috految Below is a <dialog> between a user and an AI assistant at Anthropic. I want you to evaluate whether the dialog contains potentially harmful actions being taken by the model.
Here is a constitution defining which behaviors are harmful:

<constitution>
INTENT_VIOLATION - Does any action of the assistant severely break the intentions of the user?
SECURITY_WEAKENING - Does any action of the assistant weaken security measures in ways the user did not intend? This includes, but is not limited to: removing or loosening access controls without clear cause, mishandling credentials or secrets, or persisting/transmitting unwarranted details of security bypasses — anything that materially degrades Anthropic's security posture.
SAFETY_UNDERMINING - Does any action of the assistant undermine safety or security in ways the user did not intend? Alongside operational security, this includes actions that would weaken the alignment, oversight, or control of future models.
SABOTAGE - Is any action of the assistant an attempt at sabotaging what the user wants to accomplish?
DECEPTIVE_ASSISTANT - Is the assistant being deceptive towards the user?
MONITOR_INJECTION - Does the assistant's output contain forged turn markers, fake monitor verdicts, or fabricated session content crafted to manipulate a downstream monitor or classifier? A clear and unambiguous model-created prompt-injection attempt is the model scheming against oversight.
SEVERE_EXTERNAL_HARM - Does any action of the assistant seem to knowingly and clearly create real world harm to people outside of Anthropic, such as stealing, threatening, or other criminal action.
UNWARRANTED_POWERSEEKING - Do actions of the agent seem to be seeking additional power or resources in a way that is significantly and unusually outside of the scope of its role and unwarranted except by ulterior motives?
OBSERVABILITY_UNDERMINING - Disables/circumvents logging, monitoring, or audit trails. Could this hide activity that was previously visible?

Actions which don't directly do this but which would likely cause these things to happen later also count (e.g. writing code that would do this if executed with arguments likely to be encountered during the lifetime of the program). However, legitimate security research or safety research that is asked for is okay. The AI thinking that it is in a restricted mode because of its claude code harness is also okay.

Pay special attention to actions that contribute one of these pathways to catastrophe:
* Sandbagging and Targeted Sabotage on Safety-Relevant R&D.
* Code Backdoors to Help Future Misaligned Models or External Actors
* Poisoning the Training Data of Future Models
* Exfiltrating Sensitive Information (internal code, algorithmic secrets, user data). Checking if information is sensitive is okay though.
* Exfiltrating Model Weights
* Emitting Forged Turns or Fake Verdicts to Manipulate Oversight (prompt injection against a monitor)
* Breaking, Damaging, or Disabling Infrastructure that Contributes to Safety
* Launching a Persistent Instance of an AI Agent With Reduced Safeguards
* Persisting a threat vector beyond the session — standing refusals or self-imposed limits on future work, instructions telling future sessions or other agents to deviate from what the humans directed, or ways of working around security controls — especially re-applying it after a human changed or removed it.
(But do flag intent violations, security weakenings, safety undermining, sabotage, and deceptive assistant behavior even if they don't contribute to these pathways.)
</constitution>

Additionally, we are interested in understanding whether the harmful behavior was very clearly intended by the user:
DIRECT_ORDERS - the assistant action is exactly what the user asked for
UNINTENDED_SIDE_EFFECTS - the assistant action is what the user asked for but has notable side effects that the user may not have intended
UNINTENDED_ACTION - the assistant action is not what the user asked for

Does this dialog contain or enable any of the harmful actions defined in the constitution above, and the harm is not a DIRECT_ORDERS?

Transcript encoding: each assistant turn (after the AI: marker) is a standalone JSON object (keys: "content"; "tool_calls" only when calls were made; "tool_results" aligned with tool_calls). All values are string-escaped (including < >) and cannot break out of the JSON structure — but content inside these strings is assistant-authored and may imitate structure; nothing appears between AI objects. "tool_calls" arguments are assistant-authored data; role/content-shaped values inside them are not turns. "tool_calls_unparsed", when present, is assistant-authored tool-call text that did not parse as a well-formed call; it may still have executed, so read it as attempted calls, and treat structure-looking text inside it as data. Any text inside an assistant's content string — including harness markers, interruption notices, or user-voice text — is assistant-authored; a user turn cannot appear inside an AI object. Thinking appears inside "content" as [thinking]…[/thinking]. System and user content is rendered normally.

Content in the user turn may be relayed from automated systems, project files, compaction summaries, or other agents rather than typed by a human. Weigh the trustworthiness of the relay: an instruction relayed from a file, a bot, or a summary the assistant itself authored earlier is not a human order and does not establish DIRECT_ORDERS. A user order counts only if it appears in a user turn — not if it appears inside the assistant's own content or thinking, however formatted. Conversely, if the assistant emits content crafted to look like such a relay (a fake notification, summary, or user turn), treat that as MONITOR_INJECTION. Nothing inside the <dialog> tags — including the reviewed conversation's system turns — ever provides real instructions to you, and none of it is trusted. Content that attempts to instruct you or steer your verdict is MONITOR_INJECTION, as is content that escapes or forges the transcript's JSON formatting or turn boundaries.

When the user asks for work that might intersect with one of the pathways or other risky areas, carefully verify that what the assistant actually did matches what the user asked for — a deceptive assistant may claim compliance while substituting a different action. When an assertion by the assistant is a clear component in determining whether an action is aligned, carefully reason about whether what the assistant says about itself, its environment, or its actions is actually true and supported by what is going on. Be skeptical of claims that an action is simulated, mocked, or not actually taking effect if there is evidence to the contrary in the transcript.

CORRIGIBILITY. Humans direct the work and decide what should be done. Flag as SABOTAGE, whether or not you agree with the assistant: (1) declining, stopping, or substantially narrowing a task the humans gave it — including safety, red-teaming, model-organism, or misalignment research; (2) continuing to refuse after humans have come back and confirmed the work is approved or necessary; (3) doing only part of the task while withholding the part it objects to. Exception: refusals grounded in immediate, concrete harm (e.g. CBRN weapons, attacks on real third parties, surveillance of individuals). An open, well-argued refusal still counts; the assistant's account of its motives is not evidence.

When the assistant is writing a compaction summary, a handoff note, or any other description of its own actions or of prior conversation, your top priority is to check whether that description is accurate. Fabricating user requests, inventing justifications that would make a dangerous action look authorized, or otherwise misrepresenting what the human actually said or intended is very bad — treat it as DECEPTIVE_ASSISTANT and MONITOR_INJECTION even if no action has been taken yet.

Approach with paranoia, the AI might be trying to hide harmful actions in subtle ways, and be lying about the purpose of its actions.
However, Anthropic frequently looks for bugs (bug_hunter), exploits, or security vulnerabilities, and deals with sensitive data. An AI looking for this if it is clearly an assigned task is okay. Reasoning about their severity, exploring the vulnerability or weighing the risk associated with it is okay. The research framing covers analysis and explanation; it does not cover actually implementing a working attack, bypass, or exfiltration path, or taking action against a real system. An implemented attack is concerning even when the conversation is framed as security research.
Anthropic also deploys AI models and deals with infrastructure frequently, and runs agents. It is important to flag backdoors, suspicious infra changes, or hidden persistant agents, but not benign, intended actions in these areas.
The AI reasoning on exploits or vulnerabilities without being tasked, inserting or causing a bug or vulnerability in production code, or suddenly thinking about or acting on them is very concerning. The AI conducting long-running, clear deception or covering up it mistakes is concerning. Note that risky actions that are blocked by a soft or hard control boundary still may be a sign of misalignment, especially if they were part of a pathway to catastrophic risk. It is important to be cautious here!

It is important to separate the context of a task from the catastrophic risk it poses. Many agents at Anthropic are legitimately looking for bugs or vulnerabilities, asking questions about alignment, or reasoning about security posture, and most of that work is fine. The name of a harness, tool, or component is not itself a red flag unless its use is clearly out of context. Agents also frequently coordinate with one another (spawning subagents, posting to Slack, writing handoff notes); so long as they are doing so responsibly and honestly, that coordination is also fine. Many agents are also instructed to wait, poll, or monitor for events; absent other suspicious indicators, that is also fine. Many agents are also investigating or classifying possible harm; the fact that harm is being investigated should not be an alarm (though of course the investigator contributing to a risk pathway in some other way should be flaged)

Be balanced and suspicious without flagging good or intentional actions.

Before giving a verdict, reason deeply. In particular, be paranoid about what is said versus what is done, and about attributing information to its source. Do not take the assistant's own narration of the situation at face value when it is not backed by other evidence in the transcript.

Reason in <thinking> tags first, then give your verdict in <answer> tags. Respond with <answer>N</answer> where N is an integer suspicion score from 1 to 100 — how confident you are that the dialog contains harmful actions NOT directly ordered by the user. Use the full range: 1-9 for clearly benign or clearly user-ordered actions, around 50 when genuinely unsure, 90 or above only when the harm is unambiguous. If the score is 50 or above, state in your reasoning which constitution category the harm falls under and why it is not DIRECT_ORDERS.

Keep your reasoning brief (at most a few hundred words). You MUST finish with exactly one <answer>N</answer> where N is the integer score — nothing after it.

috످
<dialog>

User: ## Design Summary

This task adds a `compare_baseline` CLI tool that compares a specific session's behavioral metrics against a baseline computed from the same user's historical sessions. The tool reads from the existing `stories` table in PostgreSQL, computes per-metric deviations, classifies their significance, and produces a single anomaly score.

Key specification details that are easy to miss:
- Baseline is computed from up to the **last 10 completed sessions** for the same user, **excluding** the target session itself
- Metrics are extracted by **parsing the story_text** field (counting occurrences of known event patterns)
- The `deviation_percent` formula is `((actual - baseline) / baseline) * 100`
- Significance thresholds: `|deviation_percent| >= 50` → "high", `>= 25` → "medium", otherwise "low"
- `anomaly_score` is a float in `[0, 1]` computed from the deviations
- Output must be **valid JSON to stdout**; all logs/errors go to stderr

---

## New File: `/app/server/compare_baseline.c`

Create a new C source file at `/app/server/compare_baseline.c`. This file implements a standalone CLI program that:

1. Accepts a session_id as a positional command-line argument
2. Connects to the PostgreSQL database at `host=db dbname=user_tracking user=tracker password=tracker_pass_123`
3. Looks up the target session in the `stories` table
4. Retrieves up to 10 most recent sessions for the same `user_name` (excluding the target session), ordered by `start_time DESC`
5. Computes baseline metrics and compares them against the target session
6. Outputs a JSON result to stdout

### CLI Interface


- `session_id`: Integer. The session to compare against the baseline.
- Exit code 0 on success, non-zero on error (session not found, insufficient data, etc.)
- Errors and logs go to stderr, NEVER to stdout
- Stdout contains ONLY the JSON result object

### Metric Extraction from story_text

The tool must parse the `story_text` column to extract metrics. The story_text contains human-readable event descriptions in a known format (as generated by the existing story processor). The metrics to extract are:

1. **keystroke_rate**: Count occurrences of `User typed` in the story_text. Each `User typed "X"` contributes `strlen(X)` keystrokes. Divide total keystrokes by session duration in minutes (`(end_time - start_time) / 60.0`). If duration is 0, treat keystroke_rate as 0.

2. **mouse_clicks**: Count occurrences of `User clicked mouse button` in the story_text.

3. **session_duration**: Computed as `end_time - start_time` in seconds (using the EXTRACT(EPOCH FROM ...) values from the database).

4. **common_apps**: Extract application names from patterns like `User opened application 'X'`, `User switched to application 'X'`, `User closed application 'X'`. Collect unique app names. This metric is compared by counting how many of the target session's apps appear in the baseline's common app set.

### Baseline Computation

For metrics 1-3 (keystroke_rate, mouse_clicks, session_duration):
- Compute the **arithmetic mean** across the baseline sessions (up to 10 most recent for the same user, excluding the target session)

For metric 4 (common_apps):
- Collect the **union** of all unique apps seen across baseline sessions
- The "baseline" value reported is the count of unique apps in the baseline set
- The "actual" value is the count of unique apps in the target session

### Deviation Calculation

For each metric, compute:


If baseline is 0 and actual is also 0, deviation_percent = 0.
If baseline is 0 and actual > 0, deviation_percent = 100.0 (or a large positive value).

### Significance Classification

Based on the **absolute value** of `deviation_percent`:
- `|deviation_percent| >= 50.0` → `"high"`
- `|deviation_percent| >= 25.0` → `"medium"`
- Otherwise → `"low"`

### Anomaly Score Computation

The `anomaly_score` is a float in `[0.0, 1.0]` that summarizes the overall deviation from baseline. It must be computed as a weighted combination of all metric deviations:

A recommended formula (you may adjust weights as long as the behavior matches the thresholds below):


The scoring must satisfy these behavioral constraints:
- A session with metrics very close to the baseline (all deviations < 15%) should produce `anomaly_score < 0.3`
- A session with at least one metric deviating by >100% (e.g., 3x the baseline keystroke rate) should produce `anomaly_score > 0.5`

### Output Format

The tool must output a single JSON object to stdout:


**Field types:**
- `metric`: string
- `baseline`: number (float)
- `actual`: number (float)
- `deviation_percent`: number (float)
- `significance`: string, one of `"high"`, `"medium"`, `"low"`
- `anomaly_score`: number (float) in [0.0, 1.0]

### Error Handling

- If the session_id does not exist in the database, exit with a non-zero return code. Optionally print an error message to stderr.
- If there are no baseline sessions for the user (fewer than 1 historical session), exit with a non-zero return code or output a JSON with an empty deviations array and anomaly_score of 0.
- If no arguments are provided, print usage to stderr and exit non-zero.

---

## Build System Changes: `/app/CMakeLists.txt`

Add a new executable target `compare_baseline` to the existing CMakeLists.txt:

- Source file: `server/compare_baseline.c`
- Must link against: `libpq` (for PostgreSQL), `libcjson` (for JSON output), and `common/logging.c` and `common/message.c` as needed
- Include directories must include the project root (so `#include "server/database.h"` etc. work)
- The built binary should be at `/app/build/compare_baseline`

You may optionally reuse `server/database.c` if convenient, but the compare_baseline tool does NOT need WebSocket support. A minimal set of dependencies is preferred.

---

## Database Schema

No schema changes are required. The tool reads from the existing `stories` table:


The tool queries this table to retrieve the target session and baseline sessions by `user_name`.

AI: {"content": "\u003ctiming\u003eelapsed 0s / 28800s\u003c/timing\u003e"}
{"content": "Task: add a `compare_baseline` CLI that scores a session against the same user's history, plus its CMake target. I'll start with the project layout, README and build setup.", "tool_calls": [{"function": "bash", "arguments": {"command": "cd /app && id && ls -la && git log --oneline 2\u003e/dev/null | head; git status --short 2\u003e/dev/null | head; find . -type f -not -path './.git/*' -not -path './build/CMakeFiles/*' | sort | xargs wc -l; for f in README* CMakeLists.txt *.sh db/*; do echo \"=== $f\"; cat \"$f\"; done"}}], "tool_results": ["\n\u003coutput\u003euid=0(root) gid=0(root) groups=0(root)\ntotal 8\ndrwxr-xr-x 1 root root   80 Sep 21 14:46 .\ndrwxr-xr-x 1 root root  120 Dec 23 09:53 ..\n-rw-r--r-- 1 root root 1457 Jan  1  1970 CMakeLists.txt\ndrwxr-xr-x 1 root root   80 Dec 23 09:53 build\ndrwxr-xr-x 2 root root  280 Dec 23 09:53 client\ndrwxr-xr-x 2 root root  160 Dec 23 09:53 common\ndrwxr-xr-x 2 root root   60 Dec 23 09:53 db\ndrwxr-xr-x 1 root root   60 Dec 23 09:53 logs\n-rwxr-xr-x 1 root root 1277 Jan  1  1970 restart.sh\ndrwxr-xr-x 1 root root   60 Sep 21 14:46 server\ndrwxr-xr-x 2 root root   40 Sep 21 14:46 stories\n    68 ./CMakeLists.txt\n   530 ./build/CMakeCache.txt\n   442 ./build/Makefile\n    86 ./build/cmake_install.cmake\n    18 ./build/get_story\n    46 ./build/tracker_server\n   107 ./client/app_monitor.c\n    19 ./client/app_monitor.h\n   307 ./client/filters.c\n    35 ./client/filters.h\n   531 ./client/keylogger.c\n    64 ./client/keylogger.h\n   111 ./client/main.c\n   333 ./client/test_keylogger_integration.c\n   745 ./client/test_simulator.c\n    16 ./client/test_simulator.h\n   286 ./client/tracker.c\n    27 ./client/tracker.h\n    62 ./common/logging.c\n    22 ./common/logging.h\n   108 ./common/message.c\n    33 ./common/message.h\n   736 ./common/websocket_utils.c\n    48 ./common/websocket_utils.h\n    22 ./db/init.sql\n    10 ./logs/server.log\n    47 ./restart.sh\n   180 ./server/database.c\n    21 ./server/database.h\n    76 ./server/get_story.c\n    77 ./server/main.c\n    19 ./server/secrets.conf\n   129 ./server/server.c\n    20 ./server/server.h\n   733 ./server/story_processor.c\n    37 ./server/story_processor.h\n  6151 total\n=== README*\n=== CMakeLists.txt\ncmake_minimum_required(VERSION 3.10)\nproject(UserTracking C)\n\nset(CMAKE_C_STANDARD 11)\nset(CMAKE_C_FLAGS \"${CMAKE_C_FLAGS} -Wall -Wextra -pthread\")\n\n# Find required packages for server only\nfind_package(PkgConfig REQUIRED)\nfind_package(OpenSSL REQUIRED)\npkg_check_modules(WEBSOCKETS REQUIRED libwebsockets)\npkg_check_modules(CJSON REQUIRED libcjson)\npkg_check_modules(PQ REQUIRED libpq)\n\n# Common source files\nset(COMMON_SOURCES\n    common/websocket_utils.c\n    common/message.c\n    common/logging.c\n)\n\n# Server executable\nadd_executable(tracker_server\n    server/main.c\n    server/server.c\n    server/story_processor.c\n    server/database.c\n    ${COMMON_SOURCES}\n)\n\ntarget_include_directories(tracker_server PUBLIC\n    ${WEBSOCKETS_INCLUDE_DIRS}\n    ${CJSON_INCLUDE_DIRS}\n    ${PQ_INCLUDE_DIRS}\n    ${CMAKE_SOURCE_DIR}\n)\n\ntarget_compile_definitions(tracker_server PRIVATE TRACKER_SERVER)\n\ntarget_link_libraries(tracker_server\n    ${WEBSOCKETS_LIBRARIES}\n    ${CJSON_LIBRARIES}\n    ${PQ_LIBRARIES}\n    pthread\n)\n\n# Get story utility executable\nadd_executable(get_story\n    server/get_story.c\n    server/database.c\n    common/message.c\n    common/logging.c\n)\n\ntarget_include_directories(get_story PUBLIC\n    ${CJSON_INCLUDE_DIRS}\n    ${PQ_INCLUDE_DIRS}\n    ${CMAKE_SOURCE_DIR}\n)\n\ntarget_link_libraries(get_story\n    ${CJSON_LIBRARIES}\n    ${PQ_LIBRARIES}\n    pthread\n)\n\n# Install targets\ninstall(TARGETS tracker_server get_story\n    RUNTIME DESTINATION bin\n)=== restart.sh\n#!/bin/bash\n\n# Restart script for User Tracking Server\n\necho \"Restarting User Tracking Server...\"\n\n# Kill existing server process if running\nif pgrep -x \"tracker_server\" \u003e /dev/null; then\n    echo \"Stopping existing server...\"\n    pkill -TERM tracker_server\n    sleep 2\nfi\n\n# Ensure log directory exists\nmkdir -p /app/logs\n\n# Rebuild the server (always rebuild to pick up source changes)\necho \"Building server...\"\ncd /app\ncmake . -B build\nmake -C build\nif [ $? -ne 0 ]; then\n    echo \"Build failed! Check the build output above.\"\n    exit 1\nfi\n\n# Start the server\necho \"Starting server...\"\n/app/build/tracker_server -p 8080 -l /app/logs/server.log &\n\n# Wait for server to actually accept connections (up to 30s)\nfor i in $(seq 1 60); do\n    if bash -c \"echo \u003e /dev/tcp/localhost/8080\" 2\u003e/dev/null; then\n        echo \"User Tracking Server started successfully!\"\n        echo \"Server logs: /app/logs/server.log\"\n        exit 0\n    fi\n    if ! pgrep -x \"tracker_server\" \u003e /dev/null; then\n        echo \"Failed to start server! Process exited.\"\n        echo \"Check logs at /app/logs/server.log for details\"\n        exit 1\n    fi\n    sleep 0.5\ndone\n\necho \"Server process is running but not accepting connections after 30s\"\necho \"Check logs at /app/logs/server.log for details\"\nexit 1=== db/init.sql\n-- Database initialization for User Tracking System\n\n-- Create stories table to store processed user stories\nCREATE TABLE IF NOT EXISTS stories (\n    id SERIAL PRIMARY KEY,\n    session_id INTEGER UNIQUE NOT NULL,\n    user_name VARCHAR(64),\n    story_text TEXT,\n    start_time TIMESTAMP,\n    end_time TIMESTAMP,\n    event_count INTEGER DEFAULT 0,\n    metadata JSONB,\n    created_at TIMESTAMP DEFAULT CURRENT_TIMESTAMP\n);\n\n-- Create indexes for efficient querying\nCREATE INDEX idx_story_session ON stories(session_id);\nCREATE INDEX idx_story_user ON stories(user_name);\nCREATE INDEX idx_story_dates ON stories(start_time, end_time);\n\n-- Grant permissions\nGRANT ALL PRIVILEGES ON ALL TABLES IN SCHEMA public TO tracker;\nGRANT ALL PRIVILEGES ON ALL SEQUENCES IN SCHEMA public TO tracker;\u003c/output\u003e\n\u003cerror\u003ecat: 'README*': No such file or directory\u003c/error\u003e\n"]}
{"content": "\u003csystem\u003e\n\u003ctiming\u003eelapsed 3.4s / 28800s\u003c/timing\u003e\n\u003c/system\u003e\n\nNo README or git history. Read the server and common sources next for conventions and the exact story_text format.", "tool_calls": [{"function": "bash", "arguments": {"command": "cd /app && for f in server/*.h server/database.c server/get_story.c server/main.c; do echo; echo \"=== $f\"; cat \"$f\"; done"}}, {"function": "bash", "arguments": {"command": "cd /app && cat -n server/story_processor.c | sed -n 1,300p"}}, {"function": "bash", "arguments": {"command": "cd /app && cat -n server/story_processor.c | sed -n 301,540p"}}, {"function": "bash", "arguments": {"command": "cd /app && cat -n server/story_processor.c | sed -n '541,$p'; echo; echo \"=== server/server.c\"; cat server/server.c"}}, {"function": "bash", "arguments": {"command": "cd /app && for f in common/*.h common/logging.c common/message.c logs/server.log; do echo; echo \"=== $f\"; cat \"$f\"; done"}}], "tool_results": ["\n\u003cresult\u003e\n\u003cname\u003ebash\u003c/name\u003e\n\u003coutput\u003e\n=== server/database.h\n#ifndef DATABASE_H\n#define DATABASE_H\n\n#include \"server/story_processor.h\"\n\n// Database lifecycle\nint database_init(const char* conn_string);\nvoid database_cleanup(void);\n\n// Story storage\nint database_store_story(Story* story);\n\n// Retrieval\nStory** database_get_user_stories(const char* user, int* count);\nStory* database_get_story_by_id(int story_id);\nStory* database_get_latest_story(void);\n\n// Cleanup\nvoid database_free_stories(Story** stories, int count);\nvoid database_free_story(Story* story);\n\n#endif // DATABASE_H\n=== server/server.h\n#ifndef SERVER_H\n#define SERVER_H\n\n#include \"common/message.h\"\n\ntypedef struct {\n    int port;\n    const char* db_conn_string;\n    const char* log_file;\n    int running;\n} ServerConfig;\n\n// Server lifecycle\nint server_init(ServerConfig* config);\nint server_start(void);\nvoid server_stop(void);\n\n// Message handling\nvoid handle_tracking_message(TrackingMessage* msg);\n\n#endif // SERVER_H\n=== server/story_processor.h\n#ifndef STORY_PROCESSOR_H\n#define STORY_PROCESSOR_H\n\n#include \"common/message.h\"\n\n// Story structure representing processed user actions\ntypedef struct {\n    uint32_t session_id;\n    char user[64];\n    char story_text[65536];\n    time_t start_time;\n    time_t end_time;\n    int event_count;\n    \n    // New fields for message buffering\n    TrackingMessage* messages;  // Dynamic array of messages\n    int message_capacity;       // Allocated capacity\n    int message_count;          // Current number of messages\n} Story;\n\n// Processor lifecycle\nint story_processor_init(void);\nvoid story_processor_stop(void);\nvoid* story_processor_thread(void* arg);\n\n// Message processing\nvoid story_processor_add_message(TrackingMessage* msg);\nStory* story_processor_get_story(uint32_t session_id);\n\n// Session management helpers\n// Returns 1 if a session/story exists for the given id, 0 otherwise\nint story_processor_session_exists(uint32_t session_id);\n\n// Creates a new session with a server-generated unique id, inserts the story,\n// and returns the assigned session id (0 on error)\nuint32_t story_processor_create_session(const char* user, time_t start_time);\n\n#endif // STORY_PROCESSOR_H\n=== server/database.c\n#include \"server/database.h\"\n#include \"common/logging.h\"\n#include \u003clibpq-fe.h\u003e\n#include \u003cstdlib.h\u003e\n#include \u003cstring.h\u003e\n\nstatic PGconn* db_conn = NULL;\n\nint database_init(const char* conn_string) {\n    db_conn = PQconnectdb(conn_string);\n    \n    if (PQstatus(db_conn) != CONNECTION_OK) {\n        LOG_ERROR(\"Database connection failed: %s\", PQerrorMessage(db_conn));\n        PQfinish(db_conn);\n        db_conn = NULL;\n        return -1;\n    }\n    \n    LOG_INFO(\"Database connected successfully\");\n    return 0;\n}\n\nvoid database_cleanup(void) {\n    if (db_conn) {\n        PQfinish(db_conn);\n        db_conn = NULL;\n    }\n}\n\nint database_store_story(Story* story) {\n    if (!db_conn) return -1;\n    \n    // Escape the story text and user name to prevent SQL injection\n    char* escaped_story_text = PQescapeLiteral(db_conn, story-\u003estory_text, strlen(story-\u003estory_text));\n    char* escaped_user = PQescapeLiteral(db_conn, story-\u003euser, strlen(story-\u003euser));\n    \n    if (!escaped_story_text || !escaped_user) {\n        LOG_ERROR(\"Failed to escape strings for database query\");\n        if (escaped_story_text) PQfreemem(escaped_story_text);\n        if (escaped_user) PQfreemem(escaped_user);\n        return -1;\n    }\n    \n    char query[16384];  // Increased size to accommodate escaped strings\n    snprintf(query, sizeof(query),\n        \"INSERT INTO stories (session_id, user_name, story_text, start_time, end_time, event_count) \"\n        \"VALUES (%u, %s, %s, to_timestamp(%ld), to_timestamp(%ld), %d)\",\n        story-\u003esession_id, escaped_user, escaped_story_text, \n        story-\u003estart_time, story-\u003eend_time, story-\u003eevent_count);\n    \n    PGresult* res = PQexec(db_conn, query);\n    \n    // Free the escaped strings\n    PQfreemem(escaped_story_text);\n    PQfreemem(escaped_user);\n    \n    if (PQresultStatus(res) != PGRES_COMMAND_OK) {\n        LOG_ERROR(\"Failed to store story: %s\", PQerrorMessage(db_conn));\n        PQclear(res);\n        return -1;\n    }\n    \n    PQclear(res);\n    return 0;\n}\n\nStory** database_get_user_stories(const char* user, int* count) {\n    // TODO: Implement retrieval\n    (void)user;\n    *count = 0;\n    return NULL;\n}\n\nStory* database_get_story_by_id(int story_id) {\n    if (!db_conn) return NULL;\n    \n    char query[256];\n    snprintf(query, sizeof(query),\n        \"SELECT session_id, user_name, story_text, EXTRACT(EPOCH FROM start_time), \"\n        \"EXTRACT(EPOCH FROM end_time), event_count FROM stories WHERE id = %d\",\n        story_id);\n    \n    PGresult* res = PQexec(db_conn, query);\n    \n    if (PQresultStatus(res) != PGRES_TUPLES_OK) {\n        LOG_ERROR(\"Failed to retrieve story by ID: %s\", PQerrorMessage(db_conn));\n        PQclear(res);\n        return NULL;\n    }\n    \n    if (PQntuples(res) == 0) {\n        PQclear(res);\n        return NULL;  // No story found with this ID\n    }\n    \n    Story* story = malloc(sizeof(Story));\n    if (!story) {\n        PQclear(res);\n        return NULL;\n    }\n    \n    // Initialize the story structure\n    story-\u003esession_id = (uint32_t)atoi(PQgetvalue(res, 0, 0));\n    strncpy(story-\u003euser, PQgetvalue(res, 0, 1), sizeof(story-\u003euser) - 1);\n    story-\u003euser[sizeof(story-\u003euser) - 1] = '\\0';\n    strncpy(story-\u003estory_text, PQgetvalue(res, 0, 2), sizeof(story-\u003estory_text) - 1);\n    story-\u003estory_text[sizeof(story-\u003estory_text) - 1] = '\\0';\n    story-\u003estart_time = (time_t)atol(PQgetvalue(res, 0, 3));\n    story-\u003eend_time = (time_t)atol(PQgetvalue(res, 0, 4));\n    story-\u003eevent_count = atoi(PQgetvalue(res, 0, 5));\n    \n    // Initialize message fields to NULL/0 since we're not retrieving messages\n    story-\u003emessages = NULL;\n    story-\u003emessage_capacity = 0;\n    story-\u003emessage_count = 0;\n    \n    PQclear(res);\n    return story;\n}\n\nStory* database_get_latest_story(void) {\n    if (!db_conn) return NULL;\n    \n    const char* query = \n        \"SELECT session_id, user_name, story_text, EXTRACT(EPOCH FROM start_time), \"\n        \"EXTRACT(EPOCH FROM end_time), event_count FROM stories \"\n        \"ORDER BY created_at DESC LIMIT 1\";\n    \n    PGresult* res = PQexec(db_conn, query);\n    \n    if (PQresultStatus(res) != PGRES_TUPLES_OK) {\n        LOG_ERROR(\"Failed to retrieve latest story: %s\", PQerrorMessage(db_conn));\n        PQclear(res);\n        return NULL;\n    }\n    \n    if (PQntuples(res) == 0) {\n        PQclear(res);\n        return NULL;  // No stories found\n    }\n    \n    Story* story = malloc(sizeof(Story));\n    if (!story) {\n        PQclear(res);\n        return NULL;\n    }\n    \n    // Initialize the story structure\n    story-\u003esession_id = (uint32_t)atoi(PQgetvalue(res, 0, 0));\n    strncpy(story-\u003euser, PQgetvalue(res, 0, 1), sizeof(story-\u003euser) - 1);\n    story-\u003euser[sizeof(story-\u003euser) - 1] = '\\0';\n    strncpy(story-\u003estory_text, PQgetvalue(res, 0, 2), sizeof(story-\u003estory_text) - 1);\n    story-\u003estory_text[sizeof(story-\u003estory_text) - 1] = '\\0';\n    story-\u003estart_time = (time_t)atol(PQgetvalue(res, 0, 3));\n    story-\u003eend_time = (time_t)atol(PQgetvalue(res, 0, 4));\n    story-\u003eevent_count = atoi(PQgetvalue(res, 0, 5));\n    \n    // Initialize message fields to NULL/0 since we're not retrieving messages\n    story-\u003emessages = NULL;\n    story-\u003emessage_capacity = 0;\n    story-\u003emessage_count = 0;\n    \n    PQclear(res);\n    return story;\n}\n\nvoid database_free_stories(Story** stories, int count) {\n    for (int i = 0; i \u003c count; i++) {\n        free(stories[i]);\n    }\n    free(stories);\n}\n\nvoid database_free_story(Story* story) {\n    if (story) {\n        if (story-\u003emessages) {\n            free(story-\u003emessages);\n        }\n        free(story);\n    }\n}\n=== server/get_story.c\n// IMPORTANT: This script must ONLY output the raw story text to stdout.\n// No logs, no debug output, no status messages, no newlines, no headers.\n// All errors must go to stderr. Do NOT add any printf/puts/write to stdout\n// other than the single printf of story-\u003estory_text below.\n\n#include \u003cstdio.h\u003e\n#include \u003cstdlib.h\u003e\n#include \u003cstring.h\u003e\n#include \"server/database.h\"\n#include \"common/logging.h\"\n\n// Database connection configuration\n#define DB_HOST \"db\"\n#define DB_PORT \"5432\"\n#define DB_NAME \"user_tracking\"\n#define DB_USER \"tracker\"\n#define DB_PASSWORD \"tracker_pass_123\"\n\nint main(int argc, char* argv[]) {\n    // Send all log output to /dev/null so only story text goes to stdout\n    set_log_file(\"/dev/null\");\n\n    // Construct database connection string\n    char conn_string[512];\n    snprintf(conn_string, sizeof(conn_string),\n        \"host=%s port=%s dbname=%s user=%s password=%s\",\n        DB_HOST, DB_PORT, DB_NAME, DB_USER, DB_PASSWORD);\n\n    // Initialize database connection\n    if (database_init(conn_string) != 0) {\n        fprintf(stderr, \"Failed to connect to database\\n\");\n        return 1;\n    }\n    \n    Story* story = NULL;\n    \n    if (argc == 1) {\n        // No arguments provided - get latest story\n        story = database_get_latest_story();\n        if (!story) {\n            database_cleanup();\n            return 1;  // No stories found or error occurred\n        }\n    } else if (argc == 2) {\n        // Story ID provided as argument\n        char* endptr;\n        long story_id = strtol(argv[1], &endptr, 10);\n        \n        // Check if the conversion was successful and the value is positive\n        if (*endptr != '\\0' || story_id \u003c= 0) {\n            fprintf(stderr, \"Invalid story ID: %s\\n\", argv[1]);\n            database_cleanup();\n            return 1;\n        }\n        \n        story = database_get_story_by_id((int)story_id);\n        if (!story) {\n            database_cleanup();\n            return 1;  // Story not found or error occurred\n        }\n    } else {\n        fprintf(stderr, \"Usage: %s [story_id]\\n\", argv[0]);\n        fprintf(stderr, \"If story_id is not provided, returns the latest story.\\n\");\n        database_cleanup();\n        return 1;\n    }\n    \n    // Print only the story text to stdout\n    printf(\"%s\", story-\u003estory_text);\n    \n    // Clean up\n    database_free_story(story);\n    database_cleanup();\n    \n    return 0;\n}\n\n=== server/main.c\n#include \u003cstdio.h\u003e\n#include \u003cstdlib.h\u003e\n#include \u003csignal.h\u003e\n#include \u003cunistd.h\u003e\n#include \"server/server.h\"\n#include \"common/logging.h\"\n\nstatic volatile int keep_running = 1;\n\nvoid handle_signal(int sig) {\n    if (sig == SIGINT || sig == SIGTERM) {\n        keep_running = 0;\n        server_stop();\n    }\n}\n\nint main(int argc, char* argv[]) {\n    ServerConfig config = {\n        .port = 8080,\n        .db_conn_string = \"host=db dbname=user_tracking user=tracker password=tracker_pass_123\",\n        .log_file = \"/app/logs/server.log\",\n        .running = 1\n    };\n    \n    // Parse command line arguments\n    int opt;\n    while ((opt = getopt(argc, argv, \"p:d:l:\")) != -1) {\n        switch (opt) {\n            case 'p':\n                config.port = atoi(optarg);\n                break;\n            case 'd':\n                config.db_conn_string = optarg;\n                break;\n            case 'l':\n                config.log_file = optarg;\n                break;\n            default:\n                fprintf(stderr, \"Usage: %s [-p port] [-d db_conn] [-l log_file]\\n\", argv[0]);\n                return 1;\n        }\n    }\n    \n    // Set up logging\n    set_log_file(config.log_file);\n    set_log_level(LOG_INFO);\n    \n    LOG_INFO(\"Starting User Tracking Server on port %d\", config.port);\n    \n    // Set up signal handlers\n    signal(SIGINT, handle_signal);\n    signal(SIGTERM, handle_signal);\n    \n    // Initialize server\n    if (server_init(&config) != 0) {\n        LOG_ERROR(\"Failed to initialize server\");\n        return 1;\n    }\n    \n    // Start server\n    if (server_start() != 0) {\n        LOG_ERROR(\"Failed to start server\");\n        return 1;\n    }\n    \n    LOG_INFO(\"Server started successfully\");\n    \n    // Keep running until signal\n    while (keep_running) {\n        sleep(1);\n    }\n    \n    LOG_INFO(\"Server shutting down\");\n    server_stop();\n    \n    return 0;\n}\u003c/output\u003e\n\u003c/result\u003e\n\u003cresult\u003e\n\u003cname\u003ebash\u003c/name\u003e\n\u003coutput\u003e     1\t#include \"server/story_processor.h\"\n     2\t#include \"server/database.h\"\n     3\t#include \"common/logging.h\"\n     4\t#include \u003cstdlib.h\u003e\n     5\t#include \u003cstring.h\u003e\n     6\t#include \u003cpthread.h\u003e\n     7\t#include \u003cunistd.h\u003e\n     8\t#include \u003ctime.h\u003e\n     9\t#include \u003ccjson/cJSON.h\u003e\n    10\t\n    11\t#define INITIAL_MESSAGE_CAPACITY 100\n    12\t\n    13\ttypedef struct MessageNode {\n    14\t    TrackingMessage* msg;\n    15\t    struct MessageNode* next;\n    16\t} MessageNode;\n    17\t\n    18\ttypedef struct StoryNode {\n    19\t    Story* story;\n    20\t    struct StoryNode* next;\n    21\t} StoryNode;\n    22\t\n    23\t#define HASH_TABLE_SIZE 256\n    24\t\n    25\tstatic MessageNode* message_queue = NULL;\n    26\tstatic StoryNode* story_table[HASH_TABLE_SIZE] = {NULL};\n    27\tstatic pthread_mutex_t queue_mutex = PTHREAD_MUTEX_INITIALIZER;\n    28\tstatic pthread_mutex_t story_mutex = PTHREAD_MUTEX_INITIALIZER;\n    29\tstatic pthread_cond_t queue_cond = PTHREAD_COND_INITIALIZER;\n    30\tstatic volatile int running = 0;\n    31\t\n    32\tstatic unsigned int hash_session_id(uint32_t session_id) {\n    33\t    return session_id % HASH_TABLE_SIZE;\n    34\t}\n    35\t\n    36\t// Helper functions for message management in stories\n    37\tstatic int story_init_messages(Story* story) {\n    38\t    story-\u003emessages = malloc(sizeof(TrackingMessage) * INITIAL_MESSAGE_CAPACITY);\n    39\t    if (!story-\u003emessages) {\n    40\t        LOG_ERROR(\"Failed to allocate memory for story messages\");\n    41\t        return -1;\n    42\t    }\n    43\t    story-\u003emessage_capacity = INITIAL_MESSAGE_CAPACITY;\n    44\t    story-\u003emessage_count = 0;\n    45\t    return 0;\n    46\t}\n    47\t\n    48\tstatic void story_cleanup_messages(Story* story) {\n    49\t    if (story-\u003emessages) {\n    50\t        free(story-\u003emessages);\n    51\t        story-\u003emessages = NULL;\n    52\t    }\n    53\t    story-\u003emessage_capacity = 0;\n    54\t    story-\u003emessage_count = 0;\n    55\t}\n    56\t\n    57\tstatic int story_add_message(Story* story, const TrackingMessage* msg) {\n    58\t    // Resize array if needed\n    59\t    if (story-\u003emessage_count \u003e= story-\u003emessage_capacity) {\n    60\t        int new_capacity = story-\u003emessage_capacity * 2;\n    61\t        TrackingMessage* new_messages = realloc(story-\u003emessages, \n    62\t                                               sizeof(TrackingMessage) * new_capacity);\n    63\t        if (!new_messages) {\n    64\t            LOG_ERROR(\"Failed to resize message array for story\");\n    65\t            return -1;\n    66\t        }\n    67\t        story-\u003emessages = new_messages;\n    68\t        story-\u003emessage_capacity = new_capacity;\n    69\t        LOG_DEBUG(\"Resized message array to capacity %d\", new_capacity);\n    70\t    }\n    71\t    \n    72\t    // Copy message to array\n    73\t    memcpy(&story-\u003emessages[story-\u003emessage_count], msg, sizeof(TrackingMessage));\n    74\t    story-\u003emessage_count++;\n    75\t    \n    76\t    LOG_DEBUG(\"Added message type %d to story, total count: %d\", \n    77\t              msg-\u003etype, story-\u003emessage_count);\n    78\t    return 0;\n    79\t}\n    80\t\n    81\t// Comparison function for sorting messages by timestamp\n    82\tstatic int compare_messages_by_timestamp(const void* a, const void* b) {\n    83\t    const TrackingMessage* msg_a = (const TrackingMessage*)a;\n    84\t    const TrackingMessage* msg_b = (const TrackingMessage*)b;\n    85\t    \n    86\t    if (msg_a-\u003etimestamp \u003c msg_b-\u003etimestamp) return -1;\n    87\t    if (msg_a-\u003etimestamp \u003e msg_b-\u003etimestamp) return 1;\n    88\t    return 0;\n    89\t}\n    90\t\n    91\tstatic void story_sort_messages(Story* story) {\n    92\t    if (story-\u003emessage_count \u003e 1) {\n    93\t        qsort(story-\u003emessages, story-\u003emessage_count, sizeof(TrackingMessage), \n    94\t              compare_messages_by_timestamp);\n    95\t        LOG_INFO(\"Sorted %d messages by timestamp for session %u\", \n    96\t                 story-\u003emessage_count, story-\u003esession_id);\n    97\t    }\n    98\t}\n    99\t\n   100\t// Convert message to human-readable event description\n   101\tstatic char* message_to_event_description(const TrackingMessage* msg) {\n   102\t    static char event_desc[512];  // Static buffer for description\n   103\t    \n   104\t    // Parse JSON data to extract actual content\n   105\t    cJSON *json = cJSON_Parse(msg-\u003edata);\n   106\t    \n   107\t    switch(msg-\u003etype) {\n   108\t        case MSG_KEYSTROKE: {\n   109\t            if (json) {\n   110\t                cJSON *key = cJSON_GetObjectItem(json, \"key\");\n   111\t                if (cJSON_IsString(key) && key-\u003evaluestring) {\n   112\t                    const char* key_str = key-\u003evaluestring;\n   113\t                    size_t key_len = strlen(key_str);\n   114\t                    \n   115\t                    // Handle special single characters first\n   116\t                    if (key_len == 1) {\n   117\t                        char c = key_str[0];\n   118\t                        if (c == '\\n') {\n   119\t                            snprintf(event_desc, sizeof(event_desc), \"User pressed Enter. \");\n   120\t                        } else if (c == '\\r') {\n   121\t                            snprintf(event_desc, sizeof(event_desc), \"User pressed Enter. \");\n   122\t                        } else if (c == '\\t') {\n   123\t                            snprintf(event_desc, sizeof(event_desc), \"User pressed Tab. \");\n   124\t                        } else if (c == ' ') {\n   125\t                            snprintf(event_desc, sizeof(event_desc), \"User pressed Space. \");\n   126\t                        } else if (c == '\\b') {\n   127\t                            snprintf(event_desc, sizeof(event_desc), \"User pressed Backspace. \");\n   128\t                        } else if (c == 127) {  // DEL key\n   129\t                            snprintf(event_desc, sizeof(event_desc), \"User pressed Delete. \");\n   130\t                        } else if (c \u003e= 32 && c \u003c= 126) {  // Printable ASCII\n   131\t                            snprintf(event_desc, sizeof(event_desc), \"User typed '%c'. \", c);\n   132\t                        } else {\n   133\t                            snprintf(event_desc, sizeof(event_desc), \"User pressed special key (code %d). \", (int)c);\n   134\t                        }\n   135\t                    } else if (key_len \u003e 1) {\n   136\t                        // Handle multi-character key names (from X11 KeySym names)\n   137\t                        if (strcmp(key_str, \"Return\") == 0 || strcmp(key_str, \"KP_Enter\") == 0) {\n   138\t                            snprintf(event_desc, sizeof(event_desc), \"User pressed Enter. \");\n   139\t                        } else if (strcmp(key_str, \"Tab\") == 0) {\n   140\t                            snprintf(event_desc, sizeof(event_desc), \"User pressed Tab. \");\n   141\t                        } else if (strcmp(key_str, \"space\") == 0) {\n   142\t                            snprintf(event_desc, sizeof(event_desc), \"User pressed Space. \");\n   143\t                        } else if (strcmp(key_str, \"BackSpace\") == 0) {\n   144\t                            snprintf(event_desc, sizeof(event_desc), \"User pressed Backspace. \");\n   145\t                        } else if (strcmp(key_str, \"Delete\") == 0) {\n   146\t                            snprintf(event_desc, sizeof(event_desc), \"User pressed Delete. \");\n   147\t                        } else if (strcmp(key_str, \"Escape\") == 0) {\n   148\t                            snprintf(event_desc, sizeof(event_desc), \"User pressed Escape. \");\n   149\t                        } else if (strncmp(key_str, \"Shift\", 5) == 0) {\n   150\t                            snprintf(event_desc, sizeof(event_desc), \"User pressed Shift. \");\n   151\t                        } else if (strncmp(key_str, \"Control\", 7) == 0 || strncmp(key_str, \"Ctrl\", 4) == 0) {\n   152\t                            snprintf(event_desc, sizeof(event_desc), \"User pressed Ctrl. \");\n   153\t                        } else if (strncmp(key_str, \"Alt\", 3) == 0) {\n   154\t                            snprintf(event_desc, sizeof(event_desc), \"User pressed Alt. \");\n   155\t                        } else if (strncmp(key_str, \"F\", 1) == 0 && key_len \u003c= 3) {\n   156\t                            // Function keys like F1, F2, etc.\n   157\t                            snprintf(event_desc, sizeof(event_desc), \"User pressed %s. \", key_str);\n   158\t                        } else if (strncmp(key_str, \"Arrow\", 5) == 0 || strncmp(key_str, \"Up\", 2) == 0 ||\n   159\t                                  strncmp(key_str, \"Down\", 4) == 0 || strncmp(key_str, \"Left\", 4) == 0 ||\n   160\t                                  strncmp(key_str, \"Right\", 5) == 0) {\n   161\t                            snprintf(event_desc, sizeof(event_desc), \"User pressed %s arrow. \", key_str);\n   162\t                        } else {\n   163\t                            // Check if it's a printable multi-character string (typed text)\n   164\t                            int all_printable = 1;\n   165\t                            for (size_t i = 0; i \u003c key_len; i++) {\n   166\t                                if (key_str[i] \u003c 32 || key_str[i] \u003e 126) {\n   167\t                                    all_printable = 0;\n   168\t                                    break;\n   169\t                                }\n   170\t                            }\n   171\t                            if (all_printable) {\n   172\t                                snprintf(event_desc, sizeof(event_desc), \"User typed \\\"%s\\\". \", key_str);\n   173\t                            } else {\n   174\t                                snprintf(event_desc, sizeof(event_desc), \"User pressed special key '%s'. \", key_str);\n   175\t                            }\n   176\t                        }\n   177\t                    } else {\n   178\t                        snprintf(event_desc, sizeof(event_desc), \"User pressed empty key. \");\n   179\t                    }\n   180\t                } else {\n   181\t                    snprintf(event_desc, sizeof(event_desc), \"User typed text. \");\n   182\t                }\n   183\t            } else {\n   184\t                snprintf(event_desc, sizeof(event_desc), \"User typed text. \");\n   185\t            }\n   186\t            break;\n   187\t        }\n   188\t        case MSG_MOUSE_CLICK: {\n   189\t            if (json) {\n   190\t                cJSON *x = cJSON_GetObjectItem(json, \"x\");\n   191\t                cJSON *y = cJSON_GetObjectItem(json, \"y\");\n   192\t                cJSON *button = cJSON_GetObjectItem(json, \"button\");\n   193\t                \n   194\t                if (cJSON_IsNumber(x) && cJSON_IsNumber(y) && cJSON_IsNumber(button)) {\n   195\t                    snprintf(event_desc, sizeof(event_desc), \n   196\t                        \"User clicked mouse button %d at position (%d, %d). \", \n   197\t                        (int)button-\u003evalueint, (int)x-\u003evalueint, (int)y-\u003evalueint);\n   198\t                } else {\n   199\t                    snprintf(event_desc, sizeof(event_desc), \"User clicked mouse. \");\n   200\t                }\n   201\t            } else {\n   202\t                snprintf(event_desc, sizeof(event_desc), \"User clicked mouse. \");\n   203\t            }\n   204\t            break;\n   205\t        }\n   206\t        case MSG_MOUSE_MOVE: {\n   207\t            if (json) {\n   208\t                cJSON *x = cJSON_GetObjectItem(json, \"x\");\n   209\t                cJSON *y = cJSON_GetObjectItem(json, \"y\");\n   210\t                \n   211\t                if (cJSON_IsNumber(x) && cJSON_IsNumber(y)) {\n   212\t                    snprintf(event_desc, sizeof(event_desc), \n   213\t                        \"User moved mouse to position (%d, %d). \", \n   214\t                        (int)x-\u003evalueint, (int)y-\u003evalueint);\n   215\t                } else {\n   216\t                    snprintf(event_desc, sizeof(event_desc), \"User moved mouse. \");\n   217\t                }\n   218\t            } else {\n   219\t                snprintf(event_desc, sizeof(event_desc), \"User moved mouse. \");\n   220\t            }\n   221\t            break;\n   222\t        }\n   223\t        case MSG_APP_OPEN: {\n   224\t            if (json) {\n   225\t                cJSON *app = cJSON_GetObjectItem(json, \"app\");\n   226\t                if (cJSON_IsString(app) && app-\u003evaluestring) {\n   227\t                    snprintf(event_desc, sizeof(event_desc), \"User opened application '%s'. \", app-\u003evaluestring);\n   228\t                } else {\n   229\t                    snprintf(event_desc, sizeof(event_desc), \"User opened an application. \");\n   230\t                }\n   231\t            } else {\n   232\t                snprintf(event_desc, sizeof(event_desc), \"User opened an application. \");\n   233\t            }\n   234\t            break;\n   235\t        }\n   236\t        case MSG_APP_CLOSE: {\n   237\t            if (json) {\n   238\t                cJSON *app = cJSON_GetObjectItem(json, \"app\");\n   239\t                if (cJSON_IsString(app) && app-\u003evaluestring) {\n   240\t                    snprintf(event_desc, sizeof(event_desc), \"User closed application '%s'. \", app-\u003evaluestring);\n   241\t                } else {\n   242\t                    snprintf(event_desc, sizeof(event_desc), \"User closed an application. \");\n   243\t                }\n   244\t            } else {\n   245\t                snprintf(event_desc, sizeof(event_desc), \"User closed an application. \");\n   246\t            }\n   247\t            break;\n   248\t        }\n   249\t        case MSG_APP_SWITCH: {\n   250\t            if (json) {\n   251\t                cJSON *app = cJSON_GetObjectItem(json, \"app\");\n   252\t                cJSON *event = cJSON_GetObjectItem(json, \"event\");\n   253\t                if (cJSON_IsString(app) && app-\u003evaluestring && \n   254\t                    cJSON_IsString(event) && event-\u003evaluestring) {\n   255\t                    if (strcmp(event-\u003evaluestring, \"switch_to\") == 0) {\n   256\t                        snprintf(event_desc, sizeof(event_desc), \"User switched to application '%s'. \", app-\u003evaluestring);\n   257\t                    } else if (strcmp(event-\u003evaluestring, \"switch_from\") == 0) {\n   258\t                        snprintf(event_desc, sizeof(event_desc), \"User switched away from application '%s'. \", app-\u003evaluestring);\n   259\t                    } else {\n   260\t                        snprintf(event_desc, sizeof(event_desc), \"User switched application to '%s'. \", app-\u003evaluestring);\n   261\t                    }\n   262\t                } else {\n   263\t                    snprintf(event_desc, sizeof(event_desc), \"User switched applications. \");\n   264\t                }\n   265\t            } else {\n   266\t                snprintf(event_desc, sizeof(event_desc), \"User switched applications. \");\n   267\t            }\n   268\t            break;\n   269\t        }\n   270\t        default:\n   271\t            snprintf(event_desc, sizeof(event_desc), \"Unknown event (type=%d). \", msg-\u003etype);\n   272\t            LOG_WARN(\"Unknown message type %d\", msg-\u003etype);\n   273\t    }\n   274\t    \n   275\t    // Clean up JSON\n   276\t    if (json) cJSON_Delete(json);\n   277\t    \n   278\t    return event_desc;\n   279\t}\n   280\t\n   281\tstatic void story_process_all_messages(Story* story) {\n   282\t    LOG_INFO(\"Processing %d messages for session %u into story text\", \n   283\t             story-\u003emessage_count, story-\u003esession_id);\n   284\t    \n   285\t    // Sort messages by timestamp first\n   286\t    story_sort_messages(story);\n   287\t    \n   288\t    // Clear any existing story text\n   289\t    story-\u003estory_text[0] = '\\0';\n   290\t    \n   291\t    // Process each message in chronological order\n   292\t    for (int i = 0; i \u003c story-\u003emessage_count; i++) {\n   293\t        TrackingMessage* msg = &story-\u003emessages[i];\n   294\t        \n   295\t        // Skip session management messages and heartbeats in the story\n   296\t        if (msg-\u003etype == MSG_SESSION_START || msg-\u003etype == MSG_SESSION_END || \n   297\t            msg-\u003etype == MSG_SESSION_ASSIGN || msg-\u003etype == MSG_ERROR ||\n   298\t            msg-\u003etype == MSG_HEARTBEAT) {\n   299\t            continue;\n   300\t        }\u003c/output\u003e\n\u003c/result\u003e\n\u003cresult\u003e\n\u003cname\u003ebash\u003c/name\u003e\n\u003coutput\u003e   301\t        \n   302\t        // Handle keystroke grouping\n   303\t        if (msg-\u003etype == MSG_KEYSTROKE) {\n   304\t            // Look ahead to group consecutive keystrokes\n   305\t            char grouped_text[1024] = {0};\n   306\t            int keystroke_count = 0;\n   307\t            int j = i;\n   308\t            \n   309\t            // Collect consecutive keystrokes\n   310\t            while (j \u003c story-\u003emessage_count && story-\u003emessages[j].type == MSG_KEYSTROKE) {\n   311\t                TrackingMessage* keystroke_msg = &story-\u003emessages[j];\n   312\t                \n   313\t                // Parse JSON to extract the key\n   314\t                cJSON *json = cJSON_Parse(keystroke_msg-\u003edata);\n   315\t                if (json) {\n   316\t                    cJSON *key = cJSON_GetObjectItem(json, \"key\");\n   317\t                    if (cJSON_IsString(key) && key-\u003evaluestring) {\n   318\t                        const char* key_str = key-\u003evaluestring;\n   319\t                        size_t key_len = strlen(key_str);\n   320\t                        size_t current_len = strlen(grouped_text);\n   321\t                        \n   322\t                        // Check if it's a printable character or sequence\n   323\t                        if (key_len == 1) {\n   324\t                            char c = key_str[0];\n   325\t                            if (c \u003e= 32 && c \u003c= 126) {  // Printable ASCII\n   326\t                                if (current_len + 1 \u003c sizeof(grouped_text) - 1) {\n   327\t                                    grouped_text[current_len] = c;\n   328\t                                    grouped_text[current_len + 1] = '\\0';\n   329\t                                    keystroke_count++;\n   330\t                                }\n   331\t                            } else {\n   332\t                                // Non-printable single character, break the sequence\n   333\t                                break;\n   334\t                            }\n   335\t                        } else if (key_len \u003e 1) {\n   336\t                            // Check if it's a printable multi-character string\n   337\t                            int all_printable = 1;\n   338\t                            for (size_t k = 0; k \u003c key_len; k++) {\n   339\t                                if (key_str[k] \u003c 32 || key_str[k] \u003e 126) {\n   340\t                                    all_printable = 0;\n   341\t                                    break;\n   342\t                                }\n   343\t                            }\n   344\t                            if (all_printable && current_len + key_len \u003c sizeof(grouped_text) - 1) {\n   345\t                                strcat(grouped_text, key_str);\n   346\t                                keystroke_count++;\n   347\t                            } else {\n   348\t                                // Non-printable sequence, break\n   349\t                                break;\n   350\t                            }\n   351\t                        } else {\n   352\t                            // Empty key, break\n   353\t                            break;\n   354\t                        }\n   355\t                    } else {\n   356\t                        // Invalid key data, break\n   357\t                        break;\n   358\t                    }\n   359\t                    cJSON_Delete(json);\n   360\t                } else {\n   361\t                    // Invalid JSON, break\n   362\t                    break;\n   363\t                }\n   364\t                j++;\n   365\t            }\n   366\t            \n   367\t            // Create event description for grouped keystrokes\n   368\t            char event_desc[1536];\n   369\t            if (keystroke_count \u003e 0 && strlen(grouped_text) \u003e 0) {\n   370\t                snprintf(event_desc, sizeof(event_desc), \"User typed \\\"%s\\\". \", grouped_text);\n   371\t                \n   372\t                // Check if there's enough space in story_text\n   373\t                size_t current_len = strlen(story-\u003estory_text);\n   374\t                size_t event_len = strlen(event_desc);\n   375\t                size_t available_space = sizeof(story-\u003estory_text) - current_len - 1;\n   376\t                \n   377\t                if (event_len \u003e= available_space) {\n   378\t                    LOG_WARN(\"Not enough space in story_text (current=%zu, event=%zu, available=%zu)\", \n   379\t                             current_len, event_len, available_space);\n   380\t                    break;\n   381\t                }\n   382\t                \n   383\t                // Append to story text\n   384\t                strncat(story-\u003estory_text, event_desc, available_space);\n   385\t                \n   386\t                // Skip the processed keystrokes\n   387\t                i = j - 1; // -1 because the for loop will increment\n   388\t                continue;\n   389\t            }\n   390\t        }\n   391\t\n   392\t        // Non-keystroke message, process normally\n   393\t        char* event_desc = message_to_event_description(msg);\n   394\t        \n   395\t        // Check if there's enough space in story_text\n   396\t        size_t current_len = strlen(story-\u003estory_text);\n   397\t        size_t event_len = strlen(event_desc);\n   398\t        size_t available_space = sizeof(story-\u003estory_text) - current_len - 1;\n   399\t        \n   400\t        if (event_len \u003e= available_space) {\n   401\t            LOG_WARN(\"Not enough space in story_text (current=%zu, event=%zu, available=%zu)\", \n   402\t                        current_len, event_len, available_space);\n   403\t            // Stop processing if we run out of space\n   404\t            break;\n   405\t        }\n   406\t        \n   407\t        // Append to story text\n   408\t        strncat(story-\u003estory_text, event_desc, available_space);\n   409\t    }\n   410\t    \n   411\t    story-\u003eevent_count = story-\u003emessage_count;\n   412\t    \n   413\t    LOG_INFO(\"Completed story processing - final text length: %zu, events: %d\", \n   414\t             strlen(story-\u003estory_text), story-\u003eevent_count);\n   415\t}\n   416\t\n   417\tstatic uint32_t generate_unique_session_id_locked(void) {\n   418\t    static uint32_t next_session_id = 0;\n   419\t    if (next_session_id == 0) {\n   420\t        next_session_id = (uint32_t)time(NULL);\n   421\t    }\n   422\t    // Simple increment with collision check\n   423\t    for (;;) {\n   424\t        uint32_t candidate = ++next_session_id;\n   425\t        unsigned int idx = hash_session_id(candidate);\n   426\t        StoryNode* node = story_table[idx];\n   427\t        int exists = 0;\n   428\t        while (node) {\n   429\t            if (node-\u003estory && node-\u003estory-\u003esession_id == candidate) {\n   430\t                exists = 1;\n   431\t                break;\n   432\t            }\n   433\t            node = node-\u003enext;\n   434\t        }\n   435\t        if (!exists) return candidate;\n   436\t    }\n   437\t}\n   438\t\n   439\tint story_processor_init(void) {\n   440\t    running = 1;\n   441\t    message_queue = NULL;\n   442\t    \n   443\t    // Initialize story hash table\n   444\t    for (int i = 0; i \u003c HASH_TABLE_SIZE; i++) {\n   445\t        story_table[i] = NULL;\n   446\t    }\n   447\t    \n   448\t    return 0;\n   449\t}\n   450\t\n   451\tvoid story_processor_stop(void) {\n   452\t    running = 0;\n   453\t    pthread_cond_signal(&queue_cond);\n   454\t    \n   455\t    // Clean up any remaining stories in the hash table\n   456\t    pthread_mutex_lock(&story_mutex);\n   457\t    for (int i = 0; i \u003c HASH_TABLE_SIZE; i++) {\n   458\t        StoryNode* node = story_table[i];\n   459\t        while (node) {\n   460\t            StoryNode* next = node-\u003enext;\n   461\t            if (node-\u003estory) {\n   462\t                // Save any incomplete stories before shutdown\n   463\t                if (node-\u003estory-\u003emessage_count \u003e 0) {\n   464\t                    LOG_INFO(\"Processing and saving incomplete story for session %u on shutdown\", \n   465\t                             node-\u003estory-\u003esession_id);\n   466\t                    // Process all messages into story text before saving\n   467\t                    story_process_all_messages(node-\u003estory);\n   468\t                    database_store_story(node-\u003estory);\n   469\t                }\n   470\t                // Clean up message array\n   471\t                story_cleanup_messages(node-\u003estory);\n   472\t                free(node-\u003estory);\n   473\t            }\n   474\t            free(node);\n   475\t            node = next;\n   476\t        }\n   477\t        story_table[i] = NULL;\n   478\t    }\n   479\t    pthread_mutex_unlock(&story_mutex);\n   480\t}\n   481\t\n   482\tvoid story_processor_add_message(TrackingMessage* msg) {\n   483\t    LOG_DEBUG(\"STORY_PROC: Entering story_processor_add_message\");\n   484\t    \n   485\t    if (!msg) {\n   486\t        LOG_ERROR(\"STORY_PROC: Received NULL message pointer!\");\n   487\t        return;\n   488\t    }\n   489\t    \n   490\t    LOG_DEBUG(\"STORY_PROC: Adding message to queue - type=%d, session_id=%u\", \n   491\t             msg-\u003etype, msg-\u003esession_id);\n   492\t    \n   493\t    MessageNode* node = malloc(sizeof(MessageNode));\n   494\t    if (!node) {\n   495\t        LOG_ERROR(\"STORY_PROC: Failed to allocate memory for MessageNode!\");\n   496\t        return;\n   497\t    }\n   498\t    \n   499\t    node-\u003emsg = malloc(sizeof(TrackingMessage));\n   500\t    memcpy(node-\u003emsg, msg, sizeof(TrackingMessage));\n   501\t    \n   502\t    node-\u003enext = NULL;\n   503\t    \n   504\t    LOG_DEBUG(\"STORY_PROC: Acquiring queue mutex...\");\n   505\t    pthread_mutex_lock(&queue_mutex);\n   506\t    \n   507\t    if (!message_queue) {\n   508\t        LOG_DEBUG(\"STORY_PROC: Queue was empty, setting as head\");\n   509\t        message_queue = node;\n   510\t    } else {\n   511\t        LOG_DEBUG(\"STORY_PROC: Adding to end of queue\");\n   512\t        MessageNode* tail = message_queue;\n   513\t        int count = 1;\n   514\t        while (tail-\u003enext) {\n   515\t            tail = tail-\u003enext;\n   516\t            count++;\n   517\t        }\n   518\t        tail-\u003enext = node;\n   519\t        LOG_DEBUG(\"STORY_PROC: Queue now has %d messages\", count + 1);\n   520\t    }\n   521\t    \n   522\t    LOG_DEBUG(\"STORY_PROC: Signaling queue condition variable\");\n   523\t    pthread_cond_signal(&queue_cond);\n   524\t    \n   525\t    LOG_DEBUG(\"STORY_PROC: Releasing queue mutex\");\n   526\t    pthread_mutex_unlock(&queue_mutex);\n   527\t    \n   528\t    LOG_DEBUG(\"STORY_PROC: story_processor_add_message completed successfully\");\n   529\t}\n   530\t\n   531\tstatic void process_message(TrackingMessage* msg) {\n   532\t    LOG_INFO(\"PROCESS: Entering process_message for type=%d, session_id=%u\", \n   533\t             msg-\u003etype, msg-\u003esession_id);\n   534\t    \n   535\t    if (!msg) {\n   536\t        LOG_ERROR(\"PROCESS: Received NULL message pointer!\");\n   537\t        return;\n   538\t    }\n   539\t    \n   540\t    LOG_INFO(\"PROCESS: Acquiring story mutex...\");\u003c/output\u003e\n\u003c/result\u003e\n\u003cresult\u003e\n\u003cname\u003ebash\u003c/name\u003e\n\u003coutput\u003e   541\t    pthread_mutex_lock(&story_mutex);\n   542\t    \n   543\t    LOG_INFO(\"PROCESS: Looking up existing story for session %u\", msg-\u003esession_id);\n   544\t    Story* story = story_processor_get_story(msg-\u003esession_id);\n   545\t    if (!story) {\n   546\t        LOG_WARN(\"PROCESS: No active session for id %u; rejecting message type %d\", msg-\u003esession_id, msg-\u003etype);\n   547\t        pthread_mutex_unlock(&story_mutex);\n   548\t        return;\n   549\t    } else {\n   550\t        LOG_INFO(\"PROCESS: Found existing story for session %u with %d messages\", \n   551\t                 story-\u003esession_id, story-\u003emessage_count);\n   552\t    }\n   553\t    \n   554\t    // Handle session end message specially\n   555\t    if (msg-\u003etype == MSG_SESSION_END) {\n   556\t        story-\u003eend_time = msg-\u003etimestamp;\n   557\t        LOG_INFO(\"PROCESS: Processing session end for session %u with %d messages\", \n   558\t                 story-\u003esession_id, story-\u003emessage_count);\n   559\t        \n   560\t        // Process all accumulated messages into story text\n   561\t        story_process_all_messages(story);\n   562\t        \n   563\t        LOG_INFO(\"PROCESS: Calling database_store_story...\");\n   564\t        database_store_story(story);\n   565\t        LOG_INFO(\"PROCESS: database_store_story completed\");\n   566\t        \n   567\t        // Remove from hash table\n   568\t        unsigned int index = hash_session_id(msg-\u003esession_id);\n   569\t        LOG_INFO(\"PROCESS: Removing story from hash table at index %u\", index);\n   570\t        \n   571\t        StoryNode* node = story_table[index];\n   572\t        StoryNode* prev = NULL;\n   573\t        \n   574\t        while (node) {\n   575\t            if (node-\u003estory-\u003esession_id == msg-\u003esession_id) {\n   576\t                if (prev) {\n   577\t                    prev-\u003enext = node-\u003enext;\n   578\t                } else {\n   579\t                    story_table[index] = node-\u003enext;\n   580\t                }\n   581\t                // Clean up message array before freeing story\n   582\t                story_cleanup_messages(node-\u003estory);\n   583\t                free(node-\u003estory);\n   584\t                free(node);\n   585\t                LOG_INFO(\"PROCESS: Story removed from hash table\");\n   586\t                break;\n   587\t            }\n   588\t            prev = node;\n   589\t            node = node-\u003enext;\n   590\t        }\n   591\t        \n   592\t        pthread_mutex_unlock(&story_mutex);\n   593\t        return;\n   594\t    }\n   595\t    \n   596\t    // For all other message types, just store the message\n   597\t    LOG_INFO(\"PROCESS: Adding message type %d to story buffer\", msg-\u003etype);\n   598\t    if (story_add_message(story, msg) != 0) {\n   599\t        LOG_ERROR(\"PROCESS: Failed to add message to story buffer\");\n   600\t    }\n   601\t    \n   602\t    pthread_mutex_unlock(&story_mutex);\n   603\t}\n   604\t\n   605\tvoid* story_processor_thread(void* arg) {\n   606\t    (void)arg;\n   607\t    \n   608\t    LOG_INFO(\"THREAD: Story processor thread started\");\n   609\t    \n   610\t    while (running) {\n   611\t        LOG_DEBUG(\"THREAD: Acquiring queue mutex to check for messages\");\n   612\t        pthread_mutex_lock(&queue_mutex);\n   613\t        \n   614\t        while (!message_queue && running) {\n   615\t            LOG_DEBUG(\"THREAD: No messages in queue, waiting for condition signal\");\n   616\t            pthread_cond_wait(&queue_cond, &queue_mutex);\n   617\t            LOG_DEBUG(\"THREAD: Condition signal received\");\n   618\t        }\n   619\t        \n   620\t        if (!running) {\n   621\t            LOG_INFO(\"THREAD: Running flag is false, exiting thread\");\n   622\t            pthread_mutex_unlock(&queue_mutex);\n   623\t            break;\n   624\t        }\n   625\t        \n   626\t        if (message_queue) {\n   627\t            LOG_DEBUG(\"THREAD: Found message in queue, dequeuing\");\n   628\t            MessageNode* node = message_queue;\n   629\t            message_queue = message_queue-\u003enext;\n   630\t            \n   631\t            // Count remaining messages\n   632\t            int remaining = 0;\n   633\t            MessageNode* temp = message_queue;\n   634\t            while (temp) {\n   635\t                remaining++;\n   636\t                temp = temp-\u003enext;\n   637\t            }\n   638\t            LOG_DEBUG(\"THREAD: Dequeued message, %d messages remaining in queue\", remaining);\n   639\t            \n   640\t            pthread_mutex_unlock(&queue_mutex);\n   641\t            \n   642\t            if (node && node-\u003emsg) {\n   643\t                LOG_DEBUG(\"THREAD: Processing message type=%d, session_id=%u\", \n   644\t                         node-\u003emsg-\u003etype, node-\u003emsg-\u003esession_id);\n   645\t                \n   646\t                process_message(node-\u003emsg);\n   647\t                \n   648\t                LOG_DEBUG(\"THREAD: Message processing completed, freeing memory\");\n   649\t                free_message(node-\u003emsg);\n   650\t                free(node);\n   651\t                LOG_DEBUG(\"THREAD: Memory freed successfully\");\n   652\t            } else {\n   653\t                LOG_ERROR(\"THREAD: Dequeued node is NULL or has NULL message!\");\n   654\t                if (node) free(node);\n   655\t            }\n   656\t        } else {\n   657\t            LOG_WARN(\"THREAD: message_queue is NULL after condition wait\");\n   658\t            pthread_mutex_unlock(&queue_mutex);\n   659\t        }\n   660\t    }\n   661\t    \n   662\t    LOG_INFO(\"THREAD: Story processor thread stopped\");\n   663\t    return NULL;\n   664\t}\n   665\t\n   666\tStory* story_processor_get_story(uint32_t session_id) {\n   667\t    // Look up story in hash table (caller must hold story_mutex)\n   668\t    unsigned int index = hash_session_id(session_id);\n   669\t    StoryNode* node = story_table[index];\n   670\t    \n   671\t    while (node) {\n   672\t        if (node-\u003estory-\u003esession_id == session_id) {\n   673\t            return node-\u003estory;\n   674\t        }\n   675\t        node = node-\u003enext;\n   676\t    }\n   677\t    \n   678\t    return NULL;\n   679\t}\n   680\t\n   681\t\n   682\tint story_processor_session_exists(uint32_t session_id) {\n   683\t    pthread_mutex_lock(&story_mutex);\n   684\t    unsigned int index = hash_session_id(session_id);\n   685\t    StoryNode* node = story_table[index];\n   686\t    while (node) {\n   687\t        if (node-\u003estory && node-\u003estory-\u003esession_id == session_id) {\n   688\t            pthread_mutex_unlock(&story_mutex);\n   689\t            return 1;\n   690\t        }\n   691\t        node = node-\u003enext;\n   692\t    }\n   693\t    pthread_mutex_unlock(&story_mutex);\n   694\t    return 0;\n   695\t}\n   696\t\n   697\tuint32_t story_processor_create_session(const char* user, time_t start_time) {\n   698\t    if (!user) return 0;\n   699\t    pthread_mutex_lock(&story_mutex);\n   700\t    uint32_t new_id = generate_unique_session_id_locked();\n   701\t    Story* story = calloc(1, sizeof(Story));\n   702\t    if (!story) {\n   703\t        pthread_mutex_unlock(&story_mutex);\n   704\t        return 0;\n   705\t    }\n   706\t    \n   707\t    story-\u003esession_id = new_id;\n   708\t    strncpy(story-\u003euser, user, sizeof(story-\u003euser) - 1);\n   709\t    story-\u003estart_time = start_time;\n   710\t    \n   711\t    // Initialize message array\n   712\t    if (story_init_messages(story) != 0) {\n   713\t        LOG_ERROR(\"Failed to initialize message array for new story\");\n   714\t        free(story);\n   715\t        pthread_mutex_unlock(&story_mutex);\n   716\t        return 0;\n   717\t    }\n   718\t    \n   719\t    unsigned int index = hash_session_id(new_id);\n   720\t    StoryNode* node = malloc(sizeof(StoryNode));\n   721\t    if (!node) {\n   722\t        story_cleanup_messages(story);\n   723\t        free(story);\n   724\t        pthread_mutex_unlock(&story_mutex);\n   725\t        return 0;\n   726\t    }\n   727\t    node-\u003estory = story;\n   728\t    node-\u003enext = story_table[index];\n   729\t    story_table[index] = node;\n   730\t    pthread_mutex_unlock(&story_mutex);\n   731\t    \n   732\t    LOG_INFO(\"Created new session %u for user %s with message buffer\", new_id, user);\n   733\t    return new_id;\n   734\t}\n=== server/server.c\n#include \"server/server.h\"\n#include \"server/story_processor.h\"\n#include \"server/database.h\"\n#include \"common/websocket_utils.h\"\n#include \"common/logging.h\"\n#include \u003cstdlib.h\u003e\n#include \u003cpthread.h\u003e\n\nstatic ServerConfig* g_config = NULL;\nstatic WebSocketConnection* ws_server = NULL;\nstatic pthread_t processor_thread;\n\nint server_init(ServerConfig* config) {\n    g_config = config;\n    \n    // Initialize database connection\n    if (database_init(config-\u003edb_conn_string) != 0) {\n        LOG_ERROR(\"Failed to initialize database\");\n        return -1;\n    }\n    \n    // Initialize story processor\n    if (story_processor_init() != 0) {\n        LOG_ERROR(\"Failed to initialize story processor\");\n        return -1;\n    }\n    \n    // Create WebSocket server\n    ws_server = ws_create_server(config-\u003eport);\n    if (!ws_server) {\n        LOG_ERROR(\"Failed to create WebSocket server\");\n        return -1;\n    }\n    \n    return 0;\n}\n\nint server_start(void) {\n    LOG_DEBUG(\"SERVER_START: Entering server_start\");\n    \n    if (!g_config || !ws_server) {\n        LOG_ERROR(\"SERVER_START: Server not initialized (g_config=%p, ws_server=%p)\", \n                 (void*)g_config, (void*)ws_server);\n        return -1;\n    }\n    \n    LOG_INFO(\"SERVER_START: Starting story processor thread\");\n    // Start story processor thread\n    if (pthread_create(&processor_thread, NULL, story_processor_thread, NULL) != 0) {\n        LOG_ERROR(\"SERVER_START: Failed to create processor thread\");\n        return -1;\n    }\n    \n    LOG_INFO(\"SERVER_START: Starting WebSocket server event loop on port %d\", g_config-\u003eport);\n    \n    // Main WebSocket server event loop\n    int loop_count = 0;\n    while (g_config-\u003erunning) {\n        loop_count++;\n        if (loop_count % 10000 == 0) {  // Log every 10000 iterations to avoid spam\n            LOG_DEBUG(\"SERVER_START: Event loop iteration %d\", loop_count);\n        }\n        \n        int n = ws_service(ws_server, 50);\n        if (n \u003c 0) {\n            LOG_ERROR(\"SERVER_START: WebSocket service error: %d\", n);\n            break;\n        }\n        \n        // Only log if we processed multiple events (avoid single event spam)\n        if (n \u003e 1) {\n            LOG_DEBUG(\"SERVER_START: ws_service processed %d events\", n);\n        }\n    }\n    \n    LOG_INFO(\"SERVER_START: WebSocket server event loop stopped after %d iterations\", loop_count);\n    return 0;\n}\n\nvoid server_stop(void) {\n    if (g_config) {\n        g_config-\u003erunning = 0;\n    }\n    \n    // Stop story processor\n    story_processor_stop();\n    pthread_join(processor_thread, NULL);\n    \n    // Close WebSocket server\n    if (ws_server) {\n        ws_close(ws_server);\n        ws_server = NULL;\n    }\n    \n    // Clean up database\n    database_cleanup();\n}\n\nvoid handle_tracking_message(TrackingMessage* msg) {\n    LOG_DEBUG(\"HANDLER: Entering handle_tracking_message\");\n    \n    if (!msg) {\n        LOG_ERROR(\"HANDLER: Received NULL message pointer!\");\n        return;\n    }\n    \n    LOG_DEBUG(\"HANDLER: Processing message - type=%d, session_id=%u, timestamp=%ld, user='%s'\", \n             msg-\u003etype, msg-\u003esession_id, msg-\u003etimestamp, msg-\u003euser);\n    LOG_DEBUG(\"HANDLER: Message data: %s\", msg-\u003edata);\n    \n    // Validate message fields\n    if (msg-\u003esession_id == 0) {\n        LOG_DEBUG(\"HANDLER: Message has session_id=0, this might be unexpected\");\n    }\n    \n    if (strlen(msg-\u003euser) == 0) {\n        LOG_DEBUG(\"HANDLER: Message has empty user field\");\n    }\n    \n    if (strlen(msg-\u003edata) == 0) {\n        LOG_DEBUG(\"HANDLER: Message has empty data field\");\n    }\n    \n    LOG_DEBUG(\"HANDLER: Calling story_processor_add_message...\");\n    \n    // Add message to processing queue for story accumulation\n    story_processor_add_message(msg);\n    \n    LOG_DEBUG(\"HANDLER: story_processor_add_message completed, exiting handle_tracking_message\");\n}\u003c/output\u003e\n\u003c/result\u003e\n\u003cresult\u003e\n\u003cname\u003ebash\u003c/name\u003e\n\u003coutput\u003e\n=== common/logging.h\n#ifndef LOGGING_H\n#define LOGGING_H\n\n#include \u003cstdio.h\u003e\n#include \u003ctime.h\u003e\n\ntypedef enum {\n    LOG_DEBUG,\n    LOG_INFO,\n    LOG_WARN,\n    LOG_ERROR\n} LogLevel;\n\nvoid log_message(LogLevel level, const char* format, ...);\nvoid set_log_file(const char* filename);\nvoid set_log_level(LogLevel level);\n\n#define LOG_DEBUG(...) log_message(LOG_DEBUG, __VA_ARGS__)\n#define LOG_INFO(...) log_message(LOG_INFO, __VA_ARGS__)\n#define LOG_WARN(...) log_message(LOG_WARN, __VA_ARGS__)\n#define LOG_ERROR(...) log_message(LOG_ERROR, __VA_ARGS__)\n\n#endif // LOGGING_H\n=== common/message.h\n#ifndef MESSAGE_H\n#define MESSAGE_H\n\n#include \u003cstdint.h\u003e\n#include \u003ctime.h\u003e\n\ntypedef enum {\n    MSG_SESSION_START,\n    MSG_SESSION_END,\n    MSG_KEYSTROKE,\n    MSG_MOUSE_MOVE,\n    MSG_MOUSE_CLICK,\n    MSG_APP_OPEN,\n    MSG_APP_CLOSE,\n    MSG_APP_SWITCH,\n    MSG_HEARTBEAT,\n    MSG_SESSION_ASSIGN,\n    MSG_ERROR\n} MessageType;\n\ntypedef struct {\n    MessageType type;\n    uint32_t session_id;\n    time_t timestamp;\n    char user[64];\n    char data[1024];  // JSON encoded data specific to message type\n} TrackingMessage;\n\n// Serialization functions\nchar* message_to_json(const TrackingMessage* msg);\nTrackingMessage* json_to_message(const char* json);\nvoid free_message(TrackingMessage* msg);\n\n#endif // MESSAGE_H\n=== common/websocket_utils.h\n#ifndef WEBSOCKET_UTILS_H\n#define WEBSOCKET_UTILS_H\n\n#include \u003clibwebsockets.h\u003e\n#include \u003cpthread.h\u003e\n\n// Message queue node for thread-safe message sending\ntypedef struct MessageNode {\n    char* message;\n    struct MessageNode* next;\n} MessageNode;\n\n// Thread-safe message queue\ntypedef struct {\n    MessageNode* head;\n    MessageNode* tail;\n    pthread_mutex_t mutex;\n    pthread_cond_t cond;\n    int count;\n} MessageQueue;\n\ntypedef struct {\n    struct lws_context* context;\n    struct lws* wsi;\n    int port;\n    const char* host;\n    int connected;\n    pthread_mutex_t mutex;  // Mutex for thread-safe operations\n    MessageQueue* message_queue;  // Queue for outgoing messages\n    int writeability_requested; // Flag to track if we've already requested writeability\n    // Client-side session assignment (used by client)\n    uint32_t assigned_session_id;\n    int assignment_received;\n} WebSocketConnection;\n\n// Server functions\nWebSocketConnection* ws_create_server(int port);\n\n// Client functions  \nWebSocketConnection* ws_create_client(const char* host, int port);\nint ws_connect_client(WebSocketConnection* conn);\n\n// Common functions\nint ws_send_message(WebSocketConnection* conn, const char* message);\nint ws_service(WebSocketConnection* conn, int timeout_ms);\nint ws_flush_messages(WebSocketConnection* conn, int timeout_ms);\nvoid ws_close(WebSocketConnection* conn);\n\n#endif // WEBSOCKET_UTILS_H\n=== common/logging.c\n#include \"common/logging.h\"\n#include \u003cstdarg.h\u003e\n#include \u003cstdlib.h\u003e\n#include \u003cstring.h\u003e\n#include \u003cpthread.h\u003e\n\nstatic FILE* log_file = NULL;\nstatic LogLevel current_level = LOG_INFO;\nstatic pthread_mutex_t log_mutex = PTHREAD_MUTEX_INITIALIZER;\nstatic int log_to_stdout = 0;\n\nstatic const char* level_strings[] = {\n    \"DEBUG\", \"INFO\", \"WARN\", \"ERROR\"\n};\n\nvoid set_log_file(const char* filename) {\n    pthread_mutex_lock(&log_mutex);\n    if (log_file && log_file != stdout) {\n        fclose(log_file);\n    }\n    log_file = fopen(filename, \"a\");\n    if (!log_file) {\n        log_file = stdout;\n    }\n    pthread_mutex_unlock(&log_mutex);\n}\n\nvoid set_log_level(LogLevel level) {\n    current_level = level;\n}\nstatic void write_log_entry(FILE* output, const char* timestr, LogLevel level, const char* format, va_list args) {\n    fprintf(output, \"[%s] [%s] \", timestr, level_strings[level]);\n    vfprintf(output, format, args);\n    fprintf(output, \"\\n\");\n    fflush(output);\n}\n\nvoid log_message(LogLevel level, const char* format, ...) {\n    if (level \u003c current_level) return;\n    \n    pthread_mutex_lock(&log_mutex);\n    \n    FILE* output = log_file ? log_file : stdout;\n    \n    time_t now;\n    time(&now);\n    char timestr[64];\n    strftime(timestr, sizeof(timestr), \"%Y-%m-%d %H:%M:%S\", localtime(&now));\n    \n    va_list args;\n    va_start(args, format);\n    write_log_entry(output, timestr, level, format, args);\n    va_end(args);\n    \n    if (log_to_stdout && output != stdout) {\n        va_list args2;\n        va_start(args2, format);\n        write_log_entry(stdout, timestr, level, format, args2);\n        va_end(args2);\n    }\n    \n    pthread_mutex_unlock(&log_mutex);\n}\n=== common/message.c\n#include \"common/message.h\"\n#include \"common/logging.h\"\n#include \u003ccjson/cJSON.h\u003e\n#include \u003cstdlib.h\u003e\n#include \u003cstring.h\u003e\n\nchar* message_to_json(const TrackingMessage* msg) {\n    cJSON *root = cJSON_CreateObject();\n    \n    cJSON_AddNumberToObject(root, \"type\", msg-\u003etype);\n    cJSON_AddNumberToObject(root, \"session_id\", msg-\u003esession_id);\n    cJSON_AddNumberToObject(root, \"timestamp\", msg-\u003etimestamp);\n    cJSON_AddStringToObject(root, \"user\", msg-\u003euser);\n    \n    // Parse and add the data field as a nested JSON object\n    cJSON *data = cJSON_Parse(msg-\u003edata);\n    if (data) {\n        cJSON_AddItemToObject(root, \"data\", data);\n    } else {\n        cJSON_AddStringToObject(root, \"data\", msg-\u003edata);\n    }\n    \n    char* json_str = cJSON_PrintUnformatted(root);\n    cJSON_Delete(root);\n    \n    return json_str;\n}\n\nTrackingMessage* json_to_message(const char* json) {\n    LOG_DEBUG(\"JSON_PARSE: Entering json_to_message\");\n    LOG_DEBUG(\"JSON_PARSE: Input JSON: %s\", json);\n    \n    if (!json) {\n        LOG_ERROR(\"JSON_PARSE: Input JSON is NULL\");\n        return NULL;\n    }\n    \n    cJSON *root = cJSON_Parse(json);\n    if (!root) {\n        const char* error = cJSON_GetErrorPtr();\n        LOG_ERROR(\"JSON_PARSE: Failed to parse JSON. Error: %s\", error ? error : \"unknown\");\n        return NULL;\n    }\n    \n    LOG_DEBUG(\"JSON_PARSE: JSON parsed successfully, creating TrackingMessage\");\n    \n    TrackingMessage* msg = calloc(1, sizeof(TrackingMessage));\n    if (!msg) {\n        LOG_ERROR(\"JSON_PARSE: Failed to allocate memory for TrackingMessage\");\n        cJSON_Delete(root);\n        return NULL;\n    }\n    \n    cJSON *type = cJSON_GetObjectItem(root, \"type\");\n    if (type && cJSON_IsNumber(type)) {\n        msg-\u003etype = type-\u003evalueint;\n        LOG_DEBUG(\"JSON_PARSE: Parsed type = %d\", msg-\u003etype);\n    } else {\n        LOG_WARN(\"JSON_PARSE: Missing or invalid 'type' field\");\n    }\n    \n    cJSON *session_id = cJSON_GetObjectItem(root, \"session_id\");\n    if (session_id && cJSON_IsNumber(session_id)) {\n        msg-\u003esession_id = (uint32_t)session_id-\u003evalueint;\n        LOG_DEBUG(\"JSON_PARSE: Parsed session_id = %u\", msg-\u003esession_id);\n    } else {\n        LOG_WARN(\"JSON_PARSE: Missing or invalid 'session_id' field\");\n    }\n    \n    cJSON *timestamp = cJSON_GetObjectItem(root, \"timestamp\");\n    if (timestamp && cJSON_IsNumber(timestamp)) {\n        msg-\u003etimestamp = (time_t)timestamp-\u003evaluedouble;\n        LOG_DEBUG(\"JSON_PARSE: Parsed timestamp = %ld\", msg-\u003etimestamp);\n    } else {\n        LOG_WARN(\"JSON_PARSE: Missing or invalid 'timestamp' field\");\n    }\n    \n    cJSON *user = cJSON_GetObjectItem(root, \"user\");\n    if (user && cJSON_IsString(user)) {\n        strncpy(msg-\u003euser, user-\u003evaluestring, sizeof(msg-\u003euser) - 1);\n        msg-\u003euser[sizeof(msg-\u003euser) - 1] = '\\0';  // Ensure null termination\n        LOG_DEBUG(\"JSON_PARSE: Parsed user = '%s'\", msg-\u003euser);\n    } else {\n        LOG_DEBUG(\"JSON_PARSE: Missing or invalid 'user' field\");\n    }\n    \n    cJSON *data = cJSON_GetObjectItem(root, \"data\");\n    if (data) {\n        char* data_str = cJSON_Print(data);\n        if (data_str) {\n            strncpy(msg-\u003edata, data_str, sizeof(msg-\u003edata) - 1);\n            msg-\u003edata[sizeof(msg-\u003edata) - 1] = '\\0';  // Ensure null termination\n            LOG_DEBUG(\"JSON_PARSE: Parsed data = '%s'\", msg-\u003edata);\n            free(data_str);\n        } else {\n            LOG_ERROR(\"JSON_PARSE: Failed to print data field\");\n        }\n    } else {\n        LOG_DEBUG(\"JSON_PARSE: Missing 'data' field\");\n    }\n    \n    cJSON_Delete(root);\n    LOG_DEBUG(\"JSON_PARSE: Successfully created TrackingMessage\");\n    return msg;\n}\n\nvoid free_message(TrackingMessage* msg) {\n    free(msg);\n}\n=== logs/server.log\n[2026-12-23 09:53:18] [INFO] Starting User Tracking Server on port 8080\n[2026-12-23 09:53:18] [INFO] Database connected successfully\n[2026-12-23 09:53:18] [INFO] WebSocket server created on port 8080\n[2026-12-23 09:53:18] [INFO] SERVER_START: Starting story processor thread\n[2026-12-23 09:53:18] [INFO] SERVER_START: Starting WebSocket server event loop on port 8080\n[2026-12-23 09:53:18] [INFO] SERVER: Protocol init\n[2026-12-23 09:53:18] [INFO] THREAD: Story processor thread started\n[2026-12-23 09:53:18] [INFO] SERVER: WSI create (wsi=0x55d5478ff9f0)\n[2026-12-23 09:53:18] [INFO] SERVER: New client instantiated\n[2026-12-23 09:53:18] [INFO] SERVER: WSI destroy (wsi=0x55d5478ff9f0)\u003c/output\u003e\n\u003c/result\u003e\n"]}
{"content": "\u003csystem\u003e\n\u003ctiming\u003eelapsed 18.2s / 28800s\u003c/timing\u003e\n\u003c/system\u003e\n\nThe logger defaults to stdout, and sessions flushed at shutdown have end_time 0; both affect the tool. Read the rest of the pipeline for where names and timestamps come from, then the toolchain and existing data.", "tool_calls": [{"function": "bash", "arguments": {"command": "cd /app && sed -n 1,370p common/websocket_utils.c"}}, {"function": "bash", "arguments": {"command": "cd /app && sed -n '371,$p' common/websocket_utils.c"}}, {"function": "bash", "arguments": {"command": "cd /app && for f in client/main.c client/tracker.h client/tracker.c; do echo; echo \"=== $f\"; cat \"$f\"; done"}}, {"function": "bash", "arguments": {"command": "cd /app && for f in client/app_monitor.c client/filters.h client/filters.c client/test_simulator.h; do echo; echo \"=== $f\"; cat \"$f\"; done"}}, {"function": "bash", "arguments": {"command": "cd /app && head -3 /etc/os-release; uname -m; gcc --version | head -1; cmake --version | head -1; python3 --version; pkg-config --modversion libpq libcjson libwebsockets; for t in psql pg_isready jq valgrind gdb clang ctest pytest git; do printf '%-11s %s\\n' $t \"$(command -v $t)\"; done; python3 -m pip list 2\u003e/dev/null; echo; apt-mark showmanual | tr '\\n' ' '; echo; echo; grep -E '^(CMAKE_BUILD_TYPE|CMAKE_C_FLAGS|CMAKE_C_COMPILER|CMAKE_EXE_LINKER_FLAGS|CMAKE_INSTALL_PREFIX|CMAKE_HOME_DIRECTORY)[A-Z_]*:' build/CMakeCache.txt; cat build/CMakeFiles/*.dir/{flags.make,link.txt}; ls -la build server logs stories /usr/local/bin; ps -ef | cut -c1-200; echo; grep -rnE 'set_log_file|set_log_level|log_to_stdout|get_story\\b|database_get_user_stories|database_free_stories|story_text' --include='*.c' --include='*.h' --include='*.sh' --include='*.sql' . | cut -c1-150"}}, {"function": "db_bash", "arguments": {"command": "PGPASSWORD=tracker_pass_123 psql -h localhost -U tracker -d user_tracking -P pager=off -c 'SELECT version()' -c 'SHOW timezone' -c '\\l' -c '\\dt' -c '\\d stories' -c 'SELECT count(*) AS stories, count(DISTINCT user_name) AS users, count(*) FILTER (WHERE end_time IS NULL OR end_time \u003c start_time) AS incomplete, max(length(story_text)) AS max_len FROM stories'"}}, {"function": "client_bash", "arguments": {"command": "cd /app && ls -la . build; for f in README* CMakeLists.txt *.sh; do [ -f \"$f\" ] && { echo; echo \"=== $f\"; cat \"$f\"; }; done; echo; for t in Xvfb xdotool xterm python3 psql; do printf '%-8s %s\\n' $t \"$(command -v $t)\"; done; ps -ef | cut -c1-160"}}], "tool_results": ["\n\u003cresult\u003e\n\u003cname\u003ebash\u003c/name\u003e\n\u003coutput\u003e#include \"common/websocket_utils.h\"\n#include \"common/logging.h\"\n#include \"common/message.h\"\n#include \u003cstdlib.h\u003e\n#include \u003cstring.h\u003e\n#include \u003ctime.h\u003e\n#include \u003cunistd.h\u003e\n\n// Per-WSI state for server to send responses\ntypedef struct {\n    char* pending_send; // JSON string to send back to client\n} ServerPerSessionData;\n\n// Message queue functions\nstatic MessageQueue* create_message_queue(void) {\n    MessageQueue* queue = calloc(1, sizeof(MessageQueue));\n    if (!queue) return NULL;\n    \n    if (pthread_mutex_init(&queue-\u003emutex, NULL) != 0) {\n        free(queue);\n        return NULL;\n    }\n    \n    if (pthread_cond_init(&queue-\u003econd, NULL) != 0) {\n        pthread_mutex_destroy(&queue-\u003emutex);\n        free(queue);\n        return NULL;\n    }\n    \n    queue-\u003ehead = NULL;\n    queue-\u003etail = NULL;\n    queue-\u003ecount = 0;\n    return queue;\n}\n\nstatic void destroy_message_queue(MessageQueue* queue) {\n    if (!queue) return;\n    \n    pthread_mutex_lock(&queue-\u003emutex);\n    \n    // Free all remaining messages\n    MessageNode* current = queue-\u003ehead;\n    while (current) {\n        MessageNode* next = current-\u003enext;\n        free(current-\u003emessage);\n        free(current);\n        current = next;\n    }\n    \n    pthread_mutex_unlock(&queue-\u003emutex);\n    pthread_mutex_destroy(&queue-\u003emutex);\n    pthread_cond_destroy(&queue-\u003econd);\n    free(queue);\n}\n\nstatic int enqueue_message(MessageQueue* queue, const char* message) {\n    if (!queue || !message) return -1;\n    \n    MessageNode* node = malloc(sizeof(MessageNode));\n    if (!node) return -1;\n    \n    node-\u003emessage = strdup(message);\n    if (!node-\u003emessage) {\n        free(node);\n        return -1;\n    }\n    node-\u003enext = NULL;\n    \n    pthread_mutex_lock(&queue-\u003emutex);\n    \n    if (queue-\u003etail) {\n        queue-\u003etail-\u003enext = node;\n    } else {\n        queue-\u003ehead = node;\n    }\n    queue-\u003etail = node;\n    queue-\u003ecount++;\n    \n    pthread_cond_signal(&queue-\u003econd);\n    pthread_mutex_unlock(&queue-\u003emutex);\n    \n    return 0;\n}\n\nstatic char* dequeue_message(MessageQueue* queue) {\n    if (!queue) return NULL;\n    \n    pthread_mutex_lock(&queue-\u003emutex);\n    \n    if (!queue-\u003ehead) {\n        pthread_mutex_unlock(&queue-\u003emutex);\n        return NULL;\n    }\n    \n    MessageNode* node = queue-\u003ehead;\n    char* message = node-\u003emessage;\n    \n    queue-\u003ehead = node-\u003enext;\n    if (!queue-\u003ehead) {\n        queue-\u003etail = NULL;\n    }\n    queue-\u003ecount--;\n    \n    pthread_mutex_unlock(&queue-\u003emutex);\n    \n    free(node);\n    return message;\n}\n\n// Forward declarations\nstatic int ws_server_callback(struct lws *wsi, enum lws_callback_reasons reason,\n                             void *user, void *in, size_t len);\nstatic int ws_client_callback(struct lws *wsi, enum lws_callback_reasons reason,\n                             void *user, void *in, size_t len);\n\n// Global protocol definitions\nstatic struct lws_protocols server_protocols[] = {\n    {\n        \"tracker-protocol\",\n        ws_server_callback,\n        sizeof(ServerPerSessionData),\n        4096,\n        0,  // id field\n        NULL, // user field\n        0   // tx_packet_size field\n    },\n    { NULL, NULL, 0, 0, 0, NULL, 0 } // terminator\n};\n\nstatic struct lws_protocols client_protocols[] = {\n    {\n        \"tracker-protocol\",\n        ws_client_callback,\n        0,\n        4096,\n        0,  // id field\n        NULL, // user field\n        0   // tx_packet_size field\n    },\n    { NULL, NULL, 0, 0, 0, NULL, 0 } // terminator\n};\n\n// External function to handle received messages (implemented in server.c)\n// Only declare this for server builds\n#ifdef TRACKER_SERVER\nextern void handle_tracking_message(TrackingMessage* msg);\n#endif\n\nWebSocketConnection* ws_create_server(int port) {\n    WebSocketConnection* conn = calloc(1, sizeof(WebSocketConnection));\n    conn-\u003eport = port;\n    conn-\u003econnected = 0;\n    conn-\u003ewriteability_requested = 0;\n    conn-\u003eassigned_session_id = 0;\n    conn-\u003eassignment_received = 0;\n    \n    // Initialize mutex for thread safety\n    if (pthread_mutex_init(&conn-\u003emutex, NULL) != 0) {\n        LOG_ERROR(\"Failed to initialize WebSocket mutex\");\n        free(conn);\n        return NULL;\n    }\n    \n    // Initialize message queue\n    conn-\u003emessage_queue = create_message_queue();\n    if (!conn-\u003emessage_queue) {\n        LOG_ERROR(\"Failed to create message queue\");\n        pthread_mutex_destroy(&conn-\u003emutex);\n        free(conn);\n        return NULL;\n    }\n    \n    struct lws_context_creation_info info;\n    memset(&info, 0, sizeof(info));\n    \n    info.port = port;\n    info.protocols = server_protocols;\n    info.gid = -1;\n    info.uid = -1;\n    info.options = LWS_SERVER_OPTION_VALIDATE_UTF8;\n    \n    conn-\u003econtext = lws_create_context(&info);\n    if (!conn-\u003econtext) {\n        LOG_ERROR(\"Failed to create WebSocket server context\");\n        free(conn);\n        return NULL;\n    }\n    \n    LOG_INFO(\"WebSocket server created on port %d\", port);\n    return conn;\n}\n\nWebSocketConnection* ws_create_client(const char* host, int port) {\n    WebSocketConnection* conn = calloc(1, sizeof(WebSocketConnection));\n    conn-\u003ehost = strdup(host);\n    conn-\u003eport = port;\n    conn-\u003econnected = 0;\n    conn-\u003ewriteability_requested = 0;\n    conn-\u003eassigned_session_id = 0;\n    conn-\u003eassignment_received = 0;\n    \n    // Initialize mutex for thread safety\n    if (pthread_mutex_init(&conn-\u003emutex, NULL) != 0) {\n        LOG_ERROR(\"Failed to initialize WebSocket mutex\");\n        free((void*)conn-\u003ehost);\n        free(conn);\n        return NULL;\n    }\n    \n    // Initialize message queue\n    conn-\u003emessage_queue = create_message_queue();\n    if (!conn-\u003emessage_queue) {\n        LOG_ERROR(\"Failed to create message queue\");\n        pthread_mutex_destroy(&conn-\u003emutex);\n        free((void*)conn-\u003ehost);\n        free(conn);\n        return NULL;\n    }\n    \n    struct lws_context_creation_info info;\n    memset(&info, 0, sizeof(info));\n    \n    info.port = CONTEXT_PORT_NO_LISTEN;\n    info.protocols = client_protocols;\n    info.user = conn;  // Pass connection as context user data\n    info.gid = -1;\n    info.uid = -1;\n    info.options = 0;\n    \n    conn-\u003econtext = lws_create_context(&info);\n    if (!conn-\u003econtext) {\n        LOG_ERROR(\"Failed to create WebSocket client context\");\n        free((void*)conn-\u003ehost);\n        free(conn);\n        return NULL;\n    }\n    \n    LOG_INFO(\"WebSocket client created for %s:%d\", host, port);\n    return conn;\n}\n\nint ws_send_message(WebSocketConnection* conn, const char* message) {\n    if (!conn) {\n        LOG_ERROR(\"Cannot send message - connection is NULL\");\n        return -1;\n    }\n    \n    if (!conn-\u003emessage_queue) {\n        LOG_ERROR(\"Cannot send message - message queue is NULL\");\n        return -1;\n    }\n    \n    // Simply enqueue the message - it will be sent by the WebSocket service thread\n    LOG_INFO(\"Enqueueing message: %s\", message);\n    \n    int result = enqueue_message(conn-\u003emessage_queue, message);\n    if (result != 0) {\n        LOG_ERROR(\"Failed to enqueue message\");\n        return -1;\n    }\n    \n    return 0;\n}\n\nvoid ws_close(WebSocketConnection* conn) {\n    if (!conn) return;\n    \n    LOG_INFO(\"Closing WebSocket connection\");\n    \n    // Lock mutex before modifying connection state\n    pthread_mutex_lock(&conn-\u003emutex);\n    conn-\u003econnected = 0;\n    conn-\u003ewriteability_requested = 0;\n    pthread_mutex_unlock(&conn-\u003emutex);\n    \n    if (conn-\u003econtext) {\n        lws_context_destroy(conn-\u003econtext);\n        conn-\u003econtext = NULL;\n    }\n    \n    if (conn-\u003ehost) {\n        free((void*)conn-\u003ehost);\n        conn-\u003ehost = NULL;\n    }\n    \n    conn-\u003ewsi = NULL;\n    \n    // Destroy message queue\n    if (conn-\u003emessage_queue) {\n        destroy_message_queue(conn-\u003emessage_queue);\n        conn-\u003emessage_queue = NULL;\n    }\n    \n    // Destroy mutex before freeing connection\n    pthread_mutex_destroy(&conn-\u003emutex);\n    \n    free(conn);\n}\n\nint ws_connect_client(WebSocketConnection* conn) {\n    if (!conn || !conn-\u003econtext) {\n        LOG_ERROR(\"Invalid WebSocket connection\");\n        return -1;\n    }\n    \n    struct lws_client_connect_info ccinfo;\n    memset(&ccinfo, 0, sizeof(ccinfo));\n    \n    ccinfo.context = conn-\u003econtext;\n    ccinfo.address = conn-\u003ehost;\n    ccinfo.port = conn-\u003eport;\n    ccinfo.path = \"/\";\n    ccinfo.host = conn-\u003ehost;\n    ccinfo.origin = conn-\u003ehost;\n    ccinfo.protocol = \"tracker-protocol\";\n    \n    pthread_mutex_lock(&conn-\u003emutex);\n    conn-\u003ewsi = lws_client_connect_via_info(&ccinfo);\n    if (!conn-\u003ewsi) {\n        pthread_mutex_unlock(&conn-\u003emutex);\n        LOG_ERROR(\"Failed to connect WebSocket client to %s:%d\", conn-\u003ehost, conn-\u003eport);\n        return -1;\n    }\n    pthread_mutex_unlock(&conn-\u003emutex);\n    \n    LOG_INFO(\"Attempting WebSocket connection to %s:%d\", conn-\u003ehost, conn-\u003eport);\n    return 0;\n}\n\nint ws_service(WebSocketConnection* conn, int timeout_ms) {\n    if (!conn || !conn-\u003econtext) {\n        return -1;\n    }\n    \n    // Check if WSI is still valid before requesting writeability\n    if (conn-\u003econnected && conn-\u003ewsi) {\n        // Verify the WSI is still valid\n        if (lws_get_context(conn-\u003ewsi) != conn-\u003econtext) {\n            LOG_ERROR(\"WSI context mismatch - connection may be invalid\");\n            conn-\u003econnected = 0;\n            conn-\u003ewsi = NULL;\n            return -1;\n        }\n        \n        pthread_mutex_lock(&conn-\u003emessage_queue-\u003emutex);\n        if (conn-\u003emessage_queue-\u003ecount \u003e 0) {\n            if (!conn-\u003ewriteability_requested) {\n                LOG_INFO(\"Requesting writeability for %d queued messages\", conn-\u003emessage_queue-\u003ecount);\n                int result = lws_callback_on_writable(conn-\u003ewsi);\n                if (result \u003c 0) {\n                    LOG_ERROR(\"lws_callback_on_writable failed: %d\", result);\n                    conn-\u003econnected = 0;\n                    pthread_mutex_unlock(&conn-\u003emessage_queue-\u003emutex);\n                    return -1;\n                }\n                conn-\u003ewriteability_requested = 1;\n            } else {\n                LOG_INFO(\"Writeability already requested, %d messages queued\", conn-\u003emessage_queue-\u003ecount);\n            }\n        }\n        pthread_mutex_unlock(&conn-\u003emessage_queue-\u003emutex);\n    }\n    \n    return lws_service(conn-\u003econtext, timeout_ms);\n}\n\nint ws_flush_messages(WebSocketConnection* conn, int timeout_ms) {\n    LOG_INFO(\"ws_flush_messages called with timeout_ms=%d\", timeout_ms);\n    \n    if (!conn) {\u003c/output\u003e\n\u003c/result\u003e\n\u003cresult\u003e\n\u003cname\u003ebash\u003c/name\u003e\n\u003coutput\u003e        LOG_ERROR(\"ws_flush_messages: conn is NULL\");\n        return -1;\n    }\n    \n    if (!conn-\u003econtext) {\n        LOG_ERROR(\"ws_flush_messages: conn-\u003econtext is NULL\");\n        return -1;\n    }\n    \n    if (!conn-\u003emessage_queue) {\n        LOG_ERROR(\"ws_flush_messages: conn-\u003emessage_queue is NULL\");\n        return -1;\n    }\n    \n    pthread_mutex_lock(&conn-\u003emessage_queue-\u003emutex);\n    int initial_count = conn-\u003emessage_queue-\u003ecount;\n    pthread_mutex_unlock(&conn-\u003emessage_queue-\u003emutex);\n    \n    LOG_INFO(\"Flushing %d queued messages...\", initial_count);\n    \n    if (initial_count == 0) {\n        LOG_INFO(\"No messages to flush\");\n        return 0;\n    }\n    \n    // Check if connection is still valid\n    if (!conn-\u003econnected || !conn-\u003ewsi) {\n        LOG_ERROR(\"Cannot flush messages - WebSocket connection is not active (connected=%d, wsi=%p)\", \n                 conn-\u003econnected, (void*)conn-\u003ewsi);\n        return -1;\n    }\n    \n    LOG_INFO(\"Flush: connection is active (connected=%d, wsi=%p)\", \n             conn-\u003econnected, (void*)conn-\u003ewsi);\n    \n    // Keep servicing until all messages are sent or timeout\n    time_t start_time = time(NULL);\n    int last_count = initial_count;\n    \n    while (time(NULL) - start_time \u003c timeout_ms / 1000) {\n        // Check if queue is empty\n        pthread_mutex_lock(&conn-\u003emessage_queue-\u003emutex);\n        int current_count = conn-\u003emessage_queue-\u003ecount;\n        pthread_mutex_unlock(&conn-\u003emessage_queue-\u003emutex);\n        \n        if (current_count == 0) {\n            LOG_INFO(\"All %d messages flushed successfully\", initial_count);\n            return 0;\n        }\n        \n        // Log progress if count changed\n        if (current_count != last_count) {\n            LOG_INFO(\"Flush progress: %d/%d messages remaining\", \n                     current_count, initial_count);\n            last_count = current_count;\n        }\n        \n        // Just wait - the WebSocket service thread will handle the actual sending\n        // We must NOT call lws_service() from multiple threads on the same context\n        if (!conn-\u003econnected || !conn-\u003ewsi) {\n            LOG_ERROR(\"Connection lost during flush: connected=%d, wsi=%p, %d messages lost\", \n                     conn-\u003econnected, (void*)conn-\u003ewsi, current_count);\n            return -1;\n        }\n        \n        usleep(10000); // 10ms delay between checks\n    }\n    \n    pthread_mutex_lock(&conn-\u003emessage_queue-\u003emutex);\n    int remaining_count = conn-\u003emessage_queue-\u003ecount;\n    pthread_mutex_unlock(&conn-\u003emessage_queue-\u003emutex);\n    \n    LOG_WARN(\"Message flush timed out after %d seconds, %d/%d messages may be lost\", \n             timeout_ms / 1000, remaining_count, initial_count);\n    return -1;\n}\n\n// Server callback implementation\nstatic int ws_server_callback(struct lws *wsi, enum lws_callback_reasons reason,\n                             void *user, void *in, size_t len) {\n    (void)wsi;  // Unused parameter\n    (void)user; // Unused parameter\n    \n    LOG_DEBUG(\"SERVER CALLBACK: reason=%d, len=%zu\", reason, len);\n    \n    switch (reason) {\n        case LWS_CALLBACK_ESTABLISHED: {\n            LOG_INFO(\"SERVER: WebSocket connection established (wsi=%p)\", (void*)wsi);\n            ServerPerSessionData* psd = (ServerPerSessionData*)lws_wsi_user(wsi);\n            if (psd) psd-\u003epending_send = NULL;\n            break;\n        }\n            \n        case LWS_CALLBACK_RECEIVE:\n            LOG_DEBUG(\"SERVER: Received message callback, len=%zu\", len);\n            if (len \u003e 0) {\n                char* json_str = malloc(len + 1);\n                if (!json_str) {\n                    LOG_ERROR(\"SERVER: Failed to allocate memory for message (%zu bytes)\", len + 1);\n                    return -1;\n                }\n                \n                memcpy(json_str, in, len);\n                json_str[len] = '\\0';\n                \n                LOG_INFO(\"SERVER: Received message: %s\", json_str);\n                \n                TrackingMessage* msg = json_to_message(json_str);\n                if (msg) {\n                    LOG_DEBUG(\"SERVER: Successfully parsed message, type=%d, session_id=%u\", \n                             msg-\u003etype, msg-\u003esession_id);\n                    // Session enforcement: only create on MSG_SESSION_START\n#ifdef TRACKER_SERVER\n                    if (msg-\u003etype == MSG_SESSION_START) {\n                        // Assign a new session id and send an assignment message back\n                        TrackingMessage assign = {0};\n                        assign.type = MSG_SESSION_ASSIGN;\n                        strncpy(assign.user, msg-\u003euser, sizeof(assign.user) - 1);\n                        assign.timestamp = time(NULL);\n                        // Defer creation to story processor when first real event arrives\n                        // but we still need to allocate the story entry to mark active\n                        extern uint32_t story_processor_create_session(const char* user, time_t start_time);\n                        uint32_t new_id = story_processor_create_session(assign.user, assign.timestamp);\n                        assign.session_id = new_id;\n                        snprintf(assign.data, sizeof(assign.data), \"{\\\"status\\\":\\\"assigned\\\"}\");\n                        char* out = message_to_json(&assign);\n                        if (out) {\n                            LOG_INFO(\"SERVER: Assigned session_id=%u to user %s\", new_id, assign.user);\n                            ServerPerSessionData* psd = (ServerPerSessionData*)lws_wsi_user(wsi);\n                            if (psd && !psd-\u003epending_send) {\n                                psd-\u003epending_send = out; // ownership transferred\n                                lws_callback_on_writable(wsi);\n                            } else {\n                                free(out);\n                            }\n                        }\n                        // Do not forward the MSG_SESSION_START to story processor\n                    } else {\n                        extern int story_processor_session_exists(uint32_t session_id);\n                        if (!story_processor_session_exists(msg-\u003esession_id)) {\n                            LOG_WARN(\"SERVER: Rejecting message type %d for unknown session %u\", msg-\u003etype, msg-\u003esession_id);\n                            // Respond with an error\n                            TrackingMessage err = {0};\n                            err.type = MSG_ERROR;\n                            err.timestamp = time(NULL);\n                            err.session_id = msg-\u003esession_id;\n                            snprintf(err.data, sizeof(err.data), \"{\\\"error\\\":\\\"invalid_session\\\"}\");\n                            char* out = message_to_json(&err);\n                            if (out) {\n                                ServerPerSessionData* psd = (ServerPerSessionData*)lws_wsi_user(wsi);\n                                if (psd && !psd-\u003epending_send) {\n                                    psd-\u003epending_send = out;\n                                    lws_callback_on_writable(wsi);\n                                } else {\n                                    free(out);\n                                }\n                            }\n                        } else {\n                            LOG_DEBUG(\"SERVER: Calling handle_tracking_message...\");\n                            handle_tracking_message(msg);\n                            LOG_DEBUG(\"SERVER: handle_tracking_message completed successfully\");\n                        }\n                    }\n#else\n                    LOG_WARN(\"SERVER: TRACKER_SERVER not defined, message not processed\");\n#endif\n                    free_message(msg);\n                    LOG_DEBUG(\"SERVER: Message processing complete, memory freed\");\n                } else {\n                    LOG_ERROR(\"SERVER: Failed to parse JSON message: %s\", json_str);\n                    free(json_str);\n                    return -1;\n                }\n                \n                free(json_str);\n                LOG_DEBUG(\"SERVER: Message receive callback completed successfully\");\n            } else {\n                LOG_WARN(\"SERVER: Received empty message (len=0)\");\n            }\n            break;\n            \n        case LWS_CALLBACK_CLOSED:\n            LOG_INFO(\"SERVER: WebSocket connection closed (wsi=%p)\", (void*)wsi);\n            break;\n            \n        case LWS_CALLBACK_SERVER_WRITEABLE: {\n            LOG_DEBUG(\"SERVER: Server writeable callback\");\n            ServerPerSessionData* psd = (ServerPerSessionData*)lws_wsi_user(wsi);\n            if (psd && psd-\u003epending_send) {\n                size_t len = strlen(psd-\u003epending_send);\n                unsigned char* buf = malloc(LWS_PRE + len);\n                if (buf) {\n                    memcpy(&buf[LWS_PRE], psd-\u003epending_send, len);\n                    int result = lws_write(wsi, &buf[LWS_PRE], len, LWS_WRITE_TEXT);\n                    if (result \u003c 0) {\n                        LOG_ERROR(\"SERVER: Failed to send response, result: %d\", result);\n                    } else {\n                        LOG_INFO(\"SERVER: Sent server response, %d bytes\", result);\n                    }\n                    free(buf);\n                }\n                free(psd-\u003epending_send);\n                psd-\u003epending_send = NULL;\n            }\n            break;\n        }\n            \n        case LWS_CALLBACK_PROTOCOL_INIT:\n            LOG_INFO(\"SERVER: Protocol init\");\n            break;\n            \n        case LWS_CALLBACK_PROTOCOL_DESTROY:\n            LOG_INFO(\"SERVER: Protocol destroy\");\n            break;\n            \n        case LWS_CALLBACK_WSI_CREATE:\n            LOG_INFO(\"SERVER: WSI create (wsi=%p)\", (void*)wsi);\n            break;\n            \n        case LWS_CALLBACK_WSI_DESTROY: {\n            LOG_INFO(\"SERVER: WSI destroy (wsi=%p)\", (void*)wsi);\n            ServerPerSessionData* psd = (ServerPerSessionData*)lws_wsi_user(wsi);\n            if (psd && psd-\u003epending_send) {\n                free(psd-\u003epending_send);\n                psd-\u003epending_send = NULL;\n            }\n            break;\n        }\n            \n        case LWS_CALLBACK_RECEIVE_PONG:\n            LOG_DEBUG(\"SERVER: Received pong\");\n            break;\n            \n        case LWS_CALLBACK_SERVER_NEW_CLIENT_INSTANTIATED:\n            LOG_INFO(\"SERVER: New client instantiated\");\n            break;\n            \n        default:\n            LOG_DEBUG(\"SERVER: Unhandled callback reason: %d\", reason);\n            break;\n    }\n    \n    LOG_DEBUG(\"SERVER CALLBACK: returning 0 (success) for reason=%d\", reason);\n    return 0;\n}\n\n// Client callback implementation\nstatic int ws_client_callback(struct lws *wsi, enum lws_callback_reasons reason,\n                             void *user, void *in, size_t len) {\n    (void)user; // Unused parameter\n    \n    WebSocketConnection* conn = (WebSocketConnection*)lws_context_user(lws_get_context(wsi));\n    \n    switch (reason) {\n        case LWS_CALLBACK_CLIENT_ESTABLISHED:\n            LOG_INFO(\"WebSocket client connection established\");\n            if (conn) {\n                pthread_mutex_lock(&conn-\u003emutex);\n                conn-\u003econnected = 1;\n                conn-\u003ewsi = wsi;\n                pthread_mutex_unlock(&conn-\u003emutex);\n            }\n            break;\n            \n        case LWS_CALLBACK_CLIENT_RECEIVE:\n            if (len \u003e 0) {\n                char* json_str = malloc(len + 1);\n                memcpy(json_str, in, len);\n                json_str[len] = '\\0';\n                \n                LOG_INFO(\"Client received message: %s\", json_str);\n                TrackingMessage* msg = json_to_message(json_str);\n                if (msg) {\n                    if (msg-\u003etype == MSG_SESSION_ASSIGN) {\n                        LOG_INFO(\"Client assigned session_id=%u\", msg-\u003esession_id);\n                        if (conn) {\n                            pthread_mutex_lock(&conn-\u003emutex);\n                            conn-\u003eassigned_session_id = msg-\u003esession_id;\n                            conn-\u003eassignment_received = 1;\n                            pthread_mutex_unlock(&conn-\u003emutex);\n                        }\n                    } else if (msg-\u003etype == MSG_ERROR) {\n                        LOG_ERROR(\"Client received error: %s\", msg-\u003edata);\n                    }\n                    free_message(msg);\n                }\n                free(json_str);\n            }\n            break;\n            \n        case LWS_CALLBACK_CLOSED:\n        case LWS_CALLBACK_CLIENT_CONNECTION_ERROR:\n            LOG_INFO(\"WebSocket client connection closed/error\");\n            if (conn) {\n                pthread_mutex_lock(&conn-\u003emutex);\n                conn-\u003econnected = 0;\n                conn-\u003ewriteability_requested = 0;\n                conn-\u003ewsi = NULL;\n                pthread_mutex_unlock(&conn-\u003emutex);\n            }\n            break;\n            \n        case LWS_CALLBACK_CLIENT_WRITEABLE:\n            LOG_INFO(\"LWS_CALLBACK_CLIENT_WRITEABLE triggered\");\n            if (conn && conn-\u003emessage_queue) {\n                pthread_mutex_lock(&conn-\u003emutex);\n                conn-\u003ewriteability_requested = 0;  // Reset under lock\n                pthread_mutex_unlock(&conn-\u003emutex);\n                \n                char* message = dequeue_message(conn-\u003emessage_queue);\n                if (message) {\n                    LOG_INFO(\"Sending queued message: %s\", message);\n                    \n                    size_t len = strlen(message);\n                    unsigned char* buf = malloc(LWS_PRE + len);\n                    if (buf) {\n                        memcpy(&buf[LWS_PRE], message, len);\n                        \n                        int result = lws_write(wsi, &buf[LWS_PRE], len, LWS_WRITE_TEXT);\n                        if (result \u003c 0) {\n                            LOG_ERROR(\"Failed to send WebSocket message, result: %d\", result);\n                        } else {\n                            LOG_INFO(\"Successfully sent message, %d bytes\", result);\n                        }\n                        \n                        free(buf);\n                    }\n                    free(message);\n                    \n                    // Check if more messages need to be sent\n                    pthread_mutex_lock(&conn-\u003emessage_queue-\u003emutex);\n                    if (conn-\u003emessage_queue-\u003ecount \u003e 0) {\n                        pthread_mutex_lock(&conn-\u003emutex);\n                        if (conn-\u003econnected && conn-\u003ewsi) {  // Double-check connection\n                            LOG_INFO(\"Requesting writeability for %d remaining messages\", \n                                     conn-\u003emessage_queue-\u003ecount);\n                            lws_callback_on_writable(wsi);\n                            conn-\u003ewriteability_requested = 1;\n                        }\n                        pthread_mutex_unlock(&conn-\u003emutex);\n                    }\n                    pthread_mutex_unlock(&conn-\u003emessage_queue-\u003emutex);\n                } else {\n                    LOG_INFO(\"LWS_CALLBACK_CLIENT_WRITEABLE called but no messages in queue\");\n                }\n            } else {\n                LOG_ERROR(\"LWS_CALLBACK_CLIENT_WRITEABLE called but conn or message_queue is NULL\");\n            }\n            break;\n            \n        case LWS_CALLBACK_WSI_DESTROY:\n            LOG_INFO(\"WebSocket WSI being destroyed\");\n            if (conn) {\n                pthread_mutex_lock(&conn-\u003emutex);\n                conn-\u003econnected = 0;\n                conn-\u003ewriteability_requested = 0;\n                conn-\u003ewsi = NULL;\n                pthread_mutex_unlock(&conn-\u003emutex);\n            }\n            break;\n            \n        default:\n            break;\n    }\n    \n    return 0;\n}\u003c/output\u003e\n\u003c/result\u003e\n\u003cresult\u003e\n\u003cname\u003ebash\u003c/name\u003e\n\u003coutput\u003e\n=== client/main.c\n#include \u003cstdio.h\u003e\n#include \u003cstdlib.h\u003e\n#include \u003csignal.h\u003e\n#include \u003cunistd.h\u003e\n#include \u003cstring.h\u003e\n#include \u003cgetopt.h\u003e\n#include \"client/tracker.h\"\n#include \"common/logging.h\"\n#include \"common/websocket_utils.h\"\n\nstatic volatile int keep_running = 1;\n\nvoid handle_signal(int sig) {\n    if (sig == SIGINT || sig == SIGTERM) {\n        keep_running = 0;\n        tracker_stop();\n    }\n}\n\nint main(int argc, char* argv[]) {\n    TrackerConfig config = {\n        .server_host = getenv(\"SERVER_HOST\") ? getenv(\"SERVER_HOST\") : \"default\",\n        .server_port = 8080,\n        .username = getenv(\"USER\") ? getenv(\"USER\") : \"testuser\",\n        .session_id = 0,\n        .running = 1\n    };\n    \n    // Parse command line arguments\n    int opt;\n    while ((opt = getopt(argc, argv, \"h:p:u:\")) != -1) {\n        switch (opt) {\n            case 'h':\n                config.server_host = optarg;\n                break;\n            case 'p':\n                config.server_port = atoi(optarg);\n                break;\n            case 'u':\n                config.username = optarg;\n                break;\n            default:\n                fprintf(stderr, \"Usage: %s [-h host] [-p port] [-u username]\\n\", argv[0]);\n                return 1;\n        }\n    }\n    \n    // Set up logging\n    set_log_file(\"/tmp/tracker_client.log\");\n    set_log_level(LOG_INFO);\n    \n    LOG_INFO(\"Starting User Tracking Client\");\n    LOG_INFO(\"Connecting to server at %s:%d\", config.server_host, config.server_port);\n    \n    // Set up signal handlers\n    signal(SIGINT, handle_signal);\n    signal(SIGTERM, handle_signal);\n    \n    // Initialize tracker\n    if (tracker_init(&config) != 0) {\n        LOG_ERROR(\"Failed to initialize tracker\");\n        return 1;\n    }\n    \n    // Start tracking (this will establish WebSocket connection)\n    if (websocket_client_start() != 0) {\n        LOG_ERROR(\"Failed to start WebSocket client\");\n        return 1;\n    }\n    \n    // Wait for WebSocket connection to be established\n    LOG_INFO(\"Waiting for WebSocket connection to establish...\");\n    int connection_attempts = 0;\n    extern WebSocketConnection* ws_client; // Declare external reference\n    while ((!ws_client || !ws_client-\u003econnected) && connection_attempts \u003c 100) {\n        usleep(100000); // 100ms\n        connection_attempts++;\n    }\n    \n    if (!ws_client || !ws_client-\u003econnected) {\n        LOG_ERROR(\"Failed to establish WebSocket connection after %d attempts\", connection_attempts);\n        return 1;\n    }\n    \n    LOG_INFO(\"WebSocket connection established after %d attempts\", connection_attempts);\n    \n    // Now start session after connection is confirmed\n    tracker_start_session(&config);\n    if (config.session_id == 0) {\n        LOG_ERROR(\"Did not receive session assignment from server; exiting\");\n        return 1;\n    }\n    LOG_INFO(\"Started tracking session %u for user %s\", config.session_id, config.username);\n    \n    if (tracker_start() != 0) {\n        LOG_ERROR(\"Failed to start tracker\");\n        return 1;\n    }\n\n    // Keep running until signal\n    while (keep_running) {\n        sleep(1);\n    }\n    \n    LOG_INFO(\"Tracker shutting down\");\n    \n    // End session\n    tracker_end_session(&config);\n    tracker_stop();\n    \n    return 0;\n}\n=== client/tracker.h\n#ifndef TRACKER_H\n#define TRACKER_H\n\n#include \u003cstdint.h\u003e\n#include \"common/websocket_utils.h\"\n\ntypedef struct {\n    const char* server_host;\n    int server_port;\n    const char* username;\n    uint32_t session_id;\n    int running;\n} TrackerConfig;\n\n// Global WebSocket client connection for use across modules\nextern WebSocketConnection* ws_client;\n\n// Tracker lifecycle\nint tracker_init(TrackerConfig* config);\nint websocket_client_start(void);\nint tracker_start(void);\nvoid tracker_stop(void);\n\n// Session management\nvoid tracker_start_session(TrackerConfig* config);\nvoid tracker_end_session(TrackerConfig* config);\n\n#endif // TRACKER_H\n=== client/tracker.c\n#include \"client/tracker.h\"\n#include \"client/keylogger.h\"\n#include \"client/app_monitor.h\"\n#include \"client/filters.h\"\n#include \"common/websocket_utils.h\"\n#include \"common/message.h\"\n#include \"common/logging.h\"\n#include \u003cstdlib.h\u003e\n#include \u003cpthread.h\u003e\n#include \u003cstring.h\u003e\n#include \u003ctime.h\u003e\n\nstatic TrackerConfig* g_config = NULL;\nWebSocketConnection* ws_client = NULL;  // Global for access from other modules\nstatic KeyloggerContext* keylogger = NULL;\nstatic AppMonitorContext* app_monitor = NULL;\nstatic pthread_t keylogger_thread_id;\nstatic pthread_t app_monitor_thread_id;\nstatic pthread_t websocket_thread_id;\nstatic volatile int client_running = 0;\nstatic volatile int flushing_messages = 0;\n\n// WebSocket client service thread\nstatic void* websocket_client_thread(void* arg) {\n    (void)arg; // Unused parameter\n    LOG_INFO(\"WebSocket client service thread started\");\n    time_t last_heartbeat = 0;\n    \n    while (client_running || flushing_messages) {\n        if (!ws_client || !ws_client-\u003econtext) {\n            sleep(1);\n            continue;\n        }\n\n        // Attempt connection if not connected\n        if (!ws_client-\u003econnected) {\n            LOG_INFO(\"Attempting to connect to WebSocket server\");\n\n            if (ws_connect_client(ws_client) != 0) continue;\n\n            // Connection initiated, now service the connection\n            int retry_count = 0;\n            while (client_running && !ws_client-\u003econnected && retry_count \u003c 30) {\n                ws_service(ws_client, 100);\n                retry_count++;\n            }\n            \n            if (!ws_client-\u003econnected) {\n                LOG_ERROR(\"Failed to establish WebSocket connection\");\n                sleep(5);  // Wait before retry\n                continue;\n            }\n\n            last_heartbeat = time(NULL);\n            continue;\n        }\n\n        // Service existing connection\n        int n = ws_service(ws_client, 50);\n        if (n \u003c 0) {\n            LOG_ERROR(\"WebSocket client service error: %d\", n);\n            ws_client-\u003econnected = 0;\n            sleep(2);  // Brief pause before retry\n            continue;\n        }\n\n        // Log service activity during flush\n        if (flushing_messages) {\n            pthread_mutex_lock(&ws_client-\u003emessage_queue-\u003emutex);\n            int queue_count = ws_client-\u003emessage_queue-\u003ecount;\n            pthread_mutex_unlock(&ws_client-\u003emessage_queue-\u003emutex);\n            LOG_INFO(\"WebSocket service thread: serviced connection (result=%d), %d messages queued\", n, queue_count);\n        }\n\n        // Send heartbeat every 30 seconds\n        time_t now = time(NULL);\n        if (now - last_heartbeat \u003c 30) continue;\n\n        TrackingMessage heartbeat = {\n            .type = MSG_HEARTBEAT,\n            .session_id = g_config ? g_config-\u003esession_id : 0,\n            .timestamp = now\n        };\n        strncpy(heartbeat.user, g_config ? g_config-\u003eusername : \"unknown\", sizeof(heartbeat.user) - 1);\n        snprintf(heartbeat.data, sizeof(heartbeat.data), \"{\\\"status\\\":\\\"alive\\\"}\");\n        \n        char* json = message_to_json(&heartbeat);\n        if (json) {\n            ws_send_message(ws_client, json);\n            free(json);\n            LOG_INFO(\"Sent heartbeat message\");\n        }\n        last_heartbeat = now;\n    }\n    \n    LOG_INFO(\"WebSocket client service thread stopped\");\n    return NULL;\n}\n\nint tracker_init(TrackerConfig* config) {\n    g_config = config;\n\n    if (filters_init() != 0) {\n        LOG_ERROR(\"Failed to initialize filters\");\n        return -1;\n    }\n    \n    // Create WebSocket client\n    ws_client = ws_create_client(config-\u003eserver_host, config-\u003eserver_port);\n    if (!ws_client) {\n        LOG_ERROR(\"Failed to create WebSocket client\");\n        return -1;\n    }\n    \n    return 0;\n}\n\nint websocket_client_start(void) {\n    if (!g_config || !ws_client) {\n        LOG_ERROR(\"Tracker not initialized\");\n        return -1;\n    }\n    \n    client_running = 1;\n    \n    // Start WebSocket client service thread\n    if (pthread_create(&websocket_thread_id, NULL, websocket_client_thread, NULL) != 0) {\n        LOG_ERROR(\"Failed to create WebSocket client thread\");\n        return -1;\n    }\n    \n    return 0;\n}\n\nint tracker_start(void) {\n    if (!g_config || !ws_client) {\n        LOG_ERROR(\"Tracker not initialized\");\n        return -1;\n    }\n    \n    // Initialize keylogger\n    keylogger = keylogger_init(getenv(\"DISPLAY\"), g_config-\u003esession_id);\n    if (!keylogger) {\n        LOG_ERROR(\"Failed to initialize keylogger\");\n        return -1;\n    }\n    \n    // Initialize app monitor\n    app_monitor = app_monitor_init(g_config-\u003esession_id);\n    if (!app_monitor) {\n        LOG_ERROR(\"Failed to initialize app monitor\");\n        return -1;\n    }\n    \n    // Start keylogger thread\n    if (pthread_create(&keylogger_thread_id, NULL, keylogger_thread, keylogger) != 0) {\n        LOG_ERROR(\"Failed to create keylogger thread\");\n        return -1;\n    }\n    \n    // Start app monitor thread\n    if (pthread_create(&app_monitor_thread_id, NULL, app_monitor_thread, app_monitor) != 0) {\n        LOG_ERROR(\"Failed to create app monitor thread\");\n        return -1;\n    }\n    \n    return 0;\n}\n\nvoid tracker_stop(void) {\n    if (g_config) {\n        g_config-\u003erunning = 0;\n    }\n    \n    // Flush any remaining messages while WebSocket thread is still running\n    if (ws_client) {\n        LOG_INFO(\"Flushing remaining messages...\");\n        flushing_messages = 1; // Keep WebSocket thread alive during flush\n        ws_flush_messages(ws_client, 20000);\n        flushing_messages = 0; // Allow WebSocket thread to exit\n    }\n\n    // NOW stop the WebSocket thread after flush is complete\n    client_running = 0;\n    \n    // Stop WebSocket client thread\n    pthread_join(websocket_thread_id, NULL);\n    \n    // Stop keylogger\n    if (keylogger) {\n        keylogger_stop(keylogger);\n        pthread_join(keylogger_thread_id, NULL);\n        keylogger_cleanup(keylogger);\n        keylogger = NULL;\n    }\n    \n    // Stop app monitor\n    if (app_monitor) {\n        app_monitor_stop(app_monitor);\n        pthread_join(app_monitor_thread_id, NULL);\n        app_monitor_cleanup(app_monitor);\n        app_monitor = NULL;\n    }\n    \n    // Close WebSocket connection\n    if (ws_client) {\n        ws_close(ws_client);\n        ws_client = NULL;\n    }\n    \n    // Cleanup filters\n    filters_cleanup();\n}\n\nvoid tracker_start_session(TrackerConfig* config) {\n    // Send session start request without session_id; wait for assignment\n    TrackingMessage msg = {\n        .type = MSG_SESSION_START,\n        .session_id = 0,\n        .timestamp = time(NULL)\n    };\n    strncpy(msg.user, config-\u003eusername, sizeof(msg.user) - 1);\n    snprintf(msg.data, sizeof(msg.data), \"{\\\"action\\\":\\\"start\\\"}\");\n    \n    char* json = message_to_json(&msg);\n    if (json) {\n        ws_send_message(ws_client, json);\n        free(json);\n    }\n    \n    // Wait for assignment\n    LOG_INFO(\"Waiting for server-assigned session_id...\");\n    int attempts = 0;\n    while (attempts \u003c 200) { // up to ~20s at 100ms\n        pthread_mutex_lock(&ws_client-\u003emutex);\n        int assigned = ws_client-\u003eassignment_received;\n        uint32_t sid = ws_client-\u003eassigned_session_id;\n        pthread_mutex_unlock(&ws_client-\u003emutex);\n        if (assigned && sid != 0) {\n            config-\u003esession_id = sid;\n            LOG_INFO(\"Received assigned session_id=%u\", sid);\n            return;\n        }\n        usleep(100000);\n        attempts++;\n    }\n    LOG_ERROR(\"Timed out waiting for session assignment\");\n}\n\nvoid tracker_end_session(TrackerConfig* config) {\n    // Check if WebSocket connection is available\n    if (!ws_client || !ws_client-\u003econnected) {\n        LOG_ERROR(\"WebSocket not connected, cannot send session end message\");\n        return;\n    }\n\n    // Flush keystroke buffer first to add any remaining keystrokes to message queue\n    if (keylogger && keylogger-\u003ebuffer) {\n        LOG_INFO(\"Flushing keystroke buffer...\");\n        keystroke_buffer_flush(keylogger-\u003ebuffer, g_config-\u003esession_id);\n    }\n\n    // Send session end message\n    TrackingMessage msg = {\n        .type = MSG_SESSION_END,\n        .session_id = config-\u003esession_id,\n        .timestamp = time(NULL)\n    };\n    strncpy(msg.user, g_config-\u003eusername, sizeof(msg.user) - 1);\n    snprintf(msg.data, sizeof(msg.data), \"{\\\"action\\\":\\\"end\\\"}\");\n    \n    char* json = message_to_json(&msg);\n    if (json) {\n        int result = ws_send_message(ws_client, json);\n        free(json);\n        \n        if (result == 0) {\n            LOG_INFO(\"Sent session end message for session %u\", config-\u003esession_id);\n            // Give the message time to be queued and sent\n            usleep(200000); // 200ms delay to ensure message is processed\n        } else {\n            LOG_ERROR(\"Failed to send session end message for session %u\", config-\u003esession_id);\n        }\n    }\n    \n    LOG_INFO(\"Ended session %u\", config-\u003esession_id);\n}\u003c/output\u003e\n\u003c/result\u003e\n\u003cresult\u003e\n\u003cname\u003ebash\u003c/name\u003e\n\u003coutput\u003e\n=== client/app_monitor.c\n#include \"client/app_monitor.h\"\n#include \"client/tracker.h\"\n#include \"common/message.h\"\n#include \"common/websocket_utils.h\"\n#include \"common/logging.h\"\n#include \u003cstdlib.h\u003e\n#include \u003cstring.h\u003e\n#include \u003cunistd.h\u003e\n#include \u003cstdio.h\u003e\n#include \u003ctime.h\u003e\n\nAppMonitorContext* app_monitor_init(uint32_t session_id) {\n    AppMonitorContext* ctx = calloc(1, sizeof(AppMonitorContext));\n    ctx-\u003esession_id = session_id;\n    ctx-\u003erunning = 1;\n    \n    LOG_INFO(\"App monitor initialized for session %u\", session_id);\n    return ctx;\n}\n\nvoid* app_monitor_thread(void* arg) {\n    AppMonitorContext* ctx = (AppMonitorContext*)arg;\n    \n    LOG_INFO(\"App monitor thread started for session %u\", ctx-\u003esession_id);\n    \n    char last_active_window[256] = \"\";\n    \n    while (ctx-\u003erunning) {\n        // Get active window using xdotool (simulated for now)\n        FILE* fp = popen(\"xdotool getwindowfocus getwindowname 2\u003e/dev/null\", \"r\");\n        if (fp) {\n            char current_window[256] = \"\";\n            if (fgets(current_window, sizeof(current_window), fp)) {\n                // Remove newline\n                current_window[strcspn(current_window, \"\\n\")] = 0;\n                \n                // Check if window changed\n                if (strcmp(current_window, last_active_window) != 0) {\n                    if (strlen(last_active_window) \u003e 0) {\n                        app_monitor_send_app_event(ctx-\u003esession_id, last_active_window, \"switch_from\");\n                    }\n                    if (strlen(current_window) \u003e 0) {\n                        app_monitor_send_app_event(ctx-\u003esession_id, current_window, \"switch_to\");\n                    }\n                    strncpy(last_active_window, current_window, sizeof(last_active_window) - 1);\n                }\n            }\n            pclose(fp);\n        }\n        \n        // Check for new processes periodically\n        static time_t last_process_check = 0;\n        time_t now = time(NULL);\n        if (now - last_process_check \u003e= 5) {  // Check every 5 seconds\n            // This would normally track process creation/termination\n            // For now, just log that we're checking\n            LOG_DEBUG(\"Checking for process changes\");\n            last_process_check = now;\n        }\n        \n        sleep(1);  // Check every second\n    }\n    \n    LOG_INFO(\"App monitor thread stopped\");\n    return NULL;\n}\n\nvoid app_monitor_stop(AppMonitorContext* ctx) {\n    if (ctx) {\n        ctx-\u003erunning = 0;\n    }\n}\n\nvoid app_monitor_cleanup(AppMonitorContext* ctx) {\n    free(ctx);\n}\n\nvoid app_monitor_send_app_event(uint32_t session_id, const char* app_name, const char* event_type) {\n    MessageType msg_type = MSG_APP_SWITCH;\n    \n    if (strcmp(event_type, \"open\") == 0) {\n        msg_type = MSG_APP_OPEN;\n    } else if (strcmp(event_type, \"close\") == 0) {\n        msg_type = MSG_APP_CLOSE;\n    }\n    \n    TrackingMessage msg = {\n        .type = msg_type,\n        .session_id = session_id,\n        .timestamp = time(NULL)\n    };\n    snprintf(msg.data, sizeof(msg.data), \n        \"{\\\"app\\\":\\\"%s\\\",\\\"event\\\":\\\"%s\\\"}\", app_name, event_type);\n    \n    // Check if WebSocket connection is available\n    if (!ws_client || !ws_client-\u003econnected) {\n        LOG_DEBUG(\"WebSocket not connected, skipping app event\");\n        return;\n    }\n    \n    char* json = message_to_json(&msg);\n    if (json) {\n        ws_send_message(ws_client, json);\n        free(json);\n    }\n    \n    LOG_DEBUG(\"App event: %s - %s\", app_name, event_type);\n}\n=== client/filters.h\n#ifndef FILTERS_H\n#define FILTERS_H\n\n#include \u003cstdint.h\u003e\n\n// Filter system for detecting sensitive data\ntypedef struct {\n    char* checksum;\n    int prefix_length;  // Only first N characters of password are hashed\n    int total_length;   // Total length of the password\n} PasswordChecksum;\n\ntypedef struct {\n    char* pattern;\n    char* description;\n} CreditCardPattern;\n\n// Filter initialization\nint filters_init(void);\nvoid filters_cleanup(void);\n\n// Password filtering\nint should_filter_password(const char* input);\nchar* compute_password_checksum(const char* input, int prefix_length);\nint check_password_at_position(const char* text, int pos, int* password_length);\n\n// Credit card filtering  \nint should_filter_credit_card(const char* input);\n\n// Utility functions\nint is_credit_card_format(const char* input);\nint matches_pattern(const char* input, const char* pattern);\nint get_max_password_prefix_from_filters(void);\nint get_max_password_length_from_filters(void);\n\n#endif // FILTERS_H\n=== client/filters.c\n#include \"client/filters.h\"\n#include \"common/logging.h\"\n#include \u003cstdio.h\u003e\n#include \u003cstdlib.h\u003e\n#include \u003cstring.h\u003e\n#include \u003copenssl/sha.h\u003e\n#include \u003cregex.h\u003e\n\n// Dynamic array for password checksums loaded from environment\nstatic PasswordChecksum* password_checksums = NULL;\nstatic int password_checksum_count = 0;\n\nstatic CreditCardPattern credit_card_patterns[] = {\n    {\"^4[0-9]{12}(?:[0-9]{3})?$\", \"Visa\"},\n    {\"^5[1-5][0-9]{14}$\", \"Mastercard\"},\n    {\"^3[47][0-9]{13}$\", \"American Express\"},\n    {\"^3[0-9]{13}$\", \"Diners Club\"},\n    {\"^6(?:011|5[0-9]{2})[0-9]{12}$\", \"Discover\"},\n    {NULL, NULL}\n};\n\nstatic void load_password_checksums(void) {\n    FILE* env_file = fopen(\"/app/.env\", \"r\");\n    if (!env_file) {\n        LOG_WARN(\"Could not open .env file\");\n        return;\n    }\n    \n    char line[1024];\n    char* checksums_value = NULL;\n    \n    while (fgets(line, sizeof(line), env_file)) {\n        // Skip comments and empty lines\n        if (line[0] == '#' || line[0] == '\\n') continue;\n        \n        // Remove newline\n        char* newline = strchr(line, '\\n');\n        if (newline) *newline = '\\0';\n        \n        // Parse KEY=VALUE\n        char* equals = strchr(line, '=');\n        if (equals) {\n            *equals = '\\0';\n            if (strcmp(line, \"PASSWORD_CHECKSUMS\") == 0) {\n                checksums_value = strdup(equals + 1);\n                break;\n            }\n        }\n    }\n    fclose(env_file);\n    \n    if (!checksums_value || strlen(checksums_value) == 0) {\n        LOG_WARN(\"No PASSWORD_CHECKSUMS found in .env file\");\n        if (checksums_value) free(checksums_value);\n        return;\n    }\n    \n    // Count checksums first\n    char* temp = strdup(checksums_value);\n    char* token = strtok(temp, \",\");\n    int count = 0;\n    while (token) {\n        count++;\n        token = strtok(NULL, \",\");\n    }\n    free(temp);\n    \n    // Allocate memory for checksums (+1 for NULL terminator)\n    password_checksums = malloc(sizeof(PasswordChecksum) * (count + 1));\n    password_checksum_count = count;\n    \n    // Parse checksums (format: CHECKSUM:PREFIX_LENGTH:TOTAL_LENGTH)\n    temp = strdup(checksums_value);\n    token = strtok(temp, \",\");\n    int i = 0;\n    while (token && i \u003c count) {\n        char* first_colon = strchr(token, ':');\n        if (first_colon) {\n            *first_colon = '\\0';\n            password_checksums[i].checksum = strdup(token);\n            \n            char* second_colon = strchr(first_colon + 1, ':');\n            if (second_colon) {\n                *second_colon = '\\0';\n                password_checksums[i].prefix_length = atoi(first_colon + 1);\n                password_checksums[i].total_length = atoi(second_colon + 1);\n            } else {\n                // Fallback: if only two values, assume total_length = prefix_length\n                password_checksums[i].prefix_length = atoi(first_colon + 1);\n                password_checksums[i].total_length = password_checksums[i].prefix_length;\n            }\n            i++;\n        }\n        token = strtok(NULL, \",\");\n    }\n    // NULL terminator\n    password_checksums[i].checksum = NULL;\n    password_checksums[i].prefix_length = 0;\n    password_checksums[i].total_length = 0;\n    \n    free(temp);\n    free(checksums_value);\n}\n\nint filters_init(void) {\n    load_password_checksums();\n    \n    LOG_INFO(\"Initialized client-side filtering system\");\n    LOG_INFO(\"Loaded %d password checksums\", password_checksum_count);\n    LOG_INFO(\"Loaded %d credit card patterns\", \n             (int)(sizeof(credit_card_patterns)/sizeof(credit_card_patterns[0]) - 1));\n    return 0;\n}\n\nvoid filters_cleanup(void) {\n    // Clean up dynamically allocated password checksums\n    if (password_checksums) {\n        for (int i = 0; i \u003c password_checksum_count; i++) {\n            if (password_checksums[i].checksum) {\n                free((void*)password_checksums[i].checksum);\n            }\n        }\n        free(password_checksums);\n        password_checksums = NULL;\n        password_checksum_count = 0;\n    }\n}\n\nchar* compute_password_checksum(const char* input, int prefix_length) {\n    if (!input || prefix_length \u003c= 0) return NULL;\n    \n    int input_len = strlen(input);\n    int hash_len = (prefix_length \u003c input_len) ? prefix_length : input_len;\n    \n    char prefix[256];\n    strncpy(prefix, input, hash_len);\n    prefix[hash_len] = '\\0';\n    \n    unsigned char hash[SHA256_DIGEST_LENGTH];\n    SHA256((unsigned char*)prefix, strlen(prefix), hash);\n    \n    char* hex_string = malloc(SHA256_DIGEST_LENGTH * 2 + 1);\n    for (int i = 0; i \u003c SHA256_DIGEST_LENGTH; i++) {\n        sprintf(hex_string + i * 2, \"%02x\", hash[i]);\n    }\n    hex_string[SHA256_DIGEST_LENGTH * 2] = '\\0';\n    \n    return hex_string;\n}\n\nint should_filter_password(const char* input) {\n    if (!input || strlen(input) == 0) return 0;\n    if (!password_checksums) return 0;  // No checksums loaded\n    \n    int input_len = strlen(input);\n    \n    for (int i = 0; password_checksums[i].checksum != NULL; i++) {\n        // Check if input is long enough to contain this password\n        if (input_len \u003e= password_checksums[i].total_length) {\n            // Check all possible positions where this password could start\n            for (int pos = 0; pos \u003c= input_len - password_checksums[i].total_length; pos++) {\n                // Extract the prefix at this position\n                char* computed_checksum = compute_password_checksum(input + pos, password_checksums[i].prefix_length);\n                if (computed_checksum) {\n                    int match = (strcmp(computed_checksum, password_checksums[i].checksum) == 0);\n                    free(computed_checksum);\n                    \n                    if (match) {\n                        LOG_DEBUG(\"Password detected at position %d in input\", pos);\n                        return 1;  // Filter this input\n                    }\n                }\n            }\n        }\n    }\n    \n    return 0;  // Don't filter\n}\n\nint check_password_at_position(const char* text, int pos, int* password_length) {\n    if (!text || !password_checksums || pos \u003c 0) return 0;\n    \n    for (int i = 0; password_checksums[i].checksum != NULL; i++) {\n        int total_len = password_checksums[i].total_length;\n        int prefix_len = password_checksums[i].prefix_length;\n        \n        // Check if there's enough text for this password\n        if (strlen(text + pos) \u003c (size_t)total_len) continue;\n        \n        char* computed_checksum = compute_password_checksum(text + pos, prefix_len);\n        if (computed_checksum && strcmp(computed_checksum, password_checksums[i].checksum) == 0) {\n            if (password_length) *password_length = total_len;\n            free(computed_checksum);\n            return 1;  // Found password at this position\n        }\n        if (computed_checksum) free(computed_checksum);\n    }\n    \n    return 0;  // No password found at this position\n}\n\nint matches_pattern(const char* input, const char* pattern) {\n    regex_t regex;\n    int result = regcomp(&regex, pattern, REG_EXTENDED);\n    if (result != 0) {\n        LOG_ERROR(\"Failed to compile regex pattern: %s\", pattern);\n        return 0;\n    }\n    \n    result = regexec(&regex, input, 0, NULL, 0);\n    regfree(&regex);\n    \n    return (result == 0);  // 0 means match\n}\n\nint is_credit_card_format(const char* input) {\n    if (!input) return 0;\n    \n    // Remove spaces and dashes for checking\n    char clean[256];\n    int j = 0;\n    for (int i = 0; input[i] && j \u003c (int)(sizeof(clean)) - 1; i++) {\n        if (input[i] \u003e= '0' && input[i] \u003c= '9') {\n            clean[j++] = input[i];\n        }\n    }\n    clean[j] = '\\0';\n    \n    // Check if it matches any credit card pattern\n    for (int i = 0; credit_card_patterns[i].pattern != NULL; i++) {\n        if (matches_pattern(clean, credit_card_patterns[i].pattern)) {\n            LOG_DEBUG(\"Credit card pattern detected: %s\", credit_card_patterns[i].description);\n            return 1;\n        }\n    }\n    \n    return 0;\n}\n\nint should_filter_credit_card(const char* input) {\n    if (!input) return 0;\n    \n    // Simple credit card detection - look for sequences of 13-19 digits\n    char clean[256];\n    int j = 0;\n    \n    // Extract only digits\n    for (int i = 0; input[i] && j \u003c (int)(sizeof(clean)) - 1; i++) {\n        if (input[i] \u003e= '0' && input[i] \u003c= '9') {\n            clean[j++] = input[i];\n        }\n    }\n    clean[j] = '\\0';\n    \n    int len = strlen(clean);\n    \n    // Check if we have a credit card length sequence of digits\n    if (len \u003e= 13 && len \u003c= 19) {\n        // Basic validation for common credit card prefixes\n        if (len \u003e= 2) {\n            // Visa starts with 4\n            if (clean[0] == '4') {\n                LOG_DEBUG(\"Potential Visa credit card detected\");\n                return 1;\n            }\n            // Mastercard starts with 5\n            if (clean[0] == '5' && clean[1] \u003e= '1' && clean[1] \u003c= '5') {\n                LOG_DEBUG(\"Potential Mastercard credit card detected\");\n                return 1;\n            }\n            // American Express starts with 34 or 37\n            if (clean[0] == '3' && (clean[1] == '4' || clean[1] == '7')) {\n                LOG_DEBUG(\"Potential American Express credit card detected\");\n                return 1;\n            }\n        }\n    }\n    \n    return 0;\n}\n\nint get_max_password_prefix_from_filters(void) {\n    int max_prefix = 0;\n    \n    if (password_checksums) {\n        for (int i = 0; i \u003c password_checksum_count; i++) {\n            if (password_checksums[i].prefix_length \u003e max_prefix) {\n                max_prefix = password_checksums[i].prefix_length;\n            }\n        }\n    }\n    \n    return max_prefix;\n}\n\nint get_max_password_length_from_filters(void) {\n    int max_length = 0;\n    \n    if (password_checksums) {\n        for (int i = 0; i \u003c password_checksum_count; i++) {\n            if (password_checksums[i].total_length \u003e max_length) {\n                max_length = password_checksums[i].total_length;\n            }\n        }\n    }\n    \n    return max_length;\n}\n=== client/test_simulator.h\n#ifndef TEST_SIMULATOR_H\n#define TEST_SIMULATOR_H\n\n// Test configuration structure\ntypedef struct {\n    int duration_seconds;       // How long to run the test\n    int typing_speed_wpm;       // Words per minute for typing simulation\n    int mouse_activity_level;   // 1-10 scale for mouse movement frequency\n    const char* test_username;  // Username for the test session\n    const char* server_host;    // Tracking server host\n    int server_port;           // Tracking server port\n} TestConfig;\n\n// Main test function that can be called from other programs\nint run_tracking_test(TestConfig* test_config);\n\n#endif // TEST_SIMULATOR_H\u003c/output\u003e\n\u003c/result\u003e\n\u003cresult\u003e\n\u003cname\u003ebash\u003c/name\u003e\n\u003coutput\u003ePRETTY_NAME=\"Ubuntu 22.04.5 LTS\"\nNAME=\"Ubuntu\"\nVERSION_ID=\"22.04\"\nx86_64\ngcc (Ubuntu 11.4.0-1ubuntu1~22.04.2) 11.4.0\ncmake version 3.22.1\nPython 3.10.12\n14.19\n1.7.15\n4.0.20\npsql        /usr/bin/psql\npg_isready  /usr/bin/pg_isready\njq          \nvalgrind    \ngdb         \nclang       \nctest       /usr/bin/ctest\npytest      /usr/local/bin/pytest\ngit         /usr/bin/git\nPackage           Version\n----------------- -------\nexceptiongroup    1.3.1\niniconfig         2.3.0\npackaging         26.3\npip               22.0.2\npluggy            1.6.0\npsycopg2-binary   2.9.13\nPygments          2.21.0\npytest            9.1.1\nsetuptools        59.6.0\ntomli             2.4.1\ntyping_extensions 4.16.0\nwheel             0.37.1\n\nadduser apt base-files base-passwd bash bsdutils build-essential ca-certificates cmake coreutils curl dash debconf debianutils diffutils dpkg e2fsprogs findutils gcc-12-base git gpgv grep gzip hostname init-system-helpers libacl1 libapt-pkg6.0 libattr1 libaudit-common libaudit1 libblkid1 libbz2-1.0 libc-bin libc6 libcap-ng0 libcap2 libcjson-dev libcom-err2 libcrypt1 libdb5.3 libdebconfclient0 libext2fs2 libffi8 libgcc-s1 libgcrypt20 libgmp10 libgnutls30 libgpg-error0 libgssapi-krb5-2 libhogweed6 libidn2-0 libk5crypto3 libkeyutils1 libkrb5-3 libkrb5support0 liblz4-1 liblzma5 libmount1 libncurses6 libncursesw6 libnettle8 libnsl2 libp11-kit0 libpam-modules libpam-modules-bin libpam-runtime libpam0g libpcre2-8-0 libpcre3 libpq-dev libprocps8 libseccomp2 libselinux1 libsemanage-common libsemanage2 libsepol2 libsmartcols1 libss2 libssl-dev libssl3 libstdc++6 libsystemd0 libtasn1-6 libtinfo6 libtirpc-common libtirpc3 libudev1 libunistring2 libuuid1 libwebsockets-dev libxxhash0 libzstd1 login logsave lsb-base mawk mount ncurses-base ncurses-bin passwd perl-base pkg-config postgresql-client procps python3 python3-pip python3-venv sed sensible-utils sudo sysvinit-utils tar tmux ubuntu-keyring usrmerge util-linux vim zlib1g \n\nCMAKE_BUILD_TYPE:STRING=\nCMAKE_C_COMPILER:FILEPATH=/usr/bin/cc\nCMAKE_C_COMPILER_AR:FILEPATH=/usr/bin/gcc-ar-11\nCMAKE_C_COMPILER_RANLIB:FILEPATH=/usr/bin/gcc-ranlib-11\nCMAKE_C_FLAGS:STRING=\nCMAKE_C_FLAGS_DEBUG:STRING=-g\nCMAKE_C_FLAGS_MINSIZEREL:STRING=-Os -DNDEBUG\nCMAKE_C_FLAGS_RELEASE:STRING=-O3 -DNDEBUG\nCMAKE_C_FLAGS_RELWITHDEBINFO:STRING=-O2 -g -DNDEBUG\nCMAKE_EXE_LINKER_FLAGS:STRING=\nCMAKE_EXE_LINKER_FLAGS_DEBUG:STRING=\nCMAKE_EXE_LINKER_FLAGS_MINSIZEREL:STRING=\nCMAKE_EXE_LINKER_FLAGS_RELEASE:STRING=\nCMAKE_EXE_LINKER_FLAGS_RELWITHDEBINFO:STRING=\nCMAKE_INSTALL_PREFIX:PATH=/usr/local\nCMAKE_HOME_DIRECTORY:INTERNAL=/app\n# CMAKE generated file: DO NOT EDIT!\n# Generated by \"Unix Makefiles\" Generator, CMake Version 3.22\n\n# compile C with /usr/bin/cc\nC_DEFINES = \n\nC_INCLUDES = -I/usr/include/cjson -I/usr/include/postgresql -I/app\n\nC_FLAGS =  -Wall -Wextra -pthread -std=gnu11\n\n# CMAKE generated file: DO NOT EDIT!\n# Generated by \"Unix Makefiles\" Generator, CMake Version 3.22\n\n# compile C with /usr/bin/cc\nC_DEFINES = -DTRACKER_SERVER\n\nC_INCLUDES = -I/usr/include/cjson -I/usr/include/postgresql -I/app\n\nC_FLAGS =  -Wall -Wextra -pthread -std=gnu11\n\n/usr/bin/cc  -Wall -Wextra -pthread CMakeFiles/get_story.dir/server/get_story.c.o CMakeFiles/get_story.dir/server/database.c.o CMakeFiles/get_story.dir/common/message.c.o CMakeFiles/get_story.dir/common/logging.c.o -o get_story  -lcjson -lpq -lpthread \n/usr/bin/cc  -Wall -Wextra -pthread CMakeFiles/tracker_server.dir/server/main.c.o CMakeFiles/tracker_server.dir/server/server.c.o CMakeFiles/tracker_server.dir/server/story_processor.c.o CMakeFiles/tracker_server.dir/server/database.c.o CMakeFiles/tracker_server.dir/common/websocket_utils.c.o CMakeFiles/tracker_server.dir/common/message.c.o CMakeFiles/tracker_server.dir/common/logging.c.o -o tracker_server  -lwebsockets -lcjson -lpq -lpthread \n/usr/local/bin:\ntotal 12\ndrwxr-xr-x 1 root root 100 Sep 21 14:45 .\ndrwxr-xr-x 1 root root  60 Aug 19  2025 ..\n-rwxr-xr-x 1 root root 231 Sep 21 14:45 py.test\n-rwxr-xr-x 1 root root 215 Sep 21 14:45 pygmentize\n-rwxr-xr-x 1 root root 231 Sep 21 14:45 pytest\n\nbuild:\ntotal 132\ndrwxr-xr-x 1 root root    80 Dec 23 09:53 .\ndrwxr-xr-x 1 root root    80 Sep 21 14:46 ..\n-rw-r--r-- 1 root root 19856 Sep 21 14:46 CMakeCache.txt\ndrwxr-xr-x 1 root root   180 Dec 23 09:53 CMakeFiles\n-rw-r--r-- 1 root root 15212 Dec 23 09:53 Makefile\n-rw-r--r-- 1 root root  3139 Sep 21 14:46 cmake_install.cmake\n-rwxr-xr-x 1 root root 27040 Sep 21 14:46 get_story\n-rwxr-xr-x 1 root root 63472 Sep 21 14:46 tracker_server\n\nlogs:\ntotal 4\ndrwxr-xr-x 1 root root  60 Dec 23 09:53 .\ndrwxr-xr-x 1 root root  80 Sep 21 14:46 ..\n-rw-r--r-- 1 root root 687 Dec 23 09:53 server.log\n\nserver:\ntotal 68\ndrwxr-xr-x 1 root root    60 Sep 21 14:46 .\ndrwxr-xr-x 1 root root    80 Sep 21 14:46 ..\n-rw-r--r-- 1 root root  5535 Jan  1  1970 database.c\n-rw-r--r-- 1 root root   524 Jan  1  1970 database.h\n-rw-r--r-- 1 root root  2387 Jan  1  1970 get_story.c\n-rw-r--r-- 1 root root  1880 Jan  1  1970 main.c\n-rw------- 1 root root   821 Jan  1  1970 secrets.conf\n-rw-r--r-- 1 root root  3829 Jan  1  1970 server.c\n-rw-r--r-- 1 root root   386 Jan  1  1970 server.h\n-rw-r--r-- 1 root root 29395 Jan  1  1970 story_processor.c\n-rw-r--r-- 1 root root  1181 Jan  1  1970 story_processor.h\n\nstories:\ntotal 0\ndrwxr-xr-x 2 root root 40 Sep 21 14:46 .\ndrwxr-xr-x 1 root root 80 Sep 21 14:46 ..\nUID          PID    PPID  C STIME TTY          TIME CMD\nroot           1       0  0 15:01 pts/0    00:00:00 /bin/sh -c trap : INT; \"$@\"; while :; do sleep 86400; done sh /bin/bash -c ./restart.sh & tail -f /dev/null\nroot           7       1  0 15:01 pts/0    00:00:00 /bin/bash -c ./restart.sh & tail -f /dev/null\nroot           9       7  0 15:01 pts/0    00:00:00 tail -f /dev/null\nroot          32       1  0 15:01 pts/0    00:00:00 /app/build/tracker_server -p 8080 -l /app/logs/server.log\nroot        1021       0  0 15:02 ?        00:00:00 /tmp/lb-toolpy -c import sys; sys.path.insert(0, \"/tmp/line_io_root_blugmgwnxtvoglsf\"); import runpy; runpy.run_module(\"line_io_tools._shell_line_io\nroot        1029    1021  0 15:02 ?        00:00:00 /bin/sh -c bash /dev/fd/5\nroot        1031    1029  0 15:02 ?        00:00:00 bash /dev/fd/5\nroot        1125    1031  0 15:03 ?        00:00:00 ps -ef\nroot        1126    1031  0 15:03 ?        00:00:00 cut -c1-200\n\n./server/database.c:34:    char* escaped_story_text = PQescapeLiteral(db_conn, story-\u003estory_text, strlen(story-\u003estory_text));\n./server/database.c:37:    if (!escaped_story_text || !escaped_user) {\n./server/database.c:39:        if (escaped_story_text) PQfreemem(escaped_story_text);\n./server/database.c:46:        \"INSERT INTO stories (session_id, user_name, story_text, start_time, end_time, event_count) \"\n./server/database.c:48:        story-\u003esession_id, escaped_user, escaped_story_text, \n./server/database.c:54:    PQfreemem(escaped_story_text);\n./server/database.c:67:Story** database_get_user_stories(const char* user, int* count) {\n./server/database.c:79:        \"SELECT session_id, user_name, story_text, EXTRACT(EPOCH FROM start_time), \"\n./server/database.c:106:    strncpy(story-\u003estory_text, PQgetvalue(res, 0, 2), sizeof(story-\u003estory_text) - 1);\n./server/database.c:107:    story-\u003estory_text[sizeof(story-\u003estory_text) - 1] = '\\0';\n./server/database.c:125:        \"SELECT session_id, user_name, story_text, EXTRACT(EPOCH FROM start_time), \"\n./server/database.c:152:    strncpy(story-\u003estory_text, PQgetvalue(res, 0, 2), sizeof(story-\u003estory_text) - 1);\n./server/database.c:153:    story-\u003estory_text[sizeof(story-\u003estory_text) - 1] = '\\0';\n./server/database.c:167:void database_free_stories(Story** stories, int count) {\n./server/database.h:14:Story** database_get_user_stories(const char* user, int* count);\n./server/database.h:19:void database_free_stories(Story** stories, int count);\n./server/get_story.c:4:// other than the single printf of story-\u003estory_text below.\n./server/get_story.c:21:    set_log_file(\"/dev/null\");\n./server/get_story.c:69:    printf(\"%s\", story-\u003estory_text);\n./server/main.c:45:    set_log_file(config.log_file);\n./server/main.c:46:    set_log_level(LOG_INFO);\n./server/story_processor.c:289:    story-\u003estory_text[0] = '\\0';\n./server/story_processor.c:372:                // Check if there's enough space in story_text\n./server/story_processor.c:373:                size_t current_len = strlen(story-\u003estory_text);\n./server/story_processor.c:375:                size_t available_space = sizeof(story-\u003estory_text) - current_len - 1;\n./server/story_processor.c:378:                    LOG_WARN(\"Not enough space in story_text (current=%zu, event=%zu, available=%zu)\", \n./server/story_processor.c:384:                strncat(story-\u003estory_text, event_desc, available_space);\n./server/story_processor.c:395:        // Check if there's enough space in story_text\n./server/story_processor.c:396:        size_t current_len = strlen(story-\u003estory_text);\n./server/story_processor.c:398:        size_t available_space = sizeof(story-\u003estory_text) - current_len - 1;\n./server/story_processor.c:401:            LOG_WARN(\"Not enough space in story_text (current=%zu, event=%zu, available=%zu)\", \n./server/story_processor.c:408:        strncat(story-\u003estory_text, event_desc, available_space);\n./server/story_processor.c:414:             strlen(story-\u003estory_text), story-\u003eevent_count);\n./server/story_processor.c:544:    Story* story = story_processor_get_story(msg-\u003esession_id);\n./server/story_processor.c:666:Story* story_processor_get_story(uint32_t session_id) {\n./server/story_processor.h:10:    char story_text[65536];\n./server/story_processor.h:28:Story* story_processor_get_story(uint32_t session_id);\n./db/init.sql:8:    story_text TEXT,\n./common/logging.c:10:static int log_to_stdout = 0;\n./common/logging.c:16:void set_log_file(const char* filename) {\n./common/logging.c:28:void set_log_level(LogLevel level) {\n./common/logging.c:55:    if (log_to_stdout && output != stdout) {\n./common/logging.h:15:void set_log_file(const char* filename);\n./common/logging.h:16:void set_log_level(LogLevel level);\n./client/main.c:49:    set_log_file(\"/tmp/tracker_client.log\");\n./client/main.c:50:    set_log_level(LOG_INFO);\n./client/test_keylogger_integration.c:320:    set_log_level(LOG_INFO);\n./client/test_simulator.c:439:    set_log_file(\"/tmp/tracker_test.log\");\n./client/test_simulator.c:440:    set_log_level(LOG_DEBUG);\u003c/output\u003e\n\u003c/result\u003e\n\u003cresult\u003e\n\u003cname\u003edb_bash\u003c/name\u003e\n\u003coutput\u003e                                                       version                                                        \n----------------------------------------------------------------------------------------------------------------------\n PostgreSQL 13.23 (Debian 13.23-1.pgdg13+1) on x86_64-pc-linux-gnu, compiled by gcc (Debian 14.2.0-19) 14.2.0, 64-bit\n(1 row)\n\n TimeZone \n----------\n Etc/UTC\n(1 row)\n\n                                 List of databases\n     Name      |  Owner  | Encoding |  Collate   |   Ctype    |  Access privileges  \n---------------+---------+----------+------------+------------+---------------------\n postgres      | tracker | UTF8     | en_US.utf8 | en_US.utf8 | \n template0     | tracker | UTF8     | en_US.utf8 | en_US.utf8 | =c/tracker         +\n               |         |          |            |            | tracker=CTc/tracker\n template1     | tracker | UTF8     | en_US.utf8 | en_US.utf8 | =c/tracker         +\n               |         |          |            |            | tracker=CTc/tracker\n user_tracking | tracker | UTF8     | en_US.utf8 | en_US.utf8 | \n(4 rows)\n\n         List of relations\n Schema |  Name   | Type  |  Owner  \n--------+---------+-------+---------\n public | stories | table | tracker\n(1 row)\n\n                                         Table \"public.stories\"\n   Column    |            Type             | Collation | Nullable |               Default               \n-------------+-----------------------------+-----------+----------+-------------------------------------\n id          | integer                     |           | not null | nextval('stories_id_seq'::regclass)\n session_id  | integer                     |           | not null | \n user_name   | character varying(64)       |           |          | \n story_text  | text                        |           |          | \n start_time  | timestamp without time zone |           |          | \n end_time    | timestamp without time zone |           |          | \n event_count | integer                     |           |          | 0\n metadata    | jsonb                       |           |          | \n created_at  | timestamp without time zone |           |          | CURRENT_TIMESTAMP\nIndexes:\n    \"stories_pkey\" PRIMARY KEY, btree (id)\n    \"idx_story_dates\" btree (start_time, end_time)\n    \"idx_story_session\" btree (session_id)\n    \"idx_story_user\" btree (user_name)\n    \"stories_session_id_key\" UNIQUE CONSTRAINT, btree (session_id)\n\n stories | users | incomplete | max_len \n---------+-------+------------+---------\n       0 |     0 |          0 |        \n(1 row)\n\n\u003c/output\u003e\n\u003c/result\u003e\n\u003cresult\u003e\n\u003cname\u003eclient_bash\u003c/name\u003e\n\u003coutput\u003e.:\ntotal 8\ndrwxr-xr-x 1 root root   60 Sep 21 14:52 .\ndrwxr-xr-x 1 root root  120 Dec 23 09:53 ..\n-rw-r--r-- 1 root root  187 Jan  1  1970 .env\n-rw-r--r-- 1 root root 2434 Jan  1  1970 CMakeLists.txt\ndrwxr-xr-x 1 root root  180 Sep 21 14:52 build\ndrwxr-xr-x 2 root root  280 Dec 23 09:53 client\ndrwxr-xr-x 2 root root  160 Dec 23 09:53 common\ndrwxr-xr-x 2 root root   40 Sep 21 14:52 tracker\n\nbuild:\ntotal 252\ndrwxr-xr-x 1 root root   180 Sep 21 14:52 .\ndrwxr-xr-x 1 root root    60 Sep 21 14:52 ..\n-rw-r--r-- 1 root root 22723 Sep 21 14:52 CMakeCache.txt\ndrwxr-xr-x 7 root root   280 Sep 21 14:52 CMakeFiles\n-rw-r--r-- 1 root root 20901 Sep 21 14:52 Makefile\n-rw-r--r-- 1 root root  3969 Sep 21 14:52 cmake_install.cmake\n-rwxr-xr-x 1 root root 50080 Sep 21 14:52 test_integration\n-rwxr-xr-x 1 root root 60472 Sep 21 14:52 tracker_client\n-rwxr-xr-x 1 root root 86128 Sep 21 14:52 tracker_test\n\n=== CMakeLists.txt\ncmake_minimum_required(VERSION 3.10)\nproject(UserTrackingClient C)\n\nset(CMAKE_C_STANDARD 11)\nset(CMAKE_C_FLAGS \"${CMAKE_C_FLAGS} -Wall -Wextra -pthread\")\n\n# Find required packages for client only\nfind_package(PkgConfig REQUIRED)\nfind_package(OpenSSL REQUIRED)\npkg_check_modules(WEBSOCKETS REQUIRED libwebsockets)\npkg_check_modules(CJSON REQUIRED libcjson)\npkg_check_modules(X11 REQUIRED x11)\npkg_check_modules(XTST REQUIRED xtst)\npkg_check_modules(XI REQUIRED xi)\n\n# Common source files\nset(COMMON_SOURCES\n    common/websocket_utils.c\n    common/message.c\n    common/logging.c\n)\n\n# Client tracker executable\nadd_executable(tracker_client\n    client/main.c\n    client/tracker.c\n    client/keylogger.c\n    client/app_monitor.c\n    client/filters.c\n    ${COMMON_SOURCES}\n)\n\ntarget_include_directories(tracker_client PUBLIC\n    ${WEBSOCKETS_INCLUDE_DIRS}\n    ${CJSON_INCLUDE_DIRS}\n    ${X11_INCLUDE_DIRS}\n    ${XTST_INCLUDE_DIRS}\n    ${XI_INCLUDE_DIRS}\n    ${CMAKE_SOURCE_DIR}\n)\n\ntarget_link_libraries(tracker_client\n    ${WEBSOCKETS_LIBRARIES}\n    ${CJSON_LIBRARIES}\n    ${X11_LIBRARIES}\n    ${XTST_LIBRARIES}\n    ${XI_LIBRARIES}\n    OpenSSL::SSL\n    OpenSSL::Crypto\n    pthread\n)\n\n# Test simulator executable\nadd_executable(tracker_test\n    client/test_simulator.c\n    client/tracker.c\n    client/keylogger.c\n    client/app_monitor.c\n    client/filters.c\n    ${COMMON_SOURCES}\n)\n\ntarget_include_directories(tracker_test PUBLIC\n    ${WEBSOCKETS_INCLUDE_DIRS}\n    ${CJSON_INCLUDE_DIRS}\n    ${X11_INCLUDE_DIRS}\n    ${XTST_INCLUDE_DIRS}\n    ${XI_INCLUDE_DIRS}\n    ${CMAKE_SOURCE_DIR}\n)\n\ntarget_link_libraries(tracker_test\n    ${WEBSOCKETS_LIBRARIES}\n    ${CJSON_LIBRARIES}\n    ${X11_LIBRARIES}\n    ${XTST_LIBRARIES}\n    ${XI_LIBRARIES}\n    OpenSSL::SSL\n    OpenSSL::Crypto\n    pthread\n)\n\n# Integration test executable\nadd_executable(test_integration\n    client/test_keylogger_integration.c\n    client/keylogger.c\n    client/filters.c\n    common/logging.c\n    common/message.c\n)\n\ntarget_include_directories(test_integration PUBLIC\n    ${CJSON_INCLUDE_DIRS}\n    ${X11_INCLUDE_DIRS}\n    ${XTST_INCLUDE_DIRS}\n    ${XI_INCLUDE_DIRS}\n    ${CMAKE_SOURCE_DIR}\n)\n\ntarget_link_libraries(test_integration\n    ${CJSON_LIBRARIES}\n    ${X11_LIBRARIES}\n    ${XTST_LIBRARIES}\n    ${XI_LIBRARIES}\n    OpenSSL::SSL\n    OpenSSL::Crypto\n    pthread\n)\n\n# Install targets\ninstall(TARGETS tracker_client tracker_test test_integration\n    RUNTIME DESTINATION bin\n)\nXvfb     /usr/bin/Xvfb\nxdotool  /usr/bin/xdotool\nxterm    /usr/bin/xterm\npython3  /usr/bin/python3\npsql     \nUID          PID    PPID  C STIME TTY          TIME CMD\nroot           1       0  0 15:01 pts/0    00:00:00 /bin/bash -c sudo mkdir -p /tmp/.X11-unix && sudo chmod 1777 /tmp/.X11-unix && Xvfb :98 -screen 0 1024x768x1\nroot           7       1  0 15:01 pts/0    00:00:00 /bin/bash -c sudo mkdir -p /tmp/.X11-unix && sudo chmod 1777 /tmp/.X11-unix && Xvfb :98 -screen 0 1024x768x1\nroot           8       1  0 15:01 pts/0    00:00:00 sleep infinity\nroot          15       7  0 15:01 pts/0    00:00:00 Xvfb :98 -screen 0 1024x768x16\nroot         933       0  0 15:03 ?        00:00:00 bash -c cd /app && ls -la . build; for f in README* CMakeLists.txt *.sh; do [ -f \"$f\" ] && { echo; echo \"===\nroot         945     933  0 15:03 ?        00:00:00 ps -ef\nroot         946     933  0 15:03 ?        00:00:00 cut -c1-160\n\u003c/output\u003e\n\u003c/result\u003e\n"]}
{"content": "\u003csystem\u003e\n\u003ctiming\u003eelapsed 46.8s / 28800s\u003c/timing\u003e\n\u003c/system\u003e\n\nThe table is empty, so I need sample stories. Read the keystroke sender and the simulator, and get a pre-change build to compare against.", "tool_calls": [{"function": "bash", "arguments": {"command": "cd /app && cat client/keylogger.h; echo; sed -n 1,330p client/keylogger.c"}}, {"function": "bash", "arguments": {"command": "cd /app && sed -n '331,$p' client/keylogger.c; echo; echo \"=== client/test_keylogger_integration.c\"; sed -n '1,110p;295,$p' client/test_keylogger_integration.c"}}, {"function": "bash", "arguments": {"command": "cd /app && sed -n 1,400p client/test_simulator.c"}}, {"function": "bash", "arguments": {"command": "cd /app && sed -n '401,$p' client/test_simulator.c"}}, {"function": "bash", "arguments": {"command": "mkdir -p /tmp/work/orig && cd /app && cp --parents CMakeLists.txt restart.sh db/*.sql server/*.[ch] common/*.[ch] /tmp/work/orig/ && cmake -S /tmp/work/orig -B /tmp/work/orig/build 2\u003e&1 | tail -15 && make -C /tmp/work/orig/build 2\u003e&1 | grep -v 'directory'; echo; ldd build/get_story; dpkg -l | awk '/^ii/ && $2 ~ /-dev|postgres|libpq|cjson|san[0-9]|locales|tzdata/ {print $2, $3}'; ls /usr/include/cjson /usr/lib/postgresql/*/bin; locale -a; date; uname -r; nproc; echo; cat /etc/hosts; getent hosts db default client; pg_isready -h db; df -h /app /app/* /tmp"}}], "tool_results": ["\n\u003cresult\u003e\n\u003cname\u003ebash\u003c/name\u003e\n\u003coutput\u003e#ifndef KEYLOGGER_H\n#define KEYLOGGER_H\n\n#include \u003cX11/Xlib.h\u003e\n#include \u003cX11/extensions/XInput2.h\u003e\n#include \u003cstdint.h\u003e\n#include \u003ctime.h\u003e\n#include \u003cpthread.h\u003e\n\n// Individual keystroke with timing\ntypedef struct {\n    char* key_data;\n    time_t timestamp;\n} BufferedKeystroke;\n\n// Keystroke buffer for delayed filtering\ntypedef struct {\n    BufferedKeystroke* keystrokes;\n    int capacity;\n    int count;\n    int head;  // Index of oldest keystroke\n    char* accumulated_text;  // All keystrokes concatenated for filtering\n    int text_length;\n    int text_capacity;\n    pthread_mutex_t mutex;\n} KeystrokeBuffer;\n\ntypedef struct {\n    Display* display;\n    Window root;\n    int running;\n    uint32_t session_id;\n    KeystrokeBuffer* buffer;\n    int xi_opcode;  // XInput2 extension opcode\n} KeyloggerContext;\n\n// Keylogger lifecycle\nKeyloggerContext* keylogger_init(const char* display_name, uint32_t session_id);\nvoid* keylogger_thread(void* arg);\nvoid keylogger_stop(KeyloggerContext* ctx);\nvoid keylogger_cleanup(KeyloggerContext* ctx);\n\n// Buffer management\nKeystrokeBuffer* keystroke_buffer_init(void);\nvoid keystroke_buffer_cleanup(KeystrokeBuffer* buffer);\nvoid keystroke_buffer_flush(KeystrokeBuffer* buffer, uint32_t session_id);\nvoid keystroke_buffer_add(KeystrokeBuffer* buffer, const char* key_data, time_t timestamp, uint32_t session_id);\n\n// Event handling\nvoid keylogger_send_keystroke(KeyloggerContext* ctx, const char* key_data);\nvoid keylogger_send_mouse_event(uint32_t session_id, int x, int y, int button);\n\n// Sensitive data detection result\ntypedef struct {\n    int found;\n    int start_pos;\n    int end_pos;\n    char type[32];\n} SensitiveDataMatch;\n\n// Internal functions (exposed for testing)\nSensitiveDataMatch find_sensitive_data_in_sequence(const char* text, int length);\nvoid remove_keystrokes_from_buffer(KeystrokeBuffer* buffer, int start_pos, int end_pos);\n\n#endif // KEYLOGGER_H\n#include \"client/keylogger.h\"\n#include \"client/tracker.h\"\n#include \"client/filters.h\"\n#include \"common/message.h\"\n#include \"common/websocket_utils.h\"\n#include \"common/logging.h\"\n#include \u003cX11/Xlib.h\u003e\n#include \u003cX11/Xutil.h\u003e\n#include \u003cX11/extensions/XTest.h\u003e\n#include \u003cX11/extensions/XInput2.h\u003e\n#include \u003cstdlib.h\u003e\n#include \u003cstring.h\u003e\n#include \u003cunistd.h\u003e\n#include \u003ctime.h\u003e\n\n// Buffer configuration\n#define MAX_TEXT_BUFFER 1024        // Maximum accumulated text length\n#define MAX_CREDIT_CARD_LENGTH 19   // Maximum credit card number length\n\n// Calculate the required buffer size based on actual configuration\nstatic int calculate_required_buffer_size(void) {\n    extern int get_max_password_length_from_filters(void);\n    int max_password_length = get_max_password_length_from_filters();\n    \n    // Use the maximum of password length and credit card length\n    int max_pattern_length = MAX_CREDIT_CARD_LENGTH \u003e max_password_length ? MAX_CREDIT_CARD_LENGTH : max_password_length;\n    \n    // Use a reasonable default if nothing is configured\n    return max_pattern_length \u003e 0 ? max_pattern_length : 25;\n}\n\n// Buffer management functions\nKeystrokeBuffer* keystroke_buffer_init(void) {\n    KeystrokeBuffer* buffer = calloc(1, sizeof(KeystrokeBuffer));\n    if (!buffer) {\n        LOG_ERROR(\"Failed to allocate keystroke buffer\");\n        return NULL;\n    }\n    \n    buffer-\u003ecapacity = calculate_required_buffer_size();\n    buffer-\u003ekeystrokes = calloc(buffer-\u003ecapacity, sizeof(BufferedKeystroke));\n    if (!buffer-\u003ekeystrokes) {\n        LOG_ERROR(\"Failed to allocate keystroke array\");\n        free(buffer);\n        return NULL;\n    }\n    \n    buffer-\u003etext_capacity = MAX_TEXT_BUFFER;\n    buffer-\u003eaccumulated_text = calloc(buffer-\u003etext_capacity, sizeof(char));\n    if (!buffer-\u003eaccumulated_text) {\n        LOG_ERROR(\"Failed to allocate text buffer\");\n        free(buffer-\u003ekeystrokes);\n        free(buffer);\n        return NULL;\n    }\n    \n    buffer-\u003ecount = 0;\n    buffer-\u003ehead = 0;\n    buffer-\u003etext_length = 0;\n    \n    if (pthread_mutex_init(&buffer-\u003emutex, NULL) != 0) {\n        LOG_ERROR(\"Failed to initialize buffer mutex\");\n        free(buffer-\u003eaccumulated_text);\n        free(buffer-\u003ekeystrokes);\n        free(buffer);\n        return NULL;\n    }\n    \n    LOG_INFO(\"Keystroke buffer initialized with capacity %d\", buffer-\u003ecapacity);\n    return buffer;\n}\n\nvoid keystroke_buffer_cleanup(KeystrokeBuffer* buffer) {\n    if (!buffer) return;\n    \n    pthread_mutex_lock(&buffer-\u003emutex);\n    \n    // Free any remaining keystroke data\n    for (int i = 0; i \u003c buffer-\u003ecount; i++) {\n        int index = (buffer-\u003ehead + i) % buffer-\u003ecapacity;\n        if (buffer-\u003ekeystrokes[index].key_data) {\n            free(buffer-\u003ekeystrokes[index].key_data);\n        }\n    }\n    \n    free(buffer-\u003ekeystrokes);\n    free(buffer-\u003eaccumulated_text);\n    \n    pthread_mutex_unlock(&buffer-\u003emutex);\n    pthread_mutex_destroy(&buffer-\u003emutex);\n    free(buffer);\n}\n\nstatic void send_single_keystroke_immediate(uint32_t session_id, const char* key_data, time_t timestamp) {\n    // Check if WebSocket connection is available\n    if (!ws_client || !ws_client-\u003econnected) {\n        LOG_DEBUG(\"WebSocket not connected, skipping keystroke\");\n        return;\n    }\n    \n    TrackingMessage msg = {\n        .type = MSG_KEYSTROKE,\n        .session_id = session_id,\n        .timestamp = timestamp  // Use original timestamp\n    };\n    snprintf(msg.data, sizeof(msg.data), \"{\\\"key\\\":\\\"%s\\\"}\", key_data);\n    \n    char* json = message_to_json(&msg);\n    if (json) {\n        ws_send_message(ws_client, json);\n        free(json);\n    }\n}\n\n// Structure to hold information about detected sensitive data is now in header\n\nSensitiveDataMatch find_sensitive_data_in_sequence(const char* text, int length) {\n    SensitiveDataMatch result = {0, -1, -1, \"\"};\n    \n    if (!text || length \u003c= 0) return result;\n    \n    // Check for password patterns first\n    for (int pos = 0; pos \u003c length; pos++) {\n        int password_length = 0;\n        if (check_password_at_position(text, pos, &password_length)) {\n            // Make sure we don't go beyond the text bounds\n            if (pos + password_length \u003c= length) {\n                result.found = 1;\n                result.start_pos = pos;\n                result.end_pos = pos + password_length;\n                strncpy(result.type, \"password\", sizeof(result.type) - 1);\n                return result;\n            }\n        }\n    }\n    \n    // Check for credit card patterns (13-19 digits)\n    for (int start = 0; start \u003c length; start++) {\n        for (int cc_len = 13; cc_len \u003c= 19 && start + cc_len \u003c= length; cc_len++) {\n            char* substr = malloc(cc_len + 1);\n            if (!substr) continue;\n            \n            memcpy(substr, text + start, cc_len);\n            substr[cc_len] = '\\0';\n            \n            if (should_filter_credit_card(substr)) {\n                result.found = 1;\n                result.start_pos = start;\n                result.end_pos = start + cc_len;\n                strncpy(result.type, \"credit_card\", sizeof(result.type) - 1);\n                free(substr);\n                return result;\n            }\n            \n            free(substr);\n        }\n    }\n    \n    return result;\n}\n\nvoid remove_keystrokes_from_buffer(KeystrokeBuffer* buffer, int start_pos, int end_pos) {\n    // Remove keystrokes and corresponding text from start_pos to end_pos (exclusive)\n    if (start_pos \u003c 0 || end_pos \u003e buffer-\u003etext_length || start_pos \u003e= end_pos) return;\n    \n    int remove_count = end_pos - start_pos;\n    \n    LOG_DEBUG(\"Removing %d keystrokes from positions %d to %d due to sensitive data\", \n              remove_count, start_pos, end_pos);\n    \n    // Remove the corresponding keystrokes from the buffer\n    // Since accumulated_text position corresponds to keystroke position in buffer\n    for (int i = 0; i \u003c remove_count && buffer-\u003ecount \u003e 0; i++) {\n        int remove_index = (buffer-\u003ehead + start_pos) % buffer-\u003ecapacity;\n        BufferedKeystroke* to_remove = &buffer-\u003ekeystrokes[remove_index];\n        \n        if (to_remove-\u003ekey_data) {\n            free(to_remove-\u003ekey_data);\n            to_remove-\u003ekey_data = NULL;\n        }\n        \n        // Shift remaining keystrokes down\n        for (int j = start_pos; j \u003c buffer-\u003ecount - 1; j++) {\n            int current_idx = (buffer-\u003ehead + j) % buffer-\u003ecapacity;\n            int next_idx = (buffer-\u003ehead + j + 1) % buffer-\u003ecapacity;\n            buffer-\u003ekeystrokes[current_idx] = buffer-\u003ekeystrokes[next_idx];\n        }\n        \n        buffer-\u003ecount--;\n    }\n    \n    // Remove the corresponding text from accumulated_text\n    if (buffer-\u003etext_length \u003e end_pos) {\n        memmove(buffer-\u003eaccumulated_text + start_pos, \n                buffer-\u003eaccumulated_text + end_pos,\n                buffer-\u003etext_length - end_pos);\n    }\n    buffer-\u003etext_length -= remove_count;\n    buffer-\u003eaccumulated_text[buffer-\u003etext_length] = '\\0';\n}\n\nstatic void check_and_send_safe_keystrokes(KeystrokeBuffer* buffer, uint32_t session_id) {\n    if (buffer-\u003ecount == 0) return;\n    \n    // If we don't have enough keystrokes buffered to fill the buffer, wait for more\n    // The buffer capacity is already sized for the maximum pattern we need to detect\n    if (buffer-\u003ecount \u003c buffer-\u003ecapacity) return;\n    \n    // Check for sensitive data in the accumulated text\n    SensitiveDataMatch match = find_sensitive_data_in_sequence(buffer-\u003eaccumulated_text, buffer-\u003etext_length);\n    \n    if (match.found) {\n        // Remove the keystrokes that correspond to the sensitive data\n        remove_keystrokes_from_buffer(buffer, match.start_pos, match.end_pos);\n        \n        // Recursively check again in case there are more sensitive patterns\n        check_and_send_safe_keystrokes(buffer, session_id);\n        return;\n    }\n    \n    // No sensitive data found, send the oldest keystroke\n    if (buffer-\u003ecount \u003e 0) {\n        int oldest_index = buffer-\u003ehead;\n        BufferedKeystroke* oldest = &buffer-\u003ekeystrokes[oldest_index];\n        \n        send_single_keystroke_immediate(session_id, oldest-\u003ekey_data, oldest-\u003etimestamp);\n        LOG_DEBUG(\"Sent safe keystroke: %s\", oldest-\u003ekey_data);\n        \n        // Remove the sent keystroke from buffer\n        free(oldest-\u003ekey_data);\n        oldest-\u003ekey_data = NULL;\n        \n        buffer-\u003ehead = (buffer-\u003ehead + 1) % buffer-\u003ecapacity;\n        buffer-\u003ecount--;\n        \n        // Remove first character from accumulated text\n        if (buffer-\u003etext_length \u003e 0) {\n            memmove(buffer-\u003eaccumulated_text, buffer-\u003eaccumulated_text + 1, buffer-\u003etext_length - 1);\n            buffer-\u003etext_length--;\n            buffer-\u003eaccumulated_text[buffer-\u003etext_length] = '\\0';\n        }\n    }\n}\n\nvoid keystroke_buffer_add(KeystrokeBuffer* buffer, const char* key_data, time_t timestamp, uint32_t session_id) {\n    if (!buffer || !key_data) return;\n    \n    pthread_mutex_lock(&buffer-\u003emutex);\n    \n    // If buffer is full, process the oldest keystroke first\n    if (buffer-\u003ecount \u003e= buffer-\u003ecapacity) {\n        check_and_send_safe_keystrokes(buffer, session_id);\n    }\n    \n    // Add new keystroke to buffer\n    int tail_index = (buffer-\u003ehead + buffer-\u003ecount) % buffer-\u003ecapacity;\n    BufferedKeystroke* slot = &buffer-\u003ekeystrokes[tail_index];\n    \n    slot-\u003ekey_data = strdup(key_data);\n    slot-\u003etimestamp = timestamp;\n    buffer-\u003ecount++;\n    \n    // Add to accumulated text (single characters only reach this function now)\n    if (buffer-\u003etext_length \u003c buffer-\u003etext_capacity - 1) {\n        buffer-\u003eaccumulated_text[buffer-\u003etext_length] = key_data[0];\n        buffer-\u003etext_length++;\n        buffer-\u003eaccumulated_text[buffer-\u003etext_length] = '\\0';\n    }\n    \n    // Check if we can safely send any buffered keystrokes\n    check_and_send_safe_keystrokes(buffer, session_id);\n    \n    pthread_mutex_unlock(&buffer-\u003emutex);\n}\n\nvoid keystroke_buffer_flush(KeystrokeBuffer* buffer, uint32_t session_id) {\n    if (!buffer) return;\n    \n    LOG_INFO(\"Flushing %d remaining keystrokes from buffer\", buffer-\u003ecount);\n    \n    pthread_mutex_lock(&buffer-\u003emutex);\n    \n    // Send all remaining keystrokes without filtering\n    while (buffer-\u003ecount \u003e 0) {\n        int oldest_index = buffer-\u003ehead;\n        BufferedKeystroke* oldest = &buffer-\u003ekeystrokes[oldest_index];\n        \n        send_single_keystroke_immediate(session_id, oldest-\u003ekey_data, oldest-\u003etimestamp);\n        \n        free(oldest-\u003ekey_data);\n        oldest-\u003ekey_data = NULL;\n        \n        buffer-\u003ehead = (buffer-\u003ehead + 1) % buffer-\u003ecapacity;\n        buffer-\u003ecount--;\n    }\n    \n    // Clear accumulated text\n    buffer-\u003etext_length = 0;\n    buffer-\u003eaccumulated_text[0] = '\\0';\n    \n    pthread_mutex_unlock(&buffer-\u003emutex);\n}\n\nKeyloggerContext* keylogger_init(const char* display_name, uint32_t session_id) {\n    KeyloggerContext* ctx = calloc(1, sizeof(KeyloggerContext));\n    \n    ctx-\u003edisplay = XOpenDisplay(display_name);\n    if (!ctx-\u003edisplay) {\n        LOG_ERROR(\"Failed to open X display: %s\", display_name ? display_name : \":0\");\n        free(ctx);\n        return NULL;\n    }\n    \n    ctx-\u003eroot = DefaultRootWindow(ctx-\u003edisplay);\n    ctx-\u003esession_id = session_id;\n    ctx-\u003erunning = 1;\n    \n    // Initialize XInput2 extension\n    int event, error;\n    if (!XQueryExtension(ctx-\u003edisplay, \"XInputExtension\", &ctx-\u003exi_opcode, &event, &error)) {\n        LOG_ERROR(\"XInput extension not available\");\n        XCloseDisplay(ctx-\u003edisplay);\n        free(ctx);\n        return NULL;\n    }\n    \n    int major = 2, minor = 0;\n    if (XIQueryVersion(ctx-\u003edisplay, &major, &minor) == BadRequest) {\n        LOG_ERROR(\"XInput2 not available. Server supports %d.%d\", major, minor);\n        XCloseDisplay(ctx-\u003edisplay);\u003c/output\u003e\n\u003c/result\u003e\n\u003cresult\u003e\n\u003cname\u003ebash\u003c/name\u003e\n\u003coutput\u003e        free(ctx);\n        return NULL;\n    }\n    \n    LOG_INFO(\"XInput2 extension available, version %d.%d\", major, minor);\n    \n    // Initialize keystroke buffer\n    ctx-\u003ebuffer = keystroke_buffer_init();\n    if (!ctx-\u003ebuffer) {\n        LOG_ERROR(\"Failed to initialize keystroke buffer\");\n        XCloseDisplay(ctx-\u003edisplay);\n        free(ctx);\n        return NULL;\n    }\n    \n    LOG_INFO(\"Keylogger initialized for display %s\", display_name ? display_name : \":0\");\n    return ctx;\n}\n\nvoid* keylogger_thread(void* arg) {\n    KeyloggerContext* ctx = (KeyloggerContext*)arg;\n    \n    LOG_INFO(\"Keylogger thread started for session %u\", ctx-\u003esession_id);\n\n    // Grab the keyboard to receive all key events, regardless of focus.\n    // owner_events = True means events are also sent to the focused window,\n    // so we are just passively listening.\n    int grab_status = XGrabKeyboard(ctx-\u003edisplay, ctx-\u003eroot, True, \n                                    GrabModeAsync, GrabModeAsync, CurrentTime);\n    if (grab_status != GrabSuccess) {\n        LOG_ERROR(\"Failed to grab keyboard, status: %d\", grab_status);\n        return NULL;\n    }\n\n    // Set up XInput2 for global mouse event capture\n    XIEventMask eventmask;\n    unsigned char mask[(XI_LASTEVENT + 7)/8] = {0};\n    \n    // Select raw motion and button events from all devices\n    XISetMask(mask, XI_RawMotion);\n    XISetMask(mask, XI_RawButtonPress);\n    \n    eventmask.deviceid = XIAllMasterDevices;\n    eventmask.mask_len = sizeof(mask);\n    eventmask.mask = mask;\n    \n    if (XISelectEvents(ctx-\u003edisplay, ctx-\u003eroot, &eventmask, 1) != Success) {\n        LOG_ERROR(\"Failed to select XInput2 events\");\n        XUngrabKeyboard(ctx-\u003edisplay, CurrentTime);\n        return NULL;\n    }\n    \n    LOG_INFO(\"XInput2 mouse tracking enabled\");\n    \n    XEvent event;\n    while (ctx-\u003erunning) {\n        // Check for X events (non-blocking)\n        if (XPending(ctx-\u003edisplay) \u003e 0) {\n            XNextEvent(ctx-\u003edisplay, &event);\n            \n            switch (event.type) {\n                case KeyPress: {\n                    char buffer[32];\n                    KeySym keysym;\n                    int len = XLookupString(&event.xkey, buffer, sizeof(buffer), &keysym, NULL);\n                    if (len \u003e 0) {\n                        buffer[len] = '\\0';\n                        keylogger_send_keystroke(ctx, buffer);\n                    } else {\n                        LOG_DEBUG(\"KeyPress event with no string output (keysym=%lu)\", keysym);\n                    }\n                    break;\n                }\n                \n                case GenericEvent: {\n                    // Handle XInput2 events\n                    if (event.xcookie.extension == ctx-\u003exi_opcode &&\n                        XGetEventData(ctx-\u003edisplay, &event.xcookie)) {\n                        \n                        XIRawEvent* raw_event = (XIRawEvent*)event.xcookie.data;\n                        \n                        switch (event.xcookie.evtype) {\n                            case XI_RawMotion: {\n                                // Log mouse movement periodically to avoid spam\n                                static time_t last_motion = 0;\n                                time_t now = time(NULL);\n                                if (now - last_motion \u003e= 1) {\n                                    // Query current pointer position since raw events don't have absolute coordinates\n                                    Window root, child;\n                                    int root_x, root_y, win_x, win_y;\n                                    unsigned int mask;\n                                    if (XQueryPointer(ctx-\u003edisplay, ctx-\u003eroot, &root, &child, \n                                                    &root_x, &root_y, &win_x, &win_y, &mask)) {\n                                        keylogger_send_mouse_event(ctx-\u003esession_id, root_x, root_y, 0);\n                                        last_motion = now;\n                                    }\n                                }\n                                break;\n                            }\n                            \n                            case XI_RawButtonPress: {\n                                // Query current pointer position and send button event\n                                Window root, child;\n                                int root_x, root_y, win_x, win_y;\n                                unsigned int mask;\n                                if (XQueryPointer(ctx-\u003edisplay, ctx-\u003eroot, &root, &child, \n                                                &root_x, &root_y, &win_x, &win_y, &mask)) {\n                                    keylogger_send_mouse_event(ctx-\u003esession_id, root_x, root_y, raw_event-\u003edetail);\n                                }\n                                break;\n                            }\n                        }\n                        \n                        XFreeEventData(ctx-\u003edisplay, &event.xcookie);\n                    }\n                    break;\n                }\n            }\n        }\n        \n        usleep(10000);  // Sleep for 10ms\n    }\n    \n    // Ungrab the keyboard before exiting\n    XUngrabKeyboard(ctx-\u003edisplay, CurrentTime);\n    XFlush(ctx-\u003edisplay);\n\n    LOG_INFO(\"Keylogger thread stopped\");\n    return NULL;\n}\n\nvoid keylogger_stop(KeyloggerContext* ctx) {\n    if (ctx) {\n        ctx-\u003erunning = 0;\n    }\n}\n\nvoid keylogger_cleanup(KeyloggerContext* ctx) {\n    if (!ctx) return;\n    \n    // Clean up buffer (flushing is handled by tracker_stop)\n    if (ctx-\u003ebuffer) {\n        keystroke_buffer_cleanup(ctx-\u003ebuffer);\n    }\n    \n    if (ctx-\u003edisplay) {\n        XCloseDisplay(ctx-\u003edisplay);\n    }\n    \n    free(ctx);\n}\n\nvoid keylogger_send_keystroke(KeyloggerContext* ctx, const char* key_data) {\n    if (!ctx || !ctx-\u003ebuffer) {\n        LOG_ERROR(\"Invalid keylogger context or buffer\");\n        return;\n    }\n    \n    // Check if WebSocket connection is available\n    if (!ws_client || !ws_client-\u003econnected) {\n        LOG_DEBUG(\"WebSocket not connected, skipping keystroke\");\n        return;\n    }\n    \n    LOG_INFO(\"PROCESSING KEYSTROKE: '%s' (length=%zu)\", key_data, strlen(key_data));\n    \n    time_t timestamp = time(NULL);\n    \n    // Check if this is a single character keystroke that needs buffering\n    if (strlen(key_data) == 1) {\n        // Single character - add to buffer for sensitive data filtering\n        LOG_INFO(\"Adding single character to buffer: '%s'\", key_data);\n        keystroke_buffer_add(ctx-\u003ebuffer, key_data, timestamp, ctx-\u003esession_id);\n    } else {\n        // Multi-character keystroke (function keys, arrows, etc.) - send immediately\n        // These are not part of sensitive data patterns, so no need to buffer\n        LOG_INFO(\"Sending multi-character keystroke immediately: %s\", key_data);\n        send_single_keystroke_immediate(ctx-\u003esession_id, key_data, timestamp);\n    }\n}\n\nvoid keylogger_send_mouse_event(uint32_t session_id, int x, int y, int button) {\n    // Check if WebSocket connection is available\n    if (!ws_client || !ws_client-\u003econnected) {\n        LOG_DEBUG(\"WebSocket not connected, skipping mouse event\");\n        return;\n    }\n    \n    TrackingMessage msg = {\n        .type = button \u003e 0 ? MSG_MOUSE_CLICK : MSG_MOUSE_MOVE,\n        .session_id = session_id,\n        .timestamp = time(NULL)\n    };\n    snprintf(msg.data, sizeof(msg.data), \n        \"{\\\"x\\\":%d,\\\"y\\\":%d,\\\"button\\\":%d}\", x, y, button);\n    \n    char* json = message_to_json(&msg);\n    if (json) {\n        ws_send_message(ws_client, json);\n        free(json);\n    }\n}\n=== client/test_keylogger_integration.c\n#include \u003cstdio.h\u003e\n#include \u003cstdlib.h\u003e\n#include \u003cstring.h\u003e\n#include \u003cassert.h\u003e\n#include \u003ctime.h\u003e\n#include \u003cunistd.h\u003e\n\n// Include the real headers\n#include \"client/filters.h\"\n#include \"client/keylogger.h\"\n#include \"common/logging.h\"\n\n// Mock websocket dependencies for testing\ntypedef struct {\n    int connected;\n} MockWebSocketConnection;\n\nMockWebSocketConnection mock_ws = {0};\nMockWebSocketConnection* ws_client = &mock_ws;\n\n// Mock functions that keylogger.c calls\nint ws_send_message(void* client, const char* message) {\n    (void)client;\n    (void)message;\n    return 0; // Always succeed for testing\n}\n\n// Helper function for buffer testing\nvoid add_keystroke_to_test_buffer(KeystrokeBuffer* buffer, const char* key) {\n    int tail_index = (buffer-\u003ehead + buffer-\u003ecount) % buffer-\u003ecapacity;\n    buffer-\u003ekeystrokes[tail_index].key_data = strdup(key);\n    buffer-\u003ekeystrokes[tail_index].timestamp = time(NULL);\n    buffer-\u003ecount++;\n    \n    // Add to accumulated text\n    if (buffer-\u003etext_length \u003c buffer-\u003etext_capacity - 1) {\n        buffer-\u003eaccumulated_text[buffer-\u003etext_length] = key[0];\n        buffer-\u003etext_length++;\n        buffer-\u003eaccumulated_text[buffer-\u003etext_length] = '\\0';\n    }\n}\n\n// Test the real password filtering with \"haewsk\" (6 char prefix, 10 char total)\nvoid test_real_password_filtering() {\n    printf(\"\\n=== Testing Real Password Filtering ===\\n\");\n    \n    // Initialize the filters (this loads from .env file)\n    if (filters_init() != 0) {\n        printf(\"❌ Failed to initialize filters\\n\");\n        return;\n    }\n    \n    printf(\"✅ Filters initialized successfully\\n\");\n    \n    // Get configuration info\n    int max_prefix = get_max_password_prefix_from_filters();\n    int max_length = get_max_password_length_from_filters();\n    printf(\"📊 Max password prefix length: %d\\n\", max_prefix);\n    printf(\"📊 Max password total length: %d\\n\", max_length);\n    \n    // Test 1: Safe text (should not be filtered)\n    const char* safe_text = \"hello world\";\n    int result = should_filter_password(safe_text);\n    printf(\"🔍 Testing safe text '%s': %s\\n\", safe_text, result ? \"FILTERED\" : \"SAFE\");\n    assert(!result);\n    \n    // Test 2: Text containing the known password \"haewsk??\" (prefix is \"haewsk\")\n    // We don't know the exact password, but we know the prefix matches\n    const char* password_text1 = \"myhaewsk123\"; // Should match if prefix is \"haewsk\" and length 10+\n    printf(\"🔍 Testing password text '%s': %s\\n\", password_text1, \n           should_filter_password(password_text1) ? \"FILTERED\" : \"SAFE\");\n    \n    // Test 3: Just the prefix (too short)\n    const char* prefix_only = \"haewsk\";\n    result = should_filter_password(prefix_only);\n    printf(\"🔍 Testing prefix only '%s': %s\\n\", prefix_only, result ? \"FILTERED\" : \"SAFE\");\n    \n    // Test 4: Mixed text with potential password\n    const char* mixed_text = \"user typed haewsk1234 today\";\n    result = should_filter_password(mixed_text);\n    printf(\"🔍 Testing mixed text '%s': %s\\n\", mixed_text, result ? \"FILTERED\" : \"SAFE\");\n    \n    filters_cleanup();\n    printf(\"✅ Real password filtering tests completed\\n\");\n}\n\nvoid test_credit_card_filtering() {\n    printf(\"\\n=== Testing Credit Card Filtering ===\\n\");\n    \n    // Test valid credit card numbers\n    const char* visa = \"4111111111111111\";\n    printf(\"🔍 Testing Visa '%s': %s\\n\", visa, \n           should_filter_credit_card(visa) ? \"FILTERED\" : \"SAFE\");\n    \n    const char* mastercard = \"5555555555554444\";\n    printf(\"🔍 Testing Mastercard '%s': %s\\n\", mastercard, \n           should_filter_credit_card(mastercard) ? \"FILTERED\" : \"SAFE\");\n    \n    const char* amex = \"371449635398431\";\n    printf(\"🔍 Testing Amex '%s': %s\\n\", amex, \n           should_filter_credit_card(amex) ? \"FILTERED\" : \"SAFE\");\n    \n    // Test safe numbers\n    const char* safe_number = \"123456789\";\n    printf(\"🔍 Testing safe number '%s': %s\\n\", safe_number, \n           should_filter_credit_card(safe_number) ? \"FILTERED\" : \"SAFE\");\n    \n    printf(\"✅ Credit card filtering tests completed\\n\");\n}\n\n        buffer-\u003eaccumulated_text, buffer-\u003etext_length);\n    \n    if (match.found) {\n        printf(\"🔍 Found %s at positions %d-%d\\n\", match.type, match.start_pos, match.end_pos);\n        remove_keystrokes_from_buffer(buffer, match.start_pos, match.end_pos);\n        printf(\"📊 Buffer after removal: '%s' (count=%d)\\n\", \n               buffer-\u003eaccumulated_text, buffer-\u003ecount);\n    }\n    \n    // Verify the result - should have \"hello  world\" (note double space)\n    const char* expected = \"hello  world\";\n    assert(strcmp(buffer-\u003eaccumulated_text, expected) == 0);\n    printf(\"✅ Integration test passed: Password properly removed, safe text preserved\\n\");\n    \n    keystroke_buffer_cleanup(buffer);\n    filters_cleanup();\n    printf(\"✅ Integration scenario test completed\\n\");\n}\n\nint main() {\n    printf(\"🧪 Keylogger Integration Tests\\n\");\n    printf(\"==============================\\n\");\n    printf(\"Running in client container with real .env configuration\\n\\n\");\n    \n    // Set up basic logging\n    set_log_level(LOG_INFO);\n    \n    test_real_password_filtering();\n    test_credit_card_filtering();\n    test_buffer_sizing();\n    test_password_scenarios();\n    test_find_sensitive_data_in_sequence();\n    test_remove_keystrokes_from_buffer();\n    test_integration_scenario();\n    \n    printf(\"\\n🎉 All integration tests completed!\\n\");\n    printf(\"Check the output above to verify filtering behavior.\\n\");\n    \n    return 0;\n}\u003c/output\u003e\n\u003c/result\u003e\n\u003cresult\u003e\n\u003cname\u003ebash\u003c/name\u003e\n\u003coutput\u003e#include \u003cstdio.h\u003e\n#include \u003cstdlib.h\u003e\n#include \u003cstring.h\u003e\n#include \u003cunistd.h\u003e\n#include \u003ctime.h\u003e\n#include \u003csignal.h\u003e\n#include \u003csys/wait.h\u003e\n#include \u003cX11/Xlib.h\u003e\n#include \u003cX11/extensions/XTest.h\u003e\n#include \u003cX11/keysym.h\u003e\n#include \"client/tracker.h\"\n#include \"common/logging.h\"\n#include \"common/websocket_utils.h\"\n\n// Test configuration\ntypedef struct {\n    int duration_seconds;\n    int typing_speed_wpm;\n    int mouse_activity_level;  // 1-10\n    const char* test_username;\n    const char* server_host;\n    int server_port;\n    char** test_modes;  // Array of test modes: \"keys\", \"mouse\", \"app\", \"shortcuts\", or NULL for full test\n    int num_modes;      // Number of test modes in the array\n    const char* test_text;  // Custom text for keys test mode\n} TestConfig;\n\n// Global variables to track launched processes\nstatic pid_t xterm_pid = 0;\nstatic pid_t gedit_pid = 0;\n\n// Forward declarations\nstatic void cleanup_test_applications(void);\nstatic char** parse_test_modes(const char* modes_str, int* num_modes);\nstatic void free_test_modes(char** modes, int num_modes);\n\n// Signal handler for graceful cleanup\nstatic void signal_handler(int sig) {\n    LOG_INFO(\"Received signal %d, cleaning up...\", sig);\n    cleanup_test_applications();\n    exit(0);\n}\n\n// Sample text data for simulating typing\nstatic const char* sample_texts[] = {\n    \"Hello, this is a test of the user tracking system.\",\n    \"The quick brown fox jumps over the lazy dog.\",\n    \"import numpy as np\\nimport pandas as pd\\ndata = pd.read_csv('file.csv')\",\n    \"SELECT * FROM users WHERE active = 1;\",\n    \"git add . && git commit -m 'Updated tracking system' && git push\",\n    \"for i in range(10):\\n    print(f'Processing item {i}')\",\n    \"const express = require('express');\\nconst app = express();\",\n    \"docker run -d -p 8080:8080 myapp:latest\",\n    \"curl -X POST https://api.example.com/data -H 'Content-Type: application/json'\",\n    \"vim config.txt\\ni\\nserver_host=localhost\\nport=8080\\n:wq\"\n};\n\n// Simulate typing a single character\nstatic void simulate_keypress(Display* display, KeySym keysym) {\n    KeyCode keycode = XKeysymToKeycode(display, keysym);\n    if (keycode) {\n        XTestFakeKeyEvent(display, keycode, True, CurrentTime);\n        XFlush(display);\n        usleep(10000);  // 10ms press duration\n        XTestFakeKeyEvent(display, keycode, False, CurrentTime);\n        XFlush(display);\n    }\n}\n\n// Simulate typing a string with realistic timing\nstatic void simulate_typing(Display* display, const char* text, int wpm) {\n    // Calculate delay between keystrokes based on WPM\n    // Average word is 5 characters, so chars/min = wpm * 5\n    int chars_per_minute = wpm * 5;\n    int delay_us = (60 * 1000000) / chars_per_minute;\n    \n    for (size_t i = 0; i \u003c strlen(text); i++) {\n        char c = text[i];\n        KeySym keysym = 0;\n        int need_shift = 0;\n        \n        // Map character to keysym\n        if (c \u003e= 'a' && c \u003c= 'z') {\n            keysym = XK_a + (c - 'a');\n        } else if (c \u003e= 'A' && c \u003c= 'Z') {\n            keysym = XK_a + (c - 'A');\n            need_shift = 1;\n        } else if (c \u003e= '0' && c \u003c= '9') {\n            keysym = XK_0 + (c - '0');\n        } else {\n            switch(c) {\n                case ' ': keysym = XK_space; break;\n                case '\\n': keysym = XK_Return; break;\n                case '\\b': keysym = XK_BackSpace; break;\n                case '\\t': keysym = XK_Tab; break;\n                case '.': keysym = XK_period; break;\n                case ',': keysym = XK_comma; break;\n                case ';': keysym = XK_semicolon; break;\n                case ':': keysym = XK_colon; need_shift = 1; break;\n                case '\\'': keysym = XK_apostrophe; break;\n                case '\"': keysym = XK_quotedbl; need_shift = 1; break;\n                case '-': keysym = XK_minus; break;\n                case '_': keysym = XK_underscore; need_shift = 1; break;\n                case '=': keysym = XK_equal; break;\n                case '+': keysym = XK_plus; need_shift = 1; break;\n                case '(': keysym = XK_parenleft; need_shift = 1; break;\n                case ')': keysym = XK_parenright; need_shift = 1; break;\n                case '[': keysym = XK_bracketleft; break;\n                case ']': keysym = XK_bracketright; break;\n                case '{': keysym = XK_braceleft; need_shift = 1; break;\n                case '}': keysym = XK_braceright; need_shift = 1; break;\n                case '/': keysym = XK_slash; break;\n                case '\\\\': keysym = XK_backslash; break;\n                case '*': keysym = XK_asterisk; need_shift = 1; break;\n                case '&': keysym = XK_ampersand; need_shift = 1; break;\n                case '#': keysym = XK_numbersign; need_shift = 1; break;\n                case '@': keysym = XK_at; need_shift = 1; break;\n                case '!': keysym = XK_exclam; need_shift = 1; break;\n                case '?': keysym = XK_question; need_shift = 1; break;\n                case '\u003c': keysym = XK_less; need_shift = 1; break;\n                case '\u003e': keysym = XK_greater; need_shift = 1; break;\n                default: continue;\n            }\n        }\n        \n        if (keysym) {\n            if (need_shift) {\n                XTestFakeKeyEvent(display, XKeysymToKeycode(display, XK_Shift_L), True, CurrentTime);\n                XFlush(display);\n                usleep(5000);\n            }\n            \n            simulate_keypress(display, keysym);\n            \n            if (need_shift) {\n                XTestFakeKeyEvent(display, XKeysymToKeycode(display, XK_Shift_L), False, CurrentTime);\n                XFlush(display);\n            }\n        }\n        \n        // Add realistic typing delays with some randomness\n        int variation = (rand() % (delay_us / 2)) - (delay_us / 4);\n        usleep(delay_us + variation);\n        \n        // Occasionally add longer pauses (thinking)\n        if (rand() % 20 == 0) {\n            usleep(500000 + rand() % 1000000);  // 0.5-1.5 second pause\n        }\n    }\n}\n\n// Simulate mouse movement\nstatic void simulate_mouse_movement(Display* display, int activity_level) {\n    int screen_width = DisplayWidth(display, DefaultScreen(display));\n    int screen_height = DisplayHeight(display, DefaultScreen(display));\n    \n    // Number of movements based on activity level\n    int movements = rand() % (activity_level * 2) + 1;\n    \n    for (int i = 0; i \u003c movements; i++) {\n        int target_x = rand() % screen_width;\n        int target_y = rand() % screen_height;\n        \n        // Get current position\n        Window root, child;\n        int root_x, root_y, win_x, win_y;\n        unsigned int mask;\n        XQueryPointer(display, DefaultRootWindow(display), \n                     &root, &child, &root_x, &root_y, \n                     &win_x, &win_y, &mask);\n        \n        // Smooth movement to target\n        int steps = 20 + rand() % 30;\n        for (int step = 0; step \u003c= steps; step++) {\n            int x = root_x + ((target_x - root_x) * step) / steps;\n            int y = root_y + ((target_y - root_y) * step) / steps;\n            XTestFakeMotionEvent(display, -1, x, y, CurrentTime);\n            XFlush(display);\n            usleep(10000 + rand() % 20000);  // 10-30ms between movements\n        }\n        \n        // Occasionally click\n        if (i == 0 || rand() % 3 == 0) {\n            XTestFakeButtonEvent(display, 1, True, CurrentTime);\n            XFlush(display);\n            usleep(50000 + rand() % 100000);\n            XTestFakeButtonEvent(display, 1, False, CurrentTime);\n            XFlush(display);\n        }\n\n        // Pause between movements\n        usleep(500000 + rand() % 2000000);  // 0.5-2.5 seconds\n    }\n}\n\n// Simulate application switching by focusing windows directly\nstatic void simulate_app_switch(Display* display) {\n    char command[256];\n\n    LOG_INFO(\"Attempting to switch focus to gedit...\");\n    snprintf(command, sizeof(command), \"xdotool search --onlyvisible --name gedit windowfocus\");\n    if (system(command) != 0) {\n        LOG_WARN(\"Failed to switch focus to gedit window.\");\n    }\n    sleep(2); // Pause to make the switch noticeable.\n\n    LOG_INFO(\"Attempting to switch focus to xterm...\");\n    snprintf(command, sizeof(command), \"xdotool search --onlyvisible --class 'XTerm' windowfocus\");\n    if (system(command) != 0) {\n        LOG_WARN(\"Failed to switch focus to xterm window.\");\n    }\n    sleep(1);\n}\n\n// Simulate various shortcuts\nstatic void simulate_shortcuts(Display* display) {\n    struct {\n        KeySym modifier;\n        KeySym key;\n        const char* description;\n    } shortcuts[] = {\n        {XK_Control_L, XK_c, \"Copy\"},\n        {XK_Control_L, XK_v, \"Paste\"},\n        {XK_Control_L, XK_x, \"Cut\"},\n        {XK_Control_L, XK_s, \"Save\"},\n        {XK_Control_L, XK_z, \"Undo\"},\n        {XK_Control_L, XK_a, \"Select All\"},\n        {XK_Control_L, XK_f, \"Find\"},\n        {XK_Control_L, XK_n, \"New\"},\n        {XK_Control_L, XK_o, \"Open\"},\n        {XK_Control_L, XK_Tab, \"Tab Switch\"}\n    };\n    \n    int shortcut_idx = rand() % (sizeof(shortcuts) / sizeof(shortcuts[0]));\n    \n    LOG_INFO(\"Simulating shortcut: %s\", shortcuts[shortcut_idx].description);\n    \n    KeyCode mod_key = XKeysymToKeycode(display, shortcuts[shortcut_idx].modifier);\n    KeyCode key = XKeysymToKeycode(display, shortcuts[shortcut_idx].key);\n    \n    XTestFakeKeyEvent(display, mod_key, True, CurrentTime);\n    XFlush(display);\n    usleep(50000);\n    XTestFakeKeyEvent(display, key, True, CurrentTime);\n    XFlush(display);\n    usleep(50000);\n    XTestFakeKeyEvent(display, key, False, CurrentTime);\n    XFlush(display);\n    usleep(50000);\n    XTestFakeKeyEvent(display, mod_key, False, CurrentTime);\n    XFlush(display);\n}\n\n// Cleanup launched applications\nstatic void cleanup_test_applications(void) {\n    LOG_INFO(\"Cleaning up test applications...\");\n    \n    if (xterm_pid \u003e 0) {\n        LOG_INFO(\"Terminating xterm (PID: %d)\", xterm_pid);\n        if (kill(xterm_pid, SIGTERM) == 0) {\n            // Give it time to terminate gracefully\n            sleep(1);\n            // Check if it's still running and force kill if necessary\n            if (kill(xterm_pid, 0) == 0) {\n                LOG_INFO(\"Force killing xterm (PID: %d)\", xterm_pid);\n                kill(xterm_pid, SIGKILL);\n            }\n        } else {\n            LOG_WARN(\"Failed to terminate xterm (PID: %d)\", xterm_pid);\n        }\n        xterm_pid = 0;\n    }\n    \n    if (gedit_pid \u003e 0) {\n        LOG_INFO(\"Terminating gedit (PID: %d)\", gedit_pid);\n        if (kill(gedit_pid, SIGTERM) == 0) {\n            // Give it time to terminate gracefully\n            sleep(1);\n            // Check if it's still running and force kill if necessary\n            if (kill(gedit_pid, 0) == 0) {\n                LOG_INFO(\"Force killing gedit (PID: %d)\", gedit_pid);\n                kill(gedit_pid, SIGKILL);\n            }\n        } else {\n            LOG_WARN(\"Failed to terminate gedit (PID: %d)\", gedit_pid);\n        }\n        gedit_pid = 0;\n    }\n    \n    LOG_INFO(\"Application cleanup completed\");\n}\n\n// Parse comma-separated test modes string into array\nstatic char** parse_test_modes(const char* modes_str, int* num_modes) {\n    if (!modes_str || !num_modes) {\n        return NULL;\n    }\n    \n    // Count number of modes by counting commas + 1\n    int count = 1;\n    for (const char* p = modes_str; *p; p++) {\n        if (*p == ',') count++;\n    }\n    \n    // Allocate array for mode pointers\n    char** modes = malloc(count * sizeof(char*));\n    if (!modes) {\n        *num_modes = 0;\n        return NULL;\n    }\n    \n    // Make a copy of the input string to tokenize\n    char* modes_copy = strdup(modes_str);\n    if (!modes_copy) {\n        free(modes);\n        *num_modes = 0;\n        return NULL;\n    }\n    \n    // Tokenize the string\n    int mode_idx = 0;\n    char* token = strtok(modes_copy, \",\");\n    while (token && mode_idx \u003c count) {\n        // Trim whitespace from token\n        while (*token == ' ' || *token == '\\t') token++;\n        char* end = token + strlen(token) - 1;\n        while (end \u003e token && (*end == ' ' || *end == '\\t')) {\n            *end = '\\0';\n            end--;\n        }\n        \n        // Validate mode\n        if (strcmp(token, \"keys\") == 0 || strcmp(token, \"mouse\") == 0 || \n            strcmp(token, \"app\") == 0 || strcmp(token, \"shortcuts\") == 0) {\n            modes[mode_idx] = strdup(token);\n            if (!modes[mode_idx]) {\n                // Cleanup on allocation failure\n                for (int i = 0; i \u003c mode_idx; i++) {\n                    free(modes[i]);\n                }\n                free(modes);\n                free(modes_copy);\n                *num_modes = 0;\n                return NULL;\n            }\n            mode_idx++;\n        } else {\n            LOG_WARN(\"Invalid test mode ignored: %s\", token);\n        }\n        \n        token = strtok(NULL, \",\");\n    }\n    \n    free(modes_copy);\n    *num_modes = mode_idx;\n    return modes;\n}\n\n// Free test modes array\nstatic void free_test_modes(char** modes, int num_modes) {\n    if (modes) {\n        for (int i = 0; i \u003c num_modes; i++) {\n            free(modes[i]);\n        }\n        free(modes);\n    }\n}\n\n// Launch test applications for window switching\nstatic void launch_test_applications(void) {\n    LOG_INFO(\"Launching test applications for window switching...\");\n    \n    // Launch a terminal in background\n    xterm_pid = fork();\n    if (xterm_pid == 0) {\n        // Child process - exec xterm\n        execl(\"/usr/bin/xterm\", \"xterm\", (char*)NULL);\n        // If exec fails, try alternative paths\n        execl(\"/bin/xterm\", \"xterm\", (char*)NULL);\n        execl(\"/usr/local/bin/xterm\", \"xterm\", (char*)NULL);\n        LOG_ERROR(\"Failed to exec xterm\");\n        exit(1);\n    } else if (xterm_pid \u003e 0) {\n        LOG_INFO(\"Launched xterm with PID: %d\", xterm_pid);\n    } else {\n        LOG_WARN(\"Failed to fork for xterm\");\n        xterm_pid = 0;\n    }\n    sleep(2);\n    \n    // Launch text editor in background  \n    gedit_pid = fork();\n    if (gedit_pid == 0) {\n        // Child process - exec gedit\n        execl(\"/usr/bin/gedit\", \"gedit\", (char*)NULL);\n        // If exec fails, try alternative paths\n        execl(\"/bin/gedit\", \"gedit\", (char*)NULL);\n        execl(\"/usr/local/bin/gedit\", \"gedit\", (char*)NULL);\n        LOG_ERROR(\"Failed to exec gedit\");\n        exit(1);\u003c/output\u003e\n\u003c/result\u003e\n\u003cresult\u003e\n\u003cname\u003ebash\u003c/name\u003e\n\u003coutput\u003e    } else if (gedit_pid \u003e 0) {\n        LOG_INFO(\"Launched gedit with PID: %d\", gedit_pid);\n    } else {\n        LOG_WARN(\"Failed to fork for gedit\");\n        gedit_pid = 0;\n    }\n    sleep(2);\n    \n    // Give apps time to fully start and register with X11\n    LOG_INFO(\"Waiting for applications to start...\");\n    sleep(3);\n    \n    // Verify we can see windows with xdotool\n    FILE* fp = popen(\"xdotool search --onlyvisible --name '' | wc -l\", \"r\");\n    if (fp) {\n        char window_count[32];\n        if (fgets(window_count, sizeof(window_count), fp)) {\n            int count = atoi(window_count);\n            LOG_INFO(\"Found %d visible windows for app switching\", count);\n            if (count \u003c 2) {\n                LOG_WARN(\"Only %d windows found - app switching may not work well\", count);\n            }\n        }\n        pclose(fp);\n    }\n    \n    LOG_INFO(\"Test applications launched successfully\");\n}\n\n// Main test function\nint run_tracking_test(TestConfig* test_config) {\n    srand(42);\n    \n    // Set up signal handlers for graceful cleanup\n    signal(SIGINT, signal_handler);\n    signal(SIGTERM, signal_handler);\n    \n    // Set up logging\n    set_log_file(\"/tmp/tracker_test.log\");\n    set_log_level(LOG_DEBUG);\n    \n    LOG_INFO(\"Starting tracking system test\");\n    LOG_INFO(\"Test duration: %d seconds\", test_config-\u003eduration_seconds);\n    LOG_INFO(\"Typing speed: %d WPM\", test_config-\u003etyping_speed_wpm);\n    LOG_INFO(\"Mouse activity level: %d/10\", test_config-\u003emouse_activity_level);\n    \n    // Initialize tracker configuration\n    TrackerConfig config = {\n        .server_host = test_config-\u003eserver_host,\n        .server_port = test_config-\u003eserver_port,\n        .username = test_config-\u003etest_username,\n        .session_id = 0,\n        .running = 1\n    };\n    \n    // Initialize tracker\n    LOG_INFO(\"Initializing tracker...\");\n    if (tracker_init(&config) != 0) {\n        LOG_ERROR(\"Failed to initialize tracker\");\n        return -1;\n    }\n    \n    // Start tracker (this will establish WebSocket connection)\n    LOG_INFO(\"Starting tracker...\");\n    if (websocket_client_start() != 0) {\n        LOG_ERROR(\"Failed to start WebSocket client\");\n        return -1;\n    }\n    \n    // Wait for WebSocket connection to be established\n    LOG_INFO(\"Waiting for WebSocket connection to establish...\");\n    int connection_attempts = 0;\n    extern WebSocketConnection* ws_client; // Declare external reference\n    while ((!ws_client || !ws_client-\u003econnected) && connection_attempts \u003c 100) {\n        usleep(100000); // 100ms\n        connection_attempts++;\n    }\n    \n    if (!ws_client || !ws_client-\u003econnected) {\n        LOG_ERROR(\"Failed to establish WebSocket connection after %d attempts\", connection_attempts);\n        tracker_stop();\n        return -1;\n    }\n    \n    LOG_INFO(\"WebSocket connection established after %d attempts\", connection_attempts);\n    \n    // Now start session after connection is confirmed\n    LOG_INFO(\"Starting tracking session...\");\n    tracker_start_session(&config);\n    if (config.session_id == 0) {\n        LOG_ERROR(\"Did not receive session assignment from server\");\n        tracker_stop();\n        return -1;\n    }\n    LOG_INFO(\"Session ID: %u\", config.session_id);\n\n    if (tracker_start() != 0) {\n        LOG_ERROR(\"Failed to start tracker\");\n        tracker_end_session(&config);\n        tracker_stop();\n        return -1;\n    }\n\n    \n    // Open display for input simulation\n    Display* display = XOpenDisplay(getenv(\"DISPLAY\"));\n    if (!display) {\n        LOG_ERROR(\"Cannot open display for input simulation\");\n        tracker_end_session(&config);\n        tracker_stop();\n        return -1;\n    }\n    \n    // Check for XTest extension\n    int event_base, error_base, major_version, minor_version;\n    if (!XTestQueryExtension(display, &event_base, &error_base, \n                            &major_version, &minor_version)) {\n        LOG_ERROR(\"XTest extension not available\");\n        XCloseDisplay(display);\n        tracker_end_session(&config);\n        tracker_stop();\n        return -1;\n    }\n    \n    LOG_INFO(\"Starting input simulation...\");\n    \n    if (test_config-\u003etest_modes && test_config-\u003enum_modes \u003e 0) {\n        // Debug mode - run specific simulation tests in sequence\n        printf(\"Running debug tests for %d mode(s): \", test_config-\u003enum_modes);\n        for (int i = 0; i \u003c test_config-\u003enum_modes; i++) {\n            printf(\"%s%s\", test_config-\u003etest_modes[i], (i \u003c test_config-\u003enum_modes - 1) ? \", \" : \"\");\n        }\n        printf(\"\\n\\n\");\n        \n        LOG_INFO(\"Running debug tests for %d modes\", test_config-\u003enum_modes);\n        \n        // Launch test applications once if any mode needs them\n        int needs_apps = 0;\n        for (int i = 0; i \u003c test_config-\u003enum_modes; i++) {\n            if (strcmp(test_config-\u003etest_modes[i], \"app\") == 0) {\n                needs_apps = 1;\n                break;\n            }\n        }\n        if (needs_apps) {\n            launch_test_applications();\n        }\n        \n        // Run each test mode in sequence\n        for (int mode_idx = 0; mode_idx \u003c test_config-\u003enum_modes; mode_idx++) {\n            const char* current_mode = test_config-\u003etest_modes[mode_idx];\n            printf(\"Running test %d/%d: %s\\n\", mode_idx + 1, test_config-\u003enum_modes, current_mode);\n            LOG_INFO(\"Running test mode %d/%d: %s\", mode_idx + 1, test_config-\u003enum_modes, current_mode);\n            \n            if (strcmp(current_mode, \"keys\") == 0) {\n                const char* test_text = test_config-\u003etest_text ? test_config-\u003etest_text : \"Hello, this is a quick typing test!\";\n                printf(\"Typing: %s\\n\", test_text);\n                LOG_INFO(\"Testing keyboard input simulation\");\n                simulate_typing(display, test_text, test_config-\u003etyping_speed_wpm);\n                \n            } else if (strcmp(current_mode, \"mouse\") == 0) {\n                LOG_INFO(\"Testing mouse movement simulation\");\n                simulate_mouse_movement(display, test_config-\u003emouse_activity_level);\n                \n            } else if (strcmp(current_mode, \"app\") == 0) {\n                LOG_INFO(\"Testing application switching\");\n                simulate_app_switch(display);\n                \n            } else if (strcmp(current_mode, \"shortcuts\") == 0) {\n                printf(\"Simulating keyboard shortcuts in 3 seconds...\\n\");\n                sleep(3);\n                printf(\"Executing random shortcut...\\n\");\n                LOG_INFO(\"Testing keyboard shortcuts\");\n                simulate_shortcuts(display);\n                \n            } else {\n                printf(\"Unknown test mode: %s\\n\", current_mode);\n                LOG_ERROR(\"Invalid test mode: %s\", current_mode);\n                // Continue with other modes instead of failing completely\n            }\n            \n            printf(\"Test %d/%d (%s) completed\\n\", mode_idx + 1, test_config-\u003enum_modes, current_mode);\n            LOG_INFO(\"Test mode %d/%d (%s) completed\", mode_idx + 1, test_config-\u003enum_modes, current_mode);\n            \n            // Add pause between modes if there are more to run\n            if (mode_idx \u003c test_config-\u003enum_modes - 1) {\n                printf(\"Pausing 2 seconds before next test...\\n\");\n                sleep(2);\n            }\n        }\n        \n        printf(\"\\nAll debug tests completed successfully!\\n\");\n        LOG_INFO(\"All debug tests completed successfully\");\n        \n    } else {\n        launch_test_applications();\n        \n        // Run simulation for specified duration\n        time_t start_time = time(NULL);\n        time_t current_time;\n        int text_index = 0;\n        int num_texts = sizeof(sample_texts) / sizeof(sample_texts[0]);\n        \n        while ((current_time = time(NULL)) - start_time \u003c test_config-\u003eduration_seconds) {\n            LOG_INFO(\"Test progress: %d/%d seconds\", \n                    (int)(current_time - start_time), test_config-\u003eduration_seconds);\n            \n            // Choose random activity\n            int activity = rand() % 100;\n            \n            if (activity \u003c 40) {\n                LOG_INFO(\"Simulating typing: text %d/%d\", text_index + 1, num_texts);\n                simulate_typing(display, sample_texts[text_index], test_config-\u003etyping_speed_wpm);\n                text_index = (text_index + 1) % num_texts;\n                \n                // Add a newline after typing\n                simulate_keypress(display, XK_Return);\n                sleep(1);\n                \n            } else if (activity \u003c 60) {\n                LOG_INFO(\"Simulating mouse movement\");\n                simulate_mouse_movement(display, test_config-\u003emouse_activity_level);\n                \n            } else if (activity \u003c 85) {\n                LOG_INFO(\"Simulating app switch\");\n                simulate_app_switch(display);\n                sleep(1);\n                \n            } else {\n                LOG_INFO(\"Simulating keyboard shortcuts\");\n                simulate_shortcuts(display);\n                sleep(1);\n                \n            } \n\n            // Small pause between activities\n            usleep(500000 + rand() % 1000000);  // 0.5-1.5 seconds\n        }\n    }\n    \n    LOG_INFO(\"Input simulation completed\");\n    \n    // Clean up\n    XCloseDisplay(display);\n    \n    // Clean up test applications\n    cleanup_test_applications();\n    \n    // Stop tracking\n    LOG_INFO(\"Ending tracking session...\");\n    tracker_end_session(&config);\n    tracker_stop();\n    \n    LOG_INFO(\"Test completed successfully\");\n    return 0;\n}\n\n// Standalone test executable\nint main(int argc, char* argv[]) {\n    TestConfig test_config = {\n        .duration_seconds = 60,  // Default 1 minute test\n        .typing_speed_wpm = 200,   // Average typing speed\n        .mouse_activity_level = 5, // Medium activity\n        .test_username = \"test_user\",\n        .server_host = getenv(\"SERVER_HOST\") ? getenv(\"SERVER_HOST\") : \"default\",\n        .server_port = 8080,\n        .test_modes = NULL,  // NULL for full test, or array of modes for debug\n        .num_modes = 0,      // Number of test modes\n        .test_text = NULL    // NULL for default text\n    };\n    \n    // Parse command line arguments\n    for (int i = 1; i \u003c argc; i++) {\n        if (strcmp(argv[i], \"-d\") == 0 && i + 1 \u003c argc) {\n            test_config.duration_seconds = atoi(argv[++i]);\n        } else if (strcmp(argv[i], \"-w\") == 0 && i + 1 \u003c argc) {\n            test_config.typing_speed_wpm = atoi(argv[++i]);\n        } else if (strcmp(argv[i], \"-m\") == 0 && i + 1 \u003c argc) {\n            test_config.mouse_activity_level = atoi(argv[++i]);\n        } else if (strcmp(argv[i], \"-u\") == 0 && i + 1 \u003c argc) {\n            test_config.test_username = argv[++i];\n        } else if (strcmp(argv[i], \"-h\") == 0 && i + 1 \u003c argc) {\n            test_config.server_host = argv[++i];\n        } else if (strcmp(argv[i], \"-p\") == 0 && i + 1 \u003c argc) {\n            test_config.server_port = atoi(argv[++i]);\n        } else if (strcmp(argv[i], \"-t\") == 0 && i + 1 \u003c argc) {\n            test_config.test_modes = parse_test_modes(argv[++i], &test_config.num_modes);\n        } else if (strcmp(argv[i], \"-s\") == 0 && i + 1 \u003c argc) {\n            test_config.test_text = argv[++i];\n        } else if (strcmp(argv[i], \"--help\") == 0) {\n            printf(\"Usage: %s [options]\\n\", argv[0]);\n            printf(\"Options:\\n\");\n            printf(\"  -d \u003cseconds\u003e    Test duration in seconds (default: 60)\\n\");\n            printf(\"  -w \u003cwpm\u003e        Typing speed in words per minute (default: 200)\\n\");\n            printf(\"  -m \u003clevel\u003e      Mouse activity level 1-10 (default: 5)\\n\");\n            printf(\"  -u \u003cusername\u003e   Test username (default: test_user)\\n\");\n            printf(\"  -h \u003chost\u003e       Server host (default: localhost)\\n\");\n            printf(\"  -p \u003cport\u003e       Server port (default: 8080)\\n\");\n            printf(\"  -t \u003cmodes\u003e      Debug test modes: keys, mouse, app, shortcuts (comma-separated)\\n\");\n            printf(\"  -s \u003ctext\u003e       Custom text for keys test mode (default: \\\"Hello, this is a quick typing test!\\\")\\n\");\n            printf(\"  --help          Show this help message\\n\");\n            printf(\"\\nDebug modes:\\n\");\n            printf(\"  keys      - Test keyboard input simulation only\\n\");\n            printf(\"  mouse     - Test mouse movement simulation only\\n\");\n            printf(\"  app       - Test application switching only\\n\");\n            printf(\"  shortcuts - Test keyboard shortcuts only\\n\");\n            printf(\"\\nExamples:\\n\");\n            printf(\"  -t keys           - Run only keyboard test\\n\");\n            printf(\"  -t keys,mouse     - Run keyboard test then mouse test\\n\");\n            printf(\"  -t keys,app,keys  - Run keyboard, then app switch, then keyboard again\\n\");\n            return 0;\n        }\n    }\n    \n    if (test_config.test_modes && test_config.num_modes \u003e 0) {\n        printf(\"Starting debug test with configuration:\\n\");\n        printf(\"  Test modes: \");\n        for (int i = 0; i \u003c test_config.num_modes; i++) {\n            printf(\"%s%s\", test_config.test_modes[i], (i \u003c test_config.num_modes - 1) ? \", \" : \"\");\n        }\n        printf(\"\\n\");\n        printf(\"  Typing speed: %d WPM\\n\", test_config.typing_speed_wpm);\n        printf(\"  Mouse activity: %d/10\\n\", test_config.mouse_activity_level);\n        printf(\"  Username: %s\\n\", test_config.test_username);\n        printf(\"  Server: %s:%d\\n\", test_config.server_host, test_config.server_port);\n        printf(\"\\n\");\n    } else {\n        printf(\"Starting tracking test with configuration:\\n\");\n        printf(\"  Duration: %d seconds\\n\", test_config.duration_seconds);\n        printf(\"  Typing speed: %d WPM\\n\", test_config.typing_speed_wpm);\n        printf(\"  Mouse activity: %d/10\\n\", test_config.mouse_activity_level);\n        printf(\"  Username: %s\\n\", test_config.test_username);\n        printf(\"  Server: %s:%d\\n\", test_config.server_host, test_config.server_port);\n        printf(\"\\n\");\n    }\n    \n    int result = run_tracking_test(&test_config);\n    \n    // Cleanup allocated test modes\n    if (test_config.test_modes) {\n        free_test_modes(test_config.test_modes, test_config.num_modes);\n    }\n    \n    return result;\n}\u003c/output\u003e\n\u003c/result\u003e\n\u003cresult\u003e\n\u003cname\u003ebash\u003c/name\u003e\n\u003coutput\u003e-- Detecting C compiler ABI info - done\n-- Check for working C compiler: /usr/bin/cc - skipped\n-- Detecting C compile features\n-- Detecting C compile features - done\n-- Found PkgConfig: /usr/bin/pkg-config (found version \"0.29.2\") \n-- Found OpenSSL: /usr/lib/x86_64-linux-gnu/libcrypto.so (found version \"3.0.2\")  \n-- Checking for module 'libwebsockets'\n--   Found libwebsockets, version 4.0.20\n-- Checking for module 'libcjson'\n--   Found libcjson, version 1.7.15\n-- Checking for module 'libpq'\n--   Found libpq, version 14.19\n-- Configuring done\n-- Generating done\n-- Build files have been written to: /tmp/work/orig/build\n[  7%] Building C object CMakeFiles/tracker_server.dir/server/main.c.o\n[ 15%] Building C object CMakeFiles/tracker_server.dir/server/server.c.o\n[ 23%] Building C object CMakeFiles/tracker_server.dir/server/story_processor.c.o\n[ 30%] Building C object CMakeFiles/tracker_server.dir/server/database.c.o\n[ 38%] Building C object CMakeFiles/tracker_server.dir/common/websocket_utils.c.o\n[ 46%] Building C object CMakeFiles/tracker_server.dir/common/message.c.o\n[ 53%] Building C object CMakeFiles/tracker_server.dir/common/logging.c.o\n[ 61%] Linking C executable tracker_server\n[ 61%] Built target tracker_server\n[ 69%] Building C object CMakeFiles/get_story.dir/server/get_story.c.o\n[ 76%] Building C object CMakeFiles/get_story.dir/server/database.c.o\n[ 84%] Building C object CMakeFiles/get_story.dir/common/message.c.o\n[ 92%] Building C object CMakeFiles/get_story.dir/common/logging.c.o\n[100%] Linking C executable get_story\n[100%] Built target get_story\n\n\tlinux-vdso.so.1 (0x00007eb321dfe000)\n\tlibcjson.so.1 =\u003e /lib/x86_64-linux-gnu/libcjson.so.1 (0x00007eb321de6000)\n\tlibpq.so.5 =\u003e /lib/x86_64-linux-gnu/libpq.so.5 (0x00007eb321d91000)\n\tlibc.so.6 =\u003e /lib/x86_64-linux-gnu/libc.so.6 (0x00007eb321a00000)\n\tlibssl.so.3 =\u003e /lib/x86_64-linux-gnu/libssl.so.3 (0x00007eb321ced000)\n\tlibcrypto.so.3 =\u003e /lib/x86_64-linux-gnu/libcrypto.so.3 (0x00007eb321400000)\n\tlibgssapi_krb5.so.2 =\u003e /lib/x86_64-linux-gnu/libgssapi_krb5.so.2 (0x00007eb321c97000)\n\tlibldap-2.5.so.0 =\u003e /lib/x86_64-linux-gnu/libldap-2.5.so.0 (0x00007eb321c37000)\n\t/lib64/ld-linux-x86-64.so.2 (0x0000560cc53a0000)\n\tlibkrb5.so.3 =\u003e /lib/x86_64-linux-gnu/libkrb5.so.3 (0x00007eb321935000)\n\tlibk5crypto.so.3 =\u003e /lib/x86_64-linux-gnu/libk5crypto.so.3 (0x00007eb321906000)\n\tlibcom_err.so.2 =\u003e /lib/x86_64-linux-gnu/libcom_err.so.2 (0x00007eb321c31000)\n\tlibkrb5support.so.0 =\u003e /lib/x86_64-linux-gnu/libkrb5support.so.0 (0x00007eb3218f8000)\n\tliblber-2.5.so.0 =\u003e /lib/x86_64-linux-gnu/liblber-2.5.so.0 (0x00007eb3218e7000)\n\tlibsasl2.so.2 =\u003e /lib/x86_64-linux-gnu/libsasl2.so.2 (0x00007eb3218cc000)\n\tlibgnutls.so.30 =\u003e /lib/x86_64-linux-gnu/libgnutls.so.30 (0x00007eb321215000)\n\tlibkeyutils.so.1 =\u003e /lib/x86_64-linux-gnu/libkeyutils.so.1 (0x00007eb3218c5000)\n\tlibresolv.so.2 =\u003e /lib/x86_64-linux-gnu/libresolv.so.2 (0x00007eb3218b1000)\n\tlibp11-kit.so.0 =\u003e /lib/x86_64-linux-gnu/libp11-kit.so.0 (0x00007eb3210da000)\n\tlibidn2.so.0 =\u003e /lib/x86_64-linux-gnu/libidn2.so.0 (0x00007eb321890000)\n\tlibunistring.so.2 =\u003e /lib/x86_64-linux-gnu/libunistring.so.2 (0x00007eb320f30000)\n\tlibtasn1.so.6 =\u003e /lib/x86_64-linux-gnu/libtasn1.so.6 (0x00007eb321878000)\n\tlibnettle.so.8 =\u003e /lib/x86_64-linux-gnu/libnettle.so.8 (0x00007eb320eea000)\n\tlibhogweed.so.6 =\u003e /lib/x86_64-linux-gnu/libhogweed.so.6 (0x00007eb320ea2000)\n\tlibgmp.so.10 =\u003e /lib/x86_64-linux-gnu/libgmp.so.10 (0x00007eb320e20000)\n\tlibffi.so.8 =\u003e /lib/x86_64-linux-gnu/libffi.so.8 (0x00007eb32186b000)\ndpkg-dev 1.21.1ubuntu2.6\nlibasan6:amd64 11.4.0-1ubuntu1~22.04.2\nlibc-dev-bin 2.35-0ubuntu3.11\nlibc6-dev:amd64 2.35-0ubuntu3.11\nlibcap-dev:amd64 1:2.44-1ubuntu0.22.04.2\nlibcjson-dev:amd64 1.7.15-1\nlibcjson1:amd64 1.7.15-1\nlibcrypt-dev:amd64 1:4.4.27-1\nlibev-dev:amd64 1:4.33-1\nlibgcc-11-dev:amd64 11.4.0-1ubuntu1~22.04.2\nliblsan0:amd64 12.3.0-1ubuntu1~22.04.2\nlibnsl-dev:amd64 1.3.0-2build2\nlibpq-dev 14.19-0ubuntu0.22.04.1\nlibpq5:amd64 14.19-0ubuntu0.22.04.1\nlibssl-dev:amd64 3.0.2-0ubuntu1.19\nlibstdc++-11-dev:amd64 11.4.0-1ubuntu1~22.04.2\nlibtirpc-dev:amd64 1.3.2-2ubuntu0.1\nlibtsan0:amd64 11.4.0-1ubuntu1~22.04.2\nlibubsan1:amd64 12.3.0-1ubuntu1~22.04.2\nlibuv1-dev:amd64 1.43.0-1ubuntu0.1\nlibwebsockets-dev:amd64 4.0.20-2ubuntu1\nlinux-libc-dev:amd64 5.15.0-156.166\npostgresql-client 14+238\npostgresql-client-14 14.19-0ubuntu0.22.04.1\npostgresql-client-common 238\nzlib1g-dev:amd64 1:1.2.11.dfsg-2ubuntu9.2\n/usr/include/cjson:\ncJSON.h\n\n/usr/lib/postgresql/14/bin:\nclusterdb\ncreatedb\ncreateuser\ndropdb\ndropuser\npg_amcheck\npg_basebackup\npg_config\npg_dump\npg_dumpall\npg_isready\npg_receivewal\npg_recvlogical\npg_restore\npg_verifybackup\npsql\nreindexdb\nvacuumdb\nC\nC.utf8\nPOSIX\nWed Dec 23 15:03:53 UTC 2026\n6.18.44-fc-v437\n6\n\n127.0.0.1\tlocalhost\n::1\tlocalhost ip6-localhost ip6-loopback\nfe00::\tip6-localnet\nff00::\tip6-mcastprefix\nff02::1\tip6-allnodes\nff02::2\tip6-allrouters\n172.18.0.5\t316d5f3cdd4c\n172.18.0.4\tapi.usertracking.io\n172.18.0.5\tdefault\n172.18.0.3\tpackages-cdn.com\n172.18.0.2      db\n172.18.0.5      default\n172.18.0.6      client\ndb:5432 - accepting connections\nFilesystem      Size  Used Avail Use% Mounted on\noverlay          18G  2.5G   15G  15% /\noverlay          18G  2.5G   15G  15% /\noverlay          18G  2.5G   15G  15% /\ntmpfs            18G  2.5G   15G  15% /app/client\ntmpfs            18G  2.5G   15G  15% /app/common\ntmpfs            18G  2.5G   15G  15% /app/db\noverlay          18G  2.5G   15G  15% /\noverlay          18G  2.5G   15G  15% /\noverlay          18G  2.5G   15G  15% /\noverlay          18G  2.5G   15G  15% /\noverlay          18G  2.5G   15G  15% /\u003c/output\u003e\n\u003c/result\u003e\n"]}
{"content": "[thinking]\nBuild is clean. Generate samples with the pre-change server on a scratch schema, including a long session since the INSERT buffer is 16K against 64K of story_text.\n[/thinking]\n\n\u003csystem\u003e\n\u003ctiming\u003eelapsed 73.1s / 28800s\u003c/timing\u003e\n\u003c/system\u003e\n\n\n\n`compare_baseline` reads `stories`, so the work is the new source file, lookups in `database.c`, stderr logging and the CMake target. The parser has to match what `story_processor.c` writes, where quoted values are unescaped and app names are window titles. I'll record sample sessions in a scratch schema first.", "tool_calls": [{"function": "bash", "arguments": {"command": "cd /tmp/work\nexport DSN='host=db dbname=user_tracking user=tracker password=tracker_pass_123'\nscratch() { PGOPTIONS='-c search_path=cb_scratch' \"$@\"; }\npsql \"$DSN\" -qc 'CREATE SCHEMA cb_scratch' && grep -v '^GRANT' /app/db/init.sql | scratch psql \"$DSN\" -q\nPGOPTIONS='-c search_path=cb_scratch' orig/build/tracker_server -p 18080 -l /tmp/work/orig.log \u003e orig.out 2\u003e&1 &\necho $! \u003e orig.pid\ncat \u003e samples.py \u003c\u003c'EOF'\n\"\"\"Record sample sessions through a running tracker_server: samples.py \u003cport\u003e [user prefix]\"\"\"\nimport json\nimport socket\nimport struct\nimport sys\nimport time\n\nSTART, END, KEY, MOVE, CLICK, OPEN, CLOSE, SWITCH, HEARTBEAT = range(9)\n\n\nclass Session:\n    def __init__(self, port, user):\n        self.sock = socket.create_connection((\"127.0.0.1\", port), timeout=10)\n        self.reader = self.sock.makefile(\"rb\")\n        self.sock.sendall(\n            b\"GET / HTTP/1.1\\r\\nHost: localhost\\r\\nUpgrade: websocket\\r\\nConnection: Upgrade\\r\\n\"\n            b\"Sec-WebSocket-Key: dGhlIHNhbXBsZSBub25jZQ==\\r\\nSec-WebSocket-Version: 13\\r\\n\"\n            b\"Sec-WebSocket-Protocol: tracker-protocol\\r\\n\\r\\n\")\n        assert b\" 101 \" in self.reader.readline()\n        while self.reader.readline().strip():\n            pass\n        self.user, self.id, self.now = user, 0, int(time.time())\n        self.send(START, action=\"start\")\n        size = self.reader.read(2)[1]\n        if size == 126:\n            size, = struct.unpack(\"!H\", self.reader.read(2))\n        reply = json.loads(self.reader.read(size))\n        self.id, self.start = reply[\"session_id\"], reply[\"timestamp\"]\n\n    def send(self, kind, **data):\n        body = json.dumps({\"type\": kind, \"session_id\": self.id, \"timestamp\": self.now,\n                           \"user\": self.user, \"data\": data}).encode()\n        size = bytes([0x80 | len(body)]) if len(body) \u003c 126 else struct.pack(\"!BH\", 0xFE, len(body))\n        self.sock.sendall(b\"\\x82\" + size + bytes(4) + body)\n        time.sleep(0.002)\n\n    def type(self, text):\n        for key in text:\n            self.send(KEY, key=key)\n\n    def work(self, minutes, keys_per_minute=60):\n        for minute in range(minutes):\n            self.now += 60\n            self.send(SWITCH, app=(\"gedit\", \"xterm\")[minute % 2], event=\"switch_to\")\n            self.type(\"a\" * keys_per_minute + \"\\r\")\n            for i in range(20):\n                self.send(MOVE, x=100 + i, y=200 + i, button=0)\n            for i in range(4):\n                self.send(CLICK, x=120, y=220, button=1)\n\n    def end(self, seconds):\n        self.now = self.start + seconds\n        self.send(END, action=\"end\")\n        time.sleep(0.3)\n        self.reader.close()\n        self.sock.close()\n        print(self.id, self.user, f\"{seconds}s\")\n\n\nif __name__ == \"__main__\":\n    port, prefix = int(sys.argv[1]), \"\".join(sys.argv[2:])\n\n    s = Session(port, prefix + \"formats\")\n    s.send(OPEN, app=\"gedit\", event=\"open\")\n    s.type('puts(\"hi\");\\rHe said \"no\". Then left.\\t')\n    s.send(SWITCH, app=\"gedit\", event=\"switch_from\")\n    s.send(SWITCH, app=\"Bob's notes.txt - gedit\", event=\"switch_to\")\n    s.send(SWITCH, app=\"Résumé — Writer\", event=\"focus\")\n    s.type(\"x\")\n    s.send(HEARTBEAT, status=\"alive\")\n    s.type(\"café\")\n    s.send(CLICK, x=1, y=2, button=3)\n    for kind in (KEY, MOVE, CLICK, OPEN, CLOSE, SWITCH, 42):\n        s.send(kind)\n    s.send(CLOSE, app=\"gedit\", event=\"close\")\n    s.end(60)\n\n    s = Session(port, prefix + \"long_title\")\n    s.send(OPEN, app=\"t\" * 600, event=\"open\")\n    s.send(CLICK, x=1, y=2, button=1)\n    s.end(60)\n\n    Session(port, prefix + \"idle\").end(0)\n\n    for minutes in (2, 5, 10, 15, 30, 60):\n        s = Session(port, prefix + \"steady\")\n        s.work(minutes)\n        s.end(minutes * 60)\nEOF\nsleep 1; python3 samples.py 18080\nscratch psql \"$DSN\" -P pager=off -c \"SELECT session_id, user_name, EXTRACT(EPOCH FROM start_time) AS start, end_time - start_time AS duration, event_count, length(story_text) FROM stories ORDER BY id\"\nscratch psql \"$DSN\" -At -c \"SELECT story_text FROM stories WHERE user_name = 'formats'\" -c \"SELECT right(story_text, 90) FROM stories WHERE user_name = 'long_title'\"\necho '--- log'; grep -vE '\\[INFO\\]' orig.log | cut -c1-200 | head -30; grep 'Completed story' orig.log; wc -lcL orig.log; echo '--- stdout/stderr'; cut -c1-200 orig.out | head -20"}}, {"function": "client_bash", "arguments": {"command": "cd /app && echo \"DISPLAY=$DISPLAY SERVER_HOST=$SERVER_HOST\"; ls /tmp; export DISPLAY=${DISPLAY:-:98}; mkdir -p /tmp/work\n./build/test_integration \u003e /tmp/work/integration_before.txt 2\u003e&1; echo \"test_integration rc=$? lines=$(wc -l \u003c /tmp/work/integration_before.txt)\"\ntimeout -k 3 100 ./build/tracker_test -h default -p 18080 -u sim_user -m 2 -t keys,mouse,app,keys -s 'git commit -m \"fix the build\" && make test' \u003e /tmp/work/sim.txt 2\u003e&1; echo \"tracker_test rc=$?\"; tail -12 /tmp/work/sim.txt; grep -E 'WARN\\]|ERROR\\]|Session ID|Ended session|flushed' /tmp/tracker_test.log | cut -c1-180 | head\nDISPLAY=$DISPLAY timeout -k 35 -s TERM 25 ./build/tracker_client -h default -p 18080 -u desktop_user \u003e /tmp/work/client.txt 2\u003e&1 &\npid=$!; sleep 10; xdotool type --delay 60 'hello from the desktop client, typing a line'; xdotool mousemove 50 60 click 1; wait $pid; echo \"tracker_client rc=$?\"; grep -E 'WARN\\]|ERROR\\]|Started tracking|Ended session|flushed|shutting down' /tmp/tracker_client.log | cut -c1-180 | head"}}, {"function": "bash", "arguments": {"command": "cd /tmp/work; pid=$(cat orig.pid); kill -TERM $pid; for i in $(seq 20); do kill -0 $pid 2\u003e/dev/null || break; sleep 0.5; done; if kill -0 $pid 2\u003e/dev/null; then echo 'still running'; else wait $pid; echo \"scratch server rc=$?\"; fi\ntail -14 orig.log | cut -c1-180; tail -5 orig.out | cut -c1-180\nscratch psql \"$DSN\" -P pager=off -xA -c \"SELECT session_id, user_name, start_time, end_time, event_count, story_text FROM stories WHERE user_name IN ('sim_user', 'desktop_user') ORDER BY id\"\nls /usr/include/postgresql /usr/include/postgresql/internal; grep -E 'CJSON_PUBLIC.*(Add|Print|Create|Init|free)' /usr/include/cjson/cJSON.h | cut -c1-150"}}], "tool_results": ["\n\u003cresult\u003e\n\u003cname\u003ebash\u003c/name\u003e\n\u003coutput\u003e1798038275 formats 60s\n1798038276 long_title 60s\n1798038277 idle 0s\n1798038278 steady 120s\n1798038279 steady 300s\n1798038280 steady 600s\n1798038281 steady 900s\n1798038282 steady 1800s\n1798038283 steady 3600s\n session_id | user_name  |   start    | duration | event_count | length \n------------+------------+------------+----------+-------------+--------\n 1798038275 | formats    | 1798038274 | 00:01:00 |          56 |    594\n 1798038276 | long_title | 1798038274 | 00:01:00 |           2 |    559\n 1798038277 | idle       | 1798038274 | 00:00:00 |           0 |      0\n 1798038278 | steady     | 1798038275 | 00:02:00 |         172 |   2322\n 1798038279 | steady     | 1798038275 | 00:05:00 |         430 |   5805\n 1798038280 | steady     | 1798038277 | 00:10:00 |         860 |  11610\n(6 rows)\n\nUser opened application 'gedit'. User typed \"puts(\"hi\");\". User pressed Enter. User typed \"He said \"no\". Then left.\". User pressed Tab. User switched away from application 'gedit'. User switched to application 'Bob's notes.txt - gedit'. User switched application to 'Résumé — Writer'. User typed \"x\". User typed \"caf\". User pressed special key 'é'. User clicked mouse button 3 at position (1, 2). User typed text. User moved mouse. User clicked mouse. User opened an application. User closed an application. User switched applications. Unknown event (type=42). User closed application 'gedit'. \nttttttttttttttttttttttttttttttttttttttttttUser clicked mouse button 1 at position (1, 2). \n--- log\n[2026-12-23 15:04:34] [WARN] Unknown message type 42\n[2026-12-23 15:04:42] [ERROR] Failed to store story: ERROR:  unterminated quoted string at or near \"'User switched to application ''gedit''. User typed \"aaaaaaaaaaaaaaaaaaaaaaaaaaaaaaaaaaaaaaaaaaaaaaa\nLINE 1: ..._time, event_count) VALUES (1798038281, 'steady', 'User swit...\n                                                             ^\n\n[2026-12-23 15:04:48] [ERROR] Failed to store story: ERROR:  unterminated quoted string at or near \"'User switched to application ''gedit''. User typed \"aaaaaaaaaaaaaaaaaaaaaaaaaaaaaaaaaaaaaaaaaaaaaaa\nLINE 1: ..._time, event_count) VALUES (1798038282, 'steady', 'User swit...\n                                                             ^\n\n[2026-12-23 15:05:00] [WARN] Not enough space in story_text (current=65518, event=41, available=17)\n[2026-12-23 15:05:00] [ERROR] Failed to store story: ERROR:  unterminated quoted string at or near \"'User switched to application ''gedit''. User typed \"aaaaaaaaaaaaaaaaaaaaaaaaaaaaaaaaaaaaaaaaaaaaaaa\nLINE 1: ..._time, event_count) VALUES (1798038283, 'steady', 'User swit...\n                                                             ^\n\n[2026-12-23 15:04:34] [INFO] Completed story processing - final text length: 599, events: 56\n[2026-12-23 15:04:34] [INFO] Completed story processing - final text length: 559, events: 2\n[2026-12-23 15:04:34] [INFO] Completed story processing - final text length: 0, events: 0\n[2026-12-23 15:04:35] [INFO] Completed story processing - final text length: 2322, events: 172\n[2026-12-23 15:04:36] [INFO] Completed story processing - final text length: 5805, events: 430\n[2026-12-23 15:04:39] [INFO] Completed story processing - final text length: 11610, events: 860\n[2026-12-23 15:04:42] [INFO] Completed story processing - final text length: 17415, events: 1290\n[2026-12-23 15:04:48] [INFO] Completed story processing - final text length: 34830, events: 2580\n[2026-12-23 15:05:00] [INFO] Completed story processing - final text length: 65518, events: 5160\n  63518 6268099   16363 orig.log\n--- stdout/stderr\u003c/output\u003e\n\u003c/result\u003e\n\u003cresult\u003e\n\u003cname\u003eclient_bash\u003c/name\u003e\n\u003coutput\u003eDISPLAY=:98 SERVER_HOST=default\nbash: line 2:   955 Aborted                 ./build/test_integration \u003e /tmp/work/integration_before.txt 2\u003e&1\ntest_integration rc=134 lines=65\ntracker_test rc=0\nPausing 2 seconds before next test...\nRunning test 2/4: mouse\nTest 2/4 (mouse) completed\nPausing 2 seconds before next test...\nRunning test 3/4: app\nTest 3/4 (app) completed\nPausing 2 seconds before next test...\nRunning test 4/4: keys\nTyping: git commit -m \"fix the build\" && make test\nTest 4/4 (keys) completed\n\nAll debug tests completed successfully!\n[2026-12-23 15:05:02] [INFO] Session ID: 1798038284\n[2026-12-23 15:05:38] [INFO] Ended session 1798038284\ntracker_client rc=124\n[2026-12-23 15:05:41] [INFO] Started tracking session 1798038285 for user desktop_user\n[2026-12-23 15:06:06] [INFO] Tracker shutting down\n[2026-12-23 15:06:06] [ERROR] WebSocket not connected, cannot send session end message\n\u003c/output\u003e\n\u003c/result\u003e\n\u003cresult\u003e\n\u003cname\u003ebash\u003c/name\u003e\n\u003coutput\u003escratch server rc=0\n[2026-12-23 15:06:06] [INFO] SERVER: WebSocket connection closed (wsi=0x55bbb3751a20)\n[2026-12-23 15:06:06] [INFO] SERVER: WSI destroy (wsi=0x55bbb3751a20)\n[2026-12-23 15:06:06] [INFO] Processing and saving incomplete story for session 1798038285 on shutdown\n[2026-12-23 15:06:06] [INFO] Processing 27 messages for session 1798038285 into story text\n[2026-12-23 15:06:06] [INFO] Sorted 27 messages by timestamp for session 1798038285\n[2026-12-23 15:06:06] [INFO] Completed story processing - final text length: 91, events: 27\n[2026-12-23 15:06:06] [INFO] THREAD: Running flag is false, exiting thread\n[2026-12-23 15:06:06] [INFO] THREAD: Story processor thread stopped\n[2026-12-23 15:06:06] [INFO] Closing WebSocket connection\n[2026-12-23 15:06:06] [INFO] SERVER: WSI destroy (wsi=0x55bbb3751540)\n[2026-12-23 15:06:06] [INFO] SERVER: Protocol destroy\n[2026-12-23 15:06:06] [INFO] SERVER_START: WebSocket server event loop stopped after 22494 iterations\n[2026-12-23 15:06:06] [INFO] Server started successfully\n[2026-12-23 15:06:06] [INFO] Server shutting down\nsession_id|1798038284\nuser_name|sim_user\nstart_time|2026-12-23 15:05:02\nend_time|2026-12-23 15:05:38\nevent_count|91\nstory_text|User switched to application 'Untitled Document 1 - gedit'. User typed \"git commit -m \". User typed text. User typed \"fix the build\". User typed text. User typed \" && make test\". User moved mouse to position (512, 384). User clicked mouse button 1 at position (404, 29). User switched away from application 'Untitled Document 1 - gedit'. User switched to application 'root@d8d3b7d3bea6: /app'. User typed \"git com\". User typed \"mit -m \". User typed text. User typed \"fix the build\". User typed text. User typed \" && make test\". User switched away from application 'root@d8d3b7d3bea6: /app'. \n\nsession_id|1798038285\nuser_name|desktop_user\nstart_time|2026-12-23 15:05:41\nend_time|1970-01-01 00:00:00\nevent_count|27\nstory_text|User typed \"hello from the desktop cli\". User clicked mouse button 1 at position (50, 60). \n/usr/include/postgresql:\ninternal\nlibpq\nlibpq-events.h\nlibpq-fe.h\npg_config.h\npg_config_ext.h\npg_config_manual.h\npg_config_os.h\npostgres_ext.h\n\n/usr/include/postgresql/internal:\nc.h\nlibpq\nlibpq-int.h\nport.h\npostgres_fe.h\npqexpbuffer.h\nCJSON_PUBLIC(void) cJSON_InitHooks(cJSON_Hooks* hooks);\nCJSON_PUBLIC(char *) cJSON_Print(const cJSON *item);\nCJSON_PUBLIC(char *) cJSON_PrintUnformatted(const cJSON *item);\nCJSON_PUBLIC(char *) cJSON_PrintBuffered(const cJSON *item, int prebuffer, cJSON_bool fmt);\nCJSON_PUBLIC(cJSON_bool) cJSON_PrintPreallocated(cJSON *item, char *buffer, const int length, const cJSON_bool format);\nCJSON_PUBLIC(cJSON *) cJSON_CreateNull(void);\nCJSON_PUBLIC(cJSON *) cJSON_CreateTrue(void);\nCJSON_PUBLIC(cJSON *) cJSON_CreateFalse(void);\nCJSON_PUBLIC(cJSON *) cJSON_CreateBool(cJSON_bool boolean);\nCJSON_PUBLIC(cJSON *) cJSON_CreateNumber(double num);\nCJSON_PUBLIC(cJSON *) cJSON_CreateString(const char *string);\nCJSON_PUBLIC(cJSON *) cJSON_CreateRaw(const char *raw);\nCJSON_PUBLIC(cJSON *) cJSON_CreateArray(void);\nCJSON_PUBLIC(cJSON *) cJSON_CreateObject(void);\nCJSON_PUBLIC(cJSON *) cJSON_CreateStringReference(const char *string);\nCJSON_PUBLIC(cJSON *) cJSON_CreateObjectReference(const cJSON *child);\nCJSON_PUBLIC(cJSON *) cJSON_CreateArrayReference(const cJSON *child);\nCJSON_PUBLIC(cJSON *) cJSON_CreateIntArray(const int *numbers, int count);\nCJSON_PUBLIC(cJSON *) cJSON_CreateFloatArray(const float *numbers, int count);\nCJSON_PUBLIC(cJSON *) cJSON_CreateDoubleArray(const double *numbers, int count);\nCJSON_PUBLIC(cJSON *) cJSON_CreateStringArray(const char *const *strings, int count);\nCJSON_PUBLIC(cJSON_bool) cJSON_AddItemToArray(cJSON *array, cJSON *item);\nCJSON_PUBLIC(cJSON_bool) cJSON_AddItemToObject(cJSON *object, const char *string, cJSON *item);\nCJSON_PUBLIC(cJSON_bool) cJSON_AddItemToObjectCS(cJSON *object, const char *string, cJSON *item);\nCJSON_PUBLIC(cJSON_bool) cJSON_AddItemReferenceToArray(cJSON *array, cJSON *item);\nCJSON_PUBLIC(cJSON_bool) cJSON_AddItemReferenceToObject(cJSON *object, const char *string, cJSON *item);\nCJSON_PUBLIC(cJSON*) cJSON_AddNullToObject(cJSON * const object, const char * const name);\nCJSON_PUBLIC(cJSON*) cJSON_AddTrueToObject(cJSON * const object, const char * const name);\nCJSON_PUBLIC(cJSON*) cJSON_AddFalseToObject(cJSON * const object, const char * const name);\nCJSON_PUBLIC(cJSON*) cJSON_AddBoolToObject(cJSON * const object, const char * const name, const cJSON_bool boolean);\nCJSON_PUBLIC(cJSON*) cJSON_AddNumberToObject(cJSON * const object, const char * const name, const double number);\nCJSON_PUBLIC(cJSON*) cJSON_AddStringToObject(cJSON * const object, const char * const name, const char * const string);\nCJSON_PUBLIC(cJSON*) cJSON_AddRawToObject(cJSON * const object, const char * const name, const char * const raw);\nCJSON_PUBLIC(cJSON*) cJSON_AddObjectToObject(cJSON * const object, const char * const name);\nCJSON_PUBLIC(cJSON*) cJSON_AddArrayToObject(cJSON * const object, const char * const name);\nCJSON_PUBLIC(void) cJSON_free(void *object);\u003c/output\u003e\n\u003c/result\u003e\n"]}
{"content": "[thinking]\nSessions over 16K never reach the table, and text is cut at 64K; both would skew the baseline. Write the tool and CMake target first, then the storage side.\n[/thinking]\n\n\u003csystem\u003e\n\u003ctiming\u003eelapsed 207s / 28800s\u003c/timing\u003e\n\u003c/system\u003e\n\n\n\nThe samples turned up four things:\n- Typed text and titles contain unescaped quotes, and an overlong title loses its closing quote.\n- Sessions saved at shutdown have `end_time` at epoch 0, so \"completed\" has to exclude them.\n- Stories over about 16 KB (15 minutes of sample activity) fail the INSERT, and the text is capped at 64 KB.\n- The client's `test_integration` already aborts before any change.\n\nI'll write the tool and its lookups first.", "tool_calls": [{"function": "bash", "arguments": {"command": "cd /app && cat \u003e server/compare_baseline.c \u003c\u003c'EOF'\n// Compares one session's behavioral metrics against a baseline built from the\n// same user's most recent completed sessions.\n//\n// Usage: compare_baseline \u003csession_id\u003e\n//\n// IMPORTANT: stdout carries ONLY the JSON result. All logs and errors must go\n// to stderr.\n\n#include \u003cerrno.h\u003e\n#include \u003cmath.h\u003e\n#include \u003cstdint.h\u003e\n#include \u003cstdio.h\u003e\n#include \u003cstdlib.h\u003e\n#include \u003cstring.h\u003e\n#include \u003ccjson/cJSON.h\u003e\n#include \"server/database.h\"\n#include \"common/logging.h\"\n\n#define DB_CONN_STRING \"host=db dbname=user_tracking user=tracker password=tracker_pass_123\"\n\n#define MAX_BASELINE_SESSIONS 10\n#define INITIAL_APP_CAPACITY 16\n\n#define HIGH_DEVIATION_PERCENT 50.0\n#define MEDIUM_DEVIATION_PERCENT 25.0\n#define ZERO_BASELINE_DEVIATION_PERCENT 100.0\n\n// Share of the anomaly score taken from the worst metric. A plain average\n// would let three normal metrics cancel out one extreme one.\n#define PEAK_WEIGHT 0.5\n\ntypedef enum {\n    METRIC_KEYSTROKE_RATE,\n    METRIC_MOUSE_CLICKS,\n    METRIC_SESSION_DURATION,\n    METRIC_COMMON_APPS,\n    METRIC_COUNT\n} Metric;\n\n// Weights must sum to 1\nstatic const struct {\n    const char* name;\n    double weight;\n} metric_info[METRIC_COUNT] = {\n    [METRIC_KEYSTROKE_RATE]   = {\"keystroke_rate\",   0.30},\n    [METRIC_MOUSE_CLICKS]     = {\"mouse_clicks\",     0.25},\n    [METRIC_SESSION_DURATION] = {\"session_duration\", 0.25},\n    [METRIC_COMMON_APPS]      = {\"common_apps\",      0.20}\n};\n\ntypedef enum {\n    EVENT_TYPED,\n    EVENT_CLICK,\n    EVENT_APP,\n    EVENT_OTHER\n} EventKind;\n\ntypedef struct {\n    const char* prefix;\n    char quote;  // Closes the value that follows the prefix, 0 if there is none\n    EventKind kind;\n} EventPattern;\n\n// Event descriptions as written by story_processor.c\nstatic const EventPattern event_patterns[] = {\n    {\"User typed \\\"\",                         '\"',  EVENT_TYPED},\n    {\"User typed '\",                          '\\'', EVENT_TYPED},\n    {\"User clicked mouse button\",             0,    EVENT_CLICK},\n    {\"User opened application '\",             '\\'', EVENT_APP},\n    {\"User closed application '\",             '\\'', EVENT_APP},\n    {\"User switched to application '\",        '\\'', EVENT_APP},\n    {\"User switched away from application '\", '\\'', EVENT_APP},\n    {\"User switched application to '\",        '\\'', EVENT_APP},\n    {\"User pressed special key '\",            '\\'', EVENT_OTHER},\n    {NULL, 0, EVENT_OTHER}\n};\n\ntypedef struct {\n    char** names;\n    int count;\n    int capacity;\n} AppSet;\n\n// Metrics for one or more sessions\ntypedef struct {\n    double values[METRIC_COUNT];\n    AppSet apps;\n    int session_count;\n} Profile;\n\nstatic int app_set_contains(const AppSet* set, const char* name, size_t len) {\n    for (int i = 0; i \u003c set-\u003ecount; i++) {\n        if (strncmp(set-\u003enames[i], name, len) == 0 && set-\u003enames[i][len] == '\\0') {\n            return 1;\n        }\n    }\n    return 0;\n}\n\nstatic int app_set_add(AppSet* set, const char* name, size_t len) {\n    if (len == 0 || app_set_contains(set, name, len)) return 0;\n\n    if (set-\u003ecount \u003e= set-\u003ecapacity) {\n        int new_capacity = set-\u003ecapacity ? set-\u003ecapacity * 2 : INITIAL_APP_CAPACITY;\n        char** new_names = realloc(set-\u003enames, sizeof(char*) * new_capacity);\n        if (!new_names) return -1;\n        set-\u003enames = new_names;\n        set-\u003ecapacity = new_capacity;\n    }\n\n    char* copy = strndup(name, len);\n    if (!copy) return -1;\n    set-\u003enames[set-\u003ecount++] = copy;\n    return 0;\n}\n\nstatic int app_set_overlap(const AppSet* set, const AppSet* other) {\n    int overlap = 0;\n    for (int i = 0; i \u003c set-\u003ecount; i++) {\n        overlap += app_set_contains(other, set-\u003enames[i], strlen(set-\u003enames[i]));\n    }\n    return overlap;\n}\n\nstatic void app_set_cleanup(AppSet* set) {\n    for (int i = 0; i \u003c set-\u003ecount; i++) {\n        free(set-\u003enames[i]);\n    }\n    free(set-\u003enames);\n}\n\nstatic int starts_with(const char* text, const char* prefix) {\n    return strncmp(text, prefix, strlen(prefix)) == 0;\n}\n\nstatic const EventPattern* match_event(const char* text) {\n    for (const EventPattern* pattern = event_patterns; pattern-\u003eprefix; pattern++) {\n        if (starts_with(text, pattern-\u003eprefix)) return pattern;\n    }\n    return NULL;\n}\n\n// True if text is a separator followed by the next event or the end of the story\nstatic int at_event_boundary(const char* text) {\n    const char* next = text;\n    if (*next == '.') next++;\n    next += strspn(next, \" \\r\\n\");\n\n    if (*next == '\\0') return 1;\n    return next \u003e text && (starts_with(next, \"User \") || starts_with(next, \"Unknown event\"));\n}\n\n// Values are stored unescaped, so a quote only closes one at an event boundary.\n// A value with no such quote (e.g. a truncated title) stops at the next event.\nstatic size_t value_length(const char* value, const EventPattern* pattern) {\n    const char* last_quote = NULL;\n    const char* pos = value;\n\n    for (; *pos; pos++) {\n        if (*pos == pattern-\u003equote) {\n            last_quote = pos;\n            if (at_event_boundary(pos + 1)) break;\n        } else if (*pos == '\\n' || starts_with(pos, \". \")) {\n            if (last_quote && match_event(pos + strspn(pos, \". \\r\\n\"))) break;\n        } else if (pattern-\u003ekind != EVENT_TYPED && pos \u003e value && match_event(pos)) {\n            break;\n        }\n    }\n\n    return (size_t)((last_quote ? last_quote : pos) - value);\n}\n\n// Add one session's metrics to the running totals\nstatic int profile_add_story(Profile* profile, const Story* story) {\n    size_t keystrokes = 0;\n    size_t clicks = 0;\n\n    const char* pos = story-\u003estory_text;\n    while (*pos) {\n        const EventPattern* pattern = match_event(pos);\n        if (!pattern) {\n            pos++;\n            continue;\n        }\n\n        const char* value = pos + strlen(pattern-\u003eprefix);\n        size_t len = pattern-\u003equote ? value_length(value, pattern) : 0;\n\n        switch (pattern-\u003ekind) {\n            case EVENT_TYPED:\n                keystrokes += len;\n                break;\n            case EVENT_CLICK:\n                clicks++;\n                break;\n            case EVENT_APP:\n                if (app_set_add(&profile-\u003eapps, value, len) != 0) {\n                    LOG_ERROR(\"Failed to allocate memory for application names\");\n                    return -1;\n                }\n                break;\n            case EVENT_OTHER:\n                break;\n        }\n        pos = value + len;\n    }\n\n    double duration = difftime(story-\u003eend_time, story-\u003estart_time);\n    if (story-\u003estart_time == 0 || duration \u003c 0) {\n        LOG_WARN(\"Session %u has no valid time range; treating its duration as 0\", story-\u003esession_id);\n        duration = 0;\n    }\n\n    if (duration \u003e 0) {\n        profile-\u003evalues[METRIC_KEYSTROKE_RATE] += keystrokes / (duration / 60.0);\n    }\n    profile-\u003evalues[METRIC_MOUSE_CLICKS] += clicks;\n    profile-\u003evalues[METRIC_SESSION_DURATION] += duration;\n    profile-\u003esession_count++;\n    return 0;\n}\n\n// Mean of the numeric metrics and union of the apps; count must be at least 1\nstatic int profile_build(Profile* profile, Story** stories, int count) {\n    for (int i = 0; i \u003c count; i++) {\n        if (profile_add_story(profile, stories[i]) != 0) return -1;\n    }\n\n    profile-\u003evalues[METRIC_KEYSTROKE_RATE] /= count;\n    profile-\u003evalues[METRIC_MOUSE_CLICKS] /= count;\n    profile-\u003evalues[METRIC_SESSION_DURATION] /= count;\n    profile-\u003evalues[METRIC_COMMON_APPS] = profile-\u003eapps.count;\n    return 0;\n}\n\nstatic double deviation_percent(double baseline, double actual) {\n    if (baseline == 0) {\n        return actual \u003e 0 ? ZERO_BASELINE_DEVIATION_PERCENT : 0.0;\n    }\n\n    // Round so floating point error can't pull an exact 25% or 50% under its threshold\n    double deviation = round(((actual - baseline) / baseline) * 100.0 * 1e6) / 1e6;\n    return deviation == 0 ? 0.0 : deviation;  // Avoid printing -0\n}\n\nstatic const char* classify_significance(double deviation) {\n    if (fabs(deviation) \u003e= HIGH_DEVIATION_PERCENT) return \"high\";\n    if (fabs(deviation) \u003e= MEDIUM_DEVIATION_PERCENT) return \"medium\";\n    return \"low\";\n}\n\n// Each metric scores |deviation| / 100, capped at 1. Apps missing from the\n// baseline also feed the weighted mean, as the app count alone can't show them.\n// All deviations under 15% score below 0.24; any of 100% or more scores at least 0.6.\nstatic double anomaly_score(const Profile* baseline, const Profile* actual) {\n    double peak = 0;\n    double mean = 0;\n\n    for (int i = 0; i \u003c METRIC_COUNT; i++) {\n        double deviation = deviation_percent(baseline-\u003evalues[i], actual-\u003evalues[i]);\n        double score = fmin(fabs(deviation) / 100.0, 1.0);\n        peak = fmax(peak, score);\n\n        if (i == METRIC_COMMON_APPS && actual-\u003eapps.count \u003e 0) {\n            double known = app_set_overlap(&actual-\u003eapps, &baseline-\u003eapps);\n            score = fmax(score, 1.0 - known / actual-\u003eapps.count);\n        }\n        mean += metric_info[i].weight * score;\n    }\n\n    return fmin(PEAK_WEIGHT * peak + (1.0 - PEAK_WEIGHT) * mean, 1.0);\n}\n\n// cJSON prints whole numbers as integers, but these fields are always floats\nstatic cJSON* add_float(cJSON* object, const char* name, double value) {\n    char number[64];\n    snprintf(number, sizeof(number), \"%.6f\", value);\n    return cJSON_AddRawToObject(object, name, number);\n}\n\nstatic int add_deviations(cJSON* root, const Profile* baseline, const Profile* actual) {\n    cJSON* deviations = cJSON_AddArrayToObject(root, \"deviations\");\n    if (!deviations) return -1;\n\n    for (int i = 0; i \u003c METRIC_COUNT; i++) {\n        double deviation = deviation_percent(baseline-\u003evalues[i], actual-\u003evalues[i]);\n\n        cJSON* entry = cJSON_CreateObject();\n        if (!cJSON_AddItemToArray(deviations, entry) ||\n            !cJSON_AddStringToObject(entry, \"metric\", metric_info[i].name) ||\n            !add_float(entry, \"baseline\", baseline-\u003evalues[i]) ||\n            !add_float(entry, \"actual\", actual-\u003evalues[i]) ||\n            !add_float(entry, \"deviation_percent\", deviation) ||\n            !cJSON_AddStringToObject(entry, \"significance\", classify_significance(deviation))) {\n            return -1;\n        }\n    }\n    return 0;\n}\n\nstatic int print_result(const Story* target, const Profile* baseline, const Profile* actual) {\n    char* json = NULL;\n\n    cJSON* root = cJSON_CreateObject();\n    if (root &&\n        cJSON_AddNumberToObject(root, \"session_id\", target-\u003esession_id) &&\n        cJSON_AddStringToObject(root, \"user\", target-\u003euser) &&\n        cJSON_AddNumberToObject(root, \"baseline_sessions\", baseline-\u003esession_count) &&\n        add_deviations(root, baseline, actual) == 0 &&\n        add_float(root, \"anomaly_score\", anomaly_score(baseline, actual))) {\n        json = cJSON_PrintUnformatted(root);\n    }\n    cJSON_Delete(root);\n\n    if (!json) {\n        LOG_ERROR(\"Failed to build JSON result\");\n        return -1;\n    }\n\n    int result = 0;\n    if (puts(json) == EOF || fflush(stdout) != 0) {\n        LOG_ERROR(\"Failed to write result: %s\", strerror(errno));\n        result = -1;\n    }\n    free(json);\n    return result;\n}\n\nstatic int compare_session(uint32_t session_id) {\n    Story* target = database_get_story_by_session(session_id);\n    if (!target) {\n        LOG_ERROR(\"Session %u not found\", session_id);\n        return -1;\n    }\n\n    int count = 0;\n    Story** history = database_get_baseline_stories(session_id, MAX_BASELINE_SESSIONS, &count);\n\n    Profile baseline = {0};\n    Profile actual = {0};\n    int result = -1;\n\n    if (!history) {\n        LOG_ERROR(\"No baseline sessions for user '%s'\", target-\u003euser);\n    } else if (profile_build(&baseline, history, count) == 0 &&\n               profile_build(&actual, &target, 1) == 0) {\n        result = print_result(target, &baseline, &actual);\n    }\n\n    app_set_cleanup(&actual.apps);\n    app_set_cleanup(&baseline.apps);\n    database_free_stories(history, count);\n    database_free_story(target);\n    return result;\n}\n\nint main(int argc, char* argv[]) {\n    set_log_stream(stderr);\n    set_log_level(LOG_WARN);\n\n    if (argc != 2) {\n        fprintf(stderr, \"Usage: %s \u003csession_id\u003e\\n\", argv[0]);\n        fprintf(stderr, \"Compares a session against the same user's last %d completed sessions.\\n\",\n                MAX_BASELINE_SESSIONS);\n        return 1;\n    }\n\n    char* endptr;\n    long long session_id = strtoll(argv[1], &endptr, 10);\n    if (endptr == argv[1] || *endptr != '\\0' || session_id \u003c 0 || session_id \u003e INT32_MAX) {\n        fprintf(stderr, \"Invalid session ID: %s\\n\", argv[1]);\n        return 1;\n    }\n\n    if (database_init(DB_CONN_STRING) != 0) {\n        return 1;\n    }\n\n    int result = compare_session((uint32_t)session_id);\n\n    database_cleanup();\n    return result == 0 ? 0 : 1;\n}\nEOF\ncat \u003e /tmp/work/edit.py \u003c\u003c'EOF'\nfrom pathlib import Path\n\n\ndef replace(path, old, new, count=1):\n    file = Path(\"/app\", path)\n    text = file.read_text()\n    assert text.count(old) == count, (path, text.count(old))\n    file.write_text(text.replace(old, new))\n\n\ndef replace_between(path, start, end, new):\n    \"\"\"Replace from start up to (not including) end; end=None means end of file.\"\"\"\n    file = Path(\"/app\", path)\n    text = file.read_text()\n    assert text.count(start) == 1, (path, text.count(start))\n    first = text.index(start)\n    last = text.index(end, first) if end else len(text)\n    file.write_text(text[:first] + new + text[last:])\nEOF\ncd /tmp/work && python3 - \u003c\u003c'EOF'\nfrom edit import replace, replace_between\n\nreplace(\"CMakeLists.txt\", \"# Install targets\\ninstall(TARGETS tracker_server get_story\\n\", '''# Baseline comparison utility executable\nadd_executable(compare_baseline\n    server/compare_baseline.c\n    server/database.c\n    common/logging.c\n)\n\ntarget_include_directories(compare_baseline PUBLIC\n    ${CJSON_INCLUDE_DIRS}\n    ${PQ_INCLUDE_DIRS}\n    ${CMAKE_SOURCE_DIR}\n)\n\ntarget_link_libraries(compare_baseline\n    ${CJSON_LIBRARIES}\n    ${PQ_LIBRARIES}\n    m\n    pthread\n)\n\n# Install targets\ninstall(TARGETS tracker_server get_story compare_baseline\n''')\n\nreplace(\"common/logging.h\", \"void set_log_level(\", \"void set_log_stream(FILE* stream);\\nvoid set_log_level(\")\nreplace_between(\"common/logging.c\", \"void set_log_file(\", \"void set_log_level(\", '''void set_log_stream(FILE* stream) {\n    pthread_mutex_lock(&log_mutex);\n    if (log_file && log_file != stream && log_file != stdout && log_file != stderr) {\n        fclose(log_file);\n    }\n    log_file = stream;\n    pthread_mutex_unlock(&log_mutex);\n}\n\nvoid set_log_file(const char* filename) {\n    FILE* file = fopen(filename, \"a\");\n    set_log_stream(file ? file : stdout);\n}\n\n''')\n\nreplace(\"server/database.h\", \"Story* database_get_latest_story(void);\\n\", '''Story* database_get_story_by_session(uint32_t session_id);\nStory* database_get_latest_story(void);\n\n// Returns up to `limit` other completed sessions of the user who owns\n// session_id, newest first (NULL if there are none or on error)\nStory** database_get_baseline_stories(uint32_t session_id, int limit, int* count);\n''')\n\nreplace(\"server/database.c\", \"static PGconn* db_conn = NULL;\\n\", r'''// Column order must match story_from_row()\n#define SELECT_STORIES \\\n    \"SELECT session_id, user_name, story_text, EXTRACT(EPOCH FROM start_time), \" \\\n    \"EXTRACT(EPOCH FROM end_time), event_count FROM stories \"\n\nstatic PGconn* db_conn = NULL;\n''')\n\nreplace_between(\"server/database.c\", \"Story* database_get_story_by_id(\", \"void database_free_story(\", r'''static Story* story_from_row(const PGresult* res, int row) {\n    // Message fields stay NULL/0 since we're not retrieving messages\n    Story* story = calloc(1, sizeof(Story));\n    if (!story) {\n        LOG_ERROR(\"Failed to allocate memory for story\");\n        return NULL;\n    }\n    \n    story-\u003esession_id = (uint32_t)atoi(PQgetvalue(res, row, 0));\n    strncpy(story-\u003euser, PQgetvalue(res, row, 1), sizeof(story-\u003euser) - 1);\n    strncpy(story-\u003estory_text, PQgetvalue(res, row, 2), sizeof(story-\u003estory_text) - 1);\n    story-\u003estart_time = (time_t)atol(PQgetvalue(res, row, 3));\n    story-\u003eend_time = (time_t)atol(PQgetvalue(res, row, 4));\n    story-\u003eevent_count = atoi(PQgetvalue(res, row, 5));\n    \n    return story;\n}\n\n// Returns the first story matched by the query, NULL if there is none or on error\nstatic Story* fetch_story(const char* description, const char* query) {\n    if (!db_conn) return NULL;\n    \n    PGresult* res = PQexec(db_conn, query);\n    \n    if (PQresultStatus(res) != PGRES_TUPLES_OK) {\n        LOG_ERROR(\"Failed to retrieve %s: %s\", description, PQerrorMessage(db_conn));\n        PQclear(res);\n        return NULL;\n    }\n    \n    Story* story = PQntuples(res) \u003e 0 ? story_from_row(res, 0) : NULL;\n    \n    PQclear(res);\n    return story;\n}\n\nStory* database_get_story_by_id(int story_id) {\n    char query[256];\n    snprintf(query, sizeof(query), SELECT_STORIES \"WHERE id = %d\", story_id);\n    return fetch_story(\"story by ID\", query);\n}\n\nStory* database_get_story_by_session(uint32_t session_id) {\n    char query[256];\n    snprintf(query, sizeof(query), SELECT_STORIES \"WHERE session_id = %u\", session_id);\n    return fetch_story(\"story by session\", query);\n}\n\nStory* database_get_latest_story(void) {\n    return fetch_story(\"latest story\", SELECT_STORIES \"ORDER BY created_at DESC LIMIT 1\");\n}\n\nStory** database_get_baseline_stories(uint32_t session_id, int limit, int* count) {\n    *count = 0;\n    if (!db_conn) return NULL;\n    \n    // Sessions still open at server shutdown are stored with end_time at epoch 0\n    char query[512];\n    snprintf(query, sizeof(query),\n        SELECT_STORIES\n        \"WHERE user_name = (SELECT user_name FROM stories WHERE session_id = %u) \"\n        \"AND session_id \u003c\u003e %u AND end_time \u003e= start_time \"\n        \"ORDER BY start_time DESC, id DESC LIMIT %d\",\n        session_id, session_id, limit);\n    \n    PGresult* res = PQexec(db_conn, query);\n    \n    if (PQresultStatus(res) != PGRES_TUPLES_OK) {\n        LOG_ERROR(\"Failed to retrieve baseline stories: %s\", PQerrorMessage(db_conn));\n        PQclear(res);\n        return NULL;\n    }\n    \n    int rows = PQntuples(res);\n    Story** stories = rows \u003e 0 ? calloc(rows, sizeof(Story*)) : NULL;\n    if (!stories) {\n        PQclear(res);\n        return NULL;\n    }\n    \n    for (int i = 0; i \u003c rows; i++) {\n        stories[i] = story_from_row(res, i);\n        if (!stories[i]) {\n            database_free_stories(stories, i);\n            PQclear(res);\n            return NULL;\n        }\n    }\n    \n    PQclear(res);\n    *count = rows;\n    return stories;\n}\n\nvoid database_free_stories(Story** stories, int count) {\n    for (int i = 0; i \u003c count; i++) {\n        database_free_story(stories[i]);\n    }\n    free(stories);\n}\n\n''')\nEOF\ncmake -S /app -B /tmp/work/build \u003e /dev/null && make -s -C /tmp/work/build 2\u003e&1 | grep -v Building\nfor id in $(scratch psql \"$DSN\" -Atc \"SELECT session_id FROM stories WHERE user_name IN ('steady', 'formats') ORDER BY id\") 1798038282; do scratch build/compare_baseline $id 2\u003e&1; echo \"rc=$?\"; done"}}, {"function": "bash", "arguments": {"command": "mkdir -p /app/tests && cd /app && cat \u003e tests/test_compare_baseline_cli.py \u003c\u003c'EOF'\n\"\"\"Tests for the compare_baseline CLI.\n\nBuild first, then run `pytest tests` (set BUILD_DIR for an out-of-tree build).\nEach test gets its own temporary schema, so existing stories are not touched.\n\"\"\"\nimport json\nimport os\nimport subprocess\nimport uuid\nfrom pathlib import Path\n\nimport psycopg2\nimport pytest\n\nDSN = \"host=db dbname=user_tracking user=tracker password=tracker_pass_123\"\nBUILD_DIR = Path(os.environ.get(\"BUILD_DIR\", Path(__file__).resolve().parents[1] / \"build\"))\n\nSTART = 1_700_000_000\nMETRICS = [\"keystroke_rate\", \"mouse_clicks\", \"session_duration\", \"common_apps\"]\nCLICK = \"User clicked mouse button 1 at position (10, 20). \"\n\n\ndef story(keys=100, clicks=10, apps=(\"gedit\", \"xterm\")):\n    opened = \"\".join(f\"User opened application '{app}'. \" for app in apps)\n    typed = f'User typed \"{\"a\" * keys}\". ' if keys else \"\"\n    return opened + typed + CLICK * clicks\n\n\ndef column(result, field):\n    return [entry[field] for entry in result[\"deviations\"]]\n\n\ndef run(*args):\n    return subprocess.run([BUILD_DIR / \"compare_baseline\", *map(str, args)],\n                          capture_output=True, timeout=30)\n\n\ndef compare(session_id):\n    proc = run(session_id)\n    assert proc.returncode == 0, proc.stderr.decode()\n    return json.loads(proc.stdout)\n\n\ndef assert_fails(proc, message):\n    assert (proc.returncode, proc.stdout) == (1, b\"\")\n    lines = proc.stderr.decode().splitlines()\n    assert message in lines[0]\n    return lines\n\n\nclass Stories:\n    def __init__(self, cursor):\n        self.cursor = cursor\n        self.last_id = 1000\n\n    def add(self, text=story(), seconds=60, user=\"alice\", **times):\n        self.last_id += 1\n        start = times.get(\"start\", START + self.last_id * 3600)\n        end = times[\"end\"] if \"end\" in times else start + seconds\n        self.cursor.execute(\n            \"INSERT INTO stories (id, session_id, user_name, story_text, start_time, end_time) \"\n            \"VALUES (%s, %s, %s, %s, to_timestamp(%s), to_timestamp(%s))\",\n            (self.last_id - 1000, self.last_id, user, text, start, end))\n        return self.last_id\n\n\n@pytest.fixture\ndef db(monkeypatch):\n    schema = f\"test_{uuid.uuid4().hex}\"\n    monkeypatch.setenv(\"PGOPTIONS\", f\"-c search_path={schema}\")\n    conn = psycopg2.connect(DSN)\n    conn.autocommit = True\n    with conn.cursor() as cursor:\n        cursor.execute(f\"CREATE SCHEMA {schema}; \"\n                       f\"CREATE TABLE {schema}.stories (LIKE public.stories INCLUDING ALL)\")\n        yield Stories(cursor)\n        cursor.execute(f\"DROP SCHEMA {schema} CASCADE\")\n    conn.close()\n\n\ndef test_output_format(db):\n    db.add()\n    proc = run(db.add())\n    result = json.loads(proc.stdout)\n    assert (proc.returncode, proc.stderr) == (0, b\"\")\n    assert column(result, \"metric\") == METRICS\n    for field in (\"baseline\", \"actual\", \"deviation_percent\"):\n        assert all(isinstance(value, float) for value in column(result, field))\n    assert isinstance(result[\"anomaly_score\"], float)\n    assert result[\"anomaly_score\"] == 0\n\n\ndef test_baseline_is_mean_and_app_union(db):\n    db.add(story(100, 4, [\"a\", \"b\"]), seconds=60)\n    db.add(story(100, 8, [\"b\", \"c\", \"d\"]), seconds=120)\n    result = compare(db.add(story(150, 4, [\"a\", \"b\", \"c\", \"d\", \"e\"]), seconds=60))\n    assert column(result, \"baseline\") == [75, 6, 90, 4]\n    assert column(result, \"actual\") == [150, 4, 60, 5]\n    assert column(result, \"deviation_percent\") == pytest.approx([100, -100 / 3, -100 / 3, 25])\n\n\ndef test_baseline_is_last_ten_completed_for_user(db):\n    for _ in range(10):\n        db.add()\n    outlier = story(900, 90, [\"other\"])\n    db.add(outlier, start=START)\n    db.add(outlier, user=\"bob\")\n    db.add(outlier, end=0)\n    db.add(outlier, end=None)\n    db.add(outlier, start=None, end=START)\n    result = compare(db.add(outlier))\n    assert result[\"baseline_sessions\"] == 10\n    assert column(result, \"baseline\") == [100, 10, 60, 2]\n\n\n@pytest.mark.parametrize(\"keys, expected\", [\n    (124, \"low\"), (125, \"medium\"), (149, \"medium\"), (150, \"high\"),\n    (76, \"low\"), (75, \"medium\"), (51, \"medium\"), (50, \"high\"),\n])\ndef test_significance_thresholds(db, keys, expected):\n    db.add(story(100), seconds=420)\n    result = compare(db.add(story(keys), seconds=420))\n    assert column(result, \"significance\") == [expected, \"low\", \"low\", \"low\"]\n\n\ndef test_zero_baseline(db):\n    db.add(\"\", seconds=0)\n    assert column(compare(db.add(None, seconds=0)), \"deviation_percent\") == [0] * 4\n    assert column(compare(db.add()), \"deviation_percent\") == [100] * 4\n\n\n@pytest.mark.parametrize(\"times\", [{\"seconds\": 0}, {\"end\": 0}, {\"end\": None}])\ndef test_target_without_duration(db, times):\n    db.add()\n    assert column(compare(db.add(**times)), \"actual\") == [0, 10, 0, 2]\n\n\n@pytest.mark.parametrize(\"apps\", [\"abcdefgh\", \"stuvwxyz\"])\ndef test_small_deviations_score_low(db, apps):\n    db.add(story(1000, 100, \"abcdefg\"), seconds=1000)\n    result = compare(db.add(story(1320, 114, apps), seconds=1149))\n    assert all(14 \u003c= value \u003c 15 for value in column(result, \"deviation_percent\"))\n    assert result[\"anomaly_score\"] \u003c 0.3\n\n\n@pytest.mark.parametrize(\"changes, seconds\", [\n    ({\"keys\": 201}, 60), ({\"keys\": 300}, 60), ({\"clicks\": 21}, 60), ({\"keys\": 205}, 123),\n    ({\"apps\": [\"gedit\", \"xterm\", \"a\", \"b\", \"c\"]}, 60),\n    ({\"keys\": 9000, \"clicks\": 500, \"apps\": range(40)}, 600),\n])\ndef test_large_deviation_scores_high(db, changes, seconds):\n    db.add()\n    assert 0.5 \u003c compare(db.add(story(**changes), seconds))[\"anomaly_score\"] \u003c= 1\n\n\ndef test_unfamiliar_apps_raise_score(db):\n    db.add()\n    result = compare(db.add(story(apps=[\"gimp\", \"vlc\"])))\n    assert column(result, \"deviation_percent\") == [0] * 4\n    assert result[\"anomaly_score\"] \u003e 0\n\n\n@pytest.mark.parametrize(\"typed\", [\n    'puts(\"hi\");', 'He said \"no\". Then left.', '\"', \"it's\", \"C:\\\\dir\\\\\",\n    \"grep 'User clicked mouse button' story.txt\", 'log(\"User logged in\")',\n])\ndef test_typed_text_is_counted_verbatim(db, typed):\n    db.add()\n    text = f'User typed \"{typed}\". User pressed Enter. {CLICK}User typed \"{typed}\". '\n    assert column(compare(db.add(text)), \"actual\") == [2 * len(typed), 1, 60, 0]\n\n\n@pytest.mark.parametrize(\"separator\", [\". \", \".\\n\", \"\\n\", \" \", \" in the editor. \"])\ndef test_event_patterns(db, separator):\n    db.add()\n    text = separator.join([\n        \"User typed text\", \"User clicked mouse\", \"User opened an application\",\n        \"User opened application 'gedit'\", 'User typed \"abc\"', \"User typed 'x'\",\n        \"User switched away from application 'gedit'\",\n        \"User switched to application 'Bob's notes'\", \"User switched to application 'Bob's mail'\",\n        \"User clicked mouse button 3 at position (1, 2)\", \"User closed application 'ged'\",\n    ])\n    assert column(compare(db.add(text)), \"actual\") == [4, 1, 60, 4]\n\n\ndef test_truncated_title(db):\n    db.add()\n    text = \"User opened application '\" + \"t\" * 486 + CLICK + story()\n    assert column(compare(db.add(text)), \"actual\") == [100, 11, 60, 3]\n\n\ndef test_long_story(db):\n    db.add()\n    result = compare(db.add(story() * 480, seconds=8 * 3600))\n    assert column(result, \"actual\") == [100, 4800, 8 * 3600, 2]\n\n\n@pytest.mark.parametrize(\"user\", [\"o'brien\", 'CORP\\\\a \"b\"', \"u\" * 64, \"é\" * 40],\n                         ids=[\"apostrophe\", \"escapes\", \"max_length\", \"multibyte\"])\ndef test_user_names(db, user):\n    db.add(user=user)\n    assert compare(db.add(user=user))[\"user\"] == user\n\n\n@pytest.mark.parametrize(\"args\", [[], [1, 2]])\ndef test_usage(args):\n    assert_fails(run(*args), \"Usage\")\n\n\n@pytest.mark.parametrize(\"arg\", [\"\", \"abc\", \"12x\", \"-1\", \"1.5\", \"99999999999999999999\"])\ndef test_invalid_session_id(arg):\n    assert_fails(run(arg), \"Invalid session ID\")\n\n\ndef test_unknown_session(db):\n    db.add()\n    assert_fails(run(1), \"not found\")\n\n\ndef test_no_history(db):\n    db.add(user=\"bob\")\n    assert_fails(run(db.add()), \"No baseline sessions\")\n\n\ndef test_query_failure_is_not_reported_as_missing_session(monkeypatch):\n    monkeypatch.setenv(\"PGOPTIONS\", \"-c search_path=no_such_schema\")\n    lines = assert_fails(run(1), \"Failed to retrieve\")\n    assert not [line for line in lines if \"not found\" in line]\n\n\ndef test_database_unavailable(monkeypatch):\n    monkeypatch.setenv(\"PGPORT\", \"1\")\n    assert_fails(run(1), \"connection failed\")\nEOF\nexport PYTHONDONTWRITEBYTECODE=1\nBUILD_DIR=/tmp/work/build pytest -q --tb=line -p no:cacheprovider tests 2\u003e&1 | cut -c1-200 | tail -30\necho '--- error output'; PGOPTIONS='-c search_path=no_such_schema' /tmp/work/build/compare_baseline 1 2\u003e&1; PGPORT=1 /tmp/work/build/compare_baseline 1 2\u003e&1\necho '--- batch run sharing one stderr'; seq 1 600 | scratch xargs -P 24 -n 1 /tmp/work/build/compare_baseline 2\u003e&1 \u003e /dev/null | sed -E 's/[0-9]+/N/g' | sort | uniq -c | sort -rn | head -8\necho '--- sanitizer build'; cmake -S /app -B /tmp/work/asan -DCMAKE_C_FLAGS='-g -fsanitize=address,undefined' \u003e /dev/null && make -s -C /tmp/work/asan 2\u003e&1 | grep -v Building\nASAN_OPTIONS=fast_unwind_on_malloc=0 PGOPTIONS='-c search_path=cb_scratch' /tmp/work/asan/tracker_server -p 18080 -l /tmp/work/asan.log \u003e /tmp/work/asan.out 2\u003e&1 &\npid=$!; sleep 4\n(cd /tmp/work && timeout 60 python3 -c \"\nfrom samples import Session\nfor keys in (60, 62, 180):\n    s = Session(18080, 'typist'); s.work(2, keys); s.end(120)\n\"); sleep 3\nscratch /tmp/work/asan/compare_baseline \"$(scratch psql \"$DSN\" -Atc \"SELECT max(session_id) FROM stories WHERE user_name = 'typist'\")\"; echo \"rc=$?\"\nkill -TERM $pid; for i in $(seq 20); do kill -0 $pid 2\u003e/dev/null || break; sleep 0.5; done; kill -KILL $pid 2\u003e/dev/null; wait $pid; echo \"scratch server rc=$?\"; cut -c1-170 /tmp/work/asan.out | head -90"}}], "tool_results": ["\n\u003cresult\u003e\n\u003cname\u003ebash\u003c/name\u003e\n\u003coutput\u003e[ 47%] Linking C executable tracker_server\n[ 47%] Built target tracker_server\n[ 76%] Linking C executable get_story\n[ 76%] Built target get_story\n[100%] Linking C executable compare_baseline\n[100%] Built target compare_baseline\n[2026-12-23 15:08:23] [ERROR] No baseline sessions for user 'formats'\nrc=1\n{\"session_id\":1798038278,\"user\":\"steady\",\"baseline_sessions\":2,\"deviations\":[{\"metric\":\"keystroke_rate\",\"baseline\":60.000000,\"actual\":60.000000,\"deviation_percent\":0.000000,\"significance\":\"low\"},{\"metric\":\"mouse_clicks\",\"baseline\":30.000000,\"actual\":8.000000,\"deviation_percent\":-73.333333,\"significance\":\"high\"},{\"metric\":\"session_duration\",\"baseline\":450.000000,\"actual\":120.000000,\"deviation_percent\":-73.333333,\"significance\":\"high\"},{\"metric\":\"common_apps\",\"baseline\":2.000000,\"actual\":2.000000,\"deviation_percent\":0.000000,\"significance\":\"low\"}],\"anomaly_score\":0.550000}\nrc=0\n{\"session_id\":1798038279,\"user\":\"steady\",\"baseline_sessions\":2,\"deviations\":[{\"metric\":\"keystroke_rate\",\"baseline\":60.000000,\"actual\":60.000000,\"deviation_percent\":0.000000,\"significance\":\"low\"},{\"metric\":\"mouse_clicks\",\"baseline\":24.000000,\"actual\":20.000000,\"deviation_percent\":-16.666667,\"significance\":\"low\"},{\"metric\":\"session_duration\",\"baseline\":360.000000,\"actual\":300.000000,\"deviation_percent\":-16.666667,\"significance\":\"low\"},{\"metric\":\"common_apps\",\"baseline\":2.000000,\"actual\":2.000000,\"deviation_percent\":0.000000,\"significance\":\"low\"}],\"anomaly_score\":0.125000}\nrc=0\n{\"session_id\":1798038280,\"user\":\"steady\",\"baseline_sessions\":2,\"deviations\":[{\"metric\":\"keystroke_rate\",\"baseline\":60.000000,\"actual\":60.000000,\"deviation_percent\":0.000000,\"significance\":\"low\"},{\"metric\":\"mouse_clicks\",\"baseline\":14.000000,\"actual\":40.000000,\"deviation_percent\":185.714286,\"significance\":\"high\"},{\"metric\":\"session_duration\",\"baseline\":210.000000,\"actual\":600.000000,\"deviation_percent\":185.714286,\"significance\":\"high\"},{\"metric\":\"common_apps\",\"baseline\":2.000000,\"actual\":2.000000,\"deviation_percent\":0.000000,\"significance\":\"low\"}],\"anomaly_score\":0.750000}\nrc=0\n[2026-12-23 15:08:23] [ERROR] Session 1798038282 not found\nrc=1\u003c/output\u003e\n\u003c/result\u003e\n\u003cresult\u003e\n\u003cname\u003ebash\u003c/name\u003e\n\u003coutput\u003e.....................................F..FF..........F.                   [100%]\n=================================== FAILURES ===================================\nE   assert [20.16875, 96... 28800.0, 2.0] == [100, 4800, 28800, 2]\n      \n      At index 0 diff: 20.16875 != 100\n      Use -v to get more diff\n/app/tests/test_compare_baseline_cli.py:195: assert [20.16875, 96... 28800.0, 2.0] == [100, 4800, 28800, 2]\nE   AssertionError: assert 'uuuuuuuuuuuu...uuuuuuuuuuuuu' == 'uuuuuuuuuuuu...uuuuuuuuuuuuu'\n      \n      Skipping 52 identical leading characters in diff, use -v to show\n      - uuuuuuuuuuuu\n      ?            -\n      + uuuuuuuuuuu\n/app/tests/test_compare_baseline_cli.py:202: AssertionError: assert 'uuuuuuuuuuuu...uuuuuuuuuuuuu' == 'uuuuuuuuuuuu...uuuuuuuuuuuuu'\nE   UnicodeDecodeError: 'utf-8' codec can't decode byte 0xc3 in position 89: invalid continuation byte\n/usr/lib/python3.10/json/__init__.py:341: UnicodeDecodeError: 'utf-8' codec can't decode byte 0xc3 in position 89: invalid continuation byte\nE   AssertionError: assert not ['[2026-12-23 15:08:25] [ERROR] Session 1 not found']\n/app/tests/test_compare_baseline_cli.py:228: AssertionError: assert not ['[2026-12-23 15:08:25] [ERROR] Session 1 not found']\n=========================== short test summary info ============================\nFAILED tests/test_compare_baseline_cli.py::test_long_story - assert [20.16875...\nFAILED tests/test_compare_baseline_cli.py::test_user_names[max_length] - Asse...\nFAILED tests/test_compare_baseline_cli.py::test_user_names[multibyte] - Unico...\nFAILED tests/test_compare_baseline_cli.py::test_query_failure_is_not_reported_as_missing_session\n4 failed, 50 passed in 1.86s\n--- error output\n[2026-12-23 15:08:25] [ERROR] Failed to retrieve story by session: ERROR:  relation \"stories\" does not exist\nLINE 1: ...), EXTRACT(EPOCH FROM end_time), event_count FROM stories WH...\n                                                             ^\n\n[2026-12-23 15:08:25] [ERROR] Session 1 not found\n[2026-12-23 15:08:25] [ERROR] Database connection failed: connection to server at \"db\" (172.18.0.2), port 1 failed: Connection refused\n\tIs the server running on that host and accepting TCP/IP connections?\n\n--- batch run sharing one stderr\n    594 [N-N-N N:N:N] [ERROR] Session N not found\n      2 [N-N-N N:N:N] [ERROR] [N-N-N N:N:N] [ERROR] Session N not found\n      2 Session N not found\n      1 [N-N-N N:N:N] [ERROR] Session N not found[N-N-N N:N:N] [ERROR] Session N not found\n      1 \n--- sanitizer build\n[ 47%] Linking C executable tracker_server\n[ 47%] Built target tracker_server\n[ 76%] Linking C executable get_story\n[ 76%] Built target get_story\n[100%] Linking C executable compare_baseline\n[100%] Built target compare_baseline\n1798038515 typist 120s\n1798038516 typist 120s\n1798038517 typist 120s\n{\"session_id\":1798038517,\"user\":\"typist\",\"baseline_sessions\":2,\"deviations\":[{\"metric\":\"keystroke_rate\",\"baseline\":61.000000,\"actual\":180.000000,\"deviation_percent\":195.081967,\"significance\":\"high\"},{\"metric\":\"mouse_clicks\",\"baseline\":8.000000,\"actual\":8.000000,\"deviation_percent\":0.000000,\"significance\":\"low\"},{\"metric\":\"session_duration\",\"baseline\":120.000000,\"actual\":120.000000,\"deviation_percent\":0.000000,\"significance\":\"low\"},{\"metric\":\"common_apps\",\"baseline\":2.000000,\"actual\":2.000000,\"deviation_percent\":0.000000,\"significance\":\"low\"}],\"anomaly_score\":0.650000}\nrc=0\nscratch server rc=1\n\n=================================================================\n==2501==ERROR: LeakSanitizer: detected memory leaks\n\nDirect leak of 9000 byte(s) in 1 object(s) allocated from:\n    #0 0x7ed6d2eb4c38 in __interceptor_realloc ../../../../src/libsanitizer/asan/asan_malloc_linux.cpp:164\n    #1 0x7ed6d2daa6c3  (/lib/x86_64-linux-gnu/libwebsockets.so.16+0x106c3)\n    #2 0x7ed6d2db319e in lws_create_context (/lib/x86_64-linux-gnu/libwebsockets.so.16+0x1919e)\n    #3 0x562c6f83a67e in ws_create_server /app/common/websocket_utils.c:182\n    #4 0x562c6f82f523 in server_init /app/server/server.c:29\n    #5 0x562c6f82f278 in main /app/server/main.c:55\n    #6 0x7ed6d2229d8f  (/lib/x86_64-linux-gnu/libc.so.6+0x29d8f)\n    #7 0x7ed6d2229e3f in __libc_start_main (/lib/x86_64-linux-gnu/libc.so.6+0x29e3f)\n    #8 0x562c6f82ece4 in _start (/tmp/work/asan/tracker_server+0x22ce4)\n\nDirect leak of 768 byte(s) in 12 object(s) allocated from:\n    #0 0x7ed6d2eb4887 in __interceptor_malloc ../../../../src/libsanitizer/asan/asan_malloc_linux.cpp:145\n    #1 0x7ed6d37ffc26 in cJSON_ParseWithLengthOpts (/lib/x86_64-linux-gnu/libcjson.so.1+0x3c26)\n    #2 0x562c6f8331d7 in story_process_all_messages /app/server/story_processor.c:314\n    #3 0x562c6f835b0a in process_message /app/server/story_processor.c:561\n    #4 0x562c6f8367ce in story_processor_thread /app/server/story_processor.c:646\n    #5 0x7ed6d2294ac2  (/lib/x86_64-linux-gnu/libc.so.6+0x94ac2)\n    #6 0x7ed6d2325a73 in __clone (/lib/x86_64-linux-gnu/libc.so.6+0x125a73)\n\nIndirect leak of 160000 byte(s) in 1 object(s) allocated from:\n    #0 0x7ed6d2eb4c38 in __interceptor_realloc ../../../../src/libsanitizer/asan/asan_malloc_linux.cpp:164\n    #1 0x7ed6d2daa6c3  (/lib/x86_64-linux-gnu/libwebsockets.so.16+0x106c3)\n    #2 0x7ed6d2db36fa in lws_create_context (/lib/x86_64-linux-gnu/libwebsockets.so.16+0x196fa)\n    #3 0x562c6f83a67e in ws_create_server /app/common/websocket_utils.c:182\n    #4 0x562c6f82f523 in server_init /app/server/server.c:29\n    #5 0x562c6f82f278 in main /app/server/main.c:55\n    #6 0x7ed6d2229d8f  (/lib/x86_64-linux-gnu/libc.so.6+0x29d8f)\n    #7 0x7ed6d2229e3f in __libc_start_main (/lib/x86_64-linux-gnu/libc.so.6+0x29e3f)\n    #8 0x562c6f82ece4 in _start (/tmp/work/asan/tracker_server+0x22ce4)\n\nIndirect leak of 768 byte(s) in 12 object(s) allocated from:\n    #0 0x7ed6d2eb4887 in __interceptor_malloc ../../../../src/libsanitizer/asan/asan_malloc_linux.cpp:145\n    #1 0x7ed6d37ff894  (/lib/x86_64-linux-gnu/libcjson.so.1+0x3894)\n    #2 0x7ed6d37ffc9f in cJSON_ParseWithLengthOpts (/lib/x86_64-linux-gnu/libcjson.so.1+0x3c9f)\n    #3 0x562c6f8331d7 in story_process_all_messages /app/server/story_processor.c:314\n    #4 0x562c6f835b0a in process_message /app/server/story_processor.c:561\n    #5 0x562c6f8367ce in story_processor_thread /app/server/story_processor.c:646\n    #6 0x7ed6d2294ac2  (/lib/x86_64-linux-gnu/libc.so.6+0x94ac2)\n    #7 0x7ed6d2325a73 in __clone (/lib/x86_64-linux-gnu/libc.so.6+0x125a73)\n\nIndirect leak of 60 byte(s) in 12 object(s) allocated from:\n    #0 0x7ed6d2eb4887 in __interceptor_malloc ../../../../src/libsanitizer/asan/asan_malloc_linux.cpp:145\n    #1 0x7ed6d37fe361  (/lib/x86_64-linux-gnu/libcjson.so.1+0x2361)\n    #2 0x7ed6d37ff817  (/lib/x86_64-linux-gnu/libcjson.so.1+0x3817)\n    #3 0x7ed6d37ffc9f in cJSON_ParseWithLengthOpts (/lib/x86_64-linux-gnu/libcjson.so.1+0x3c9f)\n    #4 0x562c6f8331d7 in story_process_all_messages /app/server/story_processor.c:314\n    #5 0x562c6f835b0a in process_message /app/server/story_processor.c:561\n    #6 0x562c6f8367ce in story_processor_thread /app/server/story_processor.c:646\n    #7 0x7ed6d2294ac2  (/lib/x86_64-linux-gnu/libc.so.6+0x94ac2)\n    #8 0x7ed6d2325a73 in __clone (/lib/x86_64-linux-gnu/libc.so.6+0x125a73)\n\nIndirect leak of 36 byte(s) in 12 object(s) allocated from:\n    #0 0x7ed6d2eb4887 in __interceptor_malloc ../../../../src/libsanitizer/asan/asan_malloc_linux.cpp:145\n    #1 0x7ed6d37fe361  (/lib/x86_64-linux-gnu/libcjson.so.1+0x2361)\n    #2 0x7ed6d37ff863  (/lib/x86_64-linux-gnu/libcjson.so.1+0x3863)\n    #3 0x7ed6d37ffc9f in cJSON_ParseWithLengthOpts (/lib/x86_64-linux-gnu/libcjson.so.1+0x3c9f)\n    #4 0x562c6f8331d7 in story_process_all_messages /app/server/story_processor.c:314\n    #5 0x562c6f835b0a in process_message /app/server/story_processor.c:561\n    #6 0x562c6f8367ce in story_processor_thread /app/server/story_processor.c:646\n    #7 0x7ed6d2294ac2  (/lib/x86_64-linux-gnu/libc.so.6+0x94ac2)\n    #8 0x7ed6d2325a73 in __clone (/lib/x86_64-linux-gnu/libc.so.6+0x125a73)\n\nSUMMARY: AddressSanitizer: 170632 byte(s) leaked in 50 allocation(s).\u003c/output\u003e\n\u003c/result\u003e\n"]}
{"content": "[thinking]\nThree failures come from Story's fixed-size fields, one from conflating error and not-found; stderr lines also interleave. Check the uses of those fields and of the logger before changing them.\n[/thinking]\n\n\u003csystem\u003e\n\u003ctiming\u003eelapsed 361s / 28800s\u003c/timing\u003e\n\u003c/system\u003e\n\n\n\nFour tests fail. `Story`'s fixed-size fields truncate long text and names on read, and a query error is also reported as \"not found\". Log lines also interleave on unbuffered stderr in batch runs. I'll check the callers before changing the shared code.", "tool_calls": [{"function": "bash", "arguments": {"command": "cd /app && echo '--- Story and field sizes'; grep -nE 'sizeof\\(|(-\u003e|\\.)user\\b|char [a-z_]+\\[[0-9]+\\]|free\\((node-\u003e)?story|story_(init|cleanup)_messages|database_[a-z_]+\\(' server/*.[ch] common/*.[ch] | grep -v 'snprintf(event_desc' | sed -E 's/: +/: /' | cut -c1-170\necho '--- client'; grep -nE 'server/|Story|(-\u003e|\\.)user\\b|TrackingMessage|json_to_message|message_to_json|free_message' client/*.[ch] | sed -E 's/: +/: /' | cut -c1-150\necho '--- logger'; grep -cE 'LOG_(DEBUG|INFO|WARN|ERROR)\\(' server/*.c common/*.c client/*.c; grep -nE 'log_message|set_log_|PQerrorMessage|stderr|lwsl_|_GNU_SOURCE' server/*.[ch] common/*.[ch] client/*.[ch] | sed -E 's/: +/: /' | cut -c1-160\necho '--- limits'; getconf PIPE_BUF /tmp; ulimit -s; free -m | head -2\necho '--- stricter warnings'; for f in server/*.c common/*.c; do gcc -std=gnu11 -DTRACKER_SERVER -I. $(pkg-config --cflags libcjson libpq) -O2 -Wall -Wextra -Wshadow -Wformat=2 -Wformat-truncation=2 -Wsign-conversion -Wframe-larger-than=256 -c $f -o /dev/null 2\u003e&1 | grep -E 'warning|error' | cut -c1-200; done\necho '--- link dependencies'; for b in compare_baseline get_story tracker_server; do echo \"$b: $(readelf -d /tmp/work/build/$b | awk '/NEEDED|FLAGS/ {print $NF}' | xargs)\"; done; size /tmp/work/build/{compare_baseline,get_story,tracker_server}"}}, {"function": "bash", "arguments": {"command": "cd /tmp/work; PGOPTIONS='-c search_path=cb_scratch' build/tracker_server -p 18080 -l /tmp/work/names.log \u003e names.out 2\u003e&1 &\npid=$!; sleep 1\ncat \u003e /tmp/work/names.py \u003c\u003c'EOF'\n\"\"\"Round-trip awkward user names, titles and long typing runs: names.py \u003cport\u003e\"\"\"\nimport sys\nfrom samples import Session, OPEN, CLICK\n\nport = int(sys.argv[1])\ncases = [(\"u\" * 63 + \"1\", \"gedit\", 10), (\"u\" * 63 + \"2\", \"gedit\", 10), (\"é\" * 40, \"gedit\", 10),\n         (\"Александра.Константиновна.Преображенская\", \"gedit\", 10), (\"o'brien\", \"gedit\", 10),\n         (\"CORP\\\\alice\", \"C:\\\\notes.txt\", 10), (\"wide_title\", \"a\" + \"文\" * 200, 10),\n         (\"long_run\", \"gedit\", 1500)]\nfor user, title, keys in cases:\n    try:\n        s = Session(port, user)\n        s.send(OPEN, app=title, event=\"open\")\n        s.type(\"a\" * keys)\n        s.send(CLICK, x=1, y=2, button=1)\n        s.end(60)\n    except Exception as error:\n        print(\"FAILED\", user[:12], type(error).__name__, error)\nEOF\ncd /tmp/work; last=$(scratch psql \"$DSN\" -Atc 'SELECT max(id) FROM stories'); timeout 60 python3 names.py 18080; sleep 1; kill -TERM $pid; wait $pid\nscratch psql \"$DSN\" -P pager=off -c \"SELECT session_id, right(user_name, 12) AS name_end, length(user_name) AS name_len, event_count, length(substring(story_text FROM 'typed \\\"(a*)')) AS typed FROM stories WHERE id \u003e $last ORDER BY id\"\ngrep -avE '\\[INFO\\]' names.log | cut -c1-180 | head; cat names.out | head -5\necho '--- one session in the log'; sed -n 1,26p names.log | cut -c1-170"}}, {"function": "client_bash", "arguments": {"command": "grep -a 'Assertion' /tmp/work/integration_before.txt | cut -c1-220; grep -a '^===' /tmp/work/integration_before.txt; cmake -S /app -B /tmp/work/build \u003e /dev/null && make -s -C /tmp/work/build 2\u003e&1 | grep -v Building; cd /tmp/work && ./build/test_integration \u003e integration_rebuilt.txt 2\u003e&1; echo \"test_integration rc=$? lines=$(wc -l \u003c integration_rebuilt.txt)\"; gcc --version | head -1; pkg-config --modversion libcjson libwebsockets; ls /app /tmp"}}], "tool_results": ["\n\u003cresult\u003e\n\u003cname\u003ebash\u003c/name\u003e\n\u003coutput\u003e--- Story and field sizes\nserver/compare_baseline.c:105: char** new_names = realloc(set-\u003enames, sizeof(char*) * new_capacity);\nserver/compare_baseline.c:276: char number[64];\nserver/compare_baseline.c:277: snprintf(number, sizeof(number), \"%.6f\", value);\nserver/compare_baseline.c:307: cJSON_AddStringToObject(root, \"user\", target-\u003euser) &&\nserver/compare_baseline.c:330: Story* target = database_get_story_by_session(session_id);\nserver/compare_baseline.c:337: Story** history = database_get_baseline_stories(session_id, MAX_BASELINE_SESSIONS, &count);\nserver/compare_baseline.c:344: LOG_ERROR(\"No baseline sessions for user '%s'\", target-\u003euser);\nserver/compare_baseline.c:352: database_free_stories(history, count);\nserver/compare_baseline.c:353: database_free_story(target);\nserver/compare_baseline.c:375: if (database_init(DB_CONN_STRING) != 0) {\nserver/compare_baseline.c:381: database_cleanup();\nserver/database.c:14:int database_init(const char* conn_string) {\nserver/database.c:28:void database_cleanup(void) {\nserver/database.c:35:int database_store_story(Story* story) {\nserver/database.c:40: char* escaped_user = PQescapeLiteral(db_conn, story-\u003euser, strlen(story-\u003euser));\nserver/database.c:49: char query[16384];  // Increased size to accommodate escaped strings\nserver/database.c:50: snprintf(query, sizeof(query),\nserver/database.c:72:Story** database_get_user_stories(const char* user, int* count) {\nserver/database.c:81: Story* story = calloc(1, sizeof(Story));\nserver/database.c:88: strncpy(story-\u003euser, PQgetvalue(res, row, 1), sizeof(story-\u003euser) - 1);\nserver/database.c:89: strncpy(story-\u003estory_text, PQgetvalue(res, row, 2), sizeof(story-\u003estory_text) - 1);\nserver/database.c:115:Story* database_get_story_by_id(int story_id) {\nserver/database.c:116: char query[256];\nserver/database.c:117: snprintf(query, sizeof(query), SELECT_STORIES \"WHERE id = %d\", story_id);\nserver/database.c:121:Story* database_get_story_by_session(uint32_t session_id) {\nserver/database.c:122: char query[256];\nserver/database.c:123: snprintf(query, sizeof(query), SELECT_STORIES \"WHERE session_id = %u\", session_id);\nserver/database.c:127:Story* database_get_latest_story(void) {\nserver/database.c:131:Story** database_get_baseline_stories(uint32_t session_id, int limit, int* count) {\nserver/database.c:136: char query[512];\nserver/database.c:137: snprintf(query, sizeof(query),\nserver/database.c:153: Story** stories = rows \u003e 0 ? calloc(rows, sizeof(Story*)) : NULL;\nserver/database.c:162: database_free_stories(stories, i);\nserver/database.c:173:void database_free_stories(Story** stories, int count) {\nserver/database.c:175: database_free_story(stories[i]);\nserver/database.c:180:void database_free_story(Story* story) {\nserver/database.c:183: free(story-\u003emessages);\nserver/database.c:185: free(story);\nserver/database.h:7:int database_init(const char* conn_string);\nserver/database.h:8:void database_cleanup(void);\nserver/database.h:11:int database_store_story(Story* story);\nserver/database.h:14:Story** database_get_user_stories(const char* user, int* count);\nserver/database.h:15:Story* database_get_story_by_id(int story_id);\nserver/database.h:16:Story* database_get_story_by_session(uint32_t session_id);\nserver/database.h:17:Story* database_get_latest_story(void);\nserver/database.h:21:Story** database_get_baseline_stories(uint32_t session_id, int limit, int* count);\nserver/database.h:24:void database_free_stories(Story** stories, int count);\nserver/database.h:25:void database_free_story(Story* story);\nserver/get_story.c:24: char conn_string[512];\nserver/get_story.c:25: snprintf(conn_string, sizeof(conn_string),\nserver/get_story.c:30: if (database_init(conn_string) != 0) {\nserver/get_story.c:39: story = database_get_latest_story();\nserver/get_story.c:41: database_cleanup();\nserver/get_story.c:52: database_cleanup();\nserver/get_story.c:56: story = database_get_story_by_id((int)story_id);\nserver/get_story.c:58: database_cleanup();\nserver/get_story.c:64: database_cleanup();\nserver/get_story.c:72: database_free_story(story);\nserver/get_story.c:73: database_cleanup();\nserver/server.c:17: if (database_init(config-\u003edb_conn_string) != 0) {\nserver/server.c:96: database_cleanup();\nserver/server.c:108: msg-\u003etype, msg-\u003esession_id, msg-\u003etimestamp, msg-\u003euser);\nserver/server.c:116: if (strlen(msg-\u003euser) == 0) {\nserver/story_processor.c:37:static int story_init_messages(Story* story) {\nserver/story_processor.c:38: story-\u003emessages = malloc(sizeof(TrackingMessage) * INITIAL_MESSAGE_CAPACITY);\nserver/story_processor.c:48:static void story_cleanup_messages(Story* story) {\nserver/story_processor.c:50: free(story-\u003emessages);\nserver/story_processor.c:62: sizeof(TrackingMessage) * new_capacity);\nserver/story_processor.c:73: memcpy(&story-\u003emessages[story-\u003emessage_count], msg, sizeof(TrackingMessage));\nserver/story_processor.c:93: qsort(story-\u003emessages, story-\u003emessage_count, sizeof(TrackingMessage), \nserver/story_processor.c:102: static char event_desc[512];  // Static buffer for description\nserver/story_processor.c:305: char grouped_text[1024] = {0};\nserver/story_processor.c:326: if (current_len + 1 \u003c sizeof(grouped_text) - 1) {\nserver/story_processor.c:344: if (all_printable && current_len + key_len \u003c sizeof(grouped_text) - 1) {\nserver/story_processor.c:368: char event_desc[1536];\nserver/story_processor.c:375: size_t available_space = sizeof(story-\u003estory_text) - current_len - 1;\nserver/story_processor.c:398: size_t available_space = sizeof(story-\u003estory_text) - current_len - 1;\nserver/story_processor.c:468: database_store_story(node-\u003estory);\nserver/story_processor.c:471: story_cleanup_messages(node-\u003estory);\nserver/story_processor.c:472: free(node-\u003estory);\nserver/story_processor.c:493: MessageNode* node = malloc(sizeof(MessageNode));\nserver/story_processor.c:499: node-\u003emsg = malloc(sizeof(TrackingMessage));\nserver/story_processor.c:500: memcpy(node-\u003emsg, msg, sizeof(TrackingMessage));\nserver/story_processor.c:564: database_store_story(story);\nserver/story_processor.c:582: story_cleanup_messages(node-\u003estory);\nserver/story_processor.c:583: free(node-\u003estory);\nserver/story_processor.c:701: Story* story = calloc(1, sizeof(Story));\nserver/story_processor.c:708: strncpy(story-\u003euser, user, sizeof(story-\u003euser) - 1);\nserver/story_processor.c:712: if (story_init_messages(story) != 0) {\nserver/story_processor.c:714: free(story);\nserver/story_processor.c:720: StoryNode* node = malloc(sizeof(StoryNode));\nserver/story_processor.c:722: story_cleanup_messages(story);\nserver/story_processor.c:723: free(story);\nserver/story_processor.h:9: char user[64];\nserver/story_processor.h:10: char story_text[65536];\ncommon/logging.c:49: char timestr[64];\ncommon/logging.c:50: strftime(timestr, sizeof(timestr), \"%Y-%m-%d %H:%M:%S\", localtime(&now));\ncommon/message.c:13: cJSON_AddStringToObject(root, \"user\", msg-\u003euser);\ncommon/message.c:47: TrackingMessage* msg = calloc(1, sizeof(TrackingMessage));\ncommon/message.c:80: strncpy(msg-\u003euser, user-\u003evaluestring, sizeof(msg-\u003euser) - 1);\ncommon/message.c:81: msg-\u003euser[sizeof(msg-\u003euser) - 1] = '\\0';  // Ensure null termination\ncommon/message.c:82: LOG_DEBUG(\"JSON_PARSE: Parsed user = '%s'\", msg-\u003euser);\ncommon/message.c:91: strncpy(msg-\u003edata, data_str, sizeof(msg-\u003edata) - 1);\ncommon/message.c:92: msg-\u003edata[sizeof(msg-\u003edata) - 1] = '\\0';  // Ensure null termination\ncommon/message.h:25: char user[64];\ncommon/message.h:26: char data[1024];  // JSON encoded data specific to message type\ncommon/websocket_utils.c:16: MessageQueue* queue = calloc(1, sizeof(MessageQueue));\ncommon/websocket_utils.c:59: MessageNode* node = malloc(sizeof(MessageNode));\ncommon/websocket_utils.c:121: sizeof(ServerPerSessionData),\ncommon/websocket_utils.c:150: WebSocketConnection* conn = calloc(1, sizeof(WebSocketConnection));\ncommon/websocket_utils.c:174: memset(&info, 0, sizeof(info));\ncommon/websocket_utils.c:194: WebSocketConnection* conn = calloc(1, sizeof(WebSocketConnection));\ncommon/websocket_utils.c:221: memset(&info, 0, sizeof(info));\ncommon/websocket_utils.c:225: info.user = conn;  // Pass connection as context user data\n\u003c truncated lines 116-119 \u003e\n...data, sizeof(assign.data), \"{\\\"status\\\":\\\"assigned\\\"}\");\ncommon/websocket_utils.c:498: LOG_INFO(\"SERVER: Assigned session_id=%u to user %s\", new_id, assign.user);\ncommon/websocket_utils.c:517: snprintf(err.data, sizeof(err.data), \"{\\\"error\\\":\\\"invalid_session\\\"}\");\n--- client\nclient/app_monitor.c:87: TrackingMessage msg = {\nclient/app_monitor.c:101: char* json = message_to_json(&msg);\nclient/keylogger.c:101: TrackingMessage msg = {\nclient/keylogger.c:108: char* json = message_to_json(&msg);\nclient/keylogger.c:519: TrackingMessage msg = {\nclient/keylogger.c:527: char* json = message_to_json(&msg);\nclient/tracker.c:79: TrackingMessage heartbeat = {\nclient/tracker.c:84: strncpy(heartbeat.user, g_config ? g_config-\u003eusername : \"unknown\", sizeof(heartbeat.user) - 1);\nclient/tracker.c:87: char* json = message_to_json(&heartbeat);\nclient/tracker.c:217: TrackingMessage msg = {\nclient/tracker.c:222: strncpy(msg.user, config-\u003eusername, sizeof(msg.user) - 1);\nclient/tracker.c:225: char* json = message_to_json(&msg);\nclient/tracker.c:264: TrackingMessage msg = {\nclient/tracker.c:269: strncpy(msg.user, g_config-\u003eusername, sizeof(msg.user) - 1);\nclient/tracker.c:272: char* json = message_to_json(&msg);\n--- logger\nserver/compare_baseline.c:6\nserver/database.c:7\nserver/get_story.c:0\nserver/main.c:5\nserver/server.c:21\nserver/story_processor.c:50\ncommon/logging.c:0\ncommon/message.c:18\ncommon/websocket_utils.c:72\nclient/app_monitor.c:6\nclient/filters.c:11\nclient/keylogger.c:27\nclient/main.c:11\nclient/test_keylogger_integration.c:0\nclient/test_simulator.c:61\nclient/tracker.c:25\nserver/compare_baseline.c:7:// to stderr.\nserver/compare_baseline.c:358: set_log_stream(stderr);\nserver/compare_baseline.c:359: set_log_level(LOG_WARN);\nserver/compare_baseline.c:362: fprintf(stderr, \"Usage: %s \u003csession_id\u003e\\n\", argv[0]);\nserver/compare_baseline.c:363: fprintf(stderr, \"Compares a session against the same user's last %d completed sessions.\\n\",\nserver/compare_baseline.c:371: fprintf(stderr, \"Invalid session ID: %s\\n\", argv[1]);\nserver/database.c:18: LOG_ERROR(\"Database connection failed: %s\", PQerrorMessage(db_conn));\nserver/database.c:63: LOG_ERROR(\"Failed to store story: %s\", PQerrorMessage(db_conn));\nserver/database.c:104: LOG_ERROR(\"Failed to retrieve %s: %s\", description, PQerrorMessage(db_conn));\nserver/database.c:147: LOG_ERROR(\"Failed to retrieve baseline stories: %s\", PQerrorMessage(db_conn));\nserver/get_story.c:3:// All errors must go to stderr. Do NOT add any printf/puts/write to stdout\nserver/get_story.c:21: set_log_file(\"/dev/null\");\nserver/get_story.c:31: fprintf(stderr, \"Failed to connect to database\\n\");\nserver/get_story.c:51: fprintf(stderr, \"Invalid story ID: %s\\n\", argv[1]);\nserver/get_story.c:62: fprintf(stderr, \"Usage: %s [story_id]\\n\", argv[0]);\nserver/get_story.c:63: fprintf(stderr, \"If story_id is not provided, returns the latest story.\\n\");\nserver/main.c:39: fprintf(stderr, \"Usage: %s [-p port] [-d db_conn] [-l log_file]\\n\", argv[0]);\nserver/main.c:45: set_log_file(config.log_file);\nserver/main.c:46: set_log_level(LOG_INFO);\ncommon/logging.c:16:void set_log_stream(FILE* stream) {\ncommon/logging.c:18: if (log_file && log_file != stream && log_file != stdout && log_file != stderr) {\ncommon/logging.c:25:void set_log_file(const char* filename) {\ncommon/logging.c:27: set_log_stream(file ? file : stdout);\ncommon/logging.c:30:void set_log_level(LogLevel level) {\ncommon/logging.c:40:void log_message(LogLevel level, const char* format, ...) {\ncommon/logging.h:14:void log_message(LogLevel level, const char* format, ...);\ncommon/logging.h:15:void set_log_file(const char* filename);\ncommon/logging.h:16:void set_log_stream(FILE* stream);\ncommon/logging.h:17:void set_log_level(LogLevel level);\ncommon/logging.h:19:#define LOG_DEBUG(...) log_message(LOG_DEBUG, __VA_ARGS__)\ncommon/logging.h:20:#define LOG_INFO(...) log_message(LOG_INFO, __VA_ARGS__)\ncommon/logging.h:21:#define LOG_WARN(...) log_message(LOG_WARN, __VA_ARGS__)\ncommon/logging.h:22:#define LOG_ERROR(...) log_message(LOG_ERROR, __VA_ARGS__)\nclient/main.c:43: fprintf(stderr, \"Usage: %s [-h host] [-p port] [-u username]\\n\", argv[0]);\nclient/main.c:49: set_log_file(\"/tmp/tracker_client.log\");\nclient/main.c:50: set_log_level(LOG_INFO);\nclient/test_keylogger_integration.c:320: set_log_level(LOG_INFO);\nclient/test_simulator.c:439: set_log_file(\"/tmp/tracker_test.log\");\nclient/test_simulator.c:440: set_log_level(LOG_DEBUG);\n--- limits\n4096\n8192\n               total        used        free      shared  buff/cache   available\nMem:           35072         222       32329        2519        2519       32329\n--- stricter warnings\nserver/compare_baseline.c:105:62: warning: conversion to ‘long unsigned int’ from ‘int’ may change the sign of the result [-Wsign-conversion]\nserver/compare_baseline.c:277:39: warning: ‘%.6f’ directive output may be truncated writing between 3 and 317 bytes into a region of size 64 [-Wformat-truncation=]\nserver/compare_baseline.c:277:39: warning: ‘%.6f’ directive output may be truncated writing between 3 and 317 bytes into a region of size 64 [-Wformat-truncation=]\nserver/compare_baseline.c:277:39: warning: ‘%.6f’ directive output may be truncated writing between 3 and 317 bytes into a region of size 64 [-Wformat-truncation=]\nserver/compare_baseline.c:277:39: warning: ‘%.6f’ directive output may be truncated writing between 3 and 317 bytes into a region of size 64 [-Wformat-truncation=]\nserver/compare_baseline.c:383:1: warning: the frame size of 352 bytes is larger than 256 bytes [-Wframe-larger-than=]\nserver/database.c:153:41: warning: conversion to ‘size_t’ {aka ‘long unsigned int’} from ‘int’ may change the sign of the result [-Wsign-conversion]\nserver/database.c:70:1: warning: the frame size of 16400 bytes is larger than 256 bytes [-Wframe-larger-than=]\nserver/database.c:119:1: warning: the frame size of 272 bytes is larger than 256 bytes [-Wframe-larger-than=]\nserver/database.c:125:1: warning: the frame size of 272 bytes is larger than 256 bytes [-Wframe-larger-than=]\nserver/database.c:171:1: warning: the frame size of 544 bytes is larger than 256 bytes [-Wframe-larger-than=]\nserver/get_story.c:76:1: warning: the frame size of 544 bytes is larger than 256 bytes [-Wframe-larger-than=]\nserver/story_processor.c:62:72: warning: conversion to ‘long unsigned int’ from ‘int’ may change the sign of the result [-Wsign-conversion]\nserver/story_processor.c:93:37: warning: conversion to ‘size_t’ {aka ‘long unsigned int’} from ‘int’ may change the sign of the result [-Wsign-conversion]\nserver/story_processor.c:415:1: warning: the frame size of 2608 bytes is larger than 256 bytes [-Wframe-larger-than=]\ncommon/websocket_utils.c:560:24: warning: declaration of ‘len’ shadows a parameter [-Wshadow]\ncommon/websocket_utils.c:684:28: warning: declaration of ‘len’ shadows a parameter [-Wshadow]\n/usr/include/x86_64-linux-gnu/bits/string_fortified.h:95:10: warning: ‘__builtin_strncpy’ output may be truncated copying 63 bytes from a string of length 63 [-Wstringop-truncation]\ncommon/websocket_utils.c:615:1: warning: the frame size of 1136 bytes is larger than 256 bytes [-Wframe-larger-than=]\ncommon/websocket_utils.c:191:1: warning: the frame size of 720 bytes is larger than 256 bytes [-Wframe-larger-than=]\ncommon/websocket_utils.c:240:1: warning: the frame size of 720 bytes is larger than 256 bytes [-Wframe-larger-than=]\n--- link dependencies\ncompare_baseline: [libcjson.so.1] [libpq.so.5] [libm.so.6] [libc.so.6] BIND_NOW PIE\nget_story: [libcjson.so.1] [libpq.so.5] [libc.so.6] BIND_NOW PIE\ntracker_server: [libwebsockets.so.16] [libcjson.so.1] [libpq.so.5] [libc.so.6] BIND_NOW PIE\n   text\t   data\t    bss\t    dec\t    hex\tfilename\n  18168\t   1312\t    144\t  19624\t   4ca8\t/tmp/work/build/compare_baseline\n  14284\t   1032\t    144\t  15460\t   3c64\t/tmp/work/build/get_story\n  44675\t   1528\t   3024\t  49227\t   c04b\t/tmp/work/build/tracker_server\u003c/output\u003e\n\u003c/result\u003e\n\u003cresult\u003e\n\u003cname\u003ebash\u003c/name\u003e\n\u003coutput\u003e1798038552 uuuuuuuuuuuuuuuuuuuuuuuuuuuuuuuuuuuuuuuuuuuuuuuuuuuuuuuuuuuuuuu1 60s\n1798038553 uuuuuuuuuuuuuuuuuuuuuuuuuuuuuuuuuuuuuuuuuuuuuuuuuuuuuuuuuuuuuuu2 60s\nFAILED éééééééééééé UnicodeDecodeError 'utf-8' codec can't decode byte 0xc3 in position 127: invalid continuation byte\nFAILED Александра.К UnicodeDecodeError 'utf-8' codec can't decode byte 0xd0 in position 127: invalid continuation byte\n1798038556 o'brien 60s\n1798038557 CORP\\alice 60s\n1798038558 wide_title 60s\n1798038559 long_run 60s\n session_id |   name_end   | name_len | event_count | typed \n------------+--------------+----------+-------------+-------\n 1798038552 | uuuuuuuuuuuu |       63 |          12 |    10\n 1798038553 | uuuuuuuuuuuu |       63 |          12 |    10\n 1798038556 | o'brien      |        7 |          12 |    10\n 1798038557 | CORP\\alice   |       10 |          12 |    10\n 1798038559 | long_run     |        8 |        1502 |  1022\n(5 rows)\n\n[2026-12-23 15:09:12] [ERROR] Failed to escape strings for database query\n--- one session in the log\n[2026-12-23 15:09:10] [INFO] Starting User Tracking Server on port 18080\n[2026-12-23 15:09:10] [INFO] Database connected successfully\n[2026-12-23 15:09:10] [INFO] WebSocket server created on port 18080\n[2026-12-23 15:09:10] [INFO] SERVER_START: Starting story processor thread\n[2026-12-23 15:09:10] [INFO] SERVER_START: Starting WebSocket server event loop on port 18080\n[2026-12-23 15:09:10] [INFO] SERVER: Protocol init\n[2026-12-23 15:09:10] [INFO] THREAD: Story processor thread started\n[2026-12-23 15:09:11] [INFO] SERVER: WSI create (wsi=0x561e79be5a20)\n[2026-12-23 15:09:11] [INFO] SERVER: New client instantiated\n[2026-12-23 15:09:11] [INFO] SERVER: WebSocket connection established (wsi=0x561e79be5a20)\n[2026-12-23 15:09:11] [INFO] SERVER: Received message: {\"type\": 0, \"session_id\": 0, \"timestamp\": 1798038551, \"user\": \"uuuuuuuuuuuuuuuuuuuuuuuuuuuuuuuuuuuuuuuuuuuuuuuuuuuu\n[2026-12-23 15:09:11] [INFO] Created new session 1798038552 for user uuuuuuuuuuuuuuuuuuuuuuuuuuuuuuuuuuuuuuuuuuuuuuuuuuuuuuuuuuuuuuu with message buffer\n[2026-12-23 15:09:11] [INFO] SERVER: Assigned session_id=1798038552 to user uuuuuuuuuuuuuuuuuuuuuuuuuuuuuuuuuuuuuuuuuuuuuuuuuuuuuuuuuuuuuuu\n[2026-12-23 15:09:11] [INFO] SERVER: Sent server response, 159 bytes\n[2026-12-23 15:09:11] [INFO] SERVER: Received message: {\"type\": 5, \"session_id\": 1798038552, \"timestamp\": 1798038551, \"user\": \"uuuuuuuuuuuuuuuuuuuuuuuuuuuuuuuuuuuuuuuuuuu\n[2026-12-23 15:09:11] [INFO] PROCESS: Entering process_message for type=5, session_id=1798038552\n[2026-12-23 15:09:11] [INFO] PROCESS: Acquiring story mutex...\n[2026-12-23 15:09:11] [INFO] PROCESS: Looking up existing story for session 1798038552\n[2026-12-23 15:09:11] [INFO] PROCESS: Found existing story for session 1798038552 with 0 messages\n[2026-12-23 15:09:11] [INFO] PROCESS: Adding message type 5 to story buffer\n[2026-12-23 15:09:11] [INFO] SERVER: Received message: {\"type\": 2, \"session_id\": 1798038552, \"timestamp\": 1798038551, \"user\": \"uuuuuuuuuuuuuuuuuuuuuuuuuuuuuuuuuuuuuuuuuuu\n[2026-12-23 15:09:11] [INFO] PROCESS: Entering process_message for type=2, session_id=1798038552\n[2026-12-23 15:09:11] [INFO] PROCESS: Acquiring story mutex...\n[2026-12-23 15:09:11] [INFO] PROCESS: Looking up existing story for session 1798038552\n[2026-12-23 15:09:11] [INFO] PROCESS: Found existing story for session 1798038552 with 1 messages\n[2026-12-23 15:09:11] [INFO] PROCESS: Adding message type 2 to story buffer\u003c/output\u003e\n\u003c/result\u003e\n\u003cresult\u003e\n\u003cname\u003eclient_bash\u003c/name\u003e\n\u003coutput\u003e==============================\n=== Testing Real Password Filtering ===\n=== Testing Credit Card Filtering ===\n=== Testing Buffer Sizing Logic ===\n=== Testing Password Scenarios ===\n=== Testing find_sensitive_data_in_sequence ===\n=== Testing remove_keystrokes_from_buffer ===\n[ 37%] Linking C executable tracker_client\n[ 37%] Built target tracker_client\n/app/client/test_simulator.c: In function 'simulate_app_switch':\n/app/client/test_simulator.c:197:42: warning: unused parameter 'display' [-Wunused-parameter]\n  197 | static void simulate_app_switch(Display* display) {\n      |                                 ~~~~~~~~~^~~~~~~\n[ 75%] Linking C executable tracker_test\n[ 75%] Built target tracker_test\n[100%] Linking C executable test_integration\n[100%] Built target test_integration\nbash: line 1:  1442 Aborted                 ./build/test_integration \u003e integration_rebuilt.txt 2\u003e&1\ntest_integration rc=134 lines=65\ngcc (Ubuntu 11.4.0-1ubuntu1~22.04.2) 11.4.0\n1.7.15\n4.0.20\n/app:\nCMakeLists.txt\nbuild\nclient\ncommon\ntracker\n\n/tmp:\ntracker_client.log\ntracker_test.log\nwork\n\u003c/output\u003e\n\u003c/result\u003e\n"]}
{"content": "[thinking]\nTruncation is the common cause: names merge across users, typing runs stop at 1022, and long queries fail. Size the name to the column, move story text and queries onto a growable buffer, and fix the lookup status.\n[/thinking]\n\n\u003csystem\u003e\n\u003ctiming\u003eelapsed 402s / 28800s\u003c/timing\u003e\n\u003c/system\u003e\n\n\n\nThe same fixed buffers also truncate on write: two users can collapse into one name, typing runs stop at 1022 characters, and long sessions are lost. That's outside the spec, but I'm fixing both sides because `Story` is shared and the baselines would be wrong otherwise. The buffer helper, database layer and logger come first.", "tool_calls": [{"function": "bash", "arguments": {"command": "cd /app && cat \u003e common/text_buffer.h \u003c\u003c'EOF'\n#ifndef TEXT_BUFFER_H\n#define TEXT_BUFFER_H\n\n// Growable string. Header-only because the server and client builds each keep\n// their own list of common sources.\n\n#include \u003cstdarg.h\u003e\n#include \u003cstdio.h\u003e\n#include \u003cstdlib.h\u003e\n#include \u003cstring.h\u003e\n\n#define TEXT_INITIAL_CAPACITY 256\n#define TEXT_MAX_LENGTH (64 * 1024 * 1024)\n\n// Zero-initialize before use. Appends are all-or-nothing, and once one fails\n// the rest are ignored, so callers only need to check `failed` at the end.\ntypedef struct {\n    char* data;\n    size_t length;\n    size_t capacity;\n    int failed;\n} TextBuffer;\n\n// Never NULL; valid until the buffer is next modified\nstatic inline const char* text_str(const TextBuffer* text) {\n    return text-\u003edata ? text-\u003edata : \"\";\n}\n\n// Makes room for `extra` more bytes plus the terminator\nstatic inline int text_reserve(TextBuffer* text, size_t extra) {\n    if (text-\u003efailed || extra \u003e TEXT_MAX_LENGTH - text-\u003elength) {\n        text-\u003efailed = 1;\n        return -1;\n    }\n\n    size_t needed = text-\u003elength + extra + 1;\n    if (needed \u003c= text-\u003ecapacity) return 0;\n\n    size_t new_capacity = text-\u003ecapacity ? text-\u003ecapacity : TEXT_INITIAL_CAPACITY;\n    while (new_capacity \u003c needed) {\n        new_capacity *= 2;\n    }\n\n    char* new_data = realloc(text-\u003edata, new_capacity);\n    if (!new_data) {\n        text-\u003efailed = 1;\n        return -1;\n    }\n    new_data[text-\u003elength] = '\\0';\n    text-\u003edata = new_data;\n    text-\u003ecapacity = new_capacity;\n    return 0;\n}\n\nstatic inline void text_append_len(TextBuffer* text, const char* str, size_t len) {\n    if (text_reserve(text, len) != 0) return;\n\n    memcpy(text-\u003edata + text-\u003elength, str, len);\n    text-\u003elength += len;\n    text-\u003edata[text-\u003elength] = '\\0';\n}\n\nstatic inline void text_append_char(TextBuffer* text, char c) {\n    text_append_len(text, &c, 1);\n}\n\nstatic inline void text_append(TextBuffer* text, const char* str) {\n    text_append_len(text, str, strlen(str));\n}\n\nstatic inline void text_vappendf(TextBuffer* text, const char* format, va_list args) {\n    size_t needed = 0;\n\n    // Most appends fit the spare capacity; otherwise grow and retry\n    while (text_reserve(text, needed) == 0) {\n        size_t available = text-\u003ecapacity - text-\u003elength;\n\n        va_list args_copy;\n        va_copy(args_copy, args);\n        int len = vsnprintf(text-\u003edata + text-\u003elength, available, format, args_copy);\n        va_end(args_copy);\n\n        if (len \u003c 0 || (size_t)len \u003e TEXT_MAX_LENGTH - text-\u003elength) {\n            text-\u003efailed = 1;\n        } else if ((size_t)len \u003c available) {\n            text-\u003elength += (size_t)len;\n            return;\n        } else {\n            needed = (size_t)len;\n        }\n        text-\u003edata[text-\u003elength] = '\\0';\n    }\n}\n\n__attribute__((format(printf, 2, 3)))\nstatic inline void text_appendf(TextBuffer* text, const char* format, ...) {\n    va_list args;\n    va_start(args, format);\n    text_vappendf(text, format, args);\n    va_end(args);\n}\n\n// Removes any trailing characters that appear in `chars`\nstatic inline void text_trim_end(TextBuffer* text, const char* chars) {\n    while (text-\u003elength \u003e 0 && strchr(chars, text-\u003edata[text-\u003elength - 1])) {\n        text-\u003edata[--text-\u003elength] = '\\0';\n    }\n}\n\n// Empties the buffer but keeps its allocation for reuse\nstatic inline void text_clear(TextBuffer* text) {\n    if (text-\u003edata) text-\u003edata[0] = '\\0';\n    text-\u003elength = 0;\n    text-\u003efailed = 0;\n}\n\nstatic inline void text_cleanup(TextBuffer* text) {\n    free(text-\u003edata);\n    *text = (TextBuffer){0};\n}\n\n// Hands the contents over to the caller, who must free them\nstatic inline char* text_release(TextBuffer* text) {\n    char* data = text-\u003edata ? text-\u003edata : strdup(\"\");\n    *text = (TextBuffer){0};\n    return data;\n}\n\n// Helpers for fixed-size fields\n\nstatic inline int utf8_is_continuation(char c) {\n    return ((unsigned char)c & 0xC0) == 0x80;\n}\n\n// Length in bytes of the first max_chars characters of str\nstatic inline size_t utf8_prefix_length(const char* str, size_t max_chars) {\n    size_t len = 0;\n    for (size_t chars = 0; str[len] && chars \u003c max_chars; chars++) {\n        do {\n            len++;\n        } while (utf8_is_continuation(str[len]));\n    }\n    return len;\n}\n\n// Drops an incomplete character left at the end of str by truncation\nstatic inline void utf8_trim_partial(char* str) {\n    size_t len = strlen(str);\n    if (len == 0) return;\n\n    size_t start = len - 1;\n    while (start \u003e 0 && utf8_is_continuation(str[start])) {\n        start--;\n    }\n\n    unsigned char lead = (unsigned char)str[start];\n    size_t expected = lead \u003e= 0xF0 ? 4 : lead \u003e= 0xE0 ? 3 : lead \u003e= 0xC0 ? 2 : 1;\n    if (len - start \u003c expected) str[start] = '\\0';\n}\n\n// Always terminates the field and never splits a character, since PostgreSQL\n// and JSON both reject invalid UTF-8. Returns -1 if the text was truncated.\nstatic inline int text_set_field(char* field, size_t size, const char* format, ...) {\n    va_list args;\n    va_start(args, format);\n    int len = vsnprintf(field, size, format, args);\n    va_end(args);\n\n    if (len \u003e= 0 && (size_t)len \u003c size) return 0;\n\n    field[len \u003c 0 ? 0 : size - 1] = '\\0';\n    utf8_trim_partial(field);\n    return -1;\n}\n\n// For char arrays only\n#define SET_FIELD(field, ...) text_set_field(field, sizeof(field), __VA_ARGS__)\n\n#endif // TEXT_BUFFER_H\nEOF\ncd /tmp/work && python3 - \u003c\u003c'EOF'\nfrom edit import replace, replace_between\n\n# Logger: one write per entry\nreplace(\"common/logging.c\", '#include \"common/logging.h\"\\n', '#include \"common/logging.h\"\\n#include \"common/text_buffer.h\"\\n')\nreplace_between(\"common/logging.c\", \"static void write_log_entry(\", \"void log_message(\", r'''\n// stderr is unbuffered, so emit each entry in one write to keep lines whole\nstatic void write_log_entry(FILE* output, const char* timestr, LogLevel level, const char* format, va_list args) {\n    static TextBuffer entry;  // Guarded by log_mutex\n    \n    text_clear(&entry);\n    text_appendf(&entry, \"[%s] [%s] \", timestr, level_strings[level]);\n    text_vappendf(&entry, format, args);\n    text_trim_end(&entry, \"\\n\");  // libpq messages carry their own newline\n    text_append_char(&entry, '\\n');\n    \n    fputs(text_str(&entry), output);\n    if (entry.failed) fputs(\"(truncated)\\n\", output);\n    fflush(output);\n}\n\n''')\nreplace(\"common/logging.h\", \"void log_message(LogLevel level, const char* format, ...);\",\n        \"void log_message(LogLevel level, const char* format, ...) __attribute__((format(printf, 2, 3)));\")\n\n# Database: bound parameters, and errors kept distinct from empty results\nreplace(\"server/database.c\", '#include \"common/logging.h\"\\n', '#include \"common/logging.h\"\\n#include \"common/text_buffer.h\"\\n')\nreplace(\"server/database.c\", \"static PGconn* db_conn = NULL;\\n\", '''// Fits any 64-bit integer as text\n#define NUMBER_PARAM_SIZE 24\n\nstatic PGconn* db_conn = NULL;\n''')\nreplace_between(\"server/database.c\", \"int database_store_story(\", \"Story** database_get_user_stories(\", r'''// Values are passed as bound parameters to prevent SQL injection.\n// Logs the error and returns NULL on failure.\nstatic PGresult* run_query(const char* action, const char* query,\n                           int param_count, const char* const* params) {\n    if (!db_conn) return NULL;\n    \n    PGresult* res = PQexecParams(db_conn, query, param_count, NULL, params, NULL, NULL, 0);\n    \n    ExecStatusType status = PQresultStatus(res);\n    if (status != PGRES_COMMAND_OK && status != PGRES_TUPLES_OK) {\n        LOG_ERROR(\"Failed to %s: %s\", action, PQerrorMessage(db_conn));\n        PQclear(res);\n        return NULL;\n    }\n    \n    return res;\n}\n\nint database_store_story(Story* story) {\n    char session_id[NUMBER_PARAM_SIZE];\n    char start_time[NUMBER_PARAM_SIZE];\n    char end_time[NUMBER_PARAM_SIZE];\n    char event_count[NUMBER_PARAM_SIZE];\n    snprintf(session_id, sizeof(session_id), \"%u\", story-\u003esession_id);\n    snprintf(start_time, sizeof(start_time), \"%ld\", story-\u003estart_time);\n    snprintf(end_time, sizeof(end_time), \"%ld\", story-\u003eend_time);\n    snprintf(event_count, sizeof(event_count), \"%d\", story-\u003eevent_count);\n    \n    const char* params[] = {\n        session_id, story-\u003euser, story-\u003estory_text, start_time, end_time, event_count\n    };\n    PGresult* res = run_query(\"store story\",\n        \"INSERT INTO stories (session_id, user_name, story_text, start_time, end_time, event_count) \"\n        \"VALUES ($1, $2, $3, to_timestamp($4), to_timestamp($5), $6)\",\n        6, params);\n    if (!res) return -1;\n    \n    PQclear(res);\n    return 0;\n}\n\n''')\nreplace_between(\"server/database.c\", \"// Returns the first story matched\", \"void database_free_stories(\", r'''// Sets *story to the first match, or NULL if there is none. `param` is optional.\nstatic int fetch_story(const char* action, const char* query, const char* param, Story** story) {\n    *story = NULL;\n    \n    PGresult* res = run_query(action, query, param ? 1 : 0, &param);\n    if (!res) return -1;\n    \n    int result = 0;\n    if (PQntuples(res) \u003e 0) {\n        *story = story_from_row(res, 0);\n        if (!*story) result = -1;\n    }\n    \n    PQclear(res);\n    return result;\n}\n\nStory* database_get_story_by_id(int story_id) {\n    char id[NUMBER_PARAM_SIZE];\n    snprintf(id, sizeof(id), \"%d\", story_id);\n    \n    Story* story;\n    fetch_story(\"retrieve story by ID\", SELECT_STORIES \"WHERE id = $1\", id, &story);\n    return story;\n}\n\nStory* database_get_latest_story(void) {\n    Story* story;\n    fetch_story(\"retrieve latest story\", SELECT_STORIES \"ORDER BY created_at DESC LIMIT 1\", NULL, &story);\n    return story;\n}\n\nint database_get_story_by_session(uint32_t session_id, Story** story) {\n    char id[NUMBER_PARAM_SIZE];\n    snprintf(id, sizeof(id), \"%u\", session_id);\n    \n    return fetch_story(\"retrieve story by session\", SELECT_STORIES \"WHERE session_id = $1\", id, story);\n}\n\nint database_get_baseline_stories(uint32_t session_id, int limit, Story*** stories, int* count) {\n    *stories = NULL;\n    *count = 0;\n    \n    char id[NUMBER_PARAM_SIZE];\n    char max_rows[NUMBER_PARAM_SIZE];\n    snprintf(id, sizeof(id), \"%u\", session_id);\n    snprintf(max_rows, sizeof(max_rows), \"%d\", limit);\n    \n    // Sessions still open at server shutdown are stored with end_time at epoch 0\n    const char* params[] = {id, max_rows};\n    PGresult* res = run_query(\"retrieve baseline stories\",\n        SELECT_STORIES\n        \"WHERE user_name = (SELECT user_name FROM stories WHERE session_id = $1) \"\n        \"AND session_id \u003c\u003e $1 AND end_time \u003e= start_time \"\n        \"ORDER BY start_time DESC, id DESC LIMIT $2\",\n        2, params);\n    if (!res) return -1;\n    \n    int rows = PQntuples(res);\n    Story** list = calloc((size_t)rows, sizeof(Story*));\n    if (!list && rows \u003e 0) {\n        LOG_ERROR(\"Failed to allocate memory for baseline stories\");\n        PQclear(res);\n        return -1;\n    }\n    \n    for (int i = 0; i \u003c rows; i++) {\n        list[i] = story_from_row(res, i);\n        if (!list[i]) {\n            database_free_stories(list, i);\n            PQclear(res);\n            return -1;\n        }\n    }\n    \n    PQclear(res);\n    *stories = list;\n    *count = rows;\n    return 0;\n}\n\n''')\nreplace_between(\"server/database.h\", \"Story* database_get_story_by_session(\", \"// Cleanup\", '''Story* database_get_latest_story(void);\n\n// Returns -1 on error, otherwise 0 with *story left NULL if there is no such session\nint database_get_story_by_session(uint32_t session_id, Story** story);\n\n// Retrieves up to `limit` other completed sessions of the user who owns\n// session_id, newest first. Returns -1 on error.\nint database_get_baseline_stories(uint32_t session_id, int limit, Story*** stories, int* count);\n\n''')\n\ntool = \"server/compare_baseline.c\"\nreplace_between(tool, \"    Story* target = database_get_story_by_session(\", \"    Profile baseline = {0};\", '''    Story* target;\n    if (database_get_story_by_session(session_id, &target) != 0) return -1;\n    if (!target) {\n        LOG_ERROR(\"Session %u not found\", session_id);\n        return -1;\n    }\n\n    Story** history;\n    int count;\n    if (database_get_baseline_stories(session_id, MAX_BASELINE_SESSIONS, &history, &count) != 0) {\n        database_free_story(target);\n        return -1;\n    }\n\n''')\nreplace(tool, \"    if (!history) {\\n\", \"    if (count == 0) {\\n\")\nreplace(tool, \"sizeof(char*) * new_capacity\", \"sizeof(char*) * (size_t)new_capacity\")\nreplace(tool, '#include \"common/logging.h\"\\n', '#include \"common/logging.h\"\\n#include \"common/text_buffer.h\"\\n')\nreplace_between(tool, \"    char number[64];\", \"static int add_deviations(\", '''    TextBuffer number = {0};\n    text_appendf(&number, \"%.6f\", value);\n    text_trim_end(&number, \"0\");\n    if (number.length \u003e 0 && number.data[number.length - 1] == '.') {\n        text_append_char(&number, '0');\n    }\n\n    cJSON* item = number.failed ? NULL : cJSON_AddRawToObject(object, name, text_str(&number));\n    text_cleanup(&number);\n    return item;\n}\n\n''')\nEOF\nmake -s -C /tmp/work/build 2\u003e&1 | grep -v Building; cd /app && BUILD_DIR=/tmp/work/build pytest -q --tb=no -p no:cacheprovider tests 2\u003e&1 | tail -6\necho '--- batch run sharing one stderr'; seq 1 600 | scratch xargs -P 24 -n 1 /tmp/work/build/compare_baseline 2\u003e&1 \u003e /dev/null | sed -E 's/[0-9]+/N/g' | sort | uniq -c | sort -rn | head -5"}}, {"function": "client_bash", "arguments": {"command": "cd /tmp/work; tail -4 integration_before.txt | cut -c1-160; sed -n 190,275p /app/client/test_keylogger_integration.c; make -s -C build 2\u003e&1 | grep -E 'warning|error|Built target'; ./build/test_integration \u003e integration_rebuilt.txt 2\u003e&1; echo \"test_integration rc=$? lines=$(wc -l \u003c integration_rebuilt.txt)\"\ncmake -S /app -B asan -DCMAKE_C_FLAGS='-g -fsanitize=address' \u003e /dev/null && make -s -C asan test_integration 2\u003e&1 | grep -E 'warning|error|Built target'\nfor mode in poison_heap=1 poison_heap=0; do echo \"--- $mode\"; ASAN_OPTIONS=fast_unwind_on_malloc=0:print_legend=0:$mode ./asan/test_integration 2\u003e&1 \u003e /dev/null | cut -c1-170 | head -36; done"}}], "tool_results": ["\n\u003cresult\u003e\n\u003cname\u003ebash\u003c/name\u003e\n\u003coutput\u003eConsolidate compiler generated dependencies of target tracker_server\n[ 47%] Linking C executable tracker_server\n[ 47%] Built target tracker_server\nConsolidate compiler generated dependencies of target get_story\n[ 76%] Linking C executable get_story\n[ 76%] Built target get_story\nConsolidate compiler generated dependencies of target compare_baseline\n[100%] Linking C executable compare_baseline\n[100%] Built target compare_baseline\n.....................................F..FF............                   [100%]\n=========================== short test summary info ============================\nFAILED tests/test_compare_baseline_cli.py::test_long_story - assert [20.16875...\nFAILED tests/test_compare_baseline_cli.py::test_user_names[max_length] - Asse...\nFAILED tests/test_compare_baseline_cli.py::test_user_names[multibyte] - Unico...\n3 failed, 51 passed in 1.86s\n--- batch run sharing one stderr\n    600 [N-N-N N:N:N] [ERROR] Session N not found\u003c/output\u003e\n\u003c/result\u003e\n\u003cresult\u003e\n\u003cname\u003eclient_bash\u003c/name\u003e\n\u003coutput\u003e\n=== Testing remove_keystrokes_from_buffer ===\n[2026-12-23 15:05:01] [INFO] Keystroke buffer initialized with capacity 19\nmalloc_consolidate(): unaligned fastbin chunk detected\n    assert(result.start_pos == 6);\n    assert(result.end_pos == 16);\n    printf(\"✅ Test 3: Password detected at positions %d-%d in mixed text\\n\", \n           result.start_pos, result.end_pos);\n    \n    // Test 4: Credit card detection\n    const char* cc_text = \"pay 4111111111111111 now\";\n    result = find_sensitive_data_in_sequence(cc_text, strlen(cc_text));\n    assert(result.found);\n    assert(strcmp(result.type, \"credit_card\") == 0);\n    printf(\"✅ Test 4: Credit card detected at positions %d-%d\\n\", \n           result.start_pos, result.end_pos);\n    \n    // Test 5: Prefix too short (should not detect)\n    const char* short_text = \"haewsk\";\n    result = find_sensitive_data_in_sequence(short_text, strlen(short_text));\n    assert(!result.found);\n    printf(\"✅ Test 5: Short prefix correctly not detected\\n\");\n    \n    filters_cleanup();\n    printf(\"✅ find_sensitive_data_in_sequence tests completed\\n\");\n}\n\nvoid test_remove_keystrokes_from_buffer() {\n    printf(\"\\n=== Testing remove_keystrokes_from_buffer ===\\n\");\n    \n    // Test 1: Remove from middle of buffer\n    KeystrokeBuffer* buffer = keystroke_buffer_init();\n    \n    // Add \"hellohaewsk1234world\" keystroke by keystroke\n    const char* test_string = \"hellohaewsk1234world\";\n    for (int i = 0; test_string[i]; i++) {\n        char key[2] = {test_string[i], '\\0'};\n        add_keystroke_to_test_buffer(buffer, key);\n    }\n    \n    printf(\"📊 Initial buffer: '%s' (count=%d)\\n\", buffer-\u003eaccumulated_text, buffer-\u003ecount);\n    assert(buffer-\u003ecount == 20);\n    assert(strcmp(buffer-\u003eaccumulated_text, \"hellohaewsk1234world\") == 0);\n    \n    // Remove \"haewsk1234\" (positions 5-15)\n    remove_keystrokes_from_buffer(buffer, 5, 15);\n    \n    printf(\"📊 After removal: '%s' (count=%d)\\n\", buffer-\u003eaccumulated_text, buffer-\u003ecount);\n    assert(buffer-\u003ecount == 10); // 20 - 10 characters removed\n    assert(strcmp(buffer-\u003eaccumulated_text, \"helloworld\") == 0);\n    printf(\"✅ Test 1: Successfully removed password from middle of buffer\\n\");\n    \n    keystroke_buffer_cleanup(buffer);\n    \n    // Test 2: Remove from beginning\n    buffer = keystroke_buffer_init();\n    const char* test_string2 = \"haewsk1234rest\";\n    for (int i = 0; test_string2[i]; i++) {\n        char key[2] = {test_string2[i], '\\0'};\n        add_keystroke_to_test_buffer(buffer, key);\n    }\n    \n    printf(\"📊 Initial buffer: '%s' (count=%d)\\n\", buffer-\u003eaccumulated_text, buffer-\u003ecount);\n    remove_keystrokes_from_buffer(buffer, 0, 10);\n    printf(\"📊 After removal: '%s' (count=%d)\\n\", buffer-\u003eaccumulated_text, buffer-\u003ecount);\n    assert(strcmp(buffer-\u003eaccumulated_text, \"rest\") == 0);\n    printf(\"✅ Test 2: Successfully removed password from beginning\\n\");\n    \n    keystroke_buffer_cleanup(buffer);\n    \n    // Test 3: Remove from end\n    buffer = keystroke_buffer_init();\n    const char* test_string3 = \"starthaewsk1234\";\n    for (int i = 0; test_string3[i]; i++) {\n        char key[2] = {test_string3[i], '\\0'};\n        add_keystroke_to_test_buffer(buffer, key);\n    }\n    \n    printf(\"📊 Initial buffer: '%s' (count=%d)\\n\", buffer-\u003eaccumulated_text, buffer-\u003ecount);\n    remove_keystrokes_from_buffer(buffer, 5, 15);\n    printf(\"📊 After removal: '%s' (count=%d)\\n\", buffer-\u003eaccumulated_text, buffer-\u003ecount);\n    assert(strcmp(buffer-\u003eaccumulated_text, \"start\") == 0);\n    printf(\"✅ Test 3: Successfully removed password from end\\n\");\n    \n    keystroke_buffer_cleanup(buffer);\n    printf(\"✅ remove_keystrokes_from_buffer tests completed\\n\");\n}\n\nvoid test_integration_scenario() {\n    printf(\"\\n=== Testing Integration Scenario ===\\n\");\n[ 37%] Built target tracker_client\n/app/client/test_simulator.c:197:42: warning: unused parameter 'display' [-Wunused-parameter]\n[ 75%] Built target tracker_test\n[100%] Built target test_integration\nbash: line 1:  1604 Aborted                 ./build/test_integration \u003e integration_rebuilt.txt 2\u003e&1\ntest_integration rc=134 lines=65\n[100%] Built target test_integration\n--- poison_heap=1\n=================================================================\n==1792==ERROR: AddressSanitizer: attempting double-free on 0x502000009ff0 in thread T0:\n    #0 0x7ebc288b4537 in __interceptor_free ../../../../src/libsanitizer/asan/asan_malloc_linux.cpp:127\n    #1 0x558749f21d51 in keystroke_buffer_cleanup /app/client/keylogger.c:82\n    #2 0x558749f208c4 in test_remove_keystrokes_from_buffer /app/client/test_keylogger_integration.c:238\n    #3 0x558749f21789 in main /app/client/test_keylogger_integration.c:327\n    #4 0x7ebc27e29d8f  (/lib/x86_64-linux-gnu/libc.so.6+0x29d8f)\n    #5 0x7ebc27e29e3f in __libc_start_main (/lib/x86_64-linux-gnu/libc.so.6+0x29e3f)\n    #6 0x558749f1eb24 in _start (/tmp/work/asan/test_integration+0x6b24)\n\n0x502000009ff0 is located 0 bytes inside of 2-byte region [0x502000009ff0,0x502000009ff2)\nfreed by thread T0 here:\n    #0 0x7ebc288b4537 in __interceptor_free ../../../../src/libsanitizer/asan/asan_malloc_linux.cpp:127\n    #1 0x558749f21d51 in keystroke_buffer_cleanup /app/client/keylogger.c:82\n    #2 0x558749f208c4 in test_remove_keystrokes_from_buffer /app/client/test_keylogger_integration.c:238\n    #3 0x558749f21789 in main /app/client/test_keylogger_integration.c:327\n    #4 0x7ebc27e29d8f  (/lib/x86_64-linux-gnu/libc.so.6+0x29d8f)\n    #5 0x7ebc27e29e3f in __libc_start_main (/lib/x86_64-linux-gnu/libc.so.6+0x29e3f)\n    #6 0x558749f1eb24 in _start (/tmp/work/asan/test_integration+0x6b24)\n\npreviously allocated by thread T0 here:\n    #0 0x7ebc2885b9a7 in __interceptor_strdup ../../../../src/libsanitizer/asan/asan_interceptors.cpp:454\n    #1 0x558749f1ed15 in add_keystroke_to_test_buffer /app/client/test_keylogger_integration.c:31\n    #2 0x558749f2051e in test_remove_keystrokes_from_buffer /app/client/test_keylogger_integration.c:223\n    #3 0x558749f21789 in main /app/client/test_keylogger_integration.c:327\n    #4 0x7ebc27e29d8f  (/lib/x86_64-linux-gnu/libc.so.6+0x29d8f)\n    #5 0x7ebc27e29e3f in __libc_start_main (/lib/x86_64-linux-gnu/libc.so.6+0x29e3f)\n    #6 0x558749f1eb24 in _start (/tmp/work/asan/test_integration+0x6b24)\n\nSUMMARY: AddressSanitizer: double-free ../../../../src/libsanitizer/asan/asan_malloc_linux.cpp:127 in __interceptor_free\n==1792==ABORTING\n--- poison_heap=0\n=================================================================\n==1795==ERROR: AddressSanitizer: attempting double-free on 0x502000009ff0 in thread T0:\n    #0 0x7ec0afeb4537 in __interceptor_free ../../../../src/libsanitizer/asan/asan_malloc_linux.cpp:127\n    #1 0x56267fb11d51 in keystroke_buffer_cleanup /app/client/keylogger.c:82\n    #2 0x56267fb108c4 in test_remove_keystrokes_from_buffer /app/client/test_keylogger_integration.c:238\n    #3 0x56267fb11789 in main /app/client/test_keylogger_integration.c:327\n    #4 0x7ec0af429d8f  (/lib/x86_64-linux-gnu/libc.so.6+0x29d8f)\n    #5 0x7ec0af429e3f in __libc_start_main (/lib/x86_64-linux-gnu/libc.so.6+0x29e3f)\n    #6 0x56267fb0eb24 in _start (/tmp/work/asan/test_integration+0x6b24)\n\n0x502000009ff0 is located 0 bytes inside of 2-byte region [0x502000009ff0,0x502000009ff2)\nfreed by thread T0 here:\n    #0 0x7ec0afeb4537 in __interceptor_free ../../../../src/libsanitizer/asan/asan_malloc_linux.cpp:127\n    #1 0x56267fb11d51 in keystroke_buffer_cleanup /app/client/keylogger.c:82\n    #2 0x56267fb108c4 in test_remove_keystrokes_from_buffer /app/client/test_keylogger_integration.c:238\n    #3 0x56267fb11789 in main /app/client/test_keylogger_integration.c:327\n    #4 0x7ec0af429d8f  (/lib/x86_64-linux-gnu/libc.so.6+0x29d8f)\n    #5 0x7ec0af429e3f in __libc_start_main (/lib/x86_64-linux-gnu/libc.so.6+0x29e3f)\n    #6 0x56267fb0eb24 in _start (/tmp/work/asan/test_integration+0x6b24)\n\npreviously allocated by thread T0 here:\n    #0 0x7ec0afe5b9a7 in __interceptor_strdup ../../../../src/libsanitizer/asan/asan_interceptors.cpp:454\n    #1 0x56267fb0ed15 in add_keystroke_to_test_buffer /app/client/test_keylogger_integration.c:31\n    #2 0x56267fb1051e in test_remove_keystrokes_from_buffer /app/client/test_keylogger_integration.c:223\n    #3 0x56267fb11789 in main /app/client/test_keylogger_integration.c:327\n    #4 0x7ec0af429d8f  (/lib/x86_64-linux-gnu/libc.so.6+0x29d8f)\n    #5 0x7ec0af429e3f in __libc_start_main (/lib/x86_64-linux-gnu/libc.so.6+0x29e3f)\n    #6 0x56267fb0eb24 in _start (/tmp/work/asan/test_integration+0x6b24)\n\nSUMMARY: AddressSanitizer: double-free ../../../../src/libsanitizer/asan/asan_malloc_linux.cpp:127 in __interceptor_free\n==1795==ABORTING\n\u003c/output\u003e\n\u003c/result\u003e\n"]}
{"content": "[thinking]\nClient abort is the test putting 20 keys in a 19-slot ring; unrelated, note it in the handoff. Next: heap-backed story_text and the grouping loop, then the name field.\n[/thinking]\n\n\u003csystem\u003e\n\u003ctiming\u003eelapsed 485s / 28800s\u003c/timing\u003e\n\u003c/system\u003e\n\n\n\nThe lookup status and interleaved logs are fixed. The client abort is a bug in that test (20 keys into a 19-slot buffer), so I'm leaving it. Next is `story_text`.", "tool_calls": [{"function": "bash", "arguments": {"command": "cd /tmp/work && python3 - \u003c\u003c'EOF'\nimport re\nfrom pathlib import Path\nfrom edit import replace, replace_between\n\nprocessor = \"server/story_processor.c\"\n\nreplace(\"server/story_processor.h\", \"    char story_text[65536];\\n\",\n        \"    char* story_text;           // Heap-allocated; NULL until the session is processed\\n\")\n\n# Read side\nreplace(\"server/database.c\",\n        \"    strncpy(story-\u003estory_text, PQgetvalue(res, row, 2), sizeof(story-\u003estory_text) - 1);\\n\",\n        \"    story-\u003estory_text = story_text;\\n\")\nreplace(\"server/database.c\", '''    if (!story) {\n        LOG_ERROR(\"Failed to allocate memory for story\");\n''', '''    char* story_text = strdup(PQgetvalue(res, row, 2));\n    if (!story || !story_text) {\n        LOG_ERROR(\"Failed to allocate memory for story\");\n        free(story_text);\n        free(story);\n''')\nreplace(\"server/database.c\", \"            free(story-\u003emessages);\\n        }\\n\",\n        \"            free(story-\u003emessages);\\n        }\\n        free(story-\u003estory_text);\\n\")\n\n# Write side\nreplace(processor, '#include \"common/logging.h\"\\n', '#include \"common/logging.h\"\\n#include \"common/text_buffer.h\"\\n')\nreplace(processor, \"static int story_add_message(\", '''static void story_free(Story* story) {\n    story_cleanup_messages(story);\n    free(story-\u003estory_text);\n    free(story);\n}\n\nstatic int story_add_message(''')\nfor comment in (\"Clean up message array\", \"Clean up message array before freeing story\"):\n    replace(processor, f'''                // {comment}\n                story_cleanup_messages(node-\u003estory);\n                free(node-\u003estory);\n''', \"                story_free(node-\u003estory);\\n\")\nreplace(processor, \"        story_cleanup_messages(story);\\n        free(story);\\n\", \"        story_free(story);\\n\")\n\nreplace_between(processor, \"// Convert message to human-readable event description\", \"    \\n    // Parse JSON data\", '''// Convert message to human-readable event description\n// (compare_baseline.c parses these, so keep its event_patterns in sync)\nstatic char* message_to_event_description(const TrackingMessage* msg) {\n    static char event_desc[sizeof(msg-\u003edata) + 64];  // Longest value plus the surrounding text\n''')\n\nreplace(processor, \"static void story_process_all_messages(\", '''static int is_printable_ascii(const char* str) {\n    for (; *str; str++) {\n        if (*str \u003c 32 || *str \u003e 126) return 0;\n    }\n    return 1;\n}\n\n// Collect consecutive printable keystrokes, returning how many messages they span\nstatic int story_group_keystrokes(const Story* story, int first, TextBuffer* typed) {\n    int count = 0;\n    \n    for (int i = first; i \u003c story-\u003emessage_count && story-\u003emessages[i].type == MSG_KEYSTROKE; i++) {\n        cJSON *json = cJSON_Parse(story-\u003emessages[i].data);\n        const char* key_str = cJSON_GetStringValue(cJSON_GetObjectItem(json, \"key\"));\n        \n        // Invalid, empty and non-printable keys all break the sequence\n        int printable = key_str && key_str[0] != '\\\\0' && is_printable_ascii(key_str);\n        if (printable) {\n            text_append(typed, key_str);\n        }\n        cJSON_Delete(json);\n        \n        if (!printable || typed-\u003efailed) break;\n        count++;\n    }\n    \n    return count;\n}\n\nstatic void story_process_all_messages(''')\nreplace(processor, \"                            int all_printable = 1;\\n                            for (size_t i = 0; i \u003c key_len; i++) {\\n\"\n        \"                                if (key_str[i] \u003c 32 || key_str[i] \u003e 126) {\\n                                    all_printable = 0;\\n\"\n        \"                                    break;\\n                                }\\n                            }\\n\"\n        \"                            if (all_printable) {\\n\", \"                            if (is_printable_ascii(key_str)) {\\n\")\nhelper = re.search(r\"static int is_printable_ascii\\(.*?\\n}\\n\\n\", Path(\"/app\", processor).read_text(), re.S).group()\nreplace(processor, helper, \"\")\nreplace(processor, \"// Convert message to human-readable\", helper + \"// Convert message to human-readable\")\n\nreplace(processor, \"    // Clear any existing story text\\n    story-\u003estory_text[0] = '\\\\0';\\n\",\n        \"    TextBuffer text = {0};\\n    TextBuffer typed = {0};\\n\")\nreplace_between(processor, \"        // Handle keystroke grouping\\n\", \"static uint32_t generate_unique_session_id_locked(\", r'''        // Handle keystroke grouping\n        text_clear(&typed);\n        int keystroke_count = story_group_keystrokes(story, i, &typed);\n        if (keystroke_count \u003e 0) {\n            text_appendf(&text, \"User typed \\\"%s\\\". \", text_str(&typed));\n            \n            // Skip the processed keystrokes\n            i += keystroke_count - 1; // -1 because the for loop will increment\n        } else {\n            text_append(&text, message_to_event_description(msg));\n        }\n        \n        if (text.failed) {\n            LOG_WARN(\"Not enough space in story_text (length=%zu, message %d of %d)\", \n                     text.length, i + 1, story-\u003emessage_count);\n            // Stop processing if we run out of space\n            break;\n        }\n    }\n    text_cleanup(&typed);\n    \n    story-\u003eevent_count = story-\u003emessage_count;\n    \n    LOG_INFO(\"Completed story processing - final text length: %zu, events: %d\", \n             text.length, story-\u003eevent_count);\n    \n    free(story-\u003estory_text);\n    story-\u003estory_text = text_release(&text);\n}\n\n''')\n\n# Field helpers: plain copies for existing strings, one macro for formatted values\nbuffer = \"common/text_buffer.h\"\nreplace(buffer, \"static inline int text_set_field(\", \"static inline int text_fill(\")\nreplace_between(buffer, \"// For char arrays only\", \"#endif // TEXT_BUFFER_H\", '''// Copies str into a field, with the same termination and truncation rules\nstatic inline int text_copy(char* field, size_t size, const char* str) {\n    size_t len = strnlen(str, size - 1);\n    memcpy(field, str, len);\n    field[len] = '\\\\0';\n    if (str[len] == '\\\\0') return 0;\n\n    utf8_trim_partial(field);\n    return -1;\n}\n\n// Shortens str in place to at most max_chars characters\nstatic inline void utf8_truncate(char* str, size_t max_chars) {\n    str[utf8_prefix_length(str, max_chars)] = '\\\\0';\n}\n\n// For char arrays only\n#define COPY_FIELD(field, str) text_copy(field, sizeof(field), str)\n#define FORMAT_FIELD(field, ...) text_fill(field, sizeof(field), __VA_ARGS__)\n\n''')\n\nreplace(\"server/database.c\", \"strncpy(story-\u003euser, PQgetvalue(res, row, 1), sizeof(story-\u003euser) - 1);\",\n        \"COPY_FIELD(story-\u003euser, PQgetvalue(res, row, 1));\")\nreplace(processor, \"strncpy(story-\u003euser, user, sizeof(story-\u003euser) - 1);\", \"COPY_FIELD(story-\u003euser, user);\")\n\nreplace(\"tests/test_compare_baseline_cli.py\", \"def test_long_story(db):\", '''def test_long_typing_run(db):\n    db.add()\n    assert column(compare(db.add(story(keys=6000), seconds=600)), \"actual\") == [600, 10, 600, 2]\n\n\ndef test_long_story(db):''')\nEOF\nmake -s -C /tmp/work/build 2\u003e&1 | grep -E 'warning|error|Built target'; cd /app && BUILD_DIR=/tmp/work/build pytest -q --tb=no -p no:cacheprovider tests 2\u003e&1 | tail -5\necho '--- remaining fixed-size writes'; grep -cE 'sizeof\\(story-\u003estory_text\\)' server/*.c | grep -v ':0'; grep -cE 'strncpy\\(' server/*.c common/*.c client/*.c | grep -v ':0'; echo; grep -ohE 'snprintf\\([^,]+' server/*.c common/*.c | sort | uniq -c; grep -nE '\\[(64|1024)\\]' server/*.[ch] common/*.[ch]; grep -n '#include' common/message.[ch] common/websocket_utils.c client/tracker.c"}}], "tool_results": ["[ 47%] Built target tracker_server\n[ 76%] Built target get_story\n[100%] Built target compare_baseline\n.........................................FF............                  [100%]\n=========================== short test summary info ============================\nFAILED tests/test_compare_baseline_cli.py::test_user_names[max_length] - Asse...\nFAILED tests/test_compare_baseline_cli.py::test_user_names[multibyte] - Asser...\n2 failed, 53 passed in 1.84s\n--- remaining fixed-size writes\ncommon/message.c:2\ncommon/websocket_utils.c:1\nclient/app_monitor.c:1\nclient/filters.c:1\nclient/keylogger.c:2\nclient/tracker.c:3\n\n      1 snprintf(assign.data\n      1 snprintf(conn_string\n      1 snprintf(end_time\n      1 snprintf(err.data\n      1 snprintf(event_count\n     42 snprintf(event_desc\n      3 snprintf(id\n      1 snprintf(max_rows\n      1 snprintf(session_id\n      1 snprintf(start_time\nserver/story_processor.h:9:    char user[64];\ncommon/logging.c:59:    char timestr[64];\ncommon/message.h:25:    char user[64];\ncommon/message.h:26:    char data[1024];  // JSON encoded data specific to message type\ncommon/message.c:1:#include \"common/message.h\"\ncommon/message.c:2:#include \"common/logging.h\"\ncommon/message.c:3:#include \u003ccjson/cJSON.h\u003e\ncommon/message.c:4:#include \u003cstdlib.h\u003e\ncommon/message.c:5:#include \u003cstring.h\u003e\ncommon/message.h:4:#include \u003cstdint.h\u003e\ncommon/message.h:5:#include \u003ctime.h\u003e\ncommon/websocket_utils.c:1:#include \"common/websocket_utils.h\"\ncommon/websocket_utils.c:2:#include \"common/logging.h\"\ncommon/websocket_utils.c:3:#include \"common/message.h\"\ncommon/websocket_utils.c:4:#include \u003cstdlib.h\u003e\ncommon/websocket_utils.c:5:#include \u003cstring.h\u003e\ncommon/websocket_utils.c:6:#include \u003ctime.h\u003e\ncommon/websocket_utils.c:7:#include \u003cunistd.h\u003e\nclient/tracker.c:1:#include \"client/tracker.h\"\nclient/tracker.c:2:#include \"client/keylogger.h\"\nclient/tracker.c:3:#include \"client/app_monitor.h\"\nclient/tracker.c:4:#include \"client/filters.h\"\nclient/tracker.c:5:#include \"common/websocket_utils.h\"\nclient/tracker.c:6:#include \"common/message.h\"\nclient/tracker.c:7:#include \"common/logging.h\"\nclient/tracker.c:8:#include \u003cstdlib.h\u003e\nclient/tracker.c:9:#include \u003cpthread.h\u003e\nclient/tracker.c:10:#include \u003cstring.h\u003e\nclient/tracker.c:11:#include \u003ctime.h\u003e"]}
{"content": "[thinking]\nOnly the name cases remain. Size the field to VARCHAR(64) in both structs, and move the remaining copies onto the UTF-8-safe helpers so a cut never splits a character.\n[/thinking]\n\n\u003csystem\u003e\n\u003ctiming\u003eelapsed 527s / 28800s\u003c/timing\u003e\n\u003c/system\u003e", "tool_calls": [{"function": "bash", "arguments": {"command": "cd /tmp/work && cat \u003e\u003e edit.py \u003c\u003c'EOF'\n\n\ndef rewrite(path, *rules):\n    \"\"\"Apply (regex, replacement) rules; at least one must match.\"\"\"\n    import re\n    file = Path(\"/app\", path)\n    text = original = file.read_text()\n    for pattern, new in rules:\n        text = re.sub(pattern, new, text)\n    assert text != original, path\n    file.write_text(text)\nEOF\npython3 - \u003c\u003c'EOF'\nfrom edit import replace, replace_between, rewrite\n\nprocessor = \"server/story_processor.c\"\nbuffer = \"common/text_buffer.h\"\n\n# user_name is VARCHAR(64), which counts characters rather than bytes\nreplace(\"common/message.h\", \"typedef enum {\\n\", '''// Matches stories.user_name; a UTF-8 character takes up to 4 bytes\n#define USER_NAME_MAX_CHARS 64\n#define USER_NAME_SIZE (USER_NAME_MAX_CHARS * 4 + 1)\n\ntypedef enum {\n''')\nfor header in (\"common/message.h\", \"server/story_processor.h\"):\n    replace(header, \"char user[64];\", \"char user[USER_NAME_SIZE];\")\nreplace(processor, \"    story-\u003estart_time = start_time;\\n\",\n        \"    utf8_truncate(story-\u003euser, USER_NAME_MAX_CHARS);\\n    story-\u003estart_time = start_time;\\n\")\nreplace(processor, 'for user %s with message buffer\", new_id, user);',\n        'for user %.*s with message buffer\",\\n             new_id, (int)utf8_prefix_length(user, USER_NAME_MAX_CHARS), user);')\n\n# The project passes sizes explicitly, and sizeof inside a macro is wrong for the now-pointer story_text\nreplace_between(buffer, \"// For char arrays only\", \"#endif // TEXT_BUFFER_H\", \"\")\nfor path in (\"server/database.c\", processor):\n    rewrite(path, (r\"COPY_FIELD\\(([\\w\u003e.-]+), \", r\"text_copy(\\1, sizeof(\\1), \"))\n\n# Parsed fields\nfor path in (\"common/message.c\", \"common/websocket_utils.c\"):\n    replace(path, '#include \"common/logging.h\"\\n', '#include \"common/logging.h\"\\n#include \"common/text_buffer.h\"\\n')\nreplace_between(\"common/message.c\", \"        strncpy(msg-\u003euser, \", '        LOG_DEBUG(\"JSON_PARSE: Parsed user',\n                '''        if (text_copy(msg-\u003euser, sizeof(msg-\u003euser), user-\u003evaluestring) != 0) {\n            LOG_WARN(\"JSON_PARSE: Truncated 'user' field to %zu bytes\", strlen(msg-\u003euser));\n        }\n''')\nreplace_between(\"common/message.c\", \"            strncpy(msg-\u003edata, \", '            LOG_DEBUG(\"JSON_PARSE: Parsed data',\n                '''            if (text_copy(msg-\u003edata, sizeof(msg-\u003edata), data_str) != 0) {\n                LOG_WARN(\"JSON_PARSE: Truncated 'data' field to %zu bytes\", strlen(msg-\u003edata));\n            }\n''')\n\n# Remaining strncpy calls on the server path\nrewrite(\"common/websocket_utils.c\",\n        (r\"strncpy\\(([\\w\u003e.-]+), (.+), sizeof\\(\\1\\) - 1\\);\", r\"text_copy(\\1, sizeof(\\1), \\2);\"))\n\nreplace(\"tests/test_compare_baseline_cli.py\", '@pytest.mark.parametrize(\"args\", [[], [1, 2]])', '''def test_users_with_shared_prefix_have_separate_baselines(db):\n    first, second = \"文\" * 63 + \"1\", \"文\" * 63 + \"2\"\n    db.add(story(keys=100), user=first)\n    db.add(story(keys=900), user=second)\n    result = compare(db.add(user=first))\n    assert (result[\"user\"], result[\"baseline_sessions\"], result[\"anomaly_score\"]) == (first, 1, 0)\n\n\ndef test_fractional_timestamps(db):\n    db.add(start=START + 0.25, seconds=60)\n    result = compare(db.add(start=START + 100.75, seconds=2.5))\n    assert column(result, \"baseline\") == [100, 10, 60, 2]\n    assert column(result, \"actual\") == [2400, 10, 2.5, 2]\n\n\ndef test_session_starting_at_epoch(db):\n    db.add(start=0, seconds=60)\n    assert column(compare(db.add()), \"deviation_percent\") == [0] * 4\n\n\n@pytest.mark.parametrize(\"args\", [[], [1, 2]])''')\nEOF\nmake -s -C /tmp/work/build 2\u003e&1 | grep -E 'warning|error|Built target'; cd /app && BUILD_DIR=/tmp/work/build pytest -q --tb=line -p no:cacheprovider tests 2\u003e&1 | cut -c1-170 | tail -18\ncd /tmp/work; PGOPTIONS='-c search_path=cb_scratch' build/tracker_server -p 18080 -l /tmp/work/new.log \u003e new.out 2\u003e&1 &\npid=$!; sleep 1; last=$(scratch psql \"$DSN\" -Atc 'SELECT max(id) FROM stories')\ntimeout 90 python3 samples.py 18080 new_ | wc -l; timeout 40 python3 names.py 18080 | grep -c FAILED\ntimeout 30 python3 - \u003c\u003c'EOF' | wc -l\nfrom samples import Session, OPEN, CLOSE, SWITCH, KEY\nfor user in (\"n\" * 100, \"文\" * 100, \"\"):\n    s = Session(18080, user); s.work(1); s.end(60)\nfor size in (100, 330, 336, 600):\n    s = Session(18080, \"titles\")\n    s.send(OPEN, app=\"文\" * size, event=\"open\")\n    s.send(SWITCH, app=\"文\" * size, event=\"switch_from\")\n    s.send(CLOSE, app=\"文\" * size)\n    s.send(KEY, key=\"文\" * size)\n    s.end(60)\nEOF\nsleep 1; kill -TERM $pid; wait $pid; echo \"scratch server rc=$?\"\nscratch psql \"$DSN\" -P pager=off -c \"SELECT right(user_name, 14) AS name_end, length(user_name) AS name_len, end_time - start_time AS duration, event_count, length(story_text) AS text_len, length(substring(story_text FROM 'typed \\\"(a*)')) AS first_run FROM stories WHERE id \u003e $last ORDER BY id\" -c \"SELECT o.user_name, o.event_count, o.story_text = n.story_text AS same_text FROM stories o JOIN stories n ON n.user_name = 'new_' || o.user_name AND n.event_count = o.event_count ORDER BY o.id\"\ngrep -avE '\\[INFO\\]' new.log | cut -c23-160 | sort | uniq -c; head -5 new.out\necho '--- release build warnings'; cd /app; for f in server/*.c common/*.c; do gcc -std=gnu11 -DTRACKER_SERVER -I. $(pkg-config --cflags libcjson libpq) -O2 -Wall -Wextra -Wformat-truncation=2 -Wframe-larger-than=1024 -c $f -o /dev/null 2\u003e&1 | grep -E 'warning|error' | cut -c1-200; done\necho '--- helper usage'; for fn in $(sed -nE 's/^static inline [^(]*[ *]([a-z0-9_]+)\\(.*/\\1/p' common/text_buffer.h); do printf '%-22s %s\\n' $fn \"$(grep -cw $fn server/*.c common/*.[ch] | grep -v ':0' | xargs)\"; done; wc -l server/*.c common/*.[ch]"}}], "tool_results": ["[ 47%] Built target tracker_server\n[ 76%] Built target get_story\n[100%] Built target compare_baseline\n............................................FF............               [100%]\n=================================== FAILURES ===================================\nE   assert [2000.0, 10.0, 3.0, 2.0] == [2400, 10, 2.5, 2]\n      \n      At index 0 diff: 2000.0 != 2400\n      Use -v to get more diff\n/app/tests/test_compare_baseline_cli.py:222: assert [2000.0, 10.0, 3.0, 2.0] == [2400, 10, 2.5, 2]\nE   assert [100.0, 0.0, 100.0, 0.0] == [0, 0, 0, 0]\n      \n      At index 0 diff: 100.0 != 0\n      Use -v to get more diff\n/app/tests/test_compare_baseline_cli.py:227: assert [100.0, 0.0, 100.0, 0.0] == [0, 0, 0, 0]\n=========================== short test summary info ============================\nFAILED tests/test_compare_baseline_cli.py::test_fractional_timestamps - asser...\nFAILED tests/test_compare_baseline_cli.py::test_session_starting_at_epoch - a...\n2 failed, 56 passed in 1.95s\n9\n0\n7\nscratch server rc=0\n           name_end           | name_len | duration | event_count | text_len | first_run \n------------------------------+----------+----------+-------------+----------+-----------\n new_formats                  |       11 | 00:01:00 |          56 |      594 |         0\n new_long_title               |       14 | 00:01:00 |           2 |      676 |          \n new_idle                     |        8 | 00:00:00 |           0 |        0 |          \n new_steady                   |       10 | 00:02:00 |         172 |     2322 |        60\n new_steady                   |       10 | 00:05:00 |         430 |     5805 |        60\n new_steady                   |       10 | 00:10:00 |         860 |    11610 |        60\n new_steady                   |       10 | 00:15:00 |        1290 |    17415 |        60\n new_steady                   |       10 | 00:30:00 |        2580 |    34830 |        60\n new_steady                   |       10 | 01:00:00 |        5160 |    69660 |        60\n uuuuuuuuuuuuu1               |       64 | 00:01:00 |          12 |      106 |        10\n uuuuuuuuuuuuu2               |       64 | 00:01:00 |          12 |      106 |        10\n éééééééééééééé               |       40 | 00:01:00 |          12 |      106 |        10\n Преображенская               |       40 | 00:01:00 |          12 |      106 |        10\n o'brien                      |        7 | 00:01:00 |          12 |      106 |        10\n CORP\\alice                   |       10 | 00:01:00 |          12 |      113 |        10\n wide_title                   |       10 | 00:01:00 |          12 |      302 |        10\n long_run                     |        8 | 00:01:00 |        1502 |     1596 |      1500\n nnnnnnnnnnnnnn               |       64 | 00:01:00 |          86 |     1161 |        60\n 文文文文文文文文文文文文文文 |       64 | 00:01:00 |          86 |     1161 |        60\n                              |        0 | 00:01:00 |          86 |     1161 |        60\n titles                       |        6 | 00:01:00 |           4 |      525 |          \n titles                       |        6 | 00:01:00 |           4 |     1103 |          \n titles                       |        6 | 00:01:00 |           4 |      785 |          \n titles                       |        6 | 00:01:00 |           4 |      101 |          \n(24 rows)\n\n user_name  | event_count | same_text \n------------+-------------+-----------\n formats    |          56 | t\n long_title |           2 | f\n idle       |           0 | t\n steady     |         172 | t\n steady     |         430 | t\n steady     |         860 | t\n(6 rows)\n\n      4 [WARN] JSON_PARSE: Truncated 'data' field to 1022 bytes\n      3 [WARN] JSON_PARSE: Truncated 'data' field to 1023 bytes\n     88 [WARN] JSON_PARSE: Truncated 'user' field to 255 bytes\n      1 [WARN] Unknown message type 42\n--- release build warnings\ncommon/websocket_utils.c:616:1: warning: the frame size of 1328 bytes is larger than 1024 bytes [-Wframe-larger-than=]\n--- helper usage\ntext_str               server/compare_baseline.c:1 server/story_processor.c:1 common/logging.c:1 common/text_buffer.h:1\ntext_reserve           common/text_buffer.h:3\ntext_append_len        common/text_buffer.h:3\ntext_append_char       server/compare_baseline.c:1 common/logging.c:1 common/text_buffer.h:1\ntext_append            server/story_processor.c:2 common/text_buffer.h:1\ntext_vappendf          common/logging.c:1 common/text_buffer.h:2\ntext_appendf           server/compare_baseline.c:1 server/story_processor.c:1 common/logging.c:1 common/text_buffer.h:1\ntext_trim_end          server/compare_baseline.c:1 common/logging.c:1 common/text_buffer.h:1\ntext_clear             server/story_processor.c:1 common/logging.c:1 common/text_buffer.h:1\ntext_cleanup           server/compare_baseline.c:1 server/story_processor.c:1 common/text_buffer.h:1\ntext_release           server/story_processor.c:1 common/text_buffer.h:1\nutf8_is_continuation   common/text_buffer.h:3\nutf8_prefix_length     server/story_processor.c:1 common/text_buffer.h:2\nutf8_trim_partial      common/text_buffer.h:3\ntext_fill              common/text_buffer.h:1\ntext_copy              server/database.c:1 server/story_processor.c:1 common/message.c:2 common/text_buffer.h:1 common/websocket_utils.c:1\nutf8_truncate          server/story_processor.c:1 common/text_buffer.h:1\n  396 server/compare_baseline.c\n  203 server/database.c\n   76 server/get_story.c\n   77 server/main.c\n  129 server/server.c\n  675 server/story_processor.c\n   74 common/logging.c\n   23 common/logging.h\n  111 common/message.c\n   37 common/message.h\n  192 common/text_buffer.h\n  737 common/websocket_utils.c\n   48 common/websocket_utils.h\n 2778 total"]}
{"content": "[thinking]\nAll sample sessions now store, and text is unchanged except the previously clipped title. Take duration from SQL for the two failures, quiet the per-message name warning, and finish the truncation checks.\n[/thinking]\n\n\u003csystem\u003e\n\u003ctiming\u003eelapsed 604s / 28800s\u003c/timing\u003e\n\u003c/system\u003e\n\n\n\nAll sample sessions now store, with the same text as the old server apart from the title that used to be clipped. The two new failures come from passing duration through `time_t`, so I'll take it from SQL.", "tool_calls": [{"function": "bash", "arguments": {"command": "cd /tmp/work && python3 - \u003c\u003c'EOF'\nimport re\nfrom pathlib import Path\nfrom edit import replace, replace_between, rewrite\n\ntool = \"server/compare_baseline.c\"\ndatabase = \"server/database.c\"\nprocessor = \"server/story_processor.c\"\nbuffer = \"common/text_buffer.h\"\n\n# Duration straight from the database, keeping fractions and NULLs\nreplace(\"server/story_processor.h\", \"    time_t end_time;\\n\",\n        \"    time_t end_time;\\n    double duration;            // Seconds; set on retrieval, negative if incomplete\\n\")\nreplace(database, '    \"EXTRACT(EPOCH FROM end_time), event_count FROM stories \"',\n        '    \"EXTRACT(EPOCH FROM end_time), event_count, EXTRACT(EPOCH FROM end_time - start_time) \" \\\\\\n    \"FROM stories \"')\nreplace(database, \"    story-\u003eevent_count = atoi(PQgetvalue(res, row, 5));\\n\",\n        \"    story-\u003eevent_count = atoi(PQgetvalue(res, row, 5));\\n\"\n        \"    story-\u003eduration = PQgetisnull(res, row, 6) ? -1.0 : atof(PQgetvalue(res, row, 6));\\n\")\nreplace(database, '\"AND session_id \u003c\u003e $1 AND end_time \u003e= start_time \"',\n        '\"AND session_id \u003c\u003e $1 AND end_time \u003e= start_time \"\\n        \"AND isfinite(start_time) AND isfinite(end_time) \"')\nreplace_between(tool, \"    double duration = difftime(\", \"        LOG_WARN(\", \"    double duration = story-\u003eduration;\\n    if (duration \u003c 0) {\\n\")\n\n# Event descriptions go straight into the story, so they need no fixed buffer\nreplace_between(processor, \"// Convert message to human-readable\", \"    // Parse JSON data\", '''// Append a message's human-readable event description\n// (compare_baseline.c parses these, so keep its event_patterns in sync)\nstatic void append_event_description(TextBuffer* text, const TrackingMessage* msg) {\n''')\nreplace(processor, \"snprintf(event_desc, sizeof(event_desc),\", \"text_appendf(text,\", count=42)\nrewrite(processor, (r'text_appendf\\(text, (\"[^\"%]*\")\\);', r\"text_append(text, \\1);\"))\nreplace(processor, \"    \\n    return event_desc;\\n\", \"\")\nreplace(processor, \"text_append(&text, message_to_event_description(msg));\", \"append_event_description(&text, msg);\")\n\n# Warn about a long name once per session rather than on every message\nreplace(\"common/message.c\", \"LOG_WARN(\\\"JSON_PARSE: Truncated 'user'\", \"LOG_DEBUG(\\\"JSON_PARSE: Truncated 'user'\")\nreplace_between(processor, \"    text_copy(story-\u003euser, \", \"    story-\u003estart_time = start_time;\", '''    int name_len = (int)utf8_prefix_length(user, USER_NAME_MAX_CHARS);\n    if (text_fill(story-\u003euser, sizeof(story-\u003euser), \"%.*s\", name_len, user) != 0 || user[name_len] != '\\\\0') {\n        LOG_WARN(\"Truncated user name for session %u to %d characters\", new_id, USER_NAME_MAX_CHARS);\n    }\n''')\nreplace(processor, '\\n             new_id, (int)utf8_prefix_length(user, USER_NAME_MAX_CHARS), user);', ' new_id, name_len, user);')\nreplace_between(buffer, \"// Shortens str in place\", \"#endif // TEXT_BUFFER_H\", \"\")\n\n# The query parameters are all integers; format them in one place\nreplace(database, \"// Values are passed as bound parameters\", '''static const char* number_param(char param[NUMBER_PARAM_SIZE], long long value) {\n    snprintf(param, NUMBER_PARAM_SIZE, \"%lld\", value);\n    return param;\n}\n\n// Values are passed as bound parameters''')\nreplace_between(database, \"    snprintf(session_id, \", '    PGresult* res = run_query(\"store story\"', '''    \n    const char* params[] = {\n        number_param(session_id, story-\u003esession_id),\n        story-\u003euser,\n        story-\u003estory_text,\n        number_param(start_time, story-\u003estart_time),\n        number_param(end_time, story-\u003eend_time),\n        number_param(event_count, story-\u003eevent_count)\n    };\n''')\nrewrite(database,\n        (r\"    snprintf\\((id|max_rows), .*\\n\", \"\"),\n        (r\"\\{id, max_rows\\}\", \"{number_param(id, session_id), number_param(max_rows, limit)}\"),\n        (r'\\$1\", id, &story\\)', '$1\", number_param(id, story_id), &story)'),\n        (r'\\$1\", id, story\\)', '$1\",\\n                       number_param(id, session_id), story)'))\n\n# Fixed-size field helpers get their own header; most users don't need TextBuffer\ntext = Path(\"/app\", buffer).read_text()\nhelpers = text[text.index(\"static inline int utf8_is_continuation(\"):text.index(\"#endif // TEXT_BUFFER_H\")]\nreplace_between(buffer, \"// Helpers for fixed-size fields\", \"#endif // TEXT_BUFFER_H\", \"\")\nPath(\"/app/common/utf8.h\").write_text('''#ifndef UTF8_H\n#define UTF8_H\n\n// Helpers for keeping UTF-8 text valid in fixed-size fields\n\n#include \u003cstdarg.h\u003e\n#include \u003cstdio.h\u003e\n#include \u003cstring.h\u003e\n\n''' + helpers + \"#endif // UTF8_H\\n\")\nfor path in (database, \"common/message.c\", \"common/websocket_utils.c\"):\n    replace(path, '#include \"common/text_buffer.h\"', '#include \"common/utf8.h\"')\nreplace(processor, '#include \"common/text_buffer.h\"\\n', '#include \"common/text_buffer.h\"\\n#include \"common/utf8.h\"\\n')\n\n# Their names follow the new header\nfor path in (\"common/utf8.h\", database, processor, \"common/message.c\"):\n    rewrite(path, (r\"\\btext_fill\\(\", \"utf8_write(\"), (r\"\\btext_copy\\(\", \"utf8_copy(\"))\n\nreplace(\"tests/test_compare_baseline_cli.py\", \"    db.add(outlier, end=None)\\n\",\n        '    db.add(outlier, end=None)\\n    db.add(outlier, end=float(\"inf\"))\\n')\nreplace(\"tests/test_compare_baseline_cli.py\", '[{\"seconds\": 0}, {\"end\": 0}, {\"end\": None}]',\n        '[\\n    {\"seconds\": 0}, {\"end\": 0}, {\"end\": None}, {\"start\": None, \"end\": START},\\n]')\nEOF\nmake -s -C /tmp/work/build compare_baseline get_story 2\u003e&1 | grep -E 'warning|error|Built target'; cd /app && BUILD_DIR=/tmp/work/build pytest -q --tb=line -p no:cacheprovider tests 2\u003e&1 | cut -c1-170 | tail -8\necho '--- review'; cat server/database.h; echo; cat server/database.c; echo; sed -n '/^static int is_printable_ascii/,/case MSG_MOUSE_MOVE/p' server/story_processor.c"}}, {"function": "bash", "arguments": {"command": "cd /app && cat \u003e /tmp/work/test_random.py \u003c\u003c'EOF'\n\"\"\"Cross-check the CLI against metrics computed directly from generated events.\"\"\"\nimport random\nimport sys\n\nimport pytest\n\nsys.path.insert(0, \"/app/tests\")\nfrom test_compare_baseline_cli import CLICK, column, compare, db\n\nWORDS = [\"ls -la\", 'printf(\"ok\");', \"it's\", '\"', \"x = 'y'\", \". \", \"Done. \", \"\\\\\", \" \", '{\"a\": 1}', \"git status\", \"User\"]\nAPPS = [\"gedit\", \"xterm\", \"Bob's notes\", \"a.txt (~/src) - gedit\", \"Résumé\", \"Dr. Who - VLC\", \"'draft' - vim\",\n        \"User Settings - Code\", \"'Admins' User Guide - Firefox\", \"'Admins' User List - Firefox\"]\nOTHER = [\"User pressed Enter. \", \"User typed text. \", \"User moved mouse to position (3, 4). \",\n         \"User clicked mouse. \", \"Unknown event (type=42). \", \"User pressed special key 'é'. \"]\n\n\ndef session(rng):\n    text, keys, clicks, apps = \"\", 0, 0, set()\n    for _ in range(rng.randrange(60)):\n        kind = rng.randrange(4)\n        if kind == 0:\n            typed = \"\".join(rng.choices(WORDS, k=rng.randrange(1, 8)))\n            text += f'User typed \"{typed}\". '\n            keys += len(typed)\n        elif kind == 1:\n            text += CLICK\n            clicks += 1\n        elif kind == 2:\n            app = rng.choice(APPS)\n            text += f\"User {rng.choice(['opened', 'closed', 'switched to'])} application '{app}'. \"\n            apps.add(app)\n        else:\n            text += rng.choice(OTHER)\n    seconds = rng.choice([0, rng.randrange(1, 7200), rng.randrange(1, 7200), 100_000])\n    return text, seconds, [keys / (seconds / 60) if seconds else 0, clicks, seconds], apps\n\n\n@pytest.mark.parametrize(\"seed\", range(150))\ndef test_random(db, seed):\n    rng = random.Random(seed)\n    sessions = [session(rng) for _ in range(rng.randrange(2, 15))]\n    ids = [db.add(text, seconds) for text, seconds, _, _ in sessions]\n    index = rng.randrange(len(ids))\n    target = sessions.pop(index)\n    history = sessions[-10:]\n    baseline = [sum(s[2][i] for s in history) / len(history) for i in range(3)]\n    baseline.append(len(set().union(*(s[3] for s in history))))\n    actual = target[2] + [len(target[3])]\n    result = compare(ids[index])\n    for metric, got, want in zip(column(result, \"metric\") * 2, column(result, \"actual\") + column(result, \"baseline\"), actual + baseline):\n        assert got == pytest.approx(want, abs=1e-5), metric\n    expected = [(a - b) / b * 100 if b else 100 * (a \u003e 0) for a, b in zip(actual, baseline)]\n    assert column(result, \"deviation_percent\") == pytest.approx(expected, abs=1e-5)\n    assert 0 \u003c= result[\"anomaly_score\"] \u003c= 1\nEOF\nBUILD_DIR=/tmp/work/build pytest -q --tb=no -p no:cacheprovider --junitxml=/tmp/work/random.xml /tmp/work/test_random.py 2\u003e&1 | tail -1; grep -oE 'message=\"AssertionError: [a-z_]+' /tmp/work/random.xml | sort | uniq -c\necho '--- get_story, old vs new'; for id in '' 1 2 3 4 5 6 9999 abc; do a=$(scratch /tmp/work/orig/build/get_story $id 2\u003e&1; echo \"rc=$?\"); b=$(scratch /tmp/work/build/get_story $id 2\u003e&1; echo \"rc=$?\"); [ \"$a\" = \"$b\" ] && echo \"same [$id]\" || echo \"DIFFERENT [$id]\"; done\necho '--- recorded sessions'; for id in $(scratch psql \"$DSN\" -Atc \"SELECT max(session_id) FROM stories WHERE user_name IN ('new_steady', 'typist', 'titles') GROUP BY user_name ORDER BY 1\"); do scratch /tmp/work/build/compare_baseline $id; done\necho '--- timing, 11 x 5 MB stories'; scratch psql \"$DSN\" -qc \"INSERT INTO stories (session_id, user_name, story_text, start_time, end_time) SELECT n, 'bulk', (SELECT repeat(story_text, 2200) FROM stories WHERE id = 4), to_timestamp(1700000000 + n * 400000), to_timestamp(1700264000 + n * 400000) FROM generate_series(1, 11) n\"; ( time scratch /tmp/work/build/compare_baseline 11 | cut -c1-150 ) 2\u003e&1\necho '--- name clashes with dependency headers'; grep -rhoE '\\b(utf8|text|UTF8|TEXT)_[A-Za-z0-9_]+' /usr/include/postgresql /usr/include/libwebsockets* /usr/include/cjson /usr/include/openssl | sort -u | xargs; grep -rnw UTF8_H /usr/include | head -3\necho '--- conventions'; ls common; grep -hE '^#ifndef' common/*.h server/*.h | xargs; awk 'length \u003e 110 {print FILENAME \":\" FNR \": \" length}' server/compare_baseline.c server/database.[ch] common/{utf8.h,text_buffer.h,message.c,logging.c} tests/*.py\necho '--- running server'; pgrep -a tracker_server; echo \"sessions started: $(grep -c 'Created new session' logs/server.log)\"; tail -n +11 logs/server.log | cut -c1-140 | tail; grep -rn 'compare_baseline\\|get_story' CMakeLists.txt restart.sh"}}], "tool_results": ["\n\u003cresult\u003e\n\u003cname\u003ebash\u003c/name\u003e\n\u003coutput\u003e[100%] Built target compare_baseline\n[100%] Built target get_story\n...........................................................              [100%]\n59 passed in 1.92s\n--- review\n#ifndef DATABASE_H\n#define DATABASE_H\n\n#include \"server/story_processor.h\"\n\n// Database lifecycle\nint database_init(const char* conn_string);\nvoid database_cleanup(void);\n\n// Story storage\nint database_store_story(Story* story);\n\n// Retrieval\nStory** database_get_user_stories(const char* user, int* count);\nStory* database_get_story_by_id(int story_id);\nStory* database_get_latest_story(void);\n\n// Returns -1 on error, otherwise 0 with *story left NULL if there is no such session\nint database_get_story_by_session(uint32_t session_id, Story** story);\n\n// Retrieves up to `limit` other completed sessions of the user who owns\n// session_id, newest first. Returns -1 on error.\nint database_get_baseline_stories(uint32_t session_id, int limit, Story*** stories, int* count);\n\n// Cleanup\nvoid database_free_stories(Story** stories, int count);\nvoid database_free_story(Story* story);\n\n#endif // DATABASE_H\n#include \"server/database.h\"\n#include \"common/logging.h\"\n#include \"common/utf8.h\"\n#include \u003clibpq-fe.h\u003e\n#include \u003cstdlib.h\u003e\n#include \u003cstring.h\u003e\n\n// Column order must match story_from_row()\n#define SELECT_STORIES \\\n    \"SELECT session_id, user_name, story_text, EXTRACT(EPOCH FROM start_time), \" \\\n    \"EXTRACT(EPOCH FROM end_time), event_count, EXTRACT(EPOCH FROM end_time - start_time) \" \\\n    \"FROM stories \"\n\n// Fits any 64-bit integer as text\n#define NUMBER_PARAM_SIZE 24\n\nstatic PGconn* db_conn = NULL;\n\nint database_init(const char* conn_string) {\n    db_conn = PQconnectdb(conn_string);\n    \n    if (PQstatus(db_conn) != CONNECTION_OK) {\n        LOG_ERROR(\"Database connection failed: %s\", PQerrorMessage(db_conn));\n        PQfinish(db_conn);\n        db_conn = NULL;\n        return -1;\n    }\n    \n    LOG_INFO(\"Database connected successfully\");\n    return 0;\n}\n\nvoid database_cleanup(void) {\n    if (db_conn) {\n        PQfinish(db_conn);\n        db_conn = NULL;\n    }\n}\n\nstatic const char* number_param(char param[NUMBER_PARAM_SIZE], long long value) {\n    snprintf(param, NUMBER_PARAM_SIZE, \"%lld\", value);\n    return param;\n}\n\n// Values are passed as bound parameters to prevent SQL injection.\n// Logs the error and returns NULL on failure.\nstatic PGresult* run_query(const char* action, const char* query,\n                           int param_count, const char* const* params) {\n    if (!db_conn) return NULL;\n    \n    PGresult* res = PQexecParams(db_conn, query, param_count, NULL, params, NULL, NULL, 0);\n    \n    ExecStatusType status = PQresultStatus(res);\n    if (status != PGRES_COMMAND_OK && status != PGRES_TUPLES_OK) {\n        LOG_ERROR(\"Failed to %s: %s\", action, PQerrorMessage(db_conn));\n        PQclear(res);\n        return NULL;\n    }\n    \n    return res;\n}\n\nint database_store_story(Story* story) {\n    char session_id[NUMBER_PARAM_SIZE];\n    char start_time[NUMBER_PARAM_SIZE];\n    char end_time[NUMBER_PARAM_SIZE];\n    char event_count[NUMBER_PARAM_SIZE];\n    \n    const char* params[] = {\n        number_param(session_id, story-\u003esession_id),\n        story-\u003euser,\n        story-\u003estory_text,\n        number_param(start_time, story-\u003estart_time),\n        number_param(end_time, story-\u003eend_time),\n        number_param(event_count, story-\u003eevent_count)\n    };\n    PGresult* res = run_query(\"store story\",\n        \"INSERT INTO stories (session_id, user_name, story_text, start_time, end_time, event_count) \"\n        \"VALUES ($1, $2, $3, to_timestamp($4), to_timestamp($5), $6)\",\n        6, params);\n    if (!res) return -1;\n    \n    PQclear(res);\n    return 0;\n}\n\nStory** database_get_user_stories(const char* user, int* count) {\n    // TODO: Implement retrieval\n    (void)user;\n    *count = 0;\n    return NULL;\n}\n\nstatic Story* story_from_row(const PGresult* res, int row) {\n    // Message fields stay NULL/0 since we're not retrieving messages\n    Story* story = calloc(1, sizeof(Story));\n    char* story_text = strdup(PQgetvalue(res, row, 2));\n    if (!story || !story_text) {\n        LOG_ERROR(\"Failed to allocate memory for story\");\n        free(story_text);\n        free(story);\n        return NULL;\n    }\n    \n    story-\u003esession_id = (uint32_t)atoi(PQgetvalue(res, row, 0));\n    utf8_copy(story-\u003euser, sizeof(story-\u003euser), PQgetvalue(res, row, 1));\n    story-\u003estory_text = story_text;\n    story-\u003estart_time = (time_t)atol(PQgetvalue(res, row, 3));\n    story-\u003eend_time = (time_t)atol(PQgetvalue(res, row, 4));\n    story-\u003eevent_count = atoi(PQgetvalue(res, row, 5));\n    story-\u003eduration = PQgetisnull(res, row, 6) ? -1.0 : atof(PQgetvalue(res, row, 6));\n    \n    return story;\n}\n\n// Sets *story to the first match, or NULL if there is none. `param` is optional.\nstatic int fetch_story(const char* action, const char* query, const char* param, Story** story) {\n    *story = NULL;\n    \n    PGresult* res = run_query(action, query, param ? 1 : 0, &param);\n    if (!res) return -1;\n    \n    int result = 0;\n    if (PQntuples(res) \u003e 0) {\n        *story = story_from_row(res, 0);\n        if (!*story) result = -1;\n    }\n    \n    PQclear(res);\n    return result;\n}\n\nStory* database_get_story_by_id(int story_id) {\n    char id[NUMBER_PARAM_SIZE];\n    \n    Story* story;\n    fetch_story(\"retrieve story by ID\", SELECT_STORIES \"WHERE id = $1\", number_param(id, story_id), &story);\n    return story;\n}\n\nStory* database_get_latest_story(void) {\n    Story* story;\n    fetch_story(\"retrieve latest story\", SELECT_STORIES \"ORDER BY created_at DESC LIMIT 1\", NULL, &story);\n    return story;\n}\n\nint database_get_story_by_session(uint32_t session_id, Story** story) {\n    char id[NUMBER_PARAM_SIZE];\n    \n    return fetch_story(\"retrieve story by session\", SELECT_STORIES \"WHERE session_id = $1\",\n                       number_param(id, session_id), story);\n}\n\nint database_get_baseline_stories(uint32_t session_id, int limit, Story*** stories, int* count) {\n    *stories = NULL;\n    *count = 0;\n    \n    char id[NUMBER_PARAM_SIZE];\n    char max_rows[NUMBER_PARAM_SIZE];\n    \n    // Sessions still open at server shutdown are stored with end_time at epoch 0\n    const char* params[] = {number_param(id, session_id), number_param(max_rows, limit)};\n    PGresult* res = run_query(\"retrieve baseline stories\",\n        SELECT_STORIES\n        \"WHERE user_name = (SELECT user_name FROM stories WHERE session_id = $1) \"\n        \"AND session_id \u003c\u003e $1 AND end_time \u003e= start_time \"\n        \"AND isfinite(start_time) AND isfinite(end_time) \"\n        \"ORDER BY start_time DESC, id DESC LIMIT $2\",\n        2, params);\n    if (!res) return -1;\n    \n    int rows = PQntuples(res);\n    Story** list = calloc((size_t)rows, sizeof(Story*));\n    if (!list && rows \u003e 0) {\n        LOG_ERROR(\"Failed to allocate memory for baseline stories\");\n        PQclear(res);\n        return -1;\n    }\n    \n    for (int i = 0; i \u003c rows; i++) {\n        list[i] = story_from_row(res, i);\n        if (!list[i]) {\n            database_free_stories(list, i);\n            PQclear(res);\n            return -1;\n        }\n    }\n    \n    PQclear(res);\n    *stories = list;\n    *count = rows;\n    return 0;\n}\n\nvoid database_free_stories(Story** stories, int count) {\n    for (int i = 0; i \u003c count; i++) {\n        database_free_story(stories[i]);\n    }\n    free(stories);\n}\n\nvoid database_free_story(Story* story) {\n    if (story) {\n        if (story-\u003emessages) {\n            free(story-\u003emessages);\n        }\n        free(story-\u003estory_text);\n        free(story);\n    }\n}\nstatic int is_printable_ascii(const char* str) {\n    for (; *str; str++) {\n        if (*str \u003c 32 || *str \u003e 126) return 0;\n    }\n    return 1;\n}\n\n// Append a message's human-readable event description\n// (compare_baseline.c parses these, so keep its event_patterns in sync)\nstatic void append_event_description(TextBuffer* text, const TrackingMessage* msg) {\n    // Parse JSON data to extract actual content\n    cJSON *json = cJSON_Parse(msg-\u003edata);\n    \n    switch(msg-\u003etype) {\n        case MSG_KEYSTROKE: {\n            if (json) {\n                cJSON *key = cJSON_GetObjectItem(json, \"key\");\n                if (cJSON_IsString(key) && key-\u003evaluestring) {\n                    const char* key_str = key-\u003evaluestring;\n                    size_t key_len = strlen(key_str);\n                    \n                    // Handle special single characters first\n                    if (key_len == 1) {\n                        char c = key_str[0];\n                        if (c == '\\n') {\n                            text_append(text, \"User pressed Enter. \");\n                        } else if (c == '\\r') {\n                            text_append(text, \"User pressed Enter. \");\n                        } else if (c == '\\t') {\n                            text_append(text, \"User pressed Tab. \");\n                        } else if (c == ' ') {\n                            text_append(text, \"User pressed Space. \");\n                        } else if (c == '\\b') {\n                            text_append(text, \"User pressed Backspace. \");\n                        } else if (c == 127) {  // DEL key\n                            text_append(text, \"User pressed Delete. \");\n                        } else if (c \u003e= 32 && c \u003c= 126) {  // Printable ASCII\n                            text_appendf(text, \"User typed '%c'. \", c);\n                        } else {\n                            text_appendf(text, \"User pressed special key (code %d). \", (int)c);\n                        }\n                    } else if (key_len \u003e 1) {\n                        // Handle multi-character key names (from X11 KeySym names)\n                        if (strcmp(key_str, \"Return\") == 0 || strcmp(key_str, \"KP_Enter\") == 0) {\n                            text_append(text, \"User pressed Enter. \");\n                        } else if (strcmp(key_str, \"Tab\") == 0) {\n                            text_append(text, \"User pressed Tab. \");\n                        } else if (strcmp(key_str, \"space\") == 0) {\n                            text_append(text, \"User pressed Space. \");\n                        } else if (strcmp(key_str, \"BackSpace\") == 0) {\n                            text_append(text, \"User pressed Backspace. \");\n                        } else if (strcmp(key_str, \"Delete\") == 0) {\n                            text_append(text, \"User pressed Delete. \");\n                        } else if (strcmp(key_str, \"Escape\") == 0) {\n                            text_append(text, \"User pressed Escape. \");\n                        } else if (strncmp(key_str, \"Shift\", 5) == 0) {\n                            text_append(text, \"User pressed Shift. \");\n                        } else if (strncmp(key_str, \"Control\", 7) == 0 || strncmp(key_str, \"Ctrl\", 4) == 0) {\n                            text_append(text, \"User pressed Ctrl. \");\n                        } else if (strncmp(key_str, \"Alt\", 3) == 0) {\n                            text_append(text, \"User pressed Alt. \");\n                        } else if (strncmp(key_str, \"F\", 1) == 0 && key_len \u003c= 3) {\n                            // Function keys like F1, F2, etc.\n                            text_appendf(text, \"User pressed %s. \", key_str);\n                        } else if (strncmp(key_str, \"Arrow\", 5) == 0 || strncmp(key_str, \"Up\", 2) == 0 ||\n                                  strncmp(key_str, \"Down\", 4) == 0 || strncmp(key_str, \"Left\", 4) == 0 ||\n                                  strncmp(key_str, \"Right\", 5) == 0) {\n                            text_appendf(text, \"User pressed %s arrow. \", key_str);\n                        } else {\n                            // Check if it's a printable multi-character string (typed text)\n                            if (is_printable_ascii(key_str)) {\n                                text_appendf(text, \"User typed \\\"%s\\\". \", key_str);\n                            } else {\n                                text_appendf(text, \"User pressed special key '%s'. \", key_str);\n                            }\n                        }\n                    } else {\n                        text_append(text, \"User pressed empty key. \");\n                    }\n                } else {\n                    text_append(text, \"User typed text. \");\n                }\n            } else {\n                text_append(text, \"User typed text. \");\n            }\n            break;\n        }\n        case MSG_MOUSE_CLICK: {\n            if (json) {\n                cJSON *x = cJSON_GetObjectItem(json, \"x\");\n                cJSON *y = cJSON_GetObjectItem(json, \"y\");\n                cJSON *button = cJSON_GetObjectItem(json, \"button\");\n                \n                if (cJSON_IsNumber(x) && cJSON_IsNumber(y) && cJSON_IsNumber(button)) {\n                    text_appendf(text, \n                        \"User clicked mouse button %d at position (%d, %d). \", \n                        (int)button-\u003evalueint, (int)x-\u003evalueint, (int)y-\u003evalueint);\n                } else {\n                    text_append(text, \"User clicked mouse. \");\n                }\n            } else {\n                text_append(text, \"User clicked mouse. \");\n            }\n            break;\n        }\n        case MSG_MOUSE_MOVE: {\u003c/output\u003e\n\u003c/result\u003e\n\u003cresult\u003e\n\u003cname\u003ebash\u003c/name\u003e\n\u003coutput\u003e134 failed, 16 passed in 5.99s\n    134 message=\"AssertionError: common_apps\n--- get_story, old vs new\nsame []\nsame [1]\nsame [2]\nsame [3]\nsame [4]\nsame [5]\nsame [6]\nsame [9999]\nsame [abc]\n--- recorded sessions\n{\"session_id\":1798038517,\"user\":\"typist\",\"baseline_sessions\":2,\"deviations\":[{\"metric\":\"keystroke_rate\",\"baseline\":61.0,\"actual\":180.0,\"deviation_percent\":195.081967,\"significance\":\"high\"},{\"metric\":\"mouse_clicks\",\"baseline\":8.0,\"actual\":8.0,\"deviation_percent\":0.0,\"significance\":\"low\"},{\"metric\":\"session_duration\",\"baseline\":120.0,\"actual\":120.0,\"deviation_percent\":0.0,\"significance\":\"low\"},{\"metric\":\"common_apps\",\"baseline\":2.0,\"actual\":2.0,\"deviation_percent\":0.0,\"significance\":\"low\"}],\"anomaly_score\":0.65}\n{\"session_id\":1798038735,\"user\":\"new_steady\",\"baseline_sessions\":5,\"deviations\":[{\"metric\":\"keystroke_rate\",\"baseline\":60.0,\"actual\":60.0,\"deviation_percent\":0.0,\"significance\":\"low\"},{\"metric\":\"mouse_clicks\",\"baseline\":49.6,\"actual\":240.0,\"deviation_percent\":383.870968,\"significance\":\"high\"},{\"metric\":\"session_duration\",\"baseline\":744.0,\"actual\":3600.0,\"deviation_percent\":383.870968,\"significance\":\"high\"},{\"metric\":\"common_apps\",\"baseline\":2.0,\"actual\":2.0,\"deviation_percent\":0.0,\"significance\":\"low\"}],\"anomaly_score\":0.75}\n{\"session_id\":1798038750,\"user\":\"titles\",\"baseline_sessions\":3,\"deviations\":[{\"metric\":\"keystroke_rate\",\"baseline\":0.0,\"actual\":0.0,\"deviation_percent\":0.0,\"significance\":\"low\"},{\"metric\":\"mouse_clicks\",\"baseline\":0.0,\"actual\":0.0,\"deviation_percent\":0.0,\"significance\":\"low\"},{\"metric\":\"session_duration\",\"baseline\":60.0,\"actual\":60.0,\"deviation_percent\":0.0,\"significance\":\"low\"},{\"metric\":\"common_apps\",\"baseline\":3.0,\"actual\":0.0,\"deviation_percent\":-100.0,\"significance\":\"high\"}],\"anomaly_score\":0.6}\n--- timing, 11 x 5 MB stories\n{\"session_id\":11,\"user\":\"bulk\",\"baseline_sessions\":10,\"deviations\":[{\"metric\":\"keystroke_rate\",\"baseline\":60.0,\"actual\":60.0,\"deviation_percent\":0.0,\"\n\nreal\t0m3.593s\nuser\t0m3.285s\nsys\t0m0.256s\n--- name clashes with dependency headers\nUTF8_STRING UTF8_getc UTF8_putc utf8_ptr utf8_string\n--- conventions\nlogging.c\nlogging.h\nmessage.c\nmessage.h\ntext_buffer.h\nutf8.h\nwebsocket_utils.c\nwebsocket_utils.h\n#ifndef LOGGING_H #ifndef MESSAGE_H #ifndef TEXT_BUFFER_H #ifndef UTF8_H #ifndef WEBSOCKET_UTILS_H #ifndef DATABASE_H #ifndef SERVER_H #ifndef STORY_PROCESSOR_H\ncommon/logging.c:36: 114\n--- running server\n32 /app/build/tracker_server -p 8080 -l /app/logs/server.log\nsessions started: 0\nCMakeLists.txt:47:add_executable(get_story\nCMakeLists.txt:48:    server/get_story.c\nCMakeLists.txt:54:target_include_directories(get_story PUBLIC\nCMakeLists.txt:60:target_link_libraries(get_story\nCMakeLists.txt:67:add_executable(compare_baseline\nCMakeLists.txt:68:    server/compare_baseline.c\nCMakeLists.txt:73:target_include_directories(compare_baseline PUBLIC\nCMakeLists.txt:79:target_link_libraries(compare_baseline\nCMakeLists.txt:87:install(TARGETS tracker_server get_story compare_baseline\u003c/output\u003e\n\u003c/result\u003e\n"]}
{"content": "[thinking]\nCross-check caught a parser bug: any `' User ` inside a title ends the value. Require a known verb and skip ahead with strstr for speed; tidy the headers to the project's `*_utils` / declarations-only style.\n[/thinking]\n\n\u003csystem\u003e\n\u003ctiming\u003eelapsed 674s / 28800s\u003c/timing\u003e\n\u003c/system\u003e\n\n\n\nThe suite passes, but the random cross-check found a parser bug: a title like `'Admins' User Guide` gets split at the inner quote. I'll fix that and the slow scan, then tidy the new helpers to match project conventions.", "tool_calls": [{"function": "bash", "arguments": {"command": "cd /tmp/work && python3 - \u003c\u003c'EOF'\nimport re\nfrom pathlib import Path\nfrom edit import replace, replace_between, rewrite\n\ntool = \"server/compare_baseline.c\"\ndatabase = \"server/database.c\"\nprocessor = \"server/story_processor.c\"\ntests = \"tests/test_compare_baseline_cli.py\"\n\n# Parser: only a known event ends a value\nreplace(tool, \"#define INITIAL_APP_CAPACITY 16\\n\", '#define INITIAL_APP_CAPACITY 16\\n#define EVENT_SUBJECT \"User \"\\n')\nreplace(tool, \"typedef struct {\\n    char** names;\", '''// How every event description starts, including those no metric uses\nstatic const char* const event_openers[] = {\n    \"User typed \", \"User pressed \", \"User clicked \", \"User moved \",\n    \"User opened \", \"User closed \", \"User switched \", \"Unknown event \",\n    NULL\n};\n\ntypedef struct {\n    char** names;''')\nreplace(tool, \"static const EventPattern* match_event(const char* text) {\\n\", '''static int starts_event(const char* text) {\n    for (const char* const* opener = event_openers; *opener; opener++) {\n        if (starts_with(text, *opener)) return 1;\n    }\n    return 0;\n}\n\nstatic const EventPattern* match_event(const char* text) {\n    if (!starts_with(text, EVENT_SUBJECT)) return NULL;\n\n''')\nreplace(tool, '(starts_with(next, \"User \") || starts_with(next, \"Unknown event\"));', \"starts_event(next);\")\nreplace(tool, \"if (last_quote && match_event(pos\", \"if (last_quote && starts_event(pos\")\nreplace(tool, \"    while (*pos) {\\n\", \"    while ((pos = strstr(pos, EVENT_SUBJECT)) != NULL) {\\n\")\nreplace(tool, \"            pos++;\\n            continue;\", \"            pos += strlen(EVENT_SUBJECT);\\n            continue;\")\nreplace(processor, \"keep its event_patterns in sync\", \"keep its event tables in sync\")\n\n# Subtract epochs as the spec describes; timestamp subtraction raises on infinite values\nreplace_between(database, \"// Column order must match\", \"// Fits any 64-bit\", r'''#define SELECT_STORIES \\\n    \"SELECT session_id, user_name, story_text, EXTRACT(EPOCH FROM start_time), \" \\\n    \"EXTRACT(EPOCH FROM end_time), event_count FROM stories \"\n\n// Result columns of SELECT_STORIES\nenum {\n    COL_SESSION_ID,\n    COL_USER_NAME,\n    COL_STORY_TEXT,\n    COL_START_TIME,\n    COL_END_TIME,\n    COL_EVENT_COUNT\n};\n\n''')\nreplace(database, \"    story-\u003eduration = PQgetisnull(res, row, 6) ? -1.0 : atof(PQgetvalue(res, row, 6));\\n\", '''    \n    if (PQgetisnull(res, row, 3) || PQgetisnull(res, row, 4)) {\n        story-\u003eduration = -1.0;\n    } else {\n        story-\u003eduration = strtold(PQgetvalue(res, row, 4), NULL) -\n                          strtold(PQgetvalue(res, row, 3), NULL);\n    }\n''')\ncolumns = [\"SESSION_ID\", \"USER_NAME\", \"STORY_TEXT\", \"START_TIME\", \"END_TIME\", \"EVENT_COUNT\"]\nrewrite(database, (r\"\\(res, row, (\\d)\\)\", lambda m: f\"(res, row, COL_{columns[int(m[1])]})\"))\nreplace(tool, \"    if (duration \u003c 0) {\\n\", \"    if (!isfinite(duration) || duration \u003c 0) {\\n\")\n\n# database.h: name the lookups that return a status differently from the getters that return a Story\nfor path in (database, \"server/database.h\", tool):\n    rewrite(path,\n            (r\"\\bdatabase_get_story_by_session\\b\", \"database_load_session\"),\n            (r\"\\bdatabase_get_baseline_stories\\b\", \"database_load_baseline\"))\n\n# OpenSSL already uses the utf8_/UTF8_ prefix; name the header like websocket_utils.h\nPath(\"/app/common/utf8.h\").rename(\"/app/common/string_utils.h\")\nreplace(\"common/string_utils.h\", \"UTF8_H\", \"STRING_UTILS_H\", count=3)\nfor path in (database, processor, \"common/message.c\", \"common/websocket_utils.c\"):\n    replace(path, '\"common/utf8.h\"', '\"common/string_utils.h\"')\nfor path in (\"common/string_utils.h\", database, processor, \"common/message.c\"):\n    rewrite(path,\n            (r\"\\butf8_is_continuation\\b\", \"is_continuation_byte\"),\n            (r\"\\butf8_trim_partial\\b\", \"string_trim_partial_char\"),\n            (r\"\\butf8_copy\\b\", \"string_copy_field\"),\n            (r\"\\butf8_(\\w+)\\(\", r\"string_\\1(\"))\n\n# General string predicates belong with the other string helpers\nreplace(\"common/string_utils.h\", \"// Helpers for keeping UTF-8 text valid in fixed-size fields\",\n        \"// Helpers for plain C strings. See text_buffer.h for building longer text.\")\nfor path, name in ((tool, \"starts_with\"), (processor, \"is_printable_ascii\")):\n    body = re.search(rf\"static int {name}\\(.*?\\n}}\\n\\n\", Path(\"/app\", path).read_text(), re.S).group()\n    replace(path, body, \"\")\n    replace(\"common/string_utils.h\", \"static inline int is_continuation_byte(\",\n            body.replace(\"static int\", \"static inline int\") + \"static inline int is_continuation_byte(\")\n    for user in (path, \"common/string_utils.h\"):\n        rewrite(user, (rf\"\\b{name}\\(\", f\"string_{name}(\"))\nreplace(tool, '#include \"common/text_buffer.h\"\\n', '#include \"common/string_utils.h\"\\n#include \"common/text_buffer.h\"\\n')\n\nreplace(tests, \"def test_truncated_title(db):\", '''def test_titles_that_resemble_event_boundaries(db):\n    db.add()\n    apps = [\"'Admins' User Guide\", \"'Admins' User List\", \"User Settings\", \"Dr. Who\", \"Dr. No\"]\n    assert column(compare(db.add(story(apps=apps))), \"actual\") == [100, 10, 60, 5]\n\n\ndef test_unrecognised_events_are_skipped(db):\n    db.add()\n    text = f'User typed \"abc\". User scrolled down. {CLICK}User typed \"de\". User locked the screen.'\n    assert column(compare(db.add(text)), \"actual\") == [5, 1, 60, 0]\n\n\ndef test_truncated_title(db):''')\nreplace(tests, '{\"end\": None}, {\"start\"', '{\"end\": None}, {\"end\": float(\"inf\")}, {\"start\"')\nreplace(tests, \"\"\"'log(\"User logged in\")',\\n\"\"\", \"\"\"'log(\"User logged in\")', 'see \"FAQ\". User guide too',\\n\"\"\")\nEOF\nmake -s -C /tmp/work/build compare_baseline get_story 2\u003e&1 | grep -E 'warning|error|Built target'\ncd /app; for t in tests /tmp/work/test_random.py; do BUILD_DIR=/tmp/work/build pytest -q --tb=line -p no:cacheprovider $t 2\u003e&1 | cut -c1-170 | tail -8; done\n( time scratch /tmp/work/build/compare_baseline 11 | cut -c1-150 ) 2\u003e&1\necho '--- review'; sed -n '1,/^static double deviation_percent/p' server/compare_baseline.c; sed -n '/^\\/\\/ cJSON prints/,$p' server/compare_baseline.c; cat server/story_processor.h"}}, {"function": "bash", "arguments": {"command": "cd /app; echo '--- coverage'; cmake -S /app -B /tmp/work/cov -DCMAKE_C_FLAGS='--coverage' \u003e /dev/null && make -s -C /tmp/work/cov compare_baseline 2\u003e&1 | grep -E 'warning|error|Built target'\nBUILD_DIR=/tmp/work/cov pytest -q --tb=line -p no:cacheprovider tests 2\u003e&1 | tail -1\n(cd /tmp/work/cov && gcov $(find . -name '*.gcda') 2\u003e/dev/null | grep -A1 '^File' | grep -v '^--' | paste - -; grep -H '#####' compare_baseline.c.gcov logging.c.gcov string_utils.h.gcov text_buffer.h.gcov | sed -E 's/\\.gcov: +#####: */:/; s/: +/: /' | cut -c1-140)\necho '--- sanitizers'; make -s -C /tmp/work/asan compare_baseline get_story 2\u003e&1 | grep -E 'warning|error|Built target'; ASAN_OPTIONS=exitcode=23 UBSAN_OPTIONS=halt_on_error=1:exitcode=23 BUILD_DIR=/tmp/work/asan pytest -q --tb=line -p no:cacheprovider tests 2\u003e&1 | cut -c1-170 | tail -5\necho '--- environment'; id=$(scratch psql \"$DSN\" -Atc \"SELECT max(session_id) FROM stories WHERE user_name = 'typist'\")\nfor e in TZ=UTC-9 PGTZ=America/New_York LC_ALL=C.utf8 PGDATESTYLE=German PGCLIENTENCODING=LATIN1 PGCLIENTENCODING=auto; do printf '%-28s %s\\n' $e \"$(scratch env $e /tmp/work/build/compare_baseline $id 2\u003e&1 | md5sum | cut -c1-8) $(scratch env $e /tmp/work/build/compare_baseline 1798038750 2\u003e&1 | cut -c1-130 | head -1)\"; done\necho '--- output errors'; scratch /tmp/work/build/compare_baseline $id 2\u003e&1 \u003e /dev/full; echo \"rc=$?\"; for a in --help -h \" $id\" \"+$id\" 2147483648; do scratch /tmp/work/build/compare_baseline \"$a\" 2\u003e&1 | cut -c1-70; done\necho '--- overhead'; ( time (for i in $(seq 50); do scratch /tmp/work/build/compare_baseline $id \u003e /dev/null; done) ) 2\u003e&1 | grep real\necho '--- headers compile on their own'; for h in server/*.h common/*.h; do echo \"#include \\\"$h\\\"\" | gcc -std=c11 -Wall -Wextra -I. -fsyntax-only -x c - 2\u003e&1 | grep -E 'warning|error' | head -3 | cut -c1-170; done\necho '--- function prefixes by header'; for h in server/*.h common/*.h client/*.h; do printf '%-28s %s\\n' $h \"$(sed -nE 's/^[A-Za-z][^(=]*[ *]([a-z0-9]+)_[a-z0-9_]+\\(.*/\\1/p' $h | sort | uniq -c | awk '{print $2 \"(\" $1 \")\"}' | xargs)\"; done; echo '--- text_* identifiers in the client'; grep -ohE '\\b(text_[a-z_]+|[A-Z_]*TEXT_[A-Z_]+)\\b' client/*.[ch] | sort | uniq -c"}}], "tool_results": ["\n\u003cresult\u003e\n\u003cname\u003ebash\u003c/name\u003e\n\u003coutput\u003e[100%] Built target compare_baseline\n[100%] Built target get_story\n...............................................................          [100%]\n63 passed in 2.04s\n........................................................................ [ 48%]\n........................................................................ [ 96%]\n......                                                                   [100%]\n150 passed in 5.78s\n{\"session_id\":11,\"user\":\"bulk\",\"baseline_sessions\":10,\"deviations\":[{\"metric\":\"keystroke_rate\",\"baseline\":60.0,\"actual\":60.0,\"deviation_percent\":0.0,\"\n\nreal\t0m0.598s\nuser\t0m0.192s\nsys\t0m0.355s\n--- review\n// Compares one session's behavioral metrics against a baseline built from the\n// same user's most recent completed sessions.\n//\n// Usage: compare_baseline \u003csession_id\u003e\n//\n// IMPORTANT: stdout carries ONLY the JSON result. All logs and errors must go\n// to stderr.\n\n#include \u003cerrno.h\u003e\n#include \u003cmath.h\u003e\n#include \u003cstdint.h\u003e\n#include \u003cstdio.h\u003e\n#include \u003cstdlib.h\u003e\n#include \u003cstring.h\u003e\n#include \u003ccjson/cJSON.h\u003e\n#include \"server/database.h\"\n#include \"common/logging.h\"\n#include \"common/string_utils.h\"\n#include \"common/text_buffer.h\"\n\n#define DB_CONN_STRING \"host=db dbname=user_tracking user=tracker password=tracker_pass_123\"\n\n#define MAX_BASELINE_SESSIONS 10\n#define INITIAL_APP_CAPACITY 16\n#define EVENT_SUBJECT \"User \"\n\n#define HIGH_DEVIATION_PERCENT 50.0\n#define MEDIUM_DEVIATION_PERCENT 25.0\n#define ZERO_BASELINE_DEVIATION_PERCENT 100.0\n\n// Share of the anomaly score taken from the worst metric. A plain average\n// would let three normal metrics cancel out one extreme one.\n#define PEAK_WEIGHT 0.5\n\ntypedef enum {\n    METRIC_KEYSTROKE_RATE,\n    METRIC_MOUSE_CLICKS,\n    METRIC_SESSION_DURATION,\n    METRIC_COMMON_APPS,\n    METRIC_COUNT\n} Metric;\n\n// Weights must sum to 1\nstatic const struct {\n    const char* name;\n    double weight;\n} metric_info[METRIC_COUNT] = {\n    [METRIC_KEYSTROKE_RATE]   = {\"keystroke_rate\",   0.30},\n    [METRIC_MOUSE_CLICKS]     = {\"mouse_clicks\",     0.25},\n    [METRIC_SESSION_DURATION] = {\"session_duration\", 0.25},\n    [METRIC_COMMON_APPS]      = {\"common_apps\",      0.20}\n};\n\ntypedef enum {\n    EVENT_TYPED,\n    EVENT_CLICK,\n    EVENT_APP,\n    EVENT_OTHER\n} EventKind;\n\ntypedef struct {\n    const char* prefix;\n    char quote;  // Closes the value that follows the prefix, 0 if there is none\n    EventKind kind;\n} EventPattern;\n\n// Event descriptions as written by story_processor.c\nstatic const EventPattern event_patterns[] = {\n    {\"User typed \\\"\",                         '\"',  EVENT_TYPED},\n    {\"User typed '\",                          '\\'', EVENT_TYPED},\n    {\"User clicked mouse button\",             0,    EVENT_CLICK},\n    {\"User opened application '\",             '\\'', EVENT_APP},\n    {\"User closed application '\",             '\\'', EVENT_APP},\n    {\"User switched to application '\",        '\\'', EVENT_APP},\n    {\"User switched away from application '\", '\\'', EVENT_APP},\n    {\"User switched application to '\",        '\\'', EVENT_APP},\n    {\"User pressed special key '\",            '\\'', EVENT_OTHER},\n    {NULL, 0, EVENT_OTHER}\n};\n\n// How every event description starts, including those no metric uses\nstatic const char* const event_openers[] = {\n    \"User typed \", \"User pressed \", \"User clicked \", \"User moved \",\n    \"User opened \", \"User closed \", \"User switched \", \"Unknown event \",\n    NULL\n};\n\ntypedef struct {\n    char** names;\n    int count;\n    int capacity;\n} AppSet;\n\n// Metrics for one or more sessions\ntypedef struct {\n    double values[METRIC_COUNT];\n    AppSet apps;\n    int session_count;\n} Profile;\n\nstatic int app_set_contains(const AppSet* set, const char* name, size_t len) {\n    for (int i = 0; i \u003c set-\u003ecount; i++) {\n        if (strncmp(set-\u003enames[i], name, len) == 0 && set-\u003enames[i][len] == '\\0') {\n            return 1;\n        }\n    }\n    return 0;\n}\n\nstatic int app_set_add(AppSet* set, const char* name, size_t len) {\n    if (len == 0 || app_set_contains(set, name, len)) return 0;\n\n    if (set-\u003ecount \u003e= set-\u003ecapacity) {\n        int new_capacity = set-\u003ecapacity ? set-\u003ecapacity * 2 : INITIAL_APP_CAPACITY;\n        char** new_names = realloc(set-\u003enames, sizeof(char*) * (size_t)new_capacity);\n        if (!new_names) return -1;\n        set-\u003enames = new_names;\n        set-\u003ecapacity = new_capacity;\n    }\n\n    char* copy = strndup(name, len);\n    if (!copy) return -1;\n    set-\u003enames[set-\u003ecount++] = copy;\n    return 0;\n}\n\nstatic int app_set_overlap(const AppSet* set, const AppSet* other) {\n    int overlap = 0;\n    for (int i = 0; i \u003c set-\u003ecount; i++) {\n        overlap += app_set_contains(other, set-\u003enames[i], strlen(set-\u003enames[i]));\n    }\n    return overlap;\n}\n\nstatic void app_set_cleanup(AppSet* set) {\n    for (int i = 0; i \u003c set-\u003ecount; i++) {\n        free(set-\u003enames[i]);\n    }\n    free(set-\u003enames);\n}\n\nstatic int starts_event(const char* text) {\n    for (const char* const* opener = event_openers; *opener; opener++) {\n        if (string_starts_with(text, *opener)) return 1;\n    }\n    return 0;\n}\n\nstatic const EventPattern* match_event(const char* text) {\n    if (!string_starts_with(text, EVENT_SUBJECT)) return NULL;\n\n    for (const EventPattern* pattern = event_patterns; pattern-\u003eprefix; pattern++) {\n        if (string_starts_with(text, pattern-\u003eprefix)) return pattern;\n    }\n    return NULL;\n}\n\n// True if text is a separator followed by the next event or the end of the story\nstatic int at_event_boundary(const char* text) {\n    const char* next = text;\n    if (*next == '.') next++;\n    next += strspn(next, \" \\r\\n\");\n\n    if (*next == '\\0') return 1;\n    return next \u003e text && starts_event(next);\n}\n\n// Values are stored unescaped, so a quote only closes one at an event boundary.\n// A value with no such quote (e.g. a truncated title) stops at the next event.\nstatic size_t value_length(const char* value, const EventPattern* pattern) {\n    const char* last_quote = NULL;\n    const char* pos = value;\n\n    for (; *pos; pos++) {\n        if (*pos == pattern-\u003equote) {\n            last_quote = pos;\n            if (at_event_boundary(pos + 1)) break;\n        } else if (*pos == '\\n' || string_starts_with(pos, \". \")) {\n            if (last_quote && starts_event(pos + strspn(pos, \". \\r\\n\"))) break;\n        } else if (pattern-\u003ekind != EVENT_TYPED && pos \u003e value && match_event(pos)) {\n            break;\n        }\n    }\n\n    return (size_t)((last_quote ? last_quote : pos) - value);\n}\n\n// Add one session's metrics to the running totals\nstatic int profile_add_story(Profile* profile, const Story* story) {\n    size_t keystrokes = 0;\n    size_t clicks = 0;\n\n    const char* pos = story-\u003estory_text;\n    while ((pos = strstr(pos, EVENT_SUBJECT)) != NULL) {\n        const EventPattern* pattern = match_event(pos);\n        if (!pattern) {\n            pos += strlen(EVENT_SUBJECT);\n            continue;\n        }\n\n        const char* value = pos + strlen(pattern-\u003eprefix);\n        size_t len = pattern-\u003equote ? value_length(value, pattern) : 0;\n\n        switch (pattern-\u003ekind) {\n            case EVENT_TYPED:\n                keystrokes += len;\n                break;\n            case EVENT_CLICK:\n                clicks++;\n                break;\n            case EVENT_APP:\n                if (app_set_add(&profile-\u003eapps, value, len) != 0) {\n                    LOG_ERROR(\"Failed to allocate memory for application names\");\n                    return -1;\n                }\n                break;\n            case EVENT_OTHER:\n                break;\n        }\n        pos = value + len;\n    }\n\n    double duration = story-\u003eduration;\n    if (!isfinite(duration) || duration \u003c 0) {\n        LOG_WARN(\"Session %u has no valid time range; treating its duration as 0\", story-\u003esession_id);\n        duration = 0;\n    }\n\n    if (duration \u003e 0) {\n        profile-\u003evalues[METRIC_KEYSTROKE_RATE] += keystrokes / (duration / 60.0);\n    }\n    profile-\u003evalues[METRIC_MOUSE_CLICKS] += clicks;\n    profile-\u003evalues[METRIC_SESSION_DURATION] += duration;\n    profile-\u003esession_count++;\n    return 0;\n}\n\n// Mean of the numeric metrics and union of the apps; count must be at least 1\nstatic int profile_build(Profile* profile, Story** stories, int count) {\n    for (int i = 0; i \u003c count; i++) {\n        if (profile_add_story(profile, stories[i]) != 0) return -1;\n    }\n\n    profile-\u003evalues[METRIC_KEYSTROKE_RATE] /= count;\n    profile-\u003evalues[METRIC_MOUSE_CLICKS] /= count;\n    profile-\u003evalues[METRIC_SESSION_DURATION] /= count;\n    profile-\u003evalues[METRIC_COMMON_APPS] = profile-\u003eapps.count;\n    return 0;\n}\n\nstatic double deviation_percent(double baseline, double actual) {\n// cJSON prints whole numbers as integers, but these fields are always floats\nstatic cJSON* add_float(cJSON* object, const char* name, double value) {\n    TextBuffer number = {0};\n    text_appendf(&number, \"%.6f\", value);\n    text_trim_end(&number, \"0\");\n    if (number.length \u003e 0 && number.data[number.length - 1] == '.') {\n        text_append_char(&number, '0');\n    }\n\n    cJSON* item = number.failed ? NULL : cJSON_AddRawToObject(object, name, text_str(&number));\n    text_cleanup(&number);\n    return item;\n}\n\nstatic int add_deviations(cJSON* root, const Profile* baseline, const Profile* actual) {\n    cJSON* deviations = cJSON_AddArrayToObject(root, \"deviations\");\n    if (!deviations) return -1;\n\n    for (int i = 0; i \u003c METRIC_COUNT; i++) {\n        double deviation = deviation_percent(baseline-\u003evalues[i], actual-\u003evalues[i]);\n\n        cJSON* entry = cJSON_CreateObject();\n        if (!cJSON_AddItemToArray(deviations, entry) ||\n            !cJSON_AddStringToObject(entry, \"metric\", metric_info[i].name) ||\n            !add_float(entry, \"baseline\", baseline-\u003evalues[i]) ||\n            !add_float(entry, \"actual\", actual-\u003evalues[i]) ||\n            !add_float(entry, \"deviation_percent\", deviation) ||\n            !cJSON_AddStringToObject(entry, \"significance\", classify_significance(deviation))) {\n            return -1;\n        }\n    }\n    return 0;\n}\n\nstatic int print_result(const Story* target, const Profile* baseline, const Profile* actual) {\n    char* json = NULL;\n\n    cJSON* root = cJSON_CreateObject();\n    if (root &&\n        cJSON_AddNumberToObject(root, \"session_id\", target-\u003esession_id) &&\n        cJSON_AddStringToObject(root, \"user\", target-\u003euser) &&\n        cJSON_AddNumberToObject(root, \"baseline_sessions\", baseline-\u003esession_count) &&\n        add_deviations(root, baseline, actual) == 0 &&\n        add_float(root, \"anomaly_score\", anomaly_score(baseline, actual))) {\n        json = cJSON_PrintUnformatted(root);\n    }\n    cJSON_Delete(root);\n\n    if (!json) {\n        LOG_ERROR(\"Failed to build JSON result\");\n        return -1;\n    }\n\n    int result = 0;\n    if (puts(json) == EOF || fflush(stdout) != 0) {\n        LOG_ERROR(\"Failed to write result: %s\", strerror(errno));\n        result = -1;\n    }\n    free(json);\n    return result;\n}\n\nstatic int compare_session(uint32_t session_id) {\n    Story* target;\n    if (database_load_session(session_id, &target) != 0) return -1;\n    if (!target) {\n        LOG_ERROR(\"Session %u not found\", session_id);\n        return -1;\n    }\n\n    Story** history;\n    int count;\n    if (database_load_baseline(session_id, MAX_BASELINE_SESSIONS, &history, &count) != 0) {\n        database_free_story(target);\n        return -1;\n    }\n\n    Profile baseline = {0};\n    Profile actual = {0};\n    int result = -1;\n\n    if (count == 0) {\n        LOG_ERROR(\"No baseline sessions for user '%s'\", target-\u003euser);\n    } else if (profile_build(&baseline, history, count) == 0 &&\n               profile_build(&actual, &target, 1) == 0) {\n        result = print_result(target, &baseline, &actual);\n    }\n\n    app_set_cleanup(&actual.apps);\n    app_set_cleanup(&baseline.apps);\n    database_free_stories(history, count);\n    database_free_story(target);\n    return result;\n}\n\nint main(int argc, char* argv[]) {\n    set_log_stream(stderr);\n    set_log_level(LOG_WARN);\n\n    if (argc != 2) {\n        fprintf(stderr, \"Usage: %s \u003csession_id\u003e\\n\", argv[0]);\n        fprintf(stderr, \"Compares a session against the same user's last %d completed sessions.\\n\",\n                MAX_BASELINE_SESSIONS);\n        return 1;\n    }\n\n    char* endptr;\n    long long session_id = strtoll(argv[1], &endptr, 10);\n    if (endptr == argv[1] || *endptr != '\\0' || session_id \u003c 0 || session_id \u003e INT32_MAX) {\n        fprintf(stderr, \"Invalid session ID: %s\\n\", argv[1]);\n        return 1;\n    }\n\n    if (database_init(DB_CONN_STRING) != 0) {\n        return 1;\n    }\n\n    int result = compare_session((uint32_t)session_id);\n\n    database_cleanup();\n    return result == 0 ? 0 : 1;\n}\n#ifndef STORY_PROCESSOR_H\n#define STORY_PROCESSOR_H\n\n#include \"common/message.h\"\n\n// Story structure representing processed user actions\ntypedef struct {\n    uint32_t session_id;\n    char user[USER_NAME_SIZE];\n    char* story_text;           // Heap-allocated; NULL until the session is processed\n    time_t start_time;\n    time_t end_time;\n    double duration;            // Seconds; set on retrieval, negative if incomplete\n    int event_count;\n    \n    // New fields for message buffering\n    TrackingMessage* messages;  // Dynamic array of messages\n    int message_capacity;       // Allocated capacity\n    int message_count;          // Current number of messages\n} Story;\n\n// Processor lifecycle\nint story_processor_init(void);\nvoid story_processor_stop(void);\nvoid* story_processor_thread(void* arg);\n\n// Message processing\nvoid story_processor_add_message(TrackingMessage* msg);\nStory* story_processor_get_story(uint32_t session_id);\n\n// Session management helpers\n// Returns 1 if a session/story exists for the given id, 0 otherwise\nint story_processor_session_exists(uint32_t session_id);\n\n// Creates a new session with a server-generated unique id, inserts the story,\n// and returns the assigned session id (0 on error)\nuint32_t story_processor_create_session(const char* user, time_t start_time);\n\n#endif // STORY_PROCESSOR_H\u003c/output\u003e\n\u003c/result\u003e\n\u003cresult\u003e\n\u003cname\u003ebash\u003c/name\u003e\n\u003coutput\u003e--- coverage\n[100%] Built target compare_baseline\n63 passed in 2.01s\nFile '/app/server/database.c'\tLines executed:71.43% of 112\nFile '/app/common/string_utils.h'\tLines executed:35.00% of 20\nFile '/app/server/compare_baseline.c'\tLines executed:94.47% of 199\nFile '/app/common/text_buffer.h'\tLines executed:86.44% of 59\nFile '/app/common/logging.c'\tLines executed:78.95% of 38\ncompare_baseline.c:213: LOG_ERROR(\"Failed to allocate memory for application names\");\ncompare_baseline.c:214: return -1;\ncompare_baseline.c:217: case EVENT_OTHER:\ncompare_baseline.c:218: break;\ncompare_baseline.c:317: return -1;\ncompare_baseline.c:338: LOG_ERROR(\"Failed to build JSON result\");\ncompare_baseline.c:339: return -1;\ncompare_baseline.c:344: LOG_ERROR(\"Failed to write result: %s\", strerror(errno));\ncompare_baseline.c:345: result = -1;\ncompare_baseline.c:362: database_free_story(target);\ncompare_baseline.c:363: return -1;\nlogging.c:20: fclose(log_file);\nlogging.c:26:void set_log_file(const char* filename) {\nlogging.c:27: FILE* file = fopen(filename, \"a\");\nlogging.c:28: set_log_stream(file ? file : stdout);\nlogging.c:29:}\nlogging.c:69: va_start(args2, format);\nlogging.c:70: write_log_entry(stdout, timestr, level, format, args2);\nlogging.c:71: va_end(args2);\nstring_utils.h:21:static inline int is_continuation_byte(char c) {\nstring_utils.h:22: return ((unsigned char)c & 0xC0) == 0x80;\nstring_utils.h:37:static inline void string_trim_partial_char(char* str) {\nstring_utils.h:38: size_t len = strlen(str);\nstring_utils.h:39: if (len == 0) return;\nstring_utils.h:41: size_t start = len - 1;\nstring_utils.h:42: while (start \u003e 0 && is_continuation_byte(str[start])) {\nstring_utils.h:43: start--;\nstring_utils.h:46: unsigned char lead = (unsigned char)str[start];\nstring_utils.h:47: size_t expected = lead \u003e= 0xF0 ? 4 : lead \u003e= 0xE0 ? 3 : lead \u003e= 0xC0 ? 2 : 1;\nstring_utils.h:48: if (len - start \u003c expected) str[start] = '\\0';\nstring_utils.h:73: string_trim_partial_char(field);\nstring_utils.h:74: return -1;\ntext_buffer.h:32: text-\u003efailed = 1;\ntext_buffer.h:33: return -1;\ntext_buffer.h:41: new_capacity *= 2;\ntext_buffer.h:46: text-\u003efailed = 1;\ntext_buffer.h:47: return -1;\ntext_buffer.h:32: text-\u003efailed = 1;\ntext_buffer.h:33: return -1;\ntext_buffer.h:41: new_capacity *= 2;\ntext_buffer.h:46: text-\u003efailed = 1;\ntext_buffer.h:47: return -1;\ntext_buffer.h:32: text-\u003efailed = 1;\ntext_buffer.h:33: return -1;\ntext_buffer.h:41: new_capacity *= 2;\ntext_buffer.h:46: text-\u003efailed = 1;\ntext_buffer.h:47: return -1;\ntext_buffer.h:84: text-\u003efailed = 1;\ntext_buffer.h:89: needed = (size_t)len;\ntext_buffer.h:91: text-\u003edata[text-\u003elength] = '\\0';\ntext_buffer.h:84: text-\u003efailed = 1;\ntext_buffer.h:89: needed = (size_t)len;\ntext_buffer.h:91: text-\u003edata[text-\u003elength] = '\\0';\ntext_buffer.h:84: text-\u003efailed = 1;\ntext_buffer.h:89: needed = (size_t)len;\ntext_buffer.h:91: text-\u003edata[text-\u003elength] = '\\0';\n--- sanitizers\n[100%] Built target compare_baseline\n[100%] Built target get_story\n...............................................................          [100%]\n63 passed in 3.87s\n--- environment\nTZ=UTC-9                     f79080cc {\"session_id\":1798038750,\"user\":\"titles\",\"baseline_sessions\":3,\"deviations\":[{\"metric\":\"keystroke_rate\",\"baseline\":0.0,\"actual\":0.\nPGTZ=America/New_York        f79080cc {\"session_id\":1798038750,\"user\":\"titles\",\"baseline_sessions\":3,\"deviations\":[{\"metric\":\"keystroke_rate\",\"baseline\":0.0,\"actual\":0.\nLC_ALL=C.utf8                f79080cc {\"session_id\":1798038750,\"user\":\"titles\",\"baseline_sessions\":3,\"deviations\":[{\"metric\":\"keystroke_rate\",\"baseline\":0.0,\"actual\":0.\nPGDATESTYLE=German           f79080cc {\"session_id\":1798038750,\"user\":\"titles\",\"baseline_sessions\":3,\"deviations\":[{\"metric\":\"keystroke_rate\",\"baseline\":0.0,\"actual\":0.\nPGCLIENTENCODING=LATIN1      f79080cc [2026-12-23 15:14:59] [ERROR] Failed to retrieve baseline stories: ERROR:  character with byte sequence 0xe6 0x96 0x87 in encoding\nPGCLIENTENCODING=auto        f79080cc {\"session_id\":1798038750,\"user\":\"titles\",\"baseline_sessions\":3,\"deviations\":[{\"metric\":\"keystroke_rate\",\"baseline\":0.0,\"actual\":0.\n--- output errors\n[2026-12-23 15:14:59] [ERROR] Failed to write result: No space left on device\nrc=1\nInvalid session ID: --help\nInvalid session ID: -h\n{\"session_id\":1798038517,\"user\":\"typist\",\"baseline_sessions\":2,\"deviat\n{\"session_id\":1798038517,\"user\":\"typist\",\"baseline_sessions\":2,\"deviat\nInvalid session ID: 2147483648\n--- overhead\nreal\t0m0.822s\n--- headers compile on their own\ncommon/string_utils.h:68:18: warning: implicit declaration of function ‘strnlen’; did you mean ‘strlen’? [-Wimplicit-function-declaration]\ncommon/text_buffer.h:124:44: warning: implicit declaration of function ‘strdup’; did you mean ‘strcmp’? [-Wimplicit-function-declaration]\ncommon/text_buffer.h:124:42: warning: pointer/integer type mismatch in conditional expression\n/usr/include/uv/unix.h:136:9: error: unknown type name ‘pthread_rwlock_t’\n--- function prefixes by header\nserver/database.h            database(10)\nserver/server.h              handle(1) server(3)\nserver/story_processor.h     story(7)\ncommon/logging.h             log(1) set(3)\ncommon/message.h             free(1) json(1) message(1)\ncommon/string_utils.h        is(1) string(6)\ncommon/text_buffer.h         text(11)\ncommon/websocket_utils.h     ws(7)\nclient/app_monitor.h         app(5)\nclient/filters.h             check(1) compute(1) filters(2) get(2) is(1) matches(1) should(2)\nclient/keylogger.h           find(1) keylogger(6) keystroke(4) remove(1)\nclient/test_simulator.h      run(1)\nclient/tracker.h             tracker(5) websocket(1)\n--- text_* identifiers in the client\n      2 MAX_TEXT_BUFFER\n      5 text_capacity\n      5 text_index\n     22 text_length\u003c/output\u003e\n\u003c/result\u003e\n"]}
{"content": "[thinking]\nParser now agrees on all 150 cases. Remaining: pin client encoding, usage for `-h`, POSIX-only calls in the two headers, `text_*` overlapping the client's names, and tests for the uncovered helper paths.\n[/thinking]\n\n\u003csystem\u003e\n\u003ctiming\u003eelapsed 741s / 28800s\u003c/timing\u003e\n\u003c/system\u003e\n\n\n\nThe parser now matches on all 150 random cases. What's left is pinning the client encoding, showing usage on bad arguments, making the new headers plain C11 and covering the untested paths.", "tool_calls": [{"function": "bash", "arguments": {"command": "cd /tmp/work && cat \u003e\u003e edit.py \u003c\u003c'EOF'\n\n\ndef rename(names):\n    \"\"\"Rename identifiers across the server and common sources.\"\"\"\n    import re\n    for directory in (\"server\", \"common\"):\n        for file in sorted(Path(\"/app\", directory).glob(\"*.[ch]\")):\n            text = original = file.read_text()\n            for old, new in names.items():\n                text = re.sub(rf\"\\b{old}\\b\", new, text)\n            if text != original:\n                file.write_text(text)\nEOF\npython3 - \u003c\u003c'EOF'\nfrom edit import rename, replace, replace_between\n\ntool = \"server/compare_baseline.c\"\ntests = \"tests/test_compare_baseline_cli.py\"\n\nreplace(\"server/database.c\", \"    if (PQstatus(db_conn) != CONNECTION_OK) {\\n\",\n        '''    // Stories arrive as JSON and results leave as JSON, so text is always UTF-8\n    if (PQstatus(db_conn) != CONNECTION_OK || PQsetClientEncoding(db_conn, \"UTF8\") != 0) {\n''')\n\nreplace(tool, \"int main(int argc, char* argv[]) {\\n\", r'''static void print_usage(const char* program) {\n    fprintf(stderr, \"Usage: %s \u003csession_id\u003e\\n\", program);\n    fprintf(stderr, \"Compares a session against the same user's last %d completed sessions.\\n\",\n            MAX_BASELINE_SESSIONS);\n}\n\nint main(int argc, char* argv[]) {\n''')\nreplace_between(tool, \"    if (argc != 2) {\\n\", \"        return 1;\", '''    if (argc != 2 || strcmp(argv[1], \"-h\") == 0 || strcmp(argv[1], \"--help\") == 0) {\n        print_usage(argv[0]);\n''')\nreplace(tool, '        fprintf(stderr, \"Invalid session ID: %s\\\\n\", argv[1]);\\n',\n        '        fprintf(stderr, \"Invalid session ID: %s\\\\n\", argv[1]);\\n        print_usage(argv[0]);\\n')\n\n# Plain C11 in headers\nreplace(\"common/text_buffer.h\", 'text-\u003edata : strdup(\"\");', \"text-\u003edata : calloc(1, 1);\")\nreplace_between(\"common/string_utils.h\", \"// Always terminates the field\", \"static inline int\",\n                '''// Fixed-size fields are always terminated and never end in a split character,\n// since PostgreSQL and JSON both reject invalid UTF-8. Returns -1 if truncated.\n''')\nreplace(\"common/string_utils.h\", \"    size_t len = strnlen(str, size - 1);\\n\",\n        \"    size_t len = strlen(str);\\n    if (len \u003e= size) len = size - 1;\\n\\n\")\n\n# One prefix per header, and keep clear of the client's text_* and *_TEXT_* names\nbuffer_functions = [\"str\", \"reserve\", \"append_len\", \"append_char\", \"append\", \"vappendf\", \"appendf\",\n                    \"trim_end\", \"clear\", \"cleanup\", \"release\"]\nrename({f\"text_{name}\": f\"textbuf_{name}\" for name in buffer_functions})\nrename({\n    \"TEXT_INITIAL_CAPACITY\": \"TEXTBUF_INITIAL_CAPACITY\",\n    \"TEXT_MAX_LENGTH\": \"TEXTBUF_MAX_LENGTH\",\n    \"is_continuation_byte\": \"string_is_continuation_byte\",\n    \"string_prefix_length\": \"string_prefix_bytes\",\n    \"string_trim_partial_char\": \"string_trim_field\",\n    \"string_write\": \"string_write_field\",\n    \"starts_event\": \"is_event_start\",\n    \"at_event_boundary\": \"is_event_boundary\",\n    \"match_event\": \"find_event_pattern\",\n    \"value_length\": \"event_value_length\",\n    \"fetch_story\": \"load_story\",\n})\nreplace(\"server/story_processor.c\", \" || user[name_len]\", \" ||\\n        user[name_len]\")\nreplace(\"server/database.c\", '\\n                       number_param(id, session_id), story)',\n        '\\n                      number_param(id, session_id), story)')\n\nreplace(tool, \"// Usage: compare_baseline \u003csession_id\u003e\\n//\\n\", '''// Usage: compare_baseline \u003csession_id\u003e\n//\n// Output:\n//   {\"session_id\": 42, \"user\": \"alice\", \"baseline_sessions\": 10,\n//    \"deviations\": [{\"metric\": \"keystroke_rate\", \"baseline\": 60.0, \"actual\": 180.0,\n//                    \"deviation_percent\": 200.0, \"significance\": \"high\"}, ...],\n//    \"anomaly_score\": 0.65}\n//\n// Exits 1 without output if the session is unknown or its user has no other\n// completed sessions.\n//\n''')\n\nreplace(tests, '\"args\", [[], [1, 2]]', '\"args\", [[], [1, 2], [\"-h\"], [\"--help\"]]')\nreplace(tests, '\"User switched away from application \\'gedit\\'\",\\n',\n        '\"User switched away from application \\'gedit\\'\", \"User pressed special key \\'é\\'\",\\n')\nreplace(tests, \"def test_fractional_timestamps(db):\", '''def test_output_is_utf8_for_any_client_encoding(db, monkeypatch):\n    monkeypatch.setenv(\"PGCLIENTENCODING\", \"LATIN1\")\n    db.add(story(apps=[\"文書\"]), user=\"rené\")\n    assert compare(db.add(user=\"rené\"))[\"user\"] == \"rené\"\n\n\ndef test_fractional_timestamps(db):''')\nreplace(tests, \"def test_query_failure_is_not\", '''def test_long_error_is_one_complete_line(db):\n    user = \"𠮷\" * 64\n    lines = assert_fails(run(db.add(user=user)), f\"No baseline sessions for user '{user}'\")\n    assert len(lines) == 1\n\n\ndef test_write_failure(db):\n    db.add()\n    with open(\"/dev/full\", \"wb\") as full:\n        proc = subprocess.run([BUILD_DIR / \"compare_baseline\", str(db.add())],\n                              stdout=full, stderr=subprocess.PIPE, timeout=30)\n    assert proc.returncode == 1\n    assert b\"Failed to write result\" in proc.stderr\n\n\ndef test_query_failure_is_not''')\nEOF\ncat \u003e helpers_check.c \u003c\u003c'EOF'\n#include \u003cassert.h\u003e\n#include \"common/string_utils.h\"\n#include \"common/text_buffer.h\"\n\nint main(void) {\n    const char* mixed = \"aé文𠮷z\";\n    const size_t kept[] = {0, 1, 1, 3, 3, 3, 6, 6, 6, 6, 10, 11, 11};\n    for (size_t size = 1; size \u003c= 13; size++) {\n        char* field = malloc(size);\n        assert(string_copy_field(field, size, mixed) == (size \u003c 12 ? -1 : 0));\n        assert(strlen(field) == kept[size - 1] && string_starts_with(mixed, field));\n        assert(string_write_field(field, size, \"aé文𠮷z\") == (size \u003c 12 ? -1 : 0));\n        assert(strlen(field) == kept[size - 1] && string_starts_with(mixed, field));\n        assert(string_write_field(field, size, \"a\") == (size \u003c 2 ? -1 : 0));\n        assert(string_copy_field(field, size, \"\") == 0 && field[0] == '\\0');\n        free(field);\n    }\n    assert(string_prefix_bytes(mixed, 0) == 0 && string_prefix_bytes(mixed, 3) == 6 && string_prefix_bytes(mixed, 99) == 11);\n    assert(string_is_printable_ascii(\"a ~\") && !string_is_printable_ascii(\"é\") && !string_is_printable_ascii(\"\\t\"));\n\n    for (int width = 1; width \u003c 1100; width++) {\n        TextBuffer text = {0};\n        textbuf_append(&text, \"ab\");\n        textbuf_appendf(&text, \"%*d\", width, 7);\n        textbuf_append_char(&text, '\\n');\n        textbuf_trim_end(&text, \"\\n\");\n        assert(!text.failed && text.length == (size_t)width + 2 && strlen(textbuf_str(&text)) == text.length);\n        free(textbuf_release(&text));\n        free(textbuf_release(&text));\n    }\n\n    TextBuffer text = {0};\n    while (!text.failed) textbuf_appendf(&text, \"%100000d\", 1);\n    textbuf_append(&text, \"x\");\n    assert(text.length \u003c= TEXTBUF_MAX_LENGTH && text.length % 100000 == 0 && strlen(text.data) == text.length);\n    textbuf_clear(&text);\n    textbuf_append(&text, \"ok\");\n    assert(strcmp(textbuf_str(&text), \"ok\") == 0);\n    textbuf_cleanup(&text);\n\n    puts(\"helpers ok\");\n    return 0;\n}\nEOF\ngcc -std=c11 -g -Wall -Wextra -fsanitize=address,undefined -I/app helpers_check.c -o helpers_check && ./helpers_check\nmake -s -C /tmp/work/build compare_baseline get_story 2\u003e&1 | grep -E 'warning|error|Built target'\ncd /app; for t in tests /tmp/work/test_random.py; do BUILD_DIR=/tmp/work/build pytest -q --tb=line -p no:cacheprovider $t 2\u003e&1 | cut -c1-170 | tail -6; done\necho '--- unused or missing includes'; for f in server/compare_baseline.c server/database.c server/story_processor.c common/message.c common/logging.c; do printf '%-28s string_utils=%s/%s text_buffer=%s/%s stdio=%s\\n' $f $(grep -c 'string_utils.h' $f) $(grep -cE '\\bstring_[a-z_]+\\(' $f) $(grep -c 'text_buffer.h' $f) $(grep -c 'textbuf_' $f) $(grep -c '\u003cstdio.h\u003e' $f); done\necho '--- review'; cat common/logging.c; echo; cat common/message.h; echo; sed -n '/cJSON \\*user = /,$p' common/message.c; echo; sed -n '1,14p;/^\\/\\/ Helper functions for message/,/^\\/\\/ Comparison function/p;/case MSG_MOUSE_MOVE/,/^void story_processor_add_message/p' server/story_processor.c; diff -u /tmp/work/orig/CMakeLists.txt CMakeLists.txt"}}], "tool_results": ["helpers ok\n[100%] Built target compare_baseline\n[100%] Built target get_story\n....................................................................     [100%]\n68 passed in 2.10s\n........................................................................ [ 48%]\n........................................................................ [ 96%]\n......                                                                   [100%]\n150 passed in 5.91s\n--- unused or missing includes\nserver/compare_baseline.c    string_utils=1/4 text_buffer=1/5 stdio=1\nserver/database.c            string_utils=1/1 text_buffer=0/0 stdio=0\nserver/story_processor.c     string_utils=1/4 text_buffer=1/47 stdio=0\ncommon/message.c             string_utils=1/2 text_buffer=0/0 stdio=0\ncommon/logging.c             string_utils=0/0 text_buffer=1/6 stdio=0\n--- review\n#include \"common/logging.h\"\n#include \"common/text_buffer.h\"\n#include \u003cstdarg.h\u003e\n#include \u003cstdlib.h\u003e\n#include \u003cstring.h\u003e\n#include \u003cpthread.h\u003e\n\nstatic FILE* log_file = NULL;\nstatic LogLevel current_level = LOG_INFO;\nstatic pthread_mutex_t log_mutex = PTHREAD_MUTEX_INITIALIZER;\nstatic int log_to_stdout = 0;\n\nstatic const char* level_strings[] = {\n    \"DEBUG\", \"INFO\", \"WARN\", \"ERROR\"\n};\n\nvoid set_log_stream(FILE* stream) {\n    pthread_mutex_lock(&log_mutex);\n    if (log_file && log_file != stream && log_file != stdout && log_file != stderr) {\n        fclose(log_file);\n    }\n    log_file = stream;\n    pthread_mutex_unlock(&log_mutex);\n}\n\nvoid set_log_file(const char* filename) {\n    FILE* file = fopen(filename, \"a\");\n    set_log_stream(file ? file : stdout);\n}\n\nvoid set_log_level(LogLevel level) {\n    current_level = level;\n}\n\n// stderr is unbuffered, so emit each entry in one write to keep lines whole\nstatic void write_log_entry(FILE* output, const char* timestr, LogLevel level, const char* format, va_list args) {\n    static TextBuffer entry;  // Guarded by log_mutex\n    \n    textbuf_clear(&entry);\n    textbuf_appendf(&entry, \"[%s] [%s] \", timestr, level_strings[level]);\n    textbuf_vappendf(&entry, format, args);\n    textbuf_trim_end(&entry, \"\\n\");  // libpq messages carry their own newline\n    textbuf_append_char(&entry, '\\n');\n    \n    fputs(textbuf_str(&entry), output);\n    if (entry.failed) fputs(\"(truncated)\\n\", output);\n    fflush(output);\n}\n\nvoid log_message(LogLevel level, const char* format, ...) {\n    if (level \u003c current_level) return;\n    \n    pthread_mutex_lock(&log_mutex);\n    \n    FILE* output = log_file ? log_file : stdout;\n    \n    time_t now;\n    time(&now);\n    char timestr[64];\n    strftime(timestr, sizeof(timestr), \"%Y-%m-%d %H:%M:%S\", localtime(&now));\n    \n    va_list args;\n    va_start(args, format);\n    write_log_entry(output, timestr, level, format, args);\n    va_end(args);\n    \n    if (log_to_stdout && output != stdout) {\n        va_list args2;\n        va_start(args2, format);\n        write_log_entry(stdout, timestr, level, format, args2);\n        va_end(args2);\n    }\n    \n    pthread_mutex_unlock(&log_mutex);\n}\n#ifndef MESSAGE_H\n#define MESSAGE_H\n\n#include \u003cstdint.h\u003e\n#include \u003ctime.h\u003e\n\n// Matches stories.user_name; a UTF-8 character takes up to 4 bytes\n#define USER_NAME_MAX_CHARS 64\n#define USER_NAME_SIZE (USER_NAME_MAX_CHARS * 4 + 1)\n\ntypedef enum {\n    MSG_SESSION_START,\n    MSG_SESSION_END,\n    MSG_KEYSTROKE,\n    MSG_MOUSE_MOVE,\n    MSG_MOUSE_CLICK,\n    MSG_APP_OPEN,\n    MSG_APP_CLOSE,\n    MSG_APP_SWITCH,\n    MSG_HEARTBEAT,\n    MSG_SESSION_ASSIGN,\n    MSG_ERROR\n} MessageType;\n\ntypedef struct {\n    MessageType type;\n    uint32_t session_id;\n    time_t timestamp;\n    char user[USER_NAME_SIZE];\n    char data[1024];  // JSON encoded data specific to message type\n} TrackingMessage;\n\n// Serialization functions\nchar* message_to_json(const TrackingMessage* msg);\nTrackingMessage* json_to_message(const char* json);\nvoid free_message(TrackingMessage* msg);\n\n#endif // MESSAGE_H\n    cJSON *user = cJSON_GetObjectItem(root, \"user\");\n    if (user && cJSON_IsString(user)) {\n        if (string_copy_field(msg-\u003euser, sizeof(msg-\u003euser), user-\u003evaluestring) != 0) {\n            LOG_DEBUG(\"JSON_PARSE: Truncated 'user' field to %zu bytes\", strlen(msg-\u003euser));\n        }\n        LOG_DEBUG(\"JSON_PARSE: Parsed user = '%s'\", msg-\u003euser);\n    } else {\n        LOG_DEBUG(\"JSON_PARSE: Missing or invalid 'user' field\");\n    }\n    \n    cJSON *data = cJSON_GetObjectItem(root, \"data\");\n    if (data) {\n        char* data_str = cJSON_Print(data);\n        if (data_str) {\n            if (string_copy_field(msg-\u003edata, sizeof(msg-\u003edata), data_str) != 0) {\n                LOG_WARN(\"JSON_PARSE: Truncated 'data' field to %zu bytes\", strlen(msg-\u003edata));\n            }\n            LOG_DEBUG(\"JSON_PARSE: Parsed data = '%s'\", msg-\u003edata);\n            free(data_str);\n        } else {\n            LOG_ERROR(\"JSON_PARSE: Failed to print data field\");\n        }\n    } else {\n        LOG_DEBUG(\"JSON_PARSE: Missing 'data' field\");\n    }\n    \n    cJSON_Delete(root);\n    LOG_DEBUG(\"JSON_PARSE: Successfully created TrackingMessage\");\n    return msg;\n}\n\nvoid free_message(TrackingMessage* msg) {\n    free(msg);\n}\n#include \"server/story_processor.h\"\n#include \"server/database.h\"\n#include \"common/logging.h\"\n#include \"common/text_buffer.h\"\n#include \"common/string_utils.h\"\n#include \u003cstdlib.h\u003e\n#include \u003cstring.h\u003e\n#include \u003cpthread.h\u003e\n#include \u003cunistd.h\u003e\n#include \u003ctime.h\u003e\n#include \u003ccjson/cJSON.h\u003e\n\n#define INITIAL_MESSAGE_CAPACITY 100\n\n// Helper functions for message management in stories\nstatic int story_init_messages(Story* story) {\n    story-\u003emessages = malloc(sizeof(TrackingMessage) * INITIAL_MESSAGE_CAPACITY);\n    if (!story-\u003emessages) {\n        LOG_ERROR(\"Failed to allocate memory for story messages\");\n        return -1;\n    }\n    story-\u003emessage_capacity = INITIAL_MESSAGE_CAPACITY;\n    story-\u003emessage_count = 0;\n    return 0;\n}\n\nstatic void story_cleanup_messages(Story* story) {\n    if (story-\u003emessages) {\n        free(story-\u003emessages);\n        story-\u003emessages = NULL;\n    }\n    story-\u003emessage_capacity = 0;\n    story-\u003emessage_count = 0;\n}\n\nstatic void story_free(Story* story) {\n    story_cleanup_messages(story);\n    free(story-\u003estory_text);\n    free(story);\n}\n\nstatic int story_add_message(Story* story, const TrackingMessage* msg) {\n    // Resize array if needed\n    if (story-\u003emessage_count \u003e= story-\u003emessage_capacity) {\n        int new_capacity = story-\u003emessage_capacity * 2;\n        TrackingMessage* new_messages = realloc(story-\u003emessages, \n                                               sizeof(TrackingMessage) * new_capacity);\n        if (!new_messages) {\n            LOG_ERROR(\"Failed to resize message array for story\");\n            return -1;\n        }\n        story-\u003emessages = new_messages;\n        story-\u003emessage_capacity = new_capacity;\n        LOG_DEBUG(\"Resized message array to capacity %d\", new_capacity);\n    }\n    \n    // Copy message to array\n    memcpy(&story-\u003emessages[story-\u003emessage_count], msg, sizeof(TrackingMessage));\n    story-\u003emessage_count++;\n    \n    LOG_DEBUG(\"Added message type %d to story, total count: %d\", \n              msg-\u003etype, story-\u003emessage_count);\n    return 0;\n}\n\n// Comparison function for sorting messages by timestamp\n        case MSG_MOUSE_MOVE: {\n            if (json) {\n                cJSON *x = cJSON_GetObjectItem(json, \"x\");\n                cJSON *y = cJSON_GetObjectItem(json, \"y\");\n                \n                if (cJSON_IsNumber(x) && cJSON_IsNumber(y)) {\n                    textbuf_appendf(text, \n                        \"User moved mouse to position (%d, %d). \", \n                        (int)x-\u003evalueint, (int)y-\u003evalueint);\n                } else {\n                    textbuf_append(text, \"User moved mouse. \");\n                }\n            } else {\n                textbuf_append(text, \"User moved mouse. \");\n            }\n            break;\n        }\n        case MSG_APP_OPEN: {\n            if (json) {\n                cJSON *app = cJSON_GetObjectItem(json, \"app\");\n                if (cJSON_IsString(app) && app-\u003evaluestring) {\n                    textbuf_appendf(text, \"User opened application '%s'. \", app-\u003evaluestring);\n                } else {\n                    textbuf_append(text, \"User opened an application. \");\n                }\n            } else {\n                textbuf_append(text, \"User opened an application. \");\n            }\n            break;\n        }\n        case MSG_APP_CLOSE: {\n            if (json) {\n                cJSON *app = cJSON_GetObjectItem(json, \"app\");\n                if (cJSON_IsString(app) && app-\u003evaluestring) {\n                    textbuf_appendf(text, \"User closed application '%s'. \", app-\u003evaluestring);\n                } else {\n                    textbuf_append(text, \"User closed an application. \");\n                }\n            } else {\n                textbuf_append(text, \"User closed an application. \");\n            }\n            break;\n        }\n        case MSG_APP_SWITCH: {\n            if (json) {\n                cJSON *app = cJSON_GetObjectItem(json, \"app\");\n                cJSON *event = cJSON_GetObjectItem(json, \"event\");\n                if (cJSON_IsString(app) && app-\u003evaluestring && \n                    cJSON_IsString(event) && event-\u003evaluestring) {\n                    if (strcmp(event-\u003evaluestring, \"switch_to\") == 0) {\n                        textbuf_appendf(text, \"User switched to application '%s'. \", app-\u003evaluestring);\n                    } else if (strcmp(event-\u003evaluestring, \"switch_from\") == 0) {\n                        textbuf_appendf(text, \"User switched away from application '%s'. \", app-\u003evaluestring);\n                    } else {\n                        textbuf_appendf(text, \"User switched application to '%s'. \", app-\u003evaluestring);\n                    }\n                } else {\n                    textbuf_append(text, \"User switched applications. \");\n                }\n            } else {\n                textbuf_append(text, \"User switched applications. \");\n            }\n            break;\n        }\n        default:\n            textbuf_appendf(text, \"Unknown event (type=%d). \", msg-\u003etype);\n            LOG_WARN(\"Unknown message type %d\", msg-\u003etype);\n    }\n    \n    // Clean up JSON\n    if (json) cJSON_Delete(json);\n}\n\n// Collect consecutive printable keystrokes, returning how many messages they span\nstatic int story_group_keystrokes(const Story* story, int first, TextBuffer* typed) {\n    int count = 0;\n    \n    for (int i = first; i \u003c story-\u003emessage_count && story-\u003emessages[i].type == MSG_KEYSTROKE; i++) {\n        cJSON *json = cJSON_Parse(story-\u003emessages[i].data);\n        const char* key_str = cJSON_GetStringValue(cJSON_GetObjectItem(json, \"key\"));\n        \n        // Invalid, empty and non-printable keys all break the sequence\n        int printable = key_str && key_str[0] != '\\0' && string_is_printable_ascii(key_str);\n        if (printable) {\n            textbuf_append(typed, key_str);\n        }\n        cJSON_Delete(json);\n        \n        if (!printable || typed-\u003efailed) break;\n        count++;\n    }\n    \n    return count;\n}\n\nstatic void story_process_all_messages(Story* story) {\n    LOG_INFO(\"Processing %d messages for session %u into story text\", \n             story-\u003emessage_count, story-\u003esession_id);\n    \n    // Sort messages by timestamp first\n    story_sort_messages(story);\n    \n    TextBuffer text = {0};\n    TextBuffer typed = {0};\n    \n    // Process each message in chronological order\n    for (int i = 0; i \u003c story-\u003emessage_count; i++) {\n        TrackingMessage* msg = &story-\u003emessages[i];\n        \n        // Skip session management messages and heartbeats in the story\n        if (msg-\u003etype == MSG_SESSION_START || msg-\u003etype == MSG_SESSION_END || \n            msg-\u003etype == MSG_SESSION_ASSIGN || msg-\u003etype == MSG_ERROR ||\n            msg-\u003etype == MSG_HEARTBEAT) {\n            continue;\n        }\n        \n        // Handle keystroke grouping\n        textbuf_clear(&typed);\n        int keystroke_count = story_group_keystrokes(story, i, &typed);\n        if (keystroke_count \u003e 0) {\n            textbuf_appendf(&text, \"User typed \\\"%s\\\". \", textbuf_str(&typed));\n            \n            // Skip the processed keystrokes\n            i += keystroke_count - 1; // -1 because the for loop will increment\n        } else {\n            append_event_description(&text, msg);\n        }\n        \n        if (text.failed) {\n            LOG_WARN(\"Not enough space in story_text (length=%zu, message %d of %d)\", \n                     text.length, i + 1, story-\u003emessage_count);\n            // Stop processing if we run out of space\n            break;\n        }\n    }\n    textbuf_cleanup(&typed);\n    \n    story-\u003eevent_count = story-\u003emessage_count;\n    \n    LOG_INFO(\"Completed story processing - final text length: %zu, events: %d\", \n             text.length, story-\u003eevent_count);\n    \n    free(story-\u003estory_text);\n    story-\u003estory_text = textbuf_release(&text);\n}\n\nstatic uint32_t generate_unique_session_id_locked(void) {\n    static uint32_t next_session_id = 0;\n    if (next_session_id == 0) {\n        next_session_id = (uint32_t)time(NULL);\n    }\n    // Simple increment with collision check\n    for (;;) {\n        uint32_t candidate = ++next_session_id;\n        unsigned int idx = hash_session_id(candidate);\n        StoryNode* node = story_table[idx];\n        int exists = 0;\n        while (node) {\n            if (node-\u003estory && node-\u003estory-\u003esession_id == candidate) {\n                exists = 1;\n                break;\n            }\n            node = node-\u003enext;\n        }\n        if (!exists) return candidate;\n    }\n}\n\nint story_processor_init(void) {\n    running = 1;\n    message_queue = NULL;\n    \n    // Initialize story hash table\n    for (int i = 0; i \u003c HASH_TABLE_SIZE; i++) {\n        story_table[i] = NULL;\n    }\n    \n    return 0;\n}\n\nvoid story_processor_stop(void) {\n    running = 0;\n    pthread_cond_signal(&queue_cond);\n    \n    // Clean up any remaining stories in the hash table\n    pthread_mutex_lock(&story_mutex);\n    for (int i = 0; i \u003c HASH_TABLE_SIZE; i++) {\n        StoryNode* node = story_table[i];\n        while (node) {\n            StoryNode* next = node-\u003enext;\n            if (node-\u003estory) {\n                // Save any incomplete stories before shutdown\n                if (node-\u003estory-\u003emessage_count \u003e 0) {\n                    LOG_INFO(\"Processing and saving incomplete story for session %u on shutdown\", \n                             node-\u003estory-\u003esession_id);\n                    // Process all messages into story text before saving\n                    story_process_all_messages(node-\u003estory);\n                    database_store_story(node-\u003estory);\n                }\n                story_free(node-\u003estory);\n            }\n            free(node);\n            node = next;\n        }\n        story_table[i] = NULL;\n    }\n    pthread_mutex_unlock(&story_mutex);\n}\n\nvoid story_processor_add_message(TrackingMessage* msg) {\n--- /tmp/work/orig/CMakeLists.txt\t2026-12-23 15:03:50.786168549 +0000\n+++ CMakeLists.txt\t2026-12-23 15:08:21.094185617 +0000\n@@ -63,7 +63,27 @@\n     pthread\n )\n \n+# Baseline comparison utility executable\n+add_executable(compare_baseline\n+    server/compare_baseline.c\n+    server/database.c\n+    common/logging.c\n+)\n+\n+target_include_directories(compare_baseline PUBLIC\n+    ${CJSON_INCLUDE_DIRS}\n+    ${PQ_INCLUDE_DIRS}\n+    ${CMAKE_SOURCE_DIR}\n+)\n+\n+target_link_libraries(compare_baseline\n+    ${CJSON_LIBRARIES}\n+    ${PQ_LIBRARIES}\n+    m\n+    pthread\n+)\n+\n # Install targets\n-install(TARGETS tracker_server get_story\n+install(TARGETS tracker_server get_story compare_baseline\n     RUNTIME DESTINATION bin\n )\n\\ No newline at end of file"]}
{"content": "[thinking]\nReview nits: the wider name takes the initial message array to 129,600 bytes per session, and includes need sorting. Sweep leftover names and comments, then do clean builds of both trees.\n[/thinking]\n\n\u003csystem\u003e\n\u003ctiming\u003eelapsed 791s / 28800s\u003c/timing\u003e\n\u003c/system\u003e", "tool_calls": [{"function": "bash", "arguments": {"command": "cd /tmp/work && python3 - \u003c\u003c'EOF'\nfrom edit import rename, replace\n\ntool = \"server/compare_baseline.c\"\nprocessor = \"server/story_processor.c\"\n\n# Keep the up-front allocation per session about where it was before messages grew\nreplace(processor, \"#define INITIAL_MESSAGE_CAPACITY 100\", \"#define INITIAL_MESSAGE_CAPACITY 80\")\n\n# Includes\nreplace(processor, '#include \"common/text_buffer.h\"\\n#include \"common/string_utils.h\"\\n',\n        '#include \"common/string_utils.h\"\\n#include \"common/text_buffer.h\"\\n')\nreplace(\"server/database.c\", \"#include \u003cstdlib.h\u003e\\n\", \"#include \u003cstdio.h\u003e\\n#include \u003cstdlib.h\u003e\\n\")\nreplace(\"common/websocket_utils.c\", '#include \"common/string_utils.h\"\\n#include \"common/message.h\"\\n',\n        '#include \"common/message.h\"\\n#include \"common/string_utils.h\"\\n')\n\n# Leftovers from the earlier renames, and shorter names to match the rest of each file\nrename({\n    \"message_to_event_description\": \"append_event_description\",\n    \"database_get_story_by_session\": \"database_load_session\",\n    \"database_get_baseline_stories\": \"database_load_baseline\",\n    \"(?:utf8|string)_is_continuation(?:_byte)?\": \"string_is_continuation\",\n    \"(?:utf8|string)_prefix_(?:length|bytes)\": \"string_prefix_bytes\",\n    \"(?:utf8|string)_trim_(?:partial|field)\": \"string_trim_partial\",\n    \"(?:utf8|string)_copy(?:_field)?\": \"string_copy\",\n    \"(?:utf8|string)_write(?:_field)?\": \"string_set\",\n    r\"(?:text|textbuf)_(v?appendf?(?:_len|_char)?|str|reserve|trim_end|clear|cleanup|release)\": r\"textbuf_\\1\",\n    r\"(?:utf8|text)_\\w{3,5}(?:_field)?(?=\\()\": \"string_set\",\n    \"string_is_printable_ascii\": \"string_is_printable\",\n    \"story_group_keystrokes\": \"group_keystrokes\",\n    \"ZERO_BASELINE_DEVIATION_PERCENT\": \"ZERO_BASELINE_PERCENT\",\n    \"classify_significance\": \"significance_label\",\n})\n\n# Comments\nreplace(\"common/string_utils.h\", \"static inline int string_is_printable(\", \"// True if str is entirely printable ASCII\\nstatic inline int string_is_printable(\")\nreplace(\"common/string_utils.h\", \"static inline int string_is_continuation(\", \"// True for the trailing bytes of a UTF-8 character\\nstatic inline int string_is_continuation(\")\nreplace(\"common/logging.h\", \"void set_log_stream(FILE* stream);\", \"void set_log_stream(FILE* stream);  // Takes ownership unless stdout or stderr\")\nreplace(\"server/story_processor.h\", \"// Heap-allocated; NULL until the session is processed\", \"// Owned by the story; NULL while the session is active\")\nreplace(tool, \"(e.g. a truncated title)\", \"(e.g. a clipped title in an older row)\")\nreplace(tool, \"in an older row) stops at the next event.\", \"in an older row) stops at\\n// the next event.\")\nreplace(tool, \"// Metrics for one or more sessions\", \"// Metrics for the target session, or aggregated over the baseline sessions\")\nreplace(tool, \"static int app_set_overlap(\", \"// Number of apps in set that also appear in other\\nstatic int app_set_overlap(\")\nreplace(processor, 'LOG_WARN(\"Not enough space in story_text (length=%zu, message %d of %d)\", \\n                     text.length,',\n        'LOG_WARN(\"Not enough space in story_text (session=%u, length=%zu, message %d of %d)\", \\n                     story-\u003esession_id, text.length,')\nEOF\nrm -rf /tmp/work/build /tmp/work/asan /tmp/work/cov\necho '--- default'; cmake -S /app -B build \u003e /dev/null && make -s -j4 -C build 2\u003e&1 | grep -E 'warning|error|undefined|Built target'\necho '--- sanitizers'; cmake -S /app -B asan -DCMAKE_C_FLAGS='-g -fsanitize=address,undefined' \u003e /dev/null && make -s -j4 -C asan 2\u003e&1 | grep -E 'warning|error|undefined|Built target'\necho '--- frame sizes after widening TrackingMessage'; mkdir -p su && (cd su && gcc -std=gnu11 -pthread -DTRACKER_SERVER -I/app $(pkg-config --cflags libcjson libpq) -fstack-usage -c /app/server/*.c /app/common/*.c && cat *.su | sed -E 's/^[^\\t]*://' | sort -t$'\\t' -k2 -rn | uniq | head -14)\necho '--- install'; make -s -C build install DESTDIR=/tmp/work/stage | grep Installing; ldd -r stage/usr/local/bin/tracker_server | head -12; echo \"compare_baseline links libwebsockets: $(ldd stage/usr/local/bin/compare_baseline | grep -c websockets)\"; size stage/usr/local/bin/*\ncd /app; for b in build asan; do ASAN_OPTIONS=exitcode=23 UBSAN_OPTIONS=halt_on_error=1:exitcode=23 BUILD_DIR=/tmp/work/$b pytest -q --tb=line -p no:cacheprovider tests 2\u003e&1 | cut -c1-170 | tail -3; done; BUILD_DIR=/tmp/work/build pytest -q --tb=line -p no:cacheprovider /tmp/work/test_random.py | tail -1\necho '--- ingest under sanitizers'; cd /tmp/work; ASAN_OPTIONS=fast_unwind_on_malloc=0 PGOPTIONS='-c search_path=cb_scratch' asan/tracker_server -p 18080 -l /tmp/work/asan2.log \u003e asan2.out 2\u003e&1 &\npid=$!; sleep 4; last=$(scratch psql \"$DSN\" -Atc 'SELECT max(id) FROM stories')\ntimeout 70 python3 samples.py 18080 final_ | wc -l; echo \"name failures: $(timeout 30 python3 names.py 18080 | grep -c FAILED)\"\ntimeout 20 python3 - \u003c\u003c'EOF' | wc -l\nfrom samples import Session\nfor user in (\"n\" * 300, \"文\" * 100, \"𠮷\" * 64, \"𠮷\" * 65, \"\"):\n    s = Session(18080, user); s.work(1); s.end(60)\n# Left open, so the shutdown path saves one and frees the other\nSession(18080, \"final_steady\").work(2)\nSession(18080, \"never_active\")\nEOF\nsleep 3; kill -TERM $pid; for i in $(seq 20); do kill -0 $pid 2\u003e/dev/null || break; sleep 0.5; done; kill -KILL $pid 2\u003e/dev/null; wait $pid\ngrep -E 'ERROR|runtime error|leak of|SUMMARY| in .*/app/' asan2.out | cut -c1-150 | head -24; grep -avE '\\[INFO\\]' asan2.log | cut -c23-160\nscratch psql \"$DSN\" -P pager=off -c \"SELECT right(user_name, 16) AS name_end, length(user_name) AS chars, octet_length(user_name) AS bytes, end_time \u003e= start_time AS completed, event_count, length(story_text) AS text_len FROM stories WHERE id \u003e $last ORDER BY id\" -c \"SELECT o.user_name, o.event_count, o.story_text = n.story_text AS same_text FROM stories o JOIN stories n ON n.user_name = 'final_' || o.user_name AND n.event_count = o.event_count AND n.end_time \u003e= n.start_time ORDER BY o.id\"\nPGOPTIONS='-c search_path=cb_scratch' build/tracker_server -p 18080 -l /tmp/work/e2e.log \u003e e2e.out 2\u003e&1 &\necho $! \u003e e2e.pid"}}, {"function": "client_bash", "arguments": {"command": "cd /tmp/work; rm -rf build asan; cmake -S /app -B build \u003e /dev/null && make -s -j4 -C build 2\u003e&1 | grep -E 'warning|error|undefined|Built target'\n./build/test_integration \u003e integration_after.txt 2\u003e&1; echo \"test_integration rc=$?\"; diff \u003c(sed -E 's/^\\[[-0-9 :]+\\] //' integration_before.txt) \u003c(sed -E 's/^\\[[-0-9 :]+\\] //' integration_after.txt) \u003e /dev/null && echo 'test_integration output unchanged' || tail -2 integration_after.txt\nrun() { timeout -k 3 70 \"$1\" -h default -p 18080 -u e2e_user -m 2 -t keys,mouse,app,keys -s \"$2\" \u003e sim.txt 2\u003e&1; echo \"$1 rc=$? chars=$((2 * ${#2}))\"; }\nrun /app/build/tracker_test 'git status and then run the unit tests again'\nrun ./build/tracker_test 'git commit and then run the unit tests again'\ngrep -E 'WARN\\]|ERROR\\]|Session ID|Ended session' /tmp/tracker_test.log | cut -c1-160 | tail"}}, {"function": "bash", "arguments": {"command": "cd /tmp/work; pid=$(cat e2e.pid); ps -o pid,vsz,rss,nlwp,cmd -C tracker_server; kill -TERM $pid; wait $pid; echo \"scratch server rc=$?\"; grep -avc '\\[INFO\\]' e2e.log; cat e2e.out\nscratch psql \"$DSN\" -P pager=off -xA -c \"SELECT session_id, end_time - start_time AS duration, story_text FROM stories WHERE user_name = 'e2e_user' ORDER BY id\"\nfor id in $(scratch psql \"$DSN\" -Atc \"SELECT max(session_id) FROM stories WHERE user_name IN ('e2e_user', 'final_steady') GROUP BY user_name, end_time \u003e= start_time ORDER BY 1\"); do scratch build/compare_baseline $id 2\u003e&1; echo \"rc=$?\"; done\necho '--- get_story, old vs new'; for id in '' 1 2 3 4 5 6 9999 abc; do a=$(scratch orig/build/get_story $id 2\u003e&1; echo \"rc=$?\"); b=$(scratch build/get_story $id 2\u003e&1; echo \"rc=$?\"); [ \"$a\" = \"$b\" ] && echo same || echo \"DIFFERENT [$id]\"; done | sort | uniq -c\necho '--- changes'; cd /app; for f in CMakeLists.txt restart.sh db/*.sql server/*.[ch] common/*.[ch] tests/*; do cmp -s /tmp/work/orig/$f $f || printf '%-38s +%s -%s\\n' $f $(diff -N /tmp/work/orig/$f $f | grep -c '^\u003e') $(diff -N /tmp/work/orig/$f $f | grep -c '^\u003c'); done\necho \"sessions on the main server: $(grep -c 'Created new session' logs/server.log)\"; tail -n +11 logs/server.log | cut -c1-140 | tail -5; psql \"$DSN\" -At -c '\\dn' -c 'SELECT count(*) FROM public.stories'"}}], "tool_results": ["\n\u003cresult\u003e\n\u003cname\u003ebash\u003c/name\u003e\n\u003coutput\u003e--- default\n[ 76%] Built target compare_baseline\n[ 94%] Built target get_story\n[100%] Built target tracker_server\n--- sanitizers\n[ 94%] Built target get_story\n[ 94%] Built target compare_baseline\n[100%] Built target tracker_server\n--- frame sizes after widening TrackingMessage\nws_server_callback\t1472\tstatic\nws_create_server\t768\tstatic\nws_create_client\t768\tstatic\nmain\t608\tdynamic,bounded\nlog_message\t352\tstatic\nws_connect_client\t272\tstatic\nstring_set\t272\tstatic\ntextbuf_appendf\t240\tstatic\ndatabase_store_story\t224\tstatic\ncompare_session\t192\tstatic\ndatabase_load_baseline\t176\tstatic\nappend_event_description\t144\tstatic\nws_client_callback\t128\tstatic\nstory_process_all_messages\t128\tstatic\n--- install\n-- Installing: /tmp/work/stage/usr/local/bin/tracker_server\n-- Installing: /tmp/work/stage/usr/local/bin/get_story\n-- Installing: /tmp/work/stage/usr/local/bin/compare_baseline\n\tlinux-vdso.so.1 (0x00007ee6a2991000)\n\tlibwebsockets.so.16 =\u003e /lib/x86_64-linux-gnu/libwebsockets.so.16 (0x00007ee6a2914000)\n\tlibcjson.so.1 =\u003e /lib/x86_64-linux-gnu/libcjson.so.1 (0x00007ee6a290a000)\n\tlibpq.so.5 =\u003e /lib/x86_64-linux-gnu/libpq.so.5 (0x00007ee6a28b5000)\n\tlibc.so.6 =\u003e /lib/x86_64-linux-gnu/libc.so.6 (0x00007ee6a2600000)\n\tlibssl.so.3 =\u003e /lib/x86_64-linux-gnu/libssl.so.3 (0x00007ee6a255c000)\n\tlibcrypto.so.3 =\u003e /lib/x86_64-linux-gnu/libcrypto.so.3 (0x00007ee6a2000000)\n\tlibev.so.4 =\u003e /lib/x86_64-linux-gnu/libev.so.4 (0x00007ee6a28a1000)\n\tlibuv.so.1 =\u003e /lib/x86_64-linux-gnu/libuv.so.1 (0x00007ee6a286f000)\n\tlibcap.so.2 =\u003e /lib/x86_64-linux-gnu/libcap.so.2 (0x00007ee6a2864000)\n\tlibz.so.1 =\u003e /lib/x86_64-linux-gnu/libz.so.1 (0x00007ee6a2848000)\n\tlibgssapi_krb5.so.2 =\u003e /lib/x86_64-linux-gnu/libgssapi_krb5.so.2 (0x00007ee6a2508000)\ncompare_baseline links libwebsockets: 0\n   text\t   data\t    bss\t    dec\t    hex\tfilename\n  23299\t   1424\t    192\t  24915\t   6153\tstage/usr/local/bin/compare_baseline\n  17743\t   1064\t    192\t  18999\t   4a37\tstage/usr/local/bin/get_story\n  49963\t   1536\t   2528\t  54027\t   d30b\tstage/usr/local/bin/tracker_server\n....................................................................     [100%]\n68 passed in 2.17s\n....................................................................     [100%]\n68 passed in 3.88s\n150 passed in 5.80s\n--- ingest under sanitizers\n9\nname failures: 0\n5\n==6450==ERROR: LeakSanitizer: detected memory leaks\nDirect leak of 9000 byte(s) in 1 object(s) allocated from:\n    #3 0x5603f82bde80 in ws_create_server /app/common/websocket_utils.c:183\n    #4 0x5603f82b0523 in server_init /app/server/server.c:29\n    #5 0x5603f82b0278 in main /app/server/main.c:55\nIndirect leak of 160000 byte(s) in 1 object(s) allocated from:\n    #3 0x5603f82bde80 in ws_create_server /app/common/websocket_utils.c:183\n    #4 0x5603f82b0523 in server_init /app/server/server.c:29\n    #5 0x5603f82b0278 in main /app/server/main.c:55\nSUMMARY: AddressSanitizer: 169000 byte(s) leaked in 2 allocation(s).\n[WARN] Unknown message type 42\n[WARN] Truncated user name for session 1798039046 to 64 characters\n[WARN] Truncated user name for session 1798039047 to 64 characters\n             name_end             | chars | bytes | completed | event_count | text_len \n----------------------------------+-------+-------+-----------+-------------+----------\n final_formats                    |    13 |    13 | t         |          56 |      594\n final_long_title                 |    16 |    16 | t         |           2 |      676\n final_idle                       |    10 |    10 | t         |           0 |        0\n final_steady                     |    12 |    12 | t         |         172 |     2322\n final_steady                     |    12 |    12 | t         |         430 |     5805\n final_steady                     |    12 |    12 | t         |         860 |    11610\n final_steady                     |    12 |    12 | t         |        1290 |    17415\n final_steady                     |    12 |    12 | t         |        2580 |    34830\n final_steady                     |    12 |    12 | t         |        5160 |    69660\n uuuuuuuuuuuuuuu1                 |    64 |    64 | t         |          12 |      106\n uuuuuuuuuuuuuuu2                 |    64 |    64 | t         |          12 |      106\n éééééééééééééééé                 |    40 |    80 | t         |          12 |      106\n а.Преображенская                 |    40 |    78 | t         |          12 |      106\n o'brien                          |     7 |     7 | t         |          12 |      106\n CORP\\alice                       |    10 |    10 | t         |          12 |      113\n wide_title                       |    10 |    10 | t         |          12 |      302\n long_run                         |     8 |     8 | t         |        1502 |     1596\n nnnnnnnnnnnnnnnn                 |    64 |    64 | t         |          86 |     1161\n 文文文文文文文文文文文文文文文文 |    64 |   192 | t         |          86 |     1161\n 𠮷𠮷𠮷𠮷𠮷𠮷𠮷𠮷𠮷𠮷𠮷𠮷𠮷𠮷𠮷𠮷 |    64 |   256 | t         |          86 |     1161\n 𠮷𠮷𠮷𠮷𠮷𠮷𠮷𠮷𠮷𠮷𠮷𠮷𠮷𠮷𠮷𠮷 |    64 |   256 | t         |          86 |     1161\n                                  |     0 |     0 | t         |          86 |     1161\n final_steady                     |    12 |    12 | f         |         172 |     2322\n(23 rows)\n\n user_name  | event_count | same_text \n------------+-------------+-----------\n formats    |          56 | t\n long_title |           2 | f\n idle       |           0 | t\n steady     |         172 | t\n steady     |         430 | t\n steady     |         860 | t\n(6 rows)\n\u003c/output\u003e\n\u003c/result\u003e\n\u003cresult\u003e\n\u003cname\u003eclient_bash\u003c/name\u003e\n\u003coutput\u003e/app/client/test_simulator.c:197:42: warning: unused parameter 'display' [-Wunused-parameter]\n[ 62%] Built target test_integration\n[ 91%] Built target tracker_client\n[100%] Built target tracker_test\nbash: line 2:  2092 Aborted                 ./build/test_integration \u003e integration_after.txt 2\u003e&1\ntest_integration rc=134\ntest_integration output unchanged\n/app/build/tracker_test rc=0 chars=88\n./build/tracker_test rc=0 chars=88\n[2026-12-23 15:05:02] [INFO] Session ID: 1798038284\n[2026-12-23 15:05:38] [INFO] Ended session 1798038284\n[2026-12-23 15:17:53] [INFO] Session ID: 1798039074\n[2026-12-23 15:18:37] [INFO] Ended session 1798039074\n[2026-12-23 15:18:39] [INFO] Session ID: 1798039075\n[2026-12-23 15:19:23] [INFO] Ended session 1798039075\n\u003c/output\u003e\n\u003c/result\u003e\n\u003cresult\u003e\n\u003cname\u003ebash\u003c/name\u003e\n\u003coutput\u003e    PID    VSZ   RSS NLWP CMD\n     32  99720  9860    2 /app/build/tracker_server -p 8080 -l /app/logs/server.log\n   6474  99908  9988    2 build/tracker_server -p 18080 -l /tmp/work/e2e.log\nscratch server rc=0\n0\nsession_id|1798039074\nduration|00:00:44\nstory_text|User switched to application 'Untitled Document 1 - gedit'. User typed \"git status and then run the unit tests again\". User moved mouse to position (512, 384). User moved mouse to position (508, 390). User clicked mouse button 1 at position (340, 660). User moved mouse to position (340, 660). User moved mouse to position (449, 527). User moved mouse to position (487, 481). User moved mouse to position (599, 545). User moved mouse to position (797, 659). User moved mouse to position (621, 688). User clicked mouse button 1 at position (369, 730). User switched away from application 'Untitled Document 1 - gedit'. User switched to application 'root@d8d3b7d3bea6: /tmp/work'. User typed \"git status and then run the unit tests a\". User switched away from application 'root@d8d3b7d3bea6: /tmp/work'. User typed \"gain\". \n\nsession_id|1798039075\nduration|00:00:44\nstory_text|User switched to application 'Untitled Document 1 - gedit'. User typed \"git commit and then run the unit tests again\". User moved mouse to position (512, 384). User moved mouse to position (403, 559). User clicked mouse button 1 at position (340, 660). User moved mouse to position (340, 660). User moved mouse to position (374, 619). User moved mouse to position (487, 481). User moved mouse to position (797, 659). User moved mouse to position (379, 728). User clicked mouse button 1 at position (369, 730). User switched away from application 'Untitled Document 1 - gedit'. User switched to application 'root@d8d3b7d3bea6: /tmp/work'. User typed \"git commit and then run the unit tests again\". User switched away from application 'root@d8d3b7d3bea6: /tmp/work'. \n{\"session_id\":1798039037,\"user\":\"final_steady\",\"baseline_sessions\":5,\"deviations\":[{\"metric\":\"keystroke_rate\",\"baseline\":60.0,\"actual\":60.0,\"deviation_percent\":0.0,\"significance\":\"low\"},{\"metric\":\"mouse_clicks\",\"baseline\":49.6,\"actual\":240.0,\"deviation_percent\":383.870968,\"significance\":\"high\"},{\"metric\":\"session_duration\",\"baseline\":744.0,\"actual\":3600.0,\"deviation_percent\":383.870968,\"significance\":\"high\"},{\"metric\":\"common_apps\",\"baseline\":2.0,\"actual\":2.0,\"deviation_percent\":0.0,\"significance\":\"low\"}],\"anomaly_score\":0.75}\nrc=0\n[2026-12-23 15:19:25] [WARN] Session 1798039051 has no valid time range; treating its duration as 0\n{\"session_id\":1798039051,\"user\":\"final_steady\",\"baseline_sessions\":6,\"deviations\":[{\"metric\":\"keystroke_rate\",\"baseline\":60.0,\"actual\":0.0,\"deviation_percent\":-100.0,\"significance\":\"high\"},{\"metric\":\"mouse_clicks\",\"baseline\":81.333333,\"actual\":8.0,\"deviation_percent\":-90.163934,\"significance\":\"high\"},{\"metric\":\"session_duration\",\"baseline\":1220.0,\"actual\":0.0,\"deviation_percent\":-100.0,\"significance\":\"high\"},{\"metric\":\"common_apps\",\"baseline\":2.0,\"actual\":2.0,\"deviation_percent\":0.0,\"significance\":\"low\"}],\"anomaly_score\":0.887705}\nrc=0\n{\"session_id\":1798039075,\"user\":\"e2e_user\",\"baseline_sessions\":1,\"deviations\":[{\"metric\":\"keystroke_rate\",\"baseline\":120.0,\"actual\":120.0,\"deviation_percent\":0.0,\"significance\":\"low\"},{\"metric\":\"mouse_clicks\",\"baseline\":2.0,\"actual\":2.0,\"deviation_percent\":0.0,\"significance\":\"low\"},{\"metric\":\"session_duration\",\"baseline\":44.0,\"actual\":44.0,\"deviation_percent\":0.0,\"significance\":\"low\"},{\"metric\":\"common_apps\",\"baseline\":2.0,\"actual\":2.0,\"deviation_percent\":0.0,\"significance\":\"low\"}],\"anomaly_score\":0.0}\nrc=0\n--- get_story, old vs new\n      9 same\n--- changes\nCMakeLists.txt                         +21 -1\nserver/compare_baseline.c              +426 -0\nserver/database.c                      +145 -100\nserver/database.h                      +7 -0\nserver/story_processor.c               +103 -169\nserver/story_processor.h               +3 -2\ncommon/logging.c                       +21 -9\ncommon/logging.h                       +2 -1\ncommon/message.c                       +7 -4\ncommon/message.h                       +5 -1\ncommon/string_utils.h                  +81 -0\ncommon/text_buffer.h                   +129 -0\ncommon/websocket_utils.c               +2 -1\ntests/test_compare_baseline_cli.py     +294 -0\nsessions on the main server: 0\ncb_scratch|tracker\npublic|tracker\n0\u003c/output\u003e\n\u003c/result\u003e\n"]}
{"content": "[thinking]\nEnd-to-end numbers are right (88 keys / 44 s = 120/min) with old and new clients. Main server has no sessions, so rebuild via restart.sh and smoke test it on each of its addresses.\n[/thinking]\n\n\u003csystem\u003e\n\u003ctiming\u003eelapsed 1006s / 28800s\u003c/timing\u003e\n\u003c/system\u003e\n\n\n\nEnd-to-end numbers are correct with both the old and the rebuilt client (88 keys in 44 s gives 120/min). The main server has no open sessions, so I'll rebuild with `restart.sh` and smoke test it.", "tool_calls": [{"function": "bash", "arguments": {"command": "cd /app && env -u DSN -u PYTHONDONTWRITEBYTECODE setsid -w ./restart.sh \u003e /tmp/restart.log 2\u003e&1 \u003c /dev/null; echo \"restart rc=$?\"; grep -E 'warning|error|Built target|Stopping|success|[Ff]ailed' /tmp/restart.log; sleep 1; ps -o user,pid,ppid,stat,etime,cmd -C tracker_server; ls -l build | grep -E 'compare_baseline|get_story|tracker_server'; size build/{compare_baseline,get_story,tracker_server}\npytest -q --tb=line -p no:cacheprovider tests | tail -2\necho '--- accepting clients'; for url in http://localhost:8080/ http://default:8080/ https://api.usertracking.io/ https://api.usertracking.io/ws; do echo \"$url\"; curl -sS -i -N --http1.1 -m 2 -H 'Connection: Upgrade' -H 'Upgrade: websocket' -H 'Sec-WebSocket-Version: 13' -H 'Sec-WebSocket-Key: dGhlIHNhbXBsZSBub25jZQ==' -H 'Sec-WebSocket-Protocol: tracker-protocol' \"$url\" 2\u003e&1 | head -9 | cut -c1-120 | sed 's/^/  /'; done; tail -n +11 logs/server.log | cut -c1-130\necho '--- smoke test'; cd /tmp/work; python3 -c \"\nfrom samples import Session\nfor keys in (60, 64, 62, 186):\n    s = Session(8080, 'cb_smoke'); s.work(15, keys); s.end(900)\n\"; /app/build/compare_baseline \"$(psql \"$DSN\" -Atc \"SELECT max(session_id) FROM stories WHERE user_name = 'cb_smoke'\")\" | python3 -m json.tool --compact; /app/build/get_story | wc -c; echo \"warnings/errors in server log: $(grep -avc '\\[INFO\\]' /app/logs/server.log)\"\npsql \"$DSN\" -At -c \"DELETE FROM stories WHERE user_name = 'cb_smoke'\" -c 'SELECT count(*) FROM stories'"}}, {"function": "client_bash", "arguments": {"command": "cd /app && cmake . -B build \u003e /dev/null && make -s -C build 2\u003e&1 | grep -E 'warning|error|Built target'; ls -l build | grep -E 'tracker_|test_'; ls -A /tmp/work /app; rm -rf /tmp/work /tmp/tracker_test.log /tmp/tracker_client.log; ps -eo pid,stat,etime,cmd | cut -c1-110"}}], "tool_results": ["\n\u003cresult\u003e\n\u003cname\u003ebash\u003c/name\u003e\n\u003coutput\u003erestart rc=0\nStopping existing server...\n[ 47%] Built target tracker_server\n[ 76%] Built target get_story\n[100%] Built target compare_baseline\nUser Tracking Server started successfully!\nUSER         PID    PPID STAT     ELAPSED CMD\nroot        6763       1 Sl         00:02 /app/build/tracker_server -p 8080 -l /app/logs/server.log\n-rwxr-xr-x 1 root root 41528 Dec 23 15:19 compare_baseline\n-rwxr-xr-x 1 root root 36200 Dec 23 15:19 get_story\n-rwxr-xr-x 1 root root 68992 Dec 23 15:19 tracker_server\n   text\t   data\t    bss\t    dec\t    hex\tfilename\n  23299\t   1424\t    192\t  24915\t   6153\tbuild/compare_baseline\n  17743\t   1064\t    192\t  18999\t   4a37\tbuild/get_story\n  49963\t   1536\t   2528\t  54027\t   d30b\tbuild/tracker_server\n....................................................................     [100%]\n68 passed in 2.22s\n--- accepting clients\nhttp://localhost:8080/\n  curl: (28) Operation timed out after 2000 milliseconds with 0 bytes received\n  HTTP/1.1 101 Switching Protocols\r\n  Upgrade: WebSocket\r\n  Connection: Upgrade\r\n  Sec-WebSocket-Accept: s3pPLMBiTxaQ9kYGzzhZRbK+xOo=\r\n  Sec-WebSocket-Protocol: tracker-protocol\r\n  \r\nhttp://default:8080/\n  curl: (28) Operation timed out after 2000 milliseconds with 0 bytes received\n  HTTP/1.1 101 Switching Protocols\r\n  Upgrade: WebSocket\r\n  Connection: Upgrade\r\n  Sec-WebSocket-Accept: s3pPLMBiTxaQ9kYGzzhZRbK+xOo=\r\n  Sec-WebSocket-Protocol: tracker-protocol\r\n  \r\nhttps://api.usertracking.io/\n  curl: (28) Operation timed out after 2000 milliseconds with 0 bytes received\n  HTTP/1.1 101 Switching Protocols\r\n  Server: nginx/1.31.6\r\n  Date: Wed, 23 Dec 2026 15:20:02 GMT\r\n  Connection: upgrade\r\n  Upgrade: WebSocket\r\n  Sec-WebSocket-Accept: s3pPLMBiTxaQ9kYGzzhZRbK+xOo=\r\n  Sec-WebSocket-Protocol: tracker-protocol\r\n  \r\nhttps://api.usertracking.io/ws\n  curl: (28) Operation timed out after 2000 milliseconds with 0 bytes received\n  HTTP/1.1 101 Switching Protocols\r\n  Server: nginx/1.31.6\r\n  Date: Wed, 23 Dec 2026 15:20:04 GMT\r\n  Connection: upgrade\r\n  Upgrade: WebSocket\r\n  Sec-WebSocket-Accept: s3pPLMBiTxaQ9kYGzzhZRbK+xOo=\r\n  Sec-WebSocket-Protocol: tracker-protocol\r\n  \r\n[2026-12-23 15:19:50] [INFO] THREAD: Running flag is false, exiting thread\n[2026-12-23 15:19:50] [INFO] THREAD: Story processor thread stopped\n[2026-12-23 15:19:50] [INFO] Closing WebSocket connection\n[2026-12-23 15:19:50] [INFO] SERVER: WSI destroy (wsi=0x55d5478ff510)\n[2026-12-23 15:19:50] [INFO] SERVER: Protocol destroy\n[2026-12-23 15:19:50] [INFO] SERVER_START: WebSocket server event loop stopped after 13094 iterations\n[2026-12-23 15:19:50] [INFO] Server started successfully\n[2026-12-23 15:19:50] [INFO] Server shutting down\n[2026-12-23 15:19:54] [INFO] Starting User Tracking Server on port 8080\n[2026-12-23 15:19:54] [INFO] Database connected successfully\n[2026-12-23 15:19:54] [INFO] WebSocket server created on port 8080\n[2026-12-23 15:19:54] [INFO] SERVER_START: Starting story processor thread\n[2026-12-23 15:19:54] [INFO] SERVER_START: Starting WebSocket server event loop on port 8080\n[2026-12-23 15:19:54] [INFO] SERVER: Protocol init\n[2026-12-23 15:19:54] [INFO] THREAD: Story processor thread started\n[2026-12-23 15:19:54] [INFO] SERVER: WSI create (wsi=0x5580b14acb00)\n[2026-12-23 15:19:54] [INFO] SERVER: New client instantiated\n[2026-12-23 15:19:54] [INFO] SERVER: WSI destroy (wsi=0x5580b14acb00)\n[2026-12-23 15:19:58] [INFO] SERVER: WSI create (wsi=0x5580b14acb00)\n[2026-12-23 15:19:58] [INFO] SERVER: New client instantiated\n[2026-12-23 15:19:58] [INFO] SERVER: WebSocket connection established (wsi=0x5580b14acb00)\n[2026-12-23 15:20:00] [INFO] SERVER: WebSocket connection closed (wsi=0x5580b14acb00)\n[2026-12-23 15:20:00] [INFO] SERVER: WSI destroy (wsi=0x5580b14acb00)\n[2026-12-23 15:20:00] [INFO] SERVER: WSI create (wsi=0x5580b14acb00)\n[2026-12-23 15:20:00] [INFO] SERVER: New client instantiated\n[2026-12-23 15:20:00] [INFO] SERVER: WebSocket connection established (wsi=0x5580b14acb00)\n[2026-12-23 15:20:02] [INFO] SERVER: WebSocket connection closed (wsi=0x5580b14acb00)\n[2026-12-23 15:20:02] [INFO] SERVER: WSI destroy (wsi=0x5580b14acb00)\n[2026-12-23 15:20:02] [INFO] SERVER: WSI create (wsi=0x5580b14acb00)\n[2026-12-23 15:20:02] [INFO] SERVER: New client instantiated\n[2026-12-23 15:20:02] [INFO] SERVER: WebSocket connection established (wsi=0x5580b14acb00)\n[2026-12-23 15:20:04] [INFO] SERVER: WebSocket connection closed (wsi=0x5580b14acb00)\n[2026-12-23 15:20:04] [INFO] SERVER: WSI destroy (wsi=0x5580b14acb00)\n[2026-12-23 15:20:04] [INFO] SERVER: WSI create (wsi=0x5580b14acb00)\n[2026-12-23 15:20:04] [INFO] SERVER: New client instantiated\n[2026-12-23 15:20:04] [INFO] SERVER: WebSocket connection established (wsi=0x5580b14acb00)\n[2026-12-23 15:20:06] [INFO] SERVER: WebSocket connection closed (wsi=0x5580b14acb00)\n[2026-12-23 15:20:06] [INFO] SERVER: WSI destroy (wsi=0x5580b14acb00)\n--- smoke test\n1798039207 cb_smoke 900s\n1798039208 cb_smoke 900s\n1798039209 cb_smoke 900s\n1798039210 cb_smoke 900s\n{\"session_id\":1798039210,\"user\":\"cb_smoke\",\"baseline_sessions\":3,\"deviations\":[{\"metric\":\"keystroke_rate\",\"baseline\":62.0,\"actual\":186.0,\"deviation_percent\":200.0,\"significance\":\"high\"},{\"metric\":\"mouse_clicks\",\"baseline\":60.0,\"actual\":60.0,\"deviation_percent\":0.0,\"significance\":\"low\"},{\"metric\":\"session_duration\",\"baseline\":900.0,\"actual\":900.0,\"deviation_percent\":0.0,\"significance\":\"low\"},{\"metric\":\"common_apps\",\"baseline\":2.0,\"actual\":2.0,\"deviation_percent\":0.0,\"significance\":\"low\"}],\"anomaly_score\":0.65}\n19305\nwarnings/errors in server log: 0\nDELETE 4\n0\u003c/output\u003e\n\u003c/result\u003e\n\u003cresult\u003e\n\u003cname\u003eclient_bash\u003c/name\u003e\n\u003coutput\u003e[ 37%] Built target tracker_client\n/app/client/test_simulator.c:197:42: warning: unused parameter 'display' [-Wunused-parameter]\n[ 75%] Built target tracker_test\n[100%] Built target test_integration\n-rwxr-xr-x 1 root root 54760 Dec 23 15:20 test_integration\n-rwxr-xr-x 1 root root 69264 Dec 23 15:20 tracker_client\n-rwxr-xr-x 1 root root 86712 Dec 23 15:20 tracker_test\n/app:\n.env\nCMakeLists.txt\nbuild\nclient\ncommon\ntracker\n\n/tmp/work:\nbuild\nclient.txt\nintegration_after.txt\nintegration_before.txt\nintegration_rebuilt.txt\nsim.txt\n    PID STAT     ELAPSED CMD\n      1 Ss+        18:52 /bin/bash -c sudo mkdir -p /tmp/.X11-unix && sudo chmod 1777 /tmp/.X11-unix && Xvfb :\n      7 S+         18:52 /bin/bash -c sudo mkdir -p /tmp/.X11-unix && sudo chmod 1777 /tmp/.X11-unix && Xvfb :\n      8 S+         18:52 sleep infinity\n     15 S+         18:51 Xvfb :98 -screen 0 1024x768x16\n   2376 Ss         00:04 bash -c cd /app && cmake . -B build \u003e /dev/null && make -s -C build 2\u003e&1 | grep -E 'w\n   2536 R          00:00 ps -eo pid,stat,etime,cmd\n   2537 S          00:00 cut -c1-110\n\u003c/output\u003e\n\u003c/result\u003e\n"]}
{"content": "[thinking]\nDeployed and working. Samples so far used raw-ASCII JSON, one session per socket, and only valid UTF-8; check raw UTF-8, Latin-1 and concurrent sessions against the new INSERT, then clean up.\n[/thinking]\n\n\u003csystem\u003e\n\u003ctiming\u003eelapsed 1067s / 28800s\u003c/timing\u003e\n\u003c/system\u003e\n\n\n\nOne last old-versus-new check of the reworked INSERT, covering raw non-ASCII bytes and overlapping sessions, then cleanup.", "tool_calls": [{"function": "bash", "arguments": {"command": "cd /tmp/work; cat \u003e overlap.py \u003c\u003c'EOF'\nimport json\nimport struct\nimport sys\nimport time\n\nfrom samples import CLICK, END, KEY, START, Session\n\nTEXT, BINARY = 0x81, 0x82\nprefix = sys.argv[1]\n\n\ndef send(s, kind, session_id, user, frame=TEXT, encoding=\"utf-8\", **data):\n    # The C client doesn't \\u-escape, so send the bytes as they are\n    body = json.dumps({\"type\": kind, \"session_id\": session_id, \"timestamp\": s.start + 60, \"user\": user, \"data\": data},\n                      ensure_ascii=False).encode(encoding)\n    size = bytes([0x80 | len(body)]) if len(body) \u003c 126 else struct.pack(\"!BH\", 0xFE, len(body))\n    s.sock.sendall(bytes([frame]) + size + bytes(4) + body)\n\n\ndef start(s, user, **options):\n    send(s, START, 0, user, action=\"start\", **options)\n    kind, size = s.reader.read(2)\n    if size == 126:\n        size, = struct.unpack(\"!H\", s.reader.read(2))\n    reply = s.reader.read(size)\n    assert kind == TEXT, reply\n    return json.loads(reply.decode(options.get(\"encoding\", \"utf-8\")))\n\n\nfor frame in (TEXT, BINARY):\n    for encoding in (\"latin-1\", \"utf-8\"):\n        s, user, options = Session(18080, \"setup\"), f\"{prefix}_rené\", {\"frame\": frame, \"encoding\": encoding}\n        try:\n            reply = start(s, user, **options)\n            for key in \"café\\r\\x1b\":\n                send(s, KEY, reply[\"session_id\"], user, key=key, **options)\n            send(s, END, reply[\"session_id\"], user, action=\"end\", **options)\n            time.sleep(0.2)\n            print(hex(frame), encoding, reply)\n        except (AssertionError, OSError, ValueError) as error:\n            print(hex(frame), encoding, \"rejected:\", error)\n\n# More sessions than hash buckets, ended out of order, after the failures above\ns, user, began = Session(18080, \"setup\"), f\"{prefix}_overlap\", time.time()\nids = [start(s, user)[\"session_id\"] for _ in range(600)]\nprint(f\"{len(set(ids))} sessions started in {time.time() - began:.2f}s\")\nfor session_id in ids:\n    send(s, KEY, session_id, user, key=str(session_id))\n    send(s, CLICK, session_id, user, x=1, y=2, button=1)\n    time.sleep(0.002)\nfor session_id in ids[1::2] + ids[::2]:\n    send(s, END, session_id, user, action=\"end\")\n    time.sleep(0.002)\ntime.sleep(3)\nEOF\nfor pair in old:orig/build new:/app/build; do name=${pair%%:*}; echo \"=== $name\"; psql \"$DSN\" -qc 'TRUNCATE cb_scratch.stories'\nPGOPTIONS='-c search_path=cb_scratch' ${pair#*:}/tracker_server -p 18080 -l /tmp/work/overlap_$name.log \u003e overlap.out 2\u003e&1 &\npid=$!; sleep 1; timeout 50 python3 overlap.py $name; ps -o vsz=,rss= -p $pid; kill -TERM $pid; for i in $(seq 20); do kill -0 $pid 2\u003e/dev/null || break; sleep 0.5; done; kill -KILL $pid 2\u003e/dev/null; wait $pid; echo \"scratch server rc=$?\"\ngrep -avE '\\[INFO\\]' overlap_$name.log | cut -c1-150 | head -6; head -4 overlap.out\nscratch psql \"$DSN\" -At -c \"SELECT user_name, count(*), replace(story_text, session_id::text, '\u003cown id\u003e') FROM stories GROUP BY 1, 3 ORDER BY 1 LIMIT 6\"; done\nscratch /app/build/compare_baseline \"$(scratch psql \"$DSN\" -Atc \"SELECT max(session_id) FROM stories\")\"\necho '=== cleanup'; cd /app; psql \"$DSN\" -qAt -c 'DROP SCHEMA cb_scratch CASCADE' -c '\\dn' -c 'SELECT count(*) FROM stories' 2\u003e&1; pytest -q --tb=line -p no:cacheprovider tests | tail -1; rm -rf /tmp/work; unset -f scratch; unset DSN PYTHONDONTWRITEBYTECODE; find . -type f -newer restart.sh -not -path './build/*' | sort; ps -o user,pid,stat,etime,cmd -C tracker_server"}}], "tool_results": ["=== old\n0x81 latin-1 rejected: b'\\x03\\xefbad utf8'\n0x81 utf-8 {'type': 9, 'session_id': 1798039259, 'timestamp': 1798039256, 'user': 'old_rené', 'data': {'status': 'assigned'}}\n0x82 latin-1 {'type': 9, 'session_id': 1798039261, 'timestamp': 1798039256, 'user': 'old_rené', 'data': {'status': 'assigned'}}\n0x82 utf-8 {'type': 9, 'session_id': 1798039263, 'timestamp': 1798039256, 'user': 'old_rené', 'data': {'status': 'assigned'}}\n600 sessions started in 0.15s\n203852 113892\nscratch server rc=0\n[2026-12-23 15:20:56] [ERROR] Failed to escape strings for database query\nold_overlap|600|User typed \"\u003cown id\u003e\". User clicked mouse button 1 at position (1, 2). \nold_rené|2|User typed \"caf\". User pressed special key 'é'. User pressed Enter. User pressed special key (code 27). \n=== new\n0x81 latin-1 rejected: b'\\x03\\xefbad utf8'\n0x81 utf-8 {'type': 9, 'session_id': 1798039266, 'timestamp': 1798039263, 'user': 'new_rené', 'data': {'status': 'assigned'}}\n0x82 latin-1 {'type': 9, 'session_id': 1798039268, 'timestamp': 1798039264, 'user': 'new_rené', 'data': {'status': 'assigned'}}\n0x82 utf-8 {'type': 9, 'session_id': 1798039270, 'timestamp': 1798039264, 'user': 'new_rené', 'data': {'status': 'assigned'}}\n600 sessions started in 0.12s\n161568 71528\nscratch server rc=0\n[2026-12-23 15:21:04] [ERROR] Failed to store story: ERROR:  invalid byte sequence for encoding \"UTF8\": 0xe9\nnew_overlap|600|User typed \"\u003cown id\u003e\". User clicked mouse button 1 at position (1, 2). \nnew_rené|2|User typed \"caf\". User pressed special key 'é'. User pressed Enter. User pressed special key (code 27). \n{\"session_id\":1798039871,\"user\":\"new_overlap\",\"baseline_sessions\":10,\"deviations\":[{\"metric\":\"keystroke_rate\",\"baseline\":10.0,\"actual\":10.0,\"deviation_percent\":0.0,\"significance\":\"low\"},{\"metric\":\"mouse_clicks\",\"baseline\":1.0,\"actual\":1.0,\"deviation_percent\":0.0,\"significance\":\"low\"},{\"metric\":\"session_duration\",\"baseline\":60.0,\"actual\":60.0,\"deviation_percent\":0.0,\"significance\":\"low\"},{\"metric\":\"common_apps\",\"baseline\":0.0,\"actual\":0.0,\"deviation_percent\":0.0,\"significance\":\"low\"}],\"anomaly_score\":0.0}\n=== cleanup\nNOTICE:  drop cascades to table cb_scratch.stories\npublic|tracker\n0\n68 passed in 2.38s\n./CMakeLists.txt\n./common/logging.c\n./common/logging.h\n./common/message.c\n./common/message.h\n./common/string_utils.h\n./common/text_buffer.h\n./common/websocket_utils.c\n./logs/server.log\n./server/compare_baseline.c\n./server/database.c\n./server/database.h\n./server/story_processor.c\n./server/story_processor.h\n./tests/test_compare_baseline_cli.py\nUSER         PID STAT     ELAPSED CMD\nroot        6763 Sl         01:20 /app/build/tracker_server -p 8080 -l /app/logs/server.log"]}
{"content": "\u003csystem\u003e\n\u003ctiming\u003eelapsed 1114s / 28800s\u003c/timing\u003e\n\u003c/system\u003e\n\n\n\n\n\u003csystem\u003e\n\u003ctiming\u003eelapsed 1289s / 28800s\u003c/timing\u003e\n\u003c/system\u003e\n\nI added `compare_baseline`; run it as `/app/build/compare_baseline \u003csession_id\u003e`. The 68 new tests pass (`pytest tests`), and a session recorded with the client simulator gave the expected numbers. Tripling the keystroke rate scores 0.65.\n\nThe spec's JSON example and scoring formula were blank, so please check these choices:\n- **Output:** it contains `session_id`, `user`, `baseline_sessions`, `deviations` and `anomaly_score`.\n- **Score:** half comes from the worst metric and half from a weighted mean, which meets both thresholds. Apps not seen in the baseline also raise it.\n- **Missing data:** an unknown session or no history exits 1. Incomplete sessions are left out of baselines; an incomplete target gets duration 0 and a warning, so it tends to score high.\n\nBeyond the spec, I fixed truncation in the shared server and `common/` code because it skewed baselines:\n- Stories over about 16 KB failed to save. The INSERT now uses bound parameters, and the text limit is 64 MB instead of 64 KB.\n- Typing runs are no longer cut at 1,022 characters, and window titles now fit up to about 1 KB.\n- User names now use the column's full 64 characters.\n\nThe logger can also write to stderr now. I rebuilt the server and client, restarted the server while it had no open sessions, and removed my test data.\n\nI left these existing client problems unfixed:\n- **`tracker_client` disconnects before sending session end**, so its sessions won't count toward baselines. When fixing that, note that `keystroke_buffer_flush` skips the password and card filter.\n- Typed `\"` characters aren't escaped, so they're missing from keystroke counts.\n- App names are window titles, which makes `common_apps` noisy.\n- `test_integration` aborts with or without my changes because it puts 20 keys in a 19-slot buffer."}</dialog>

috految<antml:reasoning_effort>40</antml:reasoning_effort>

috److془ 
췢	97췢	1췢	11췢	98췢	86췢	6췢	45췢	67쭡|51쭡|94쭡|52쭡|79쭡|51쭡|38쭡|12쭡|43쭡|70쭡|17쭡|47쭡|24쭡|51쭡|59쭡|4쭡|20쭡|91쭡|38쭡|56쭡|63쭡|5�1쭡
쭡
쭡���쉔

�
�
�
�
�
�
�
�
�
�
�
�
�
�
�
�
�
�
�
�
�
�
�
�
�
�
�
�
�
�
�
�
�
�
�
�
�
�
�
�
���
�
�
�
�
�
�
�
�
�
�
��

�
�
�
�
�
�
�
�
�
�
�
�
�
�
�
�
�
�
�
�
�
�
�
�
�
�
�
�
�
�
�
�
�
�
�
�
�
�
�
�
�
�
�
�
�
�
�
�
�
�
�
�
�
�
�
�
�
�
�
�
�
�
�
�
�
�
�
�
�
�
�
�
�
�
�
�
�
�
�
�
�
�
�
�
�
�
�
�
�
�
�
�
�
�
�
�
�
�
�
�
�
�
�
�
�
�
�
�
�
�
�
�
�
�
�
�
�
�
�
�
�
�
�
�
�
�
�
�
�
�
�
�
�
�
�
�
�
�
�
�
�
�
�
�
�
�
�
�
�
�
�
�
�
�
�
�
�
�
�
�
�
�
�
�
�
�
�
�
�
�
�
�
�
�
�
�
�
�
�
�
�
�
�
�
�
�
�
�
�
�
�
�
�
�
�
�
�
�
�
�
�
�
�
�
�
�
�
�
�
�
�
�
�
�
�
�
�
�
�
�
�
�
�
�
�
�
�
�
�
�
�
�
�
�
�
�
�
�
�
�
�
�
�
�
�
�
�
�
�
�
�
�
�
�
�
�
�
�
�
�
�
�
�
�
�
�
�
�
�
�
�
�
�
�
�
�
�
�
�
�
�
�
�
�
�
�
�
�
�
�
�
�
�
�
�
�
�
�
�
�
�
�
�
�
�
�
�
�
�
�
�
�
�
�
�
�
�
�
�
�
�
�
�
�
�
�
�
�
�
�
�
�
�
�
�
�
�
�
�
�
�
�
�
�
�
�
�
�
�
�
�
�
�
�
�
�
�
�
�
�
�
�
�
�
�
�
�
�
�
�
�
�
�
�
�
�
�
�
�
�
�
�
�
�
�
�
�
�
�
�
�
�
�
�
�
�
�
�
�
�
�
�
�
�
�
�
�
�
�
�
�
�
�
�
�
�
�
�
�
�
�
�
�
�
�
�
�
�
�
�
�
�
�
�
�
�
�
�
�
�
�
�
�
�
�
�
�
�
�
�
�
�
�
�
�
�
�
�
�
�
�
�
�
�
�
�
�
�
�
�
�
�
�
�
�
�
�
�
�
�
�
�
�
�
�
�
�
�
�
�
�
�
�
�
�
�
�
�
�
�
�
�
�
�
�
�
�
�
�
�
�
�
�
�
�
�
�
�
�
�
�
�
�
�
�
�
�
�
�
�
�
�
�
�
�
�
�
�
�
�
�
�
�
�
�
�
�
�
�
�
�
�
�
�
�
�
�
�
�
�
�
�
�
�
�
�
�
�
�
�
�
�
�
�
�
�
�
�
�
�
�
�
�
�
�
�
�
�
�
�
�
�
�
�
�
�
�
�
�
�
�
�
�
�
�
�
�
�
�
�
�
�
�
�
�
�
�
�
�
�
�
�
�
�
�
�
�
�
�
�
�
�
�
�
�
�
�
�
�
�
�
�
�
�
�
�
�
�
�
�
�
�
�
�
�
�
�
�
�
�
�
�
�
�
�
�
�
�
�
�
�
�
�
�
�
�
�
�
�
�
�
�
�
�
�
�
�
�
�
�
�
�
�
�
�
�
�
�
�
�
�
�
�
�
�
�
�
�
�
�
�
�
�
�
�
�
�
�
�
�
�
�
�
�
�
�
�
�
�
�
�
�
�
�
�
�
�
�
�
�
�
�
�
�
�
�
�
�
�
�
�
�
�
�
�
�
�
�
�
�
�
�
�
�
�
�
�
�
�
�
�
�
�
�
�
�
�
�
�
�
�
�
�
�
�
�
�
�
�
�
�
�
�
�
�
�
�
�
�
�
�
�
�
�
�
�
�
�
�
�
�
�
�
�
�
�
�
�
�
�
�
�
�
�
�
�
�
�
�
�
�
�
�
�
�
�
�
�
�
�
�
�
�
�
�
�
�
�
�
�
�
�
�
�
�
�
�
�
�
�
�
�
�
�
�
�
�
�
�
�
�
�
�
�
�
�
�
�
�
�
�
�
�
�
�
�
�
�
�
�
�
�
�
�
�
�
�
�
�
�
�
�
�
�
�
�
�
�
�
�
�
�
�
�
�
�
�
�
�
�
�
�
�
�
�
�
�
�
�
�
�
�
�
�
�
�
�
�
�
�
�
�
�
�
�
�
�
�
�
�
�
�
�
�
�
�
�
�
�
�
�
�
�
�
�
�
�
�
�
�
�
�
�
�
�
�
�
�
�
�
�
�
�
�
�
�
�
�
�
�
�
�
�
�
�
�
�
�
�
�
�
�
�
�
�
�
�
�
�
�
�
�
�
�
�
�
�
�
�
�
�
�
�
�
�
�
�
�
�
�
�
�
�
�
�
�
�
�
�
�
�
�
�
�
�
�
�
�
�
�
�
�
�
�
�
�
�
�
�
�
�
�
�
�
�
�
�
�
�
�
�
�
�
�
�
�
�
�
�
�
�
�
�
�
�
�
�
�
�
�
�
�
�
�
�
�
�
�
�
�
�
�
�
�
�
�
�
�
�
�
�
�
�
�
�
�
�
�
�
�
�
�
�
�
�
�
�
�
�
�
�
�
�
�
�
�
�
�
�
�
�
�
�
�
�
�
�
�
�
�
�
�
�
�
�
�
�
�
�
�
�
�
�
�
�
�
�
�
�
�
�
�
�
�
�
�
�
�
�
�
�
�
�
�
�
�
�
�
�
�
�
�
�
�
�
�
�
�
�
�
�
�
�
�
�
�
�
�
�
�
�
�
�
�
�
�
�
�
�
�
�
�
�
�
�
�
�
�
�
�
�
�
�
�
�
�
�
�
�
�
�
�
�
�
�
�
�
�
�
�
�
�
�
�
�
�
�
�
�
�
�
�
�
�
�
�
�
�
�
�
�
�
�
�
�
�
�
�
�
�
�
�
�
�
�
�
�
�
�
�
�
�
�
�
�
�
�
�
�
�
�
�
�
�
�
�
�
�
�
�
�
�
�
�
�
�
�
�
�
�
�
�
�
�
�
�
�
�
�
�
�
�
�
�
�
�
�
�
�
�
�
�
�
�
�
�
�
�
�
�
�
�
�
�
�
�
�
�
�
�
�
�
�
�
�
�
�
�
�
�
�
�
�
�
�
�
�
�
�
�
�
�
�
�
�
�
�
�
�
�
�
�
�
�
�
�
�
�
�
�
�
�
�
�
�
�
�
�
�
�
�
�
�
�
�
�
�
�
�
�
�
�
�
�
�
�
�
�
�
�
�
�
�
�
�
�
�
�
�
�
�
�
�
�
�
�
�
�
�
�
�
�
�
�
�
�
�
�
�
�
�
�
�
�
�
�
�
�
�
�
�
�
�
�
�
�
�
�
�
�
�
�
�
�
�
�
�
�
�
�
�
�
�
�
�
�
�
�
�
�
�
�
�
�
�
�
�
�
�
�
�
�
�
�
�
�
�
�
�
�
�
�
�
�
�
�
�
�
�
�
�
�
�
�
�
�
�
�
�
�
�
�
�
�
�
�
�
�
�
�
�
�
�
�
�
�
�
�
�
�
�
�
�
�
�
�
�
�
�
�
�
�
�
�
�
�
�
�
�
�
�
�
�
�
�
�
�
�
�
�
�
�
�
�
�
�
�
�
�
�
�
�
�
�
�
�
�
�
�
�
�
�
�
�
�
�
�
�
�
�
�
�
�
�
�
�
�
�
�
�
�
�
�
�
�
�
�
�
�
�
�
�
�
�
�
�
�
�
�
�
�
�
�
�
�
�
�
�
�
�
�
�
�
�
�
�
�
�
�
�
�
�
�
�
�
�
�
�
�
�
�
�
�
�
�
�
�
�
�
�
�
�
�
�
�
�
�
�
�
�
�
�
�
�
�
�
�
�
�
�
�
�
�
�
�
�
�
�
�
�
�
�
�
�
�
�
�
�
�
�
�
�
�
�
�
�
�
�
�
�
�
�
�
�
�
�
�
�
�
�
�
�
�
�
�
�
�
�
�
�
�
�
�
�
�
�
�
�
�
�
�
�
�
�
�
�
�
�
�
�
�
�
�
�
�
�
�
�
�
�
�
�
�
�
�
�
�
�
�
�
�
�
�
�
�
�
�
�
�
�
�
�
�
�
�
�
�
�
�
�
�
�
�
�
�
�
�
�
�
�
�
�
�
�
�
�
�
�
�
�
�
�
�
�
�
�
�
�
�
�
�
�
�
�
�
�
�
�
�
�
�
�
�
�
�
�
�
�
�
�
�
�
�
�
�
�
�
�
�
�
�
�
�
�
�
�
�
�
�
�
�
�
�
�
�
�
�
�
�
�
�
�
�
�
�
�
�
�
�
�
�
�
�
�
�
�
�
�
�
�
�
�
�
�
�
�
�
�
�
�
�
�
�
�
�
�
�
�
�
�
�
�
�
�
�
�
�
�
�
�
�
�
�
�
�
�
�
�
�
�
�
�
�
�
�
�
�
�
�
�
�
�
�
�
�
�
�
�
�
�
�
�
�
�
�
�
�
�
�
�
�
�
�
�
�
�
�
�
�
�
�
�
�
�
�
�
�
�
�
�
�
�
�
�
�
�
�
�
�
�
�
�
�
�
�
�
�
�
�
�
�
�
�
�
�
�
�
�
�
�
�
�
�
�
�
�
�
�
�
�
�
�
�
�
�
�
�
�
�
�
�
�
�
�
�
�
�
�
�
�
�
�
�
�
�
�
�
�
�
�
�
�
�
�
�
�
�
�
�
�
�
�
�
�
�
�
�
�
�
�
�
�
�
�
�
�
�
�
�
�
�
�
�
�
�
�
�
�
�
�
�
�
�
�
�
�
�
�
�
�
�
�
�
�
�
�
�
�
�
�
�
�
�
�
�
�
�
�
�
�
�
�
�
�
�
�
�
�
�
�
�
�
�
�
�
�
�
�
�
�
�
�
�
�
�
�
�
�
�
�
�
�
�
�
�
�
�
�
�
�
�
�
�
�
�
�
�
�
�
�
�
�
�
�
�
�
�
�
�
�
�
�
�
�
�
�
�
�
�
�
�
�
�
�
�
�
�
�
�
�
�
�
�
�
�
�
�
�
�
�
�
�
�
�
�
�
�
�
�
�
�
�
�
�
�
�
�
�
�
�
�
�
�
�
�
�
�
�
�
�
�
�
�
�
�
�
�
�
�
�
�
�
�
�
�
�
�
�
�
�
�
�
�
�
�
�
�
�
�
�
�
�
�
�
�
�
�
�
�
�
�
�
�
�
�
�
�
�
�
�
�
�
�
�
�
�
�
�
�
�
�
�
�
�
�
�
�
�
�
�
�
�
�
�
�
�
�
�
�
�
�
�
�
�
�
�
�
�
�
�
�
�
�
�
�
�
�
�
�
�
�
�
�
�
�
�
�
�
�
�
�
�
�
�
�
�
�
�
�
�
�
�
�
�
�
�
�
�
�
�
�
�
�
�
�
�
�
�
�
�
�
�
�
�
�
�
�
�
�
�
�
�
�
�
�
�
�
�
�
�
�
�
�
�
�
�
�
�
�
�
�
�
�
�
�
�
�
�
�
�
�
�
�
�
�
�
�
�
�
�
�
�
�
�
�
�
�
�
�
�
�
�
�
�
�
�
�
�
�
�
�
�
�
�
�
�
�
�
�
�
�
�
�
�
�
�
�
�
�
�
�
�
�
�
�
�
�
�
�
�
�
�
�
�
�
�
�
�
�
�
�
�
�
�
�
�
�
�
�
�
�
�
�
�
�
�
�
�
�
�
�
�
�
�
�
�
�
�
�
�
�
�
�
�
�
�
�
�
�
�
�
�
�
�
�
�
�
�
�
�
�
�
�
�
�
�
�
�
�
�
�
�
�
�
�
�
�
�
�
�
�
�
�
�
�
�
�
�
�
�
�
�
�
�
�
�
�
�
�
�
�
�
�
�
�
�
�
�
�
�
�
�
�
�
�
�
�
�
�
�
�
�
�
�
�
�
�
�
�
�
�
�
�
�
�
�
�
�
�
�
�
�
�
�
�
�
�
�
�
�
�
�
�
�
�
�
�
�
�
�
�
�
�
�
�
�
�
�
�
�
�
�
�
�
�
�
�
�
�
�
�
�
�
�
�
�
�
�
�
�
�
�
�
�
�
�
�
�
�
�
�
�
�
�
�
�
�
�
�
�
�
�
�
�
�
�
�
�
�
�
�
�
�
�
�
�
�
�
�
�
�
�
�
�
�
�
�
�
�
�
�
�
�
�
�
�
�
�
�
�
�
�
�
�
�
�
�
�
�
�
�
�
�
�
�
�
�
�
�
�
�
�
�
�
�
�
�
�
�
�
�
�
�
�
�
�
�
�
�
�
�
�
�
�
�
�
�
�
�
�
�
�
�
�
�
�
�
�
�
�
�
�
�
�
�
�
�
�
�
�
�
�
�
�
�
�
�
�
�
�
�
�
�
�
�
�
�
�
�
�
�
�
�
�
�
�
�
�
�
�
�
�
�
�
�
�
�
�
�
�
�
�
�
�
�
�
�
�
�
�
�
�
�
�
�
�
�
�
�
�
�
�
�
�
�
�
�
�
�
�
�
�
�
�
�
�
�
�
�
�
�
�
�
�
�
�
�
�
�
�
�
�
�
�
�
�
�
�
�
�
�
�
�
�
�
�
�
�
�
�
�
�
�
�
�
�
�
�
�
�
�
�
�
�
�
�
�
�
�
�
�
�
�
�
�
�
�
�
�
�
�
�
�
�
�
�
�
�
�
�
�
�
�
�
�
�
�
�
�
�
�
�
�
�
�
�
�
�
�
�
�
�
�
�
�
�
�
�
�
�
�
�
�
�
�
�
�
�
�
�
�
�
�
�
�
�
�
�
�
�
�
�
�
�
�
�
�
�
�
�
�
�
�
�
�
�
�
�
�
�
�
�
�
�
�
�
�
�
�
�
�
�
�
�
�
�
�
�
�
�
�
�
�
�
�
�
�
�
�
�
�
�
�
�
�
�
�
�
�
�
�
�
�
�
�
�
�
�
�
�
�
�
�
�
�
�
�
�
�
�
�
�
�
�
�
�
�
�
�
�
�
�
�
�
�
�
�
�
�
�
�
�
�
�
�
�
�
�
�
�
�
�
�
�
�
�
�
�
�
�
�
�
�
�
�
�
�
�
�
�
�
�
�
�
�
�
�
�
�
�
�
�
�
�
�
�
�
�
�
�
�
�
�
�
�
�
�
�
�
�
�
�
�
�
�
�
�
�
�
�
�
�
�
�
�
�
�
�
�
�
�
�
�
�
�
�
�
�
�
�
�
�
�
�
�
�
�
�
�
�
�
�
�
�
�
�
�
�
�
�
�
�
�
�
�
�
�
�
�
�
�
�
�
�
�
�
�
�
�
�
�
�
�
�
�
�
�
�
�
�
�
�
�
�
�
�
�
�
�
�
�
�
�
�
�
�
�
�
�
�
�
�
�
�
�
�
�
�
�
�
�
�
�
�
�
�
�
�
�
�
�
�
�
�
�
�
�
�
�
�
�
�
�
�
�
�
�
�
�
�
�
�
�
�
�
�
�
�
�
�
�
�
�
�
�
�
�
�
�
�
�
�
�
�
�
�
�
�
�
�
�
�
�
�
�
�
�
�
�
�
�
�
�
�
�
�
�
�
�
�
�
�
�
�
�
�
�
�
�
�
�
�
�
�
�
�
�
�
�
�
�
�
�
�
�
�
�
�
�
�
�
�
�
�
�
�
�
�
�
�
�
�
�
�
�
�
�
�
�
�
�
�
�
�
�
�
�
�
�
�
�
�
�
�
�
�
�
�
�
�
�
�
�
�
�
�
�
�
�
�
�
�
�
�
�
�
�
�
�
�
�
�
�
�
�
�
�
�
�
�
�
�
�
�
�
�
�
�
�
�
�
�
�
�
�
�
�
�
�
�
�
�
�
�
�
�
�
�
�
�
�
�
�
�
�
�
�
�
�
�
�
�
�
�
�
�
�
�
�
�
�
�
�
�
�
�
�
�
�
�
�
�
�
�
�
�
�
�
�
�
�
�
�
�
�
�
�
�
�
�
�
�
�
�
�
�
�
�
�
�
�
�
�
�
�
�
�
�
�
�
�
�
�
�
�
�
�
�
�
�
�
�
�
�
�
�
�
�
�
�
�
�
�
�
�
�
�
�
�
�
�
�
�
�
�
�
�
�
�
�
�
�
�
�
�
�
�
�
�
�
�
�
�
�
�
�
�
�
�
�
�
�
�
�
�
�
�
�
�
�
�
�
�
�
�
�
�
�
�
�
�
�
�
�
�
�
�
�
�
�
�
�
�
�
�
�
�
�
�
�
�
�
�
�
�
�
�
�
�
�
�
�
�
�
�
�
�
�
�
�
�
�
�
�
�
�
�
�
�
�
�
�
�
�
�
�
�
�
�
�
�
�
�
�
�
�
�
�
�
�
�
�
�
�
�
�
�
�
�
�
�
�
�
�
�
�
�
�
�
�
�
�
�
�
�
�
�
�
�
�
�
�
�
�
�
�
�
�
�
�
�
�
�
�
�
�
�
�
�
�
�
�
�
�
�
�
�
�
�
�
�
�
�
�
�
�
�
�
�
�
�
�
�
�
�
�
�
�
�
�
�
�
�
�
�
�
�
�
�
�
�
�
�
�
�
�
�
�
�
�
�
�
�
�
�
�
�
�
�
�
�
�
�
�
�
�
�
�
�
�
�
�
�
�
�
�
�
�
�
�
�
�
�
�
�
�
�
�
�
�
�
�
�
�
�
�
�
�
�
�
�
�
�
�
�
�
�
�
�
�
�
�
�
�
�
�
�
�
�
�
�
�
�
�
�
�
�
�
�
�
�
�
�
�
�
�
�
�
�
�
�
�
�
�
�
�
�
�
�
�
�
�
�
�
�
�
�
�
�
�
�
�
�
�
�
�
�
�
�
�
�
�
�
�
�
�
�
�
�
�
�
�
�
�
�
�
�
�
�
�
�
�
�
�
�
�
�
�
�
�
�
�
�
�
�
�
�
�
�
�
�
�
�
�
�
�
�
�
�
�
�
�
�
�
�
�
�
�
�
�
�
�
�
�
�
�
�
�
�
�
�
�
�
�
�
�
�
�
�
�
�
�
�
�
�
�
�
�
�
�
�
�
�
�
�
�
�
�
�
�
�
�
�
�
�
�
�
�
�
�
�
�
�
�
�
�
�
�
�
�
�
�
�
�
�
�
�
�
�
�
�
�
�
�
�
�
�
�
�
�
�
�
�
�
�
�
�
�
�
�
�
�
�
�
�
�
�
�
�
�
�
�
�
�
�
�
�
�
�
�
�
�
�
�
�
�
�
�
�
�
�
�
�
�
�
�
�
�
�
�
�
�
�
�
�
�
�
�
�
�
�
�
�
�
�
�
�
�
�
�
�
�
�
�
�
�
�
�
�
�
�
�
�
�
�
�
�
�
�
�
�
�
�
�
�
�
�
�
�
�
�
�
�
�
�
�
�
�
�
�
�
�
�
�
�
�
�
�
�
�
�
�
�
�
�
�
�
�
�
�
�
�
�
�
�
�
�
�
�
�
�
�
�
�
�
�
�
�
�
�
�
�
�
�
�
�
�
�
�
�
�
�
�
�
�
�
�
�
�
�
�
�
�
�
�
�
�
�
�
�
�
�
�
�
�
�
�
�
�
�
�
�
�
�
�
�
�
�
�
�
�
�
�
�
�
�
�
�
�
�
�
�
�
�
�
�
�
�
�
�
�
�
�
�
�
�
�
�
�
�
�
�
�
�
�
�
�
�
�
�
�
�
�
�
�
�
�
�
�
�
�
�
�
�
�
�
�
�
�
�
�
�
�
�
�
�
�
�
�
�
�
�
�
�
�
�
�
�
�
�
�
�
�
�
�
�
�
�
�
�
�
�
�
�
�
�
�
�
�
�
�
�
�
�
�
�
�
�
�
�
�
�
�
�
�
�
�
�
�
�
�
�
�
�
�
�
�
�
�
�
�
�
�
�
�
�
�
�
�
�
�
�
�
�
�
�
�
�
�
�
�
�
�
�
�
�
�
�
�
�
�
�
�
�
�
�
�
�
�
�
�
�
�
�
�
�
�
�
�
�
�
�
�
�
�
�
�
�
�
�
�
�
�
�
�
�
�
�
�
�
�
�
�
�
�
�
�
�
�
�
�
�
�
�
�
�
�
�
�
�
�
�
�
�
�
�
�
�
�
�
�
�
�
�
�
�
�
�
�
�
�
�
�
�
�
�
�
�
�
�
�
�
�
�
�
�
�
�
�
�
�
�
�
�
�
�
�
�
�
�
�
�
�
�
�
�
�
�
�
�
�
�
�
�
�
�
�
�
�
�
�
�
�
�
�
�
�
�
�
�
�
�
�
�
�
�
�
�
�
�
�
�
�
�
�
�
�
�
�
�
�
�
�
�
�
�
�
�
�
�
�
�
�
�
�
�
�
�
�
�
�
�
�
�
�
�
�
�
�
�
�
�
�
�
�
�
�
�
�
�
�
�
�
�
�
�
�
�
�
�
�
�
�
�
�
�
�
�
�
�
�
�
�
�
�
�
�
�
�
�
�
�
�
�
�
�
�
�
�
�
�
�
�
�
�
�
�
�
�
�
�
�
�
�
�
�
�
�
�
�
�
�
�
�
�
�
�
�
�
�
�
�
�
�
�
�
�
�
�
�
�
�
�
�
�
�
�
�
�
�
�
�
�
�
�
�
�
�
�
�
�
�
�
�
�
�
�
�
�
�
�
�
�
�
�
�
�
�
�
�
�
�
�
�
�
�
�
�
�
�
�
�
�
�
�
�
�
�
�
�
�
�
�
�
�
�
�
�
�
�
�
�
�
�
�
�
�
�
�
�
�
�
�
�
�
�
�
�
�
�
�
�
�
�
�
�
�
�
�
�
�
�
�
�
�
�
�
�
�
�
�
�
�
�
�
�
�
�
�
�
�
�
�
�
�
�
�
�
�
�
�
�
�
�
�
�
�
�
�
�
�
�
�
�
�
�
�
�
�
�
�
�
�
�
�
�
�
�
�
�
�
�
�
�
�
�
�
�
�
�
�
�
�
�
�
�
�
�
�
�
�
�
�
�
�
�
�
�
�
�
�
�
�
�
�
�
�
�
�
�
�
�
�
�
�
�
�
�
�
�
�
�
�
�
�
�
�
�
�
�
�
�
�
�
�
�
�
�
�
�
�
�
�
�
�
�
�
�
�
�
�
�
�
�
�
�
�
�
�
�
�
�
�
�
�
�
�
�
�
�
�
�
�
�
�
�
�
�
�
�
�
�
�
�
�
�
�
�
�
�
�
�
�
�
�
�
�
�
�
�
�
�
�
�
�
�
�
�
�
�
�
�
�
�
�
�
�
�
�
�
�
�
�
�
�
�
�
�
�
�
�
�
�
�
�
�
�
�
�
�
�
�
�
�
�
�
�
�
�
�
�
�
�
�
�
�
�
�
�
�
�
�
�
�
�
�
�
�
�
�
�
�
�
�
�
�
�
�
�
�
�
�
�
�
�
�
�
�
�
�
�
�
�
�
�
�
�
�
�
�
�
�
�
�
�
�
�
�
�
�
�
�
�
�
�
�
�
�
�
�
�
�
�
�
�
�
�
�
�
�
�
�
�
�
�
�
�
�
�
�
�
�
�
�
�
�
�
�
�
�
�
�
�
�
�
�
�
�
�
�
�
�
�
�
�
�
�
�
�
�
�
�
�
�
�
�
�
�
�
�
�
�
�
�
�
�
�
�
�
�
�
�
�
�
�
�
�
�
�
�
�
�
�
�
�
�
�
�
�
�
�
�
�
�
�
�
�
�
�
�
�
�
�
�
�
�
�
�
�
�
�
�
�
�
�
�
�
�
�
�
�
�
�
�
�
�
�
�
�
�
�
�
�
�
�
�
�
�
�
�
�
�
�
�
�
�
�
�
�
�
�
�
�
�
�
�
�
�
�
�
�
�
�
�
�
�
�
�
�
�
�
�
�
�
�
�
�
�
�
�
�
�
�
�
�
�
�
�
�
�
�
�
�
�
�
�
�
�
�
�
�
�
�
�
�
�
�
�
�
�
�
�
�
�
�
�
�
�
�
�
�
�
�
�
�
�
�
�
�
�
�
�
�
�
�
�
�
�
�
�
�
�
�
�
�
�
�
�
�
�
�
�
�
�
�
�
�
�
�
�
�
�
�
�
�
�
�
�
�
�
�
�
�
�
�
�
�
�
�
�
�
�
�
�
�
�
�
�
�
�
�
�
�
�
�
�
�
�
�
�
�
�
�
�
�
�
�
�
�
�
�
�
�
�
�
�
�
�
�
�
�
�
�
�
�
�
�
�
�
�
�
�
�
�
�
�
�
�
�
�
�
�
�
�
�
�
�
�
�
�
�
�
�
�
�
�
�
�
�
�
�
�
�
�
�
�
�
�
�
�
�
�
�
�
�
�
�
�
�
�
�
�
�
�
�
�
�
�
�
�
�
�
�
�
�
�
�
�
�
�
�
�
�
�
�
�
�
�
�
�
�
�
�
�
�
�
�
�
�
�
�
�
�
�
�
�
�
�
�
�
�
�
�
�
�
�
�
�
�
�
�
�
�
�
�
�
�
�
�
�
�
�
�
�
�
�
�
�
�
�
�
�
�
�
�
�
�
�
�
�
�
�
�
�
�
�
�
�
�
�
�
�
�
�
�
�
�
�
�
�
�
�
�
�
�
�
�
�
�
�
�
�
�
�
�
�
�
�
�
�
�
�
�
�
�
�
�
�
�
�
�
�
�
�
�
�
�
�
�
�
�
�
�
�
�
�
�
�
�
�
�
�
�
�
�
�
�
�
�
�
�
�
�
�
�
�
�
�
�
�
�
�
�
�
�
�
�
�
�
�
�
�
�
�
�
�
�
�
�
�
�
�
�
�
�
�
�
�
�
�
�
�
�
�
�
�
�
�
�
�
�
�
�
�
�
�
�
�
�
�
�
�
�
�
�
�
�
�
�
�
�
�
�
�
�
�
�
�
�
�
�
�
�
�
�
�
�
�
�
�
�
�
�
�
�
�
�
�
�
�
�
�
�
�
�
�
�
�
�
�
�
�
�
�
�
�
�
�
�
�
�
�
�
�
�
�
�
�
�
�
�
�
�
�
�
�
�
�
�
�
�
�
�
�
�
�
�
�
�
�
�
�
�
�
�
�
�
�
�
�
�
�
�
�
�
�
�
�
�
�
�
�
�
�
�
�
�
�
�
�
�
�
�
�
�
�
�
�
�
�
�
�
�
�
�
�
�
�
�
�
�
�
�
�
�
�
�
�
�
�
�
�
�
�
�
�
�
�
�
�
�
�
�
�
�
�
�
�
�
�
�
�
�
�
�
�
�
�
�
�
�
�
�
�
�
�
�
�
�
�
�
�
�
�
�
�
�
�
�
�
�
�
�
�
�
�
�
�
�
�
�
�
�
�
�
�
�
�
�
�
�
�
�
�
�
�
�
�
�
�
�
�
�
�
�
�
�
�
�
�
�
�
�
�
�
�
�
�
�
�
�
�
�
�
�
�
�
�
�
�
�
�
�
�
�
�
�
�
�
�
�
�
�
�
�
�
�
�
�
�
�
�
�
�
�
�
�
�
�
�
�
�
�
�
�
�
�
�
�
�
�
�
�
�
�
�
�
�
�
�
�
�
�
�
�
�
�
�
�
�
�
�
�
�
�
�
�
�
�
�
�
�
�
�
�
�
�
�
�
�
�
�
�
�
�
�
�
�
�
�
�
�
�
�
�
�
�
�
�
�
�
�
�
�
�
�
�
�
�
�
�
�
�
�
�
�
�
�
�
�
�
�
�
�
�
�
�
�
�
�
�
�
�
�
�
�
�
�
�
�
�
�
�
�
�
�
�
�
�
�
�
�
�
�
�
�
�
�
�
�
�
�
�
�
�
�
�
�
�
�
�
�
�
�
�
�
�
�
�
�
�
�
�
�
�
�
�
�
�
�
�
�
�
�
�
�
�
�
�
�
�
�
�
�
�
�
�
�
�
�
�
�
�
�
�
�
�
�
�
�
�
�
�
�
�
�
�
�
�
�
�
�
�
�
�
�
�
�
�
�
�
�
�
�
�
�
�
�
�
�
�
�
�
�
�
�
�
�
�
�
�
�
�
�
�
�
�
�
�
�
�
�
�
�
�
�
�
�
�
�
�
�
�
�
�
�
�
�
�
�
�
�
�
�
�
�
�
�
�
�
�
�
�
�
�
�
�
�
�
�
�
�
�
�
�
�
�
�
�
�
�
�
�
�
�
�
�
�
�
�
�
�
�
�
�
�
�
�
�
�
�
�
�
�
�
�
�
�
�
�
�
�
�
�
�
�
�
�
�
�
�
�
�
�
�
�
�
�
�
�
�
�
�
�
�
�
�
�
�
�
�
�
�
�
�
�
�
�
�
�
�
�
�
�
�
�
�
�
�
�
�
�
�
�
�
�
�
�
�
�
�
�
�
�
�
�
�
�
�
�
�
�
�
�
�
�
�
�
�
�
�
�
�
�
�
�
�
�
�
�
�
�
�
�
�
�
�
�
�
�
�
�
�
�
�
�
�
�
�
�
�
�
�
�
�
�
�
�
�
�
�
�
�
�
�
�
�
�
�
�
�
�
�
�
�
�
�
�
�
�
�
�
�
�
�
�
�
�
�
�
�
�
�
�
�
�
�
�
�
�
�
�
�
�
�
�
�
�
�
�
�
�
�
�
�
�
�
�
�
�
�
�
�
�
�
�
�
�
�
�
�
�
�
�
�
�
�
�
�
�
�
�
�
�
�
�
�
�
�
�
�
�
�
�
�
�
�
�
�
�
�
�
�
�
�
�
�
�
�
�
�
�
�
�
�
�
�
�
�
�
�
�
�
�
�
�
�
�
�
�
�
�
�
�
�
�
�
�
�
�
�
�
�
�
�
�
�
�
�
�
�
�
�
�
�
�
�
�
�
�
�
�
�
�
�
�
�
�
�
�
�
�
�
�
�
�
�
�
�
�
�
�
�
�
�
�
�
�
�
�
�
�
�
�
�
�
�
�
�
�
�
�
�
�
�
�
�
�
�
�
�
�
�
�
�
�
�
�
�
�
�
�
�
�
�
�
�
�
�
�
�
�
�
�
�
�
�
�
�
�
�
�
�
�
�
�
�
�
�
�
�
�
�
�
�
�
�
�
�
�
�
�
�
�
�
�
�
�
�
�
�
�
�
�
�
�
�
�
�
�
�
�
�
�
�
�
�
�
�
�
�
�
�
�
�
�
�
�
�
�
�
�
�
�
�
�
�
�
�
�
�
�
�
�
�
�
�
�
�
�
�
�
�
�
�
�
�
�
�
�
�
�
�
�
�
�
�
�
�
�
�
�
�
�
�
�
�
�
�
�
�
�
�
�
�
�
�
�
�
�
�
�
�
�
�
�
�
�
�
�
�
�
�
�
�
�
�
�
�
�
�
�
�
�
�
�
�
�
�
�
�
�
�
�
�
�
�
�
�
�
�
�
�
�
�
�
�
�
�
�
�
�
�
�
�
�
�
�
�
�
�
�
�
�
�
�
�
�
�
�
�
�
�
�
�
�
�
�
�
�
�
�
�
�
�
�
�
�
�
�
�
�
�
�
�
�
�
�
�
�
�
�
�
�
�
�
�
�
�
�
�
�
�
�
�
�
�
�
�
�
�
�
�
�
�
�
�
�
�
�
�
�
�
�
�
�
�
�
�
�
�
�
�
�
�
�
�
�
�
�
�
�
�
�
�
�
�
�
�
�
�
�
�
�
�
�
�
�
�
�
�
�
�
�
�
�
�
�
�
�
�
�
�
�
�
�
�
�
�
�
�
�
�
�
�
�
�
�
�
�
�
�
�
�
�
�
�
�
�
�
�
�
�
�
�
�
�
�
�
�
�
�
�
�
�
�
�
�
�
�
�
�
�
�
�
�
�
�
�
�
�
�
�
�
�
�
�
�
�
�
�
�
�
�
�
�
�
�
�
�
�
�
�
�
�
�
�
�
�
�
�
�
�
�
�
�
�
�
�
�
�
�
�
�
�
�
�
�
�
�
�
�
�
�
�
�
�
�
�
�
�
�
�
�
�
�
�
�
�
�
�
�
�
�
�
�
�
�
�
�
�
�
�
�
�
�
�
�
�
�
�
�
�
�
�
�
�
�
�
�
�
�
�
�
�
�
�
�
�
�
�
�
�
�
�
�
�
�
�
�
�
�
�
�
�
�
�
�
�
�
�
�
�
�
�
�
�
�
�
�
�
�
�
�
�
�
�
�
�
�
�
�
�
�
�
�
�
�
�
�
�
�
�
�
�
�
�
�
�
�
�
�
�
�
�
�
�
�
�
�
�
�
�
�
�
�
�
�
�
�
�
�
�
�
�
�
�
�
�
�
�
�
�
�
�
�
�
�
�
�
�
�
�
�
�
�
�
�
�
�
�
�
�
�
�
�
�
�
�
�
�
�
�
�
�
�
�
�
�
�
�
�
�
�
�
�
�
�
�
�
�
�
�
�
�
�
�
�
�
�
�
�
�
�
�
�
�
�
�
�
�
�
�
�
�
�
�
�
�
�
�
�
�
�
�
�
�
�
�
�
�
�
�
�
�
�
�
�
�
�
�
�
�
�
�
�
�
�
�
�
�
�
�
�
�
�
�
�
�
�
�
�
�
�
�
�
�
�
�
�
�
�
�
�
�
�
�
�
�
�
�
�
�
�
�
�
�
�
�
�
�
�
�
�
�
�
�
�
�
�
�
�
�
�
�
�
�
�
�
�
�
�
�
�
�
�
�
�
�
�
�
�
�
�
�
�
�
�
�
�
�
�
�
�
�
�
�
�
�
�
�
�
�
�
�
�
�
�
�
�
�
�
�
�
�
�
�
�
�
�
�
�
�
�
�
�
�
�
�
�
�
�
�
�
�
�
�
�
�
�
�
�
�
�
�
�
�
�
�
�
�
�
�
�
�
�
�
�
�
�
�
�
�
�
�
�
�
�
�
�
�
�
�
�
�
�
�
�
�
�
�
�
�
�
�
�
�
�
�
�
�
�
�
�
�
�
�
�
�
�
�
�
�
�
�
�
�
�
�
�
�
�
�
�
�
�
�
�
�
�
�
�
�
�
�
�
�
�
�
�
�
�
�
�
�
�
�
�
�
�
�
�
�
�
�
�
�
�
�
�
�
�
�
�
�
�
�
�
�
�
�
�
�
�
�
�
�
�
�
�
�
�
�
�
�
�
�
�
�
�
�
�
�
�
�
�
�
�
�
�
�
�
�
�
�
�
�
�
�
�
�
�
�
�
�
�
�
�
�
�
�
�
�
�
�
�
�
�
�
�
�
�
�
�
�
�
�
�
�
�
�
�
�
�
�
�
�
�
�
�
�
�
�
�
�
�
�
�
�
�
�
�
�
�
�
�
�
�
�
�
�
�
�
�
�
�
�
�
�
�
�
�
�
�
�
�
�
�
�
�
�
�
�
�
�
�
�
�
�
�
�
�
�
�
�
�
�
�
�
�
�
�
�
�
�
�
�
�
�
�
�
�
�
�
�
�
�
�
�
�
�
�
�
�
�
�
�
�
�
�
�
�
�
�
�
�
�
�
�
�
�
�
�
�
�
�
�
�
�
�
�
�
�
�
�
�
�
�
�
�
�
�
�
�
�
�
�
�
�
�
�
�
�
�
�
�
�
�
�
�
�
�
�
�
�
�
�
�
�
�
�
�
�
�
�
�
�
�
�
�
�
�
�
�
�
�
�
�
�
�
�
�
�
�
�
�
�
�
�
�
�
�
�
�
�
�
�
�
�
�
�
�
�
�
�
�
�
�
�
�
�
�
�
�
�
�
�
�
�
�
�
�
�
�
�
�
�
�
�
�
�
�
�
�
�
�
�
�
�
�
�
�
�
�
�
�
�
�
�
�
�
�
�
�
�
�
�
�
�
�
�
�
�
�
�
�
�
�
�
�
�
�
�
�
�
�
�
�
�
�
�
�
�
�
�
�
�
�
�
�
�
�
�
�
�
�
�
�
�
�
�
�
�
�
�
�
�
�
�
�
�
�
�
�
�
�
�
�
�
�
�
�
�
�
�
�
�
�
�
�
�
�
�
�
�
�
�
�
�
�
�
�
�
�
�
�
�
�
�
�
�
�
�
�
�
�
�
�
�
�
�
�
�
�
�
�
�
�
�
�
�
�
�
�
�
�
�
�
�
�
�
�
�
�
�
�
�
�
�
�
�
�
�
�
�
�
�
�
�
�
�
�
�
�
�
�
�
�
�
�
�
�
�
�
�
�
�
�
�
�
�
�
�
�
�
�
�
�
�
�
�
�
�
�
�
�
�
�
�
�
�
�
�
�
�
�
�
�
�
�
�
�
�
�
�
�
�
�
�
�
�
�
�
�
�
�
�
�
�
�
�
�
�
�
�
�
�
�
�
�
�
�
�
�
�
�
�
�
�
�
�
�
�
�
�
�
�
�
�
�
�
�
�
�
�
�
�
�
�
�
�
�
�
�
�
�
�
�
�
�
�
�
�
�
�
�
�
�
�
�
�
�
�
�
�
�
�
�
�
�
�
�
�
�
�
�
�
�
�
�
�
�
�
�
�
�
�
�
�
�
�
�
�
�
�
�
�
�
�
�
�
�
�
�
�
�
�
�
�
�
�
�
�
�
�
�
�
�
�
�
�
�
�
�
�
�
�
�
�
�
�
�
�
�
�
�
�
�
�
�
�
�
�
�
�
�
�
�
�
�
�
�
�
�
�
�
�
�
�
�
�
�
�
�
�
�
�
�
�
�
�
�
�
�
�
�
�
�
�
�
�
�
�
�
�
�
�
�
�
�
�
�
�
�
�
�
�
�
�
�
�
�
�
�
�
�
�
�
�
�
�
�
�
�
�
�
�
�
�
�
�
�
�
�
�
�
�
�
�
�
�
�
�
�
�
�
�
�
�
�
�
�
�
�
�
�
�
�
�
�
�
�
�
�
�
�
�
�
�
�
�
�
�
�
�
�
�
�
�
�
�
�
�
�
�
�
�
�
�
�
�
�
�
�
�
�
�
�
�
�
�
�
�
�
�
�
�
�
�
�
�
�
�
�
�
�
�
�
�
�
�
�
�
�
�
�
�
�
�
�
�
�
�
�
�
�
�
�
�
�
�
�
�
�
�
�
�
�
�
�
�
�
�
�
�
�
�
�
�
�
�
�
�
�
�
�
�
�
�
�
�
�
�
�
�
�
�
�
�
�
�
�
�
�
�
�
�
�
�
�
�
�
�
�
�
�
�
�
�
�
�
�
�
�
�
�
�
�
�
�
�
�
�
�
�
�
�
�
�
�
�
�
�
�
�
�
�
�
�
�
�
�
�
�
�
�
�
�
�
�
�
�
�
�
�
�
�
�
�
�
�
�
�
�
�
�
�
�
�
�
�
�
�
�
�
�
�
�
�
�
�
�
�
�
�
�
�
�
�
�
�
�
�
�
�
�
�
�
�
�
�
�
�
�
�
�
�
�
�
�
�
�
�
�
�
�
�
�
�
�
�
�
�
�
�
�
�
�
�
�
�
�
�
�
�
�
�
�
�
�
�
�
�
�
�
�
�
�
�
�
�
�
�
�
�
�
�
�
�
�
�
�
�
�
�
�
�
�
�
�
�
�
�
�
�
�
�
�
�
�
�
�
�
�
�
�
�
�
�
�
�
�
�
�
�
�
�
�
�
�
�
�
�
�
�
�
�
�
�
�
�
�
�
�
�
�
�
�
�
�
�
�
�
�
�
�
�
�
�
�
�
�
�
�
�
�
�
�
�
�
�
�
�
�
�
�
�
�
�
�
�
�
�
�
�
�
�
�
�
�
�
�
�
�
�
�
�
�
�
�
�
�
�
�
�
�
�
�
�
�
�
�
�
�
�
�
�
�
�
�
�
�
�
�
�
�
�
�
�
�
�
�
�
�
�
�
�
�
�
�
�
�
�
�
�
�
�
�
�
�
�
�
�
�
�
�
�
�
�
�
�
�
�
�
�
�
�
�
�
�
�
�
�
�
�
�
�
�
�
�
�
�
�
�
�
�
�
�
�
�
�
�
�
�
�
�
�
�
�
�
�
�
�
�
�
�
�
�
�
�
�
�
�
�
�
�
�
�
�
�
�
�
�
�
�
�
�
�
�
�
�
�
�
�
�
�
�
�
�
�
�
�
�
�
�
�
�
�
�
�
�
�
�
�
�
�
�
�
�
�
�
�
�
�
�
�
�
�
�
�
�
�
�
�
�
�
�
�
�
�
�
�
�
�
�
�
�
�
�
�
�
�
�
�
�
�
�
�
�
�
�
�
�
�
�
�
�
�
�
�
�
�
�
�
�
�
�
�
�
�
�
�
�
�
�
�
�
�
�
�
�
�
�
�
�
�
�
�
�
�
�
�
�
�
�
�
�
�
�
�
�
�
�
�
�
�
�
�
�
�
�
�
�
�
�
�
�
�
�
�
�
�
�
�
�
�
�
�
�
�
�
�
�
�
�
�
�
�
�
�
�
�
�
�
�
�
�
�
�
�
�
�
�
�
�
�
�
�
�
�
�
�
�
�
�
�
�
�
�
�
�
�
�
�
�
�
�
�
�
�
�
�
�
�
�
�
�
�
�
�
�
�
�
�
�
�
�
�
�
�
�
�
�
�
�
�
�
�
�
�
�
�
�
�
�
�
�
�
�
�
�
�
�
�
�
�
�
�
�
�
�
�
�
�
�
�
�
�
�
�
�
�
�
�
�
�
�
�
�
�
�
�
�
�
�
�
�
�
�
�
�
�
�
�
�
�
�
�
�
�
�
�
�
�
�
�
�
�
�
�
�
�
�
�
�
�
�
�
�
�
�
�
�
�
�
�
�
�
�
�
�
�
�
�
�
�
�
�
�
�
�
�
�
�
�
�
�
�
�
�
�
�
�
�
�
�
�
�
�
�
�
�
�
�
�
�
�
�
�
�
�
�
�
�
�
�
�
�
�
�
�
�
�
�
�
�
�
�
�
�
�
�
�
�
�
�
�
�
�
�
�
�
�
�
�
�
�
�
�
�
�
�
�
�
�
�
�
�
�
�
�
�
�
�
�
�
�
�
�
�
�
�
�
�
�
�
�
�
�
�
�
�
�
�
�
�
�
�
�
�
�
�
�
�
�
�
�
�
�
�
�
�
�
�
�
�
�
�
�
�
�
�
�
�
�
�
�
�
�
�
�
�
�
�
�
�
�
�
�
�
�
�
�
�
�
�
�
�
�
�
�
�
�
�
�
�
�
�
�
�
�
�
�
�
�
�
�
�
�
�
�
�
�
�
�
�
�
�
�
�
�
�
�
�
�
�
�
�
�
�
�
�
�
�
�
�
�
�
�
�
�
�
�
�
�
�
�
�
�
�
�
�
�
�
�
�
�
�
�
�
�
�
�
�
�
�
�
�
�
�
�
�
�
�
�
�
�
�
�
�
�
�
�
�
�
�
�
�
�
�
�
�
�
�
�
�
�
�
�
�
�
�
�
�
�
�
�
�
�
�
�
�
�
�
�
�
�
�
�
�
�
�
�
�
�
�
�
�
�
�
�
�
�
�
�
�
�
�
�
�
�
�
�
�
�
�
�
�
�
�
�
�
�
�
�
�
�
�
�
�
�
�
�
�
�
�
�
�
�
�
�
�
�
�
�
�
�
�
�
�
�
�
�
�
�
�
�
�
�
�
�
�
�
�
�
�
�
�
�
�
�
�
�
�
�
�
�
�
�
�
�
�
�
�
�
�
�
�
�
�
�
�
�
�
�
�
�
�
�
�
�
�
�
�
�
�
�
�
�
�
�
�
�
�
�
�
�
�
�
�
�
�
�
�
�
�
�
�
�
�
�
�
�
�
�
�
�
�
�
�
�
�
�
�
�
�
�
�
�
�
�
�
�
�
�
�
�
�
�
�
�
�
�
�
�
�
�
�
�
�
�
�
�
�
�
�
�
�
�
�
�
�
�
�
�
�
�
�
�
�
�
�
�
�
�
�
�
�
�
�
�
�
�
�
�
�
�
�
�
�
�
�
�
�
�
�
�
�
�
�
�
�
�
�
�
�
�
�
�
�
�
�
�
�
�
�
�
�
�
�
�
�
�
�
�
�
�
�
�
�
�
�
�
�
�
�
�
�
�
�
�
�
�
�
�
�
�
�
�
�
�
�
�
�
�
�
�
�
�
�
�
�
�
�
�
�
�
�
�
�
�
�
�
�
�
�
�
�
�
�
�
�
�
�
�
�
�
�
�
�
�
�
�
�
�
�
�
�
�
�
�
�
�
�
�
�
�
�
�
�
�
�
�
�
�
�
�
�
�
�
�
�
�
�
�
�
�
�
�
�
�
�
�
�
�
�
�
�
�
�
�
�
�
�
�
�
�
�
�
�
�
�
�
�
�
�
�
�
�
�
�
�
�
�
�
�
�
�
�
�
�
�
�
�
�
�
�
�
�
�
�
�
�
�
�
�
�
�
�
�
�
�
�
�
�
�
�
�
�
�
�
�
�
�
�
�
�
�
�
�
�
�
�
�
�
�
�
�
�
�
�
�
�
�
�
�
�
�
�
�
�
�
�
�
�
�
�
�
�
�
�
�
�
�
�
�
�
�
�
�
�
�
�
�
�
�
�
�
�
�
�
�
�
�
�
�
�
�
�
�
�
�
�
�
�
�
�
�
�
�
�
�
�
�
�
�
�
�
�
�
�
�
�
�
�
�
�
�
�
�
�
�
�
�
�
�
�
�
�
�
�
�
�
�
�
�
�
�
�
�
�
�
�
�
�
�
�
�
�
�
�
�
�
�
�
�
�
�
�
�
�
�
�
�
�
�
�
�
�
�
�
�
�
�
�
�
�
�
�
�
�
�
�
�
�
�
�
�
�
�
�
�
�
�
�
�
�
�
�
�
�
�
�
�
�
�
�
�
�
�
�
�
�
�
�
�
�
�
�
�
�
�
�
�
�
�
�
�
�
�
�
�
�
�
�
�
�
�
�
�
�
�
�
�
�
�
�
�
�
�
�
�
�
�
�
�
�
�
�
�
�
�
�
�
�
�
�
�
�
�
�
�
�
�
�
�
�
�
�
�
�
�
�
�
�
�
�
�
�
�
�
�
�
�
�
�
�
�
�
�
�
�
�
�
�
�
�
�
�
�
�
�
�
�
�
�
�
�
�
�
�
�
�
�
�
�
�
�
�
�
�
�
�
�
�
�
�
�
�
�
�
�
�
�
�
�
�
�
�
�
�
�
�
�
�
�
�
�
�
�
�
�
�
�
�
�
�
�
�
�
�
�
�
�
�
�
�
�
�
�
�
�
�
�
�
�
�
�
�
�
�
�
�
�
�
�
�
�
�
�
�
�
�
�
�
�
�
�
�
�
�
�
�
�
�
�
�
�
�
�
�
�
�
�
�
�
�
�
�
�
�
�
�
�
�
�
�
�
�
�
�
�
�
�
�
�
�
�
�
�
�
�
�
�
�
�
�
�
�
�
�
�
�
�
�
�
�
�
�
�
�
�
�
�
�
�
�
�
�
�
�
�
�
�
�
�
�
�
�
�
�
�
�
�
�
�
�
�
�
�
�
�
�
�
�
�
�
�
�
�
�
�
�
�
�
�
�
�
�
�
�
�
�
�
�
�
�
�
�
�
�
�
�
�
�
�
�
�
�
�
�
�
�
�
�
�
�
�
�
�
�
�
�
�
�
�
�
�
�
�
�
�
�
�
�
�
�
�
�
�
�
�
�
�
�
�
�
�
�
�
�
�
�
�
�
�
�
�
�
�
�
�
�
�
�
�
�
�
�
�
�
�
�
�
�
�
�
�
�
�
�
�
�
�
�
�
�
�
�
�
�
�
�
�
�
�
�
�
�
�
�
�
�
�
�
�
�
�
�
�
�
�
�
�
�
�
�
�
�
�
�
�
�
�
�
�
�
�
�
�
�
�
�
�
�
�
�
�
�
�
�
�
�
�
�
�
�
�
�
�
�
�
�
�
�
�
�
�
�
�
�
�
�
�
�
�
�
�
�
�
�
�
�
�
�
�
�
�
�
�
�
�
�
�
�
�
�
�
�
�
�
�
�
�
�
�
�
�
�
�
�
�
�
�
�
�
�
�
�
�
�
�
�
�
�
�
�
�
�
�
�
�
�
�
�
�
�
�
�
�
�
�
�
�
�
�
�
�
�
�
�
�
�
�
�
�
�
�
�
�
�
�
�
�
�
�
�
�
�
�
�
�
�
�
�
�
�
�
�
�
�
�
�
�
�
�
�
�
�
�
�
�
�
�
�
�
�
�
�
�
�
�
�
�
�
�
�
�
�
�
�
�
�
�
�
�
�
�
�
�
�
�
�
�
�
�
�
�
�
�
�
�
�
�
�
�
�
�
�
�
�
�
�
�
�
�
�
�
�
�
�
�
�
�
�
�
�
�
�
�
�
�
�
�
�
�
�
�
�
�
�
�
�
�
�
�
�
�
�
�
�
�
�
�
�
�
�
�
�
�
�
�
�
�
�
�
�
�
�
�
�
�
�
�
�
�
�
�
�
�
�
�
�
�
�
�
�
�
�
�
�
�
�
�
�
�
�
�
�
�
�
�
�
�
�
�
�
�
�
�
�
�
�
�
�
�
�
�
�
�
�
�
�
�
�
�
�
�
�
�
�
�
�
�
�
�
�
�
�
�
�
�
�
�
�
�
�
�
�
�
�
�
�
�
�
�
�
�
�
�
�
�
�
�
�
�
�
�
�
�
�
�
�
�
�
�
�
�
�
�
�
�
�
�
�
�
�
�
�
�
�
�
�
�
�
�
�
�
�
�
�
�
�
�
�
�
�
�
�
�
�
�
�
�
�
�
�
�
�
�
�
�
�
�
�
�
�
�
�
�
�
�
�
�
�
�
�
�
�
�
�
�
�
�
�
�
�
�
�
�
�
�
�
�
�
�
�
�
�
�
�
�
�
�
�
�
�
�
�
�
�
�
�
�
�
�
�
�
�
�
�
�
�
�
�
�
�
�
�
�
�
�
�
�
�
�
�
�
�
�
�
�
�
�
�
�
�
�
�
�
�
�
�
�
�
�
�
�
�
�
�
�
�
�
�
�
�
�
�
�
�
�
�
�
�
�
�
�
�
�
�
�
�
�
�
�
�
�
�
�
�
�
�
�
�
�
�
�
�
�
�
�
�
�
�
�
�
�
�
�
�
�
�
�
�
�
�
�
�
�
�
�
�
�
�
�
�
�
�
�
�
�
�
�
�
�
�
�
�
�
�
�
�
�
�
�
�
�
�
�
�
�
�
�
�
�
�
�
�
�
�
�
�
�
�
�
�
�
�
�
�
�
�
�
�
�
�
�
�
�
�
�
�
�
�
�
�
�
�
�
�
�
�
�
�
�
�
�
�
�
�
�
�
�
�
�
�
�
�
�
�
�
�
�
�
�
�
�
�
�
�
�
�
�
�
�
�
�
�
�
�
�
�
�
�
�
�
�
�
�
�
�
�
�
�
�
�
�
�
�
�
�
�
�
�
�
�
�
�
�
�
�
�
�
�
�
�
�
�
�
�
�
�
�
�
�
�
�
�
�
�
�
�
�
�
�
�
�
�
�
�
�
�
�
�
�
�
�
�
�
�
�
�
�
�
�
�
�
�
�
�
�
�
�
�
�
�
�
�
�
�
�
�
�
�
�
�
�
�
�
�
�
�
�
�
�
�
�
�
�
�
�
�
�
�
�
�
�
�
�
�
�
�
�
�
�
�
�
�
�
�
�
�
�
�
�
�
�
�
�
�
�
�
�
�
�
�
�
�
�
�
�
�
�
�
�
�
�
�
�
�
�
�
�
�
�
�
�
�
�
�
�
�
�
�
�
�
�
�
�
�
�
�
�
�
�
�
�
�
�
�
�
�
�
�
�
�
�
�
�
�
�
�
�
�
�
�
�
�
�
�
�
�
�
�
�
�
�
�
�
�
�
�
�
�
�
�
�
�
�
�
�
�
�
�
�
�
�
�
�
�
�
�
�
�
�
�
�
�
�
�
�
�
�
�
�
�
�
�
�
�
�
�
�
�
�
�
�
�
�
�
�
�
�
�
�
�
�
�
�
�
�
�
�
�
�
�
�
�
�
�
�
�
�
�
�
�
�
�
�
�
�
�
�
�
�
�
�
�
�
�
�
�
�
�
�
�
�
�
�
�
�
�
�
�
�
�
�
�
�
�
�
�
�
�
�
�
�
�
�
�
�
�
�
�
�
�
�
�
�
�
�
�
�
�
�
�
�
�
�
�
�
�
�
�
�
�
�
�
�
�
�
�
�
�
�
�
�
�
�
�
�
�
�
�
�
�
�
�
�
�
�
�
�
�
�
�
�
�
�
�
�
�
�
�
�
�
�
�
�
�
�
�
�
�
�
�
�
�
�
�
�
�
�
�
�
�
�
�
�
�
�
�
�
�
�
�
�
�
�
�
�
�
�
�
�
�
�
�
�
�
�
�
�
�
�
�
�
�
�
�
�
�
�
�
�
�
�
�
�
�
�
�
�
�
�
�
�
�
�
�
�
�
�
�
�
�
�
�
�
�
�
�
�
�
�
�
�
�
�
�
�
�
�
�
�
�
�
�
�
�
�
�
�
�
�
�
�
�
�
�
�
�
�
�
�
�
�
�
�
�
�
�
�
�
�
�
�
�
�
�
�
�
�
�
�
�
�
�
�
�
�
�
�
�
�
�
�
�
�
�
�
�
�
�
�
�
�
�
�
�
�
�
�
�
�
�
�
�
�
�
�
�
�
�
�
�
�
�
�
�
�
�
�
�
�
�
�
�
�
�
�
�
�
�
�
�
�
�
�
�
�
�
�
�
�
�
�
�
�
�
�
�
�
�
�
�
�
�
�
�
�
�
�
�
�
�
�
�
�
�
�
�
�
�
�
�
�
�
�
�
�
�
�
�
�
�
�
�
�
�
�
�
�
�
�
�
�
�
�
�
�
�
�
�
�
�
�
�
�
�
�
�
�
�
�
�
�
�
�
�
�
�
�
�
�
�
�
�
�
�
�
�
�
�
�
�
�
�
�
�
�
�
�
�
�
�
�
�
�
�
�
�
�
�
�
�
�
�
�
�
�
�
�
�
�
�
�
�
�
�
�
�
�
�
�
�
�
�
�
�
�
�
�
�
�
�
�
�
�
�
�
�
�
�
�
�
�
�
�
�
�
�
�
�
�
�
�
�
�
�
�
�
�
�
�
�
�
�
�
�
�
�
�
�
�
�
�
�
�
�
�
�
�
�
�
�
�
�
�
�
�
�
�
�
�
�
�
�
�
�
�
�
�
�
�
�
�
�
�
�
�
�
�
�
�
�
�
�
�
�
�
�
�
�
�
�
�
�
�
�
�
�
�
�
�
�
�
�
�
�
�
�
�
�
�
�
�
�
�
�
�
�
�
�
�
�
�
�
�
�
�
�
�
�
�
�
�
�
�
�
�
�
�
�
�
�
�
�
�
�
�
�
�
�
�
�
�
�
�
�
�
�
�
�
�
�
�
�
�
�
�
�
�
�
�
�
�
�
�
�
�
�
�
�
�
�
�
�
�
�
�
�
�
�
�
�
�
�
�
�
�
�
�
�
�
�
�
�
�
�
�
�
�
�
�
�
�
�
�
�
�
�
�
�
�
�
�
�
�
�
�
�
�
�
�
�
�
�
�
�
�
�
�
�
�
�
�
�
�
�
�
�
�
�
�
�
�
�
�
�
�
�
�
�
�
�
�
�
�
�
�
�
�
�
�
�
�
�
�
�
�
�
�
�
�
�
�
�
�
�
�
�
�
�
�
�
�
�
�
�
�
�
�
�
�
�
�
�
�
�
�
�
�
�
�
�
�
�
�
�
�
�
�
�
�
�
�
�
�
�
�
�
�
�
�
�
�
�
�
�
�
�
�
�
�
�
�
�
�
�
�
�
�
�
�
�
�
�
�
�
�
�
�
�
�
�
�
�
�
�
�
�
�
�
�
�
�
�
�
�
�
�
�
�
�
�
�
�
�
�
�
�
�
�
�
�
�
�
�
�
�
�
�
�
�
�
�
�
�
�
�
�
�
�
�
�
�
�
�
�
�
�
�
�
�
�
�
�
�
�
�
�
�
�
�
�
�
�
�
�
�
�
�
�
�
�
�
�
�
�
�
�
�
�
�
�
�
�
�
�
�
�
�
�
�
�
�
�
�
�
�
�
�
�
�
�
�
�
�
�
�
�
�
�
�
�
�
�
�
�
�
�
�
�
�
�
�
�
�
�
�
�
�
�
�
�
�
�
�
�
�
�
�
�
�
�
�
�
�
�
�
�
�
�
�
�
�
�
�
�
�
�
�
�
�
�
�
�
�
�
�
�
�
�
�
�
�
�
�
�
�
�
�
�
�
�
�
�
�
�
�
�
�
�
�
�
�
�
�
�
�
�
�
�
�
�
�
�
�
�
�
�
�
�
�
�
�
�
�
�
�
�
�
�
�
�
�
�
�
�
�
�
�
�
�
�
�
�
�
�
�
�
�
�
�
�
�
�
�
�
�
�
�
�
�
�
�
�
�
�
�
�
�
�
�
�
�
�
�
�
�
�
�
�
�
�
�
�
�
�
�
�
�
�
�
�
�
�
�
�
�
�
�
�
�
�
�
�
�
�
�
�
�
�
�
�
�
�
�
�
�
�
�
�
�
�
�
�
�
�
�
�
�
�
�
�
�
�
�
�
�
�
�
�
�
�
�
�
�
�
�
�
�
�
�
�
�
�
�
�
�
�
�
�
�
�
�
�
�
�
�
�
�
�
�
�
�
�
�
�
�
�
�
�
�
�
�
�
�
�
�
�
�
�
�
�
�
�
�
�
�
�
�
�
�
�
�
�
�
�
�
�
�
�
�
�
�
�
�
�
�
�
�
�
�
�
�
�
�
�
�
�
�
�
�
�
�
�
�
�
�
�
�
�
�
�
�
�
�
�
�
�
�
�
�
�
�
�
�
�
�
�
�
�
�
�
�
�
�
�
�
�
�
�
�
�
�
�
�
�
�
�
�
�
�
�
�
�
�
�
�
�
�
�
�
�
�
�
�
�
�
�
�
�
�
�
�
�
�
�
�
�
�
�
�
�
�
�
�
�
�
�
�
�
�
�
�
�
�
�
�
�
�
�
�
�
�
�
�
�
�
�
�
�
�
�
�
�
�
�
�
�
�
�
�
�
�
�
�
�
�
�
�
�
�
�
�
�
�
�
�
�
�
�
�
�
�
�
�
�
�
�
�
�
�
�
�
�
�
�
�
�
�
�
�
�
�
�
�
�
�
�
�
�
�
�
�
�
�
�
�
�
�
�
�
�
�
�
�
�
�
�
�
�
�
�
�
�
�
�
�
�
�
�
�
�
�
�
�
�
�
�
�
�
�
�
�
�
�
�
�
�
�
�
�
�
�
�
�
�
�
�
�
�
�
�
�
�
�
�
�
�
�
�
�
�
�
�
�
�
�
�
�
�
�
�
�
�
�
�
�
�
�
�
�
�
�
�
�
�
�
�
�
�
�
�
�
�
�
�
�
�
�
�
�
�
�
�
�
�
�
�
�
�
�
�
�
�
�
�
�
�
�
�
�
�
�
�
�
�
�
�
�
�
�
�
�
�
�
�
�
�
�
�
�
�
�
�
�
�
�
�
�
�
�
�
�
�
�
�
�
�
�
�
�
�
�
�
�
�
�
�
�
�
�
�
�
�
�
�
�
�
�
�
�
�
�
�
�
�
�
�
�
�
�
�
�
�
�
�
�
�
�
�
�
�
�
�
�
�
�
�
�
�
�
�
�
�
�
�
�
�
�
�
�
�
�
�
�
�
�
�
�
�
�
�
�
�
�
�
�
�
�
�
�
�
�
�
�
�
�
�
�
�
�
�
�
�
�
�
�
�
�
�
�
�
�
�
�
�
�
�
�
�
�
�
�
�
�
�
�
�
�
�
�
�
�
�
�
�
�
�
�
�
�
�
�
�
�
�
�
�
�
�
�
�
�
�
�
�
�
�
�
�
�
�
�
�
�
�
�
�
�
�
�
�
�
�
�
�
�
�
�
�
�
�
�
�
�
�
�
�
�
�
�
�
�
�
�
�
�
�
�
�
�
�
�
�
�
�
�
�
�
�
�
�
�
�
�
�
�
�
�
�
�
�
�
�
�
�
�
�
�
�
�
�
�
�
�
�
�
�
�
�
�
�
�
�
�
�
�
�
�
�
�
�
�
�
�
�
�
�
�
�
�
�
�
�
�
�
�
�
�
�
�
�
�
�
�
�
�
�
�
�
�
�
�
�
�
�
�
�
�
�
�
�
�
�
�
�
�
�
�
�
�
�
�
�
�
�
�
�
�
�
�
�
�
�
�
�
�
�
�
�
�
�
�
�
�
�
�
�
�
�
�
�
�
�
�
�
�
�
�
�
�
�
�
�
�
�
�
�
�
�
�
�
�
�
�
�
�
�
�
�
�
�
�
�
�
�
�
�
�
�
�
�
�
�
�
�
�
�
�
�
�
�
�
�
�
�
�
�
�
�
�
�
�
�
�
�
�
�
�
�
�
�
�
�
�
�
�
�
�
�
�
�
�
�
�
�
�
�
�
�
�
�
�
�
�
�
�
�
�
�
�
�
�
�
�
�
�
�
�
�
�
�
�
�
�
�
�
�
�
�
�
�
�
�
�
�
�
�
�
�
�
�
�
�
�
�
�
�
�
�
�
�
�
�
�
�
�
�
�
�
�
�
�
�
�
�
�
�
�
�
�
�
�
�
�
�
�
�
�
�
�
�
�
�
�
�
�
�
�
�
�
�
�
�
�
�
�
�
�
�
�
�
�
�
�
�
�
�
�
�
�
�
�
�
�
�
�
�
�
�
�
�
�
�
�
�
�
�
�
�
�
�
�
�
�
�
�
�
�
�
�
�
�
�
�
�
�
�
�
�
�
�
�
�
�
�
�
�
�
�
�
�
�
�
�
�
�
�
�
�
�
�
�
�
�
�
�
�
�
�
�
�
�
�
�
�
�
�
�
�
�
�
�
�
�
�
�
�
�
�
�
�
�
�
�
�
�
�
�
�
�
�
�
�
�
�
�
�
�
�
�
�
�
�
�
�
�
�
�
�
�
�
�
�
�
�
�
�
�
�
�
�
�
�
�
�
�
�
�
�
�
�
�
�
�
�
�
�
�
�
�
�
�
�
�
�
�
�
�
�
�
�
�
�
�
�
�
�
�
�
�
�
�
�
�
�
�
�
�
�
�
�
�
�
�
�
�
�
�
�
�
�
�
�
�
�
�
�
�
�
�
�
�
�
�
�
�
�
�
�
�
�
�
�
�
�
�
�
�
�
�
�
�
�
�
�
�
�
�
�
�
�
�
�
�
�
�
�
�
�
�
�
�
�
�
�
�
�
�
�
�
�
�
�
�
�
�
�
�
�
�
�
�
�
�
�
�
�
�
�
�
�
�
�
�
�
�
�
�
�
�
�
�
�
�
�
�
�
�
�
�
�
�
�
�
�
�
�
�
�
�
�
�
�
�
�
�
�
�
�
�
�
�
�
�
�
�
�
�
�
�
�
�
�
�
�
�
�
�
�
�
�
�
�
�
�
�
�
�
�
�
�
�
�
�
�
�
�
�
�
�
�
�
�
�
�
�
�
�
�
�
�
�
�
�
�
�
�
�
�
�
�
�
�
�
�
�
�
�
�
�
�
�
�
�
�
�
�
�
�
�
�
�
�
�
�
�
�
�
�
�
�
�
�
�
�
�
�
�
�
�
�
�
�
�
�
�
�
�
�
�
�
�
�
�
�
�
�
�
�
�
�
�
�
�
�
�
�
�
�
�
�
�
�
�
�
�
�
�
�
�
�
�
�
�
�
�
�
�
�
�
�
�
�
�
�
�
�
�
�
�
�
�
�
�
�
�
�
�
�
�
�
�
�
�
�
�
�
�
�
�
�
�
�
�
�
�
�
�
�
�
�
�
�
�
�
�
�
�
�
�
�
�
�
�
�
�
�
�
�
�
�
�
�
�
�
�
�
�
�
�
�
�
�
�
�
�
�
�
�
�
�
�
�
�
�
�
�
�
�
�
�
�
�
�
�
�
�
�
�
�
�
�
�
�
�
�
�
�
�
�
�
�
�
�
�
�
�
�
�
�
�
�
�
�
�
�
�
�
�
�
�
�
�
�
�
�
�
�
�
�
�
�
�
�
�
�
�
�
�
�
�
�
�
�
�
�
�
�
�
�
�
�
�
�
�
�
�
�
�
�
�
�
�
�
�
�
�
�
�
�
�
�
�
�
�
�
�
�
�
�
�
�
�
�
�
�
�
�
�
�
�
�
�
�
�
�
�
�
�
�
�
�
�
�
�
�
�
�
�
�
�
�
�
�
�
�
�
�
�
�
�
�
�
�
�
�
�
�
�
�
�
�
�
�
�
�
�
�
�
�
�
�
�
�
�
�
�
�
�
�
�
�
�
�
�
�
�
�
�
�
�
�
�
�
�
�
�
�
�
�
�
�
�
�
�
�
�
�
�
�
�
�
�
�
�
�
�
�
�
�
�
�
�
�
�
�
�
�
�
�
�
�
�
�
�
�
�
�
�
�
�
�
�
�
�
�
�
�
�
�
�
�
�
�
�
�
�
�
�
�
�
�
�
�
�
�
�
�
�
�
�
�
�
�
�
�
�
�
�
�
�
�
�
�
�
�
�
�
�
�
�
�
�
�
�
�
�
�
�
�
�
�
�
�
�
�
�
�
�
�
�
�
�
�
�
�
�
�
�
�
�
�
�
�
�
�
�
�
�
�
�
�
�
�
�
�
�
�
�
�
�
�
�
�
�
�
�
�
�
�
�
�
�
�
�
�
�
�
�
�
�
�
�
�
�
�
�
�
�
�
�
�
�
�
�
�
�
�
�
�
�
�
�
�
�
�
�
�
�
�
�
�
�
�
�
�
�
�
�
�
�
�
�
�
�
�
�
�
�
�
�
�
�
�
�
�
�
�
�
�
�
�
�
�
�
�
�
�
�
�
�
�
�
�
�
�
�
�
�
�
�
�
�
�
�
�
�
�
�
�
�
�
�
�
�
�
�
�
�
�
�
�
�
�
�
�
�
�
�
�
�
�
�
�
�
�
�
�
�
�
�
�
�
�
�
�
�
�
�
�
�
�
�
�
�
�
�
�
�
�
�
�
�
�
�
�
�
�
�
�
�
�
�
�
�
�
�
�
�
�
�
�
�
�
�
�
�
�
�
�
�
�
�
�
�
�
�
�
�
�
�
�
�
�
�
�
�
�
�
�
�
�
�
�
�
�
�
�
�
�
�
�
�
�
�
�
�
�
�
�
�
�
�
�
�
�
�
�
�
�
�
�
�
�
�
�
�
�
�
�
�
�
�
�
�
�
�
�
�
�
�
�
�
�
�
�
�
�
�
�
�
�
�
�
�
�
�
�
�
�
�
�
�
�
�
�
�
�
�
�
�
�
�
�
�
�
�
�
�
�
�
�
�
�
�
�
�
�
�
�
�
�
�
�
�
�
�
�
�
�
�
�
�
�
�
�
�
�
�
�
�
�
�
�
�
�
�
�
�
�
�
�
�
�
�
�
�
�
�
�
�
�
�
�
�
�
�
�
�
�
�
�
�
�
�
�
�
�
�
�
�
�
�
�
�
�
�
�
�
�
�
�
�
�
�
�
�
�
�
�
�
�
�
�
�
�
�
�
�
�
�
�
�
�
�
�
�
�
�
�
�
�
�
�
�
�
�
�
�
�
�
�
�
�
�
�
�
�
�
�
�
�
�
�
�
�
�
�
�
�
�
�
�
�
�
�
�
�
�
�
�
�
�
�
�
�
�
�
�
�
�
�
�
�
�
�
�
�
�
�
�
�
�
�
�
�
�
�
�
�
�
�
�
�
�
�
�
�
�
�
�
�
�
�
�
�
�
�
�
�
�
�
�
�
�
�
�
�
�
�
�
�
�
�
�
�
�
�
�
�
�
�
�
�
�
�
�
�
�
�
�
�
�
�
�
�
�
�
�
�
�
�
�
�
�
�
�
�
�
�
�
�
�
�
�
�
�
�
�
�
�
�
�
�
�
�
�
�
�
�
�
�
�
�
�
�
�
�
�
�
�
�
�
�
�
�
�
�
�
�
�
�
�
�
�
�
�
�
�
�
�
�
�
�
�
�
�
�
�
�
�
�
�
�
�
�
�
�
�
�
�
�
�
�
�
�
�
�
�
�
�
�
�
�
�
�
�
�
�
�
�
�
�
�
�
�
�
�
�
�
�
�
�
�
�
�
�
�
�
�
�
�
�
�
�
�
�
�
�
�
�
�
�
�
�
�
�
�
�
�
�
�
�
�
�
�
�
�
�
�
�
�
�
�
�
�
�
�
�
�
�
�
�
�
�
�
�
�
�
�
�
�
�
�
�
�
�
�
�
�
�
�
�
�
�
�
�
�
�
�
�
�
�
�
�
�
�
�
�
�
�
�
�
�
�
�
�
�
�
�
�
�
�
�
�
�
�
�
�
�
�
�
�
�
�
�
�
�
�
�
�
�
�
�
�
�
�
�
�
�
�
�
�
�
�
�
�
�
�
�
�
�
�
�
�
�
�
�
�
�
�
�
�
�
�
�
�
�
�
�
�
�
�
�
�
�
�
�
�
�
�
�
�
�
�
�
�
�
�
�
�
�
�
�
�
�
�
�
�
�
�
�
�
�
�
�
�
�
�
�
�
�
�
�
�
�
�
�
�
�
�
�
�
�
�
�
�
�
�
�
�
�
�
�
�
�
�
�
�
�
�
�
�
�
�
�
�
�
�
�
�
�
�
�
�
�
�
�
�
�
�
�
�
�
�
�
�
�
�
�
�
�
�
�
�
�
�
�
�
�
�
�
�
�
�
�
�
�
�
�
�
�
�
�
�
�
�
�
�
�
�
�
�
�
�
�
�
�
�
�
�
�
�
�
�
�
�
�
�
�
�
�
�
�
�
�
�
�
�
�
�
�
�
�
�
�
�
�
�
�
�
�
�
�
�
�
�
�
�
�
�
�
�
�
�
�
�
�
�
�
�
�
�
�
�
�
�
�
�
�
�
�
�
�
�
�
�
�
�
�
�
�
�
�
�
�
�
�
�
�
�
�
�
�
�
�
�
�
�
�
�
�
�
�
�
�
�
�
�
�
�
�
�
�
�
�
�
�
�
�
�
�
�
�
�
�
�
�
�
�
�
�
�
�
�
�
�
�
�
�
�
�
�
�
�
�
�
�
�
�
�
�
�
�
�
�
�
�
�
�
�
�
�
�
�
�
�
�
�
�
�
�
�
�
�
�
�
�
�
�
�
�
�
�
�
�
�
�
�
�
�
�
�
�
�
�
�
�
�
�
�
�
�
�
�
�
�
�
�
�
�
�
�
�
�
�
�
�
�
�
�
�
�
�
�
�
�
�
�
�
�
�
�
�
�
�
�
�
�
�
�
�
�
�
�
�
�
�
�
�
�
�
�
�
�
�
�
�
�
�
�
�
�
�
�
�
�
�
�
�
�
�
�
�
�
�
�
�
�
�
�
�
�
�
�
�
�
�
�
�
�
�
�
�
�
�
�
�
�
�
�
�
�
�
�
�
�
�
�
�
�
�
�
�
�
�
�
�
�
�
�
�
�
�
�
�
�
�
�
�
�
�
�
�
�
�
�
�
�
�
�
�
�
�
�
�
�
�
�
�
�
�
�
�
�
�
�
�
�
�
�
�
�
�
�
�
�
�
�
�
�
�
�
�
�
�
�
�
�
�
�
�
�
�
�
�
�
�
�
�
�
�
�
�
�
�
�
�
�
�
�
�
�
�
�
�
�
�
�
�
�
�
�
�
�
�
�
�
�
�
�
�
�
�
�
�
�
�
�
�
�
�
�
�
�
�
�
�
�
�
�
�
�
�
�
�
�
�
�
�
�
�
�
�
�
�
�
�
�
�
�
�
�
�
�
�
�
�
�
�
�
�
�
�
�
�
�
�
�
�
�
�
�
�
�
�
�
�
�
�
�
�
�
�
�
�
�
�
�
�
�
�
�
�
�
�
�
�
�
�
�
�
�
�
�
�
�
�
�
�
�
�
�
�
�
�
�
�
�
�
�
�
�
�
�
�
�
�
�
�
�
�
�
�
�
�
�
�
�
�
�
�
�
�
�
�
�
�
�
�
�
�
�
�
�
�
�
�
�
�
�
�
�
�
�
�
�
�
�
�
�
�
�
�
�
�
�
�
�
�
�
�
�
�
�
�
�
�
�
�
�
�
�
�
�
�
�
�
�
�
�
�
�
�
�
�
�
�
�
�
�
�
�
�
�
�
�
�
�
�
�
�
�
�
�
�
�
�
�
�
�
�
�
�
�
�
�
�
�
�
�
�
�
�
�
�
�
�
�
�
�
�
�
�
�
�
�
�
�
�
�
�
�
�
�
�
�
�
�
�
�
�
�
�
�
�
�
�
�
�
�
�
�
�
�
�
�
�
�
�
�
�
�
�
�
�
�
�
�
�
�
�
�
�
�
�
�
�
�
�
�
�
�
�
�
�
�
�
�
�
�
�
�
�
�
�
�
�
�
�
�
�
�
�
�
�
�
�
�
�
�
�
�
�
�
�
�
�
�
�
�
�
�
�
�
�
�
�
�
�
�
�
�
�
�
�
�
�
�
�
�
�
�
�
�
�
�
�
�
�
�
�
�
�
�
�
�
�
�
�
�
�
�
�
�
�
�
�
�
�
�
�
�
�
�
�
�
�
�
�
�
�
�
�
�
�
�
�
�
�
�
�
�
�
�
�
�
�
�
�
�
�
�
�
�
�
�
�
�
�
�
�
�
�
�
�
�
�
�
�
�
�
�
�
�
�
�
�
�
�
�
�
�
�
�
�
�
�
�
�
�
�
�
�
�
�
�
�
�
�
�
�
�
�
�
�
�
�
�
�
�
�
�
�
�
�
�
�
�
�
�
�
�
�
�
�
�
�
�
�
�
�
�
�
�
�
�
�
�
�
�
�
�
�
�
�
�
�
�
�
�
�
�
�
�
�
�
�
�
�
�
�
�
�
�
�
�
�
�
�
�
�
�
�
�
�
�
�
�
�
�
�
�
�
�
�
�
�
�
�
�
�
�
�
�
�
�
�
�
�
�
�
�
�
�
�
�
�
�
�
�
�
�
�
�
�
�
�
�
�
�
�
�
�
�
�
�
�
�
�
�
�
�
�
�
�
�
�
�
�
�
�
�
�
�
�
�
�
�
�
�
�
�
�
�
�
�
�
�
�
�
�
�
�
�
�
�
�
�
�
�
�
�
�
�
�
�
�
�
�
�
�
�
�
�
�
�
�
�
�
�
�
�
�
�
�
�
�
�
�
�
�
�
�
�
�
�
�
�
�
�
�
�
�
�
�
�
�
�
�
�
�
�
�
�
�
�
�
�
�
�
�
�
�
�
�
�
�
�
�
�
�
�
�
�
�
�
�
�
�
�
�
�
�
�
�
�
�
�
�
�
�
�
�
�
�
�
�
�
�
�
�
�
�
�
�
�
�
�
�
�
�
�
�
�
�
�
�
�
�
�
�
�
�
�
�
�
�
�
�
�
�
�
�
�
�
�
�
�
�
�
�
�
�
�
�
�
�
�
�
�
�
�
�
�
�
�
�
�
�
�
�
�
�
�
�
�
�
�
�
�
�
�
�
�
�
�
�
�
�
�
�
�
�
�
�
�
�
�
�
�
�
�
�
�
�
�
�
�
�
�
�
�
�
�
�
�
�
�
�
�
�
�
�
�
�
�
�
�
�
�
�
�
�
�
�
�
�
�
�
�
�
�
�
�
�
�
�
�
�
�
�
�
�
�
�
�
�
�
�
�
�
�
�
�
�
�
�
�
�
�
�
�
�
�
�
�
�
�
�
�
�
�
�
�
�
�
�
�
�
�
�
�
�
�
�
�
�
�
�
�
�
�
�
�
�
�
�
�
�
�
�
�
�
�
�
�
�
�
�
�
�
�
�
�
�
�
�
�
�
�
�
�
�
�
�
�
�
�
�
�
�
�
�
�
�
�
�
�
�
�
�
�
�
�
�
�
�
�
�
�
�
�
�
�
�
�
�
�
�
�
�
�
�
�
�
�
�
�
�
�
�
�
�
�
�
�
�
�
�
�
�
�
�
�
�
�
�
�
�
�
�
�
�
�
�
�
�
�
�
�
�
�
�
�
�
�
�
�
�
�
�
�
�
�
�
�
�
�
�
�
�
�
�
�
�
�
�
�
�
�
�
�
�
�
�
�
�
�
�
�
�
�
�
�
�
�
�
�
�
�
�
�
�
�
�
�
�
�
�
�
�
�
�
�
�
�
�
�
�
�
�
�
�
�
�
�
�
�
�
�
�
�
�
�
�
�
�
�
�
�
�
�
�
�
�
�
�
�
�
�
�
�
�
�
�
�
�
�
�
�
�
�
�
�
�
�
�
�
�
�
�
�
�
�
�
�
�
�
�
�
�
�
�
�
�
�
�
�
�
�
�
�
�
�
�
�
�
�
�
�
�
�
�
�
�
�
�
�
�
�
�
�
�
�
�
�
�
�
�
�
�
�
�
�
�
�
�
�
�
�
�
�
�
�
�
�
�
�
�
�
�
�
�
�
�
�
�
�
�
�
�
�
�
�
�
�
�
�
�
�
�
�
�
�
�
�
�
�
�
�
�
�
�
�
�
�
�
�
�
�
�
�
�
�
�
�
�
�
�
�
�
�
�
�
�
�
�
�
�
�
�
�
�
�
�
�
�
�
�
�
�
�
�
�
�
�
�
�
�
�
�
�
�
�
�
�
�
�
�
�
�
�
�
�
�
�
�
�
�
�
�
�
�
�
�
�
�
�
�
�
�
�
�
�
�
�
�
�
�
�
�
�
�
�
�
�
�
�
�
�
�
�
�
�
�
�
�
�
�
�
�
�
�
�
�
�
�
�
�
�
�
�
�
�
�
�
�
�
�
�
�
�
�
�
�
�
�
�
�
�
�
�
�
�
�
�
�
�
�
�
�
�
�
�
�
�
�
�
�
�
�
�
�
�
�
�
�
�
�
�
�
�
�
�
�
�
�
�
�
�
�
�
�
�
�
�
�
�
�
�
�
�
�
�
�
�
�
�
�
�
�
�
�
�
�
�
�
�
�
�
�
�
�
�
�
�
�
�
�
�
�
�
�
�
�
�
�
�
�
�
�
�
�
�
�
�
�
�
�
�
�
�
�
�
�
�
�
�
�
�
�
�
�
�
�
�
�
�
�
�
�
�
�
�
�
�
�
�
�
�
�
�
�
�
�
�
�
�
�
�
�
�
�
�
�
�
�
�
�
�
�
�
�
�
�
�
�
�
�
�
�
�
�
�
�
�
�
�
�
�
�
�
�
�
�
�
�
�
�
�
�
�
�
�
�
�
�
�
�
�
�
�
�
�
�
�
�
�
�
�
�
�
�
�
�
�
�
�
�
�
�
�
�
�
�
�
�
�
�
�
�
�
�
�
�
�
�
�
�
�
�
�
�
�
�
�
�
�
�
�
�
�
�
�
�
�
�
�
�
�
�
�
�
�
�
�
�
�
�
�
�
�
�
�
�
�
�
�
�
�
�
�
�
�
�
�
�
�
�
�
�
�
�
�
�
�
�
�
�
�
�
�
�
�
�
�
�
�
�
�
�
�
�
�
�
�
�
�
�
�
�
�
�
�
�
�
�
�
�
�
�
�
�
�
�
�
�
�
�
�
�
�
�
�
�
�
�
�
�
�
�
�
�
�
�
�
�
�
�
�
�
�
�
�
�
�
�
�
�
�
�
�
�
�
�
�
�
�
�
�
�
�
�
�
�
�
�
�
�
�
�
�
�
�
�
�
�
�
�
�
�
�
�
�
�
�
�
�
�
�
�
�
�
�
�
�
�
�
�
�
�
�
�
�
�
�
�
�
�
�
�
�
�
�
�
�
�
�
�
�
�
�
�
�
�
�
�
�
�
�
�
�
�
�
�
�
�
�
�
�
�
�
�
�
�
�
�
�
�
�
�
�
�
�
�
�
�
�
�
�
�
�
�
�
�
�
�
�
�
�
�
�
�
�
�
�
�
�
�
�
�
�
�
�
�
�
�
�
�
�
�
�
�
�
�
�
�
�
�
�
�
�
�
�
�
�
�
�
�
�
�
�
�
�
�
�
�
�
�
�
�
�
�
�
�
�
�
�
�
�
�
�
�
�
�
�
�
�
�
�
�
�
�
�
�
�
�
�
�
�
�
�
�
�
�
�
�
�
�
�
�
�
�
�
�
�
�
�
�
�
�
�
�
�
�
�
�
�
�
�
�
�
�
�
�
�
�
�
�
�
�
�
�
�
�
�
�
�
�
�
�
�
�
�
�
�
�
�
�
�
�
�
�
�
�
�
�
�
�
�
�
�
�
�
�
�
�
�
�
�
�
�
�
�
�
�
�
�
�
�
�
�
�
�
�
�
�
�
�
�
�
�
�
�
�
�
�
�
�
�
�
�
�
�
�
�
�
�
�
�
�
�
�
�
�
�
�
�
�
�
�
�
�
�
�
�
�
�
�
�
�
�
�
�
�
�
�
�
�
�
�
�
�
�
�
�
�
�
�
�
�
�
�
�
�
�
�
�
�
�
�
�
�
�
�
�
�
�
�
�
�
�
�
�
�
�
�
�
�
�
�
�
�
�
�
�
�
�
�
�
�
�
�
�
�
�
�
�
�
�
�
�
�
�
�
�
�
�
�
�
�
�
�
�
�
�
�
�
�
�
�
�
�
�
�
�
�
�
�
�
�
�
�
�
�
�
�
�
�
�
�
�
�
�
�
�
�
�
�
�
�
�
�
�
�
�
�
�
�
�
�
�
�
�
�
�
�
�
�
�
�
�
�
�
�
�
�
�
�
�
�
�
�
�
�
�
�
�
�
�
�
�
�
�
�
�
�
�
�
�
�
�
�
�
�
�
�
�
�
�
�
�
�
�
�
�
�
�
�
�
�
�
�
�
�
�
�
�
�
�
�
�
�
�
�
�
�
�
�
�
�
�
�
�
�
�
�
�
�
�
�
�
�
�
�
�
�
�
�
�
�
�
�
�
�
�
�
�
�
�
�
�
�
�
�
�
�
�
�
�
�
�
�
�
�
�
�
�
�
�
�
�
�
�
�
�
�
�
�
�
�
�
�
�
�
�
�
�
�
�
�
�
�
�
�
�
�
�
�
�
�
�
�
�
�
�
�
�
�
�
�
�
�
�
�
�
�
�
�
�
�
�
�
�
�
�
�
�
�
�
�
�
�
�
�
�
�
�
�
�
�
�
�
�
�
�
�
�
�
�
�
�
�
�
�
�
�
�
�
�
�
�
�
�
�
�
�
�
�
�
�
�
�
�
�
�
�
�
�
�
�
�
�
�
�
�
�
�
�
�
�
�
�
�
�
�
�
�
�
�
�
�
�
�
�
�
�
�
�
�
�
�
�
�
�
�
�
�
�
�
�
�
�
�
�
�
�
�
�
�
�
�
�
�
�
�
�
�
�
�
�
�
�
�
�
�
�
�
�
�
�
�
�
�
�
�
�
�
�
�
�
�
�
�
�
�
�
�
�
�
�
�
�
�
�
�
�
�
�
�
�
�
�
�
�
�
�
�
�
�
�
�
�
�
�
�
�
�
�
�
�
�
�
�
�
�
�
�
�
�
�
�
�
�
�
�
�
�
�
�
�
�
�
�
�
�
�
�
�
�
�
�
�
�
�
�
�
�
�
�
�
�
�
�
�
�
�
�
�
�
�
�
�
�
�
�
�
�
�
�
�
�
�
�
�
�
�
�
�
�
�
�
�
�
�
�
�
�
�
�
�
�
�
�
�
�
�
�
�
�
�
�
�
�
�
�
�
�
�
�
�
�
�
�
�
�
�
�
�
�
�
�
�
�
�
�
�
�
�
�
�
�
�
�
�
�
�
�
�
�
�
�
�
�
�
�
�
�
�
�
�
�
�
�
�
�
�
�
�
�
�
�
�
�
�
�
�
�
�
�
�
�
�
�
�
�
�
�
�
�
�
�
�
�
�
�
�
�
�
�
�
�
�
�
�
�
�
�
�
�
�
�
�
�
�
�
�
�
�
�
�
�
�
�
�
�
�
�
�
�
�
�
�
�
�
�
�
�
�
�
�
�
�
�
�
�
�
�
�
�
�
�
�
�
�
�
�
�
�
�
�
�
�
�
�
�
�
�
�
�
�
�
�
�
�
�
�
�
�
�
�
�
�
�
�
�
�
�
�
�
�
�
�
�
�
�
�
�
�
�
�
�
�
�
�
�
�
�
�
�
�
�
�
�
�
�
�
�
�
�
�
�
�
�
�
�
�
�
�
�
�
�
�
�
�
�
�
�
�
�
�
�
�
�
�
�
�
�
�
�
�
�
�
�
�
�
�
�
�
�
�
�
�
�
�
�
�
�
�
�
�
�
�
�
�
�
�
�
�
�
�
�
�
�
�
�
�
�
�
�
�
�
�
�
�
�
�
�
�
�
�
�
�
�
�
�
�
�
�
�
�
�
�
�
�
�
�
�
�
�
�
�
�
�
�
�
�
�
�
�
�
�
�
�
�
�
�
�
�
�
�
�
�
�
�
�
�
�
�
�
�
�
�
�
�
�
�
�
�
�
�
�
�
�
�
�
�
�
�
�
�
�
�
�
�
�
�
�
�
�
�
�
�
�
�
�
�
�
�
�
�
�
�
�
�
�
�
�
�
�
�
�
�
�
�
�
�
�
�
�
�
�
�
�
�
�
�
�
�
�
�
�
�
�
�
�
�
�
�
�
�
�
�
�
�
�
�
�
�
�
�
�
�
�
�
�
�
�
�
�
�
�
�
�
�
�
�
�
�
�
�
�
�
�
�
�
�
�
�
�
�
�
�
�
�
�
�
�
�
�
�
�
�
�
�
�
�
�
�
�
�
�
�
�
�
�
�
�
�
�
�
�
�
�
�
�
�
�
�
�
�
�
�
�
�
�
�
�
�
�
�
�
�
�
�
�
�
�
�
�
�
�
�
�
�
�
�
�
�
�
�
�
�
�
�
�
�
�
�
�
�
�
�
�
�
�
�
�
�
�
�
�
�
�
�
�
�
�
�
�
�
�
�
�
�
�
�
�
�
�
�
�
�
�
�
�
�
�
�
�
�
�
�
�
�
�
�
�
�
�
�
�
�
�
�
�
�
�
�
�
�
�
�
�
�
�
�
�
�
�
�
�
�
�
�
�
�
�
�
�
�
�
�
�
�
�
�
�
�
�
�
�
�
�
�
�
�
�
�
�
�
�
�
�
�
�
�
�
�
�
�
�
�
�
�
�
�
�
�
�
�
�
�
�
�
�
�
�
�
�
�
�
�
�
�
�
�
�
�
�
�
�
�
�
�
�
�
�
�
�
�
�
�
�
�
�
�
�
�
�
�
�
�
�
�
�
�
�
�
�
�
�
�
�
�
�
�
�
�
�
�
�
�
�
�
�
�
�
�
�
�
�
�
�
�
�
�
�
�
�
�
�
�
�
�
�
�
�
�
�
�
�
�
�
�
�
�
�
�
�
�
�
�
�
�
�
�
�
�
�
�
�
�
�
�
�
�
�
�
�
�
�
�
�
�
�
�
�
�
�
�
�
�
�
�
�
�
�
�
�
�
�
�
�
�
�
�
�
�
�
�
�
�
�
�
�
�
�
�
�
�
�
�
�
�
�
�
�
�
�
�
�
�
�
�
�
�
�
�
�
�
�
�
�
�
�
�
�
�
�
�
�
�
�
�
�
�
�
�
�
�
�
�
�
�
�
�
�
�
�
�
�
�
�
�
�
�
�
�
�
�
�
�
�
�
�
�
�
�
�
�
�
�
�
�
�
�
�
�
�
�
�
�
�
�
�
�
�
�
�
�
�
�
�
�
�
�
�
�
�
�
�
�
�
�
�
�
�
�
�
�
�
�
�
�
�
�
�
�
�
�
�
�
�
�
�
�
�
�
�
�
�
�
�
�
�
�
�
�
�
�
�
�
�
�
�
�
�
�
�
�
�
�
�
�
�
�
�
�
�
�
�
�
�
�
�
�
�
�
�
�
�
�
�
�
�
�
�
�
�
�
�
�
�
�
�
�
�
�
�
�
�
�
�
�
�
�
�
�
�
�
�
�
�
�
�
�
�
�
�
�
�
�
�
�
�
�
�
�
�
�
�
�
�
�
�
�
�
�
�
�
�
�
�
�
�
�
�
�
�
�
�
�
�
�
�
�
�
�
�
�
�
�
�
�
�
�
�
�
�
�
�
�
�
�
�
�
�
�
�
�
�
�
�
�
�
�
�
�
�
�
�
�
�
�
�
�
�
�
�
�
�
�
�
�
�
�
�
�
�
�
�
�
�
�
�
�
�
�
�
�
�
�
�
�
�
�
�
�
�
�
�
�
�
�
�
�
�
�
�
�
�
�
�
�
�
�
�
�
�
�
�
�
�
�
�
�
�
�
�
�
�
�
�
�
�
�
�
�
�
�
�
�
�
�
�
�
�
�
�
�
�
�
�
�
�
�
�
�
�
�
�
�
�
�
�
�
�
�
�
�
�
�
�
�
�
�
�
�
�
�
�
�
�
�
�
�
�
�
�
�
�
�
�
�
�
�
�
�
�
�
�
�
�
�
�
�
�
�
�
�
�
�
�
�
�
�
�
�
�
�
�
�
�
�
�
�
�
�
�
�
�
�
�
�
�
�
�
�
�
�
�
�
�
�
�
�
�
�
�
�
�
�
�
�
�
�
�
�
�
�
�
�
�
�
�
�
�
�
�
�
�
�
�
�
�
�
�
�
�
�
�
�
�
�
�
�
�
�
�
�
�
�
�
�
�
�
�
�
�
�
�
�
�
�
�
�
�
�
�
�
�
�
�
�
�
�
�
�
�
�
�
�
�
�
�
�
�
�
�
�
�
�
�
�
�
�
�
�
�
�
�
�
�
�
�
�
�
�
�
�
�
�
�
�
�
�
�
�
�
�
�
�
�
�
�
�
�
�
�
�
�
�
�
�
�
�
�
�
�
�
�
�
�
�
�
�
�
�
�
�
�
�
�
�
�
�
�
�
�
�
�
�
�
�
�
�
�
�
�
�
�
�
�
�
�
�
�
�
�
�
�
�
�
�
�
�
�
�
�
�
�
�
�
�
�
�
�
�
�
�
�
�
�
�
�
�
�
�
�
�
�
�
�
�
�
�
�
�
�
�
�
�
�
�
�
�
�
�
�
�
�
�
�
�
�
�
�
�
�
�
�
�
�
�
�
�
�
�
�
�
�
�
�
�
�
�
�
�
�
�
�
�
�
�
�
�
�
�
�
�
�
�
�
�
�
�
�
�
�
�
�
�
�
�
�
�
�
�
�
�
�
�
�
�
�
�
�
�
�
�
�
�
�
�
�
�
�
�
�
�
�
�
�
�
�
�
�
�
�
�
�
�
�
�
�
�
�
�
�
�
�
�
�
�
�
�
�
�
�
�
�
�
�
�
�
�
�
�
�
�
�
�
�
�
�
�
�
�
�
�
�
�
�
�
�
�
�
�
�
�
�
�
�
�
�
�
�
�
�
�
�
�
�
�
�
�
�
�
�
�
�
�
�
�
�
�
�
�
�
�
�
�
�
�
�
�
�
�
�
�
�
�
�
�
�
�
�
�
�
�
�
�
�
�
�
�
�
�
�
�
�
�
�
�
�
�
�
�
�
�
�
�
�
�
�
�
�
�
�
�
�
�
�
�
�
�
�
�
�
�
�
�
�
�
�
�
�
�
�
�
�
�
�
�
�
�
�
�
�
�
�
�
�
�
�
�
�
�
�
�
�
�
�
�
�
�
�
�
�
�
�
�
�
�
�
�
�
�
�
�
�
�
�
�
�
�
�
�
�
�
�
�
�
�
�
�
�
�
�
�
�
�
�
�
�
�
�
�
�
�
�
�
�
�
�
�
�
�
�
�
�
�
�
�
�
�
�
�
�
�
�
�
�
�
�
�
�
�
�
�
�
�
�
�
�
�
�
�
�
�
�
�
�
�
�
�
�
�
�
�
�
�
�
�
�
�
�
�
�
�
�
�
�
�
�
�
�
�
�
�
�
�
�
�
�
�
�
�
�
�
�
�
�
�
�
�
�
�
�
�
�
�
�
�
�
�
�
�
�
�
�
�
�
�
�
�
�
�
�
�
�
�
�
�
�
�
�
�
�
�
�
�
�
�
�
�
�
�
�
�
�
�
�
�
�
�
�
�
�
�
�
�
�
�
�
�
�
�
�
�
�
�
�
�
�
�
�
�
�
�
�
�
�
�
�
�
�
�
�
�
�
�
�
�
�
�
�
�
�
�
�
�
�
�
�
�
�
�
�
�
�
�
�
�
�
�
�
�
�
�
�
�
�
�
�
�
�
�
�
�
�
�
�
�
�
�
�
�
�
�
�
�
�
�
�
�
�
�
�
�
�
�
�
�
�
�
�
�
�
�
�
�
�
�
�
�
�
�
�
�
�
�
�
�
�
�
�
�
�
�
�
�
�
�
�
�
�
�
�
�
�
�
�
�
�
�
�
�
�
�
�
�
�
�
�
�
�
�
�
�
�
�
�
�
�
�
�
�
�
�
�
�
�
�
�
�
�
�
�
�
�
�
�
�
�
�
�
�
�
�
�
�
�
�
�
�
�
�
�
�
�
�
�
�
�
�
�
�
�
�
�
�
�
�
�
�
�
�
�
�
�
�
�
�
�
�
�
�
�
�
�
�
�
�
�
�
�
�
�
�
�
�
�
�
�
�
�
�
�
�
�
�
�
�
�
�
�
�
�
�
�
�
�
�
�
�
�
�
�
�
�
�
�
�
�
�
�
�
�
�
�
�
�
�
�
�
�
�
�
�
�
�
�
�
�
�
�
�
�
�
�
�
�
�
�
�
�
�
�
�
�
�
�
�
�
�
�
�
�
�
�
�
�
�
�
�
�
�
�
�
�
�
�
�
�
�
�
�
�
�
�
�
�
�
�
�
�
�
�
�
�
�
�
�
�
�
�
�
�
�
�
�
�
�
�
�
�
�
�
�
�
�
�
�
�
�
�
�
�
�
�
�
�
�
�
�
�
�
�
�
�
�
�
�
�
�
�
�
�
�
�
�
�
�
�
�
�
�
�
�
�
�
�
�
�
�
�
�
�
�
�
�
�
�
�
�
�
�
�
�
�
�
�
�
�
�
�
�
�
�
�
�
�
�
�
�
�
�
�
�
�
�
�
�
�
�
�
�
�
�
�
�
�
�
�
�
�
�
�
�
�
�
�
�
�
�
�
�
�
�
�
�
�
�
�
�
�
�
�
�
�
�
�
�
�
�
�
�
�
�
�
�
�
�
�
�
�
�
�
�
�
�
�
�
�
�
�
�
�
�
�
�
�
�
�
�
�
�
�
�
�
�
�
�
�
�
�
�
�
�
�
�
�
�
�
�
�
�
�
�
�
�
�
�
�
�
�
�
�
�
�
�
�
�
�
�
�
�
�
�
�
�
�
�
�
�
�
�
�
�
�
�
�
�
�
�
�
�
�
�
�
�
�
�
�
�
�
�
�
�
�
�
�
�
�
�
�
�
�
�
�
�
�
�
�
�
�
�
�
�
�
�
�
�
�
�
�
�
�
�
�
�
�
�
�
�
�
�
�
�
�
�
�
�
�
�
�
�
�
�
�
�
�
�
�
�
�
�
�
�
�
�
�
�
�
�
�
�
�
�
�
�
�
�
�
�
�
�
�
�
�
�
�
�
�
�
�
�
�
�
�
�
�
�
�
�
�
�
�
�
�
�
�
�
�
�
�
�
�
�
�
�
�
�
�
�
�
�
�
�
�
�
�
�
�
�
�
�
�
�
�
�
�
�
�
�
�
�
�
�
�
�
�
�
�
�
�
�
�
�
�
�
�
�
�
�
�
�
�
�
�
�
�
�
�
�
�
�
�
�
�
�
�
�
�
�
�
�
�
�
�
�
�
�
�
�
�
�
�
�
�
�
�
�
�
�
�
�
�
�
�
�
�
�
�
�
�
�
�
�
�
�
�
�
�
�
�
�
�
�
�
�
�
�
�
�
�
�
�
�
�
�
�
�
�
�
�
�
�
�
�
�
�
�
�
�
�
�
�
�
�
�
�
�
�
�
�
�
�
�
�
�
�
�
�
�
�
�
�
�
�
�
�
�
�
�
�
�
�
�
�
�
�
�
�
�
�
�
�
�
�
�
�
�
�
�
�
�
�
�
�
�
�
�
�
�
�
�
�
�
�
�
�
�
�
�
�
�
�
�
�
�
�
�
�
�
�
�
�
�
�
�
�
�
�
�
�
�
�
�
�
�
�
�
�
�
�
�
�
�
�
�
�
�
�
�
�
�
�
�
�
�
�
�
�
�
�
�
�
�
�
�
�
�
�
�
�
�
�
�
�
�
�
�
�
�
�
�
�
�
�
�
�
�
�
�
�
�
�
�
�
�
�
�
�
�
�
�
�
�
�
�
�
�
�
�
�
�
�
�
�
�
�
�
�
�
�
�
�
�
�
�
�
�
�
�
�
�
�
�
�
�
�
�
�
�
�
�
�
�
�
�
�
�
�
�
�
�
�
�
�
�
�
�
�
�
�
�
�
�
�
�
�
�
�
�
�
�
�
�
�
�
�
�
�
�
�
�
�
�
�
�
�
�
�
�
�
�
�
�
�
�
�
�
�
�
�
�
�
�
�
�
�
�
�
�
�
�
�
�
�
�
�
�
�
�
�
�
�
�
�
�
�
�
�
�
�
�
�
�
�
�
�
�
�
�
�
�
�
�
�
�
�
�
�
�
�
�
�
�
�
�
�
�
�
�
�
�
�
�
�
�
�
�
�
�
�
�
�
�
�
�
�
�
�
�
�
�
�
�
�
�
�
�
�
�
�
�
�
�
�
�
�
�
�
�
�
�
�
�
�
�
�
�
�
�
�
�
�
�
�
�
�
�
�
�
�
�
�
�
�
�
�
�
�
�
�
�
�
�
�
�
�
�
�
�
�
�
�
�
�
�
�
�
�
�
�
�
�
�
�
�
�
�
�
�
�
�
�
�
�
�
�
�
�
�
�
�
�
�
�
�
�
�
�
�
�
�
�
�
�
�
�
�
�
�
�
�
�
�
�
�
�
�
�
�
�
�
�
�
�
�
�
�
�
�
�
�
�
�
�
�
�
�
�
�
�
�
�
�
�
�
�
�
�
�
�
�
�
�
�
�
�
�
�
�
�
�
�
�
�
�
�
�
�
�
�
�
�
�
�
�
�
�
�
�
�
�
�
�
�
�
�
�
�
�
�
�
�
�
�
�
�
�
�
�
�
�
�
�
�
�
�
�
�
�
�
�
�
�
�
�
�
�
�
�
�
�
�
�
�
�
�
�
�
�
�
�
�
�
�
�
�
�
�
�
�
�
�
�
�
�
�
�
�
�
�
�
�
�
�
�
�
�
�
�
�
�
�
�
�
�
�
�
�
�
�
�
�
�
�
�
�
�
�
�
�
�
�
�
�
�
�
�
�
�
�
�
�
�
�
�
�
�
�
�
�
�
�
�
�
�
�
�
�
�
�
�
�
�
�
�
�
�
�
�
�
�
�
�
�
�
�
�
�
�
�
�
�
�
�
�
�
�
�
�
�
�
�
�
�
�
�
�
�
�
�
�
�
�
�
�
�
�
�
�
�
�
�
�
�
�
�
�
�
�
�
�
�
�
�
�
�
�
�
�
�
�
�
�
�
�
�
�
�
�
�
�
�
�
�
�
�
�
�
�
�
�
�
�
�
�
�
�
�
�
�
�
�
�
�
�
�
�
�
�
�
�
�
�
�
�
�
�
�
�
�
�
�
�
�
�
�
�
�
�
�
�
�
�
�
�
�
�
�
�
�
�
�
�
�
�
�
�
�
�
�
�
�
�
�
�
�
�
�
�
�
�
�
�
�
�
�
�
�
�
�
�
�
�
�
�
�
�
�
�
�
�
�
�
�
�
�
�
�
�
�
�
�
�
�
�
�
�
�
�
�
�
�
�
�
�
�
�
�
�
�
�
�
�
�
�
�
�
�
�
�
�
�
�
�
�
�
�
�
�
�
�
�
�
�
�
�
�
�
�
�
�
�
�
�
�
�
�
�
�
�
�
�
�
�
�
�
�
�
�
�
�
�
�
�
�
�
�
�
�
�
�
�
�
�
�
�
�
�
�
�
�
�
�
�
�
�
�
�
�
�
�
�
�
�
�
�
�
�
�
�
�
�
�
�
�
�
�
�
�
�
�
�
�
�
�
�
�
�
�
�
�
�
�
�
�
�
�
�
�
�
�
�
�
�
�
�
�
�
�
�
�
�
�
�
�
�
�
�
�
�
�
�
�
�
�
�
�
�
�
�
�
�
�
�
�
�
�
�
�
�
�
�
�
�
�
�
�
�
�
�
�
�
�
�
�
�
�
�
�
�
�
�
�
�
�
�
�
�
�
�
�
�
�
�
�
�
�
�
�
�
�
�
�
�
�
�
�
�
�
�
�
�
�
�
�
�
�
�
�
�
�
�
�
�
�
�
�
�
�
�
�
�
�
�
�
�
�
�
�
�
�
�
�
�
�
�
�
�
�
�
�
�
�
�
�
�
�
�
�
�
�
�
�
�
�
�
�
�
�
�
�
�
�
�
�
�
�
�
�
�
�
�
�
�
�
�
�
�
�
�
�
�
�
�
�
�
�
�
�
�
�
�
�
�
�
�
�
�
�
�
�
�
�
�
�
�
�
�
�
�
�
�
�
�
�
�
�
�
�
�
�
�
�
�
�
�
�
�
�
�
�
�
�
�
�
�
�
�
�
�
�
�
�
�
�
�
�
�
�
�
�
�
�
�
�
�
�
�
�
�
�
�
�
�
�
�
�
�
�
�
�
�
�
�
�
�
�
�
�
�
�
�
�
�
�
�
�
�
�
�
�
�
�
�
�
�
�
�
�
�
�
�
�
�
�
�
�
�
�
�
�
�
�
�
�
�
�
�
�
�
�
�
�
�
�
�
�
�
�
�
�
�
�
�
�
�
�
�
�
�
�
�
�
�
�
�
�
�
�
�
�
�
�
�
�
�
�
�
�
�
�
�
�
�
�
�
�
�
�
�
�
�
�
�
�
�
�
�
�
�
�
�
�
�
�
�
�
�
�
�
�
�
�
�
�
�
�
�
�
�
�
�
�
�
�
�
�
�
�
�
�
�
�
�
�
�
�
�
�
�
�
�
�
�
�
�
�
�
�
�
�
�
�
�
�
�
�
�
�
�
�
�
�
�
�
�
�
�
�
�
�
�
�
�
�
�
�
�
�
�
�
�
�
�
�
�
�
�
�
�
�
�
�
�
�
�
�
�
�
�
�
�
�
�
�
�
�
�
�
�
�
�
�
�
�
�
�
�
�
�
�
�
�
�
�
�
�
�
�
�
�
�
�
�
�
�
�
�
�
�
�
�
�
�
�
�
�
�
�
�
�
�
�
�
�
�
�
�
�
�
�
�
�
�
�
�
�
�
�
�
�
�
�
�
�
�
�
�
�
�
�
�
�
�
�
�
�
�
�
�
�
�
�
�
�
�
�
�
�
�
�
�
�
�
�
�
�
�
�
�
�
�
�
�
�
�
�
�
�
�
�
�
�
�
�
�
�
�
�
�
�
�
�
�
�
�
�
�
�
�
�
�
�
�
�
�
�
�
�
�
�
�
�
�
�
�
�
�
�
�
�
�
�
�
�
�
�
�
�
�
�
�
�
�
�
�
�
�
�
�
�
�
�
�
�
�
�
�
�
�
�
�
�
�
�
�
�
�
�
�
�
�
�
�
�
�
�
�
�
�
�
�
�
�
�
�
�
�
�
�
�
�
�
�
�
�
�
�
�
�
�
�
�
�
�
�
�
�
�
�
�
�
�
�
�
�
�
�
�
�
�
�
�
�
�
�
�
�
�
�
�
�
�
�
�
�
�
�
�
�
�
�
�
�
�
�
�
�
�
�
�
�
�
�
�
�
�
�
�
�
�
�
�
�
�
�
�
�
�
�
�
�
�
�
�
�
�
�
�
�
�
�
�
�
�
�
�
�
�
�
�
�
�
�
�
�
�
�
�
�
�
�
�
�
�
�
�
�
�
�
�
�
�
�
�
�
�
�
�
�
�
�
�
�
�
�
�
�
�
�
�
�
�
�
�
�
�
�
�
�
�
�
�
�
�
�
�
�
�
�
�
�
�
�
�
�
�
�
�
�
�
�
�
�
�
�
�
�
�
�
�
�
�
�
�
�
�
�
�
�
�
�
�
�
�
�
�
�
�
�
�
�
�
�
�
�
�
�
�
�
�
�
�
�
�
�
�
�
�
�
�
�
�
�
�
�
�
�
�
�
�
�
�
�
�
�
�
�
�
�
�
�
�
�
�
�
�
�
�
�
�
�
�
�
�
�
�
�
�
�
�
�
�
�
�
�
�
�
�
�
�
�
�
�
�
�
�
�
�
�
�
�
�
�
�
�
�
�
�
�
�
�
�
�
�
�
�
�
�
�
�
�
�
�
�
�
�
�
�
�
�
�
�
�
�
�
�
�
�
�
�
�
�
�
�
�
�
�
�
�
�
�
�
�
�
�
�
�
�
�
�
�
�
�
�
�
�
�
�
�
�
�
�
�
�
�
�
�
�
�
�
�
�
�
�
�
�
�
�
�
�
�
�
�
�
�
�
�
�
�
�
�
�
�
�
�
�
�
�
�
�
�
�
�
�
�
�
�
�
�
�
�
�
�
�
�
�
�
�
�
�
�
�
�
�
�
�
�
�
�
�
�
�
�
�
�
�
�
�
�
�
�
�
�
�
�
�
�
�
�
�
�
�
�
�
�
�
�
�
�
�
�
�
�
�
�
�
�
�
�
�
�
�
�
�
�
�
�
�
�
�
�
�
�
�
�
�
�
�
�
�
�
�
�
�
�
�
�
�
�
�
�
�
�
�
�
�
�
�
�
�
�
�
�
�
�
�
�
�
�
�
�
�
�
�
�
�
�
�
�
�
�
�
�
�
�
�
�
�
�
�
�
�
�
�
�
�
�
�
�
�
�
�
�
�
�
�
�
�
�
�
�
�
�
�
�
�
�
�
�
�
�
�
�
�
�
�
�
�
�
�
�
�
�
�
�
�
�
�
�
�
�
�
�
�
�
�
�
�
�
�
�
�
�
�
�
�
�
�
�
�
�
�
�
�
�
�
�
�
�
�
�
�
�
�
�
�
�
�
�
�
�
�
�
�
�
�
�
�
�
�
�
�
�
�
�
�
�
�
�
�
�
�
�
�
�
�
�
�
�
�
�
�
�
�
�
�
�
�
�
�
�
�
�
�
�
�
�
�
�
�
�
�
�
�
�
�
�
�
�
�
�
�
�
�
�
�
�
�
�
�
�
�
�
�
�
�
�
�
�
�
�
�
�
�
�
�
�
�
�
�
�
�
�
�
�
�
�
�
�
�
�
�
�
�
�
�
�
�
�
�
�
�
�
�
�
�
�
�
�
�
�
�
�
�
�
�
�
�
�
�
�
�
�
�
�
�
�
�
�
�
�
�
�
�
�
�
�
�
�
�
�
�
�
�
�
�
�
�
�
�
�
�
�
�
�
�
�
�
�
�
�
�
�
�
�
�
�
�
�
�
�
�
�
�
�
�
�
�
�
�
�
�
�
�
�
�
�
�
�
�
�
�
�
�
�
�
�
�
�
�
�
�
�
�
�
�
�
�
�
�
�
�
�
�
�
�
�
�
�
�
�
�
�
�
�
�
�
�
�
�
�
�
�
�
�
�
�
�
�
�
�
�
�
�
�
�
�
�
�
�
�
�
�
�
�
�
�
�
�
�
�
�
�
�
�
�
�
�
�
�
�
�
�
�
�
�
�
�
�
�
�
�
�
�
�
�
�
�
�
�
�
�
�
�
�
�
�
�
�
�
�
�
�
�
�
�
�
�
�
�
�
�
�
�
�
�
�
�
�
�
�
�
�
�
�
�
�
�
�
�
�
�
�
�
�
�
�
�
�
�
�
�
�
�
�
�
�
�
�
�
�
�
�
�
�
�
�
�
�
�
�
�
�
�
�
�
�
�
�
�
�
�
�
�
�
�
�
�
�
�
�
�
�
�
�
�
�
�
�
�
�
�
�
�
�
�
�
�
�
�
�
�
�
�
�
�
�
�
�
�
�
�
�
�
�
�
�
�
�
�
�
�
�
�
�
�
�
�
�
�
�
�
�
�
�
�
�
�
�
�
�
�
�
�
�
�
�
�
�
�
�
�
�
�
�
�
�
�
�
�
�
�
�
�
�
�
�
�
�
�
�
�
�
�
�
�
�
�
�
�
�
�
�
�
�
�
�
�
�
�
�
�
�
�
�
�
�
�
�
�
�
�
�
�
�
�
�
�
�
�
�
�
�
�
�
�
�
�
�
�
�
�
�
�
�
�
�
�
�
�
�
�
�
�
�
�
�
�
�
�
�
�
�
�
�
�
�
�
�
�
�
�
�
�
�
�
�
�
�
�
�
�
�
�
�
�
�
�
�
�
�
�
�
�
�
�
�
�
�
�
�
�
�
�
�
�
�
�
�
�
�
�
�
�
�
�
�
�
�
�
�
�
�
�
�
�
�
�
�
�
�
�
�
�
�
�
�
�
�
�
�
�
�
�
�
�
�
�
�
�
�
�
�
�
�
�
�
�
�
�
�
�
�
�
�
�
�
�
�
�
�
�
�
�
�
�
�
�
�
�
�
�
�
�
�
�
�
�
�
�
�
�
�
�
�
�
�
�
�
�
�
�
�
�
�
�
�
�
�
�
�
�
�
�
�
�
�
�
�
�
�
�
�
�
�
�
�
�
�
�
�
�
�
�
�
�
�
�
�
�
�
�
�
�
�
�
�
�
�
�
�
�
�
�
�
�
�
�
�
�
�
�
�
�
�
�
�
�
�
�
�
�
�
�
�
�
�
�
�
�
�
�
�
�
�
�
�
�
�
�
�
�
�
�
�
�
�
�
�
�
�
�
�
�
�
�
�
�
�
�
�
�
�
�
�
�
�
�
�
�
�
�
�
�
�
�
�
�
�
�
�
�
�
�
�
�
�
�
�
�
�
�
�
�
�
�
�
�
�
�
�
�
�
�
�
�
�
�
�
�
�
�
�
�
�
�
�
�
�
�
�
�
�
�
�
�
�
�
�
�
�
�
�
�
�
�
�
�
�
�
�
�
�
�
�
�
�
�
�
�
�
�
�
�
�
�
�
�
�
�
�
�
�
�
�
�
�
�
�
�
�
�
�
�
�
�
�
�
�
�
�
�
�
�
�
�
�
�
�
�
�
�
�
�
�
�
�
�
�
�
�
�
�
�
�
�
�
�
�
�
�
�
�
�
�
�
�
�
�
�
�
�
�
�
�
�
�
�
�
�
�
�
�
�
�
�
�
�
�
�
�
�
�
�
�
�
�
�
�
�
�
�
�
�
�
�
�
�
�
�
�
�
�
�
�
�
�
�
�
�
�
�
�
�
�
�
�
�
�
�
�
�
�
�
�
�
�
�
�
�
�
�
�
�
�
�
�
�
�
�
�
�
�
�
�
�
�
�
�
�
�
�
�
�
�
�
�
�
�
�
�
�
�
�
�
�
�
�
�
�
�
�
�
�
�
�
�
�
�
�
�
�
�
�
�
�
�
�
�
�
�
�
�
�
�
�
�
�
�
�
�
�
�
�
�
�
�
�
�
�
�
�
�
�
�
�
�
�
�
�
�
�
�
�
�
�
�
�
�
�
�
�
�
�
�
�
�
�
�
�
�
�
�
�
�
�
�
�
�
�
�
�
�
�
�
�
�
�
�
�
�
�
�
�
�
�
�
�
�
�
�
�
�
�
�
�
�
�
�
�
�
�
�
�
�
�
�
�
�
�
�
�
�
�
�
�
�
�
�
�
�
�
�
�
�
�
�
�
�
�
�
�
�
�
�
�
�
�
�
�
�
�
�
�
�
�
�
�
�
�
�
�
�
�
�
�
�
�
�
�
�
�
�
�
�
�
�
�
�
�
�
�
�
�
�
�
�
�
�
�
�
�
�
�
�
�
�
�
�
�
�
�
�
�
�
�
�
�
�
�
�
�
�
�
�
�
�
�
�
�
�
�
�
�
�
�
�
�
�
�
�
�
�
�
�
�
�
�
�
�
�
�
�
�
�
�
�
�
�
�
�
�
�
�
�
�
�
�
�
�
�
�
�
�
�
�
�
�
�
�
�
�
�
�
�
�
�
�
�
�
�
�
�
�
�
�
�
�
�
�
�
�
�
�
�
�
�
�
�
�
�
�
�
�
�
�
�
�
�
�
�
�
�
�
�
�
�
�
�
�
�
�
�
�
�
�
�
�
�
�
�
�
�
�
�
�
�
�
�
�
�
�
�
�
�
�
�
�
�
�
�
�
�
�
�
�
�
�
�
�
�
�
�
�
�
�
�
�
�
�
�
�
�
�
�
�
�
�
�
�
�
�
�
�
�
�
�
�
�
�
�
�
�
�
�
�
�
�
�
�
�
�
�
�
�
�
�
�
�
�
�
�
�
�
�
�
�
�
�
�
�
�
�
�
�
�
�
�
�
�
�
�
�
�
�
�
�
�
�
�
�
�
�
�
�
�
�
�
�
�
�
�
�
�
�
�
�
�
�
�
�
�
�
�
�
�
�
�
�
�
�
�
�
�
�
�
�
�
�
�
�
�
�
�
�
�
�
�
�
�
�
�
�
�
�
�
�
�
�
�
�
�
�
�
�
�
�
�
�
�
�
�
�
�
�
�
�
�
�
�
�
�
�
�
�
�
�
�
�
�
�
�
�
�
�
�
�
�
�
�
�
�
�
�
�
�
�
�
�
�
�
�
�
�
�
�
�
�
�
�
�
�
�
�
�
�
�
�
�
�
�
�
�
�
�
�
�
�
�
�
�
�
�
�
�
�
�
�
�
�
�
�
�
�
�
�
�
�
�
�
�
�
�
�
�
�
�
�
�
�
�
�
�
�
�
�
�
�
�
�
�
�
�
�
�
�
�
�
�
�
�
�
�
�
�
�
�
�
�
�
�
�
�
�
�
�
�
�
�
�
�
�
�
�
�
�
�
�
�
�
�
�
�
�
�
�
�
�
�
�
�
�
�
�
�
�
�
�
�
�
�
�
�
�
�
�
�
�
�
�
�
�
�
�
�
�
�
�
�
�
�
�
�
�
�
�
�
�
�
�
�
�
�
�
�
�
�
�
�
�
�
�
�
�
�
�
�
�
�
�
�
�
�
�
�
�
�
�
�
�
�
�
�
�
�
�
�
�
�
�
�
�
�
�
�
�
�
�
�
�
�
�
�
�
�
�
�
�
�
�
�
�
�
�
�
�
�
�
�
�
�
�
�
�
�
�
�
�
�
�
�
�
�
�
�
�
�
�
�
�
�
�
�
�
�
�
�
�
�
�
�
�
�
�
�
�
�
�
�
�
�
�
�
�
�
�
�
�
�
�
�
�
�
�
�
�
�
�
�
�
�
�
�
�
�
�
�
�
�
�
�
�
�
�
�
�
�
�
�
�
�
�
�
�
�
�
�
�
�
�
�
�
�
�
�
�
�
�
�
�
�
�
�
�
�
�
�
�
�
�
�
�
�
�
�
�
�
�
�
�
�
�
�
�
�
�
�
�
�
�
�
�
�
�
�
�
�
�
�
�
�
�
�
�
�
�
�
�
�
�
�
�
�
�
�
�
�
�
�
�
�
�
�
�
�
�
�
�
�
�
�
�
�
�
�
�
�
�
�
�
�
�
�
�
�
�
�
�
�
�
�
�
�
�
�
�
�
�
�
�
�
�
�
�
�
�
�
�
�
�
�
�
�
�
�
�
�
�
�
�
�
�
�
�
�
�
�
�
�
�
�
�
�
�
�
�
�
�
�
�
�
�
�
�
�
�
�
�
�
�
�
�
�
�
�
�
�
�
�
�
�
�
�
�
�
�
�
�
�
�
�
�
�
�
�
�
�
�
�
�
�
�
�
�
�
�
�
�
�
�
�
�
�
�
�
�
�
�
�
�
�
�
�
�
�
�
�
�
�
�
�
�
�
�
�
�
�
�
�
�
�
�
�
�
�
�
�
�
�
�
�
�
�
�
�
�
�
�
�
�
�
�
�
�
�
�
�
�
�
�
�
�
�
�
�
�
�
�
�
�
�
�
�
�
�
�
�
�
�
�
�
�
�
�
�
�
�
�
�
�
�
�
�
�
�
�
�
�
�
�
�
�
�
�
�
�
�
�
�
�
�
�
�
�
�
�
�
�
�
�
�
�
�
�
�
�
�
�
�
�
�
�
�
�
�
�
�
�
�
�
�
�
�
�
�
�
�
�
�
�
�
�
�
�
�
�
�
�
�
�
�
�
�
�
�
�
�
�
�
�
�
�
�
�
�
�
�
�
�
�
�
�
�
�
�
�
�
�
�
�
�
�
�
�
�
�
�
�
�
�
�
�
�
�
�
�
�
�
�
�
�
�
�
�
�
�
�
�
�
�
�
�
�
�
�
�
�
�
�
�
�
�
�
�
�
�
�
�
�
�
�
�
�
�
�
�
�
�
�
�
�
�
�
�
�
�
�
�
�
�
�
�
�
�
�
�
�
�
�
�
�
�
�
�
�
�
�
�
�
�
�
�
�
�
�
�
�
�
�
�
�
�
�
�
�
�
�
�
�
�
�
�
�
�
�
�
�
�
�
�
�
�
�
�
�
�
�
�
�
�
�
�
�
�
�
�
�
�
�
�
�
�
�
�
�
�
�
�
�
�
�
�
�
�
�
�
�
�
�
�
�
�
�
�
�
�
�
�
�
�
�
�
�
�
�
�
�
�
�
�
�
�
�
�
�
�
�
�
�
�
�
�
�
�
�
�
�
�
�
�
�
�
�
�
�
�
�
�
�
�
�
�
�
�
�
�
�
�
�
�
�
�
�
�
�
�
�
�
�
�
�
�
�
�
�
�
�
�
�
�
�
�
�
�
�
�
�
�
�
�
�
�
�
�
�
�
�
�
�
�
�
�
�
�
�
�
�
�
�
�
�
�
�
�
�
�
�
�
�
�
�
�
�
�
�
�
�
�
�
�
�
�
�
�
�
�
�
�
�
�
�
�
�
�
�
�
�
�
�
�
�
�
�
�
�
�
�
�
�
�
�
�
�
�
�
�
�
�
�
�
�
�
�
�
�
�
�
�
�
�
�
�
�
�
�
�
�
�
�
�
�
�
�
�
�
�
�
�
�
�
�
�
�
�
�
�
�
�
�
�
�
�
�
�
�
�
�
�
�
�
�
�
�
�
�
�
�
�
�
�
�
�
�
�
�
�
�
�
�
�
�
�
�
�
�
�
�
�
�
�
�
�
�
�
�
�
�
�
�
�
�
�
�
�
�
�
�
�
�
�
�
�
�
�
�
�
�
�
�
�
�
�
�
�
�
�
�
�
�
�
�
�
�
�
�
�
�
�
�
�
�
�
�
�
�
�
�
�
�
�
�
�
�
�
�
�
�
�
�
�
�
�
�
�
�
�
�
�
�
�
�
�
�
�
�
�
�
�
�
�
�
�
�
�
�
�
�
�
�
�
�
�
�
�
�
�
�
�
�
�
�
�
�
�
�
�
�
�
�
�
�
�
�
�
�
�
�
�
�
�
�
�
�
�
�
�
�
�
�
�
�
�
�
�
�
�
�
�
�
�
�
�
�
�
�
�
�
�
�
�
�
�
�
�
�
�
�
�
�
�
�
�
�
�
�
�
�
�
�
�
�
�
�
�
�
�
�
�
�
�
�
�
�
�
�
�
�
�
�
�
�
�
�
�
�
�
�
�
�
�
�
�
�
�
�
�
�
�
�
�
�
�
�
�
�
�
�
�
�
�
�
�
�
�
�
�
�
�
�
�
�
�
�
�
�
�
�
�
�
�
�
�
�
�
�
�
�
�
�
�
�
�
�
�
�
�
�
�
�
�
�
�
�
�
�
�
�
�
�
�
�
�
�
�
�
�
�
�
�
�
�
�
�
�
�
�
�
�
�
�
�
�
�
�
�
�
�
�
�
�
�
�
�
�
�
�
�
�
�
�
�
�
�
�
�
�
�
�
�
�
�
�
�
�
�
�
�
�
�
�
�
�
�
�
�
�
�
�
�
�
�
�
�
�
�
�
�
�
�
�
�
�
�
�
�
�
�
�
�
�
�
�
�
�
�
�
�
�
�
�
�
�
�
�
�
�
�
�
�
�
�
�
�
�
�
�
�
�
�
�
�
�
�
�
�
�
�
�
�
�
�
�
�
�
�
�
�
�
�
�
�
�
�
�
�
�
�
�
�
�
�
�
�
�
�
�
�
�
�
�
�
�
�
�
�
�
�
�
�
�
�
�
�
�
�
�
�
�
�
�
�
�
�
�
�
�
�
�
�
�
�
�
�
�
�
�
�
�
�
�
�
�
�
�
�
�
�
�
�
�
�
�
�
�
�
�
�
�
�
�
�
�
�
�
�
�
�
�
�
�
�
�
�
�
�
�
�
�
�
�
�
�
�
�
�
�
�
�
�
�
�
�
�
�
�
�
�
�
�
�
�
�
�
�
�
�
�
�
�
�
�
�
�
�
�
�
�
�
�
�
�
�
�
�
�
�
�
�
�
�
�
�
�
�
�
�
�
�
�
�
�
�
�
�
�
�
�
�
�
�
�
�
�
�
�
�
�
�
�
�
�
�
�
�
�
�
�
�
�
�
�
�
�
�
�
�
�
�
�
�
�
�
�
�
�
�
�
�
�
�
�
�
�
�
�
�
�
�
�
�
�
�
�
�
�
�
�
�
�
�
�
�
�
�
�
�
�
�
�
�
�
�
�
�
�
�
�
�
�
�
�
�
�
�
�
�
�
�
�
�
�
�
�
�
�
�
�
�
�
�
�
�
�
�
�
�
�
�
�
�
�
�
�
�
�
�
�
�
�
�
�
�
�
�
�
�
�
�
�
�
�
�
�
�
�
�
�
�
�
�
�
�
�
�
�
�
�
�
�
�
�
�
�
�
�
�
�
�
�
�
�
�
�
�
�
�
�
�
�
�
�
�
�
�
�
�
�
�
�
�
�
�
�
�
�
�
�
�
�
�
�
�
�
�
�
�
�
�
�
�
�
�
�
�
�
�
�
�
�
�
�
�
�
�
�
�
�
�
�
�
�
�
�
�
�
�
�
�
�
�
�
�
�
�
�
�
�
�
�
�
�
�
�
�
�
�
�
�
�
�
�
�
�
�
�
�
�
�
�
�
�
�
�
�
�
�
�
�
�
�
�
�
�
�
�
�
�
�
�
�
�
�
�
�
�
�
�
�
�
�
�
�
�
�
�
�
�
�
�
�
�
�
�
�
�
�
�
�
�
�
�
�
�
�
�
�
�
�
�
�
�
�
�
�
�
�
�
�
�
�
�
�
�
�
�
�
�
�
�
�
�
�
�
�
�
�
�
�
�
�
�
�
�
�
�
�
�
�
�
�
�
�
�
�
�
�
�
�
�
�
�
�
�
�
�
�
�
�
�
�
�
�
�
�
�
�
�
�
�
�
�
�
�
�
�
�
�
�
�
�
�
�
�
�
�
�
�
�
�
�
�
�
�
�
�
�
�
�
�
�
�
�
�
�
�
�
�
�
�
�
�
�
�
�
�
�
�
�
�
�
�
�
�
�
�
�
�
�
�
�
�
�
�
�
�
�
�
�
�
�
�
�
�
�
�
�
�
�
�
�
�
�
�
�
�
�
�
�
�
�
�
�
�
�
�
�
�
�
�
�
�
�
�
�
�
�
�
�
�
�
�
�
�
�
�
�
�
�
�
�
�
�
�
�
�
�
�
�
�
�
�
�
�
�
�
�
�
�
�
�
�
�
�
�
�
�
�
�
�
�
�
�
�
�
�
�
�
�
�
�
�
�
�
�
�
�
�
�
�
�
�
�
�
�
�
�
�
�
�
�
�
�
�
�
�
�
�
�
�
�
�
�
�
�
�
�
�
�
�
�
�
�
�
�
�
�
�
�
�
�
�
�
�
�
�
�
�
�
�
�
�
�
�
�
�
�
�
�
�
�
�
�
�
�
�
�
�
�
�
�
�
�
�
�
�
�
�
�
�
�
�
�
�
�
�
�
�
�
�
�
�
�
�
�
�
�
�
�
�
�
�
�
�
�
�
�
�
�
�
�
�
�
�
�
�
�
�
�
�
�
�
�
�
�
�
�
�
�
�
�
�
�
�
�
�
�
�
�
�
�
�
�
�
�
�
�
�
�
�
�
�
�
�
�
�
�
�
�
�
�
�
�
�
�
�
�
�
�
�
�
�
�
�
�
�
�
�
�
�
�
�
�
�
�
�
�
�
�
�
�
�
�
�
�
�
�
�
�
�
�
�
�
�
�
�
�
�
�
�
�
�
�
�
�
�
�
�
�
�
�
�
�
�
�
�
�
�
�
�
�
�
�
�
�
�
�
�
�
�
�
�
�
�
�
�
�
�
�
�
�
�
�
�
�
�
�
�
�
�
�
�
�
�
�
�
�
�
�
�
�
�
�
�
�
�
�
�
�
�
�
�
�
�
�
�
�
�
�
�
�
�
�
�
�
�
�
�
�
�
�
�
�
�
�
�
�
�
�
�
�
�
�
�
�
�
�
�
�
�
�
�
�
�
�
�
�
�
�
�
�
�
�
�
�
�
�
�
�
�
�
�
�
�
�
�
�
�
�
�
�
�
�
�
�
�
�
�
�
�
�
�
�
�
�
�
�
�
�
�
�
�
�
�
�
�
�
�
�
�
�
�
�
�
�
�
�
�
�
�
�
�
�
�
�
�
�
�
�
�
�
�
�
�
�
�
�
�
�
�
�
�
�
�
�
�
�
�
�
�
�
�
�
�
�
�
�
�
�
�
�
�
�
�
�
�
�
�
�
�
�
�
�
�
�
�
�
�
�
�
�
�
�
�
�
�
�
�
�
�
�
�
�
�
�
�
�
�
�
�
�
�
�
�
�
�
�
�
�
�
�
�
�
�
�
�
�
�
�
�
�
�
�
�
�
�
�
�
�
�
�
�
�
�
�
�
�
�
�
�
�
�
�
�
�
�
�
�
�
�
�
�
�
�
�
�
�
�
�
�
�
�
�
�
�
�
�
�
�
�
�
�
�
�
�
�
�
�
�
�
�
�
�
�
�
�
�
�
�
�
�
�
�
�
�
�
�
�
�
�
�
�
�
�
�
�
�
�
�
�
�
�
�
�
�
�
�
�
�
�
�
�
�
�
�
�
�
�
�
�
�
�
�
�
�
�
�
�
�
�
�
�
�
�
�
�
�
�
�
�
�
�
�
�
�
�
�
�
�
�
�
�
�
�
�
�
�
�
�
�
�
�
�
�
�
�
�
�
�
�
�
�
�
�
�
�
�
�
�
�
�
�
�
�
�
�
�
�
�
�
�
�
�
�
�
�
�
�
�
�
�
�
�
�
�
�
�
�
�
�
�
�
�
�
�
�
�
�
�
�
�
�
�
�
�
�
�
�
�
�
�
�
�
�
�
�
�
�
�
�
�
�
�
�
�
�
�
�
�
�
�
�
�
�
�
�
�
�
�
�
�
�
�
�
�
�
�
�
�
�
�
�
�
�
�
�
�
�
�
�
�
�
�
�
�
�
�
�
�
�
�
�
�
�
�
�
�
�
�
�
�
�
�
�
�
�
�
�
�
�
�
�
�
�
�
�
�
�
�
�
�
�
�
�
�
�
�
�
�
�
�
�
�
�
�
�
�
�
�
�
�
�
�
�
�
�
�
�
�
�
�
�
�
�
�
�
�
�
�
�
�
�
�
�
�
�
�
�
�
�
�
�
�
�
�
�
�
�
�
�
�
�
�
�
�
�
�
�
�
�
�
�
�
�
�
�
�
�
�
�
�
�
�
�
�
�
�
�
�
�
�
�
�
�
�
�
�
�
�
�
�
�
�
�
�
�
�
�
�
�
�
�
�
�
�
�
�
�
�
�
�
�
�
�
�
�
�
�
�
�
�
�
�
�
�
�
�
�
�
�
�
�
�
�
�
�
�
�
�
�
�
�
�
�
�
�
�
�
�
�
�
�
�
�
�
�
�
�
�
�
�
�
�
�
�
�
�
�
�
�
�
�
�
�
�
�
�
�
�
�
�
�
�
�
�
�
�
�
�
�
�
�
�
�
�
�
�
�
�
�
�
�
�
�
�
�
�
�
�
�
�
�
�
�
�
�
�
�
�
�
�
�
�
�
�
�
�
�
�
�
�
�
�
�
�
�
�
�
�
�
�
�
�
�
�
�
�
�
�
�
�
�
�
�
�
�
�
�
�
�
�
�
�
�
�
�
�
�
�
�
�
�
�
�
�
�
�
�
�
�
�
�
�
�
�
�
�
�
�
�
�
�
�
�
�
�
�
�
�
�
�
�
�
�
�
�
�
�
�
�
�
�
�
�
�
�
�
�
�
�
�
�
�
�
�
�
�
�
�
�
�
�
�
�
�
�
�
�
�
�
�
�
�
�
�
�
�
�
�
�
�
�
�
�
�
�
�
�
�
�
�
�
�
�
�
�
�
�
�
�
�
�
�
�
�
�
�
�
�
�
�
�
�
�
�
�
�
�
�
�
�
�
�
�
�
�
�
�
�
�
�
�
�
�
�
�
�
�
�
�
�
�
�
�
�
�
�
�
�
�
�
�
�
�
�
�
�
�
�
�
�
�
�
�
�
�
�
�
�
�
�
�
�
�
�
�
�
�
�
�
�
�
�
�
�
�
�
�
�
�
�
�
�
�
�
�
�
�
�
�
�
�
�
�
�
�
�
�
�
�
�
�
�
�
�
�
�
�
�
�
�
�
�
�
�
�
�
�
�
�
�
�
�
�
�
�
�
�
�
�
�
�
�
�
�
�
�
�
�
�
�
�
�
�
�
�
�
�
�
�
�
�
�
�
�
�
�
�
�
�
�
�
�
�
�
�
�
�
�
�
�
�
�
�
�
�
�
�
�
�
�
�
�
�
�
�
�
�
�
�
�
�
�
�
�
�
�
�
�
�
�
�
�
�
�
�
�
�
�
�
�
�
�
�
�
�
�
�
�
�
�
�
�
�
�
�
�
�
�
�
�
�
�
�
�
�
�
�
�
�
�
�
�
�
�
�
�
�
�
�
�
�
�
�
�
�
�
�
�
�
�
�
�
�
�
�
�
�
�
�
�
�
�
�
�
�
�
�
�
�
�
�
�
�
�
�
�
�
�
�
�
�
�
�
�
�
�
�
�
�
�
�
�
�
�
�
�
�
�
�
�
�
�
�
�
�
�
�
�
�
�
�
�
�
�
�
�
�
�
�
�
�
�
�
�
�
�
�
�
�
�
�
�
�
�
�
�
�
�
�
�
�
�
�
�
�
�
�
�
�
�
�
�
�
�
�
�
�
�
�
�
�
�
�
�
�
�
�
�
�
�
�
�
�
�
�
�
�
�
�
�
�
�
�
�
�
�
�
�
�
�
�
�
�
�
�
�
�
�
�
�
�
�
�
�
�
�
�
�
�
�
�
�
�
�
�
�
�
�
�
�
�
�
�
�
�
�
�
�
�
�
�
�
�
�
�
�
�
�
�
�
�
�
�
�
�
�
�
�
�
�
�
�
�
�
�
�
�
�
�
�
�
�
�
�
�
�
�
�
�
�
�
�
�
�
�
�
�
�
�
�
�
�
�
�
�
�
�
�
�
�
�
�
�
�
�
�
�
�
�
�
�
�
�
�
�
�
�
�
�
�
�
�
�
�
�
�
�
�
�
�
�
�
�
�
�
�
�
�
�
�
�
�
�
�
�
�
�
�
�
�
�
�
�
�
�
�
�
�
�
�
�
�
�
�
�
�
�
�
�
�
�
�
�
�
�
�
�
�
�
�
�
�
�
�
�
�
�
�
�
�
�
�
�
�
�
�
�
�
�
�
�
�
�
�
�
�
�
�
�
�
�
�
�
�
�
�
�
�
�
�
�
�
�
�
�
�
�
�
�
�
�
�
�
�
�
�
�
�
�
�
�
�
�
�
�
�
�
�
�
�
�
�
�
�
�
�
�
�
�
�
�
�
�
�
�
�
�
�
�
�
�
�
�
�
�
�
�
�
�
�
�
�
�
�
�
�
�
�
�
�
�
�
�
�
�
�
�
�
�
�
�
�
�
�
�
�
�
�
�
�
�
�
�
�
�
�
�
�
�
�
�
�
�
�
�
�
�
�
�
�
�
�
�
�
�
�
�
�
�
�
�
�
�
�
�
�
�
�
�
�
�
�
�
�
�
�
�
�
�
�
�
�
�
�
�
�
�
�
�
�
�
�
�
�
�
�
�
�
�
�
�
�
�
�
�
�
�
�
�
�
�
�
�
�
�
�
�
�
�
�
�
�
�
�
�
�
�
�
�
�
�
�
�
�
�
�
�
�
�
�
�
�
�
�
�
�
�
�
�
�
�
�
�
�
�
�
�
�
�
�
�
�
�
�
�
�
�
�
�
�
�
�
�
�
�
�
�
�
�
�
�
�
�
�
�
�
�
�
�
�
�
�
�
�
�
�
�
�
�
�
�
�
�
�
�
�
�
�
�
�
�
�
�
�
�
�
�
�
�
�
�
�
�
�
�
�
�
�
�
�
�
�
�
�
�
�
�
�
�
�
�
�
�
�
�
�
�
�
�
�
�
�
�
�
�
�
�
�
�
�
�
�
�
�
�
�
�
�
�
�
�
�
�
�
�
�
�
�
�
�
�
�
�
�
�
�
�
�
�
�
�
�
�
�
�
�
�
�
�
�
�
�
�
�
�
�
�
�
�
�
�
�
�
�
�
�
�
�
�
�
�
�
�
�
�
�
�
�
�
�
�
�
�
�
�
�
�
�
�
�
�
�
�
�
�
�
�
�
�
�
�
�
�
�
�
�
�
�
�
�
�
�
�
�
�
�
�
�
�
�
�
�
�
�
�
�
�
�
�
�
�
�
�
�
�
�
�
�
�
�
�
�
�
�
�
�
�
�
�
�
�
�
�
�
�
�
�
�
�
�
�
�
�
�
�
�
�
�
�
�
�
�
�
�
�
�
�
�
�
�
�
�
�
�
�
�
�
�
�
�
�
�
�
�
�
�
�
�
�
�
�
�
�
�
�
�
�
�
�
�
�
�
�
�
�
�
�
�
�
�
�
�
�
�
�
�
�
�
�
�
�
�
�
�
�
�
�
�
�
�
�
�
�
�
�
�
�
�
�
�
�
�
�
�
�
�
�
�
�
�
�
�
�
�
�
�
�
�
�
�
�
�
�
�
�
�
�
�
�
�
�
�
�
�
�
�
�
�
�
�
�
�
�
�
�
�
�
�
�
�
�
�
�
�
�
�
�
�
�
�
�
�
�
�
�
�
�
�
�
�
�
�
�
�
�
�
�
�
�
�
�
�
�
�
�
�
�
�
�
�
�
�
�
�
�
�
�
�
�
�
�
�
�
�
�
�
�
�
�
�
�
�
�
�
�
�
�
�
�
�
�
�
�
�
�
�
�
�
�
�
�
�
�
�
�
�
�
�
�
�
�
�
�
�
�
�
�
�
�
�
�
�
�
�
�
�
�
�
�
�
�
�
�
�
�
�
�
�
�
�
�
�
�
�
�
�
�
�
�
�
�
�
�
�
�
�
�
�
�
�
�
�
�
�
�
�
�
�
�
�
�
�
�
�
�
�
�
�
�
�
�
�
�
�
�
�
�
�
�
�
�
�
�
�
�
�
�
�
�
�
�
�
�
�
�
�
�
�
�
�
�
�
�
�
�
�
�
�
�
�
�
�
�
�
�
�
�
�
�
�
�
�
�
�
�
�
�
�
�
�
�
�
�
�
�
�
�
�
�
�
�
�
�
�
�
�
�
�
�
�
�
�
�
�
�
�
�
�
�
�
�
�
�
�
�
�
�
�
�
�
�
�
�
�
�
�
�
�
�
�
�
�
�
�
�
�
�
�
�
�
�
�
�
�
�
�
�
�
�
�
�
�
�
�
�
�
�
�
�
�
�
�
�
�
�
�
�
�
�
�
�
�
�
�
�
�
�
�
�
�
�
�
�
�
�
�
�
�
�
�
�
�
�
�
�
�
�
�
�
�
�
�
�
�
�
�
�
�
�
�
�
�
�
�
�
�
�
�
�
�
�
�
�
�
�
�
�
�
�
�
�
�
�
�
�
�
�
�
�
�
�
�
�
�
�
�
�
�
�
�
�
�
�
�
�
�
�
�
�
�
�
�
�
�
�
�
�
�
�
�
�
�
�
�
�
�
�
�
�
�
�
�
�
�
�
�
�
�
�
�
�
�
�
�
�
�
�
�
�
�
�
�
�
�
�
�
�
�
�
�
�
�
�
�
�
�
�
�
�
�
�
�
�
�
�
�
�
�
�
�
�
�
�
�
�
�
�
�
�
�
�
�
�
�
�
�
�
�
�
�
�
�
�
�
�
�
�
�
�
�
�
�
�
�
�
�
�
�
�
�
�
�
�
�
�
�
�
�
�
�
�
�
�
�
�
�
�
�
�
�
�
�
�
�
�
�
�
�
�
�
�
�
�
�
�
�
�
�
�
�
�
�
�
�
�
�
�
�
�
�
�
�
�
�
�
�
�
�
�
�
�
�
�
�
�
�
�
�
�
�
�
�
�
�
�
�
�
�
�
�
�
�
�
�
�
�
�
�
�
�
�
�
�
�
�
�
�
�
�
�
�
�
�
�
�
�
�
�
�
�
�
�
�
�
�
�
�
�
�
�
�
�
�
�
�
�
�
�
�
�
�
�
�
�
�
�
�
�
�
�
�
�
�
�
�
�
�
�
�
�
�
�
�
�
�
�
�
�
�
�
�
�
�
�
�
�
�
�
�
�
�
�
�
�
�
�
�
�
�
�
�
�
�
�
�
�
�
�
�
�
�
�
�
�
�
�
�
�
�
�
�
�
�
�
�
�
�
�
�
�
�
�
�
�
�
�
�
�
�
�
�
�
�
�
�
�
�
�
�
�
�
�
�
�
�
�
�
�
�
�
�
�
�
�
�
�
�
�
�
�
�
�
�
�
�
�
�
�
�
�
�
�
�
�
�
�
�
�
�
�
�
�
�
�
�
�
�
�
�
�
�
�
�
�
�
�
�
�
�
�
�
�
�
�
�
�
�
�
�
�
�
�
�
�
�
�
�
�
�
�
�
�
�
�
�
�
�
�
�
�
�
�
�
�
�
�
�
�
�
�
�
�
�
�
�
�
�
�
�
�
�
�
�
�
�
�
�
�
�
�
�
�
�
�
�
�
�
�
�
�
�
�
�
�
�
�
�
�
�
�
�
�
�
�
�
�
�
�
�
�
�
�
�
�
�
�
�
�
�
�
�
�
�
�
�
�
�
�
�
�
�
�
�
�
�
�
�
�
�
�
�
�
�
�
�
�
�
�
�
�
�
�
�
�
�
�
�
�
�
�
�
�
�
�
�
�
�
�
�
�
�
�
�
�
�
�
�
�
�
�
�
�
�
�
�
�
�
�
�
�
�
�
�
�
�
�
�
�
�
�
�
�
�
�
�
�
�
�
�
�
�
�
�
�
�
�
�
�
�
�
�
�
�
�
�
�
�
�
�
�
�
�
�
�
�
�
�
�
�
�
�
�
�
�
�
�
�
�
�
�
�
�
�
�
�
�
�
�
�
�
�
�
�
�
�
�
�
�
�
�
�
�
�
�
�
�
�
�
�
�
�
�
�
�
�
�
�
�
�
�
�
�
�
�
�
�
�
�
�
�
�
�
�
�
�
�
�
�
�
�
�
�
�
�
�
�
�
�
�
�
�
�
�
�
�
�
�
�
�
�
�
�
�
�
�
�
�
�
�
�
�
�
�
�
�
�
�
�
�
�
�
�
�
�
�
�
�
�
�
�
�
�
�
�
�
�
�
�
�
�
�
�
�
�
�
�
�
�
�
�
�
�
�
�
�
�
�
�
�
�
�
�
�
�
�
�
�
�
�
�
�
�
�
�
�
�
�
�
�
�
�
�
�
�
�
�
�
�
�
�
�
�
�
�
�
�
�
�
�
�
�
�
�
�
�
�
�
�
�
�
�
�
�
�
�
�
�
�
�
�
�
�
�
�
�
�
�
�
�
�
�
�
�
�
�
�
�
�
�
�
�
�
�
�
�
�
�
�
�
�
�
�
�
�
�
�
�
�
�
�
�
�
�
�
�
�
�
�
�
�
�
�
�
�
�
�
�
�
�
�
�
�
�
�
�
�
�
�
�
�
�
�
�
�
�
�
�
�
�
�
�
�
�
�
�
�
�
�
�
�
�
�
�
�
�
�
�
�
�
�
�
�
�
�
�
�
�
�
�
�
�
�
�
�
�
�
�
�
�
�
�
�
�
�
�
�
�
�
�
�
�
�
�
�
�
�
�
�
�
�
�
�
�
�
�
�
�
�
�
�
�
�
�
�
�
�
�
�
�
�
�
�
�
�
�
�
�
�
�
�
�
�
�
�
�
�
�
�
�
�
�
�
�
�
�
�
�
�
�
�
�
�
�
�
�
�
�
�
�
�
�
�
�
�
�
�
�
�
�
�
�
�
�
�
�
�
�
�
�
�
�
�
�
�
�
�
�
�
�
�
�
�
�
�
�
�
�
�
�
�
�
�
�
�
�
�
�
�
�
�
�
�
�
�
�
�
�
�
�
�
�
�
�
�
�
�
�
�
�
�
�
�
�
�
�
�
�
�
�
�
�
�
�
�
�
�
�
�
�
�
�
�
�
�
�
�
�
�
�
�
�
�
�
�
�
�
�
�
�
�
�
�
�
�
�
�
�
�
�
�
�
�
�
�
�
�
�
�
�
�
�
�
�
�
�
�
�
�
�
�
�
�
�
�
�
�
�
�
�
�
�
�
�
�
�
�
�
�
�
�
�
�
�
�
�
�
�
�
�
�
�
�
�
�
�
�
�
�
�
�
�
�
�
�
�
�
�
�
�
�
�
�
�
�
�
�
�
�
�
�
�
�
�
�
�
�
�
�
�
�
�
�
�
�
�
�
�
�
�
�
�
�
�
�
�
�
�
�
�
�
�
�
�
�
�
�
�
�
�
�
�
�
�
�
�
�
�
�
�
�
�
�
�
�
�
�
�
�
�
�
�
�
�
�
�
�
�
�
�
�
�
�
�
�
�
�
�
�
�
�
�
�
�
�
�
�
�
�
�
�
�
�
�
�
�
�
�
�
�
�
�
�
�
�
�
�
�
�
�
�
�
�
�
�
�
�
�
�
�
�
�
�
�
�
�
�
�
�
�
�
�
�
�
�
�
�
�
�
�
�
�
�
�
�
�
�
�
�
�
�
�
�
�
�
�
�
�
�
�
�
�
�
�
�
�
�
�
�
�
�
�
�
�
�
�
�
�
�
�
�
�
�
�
�
�
�
�
�
�
�
�
�
�
�
�
�
�
�
�
�
�
�
�
�
�
�
�
�
�
�
�
�
�
�
�
�
�
�
�
�
�
�
�
�
�
�
�
�
�
�
�
�
�
�
�
�
�
�
�
�
�
�
�
�
�
�
�
�
�
�
�
�
�
�
�
�
�
�
�
�
�
�
�
�
�
�
�
�
�
�
�
�
�
�
�
�
�
�
�
�
�
�
�
�
�
�
�
�
�
�
�
�
�
�
�
�
�
�
�
�
�
�
�
�
�
�
�
�
�
�
�
�
�
�
�
�
�
�
�
�
�
�
�
�
�
�
�
�
�
�
�
�
�
�
�
�
�
�
�
�
�
�
�
�
�
�
�
�
�
�
�
�
�
�
�
�
�
�
�
�
�
�
�
�
�
�
�
�
�
�
�
�
�
�
�
�
�
�
�
�
�
�
�
�
�
�
�
�
�
�
�
�
�
�
�
�
�
�
�
�
�
�
�
�
�
�
�
�
�
�
�
�
�
�
�
�
�
�
�
�
�
�
�
�
�
�
�
�
�
�
�
�
�
�
�
�
�
�
�
�
�
�
�
�
�
�
�
�
�
�
�
�
�
�
�
�
�
�
�
�
�
�
�
�
�
�
�
�
�
�
�
�
�
�
�
�
�
�
�
�
�
�
�
�
�
�
�
�
�
�
�
�
�
�
�
�
�
�
�
�
�
�
�
�
�
�
�
�
�
�
�
�
�
�
�
�
�
�
�
�
�
�
�
�
�
�
�
�
�
�
�
�
�
�
�
�
�
�
�
�
�
�
�
�
�
�
�
�
�
�
�
�
�
�
�
�
�
�
�
�
�
�
�
�
�
�
�
�
�
�
�
�
�
�
�
�
�
�
�
�
�
�
�
�
�
�
�
�
�
�
�
�
�
�
�
�
�
�
�
�
�
�
�
�
�
�
�
�
�
�
�
�
�
�
�
�
�
�
�
�
�
�
�
�
�
�
�
�
�
�
�
�
�
�
�
�
�
�
�
�
�
�
�
�
�
�
�
�
�
�
�
�
�
�
�
�
�
�
�
�
�
�
�
�
�
�
�
�
�
�
�
�
�
�
�
�
�
�
�
�
�
�
�
�
�
�
�
�
�
�
�
�
�
�
�
�
�
�
�
�
�
�
�
�
�
�
�
�
�
�
�
�
�
�
�
�
�
�
�
�
�
�
�
�
�
�
�
�
�
�
�
�
�
�
�
�
�
�
�
�
�
�
�
�
�
�
�
�
�
�
�
�
�
�
�
�
�
�
�
�
�
�
�
�
�
�
�
�
�
�
�
�
�
�
�
�
�
�
�
�
�
�
�
�
�
�
�
�
�
�
�
�
�
�
�
�
�
�
�
�
�
�
�
�
�
�
�
�
�
�
�
�
�
�
�
�
�
�
�
�
�
�
�
�
�
�
�
�
�
�
�
�
�
�
�
�
�
�
�
�
�
�
�
�
�
�
�
�
�
�
�
�
�
�
�
�
�
�
�
�
�
�
�
�
�
�
�
�
�
�
�
�
�
�
�
�
�
�
�
�
�
�
�
�
�
�
�
�
�
�
�
�
�
�
�
�
�
�
�
�
�
�
�
�
�
�
�
�
�
�
�
�
�
�
�
�
�
�
�
�
�
�
�
�
�
�
�
�
�
�
�
�
�
�
�
�
�
�
�
�
�
�
�
�
�
�
�
�
�
�
�
�
�
�
�
�
�
�
�
�
�
�
�
�
�
�
�
�
�
�
�
�
�
�
�
�
�
�
�
�
�
�
�
�
�
�
�
�
�
�
�
�
�
�
�
�
�
�
�
�
�
�
�
�
�
�
�
�
�
�
�
�
�
�
�
�
�
�
�
�
�
�
�
�
�
�
�
�
�
�
�
�
�
�
�
�
�
�
�
�
�
�
�
�
�
�
�
�
�
�
�
�
�
�
�
�
�
�
�
�
�
�
�
�
�
�
�
�
�
�
�
�
�
�
�
�
�
�
�
�
�
�
�
�
�
�
�
�
�
�
�
�
�
�
�
�
�
�
�
�
�
�
�
�
�
�
�
�
�
�
�
�
�
�
�
�
�
�
�
�
�
�
�
�
�
�
�
�
�
�
�
�
�
�
�
�
�
�
�
�
�
�
�
�
�
�
�
�
�
�
�
�
�
�
�
�
�
�
�
�
�
�
�
�
�
�
�
�
�
�
�
�
�
�
�
�
�
�
�
�
�
�
�
�
�
�
�
�
�
�
�
�
�
�
�
�
�
�
�
�
�
�
�
�
�
�
�
�
�
�
�
�
�
�
�
�
�
�
�
�
�
�
�
�
�
�
�
�
�
�
�
�
�
�
�
�
�
�
�
�
�
�
�
�
�
�
�
�
�
�
�
�
�
�
�
�
�
�
�
�
�
�
�
�
�
�
�
�
�
�
�
�
�
�
�
�
�
�
�
�
�
�
�
�
�
�
�
�
�
�
�
�
�
�
�
�
�
�
�
�
�
�
�
�
�
�
�
�
�
�
�
�
�
�
�
�
�
�
�
�
�
�
�
�
�
�
�
�
�
�
�
�
�
�
�
�
�
�
�
�
�
�
�
�
�
�
�
�
�
�
�
�
�
�
�
�
�
�
�
�
�
�
�
�
�
�
�
�
�
�
�
�
�
�
�
�
�
�
�
�
�
�
�
�
�
�
�
�
�
�
�
�
�
�
�
�
�
�
�
�
�
�
�
�
�
�
�
�
�
�
�
�
�
�
�
�
�
�
�
�
�
�
�
�
�
�
�
�
�
�
�
�
�
�
�
�
�
�
�
�
�
�
�
�
�
�
�
�
�
�
�
�
�
�
�
�
�
�
�
�
�
�
�
�
�
�
�
�
�
�
�
�
�
�
�
�
�
�
�
�
�
�
�
�
�
�
�
�
�
�
�
�
�
�
�
�
�
�
�
�
�
�
�
�
�
�
�
�
�
�
�
�
�
�
�
�
�
�
�
�
�
�
�
�
�
�
�
�
�
�
�
�
�
�
�
�
�
�
�
�
�
�
�
�
�
�
�
�
�
�
�
�
�
�
�
�
�
�
�
�
�
�
�
�
�
�
�
�
�
�
�
�
�
�
�
�
�
�
�
�
�
�
�
�
�
�
�
�
�
�
�
�
�
�
�
�
�
�
�
�
�
�
�
�
�
�
�
�
�
�
�
�
�
�
�
�
�
�
�
�
�
�
�
�
�
�
�
�
�
�
�
�
�
�
�
�
�
�
�
�
�
�
�
�
�
�
�
�
�
�
�
�
�
�
�
�
�
�
�
�
�
�
�
�
�
�
�
�
�
�
�
�
�
�
�
�
�
�
�
�
�
�
�
�
�
�
�
�
�
�
�
�
�
�
�
�
�
�
�
�
�
�
�
�
�
�
�
�
�
�
�
�
�
�
�
�
�
�
�
�
�
�
�
�
�
�
�
�
�
�
�
�
�
�
�
�
�
�
�
�
�
�
�
�
�
�
�
�
�
�
�
�
�
�
�
�
�
�
�
�
�
�
�
�
�
�
�
�
�
�
�
�
�
�
�
�
�
�
�
�
�
�
�
�
�
�
�
�
�
�
�
�
�
�
�
�
�
�
�
�
�
�
�
�
�
�
�
�
�
�
�
�
�
�
�
�
�
�
�
�
�
�
�
�
�
�
�
�
�
�
�
�
�
�
�
�
�
�
�
�
�
�
�
�
�
�
�
�
�
�
�
�
�
�
�
�
�
�
�
�
�
�
�
�
�
�
�
�
�
�
�
�
�
�
�
�
�
�
�
�
�
�
�
�
�
�
�
�
�
�
�
�
�
�
�
�
�
�
�
�
�
�
�
�
�
�
�
�
�
�
�
�
�
�
�
�
�
�
�
�
�
�
�
�
�
�
�
�
�
�
�
�
�
�
�
�
�
�
�
�
�
�
�
�
�
�
�
�
�
�
�
�
�
�
�
�
�
�
�
�
�
�
�
�
�
�
�
�
�
�
�
�
�
�
�
�
�
�
�
�
�
�
�
�
�
�
�
�
�
�
�
�
�
�
�
�
�
�
�
�
�
�
�
�
�
�
�
�
�
�
�
�
�
�
�
�
�
�
�
�
�
�
�
�
�
�
�
�
�
�
�
�
�
�
�
�
�
�
�
�
�
�
�
�
�
�
�
�
�
�
�
�
�
�
�
�
�
�
�
�
�
�
�
�
�
�
�
�
�
�
�
�
�
�
�
�
�
�
�
�
�
�
�
�
�
�
�
�
�
�
�
�
�
�
�
�
�
�
�
�
�
�
�
�
�
�
�
�
�
�
�
�
�
�
�
�
�
�
�
�
�
�
�
�
�
�
�
�
�
�
�
�
�
�
�
�
�
�
�
�
�
�
�
�
�
�
�
�
�
�
�
�
�
�
�
�
�
�
�
�
�
�
�
�
�
�
�
�
�
�
�
�
�
�
�
�
�
�
�
�
�
�
�
�
�
�
�
�
�
�
�
�
�
�
�
�
�
�
�
�
�
�
�
�
�
�
�
�
�
�
�
�
�
�
�
�
�
�
�
�
�
�
�
�
�
�
�
�
�
�
�
�
�
�
�
�
�
�
�
�
�
�
�
�
�
�
�
�
�
�
�
�
�
�
�
�
�
�
�
�
�
�
�
�
�
�
�
�
�
�
�
�
�
�
�
�
�
�
�
�
�
�
�
�
�
�
�
�
�
�
�
�
�
�
�
�
�
�
�
�
�
�
�
�
�
�
�
�
�
�
�
�
�
�
�
�
�
�
�
�
�
�
�
�
�
�
�
�
�
�
�
�
�
�
�
�
�
�
�
�
�
�
�
�
�
�
�
�
�
�
�
�
�
�
�
�
�
�
�
�
�
�
�
�
�
�
�
�
�
�
�
�
�
�
�
�
�
�
�
�
�
�
�
�
�
�
�
�
�
�
�
�
�
�
�
�
�
�
�
�
�
�
�
�
�
�
�
�
�
�
�
�
�
�
�
�
�
�
�
�
�
�
�
�
�
�
�
�
�
�
�
�
�
�
�
�
�
�
�
�
�
�
�
�
�
�
�
�
�
�
�
�
�
�
�
�
�
�
�
�
�
�
�
�
�
�
�
�
�
�
�
�
�
�
�
�
�
�
�
�
�
�
�
�
�
�
�
�
�
�
�
�
�
�
�
�
�
�
�
�
�
�
�
�
�
�
�
�
�
�
�
�
�
�
�
�
�
�
�
�
�
�
�
�
�
�
�
�
�
�
�
�
�
�
�
�
�
�
�
�
�
�
�
�
�
�
�
�
�
�
�
�
�
�
�
�
�
�
�
�
�
�
�
�
�
�
�
�
�
�
�
�
�
�
�
�
�
�
�
�
�
�
�
�
�
�
�
�
�
�
�
�
�
�
�
�
�
�
�
�
�
�
�
�
�
�
�
�
�
�
�
�
�
�
�
�
�
�
�
�
�
�
�
�
�
�
�
�
�
�
�
�
�
�
�
�
�
�
�
�
�
�
�
�
�
�
�
�
�
�
�
�
�
�
�
�
�
�
�
�
�
�
�
�
�
�
�
�
�
�
�
�
�
�
�
�
�
�
�
�
�
�
�
�
�
�
�
�
�
�
�
�
�
�
�
�
�
�
�
�
�
�
�
�
�
�
�
�
�
�
�
�
�
�
�
�
�
�
�
�
�
�
�
�
�
�
�
�
�
�
�
�
�
�
�
�
�
�
�
�
�
�
�
�
�
�
�
�
�
�
�
�
�
�
�
�
�
�
�
�
�
�
�
�
�
�
�
�
�
�
�
�
�
�
�
�
�
�
�
�
�
�
�
�
�
�
�
�
�
�
�
�
�
�
�
�
�
�
�
�
�
�
�
�
�
�
�
�
�
�
�
�
�
�
�
�
�
�
�
�
�
�
�
�
�
�
�
�
�
�
�
�
�
�
�
�
�
�
�
�
�
�
�
�
�
�
�
�
�
�
�
�
�
�
�
�
�
�
�
�
�
�
�
�
�
�
�
�
�
�
�
�
�
�
�
�
�
�
�
�
�
�
�
�
�
�
�
�
�
�
�
�
�
�
�
�
�
�
�
�
�
�
�
�
�
�
�
�
�
�
�
�
�
�
�
�
�
�
�
�
�
�
�
�
�
�
�
�
�
�
�
�
�
�
�
�
�
�
�
�
�
�
�
�
�
�
�
�
�
�
�
�
�
�
�
�
�
�
�
�
�
�
�
�
�
�
�
�
�
�
�
�
�
�
�
�
�
�
�
�
�
�
�
�
�
�
�
�
�
�
�
�
�
�
�
�
�
�
�
�
�
�
�
�
�
�
�
�
�
�
�
�
�
�
�
�
�
�
�
�
�
�
�
�
�
�
�
�
�
�
�
�
�
�
�
�
�
�
�
�
�
�
�
�
�
�
�
�
�
�
�
�
�
�
�
�
�
�
�
�
�
�
�
�
�
�
�
�
�
�
�
�
�
�
�
�
�
�
�
�
�
�
�
�
�
�
�
�
�
�
�
�
�
�
�
�
�
�
�
�
�
�
�
�
�
�
�
�
�
�
�
�
�
�
�
�
�
�
�
�
�
�
�
�
�
�
�
�
�
�
�
�
�
�
�
�
�
�
�
�
�
�
�
�
�
�
�
�
�
�
�
�
�
�
�
�
�
�
�
�
�
�
�
�
�
�
�
�
�
�
�
�
�
�
�
�
�
�
�
�
�
�
�
�
�
�
�
�
�
�
�
�
�
�
�
�
�
�
�
�
�
�
�
�
�
�
�
�
�
�
�
�
�
�
�
�
�
�
�
�
�
�
�
�
�
�
�
�
�
�
�
�
�
�
�
�
�
�
�
�
�
�
�
�
�
�
�
�
�
�
�
�
�
�
�
�
�
�
�
�
�
�
�
�
�
�
�
�
�
�
�
�
�
�
�
�
�
�
�
�
�
�
�
�
�
�
�
�
�
�
�
�
�
�
�
�
�
�
�
�
�
�
�
�
�
�
�
�
�
�
�
�
�
�
�
�
�
�
�
�
�
�
�
�
�
�
�
�
�
�
�
�
�
�
�
�
�
�
�
�
�
�
�
�
�
�
�
�
�
�
�
�
�
�
�
�
�
�
�
�
�
�
�
�
�
�
�
�
�
�
�
�
�
�
�
�
�
�
�
�
�
�
�
�
�
�
�
�
�
�
�
�
�
�
�
�
�
�
�
�
�
�
�
�
�
�
�
�
�
�
�
�
�
�
�
�
�
�
�
�
�
�
�
�
�
�
�
�
�
�
�
�
�
�
�
�
�
�
�
�
�
�
�
�
�
�
�
�
�
�
�
�
�
�
�
�
�
�
�
�
�
�
�
�
�
�
�
�
�
�
�
�
�
�
�
�
�
�
�
�
�
�
�
�
�
�
�
�
�
�
�
�
�
�
�
�
�
�
�
�
�
�
�
�
�
�
�
�
�
�
�
�
�
�
�
�
�
�
�
�
�
�
�
�
�
�
�
�
�
�
�
�
�
�
�
�
�
�
�
�
�
�
�
�
�
�
�
�
�
�
�
�
�
�
�
�
�
�
�
�
�
�
�
�
�
�
�
�
�
�
�
�
�
�
�
�
�
�
�
�
�
�
�
�
�
�
�
�
�
�
�
�
�
�
�
�
�
�
�
�
�
�
�
�
�
�
�
�
�
�
�
�
�
�
�
�
�
�
�
�
�
�
�
�
�
�
�
�
�
�
�
�
�
�
�
�
�
�
�
�
�
�
�
�
�
�
�
�
�
�
�
�
�
�
�
�
�
�
�
�
�
�
�
�
�
�
�
�
�
�
�
�
�
�
�
�
�
�
�
�
�
�
�
�
�
�
�
�
�
�
�
�
�
�
�
�
�
�
�
�
�
�
�
�
�
�
�
�
�
�
�
�
�
�
�
�
�
�
�
�
�
�
�
�
�
�
�
�
�
�
�
�
�
�
�
�
�
�
�
�
�
�
�
�
�
�
�
�
�
�
�
�
�
�
�
�
�
�
�
�
�
�
�
�
�
�
�
�
�
�
�
�
�
�
�
�
�
�
�
�
�
�
�
�
�
�
�
�
�
�
�
�
�
�
�
�
�
�
�
�
�
�
�
�
�
�
�
�
�
�
�
�
�
�
�
�
�
�
�
�
�
�
�
�
�
�
�
�
�
�
�
�
�
�
�
�
�
�
�
�
�
�
�
�
�
�
�
�
�
�
�
�
�
�
�
�
�
�
�
�
�
�
�
�
�
�
�
�
�
�
�
�
�
�
�
�
�
�
�
�
�
�
�
�
�
�
�
�
�
�
�
�
�
�
�
�
�
�
�
�
�
�
�
�
�
�
�
�
�
�
�
�
�
�
�
�
�
�
�
�
�
�
�
�
�
�
�
�
�
�
�
�
�
�
�
�
�
�
�
�
�
�
�
�
�
�
�
�
�
�
�
�
�
�
�
�
�
�
�
�
�
�
�
�
�
�
�
�
�
�
�
�
�
�
�
�
�
�
�
�
�
�
�
�
�
�
�
�
�
�
�
�
�
�
�
�
�
�
�
�
�
�
�
�
�
�
�
�
�
�
�
�
�
�
�
�
�
�
�
�
�
�
�
�
�
�
�
�
�
�
�
�
�
�
�
�
�
�
�
�
�
�
�
�
�
�
�
�
�
�
�
�
�
�
�
�
�
�
�
�
�
�
�
�
�
�
�
�
�
�
�
�
�
�
�
�
�
�
�
�
�
�
�
�
�
�
�
�
�
�
�
�
�
�
�
�
�
�
�
�
�
�
�
�
�
�
�
�
�
�
�
�
�
�
�
�
�
�
�
�
�
�
�
�
�
�
�
�
�
�
�
�
�
�
�
�
�
�
�
�
�
�
�
�
�
�
�
�
�
�
�
�
�
�
�
�
�
�
�
�
�
�
�
�
�
�
�
�
�
�
�
�
�
�
�
�
�
�
�
�
�
�
�
�
�
�
�
�
�
�
�
�
�
�
�
�
�
�
�
�
�
�
�
�
�
�
�
�
�
�
�
�
�
�
�
�
�
�
�
�
�
�
�
�
�
�
�
�
�
�
�
�
�
�
�
�
�
�
�
�
�
�
�
�
�
�
�
�
�
�
�
�
�
�
�
�
�
�
�
�
�
�
�
�
�
�
�
�
�
�
�
�
�
�
�
�
�
�
�
�
�
�
�
�
�
�
�
�
�
�
�
�
�
�
�
�
�
�
�
�
�
�
�
�
�
�
�
�
�
�
�
�
�
�
�
�
�
�
�
�
�
�
�
�
�
�
�
�
�
�
�
�
�
�
�
�
�
�
�
�
�
�
�
�
�
�
�
�
�
�
�
�
�
�
�
�
�
�
�
�
�
�
�
�
�
�
�
�
�
�
�
�
�
�
�
�
�
�
�
�
�
�
�
�
�
�
�
�
�
�
�
�
�
�
�
�
�
�
�
�
�
�
�
�
�
�
�
�
�
�
�
�
�
�
�
�
�
�
�
�
�
�
�
�
�
�
�
�
�
�
�
�
�
�
�
�
�
�
�
�
�
�
�
�
�
�
�
�
�
�
�
�
�
�
�
�
�
�
�
�
�
�
�
�
�
�
�
�
�
�
�
�
�
�
�
�
�
�
�
�
�
�
�
�
�
�
�
�
�
�
�
�
�
�
�
�
�
�
�
�
�
�
�
�
�
�
�
�
�
�
�
�
�
�
�
�
�
�
�
�
�
�
�
�
�
�
�
�
�
�
�
�
�
�
�
�
�
�
�
�
�
�
�
�
�
�
�
�
�
�
�
�
�
�
�
�
�
�
�
�
�
�
�
�
�
�
�
�
�
�
�
�
�
�
�
�
�
�
�
�
�
�
�
�
�
�
�
�
�
�
�
�
�
�
�
�
�
�
�
�
�
�
�
�
�
�
�
�
�
�
�
�
�
�
�
�
�
�
�
�
�
�
�
�
�
�
�
�
�
�
�
�
�
�
�
�
�
�
�
�
�
�
�
�
�
�
�
�
�
�
�
�
�
�
�
�
�
�
�
�
�
�
�
�
�
�
�
�
�
�
�
�
�
�
�
�
�
�
�
�
�
�
�
�
�
�
�
�
�
�
�
�
�
�
�
�
�
�
�
�
�
�
�
�
�
�
�
�
�
�
�
�
�
�
�
�
�
�
�
�
�
�
�
�
�
�
�
�
�
�
�
�
�
�
�
�
�
�
�
�
�
�
�
�
�
�
�
�
�
�
�
�
�
�
�
�
�
�
�
�
�
�
�
�
�
�
�
�
�
�
�
�
�
�
�
�
�
�
�
�
�
�
�
�
�
�
�
�
�
�
�
�
�
�
�
�
�
�
�
�
�
�
�
�
�
�
�
�
�
�
�
�
�
�
�
�
�
�
�
�
�
�
�
�
�
�
�
�
�
�
�
�
�
�
�
�
�
�
�
�
�
�
�
�
�
�
�
�
�
�
�
�
�
�
�
�
�
�
�
�
�
�
�
�
�
�
�
�
�
�
�
�
�
�
�
�
�
�
�
�
�
�
�
�
�
�
�
�
�
�
�
�
�
�
�
�
�
�
�
�
�
�
�
�
�
�
�
�
�
�
�
�
�
�
�
�
�
�
�
�
�
�
�
�
�
�
�
�
�
�
�
�
�
�
�
�
�
�
�
�
�
�
�
�
�
�
�
�
�
�
�
�
�
�
�
�
�
�
�
�
�
�
�
�
�
�
�
�
�
�
�
�
�
�
�
�
�
�
�
�
�
�
�
�
�
�
�
�
�
�
�
�
�
�
�
�
�
�
�
�
�
�
�
�
�
�
�
�
�
�
�
�
�
�
�
�
�
�
�
�
�
�
�
�
�
�
�
�
�
�
�
�
�
�
�
�
�
�
�
�
�
�
�
�
�
�
�
�
�
�
�
�
�
�
�
�
�
�
�
�
�
�
�
�
�
�
�
�
�
�
�
�
�
�
�
�
�
�
�
�
�
�
�
�
�
�
�
�
�
�
�
�
�
�
�
�
�
�
�
�
�
�
�
�
�
�
�
�
�
�
�
�
�
�
�
�
�
�
�
�
�
�
�
�
�
�
�
�
�
�
�
�
�
�
�
�
�
�
�
�
�
�
�
�
�
�
�
�
�
�
�
�
�
�
�
�
�
�
�
�
�
�
�
�
�
�
�
�
�
�
�
�
�
�
�
�
�
�
�
�
�
�
�
�
�
�
�
�
�
�
�
�
�
�
�
�
�
�
�
�
�
�
�
�
�
�
�
�
�
�
�
�
�
�
�
�
�
�
�
�
�
�
�
�
�
�
�
�
�
�
�
�
�
�
�
�
�
�
�
�
�
�
�
�
�
�
�
�
�
�
�
�
�
�
�
�
�
�
�
�
�
�
�
�
�
�
�
�
�
�
�
�
�
�
�
�
�
�
�
�
�
�
�
�
�
�
�
�
�
�
�
�
�
�
�
�
�
�
�
�
�
�
�
�
�
�
�
�
�
�
�
�
�
�
�
�
�
�
�
�
�
�
�
�
�
�
�
�
�
�
�
�
�
�
�
�
�
�
�
�
�
�
�
�
�
�
�
�
�
�
�
�
�
�
�
�
�
�
�
�
�
�
�
�
�
�
�
�
�
�
�
�
�
�
�
�
�
�
�
�
�
�
�
�
�
�
�
�
�
�
�
�
�
�
�
�
�
�
�
�
�
�
�
�
�
�
�
�
�
�
�
�
�
�
�
�
�
�
�
�
�
�
�
�
�
�
�
�
�
�
�
�
�
�
�
�
�
�
�
�
�
�
�
�
�
�
�
�
�
�
�
�
�
�
�
�
�
�
�
�
�
�
�
�
�
�
�
�
�
�
�
�
�
�
�
�
�
�
�
�
�
�
�
�
�
�
�
�
�
�
�
�
�
�
�
�
�
�
�
�
�
�
�
�
�
�
�
�
�
�
�
�
�
�
�
�
�
�
�
�
�
�
�
�
�
�
�
�
�
�
�
�
�
�
�
�
�
�
�
�
�
�
�
�
�
�
�
�
�
�
�
�
�
�
�
�
�
�
�
�
�
�
�
�
�
�
�
�
�
�
�
�
�
�
�
�
�
�
�
�
�
�
�
�
�
�
�
�
�
�
�
�
�
�
�
�
�
�
�
�
�
�
�
�
�
�
�
�
�
�
�
�
�
�
�
�
�
�
�
�
�
�
�
�
�
�
�
�
�
�
�
�
�
�
�
�
�
�
�
�
�
�
�
�
�
�
�
�
�
�
�
�
�
�
�
�
�
�
�
�
�
�
�
�
�
�
�
�
�
�
�
�
�
�
�
�
�
�
�
�
�
�
�
�
�
�
�
�
�
�
�
�
�
�
�
�
�
�
�
�
�
�
�
�
�
�
�
�
�
�
�
�
�
�
�
�
�
�
�
�
�
�
�
�
�
�
�
�
�
�
�
�
�
�
�
�
�
�
�
�
�
�
�
�
�
�
�
�
�
�
�
�
�
�
�
�
�
�
�
�
�
�
�
�
�
�
�
�
�
�
�
�
�
�
�
�
�
�
�
�
�
�
�
�
�
�
�
�
�
�
�
�
�
�
�
�
�
�
�
�
�
�
�
�
�
�
�
�
�
�
�
�
�
�
�
�
�
�
�
�
�
�
�
�
�
�
�
�
�
�
�
�
�
�
�
�
�
�
�
�
�
�
�
�
�
�
�
�
�
�
�
�
�
�
�
�
�
�
�
�
�
�
�
�
�
�
�
�
�
�
�
�
�
�
�
�
�
�
�
�
�
�
�
�
�
�
�
�
�
�
�
�
�
�
�
�
�
�
�
�
�
�
�
�
�
�
�
�
�
�
�
�
�
�
�
�
�
�
�
�
�
�
�
�
�
�
�
�
�
�
�
�
�
�
�
�
�
�
�
�
�
�
�
�
�
�
�
�
�
�
�
�
�
�
�
�
�
�
�
�
�
�
�
�
�
�
�
�
�
�
�
�
�
�
�
�
�
�
�
�
�
�
�
�
�
�
�
�
�
�
�
�
�
�
�
�
�
�
�
�
�
�
�
�
�
�
�
�
�
�
�
�
�
�
�
�
�
�
�
�
�
�
�
�
�
�
�
�
�
�
�
�
�
�
�
�
�
�
�
�
�
�
�
�
�
�
�
�
�
�
�
�
�
�
�
�
�
�
�
�
�
�
�
�
�
�
�
�
�
�
�
�
�
�
�
�
�
�
�
�
�
�
�
�
�
�
�
�
�
�
�
�
�
�
�
�
�
�
�
�
�
�
�
�
�
�
�
�
�
�
�
�
�
�
�
�
�
�
�
�
�
�
�
�
�
�
�
�
�
�
�
�
�
�
�
�
�
�
�
�
�
�
�
�
�
�
�
�
�
�
�
�
�
�
�
�
�
�
�
�
�
�
�
�
�
�
�
�
�
�
�
�
�
�
�
�
�
�
�
�
�
�
�
�
�
�
�
�
�
�
�
�
�
�
�
�
�
�
�
�
�
�
�
�
�
�
�
�
�
�
�
�
�
�
�
�
�
�
�
�
�
�
�
�
�
�
�
�
�
�
�
�
�
�
�
�
�
�
�
�
�
�
�
�
�
�
�
�
�
�
�
�
�
�
�
�
�
�
�
�
�
�
�
�
�
�
�
�
�
�
�
�
�
�
�
�
�
�
�
�
�
�
�
�
�
�
�
�
�
�
�
�
�
�
�
�
�
�
�
�
�
�
�
�
�
�
�
�
�
�
�
�
�
�
�
�
�
�
�
�
�
�
�
�
�
�
�
�
�
�
�
�
�
�
�
�
�
�
�
�
�
�
�
�
�
�
�
�
�
�
�
�
�
�
�
�
�
�
�
�
�
�
�
�
�
�
�
�
�
�
�
�
�
�
�
�
�
�
�
�
�
�
�
�
�
�
�
�
�
�
�
�
�
�
�
�
�
�
�
�
�
�
�
�
�
�
�
�
�
�
�
�
�
�
�
�
�
�
�
�
�
�
�
�
�
�
�
�
�
�
�
�
�
�
�
�
�
�
�
�
�
�
�
�
�
�
�
�
�
�
�
�
�
�
�
�
�
�
�
�
�
�
�
�
�
�
�
�
�
�
�
�
�
�
�
�
�
�
�
�
�
�
�
�
�
�
�
�
�
�
�
�
�
�
�
�
�
�
�
�
�
�
�
�
�
�
�
�
�
�
�
�
�
�
�
�
�
�
�
�
�
�
�
�
�
�
�
�
�
�
�
�
�
�
�
�
�
�
�
�
�
�
�
�
�
�
�
�
�
�
�
�
�
�
�
�
�
�
�
�
�
�
�
�
�
�
�
�
�
�
�
�
�
�
�
�
�
�
�
�
�
�
�
�
�
�
�
�
�
�
�
�
�
�
�
�
�
�
�
�
�
�
�
�
�
�
�
�
�
�
�
�
�
�
�
�
�
�
�
�
�
�
�
�
�
�
�
�
�
�
�
�
�
�
�
�
�
�
�
�
�
�
�
�
�
�
�
�
�
�
�
�
�
�
�
�
�
�
�
�
�
�
�
�
�
�
�
�
�
�
�
�
�
�
�
�
�
�
�
�
�
�
�
�
�
�
�
�
�
�
�
�
�
�
�
�
�
�
�
�
�
�
�
�
�
�
�
�
�
�
�
�
�
�
�
�
�
�
�
�
�
�
�
�
�
�
�
�
�
�
�
�
�
�
�
�
�
�
�
�
�
�
�
�
�
�
�
�
�
�
�
�
�
�
�
�
�
�
�
�
�
�
�
�
�
�
�
�
�
�
�
�
�
�
�
�
�
�
�
�
�
�
�
�
�
�
�
�
�
�
�
�
�
�
�
�
�
�
�
�
�
�
�
�
�
�
�
�
�
�
�
�
�
�
�
�
�
�
�
�
�
�
�
�
�
�
�
�
�
�
�
�
�
�
�
�
�
�
�
�
�
�
�
�
�
�
�
�
�
�
�
�
�
�
�
�
�
�
�
�
�
�
�
�
�
�
�
�
�
�
�
�
�
�
�
�
�
�
�
�
�
�
�
�
�
�
�
�
�
�
�
�
�
�
�
�
�
�
�
�
�
�
�
�
�
�
�
�
�
�
�
�
�
�
�
�
�
�
�
�
�
�
�
�
�
�
�
�
�
�
�
�
�
�
�
�
�
�
�
�
�
�
�
�
�
�
�
�
�
�
�
�
�
�
�
�
�
�
�
�
�
�
�
�
�
�
�
�
�
�
�
�
�
�
�
�
�
�
�
�
�
�
�
�
�
�
�
�
�
�
�
�
�
�
�
�
�
�
�
�
�
�
�
�
�
�
�
�
�
�
�
�
�
�
�
�
�
�
�
�
�
�
�
�
�
�
�
�
�
�
�
�
�
�
�
�
�
�
�
�
�
�
�
�
�
�
�
�
�
�
�
�
�
�
�
�
�
�
�
�
�
�
�
�
�
�
�
�
�
�
�
�
�
�
�
�
�
�
�
�
�
�
�
�
�
�
�
�
�
�
�
�
�
�
�
�
�
�
�
�
�
�
�
�
�
�
�
�
�
�
�
�
�
�
�
�
�
�
�
�
�
�
�
�
�
�
�
�
�
�
�
�
�
�
�
�
�
�
�
�
�
�
�
�
�
�
�
�
�
�
�
�
�
�
�
�
�
�
�
�
�
�
�
�
�
�
�
�
�
�
�
�
�
�
�
�
�
�
�
�
�
�
�
�
�
�
�
�
�
�
�
�
�
�
�
�
�
�
�
�
�
�
�
�
�
�
�
�
�
�
�
�
�
�
�
�
�
�
�
�
�
�
�
�
�
�
�
�
�
�
�
�
�
�
�
�
�
�
�
�
�
�
�
�
�
�
�
�
�
�
�
�
�
�
�
�
�
�
�
�
�
�
�
�
�
�
�
�
�
�
�
�
�
�
�
�
�
�
�
�
�
�
�
�
�
�
�
�
�
�
�
�
�
�
�
�
�
�
�
�
�
�
�
�
�
�
�
�
�
�
�
�
�
�
�
�
�
�
�
�
�
�
�
�
�
�
�
�
�
�
�
�
�
�
�
�
�
�
�
�
�
�
�
�
�
�
�
�
�
�
�
�
�
�
�
�
�
�
�
�
�
�
�
�
�
�
�
�
�
�
�
�
�
�
�
�
�
�
�
�
�
�
�
�
�
�
�
�
�
�
�
�
�
�
�
�
�
�
�
�
�
�
�
�
�
�
�
�
�
�
�
�
�
�
�
�
�
�
�
�
�
�
�
�
�
�
�
�
�
�
�
�
�
�
�
�
�
�
�
�
�
�
�
�
�
�
�
�
�
�
�
�
�
�
�
�
�
�
�
�
�
�
�
�
�
�
�
�
�
�
�
�
�
�
�
�
�
�
�
�
�
�
�
�
�
�
�
�
�
�
�
�
�
�
�
�
�
�
�
�
�
�
�
�
�
�
�
�
�
�
�
�
�
�
�
�
�
�
�
�
�
�
�
�
�
�
�
�
�
�
�
�
�
�
�
�
�
�
�
�
�
�
�
�
�
�
�
�
�
�
�
�
�
�
�
�
�
�
�
�
�
�
�
�
�
�
�
�
�
�
�
�
�
�
�
�
�
�
�
�
�
�
�
�
�
�
�
�
�
�
�
�
�
�
�
�
�
�
�
�
�
�
�
�
�
�
�
�
�
�
�
�
�
�
�
�
�
�
�
�
�
�
�
�
�
�
�
�
�
�
�
�
�
�
�
�
�
�
�
�
�
�
�
�
�
�
�
�
�
�
�
�
�
�
�
�
�
�
�
�
�
�
�
�
�
�
�
�
�
�
�
�
�
�
�
�
�
�
�
�
�
�
�
�
�
�
�
�
�
�
�
�
�
�
�
�
�
�
�
�
�
�
�
�
�
�
�
�
�
�
�
�
�
�
�
�
�
�
�
�
�
�
�
�
�
�
�
�
�
�
�
�
�
�
�
�
�
�
�
�
�
�
�
�
�
�
�
�
�
�
�
�
�
�
�
�
�
�
�
�
�
�
�
�
�
�
�
�
�
�
�
�
�
�
�
�
�
�
�
�
�
�
�
�
�
�
�
�
�
�
�
�
�
�
�
�
�
�
�
�
�
�
�
�
�
�
�
�
�
�
�
�
�
�
�
�
�
�
�
�
�
�
�
�
�
�
�
�
�
�
�
�
�
�
�
�
�
�
�
�
�
�
�
�
�
�
�
�
�
�
�
�
�
�
�
�
�
�
�
�
�
�
�
�
�
�
�
�
�
�
�
�
�
�
�
�
�
�
�
�
�
�
�
�
�
�
�
�
�
�
�
�
�
�
�
�
�
�
�
�
�
�
�
�
�
�
�
�
�
�
�
�
�
�
�
�
�
�
�
�
�
�
�
�
�
�
�
�
�
�
�
�
�
�
�
�
�
�
�
�
�
�
�
�
�
�
�
�
�
�
�
�
�
�
�
�
�
�
�
�
�
�
�
�
�
�
�
�
�
�
�
�
�
�
�
�
�
�
�
�
�
�
�
�
�
�
�
�
�
�
�
�
�
�
�
�
�
�
�
�
�
�
�
�
�
�
�
�
�
�
�
�
�
�
�
�
�
�
�
�
�
�
�
�
�
�
�
�
�
�
�
�
�
�
�
�
�
�
�
�
�
�
�
�
�
�
�
�
�
�
�
�
�
�
�
�
�
�
�
�
�
�
�
�
�
�
�
�
�
�
�
�
�
�
�
�
�
�
�
�
�
�
�
�
�
�
�
�
�
�
�
�
�
�
�
�
�
�
�
�
�
�
�
�
�
�
�
�
�
�
�
�
�
�
�
�
�
�
�
�
�
�
�
�
�
�
�
�
�
�
�
�
�
�
�
�
�
�
�
�
�
�
�
�
�
�
�
�
�
�
�
�
�
�
�
�
�
�
�
�
�
�
�
�
�
�
�
�
�
�
�
�
�
�
�
�
�
�
�
�
�
�
�
�
�
�
�
�
�
�
�
�
�
�
�
�
�
�
�
�
�
�
�
�
�
�
�
�
�
�
�
�
�
�
�
�
�
�
�
�
�
�
�
�
�
�
�
�
�
�
�
�
�
�
�
�
�
�
�
�
�
�
�
�
�
�
�
�
�
�
�
�
�
�
�
�
�
�
�
�
�
�
�
�
�
�
�
�
�
�
�
�
�
�
�
�
�
�
�
�
�
�
�
�
�
�
�
�
�
�
�
�
�
�
�
�
�
�
�
�
�
�
�
�
�
�
�
�
�
�
�
�
�
�
�
�
�
�
�
�
�
�
�
�
�
�
�
�
�
�
�
�
�
�
�
�
�
�
�
�
�
�
�
�
�
�
�
�
�
�
�
�
�
�
�
�
�
�
�
�
�
�
�
�
�
�
�
�
�
�
�
�
�
�
�
�
�
�
�
�
�
�
�
�
�
�
�
�
�
�
�
�
�
�
�
�
�
�
�
�
�
�
�
�
�
�
�
�
�
�
�
�
�
�
�
�
�
�
�
�
�
�
�
�
�
�
�
�
�
�
�
�
�
�
�
�
�
�
�
�
�
�
�
�
�
�
�
�
�
�
�
�
�
�
�
�
�
�
�
�
�
�
�
�
�
�
�
�
�
�
�
�
�
�
�
�
�
�
�
�
�
�
�
�
�
�
�
�
�
�
�
�
�
�
�
�
�
�
�
�
�
�
�
�
�
�
�
�
�
�
�
�
�
�
�
�
�
�
�
�
�
�
�
�
�
�
�
�
�
�
�
�
�
�
�
�
�
�
�
�
�
�
�
�
�
�
�
�
�
�
�
�
�
�
�
�
�
�
�
�
�
�
�
�
�
�
�
�
�
�
�
�
�
�
�
�
�
�
�
�
�
�
�
�
�
�
�
�
�
�
�
�
�
�
�
�
�
�
�
�
�
�
�
�
�
�
�
�
�
�
�
�
�
�
�
�
�
�
�
�
�
�
�
�
�
�
�
�
�
�
�
�
�
�
�
�
�
�
�
�
�
�
�
�
�
�
�
�
�
�
�
�
�
�
�
�
�
�
�
�
�
�
�
�
�
�
�
�
�
�
�
�
�
�
�
�
�
�
�
�
�
�
�
�
�
�
�
�
�
�
�
�
�
�
�
�
�
�
�
�
�
�
�
�
�
�
�
�
�
�
�
�
�
�
�
�
�
�
�
�
�
�
�
�
�
�
�
�
�
�
�
�
�
�
�
�
�
�
�
�
�
�
�
�
�
�
�
�
�
�
�
�
�
�
�
�
�
�
�
�
�
�
�
�
�
�
�
�
�
�
�
�
�
�
�
�
�
�
�
�
�
�
�
�
�
�
�
�
�
�
�
�
�
�
�
�
�
�
�
�
�
�
�
�
�
�
�
�
�
�
�
�
�
�
�
�
�
�
�
�
�
�
�
�
�
�
�
�
�
�
�
�
�
�
�
�
�
�
�
�
�
�
�
�
�
�
�
�
�
�
�
�
�
�
�
�
�
�
�
�
�
�
�
�
�
�
�
�
�
�
�
�
�
�
�
�
�
�
�
�
�
�
�
�
�
�
�
�
�
�
�
�
�
�
�
�
�
�
�
�
�
�
�
�
�
�
�
�
�
�
�
�
�
�
�
�
�
�
�
�
�
�
�
�
�
�
�
�
�
�
�
�
�
�
�
�
�
�
�
�
�
�
�
�
�
�
�
�
�
�
�
�
�
�
�
�
�
�
�
�
�
�
�
�
�
�
�
�
�
�
�
�
�
�
�
�
�
�
�
�
�
�
�
�
�
�
�
�
�
�
�
�
�
�
�
�
�
�
�
�
�
�
�
�
�
�
�
�
�
�
�
�
�
�
�
�
�
�
�
�
�
�
�
�
�
�
�
�
�
�
�
�
�
�
�
�
�
�
�
�
�
�
�
�
�
�
�
�
�
�
�
�
�
�
�
�
�
�
�
�
�
�
�
�
�
�
�
�
�
�
�
�
�
�
�
�
�
�
�
�
�
�
�
�
�
�
�
�
�
�
�
�
�
�
�
�
�
�
�
�
�
�
�
�
�
�
�
�
�
�
�
�
�
�
�
�
�
�
�
�
�
�
�
�
�
�
�
�
�
�
�
�
�
�
�
�
�
�
�
�
�
�
�
�
�
�
�
�
�
�
�
�
�
�
�
�
�
�
�
�
�
�
�
�
�
�
�
�
�
�
�
�
�
�
�
�
�
�
�
�
�
�
�
�
�
�
�
�
�
�
�
�
�
�
�
�
�
�
�
�
�
�
�
�
�
�
�
�
�
�
�
�
�
�
�
�
�
�
�
�
�
�
�
�
�
�
�
�
�
�
�
�
�
�
�
�
�
�
�
�
�
�
�
�
�
�
�
�
�
�
�
�
�
�
�
�
�
�
�
�
�
�
�
�
�
�
�
�
�
�
�
�
�
�
�
�
�
�
�
�
�
�
�
�
�
�
�
�
�
�
�
�
�
�
�
�
�
�
�
�
�
�
�
�
�
�
�
�
�
�
�
�
�
�
�
�
�
�
�
�
�
�
�
�
�
�
�
�
�
�
�
�
�
�
�
�
�
�
�
�
�
�
�
�
�
�
�
�
�
�
�
�
�
�
�
�
�
�
�
�
�
�
�
�
�
�
�
�
�
�
�
�
�
�
�
�
�
�
�
�
�
�
�
�
�
�
�
�
�
�
�
�
�
�
�
�
�
�
�
�
�
�
�
�
�
�
�
�
�
�
�
�
�
�
�
�
�
�
�
�
�
�
�
�
�
�
�
�
�
�
�
�
�
�
�
�
�
�
�
�
�
�
�
�
�
�
�
�
�
�
�
�
�
�
�
�
�
�
�
�
�
�
�
�
�
�
�
�
�
�
�
�
�
�
�
�
�
�
�
�
�
�
�
�
�
�
�
�
�
�
�
�
�
�
�
�
�
�
�
�
�
�
�
�
�
�
�
�
�
�
�
�
�
�
�
�
�
�
�
�
�
�
�
�
�
�
�
�
�
�
�
�
�
�
�
�
�
�
�
�
�
�
�
�
�
�
�
�
�
�
�
�
�
�
�
�
�
�
�
�
�
�
�
�
�
�
�
�
�
�
�
�
�
�
�
�
�
�
�
�
�
�
�
�
�
�
�
�
�
�
�
�
�
�
�
�
�
�
�
�
�
�
�
�
�
�
�
�
�
�
�
�
�
�
�
�
�
�
�
�
�
�
�
�
�
�
�
�
�
�
�
�
�
�
�
�
�
�
�
�
�
�
�
�
�
�
�
�
�
�
�
�
�
�
�
�
�
�
�
�
�
�
�
�
�
�
�
�
�
�
�
�
�
�
�
�
�
�
�
�
�
�
�
�
�
�
�
�
�
�
�
�
�
�
�
�
�
�
�
�
�
�
�
�
�
�
�
�
�
�
�
�
�
�
�
�
�
�
�
�
�
�
�
�
�
�
�
�
�
�
�
�
�
�
�
�
�
�
�
�
�
�
�
�
�
�
�
�
�
�
�
�
�
�
�
�
�
�
�
�
�
�
�
�
�
�
�
�
�
�
�
�
�
�
�
�
�
�
�
�
�
�
�
�
�
�
�
�
�
�
�
�
�
�
�
�
�
�
�
�
�
�
�
�
�
�
�
�
�
�
�
�
�
�
�
�
�
�
�
�
�
�
�
�
�
�
�
�
�
�
�
�
�
�
�
�
�
�
�
�
�
�
�
�
�
�
�
�
�
�
�
�
�
�
�
�
�
�
�
�
�
�
�
�
�
�
�
�
�
�
�
�
�
�
�
�
�
�
�
�
�
�
�
�
�
�
�
�
�
�
�
�
�
�
�
�
�
�
�
�
�
�
�
�
�
�
�
�
�
�
�
�
�
�
�
�
�
�
�
�
�
�
�
�
�
�
�
�
�
�
�
�
�
�
�
�
�
�
�
�
�
�
�
�
�
�
�
�
�
�
�
�
�
�
�
�
�
�
�
�
�
�
�
�
�
�
�
�
�
�
�
�
�
�
�
�
�
�
�
�
�
�
�
�
�
�
�
�
�
�
�
�
�
�
�
�
�
�
�
�
�
�
�
�
�
�
�
�
�
�
�
�
�
�
�
�
�
�
�
�
�
�
�
�
�
�
�
�
�
�
�
�
�
�
�
�
�
�
�
�
�
�
�
�
�
�
�
�
�
�
�
�
�
�
�
�
�
�
�
�
�
�
�
�
�
�
�
�
�
�
�
�
�
�
�
�
�
�
�
�
�
�
�
�
�
�
�
�
�
�
�
�
�
�
�
�
�
�
�
�
�
�
�
�
�
�
�
�
�
�
�
�
�
�
�
�
�
�
�
�
�
�
�
�
�
�
�
�
�
�
�
�
�
�
�
�
�
�
�
�
�
�
�
�
�
�
�
�
�
�
�
�
�
�
�
�
�
�
�
�
�
�
�
�
�
�
�
�
�
�
�
�
�
�
�
�
�
�
�
�
�
�
�
�
�
�
�
�
�
�
�
�
�
�
�
�
�
�
�
�
�
�
�
�
�
�
�
�
�
�
�
�
�
�
�
�
�
�
�
�
�
�
�
�
�
�
�
�
�
�
�
�
�
�
�
�
�
�
�
�
�
�
�
�
�
�
�
�
�
�
�
�
�
�
�
�
�
�
�
�
�
�
�
�
�
�
�
�
�
�
�
�
�
�
�
�
�
�
�
�
�
�
�
�
�
�
�
�
�
�
�
�
�
�
�
�
�
�
�
�
�
�
�
�
�
�
�
�
�
�
�
�
�
�
�
�
�
�
�
�
�
�
�
�
�
�
�
�
�
�
�
�
�
�
�
�
�
�
�
�
�
�
�
�
�
�
�
�
�
�
�
�
�
�
�
�
�
�
�
�
�
�
�
�
�
�
�
�
�
�
�
�
�
�
�
�
�
�
�
�
�
�
�
�
�
�
�
�
�
�
�
�
�
�
�
�
�
�
�
�
�
�
�
�
�
�
�
�
�
�
�
�
�
�
�
�
�
�
�
�
�
�
�
�
�
�
�
�
�
�
�
�
�
�
�
�
�
�
�
�
�
�
�
�
�
�
�
�
�
�
�
�
�
�
�
�
�
�
�
�
�
�
�
�
�
�
�
�
�
�
�
�
�
�
�
�
�
�
�
�
�
�
�
�
�
�
�
�
�
�
�
�
�
�
�
�
�
�
�
�
�
�
�
�
�
�
�
�
�
�
�
�
�
�
�
�
�
�
�
�
�
�
�
�
�
�
�
�
�
�
�
�
�
�
�
�
�
�
�
�
�
�
�
�
�
�
�
�
�
�
�
�
�
�
�
�
�
�
�
�
�
�
�
�
�
�
�
�
�
�
�
�
�
�
�
�
�
�
�
�
�
�
�
�
�
�
�
�
�
�
�
�
�
�
�
�
�
�
�
�
�
�
�
�
�
�
�
�
�
�
�
�
�
�
�
�
�
�
�
�
�
�
�
�
�
�
�
�
�
�
�
�
�
�
�
�
�
�
�
�
�
�
�
�
�
�
�
�
�
�
�
�
�
�
�
�
�
�
�
�
�
�
�
�
�
�
�
�
�
�
�
�
�
�
�
�
�
�
�
�
�
�
�
�
�
�
�
�
�
�
�
�
�
�
�
�
�
�
�
�
�
�
�
�
�
�
�
�
�
�
�
�
�
�
�
�
�
�
�
�
�
�
�
�
�
�
�
�
�
�
�
�
�
�
�
�
�
�
�
�
�
�
�
�
�
�
�
�
�
�
�
�
�
�
�
�
�
�
�
�
�
�
�
�
�
�
�
�
�
�
�
�
�
�
�
�
�
�
�
�
�
�
�
�
�
�
�
�
�
�
�
�
�
�
�
�
�
�
�
�
�
�
�
�
�
�
�
�
�
�
�
�
�
�
�
�
�
�
�
�
�
�
�
�
�
�
�
�
�
�
�
�
�
�
�
�
�
�
�
�
�
�
�
�
�
�
�
�
�
�
�
�
�
�
�
�
�
�
�
�
�
�
�
�
�
�
�
�
�
�
�
�
�
�
�
�
�
�
�
�
�
�
�
�
�
�
�
�
�
�
�
�
�
�
�
�
�
�
�
�
�
�
�
�
�
�
�
�
�
�
�
�
�
�
�
�
�
�
�
�
�
�
�
�
�
�
�
�
�
�
�
�
�
�
�
�
�
�
�
�
�
�
�
�
�
�
�
�
�
�
�
�
�
�
�
�
�
�
�
�
�
�
�
�
�
�
�
�
�
�
�
�
�
�
�
�
�
�
�
�
�
�
�
�
�
�
�
�
�
�
�
�
�
�
�
�
�
�
�
�
�
�
�
�
�
�
�
�
�
�
�
�
�
�
�
�
�
�
�
�
�
�
�
�
�
�
�
�
�
�
�
�
�
�
�
�
�
�
�
�
�
�
�
�
�
�
�
�
�
�
�
�
�
�
�
�
�
�
�
�
�
�
�
�
�
�
�
�
�
�
�
�
�
�
�
�
�
�
�
�
�
�
�
�
�
�
�
�
�
�
�
�
�
�
�
�
�
�
�
�
�
�
�
�
�
�
�
�
�
�
�
�
�
�
�
�
�
�
�
�
�
�
�
�
�
�
�
�
�
�
�
�
�
�
�
�
�
�
�
�
�
�
�
�
�
�
�
�
�
�
�
�
�
�
�
�
�
�
�
�
�
�
�
�
�
�
�
�
�
�
�
�
�
�
�
�
�
�
�
�
�
�
�
�
�
�
�
�
�
�
�
�
�
�
�
�
�
�
�
�
�
�
�
�
�
�
�
�
�
�
�
�
�
�
�
�
�
�
�
�
�
�
�
�
�
�
�
�
�
�
�
�
�
�
�
�
�
�
�
�
�
�
�
�
�
�
�
�
�
�
�
�
�
�
�
�
�
�
�
�
�
�
�
�
�
�
�
�
�
�
�
�
�
�
�
�
�
�
�
�
�
�
�
�
�
�
�
�
�
�
�
�
�
�
�
�
�
�
�
�
�
�
�
�
�
�
�
�
�
�
�
�
�
�
�
�
�
�
�
�
�
�
�
�
�
�
�
�
�
�
�
�
�
�
�
�
�
�
�
�
�
�
�
�
�
�
�
�
�
�
�
�
�
�
�
�
�
�
�
�
�
�
�
�
�
�
�
�
�
�
�
�
�
�
�
�
�
�
�
�
�
�
�
�
�
�
�
�
�
�
�
�
�
�
�
�
�
�
�
�
�
�
�
�
�
�
�
�
�
�
�
�
�
�
�
�
�
�
�
�
�
�
�
�
�
�
�
�
�
�
�
�
�
�
�
�
�
�
�
�
�
�
�
�
�
�
�
�
�
�
�
�
�
�
�
�
�
�
�
�
�
�
�
�
�
�
�
�
�
�
�
�
�
�
�
�
�
�
�
�
�
�
�
�
�
�
�
�
�
�
�
�
�
�
�
�
�
�
�
�
�
�
�
�
�
�
�
�
�
�
�
�
�
�
�
�
�
�
�
�
�
�
�
�
�
�
�
�
�
�
�
�
�
�
�
�
�
�
�
�
�
�
�
�
�
�
�
�
�
�
�
�
�
�
�
�
�
�
�
�
�
�
�
�
�
�
�
�
�
�
�
�
�
�
�
�
�
�
�
�
�
�
�
�
�
�
�
�
�
�
�
�
�
�
�
�
�
�
�
�
�
�
�
�
�
�
�
�
�
�
�
�
�
�
�
�
�
�
�
�
�
�
�
�
�
�
�
�
�
�
�
�
�
�
�
�
�
�
�
�
�
�
�
�
�
�
�
�
�
�
�
�
�
�
�
�
�
�
�
�
�
�
�
�
�
�
�
�
�
�
�
�
�
�
�
�
�
�
�
�
�
�
�
�
�
�
�
�
�
�
�
�
�
�
�
�
�
�
�
�
�
�
�
�
�
�
�
�
�
�
�
�
�
�
�
�
�
�
�
�
�
�
�
�
�
�
�
�
�
�
�
�
�
�
�
�
�
�
�
�
�
�
�
�
�
�
�
�
�
�
�
�
�
�
�
�
�
�
�
�
�
�
�
�
�
�
�
�
�
�
�
�
�
�
�
�
�
�
�
�
�
�
�
�
�
�
�
�
�
�
�
�
�
�
�
�
�
�
�
�
�
�
�
�
�
�
�
�
�
�
�
�
�
�
�
�
�
�
�
�
�
�
�
�
�
�
�
�
�
�
�
�
�
�
�
�
�
�
�
�
�
�
�
�
�
�
�
�
�
�
�
�
�
�
�
�
�
�
�
�
�
�
�
�
�
�
�
�
�
�
�
�
�
�
�
�
�
�
�
�
�
�
�
�
�
�
�
�
�
�
�
�
�
�
�
�
�
�
�
�
�
�
�
�
�
�
�
�
�
�
�
�
�
�
�
�
�
�
�
�
�
�
�
�
�
�
�
�
�
�
�
�
�
�
�
�
�
�
�
�
�
�
�
�
�
�
�
�
�
�
�
�
�
�
�
�
�
�
�
�
�
�
�
�
�
�
�
�
�
�
�
�
�
�
�
�
�
�
�
�
�
�
�
�
�
�
�
�
�
�
�
�
�
�
�
�
�
�
�
�
�
�
�
�
�
�
�
�
�
�
�
�
�
�
�
�
�
�
�
�
�
�
�
�
�
�
�
�
�
�
�
�
�
�
�
�
�
�
�
�
�
�
�
�
�
�
�
�
�
�
�
�
�
�
�
�
�
�
�
�
�
�
�
�
�
�
�
�
�
�
�
�
�
�
�
�
�
�
�
�
�
�
�
�
�
�
�
�
�
�
�
�
�
�
�
�
�
�
�
�
�
�
�
�
�
�
�
�
�
�
�
�
�
�
�
�
�
�
�
�
�
�
�
�
�
�
�
�
�
�
�
�
�
�
�
�
�
�
�
�
�
�
�
�
�
�
�
�
�
�
�
�
�
�
�
�
�
�
�
�
�
�
�
�
�
�
�
�
�
�
�
�
�
�
�
�
�
�
�
�
�
�
�
�
�
�
�
�
�
�
�
�
�
�
�
�
�
�
�
�
�
�
�
�
�
�
�
�
�
�
�
�
�
�
�
�
�
�
�
�
�
�
�
�
�
�
�
�
�
�
�
�
�
�
�
�
�
�
�
�
�
�
�
�
�
�
�
�
�
�
�
�
�
�
�
�
�
�
�
�
�
�
�
�
�
�
�
�
�
�
�
�
�
�
�
�
�
�
�
�
�
�
�
�
�
�
�
�
�
�
�
�
�
�
�
�
�
�
�
�
�
�
�
�
�
�
�
�
�
�
�
�
�
�
�
�
�
�
�
�
�
�
�
�
�
�
�
�
�
�
�
�
�
�
�
�
�
�
�
�
�
�
�
�
�
�
�
�
�
�
�
�
�
�
�
�
�
�
�
�
�
�
�
�
�
�
�
�
�
�
�
�
�
�
�
�
�
�
�
�
�
�
�
�
�
�
�
�
�
�
�
�
�
�
�
�
�
�
�
�
�
�
�
�
�
�
�
�
�
�
�
�
�
�
�
�
�
�
�
�
�
�
�
�
�
�
�
�
�
�
�
�
�
�
�
�
�
�
�
�
�
�
�
�
�
�
�
�
�
�
�
�
�
�
�
�
�
�
�
�
�
�
�
�
�
�
�
�
�
�
�
�
�
�
�
�
�
�
�
�
�
�
�
�
�
�
�
�
�
�
�
�
�
�
�
�
�
�
�
�
�
�
�
�
�
�
�
�
�
�
�
�
�
�
�
�
�
�
�
�
�
�
�
�
�
�
�
�
�
�
�
�
�
�
�
�
�
�
�
�
�
�
�
�
�
�
�
�
�
�
�
�
�
�
�
�
�
�
�
�
�
�
�
�
�
�
�
�
�
�
�
�
�
�
�
�
�
�
�
�
�
�
�
�
�
�
�
�
�
�
�
�
�
�
�
�
�
�
�
�
�
�
�
�
�
�
�
�
�
�
�
�
�
�
�
�
�
�
�
�
�
�
�
�
�
�
�
�
�
�
�
�
�
�
�
�
�
�
�
�
�
�
�
�
�
�
�
�
�
�
�
�
�
�
�
�
�
�
�
�
�
�
�
�
�
�
�
�
�
�
�
�
�
�
�
�
�
�
�
�
�
�
�
�
�
�
�
�
�
�
�
�
�
�
�
�
�
�
�
�
�
�
�
�
�
�
�
�
�
�
�
�
�
�
�
�
�
�
�
�
�
�
�
�
�
�
�
�
�
�
�
�
�
�
�
�
�
�
�
�
�
�
�
�
�
�
�
�
�
�
�
�
�
�
�
�
�
�
�
�
�
�
�
�
�
�
�
�
�
�
�
�
�
�
�
�
�
�
�
�
�
�
�
�
�
�
�
�
�
�
�
�
�
�
�
�
�
�
�
�
�
�
�
�
�
�
�
�
�
�
�
�
�
�
�
�
�
�
�
�
�
�
�
�
�
�
�
�
�
�
�
�
�
�
�
�
�
�
�
�
�
�
�
�
�
�
�
�
�
�
�
�
�
�
�
�
�
�
�
�
�
�
�
�
�
�
�
�
�
�
�
�
�
�
�
�
�
�
�
�
�
�
�
�
�
�
�
�
�
�
�
�
�
�
�
�
�
�
�
�
�
�
�
�
�
�
�
�
�
�
�
�
�
�
�
�
�
�
�
�
�
�
�
�
�
�
�
�
�
�
�
�
�
�
�
�
�
�
�
�
�
�
�
�
�
�
�
�
�
�
�
�
�
�
�
�
�
�
�
�
�
�
�
�
�
�
�
�
�
�
�
�
�
�
�
�
�
�
�
�
�
�
�
�
�
�
�
�
�
�
�
�
�
�
�
�
�
�
�
�
�
�
�
�
�
�
�
�
�
�
�
�
�
�
�
�
�
�
�
�
�
�
�
�
�
�
�
�
�
�
�
�
�
�
�
�
�
�
�
�
�
�
�
�
�
�
�
�
�
�
�
�
�
�
�
�
�
�
�
�
�
�
�
�
�
�
�
�
�
�
�
�
�
�
�
�
�
�
�
�
�
�
�
�
�
�
�
�
�
�
�
�
�
�
�
�
�
�
�
�
�
�
�
�
�
�
�
�
�
�
�
�
�
�
�
�
�
�
�
�
�
�
�
�
�
�
�
�
�
�
�
�
�
�
�
�
�
�
�
�
�
�
�
�
�
�
�
�
�
�
�
�
�
�
�
�
�
�
�
�
�
�
�
�
�
�
�
�
�
�
�
�
�
�
�
�
�
�
�
�
�
�
�
�
�
�
�
�
�
�
�
�
�
�
�
�
�
�
�
�
�
�
�
�
�
�
�
�
�
�
�
�
�
�
�
�
�
�
�
�
�
�
�
�
�
�
�
�
�
�
�
�
�
�
�
�
�
�
�
�
�
�
�
�
�
�
�
�
�
�
�
�
�
�
�
�
�
�
�
�
�
�
�
�
�
�
�
�
�
�
�
�
�
�
�
�
�
�
�
�
�
�
�
�
�
�
�
�
�
�
�
�
�
�
�
�
�
�
�
�
�
�
�
�
�
�
�
�
�
�
�
�
�
�
�
�
�
�
�
�
�
�
�
�
�
�
�
�
�
�
�
�
�
�
�
�
�
�
�
�
�
�
�
�
�
�
�
�
�
�
�
�
�
�
�
�
�
�
�
�
�
�
�
�
�
�
�
�
�
�
�
�
�
�
�
�
�
�
�
�
�
�
�
�
�
�
�
�
�
�
�
�
�
�
�
�
�
�
�
�
�
�
�
�
�
�
�
�
�
�
�
�
�
�
�
�
�
�
�
�
�
�
�
�
�
�
�
�
�
�
�
�
�
�
�
�
�
�
�
�
�
�
�
�
�
�
�
�
�
�
�
�
�
�
�
�
�
�
�
�
�
�
�
�
�
�
�
�
�
�
�
�
�
�
�
�
�
�
�
�
�
�
�
�
�
�
�
�
�
�
�
�
�
�
�
�
�
�
�
�
�
�
�
�
�
�
�
�
�
�
�
�
�
�
�
�
�
�
�
�
�
�
�
�
�
�
�
�
�
�
�
�
�
�
�
�
�
�
�
�
�
�
�
�
�
�
�
�
�
�
�
�
�
�
�
�
�
�
�
�
�
�
�
�
�
�
�
�
�
�
�
�
�
�
�
�
�
�
�
�
�
�
�
�
�
�
�
�
�
�
�
�
�
�
�
�
�
�
�
�
�
�
�
�
�
�
�
�
�
�
�
�
�
�
�
�
�
�
�
�
�
�
�
�
�
�
�
�
�
�
�
�
�
�
�
�
�
�
�
�
�
�
�
�
�
�
�
�
�
�
�
�
�
�
�
�
�
�
�
�
�
�
�
�
�
�
�
�
�
�
�
�
�
�
�
�
�
�
�
�
�
�
�
�
�
�
�
�
�
�
�
�
�
�
�
�
�
�
�
�
�
�
�
�
�
�
�
�
�
�
�
�
�
�
�
�
�
�
�
�
�
�
�
�
�
�
�
�
�
�
�
�
�
�
�
�
�
�
�
�
�
�
�
�
�
�
�
�
�
�
�
�
�
�
�
�
�
�
�
�
�
�
�
�
�
�
�
�
�
�
�
�
�
�
�
�
�
�
�
�
�
�
�
�
�
�
�
�
�
�
�
�
�
�
�
�
�
�
�
�
�
�
�
�
�
�
�
�
�
�
�
�
�
�
�
�
�
�
�
�
�
�
�
�
�
�
�
�
�
�
�
�
�
�
�
�
�
�
�
�
�
�
�
�
�
�
�
�
�
�
�
�
�
�
�
�
�
�
�
�
�
�
�
�
�
�
�
�
�
�
�
�
�
�
�
�
�
�
�
�
�
�
�
�
�
�
�
�
�
�
�
�
�
�
�
�
�
�
�
�
�
�
�
�
�
�
�
�
�
�
�
�
�
�
�
�
�
�
�
�
�
�
�
�
�
�
�
�
�
�
�
�
�
�
�
�
�
�
�
�
�
�
�
�
�
�
�
�
�
�
�
�
�
�
�
�
�
�
�
�
�
�
�
�
�
�
�
�
�
�
�
�
�
�
�
�
�
�
�
�
�
�
�
�
�
�
�
�
�
�
�
�
�
�
�
�
�
�
�
�
�
�
�
�
�
�
�
�
�
�
�
�
�
�
�
�
�
�
�
�
�
�
�
�
�
�
�
�
�
�
�
�
�
�
�
�
�
�
�
�
�
�
�
�
�
�
�
�
�
�
�
�
�
�
�
�
�
�
�
�
�
�
�
�
�
�
�
�
�
�
�
�
�
�
�
�
�
�
�
�
�
�
�
�
�
�
�
�
�
�
�
�
�
�
�
�
�
�
�
�
�
�
�
�
�
�
�
�
�
�
�
�
�
�
�
�
�
�
�
�
�
�
�
�
�
�
�
�
�
�
�
�
�
�
�
�
�
�
�
�
�
�
�
�
�
�
�
�
�
�
�
�
�
�
�
�
�
�
�
�
�
�
�
�
�
�
�
�
�
�
�
�
�
�
�
�
�
�
�
�
�
�
�
�
�
�
�
�
�
�
�
�
�
�
�
�
�
�
�
�
�
�
�
�
�
�
�
�
�
�
�
�
�
�
�
�
�
�
�
�
�
�
�
�
�
�
�
�
�
�
�
�
�
�
�
�
�
�
�
�
�
�
�
�
�
�
�
�
�
�
�
�
�
�
�
�
�
�
�
�
�
�
�
�
�
�
�
�
�
�
�
�
�
�
�
�
�
�
�
�
�
�
�
�
�
�
�
�
�
�
�
�
�
�
�
�
�
�
�
�
�
�
�
�
�
�
�
�
�
�
�
�
�
�
�
�
�
�
�
�
�
�
�
�
�
�
�
�
�
�
�
�
�
�
�
�
�
�
�
�
�
�
�
�
�
�
�
�
�
�
�
�
�
�
�
�
�
�
�
�
�
�
�
�
�
�
�
�
�
�
�
�
�
�
�
�
�
�
�
�
�
�
�
�
�
�
�
�
�
�
�
�
�
�
�
�
�
�
�
�
�
�
�
�
�
�
�
�
�
�
�
�
�
�
�
�
�
�
�
�
�
�
�
�
�
�
�
�
�
�
�
�
�
�
�
�
�
�
�
�
�
�
�
�
�
�
�
�
�
�
�
�
�
�
�
�
�
�
�
�
�
�
�
�
�
�
�
�
�
�
�
�
�
�
�
�
�
�
�
�
�
�
�
�
�
�
�
�
�
�
�
�
�
�
�
�
�
�
�
�
�
�
�
�
�
�
�
�
�
�
�
�
�
�
�
�
�
�
�
�
�
�
�
�
�
�
�
�
�
�
�
�
�
�
�
�
�
�
�
�
�
�
�
�
�
�
�
�
�
�
�
�
�
�
�
�
�
�
�
�
�
�
�
�
�
�
�
�
�
�
�
�
�
�
�
�
�
�
�
�
�
�
�
�
�
�
�
�
�
�
�
�
�
�
�
�
�
�
�
�
�
�
�
�
�
�
�
�
�
�
�
�
�
�
�
�
�
�
�
�
�
�
�
�
�
�
�
�
�
�
�
�
�
�
�
�
�
�
�
�
�
�
�
�
�
�
�
�
�
�
�
�
�
�
�
�
�
�
�
�
�
�
�
�
�
�
�
�
�
�
�
�
�
�
�
�
�
�
�
�
�
�
�
�
�
�
�
�
�
�
�
�
�
�
�
�
�
�
�
�
�
�
�
�
�
�
�
�
�
�
�
�
�
�
�
�
�
�
�
�
�
�
�
�
�
�
�
�
�
�
�
�
�
�
�
�
�
�
�
�
�
�
�
�
�
�
�
�
�
�
�
�
�
�
�
�
�
�
�
�
�
�
�
�
�
�
�
�
�
�
�
�
�
�
�
�
�
�
�
�
�
�
�
�
�
�
�
�
�
�
�
�
�
�
�
�
�
�
�
�
�
�
�
�
�
�
�
�
�
�
�
�
�
�
�
�
�
�
�
�
�
�
�
�
�
�
�
�
�
�
�
�
�
�
�
�
�
�
�
�
�
�
�
�
�
�
�
�
�
�
�
�
�
�
�
�
�
�
�
�
�
�
�
�
�
�
�
�
�
�
�
�
�
�
�
�
�
�
�
�
�
�
�
�
�
�
�
�
�
�
�
�
�
�
�
�
�
�
�
�
�
�
�
�
�
�
�
�
�
�
�
�
�
�
�
�
�
�
�
�
�
�
�
�
�
�
�
�
�
�
�
�
�
�
�
�
�
�
�
�
�
�
�
�
�
�
�
�
�
�
�
�
�
�
�
�
�
�
�
�
�
�
�
�
�
�
�
�
�
�
�
�
�
�
�
�
�
�
�
�
�
�
�
�
�
�
�
�
�
�
�
�
�
�
�
�
�
�
�
�
�
�
�
�
�
�
�
�
�
�
�
�
�
�
�
�
�
�
�
�
�
�
�
�
�
�
�
�
�
�
�
�
�
�
�
�
�
�
�
�
�
�
�
�
�
�
�
�
�
�
�
�
�
�
�
�
�
�
�
�
�
�
�
�
�
�
�
�
�
�
�
�
�
�
�
�
�
�
�
�
�
�
�
�
�
�
�
�
�
�
�
�
�
�
�
�
�
�
�
�
�
�
�
�
�
�
�
�
�
�
�
�
�
�
�
�
�
�
�
�
�
�
�
�
�
�
�
�
�
�
�
�
�
�
�
�
�
�
�
�
�
�
�
�
�
�
�
�
�
�
�
�
�
�
�
�
�
�
�
�
�
�
�
�
�
�
�
�
�
�
�
�
�
�
�
�
�
�
�
�
�
�
�
�
�
�
�
�
�
�
�
�
�
�
�
�
�
�
�
�
�
�
�
�
�
�
�
�
�
�
�
�
�
�
�
�
�
�
�
�
�
�
�
�
�
�
�
�
�
�
�
�
�
�
�
�
�
�
�
�
�
�
�
�
�
�
�
�
�
�
�
�
�
�
�
�
�
�
�
�
�
�
�
�
�
�
�
�
�
�
�
�
�
�
�
�
�
�
�
�
�
�
�
�
�
�
�
�
�
�
�
�
�
�
�
�
�
�
�
�
�
�
�
�
�
�
�
�
�
�
�
�
�
�
�
�
�
�
�
�
�
�
�
�
�
�
�
�
�
�
�
�
�
�
�
�
�
�
�
�
�
�
�
�
�
�
�
�
�
�
�
�
�
�
�
�
�
�
�
�
�
�
�
�
�
�
�
�
�
�
�
�
�
�
�
�
�
�
�
�
�
�
�
�
�
�
�
�
�
�
�
�
�
�
�
�
�
�
�
�
�
�
�
�
�
�
�
�
�
�
�
�
�
�
�
�
�
�
�
�
�
�
�
�
�
�
�
�
�
�
�
�
�
�
�
�
�
�
�
�
�
�
�
�
�
�
�
�
�
�
�
�
�
�
�
�
�
�
�
�
�
�
�
�
�
�
�
�
�
�
�
�
�
�
�
�
�
�
�
�
�
�
�
�
�
�
�
�
�
�
�
�
�
�
�
�
�
�
�
�
�
�
�
�
�
�
�
�
�
�
�
�
�
�
�
�
�
�
�
�
�
�
�
�
�
�
�
�
�
�
�
�
�
�
�
�
�
�
�
�
�
�
�
�
�
�
�
�
�
�
�
�
�
�
�
�
�
�
�
�
�
�
�
�
�
�
�
�
�
�
�
�
�
�
�
�
�
�
�
�
�
�
�
�
�
�
�
�
�
�
�
�
�
�
�
�
�
�
�
�
�
�
�
�
�
�
�
�
�
�
�
�
�
�
�
�
�
�
�
�
�
�
�
�
�
�
�
�
�
�
�
�
�
�
�
�
�
�
�
�
�
�
�
�
�
�
�
�
�
�
�
�
�
�
�
�
�
�
�
�
�
�
�
�
�
�
�
�
�
�
�
�
�
�
�
�
�
�
�
�
�
�
�
�
�
�
�
�
�
�
�
�
�
�
�
�
�
�
�
�
�
�
�
�
�
�
�
�
�
�
�
�
�
�
�
�
�
�
�
�
�
�
�
�
�
�
�
�
�
�
�
�
�
�
�
�
�
�
�
�
�
�
�
�
�
�
�
�
�
�
�
�
�
�
�
�
�
�
�
�
�
�
�
�
�
�
�
�
�
�
�
�
�
�
�
�
�
�
�
�
�
�
�
�
�
�
�
�
�
�
�
�
�
�
�
�
�
�
�
�
�
�
�
�
�
�
�
�
�
�
�
�
�
�
�
�
�
�
�
�
�
�
�
�
�
�
�
�
�
�
�
�
�
�
�
�
�
�
�
�
�
�
�
�
�
�
�
�
�
�
�
�
�
�
�
�
�
�
�
�
�
�
�
�
�
�
�
�
�
�
�
�
�
�
�
�
�
�
�
�
�
�
�
�
�
�
�
�
�
�
�
�
�
�
�
�
�
�
�
�
�
�
�
�
�
�
�
�
�
�
�
�
�
�
�
�
�
�
�
�
�
�
�
�
�
�
�
�
�
�
�
�
�
�
�
�
�
�
�
�
�
�
�
�
�
�
�
�
�
�
�
�
�
�
�
�
�
�
�
�
�
�
�
�
�
�
�
�
�
�
�
�
�
�
�
�
�
�
�
�
�
�
�
�
�
�
�
�
�
�
�
�
�
�
�
�
�
�
�
�
�
�
�
�
�
�
�
�
�
�
�
�
�
�
�
�
�
�
�
�
�
�
�
�
�
�
�
�
�
�
�
�
�
�
�
�
�
�
�
�
�
�
�
�
�
�
�
�
�
�
�
�
�
�
�
�
�
�
�
�
�
�
�
�
�
�
�
�
�
�
�
�
�
�
�
�
�
�
�
�
�
�
�
�
�
�
�
�
�
�
�
�
�
�
�
�
�
�
�
�
�
�
�
�
�
�
�
�
�
�
�
�
�
�
�
�
�
�
�
�
�
�
�
�
�
�
�
�
�
�
�
�
�
�
�
�
�
�
�
�
�
�
�
�
�
�
�
�
�
�
�
�
�
�
�
�
�
�
�
�
�
�
�
�
�
�
�
�
�
�
�
�
�
�
�
�
�
�
�
�
�
�
�
�
�
�
�
�
�
�
�
�
�
�
�
�
�
�
�
�
�
�
�
�
�
�
�
�
�
�
�
�
�
�
�
�
�
�
�
�
�
�
�
�
�
�
�
�
�
�
�
�
�
�
�
�
�
�
�
�
�
�
�
�
�
�
�
�
�
�
�
�
�
�
�
�
�
�
�
�
�
�
�
�
�
�
�
�
�
�
�
�
�
�
�
�
�
�
�
�
�
�
�
�
�
�
�
�
�
�
�
�
�
�
�
�
�
�
�
�
�
�
�
�
�
�
�
�
�
�
�
�
�
�
�
�
�
�
�
�
�
�
�
�
�
�
�
�
�
�
�
�
�
�
�
�
�
�
�
�
�
�
�
�
�
�
�
�
�
�
�
�
�
�
�
�
�
�
�
�
�
�
�
�
�
�
�
�
�
�
�
�
�
�
�
�
�
�
�
�
�
�
�
�
�
�
�
�
�
�
�
�
�
�
�
�
�
�
�
�
�
�
�
�
�
�
�
�
�
�
�
�
�
�
�
�
�
�
�
�
�
�
�
�
�
�
�
�
�
�
�
�
�
�
�
�
�
�
�
�
�
�
�
�
�
�
�
�
�
�
�
�
�
�
�
�
�
�
�
�
�
�
�
�
�
�
�
�
�
�
�
�
�
�
�
�
�
�
�
�
�
�
�
�
�
�
�
�
�
�
�
�
�
�
�
�
�
�
�
�
�
�
�
�
�
�
�
�
�
�
�
�
�
�
�
�
�
�
�
�
�
�
�
�
�
�
�
�
�
�
�
�
�
�
�
�
�
�
�
�
�
�
�
�
�
�
�
�
�
�
�
�
�
�
�
�
�
�
�
�
�
�
�
�
�
�
�
�
�
�
�
�
�
�
�
�
�
�
�
�
�
�
�
�
�
�
�
�
�
�
�
�
�
�
�
�
�
�
�
�
�
�
�
�
�
�
�
�
�
�
�
�
�
�
�
�
�
�
�
�
�
�
�
�
�
�
�
�
�
�
�
�
�
�
�
�
�
�
�
�
�
�
�
�
�
�
�
�
�
�
�
�
�
�
�
�
�
�
�
�
�
�
�
�
�
�
�
�
�
�
�
�
�
�
�
�
�
�
�
�
�
�
�
�
�
�
�
�
�
�
�
�
�
�
�
�
�
�
�
�
�
�
�
�
�
�
�
�
�
�
�
�
�
�
�
�
�
�
�
�
�
�
�
�
�
�
�
�
�
�
�
�
�
�
�
�
�
�
�
�
�
�
�
�
�
�
�
�
�
�
�
�
�
�
�
�
�
�
�
�
�
�
�
�
�
�
�
�
�
�
�
�
�
�
�
�
�
�
�
�
�
�
�
�
�
�
�
�
�
�
�
�
�
�
�
�
�
�
�
�
�
�
�
�
�
�
�
�
�
�
�
�
�
�
�
�
�
�
�
�
�
�
�
�
�
�
�
�
�
�
�
�
�
�
�
�
�
�
�
�
�
�
�
�
�
�
�
�
�
�
�
�
�
�
�
�
�
�
�
�
�
�
�
�
�
�
�
�
�
�
�
�
�
�
�
�
�
�
�
�
�
�
�
�
�
�
�
�
�
�
�
�
�
�
�
�
�
�
�
�
�
�
�
�
�
�
�
�
�
�
�
�
�
�
�
�
�
�
�
�
�
�
�
�
�
�
�
�
�
�
�
�
�
�
�
�
�
�
�
�
�
�
�
�
�
�
�
�
�
�
�
�
�
�
�
�
�
�
�
�
�
�
�
�
�
�
�
�
�
�
�
�
�
�
�
�
�
�
�
�
�
�
�
�
�
�
�
�
�
�
�
�
�
�
�
�
�
�
�
�
�
�
�
�
�
�
�
�
�
�
�
�
�
�
�
�
�
�
�
�
�
�
�
�
�
�
�
�
�
�
�
�
�
�
�
�
�
�
�
�
�
�
�
�
�
�
�
�
�
�
�
�
�
�
�
�
�
�
�
�
�
�
�
�
�
�
�
�
�
�
�
�
�
�
�
�
�
�
�
�
�
�
�
�
�
�
�
�
�
�
�
�
�
�
�
�
�
�
�
�
�
�
�
�
�
�
�
�
�
�
�
�
�
�
�
�
�
�
�
�
�
�
�
�
�
�
�
�
�
�
�
�
�
�
�
�
�
�
�
�
�
�
�
�
�
�
�
�
�
�
�
�
�
�
�
�
�
�
�
�
�
�
�
�
�
�
�
�
�
�
�
�
�
�
�
�
�
�
�
�
�
�
�
�
�
�
�
�
�
�
�
�
�
�
�
�
�
�
�
�
�
�
�
�
�
�
�
�
�
�
�
�
�
�
�
�
�
�
�
�
�
�
�
�
�
�
�
�
�
�
�
�
�
�
�
�
�
�
�
�
�
�
�
�
�
�
�
�
�
�
�
�
�
�
�
�
�
�
�
�
�
�
�
�
�
�
�
�
�
�
�
�
�
�
�
�
�
�
�
�
�
�
�
�
�
�
�
�
�
�
�
�
�
�
�
�
�
�
�
�
�
�
�
�
�
�
�
�
�
�
�
�
�
�
�
�
�
�
�
�
�
�
�
�
�
�
�
�
�
�
�
�
�
�
�
�
�
�
�
�
�
�
�
�
�
�
�
�
�
�
�
�
�
�
�
�
�
�
�
�
�
�
�
�
�
�
�
�
�
�
�
�
�
�
�
�
�
�
�
�
�
�
�
�
�
�
�
�
�
�
�
�
�
�
�
�
�
�
�
�
�
�
�
�
�
�
�
�
�
�
�
�
�
�
�
�
�
�
�
�
�
�
�
�
�
�
�
�
�
�
�
�
�
�
�
�
�
�
�
�
�
�
�
�
�
�
�
�
�
�
�
�
�
�
�
�
�
�
�
�
�
�
�
�
�
�
�
�
�
�
�
�
�
�
�
�
�
�
�
�
�
�
�
�
�
�
�
�
�
�
�
�
�
�
�
�
�
�
�
�
�
�
�
�
�
�
�
�
�
�
�
�
�
�
�
�
�
�
�
�
�
�
�
�
�
�
�
�
�
�
�
�
�
�
�
�
�
�
�
�
�
�
�
�
�
�
�
�
�
�
�
�
�
�
�
�
�
�
�
�
�
�
�
�
�
�
�
�
�
�
�
�
�
�
�
�
�
�
�
�
�
�
�
�
�
�
�
�
�
�
�
�
�
�
�
�
�
�
�
�
�
�
�
�
�
�
�
�
�
�
�
�
�
�
�
�
�
�
�
�
�
�
�
�
�
�
�
�
�
�
�
�
�
�
�
�
�
�
�
�
�
�
�
�
�
�
�
�
�
�
�
�
�
�
�
�
�
�
�
�
�
�
�
�
�
�
�
�
�
�
�
�
�
�
�
�
�
�
�
�
�
�
�
�
�
�
�
�
�
�
�
�
�
�
�
�
�
�
�
�
�
�
�
�
�
�
�
�
�
�
�
�
�
�
�
�
�
�
�
�
�
�
�
�
�
�
�
�
�
�
�
�
�
�
�
�
�
�
�
�
�
�
�
�
�
�
�
�
�
�
�
�
�
�
�
�
�
�
�
�
�
�
�
�
�
�
�
�
�
�
�
�
�
�
�
�
�
�
�
�
�
�
�
�
�
�
�
�
�
�
�
�
�
�
�
�
�
�
�
�
�
�
�
�
�
�
�
�
�
�
�
�
�
�
�
�
�
�
�
�
�
�
�
�
�
�
�
�
�
�
�
�
�
�
�
�
�
�
�
�
�
�
�
�
�
�
�
�
�
�
�
�
�
�
�
�
�
�
�
�
�
�
�
�
�
�
�
�
�
�
�
�
�
�
�
�
�
�
�
�
�
�
�
�
�
�
�
�
�
�
�
�
�
�
�
�
�
�
�
�
�
�
�
�
�
�
�
�
�
�
�
�
�
�
�
�
�
�
�
�
�
�
�
�
�
�
�
�
�
�
�
�
�
�
�
�
�
�
�
�
�
�
�
�
�
�
�
�
�
�
�
�
�
�
�
�
�
�
�
�
�
�
�
�
�
�
�
�
�
�
�
�
�
�
�
�
�
�
�
�
�
�
�
�
�
�
�
�
�
�
�
�
�
�
�
�
�
�
�
�
�
�
�
�
�
�
�
�
�
�
�
�
�
�
�
�
�
�
�
�
�
�
�
�
�
�
�
�
�
�
�
�
�
�
�
�
�
�
�
�
�
�
�
�
�
�
�
�
�
�
�
�
�
�
�
�
�
�
�
�
�
�
�
�
�
�
�
�
�
�
�
�
�
�
�
�
�
�
�
�
�
�
�
�
�
�
�
�
�
�
�
�
�
�
�
�
�
�
�
�
�
�
�
�
�
�
�
�
�
�
�
�
�
�
�
�
�
�
�
�
�
�
�
�
�
�
�
�
�
�
�
�
�
�
�
�
�
�
�
�
�
�
�
�
�
�
�
�
�
�
�
�
�
�
�
�
�
�
�
�
�
�
�
�
�
�
�
�
�
�
�
�
�
�
�
�
�
�
�
�
�
�
�
�
�
�
�
�
�
�
�
�
�
�
�
�
�
�
�
�
�
�
�
�
�
�
�
�
�
�
�
�
�
�
�
�
�
�
�
�
�
�
�
�
�
�
�
�
�
�
�
�
�
�
�
�
�
�
�
�
�
�
�
�
�
�
�
�
�
�
�
�
�
�
�
�
�
�
�
�
�
�
�
�
�
�
�
�
�
�
�
�
�
�
�
�
�
�
�
�
�
�
�
�
�
�
�
�
�
�
�
�
�
�
�
�
�
�
�
�
�
�
�
�
�
�
�
�
�
�
�
�
�
�
�
�
�
�
�
�
�
�
�
�
�
�
�
�
�
�
�
�
�
�
�
�
�
�
�
�
�
�
�
�
�
�
�
�
�
�
�
�
�
�
�
�
�
�
�
�
�
�
�
�
�
�
�
�
�
�
�
�
�
�
�
�
�
�
�
�
�
�
�
�
�
�
�
�
�
�
�
�
�
�
�
�
�
�
�
�
�
�
�
�
�
�
�
�
�
�
�
�
�
�
�
�
�
�
�
�
�
�
�
�
�
�
�
�
�
�
�
�
�
�
�
�
�
�
�
�
�
�
�
�
�
�
�
�
�
�
�
�
�
�
�
�
�
�
�
�
�
�
�
�
�
�
�
�
�
�
�
�
�
�
�
�
�
�
�
�
�
�
�
�
�
�
�
�
�
�
�
�
�
�
�
�
�
�
�
�
�
�
�
�
�
�
�
�
�
�
�
�
�
�
�
�
�
�
�
�
�
�
�
�
�
�
�
�
�
�
�
�
�
�
�
�
�
�
�
�
�
�
�
�
�
�
�
�
�
�
�
�
�
�
�
�
�
�
�
�
�
�
�
�
�
�
�
�
�
�
�
�
�
�
�
�
�
�
�
�
�
�
�
�
�
�
�
�
�
�
�
�
�
�
�
�
�
�
�
�
�
�
�
�
�
�
�
�
�
�
�
�
�
�
�
�
�
�
�
�
�
�
�
�
�
�
�
�
�
�
�
�
�
�
�
�
�
�
�
�
�
�
�
�
�
�
�
�
�
�
�
�
�
�
�
�
�
�
�
�
�
�
�
�
�
�
�
�
�
�
�
�
�
�
�
�
�
�
�
�
�
�
�
�
�
�
�
�
�
�
�
�
�
�
�
�
�
�
�
�
�
�
�
�
�
�
�
�
�
�
�
�
�
�
�
�
�
�
�
�
�
�
�
�
�
�
�
�
�
�
�
�
�
�
�
�
�
�
�
�
�
�
�
�
�
�
�
�
�
�
�
�
�
�
�
�
�
�
�
�
�
�
�
�
�
�
�
�
�
�
�
�
�
�
�
�
�
�
�
�
�
�
�
�
�
�
�
�
�
�
�
�
�
�
�
�
�
�
�
�
�
�
�
�
�
�
�
�
�
�
�
�
�
�
�
�
�
�
�
�
�
�
�
�
�
�
�
�
�
�
�
�
�
�
�
�
�
�
�
�
�
�
�
�
�
�
�
�
�
�
�
�
�
�
�
�
�
�
�
�
�
�
�
�
�
�
�
�
�
�
�
�
�
�
�
�
�
�
�
�
�
�
�
�
�
�
�
�
�
�
�
�
�
�
�
�
�
�
�
�
�
�
�
�
�
�
�
�
�
�
�
�
�
�
�
�
�
�
�
�
�
�
�
�
�
�
�
�
�
�
�
�
�
�
�
�
�
�
�
�
�
�
�
�
�
�
�
�
�
�
�
�
�
�
�
�
�
�
�
�
�
�
�
�
�
�
�
�
�
�
�
�
�
�
�
�
�
�
�
�
�
�
�
�
�
�
�
�
�
�
�
�
�
�
�
�
�
�
�
�
�
�
�
�
�
�
�
�
�
�
�
�
�
�
�
�
�
�
�
�
�
�
�
�
�
�
�
�
�
�
�
�
�
�
�
�
�
�
�
�
�
�
�
�
�
�
�
�
�
�
�
�
�
�
�
�
�
�
�
�
�
�
�
�
�
�
�
�
�
�
�
�
�
�
�
�
�
�
�
�
�
�
�
�
�
�
�
�
�
�
�
�
�
�
�
�
�
�
�
�
�
�
�
�
�
�
�
�
�
�
�
�
�
�
�
�
�
�
�
�
�
�
�
�
�
�
�
�
�
�
�
�
�
�
�
�
�
�
�
�
�
�
�
�
�
�
�
�
�
�
�
�
�
�
�
�
�
�
�
�
�
�
�
�
�
�
�
�
�
�
�
�
�
�
�
�
�
�
�
�
�
�
�
�
�
�
�
�
�
�
�
�
�
�
�
�
�
�
�
�
�
�
�
�
�
�
�
�
�
�
�
�
�
�
�
�
�
�
�
�
�
�
�
�
�
�
�
�
�
�
�
�
�
�
�
�
�
�
�
�
�
�
�
�
�
�
�
�
�
�
�
�
�
�
�
�
�
�
�
�
�
�
�
�
�
�
�
�
�
�
�
�
�
�
�
�
�
�
�
�
�
�
�
�
�
�
�
�
�
�
�
�
�
�
�
�
�
�
�
�
�
�
�
�
�
�
�
�
�
�
�
�
�
�
�
�
�
�
�
�
�
�
�
�
�
�
�
�
�
�
�
�
�
�
�
�
�
�
�
�
�
�
�
�
�
�
�
�
�
�
�
�
�
�
�
�
�
�
�
�
�
�
�
�
�
�
�
�
�
�
�
�
�
�
�
�
�
�
�
�
�
�
�
�
�
�
�
�
�
�
�
�
�
�
�
�
�
�
�
�
�
�
�
�
�
�
�
�
�
�
�
�
�
�
�
�
�
�
�
�
�
�
�
�
�
�
�
�
�
�
�
�
�
�
�
�
�
�
�
�
�
�
�
�
�
�
�
�
�
�
�
�
�
�
�
�
�
�
�
�
�
�
�
�
�
�
�
�
�
�
�
�
�
�
�
�
�
�
�
�
�
�
�
�
�
�
�
�
�
�
�
�
�
�
�
�
�
�
�
�
�
�
�
�
�
�
�
�
�
�
�
�
�
�
�
�
�
�
�
�
�
�
�
�
�
�
�
�
�
�
�
�
�
�
�
�
�
�
�
�
�
�
�
�
�
�
�
�
�
�
�
�
�
�
�
�
�
�
�
�
�
�
�
�
�
�
�
�
�
�
�
�
�
�
�
�
�
�
�
�
�
�
�
�
�
�
�
�
�
�
�
�
�
�
�
�
�
�
�
�
�
�
�
�
�
�
�
�
�
�
�
�
�
�
�
�
�
�
�
�
�
�
�
�
�
�
�
�
�
�
�
�
�
�
�
�
�
�
�
�
�
�
�
�
�
�
�
�
�
�
�
�
�
�
�
�
�
�
�
�
�
�
�
�
�
�
�
�
�
�
�
�
�
�
�
�
�
�
�
�
�
�
�
�
�
�
�
�
�
�
�
�
�
�
�
�
�
�
�
�
�
�
�
�
�
�
�
�
�
�
�
�
�
�
�
�
�
�
�
�
�
�
�
�
�
�
�
�
�
�
�
�
�
�
�
�
�
�
�
�
�
�
�
�
�
�
�
�
�
�
�
�
�
�
�
�
�
�
�
�
�
�
�
�
�
�
�
�
�
�
�
�
�
�
�
�
�
�
�
�
�
�
�
�
�
�
�
�
�
�
�
�
�
�
�
�
�
�
�
�
�
�
�
�
�
�
�
�
�
�
�
�
�
�
�
�
�
�
�
�
�
�
�
�
�
�
�
�
�
�
�
�
�
�
�
�
�
�
�
�
�
�
�
�
�
�
�
�
�
�
�
�
�
�
�
�
�
�
�
�
�
�
�
�
�
�
�
�
�
�
�
�
�
�
�
�
�
�
�
�
�
�
�
�
�
�
�
�
�
�
�
�
�
�
�
�
�
�
�
�
�
�
�
�
�
�
�
�
�
�
�
�
�
�
�
�
�
�
�
�
�
�
�
�
�
�
�
�
�
�
�
�
�
�
�
�
�
�
�
�
�
�
�
�
�
�
�
�
�
�
�
�
�
�
�
�
�
�
�
�
�
�
�
�
�
�
�
�
�
�
�
�
�
�
�
�
�
�
�
�
�
�
�
�
�
�
�
�
�
�
�
�
�
�
�
�
�
�
�
�
�
�
�
�
�
�
�
�
�
�
�
�
�
�
�
�
�
�
�
�
�
�
�
�
�
�
�
�
�
�
�
�
�
�
�
�
�
�
�
�
�
�
�
�
�
�
�
�
�
�
�
�
�
�
�
�
�
�
�
�
�
�
�
�
�
�
�
�
�
�
�
�
�
�
�
�
�
�
�
�
�
�
�
�
�
�
�
�
�
�
�
�
�
�
�
�
�
�
�
�
�
�
�
�
�
�
�
�
�
�
�
�
�
�
�
�
�
�
�
�
�
�
�
�
�
�
�
�
�
�
�
�
�
�
�
�
�
�
�
�
�
�
�
�
�
�
�
�
�
�
�
�
�
�
�
�
�
�
�
�
�
�
�
�
�
�
�
�
�
�
�
�
�
�
�
�
�
�
�
�
�
�
�
�
�
�
�
�
�
�
�
�
�
�
�
�
�
�
�
�
�
�
�
�
�
�
�
�
�
�
�
�
�
�
�
�
�
�
�
�
�
�
�
�
�
�
�
�
�
�
�
�
�
�
�
�
�
�
�
�
�
�
�
�
�
�
�
�
�
�
�
�
�
�
�
�
�
�
�
�
�
�
�
�
�
�
�
�
�
�
�
�
�
�
�
�
�
�
�
�
�
�
�
�
�
�
�
�
�
�
�
�
�
�
�
�
�
�
�
�
�
�
�
�
�
�
�
�
�
�
�
�
�
�
�
�
�
�
�
�
�
�
�
�
�
�
�
�
�
�
�
�
�
�
�
�
�
�
�
�
�
�
�
�
�
�
�
�
�
�
�
�
�
�
�
�
�
�
�
�
�
�
�
�
�
�
�
�
�
�
�
�
�
�
�
�
�
�
�
�
�
�
�
�
�
�
�
�
�
�
�
�
�
�
�
�
�
�
�
�
�
�
�
�
�
�
�
�
�
�
�
�
�
�
�
�
�
�
�
�
�
�
�
�
�
�
�
�
�
�
�
�
�
�
�
�
�
�
�
�
�
�
�
�
�
�
�
�
�
�
�
�
�
�
�
�
�
�
�
�
�
�
�
�
�
�
�
�
�
�
�
�
�
�
�
�
�
�
�
�
�
�
�
�
�
�
�
�
�
�
�
�
�
�
�
�
�
�
�
�
�
�
�
�
�
�
�
�
�
�
�
�
�
�
�
�
�
�
�
�
�
�
�
�
�
�
�
�
�
�
�
�
�
�
�
�
�
�
�
�
�
�
�
�
�
�
�
�
�
�
�
�
�
�
�
�
�
�
�
�
�
�
�
�
�
�
�
�
�
�
�
�
�
�
�
�
�
�
�
�
�
�
�
�
�
�
�
�
�
�
�
�
�
�
�
�
�
�
�
�
�
�
�
�
�
�
�
�
�
�
�
�
�
�
�
�
�
�
�
�
�
�
�
�
�
�
�
�
�
�
�
�
�
�
�
�
�
�
�
�
�
�
�
�
�
�
�
�
�
�
�
�
�
�
�
�
�
�
�
�
�
�
�
�
�
�
�
�
�
�
�
�
�
�
�
�
�
�
�
�
�
�
�
�
�
�
�
�
�
�
�
�
�
�
�
�
�
�
�
�
�
�
�
�
�
�
�
�
�
�
�
�
�
�
�
�
�
�
�
�
�
�
�
�
�
�
�
�
�
�
�
�
�
�
�
�
�
�
�
�
�
�
�
�
�
�
�
�
�
�
�
�
�
�
�
�
�
�
�
�
�
�
�
�
�
�
�
�
�
�
�
�
�
�
�
�
�
�
�
�
�
�
�
�
�
�
�
�
�
�
�
�
�
�
�
�
�
�
�
�
�
�
�
�
�
�
�
�
�
�
�
�
�
�
�
�
�
�
�
�
�
�
�
�
�
�
�
�
�
�
�
�
�
�
�
�
�
�
�
�
�
�
�
�
�
�
�
�
�
�
�
�
�
�
�
�
�
�
�
�
�
�
�
�
�
�
�
�
�
�
�
�
�
�
�
�
�
�
�
�
�
�
�
�
�
�
�
�
�
�
�
�
�
�
�
�
�
�
�
�
�
�
�
�
�
�
�
�
�
�
�
�
�
�
�
�
�
�
�
�
�
�
�
�
�
�
�
�
�
�
�
�
�
�
�
�
�
�
�
�
�
�
�
�
�
�
�
�
�
�
�
�
�
�
�
�
�
�
�
�
�
�
�
�
�
�
�
�
�
�
�
�
�
�
�
�
�
�
�
�
�
�
�
�
�
�
�
�
�
�
�
�
�
�
�
�
�
�
�
�
�
�
�
�
�
�
�
�
�
�
�
�
�
�
�
�
�
�
�
�
�
�
�
�
�
�
�
�
�
�
�
�
�
�
�
�
�
�
�
�
�
�
�
�
�
�
�
�
�
�
�
�
�
�
�
�
�
�
�
�
�
�
�
�
�
�
�
�
�
�
�
�
�
�
�
�
�
�
�
�
�
�
�
�
�
�
�
�
�
�
�
�
�
�
�
�
�
�
�
�
�
�
�
�
�
�
�
�
�
�
�
�
�
�
�
�
�
�
�
�
�
�
�
�
�
�
�
�
�
�
�
�
�
�
�
�
�
�
�
�
�
�
�
�
�
�
�
�
�
�
�
�
�
�
�
�
�
�
�
�
�
�
�
�
�
�
�
�
�
�
�
�
�
�
�
�
�
�
�
�
�
�
�
�
�
�
�
�
�
�
�
�
�
�
�
�
�
�
�
�
�
�
�
�
�
�
�
�
�
�
�
�
�
�
�
�
�
�
�
�
�
�
�
�
�
�
�
�
�
�
�
�
�
�
�
�
�
�
�
�
�
�
�
�
�
�
�
�
�
�
�
�
�
�
�
�
�
�
�
�
�
�
�
�
�
�
�
�
�
�
�
�
�
�
�
�
�
�
�
�
�
�
�
�
�
�
�
�
�
�
�
�
�
�
�
�
�
�
�
�
�
�
�
�
�
�
�
�
�
�
�
�
�
�
�
�
�
�
�
�
�
�
�
�
�
�
�
�
�
�
�
�
�
�
�
�
�
�
�
�
�
�
�
�
�
�
�
�
�
�
�
�
�
�
�
�
�
�
�
�
�
�
�
�
�
�
�
�
�
�
�
�
�
�
�
�
�
�
�
�
�
�
�
�
�
�
�
�
�
�
�
�
�
�
�
�
�
�
�
�
�
�
�
�
�
�
�
�
�
�
�
�
�
�
�
�
�
�
�
�
�
�
�
�
�
�
�
�
�
�
�
�
�
�
�
�
�
�
�
�
�
�
�
�
�
�
�
�
�
�
�
�
�
�
�
�
�
�
�
�
�
�
�
�
�
�
�
�
�
�
�
�
�
�
�
�
�
�
�
�
�
�
�
�
�
�
�
�
�
�
�
�
�
�
�
�
�
�
�
�
�
�
�
�
�
�
�
�
�
�
�
�
�
�
�
�
�
�
�
�
�
�
�
�
�
�
�
�
�
�
�
�
�
�
�
�
�
�
�
�
�
�
�
�
�
�
�
�
�
�
�
�
�
�
�
�
�
�
�
�
�
�
�
�
�
�
�
�
�
�
�
�
�
�
�
�
�
�
�
�
�
�
�
�
�
�
�
�
�
�
�
�
�
�
�
�
�
�
�
�
�
�
�
�
�
�
�
�
�
�
�
�
�
�
�
�
�
�
�
�
�
�
�
�
�
�
�
�
�
�
�
�
�
�
�
�
�
�
�
�
�
�
�
�
�
�
�
�
�
�
�
�
�
�
�
�
�
�
�
�
�
�
�
�
�
�
�
�
�
�
�
�
�
�
�
�
�
�
�
�
�
�
�
�
�
�
�
�
�
�
�
�
�
�
�
�
�
�
�
�
�
�
�
�
�
�
�
�
�
�
�
�
�
�
�
�
�
�
�
�
�
�
�
�
�
�
�
�
�
�
�
�
�
�
�
�
�
�
�
�
�
�
�
�
�
�
�
�
�
�
�
�
�
�
�
�
�
�
�
�
�
�
�
�
�
�
�
�
�
�
�
�
�
�
�
�
�
�
�
�
�
�
�
�
�
�
�
�
�
�
�
�
�
�
�
�
�
�
�
�
�
�
�
�
�
�
�
�
�
�
�
�
�
�
�
�
�
�
�
�
�
�
�
�
�
�
�
�
�
�
�
�
�
�
�
�
�
�
�
�
�
�
�
�
�
�
�
�
�
�
�
�
�
�
�
�
�
�
�
�
�
�
�
�
�
�
�
�
�
�
�
�
�
�
�
�
�
�
�
�
�
�
�
�
�
�
�
�
�
�
�
�
�
�
�
�
�
�
�
�
�
�
�
�
�
�
�
�
�
�
�
�
�
�
�
�
�
�
�
�
�
�
�
�
�
�
�
�
�
�
�
�
�
�
�
�
�
�
�
�
�
�
�
�
�
�
�
�
�
�
�
�
�
�
�
�
�
�
�
�
�
�
�
�
�
�
�
�
�
�
�
�
�
�
�
�
�
�
�
�
�
�
�
�
�
�
�
�
�
�
�
�
�
�
�
�
�
�
�
�
�
�
�
�
�
�
�
�
�
�
�
�
�
�
�
�
�
�
�
�
�
�
�
�
�
�
�
�
�
�
�
�
�
�
�
�
�
�
�
�
�
�
�
�
�
�
�
�
�
�
�
�
�
�
�
�
�
�
�
�
�
�
�
�
�
�
�
�
�
�
�
�
�
�
�
�
�
�
�
�
�
�
�
�
�
�
�
�
�
�
�
�
�
�
�
�
�
�
�
�
�
�
�
�
�
�
�
�
�
�
�
�
�
�
�
�
�
�
�
�
�
�
�
�
�
�
�
�
�
�
�
�
�
�
�
�
�
�
�
�
�
�
�
�
�
�
�
�
�
�
�
�
�
�
�
�
�
�
�
�
�
�
�
�
�
�
�
�
�
�
�
�
�
�
�
�
�
�
�
�
�
�
�
�
�
�
�
�
�
�
�
�
�
�
�
�
�
�
�
�
�
�
�
�
�
�
�
�
�
�
�
�
�
�
�
�
�
�
�
�
�
�
�
�
�
�
�
�
�
�
�
�
�
�
�
�
�
�
�
�
�
�
�
�
�
�
�
�
�
�
�
�
�
�
�
�
�
�
�
�
�
�
�
�
�
�
�
�
�
�
�
�
�
�
�
�
�
�
�
�
�
�
�
�
�
�
�
�
�
�
�
�
�
�
�
�
�
�
�
�
�
�
�
�
�
�
�
�
�
�
�
�
�
�
�
�
�
�
�
�
�
�
�
�
�
�
�
�
�
�
�
�
�
�
�
�
�
�
�
�
�
�
�
�
�
�
�
�
�
�
�
�
�
�
�
�
�
�
�
�
�
�
�
�
�
�
�
�
�
�
�
�
�
�
�
�
�
�
�
�
�
�
�
�
�
�
�
�
�
�
�
�
�
�
�
�
�
�
�
�
�
�
�
�
�
�
�
�
�
�
�
�
�
�
�
�
�
�
�
�
�
�
�
�
�
�
�
�
�
�
�
�
�
�
�
�
�
�
�
�
�
�
�
�
�
�
�
�
�
�
�
�
�
�
�
�
�
�
�
�
�
�
�
�
�
�
�
�
�
�
�
�
�
�
�
�
�
�
�
�
�
�
�
�
�
�
�
�
�
�
�
�
�
�
�
�
�
�
�
�
�
�
�
�
�
�
�
�
�
�
�
�
�
�
�
�
�
�
�
�
�
�
�
�
�
�
�
�
�
�
�
�
�
�
�
�
�
�
�
�
�
�
�
�
�
�
�
�
�
�
�
�
�
�
�
�
�
�
�
�
�
�
�
�
�
�
�
�
�
�
�
�
�
�
�
�
�
�
�
�
�
�
�
�
�
�
�
�
�
�
�
�
�
�
�
�
�
�
�
�
�
�
�
�
�
�
�
�
�
�
�
�
�
�
�
�
�
�
�
�
�
�
�
�
�
�
�
�
�
�
�
�
�
�
�
�
�
�
�
�
�
�
�
�
�
�
�
�
�
�
�
�
�
�
�
�
�
�
�
�
�
�
�
�
�
�
�
�
�
�
�
�
�
�
�
�
�
�
�
�
�
�
�
�
�
�
�
�
�
�
�
�
�
�
�
�
�
�
�
�
�
�
�
�
�
�
�
�
�
�
�
�
�
�
�
�
�
�
�
�
�
�
�
�
�
�
�
�
�
�
�
�
�
�
�
�
�
�
�
�
�
�
�
�
�
�
�
�
�
�
�
�
�
�
�
�
�
�
�
�
�
�
�
�
�
�
�
�
�
�
�
�
�
�
�
�
�
�
�
�
�
�
�
�
�
�
�
�
�
�
�
�
�
�
�
�
�
�
�
�
�
�
�
�
�
�
�
�
�
�
�
�
�
�
�
�
�
�
�
�
�
�
�
�
�
�
�
�
�
�
�
�
�
�
�
�
�
�
�
�
�
�
�
�
�
�
�
�
�
�
�
�
�
�
�
�
�
�
�
�
�
�
�
�
�
�
�
�
�
�
�
�
�
�
�
�
�
�
�
�
�
�
�
�
�
�
�
�
�
�
�
�
�
�
�
�
�
�
�
�
�
�
�
�
�
�
�
�
�
�
�
�
�
�
�
�
�
�
�
�
�
�
�
�
�
�
�
�
�
�
�
�
�
�
�
�
�
�
�
�
�
�
�
�
�
�
�
�
�
�
�
�
�
�
�
�
�
�
�
�
�
�
�
�
�
�
�
�
�
�
�
�
�
�
�
�
�
�
�
�
�
�
�
�
�
�
�
�
�
�
�
�
�
�
�
�
�
�
�
�
�
�
�
�
�
�
�
�
�
�
�
�
�
�
�
�
�
�
�
�
�
�
�
�
�
�
�
�
�
�
�
�
�
�
�
�
�
�
�
�
�
�
�
�
�
�
�
�
�
�
�
�
�
�
�
�
�
�
�
�
�
�
�
�
�
�
�
�
�
�
�
�
�
�
�
�
�
�
�
�
�
�
�
�
�
�
�
�
�
�
�
�
�
�
�
�
�
�
�
�
�
�
�
�
�
�
�
�
�
�
�
�
�
�
�
�
�
�
�
�
�
�
�
�
�
�
�
�
�
�
�
�
�
�
�
�
�
�
�
�
�
�
�
�
�
�
�
�
�
�
�
�
�
�
�
�
�
�
�
�
�
�
�
�
�
�
�
�
�
�
�
�
�
�
�
�
�
�
�
�
�
�
�
�
�
�
�
�
�
�
�
�
�
�
�
�
�
�
�
�
�
�
�
�
�
�
�
�
�
�
�
�
�
�
�
�
�
�
�
�
�
�
�
�
�
�
�
�
�
�
�
�
�
�
�
�
�
�
�
�
�
�
�
�
�
�
�
�
�
�
�
�
�
�
�
�
�
�
�
�
�
�
�
�
�
�
�
�
�
�
�
�
�
�
�
�
�
�
�
�
�
�
�
�
�
�
�
�
�
�
�
�
�
�
�
�
�
�
�
�
�
�
�
�
�
�
�
�
�
�
�
�
�
�
�
�
�
�
�
�
�
�
�
�
�
�
�
�
�
�
�
�
�
�
�
�
�
�
�
�
�
�
�
�
�
�
�
�
�
�
�
�
�
�
�
�
�
�
�
�
�
�
�
�
�
�
�
�
�
�
�
�
�
�
�
�
�
�
�
�
�
�
�
�
�
�
�
�
�
�
�
�
�
�
�
�
�
�
�
�
�
�
�
�
�
�
�
�
�
�
�
�
�
�
�
�
�
�
�
�
�
�
�
�
�
�
�
�
�
�
�
�
�
�
�
�
�
�
�
�
�
�
�
�
�
�
�
�
�
�
�
�
�
�
�
�
�
�
�
�
�
�
�
�
�
�
�
�
�
�
�
�
�
�
�
�
�
�
�
�
�
�
�
�
�
�
�
�
�
�
�
�
�
�
�
�
�
�
�
�
�
�
�
�
�
�
�
�
�
�
�
�
�
�
�
�
�
�
�
�
�
�
�
�
�
�
�
�
�
�
�
�
�
�
�
�
�
�
�
�
�
�
�
�
�
�
�
�
�
�
�
�
�
�
�
�
�
�
�
�
�
�
�
�
�
�
�
�
�
�
�
�
�
�
�
�
�
�
�
�
�
�
�
�
�
�
�
�
�
�
�
�
�
�
�
�
�
�
�
�
�
�
�
�
�
�
�
�
�
�
�
�
�
�
�
�
�
�
�
�
�
�
�
�
�
�
�
�
�
�
�
�
�
�
�
�
�
�
�
�
�
�
�
�
�
�
�
�
�
�
�
�
�
�
�
�
�
�
�
�
�
�
�
�
�
�
�
�
�
�
�
�
�
�
�
�
�
�
�
�
�
�
�
�
�
�
�
�
�
�
�
�
�
�
�
�
�
�
�
�
�
�
�
�
�
�
�
�
�
�
�
�
�
�
�
�
�
�
�
�
�
�
�
�
�
�
�
�
�
�
�
�
�
�
�
�
�
�
�
�
�
�
�
�
�
�
�
�
�
�
�
�
�
�
�
�
�
�
�
�
�
�
�
�
�
�
�
�
�
�
�
�
�
�
�
�
�
�
�
�
�
�
�
�
�
�
�
�
�
�
�
�
�
�
�
�
�
�
�
�
�
�
�
�
�
�
�
�
�
�
�
�
�
�
�
�
�
�
�
�
�
�
�
�
�
�
�
�
�
�
�
�
�
�
�
�
�
�
�
�
�
�
�
�
�
�
�
�
�
�
�
�
�
�
�
�
�
�
�
�
�
�
�
�
�
�
�
�
�
�
�
�
�
�
�
�
�
�
�
�
�
�
�
�
�
�
�
�
�
�
�
�
�
�
�
�
�
�
�
�
�
�
�
�
�
�
�
�
�
�
�
�
�
�
�
�
�
�
�
�
�
�
�
�
�
�
�
�
�
�
�
�
�
�
�
�
�
�
�
�
�
�
�
�
�
�
�
�
�
�
�
�
�
�
�
�
�
�
�
�
�
�
�
�
�
�
�
�
�
�
�
�
�
�
�
�
�
�
�
�
�
�
�
�
�
�
�
�
�
�
�
�
�
�
�
�
�
�
�
�
�
�
�
�
�
�
�
�
�
�
�
�
�
�
�
�
�
�
�
�
�
�
�
�
�
�
�
�
�
�
�
�
�
�
�
�
�
�
�
�
�
�
�
�
�
�
�
�
�
�
�
�
�
�
�
�
�
�
�
�
�
�
�
�
�
�
�
�
�
�
�
�
�
�
�
�
�
�
�
�
�
�
�
�
�
�
�
�
�
�
�
�
�
�
�
�
�
�
�
�
�
�
�
�
�
�
�
�
�
�
�
�
�
�
�
�
�
�
�
�
�
�
�
�
�
�
�
�
�
�
�
�
�
�
�
�
�
�
�
�
�
�
�
�
�
�
�
�
�
�
�
�
�
�
�
�
�
�
�
�
�
�
�
�
�
�
�
�
�
�
�
�
�
�
�
�
�
�
�
�
�
�
�
�
�
�
�
�
�
�
�
�
�
�
�
�
�
�
�
�
�
�
�
�
�
�
�
�
�
�
�
�
�
�
�
�
�
�
�
�
�
�
�
�
�
�
�
�
�
�
�
�
�
�
�
�
�
�
�
�
�
�
�
�
�
�
�
�
�
�
�
�
�
�
�
�
�
�
�
�
�
�
�
�
�
�
�
�
�
�
�
�
�
�
�
�
�
�
�
�
�
�
�
�
�
�
�
�
�
�
�
�
�
�
�
�
�
�
�
�
�
�
�
�
�
�
�
�
�
�
�
�
�
�
�
�
�
�
�
�
�
�
�
�
�
�
�
�
�
�
�
�
�
�
�
�
�
�
�
�
�
�
�
�
�
�
�
�
�
�
�
�
�
�
�
�
�
�
�
�
�
�
�
�
�
�
�
�
�
�
�
�
�
�
�
�
�
�
�
�
�
�
�
�
�
�
�
�
�
�
�
�
�
�
�
�
�
�
�
�
�
�
�
�
�
�
�
�
�
�
�
�
�
�
�
�
�
�
�
�
�
�
�
�
�
�
�
�
�
�
�
�
�
�
�
�
�
�
�
�
�
�
�
�
�
�
�
�
�
�
�
�
�
�
�
�
�
�
�
�
�
�
�
�
�
�
�
�
�
�
�
�
�
�
�
�
�
�
�
�
�
�
�
�
�
�
�
�
�
�
�
�
�
�
�
�
�
�
�
�
�
�
�
�
�
�
�
�
�
�
�
�
�
�
�
�
�
�
�
�
�
�
�
�
�
�
�
�
�
�
�
�
�
�
�
�
�
�
�
�
�
�
�
�
�
�
�
�
�
�
�
�
�
�
�
�
�
�
�
�
�
�
�
�
�
�
�
�
�
�
�
�
�
�
�
�
�
�
�
�
�
�
�
�
�
�
�
�
�
�
�
�
�
�
�
�
�
�
�
�
�
�
�
�
�
�
�
�
�
�
�
�
�
�
�
�
�
�
�
�
�
�
�
�
�
�
�
�
�
�
�
�
�
�
�
�
�
�
�
�
�
�
�
�
�
�
�
�
�
�
�
�
�
�
�
�
�
�
�
�
�
�
�
�
�
�
�
�
�
�
�
�
�
�
�
�
�
�
�
�
�
�
�
�
�
�
�
�
�
�
�
�
�
�
�
�
�
�
�
�
�
�
�
�
�
�
�
�
�
�
�
�
�
�
�
�
�
�
�
�
�
�
�
�
�
�
�
�
�
�
�
�
�
�
�
�
�
�
�
�
�
�
�
�
�
�
�
�
�
�
�
�
�
�
�
�
�
�
�
�
�
�
�
�
�
�
�
�
�
�
�
�
�
�
�
�
�
�
�
�
�
�
�
�
�
�
�
�
�
�
�
�
�
�
�
�
�
�
�
�
�
�
�
�
�
�
�
�
�
�
�
�
�
�
�
�
�
�
�
�
�
�
�
�
�
�
�
�
�
�
�
�
�
�
�
�
�
�
�
�
�
�
�
�
�
�
�
�
�
�
�
�
�
�
�
�
�
�
�
�
�
�
�
�
�
�
�
�
�
�
�
�
�
�
�
�
�
�
�
�
�
�
�
�
�
�
�
�
�
�
�
�
�
�
�
�
�
�
�
�
�
�
�
�
�
�
�
�
�
�
�
�
�
�
�
�
�
�
�
�
�
�
�
�
�
�
�
�
�
�
�
�
�
�
�
�
�
�
�
�
�
�
�
�
�
�
�
�
�
�
�
�
�
�
�
�
�
�
�
�
�
�
�
�
�
�
�
�
�
�
�
�
�
�
�
�
�
�
�
�
�
�
�
�
�
�
�
�
�
�
�
�
�
�
�
�
�
�
�
�
�
�
�
�
�
�
�
�
�
�
�
�
�
�
�
�
�
�
�
�
�
�
�
�
�
�
�
�
�
�
�
�
�
�
�
�
�
�
�
�
�
�
�
�
�
�
�
�
�
�
�
�
�
�
�
�
�
�
�
�
�
�
�
�
�
�
�
�
�
�
�
�
�
�
�
�
�
�
�
�
�
�
�
�
�
�
�
�
�
�
�
�
�
�
�
�
�
�
�
�
�
�
�
�
�
�
�
�
�
�
�
�
�
�
�
�
�
�
�
�
�
�
�
�
�
�
�
�
�
�
�
�
�
�
�
�
�
�
�
�
�
�
�
�
�
�
�
�
�
�
�
�
�
�
�
�
�
�
�
�
�
�
�
�
�
�
�
�
�
�
�
�
�
�
�
�
�
�
�
�
�
�
�
�
�
�
�
�
�
�
�
�
�
�
�
�
�
�
�
�
�
�
�
�
�
�
�
�
�
�
�
�
�
�
�
�
�
�
�
�
�
�
�
�
�
�
�
�
�
�
�
�
�
�
�
�
�
�
�
�
�
�
�
�
�
�
�
�
�
�
�
�
�
�
�
�
�
�
�
�
�
�
�
�
�
�
�
�
�
�
�
�
�
�
�
�
�
�
�
�
�
�
�
�
�
�
�
�
�
�
�
�
�
�
�
�
�
�
�
�
�
�
�
�
�
�
�
�
�
�
�
�
�
�
�
�
�
�
�
�
�
�
�
�
�
�
�
�
�
�
�
�
�
�
�
�
�
�
�
�
�
�
�
�
�
�
�
�
�
�
�
�
�
�
�
�
�
�
�
�
�
�
�
�
�
�
�
�
�
�
�
�
�
�
�
�
�
�
�
�
�
�
�
�
�
�
�
�
�
�
�
�
�
�
�
�
�
�
�
�
�
�
�
�
�
�
�
�
�
�
�
�
�
�
�
�
�
�
�
�
�
�
�
�
�
�
�
�
�
�
�
�
�
�
�
�
�
�
�
�
�
�
�
�
�
�
�
�
�
�
�
�
�
�
�
�
�
�
�
�
�
�
�
�
�
�
�
�
�
�
�
�
�
�
�
�
�
�
�
�
�
�
�
�
�
�
�
�
�
�
�
�
�
�
�
�
�
�
�
�
�
�
�
�
�
�
�
�
�
�
�
�
�
�
�
�
�
�
�
�
�
�
�
�
�
�
�
�
�
�
�
�
�
�
�
�
�
�
�
�
�
�
�
�
�
�
�
�
�
�
�
�
�
�
�
�
�
�
�
�
�
�
�
�
�
�
�
�
�
�
�
�
�
�
�
�
�
�
�
�
�
�
�
�
�
�
�
�
�
�
�
�
�
�
�
�
�
�
�
�
�
�
�
�
�
�
�
�
�
�
�
�
�
�
�
�
�
�
�
�
�
�
�
�
�
�
�
�
�
�
�
�
�
�
�
�
�
�
�
�
�
�
�
�
�
�
�
�
�
�
�
�
�
�
�
�
�
�
�
�
�
�
�
�
�
�
�
�
�
�
�
�
�
�
�
�
�
�
�
�
�
�
�
�
�
�
�
�
�
�
�
�
�
�
�
�
�
�
�
�
�
�
�
�
�
�
�
�
�
�
�
�
�
�
�
�
�
�
�
�
�
�
�
�
�
�
�
�
�
�
�
�
�
�
�
�
�
�
�
�
�
�
�
�
�
�
�
�
�
�
�
�
�
�
�
�
�
�
�
�
�
�
�
�
�
�
�
�
�
�
�
�
�
�
�
�
�
�
�
�
�
�
�
�
�
�
�
�
�
�
�
�
�
�
�
�
�
�
�
�
�
�
�
�
�
�
�
�
�
�
�
�
�
�
�
�
�
�
�
�
�
�
�
�
�
�
�
�
�
�
�
�
�
�
�
�
�
�
�
�
�
�
�
�
�
�
�
�
�
�
�
�
�
�
�
�
�
�
�
�
�
�
�
�
�
�
�
�
�
�
�
�
�
�
�
�
�
�
�
�
�
�
�
�
�
�
�
�
�
�
�
�
�
�
�
�
�
�
�
�
�
�
�
�
�
�
�
�
�
�
�
�
�
�
�
�
�
�
�
�
�
�
�
�
�
�
�
�
�
�
�
�
�
�
�
�
�
�
�
�
�
�
�
�
�
�
�
�
�
�
�
�
�
�
�
�
�
�
�
�
�
�
�
�
�
�
�
�
�
�
�
�
�
�
�
�
�
�
�
�
�
�
�
�
�
�
�
�
�
�
�
�
�
�
�
�
�
�
�
�
�
�
�
�
�
�
�
�
�
�
�
�
�
�
�
�
�
�
�
�
�
�
�
�
�
�
�
�
�
�
�
�
�
�
�
�
�
�
�
�
�
�
�
�
�
�
�
�
�
�
�
�
�
�
�
�
�
�
�
�
�
�
�
�
�
�
�
�
�
�
�
�
�
�
�
�
�
�
�
�
�
�
�
�
�
�
�
�
�
�
�
�
�
�
�
�
�
�
�
�
�
�
�
�
�
�
�
�
�
�
�
�
�
�
�
�
�
�
�
�
�
�
�
�
�
�
�
�
�
�
�
�
�
�
�
�
�
�
�
�
�
�
�
�
�
�
�
�
�
�
�
�
�
�
�
�
�
�
�
�
�
�
�
�
�
�
�
�
�
�
�
�
�
�
�
�
�
�
�
�
�
�
�
�
�
�
�
�
�
�
�
�
�
�
�
�
�
�
�
�
�
�
�
�
�
�
�
�
�
�
�
�
�
�
�
�
�
�
�
�
�
�
�
�
�
�
�
�
�
�
�
�
�
�
�
�
�
�
�
�
�
�
�
�
�
�
�
�
�
�
�
�
�
�
�
�
�
�
�
�
�
�
�
�
�
�
�
�
�
�
�
�
�
�
�
�
�
�
�
�
�
�
�
�
�
�
�
�
�
�
�
�
�
�
�
�
�
�
�
�
�
�
�
�
�
�
�
�
�
�
�
�
�
�
�
�
�
�
�
�
�
�
�
�
�
�
�
�
�
�
�
�
�
�
�
�
�
�
�
�
�
�
�
�
�
�
�
�
�
�
�
�
�
�
�
�
�
�
�
�
�
�
�
�
�
�
�
�
�
�
�
�
�
�
�
�
�
�
�
�
�
�
�
�
�
�
�
�
�
�
�
�
�
�
�
�
�
�
�
�
�
�
�
�
�
�
�
�
�
�
�
�
�
�
�
�
�
�
�
�
�
�
�
�
�
�
�
�
�
�
�
�
�
�
�
�
�
�
�
�
�
�
�
�
�
�
�
�
�
�
�
�
�
�
�
�
�
�
�
�
�
�
�
�
�
�
�
�
�
�
�
�
�
�
�
�
�
�
�
�
�
�
�
�
�
�
�
�
�
�
�
�
�
�
�
�
�
�
�
�
�
�
�
�
�
�
�
�
�
�
�
�
�
�
�
�
�
�
�
�
�
�
�
�
�
�
�
�
�
�
�
�
�
�
�
�
�
�
�
�
�
�
�
�
�
�
�
�
�
�
�
�
�
�
�
�
�
�
�
�
�
�
�
�
�
�
�
�
�
�
�
�
�
�
�
�
�
�
�
�
�
�
�
�
�
�
�
�
�
�
�
�
�
�
�
�
�
�
�
�
�
�
�
�
�
�
�
�
�
�
�
�
�
�
�
�
�
�
�
�
�
�
�
�
�
�
�
�
�
�
�
�
�
�
�
�
�
�
�
�
�
�
�
�
�
�
�
�
�
�
�
�
�
�
�
�
�
�
�
�
�
�
�
�
�
�
�
�
�
�
�
�
�
�
�
�
�
�
�
�
�
�
�
�
�
�
�
�
�
�
�
�
�
�
�
�
�
�
�
�
�
�
�
�
�
�
�
�
�
�
�
�
�
�
�
�
�
�
�
�
�
�
�
�
�
�
�
�
�
�
�
�
�
�
�
�
�
�
�
�
�
�
�
�
�
�
�
�
�
�
�
�
�
�
�
�
�
�
�
�
�
�
�
�
�
�
�
�
�
�
�
�
�
�
�
�
�
�
�
�
�
�
�
�
�
�
�
�
�
�
�
�
�
�
�
�
�
�
�
�
�
�
�
�
�
�
�
�
�
�
�
�
�
�
�
�
�
�
�
�
�
�
�
�
�
�
�
�
�
�
�
�
�
�
�
�
�
�
�
�
�
�
�
�
�
�
�
�
�
�
�
�
�
�
�
�
�
�
�
�
�
�
�
�
�
�
�
�
�
�
�
�
�
�
�
�
�
�
�
�
�
�
�
�
�
�
�
�
�
�
�
�
�
�
�
�
�
�
�
�
�
�
�
�
�
�
�
�
�
�
�
�
�
�
�
�
�
�
�
�
�
�
�
�
�
�
�
�
�
�
�
�
�
�
�
�
�
�
�
�
�
�
�
�
�
�
�
�
�
�
�
�
�
�
�
�
�
�
�
�
�
�
�
�
�
�
�
�
�
�
�
�
�
�
�
�
�
�
�
�
�
�
�
�
�
�
�
�
�
�
�
�
�
�
�
�
�
�
�
�
�
�
�
�
�
�
�
�
�
�
�
�
�
�
�
�
�
�
�
�
�
�
�
�
�
�
�
�
�
�
�
�
�
�
�
�
�
�
�
�
�
�
�
�
�
�
�
�
�
�
�
�
�
�
�
�
�
�
�
�
�
�
�
�
�
�
�
�
�
�
�
�
�
�
�
�
�
�
�
�
�
�
�
�
�
�
�
�
�
�
�
�
�
�
�
�
�
�
�
�
�
�
�
�
�
�
�
�
�
�
�
�
�
�
�
�
�
�
�
�
�
�
�
�
�
�
�
�
�
�
�
�
�
�
�
�
�
�
�
�
�
�
�
�
�
�
�
�
�
�
�
�
�
�
�
�
�
�
�
�
�
�
�
�
�
�
�
�
�
�
�
�
�
�
�
�
�
�
�
�
�
�
�
�
�
�
�
�
�
�
�
�
�
�
�
�
�
�
�
�
�
�
�
�
�
�
�
�
�
�
�
�
�
�
�
�
�
�
�
�
�
�
�
�
�
�
�
�
�
�
�
�
�
�
�
�
�
�
�
�
�
�
�
�
�
�
�
�
�
�
�
�
�
�
�
�
�
�
�
�
�
�
�
�
�
�
�
�
�
�
�
�
�
�
�
�
�
�
�
�
�
�
�
�
�
�
�
�
�
�
�
�
�
�
�
�
�
�
�
�
�
�
�
�
�
�
�
�
�
�
�
�
�
�
�
�
�
�
�
�
�
�
�
�
�
�
�
�
�
�
�
�
�
�
�
�
�
�
�
�
�
�
�
�
�
�
�
�
�
�
�
�
�
�
�
�
�
�
�
�
�
�
�
�
�
�
�
�
�
�
�
�
�
�
�
�
�
�
�
�
�
�
�
�
�
�
�
�
�
�
�
�
�
�
�
�
�
�
�
�
�
�
�
�
�
�
�
�
�
�
�
�
�
�
�
�
�
�
�
�
�
�
�
�
�
�
�
�
�
�
�
�
�
�
�
�
�
�
�
�
�
�
�
�
�
�
�
�
�
�
�
�
�
�
�
�
�
�
�
�
�
�
�
�
�
�
�
�
�
�
�
�
�
�
�
�
�
�
�
�
�
�
�
�
�
�
�
�
�
�
�
�
�
�
�
�
�
�
�
�
�
�
�
�
�
�
�
�
�
�
�
�
�
�
�
�
�
�
�
�
�
�
�
�
�
�
�
�
�
�
�
�
�
�
�
�
�
�
�
�
�
�
�
�
�
�
�
�
�
�
�
�
�
�
�
�
�
�
�
�
�
�
�
�
�
�
�
�
�
�
�
�
�
�
�
�
�
�
�
�
�
�
�
�
�
�
�
�
�
�
�
�
�
�
�
�
�
�
�
�
�
�
�
�
�
�
�
�
�
�
�
�
�
�
�
�
�
�
�
�
�
�
�
�
�
�
�
�
�
�
�
�
�
�
�
�
�
�
�
�
�
�
�
�
�
�
�
�
�
�
�
�
�
�
�
�
�
�
�
�
�
�
�
�
�
�
�
�
�
�
�
�
�
�
�
�
�
�
�
�
�
�
�
�
�
�
�
�
�
�
�
�
�
�
�
�
�
�
�
�
�
�
�
�
�
�
�
�
�
�
�
�
�
�
�
�
�
�
�
�
�
�
�
�
�
�
�
�
�
�
�
�
�
�
�
�
�
�
�
�
�
�
�
�
�
�
�
�
�
�
�
�
�
�
�
�
�
�
�
�
�
�
�
�
�
�
�
�
�
�
�
�
�
�
�
�
�
�
�
�
�
�
�
�
�
�
�
�
�
�
�
�
�
�
�
�
�
�
�
�
�
�
�
�
�
�
�
�
�
�
�
�
�
�
�
�
�
�
�
�
�
�
�
�
�
�
�
�
�
�
�
�
�
�
�
�
�
�
�
�
�
�
�
�
�
�
�
�
�
�
�
�
�
�
�
�
�
�
�
�
�
�
�
�
�
�
�
�
�
�
�
�
�
�
�
�
�
�
�
�
�
�
�
�
�
�
�
�
�
�
�
�
�
�
�
�
�
�
�
�
�
�
�
�
�
�
�
�
�
�
�
�
�
�
�
�
�
�
�
�
�
�
�
�
�
�
�
�
�
�
�
�
�
�
�
�
�
�
�
�
�
�
�
�
�
�
�
�
�
�
�
�
�
�
�
�
�
�
�
�
�
�
�
�
�
�
�
�
�
�
�
�
�
�
�
�
�
�
�
�
�
�
�
�
�
�
�
�
�
�
�
�
�
�
�
�
�
�
�
�
�
�
�
�
�
�
�
�
�
�
�
�
�
�
�
�
�
�
�
�
�
�
�
�
�
�
�
�
�
�
�
�
�
�
�
�
�
�
�
�
�
�
�
�
�
�
�
�
�
�
�
�
�
�
�
�
�
�
�
�
�
�
�
�
�
�
�
�
�
�
�
�
�
�
�
�
�
�
�
�
�
�
�
�
�
�
�
�
�
�
�
�
�
�
�
�
�
�
�
�
�
�
�
�
�
�
�
�
�
�
�
�
�
�
�
�
�
�
�
�
�
�
�
�
�
�
�
�
�
�
�
�
�
�
�
�
�
�
�
�
�
�
�
�
�
�
�
�
�
�
�
�
�
�
�
�
�
�
�
�
�
�
�
�
�
�
�
�
�
�
�
�
�
�
�
�
�
�
�
�
�
�
�
�
�
�
�
�
�
�
�
�
�
�
�
�
�
�
�
�
�
�
�
�
�
�
�
�
�
�
�
�
�
�
�
�
�
�
�
�
�
�
�
�
�
�
�
�
�
�
�
�
�
�
�
�
�
�
�
�
�
�
�
�
�
�
�
�
�
�
�
�
�
�
�
�
�
�
�
�
�
�
�
�
�
�
�
�
�
�
�
�
�
�
�
�
�
�
�
�
�
�
�
�
�
�
�
�
�
�
�
�
�
�
�
�
�
�
�
�
�
�
�
�
�
�
�
�
�
�
�
�
�
�

�
�
�
�
�
�
�
�
�
�
�
�
�
�
�
�
�
�
�
�
�
�
�
�
�
�
�
�
�
�
�
�
�
�
�
�
�
�
�
�
�
�
�
�
�
�
�
�
�
�
�
�
�
�
�
�
�
�
�
�
�
�
�
�
�
�
�
�
�
�
�
�
�
�
�
�
�
�
�
�
�
�
�
�
�
�
�
�
�
�
�
�
�
�
�
�
�
�
�
�

Cooperative
�
�
�
�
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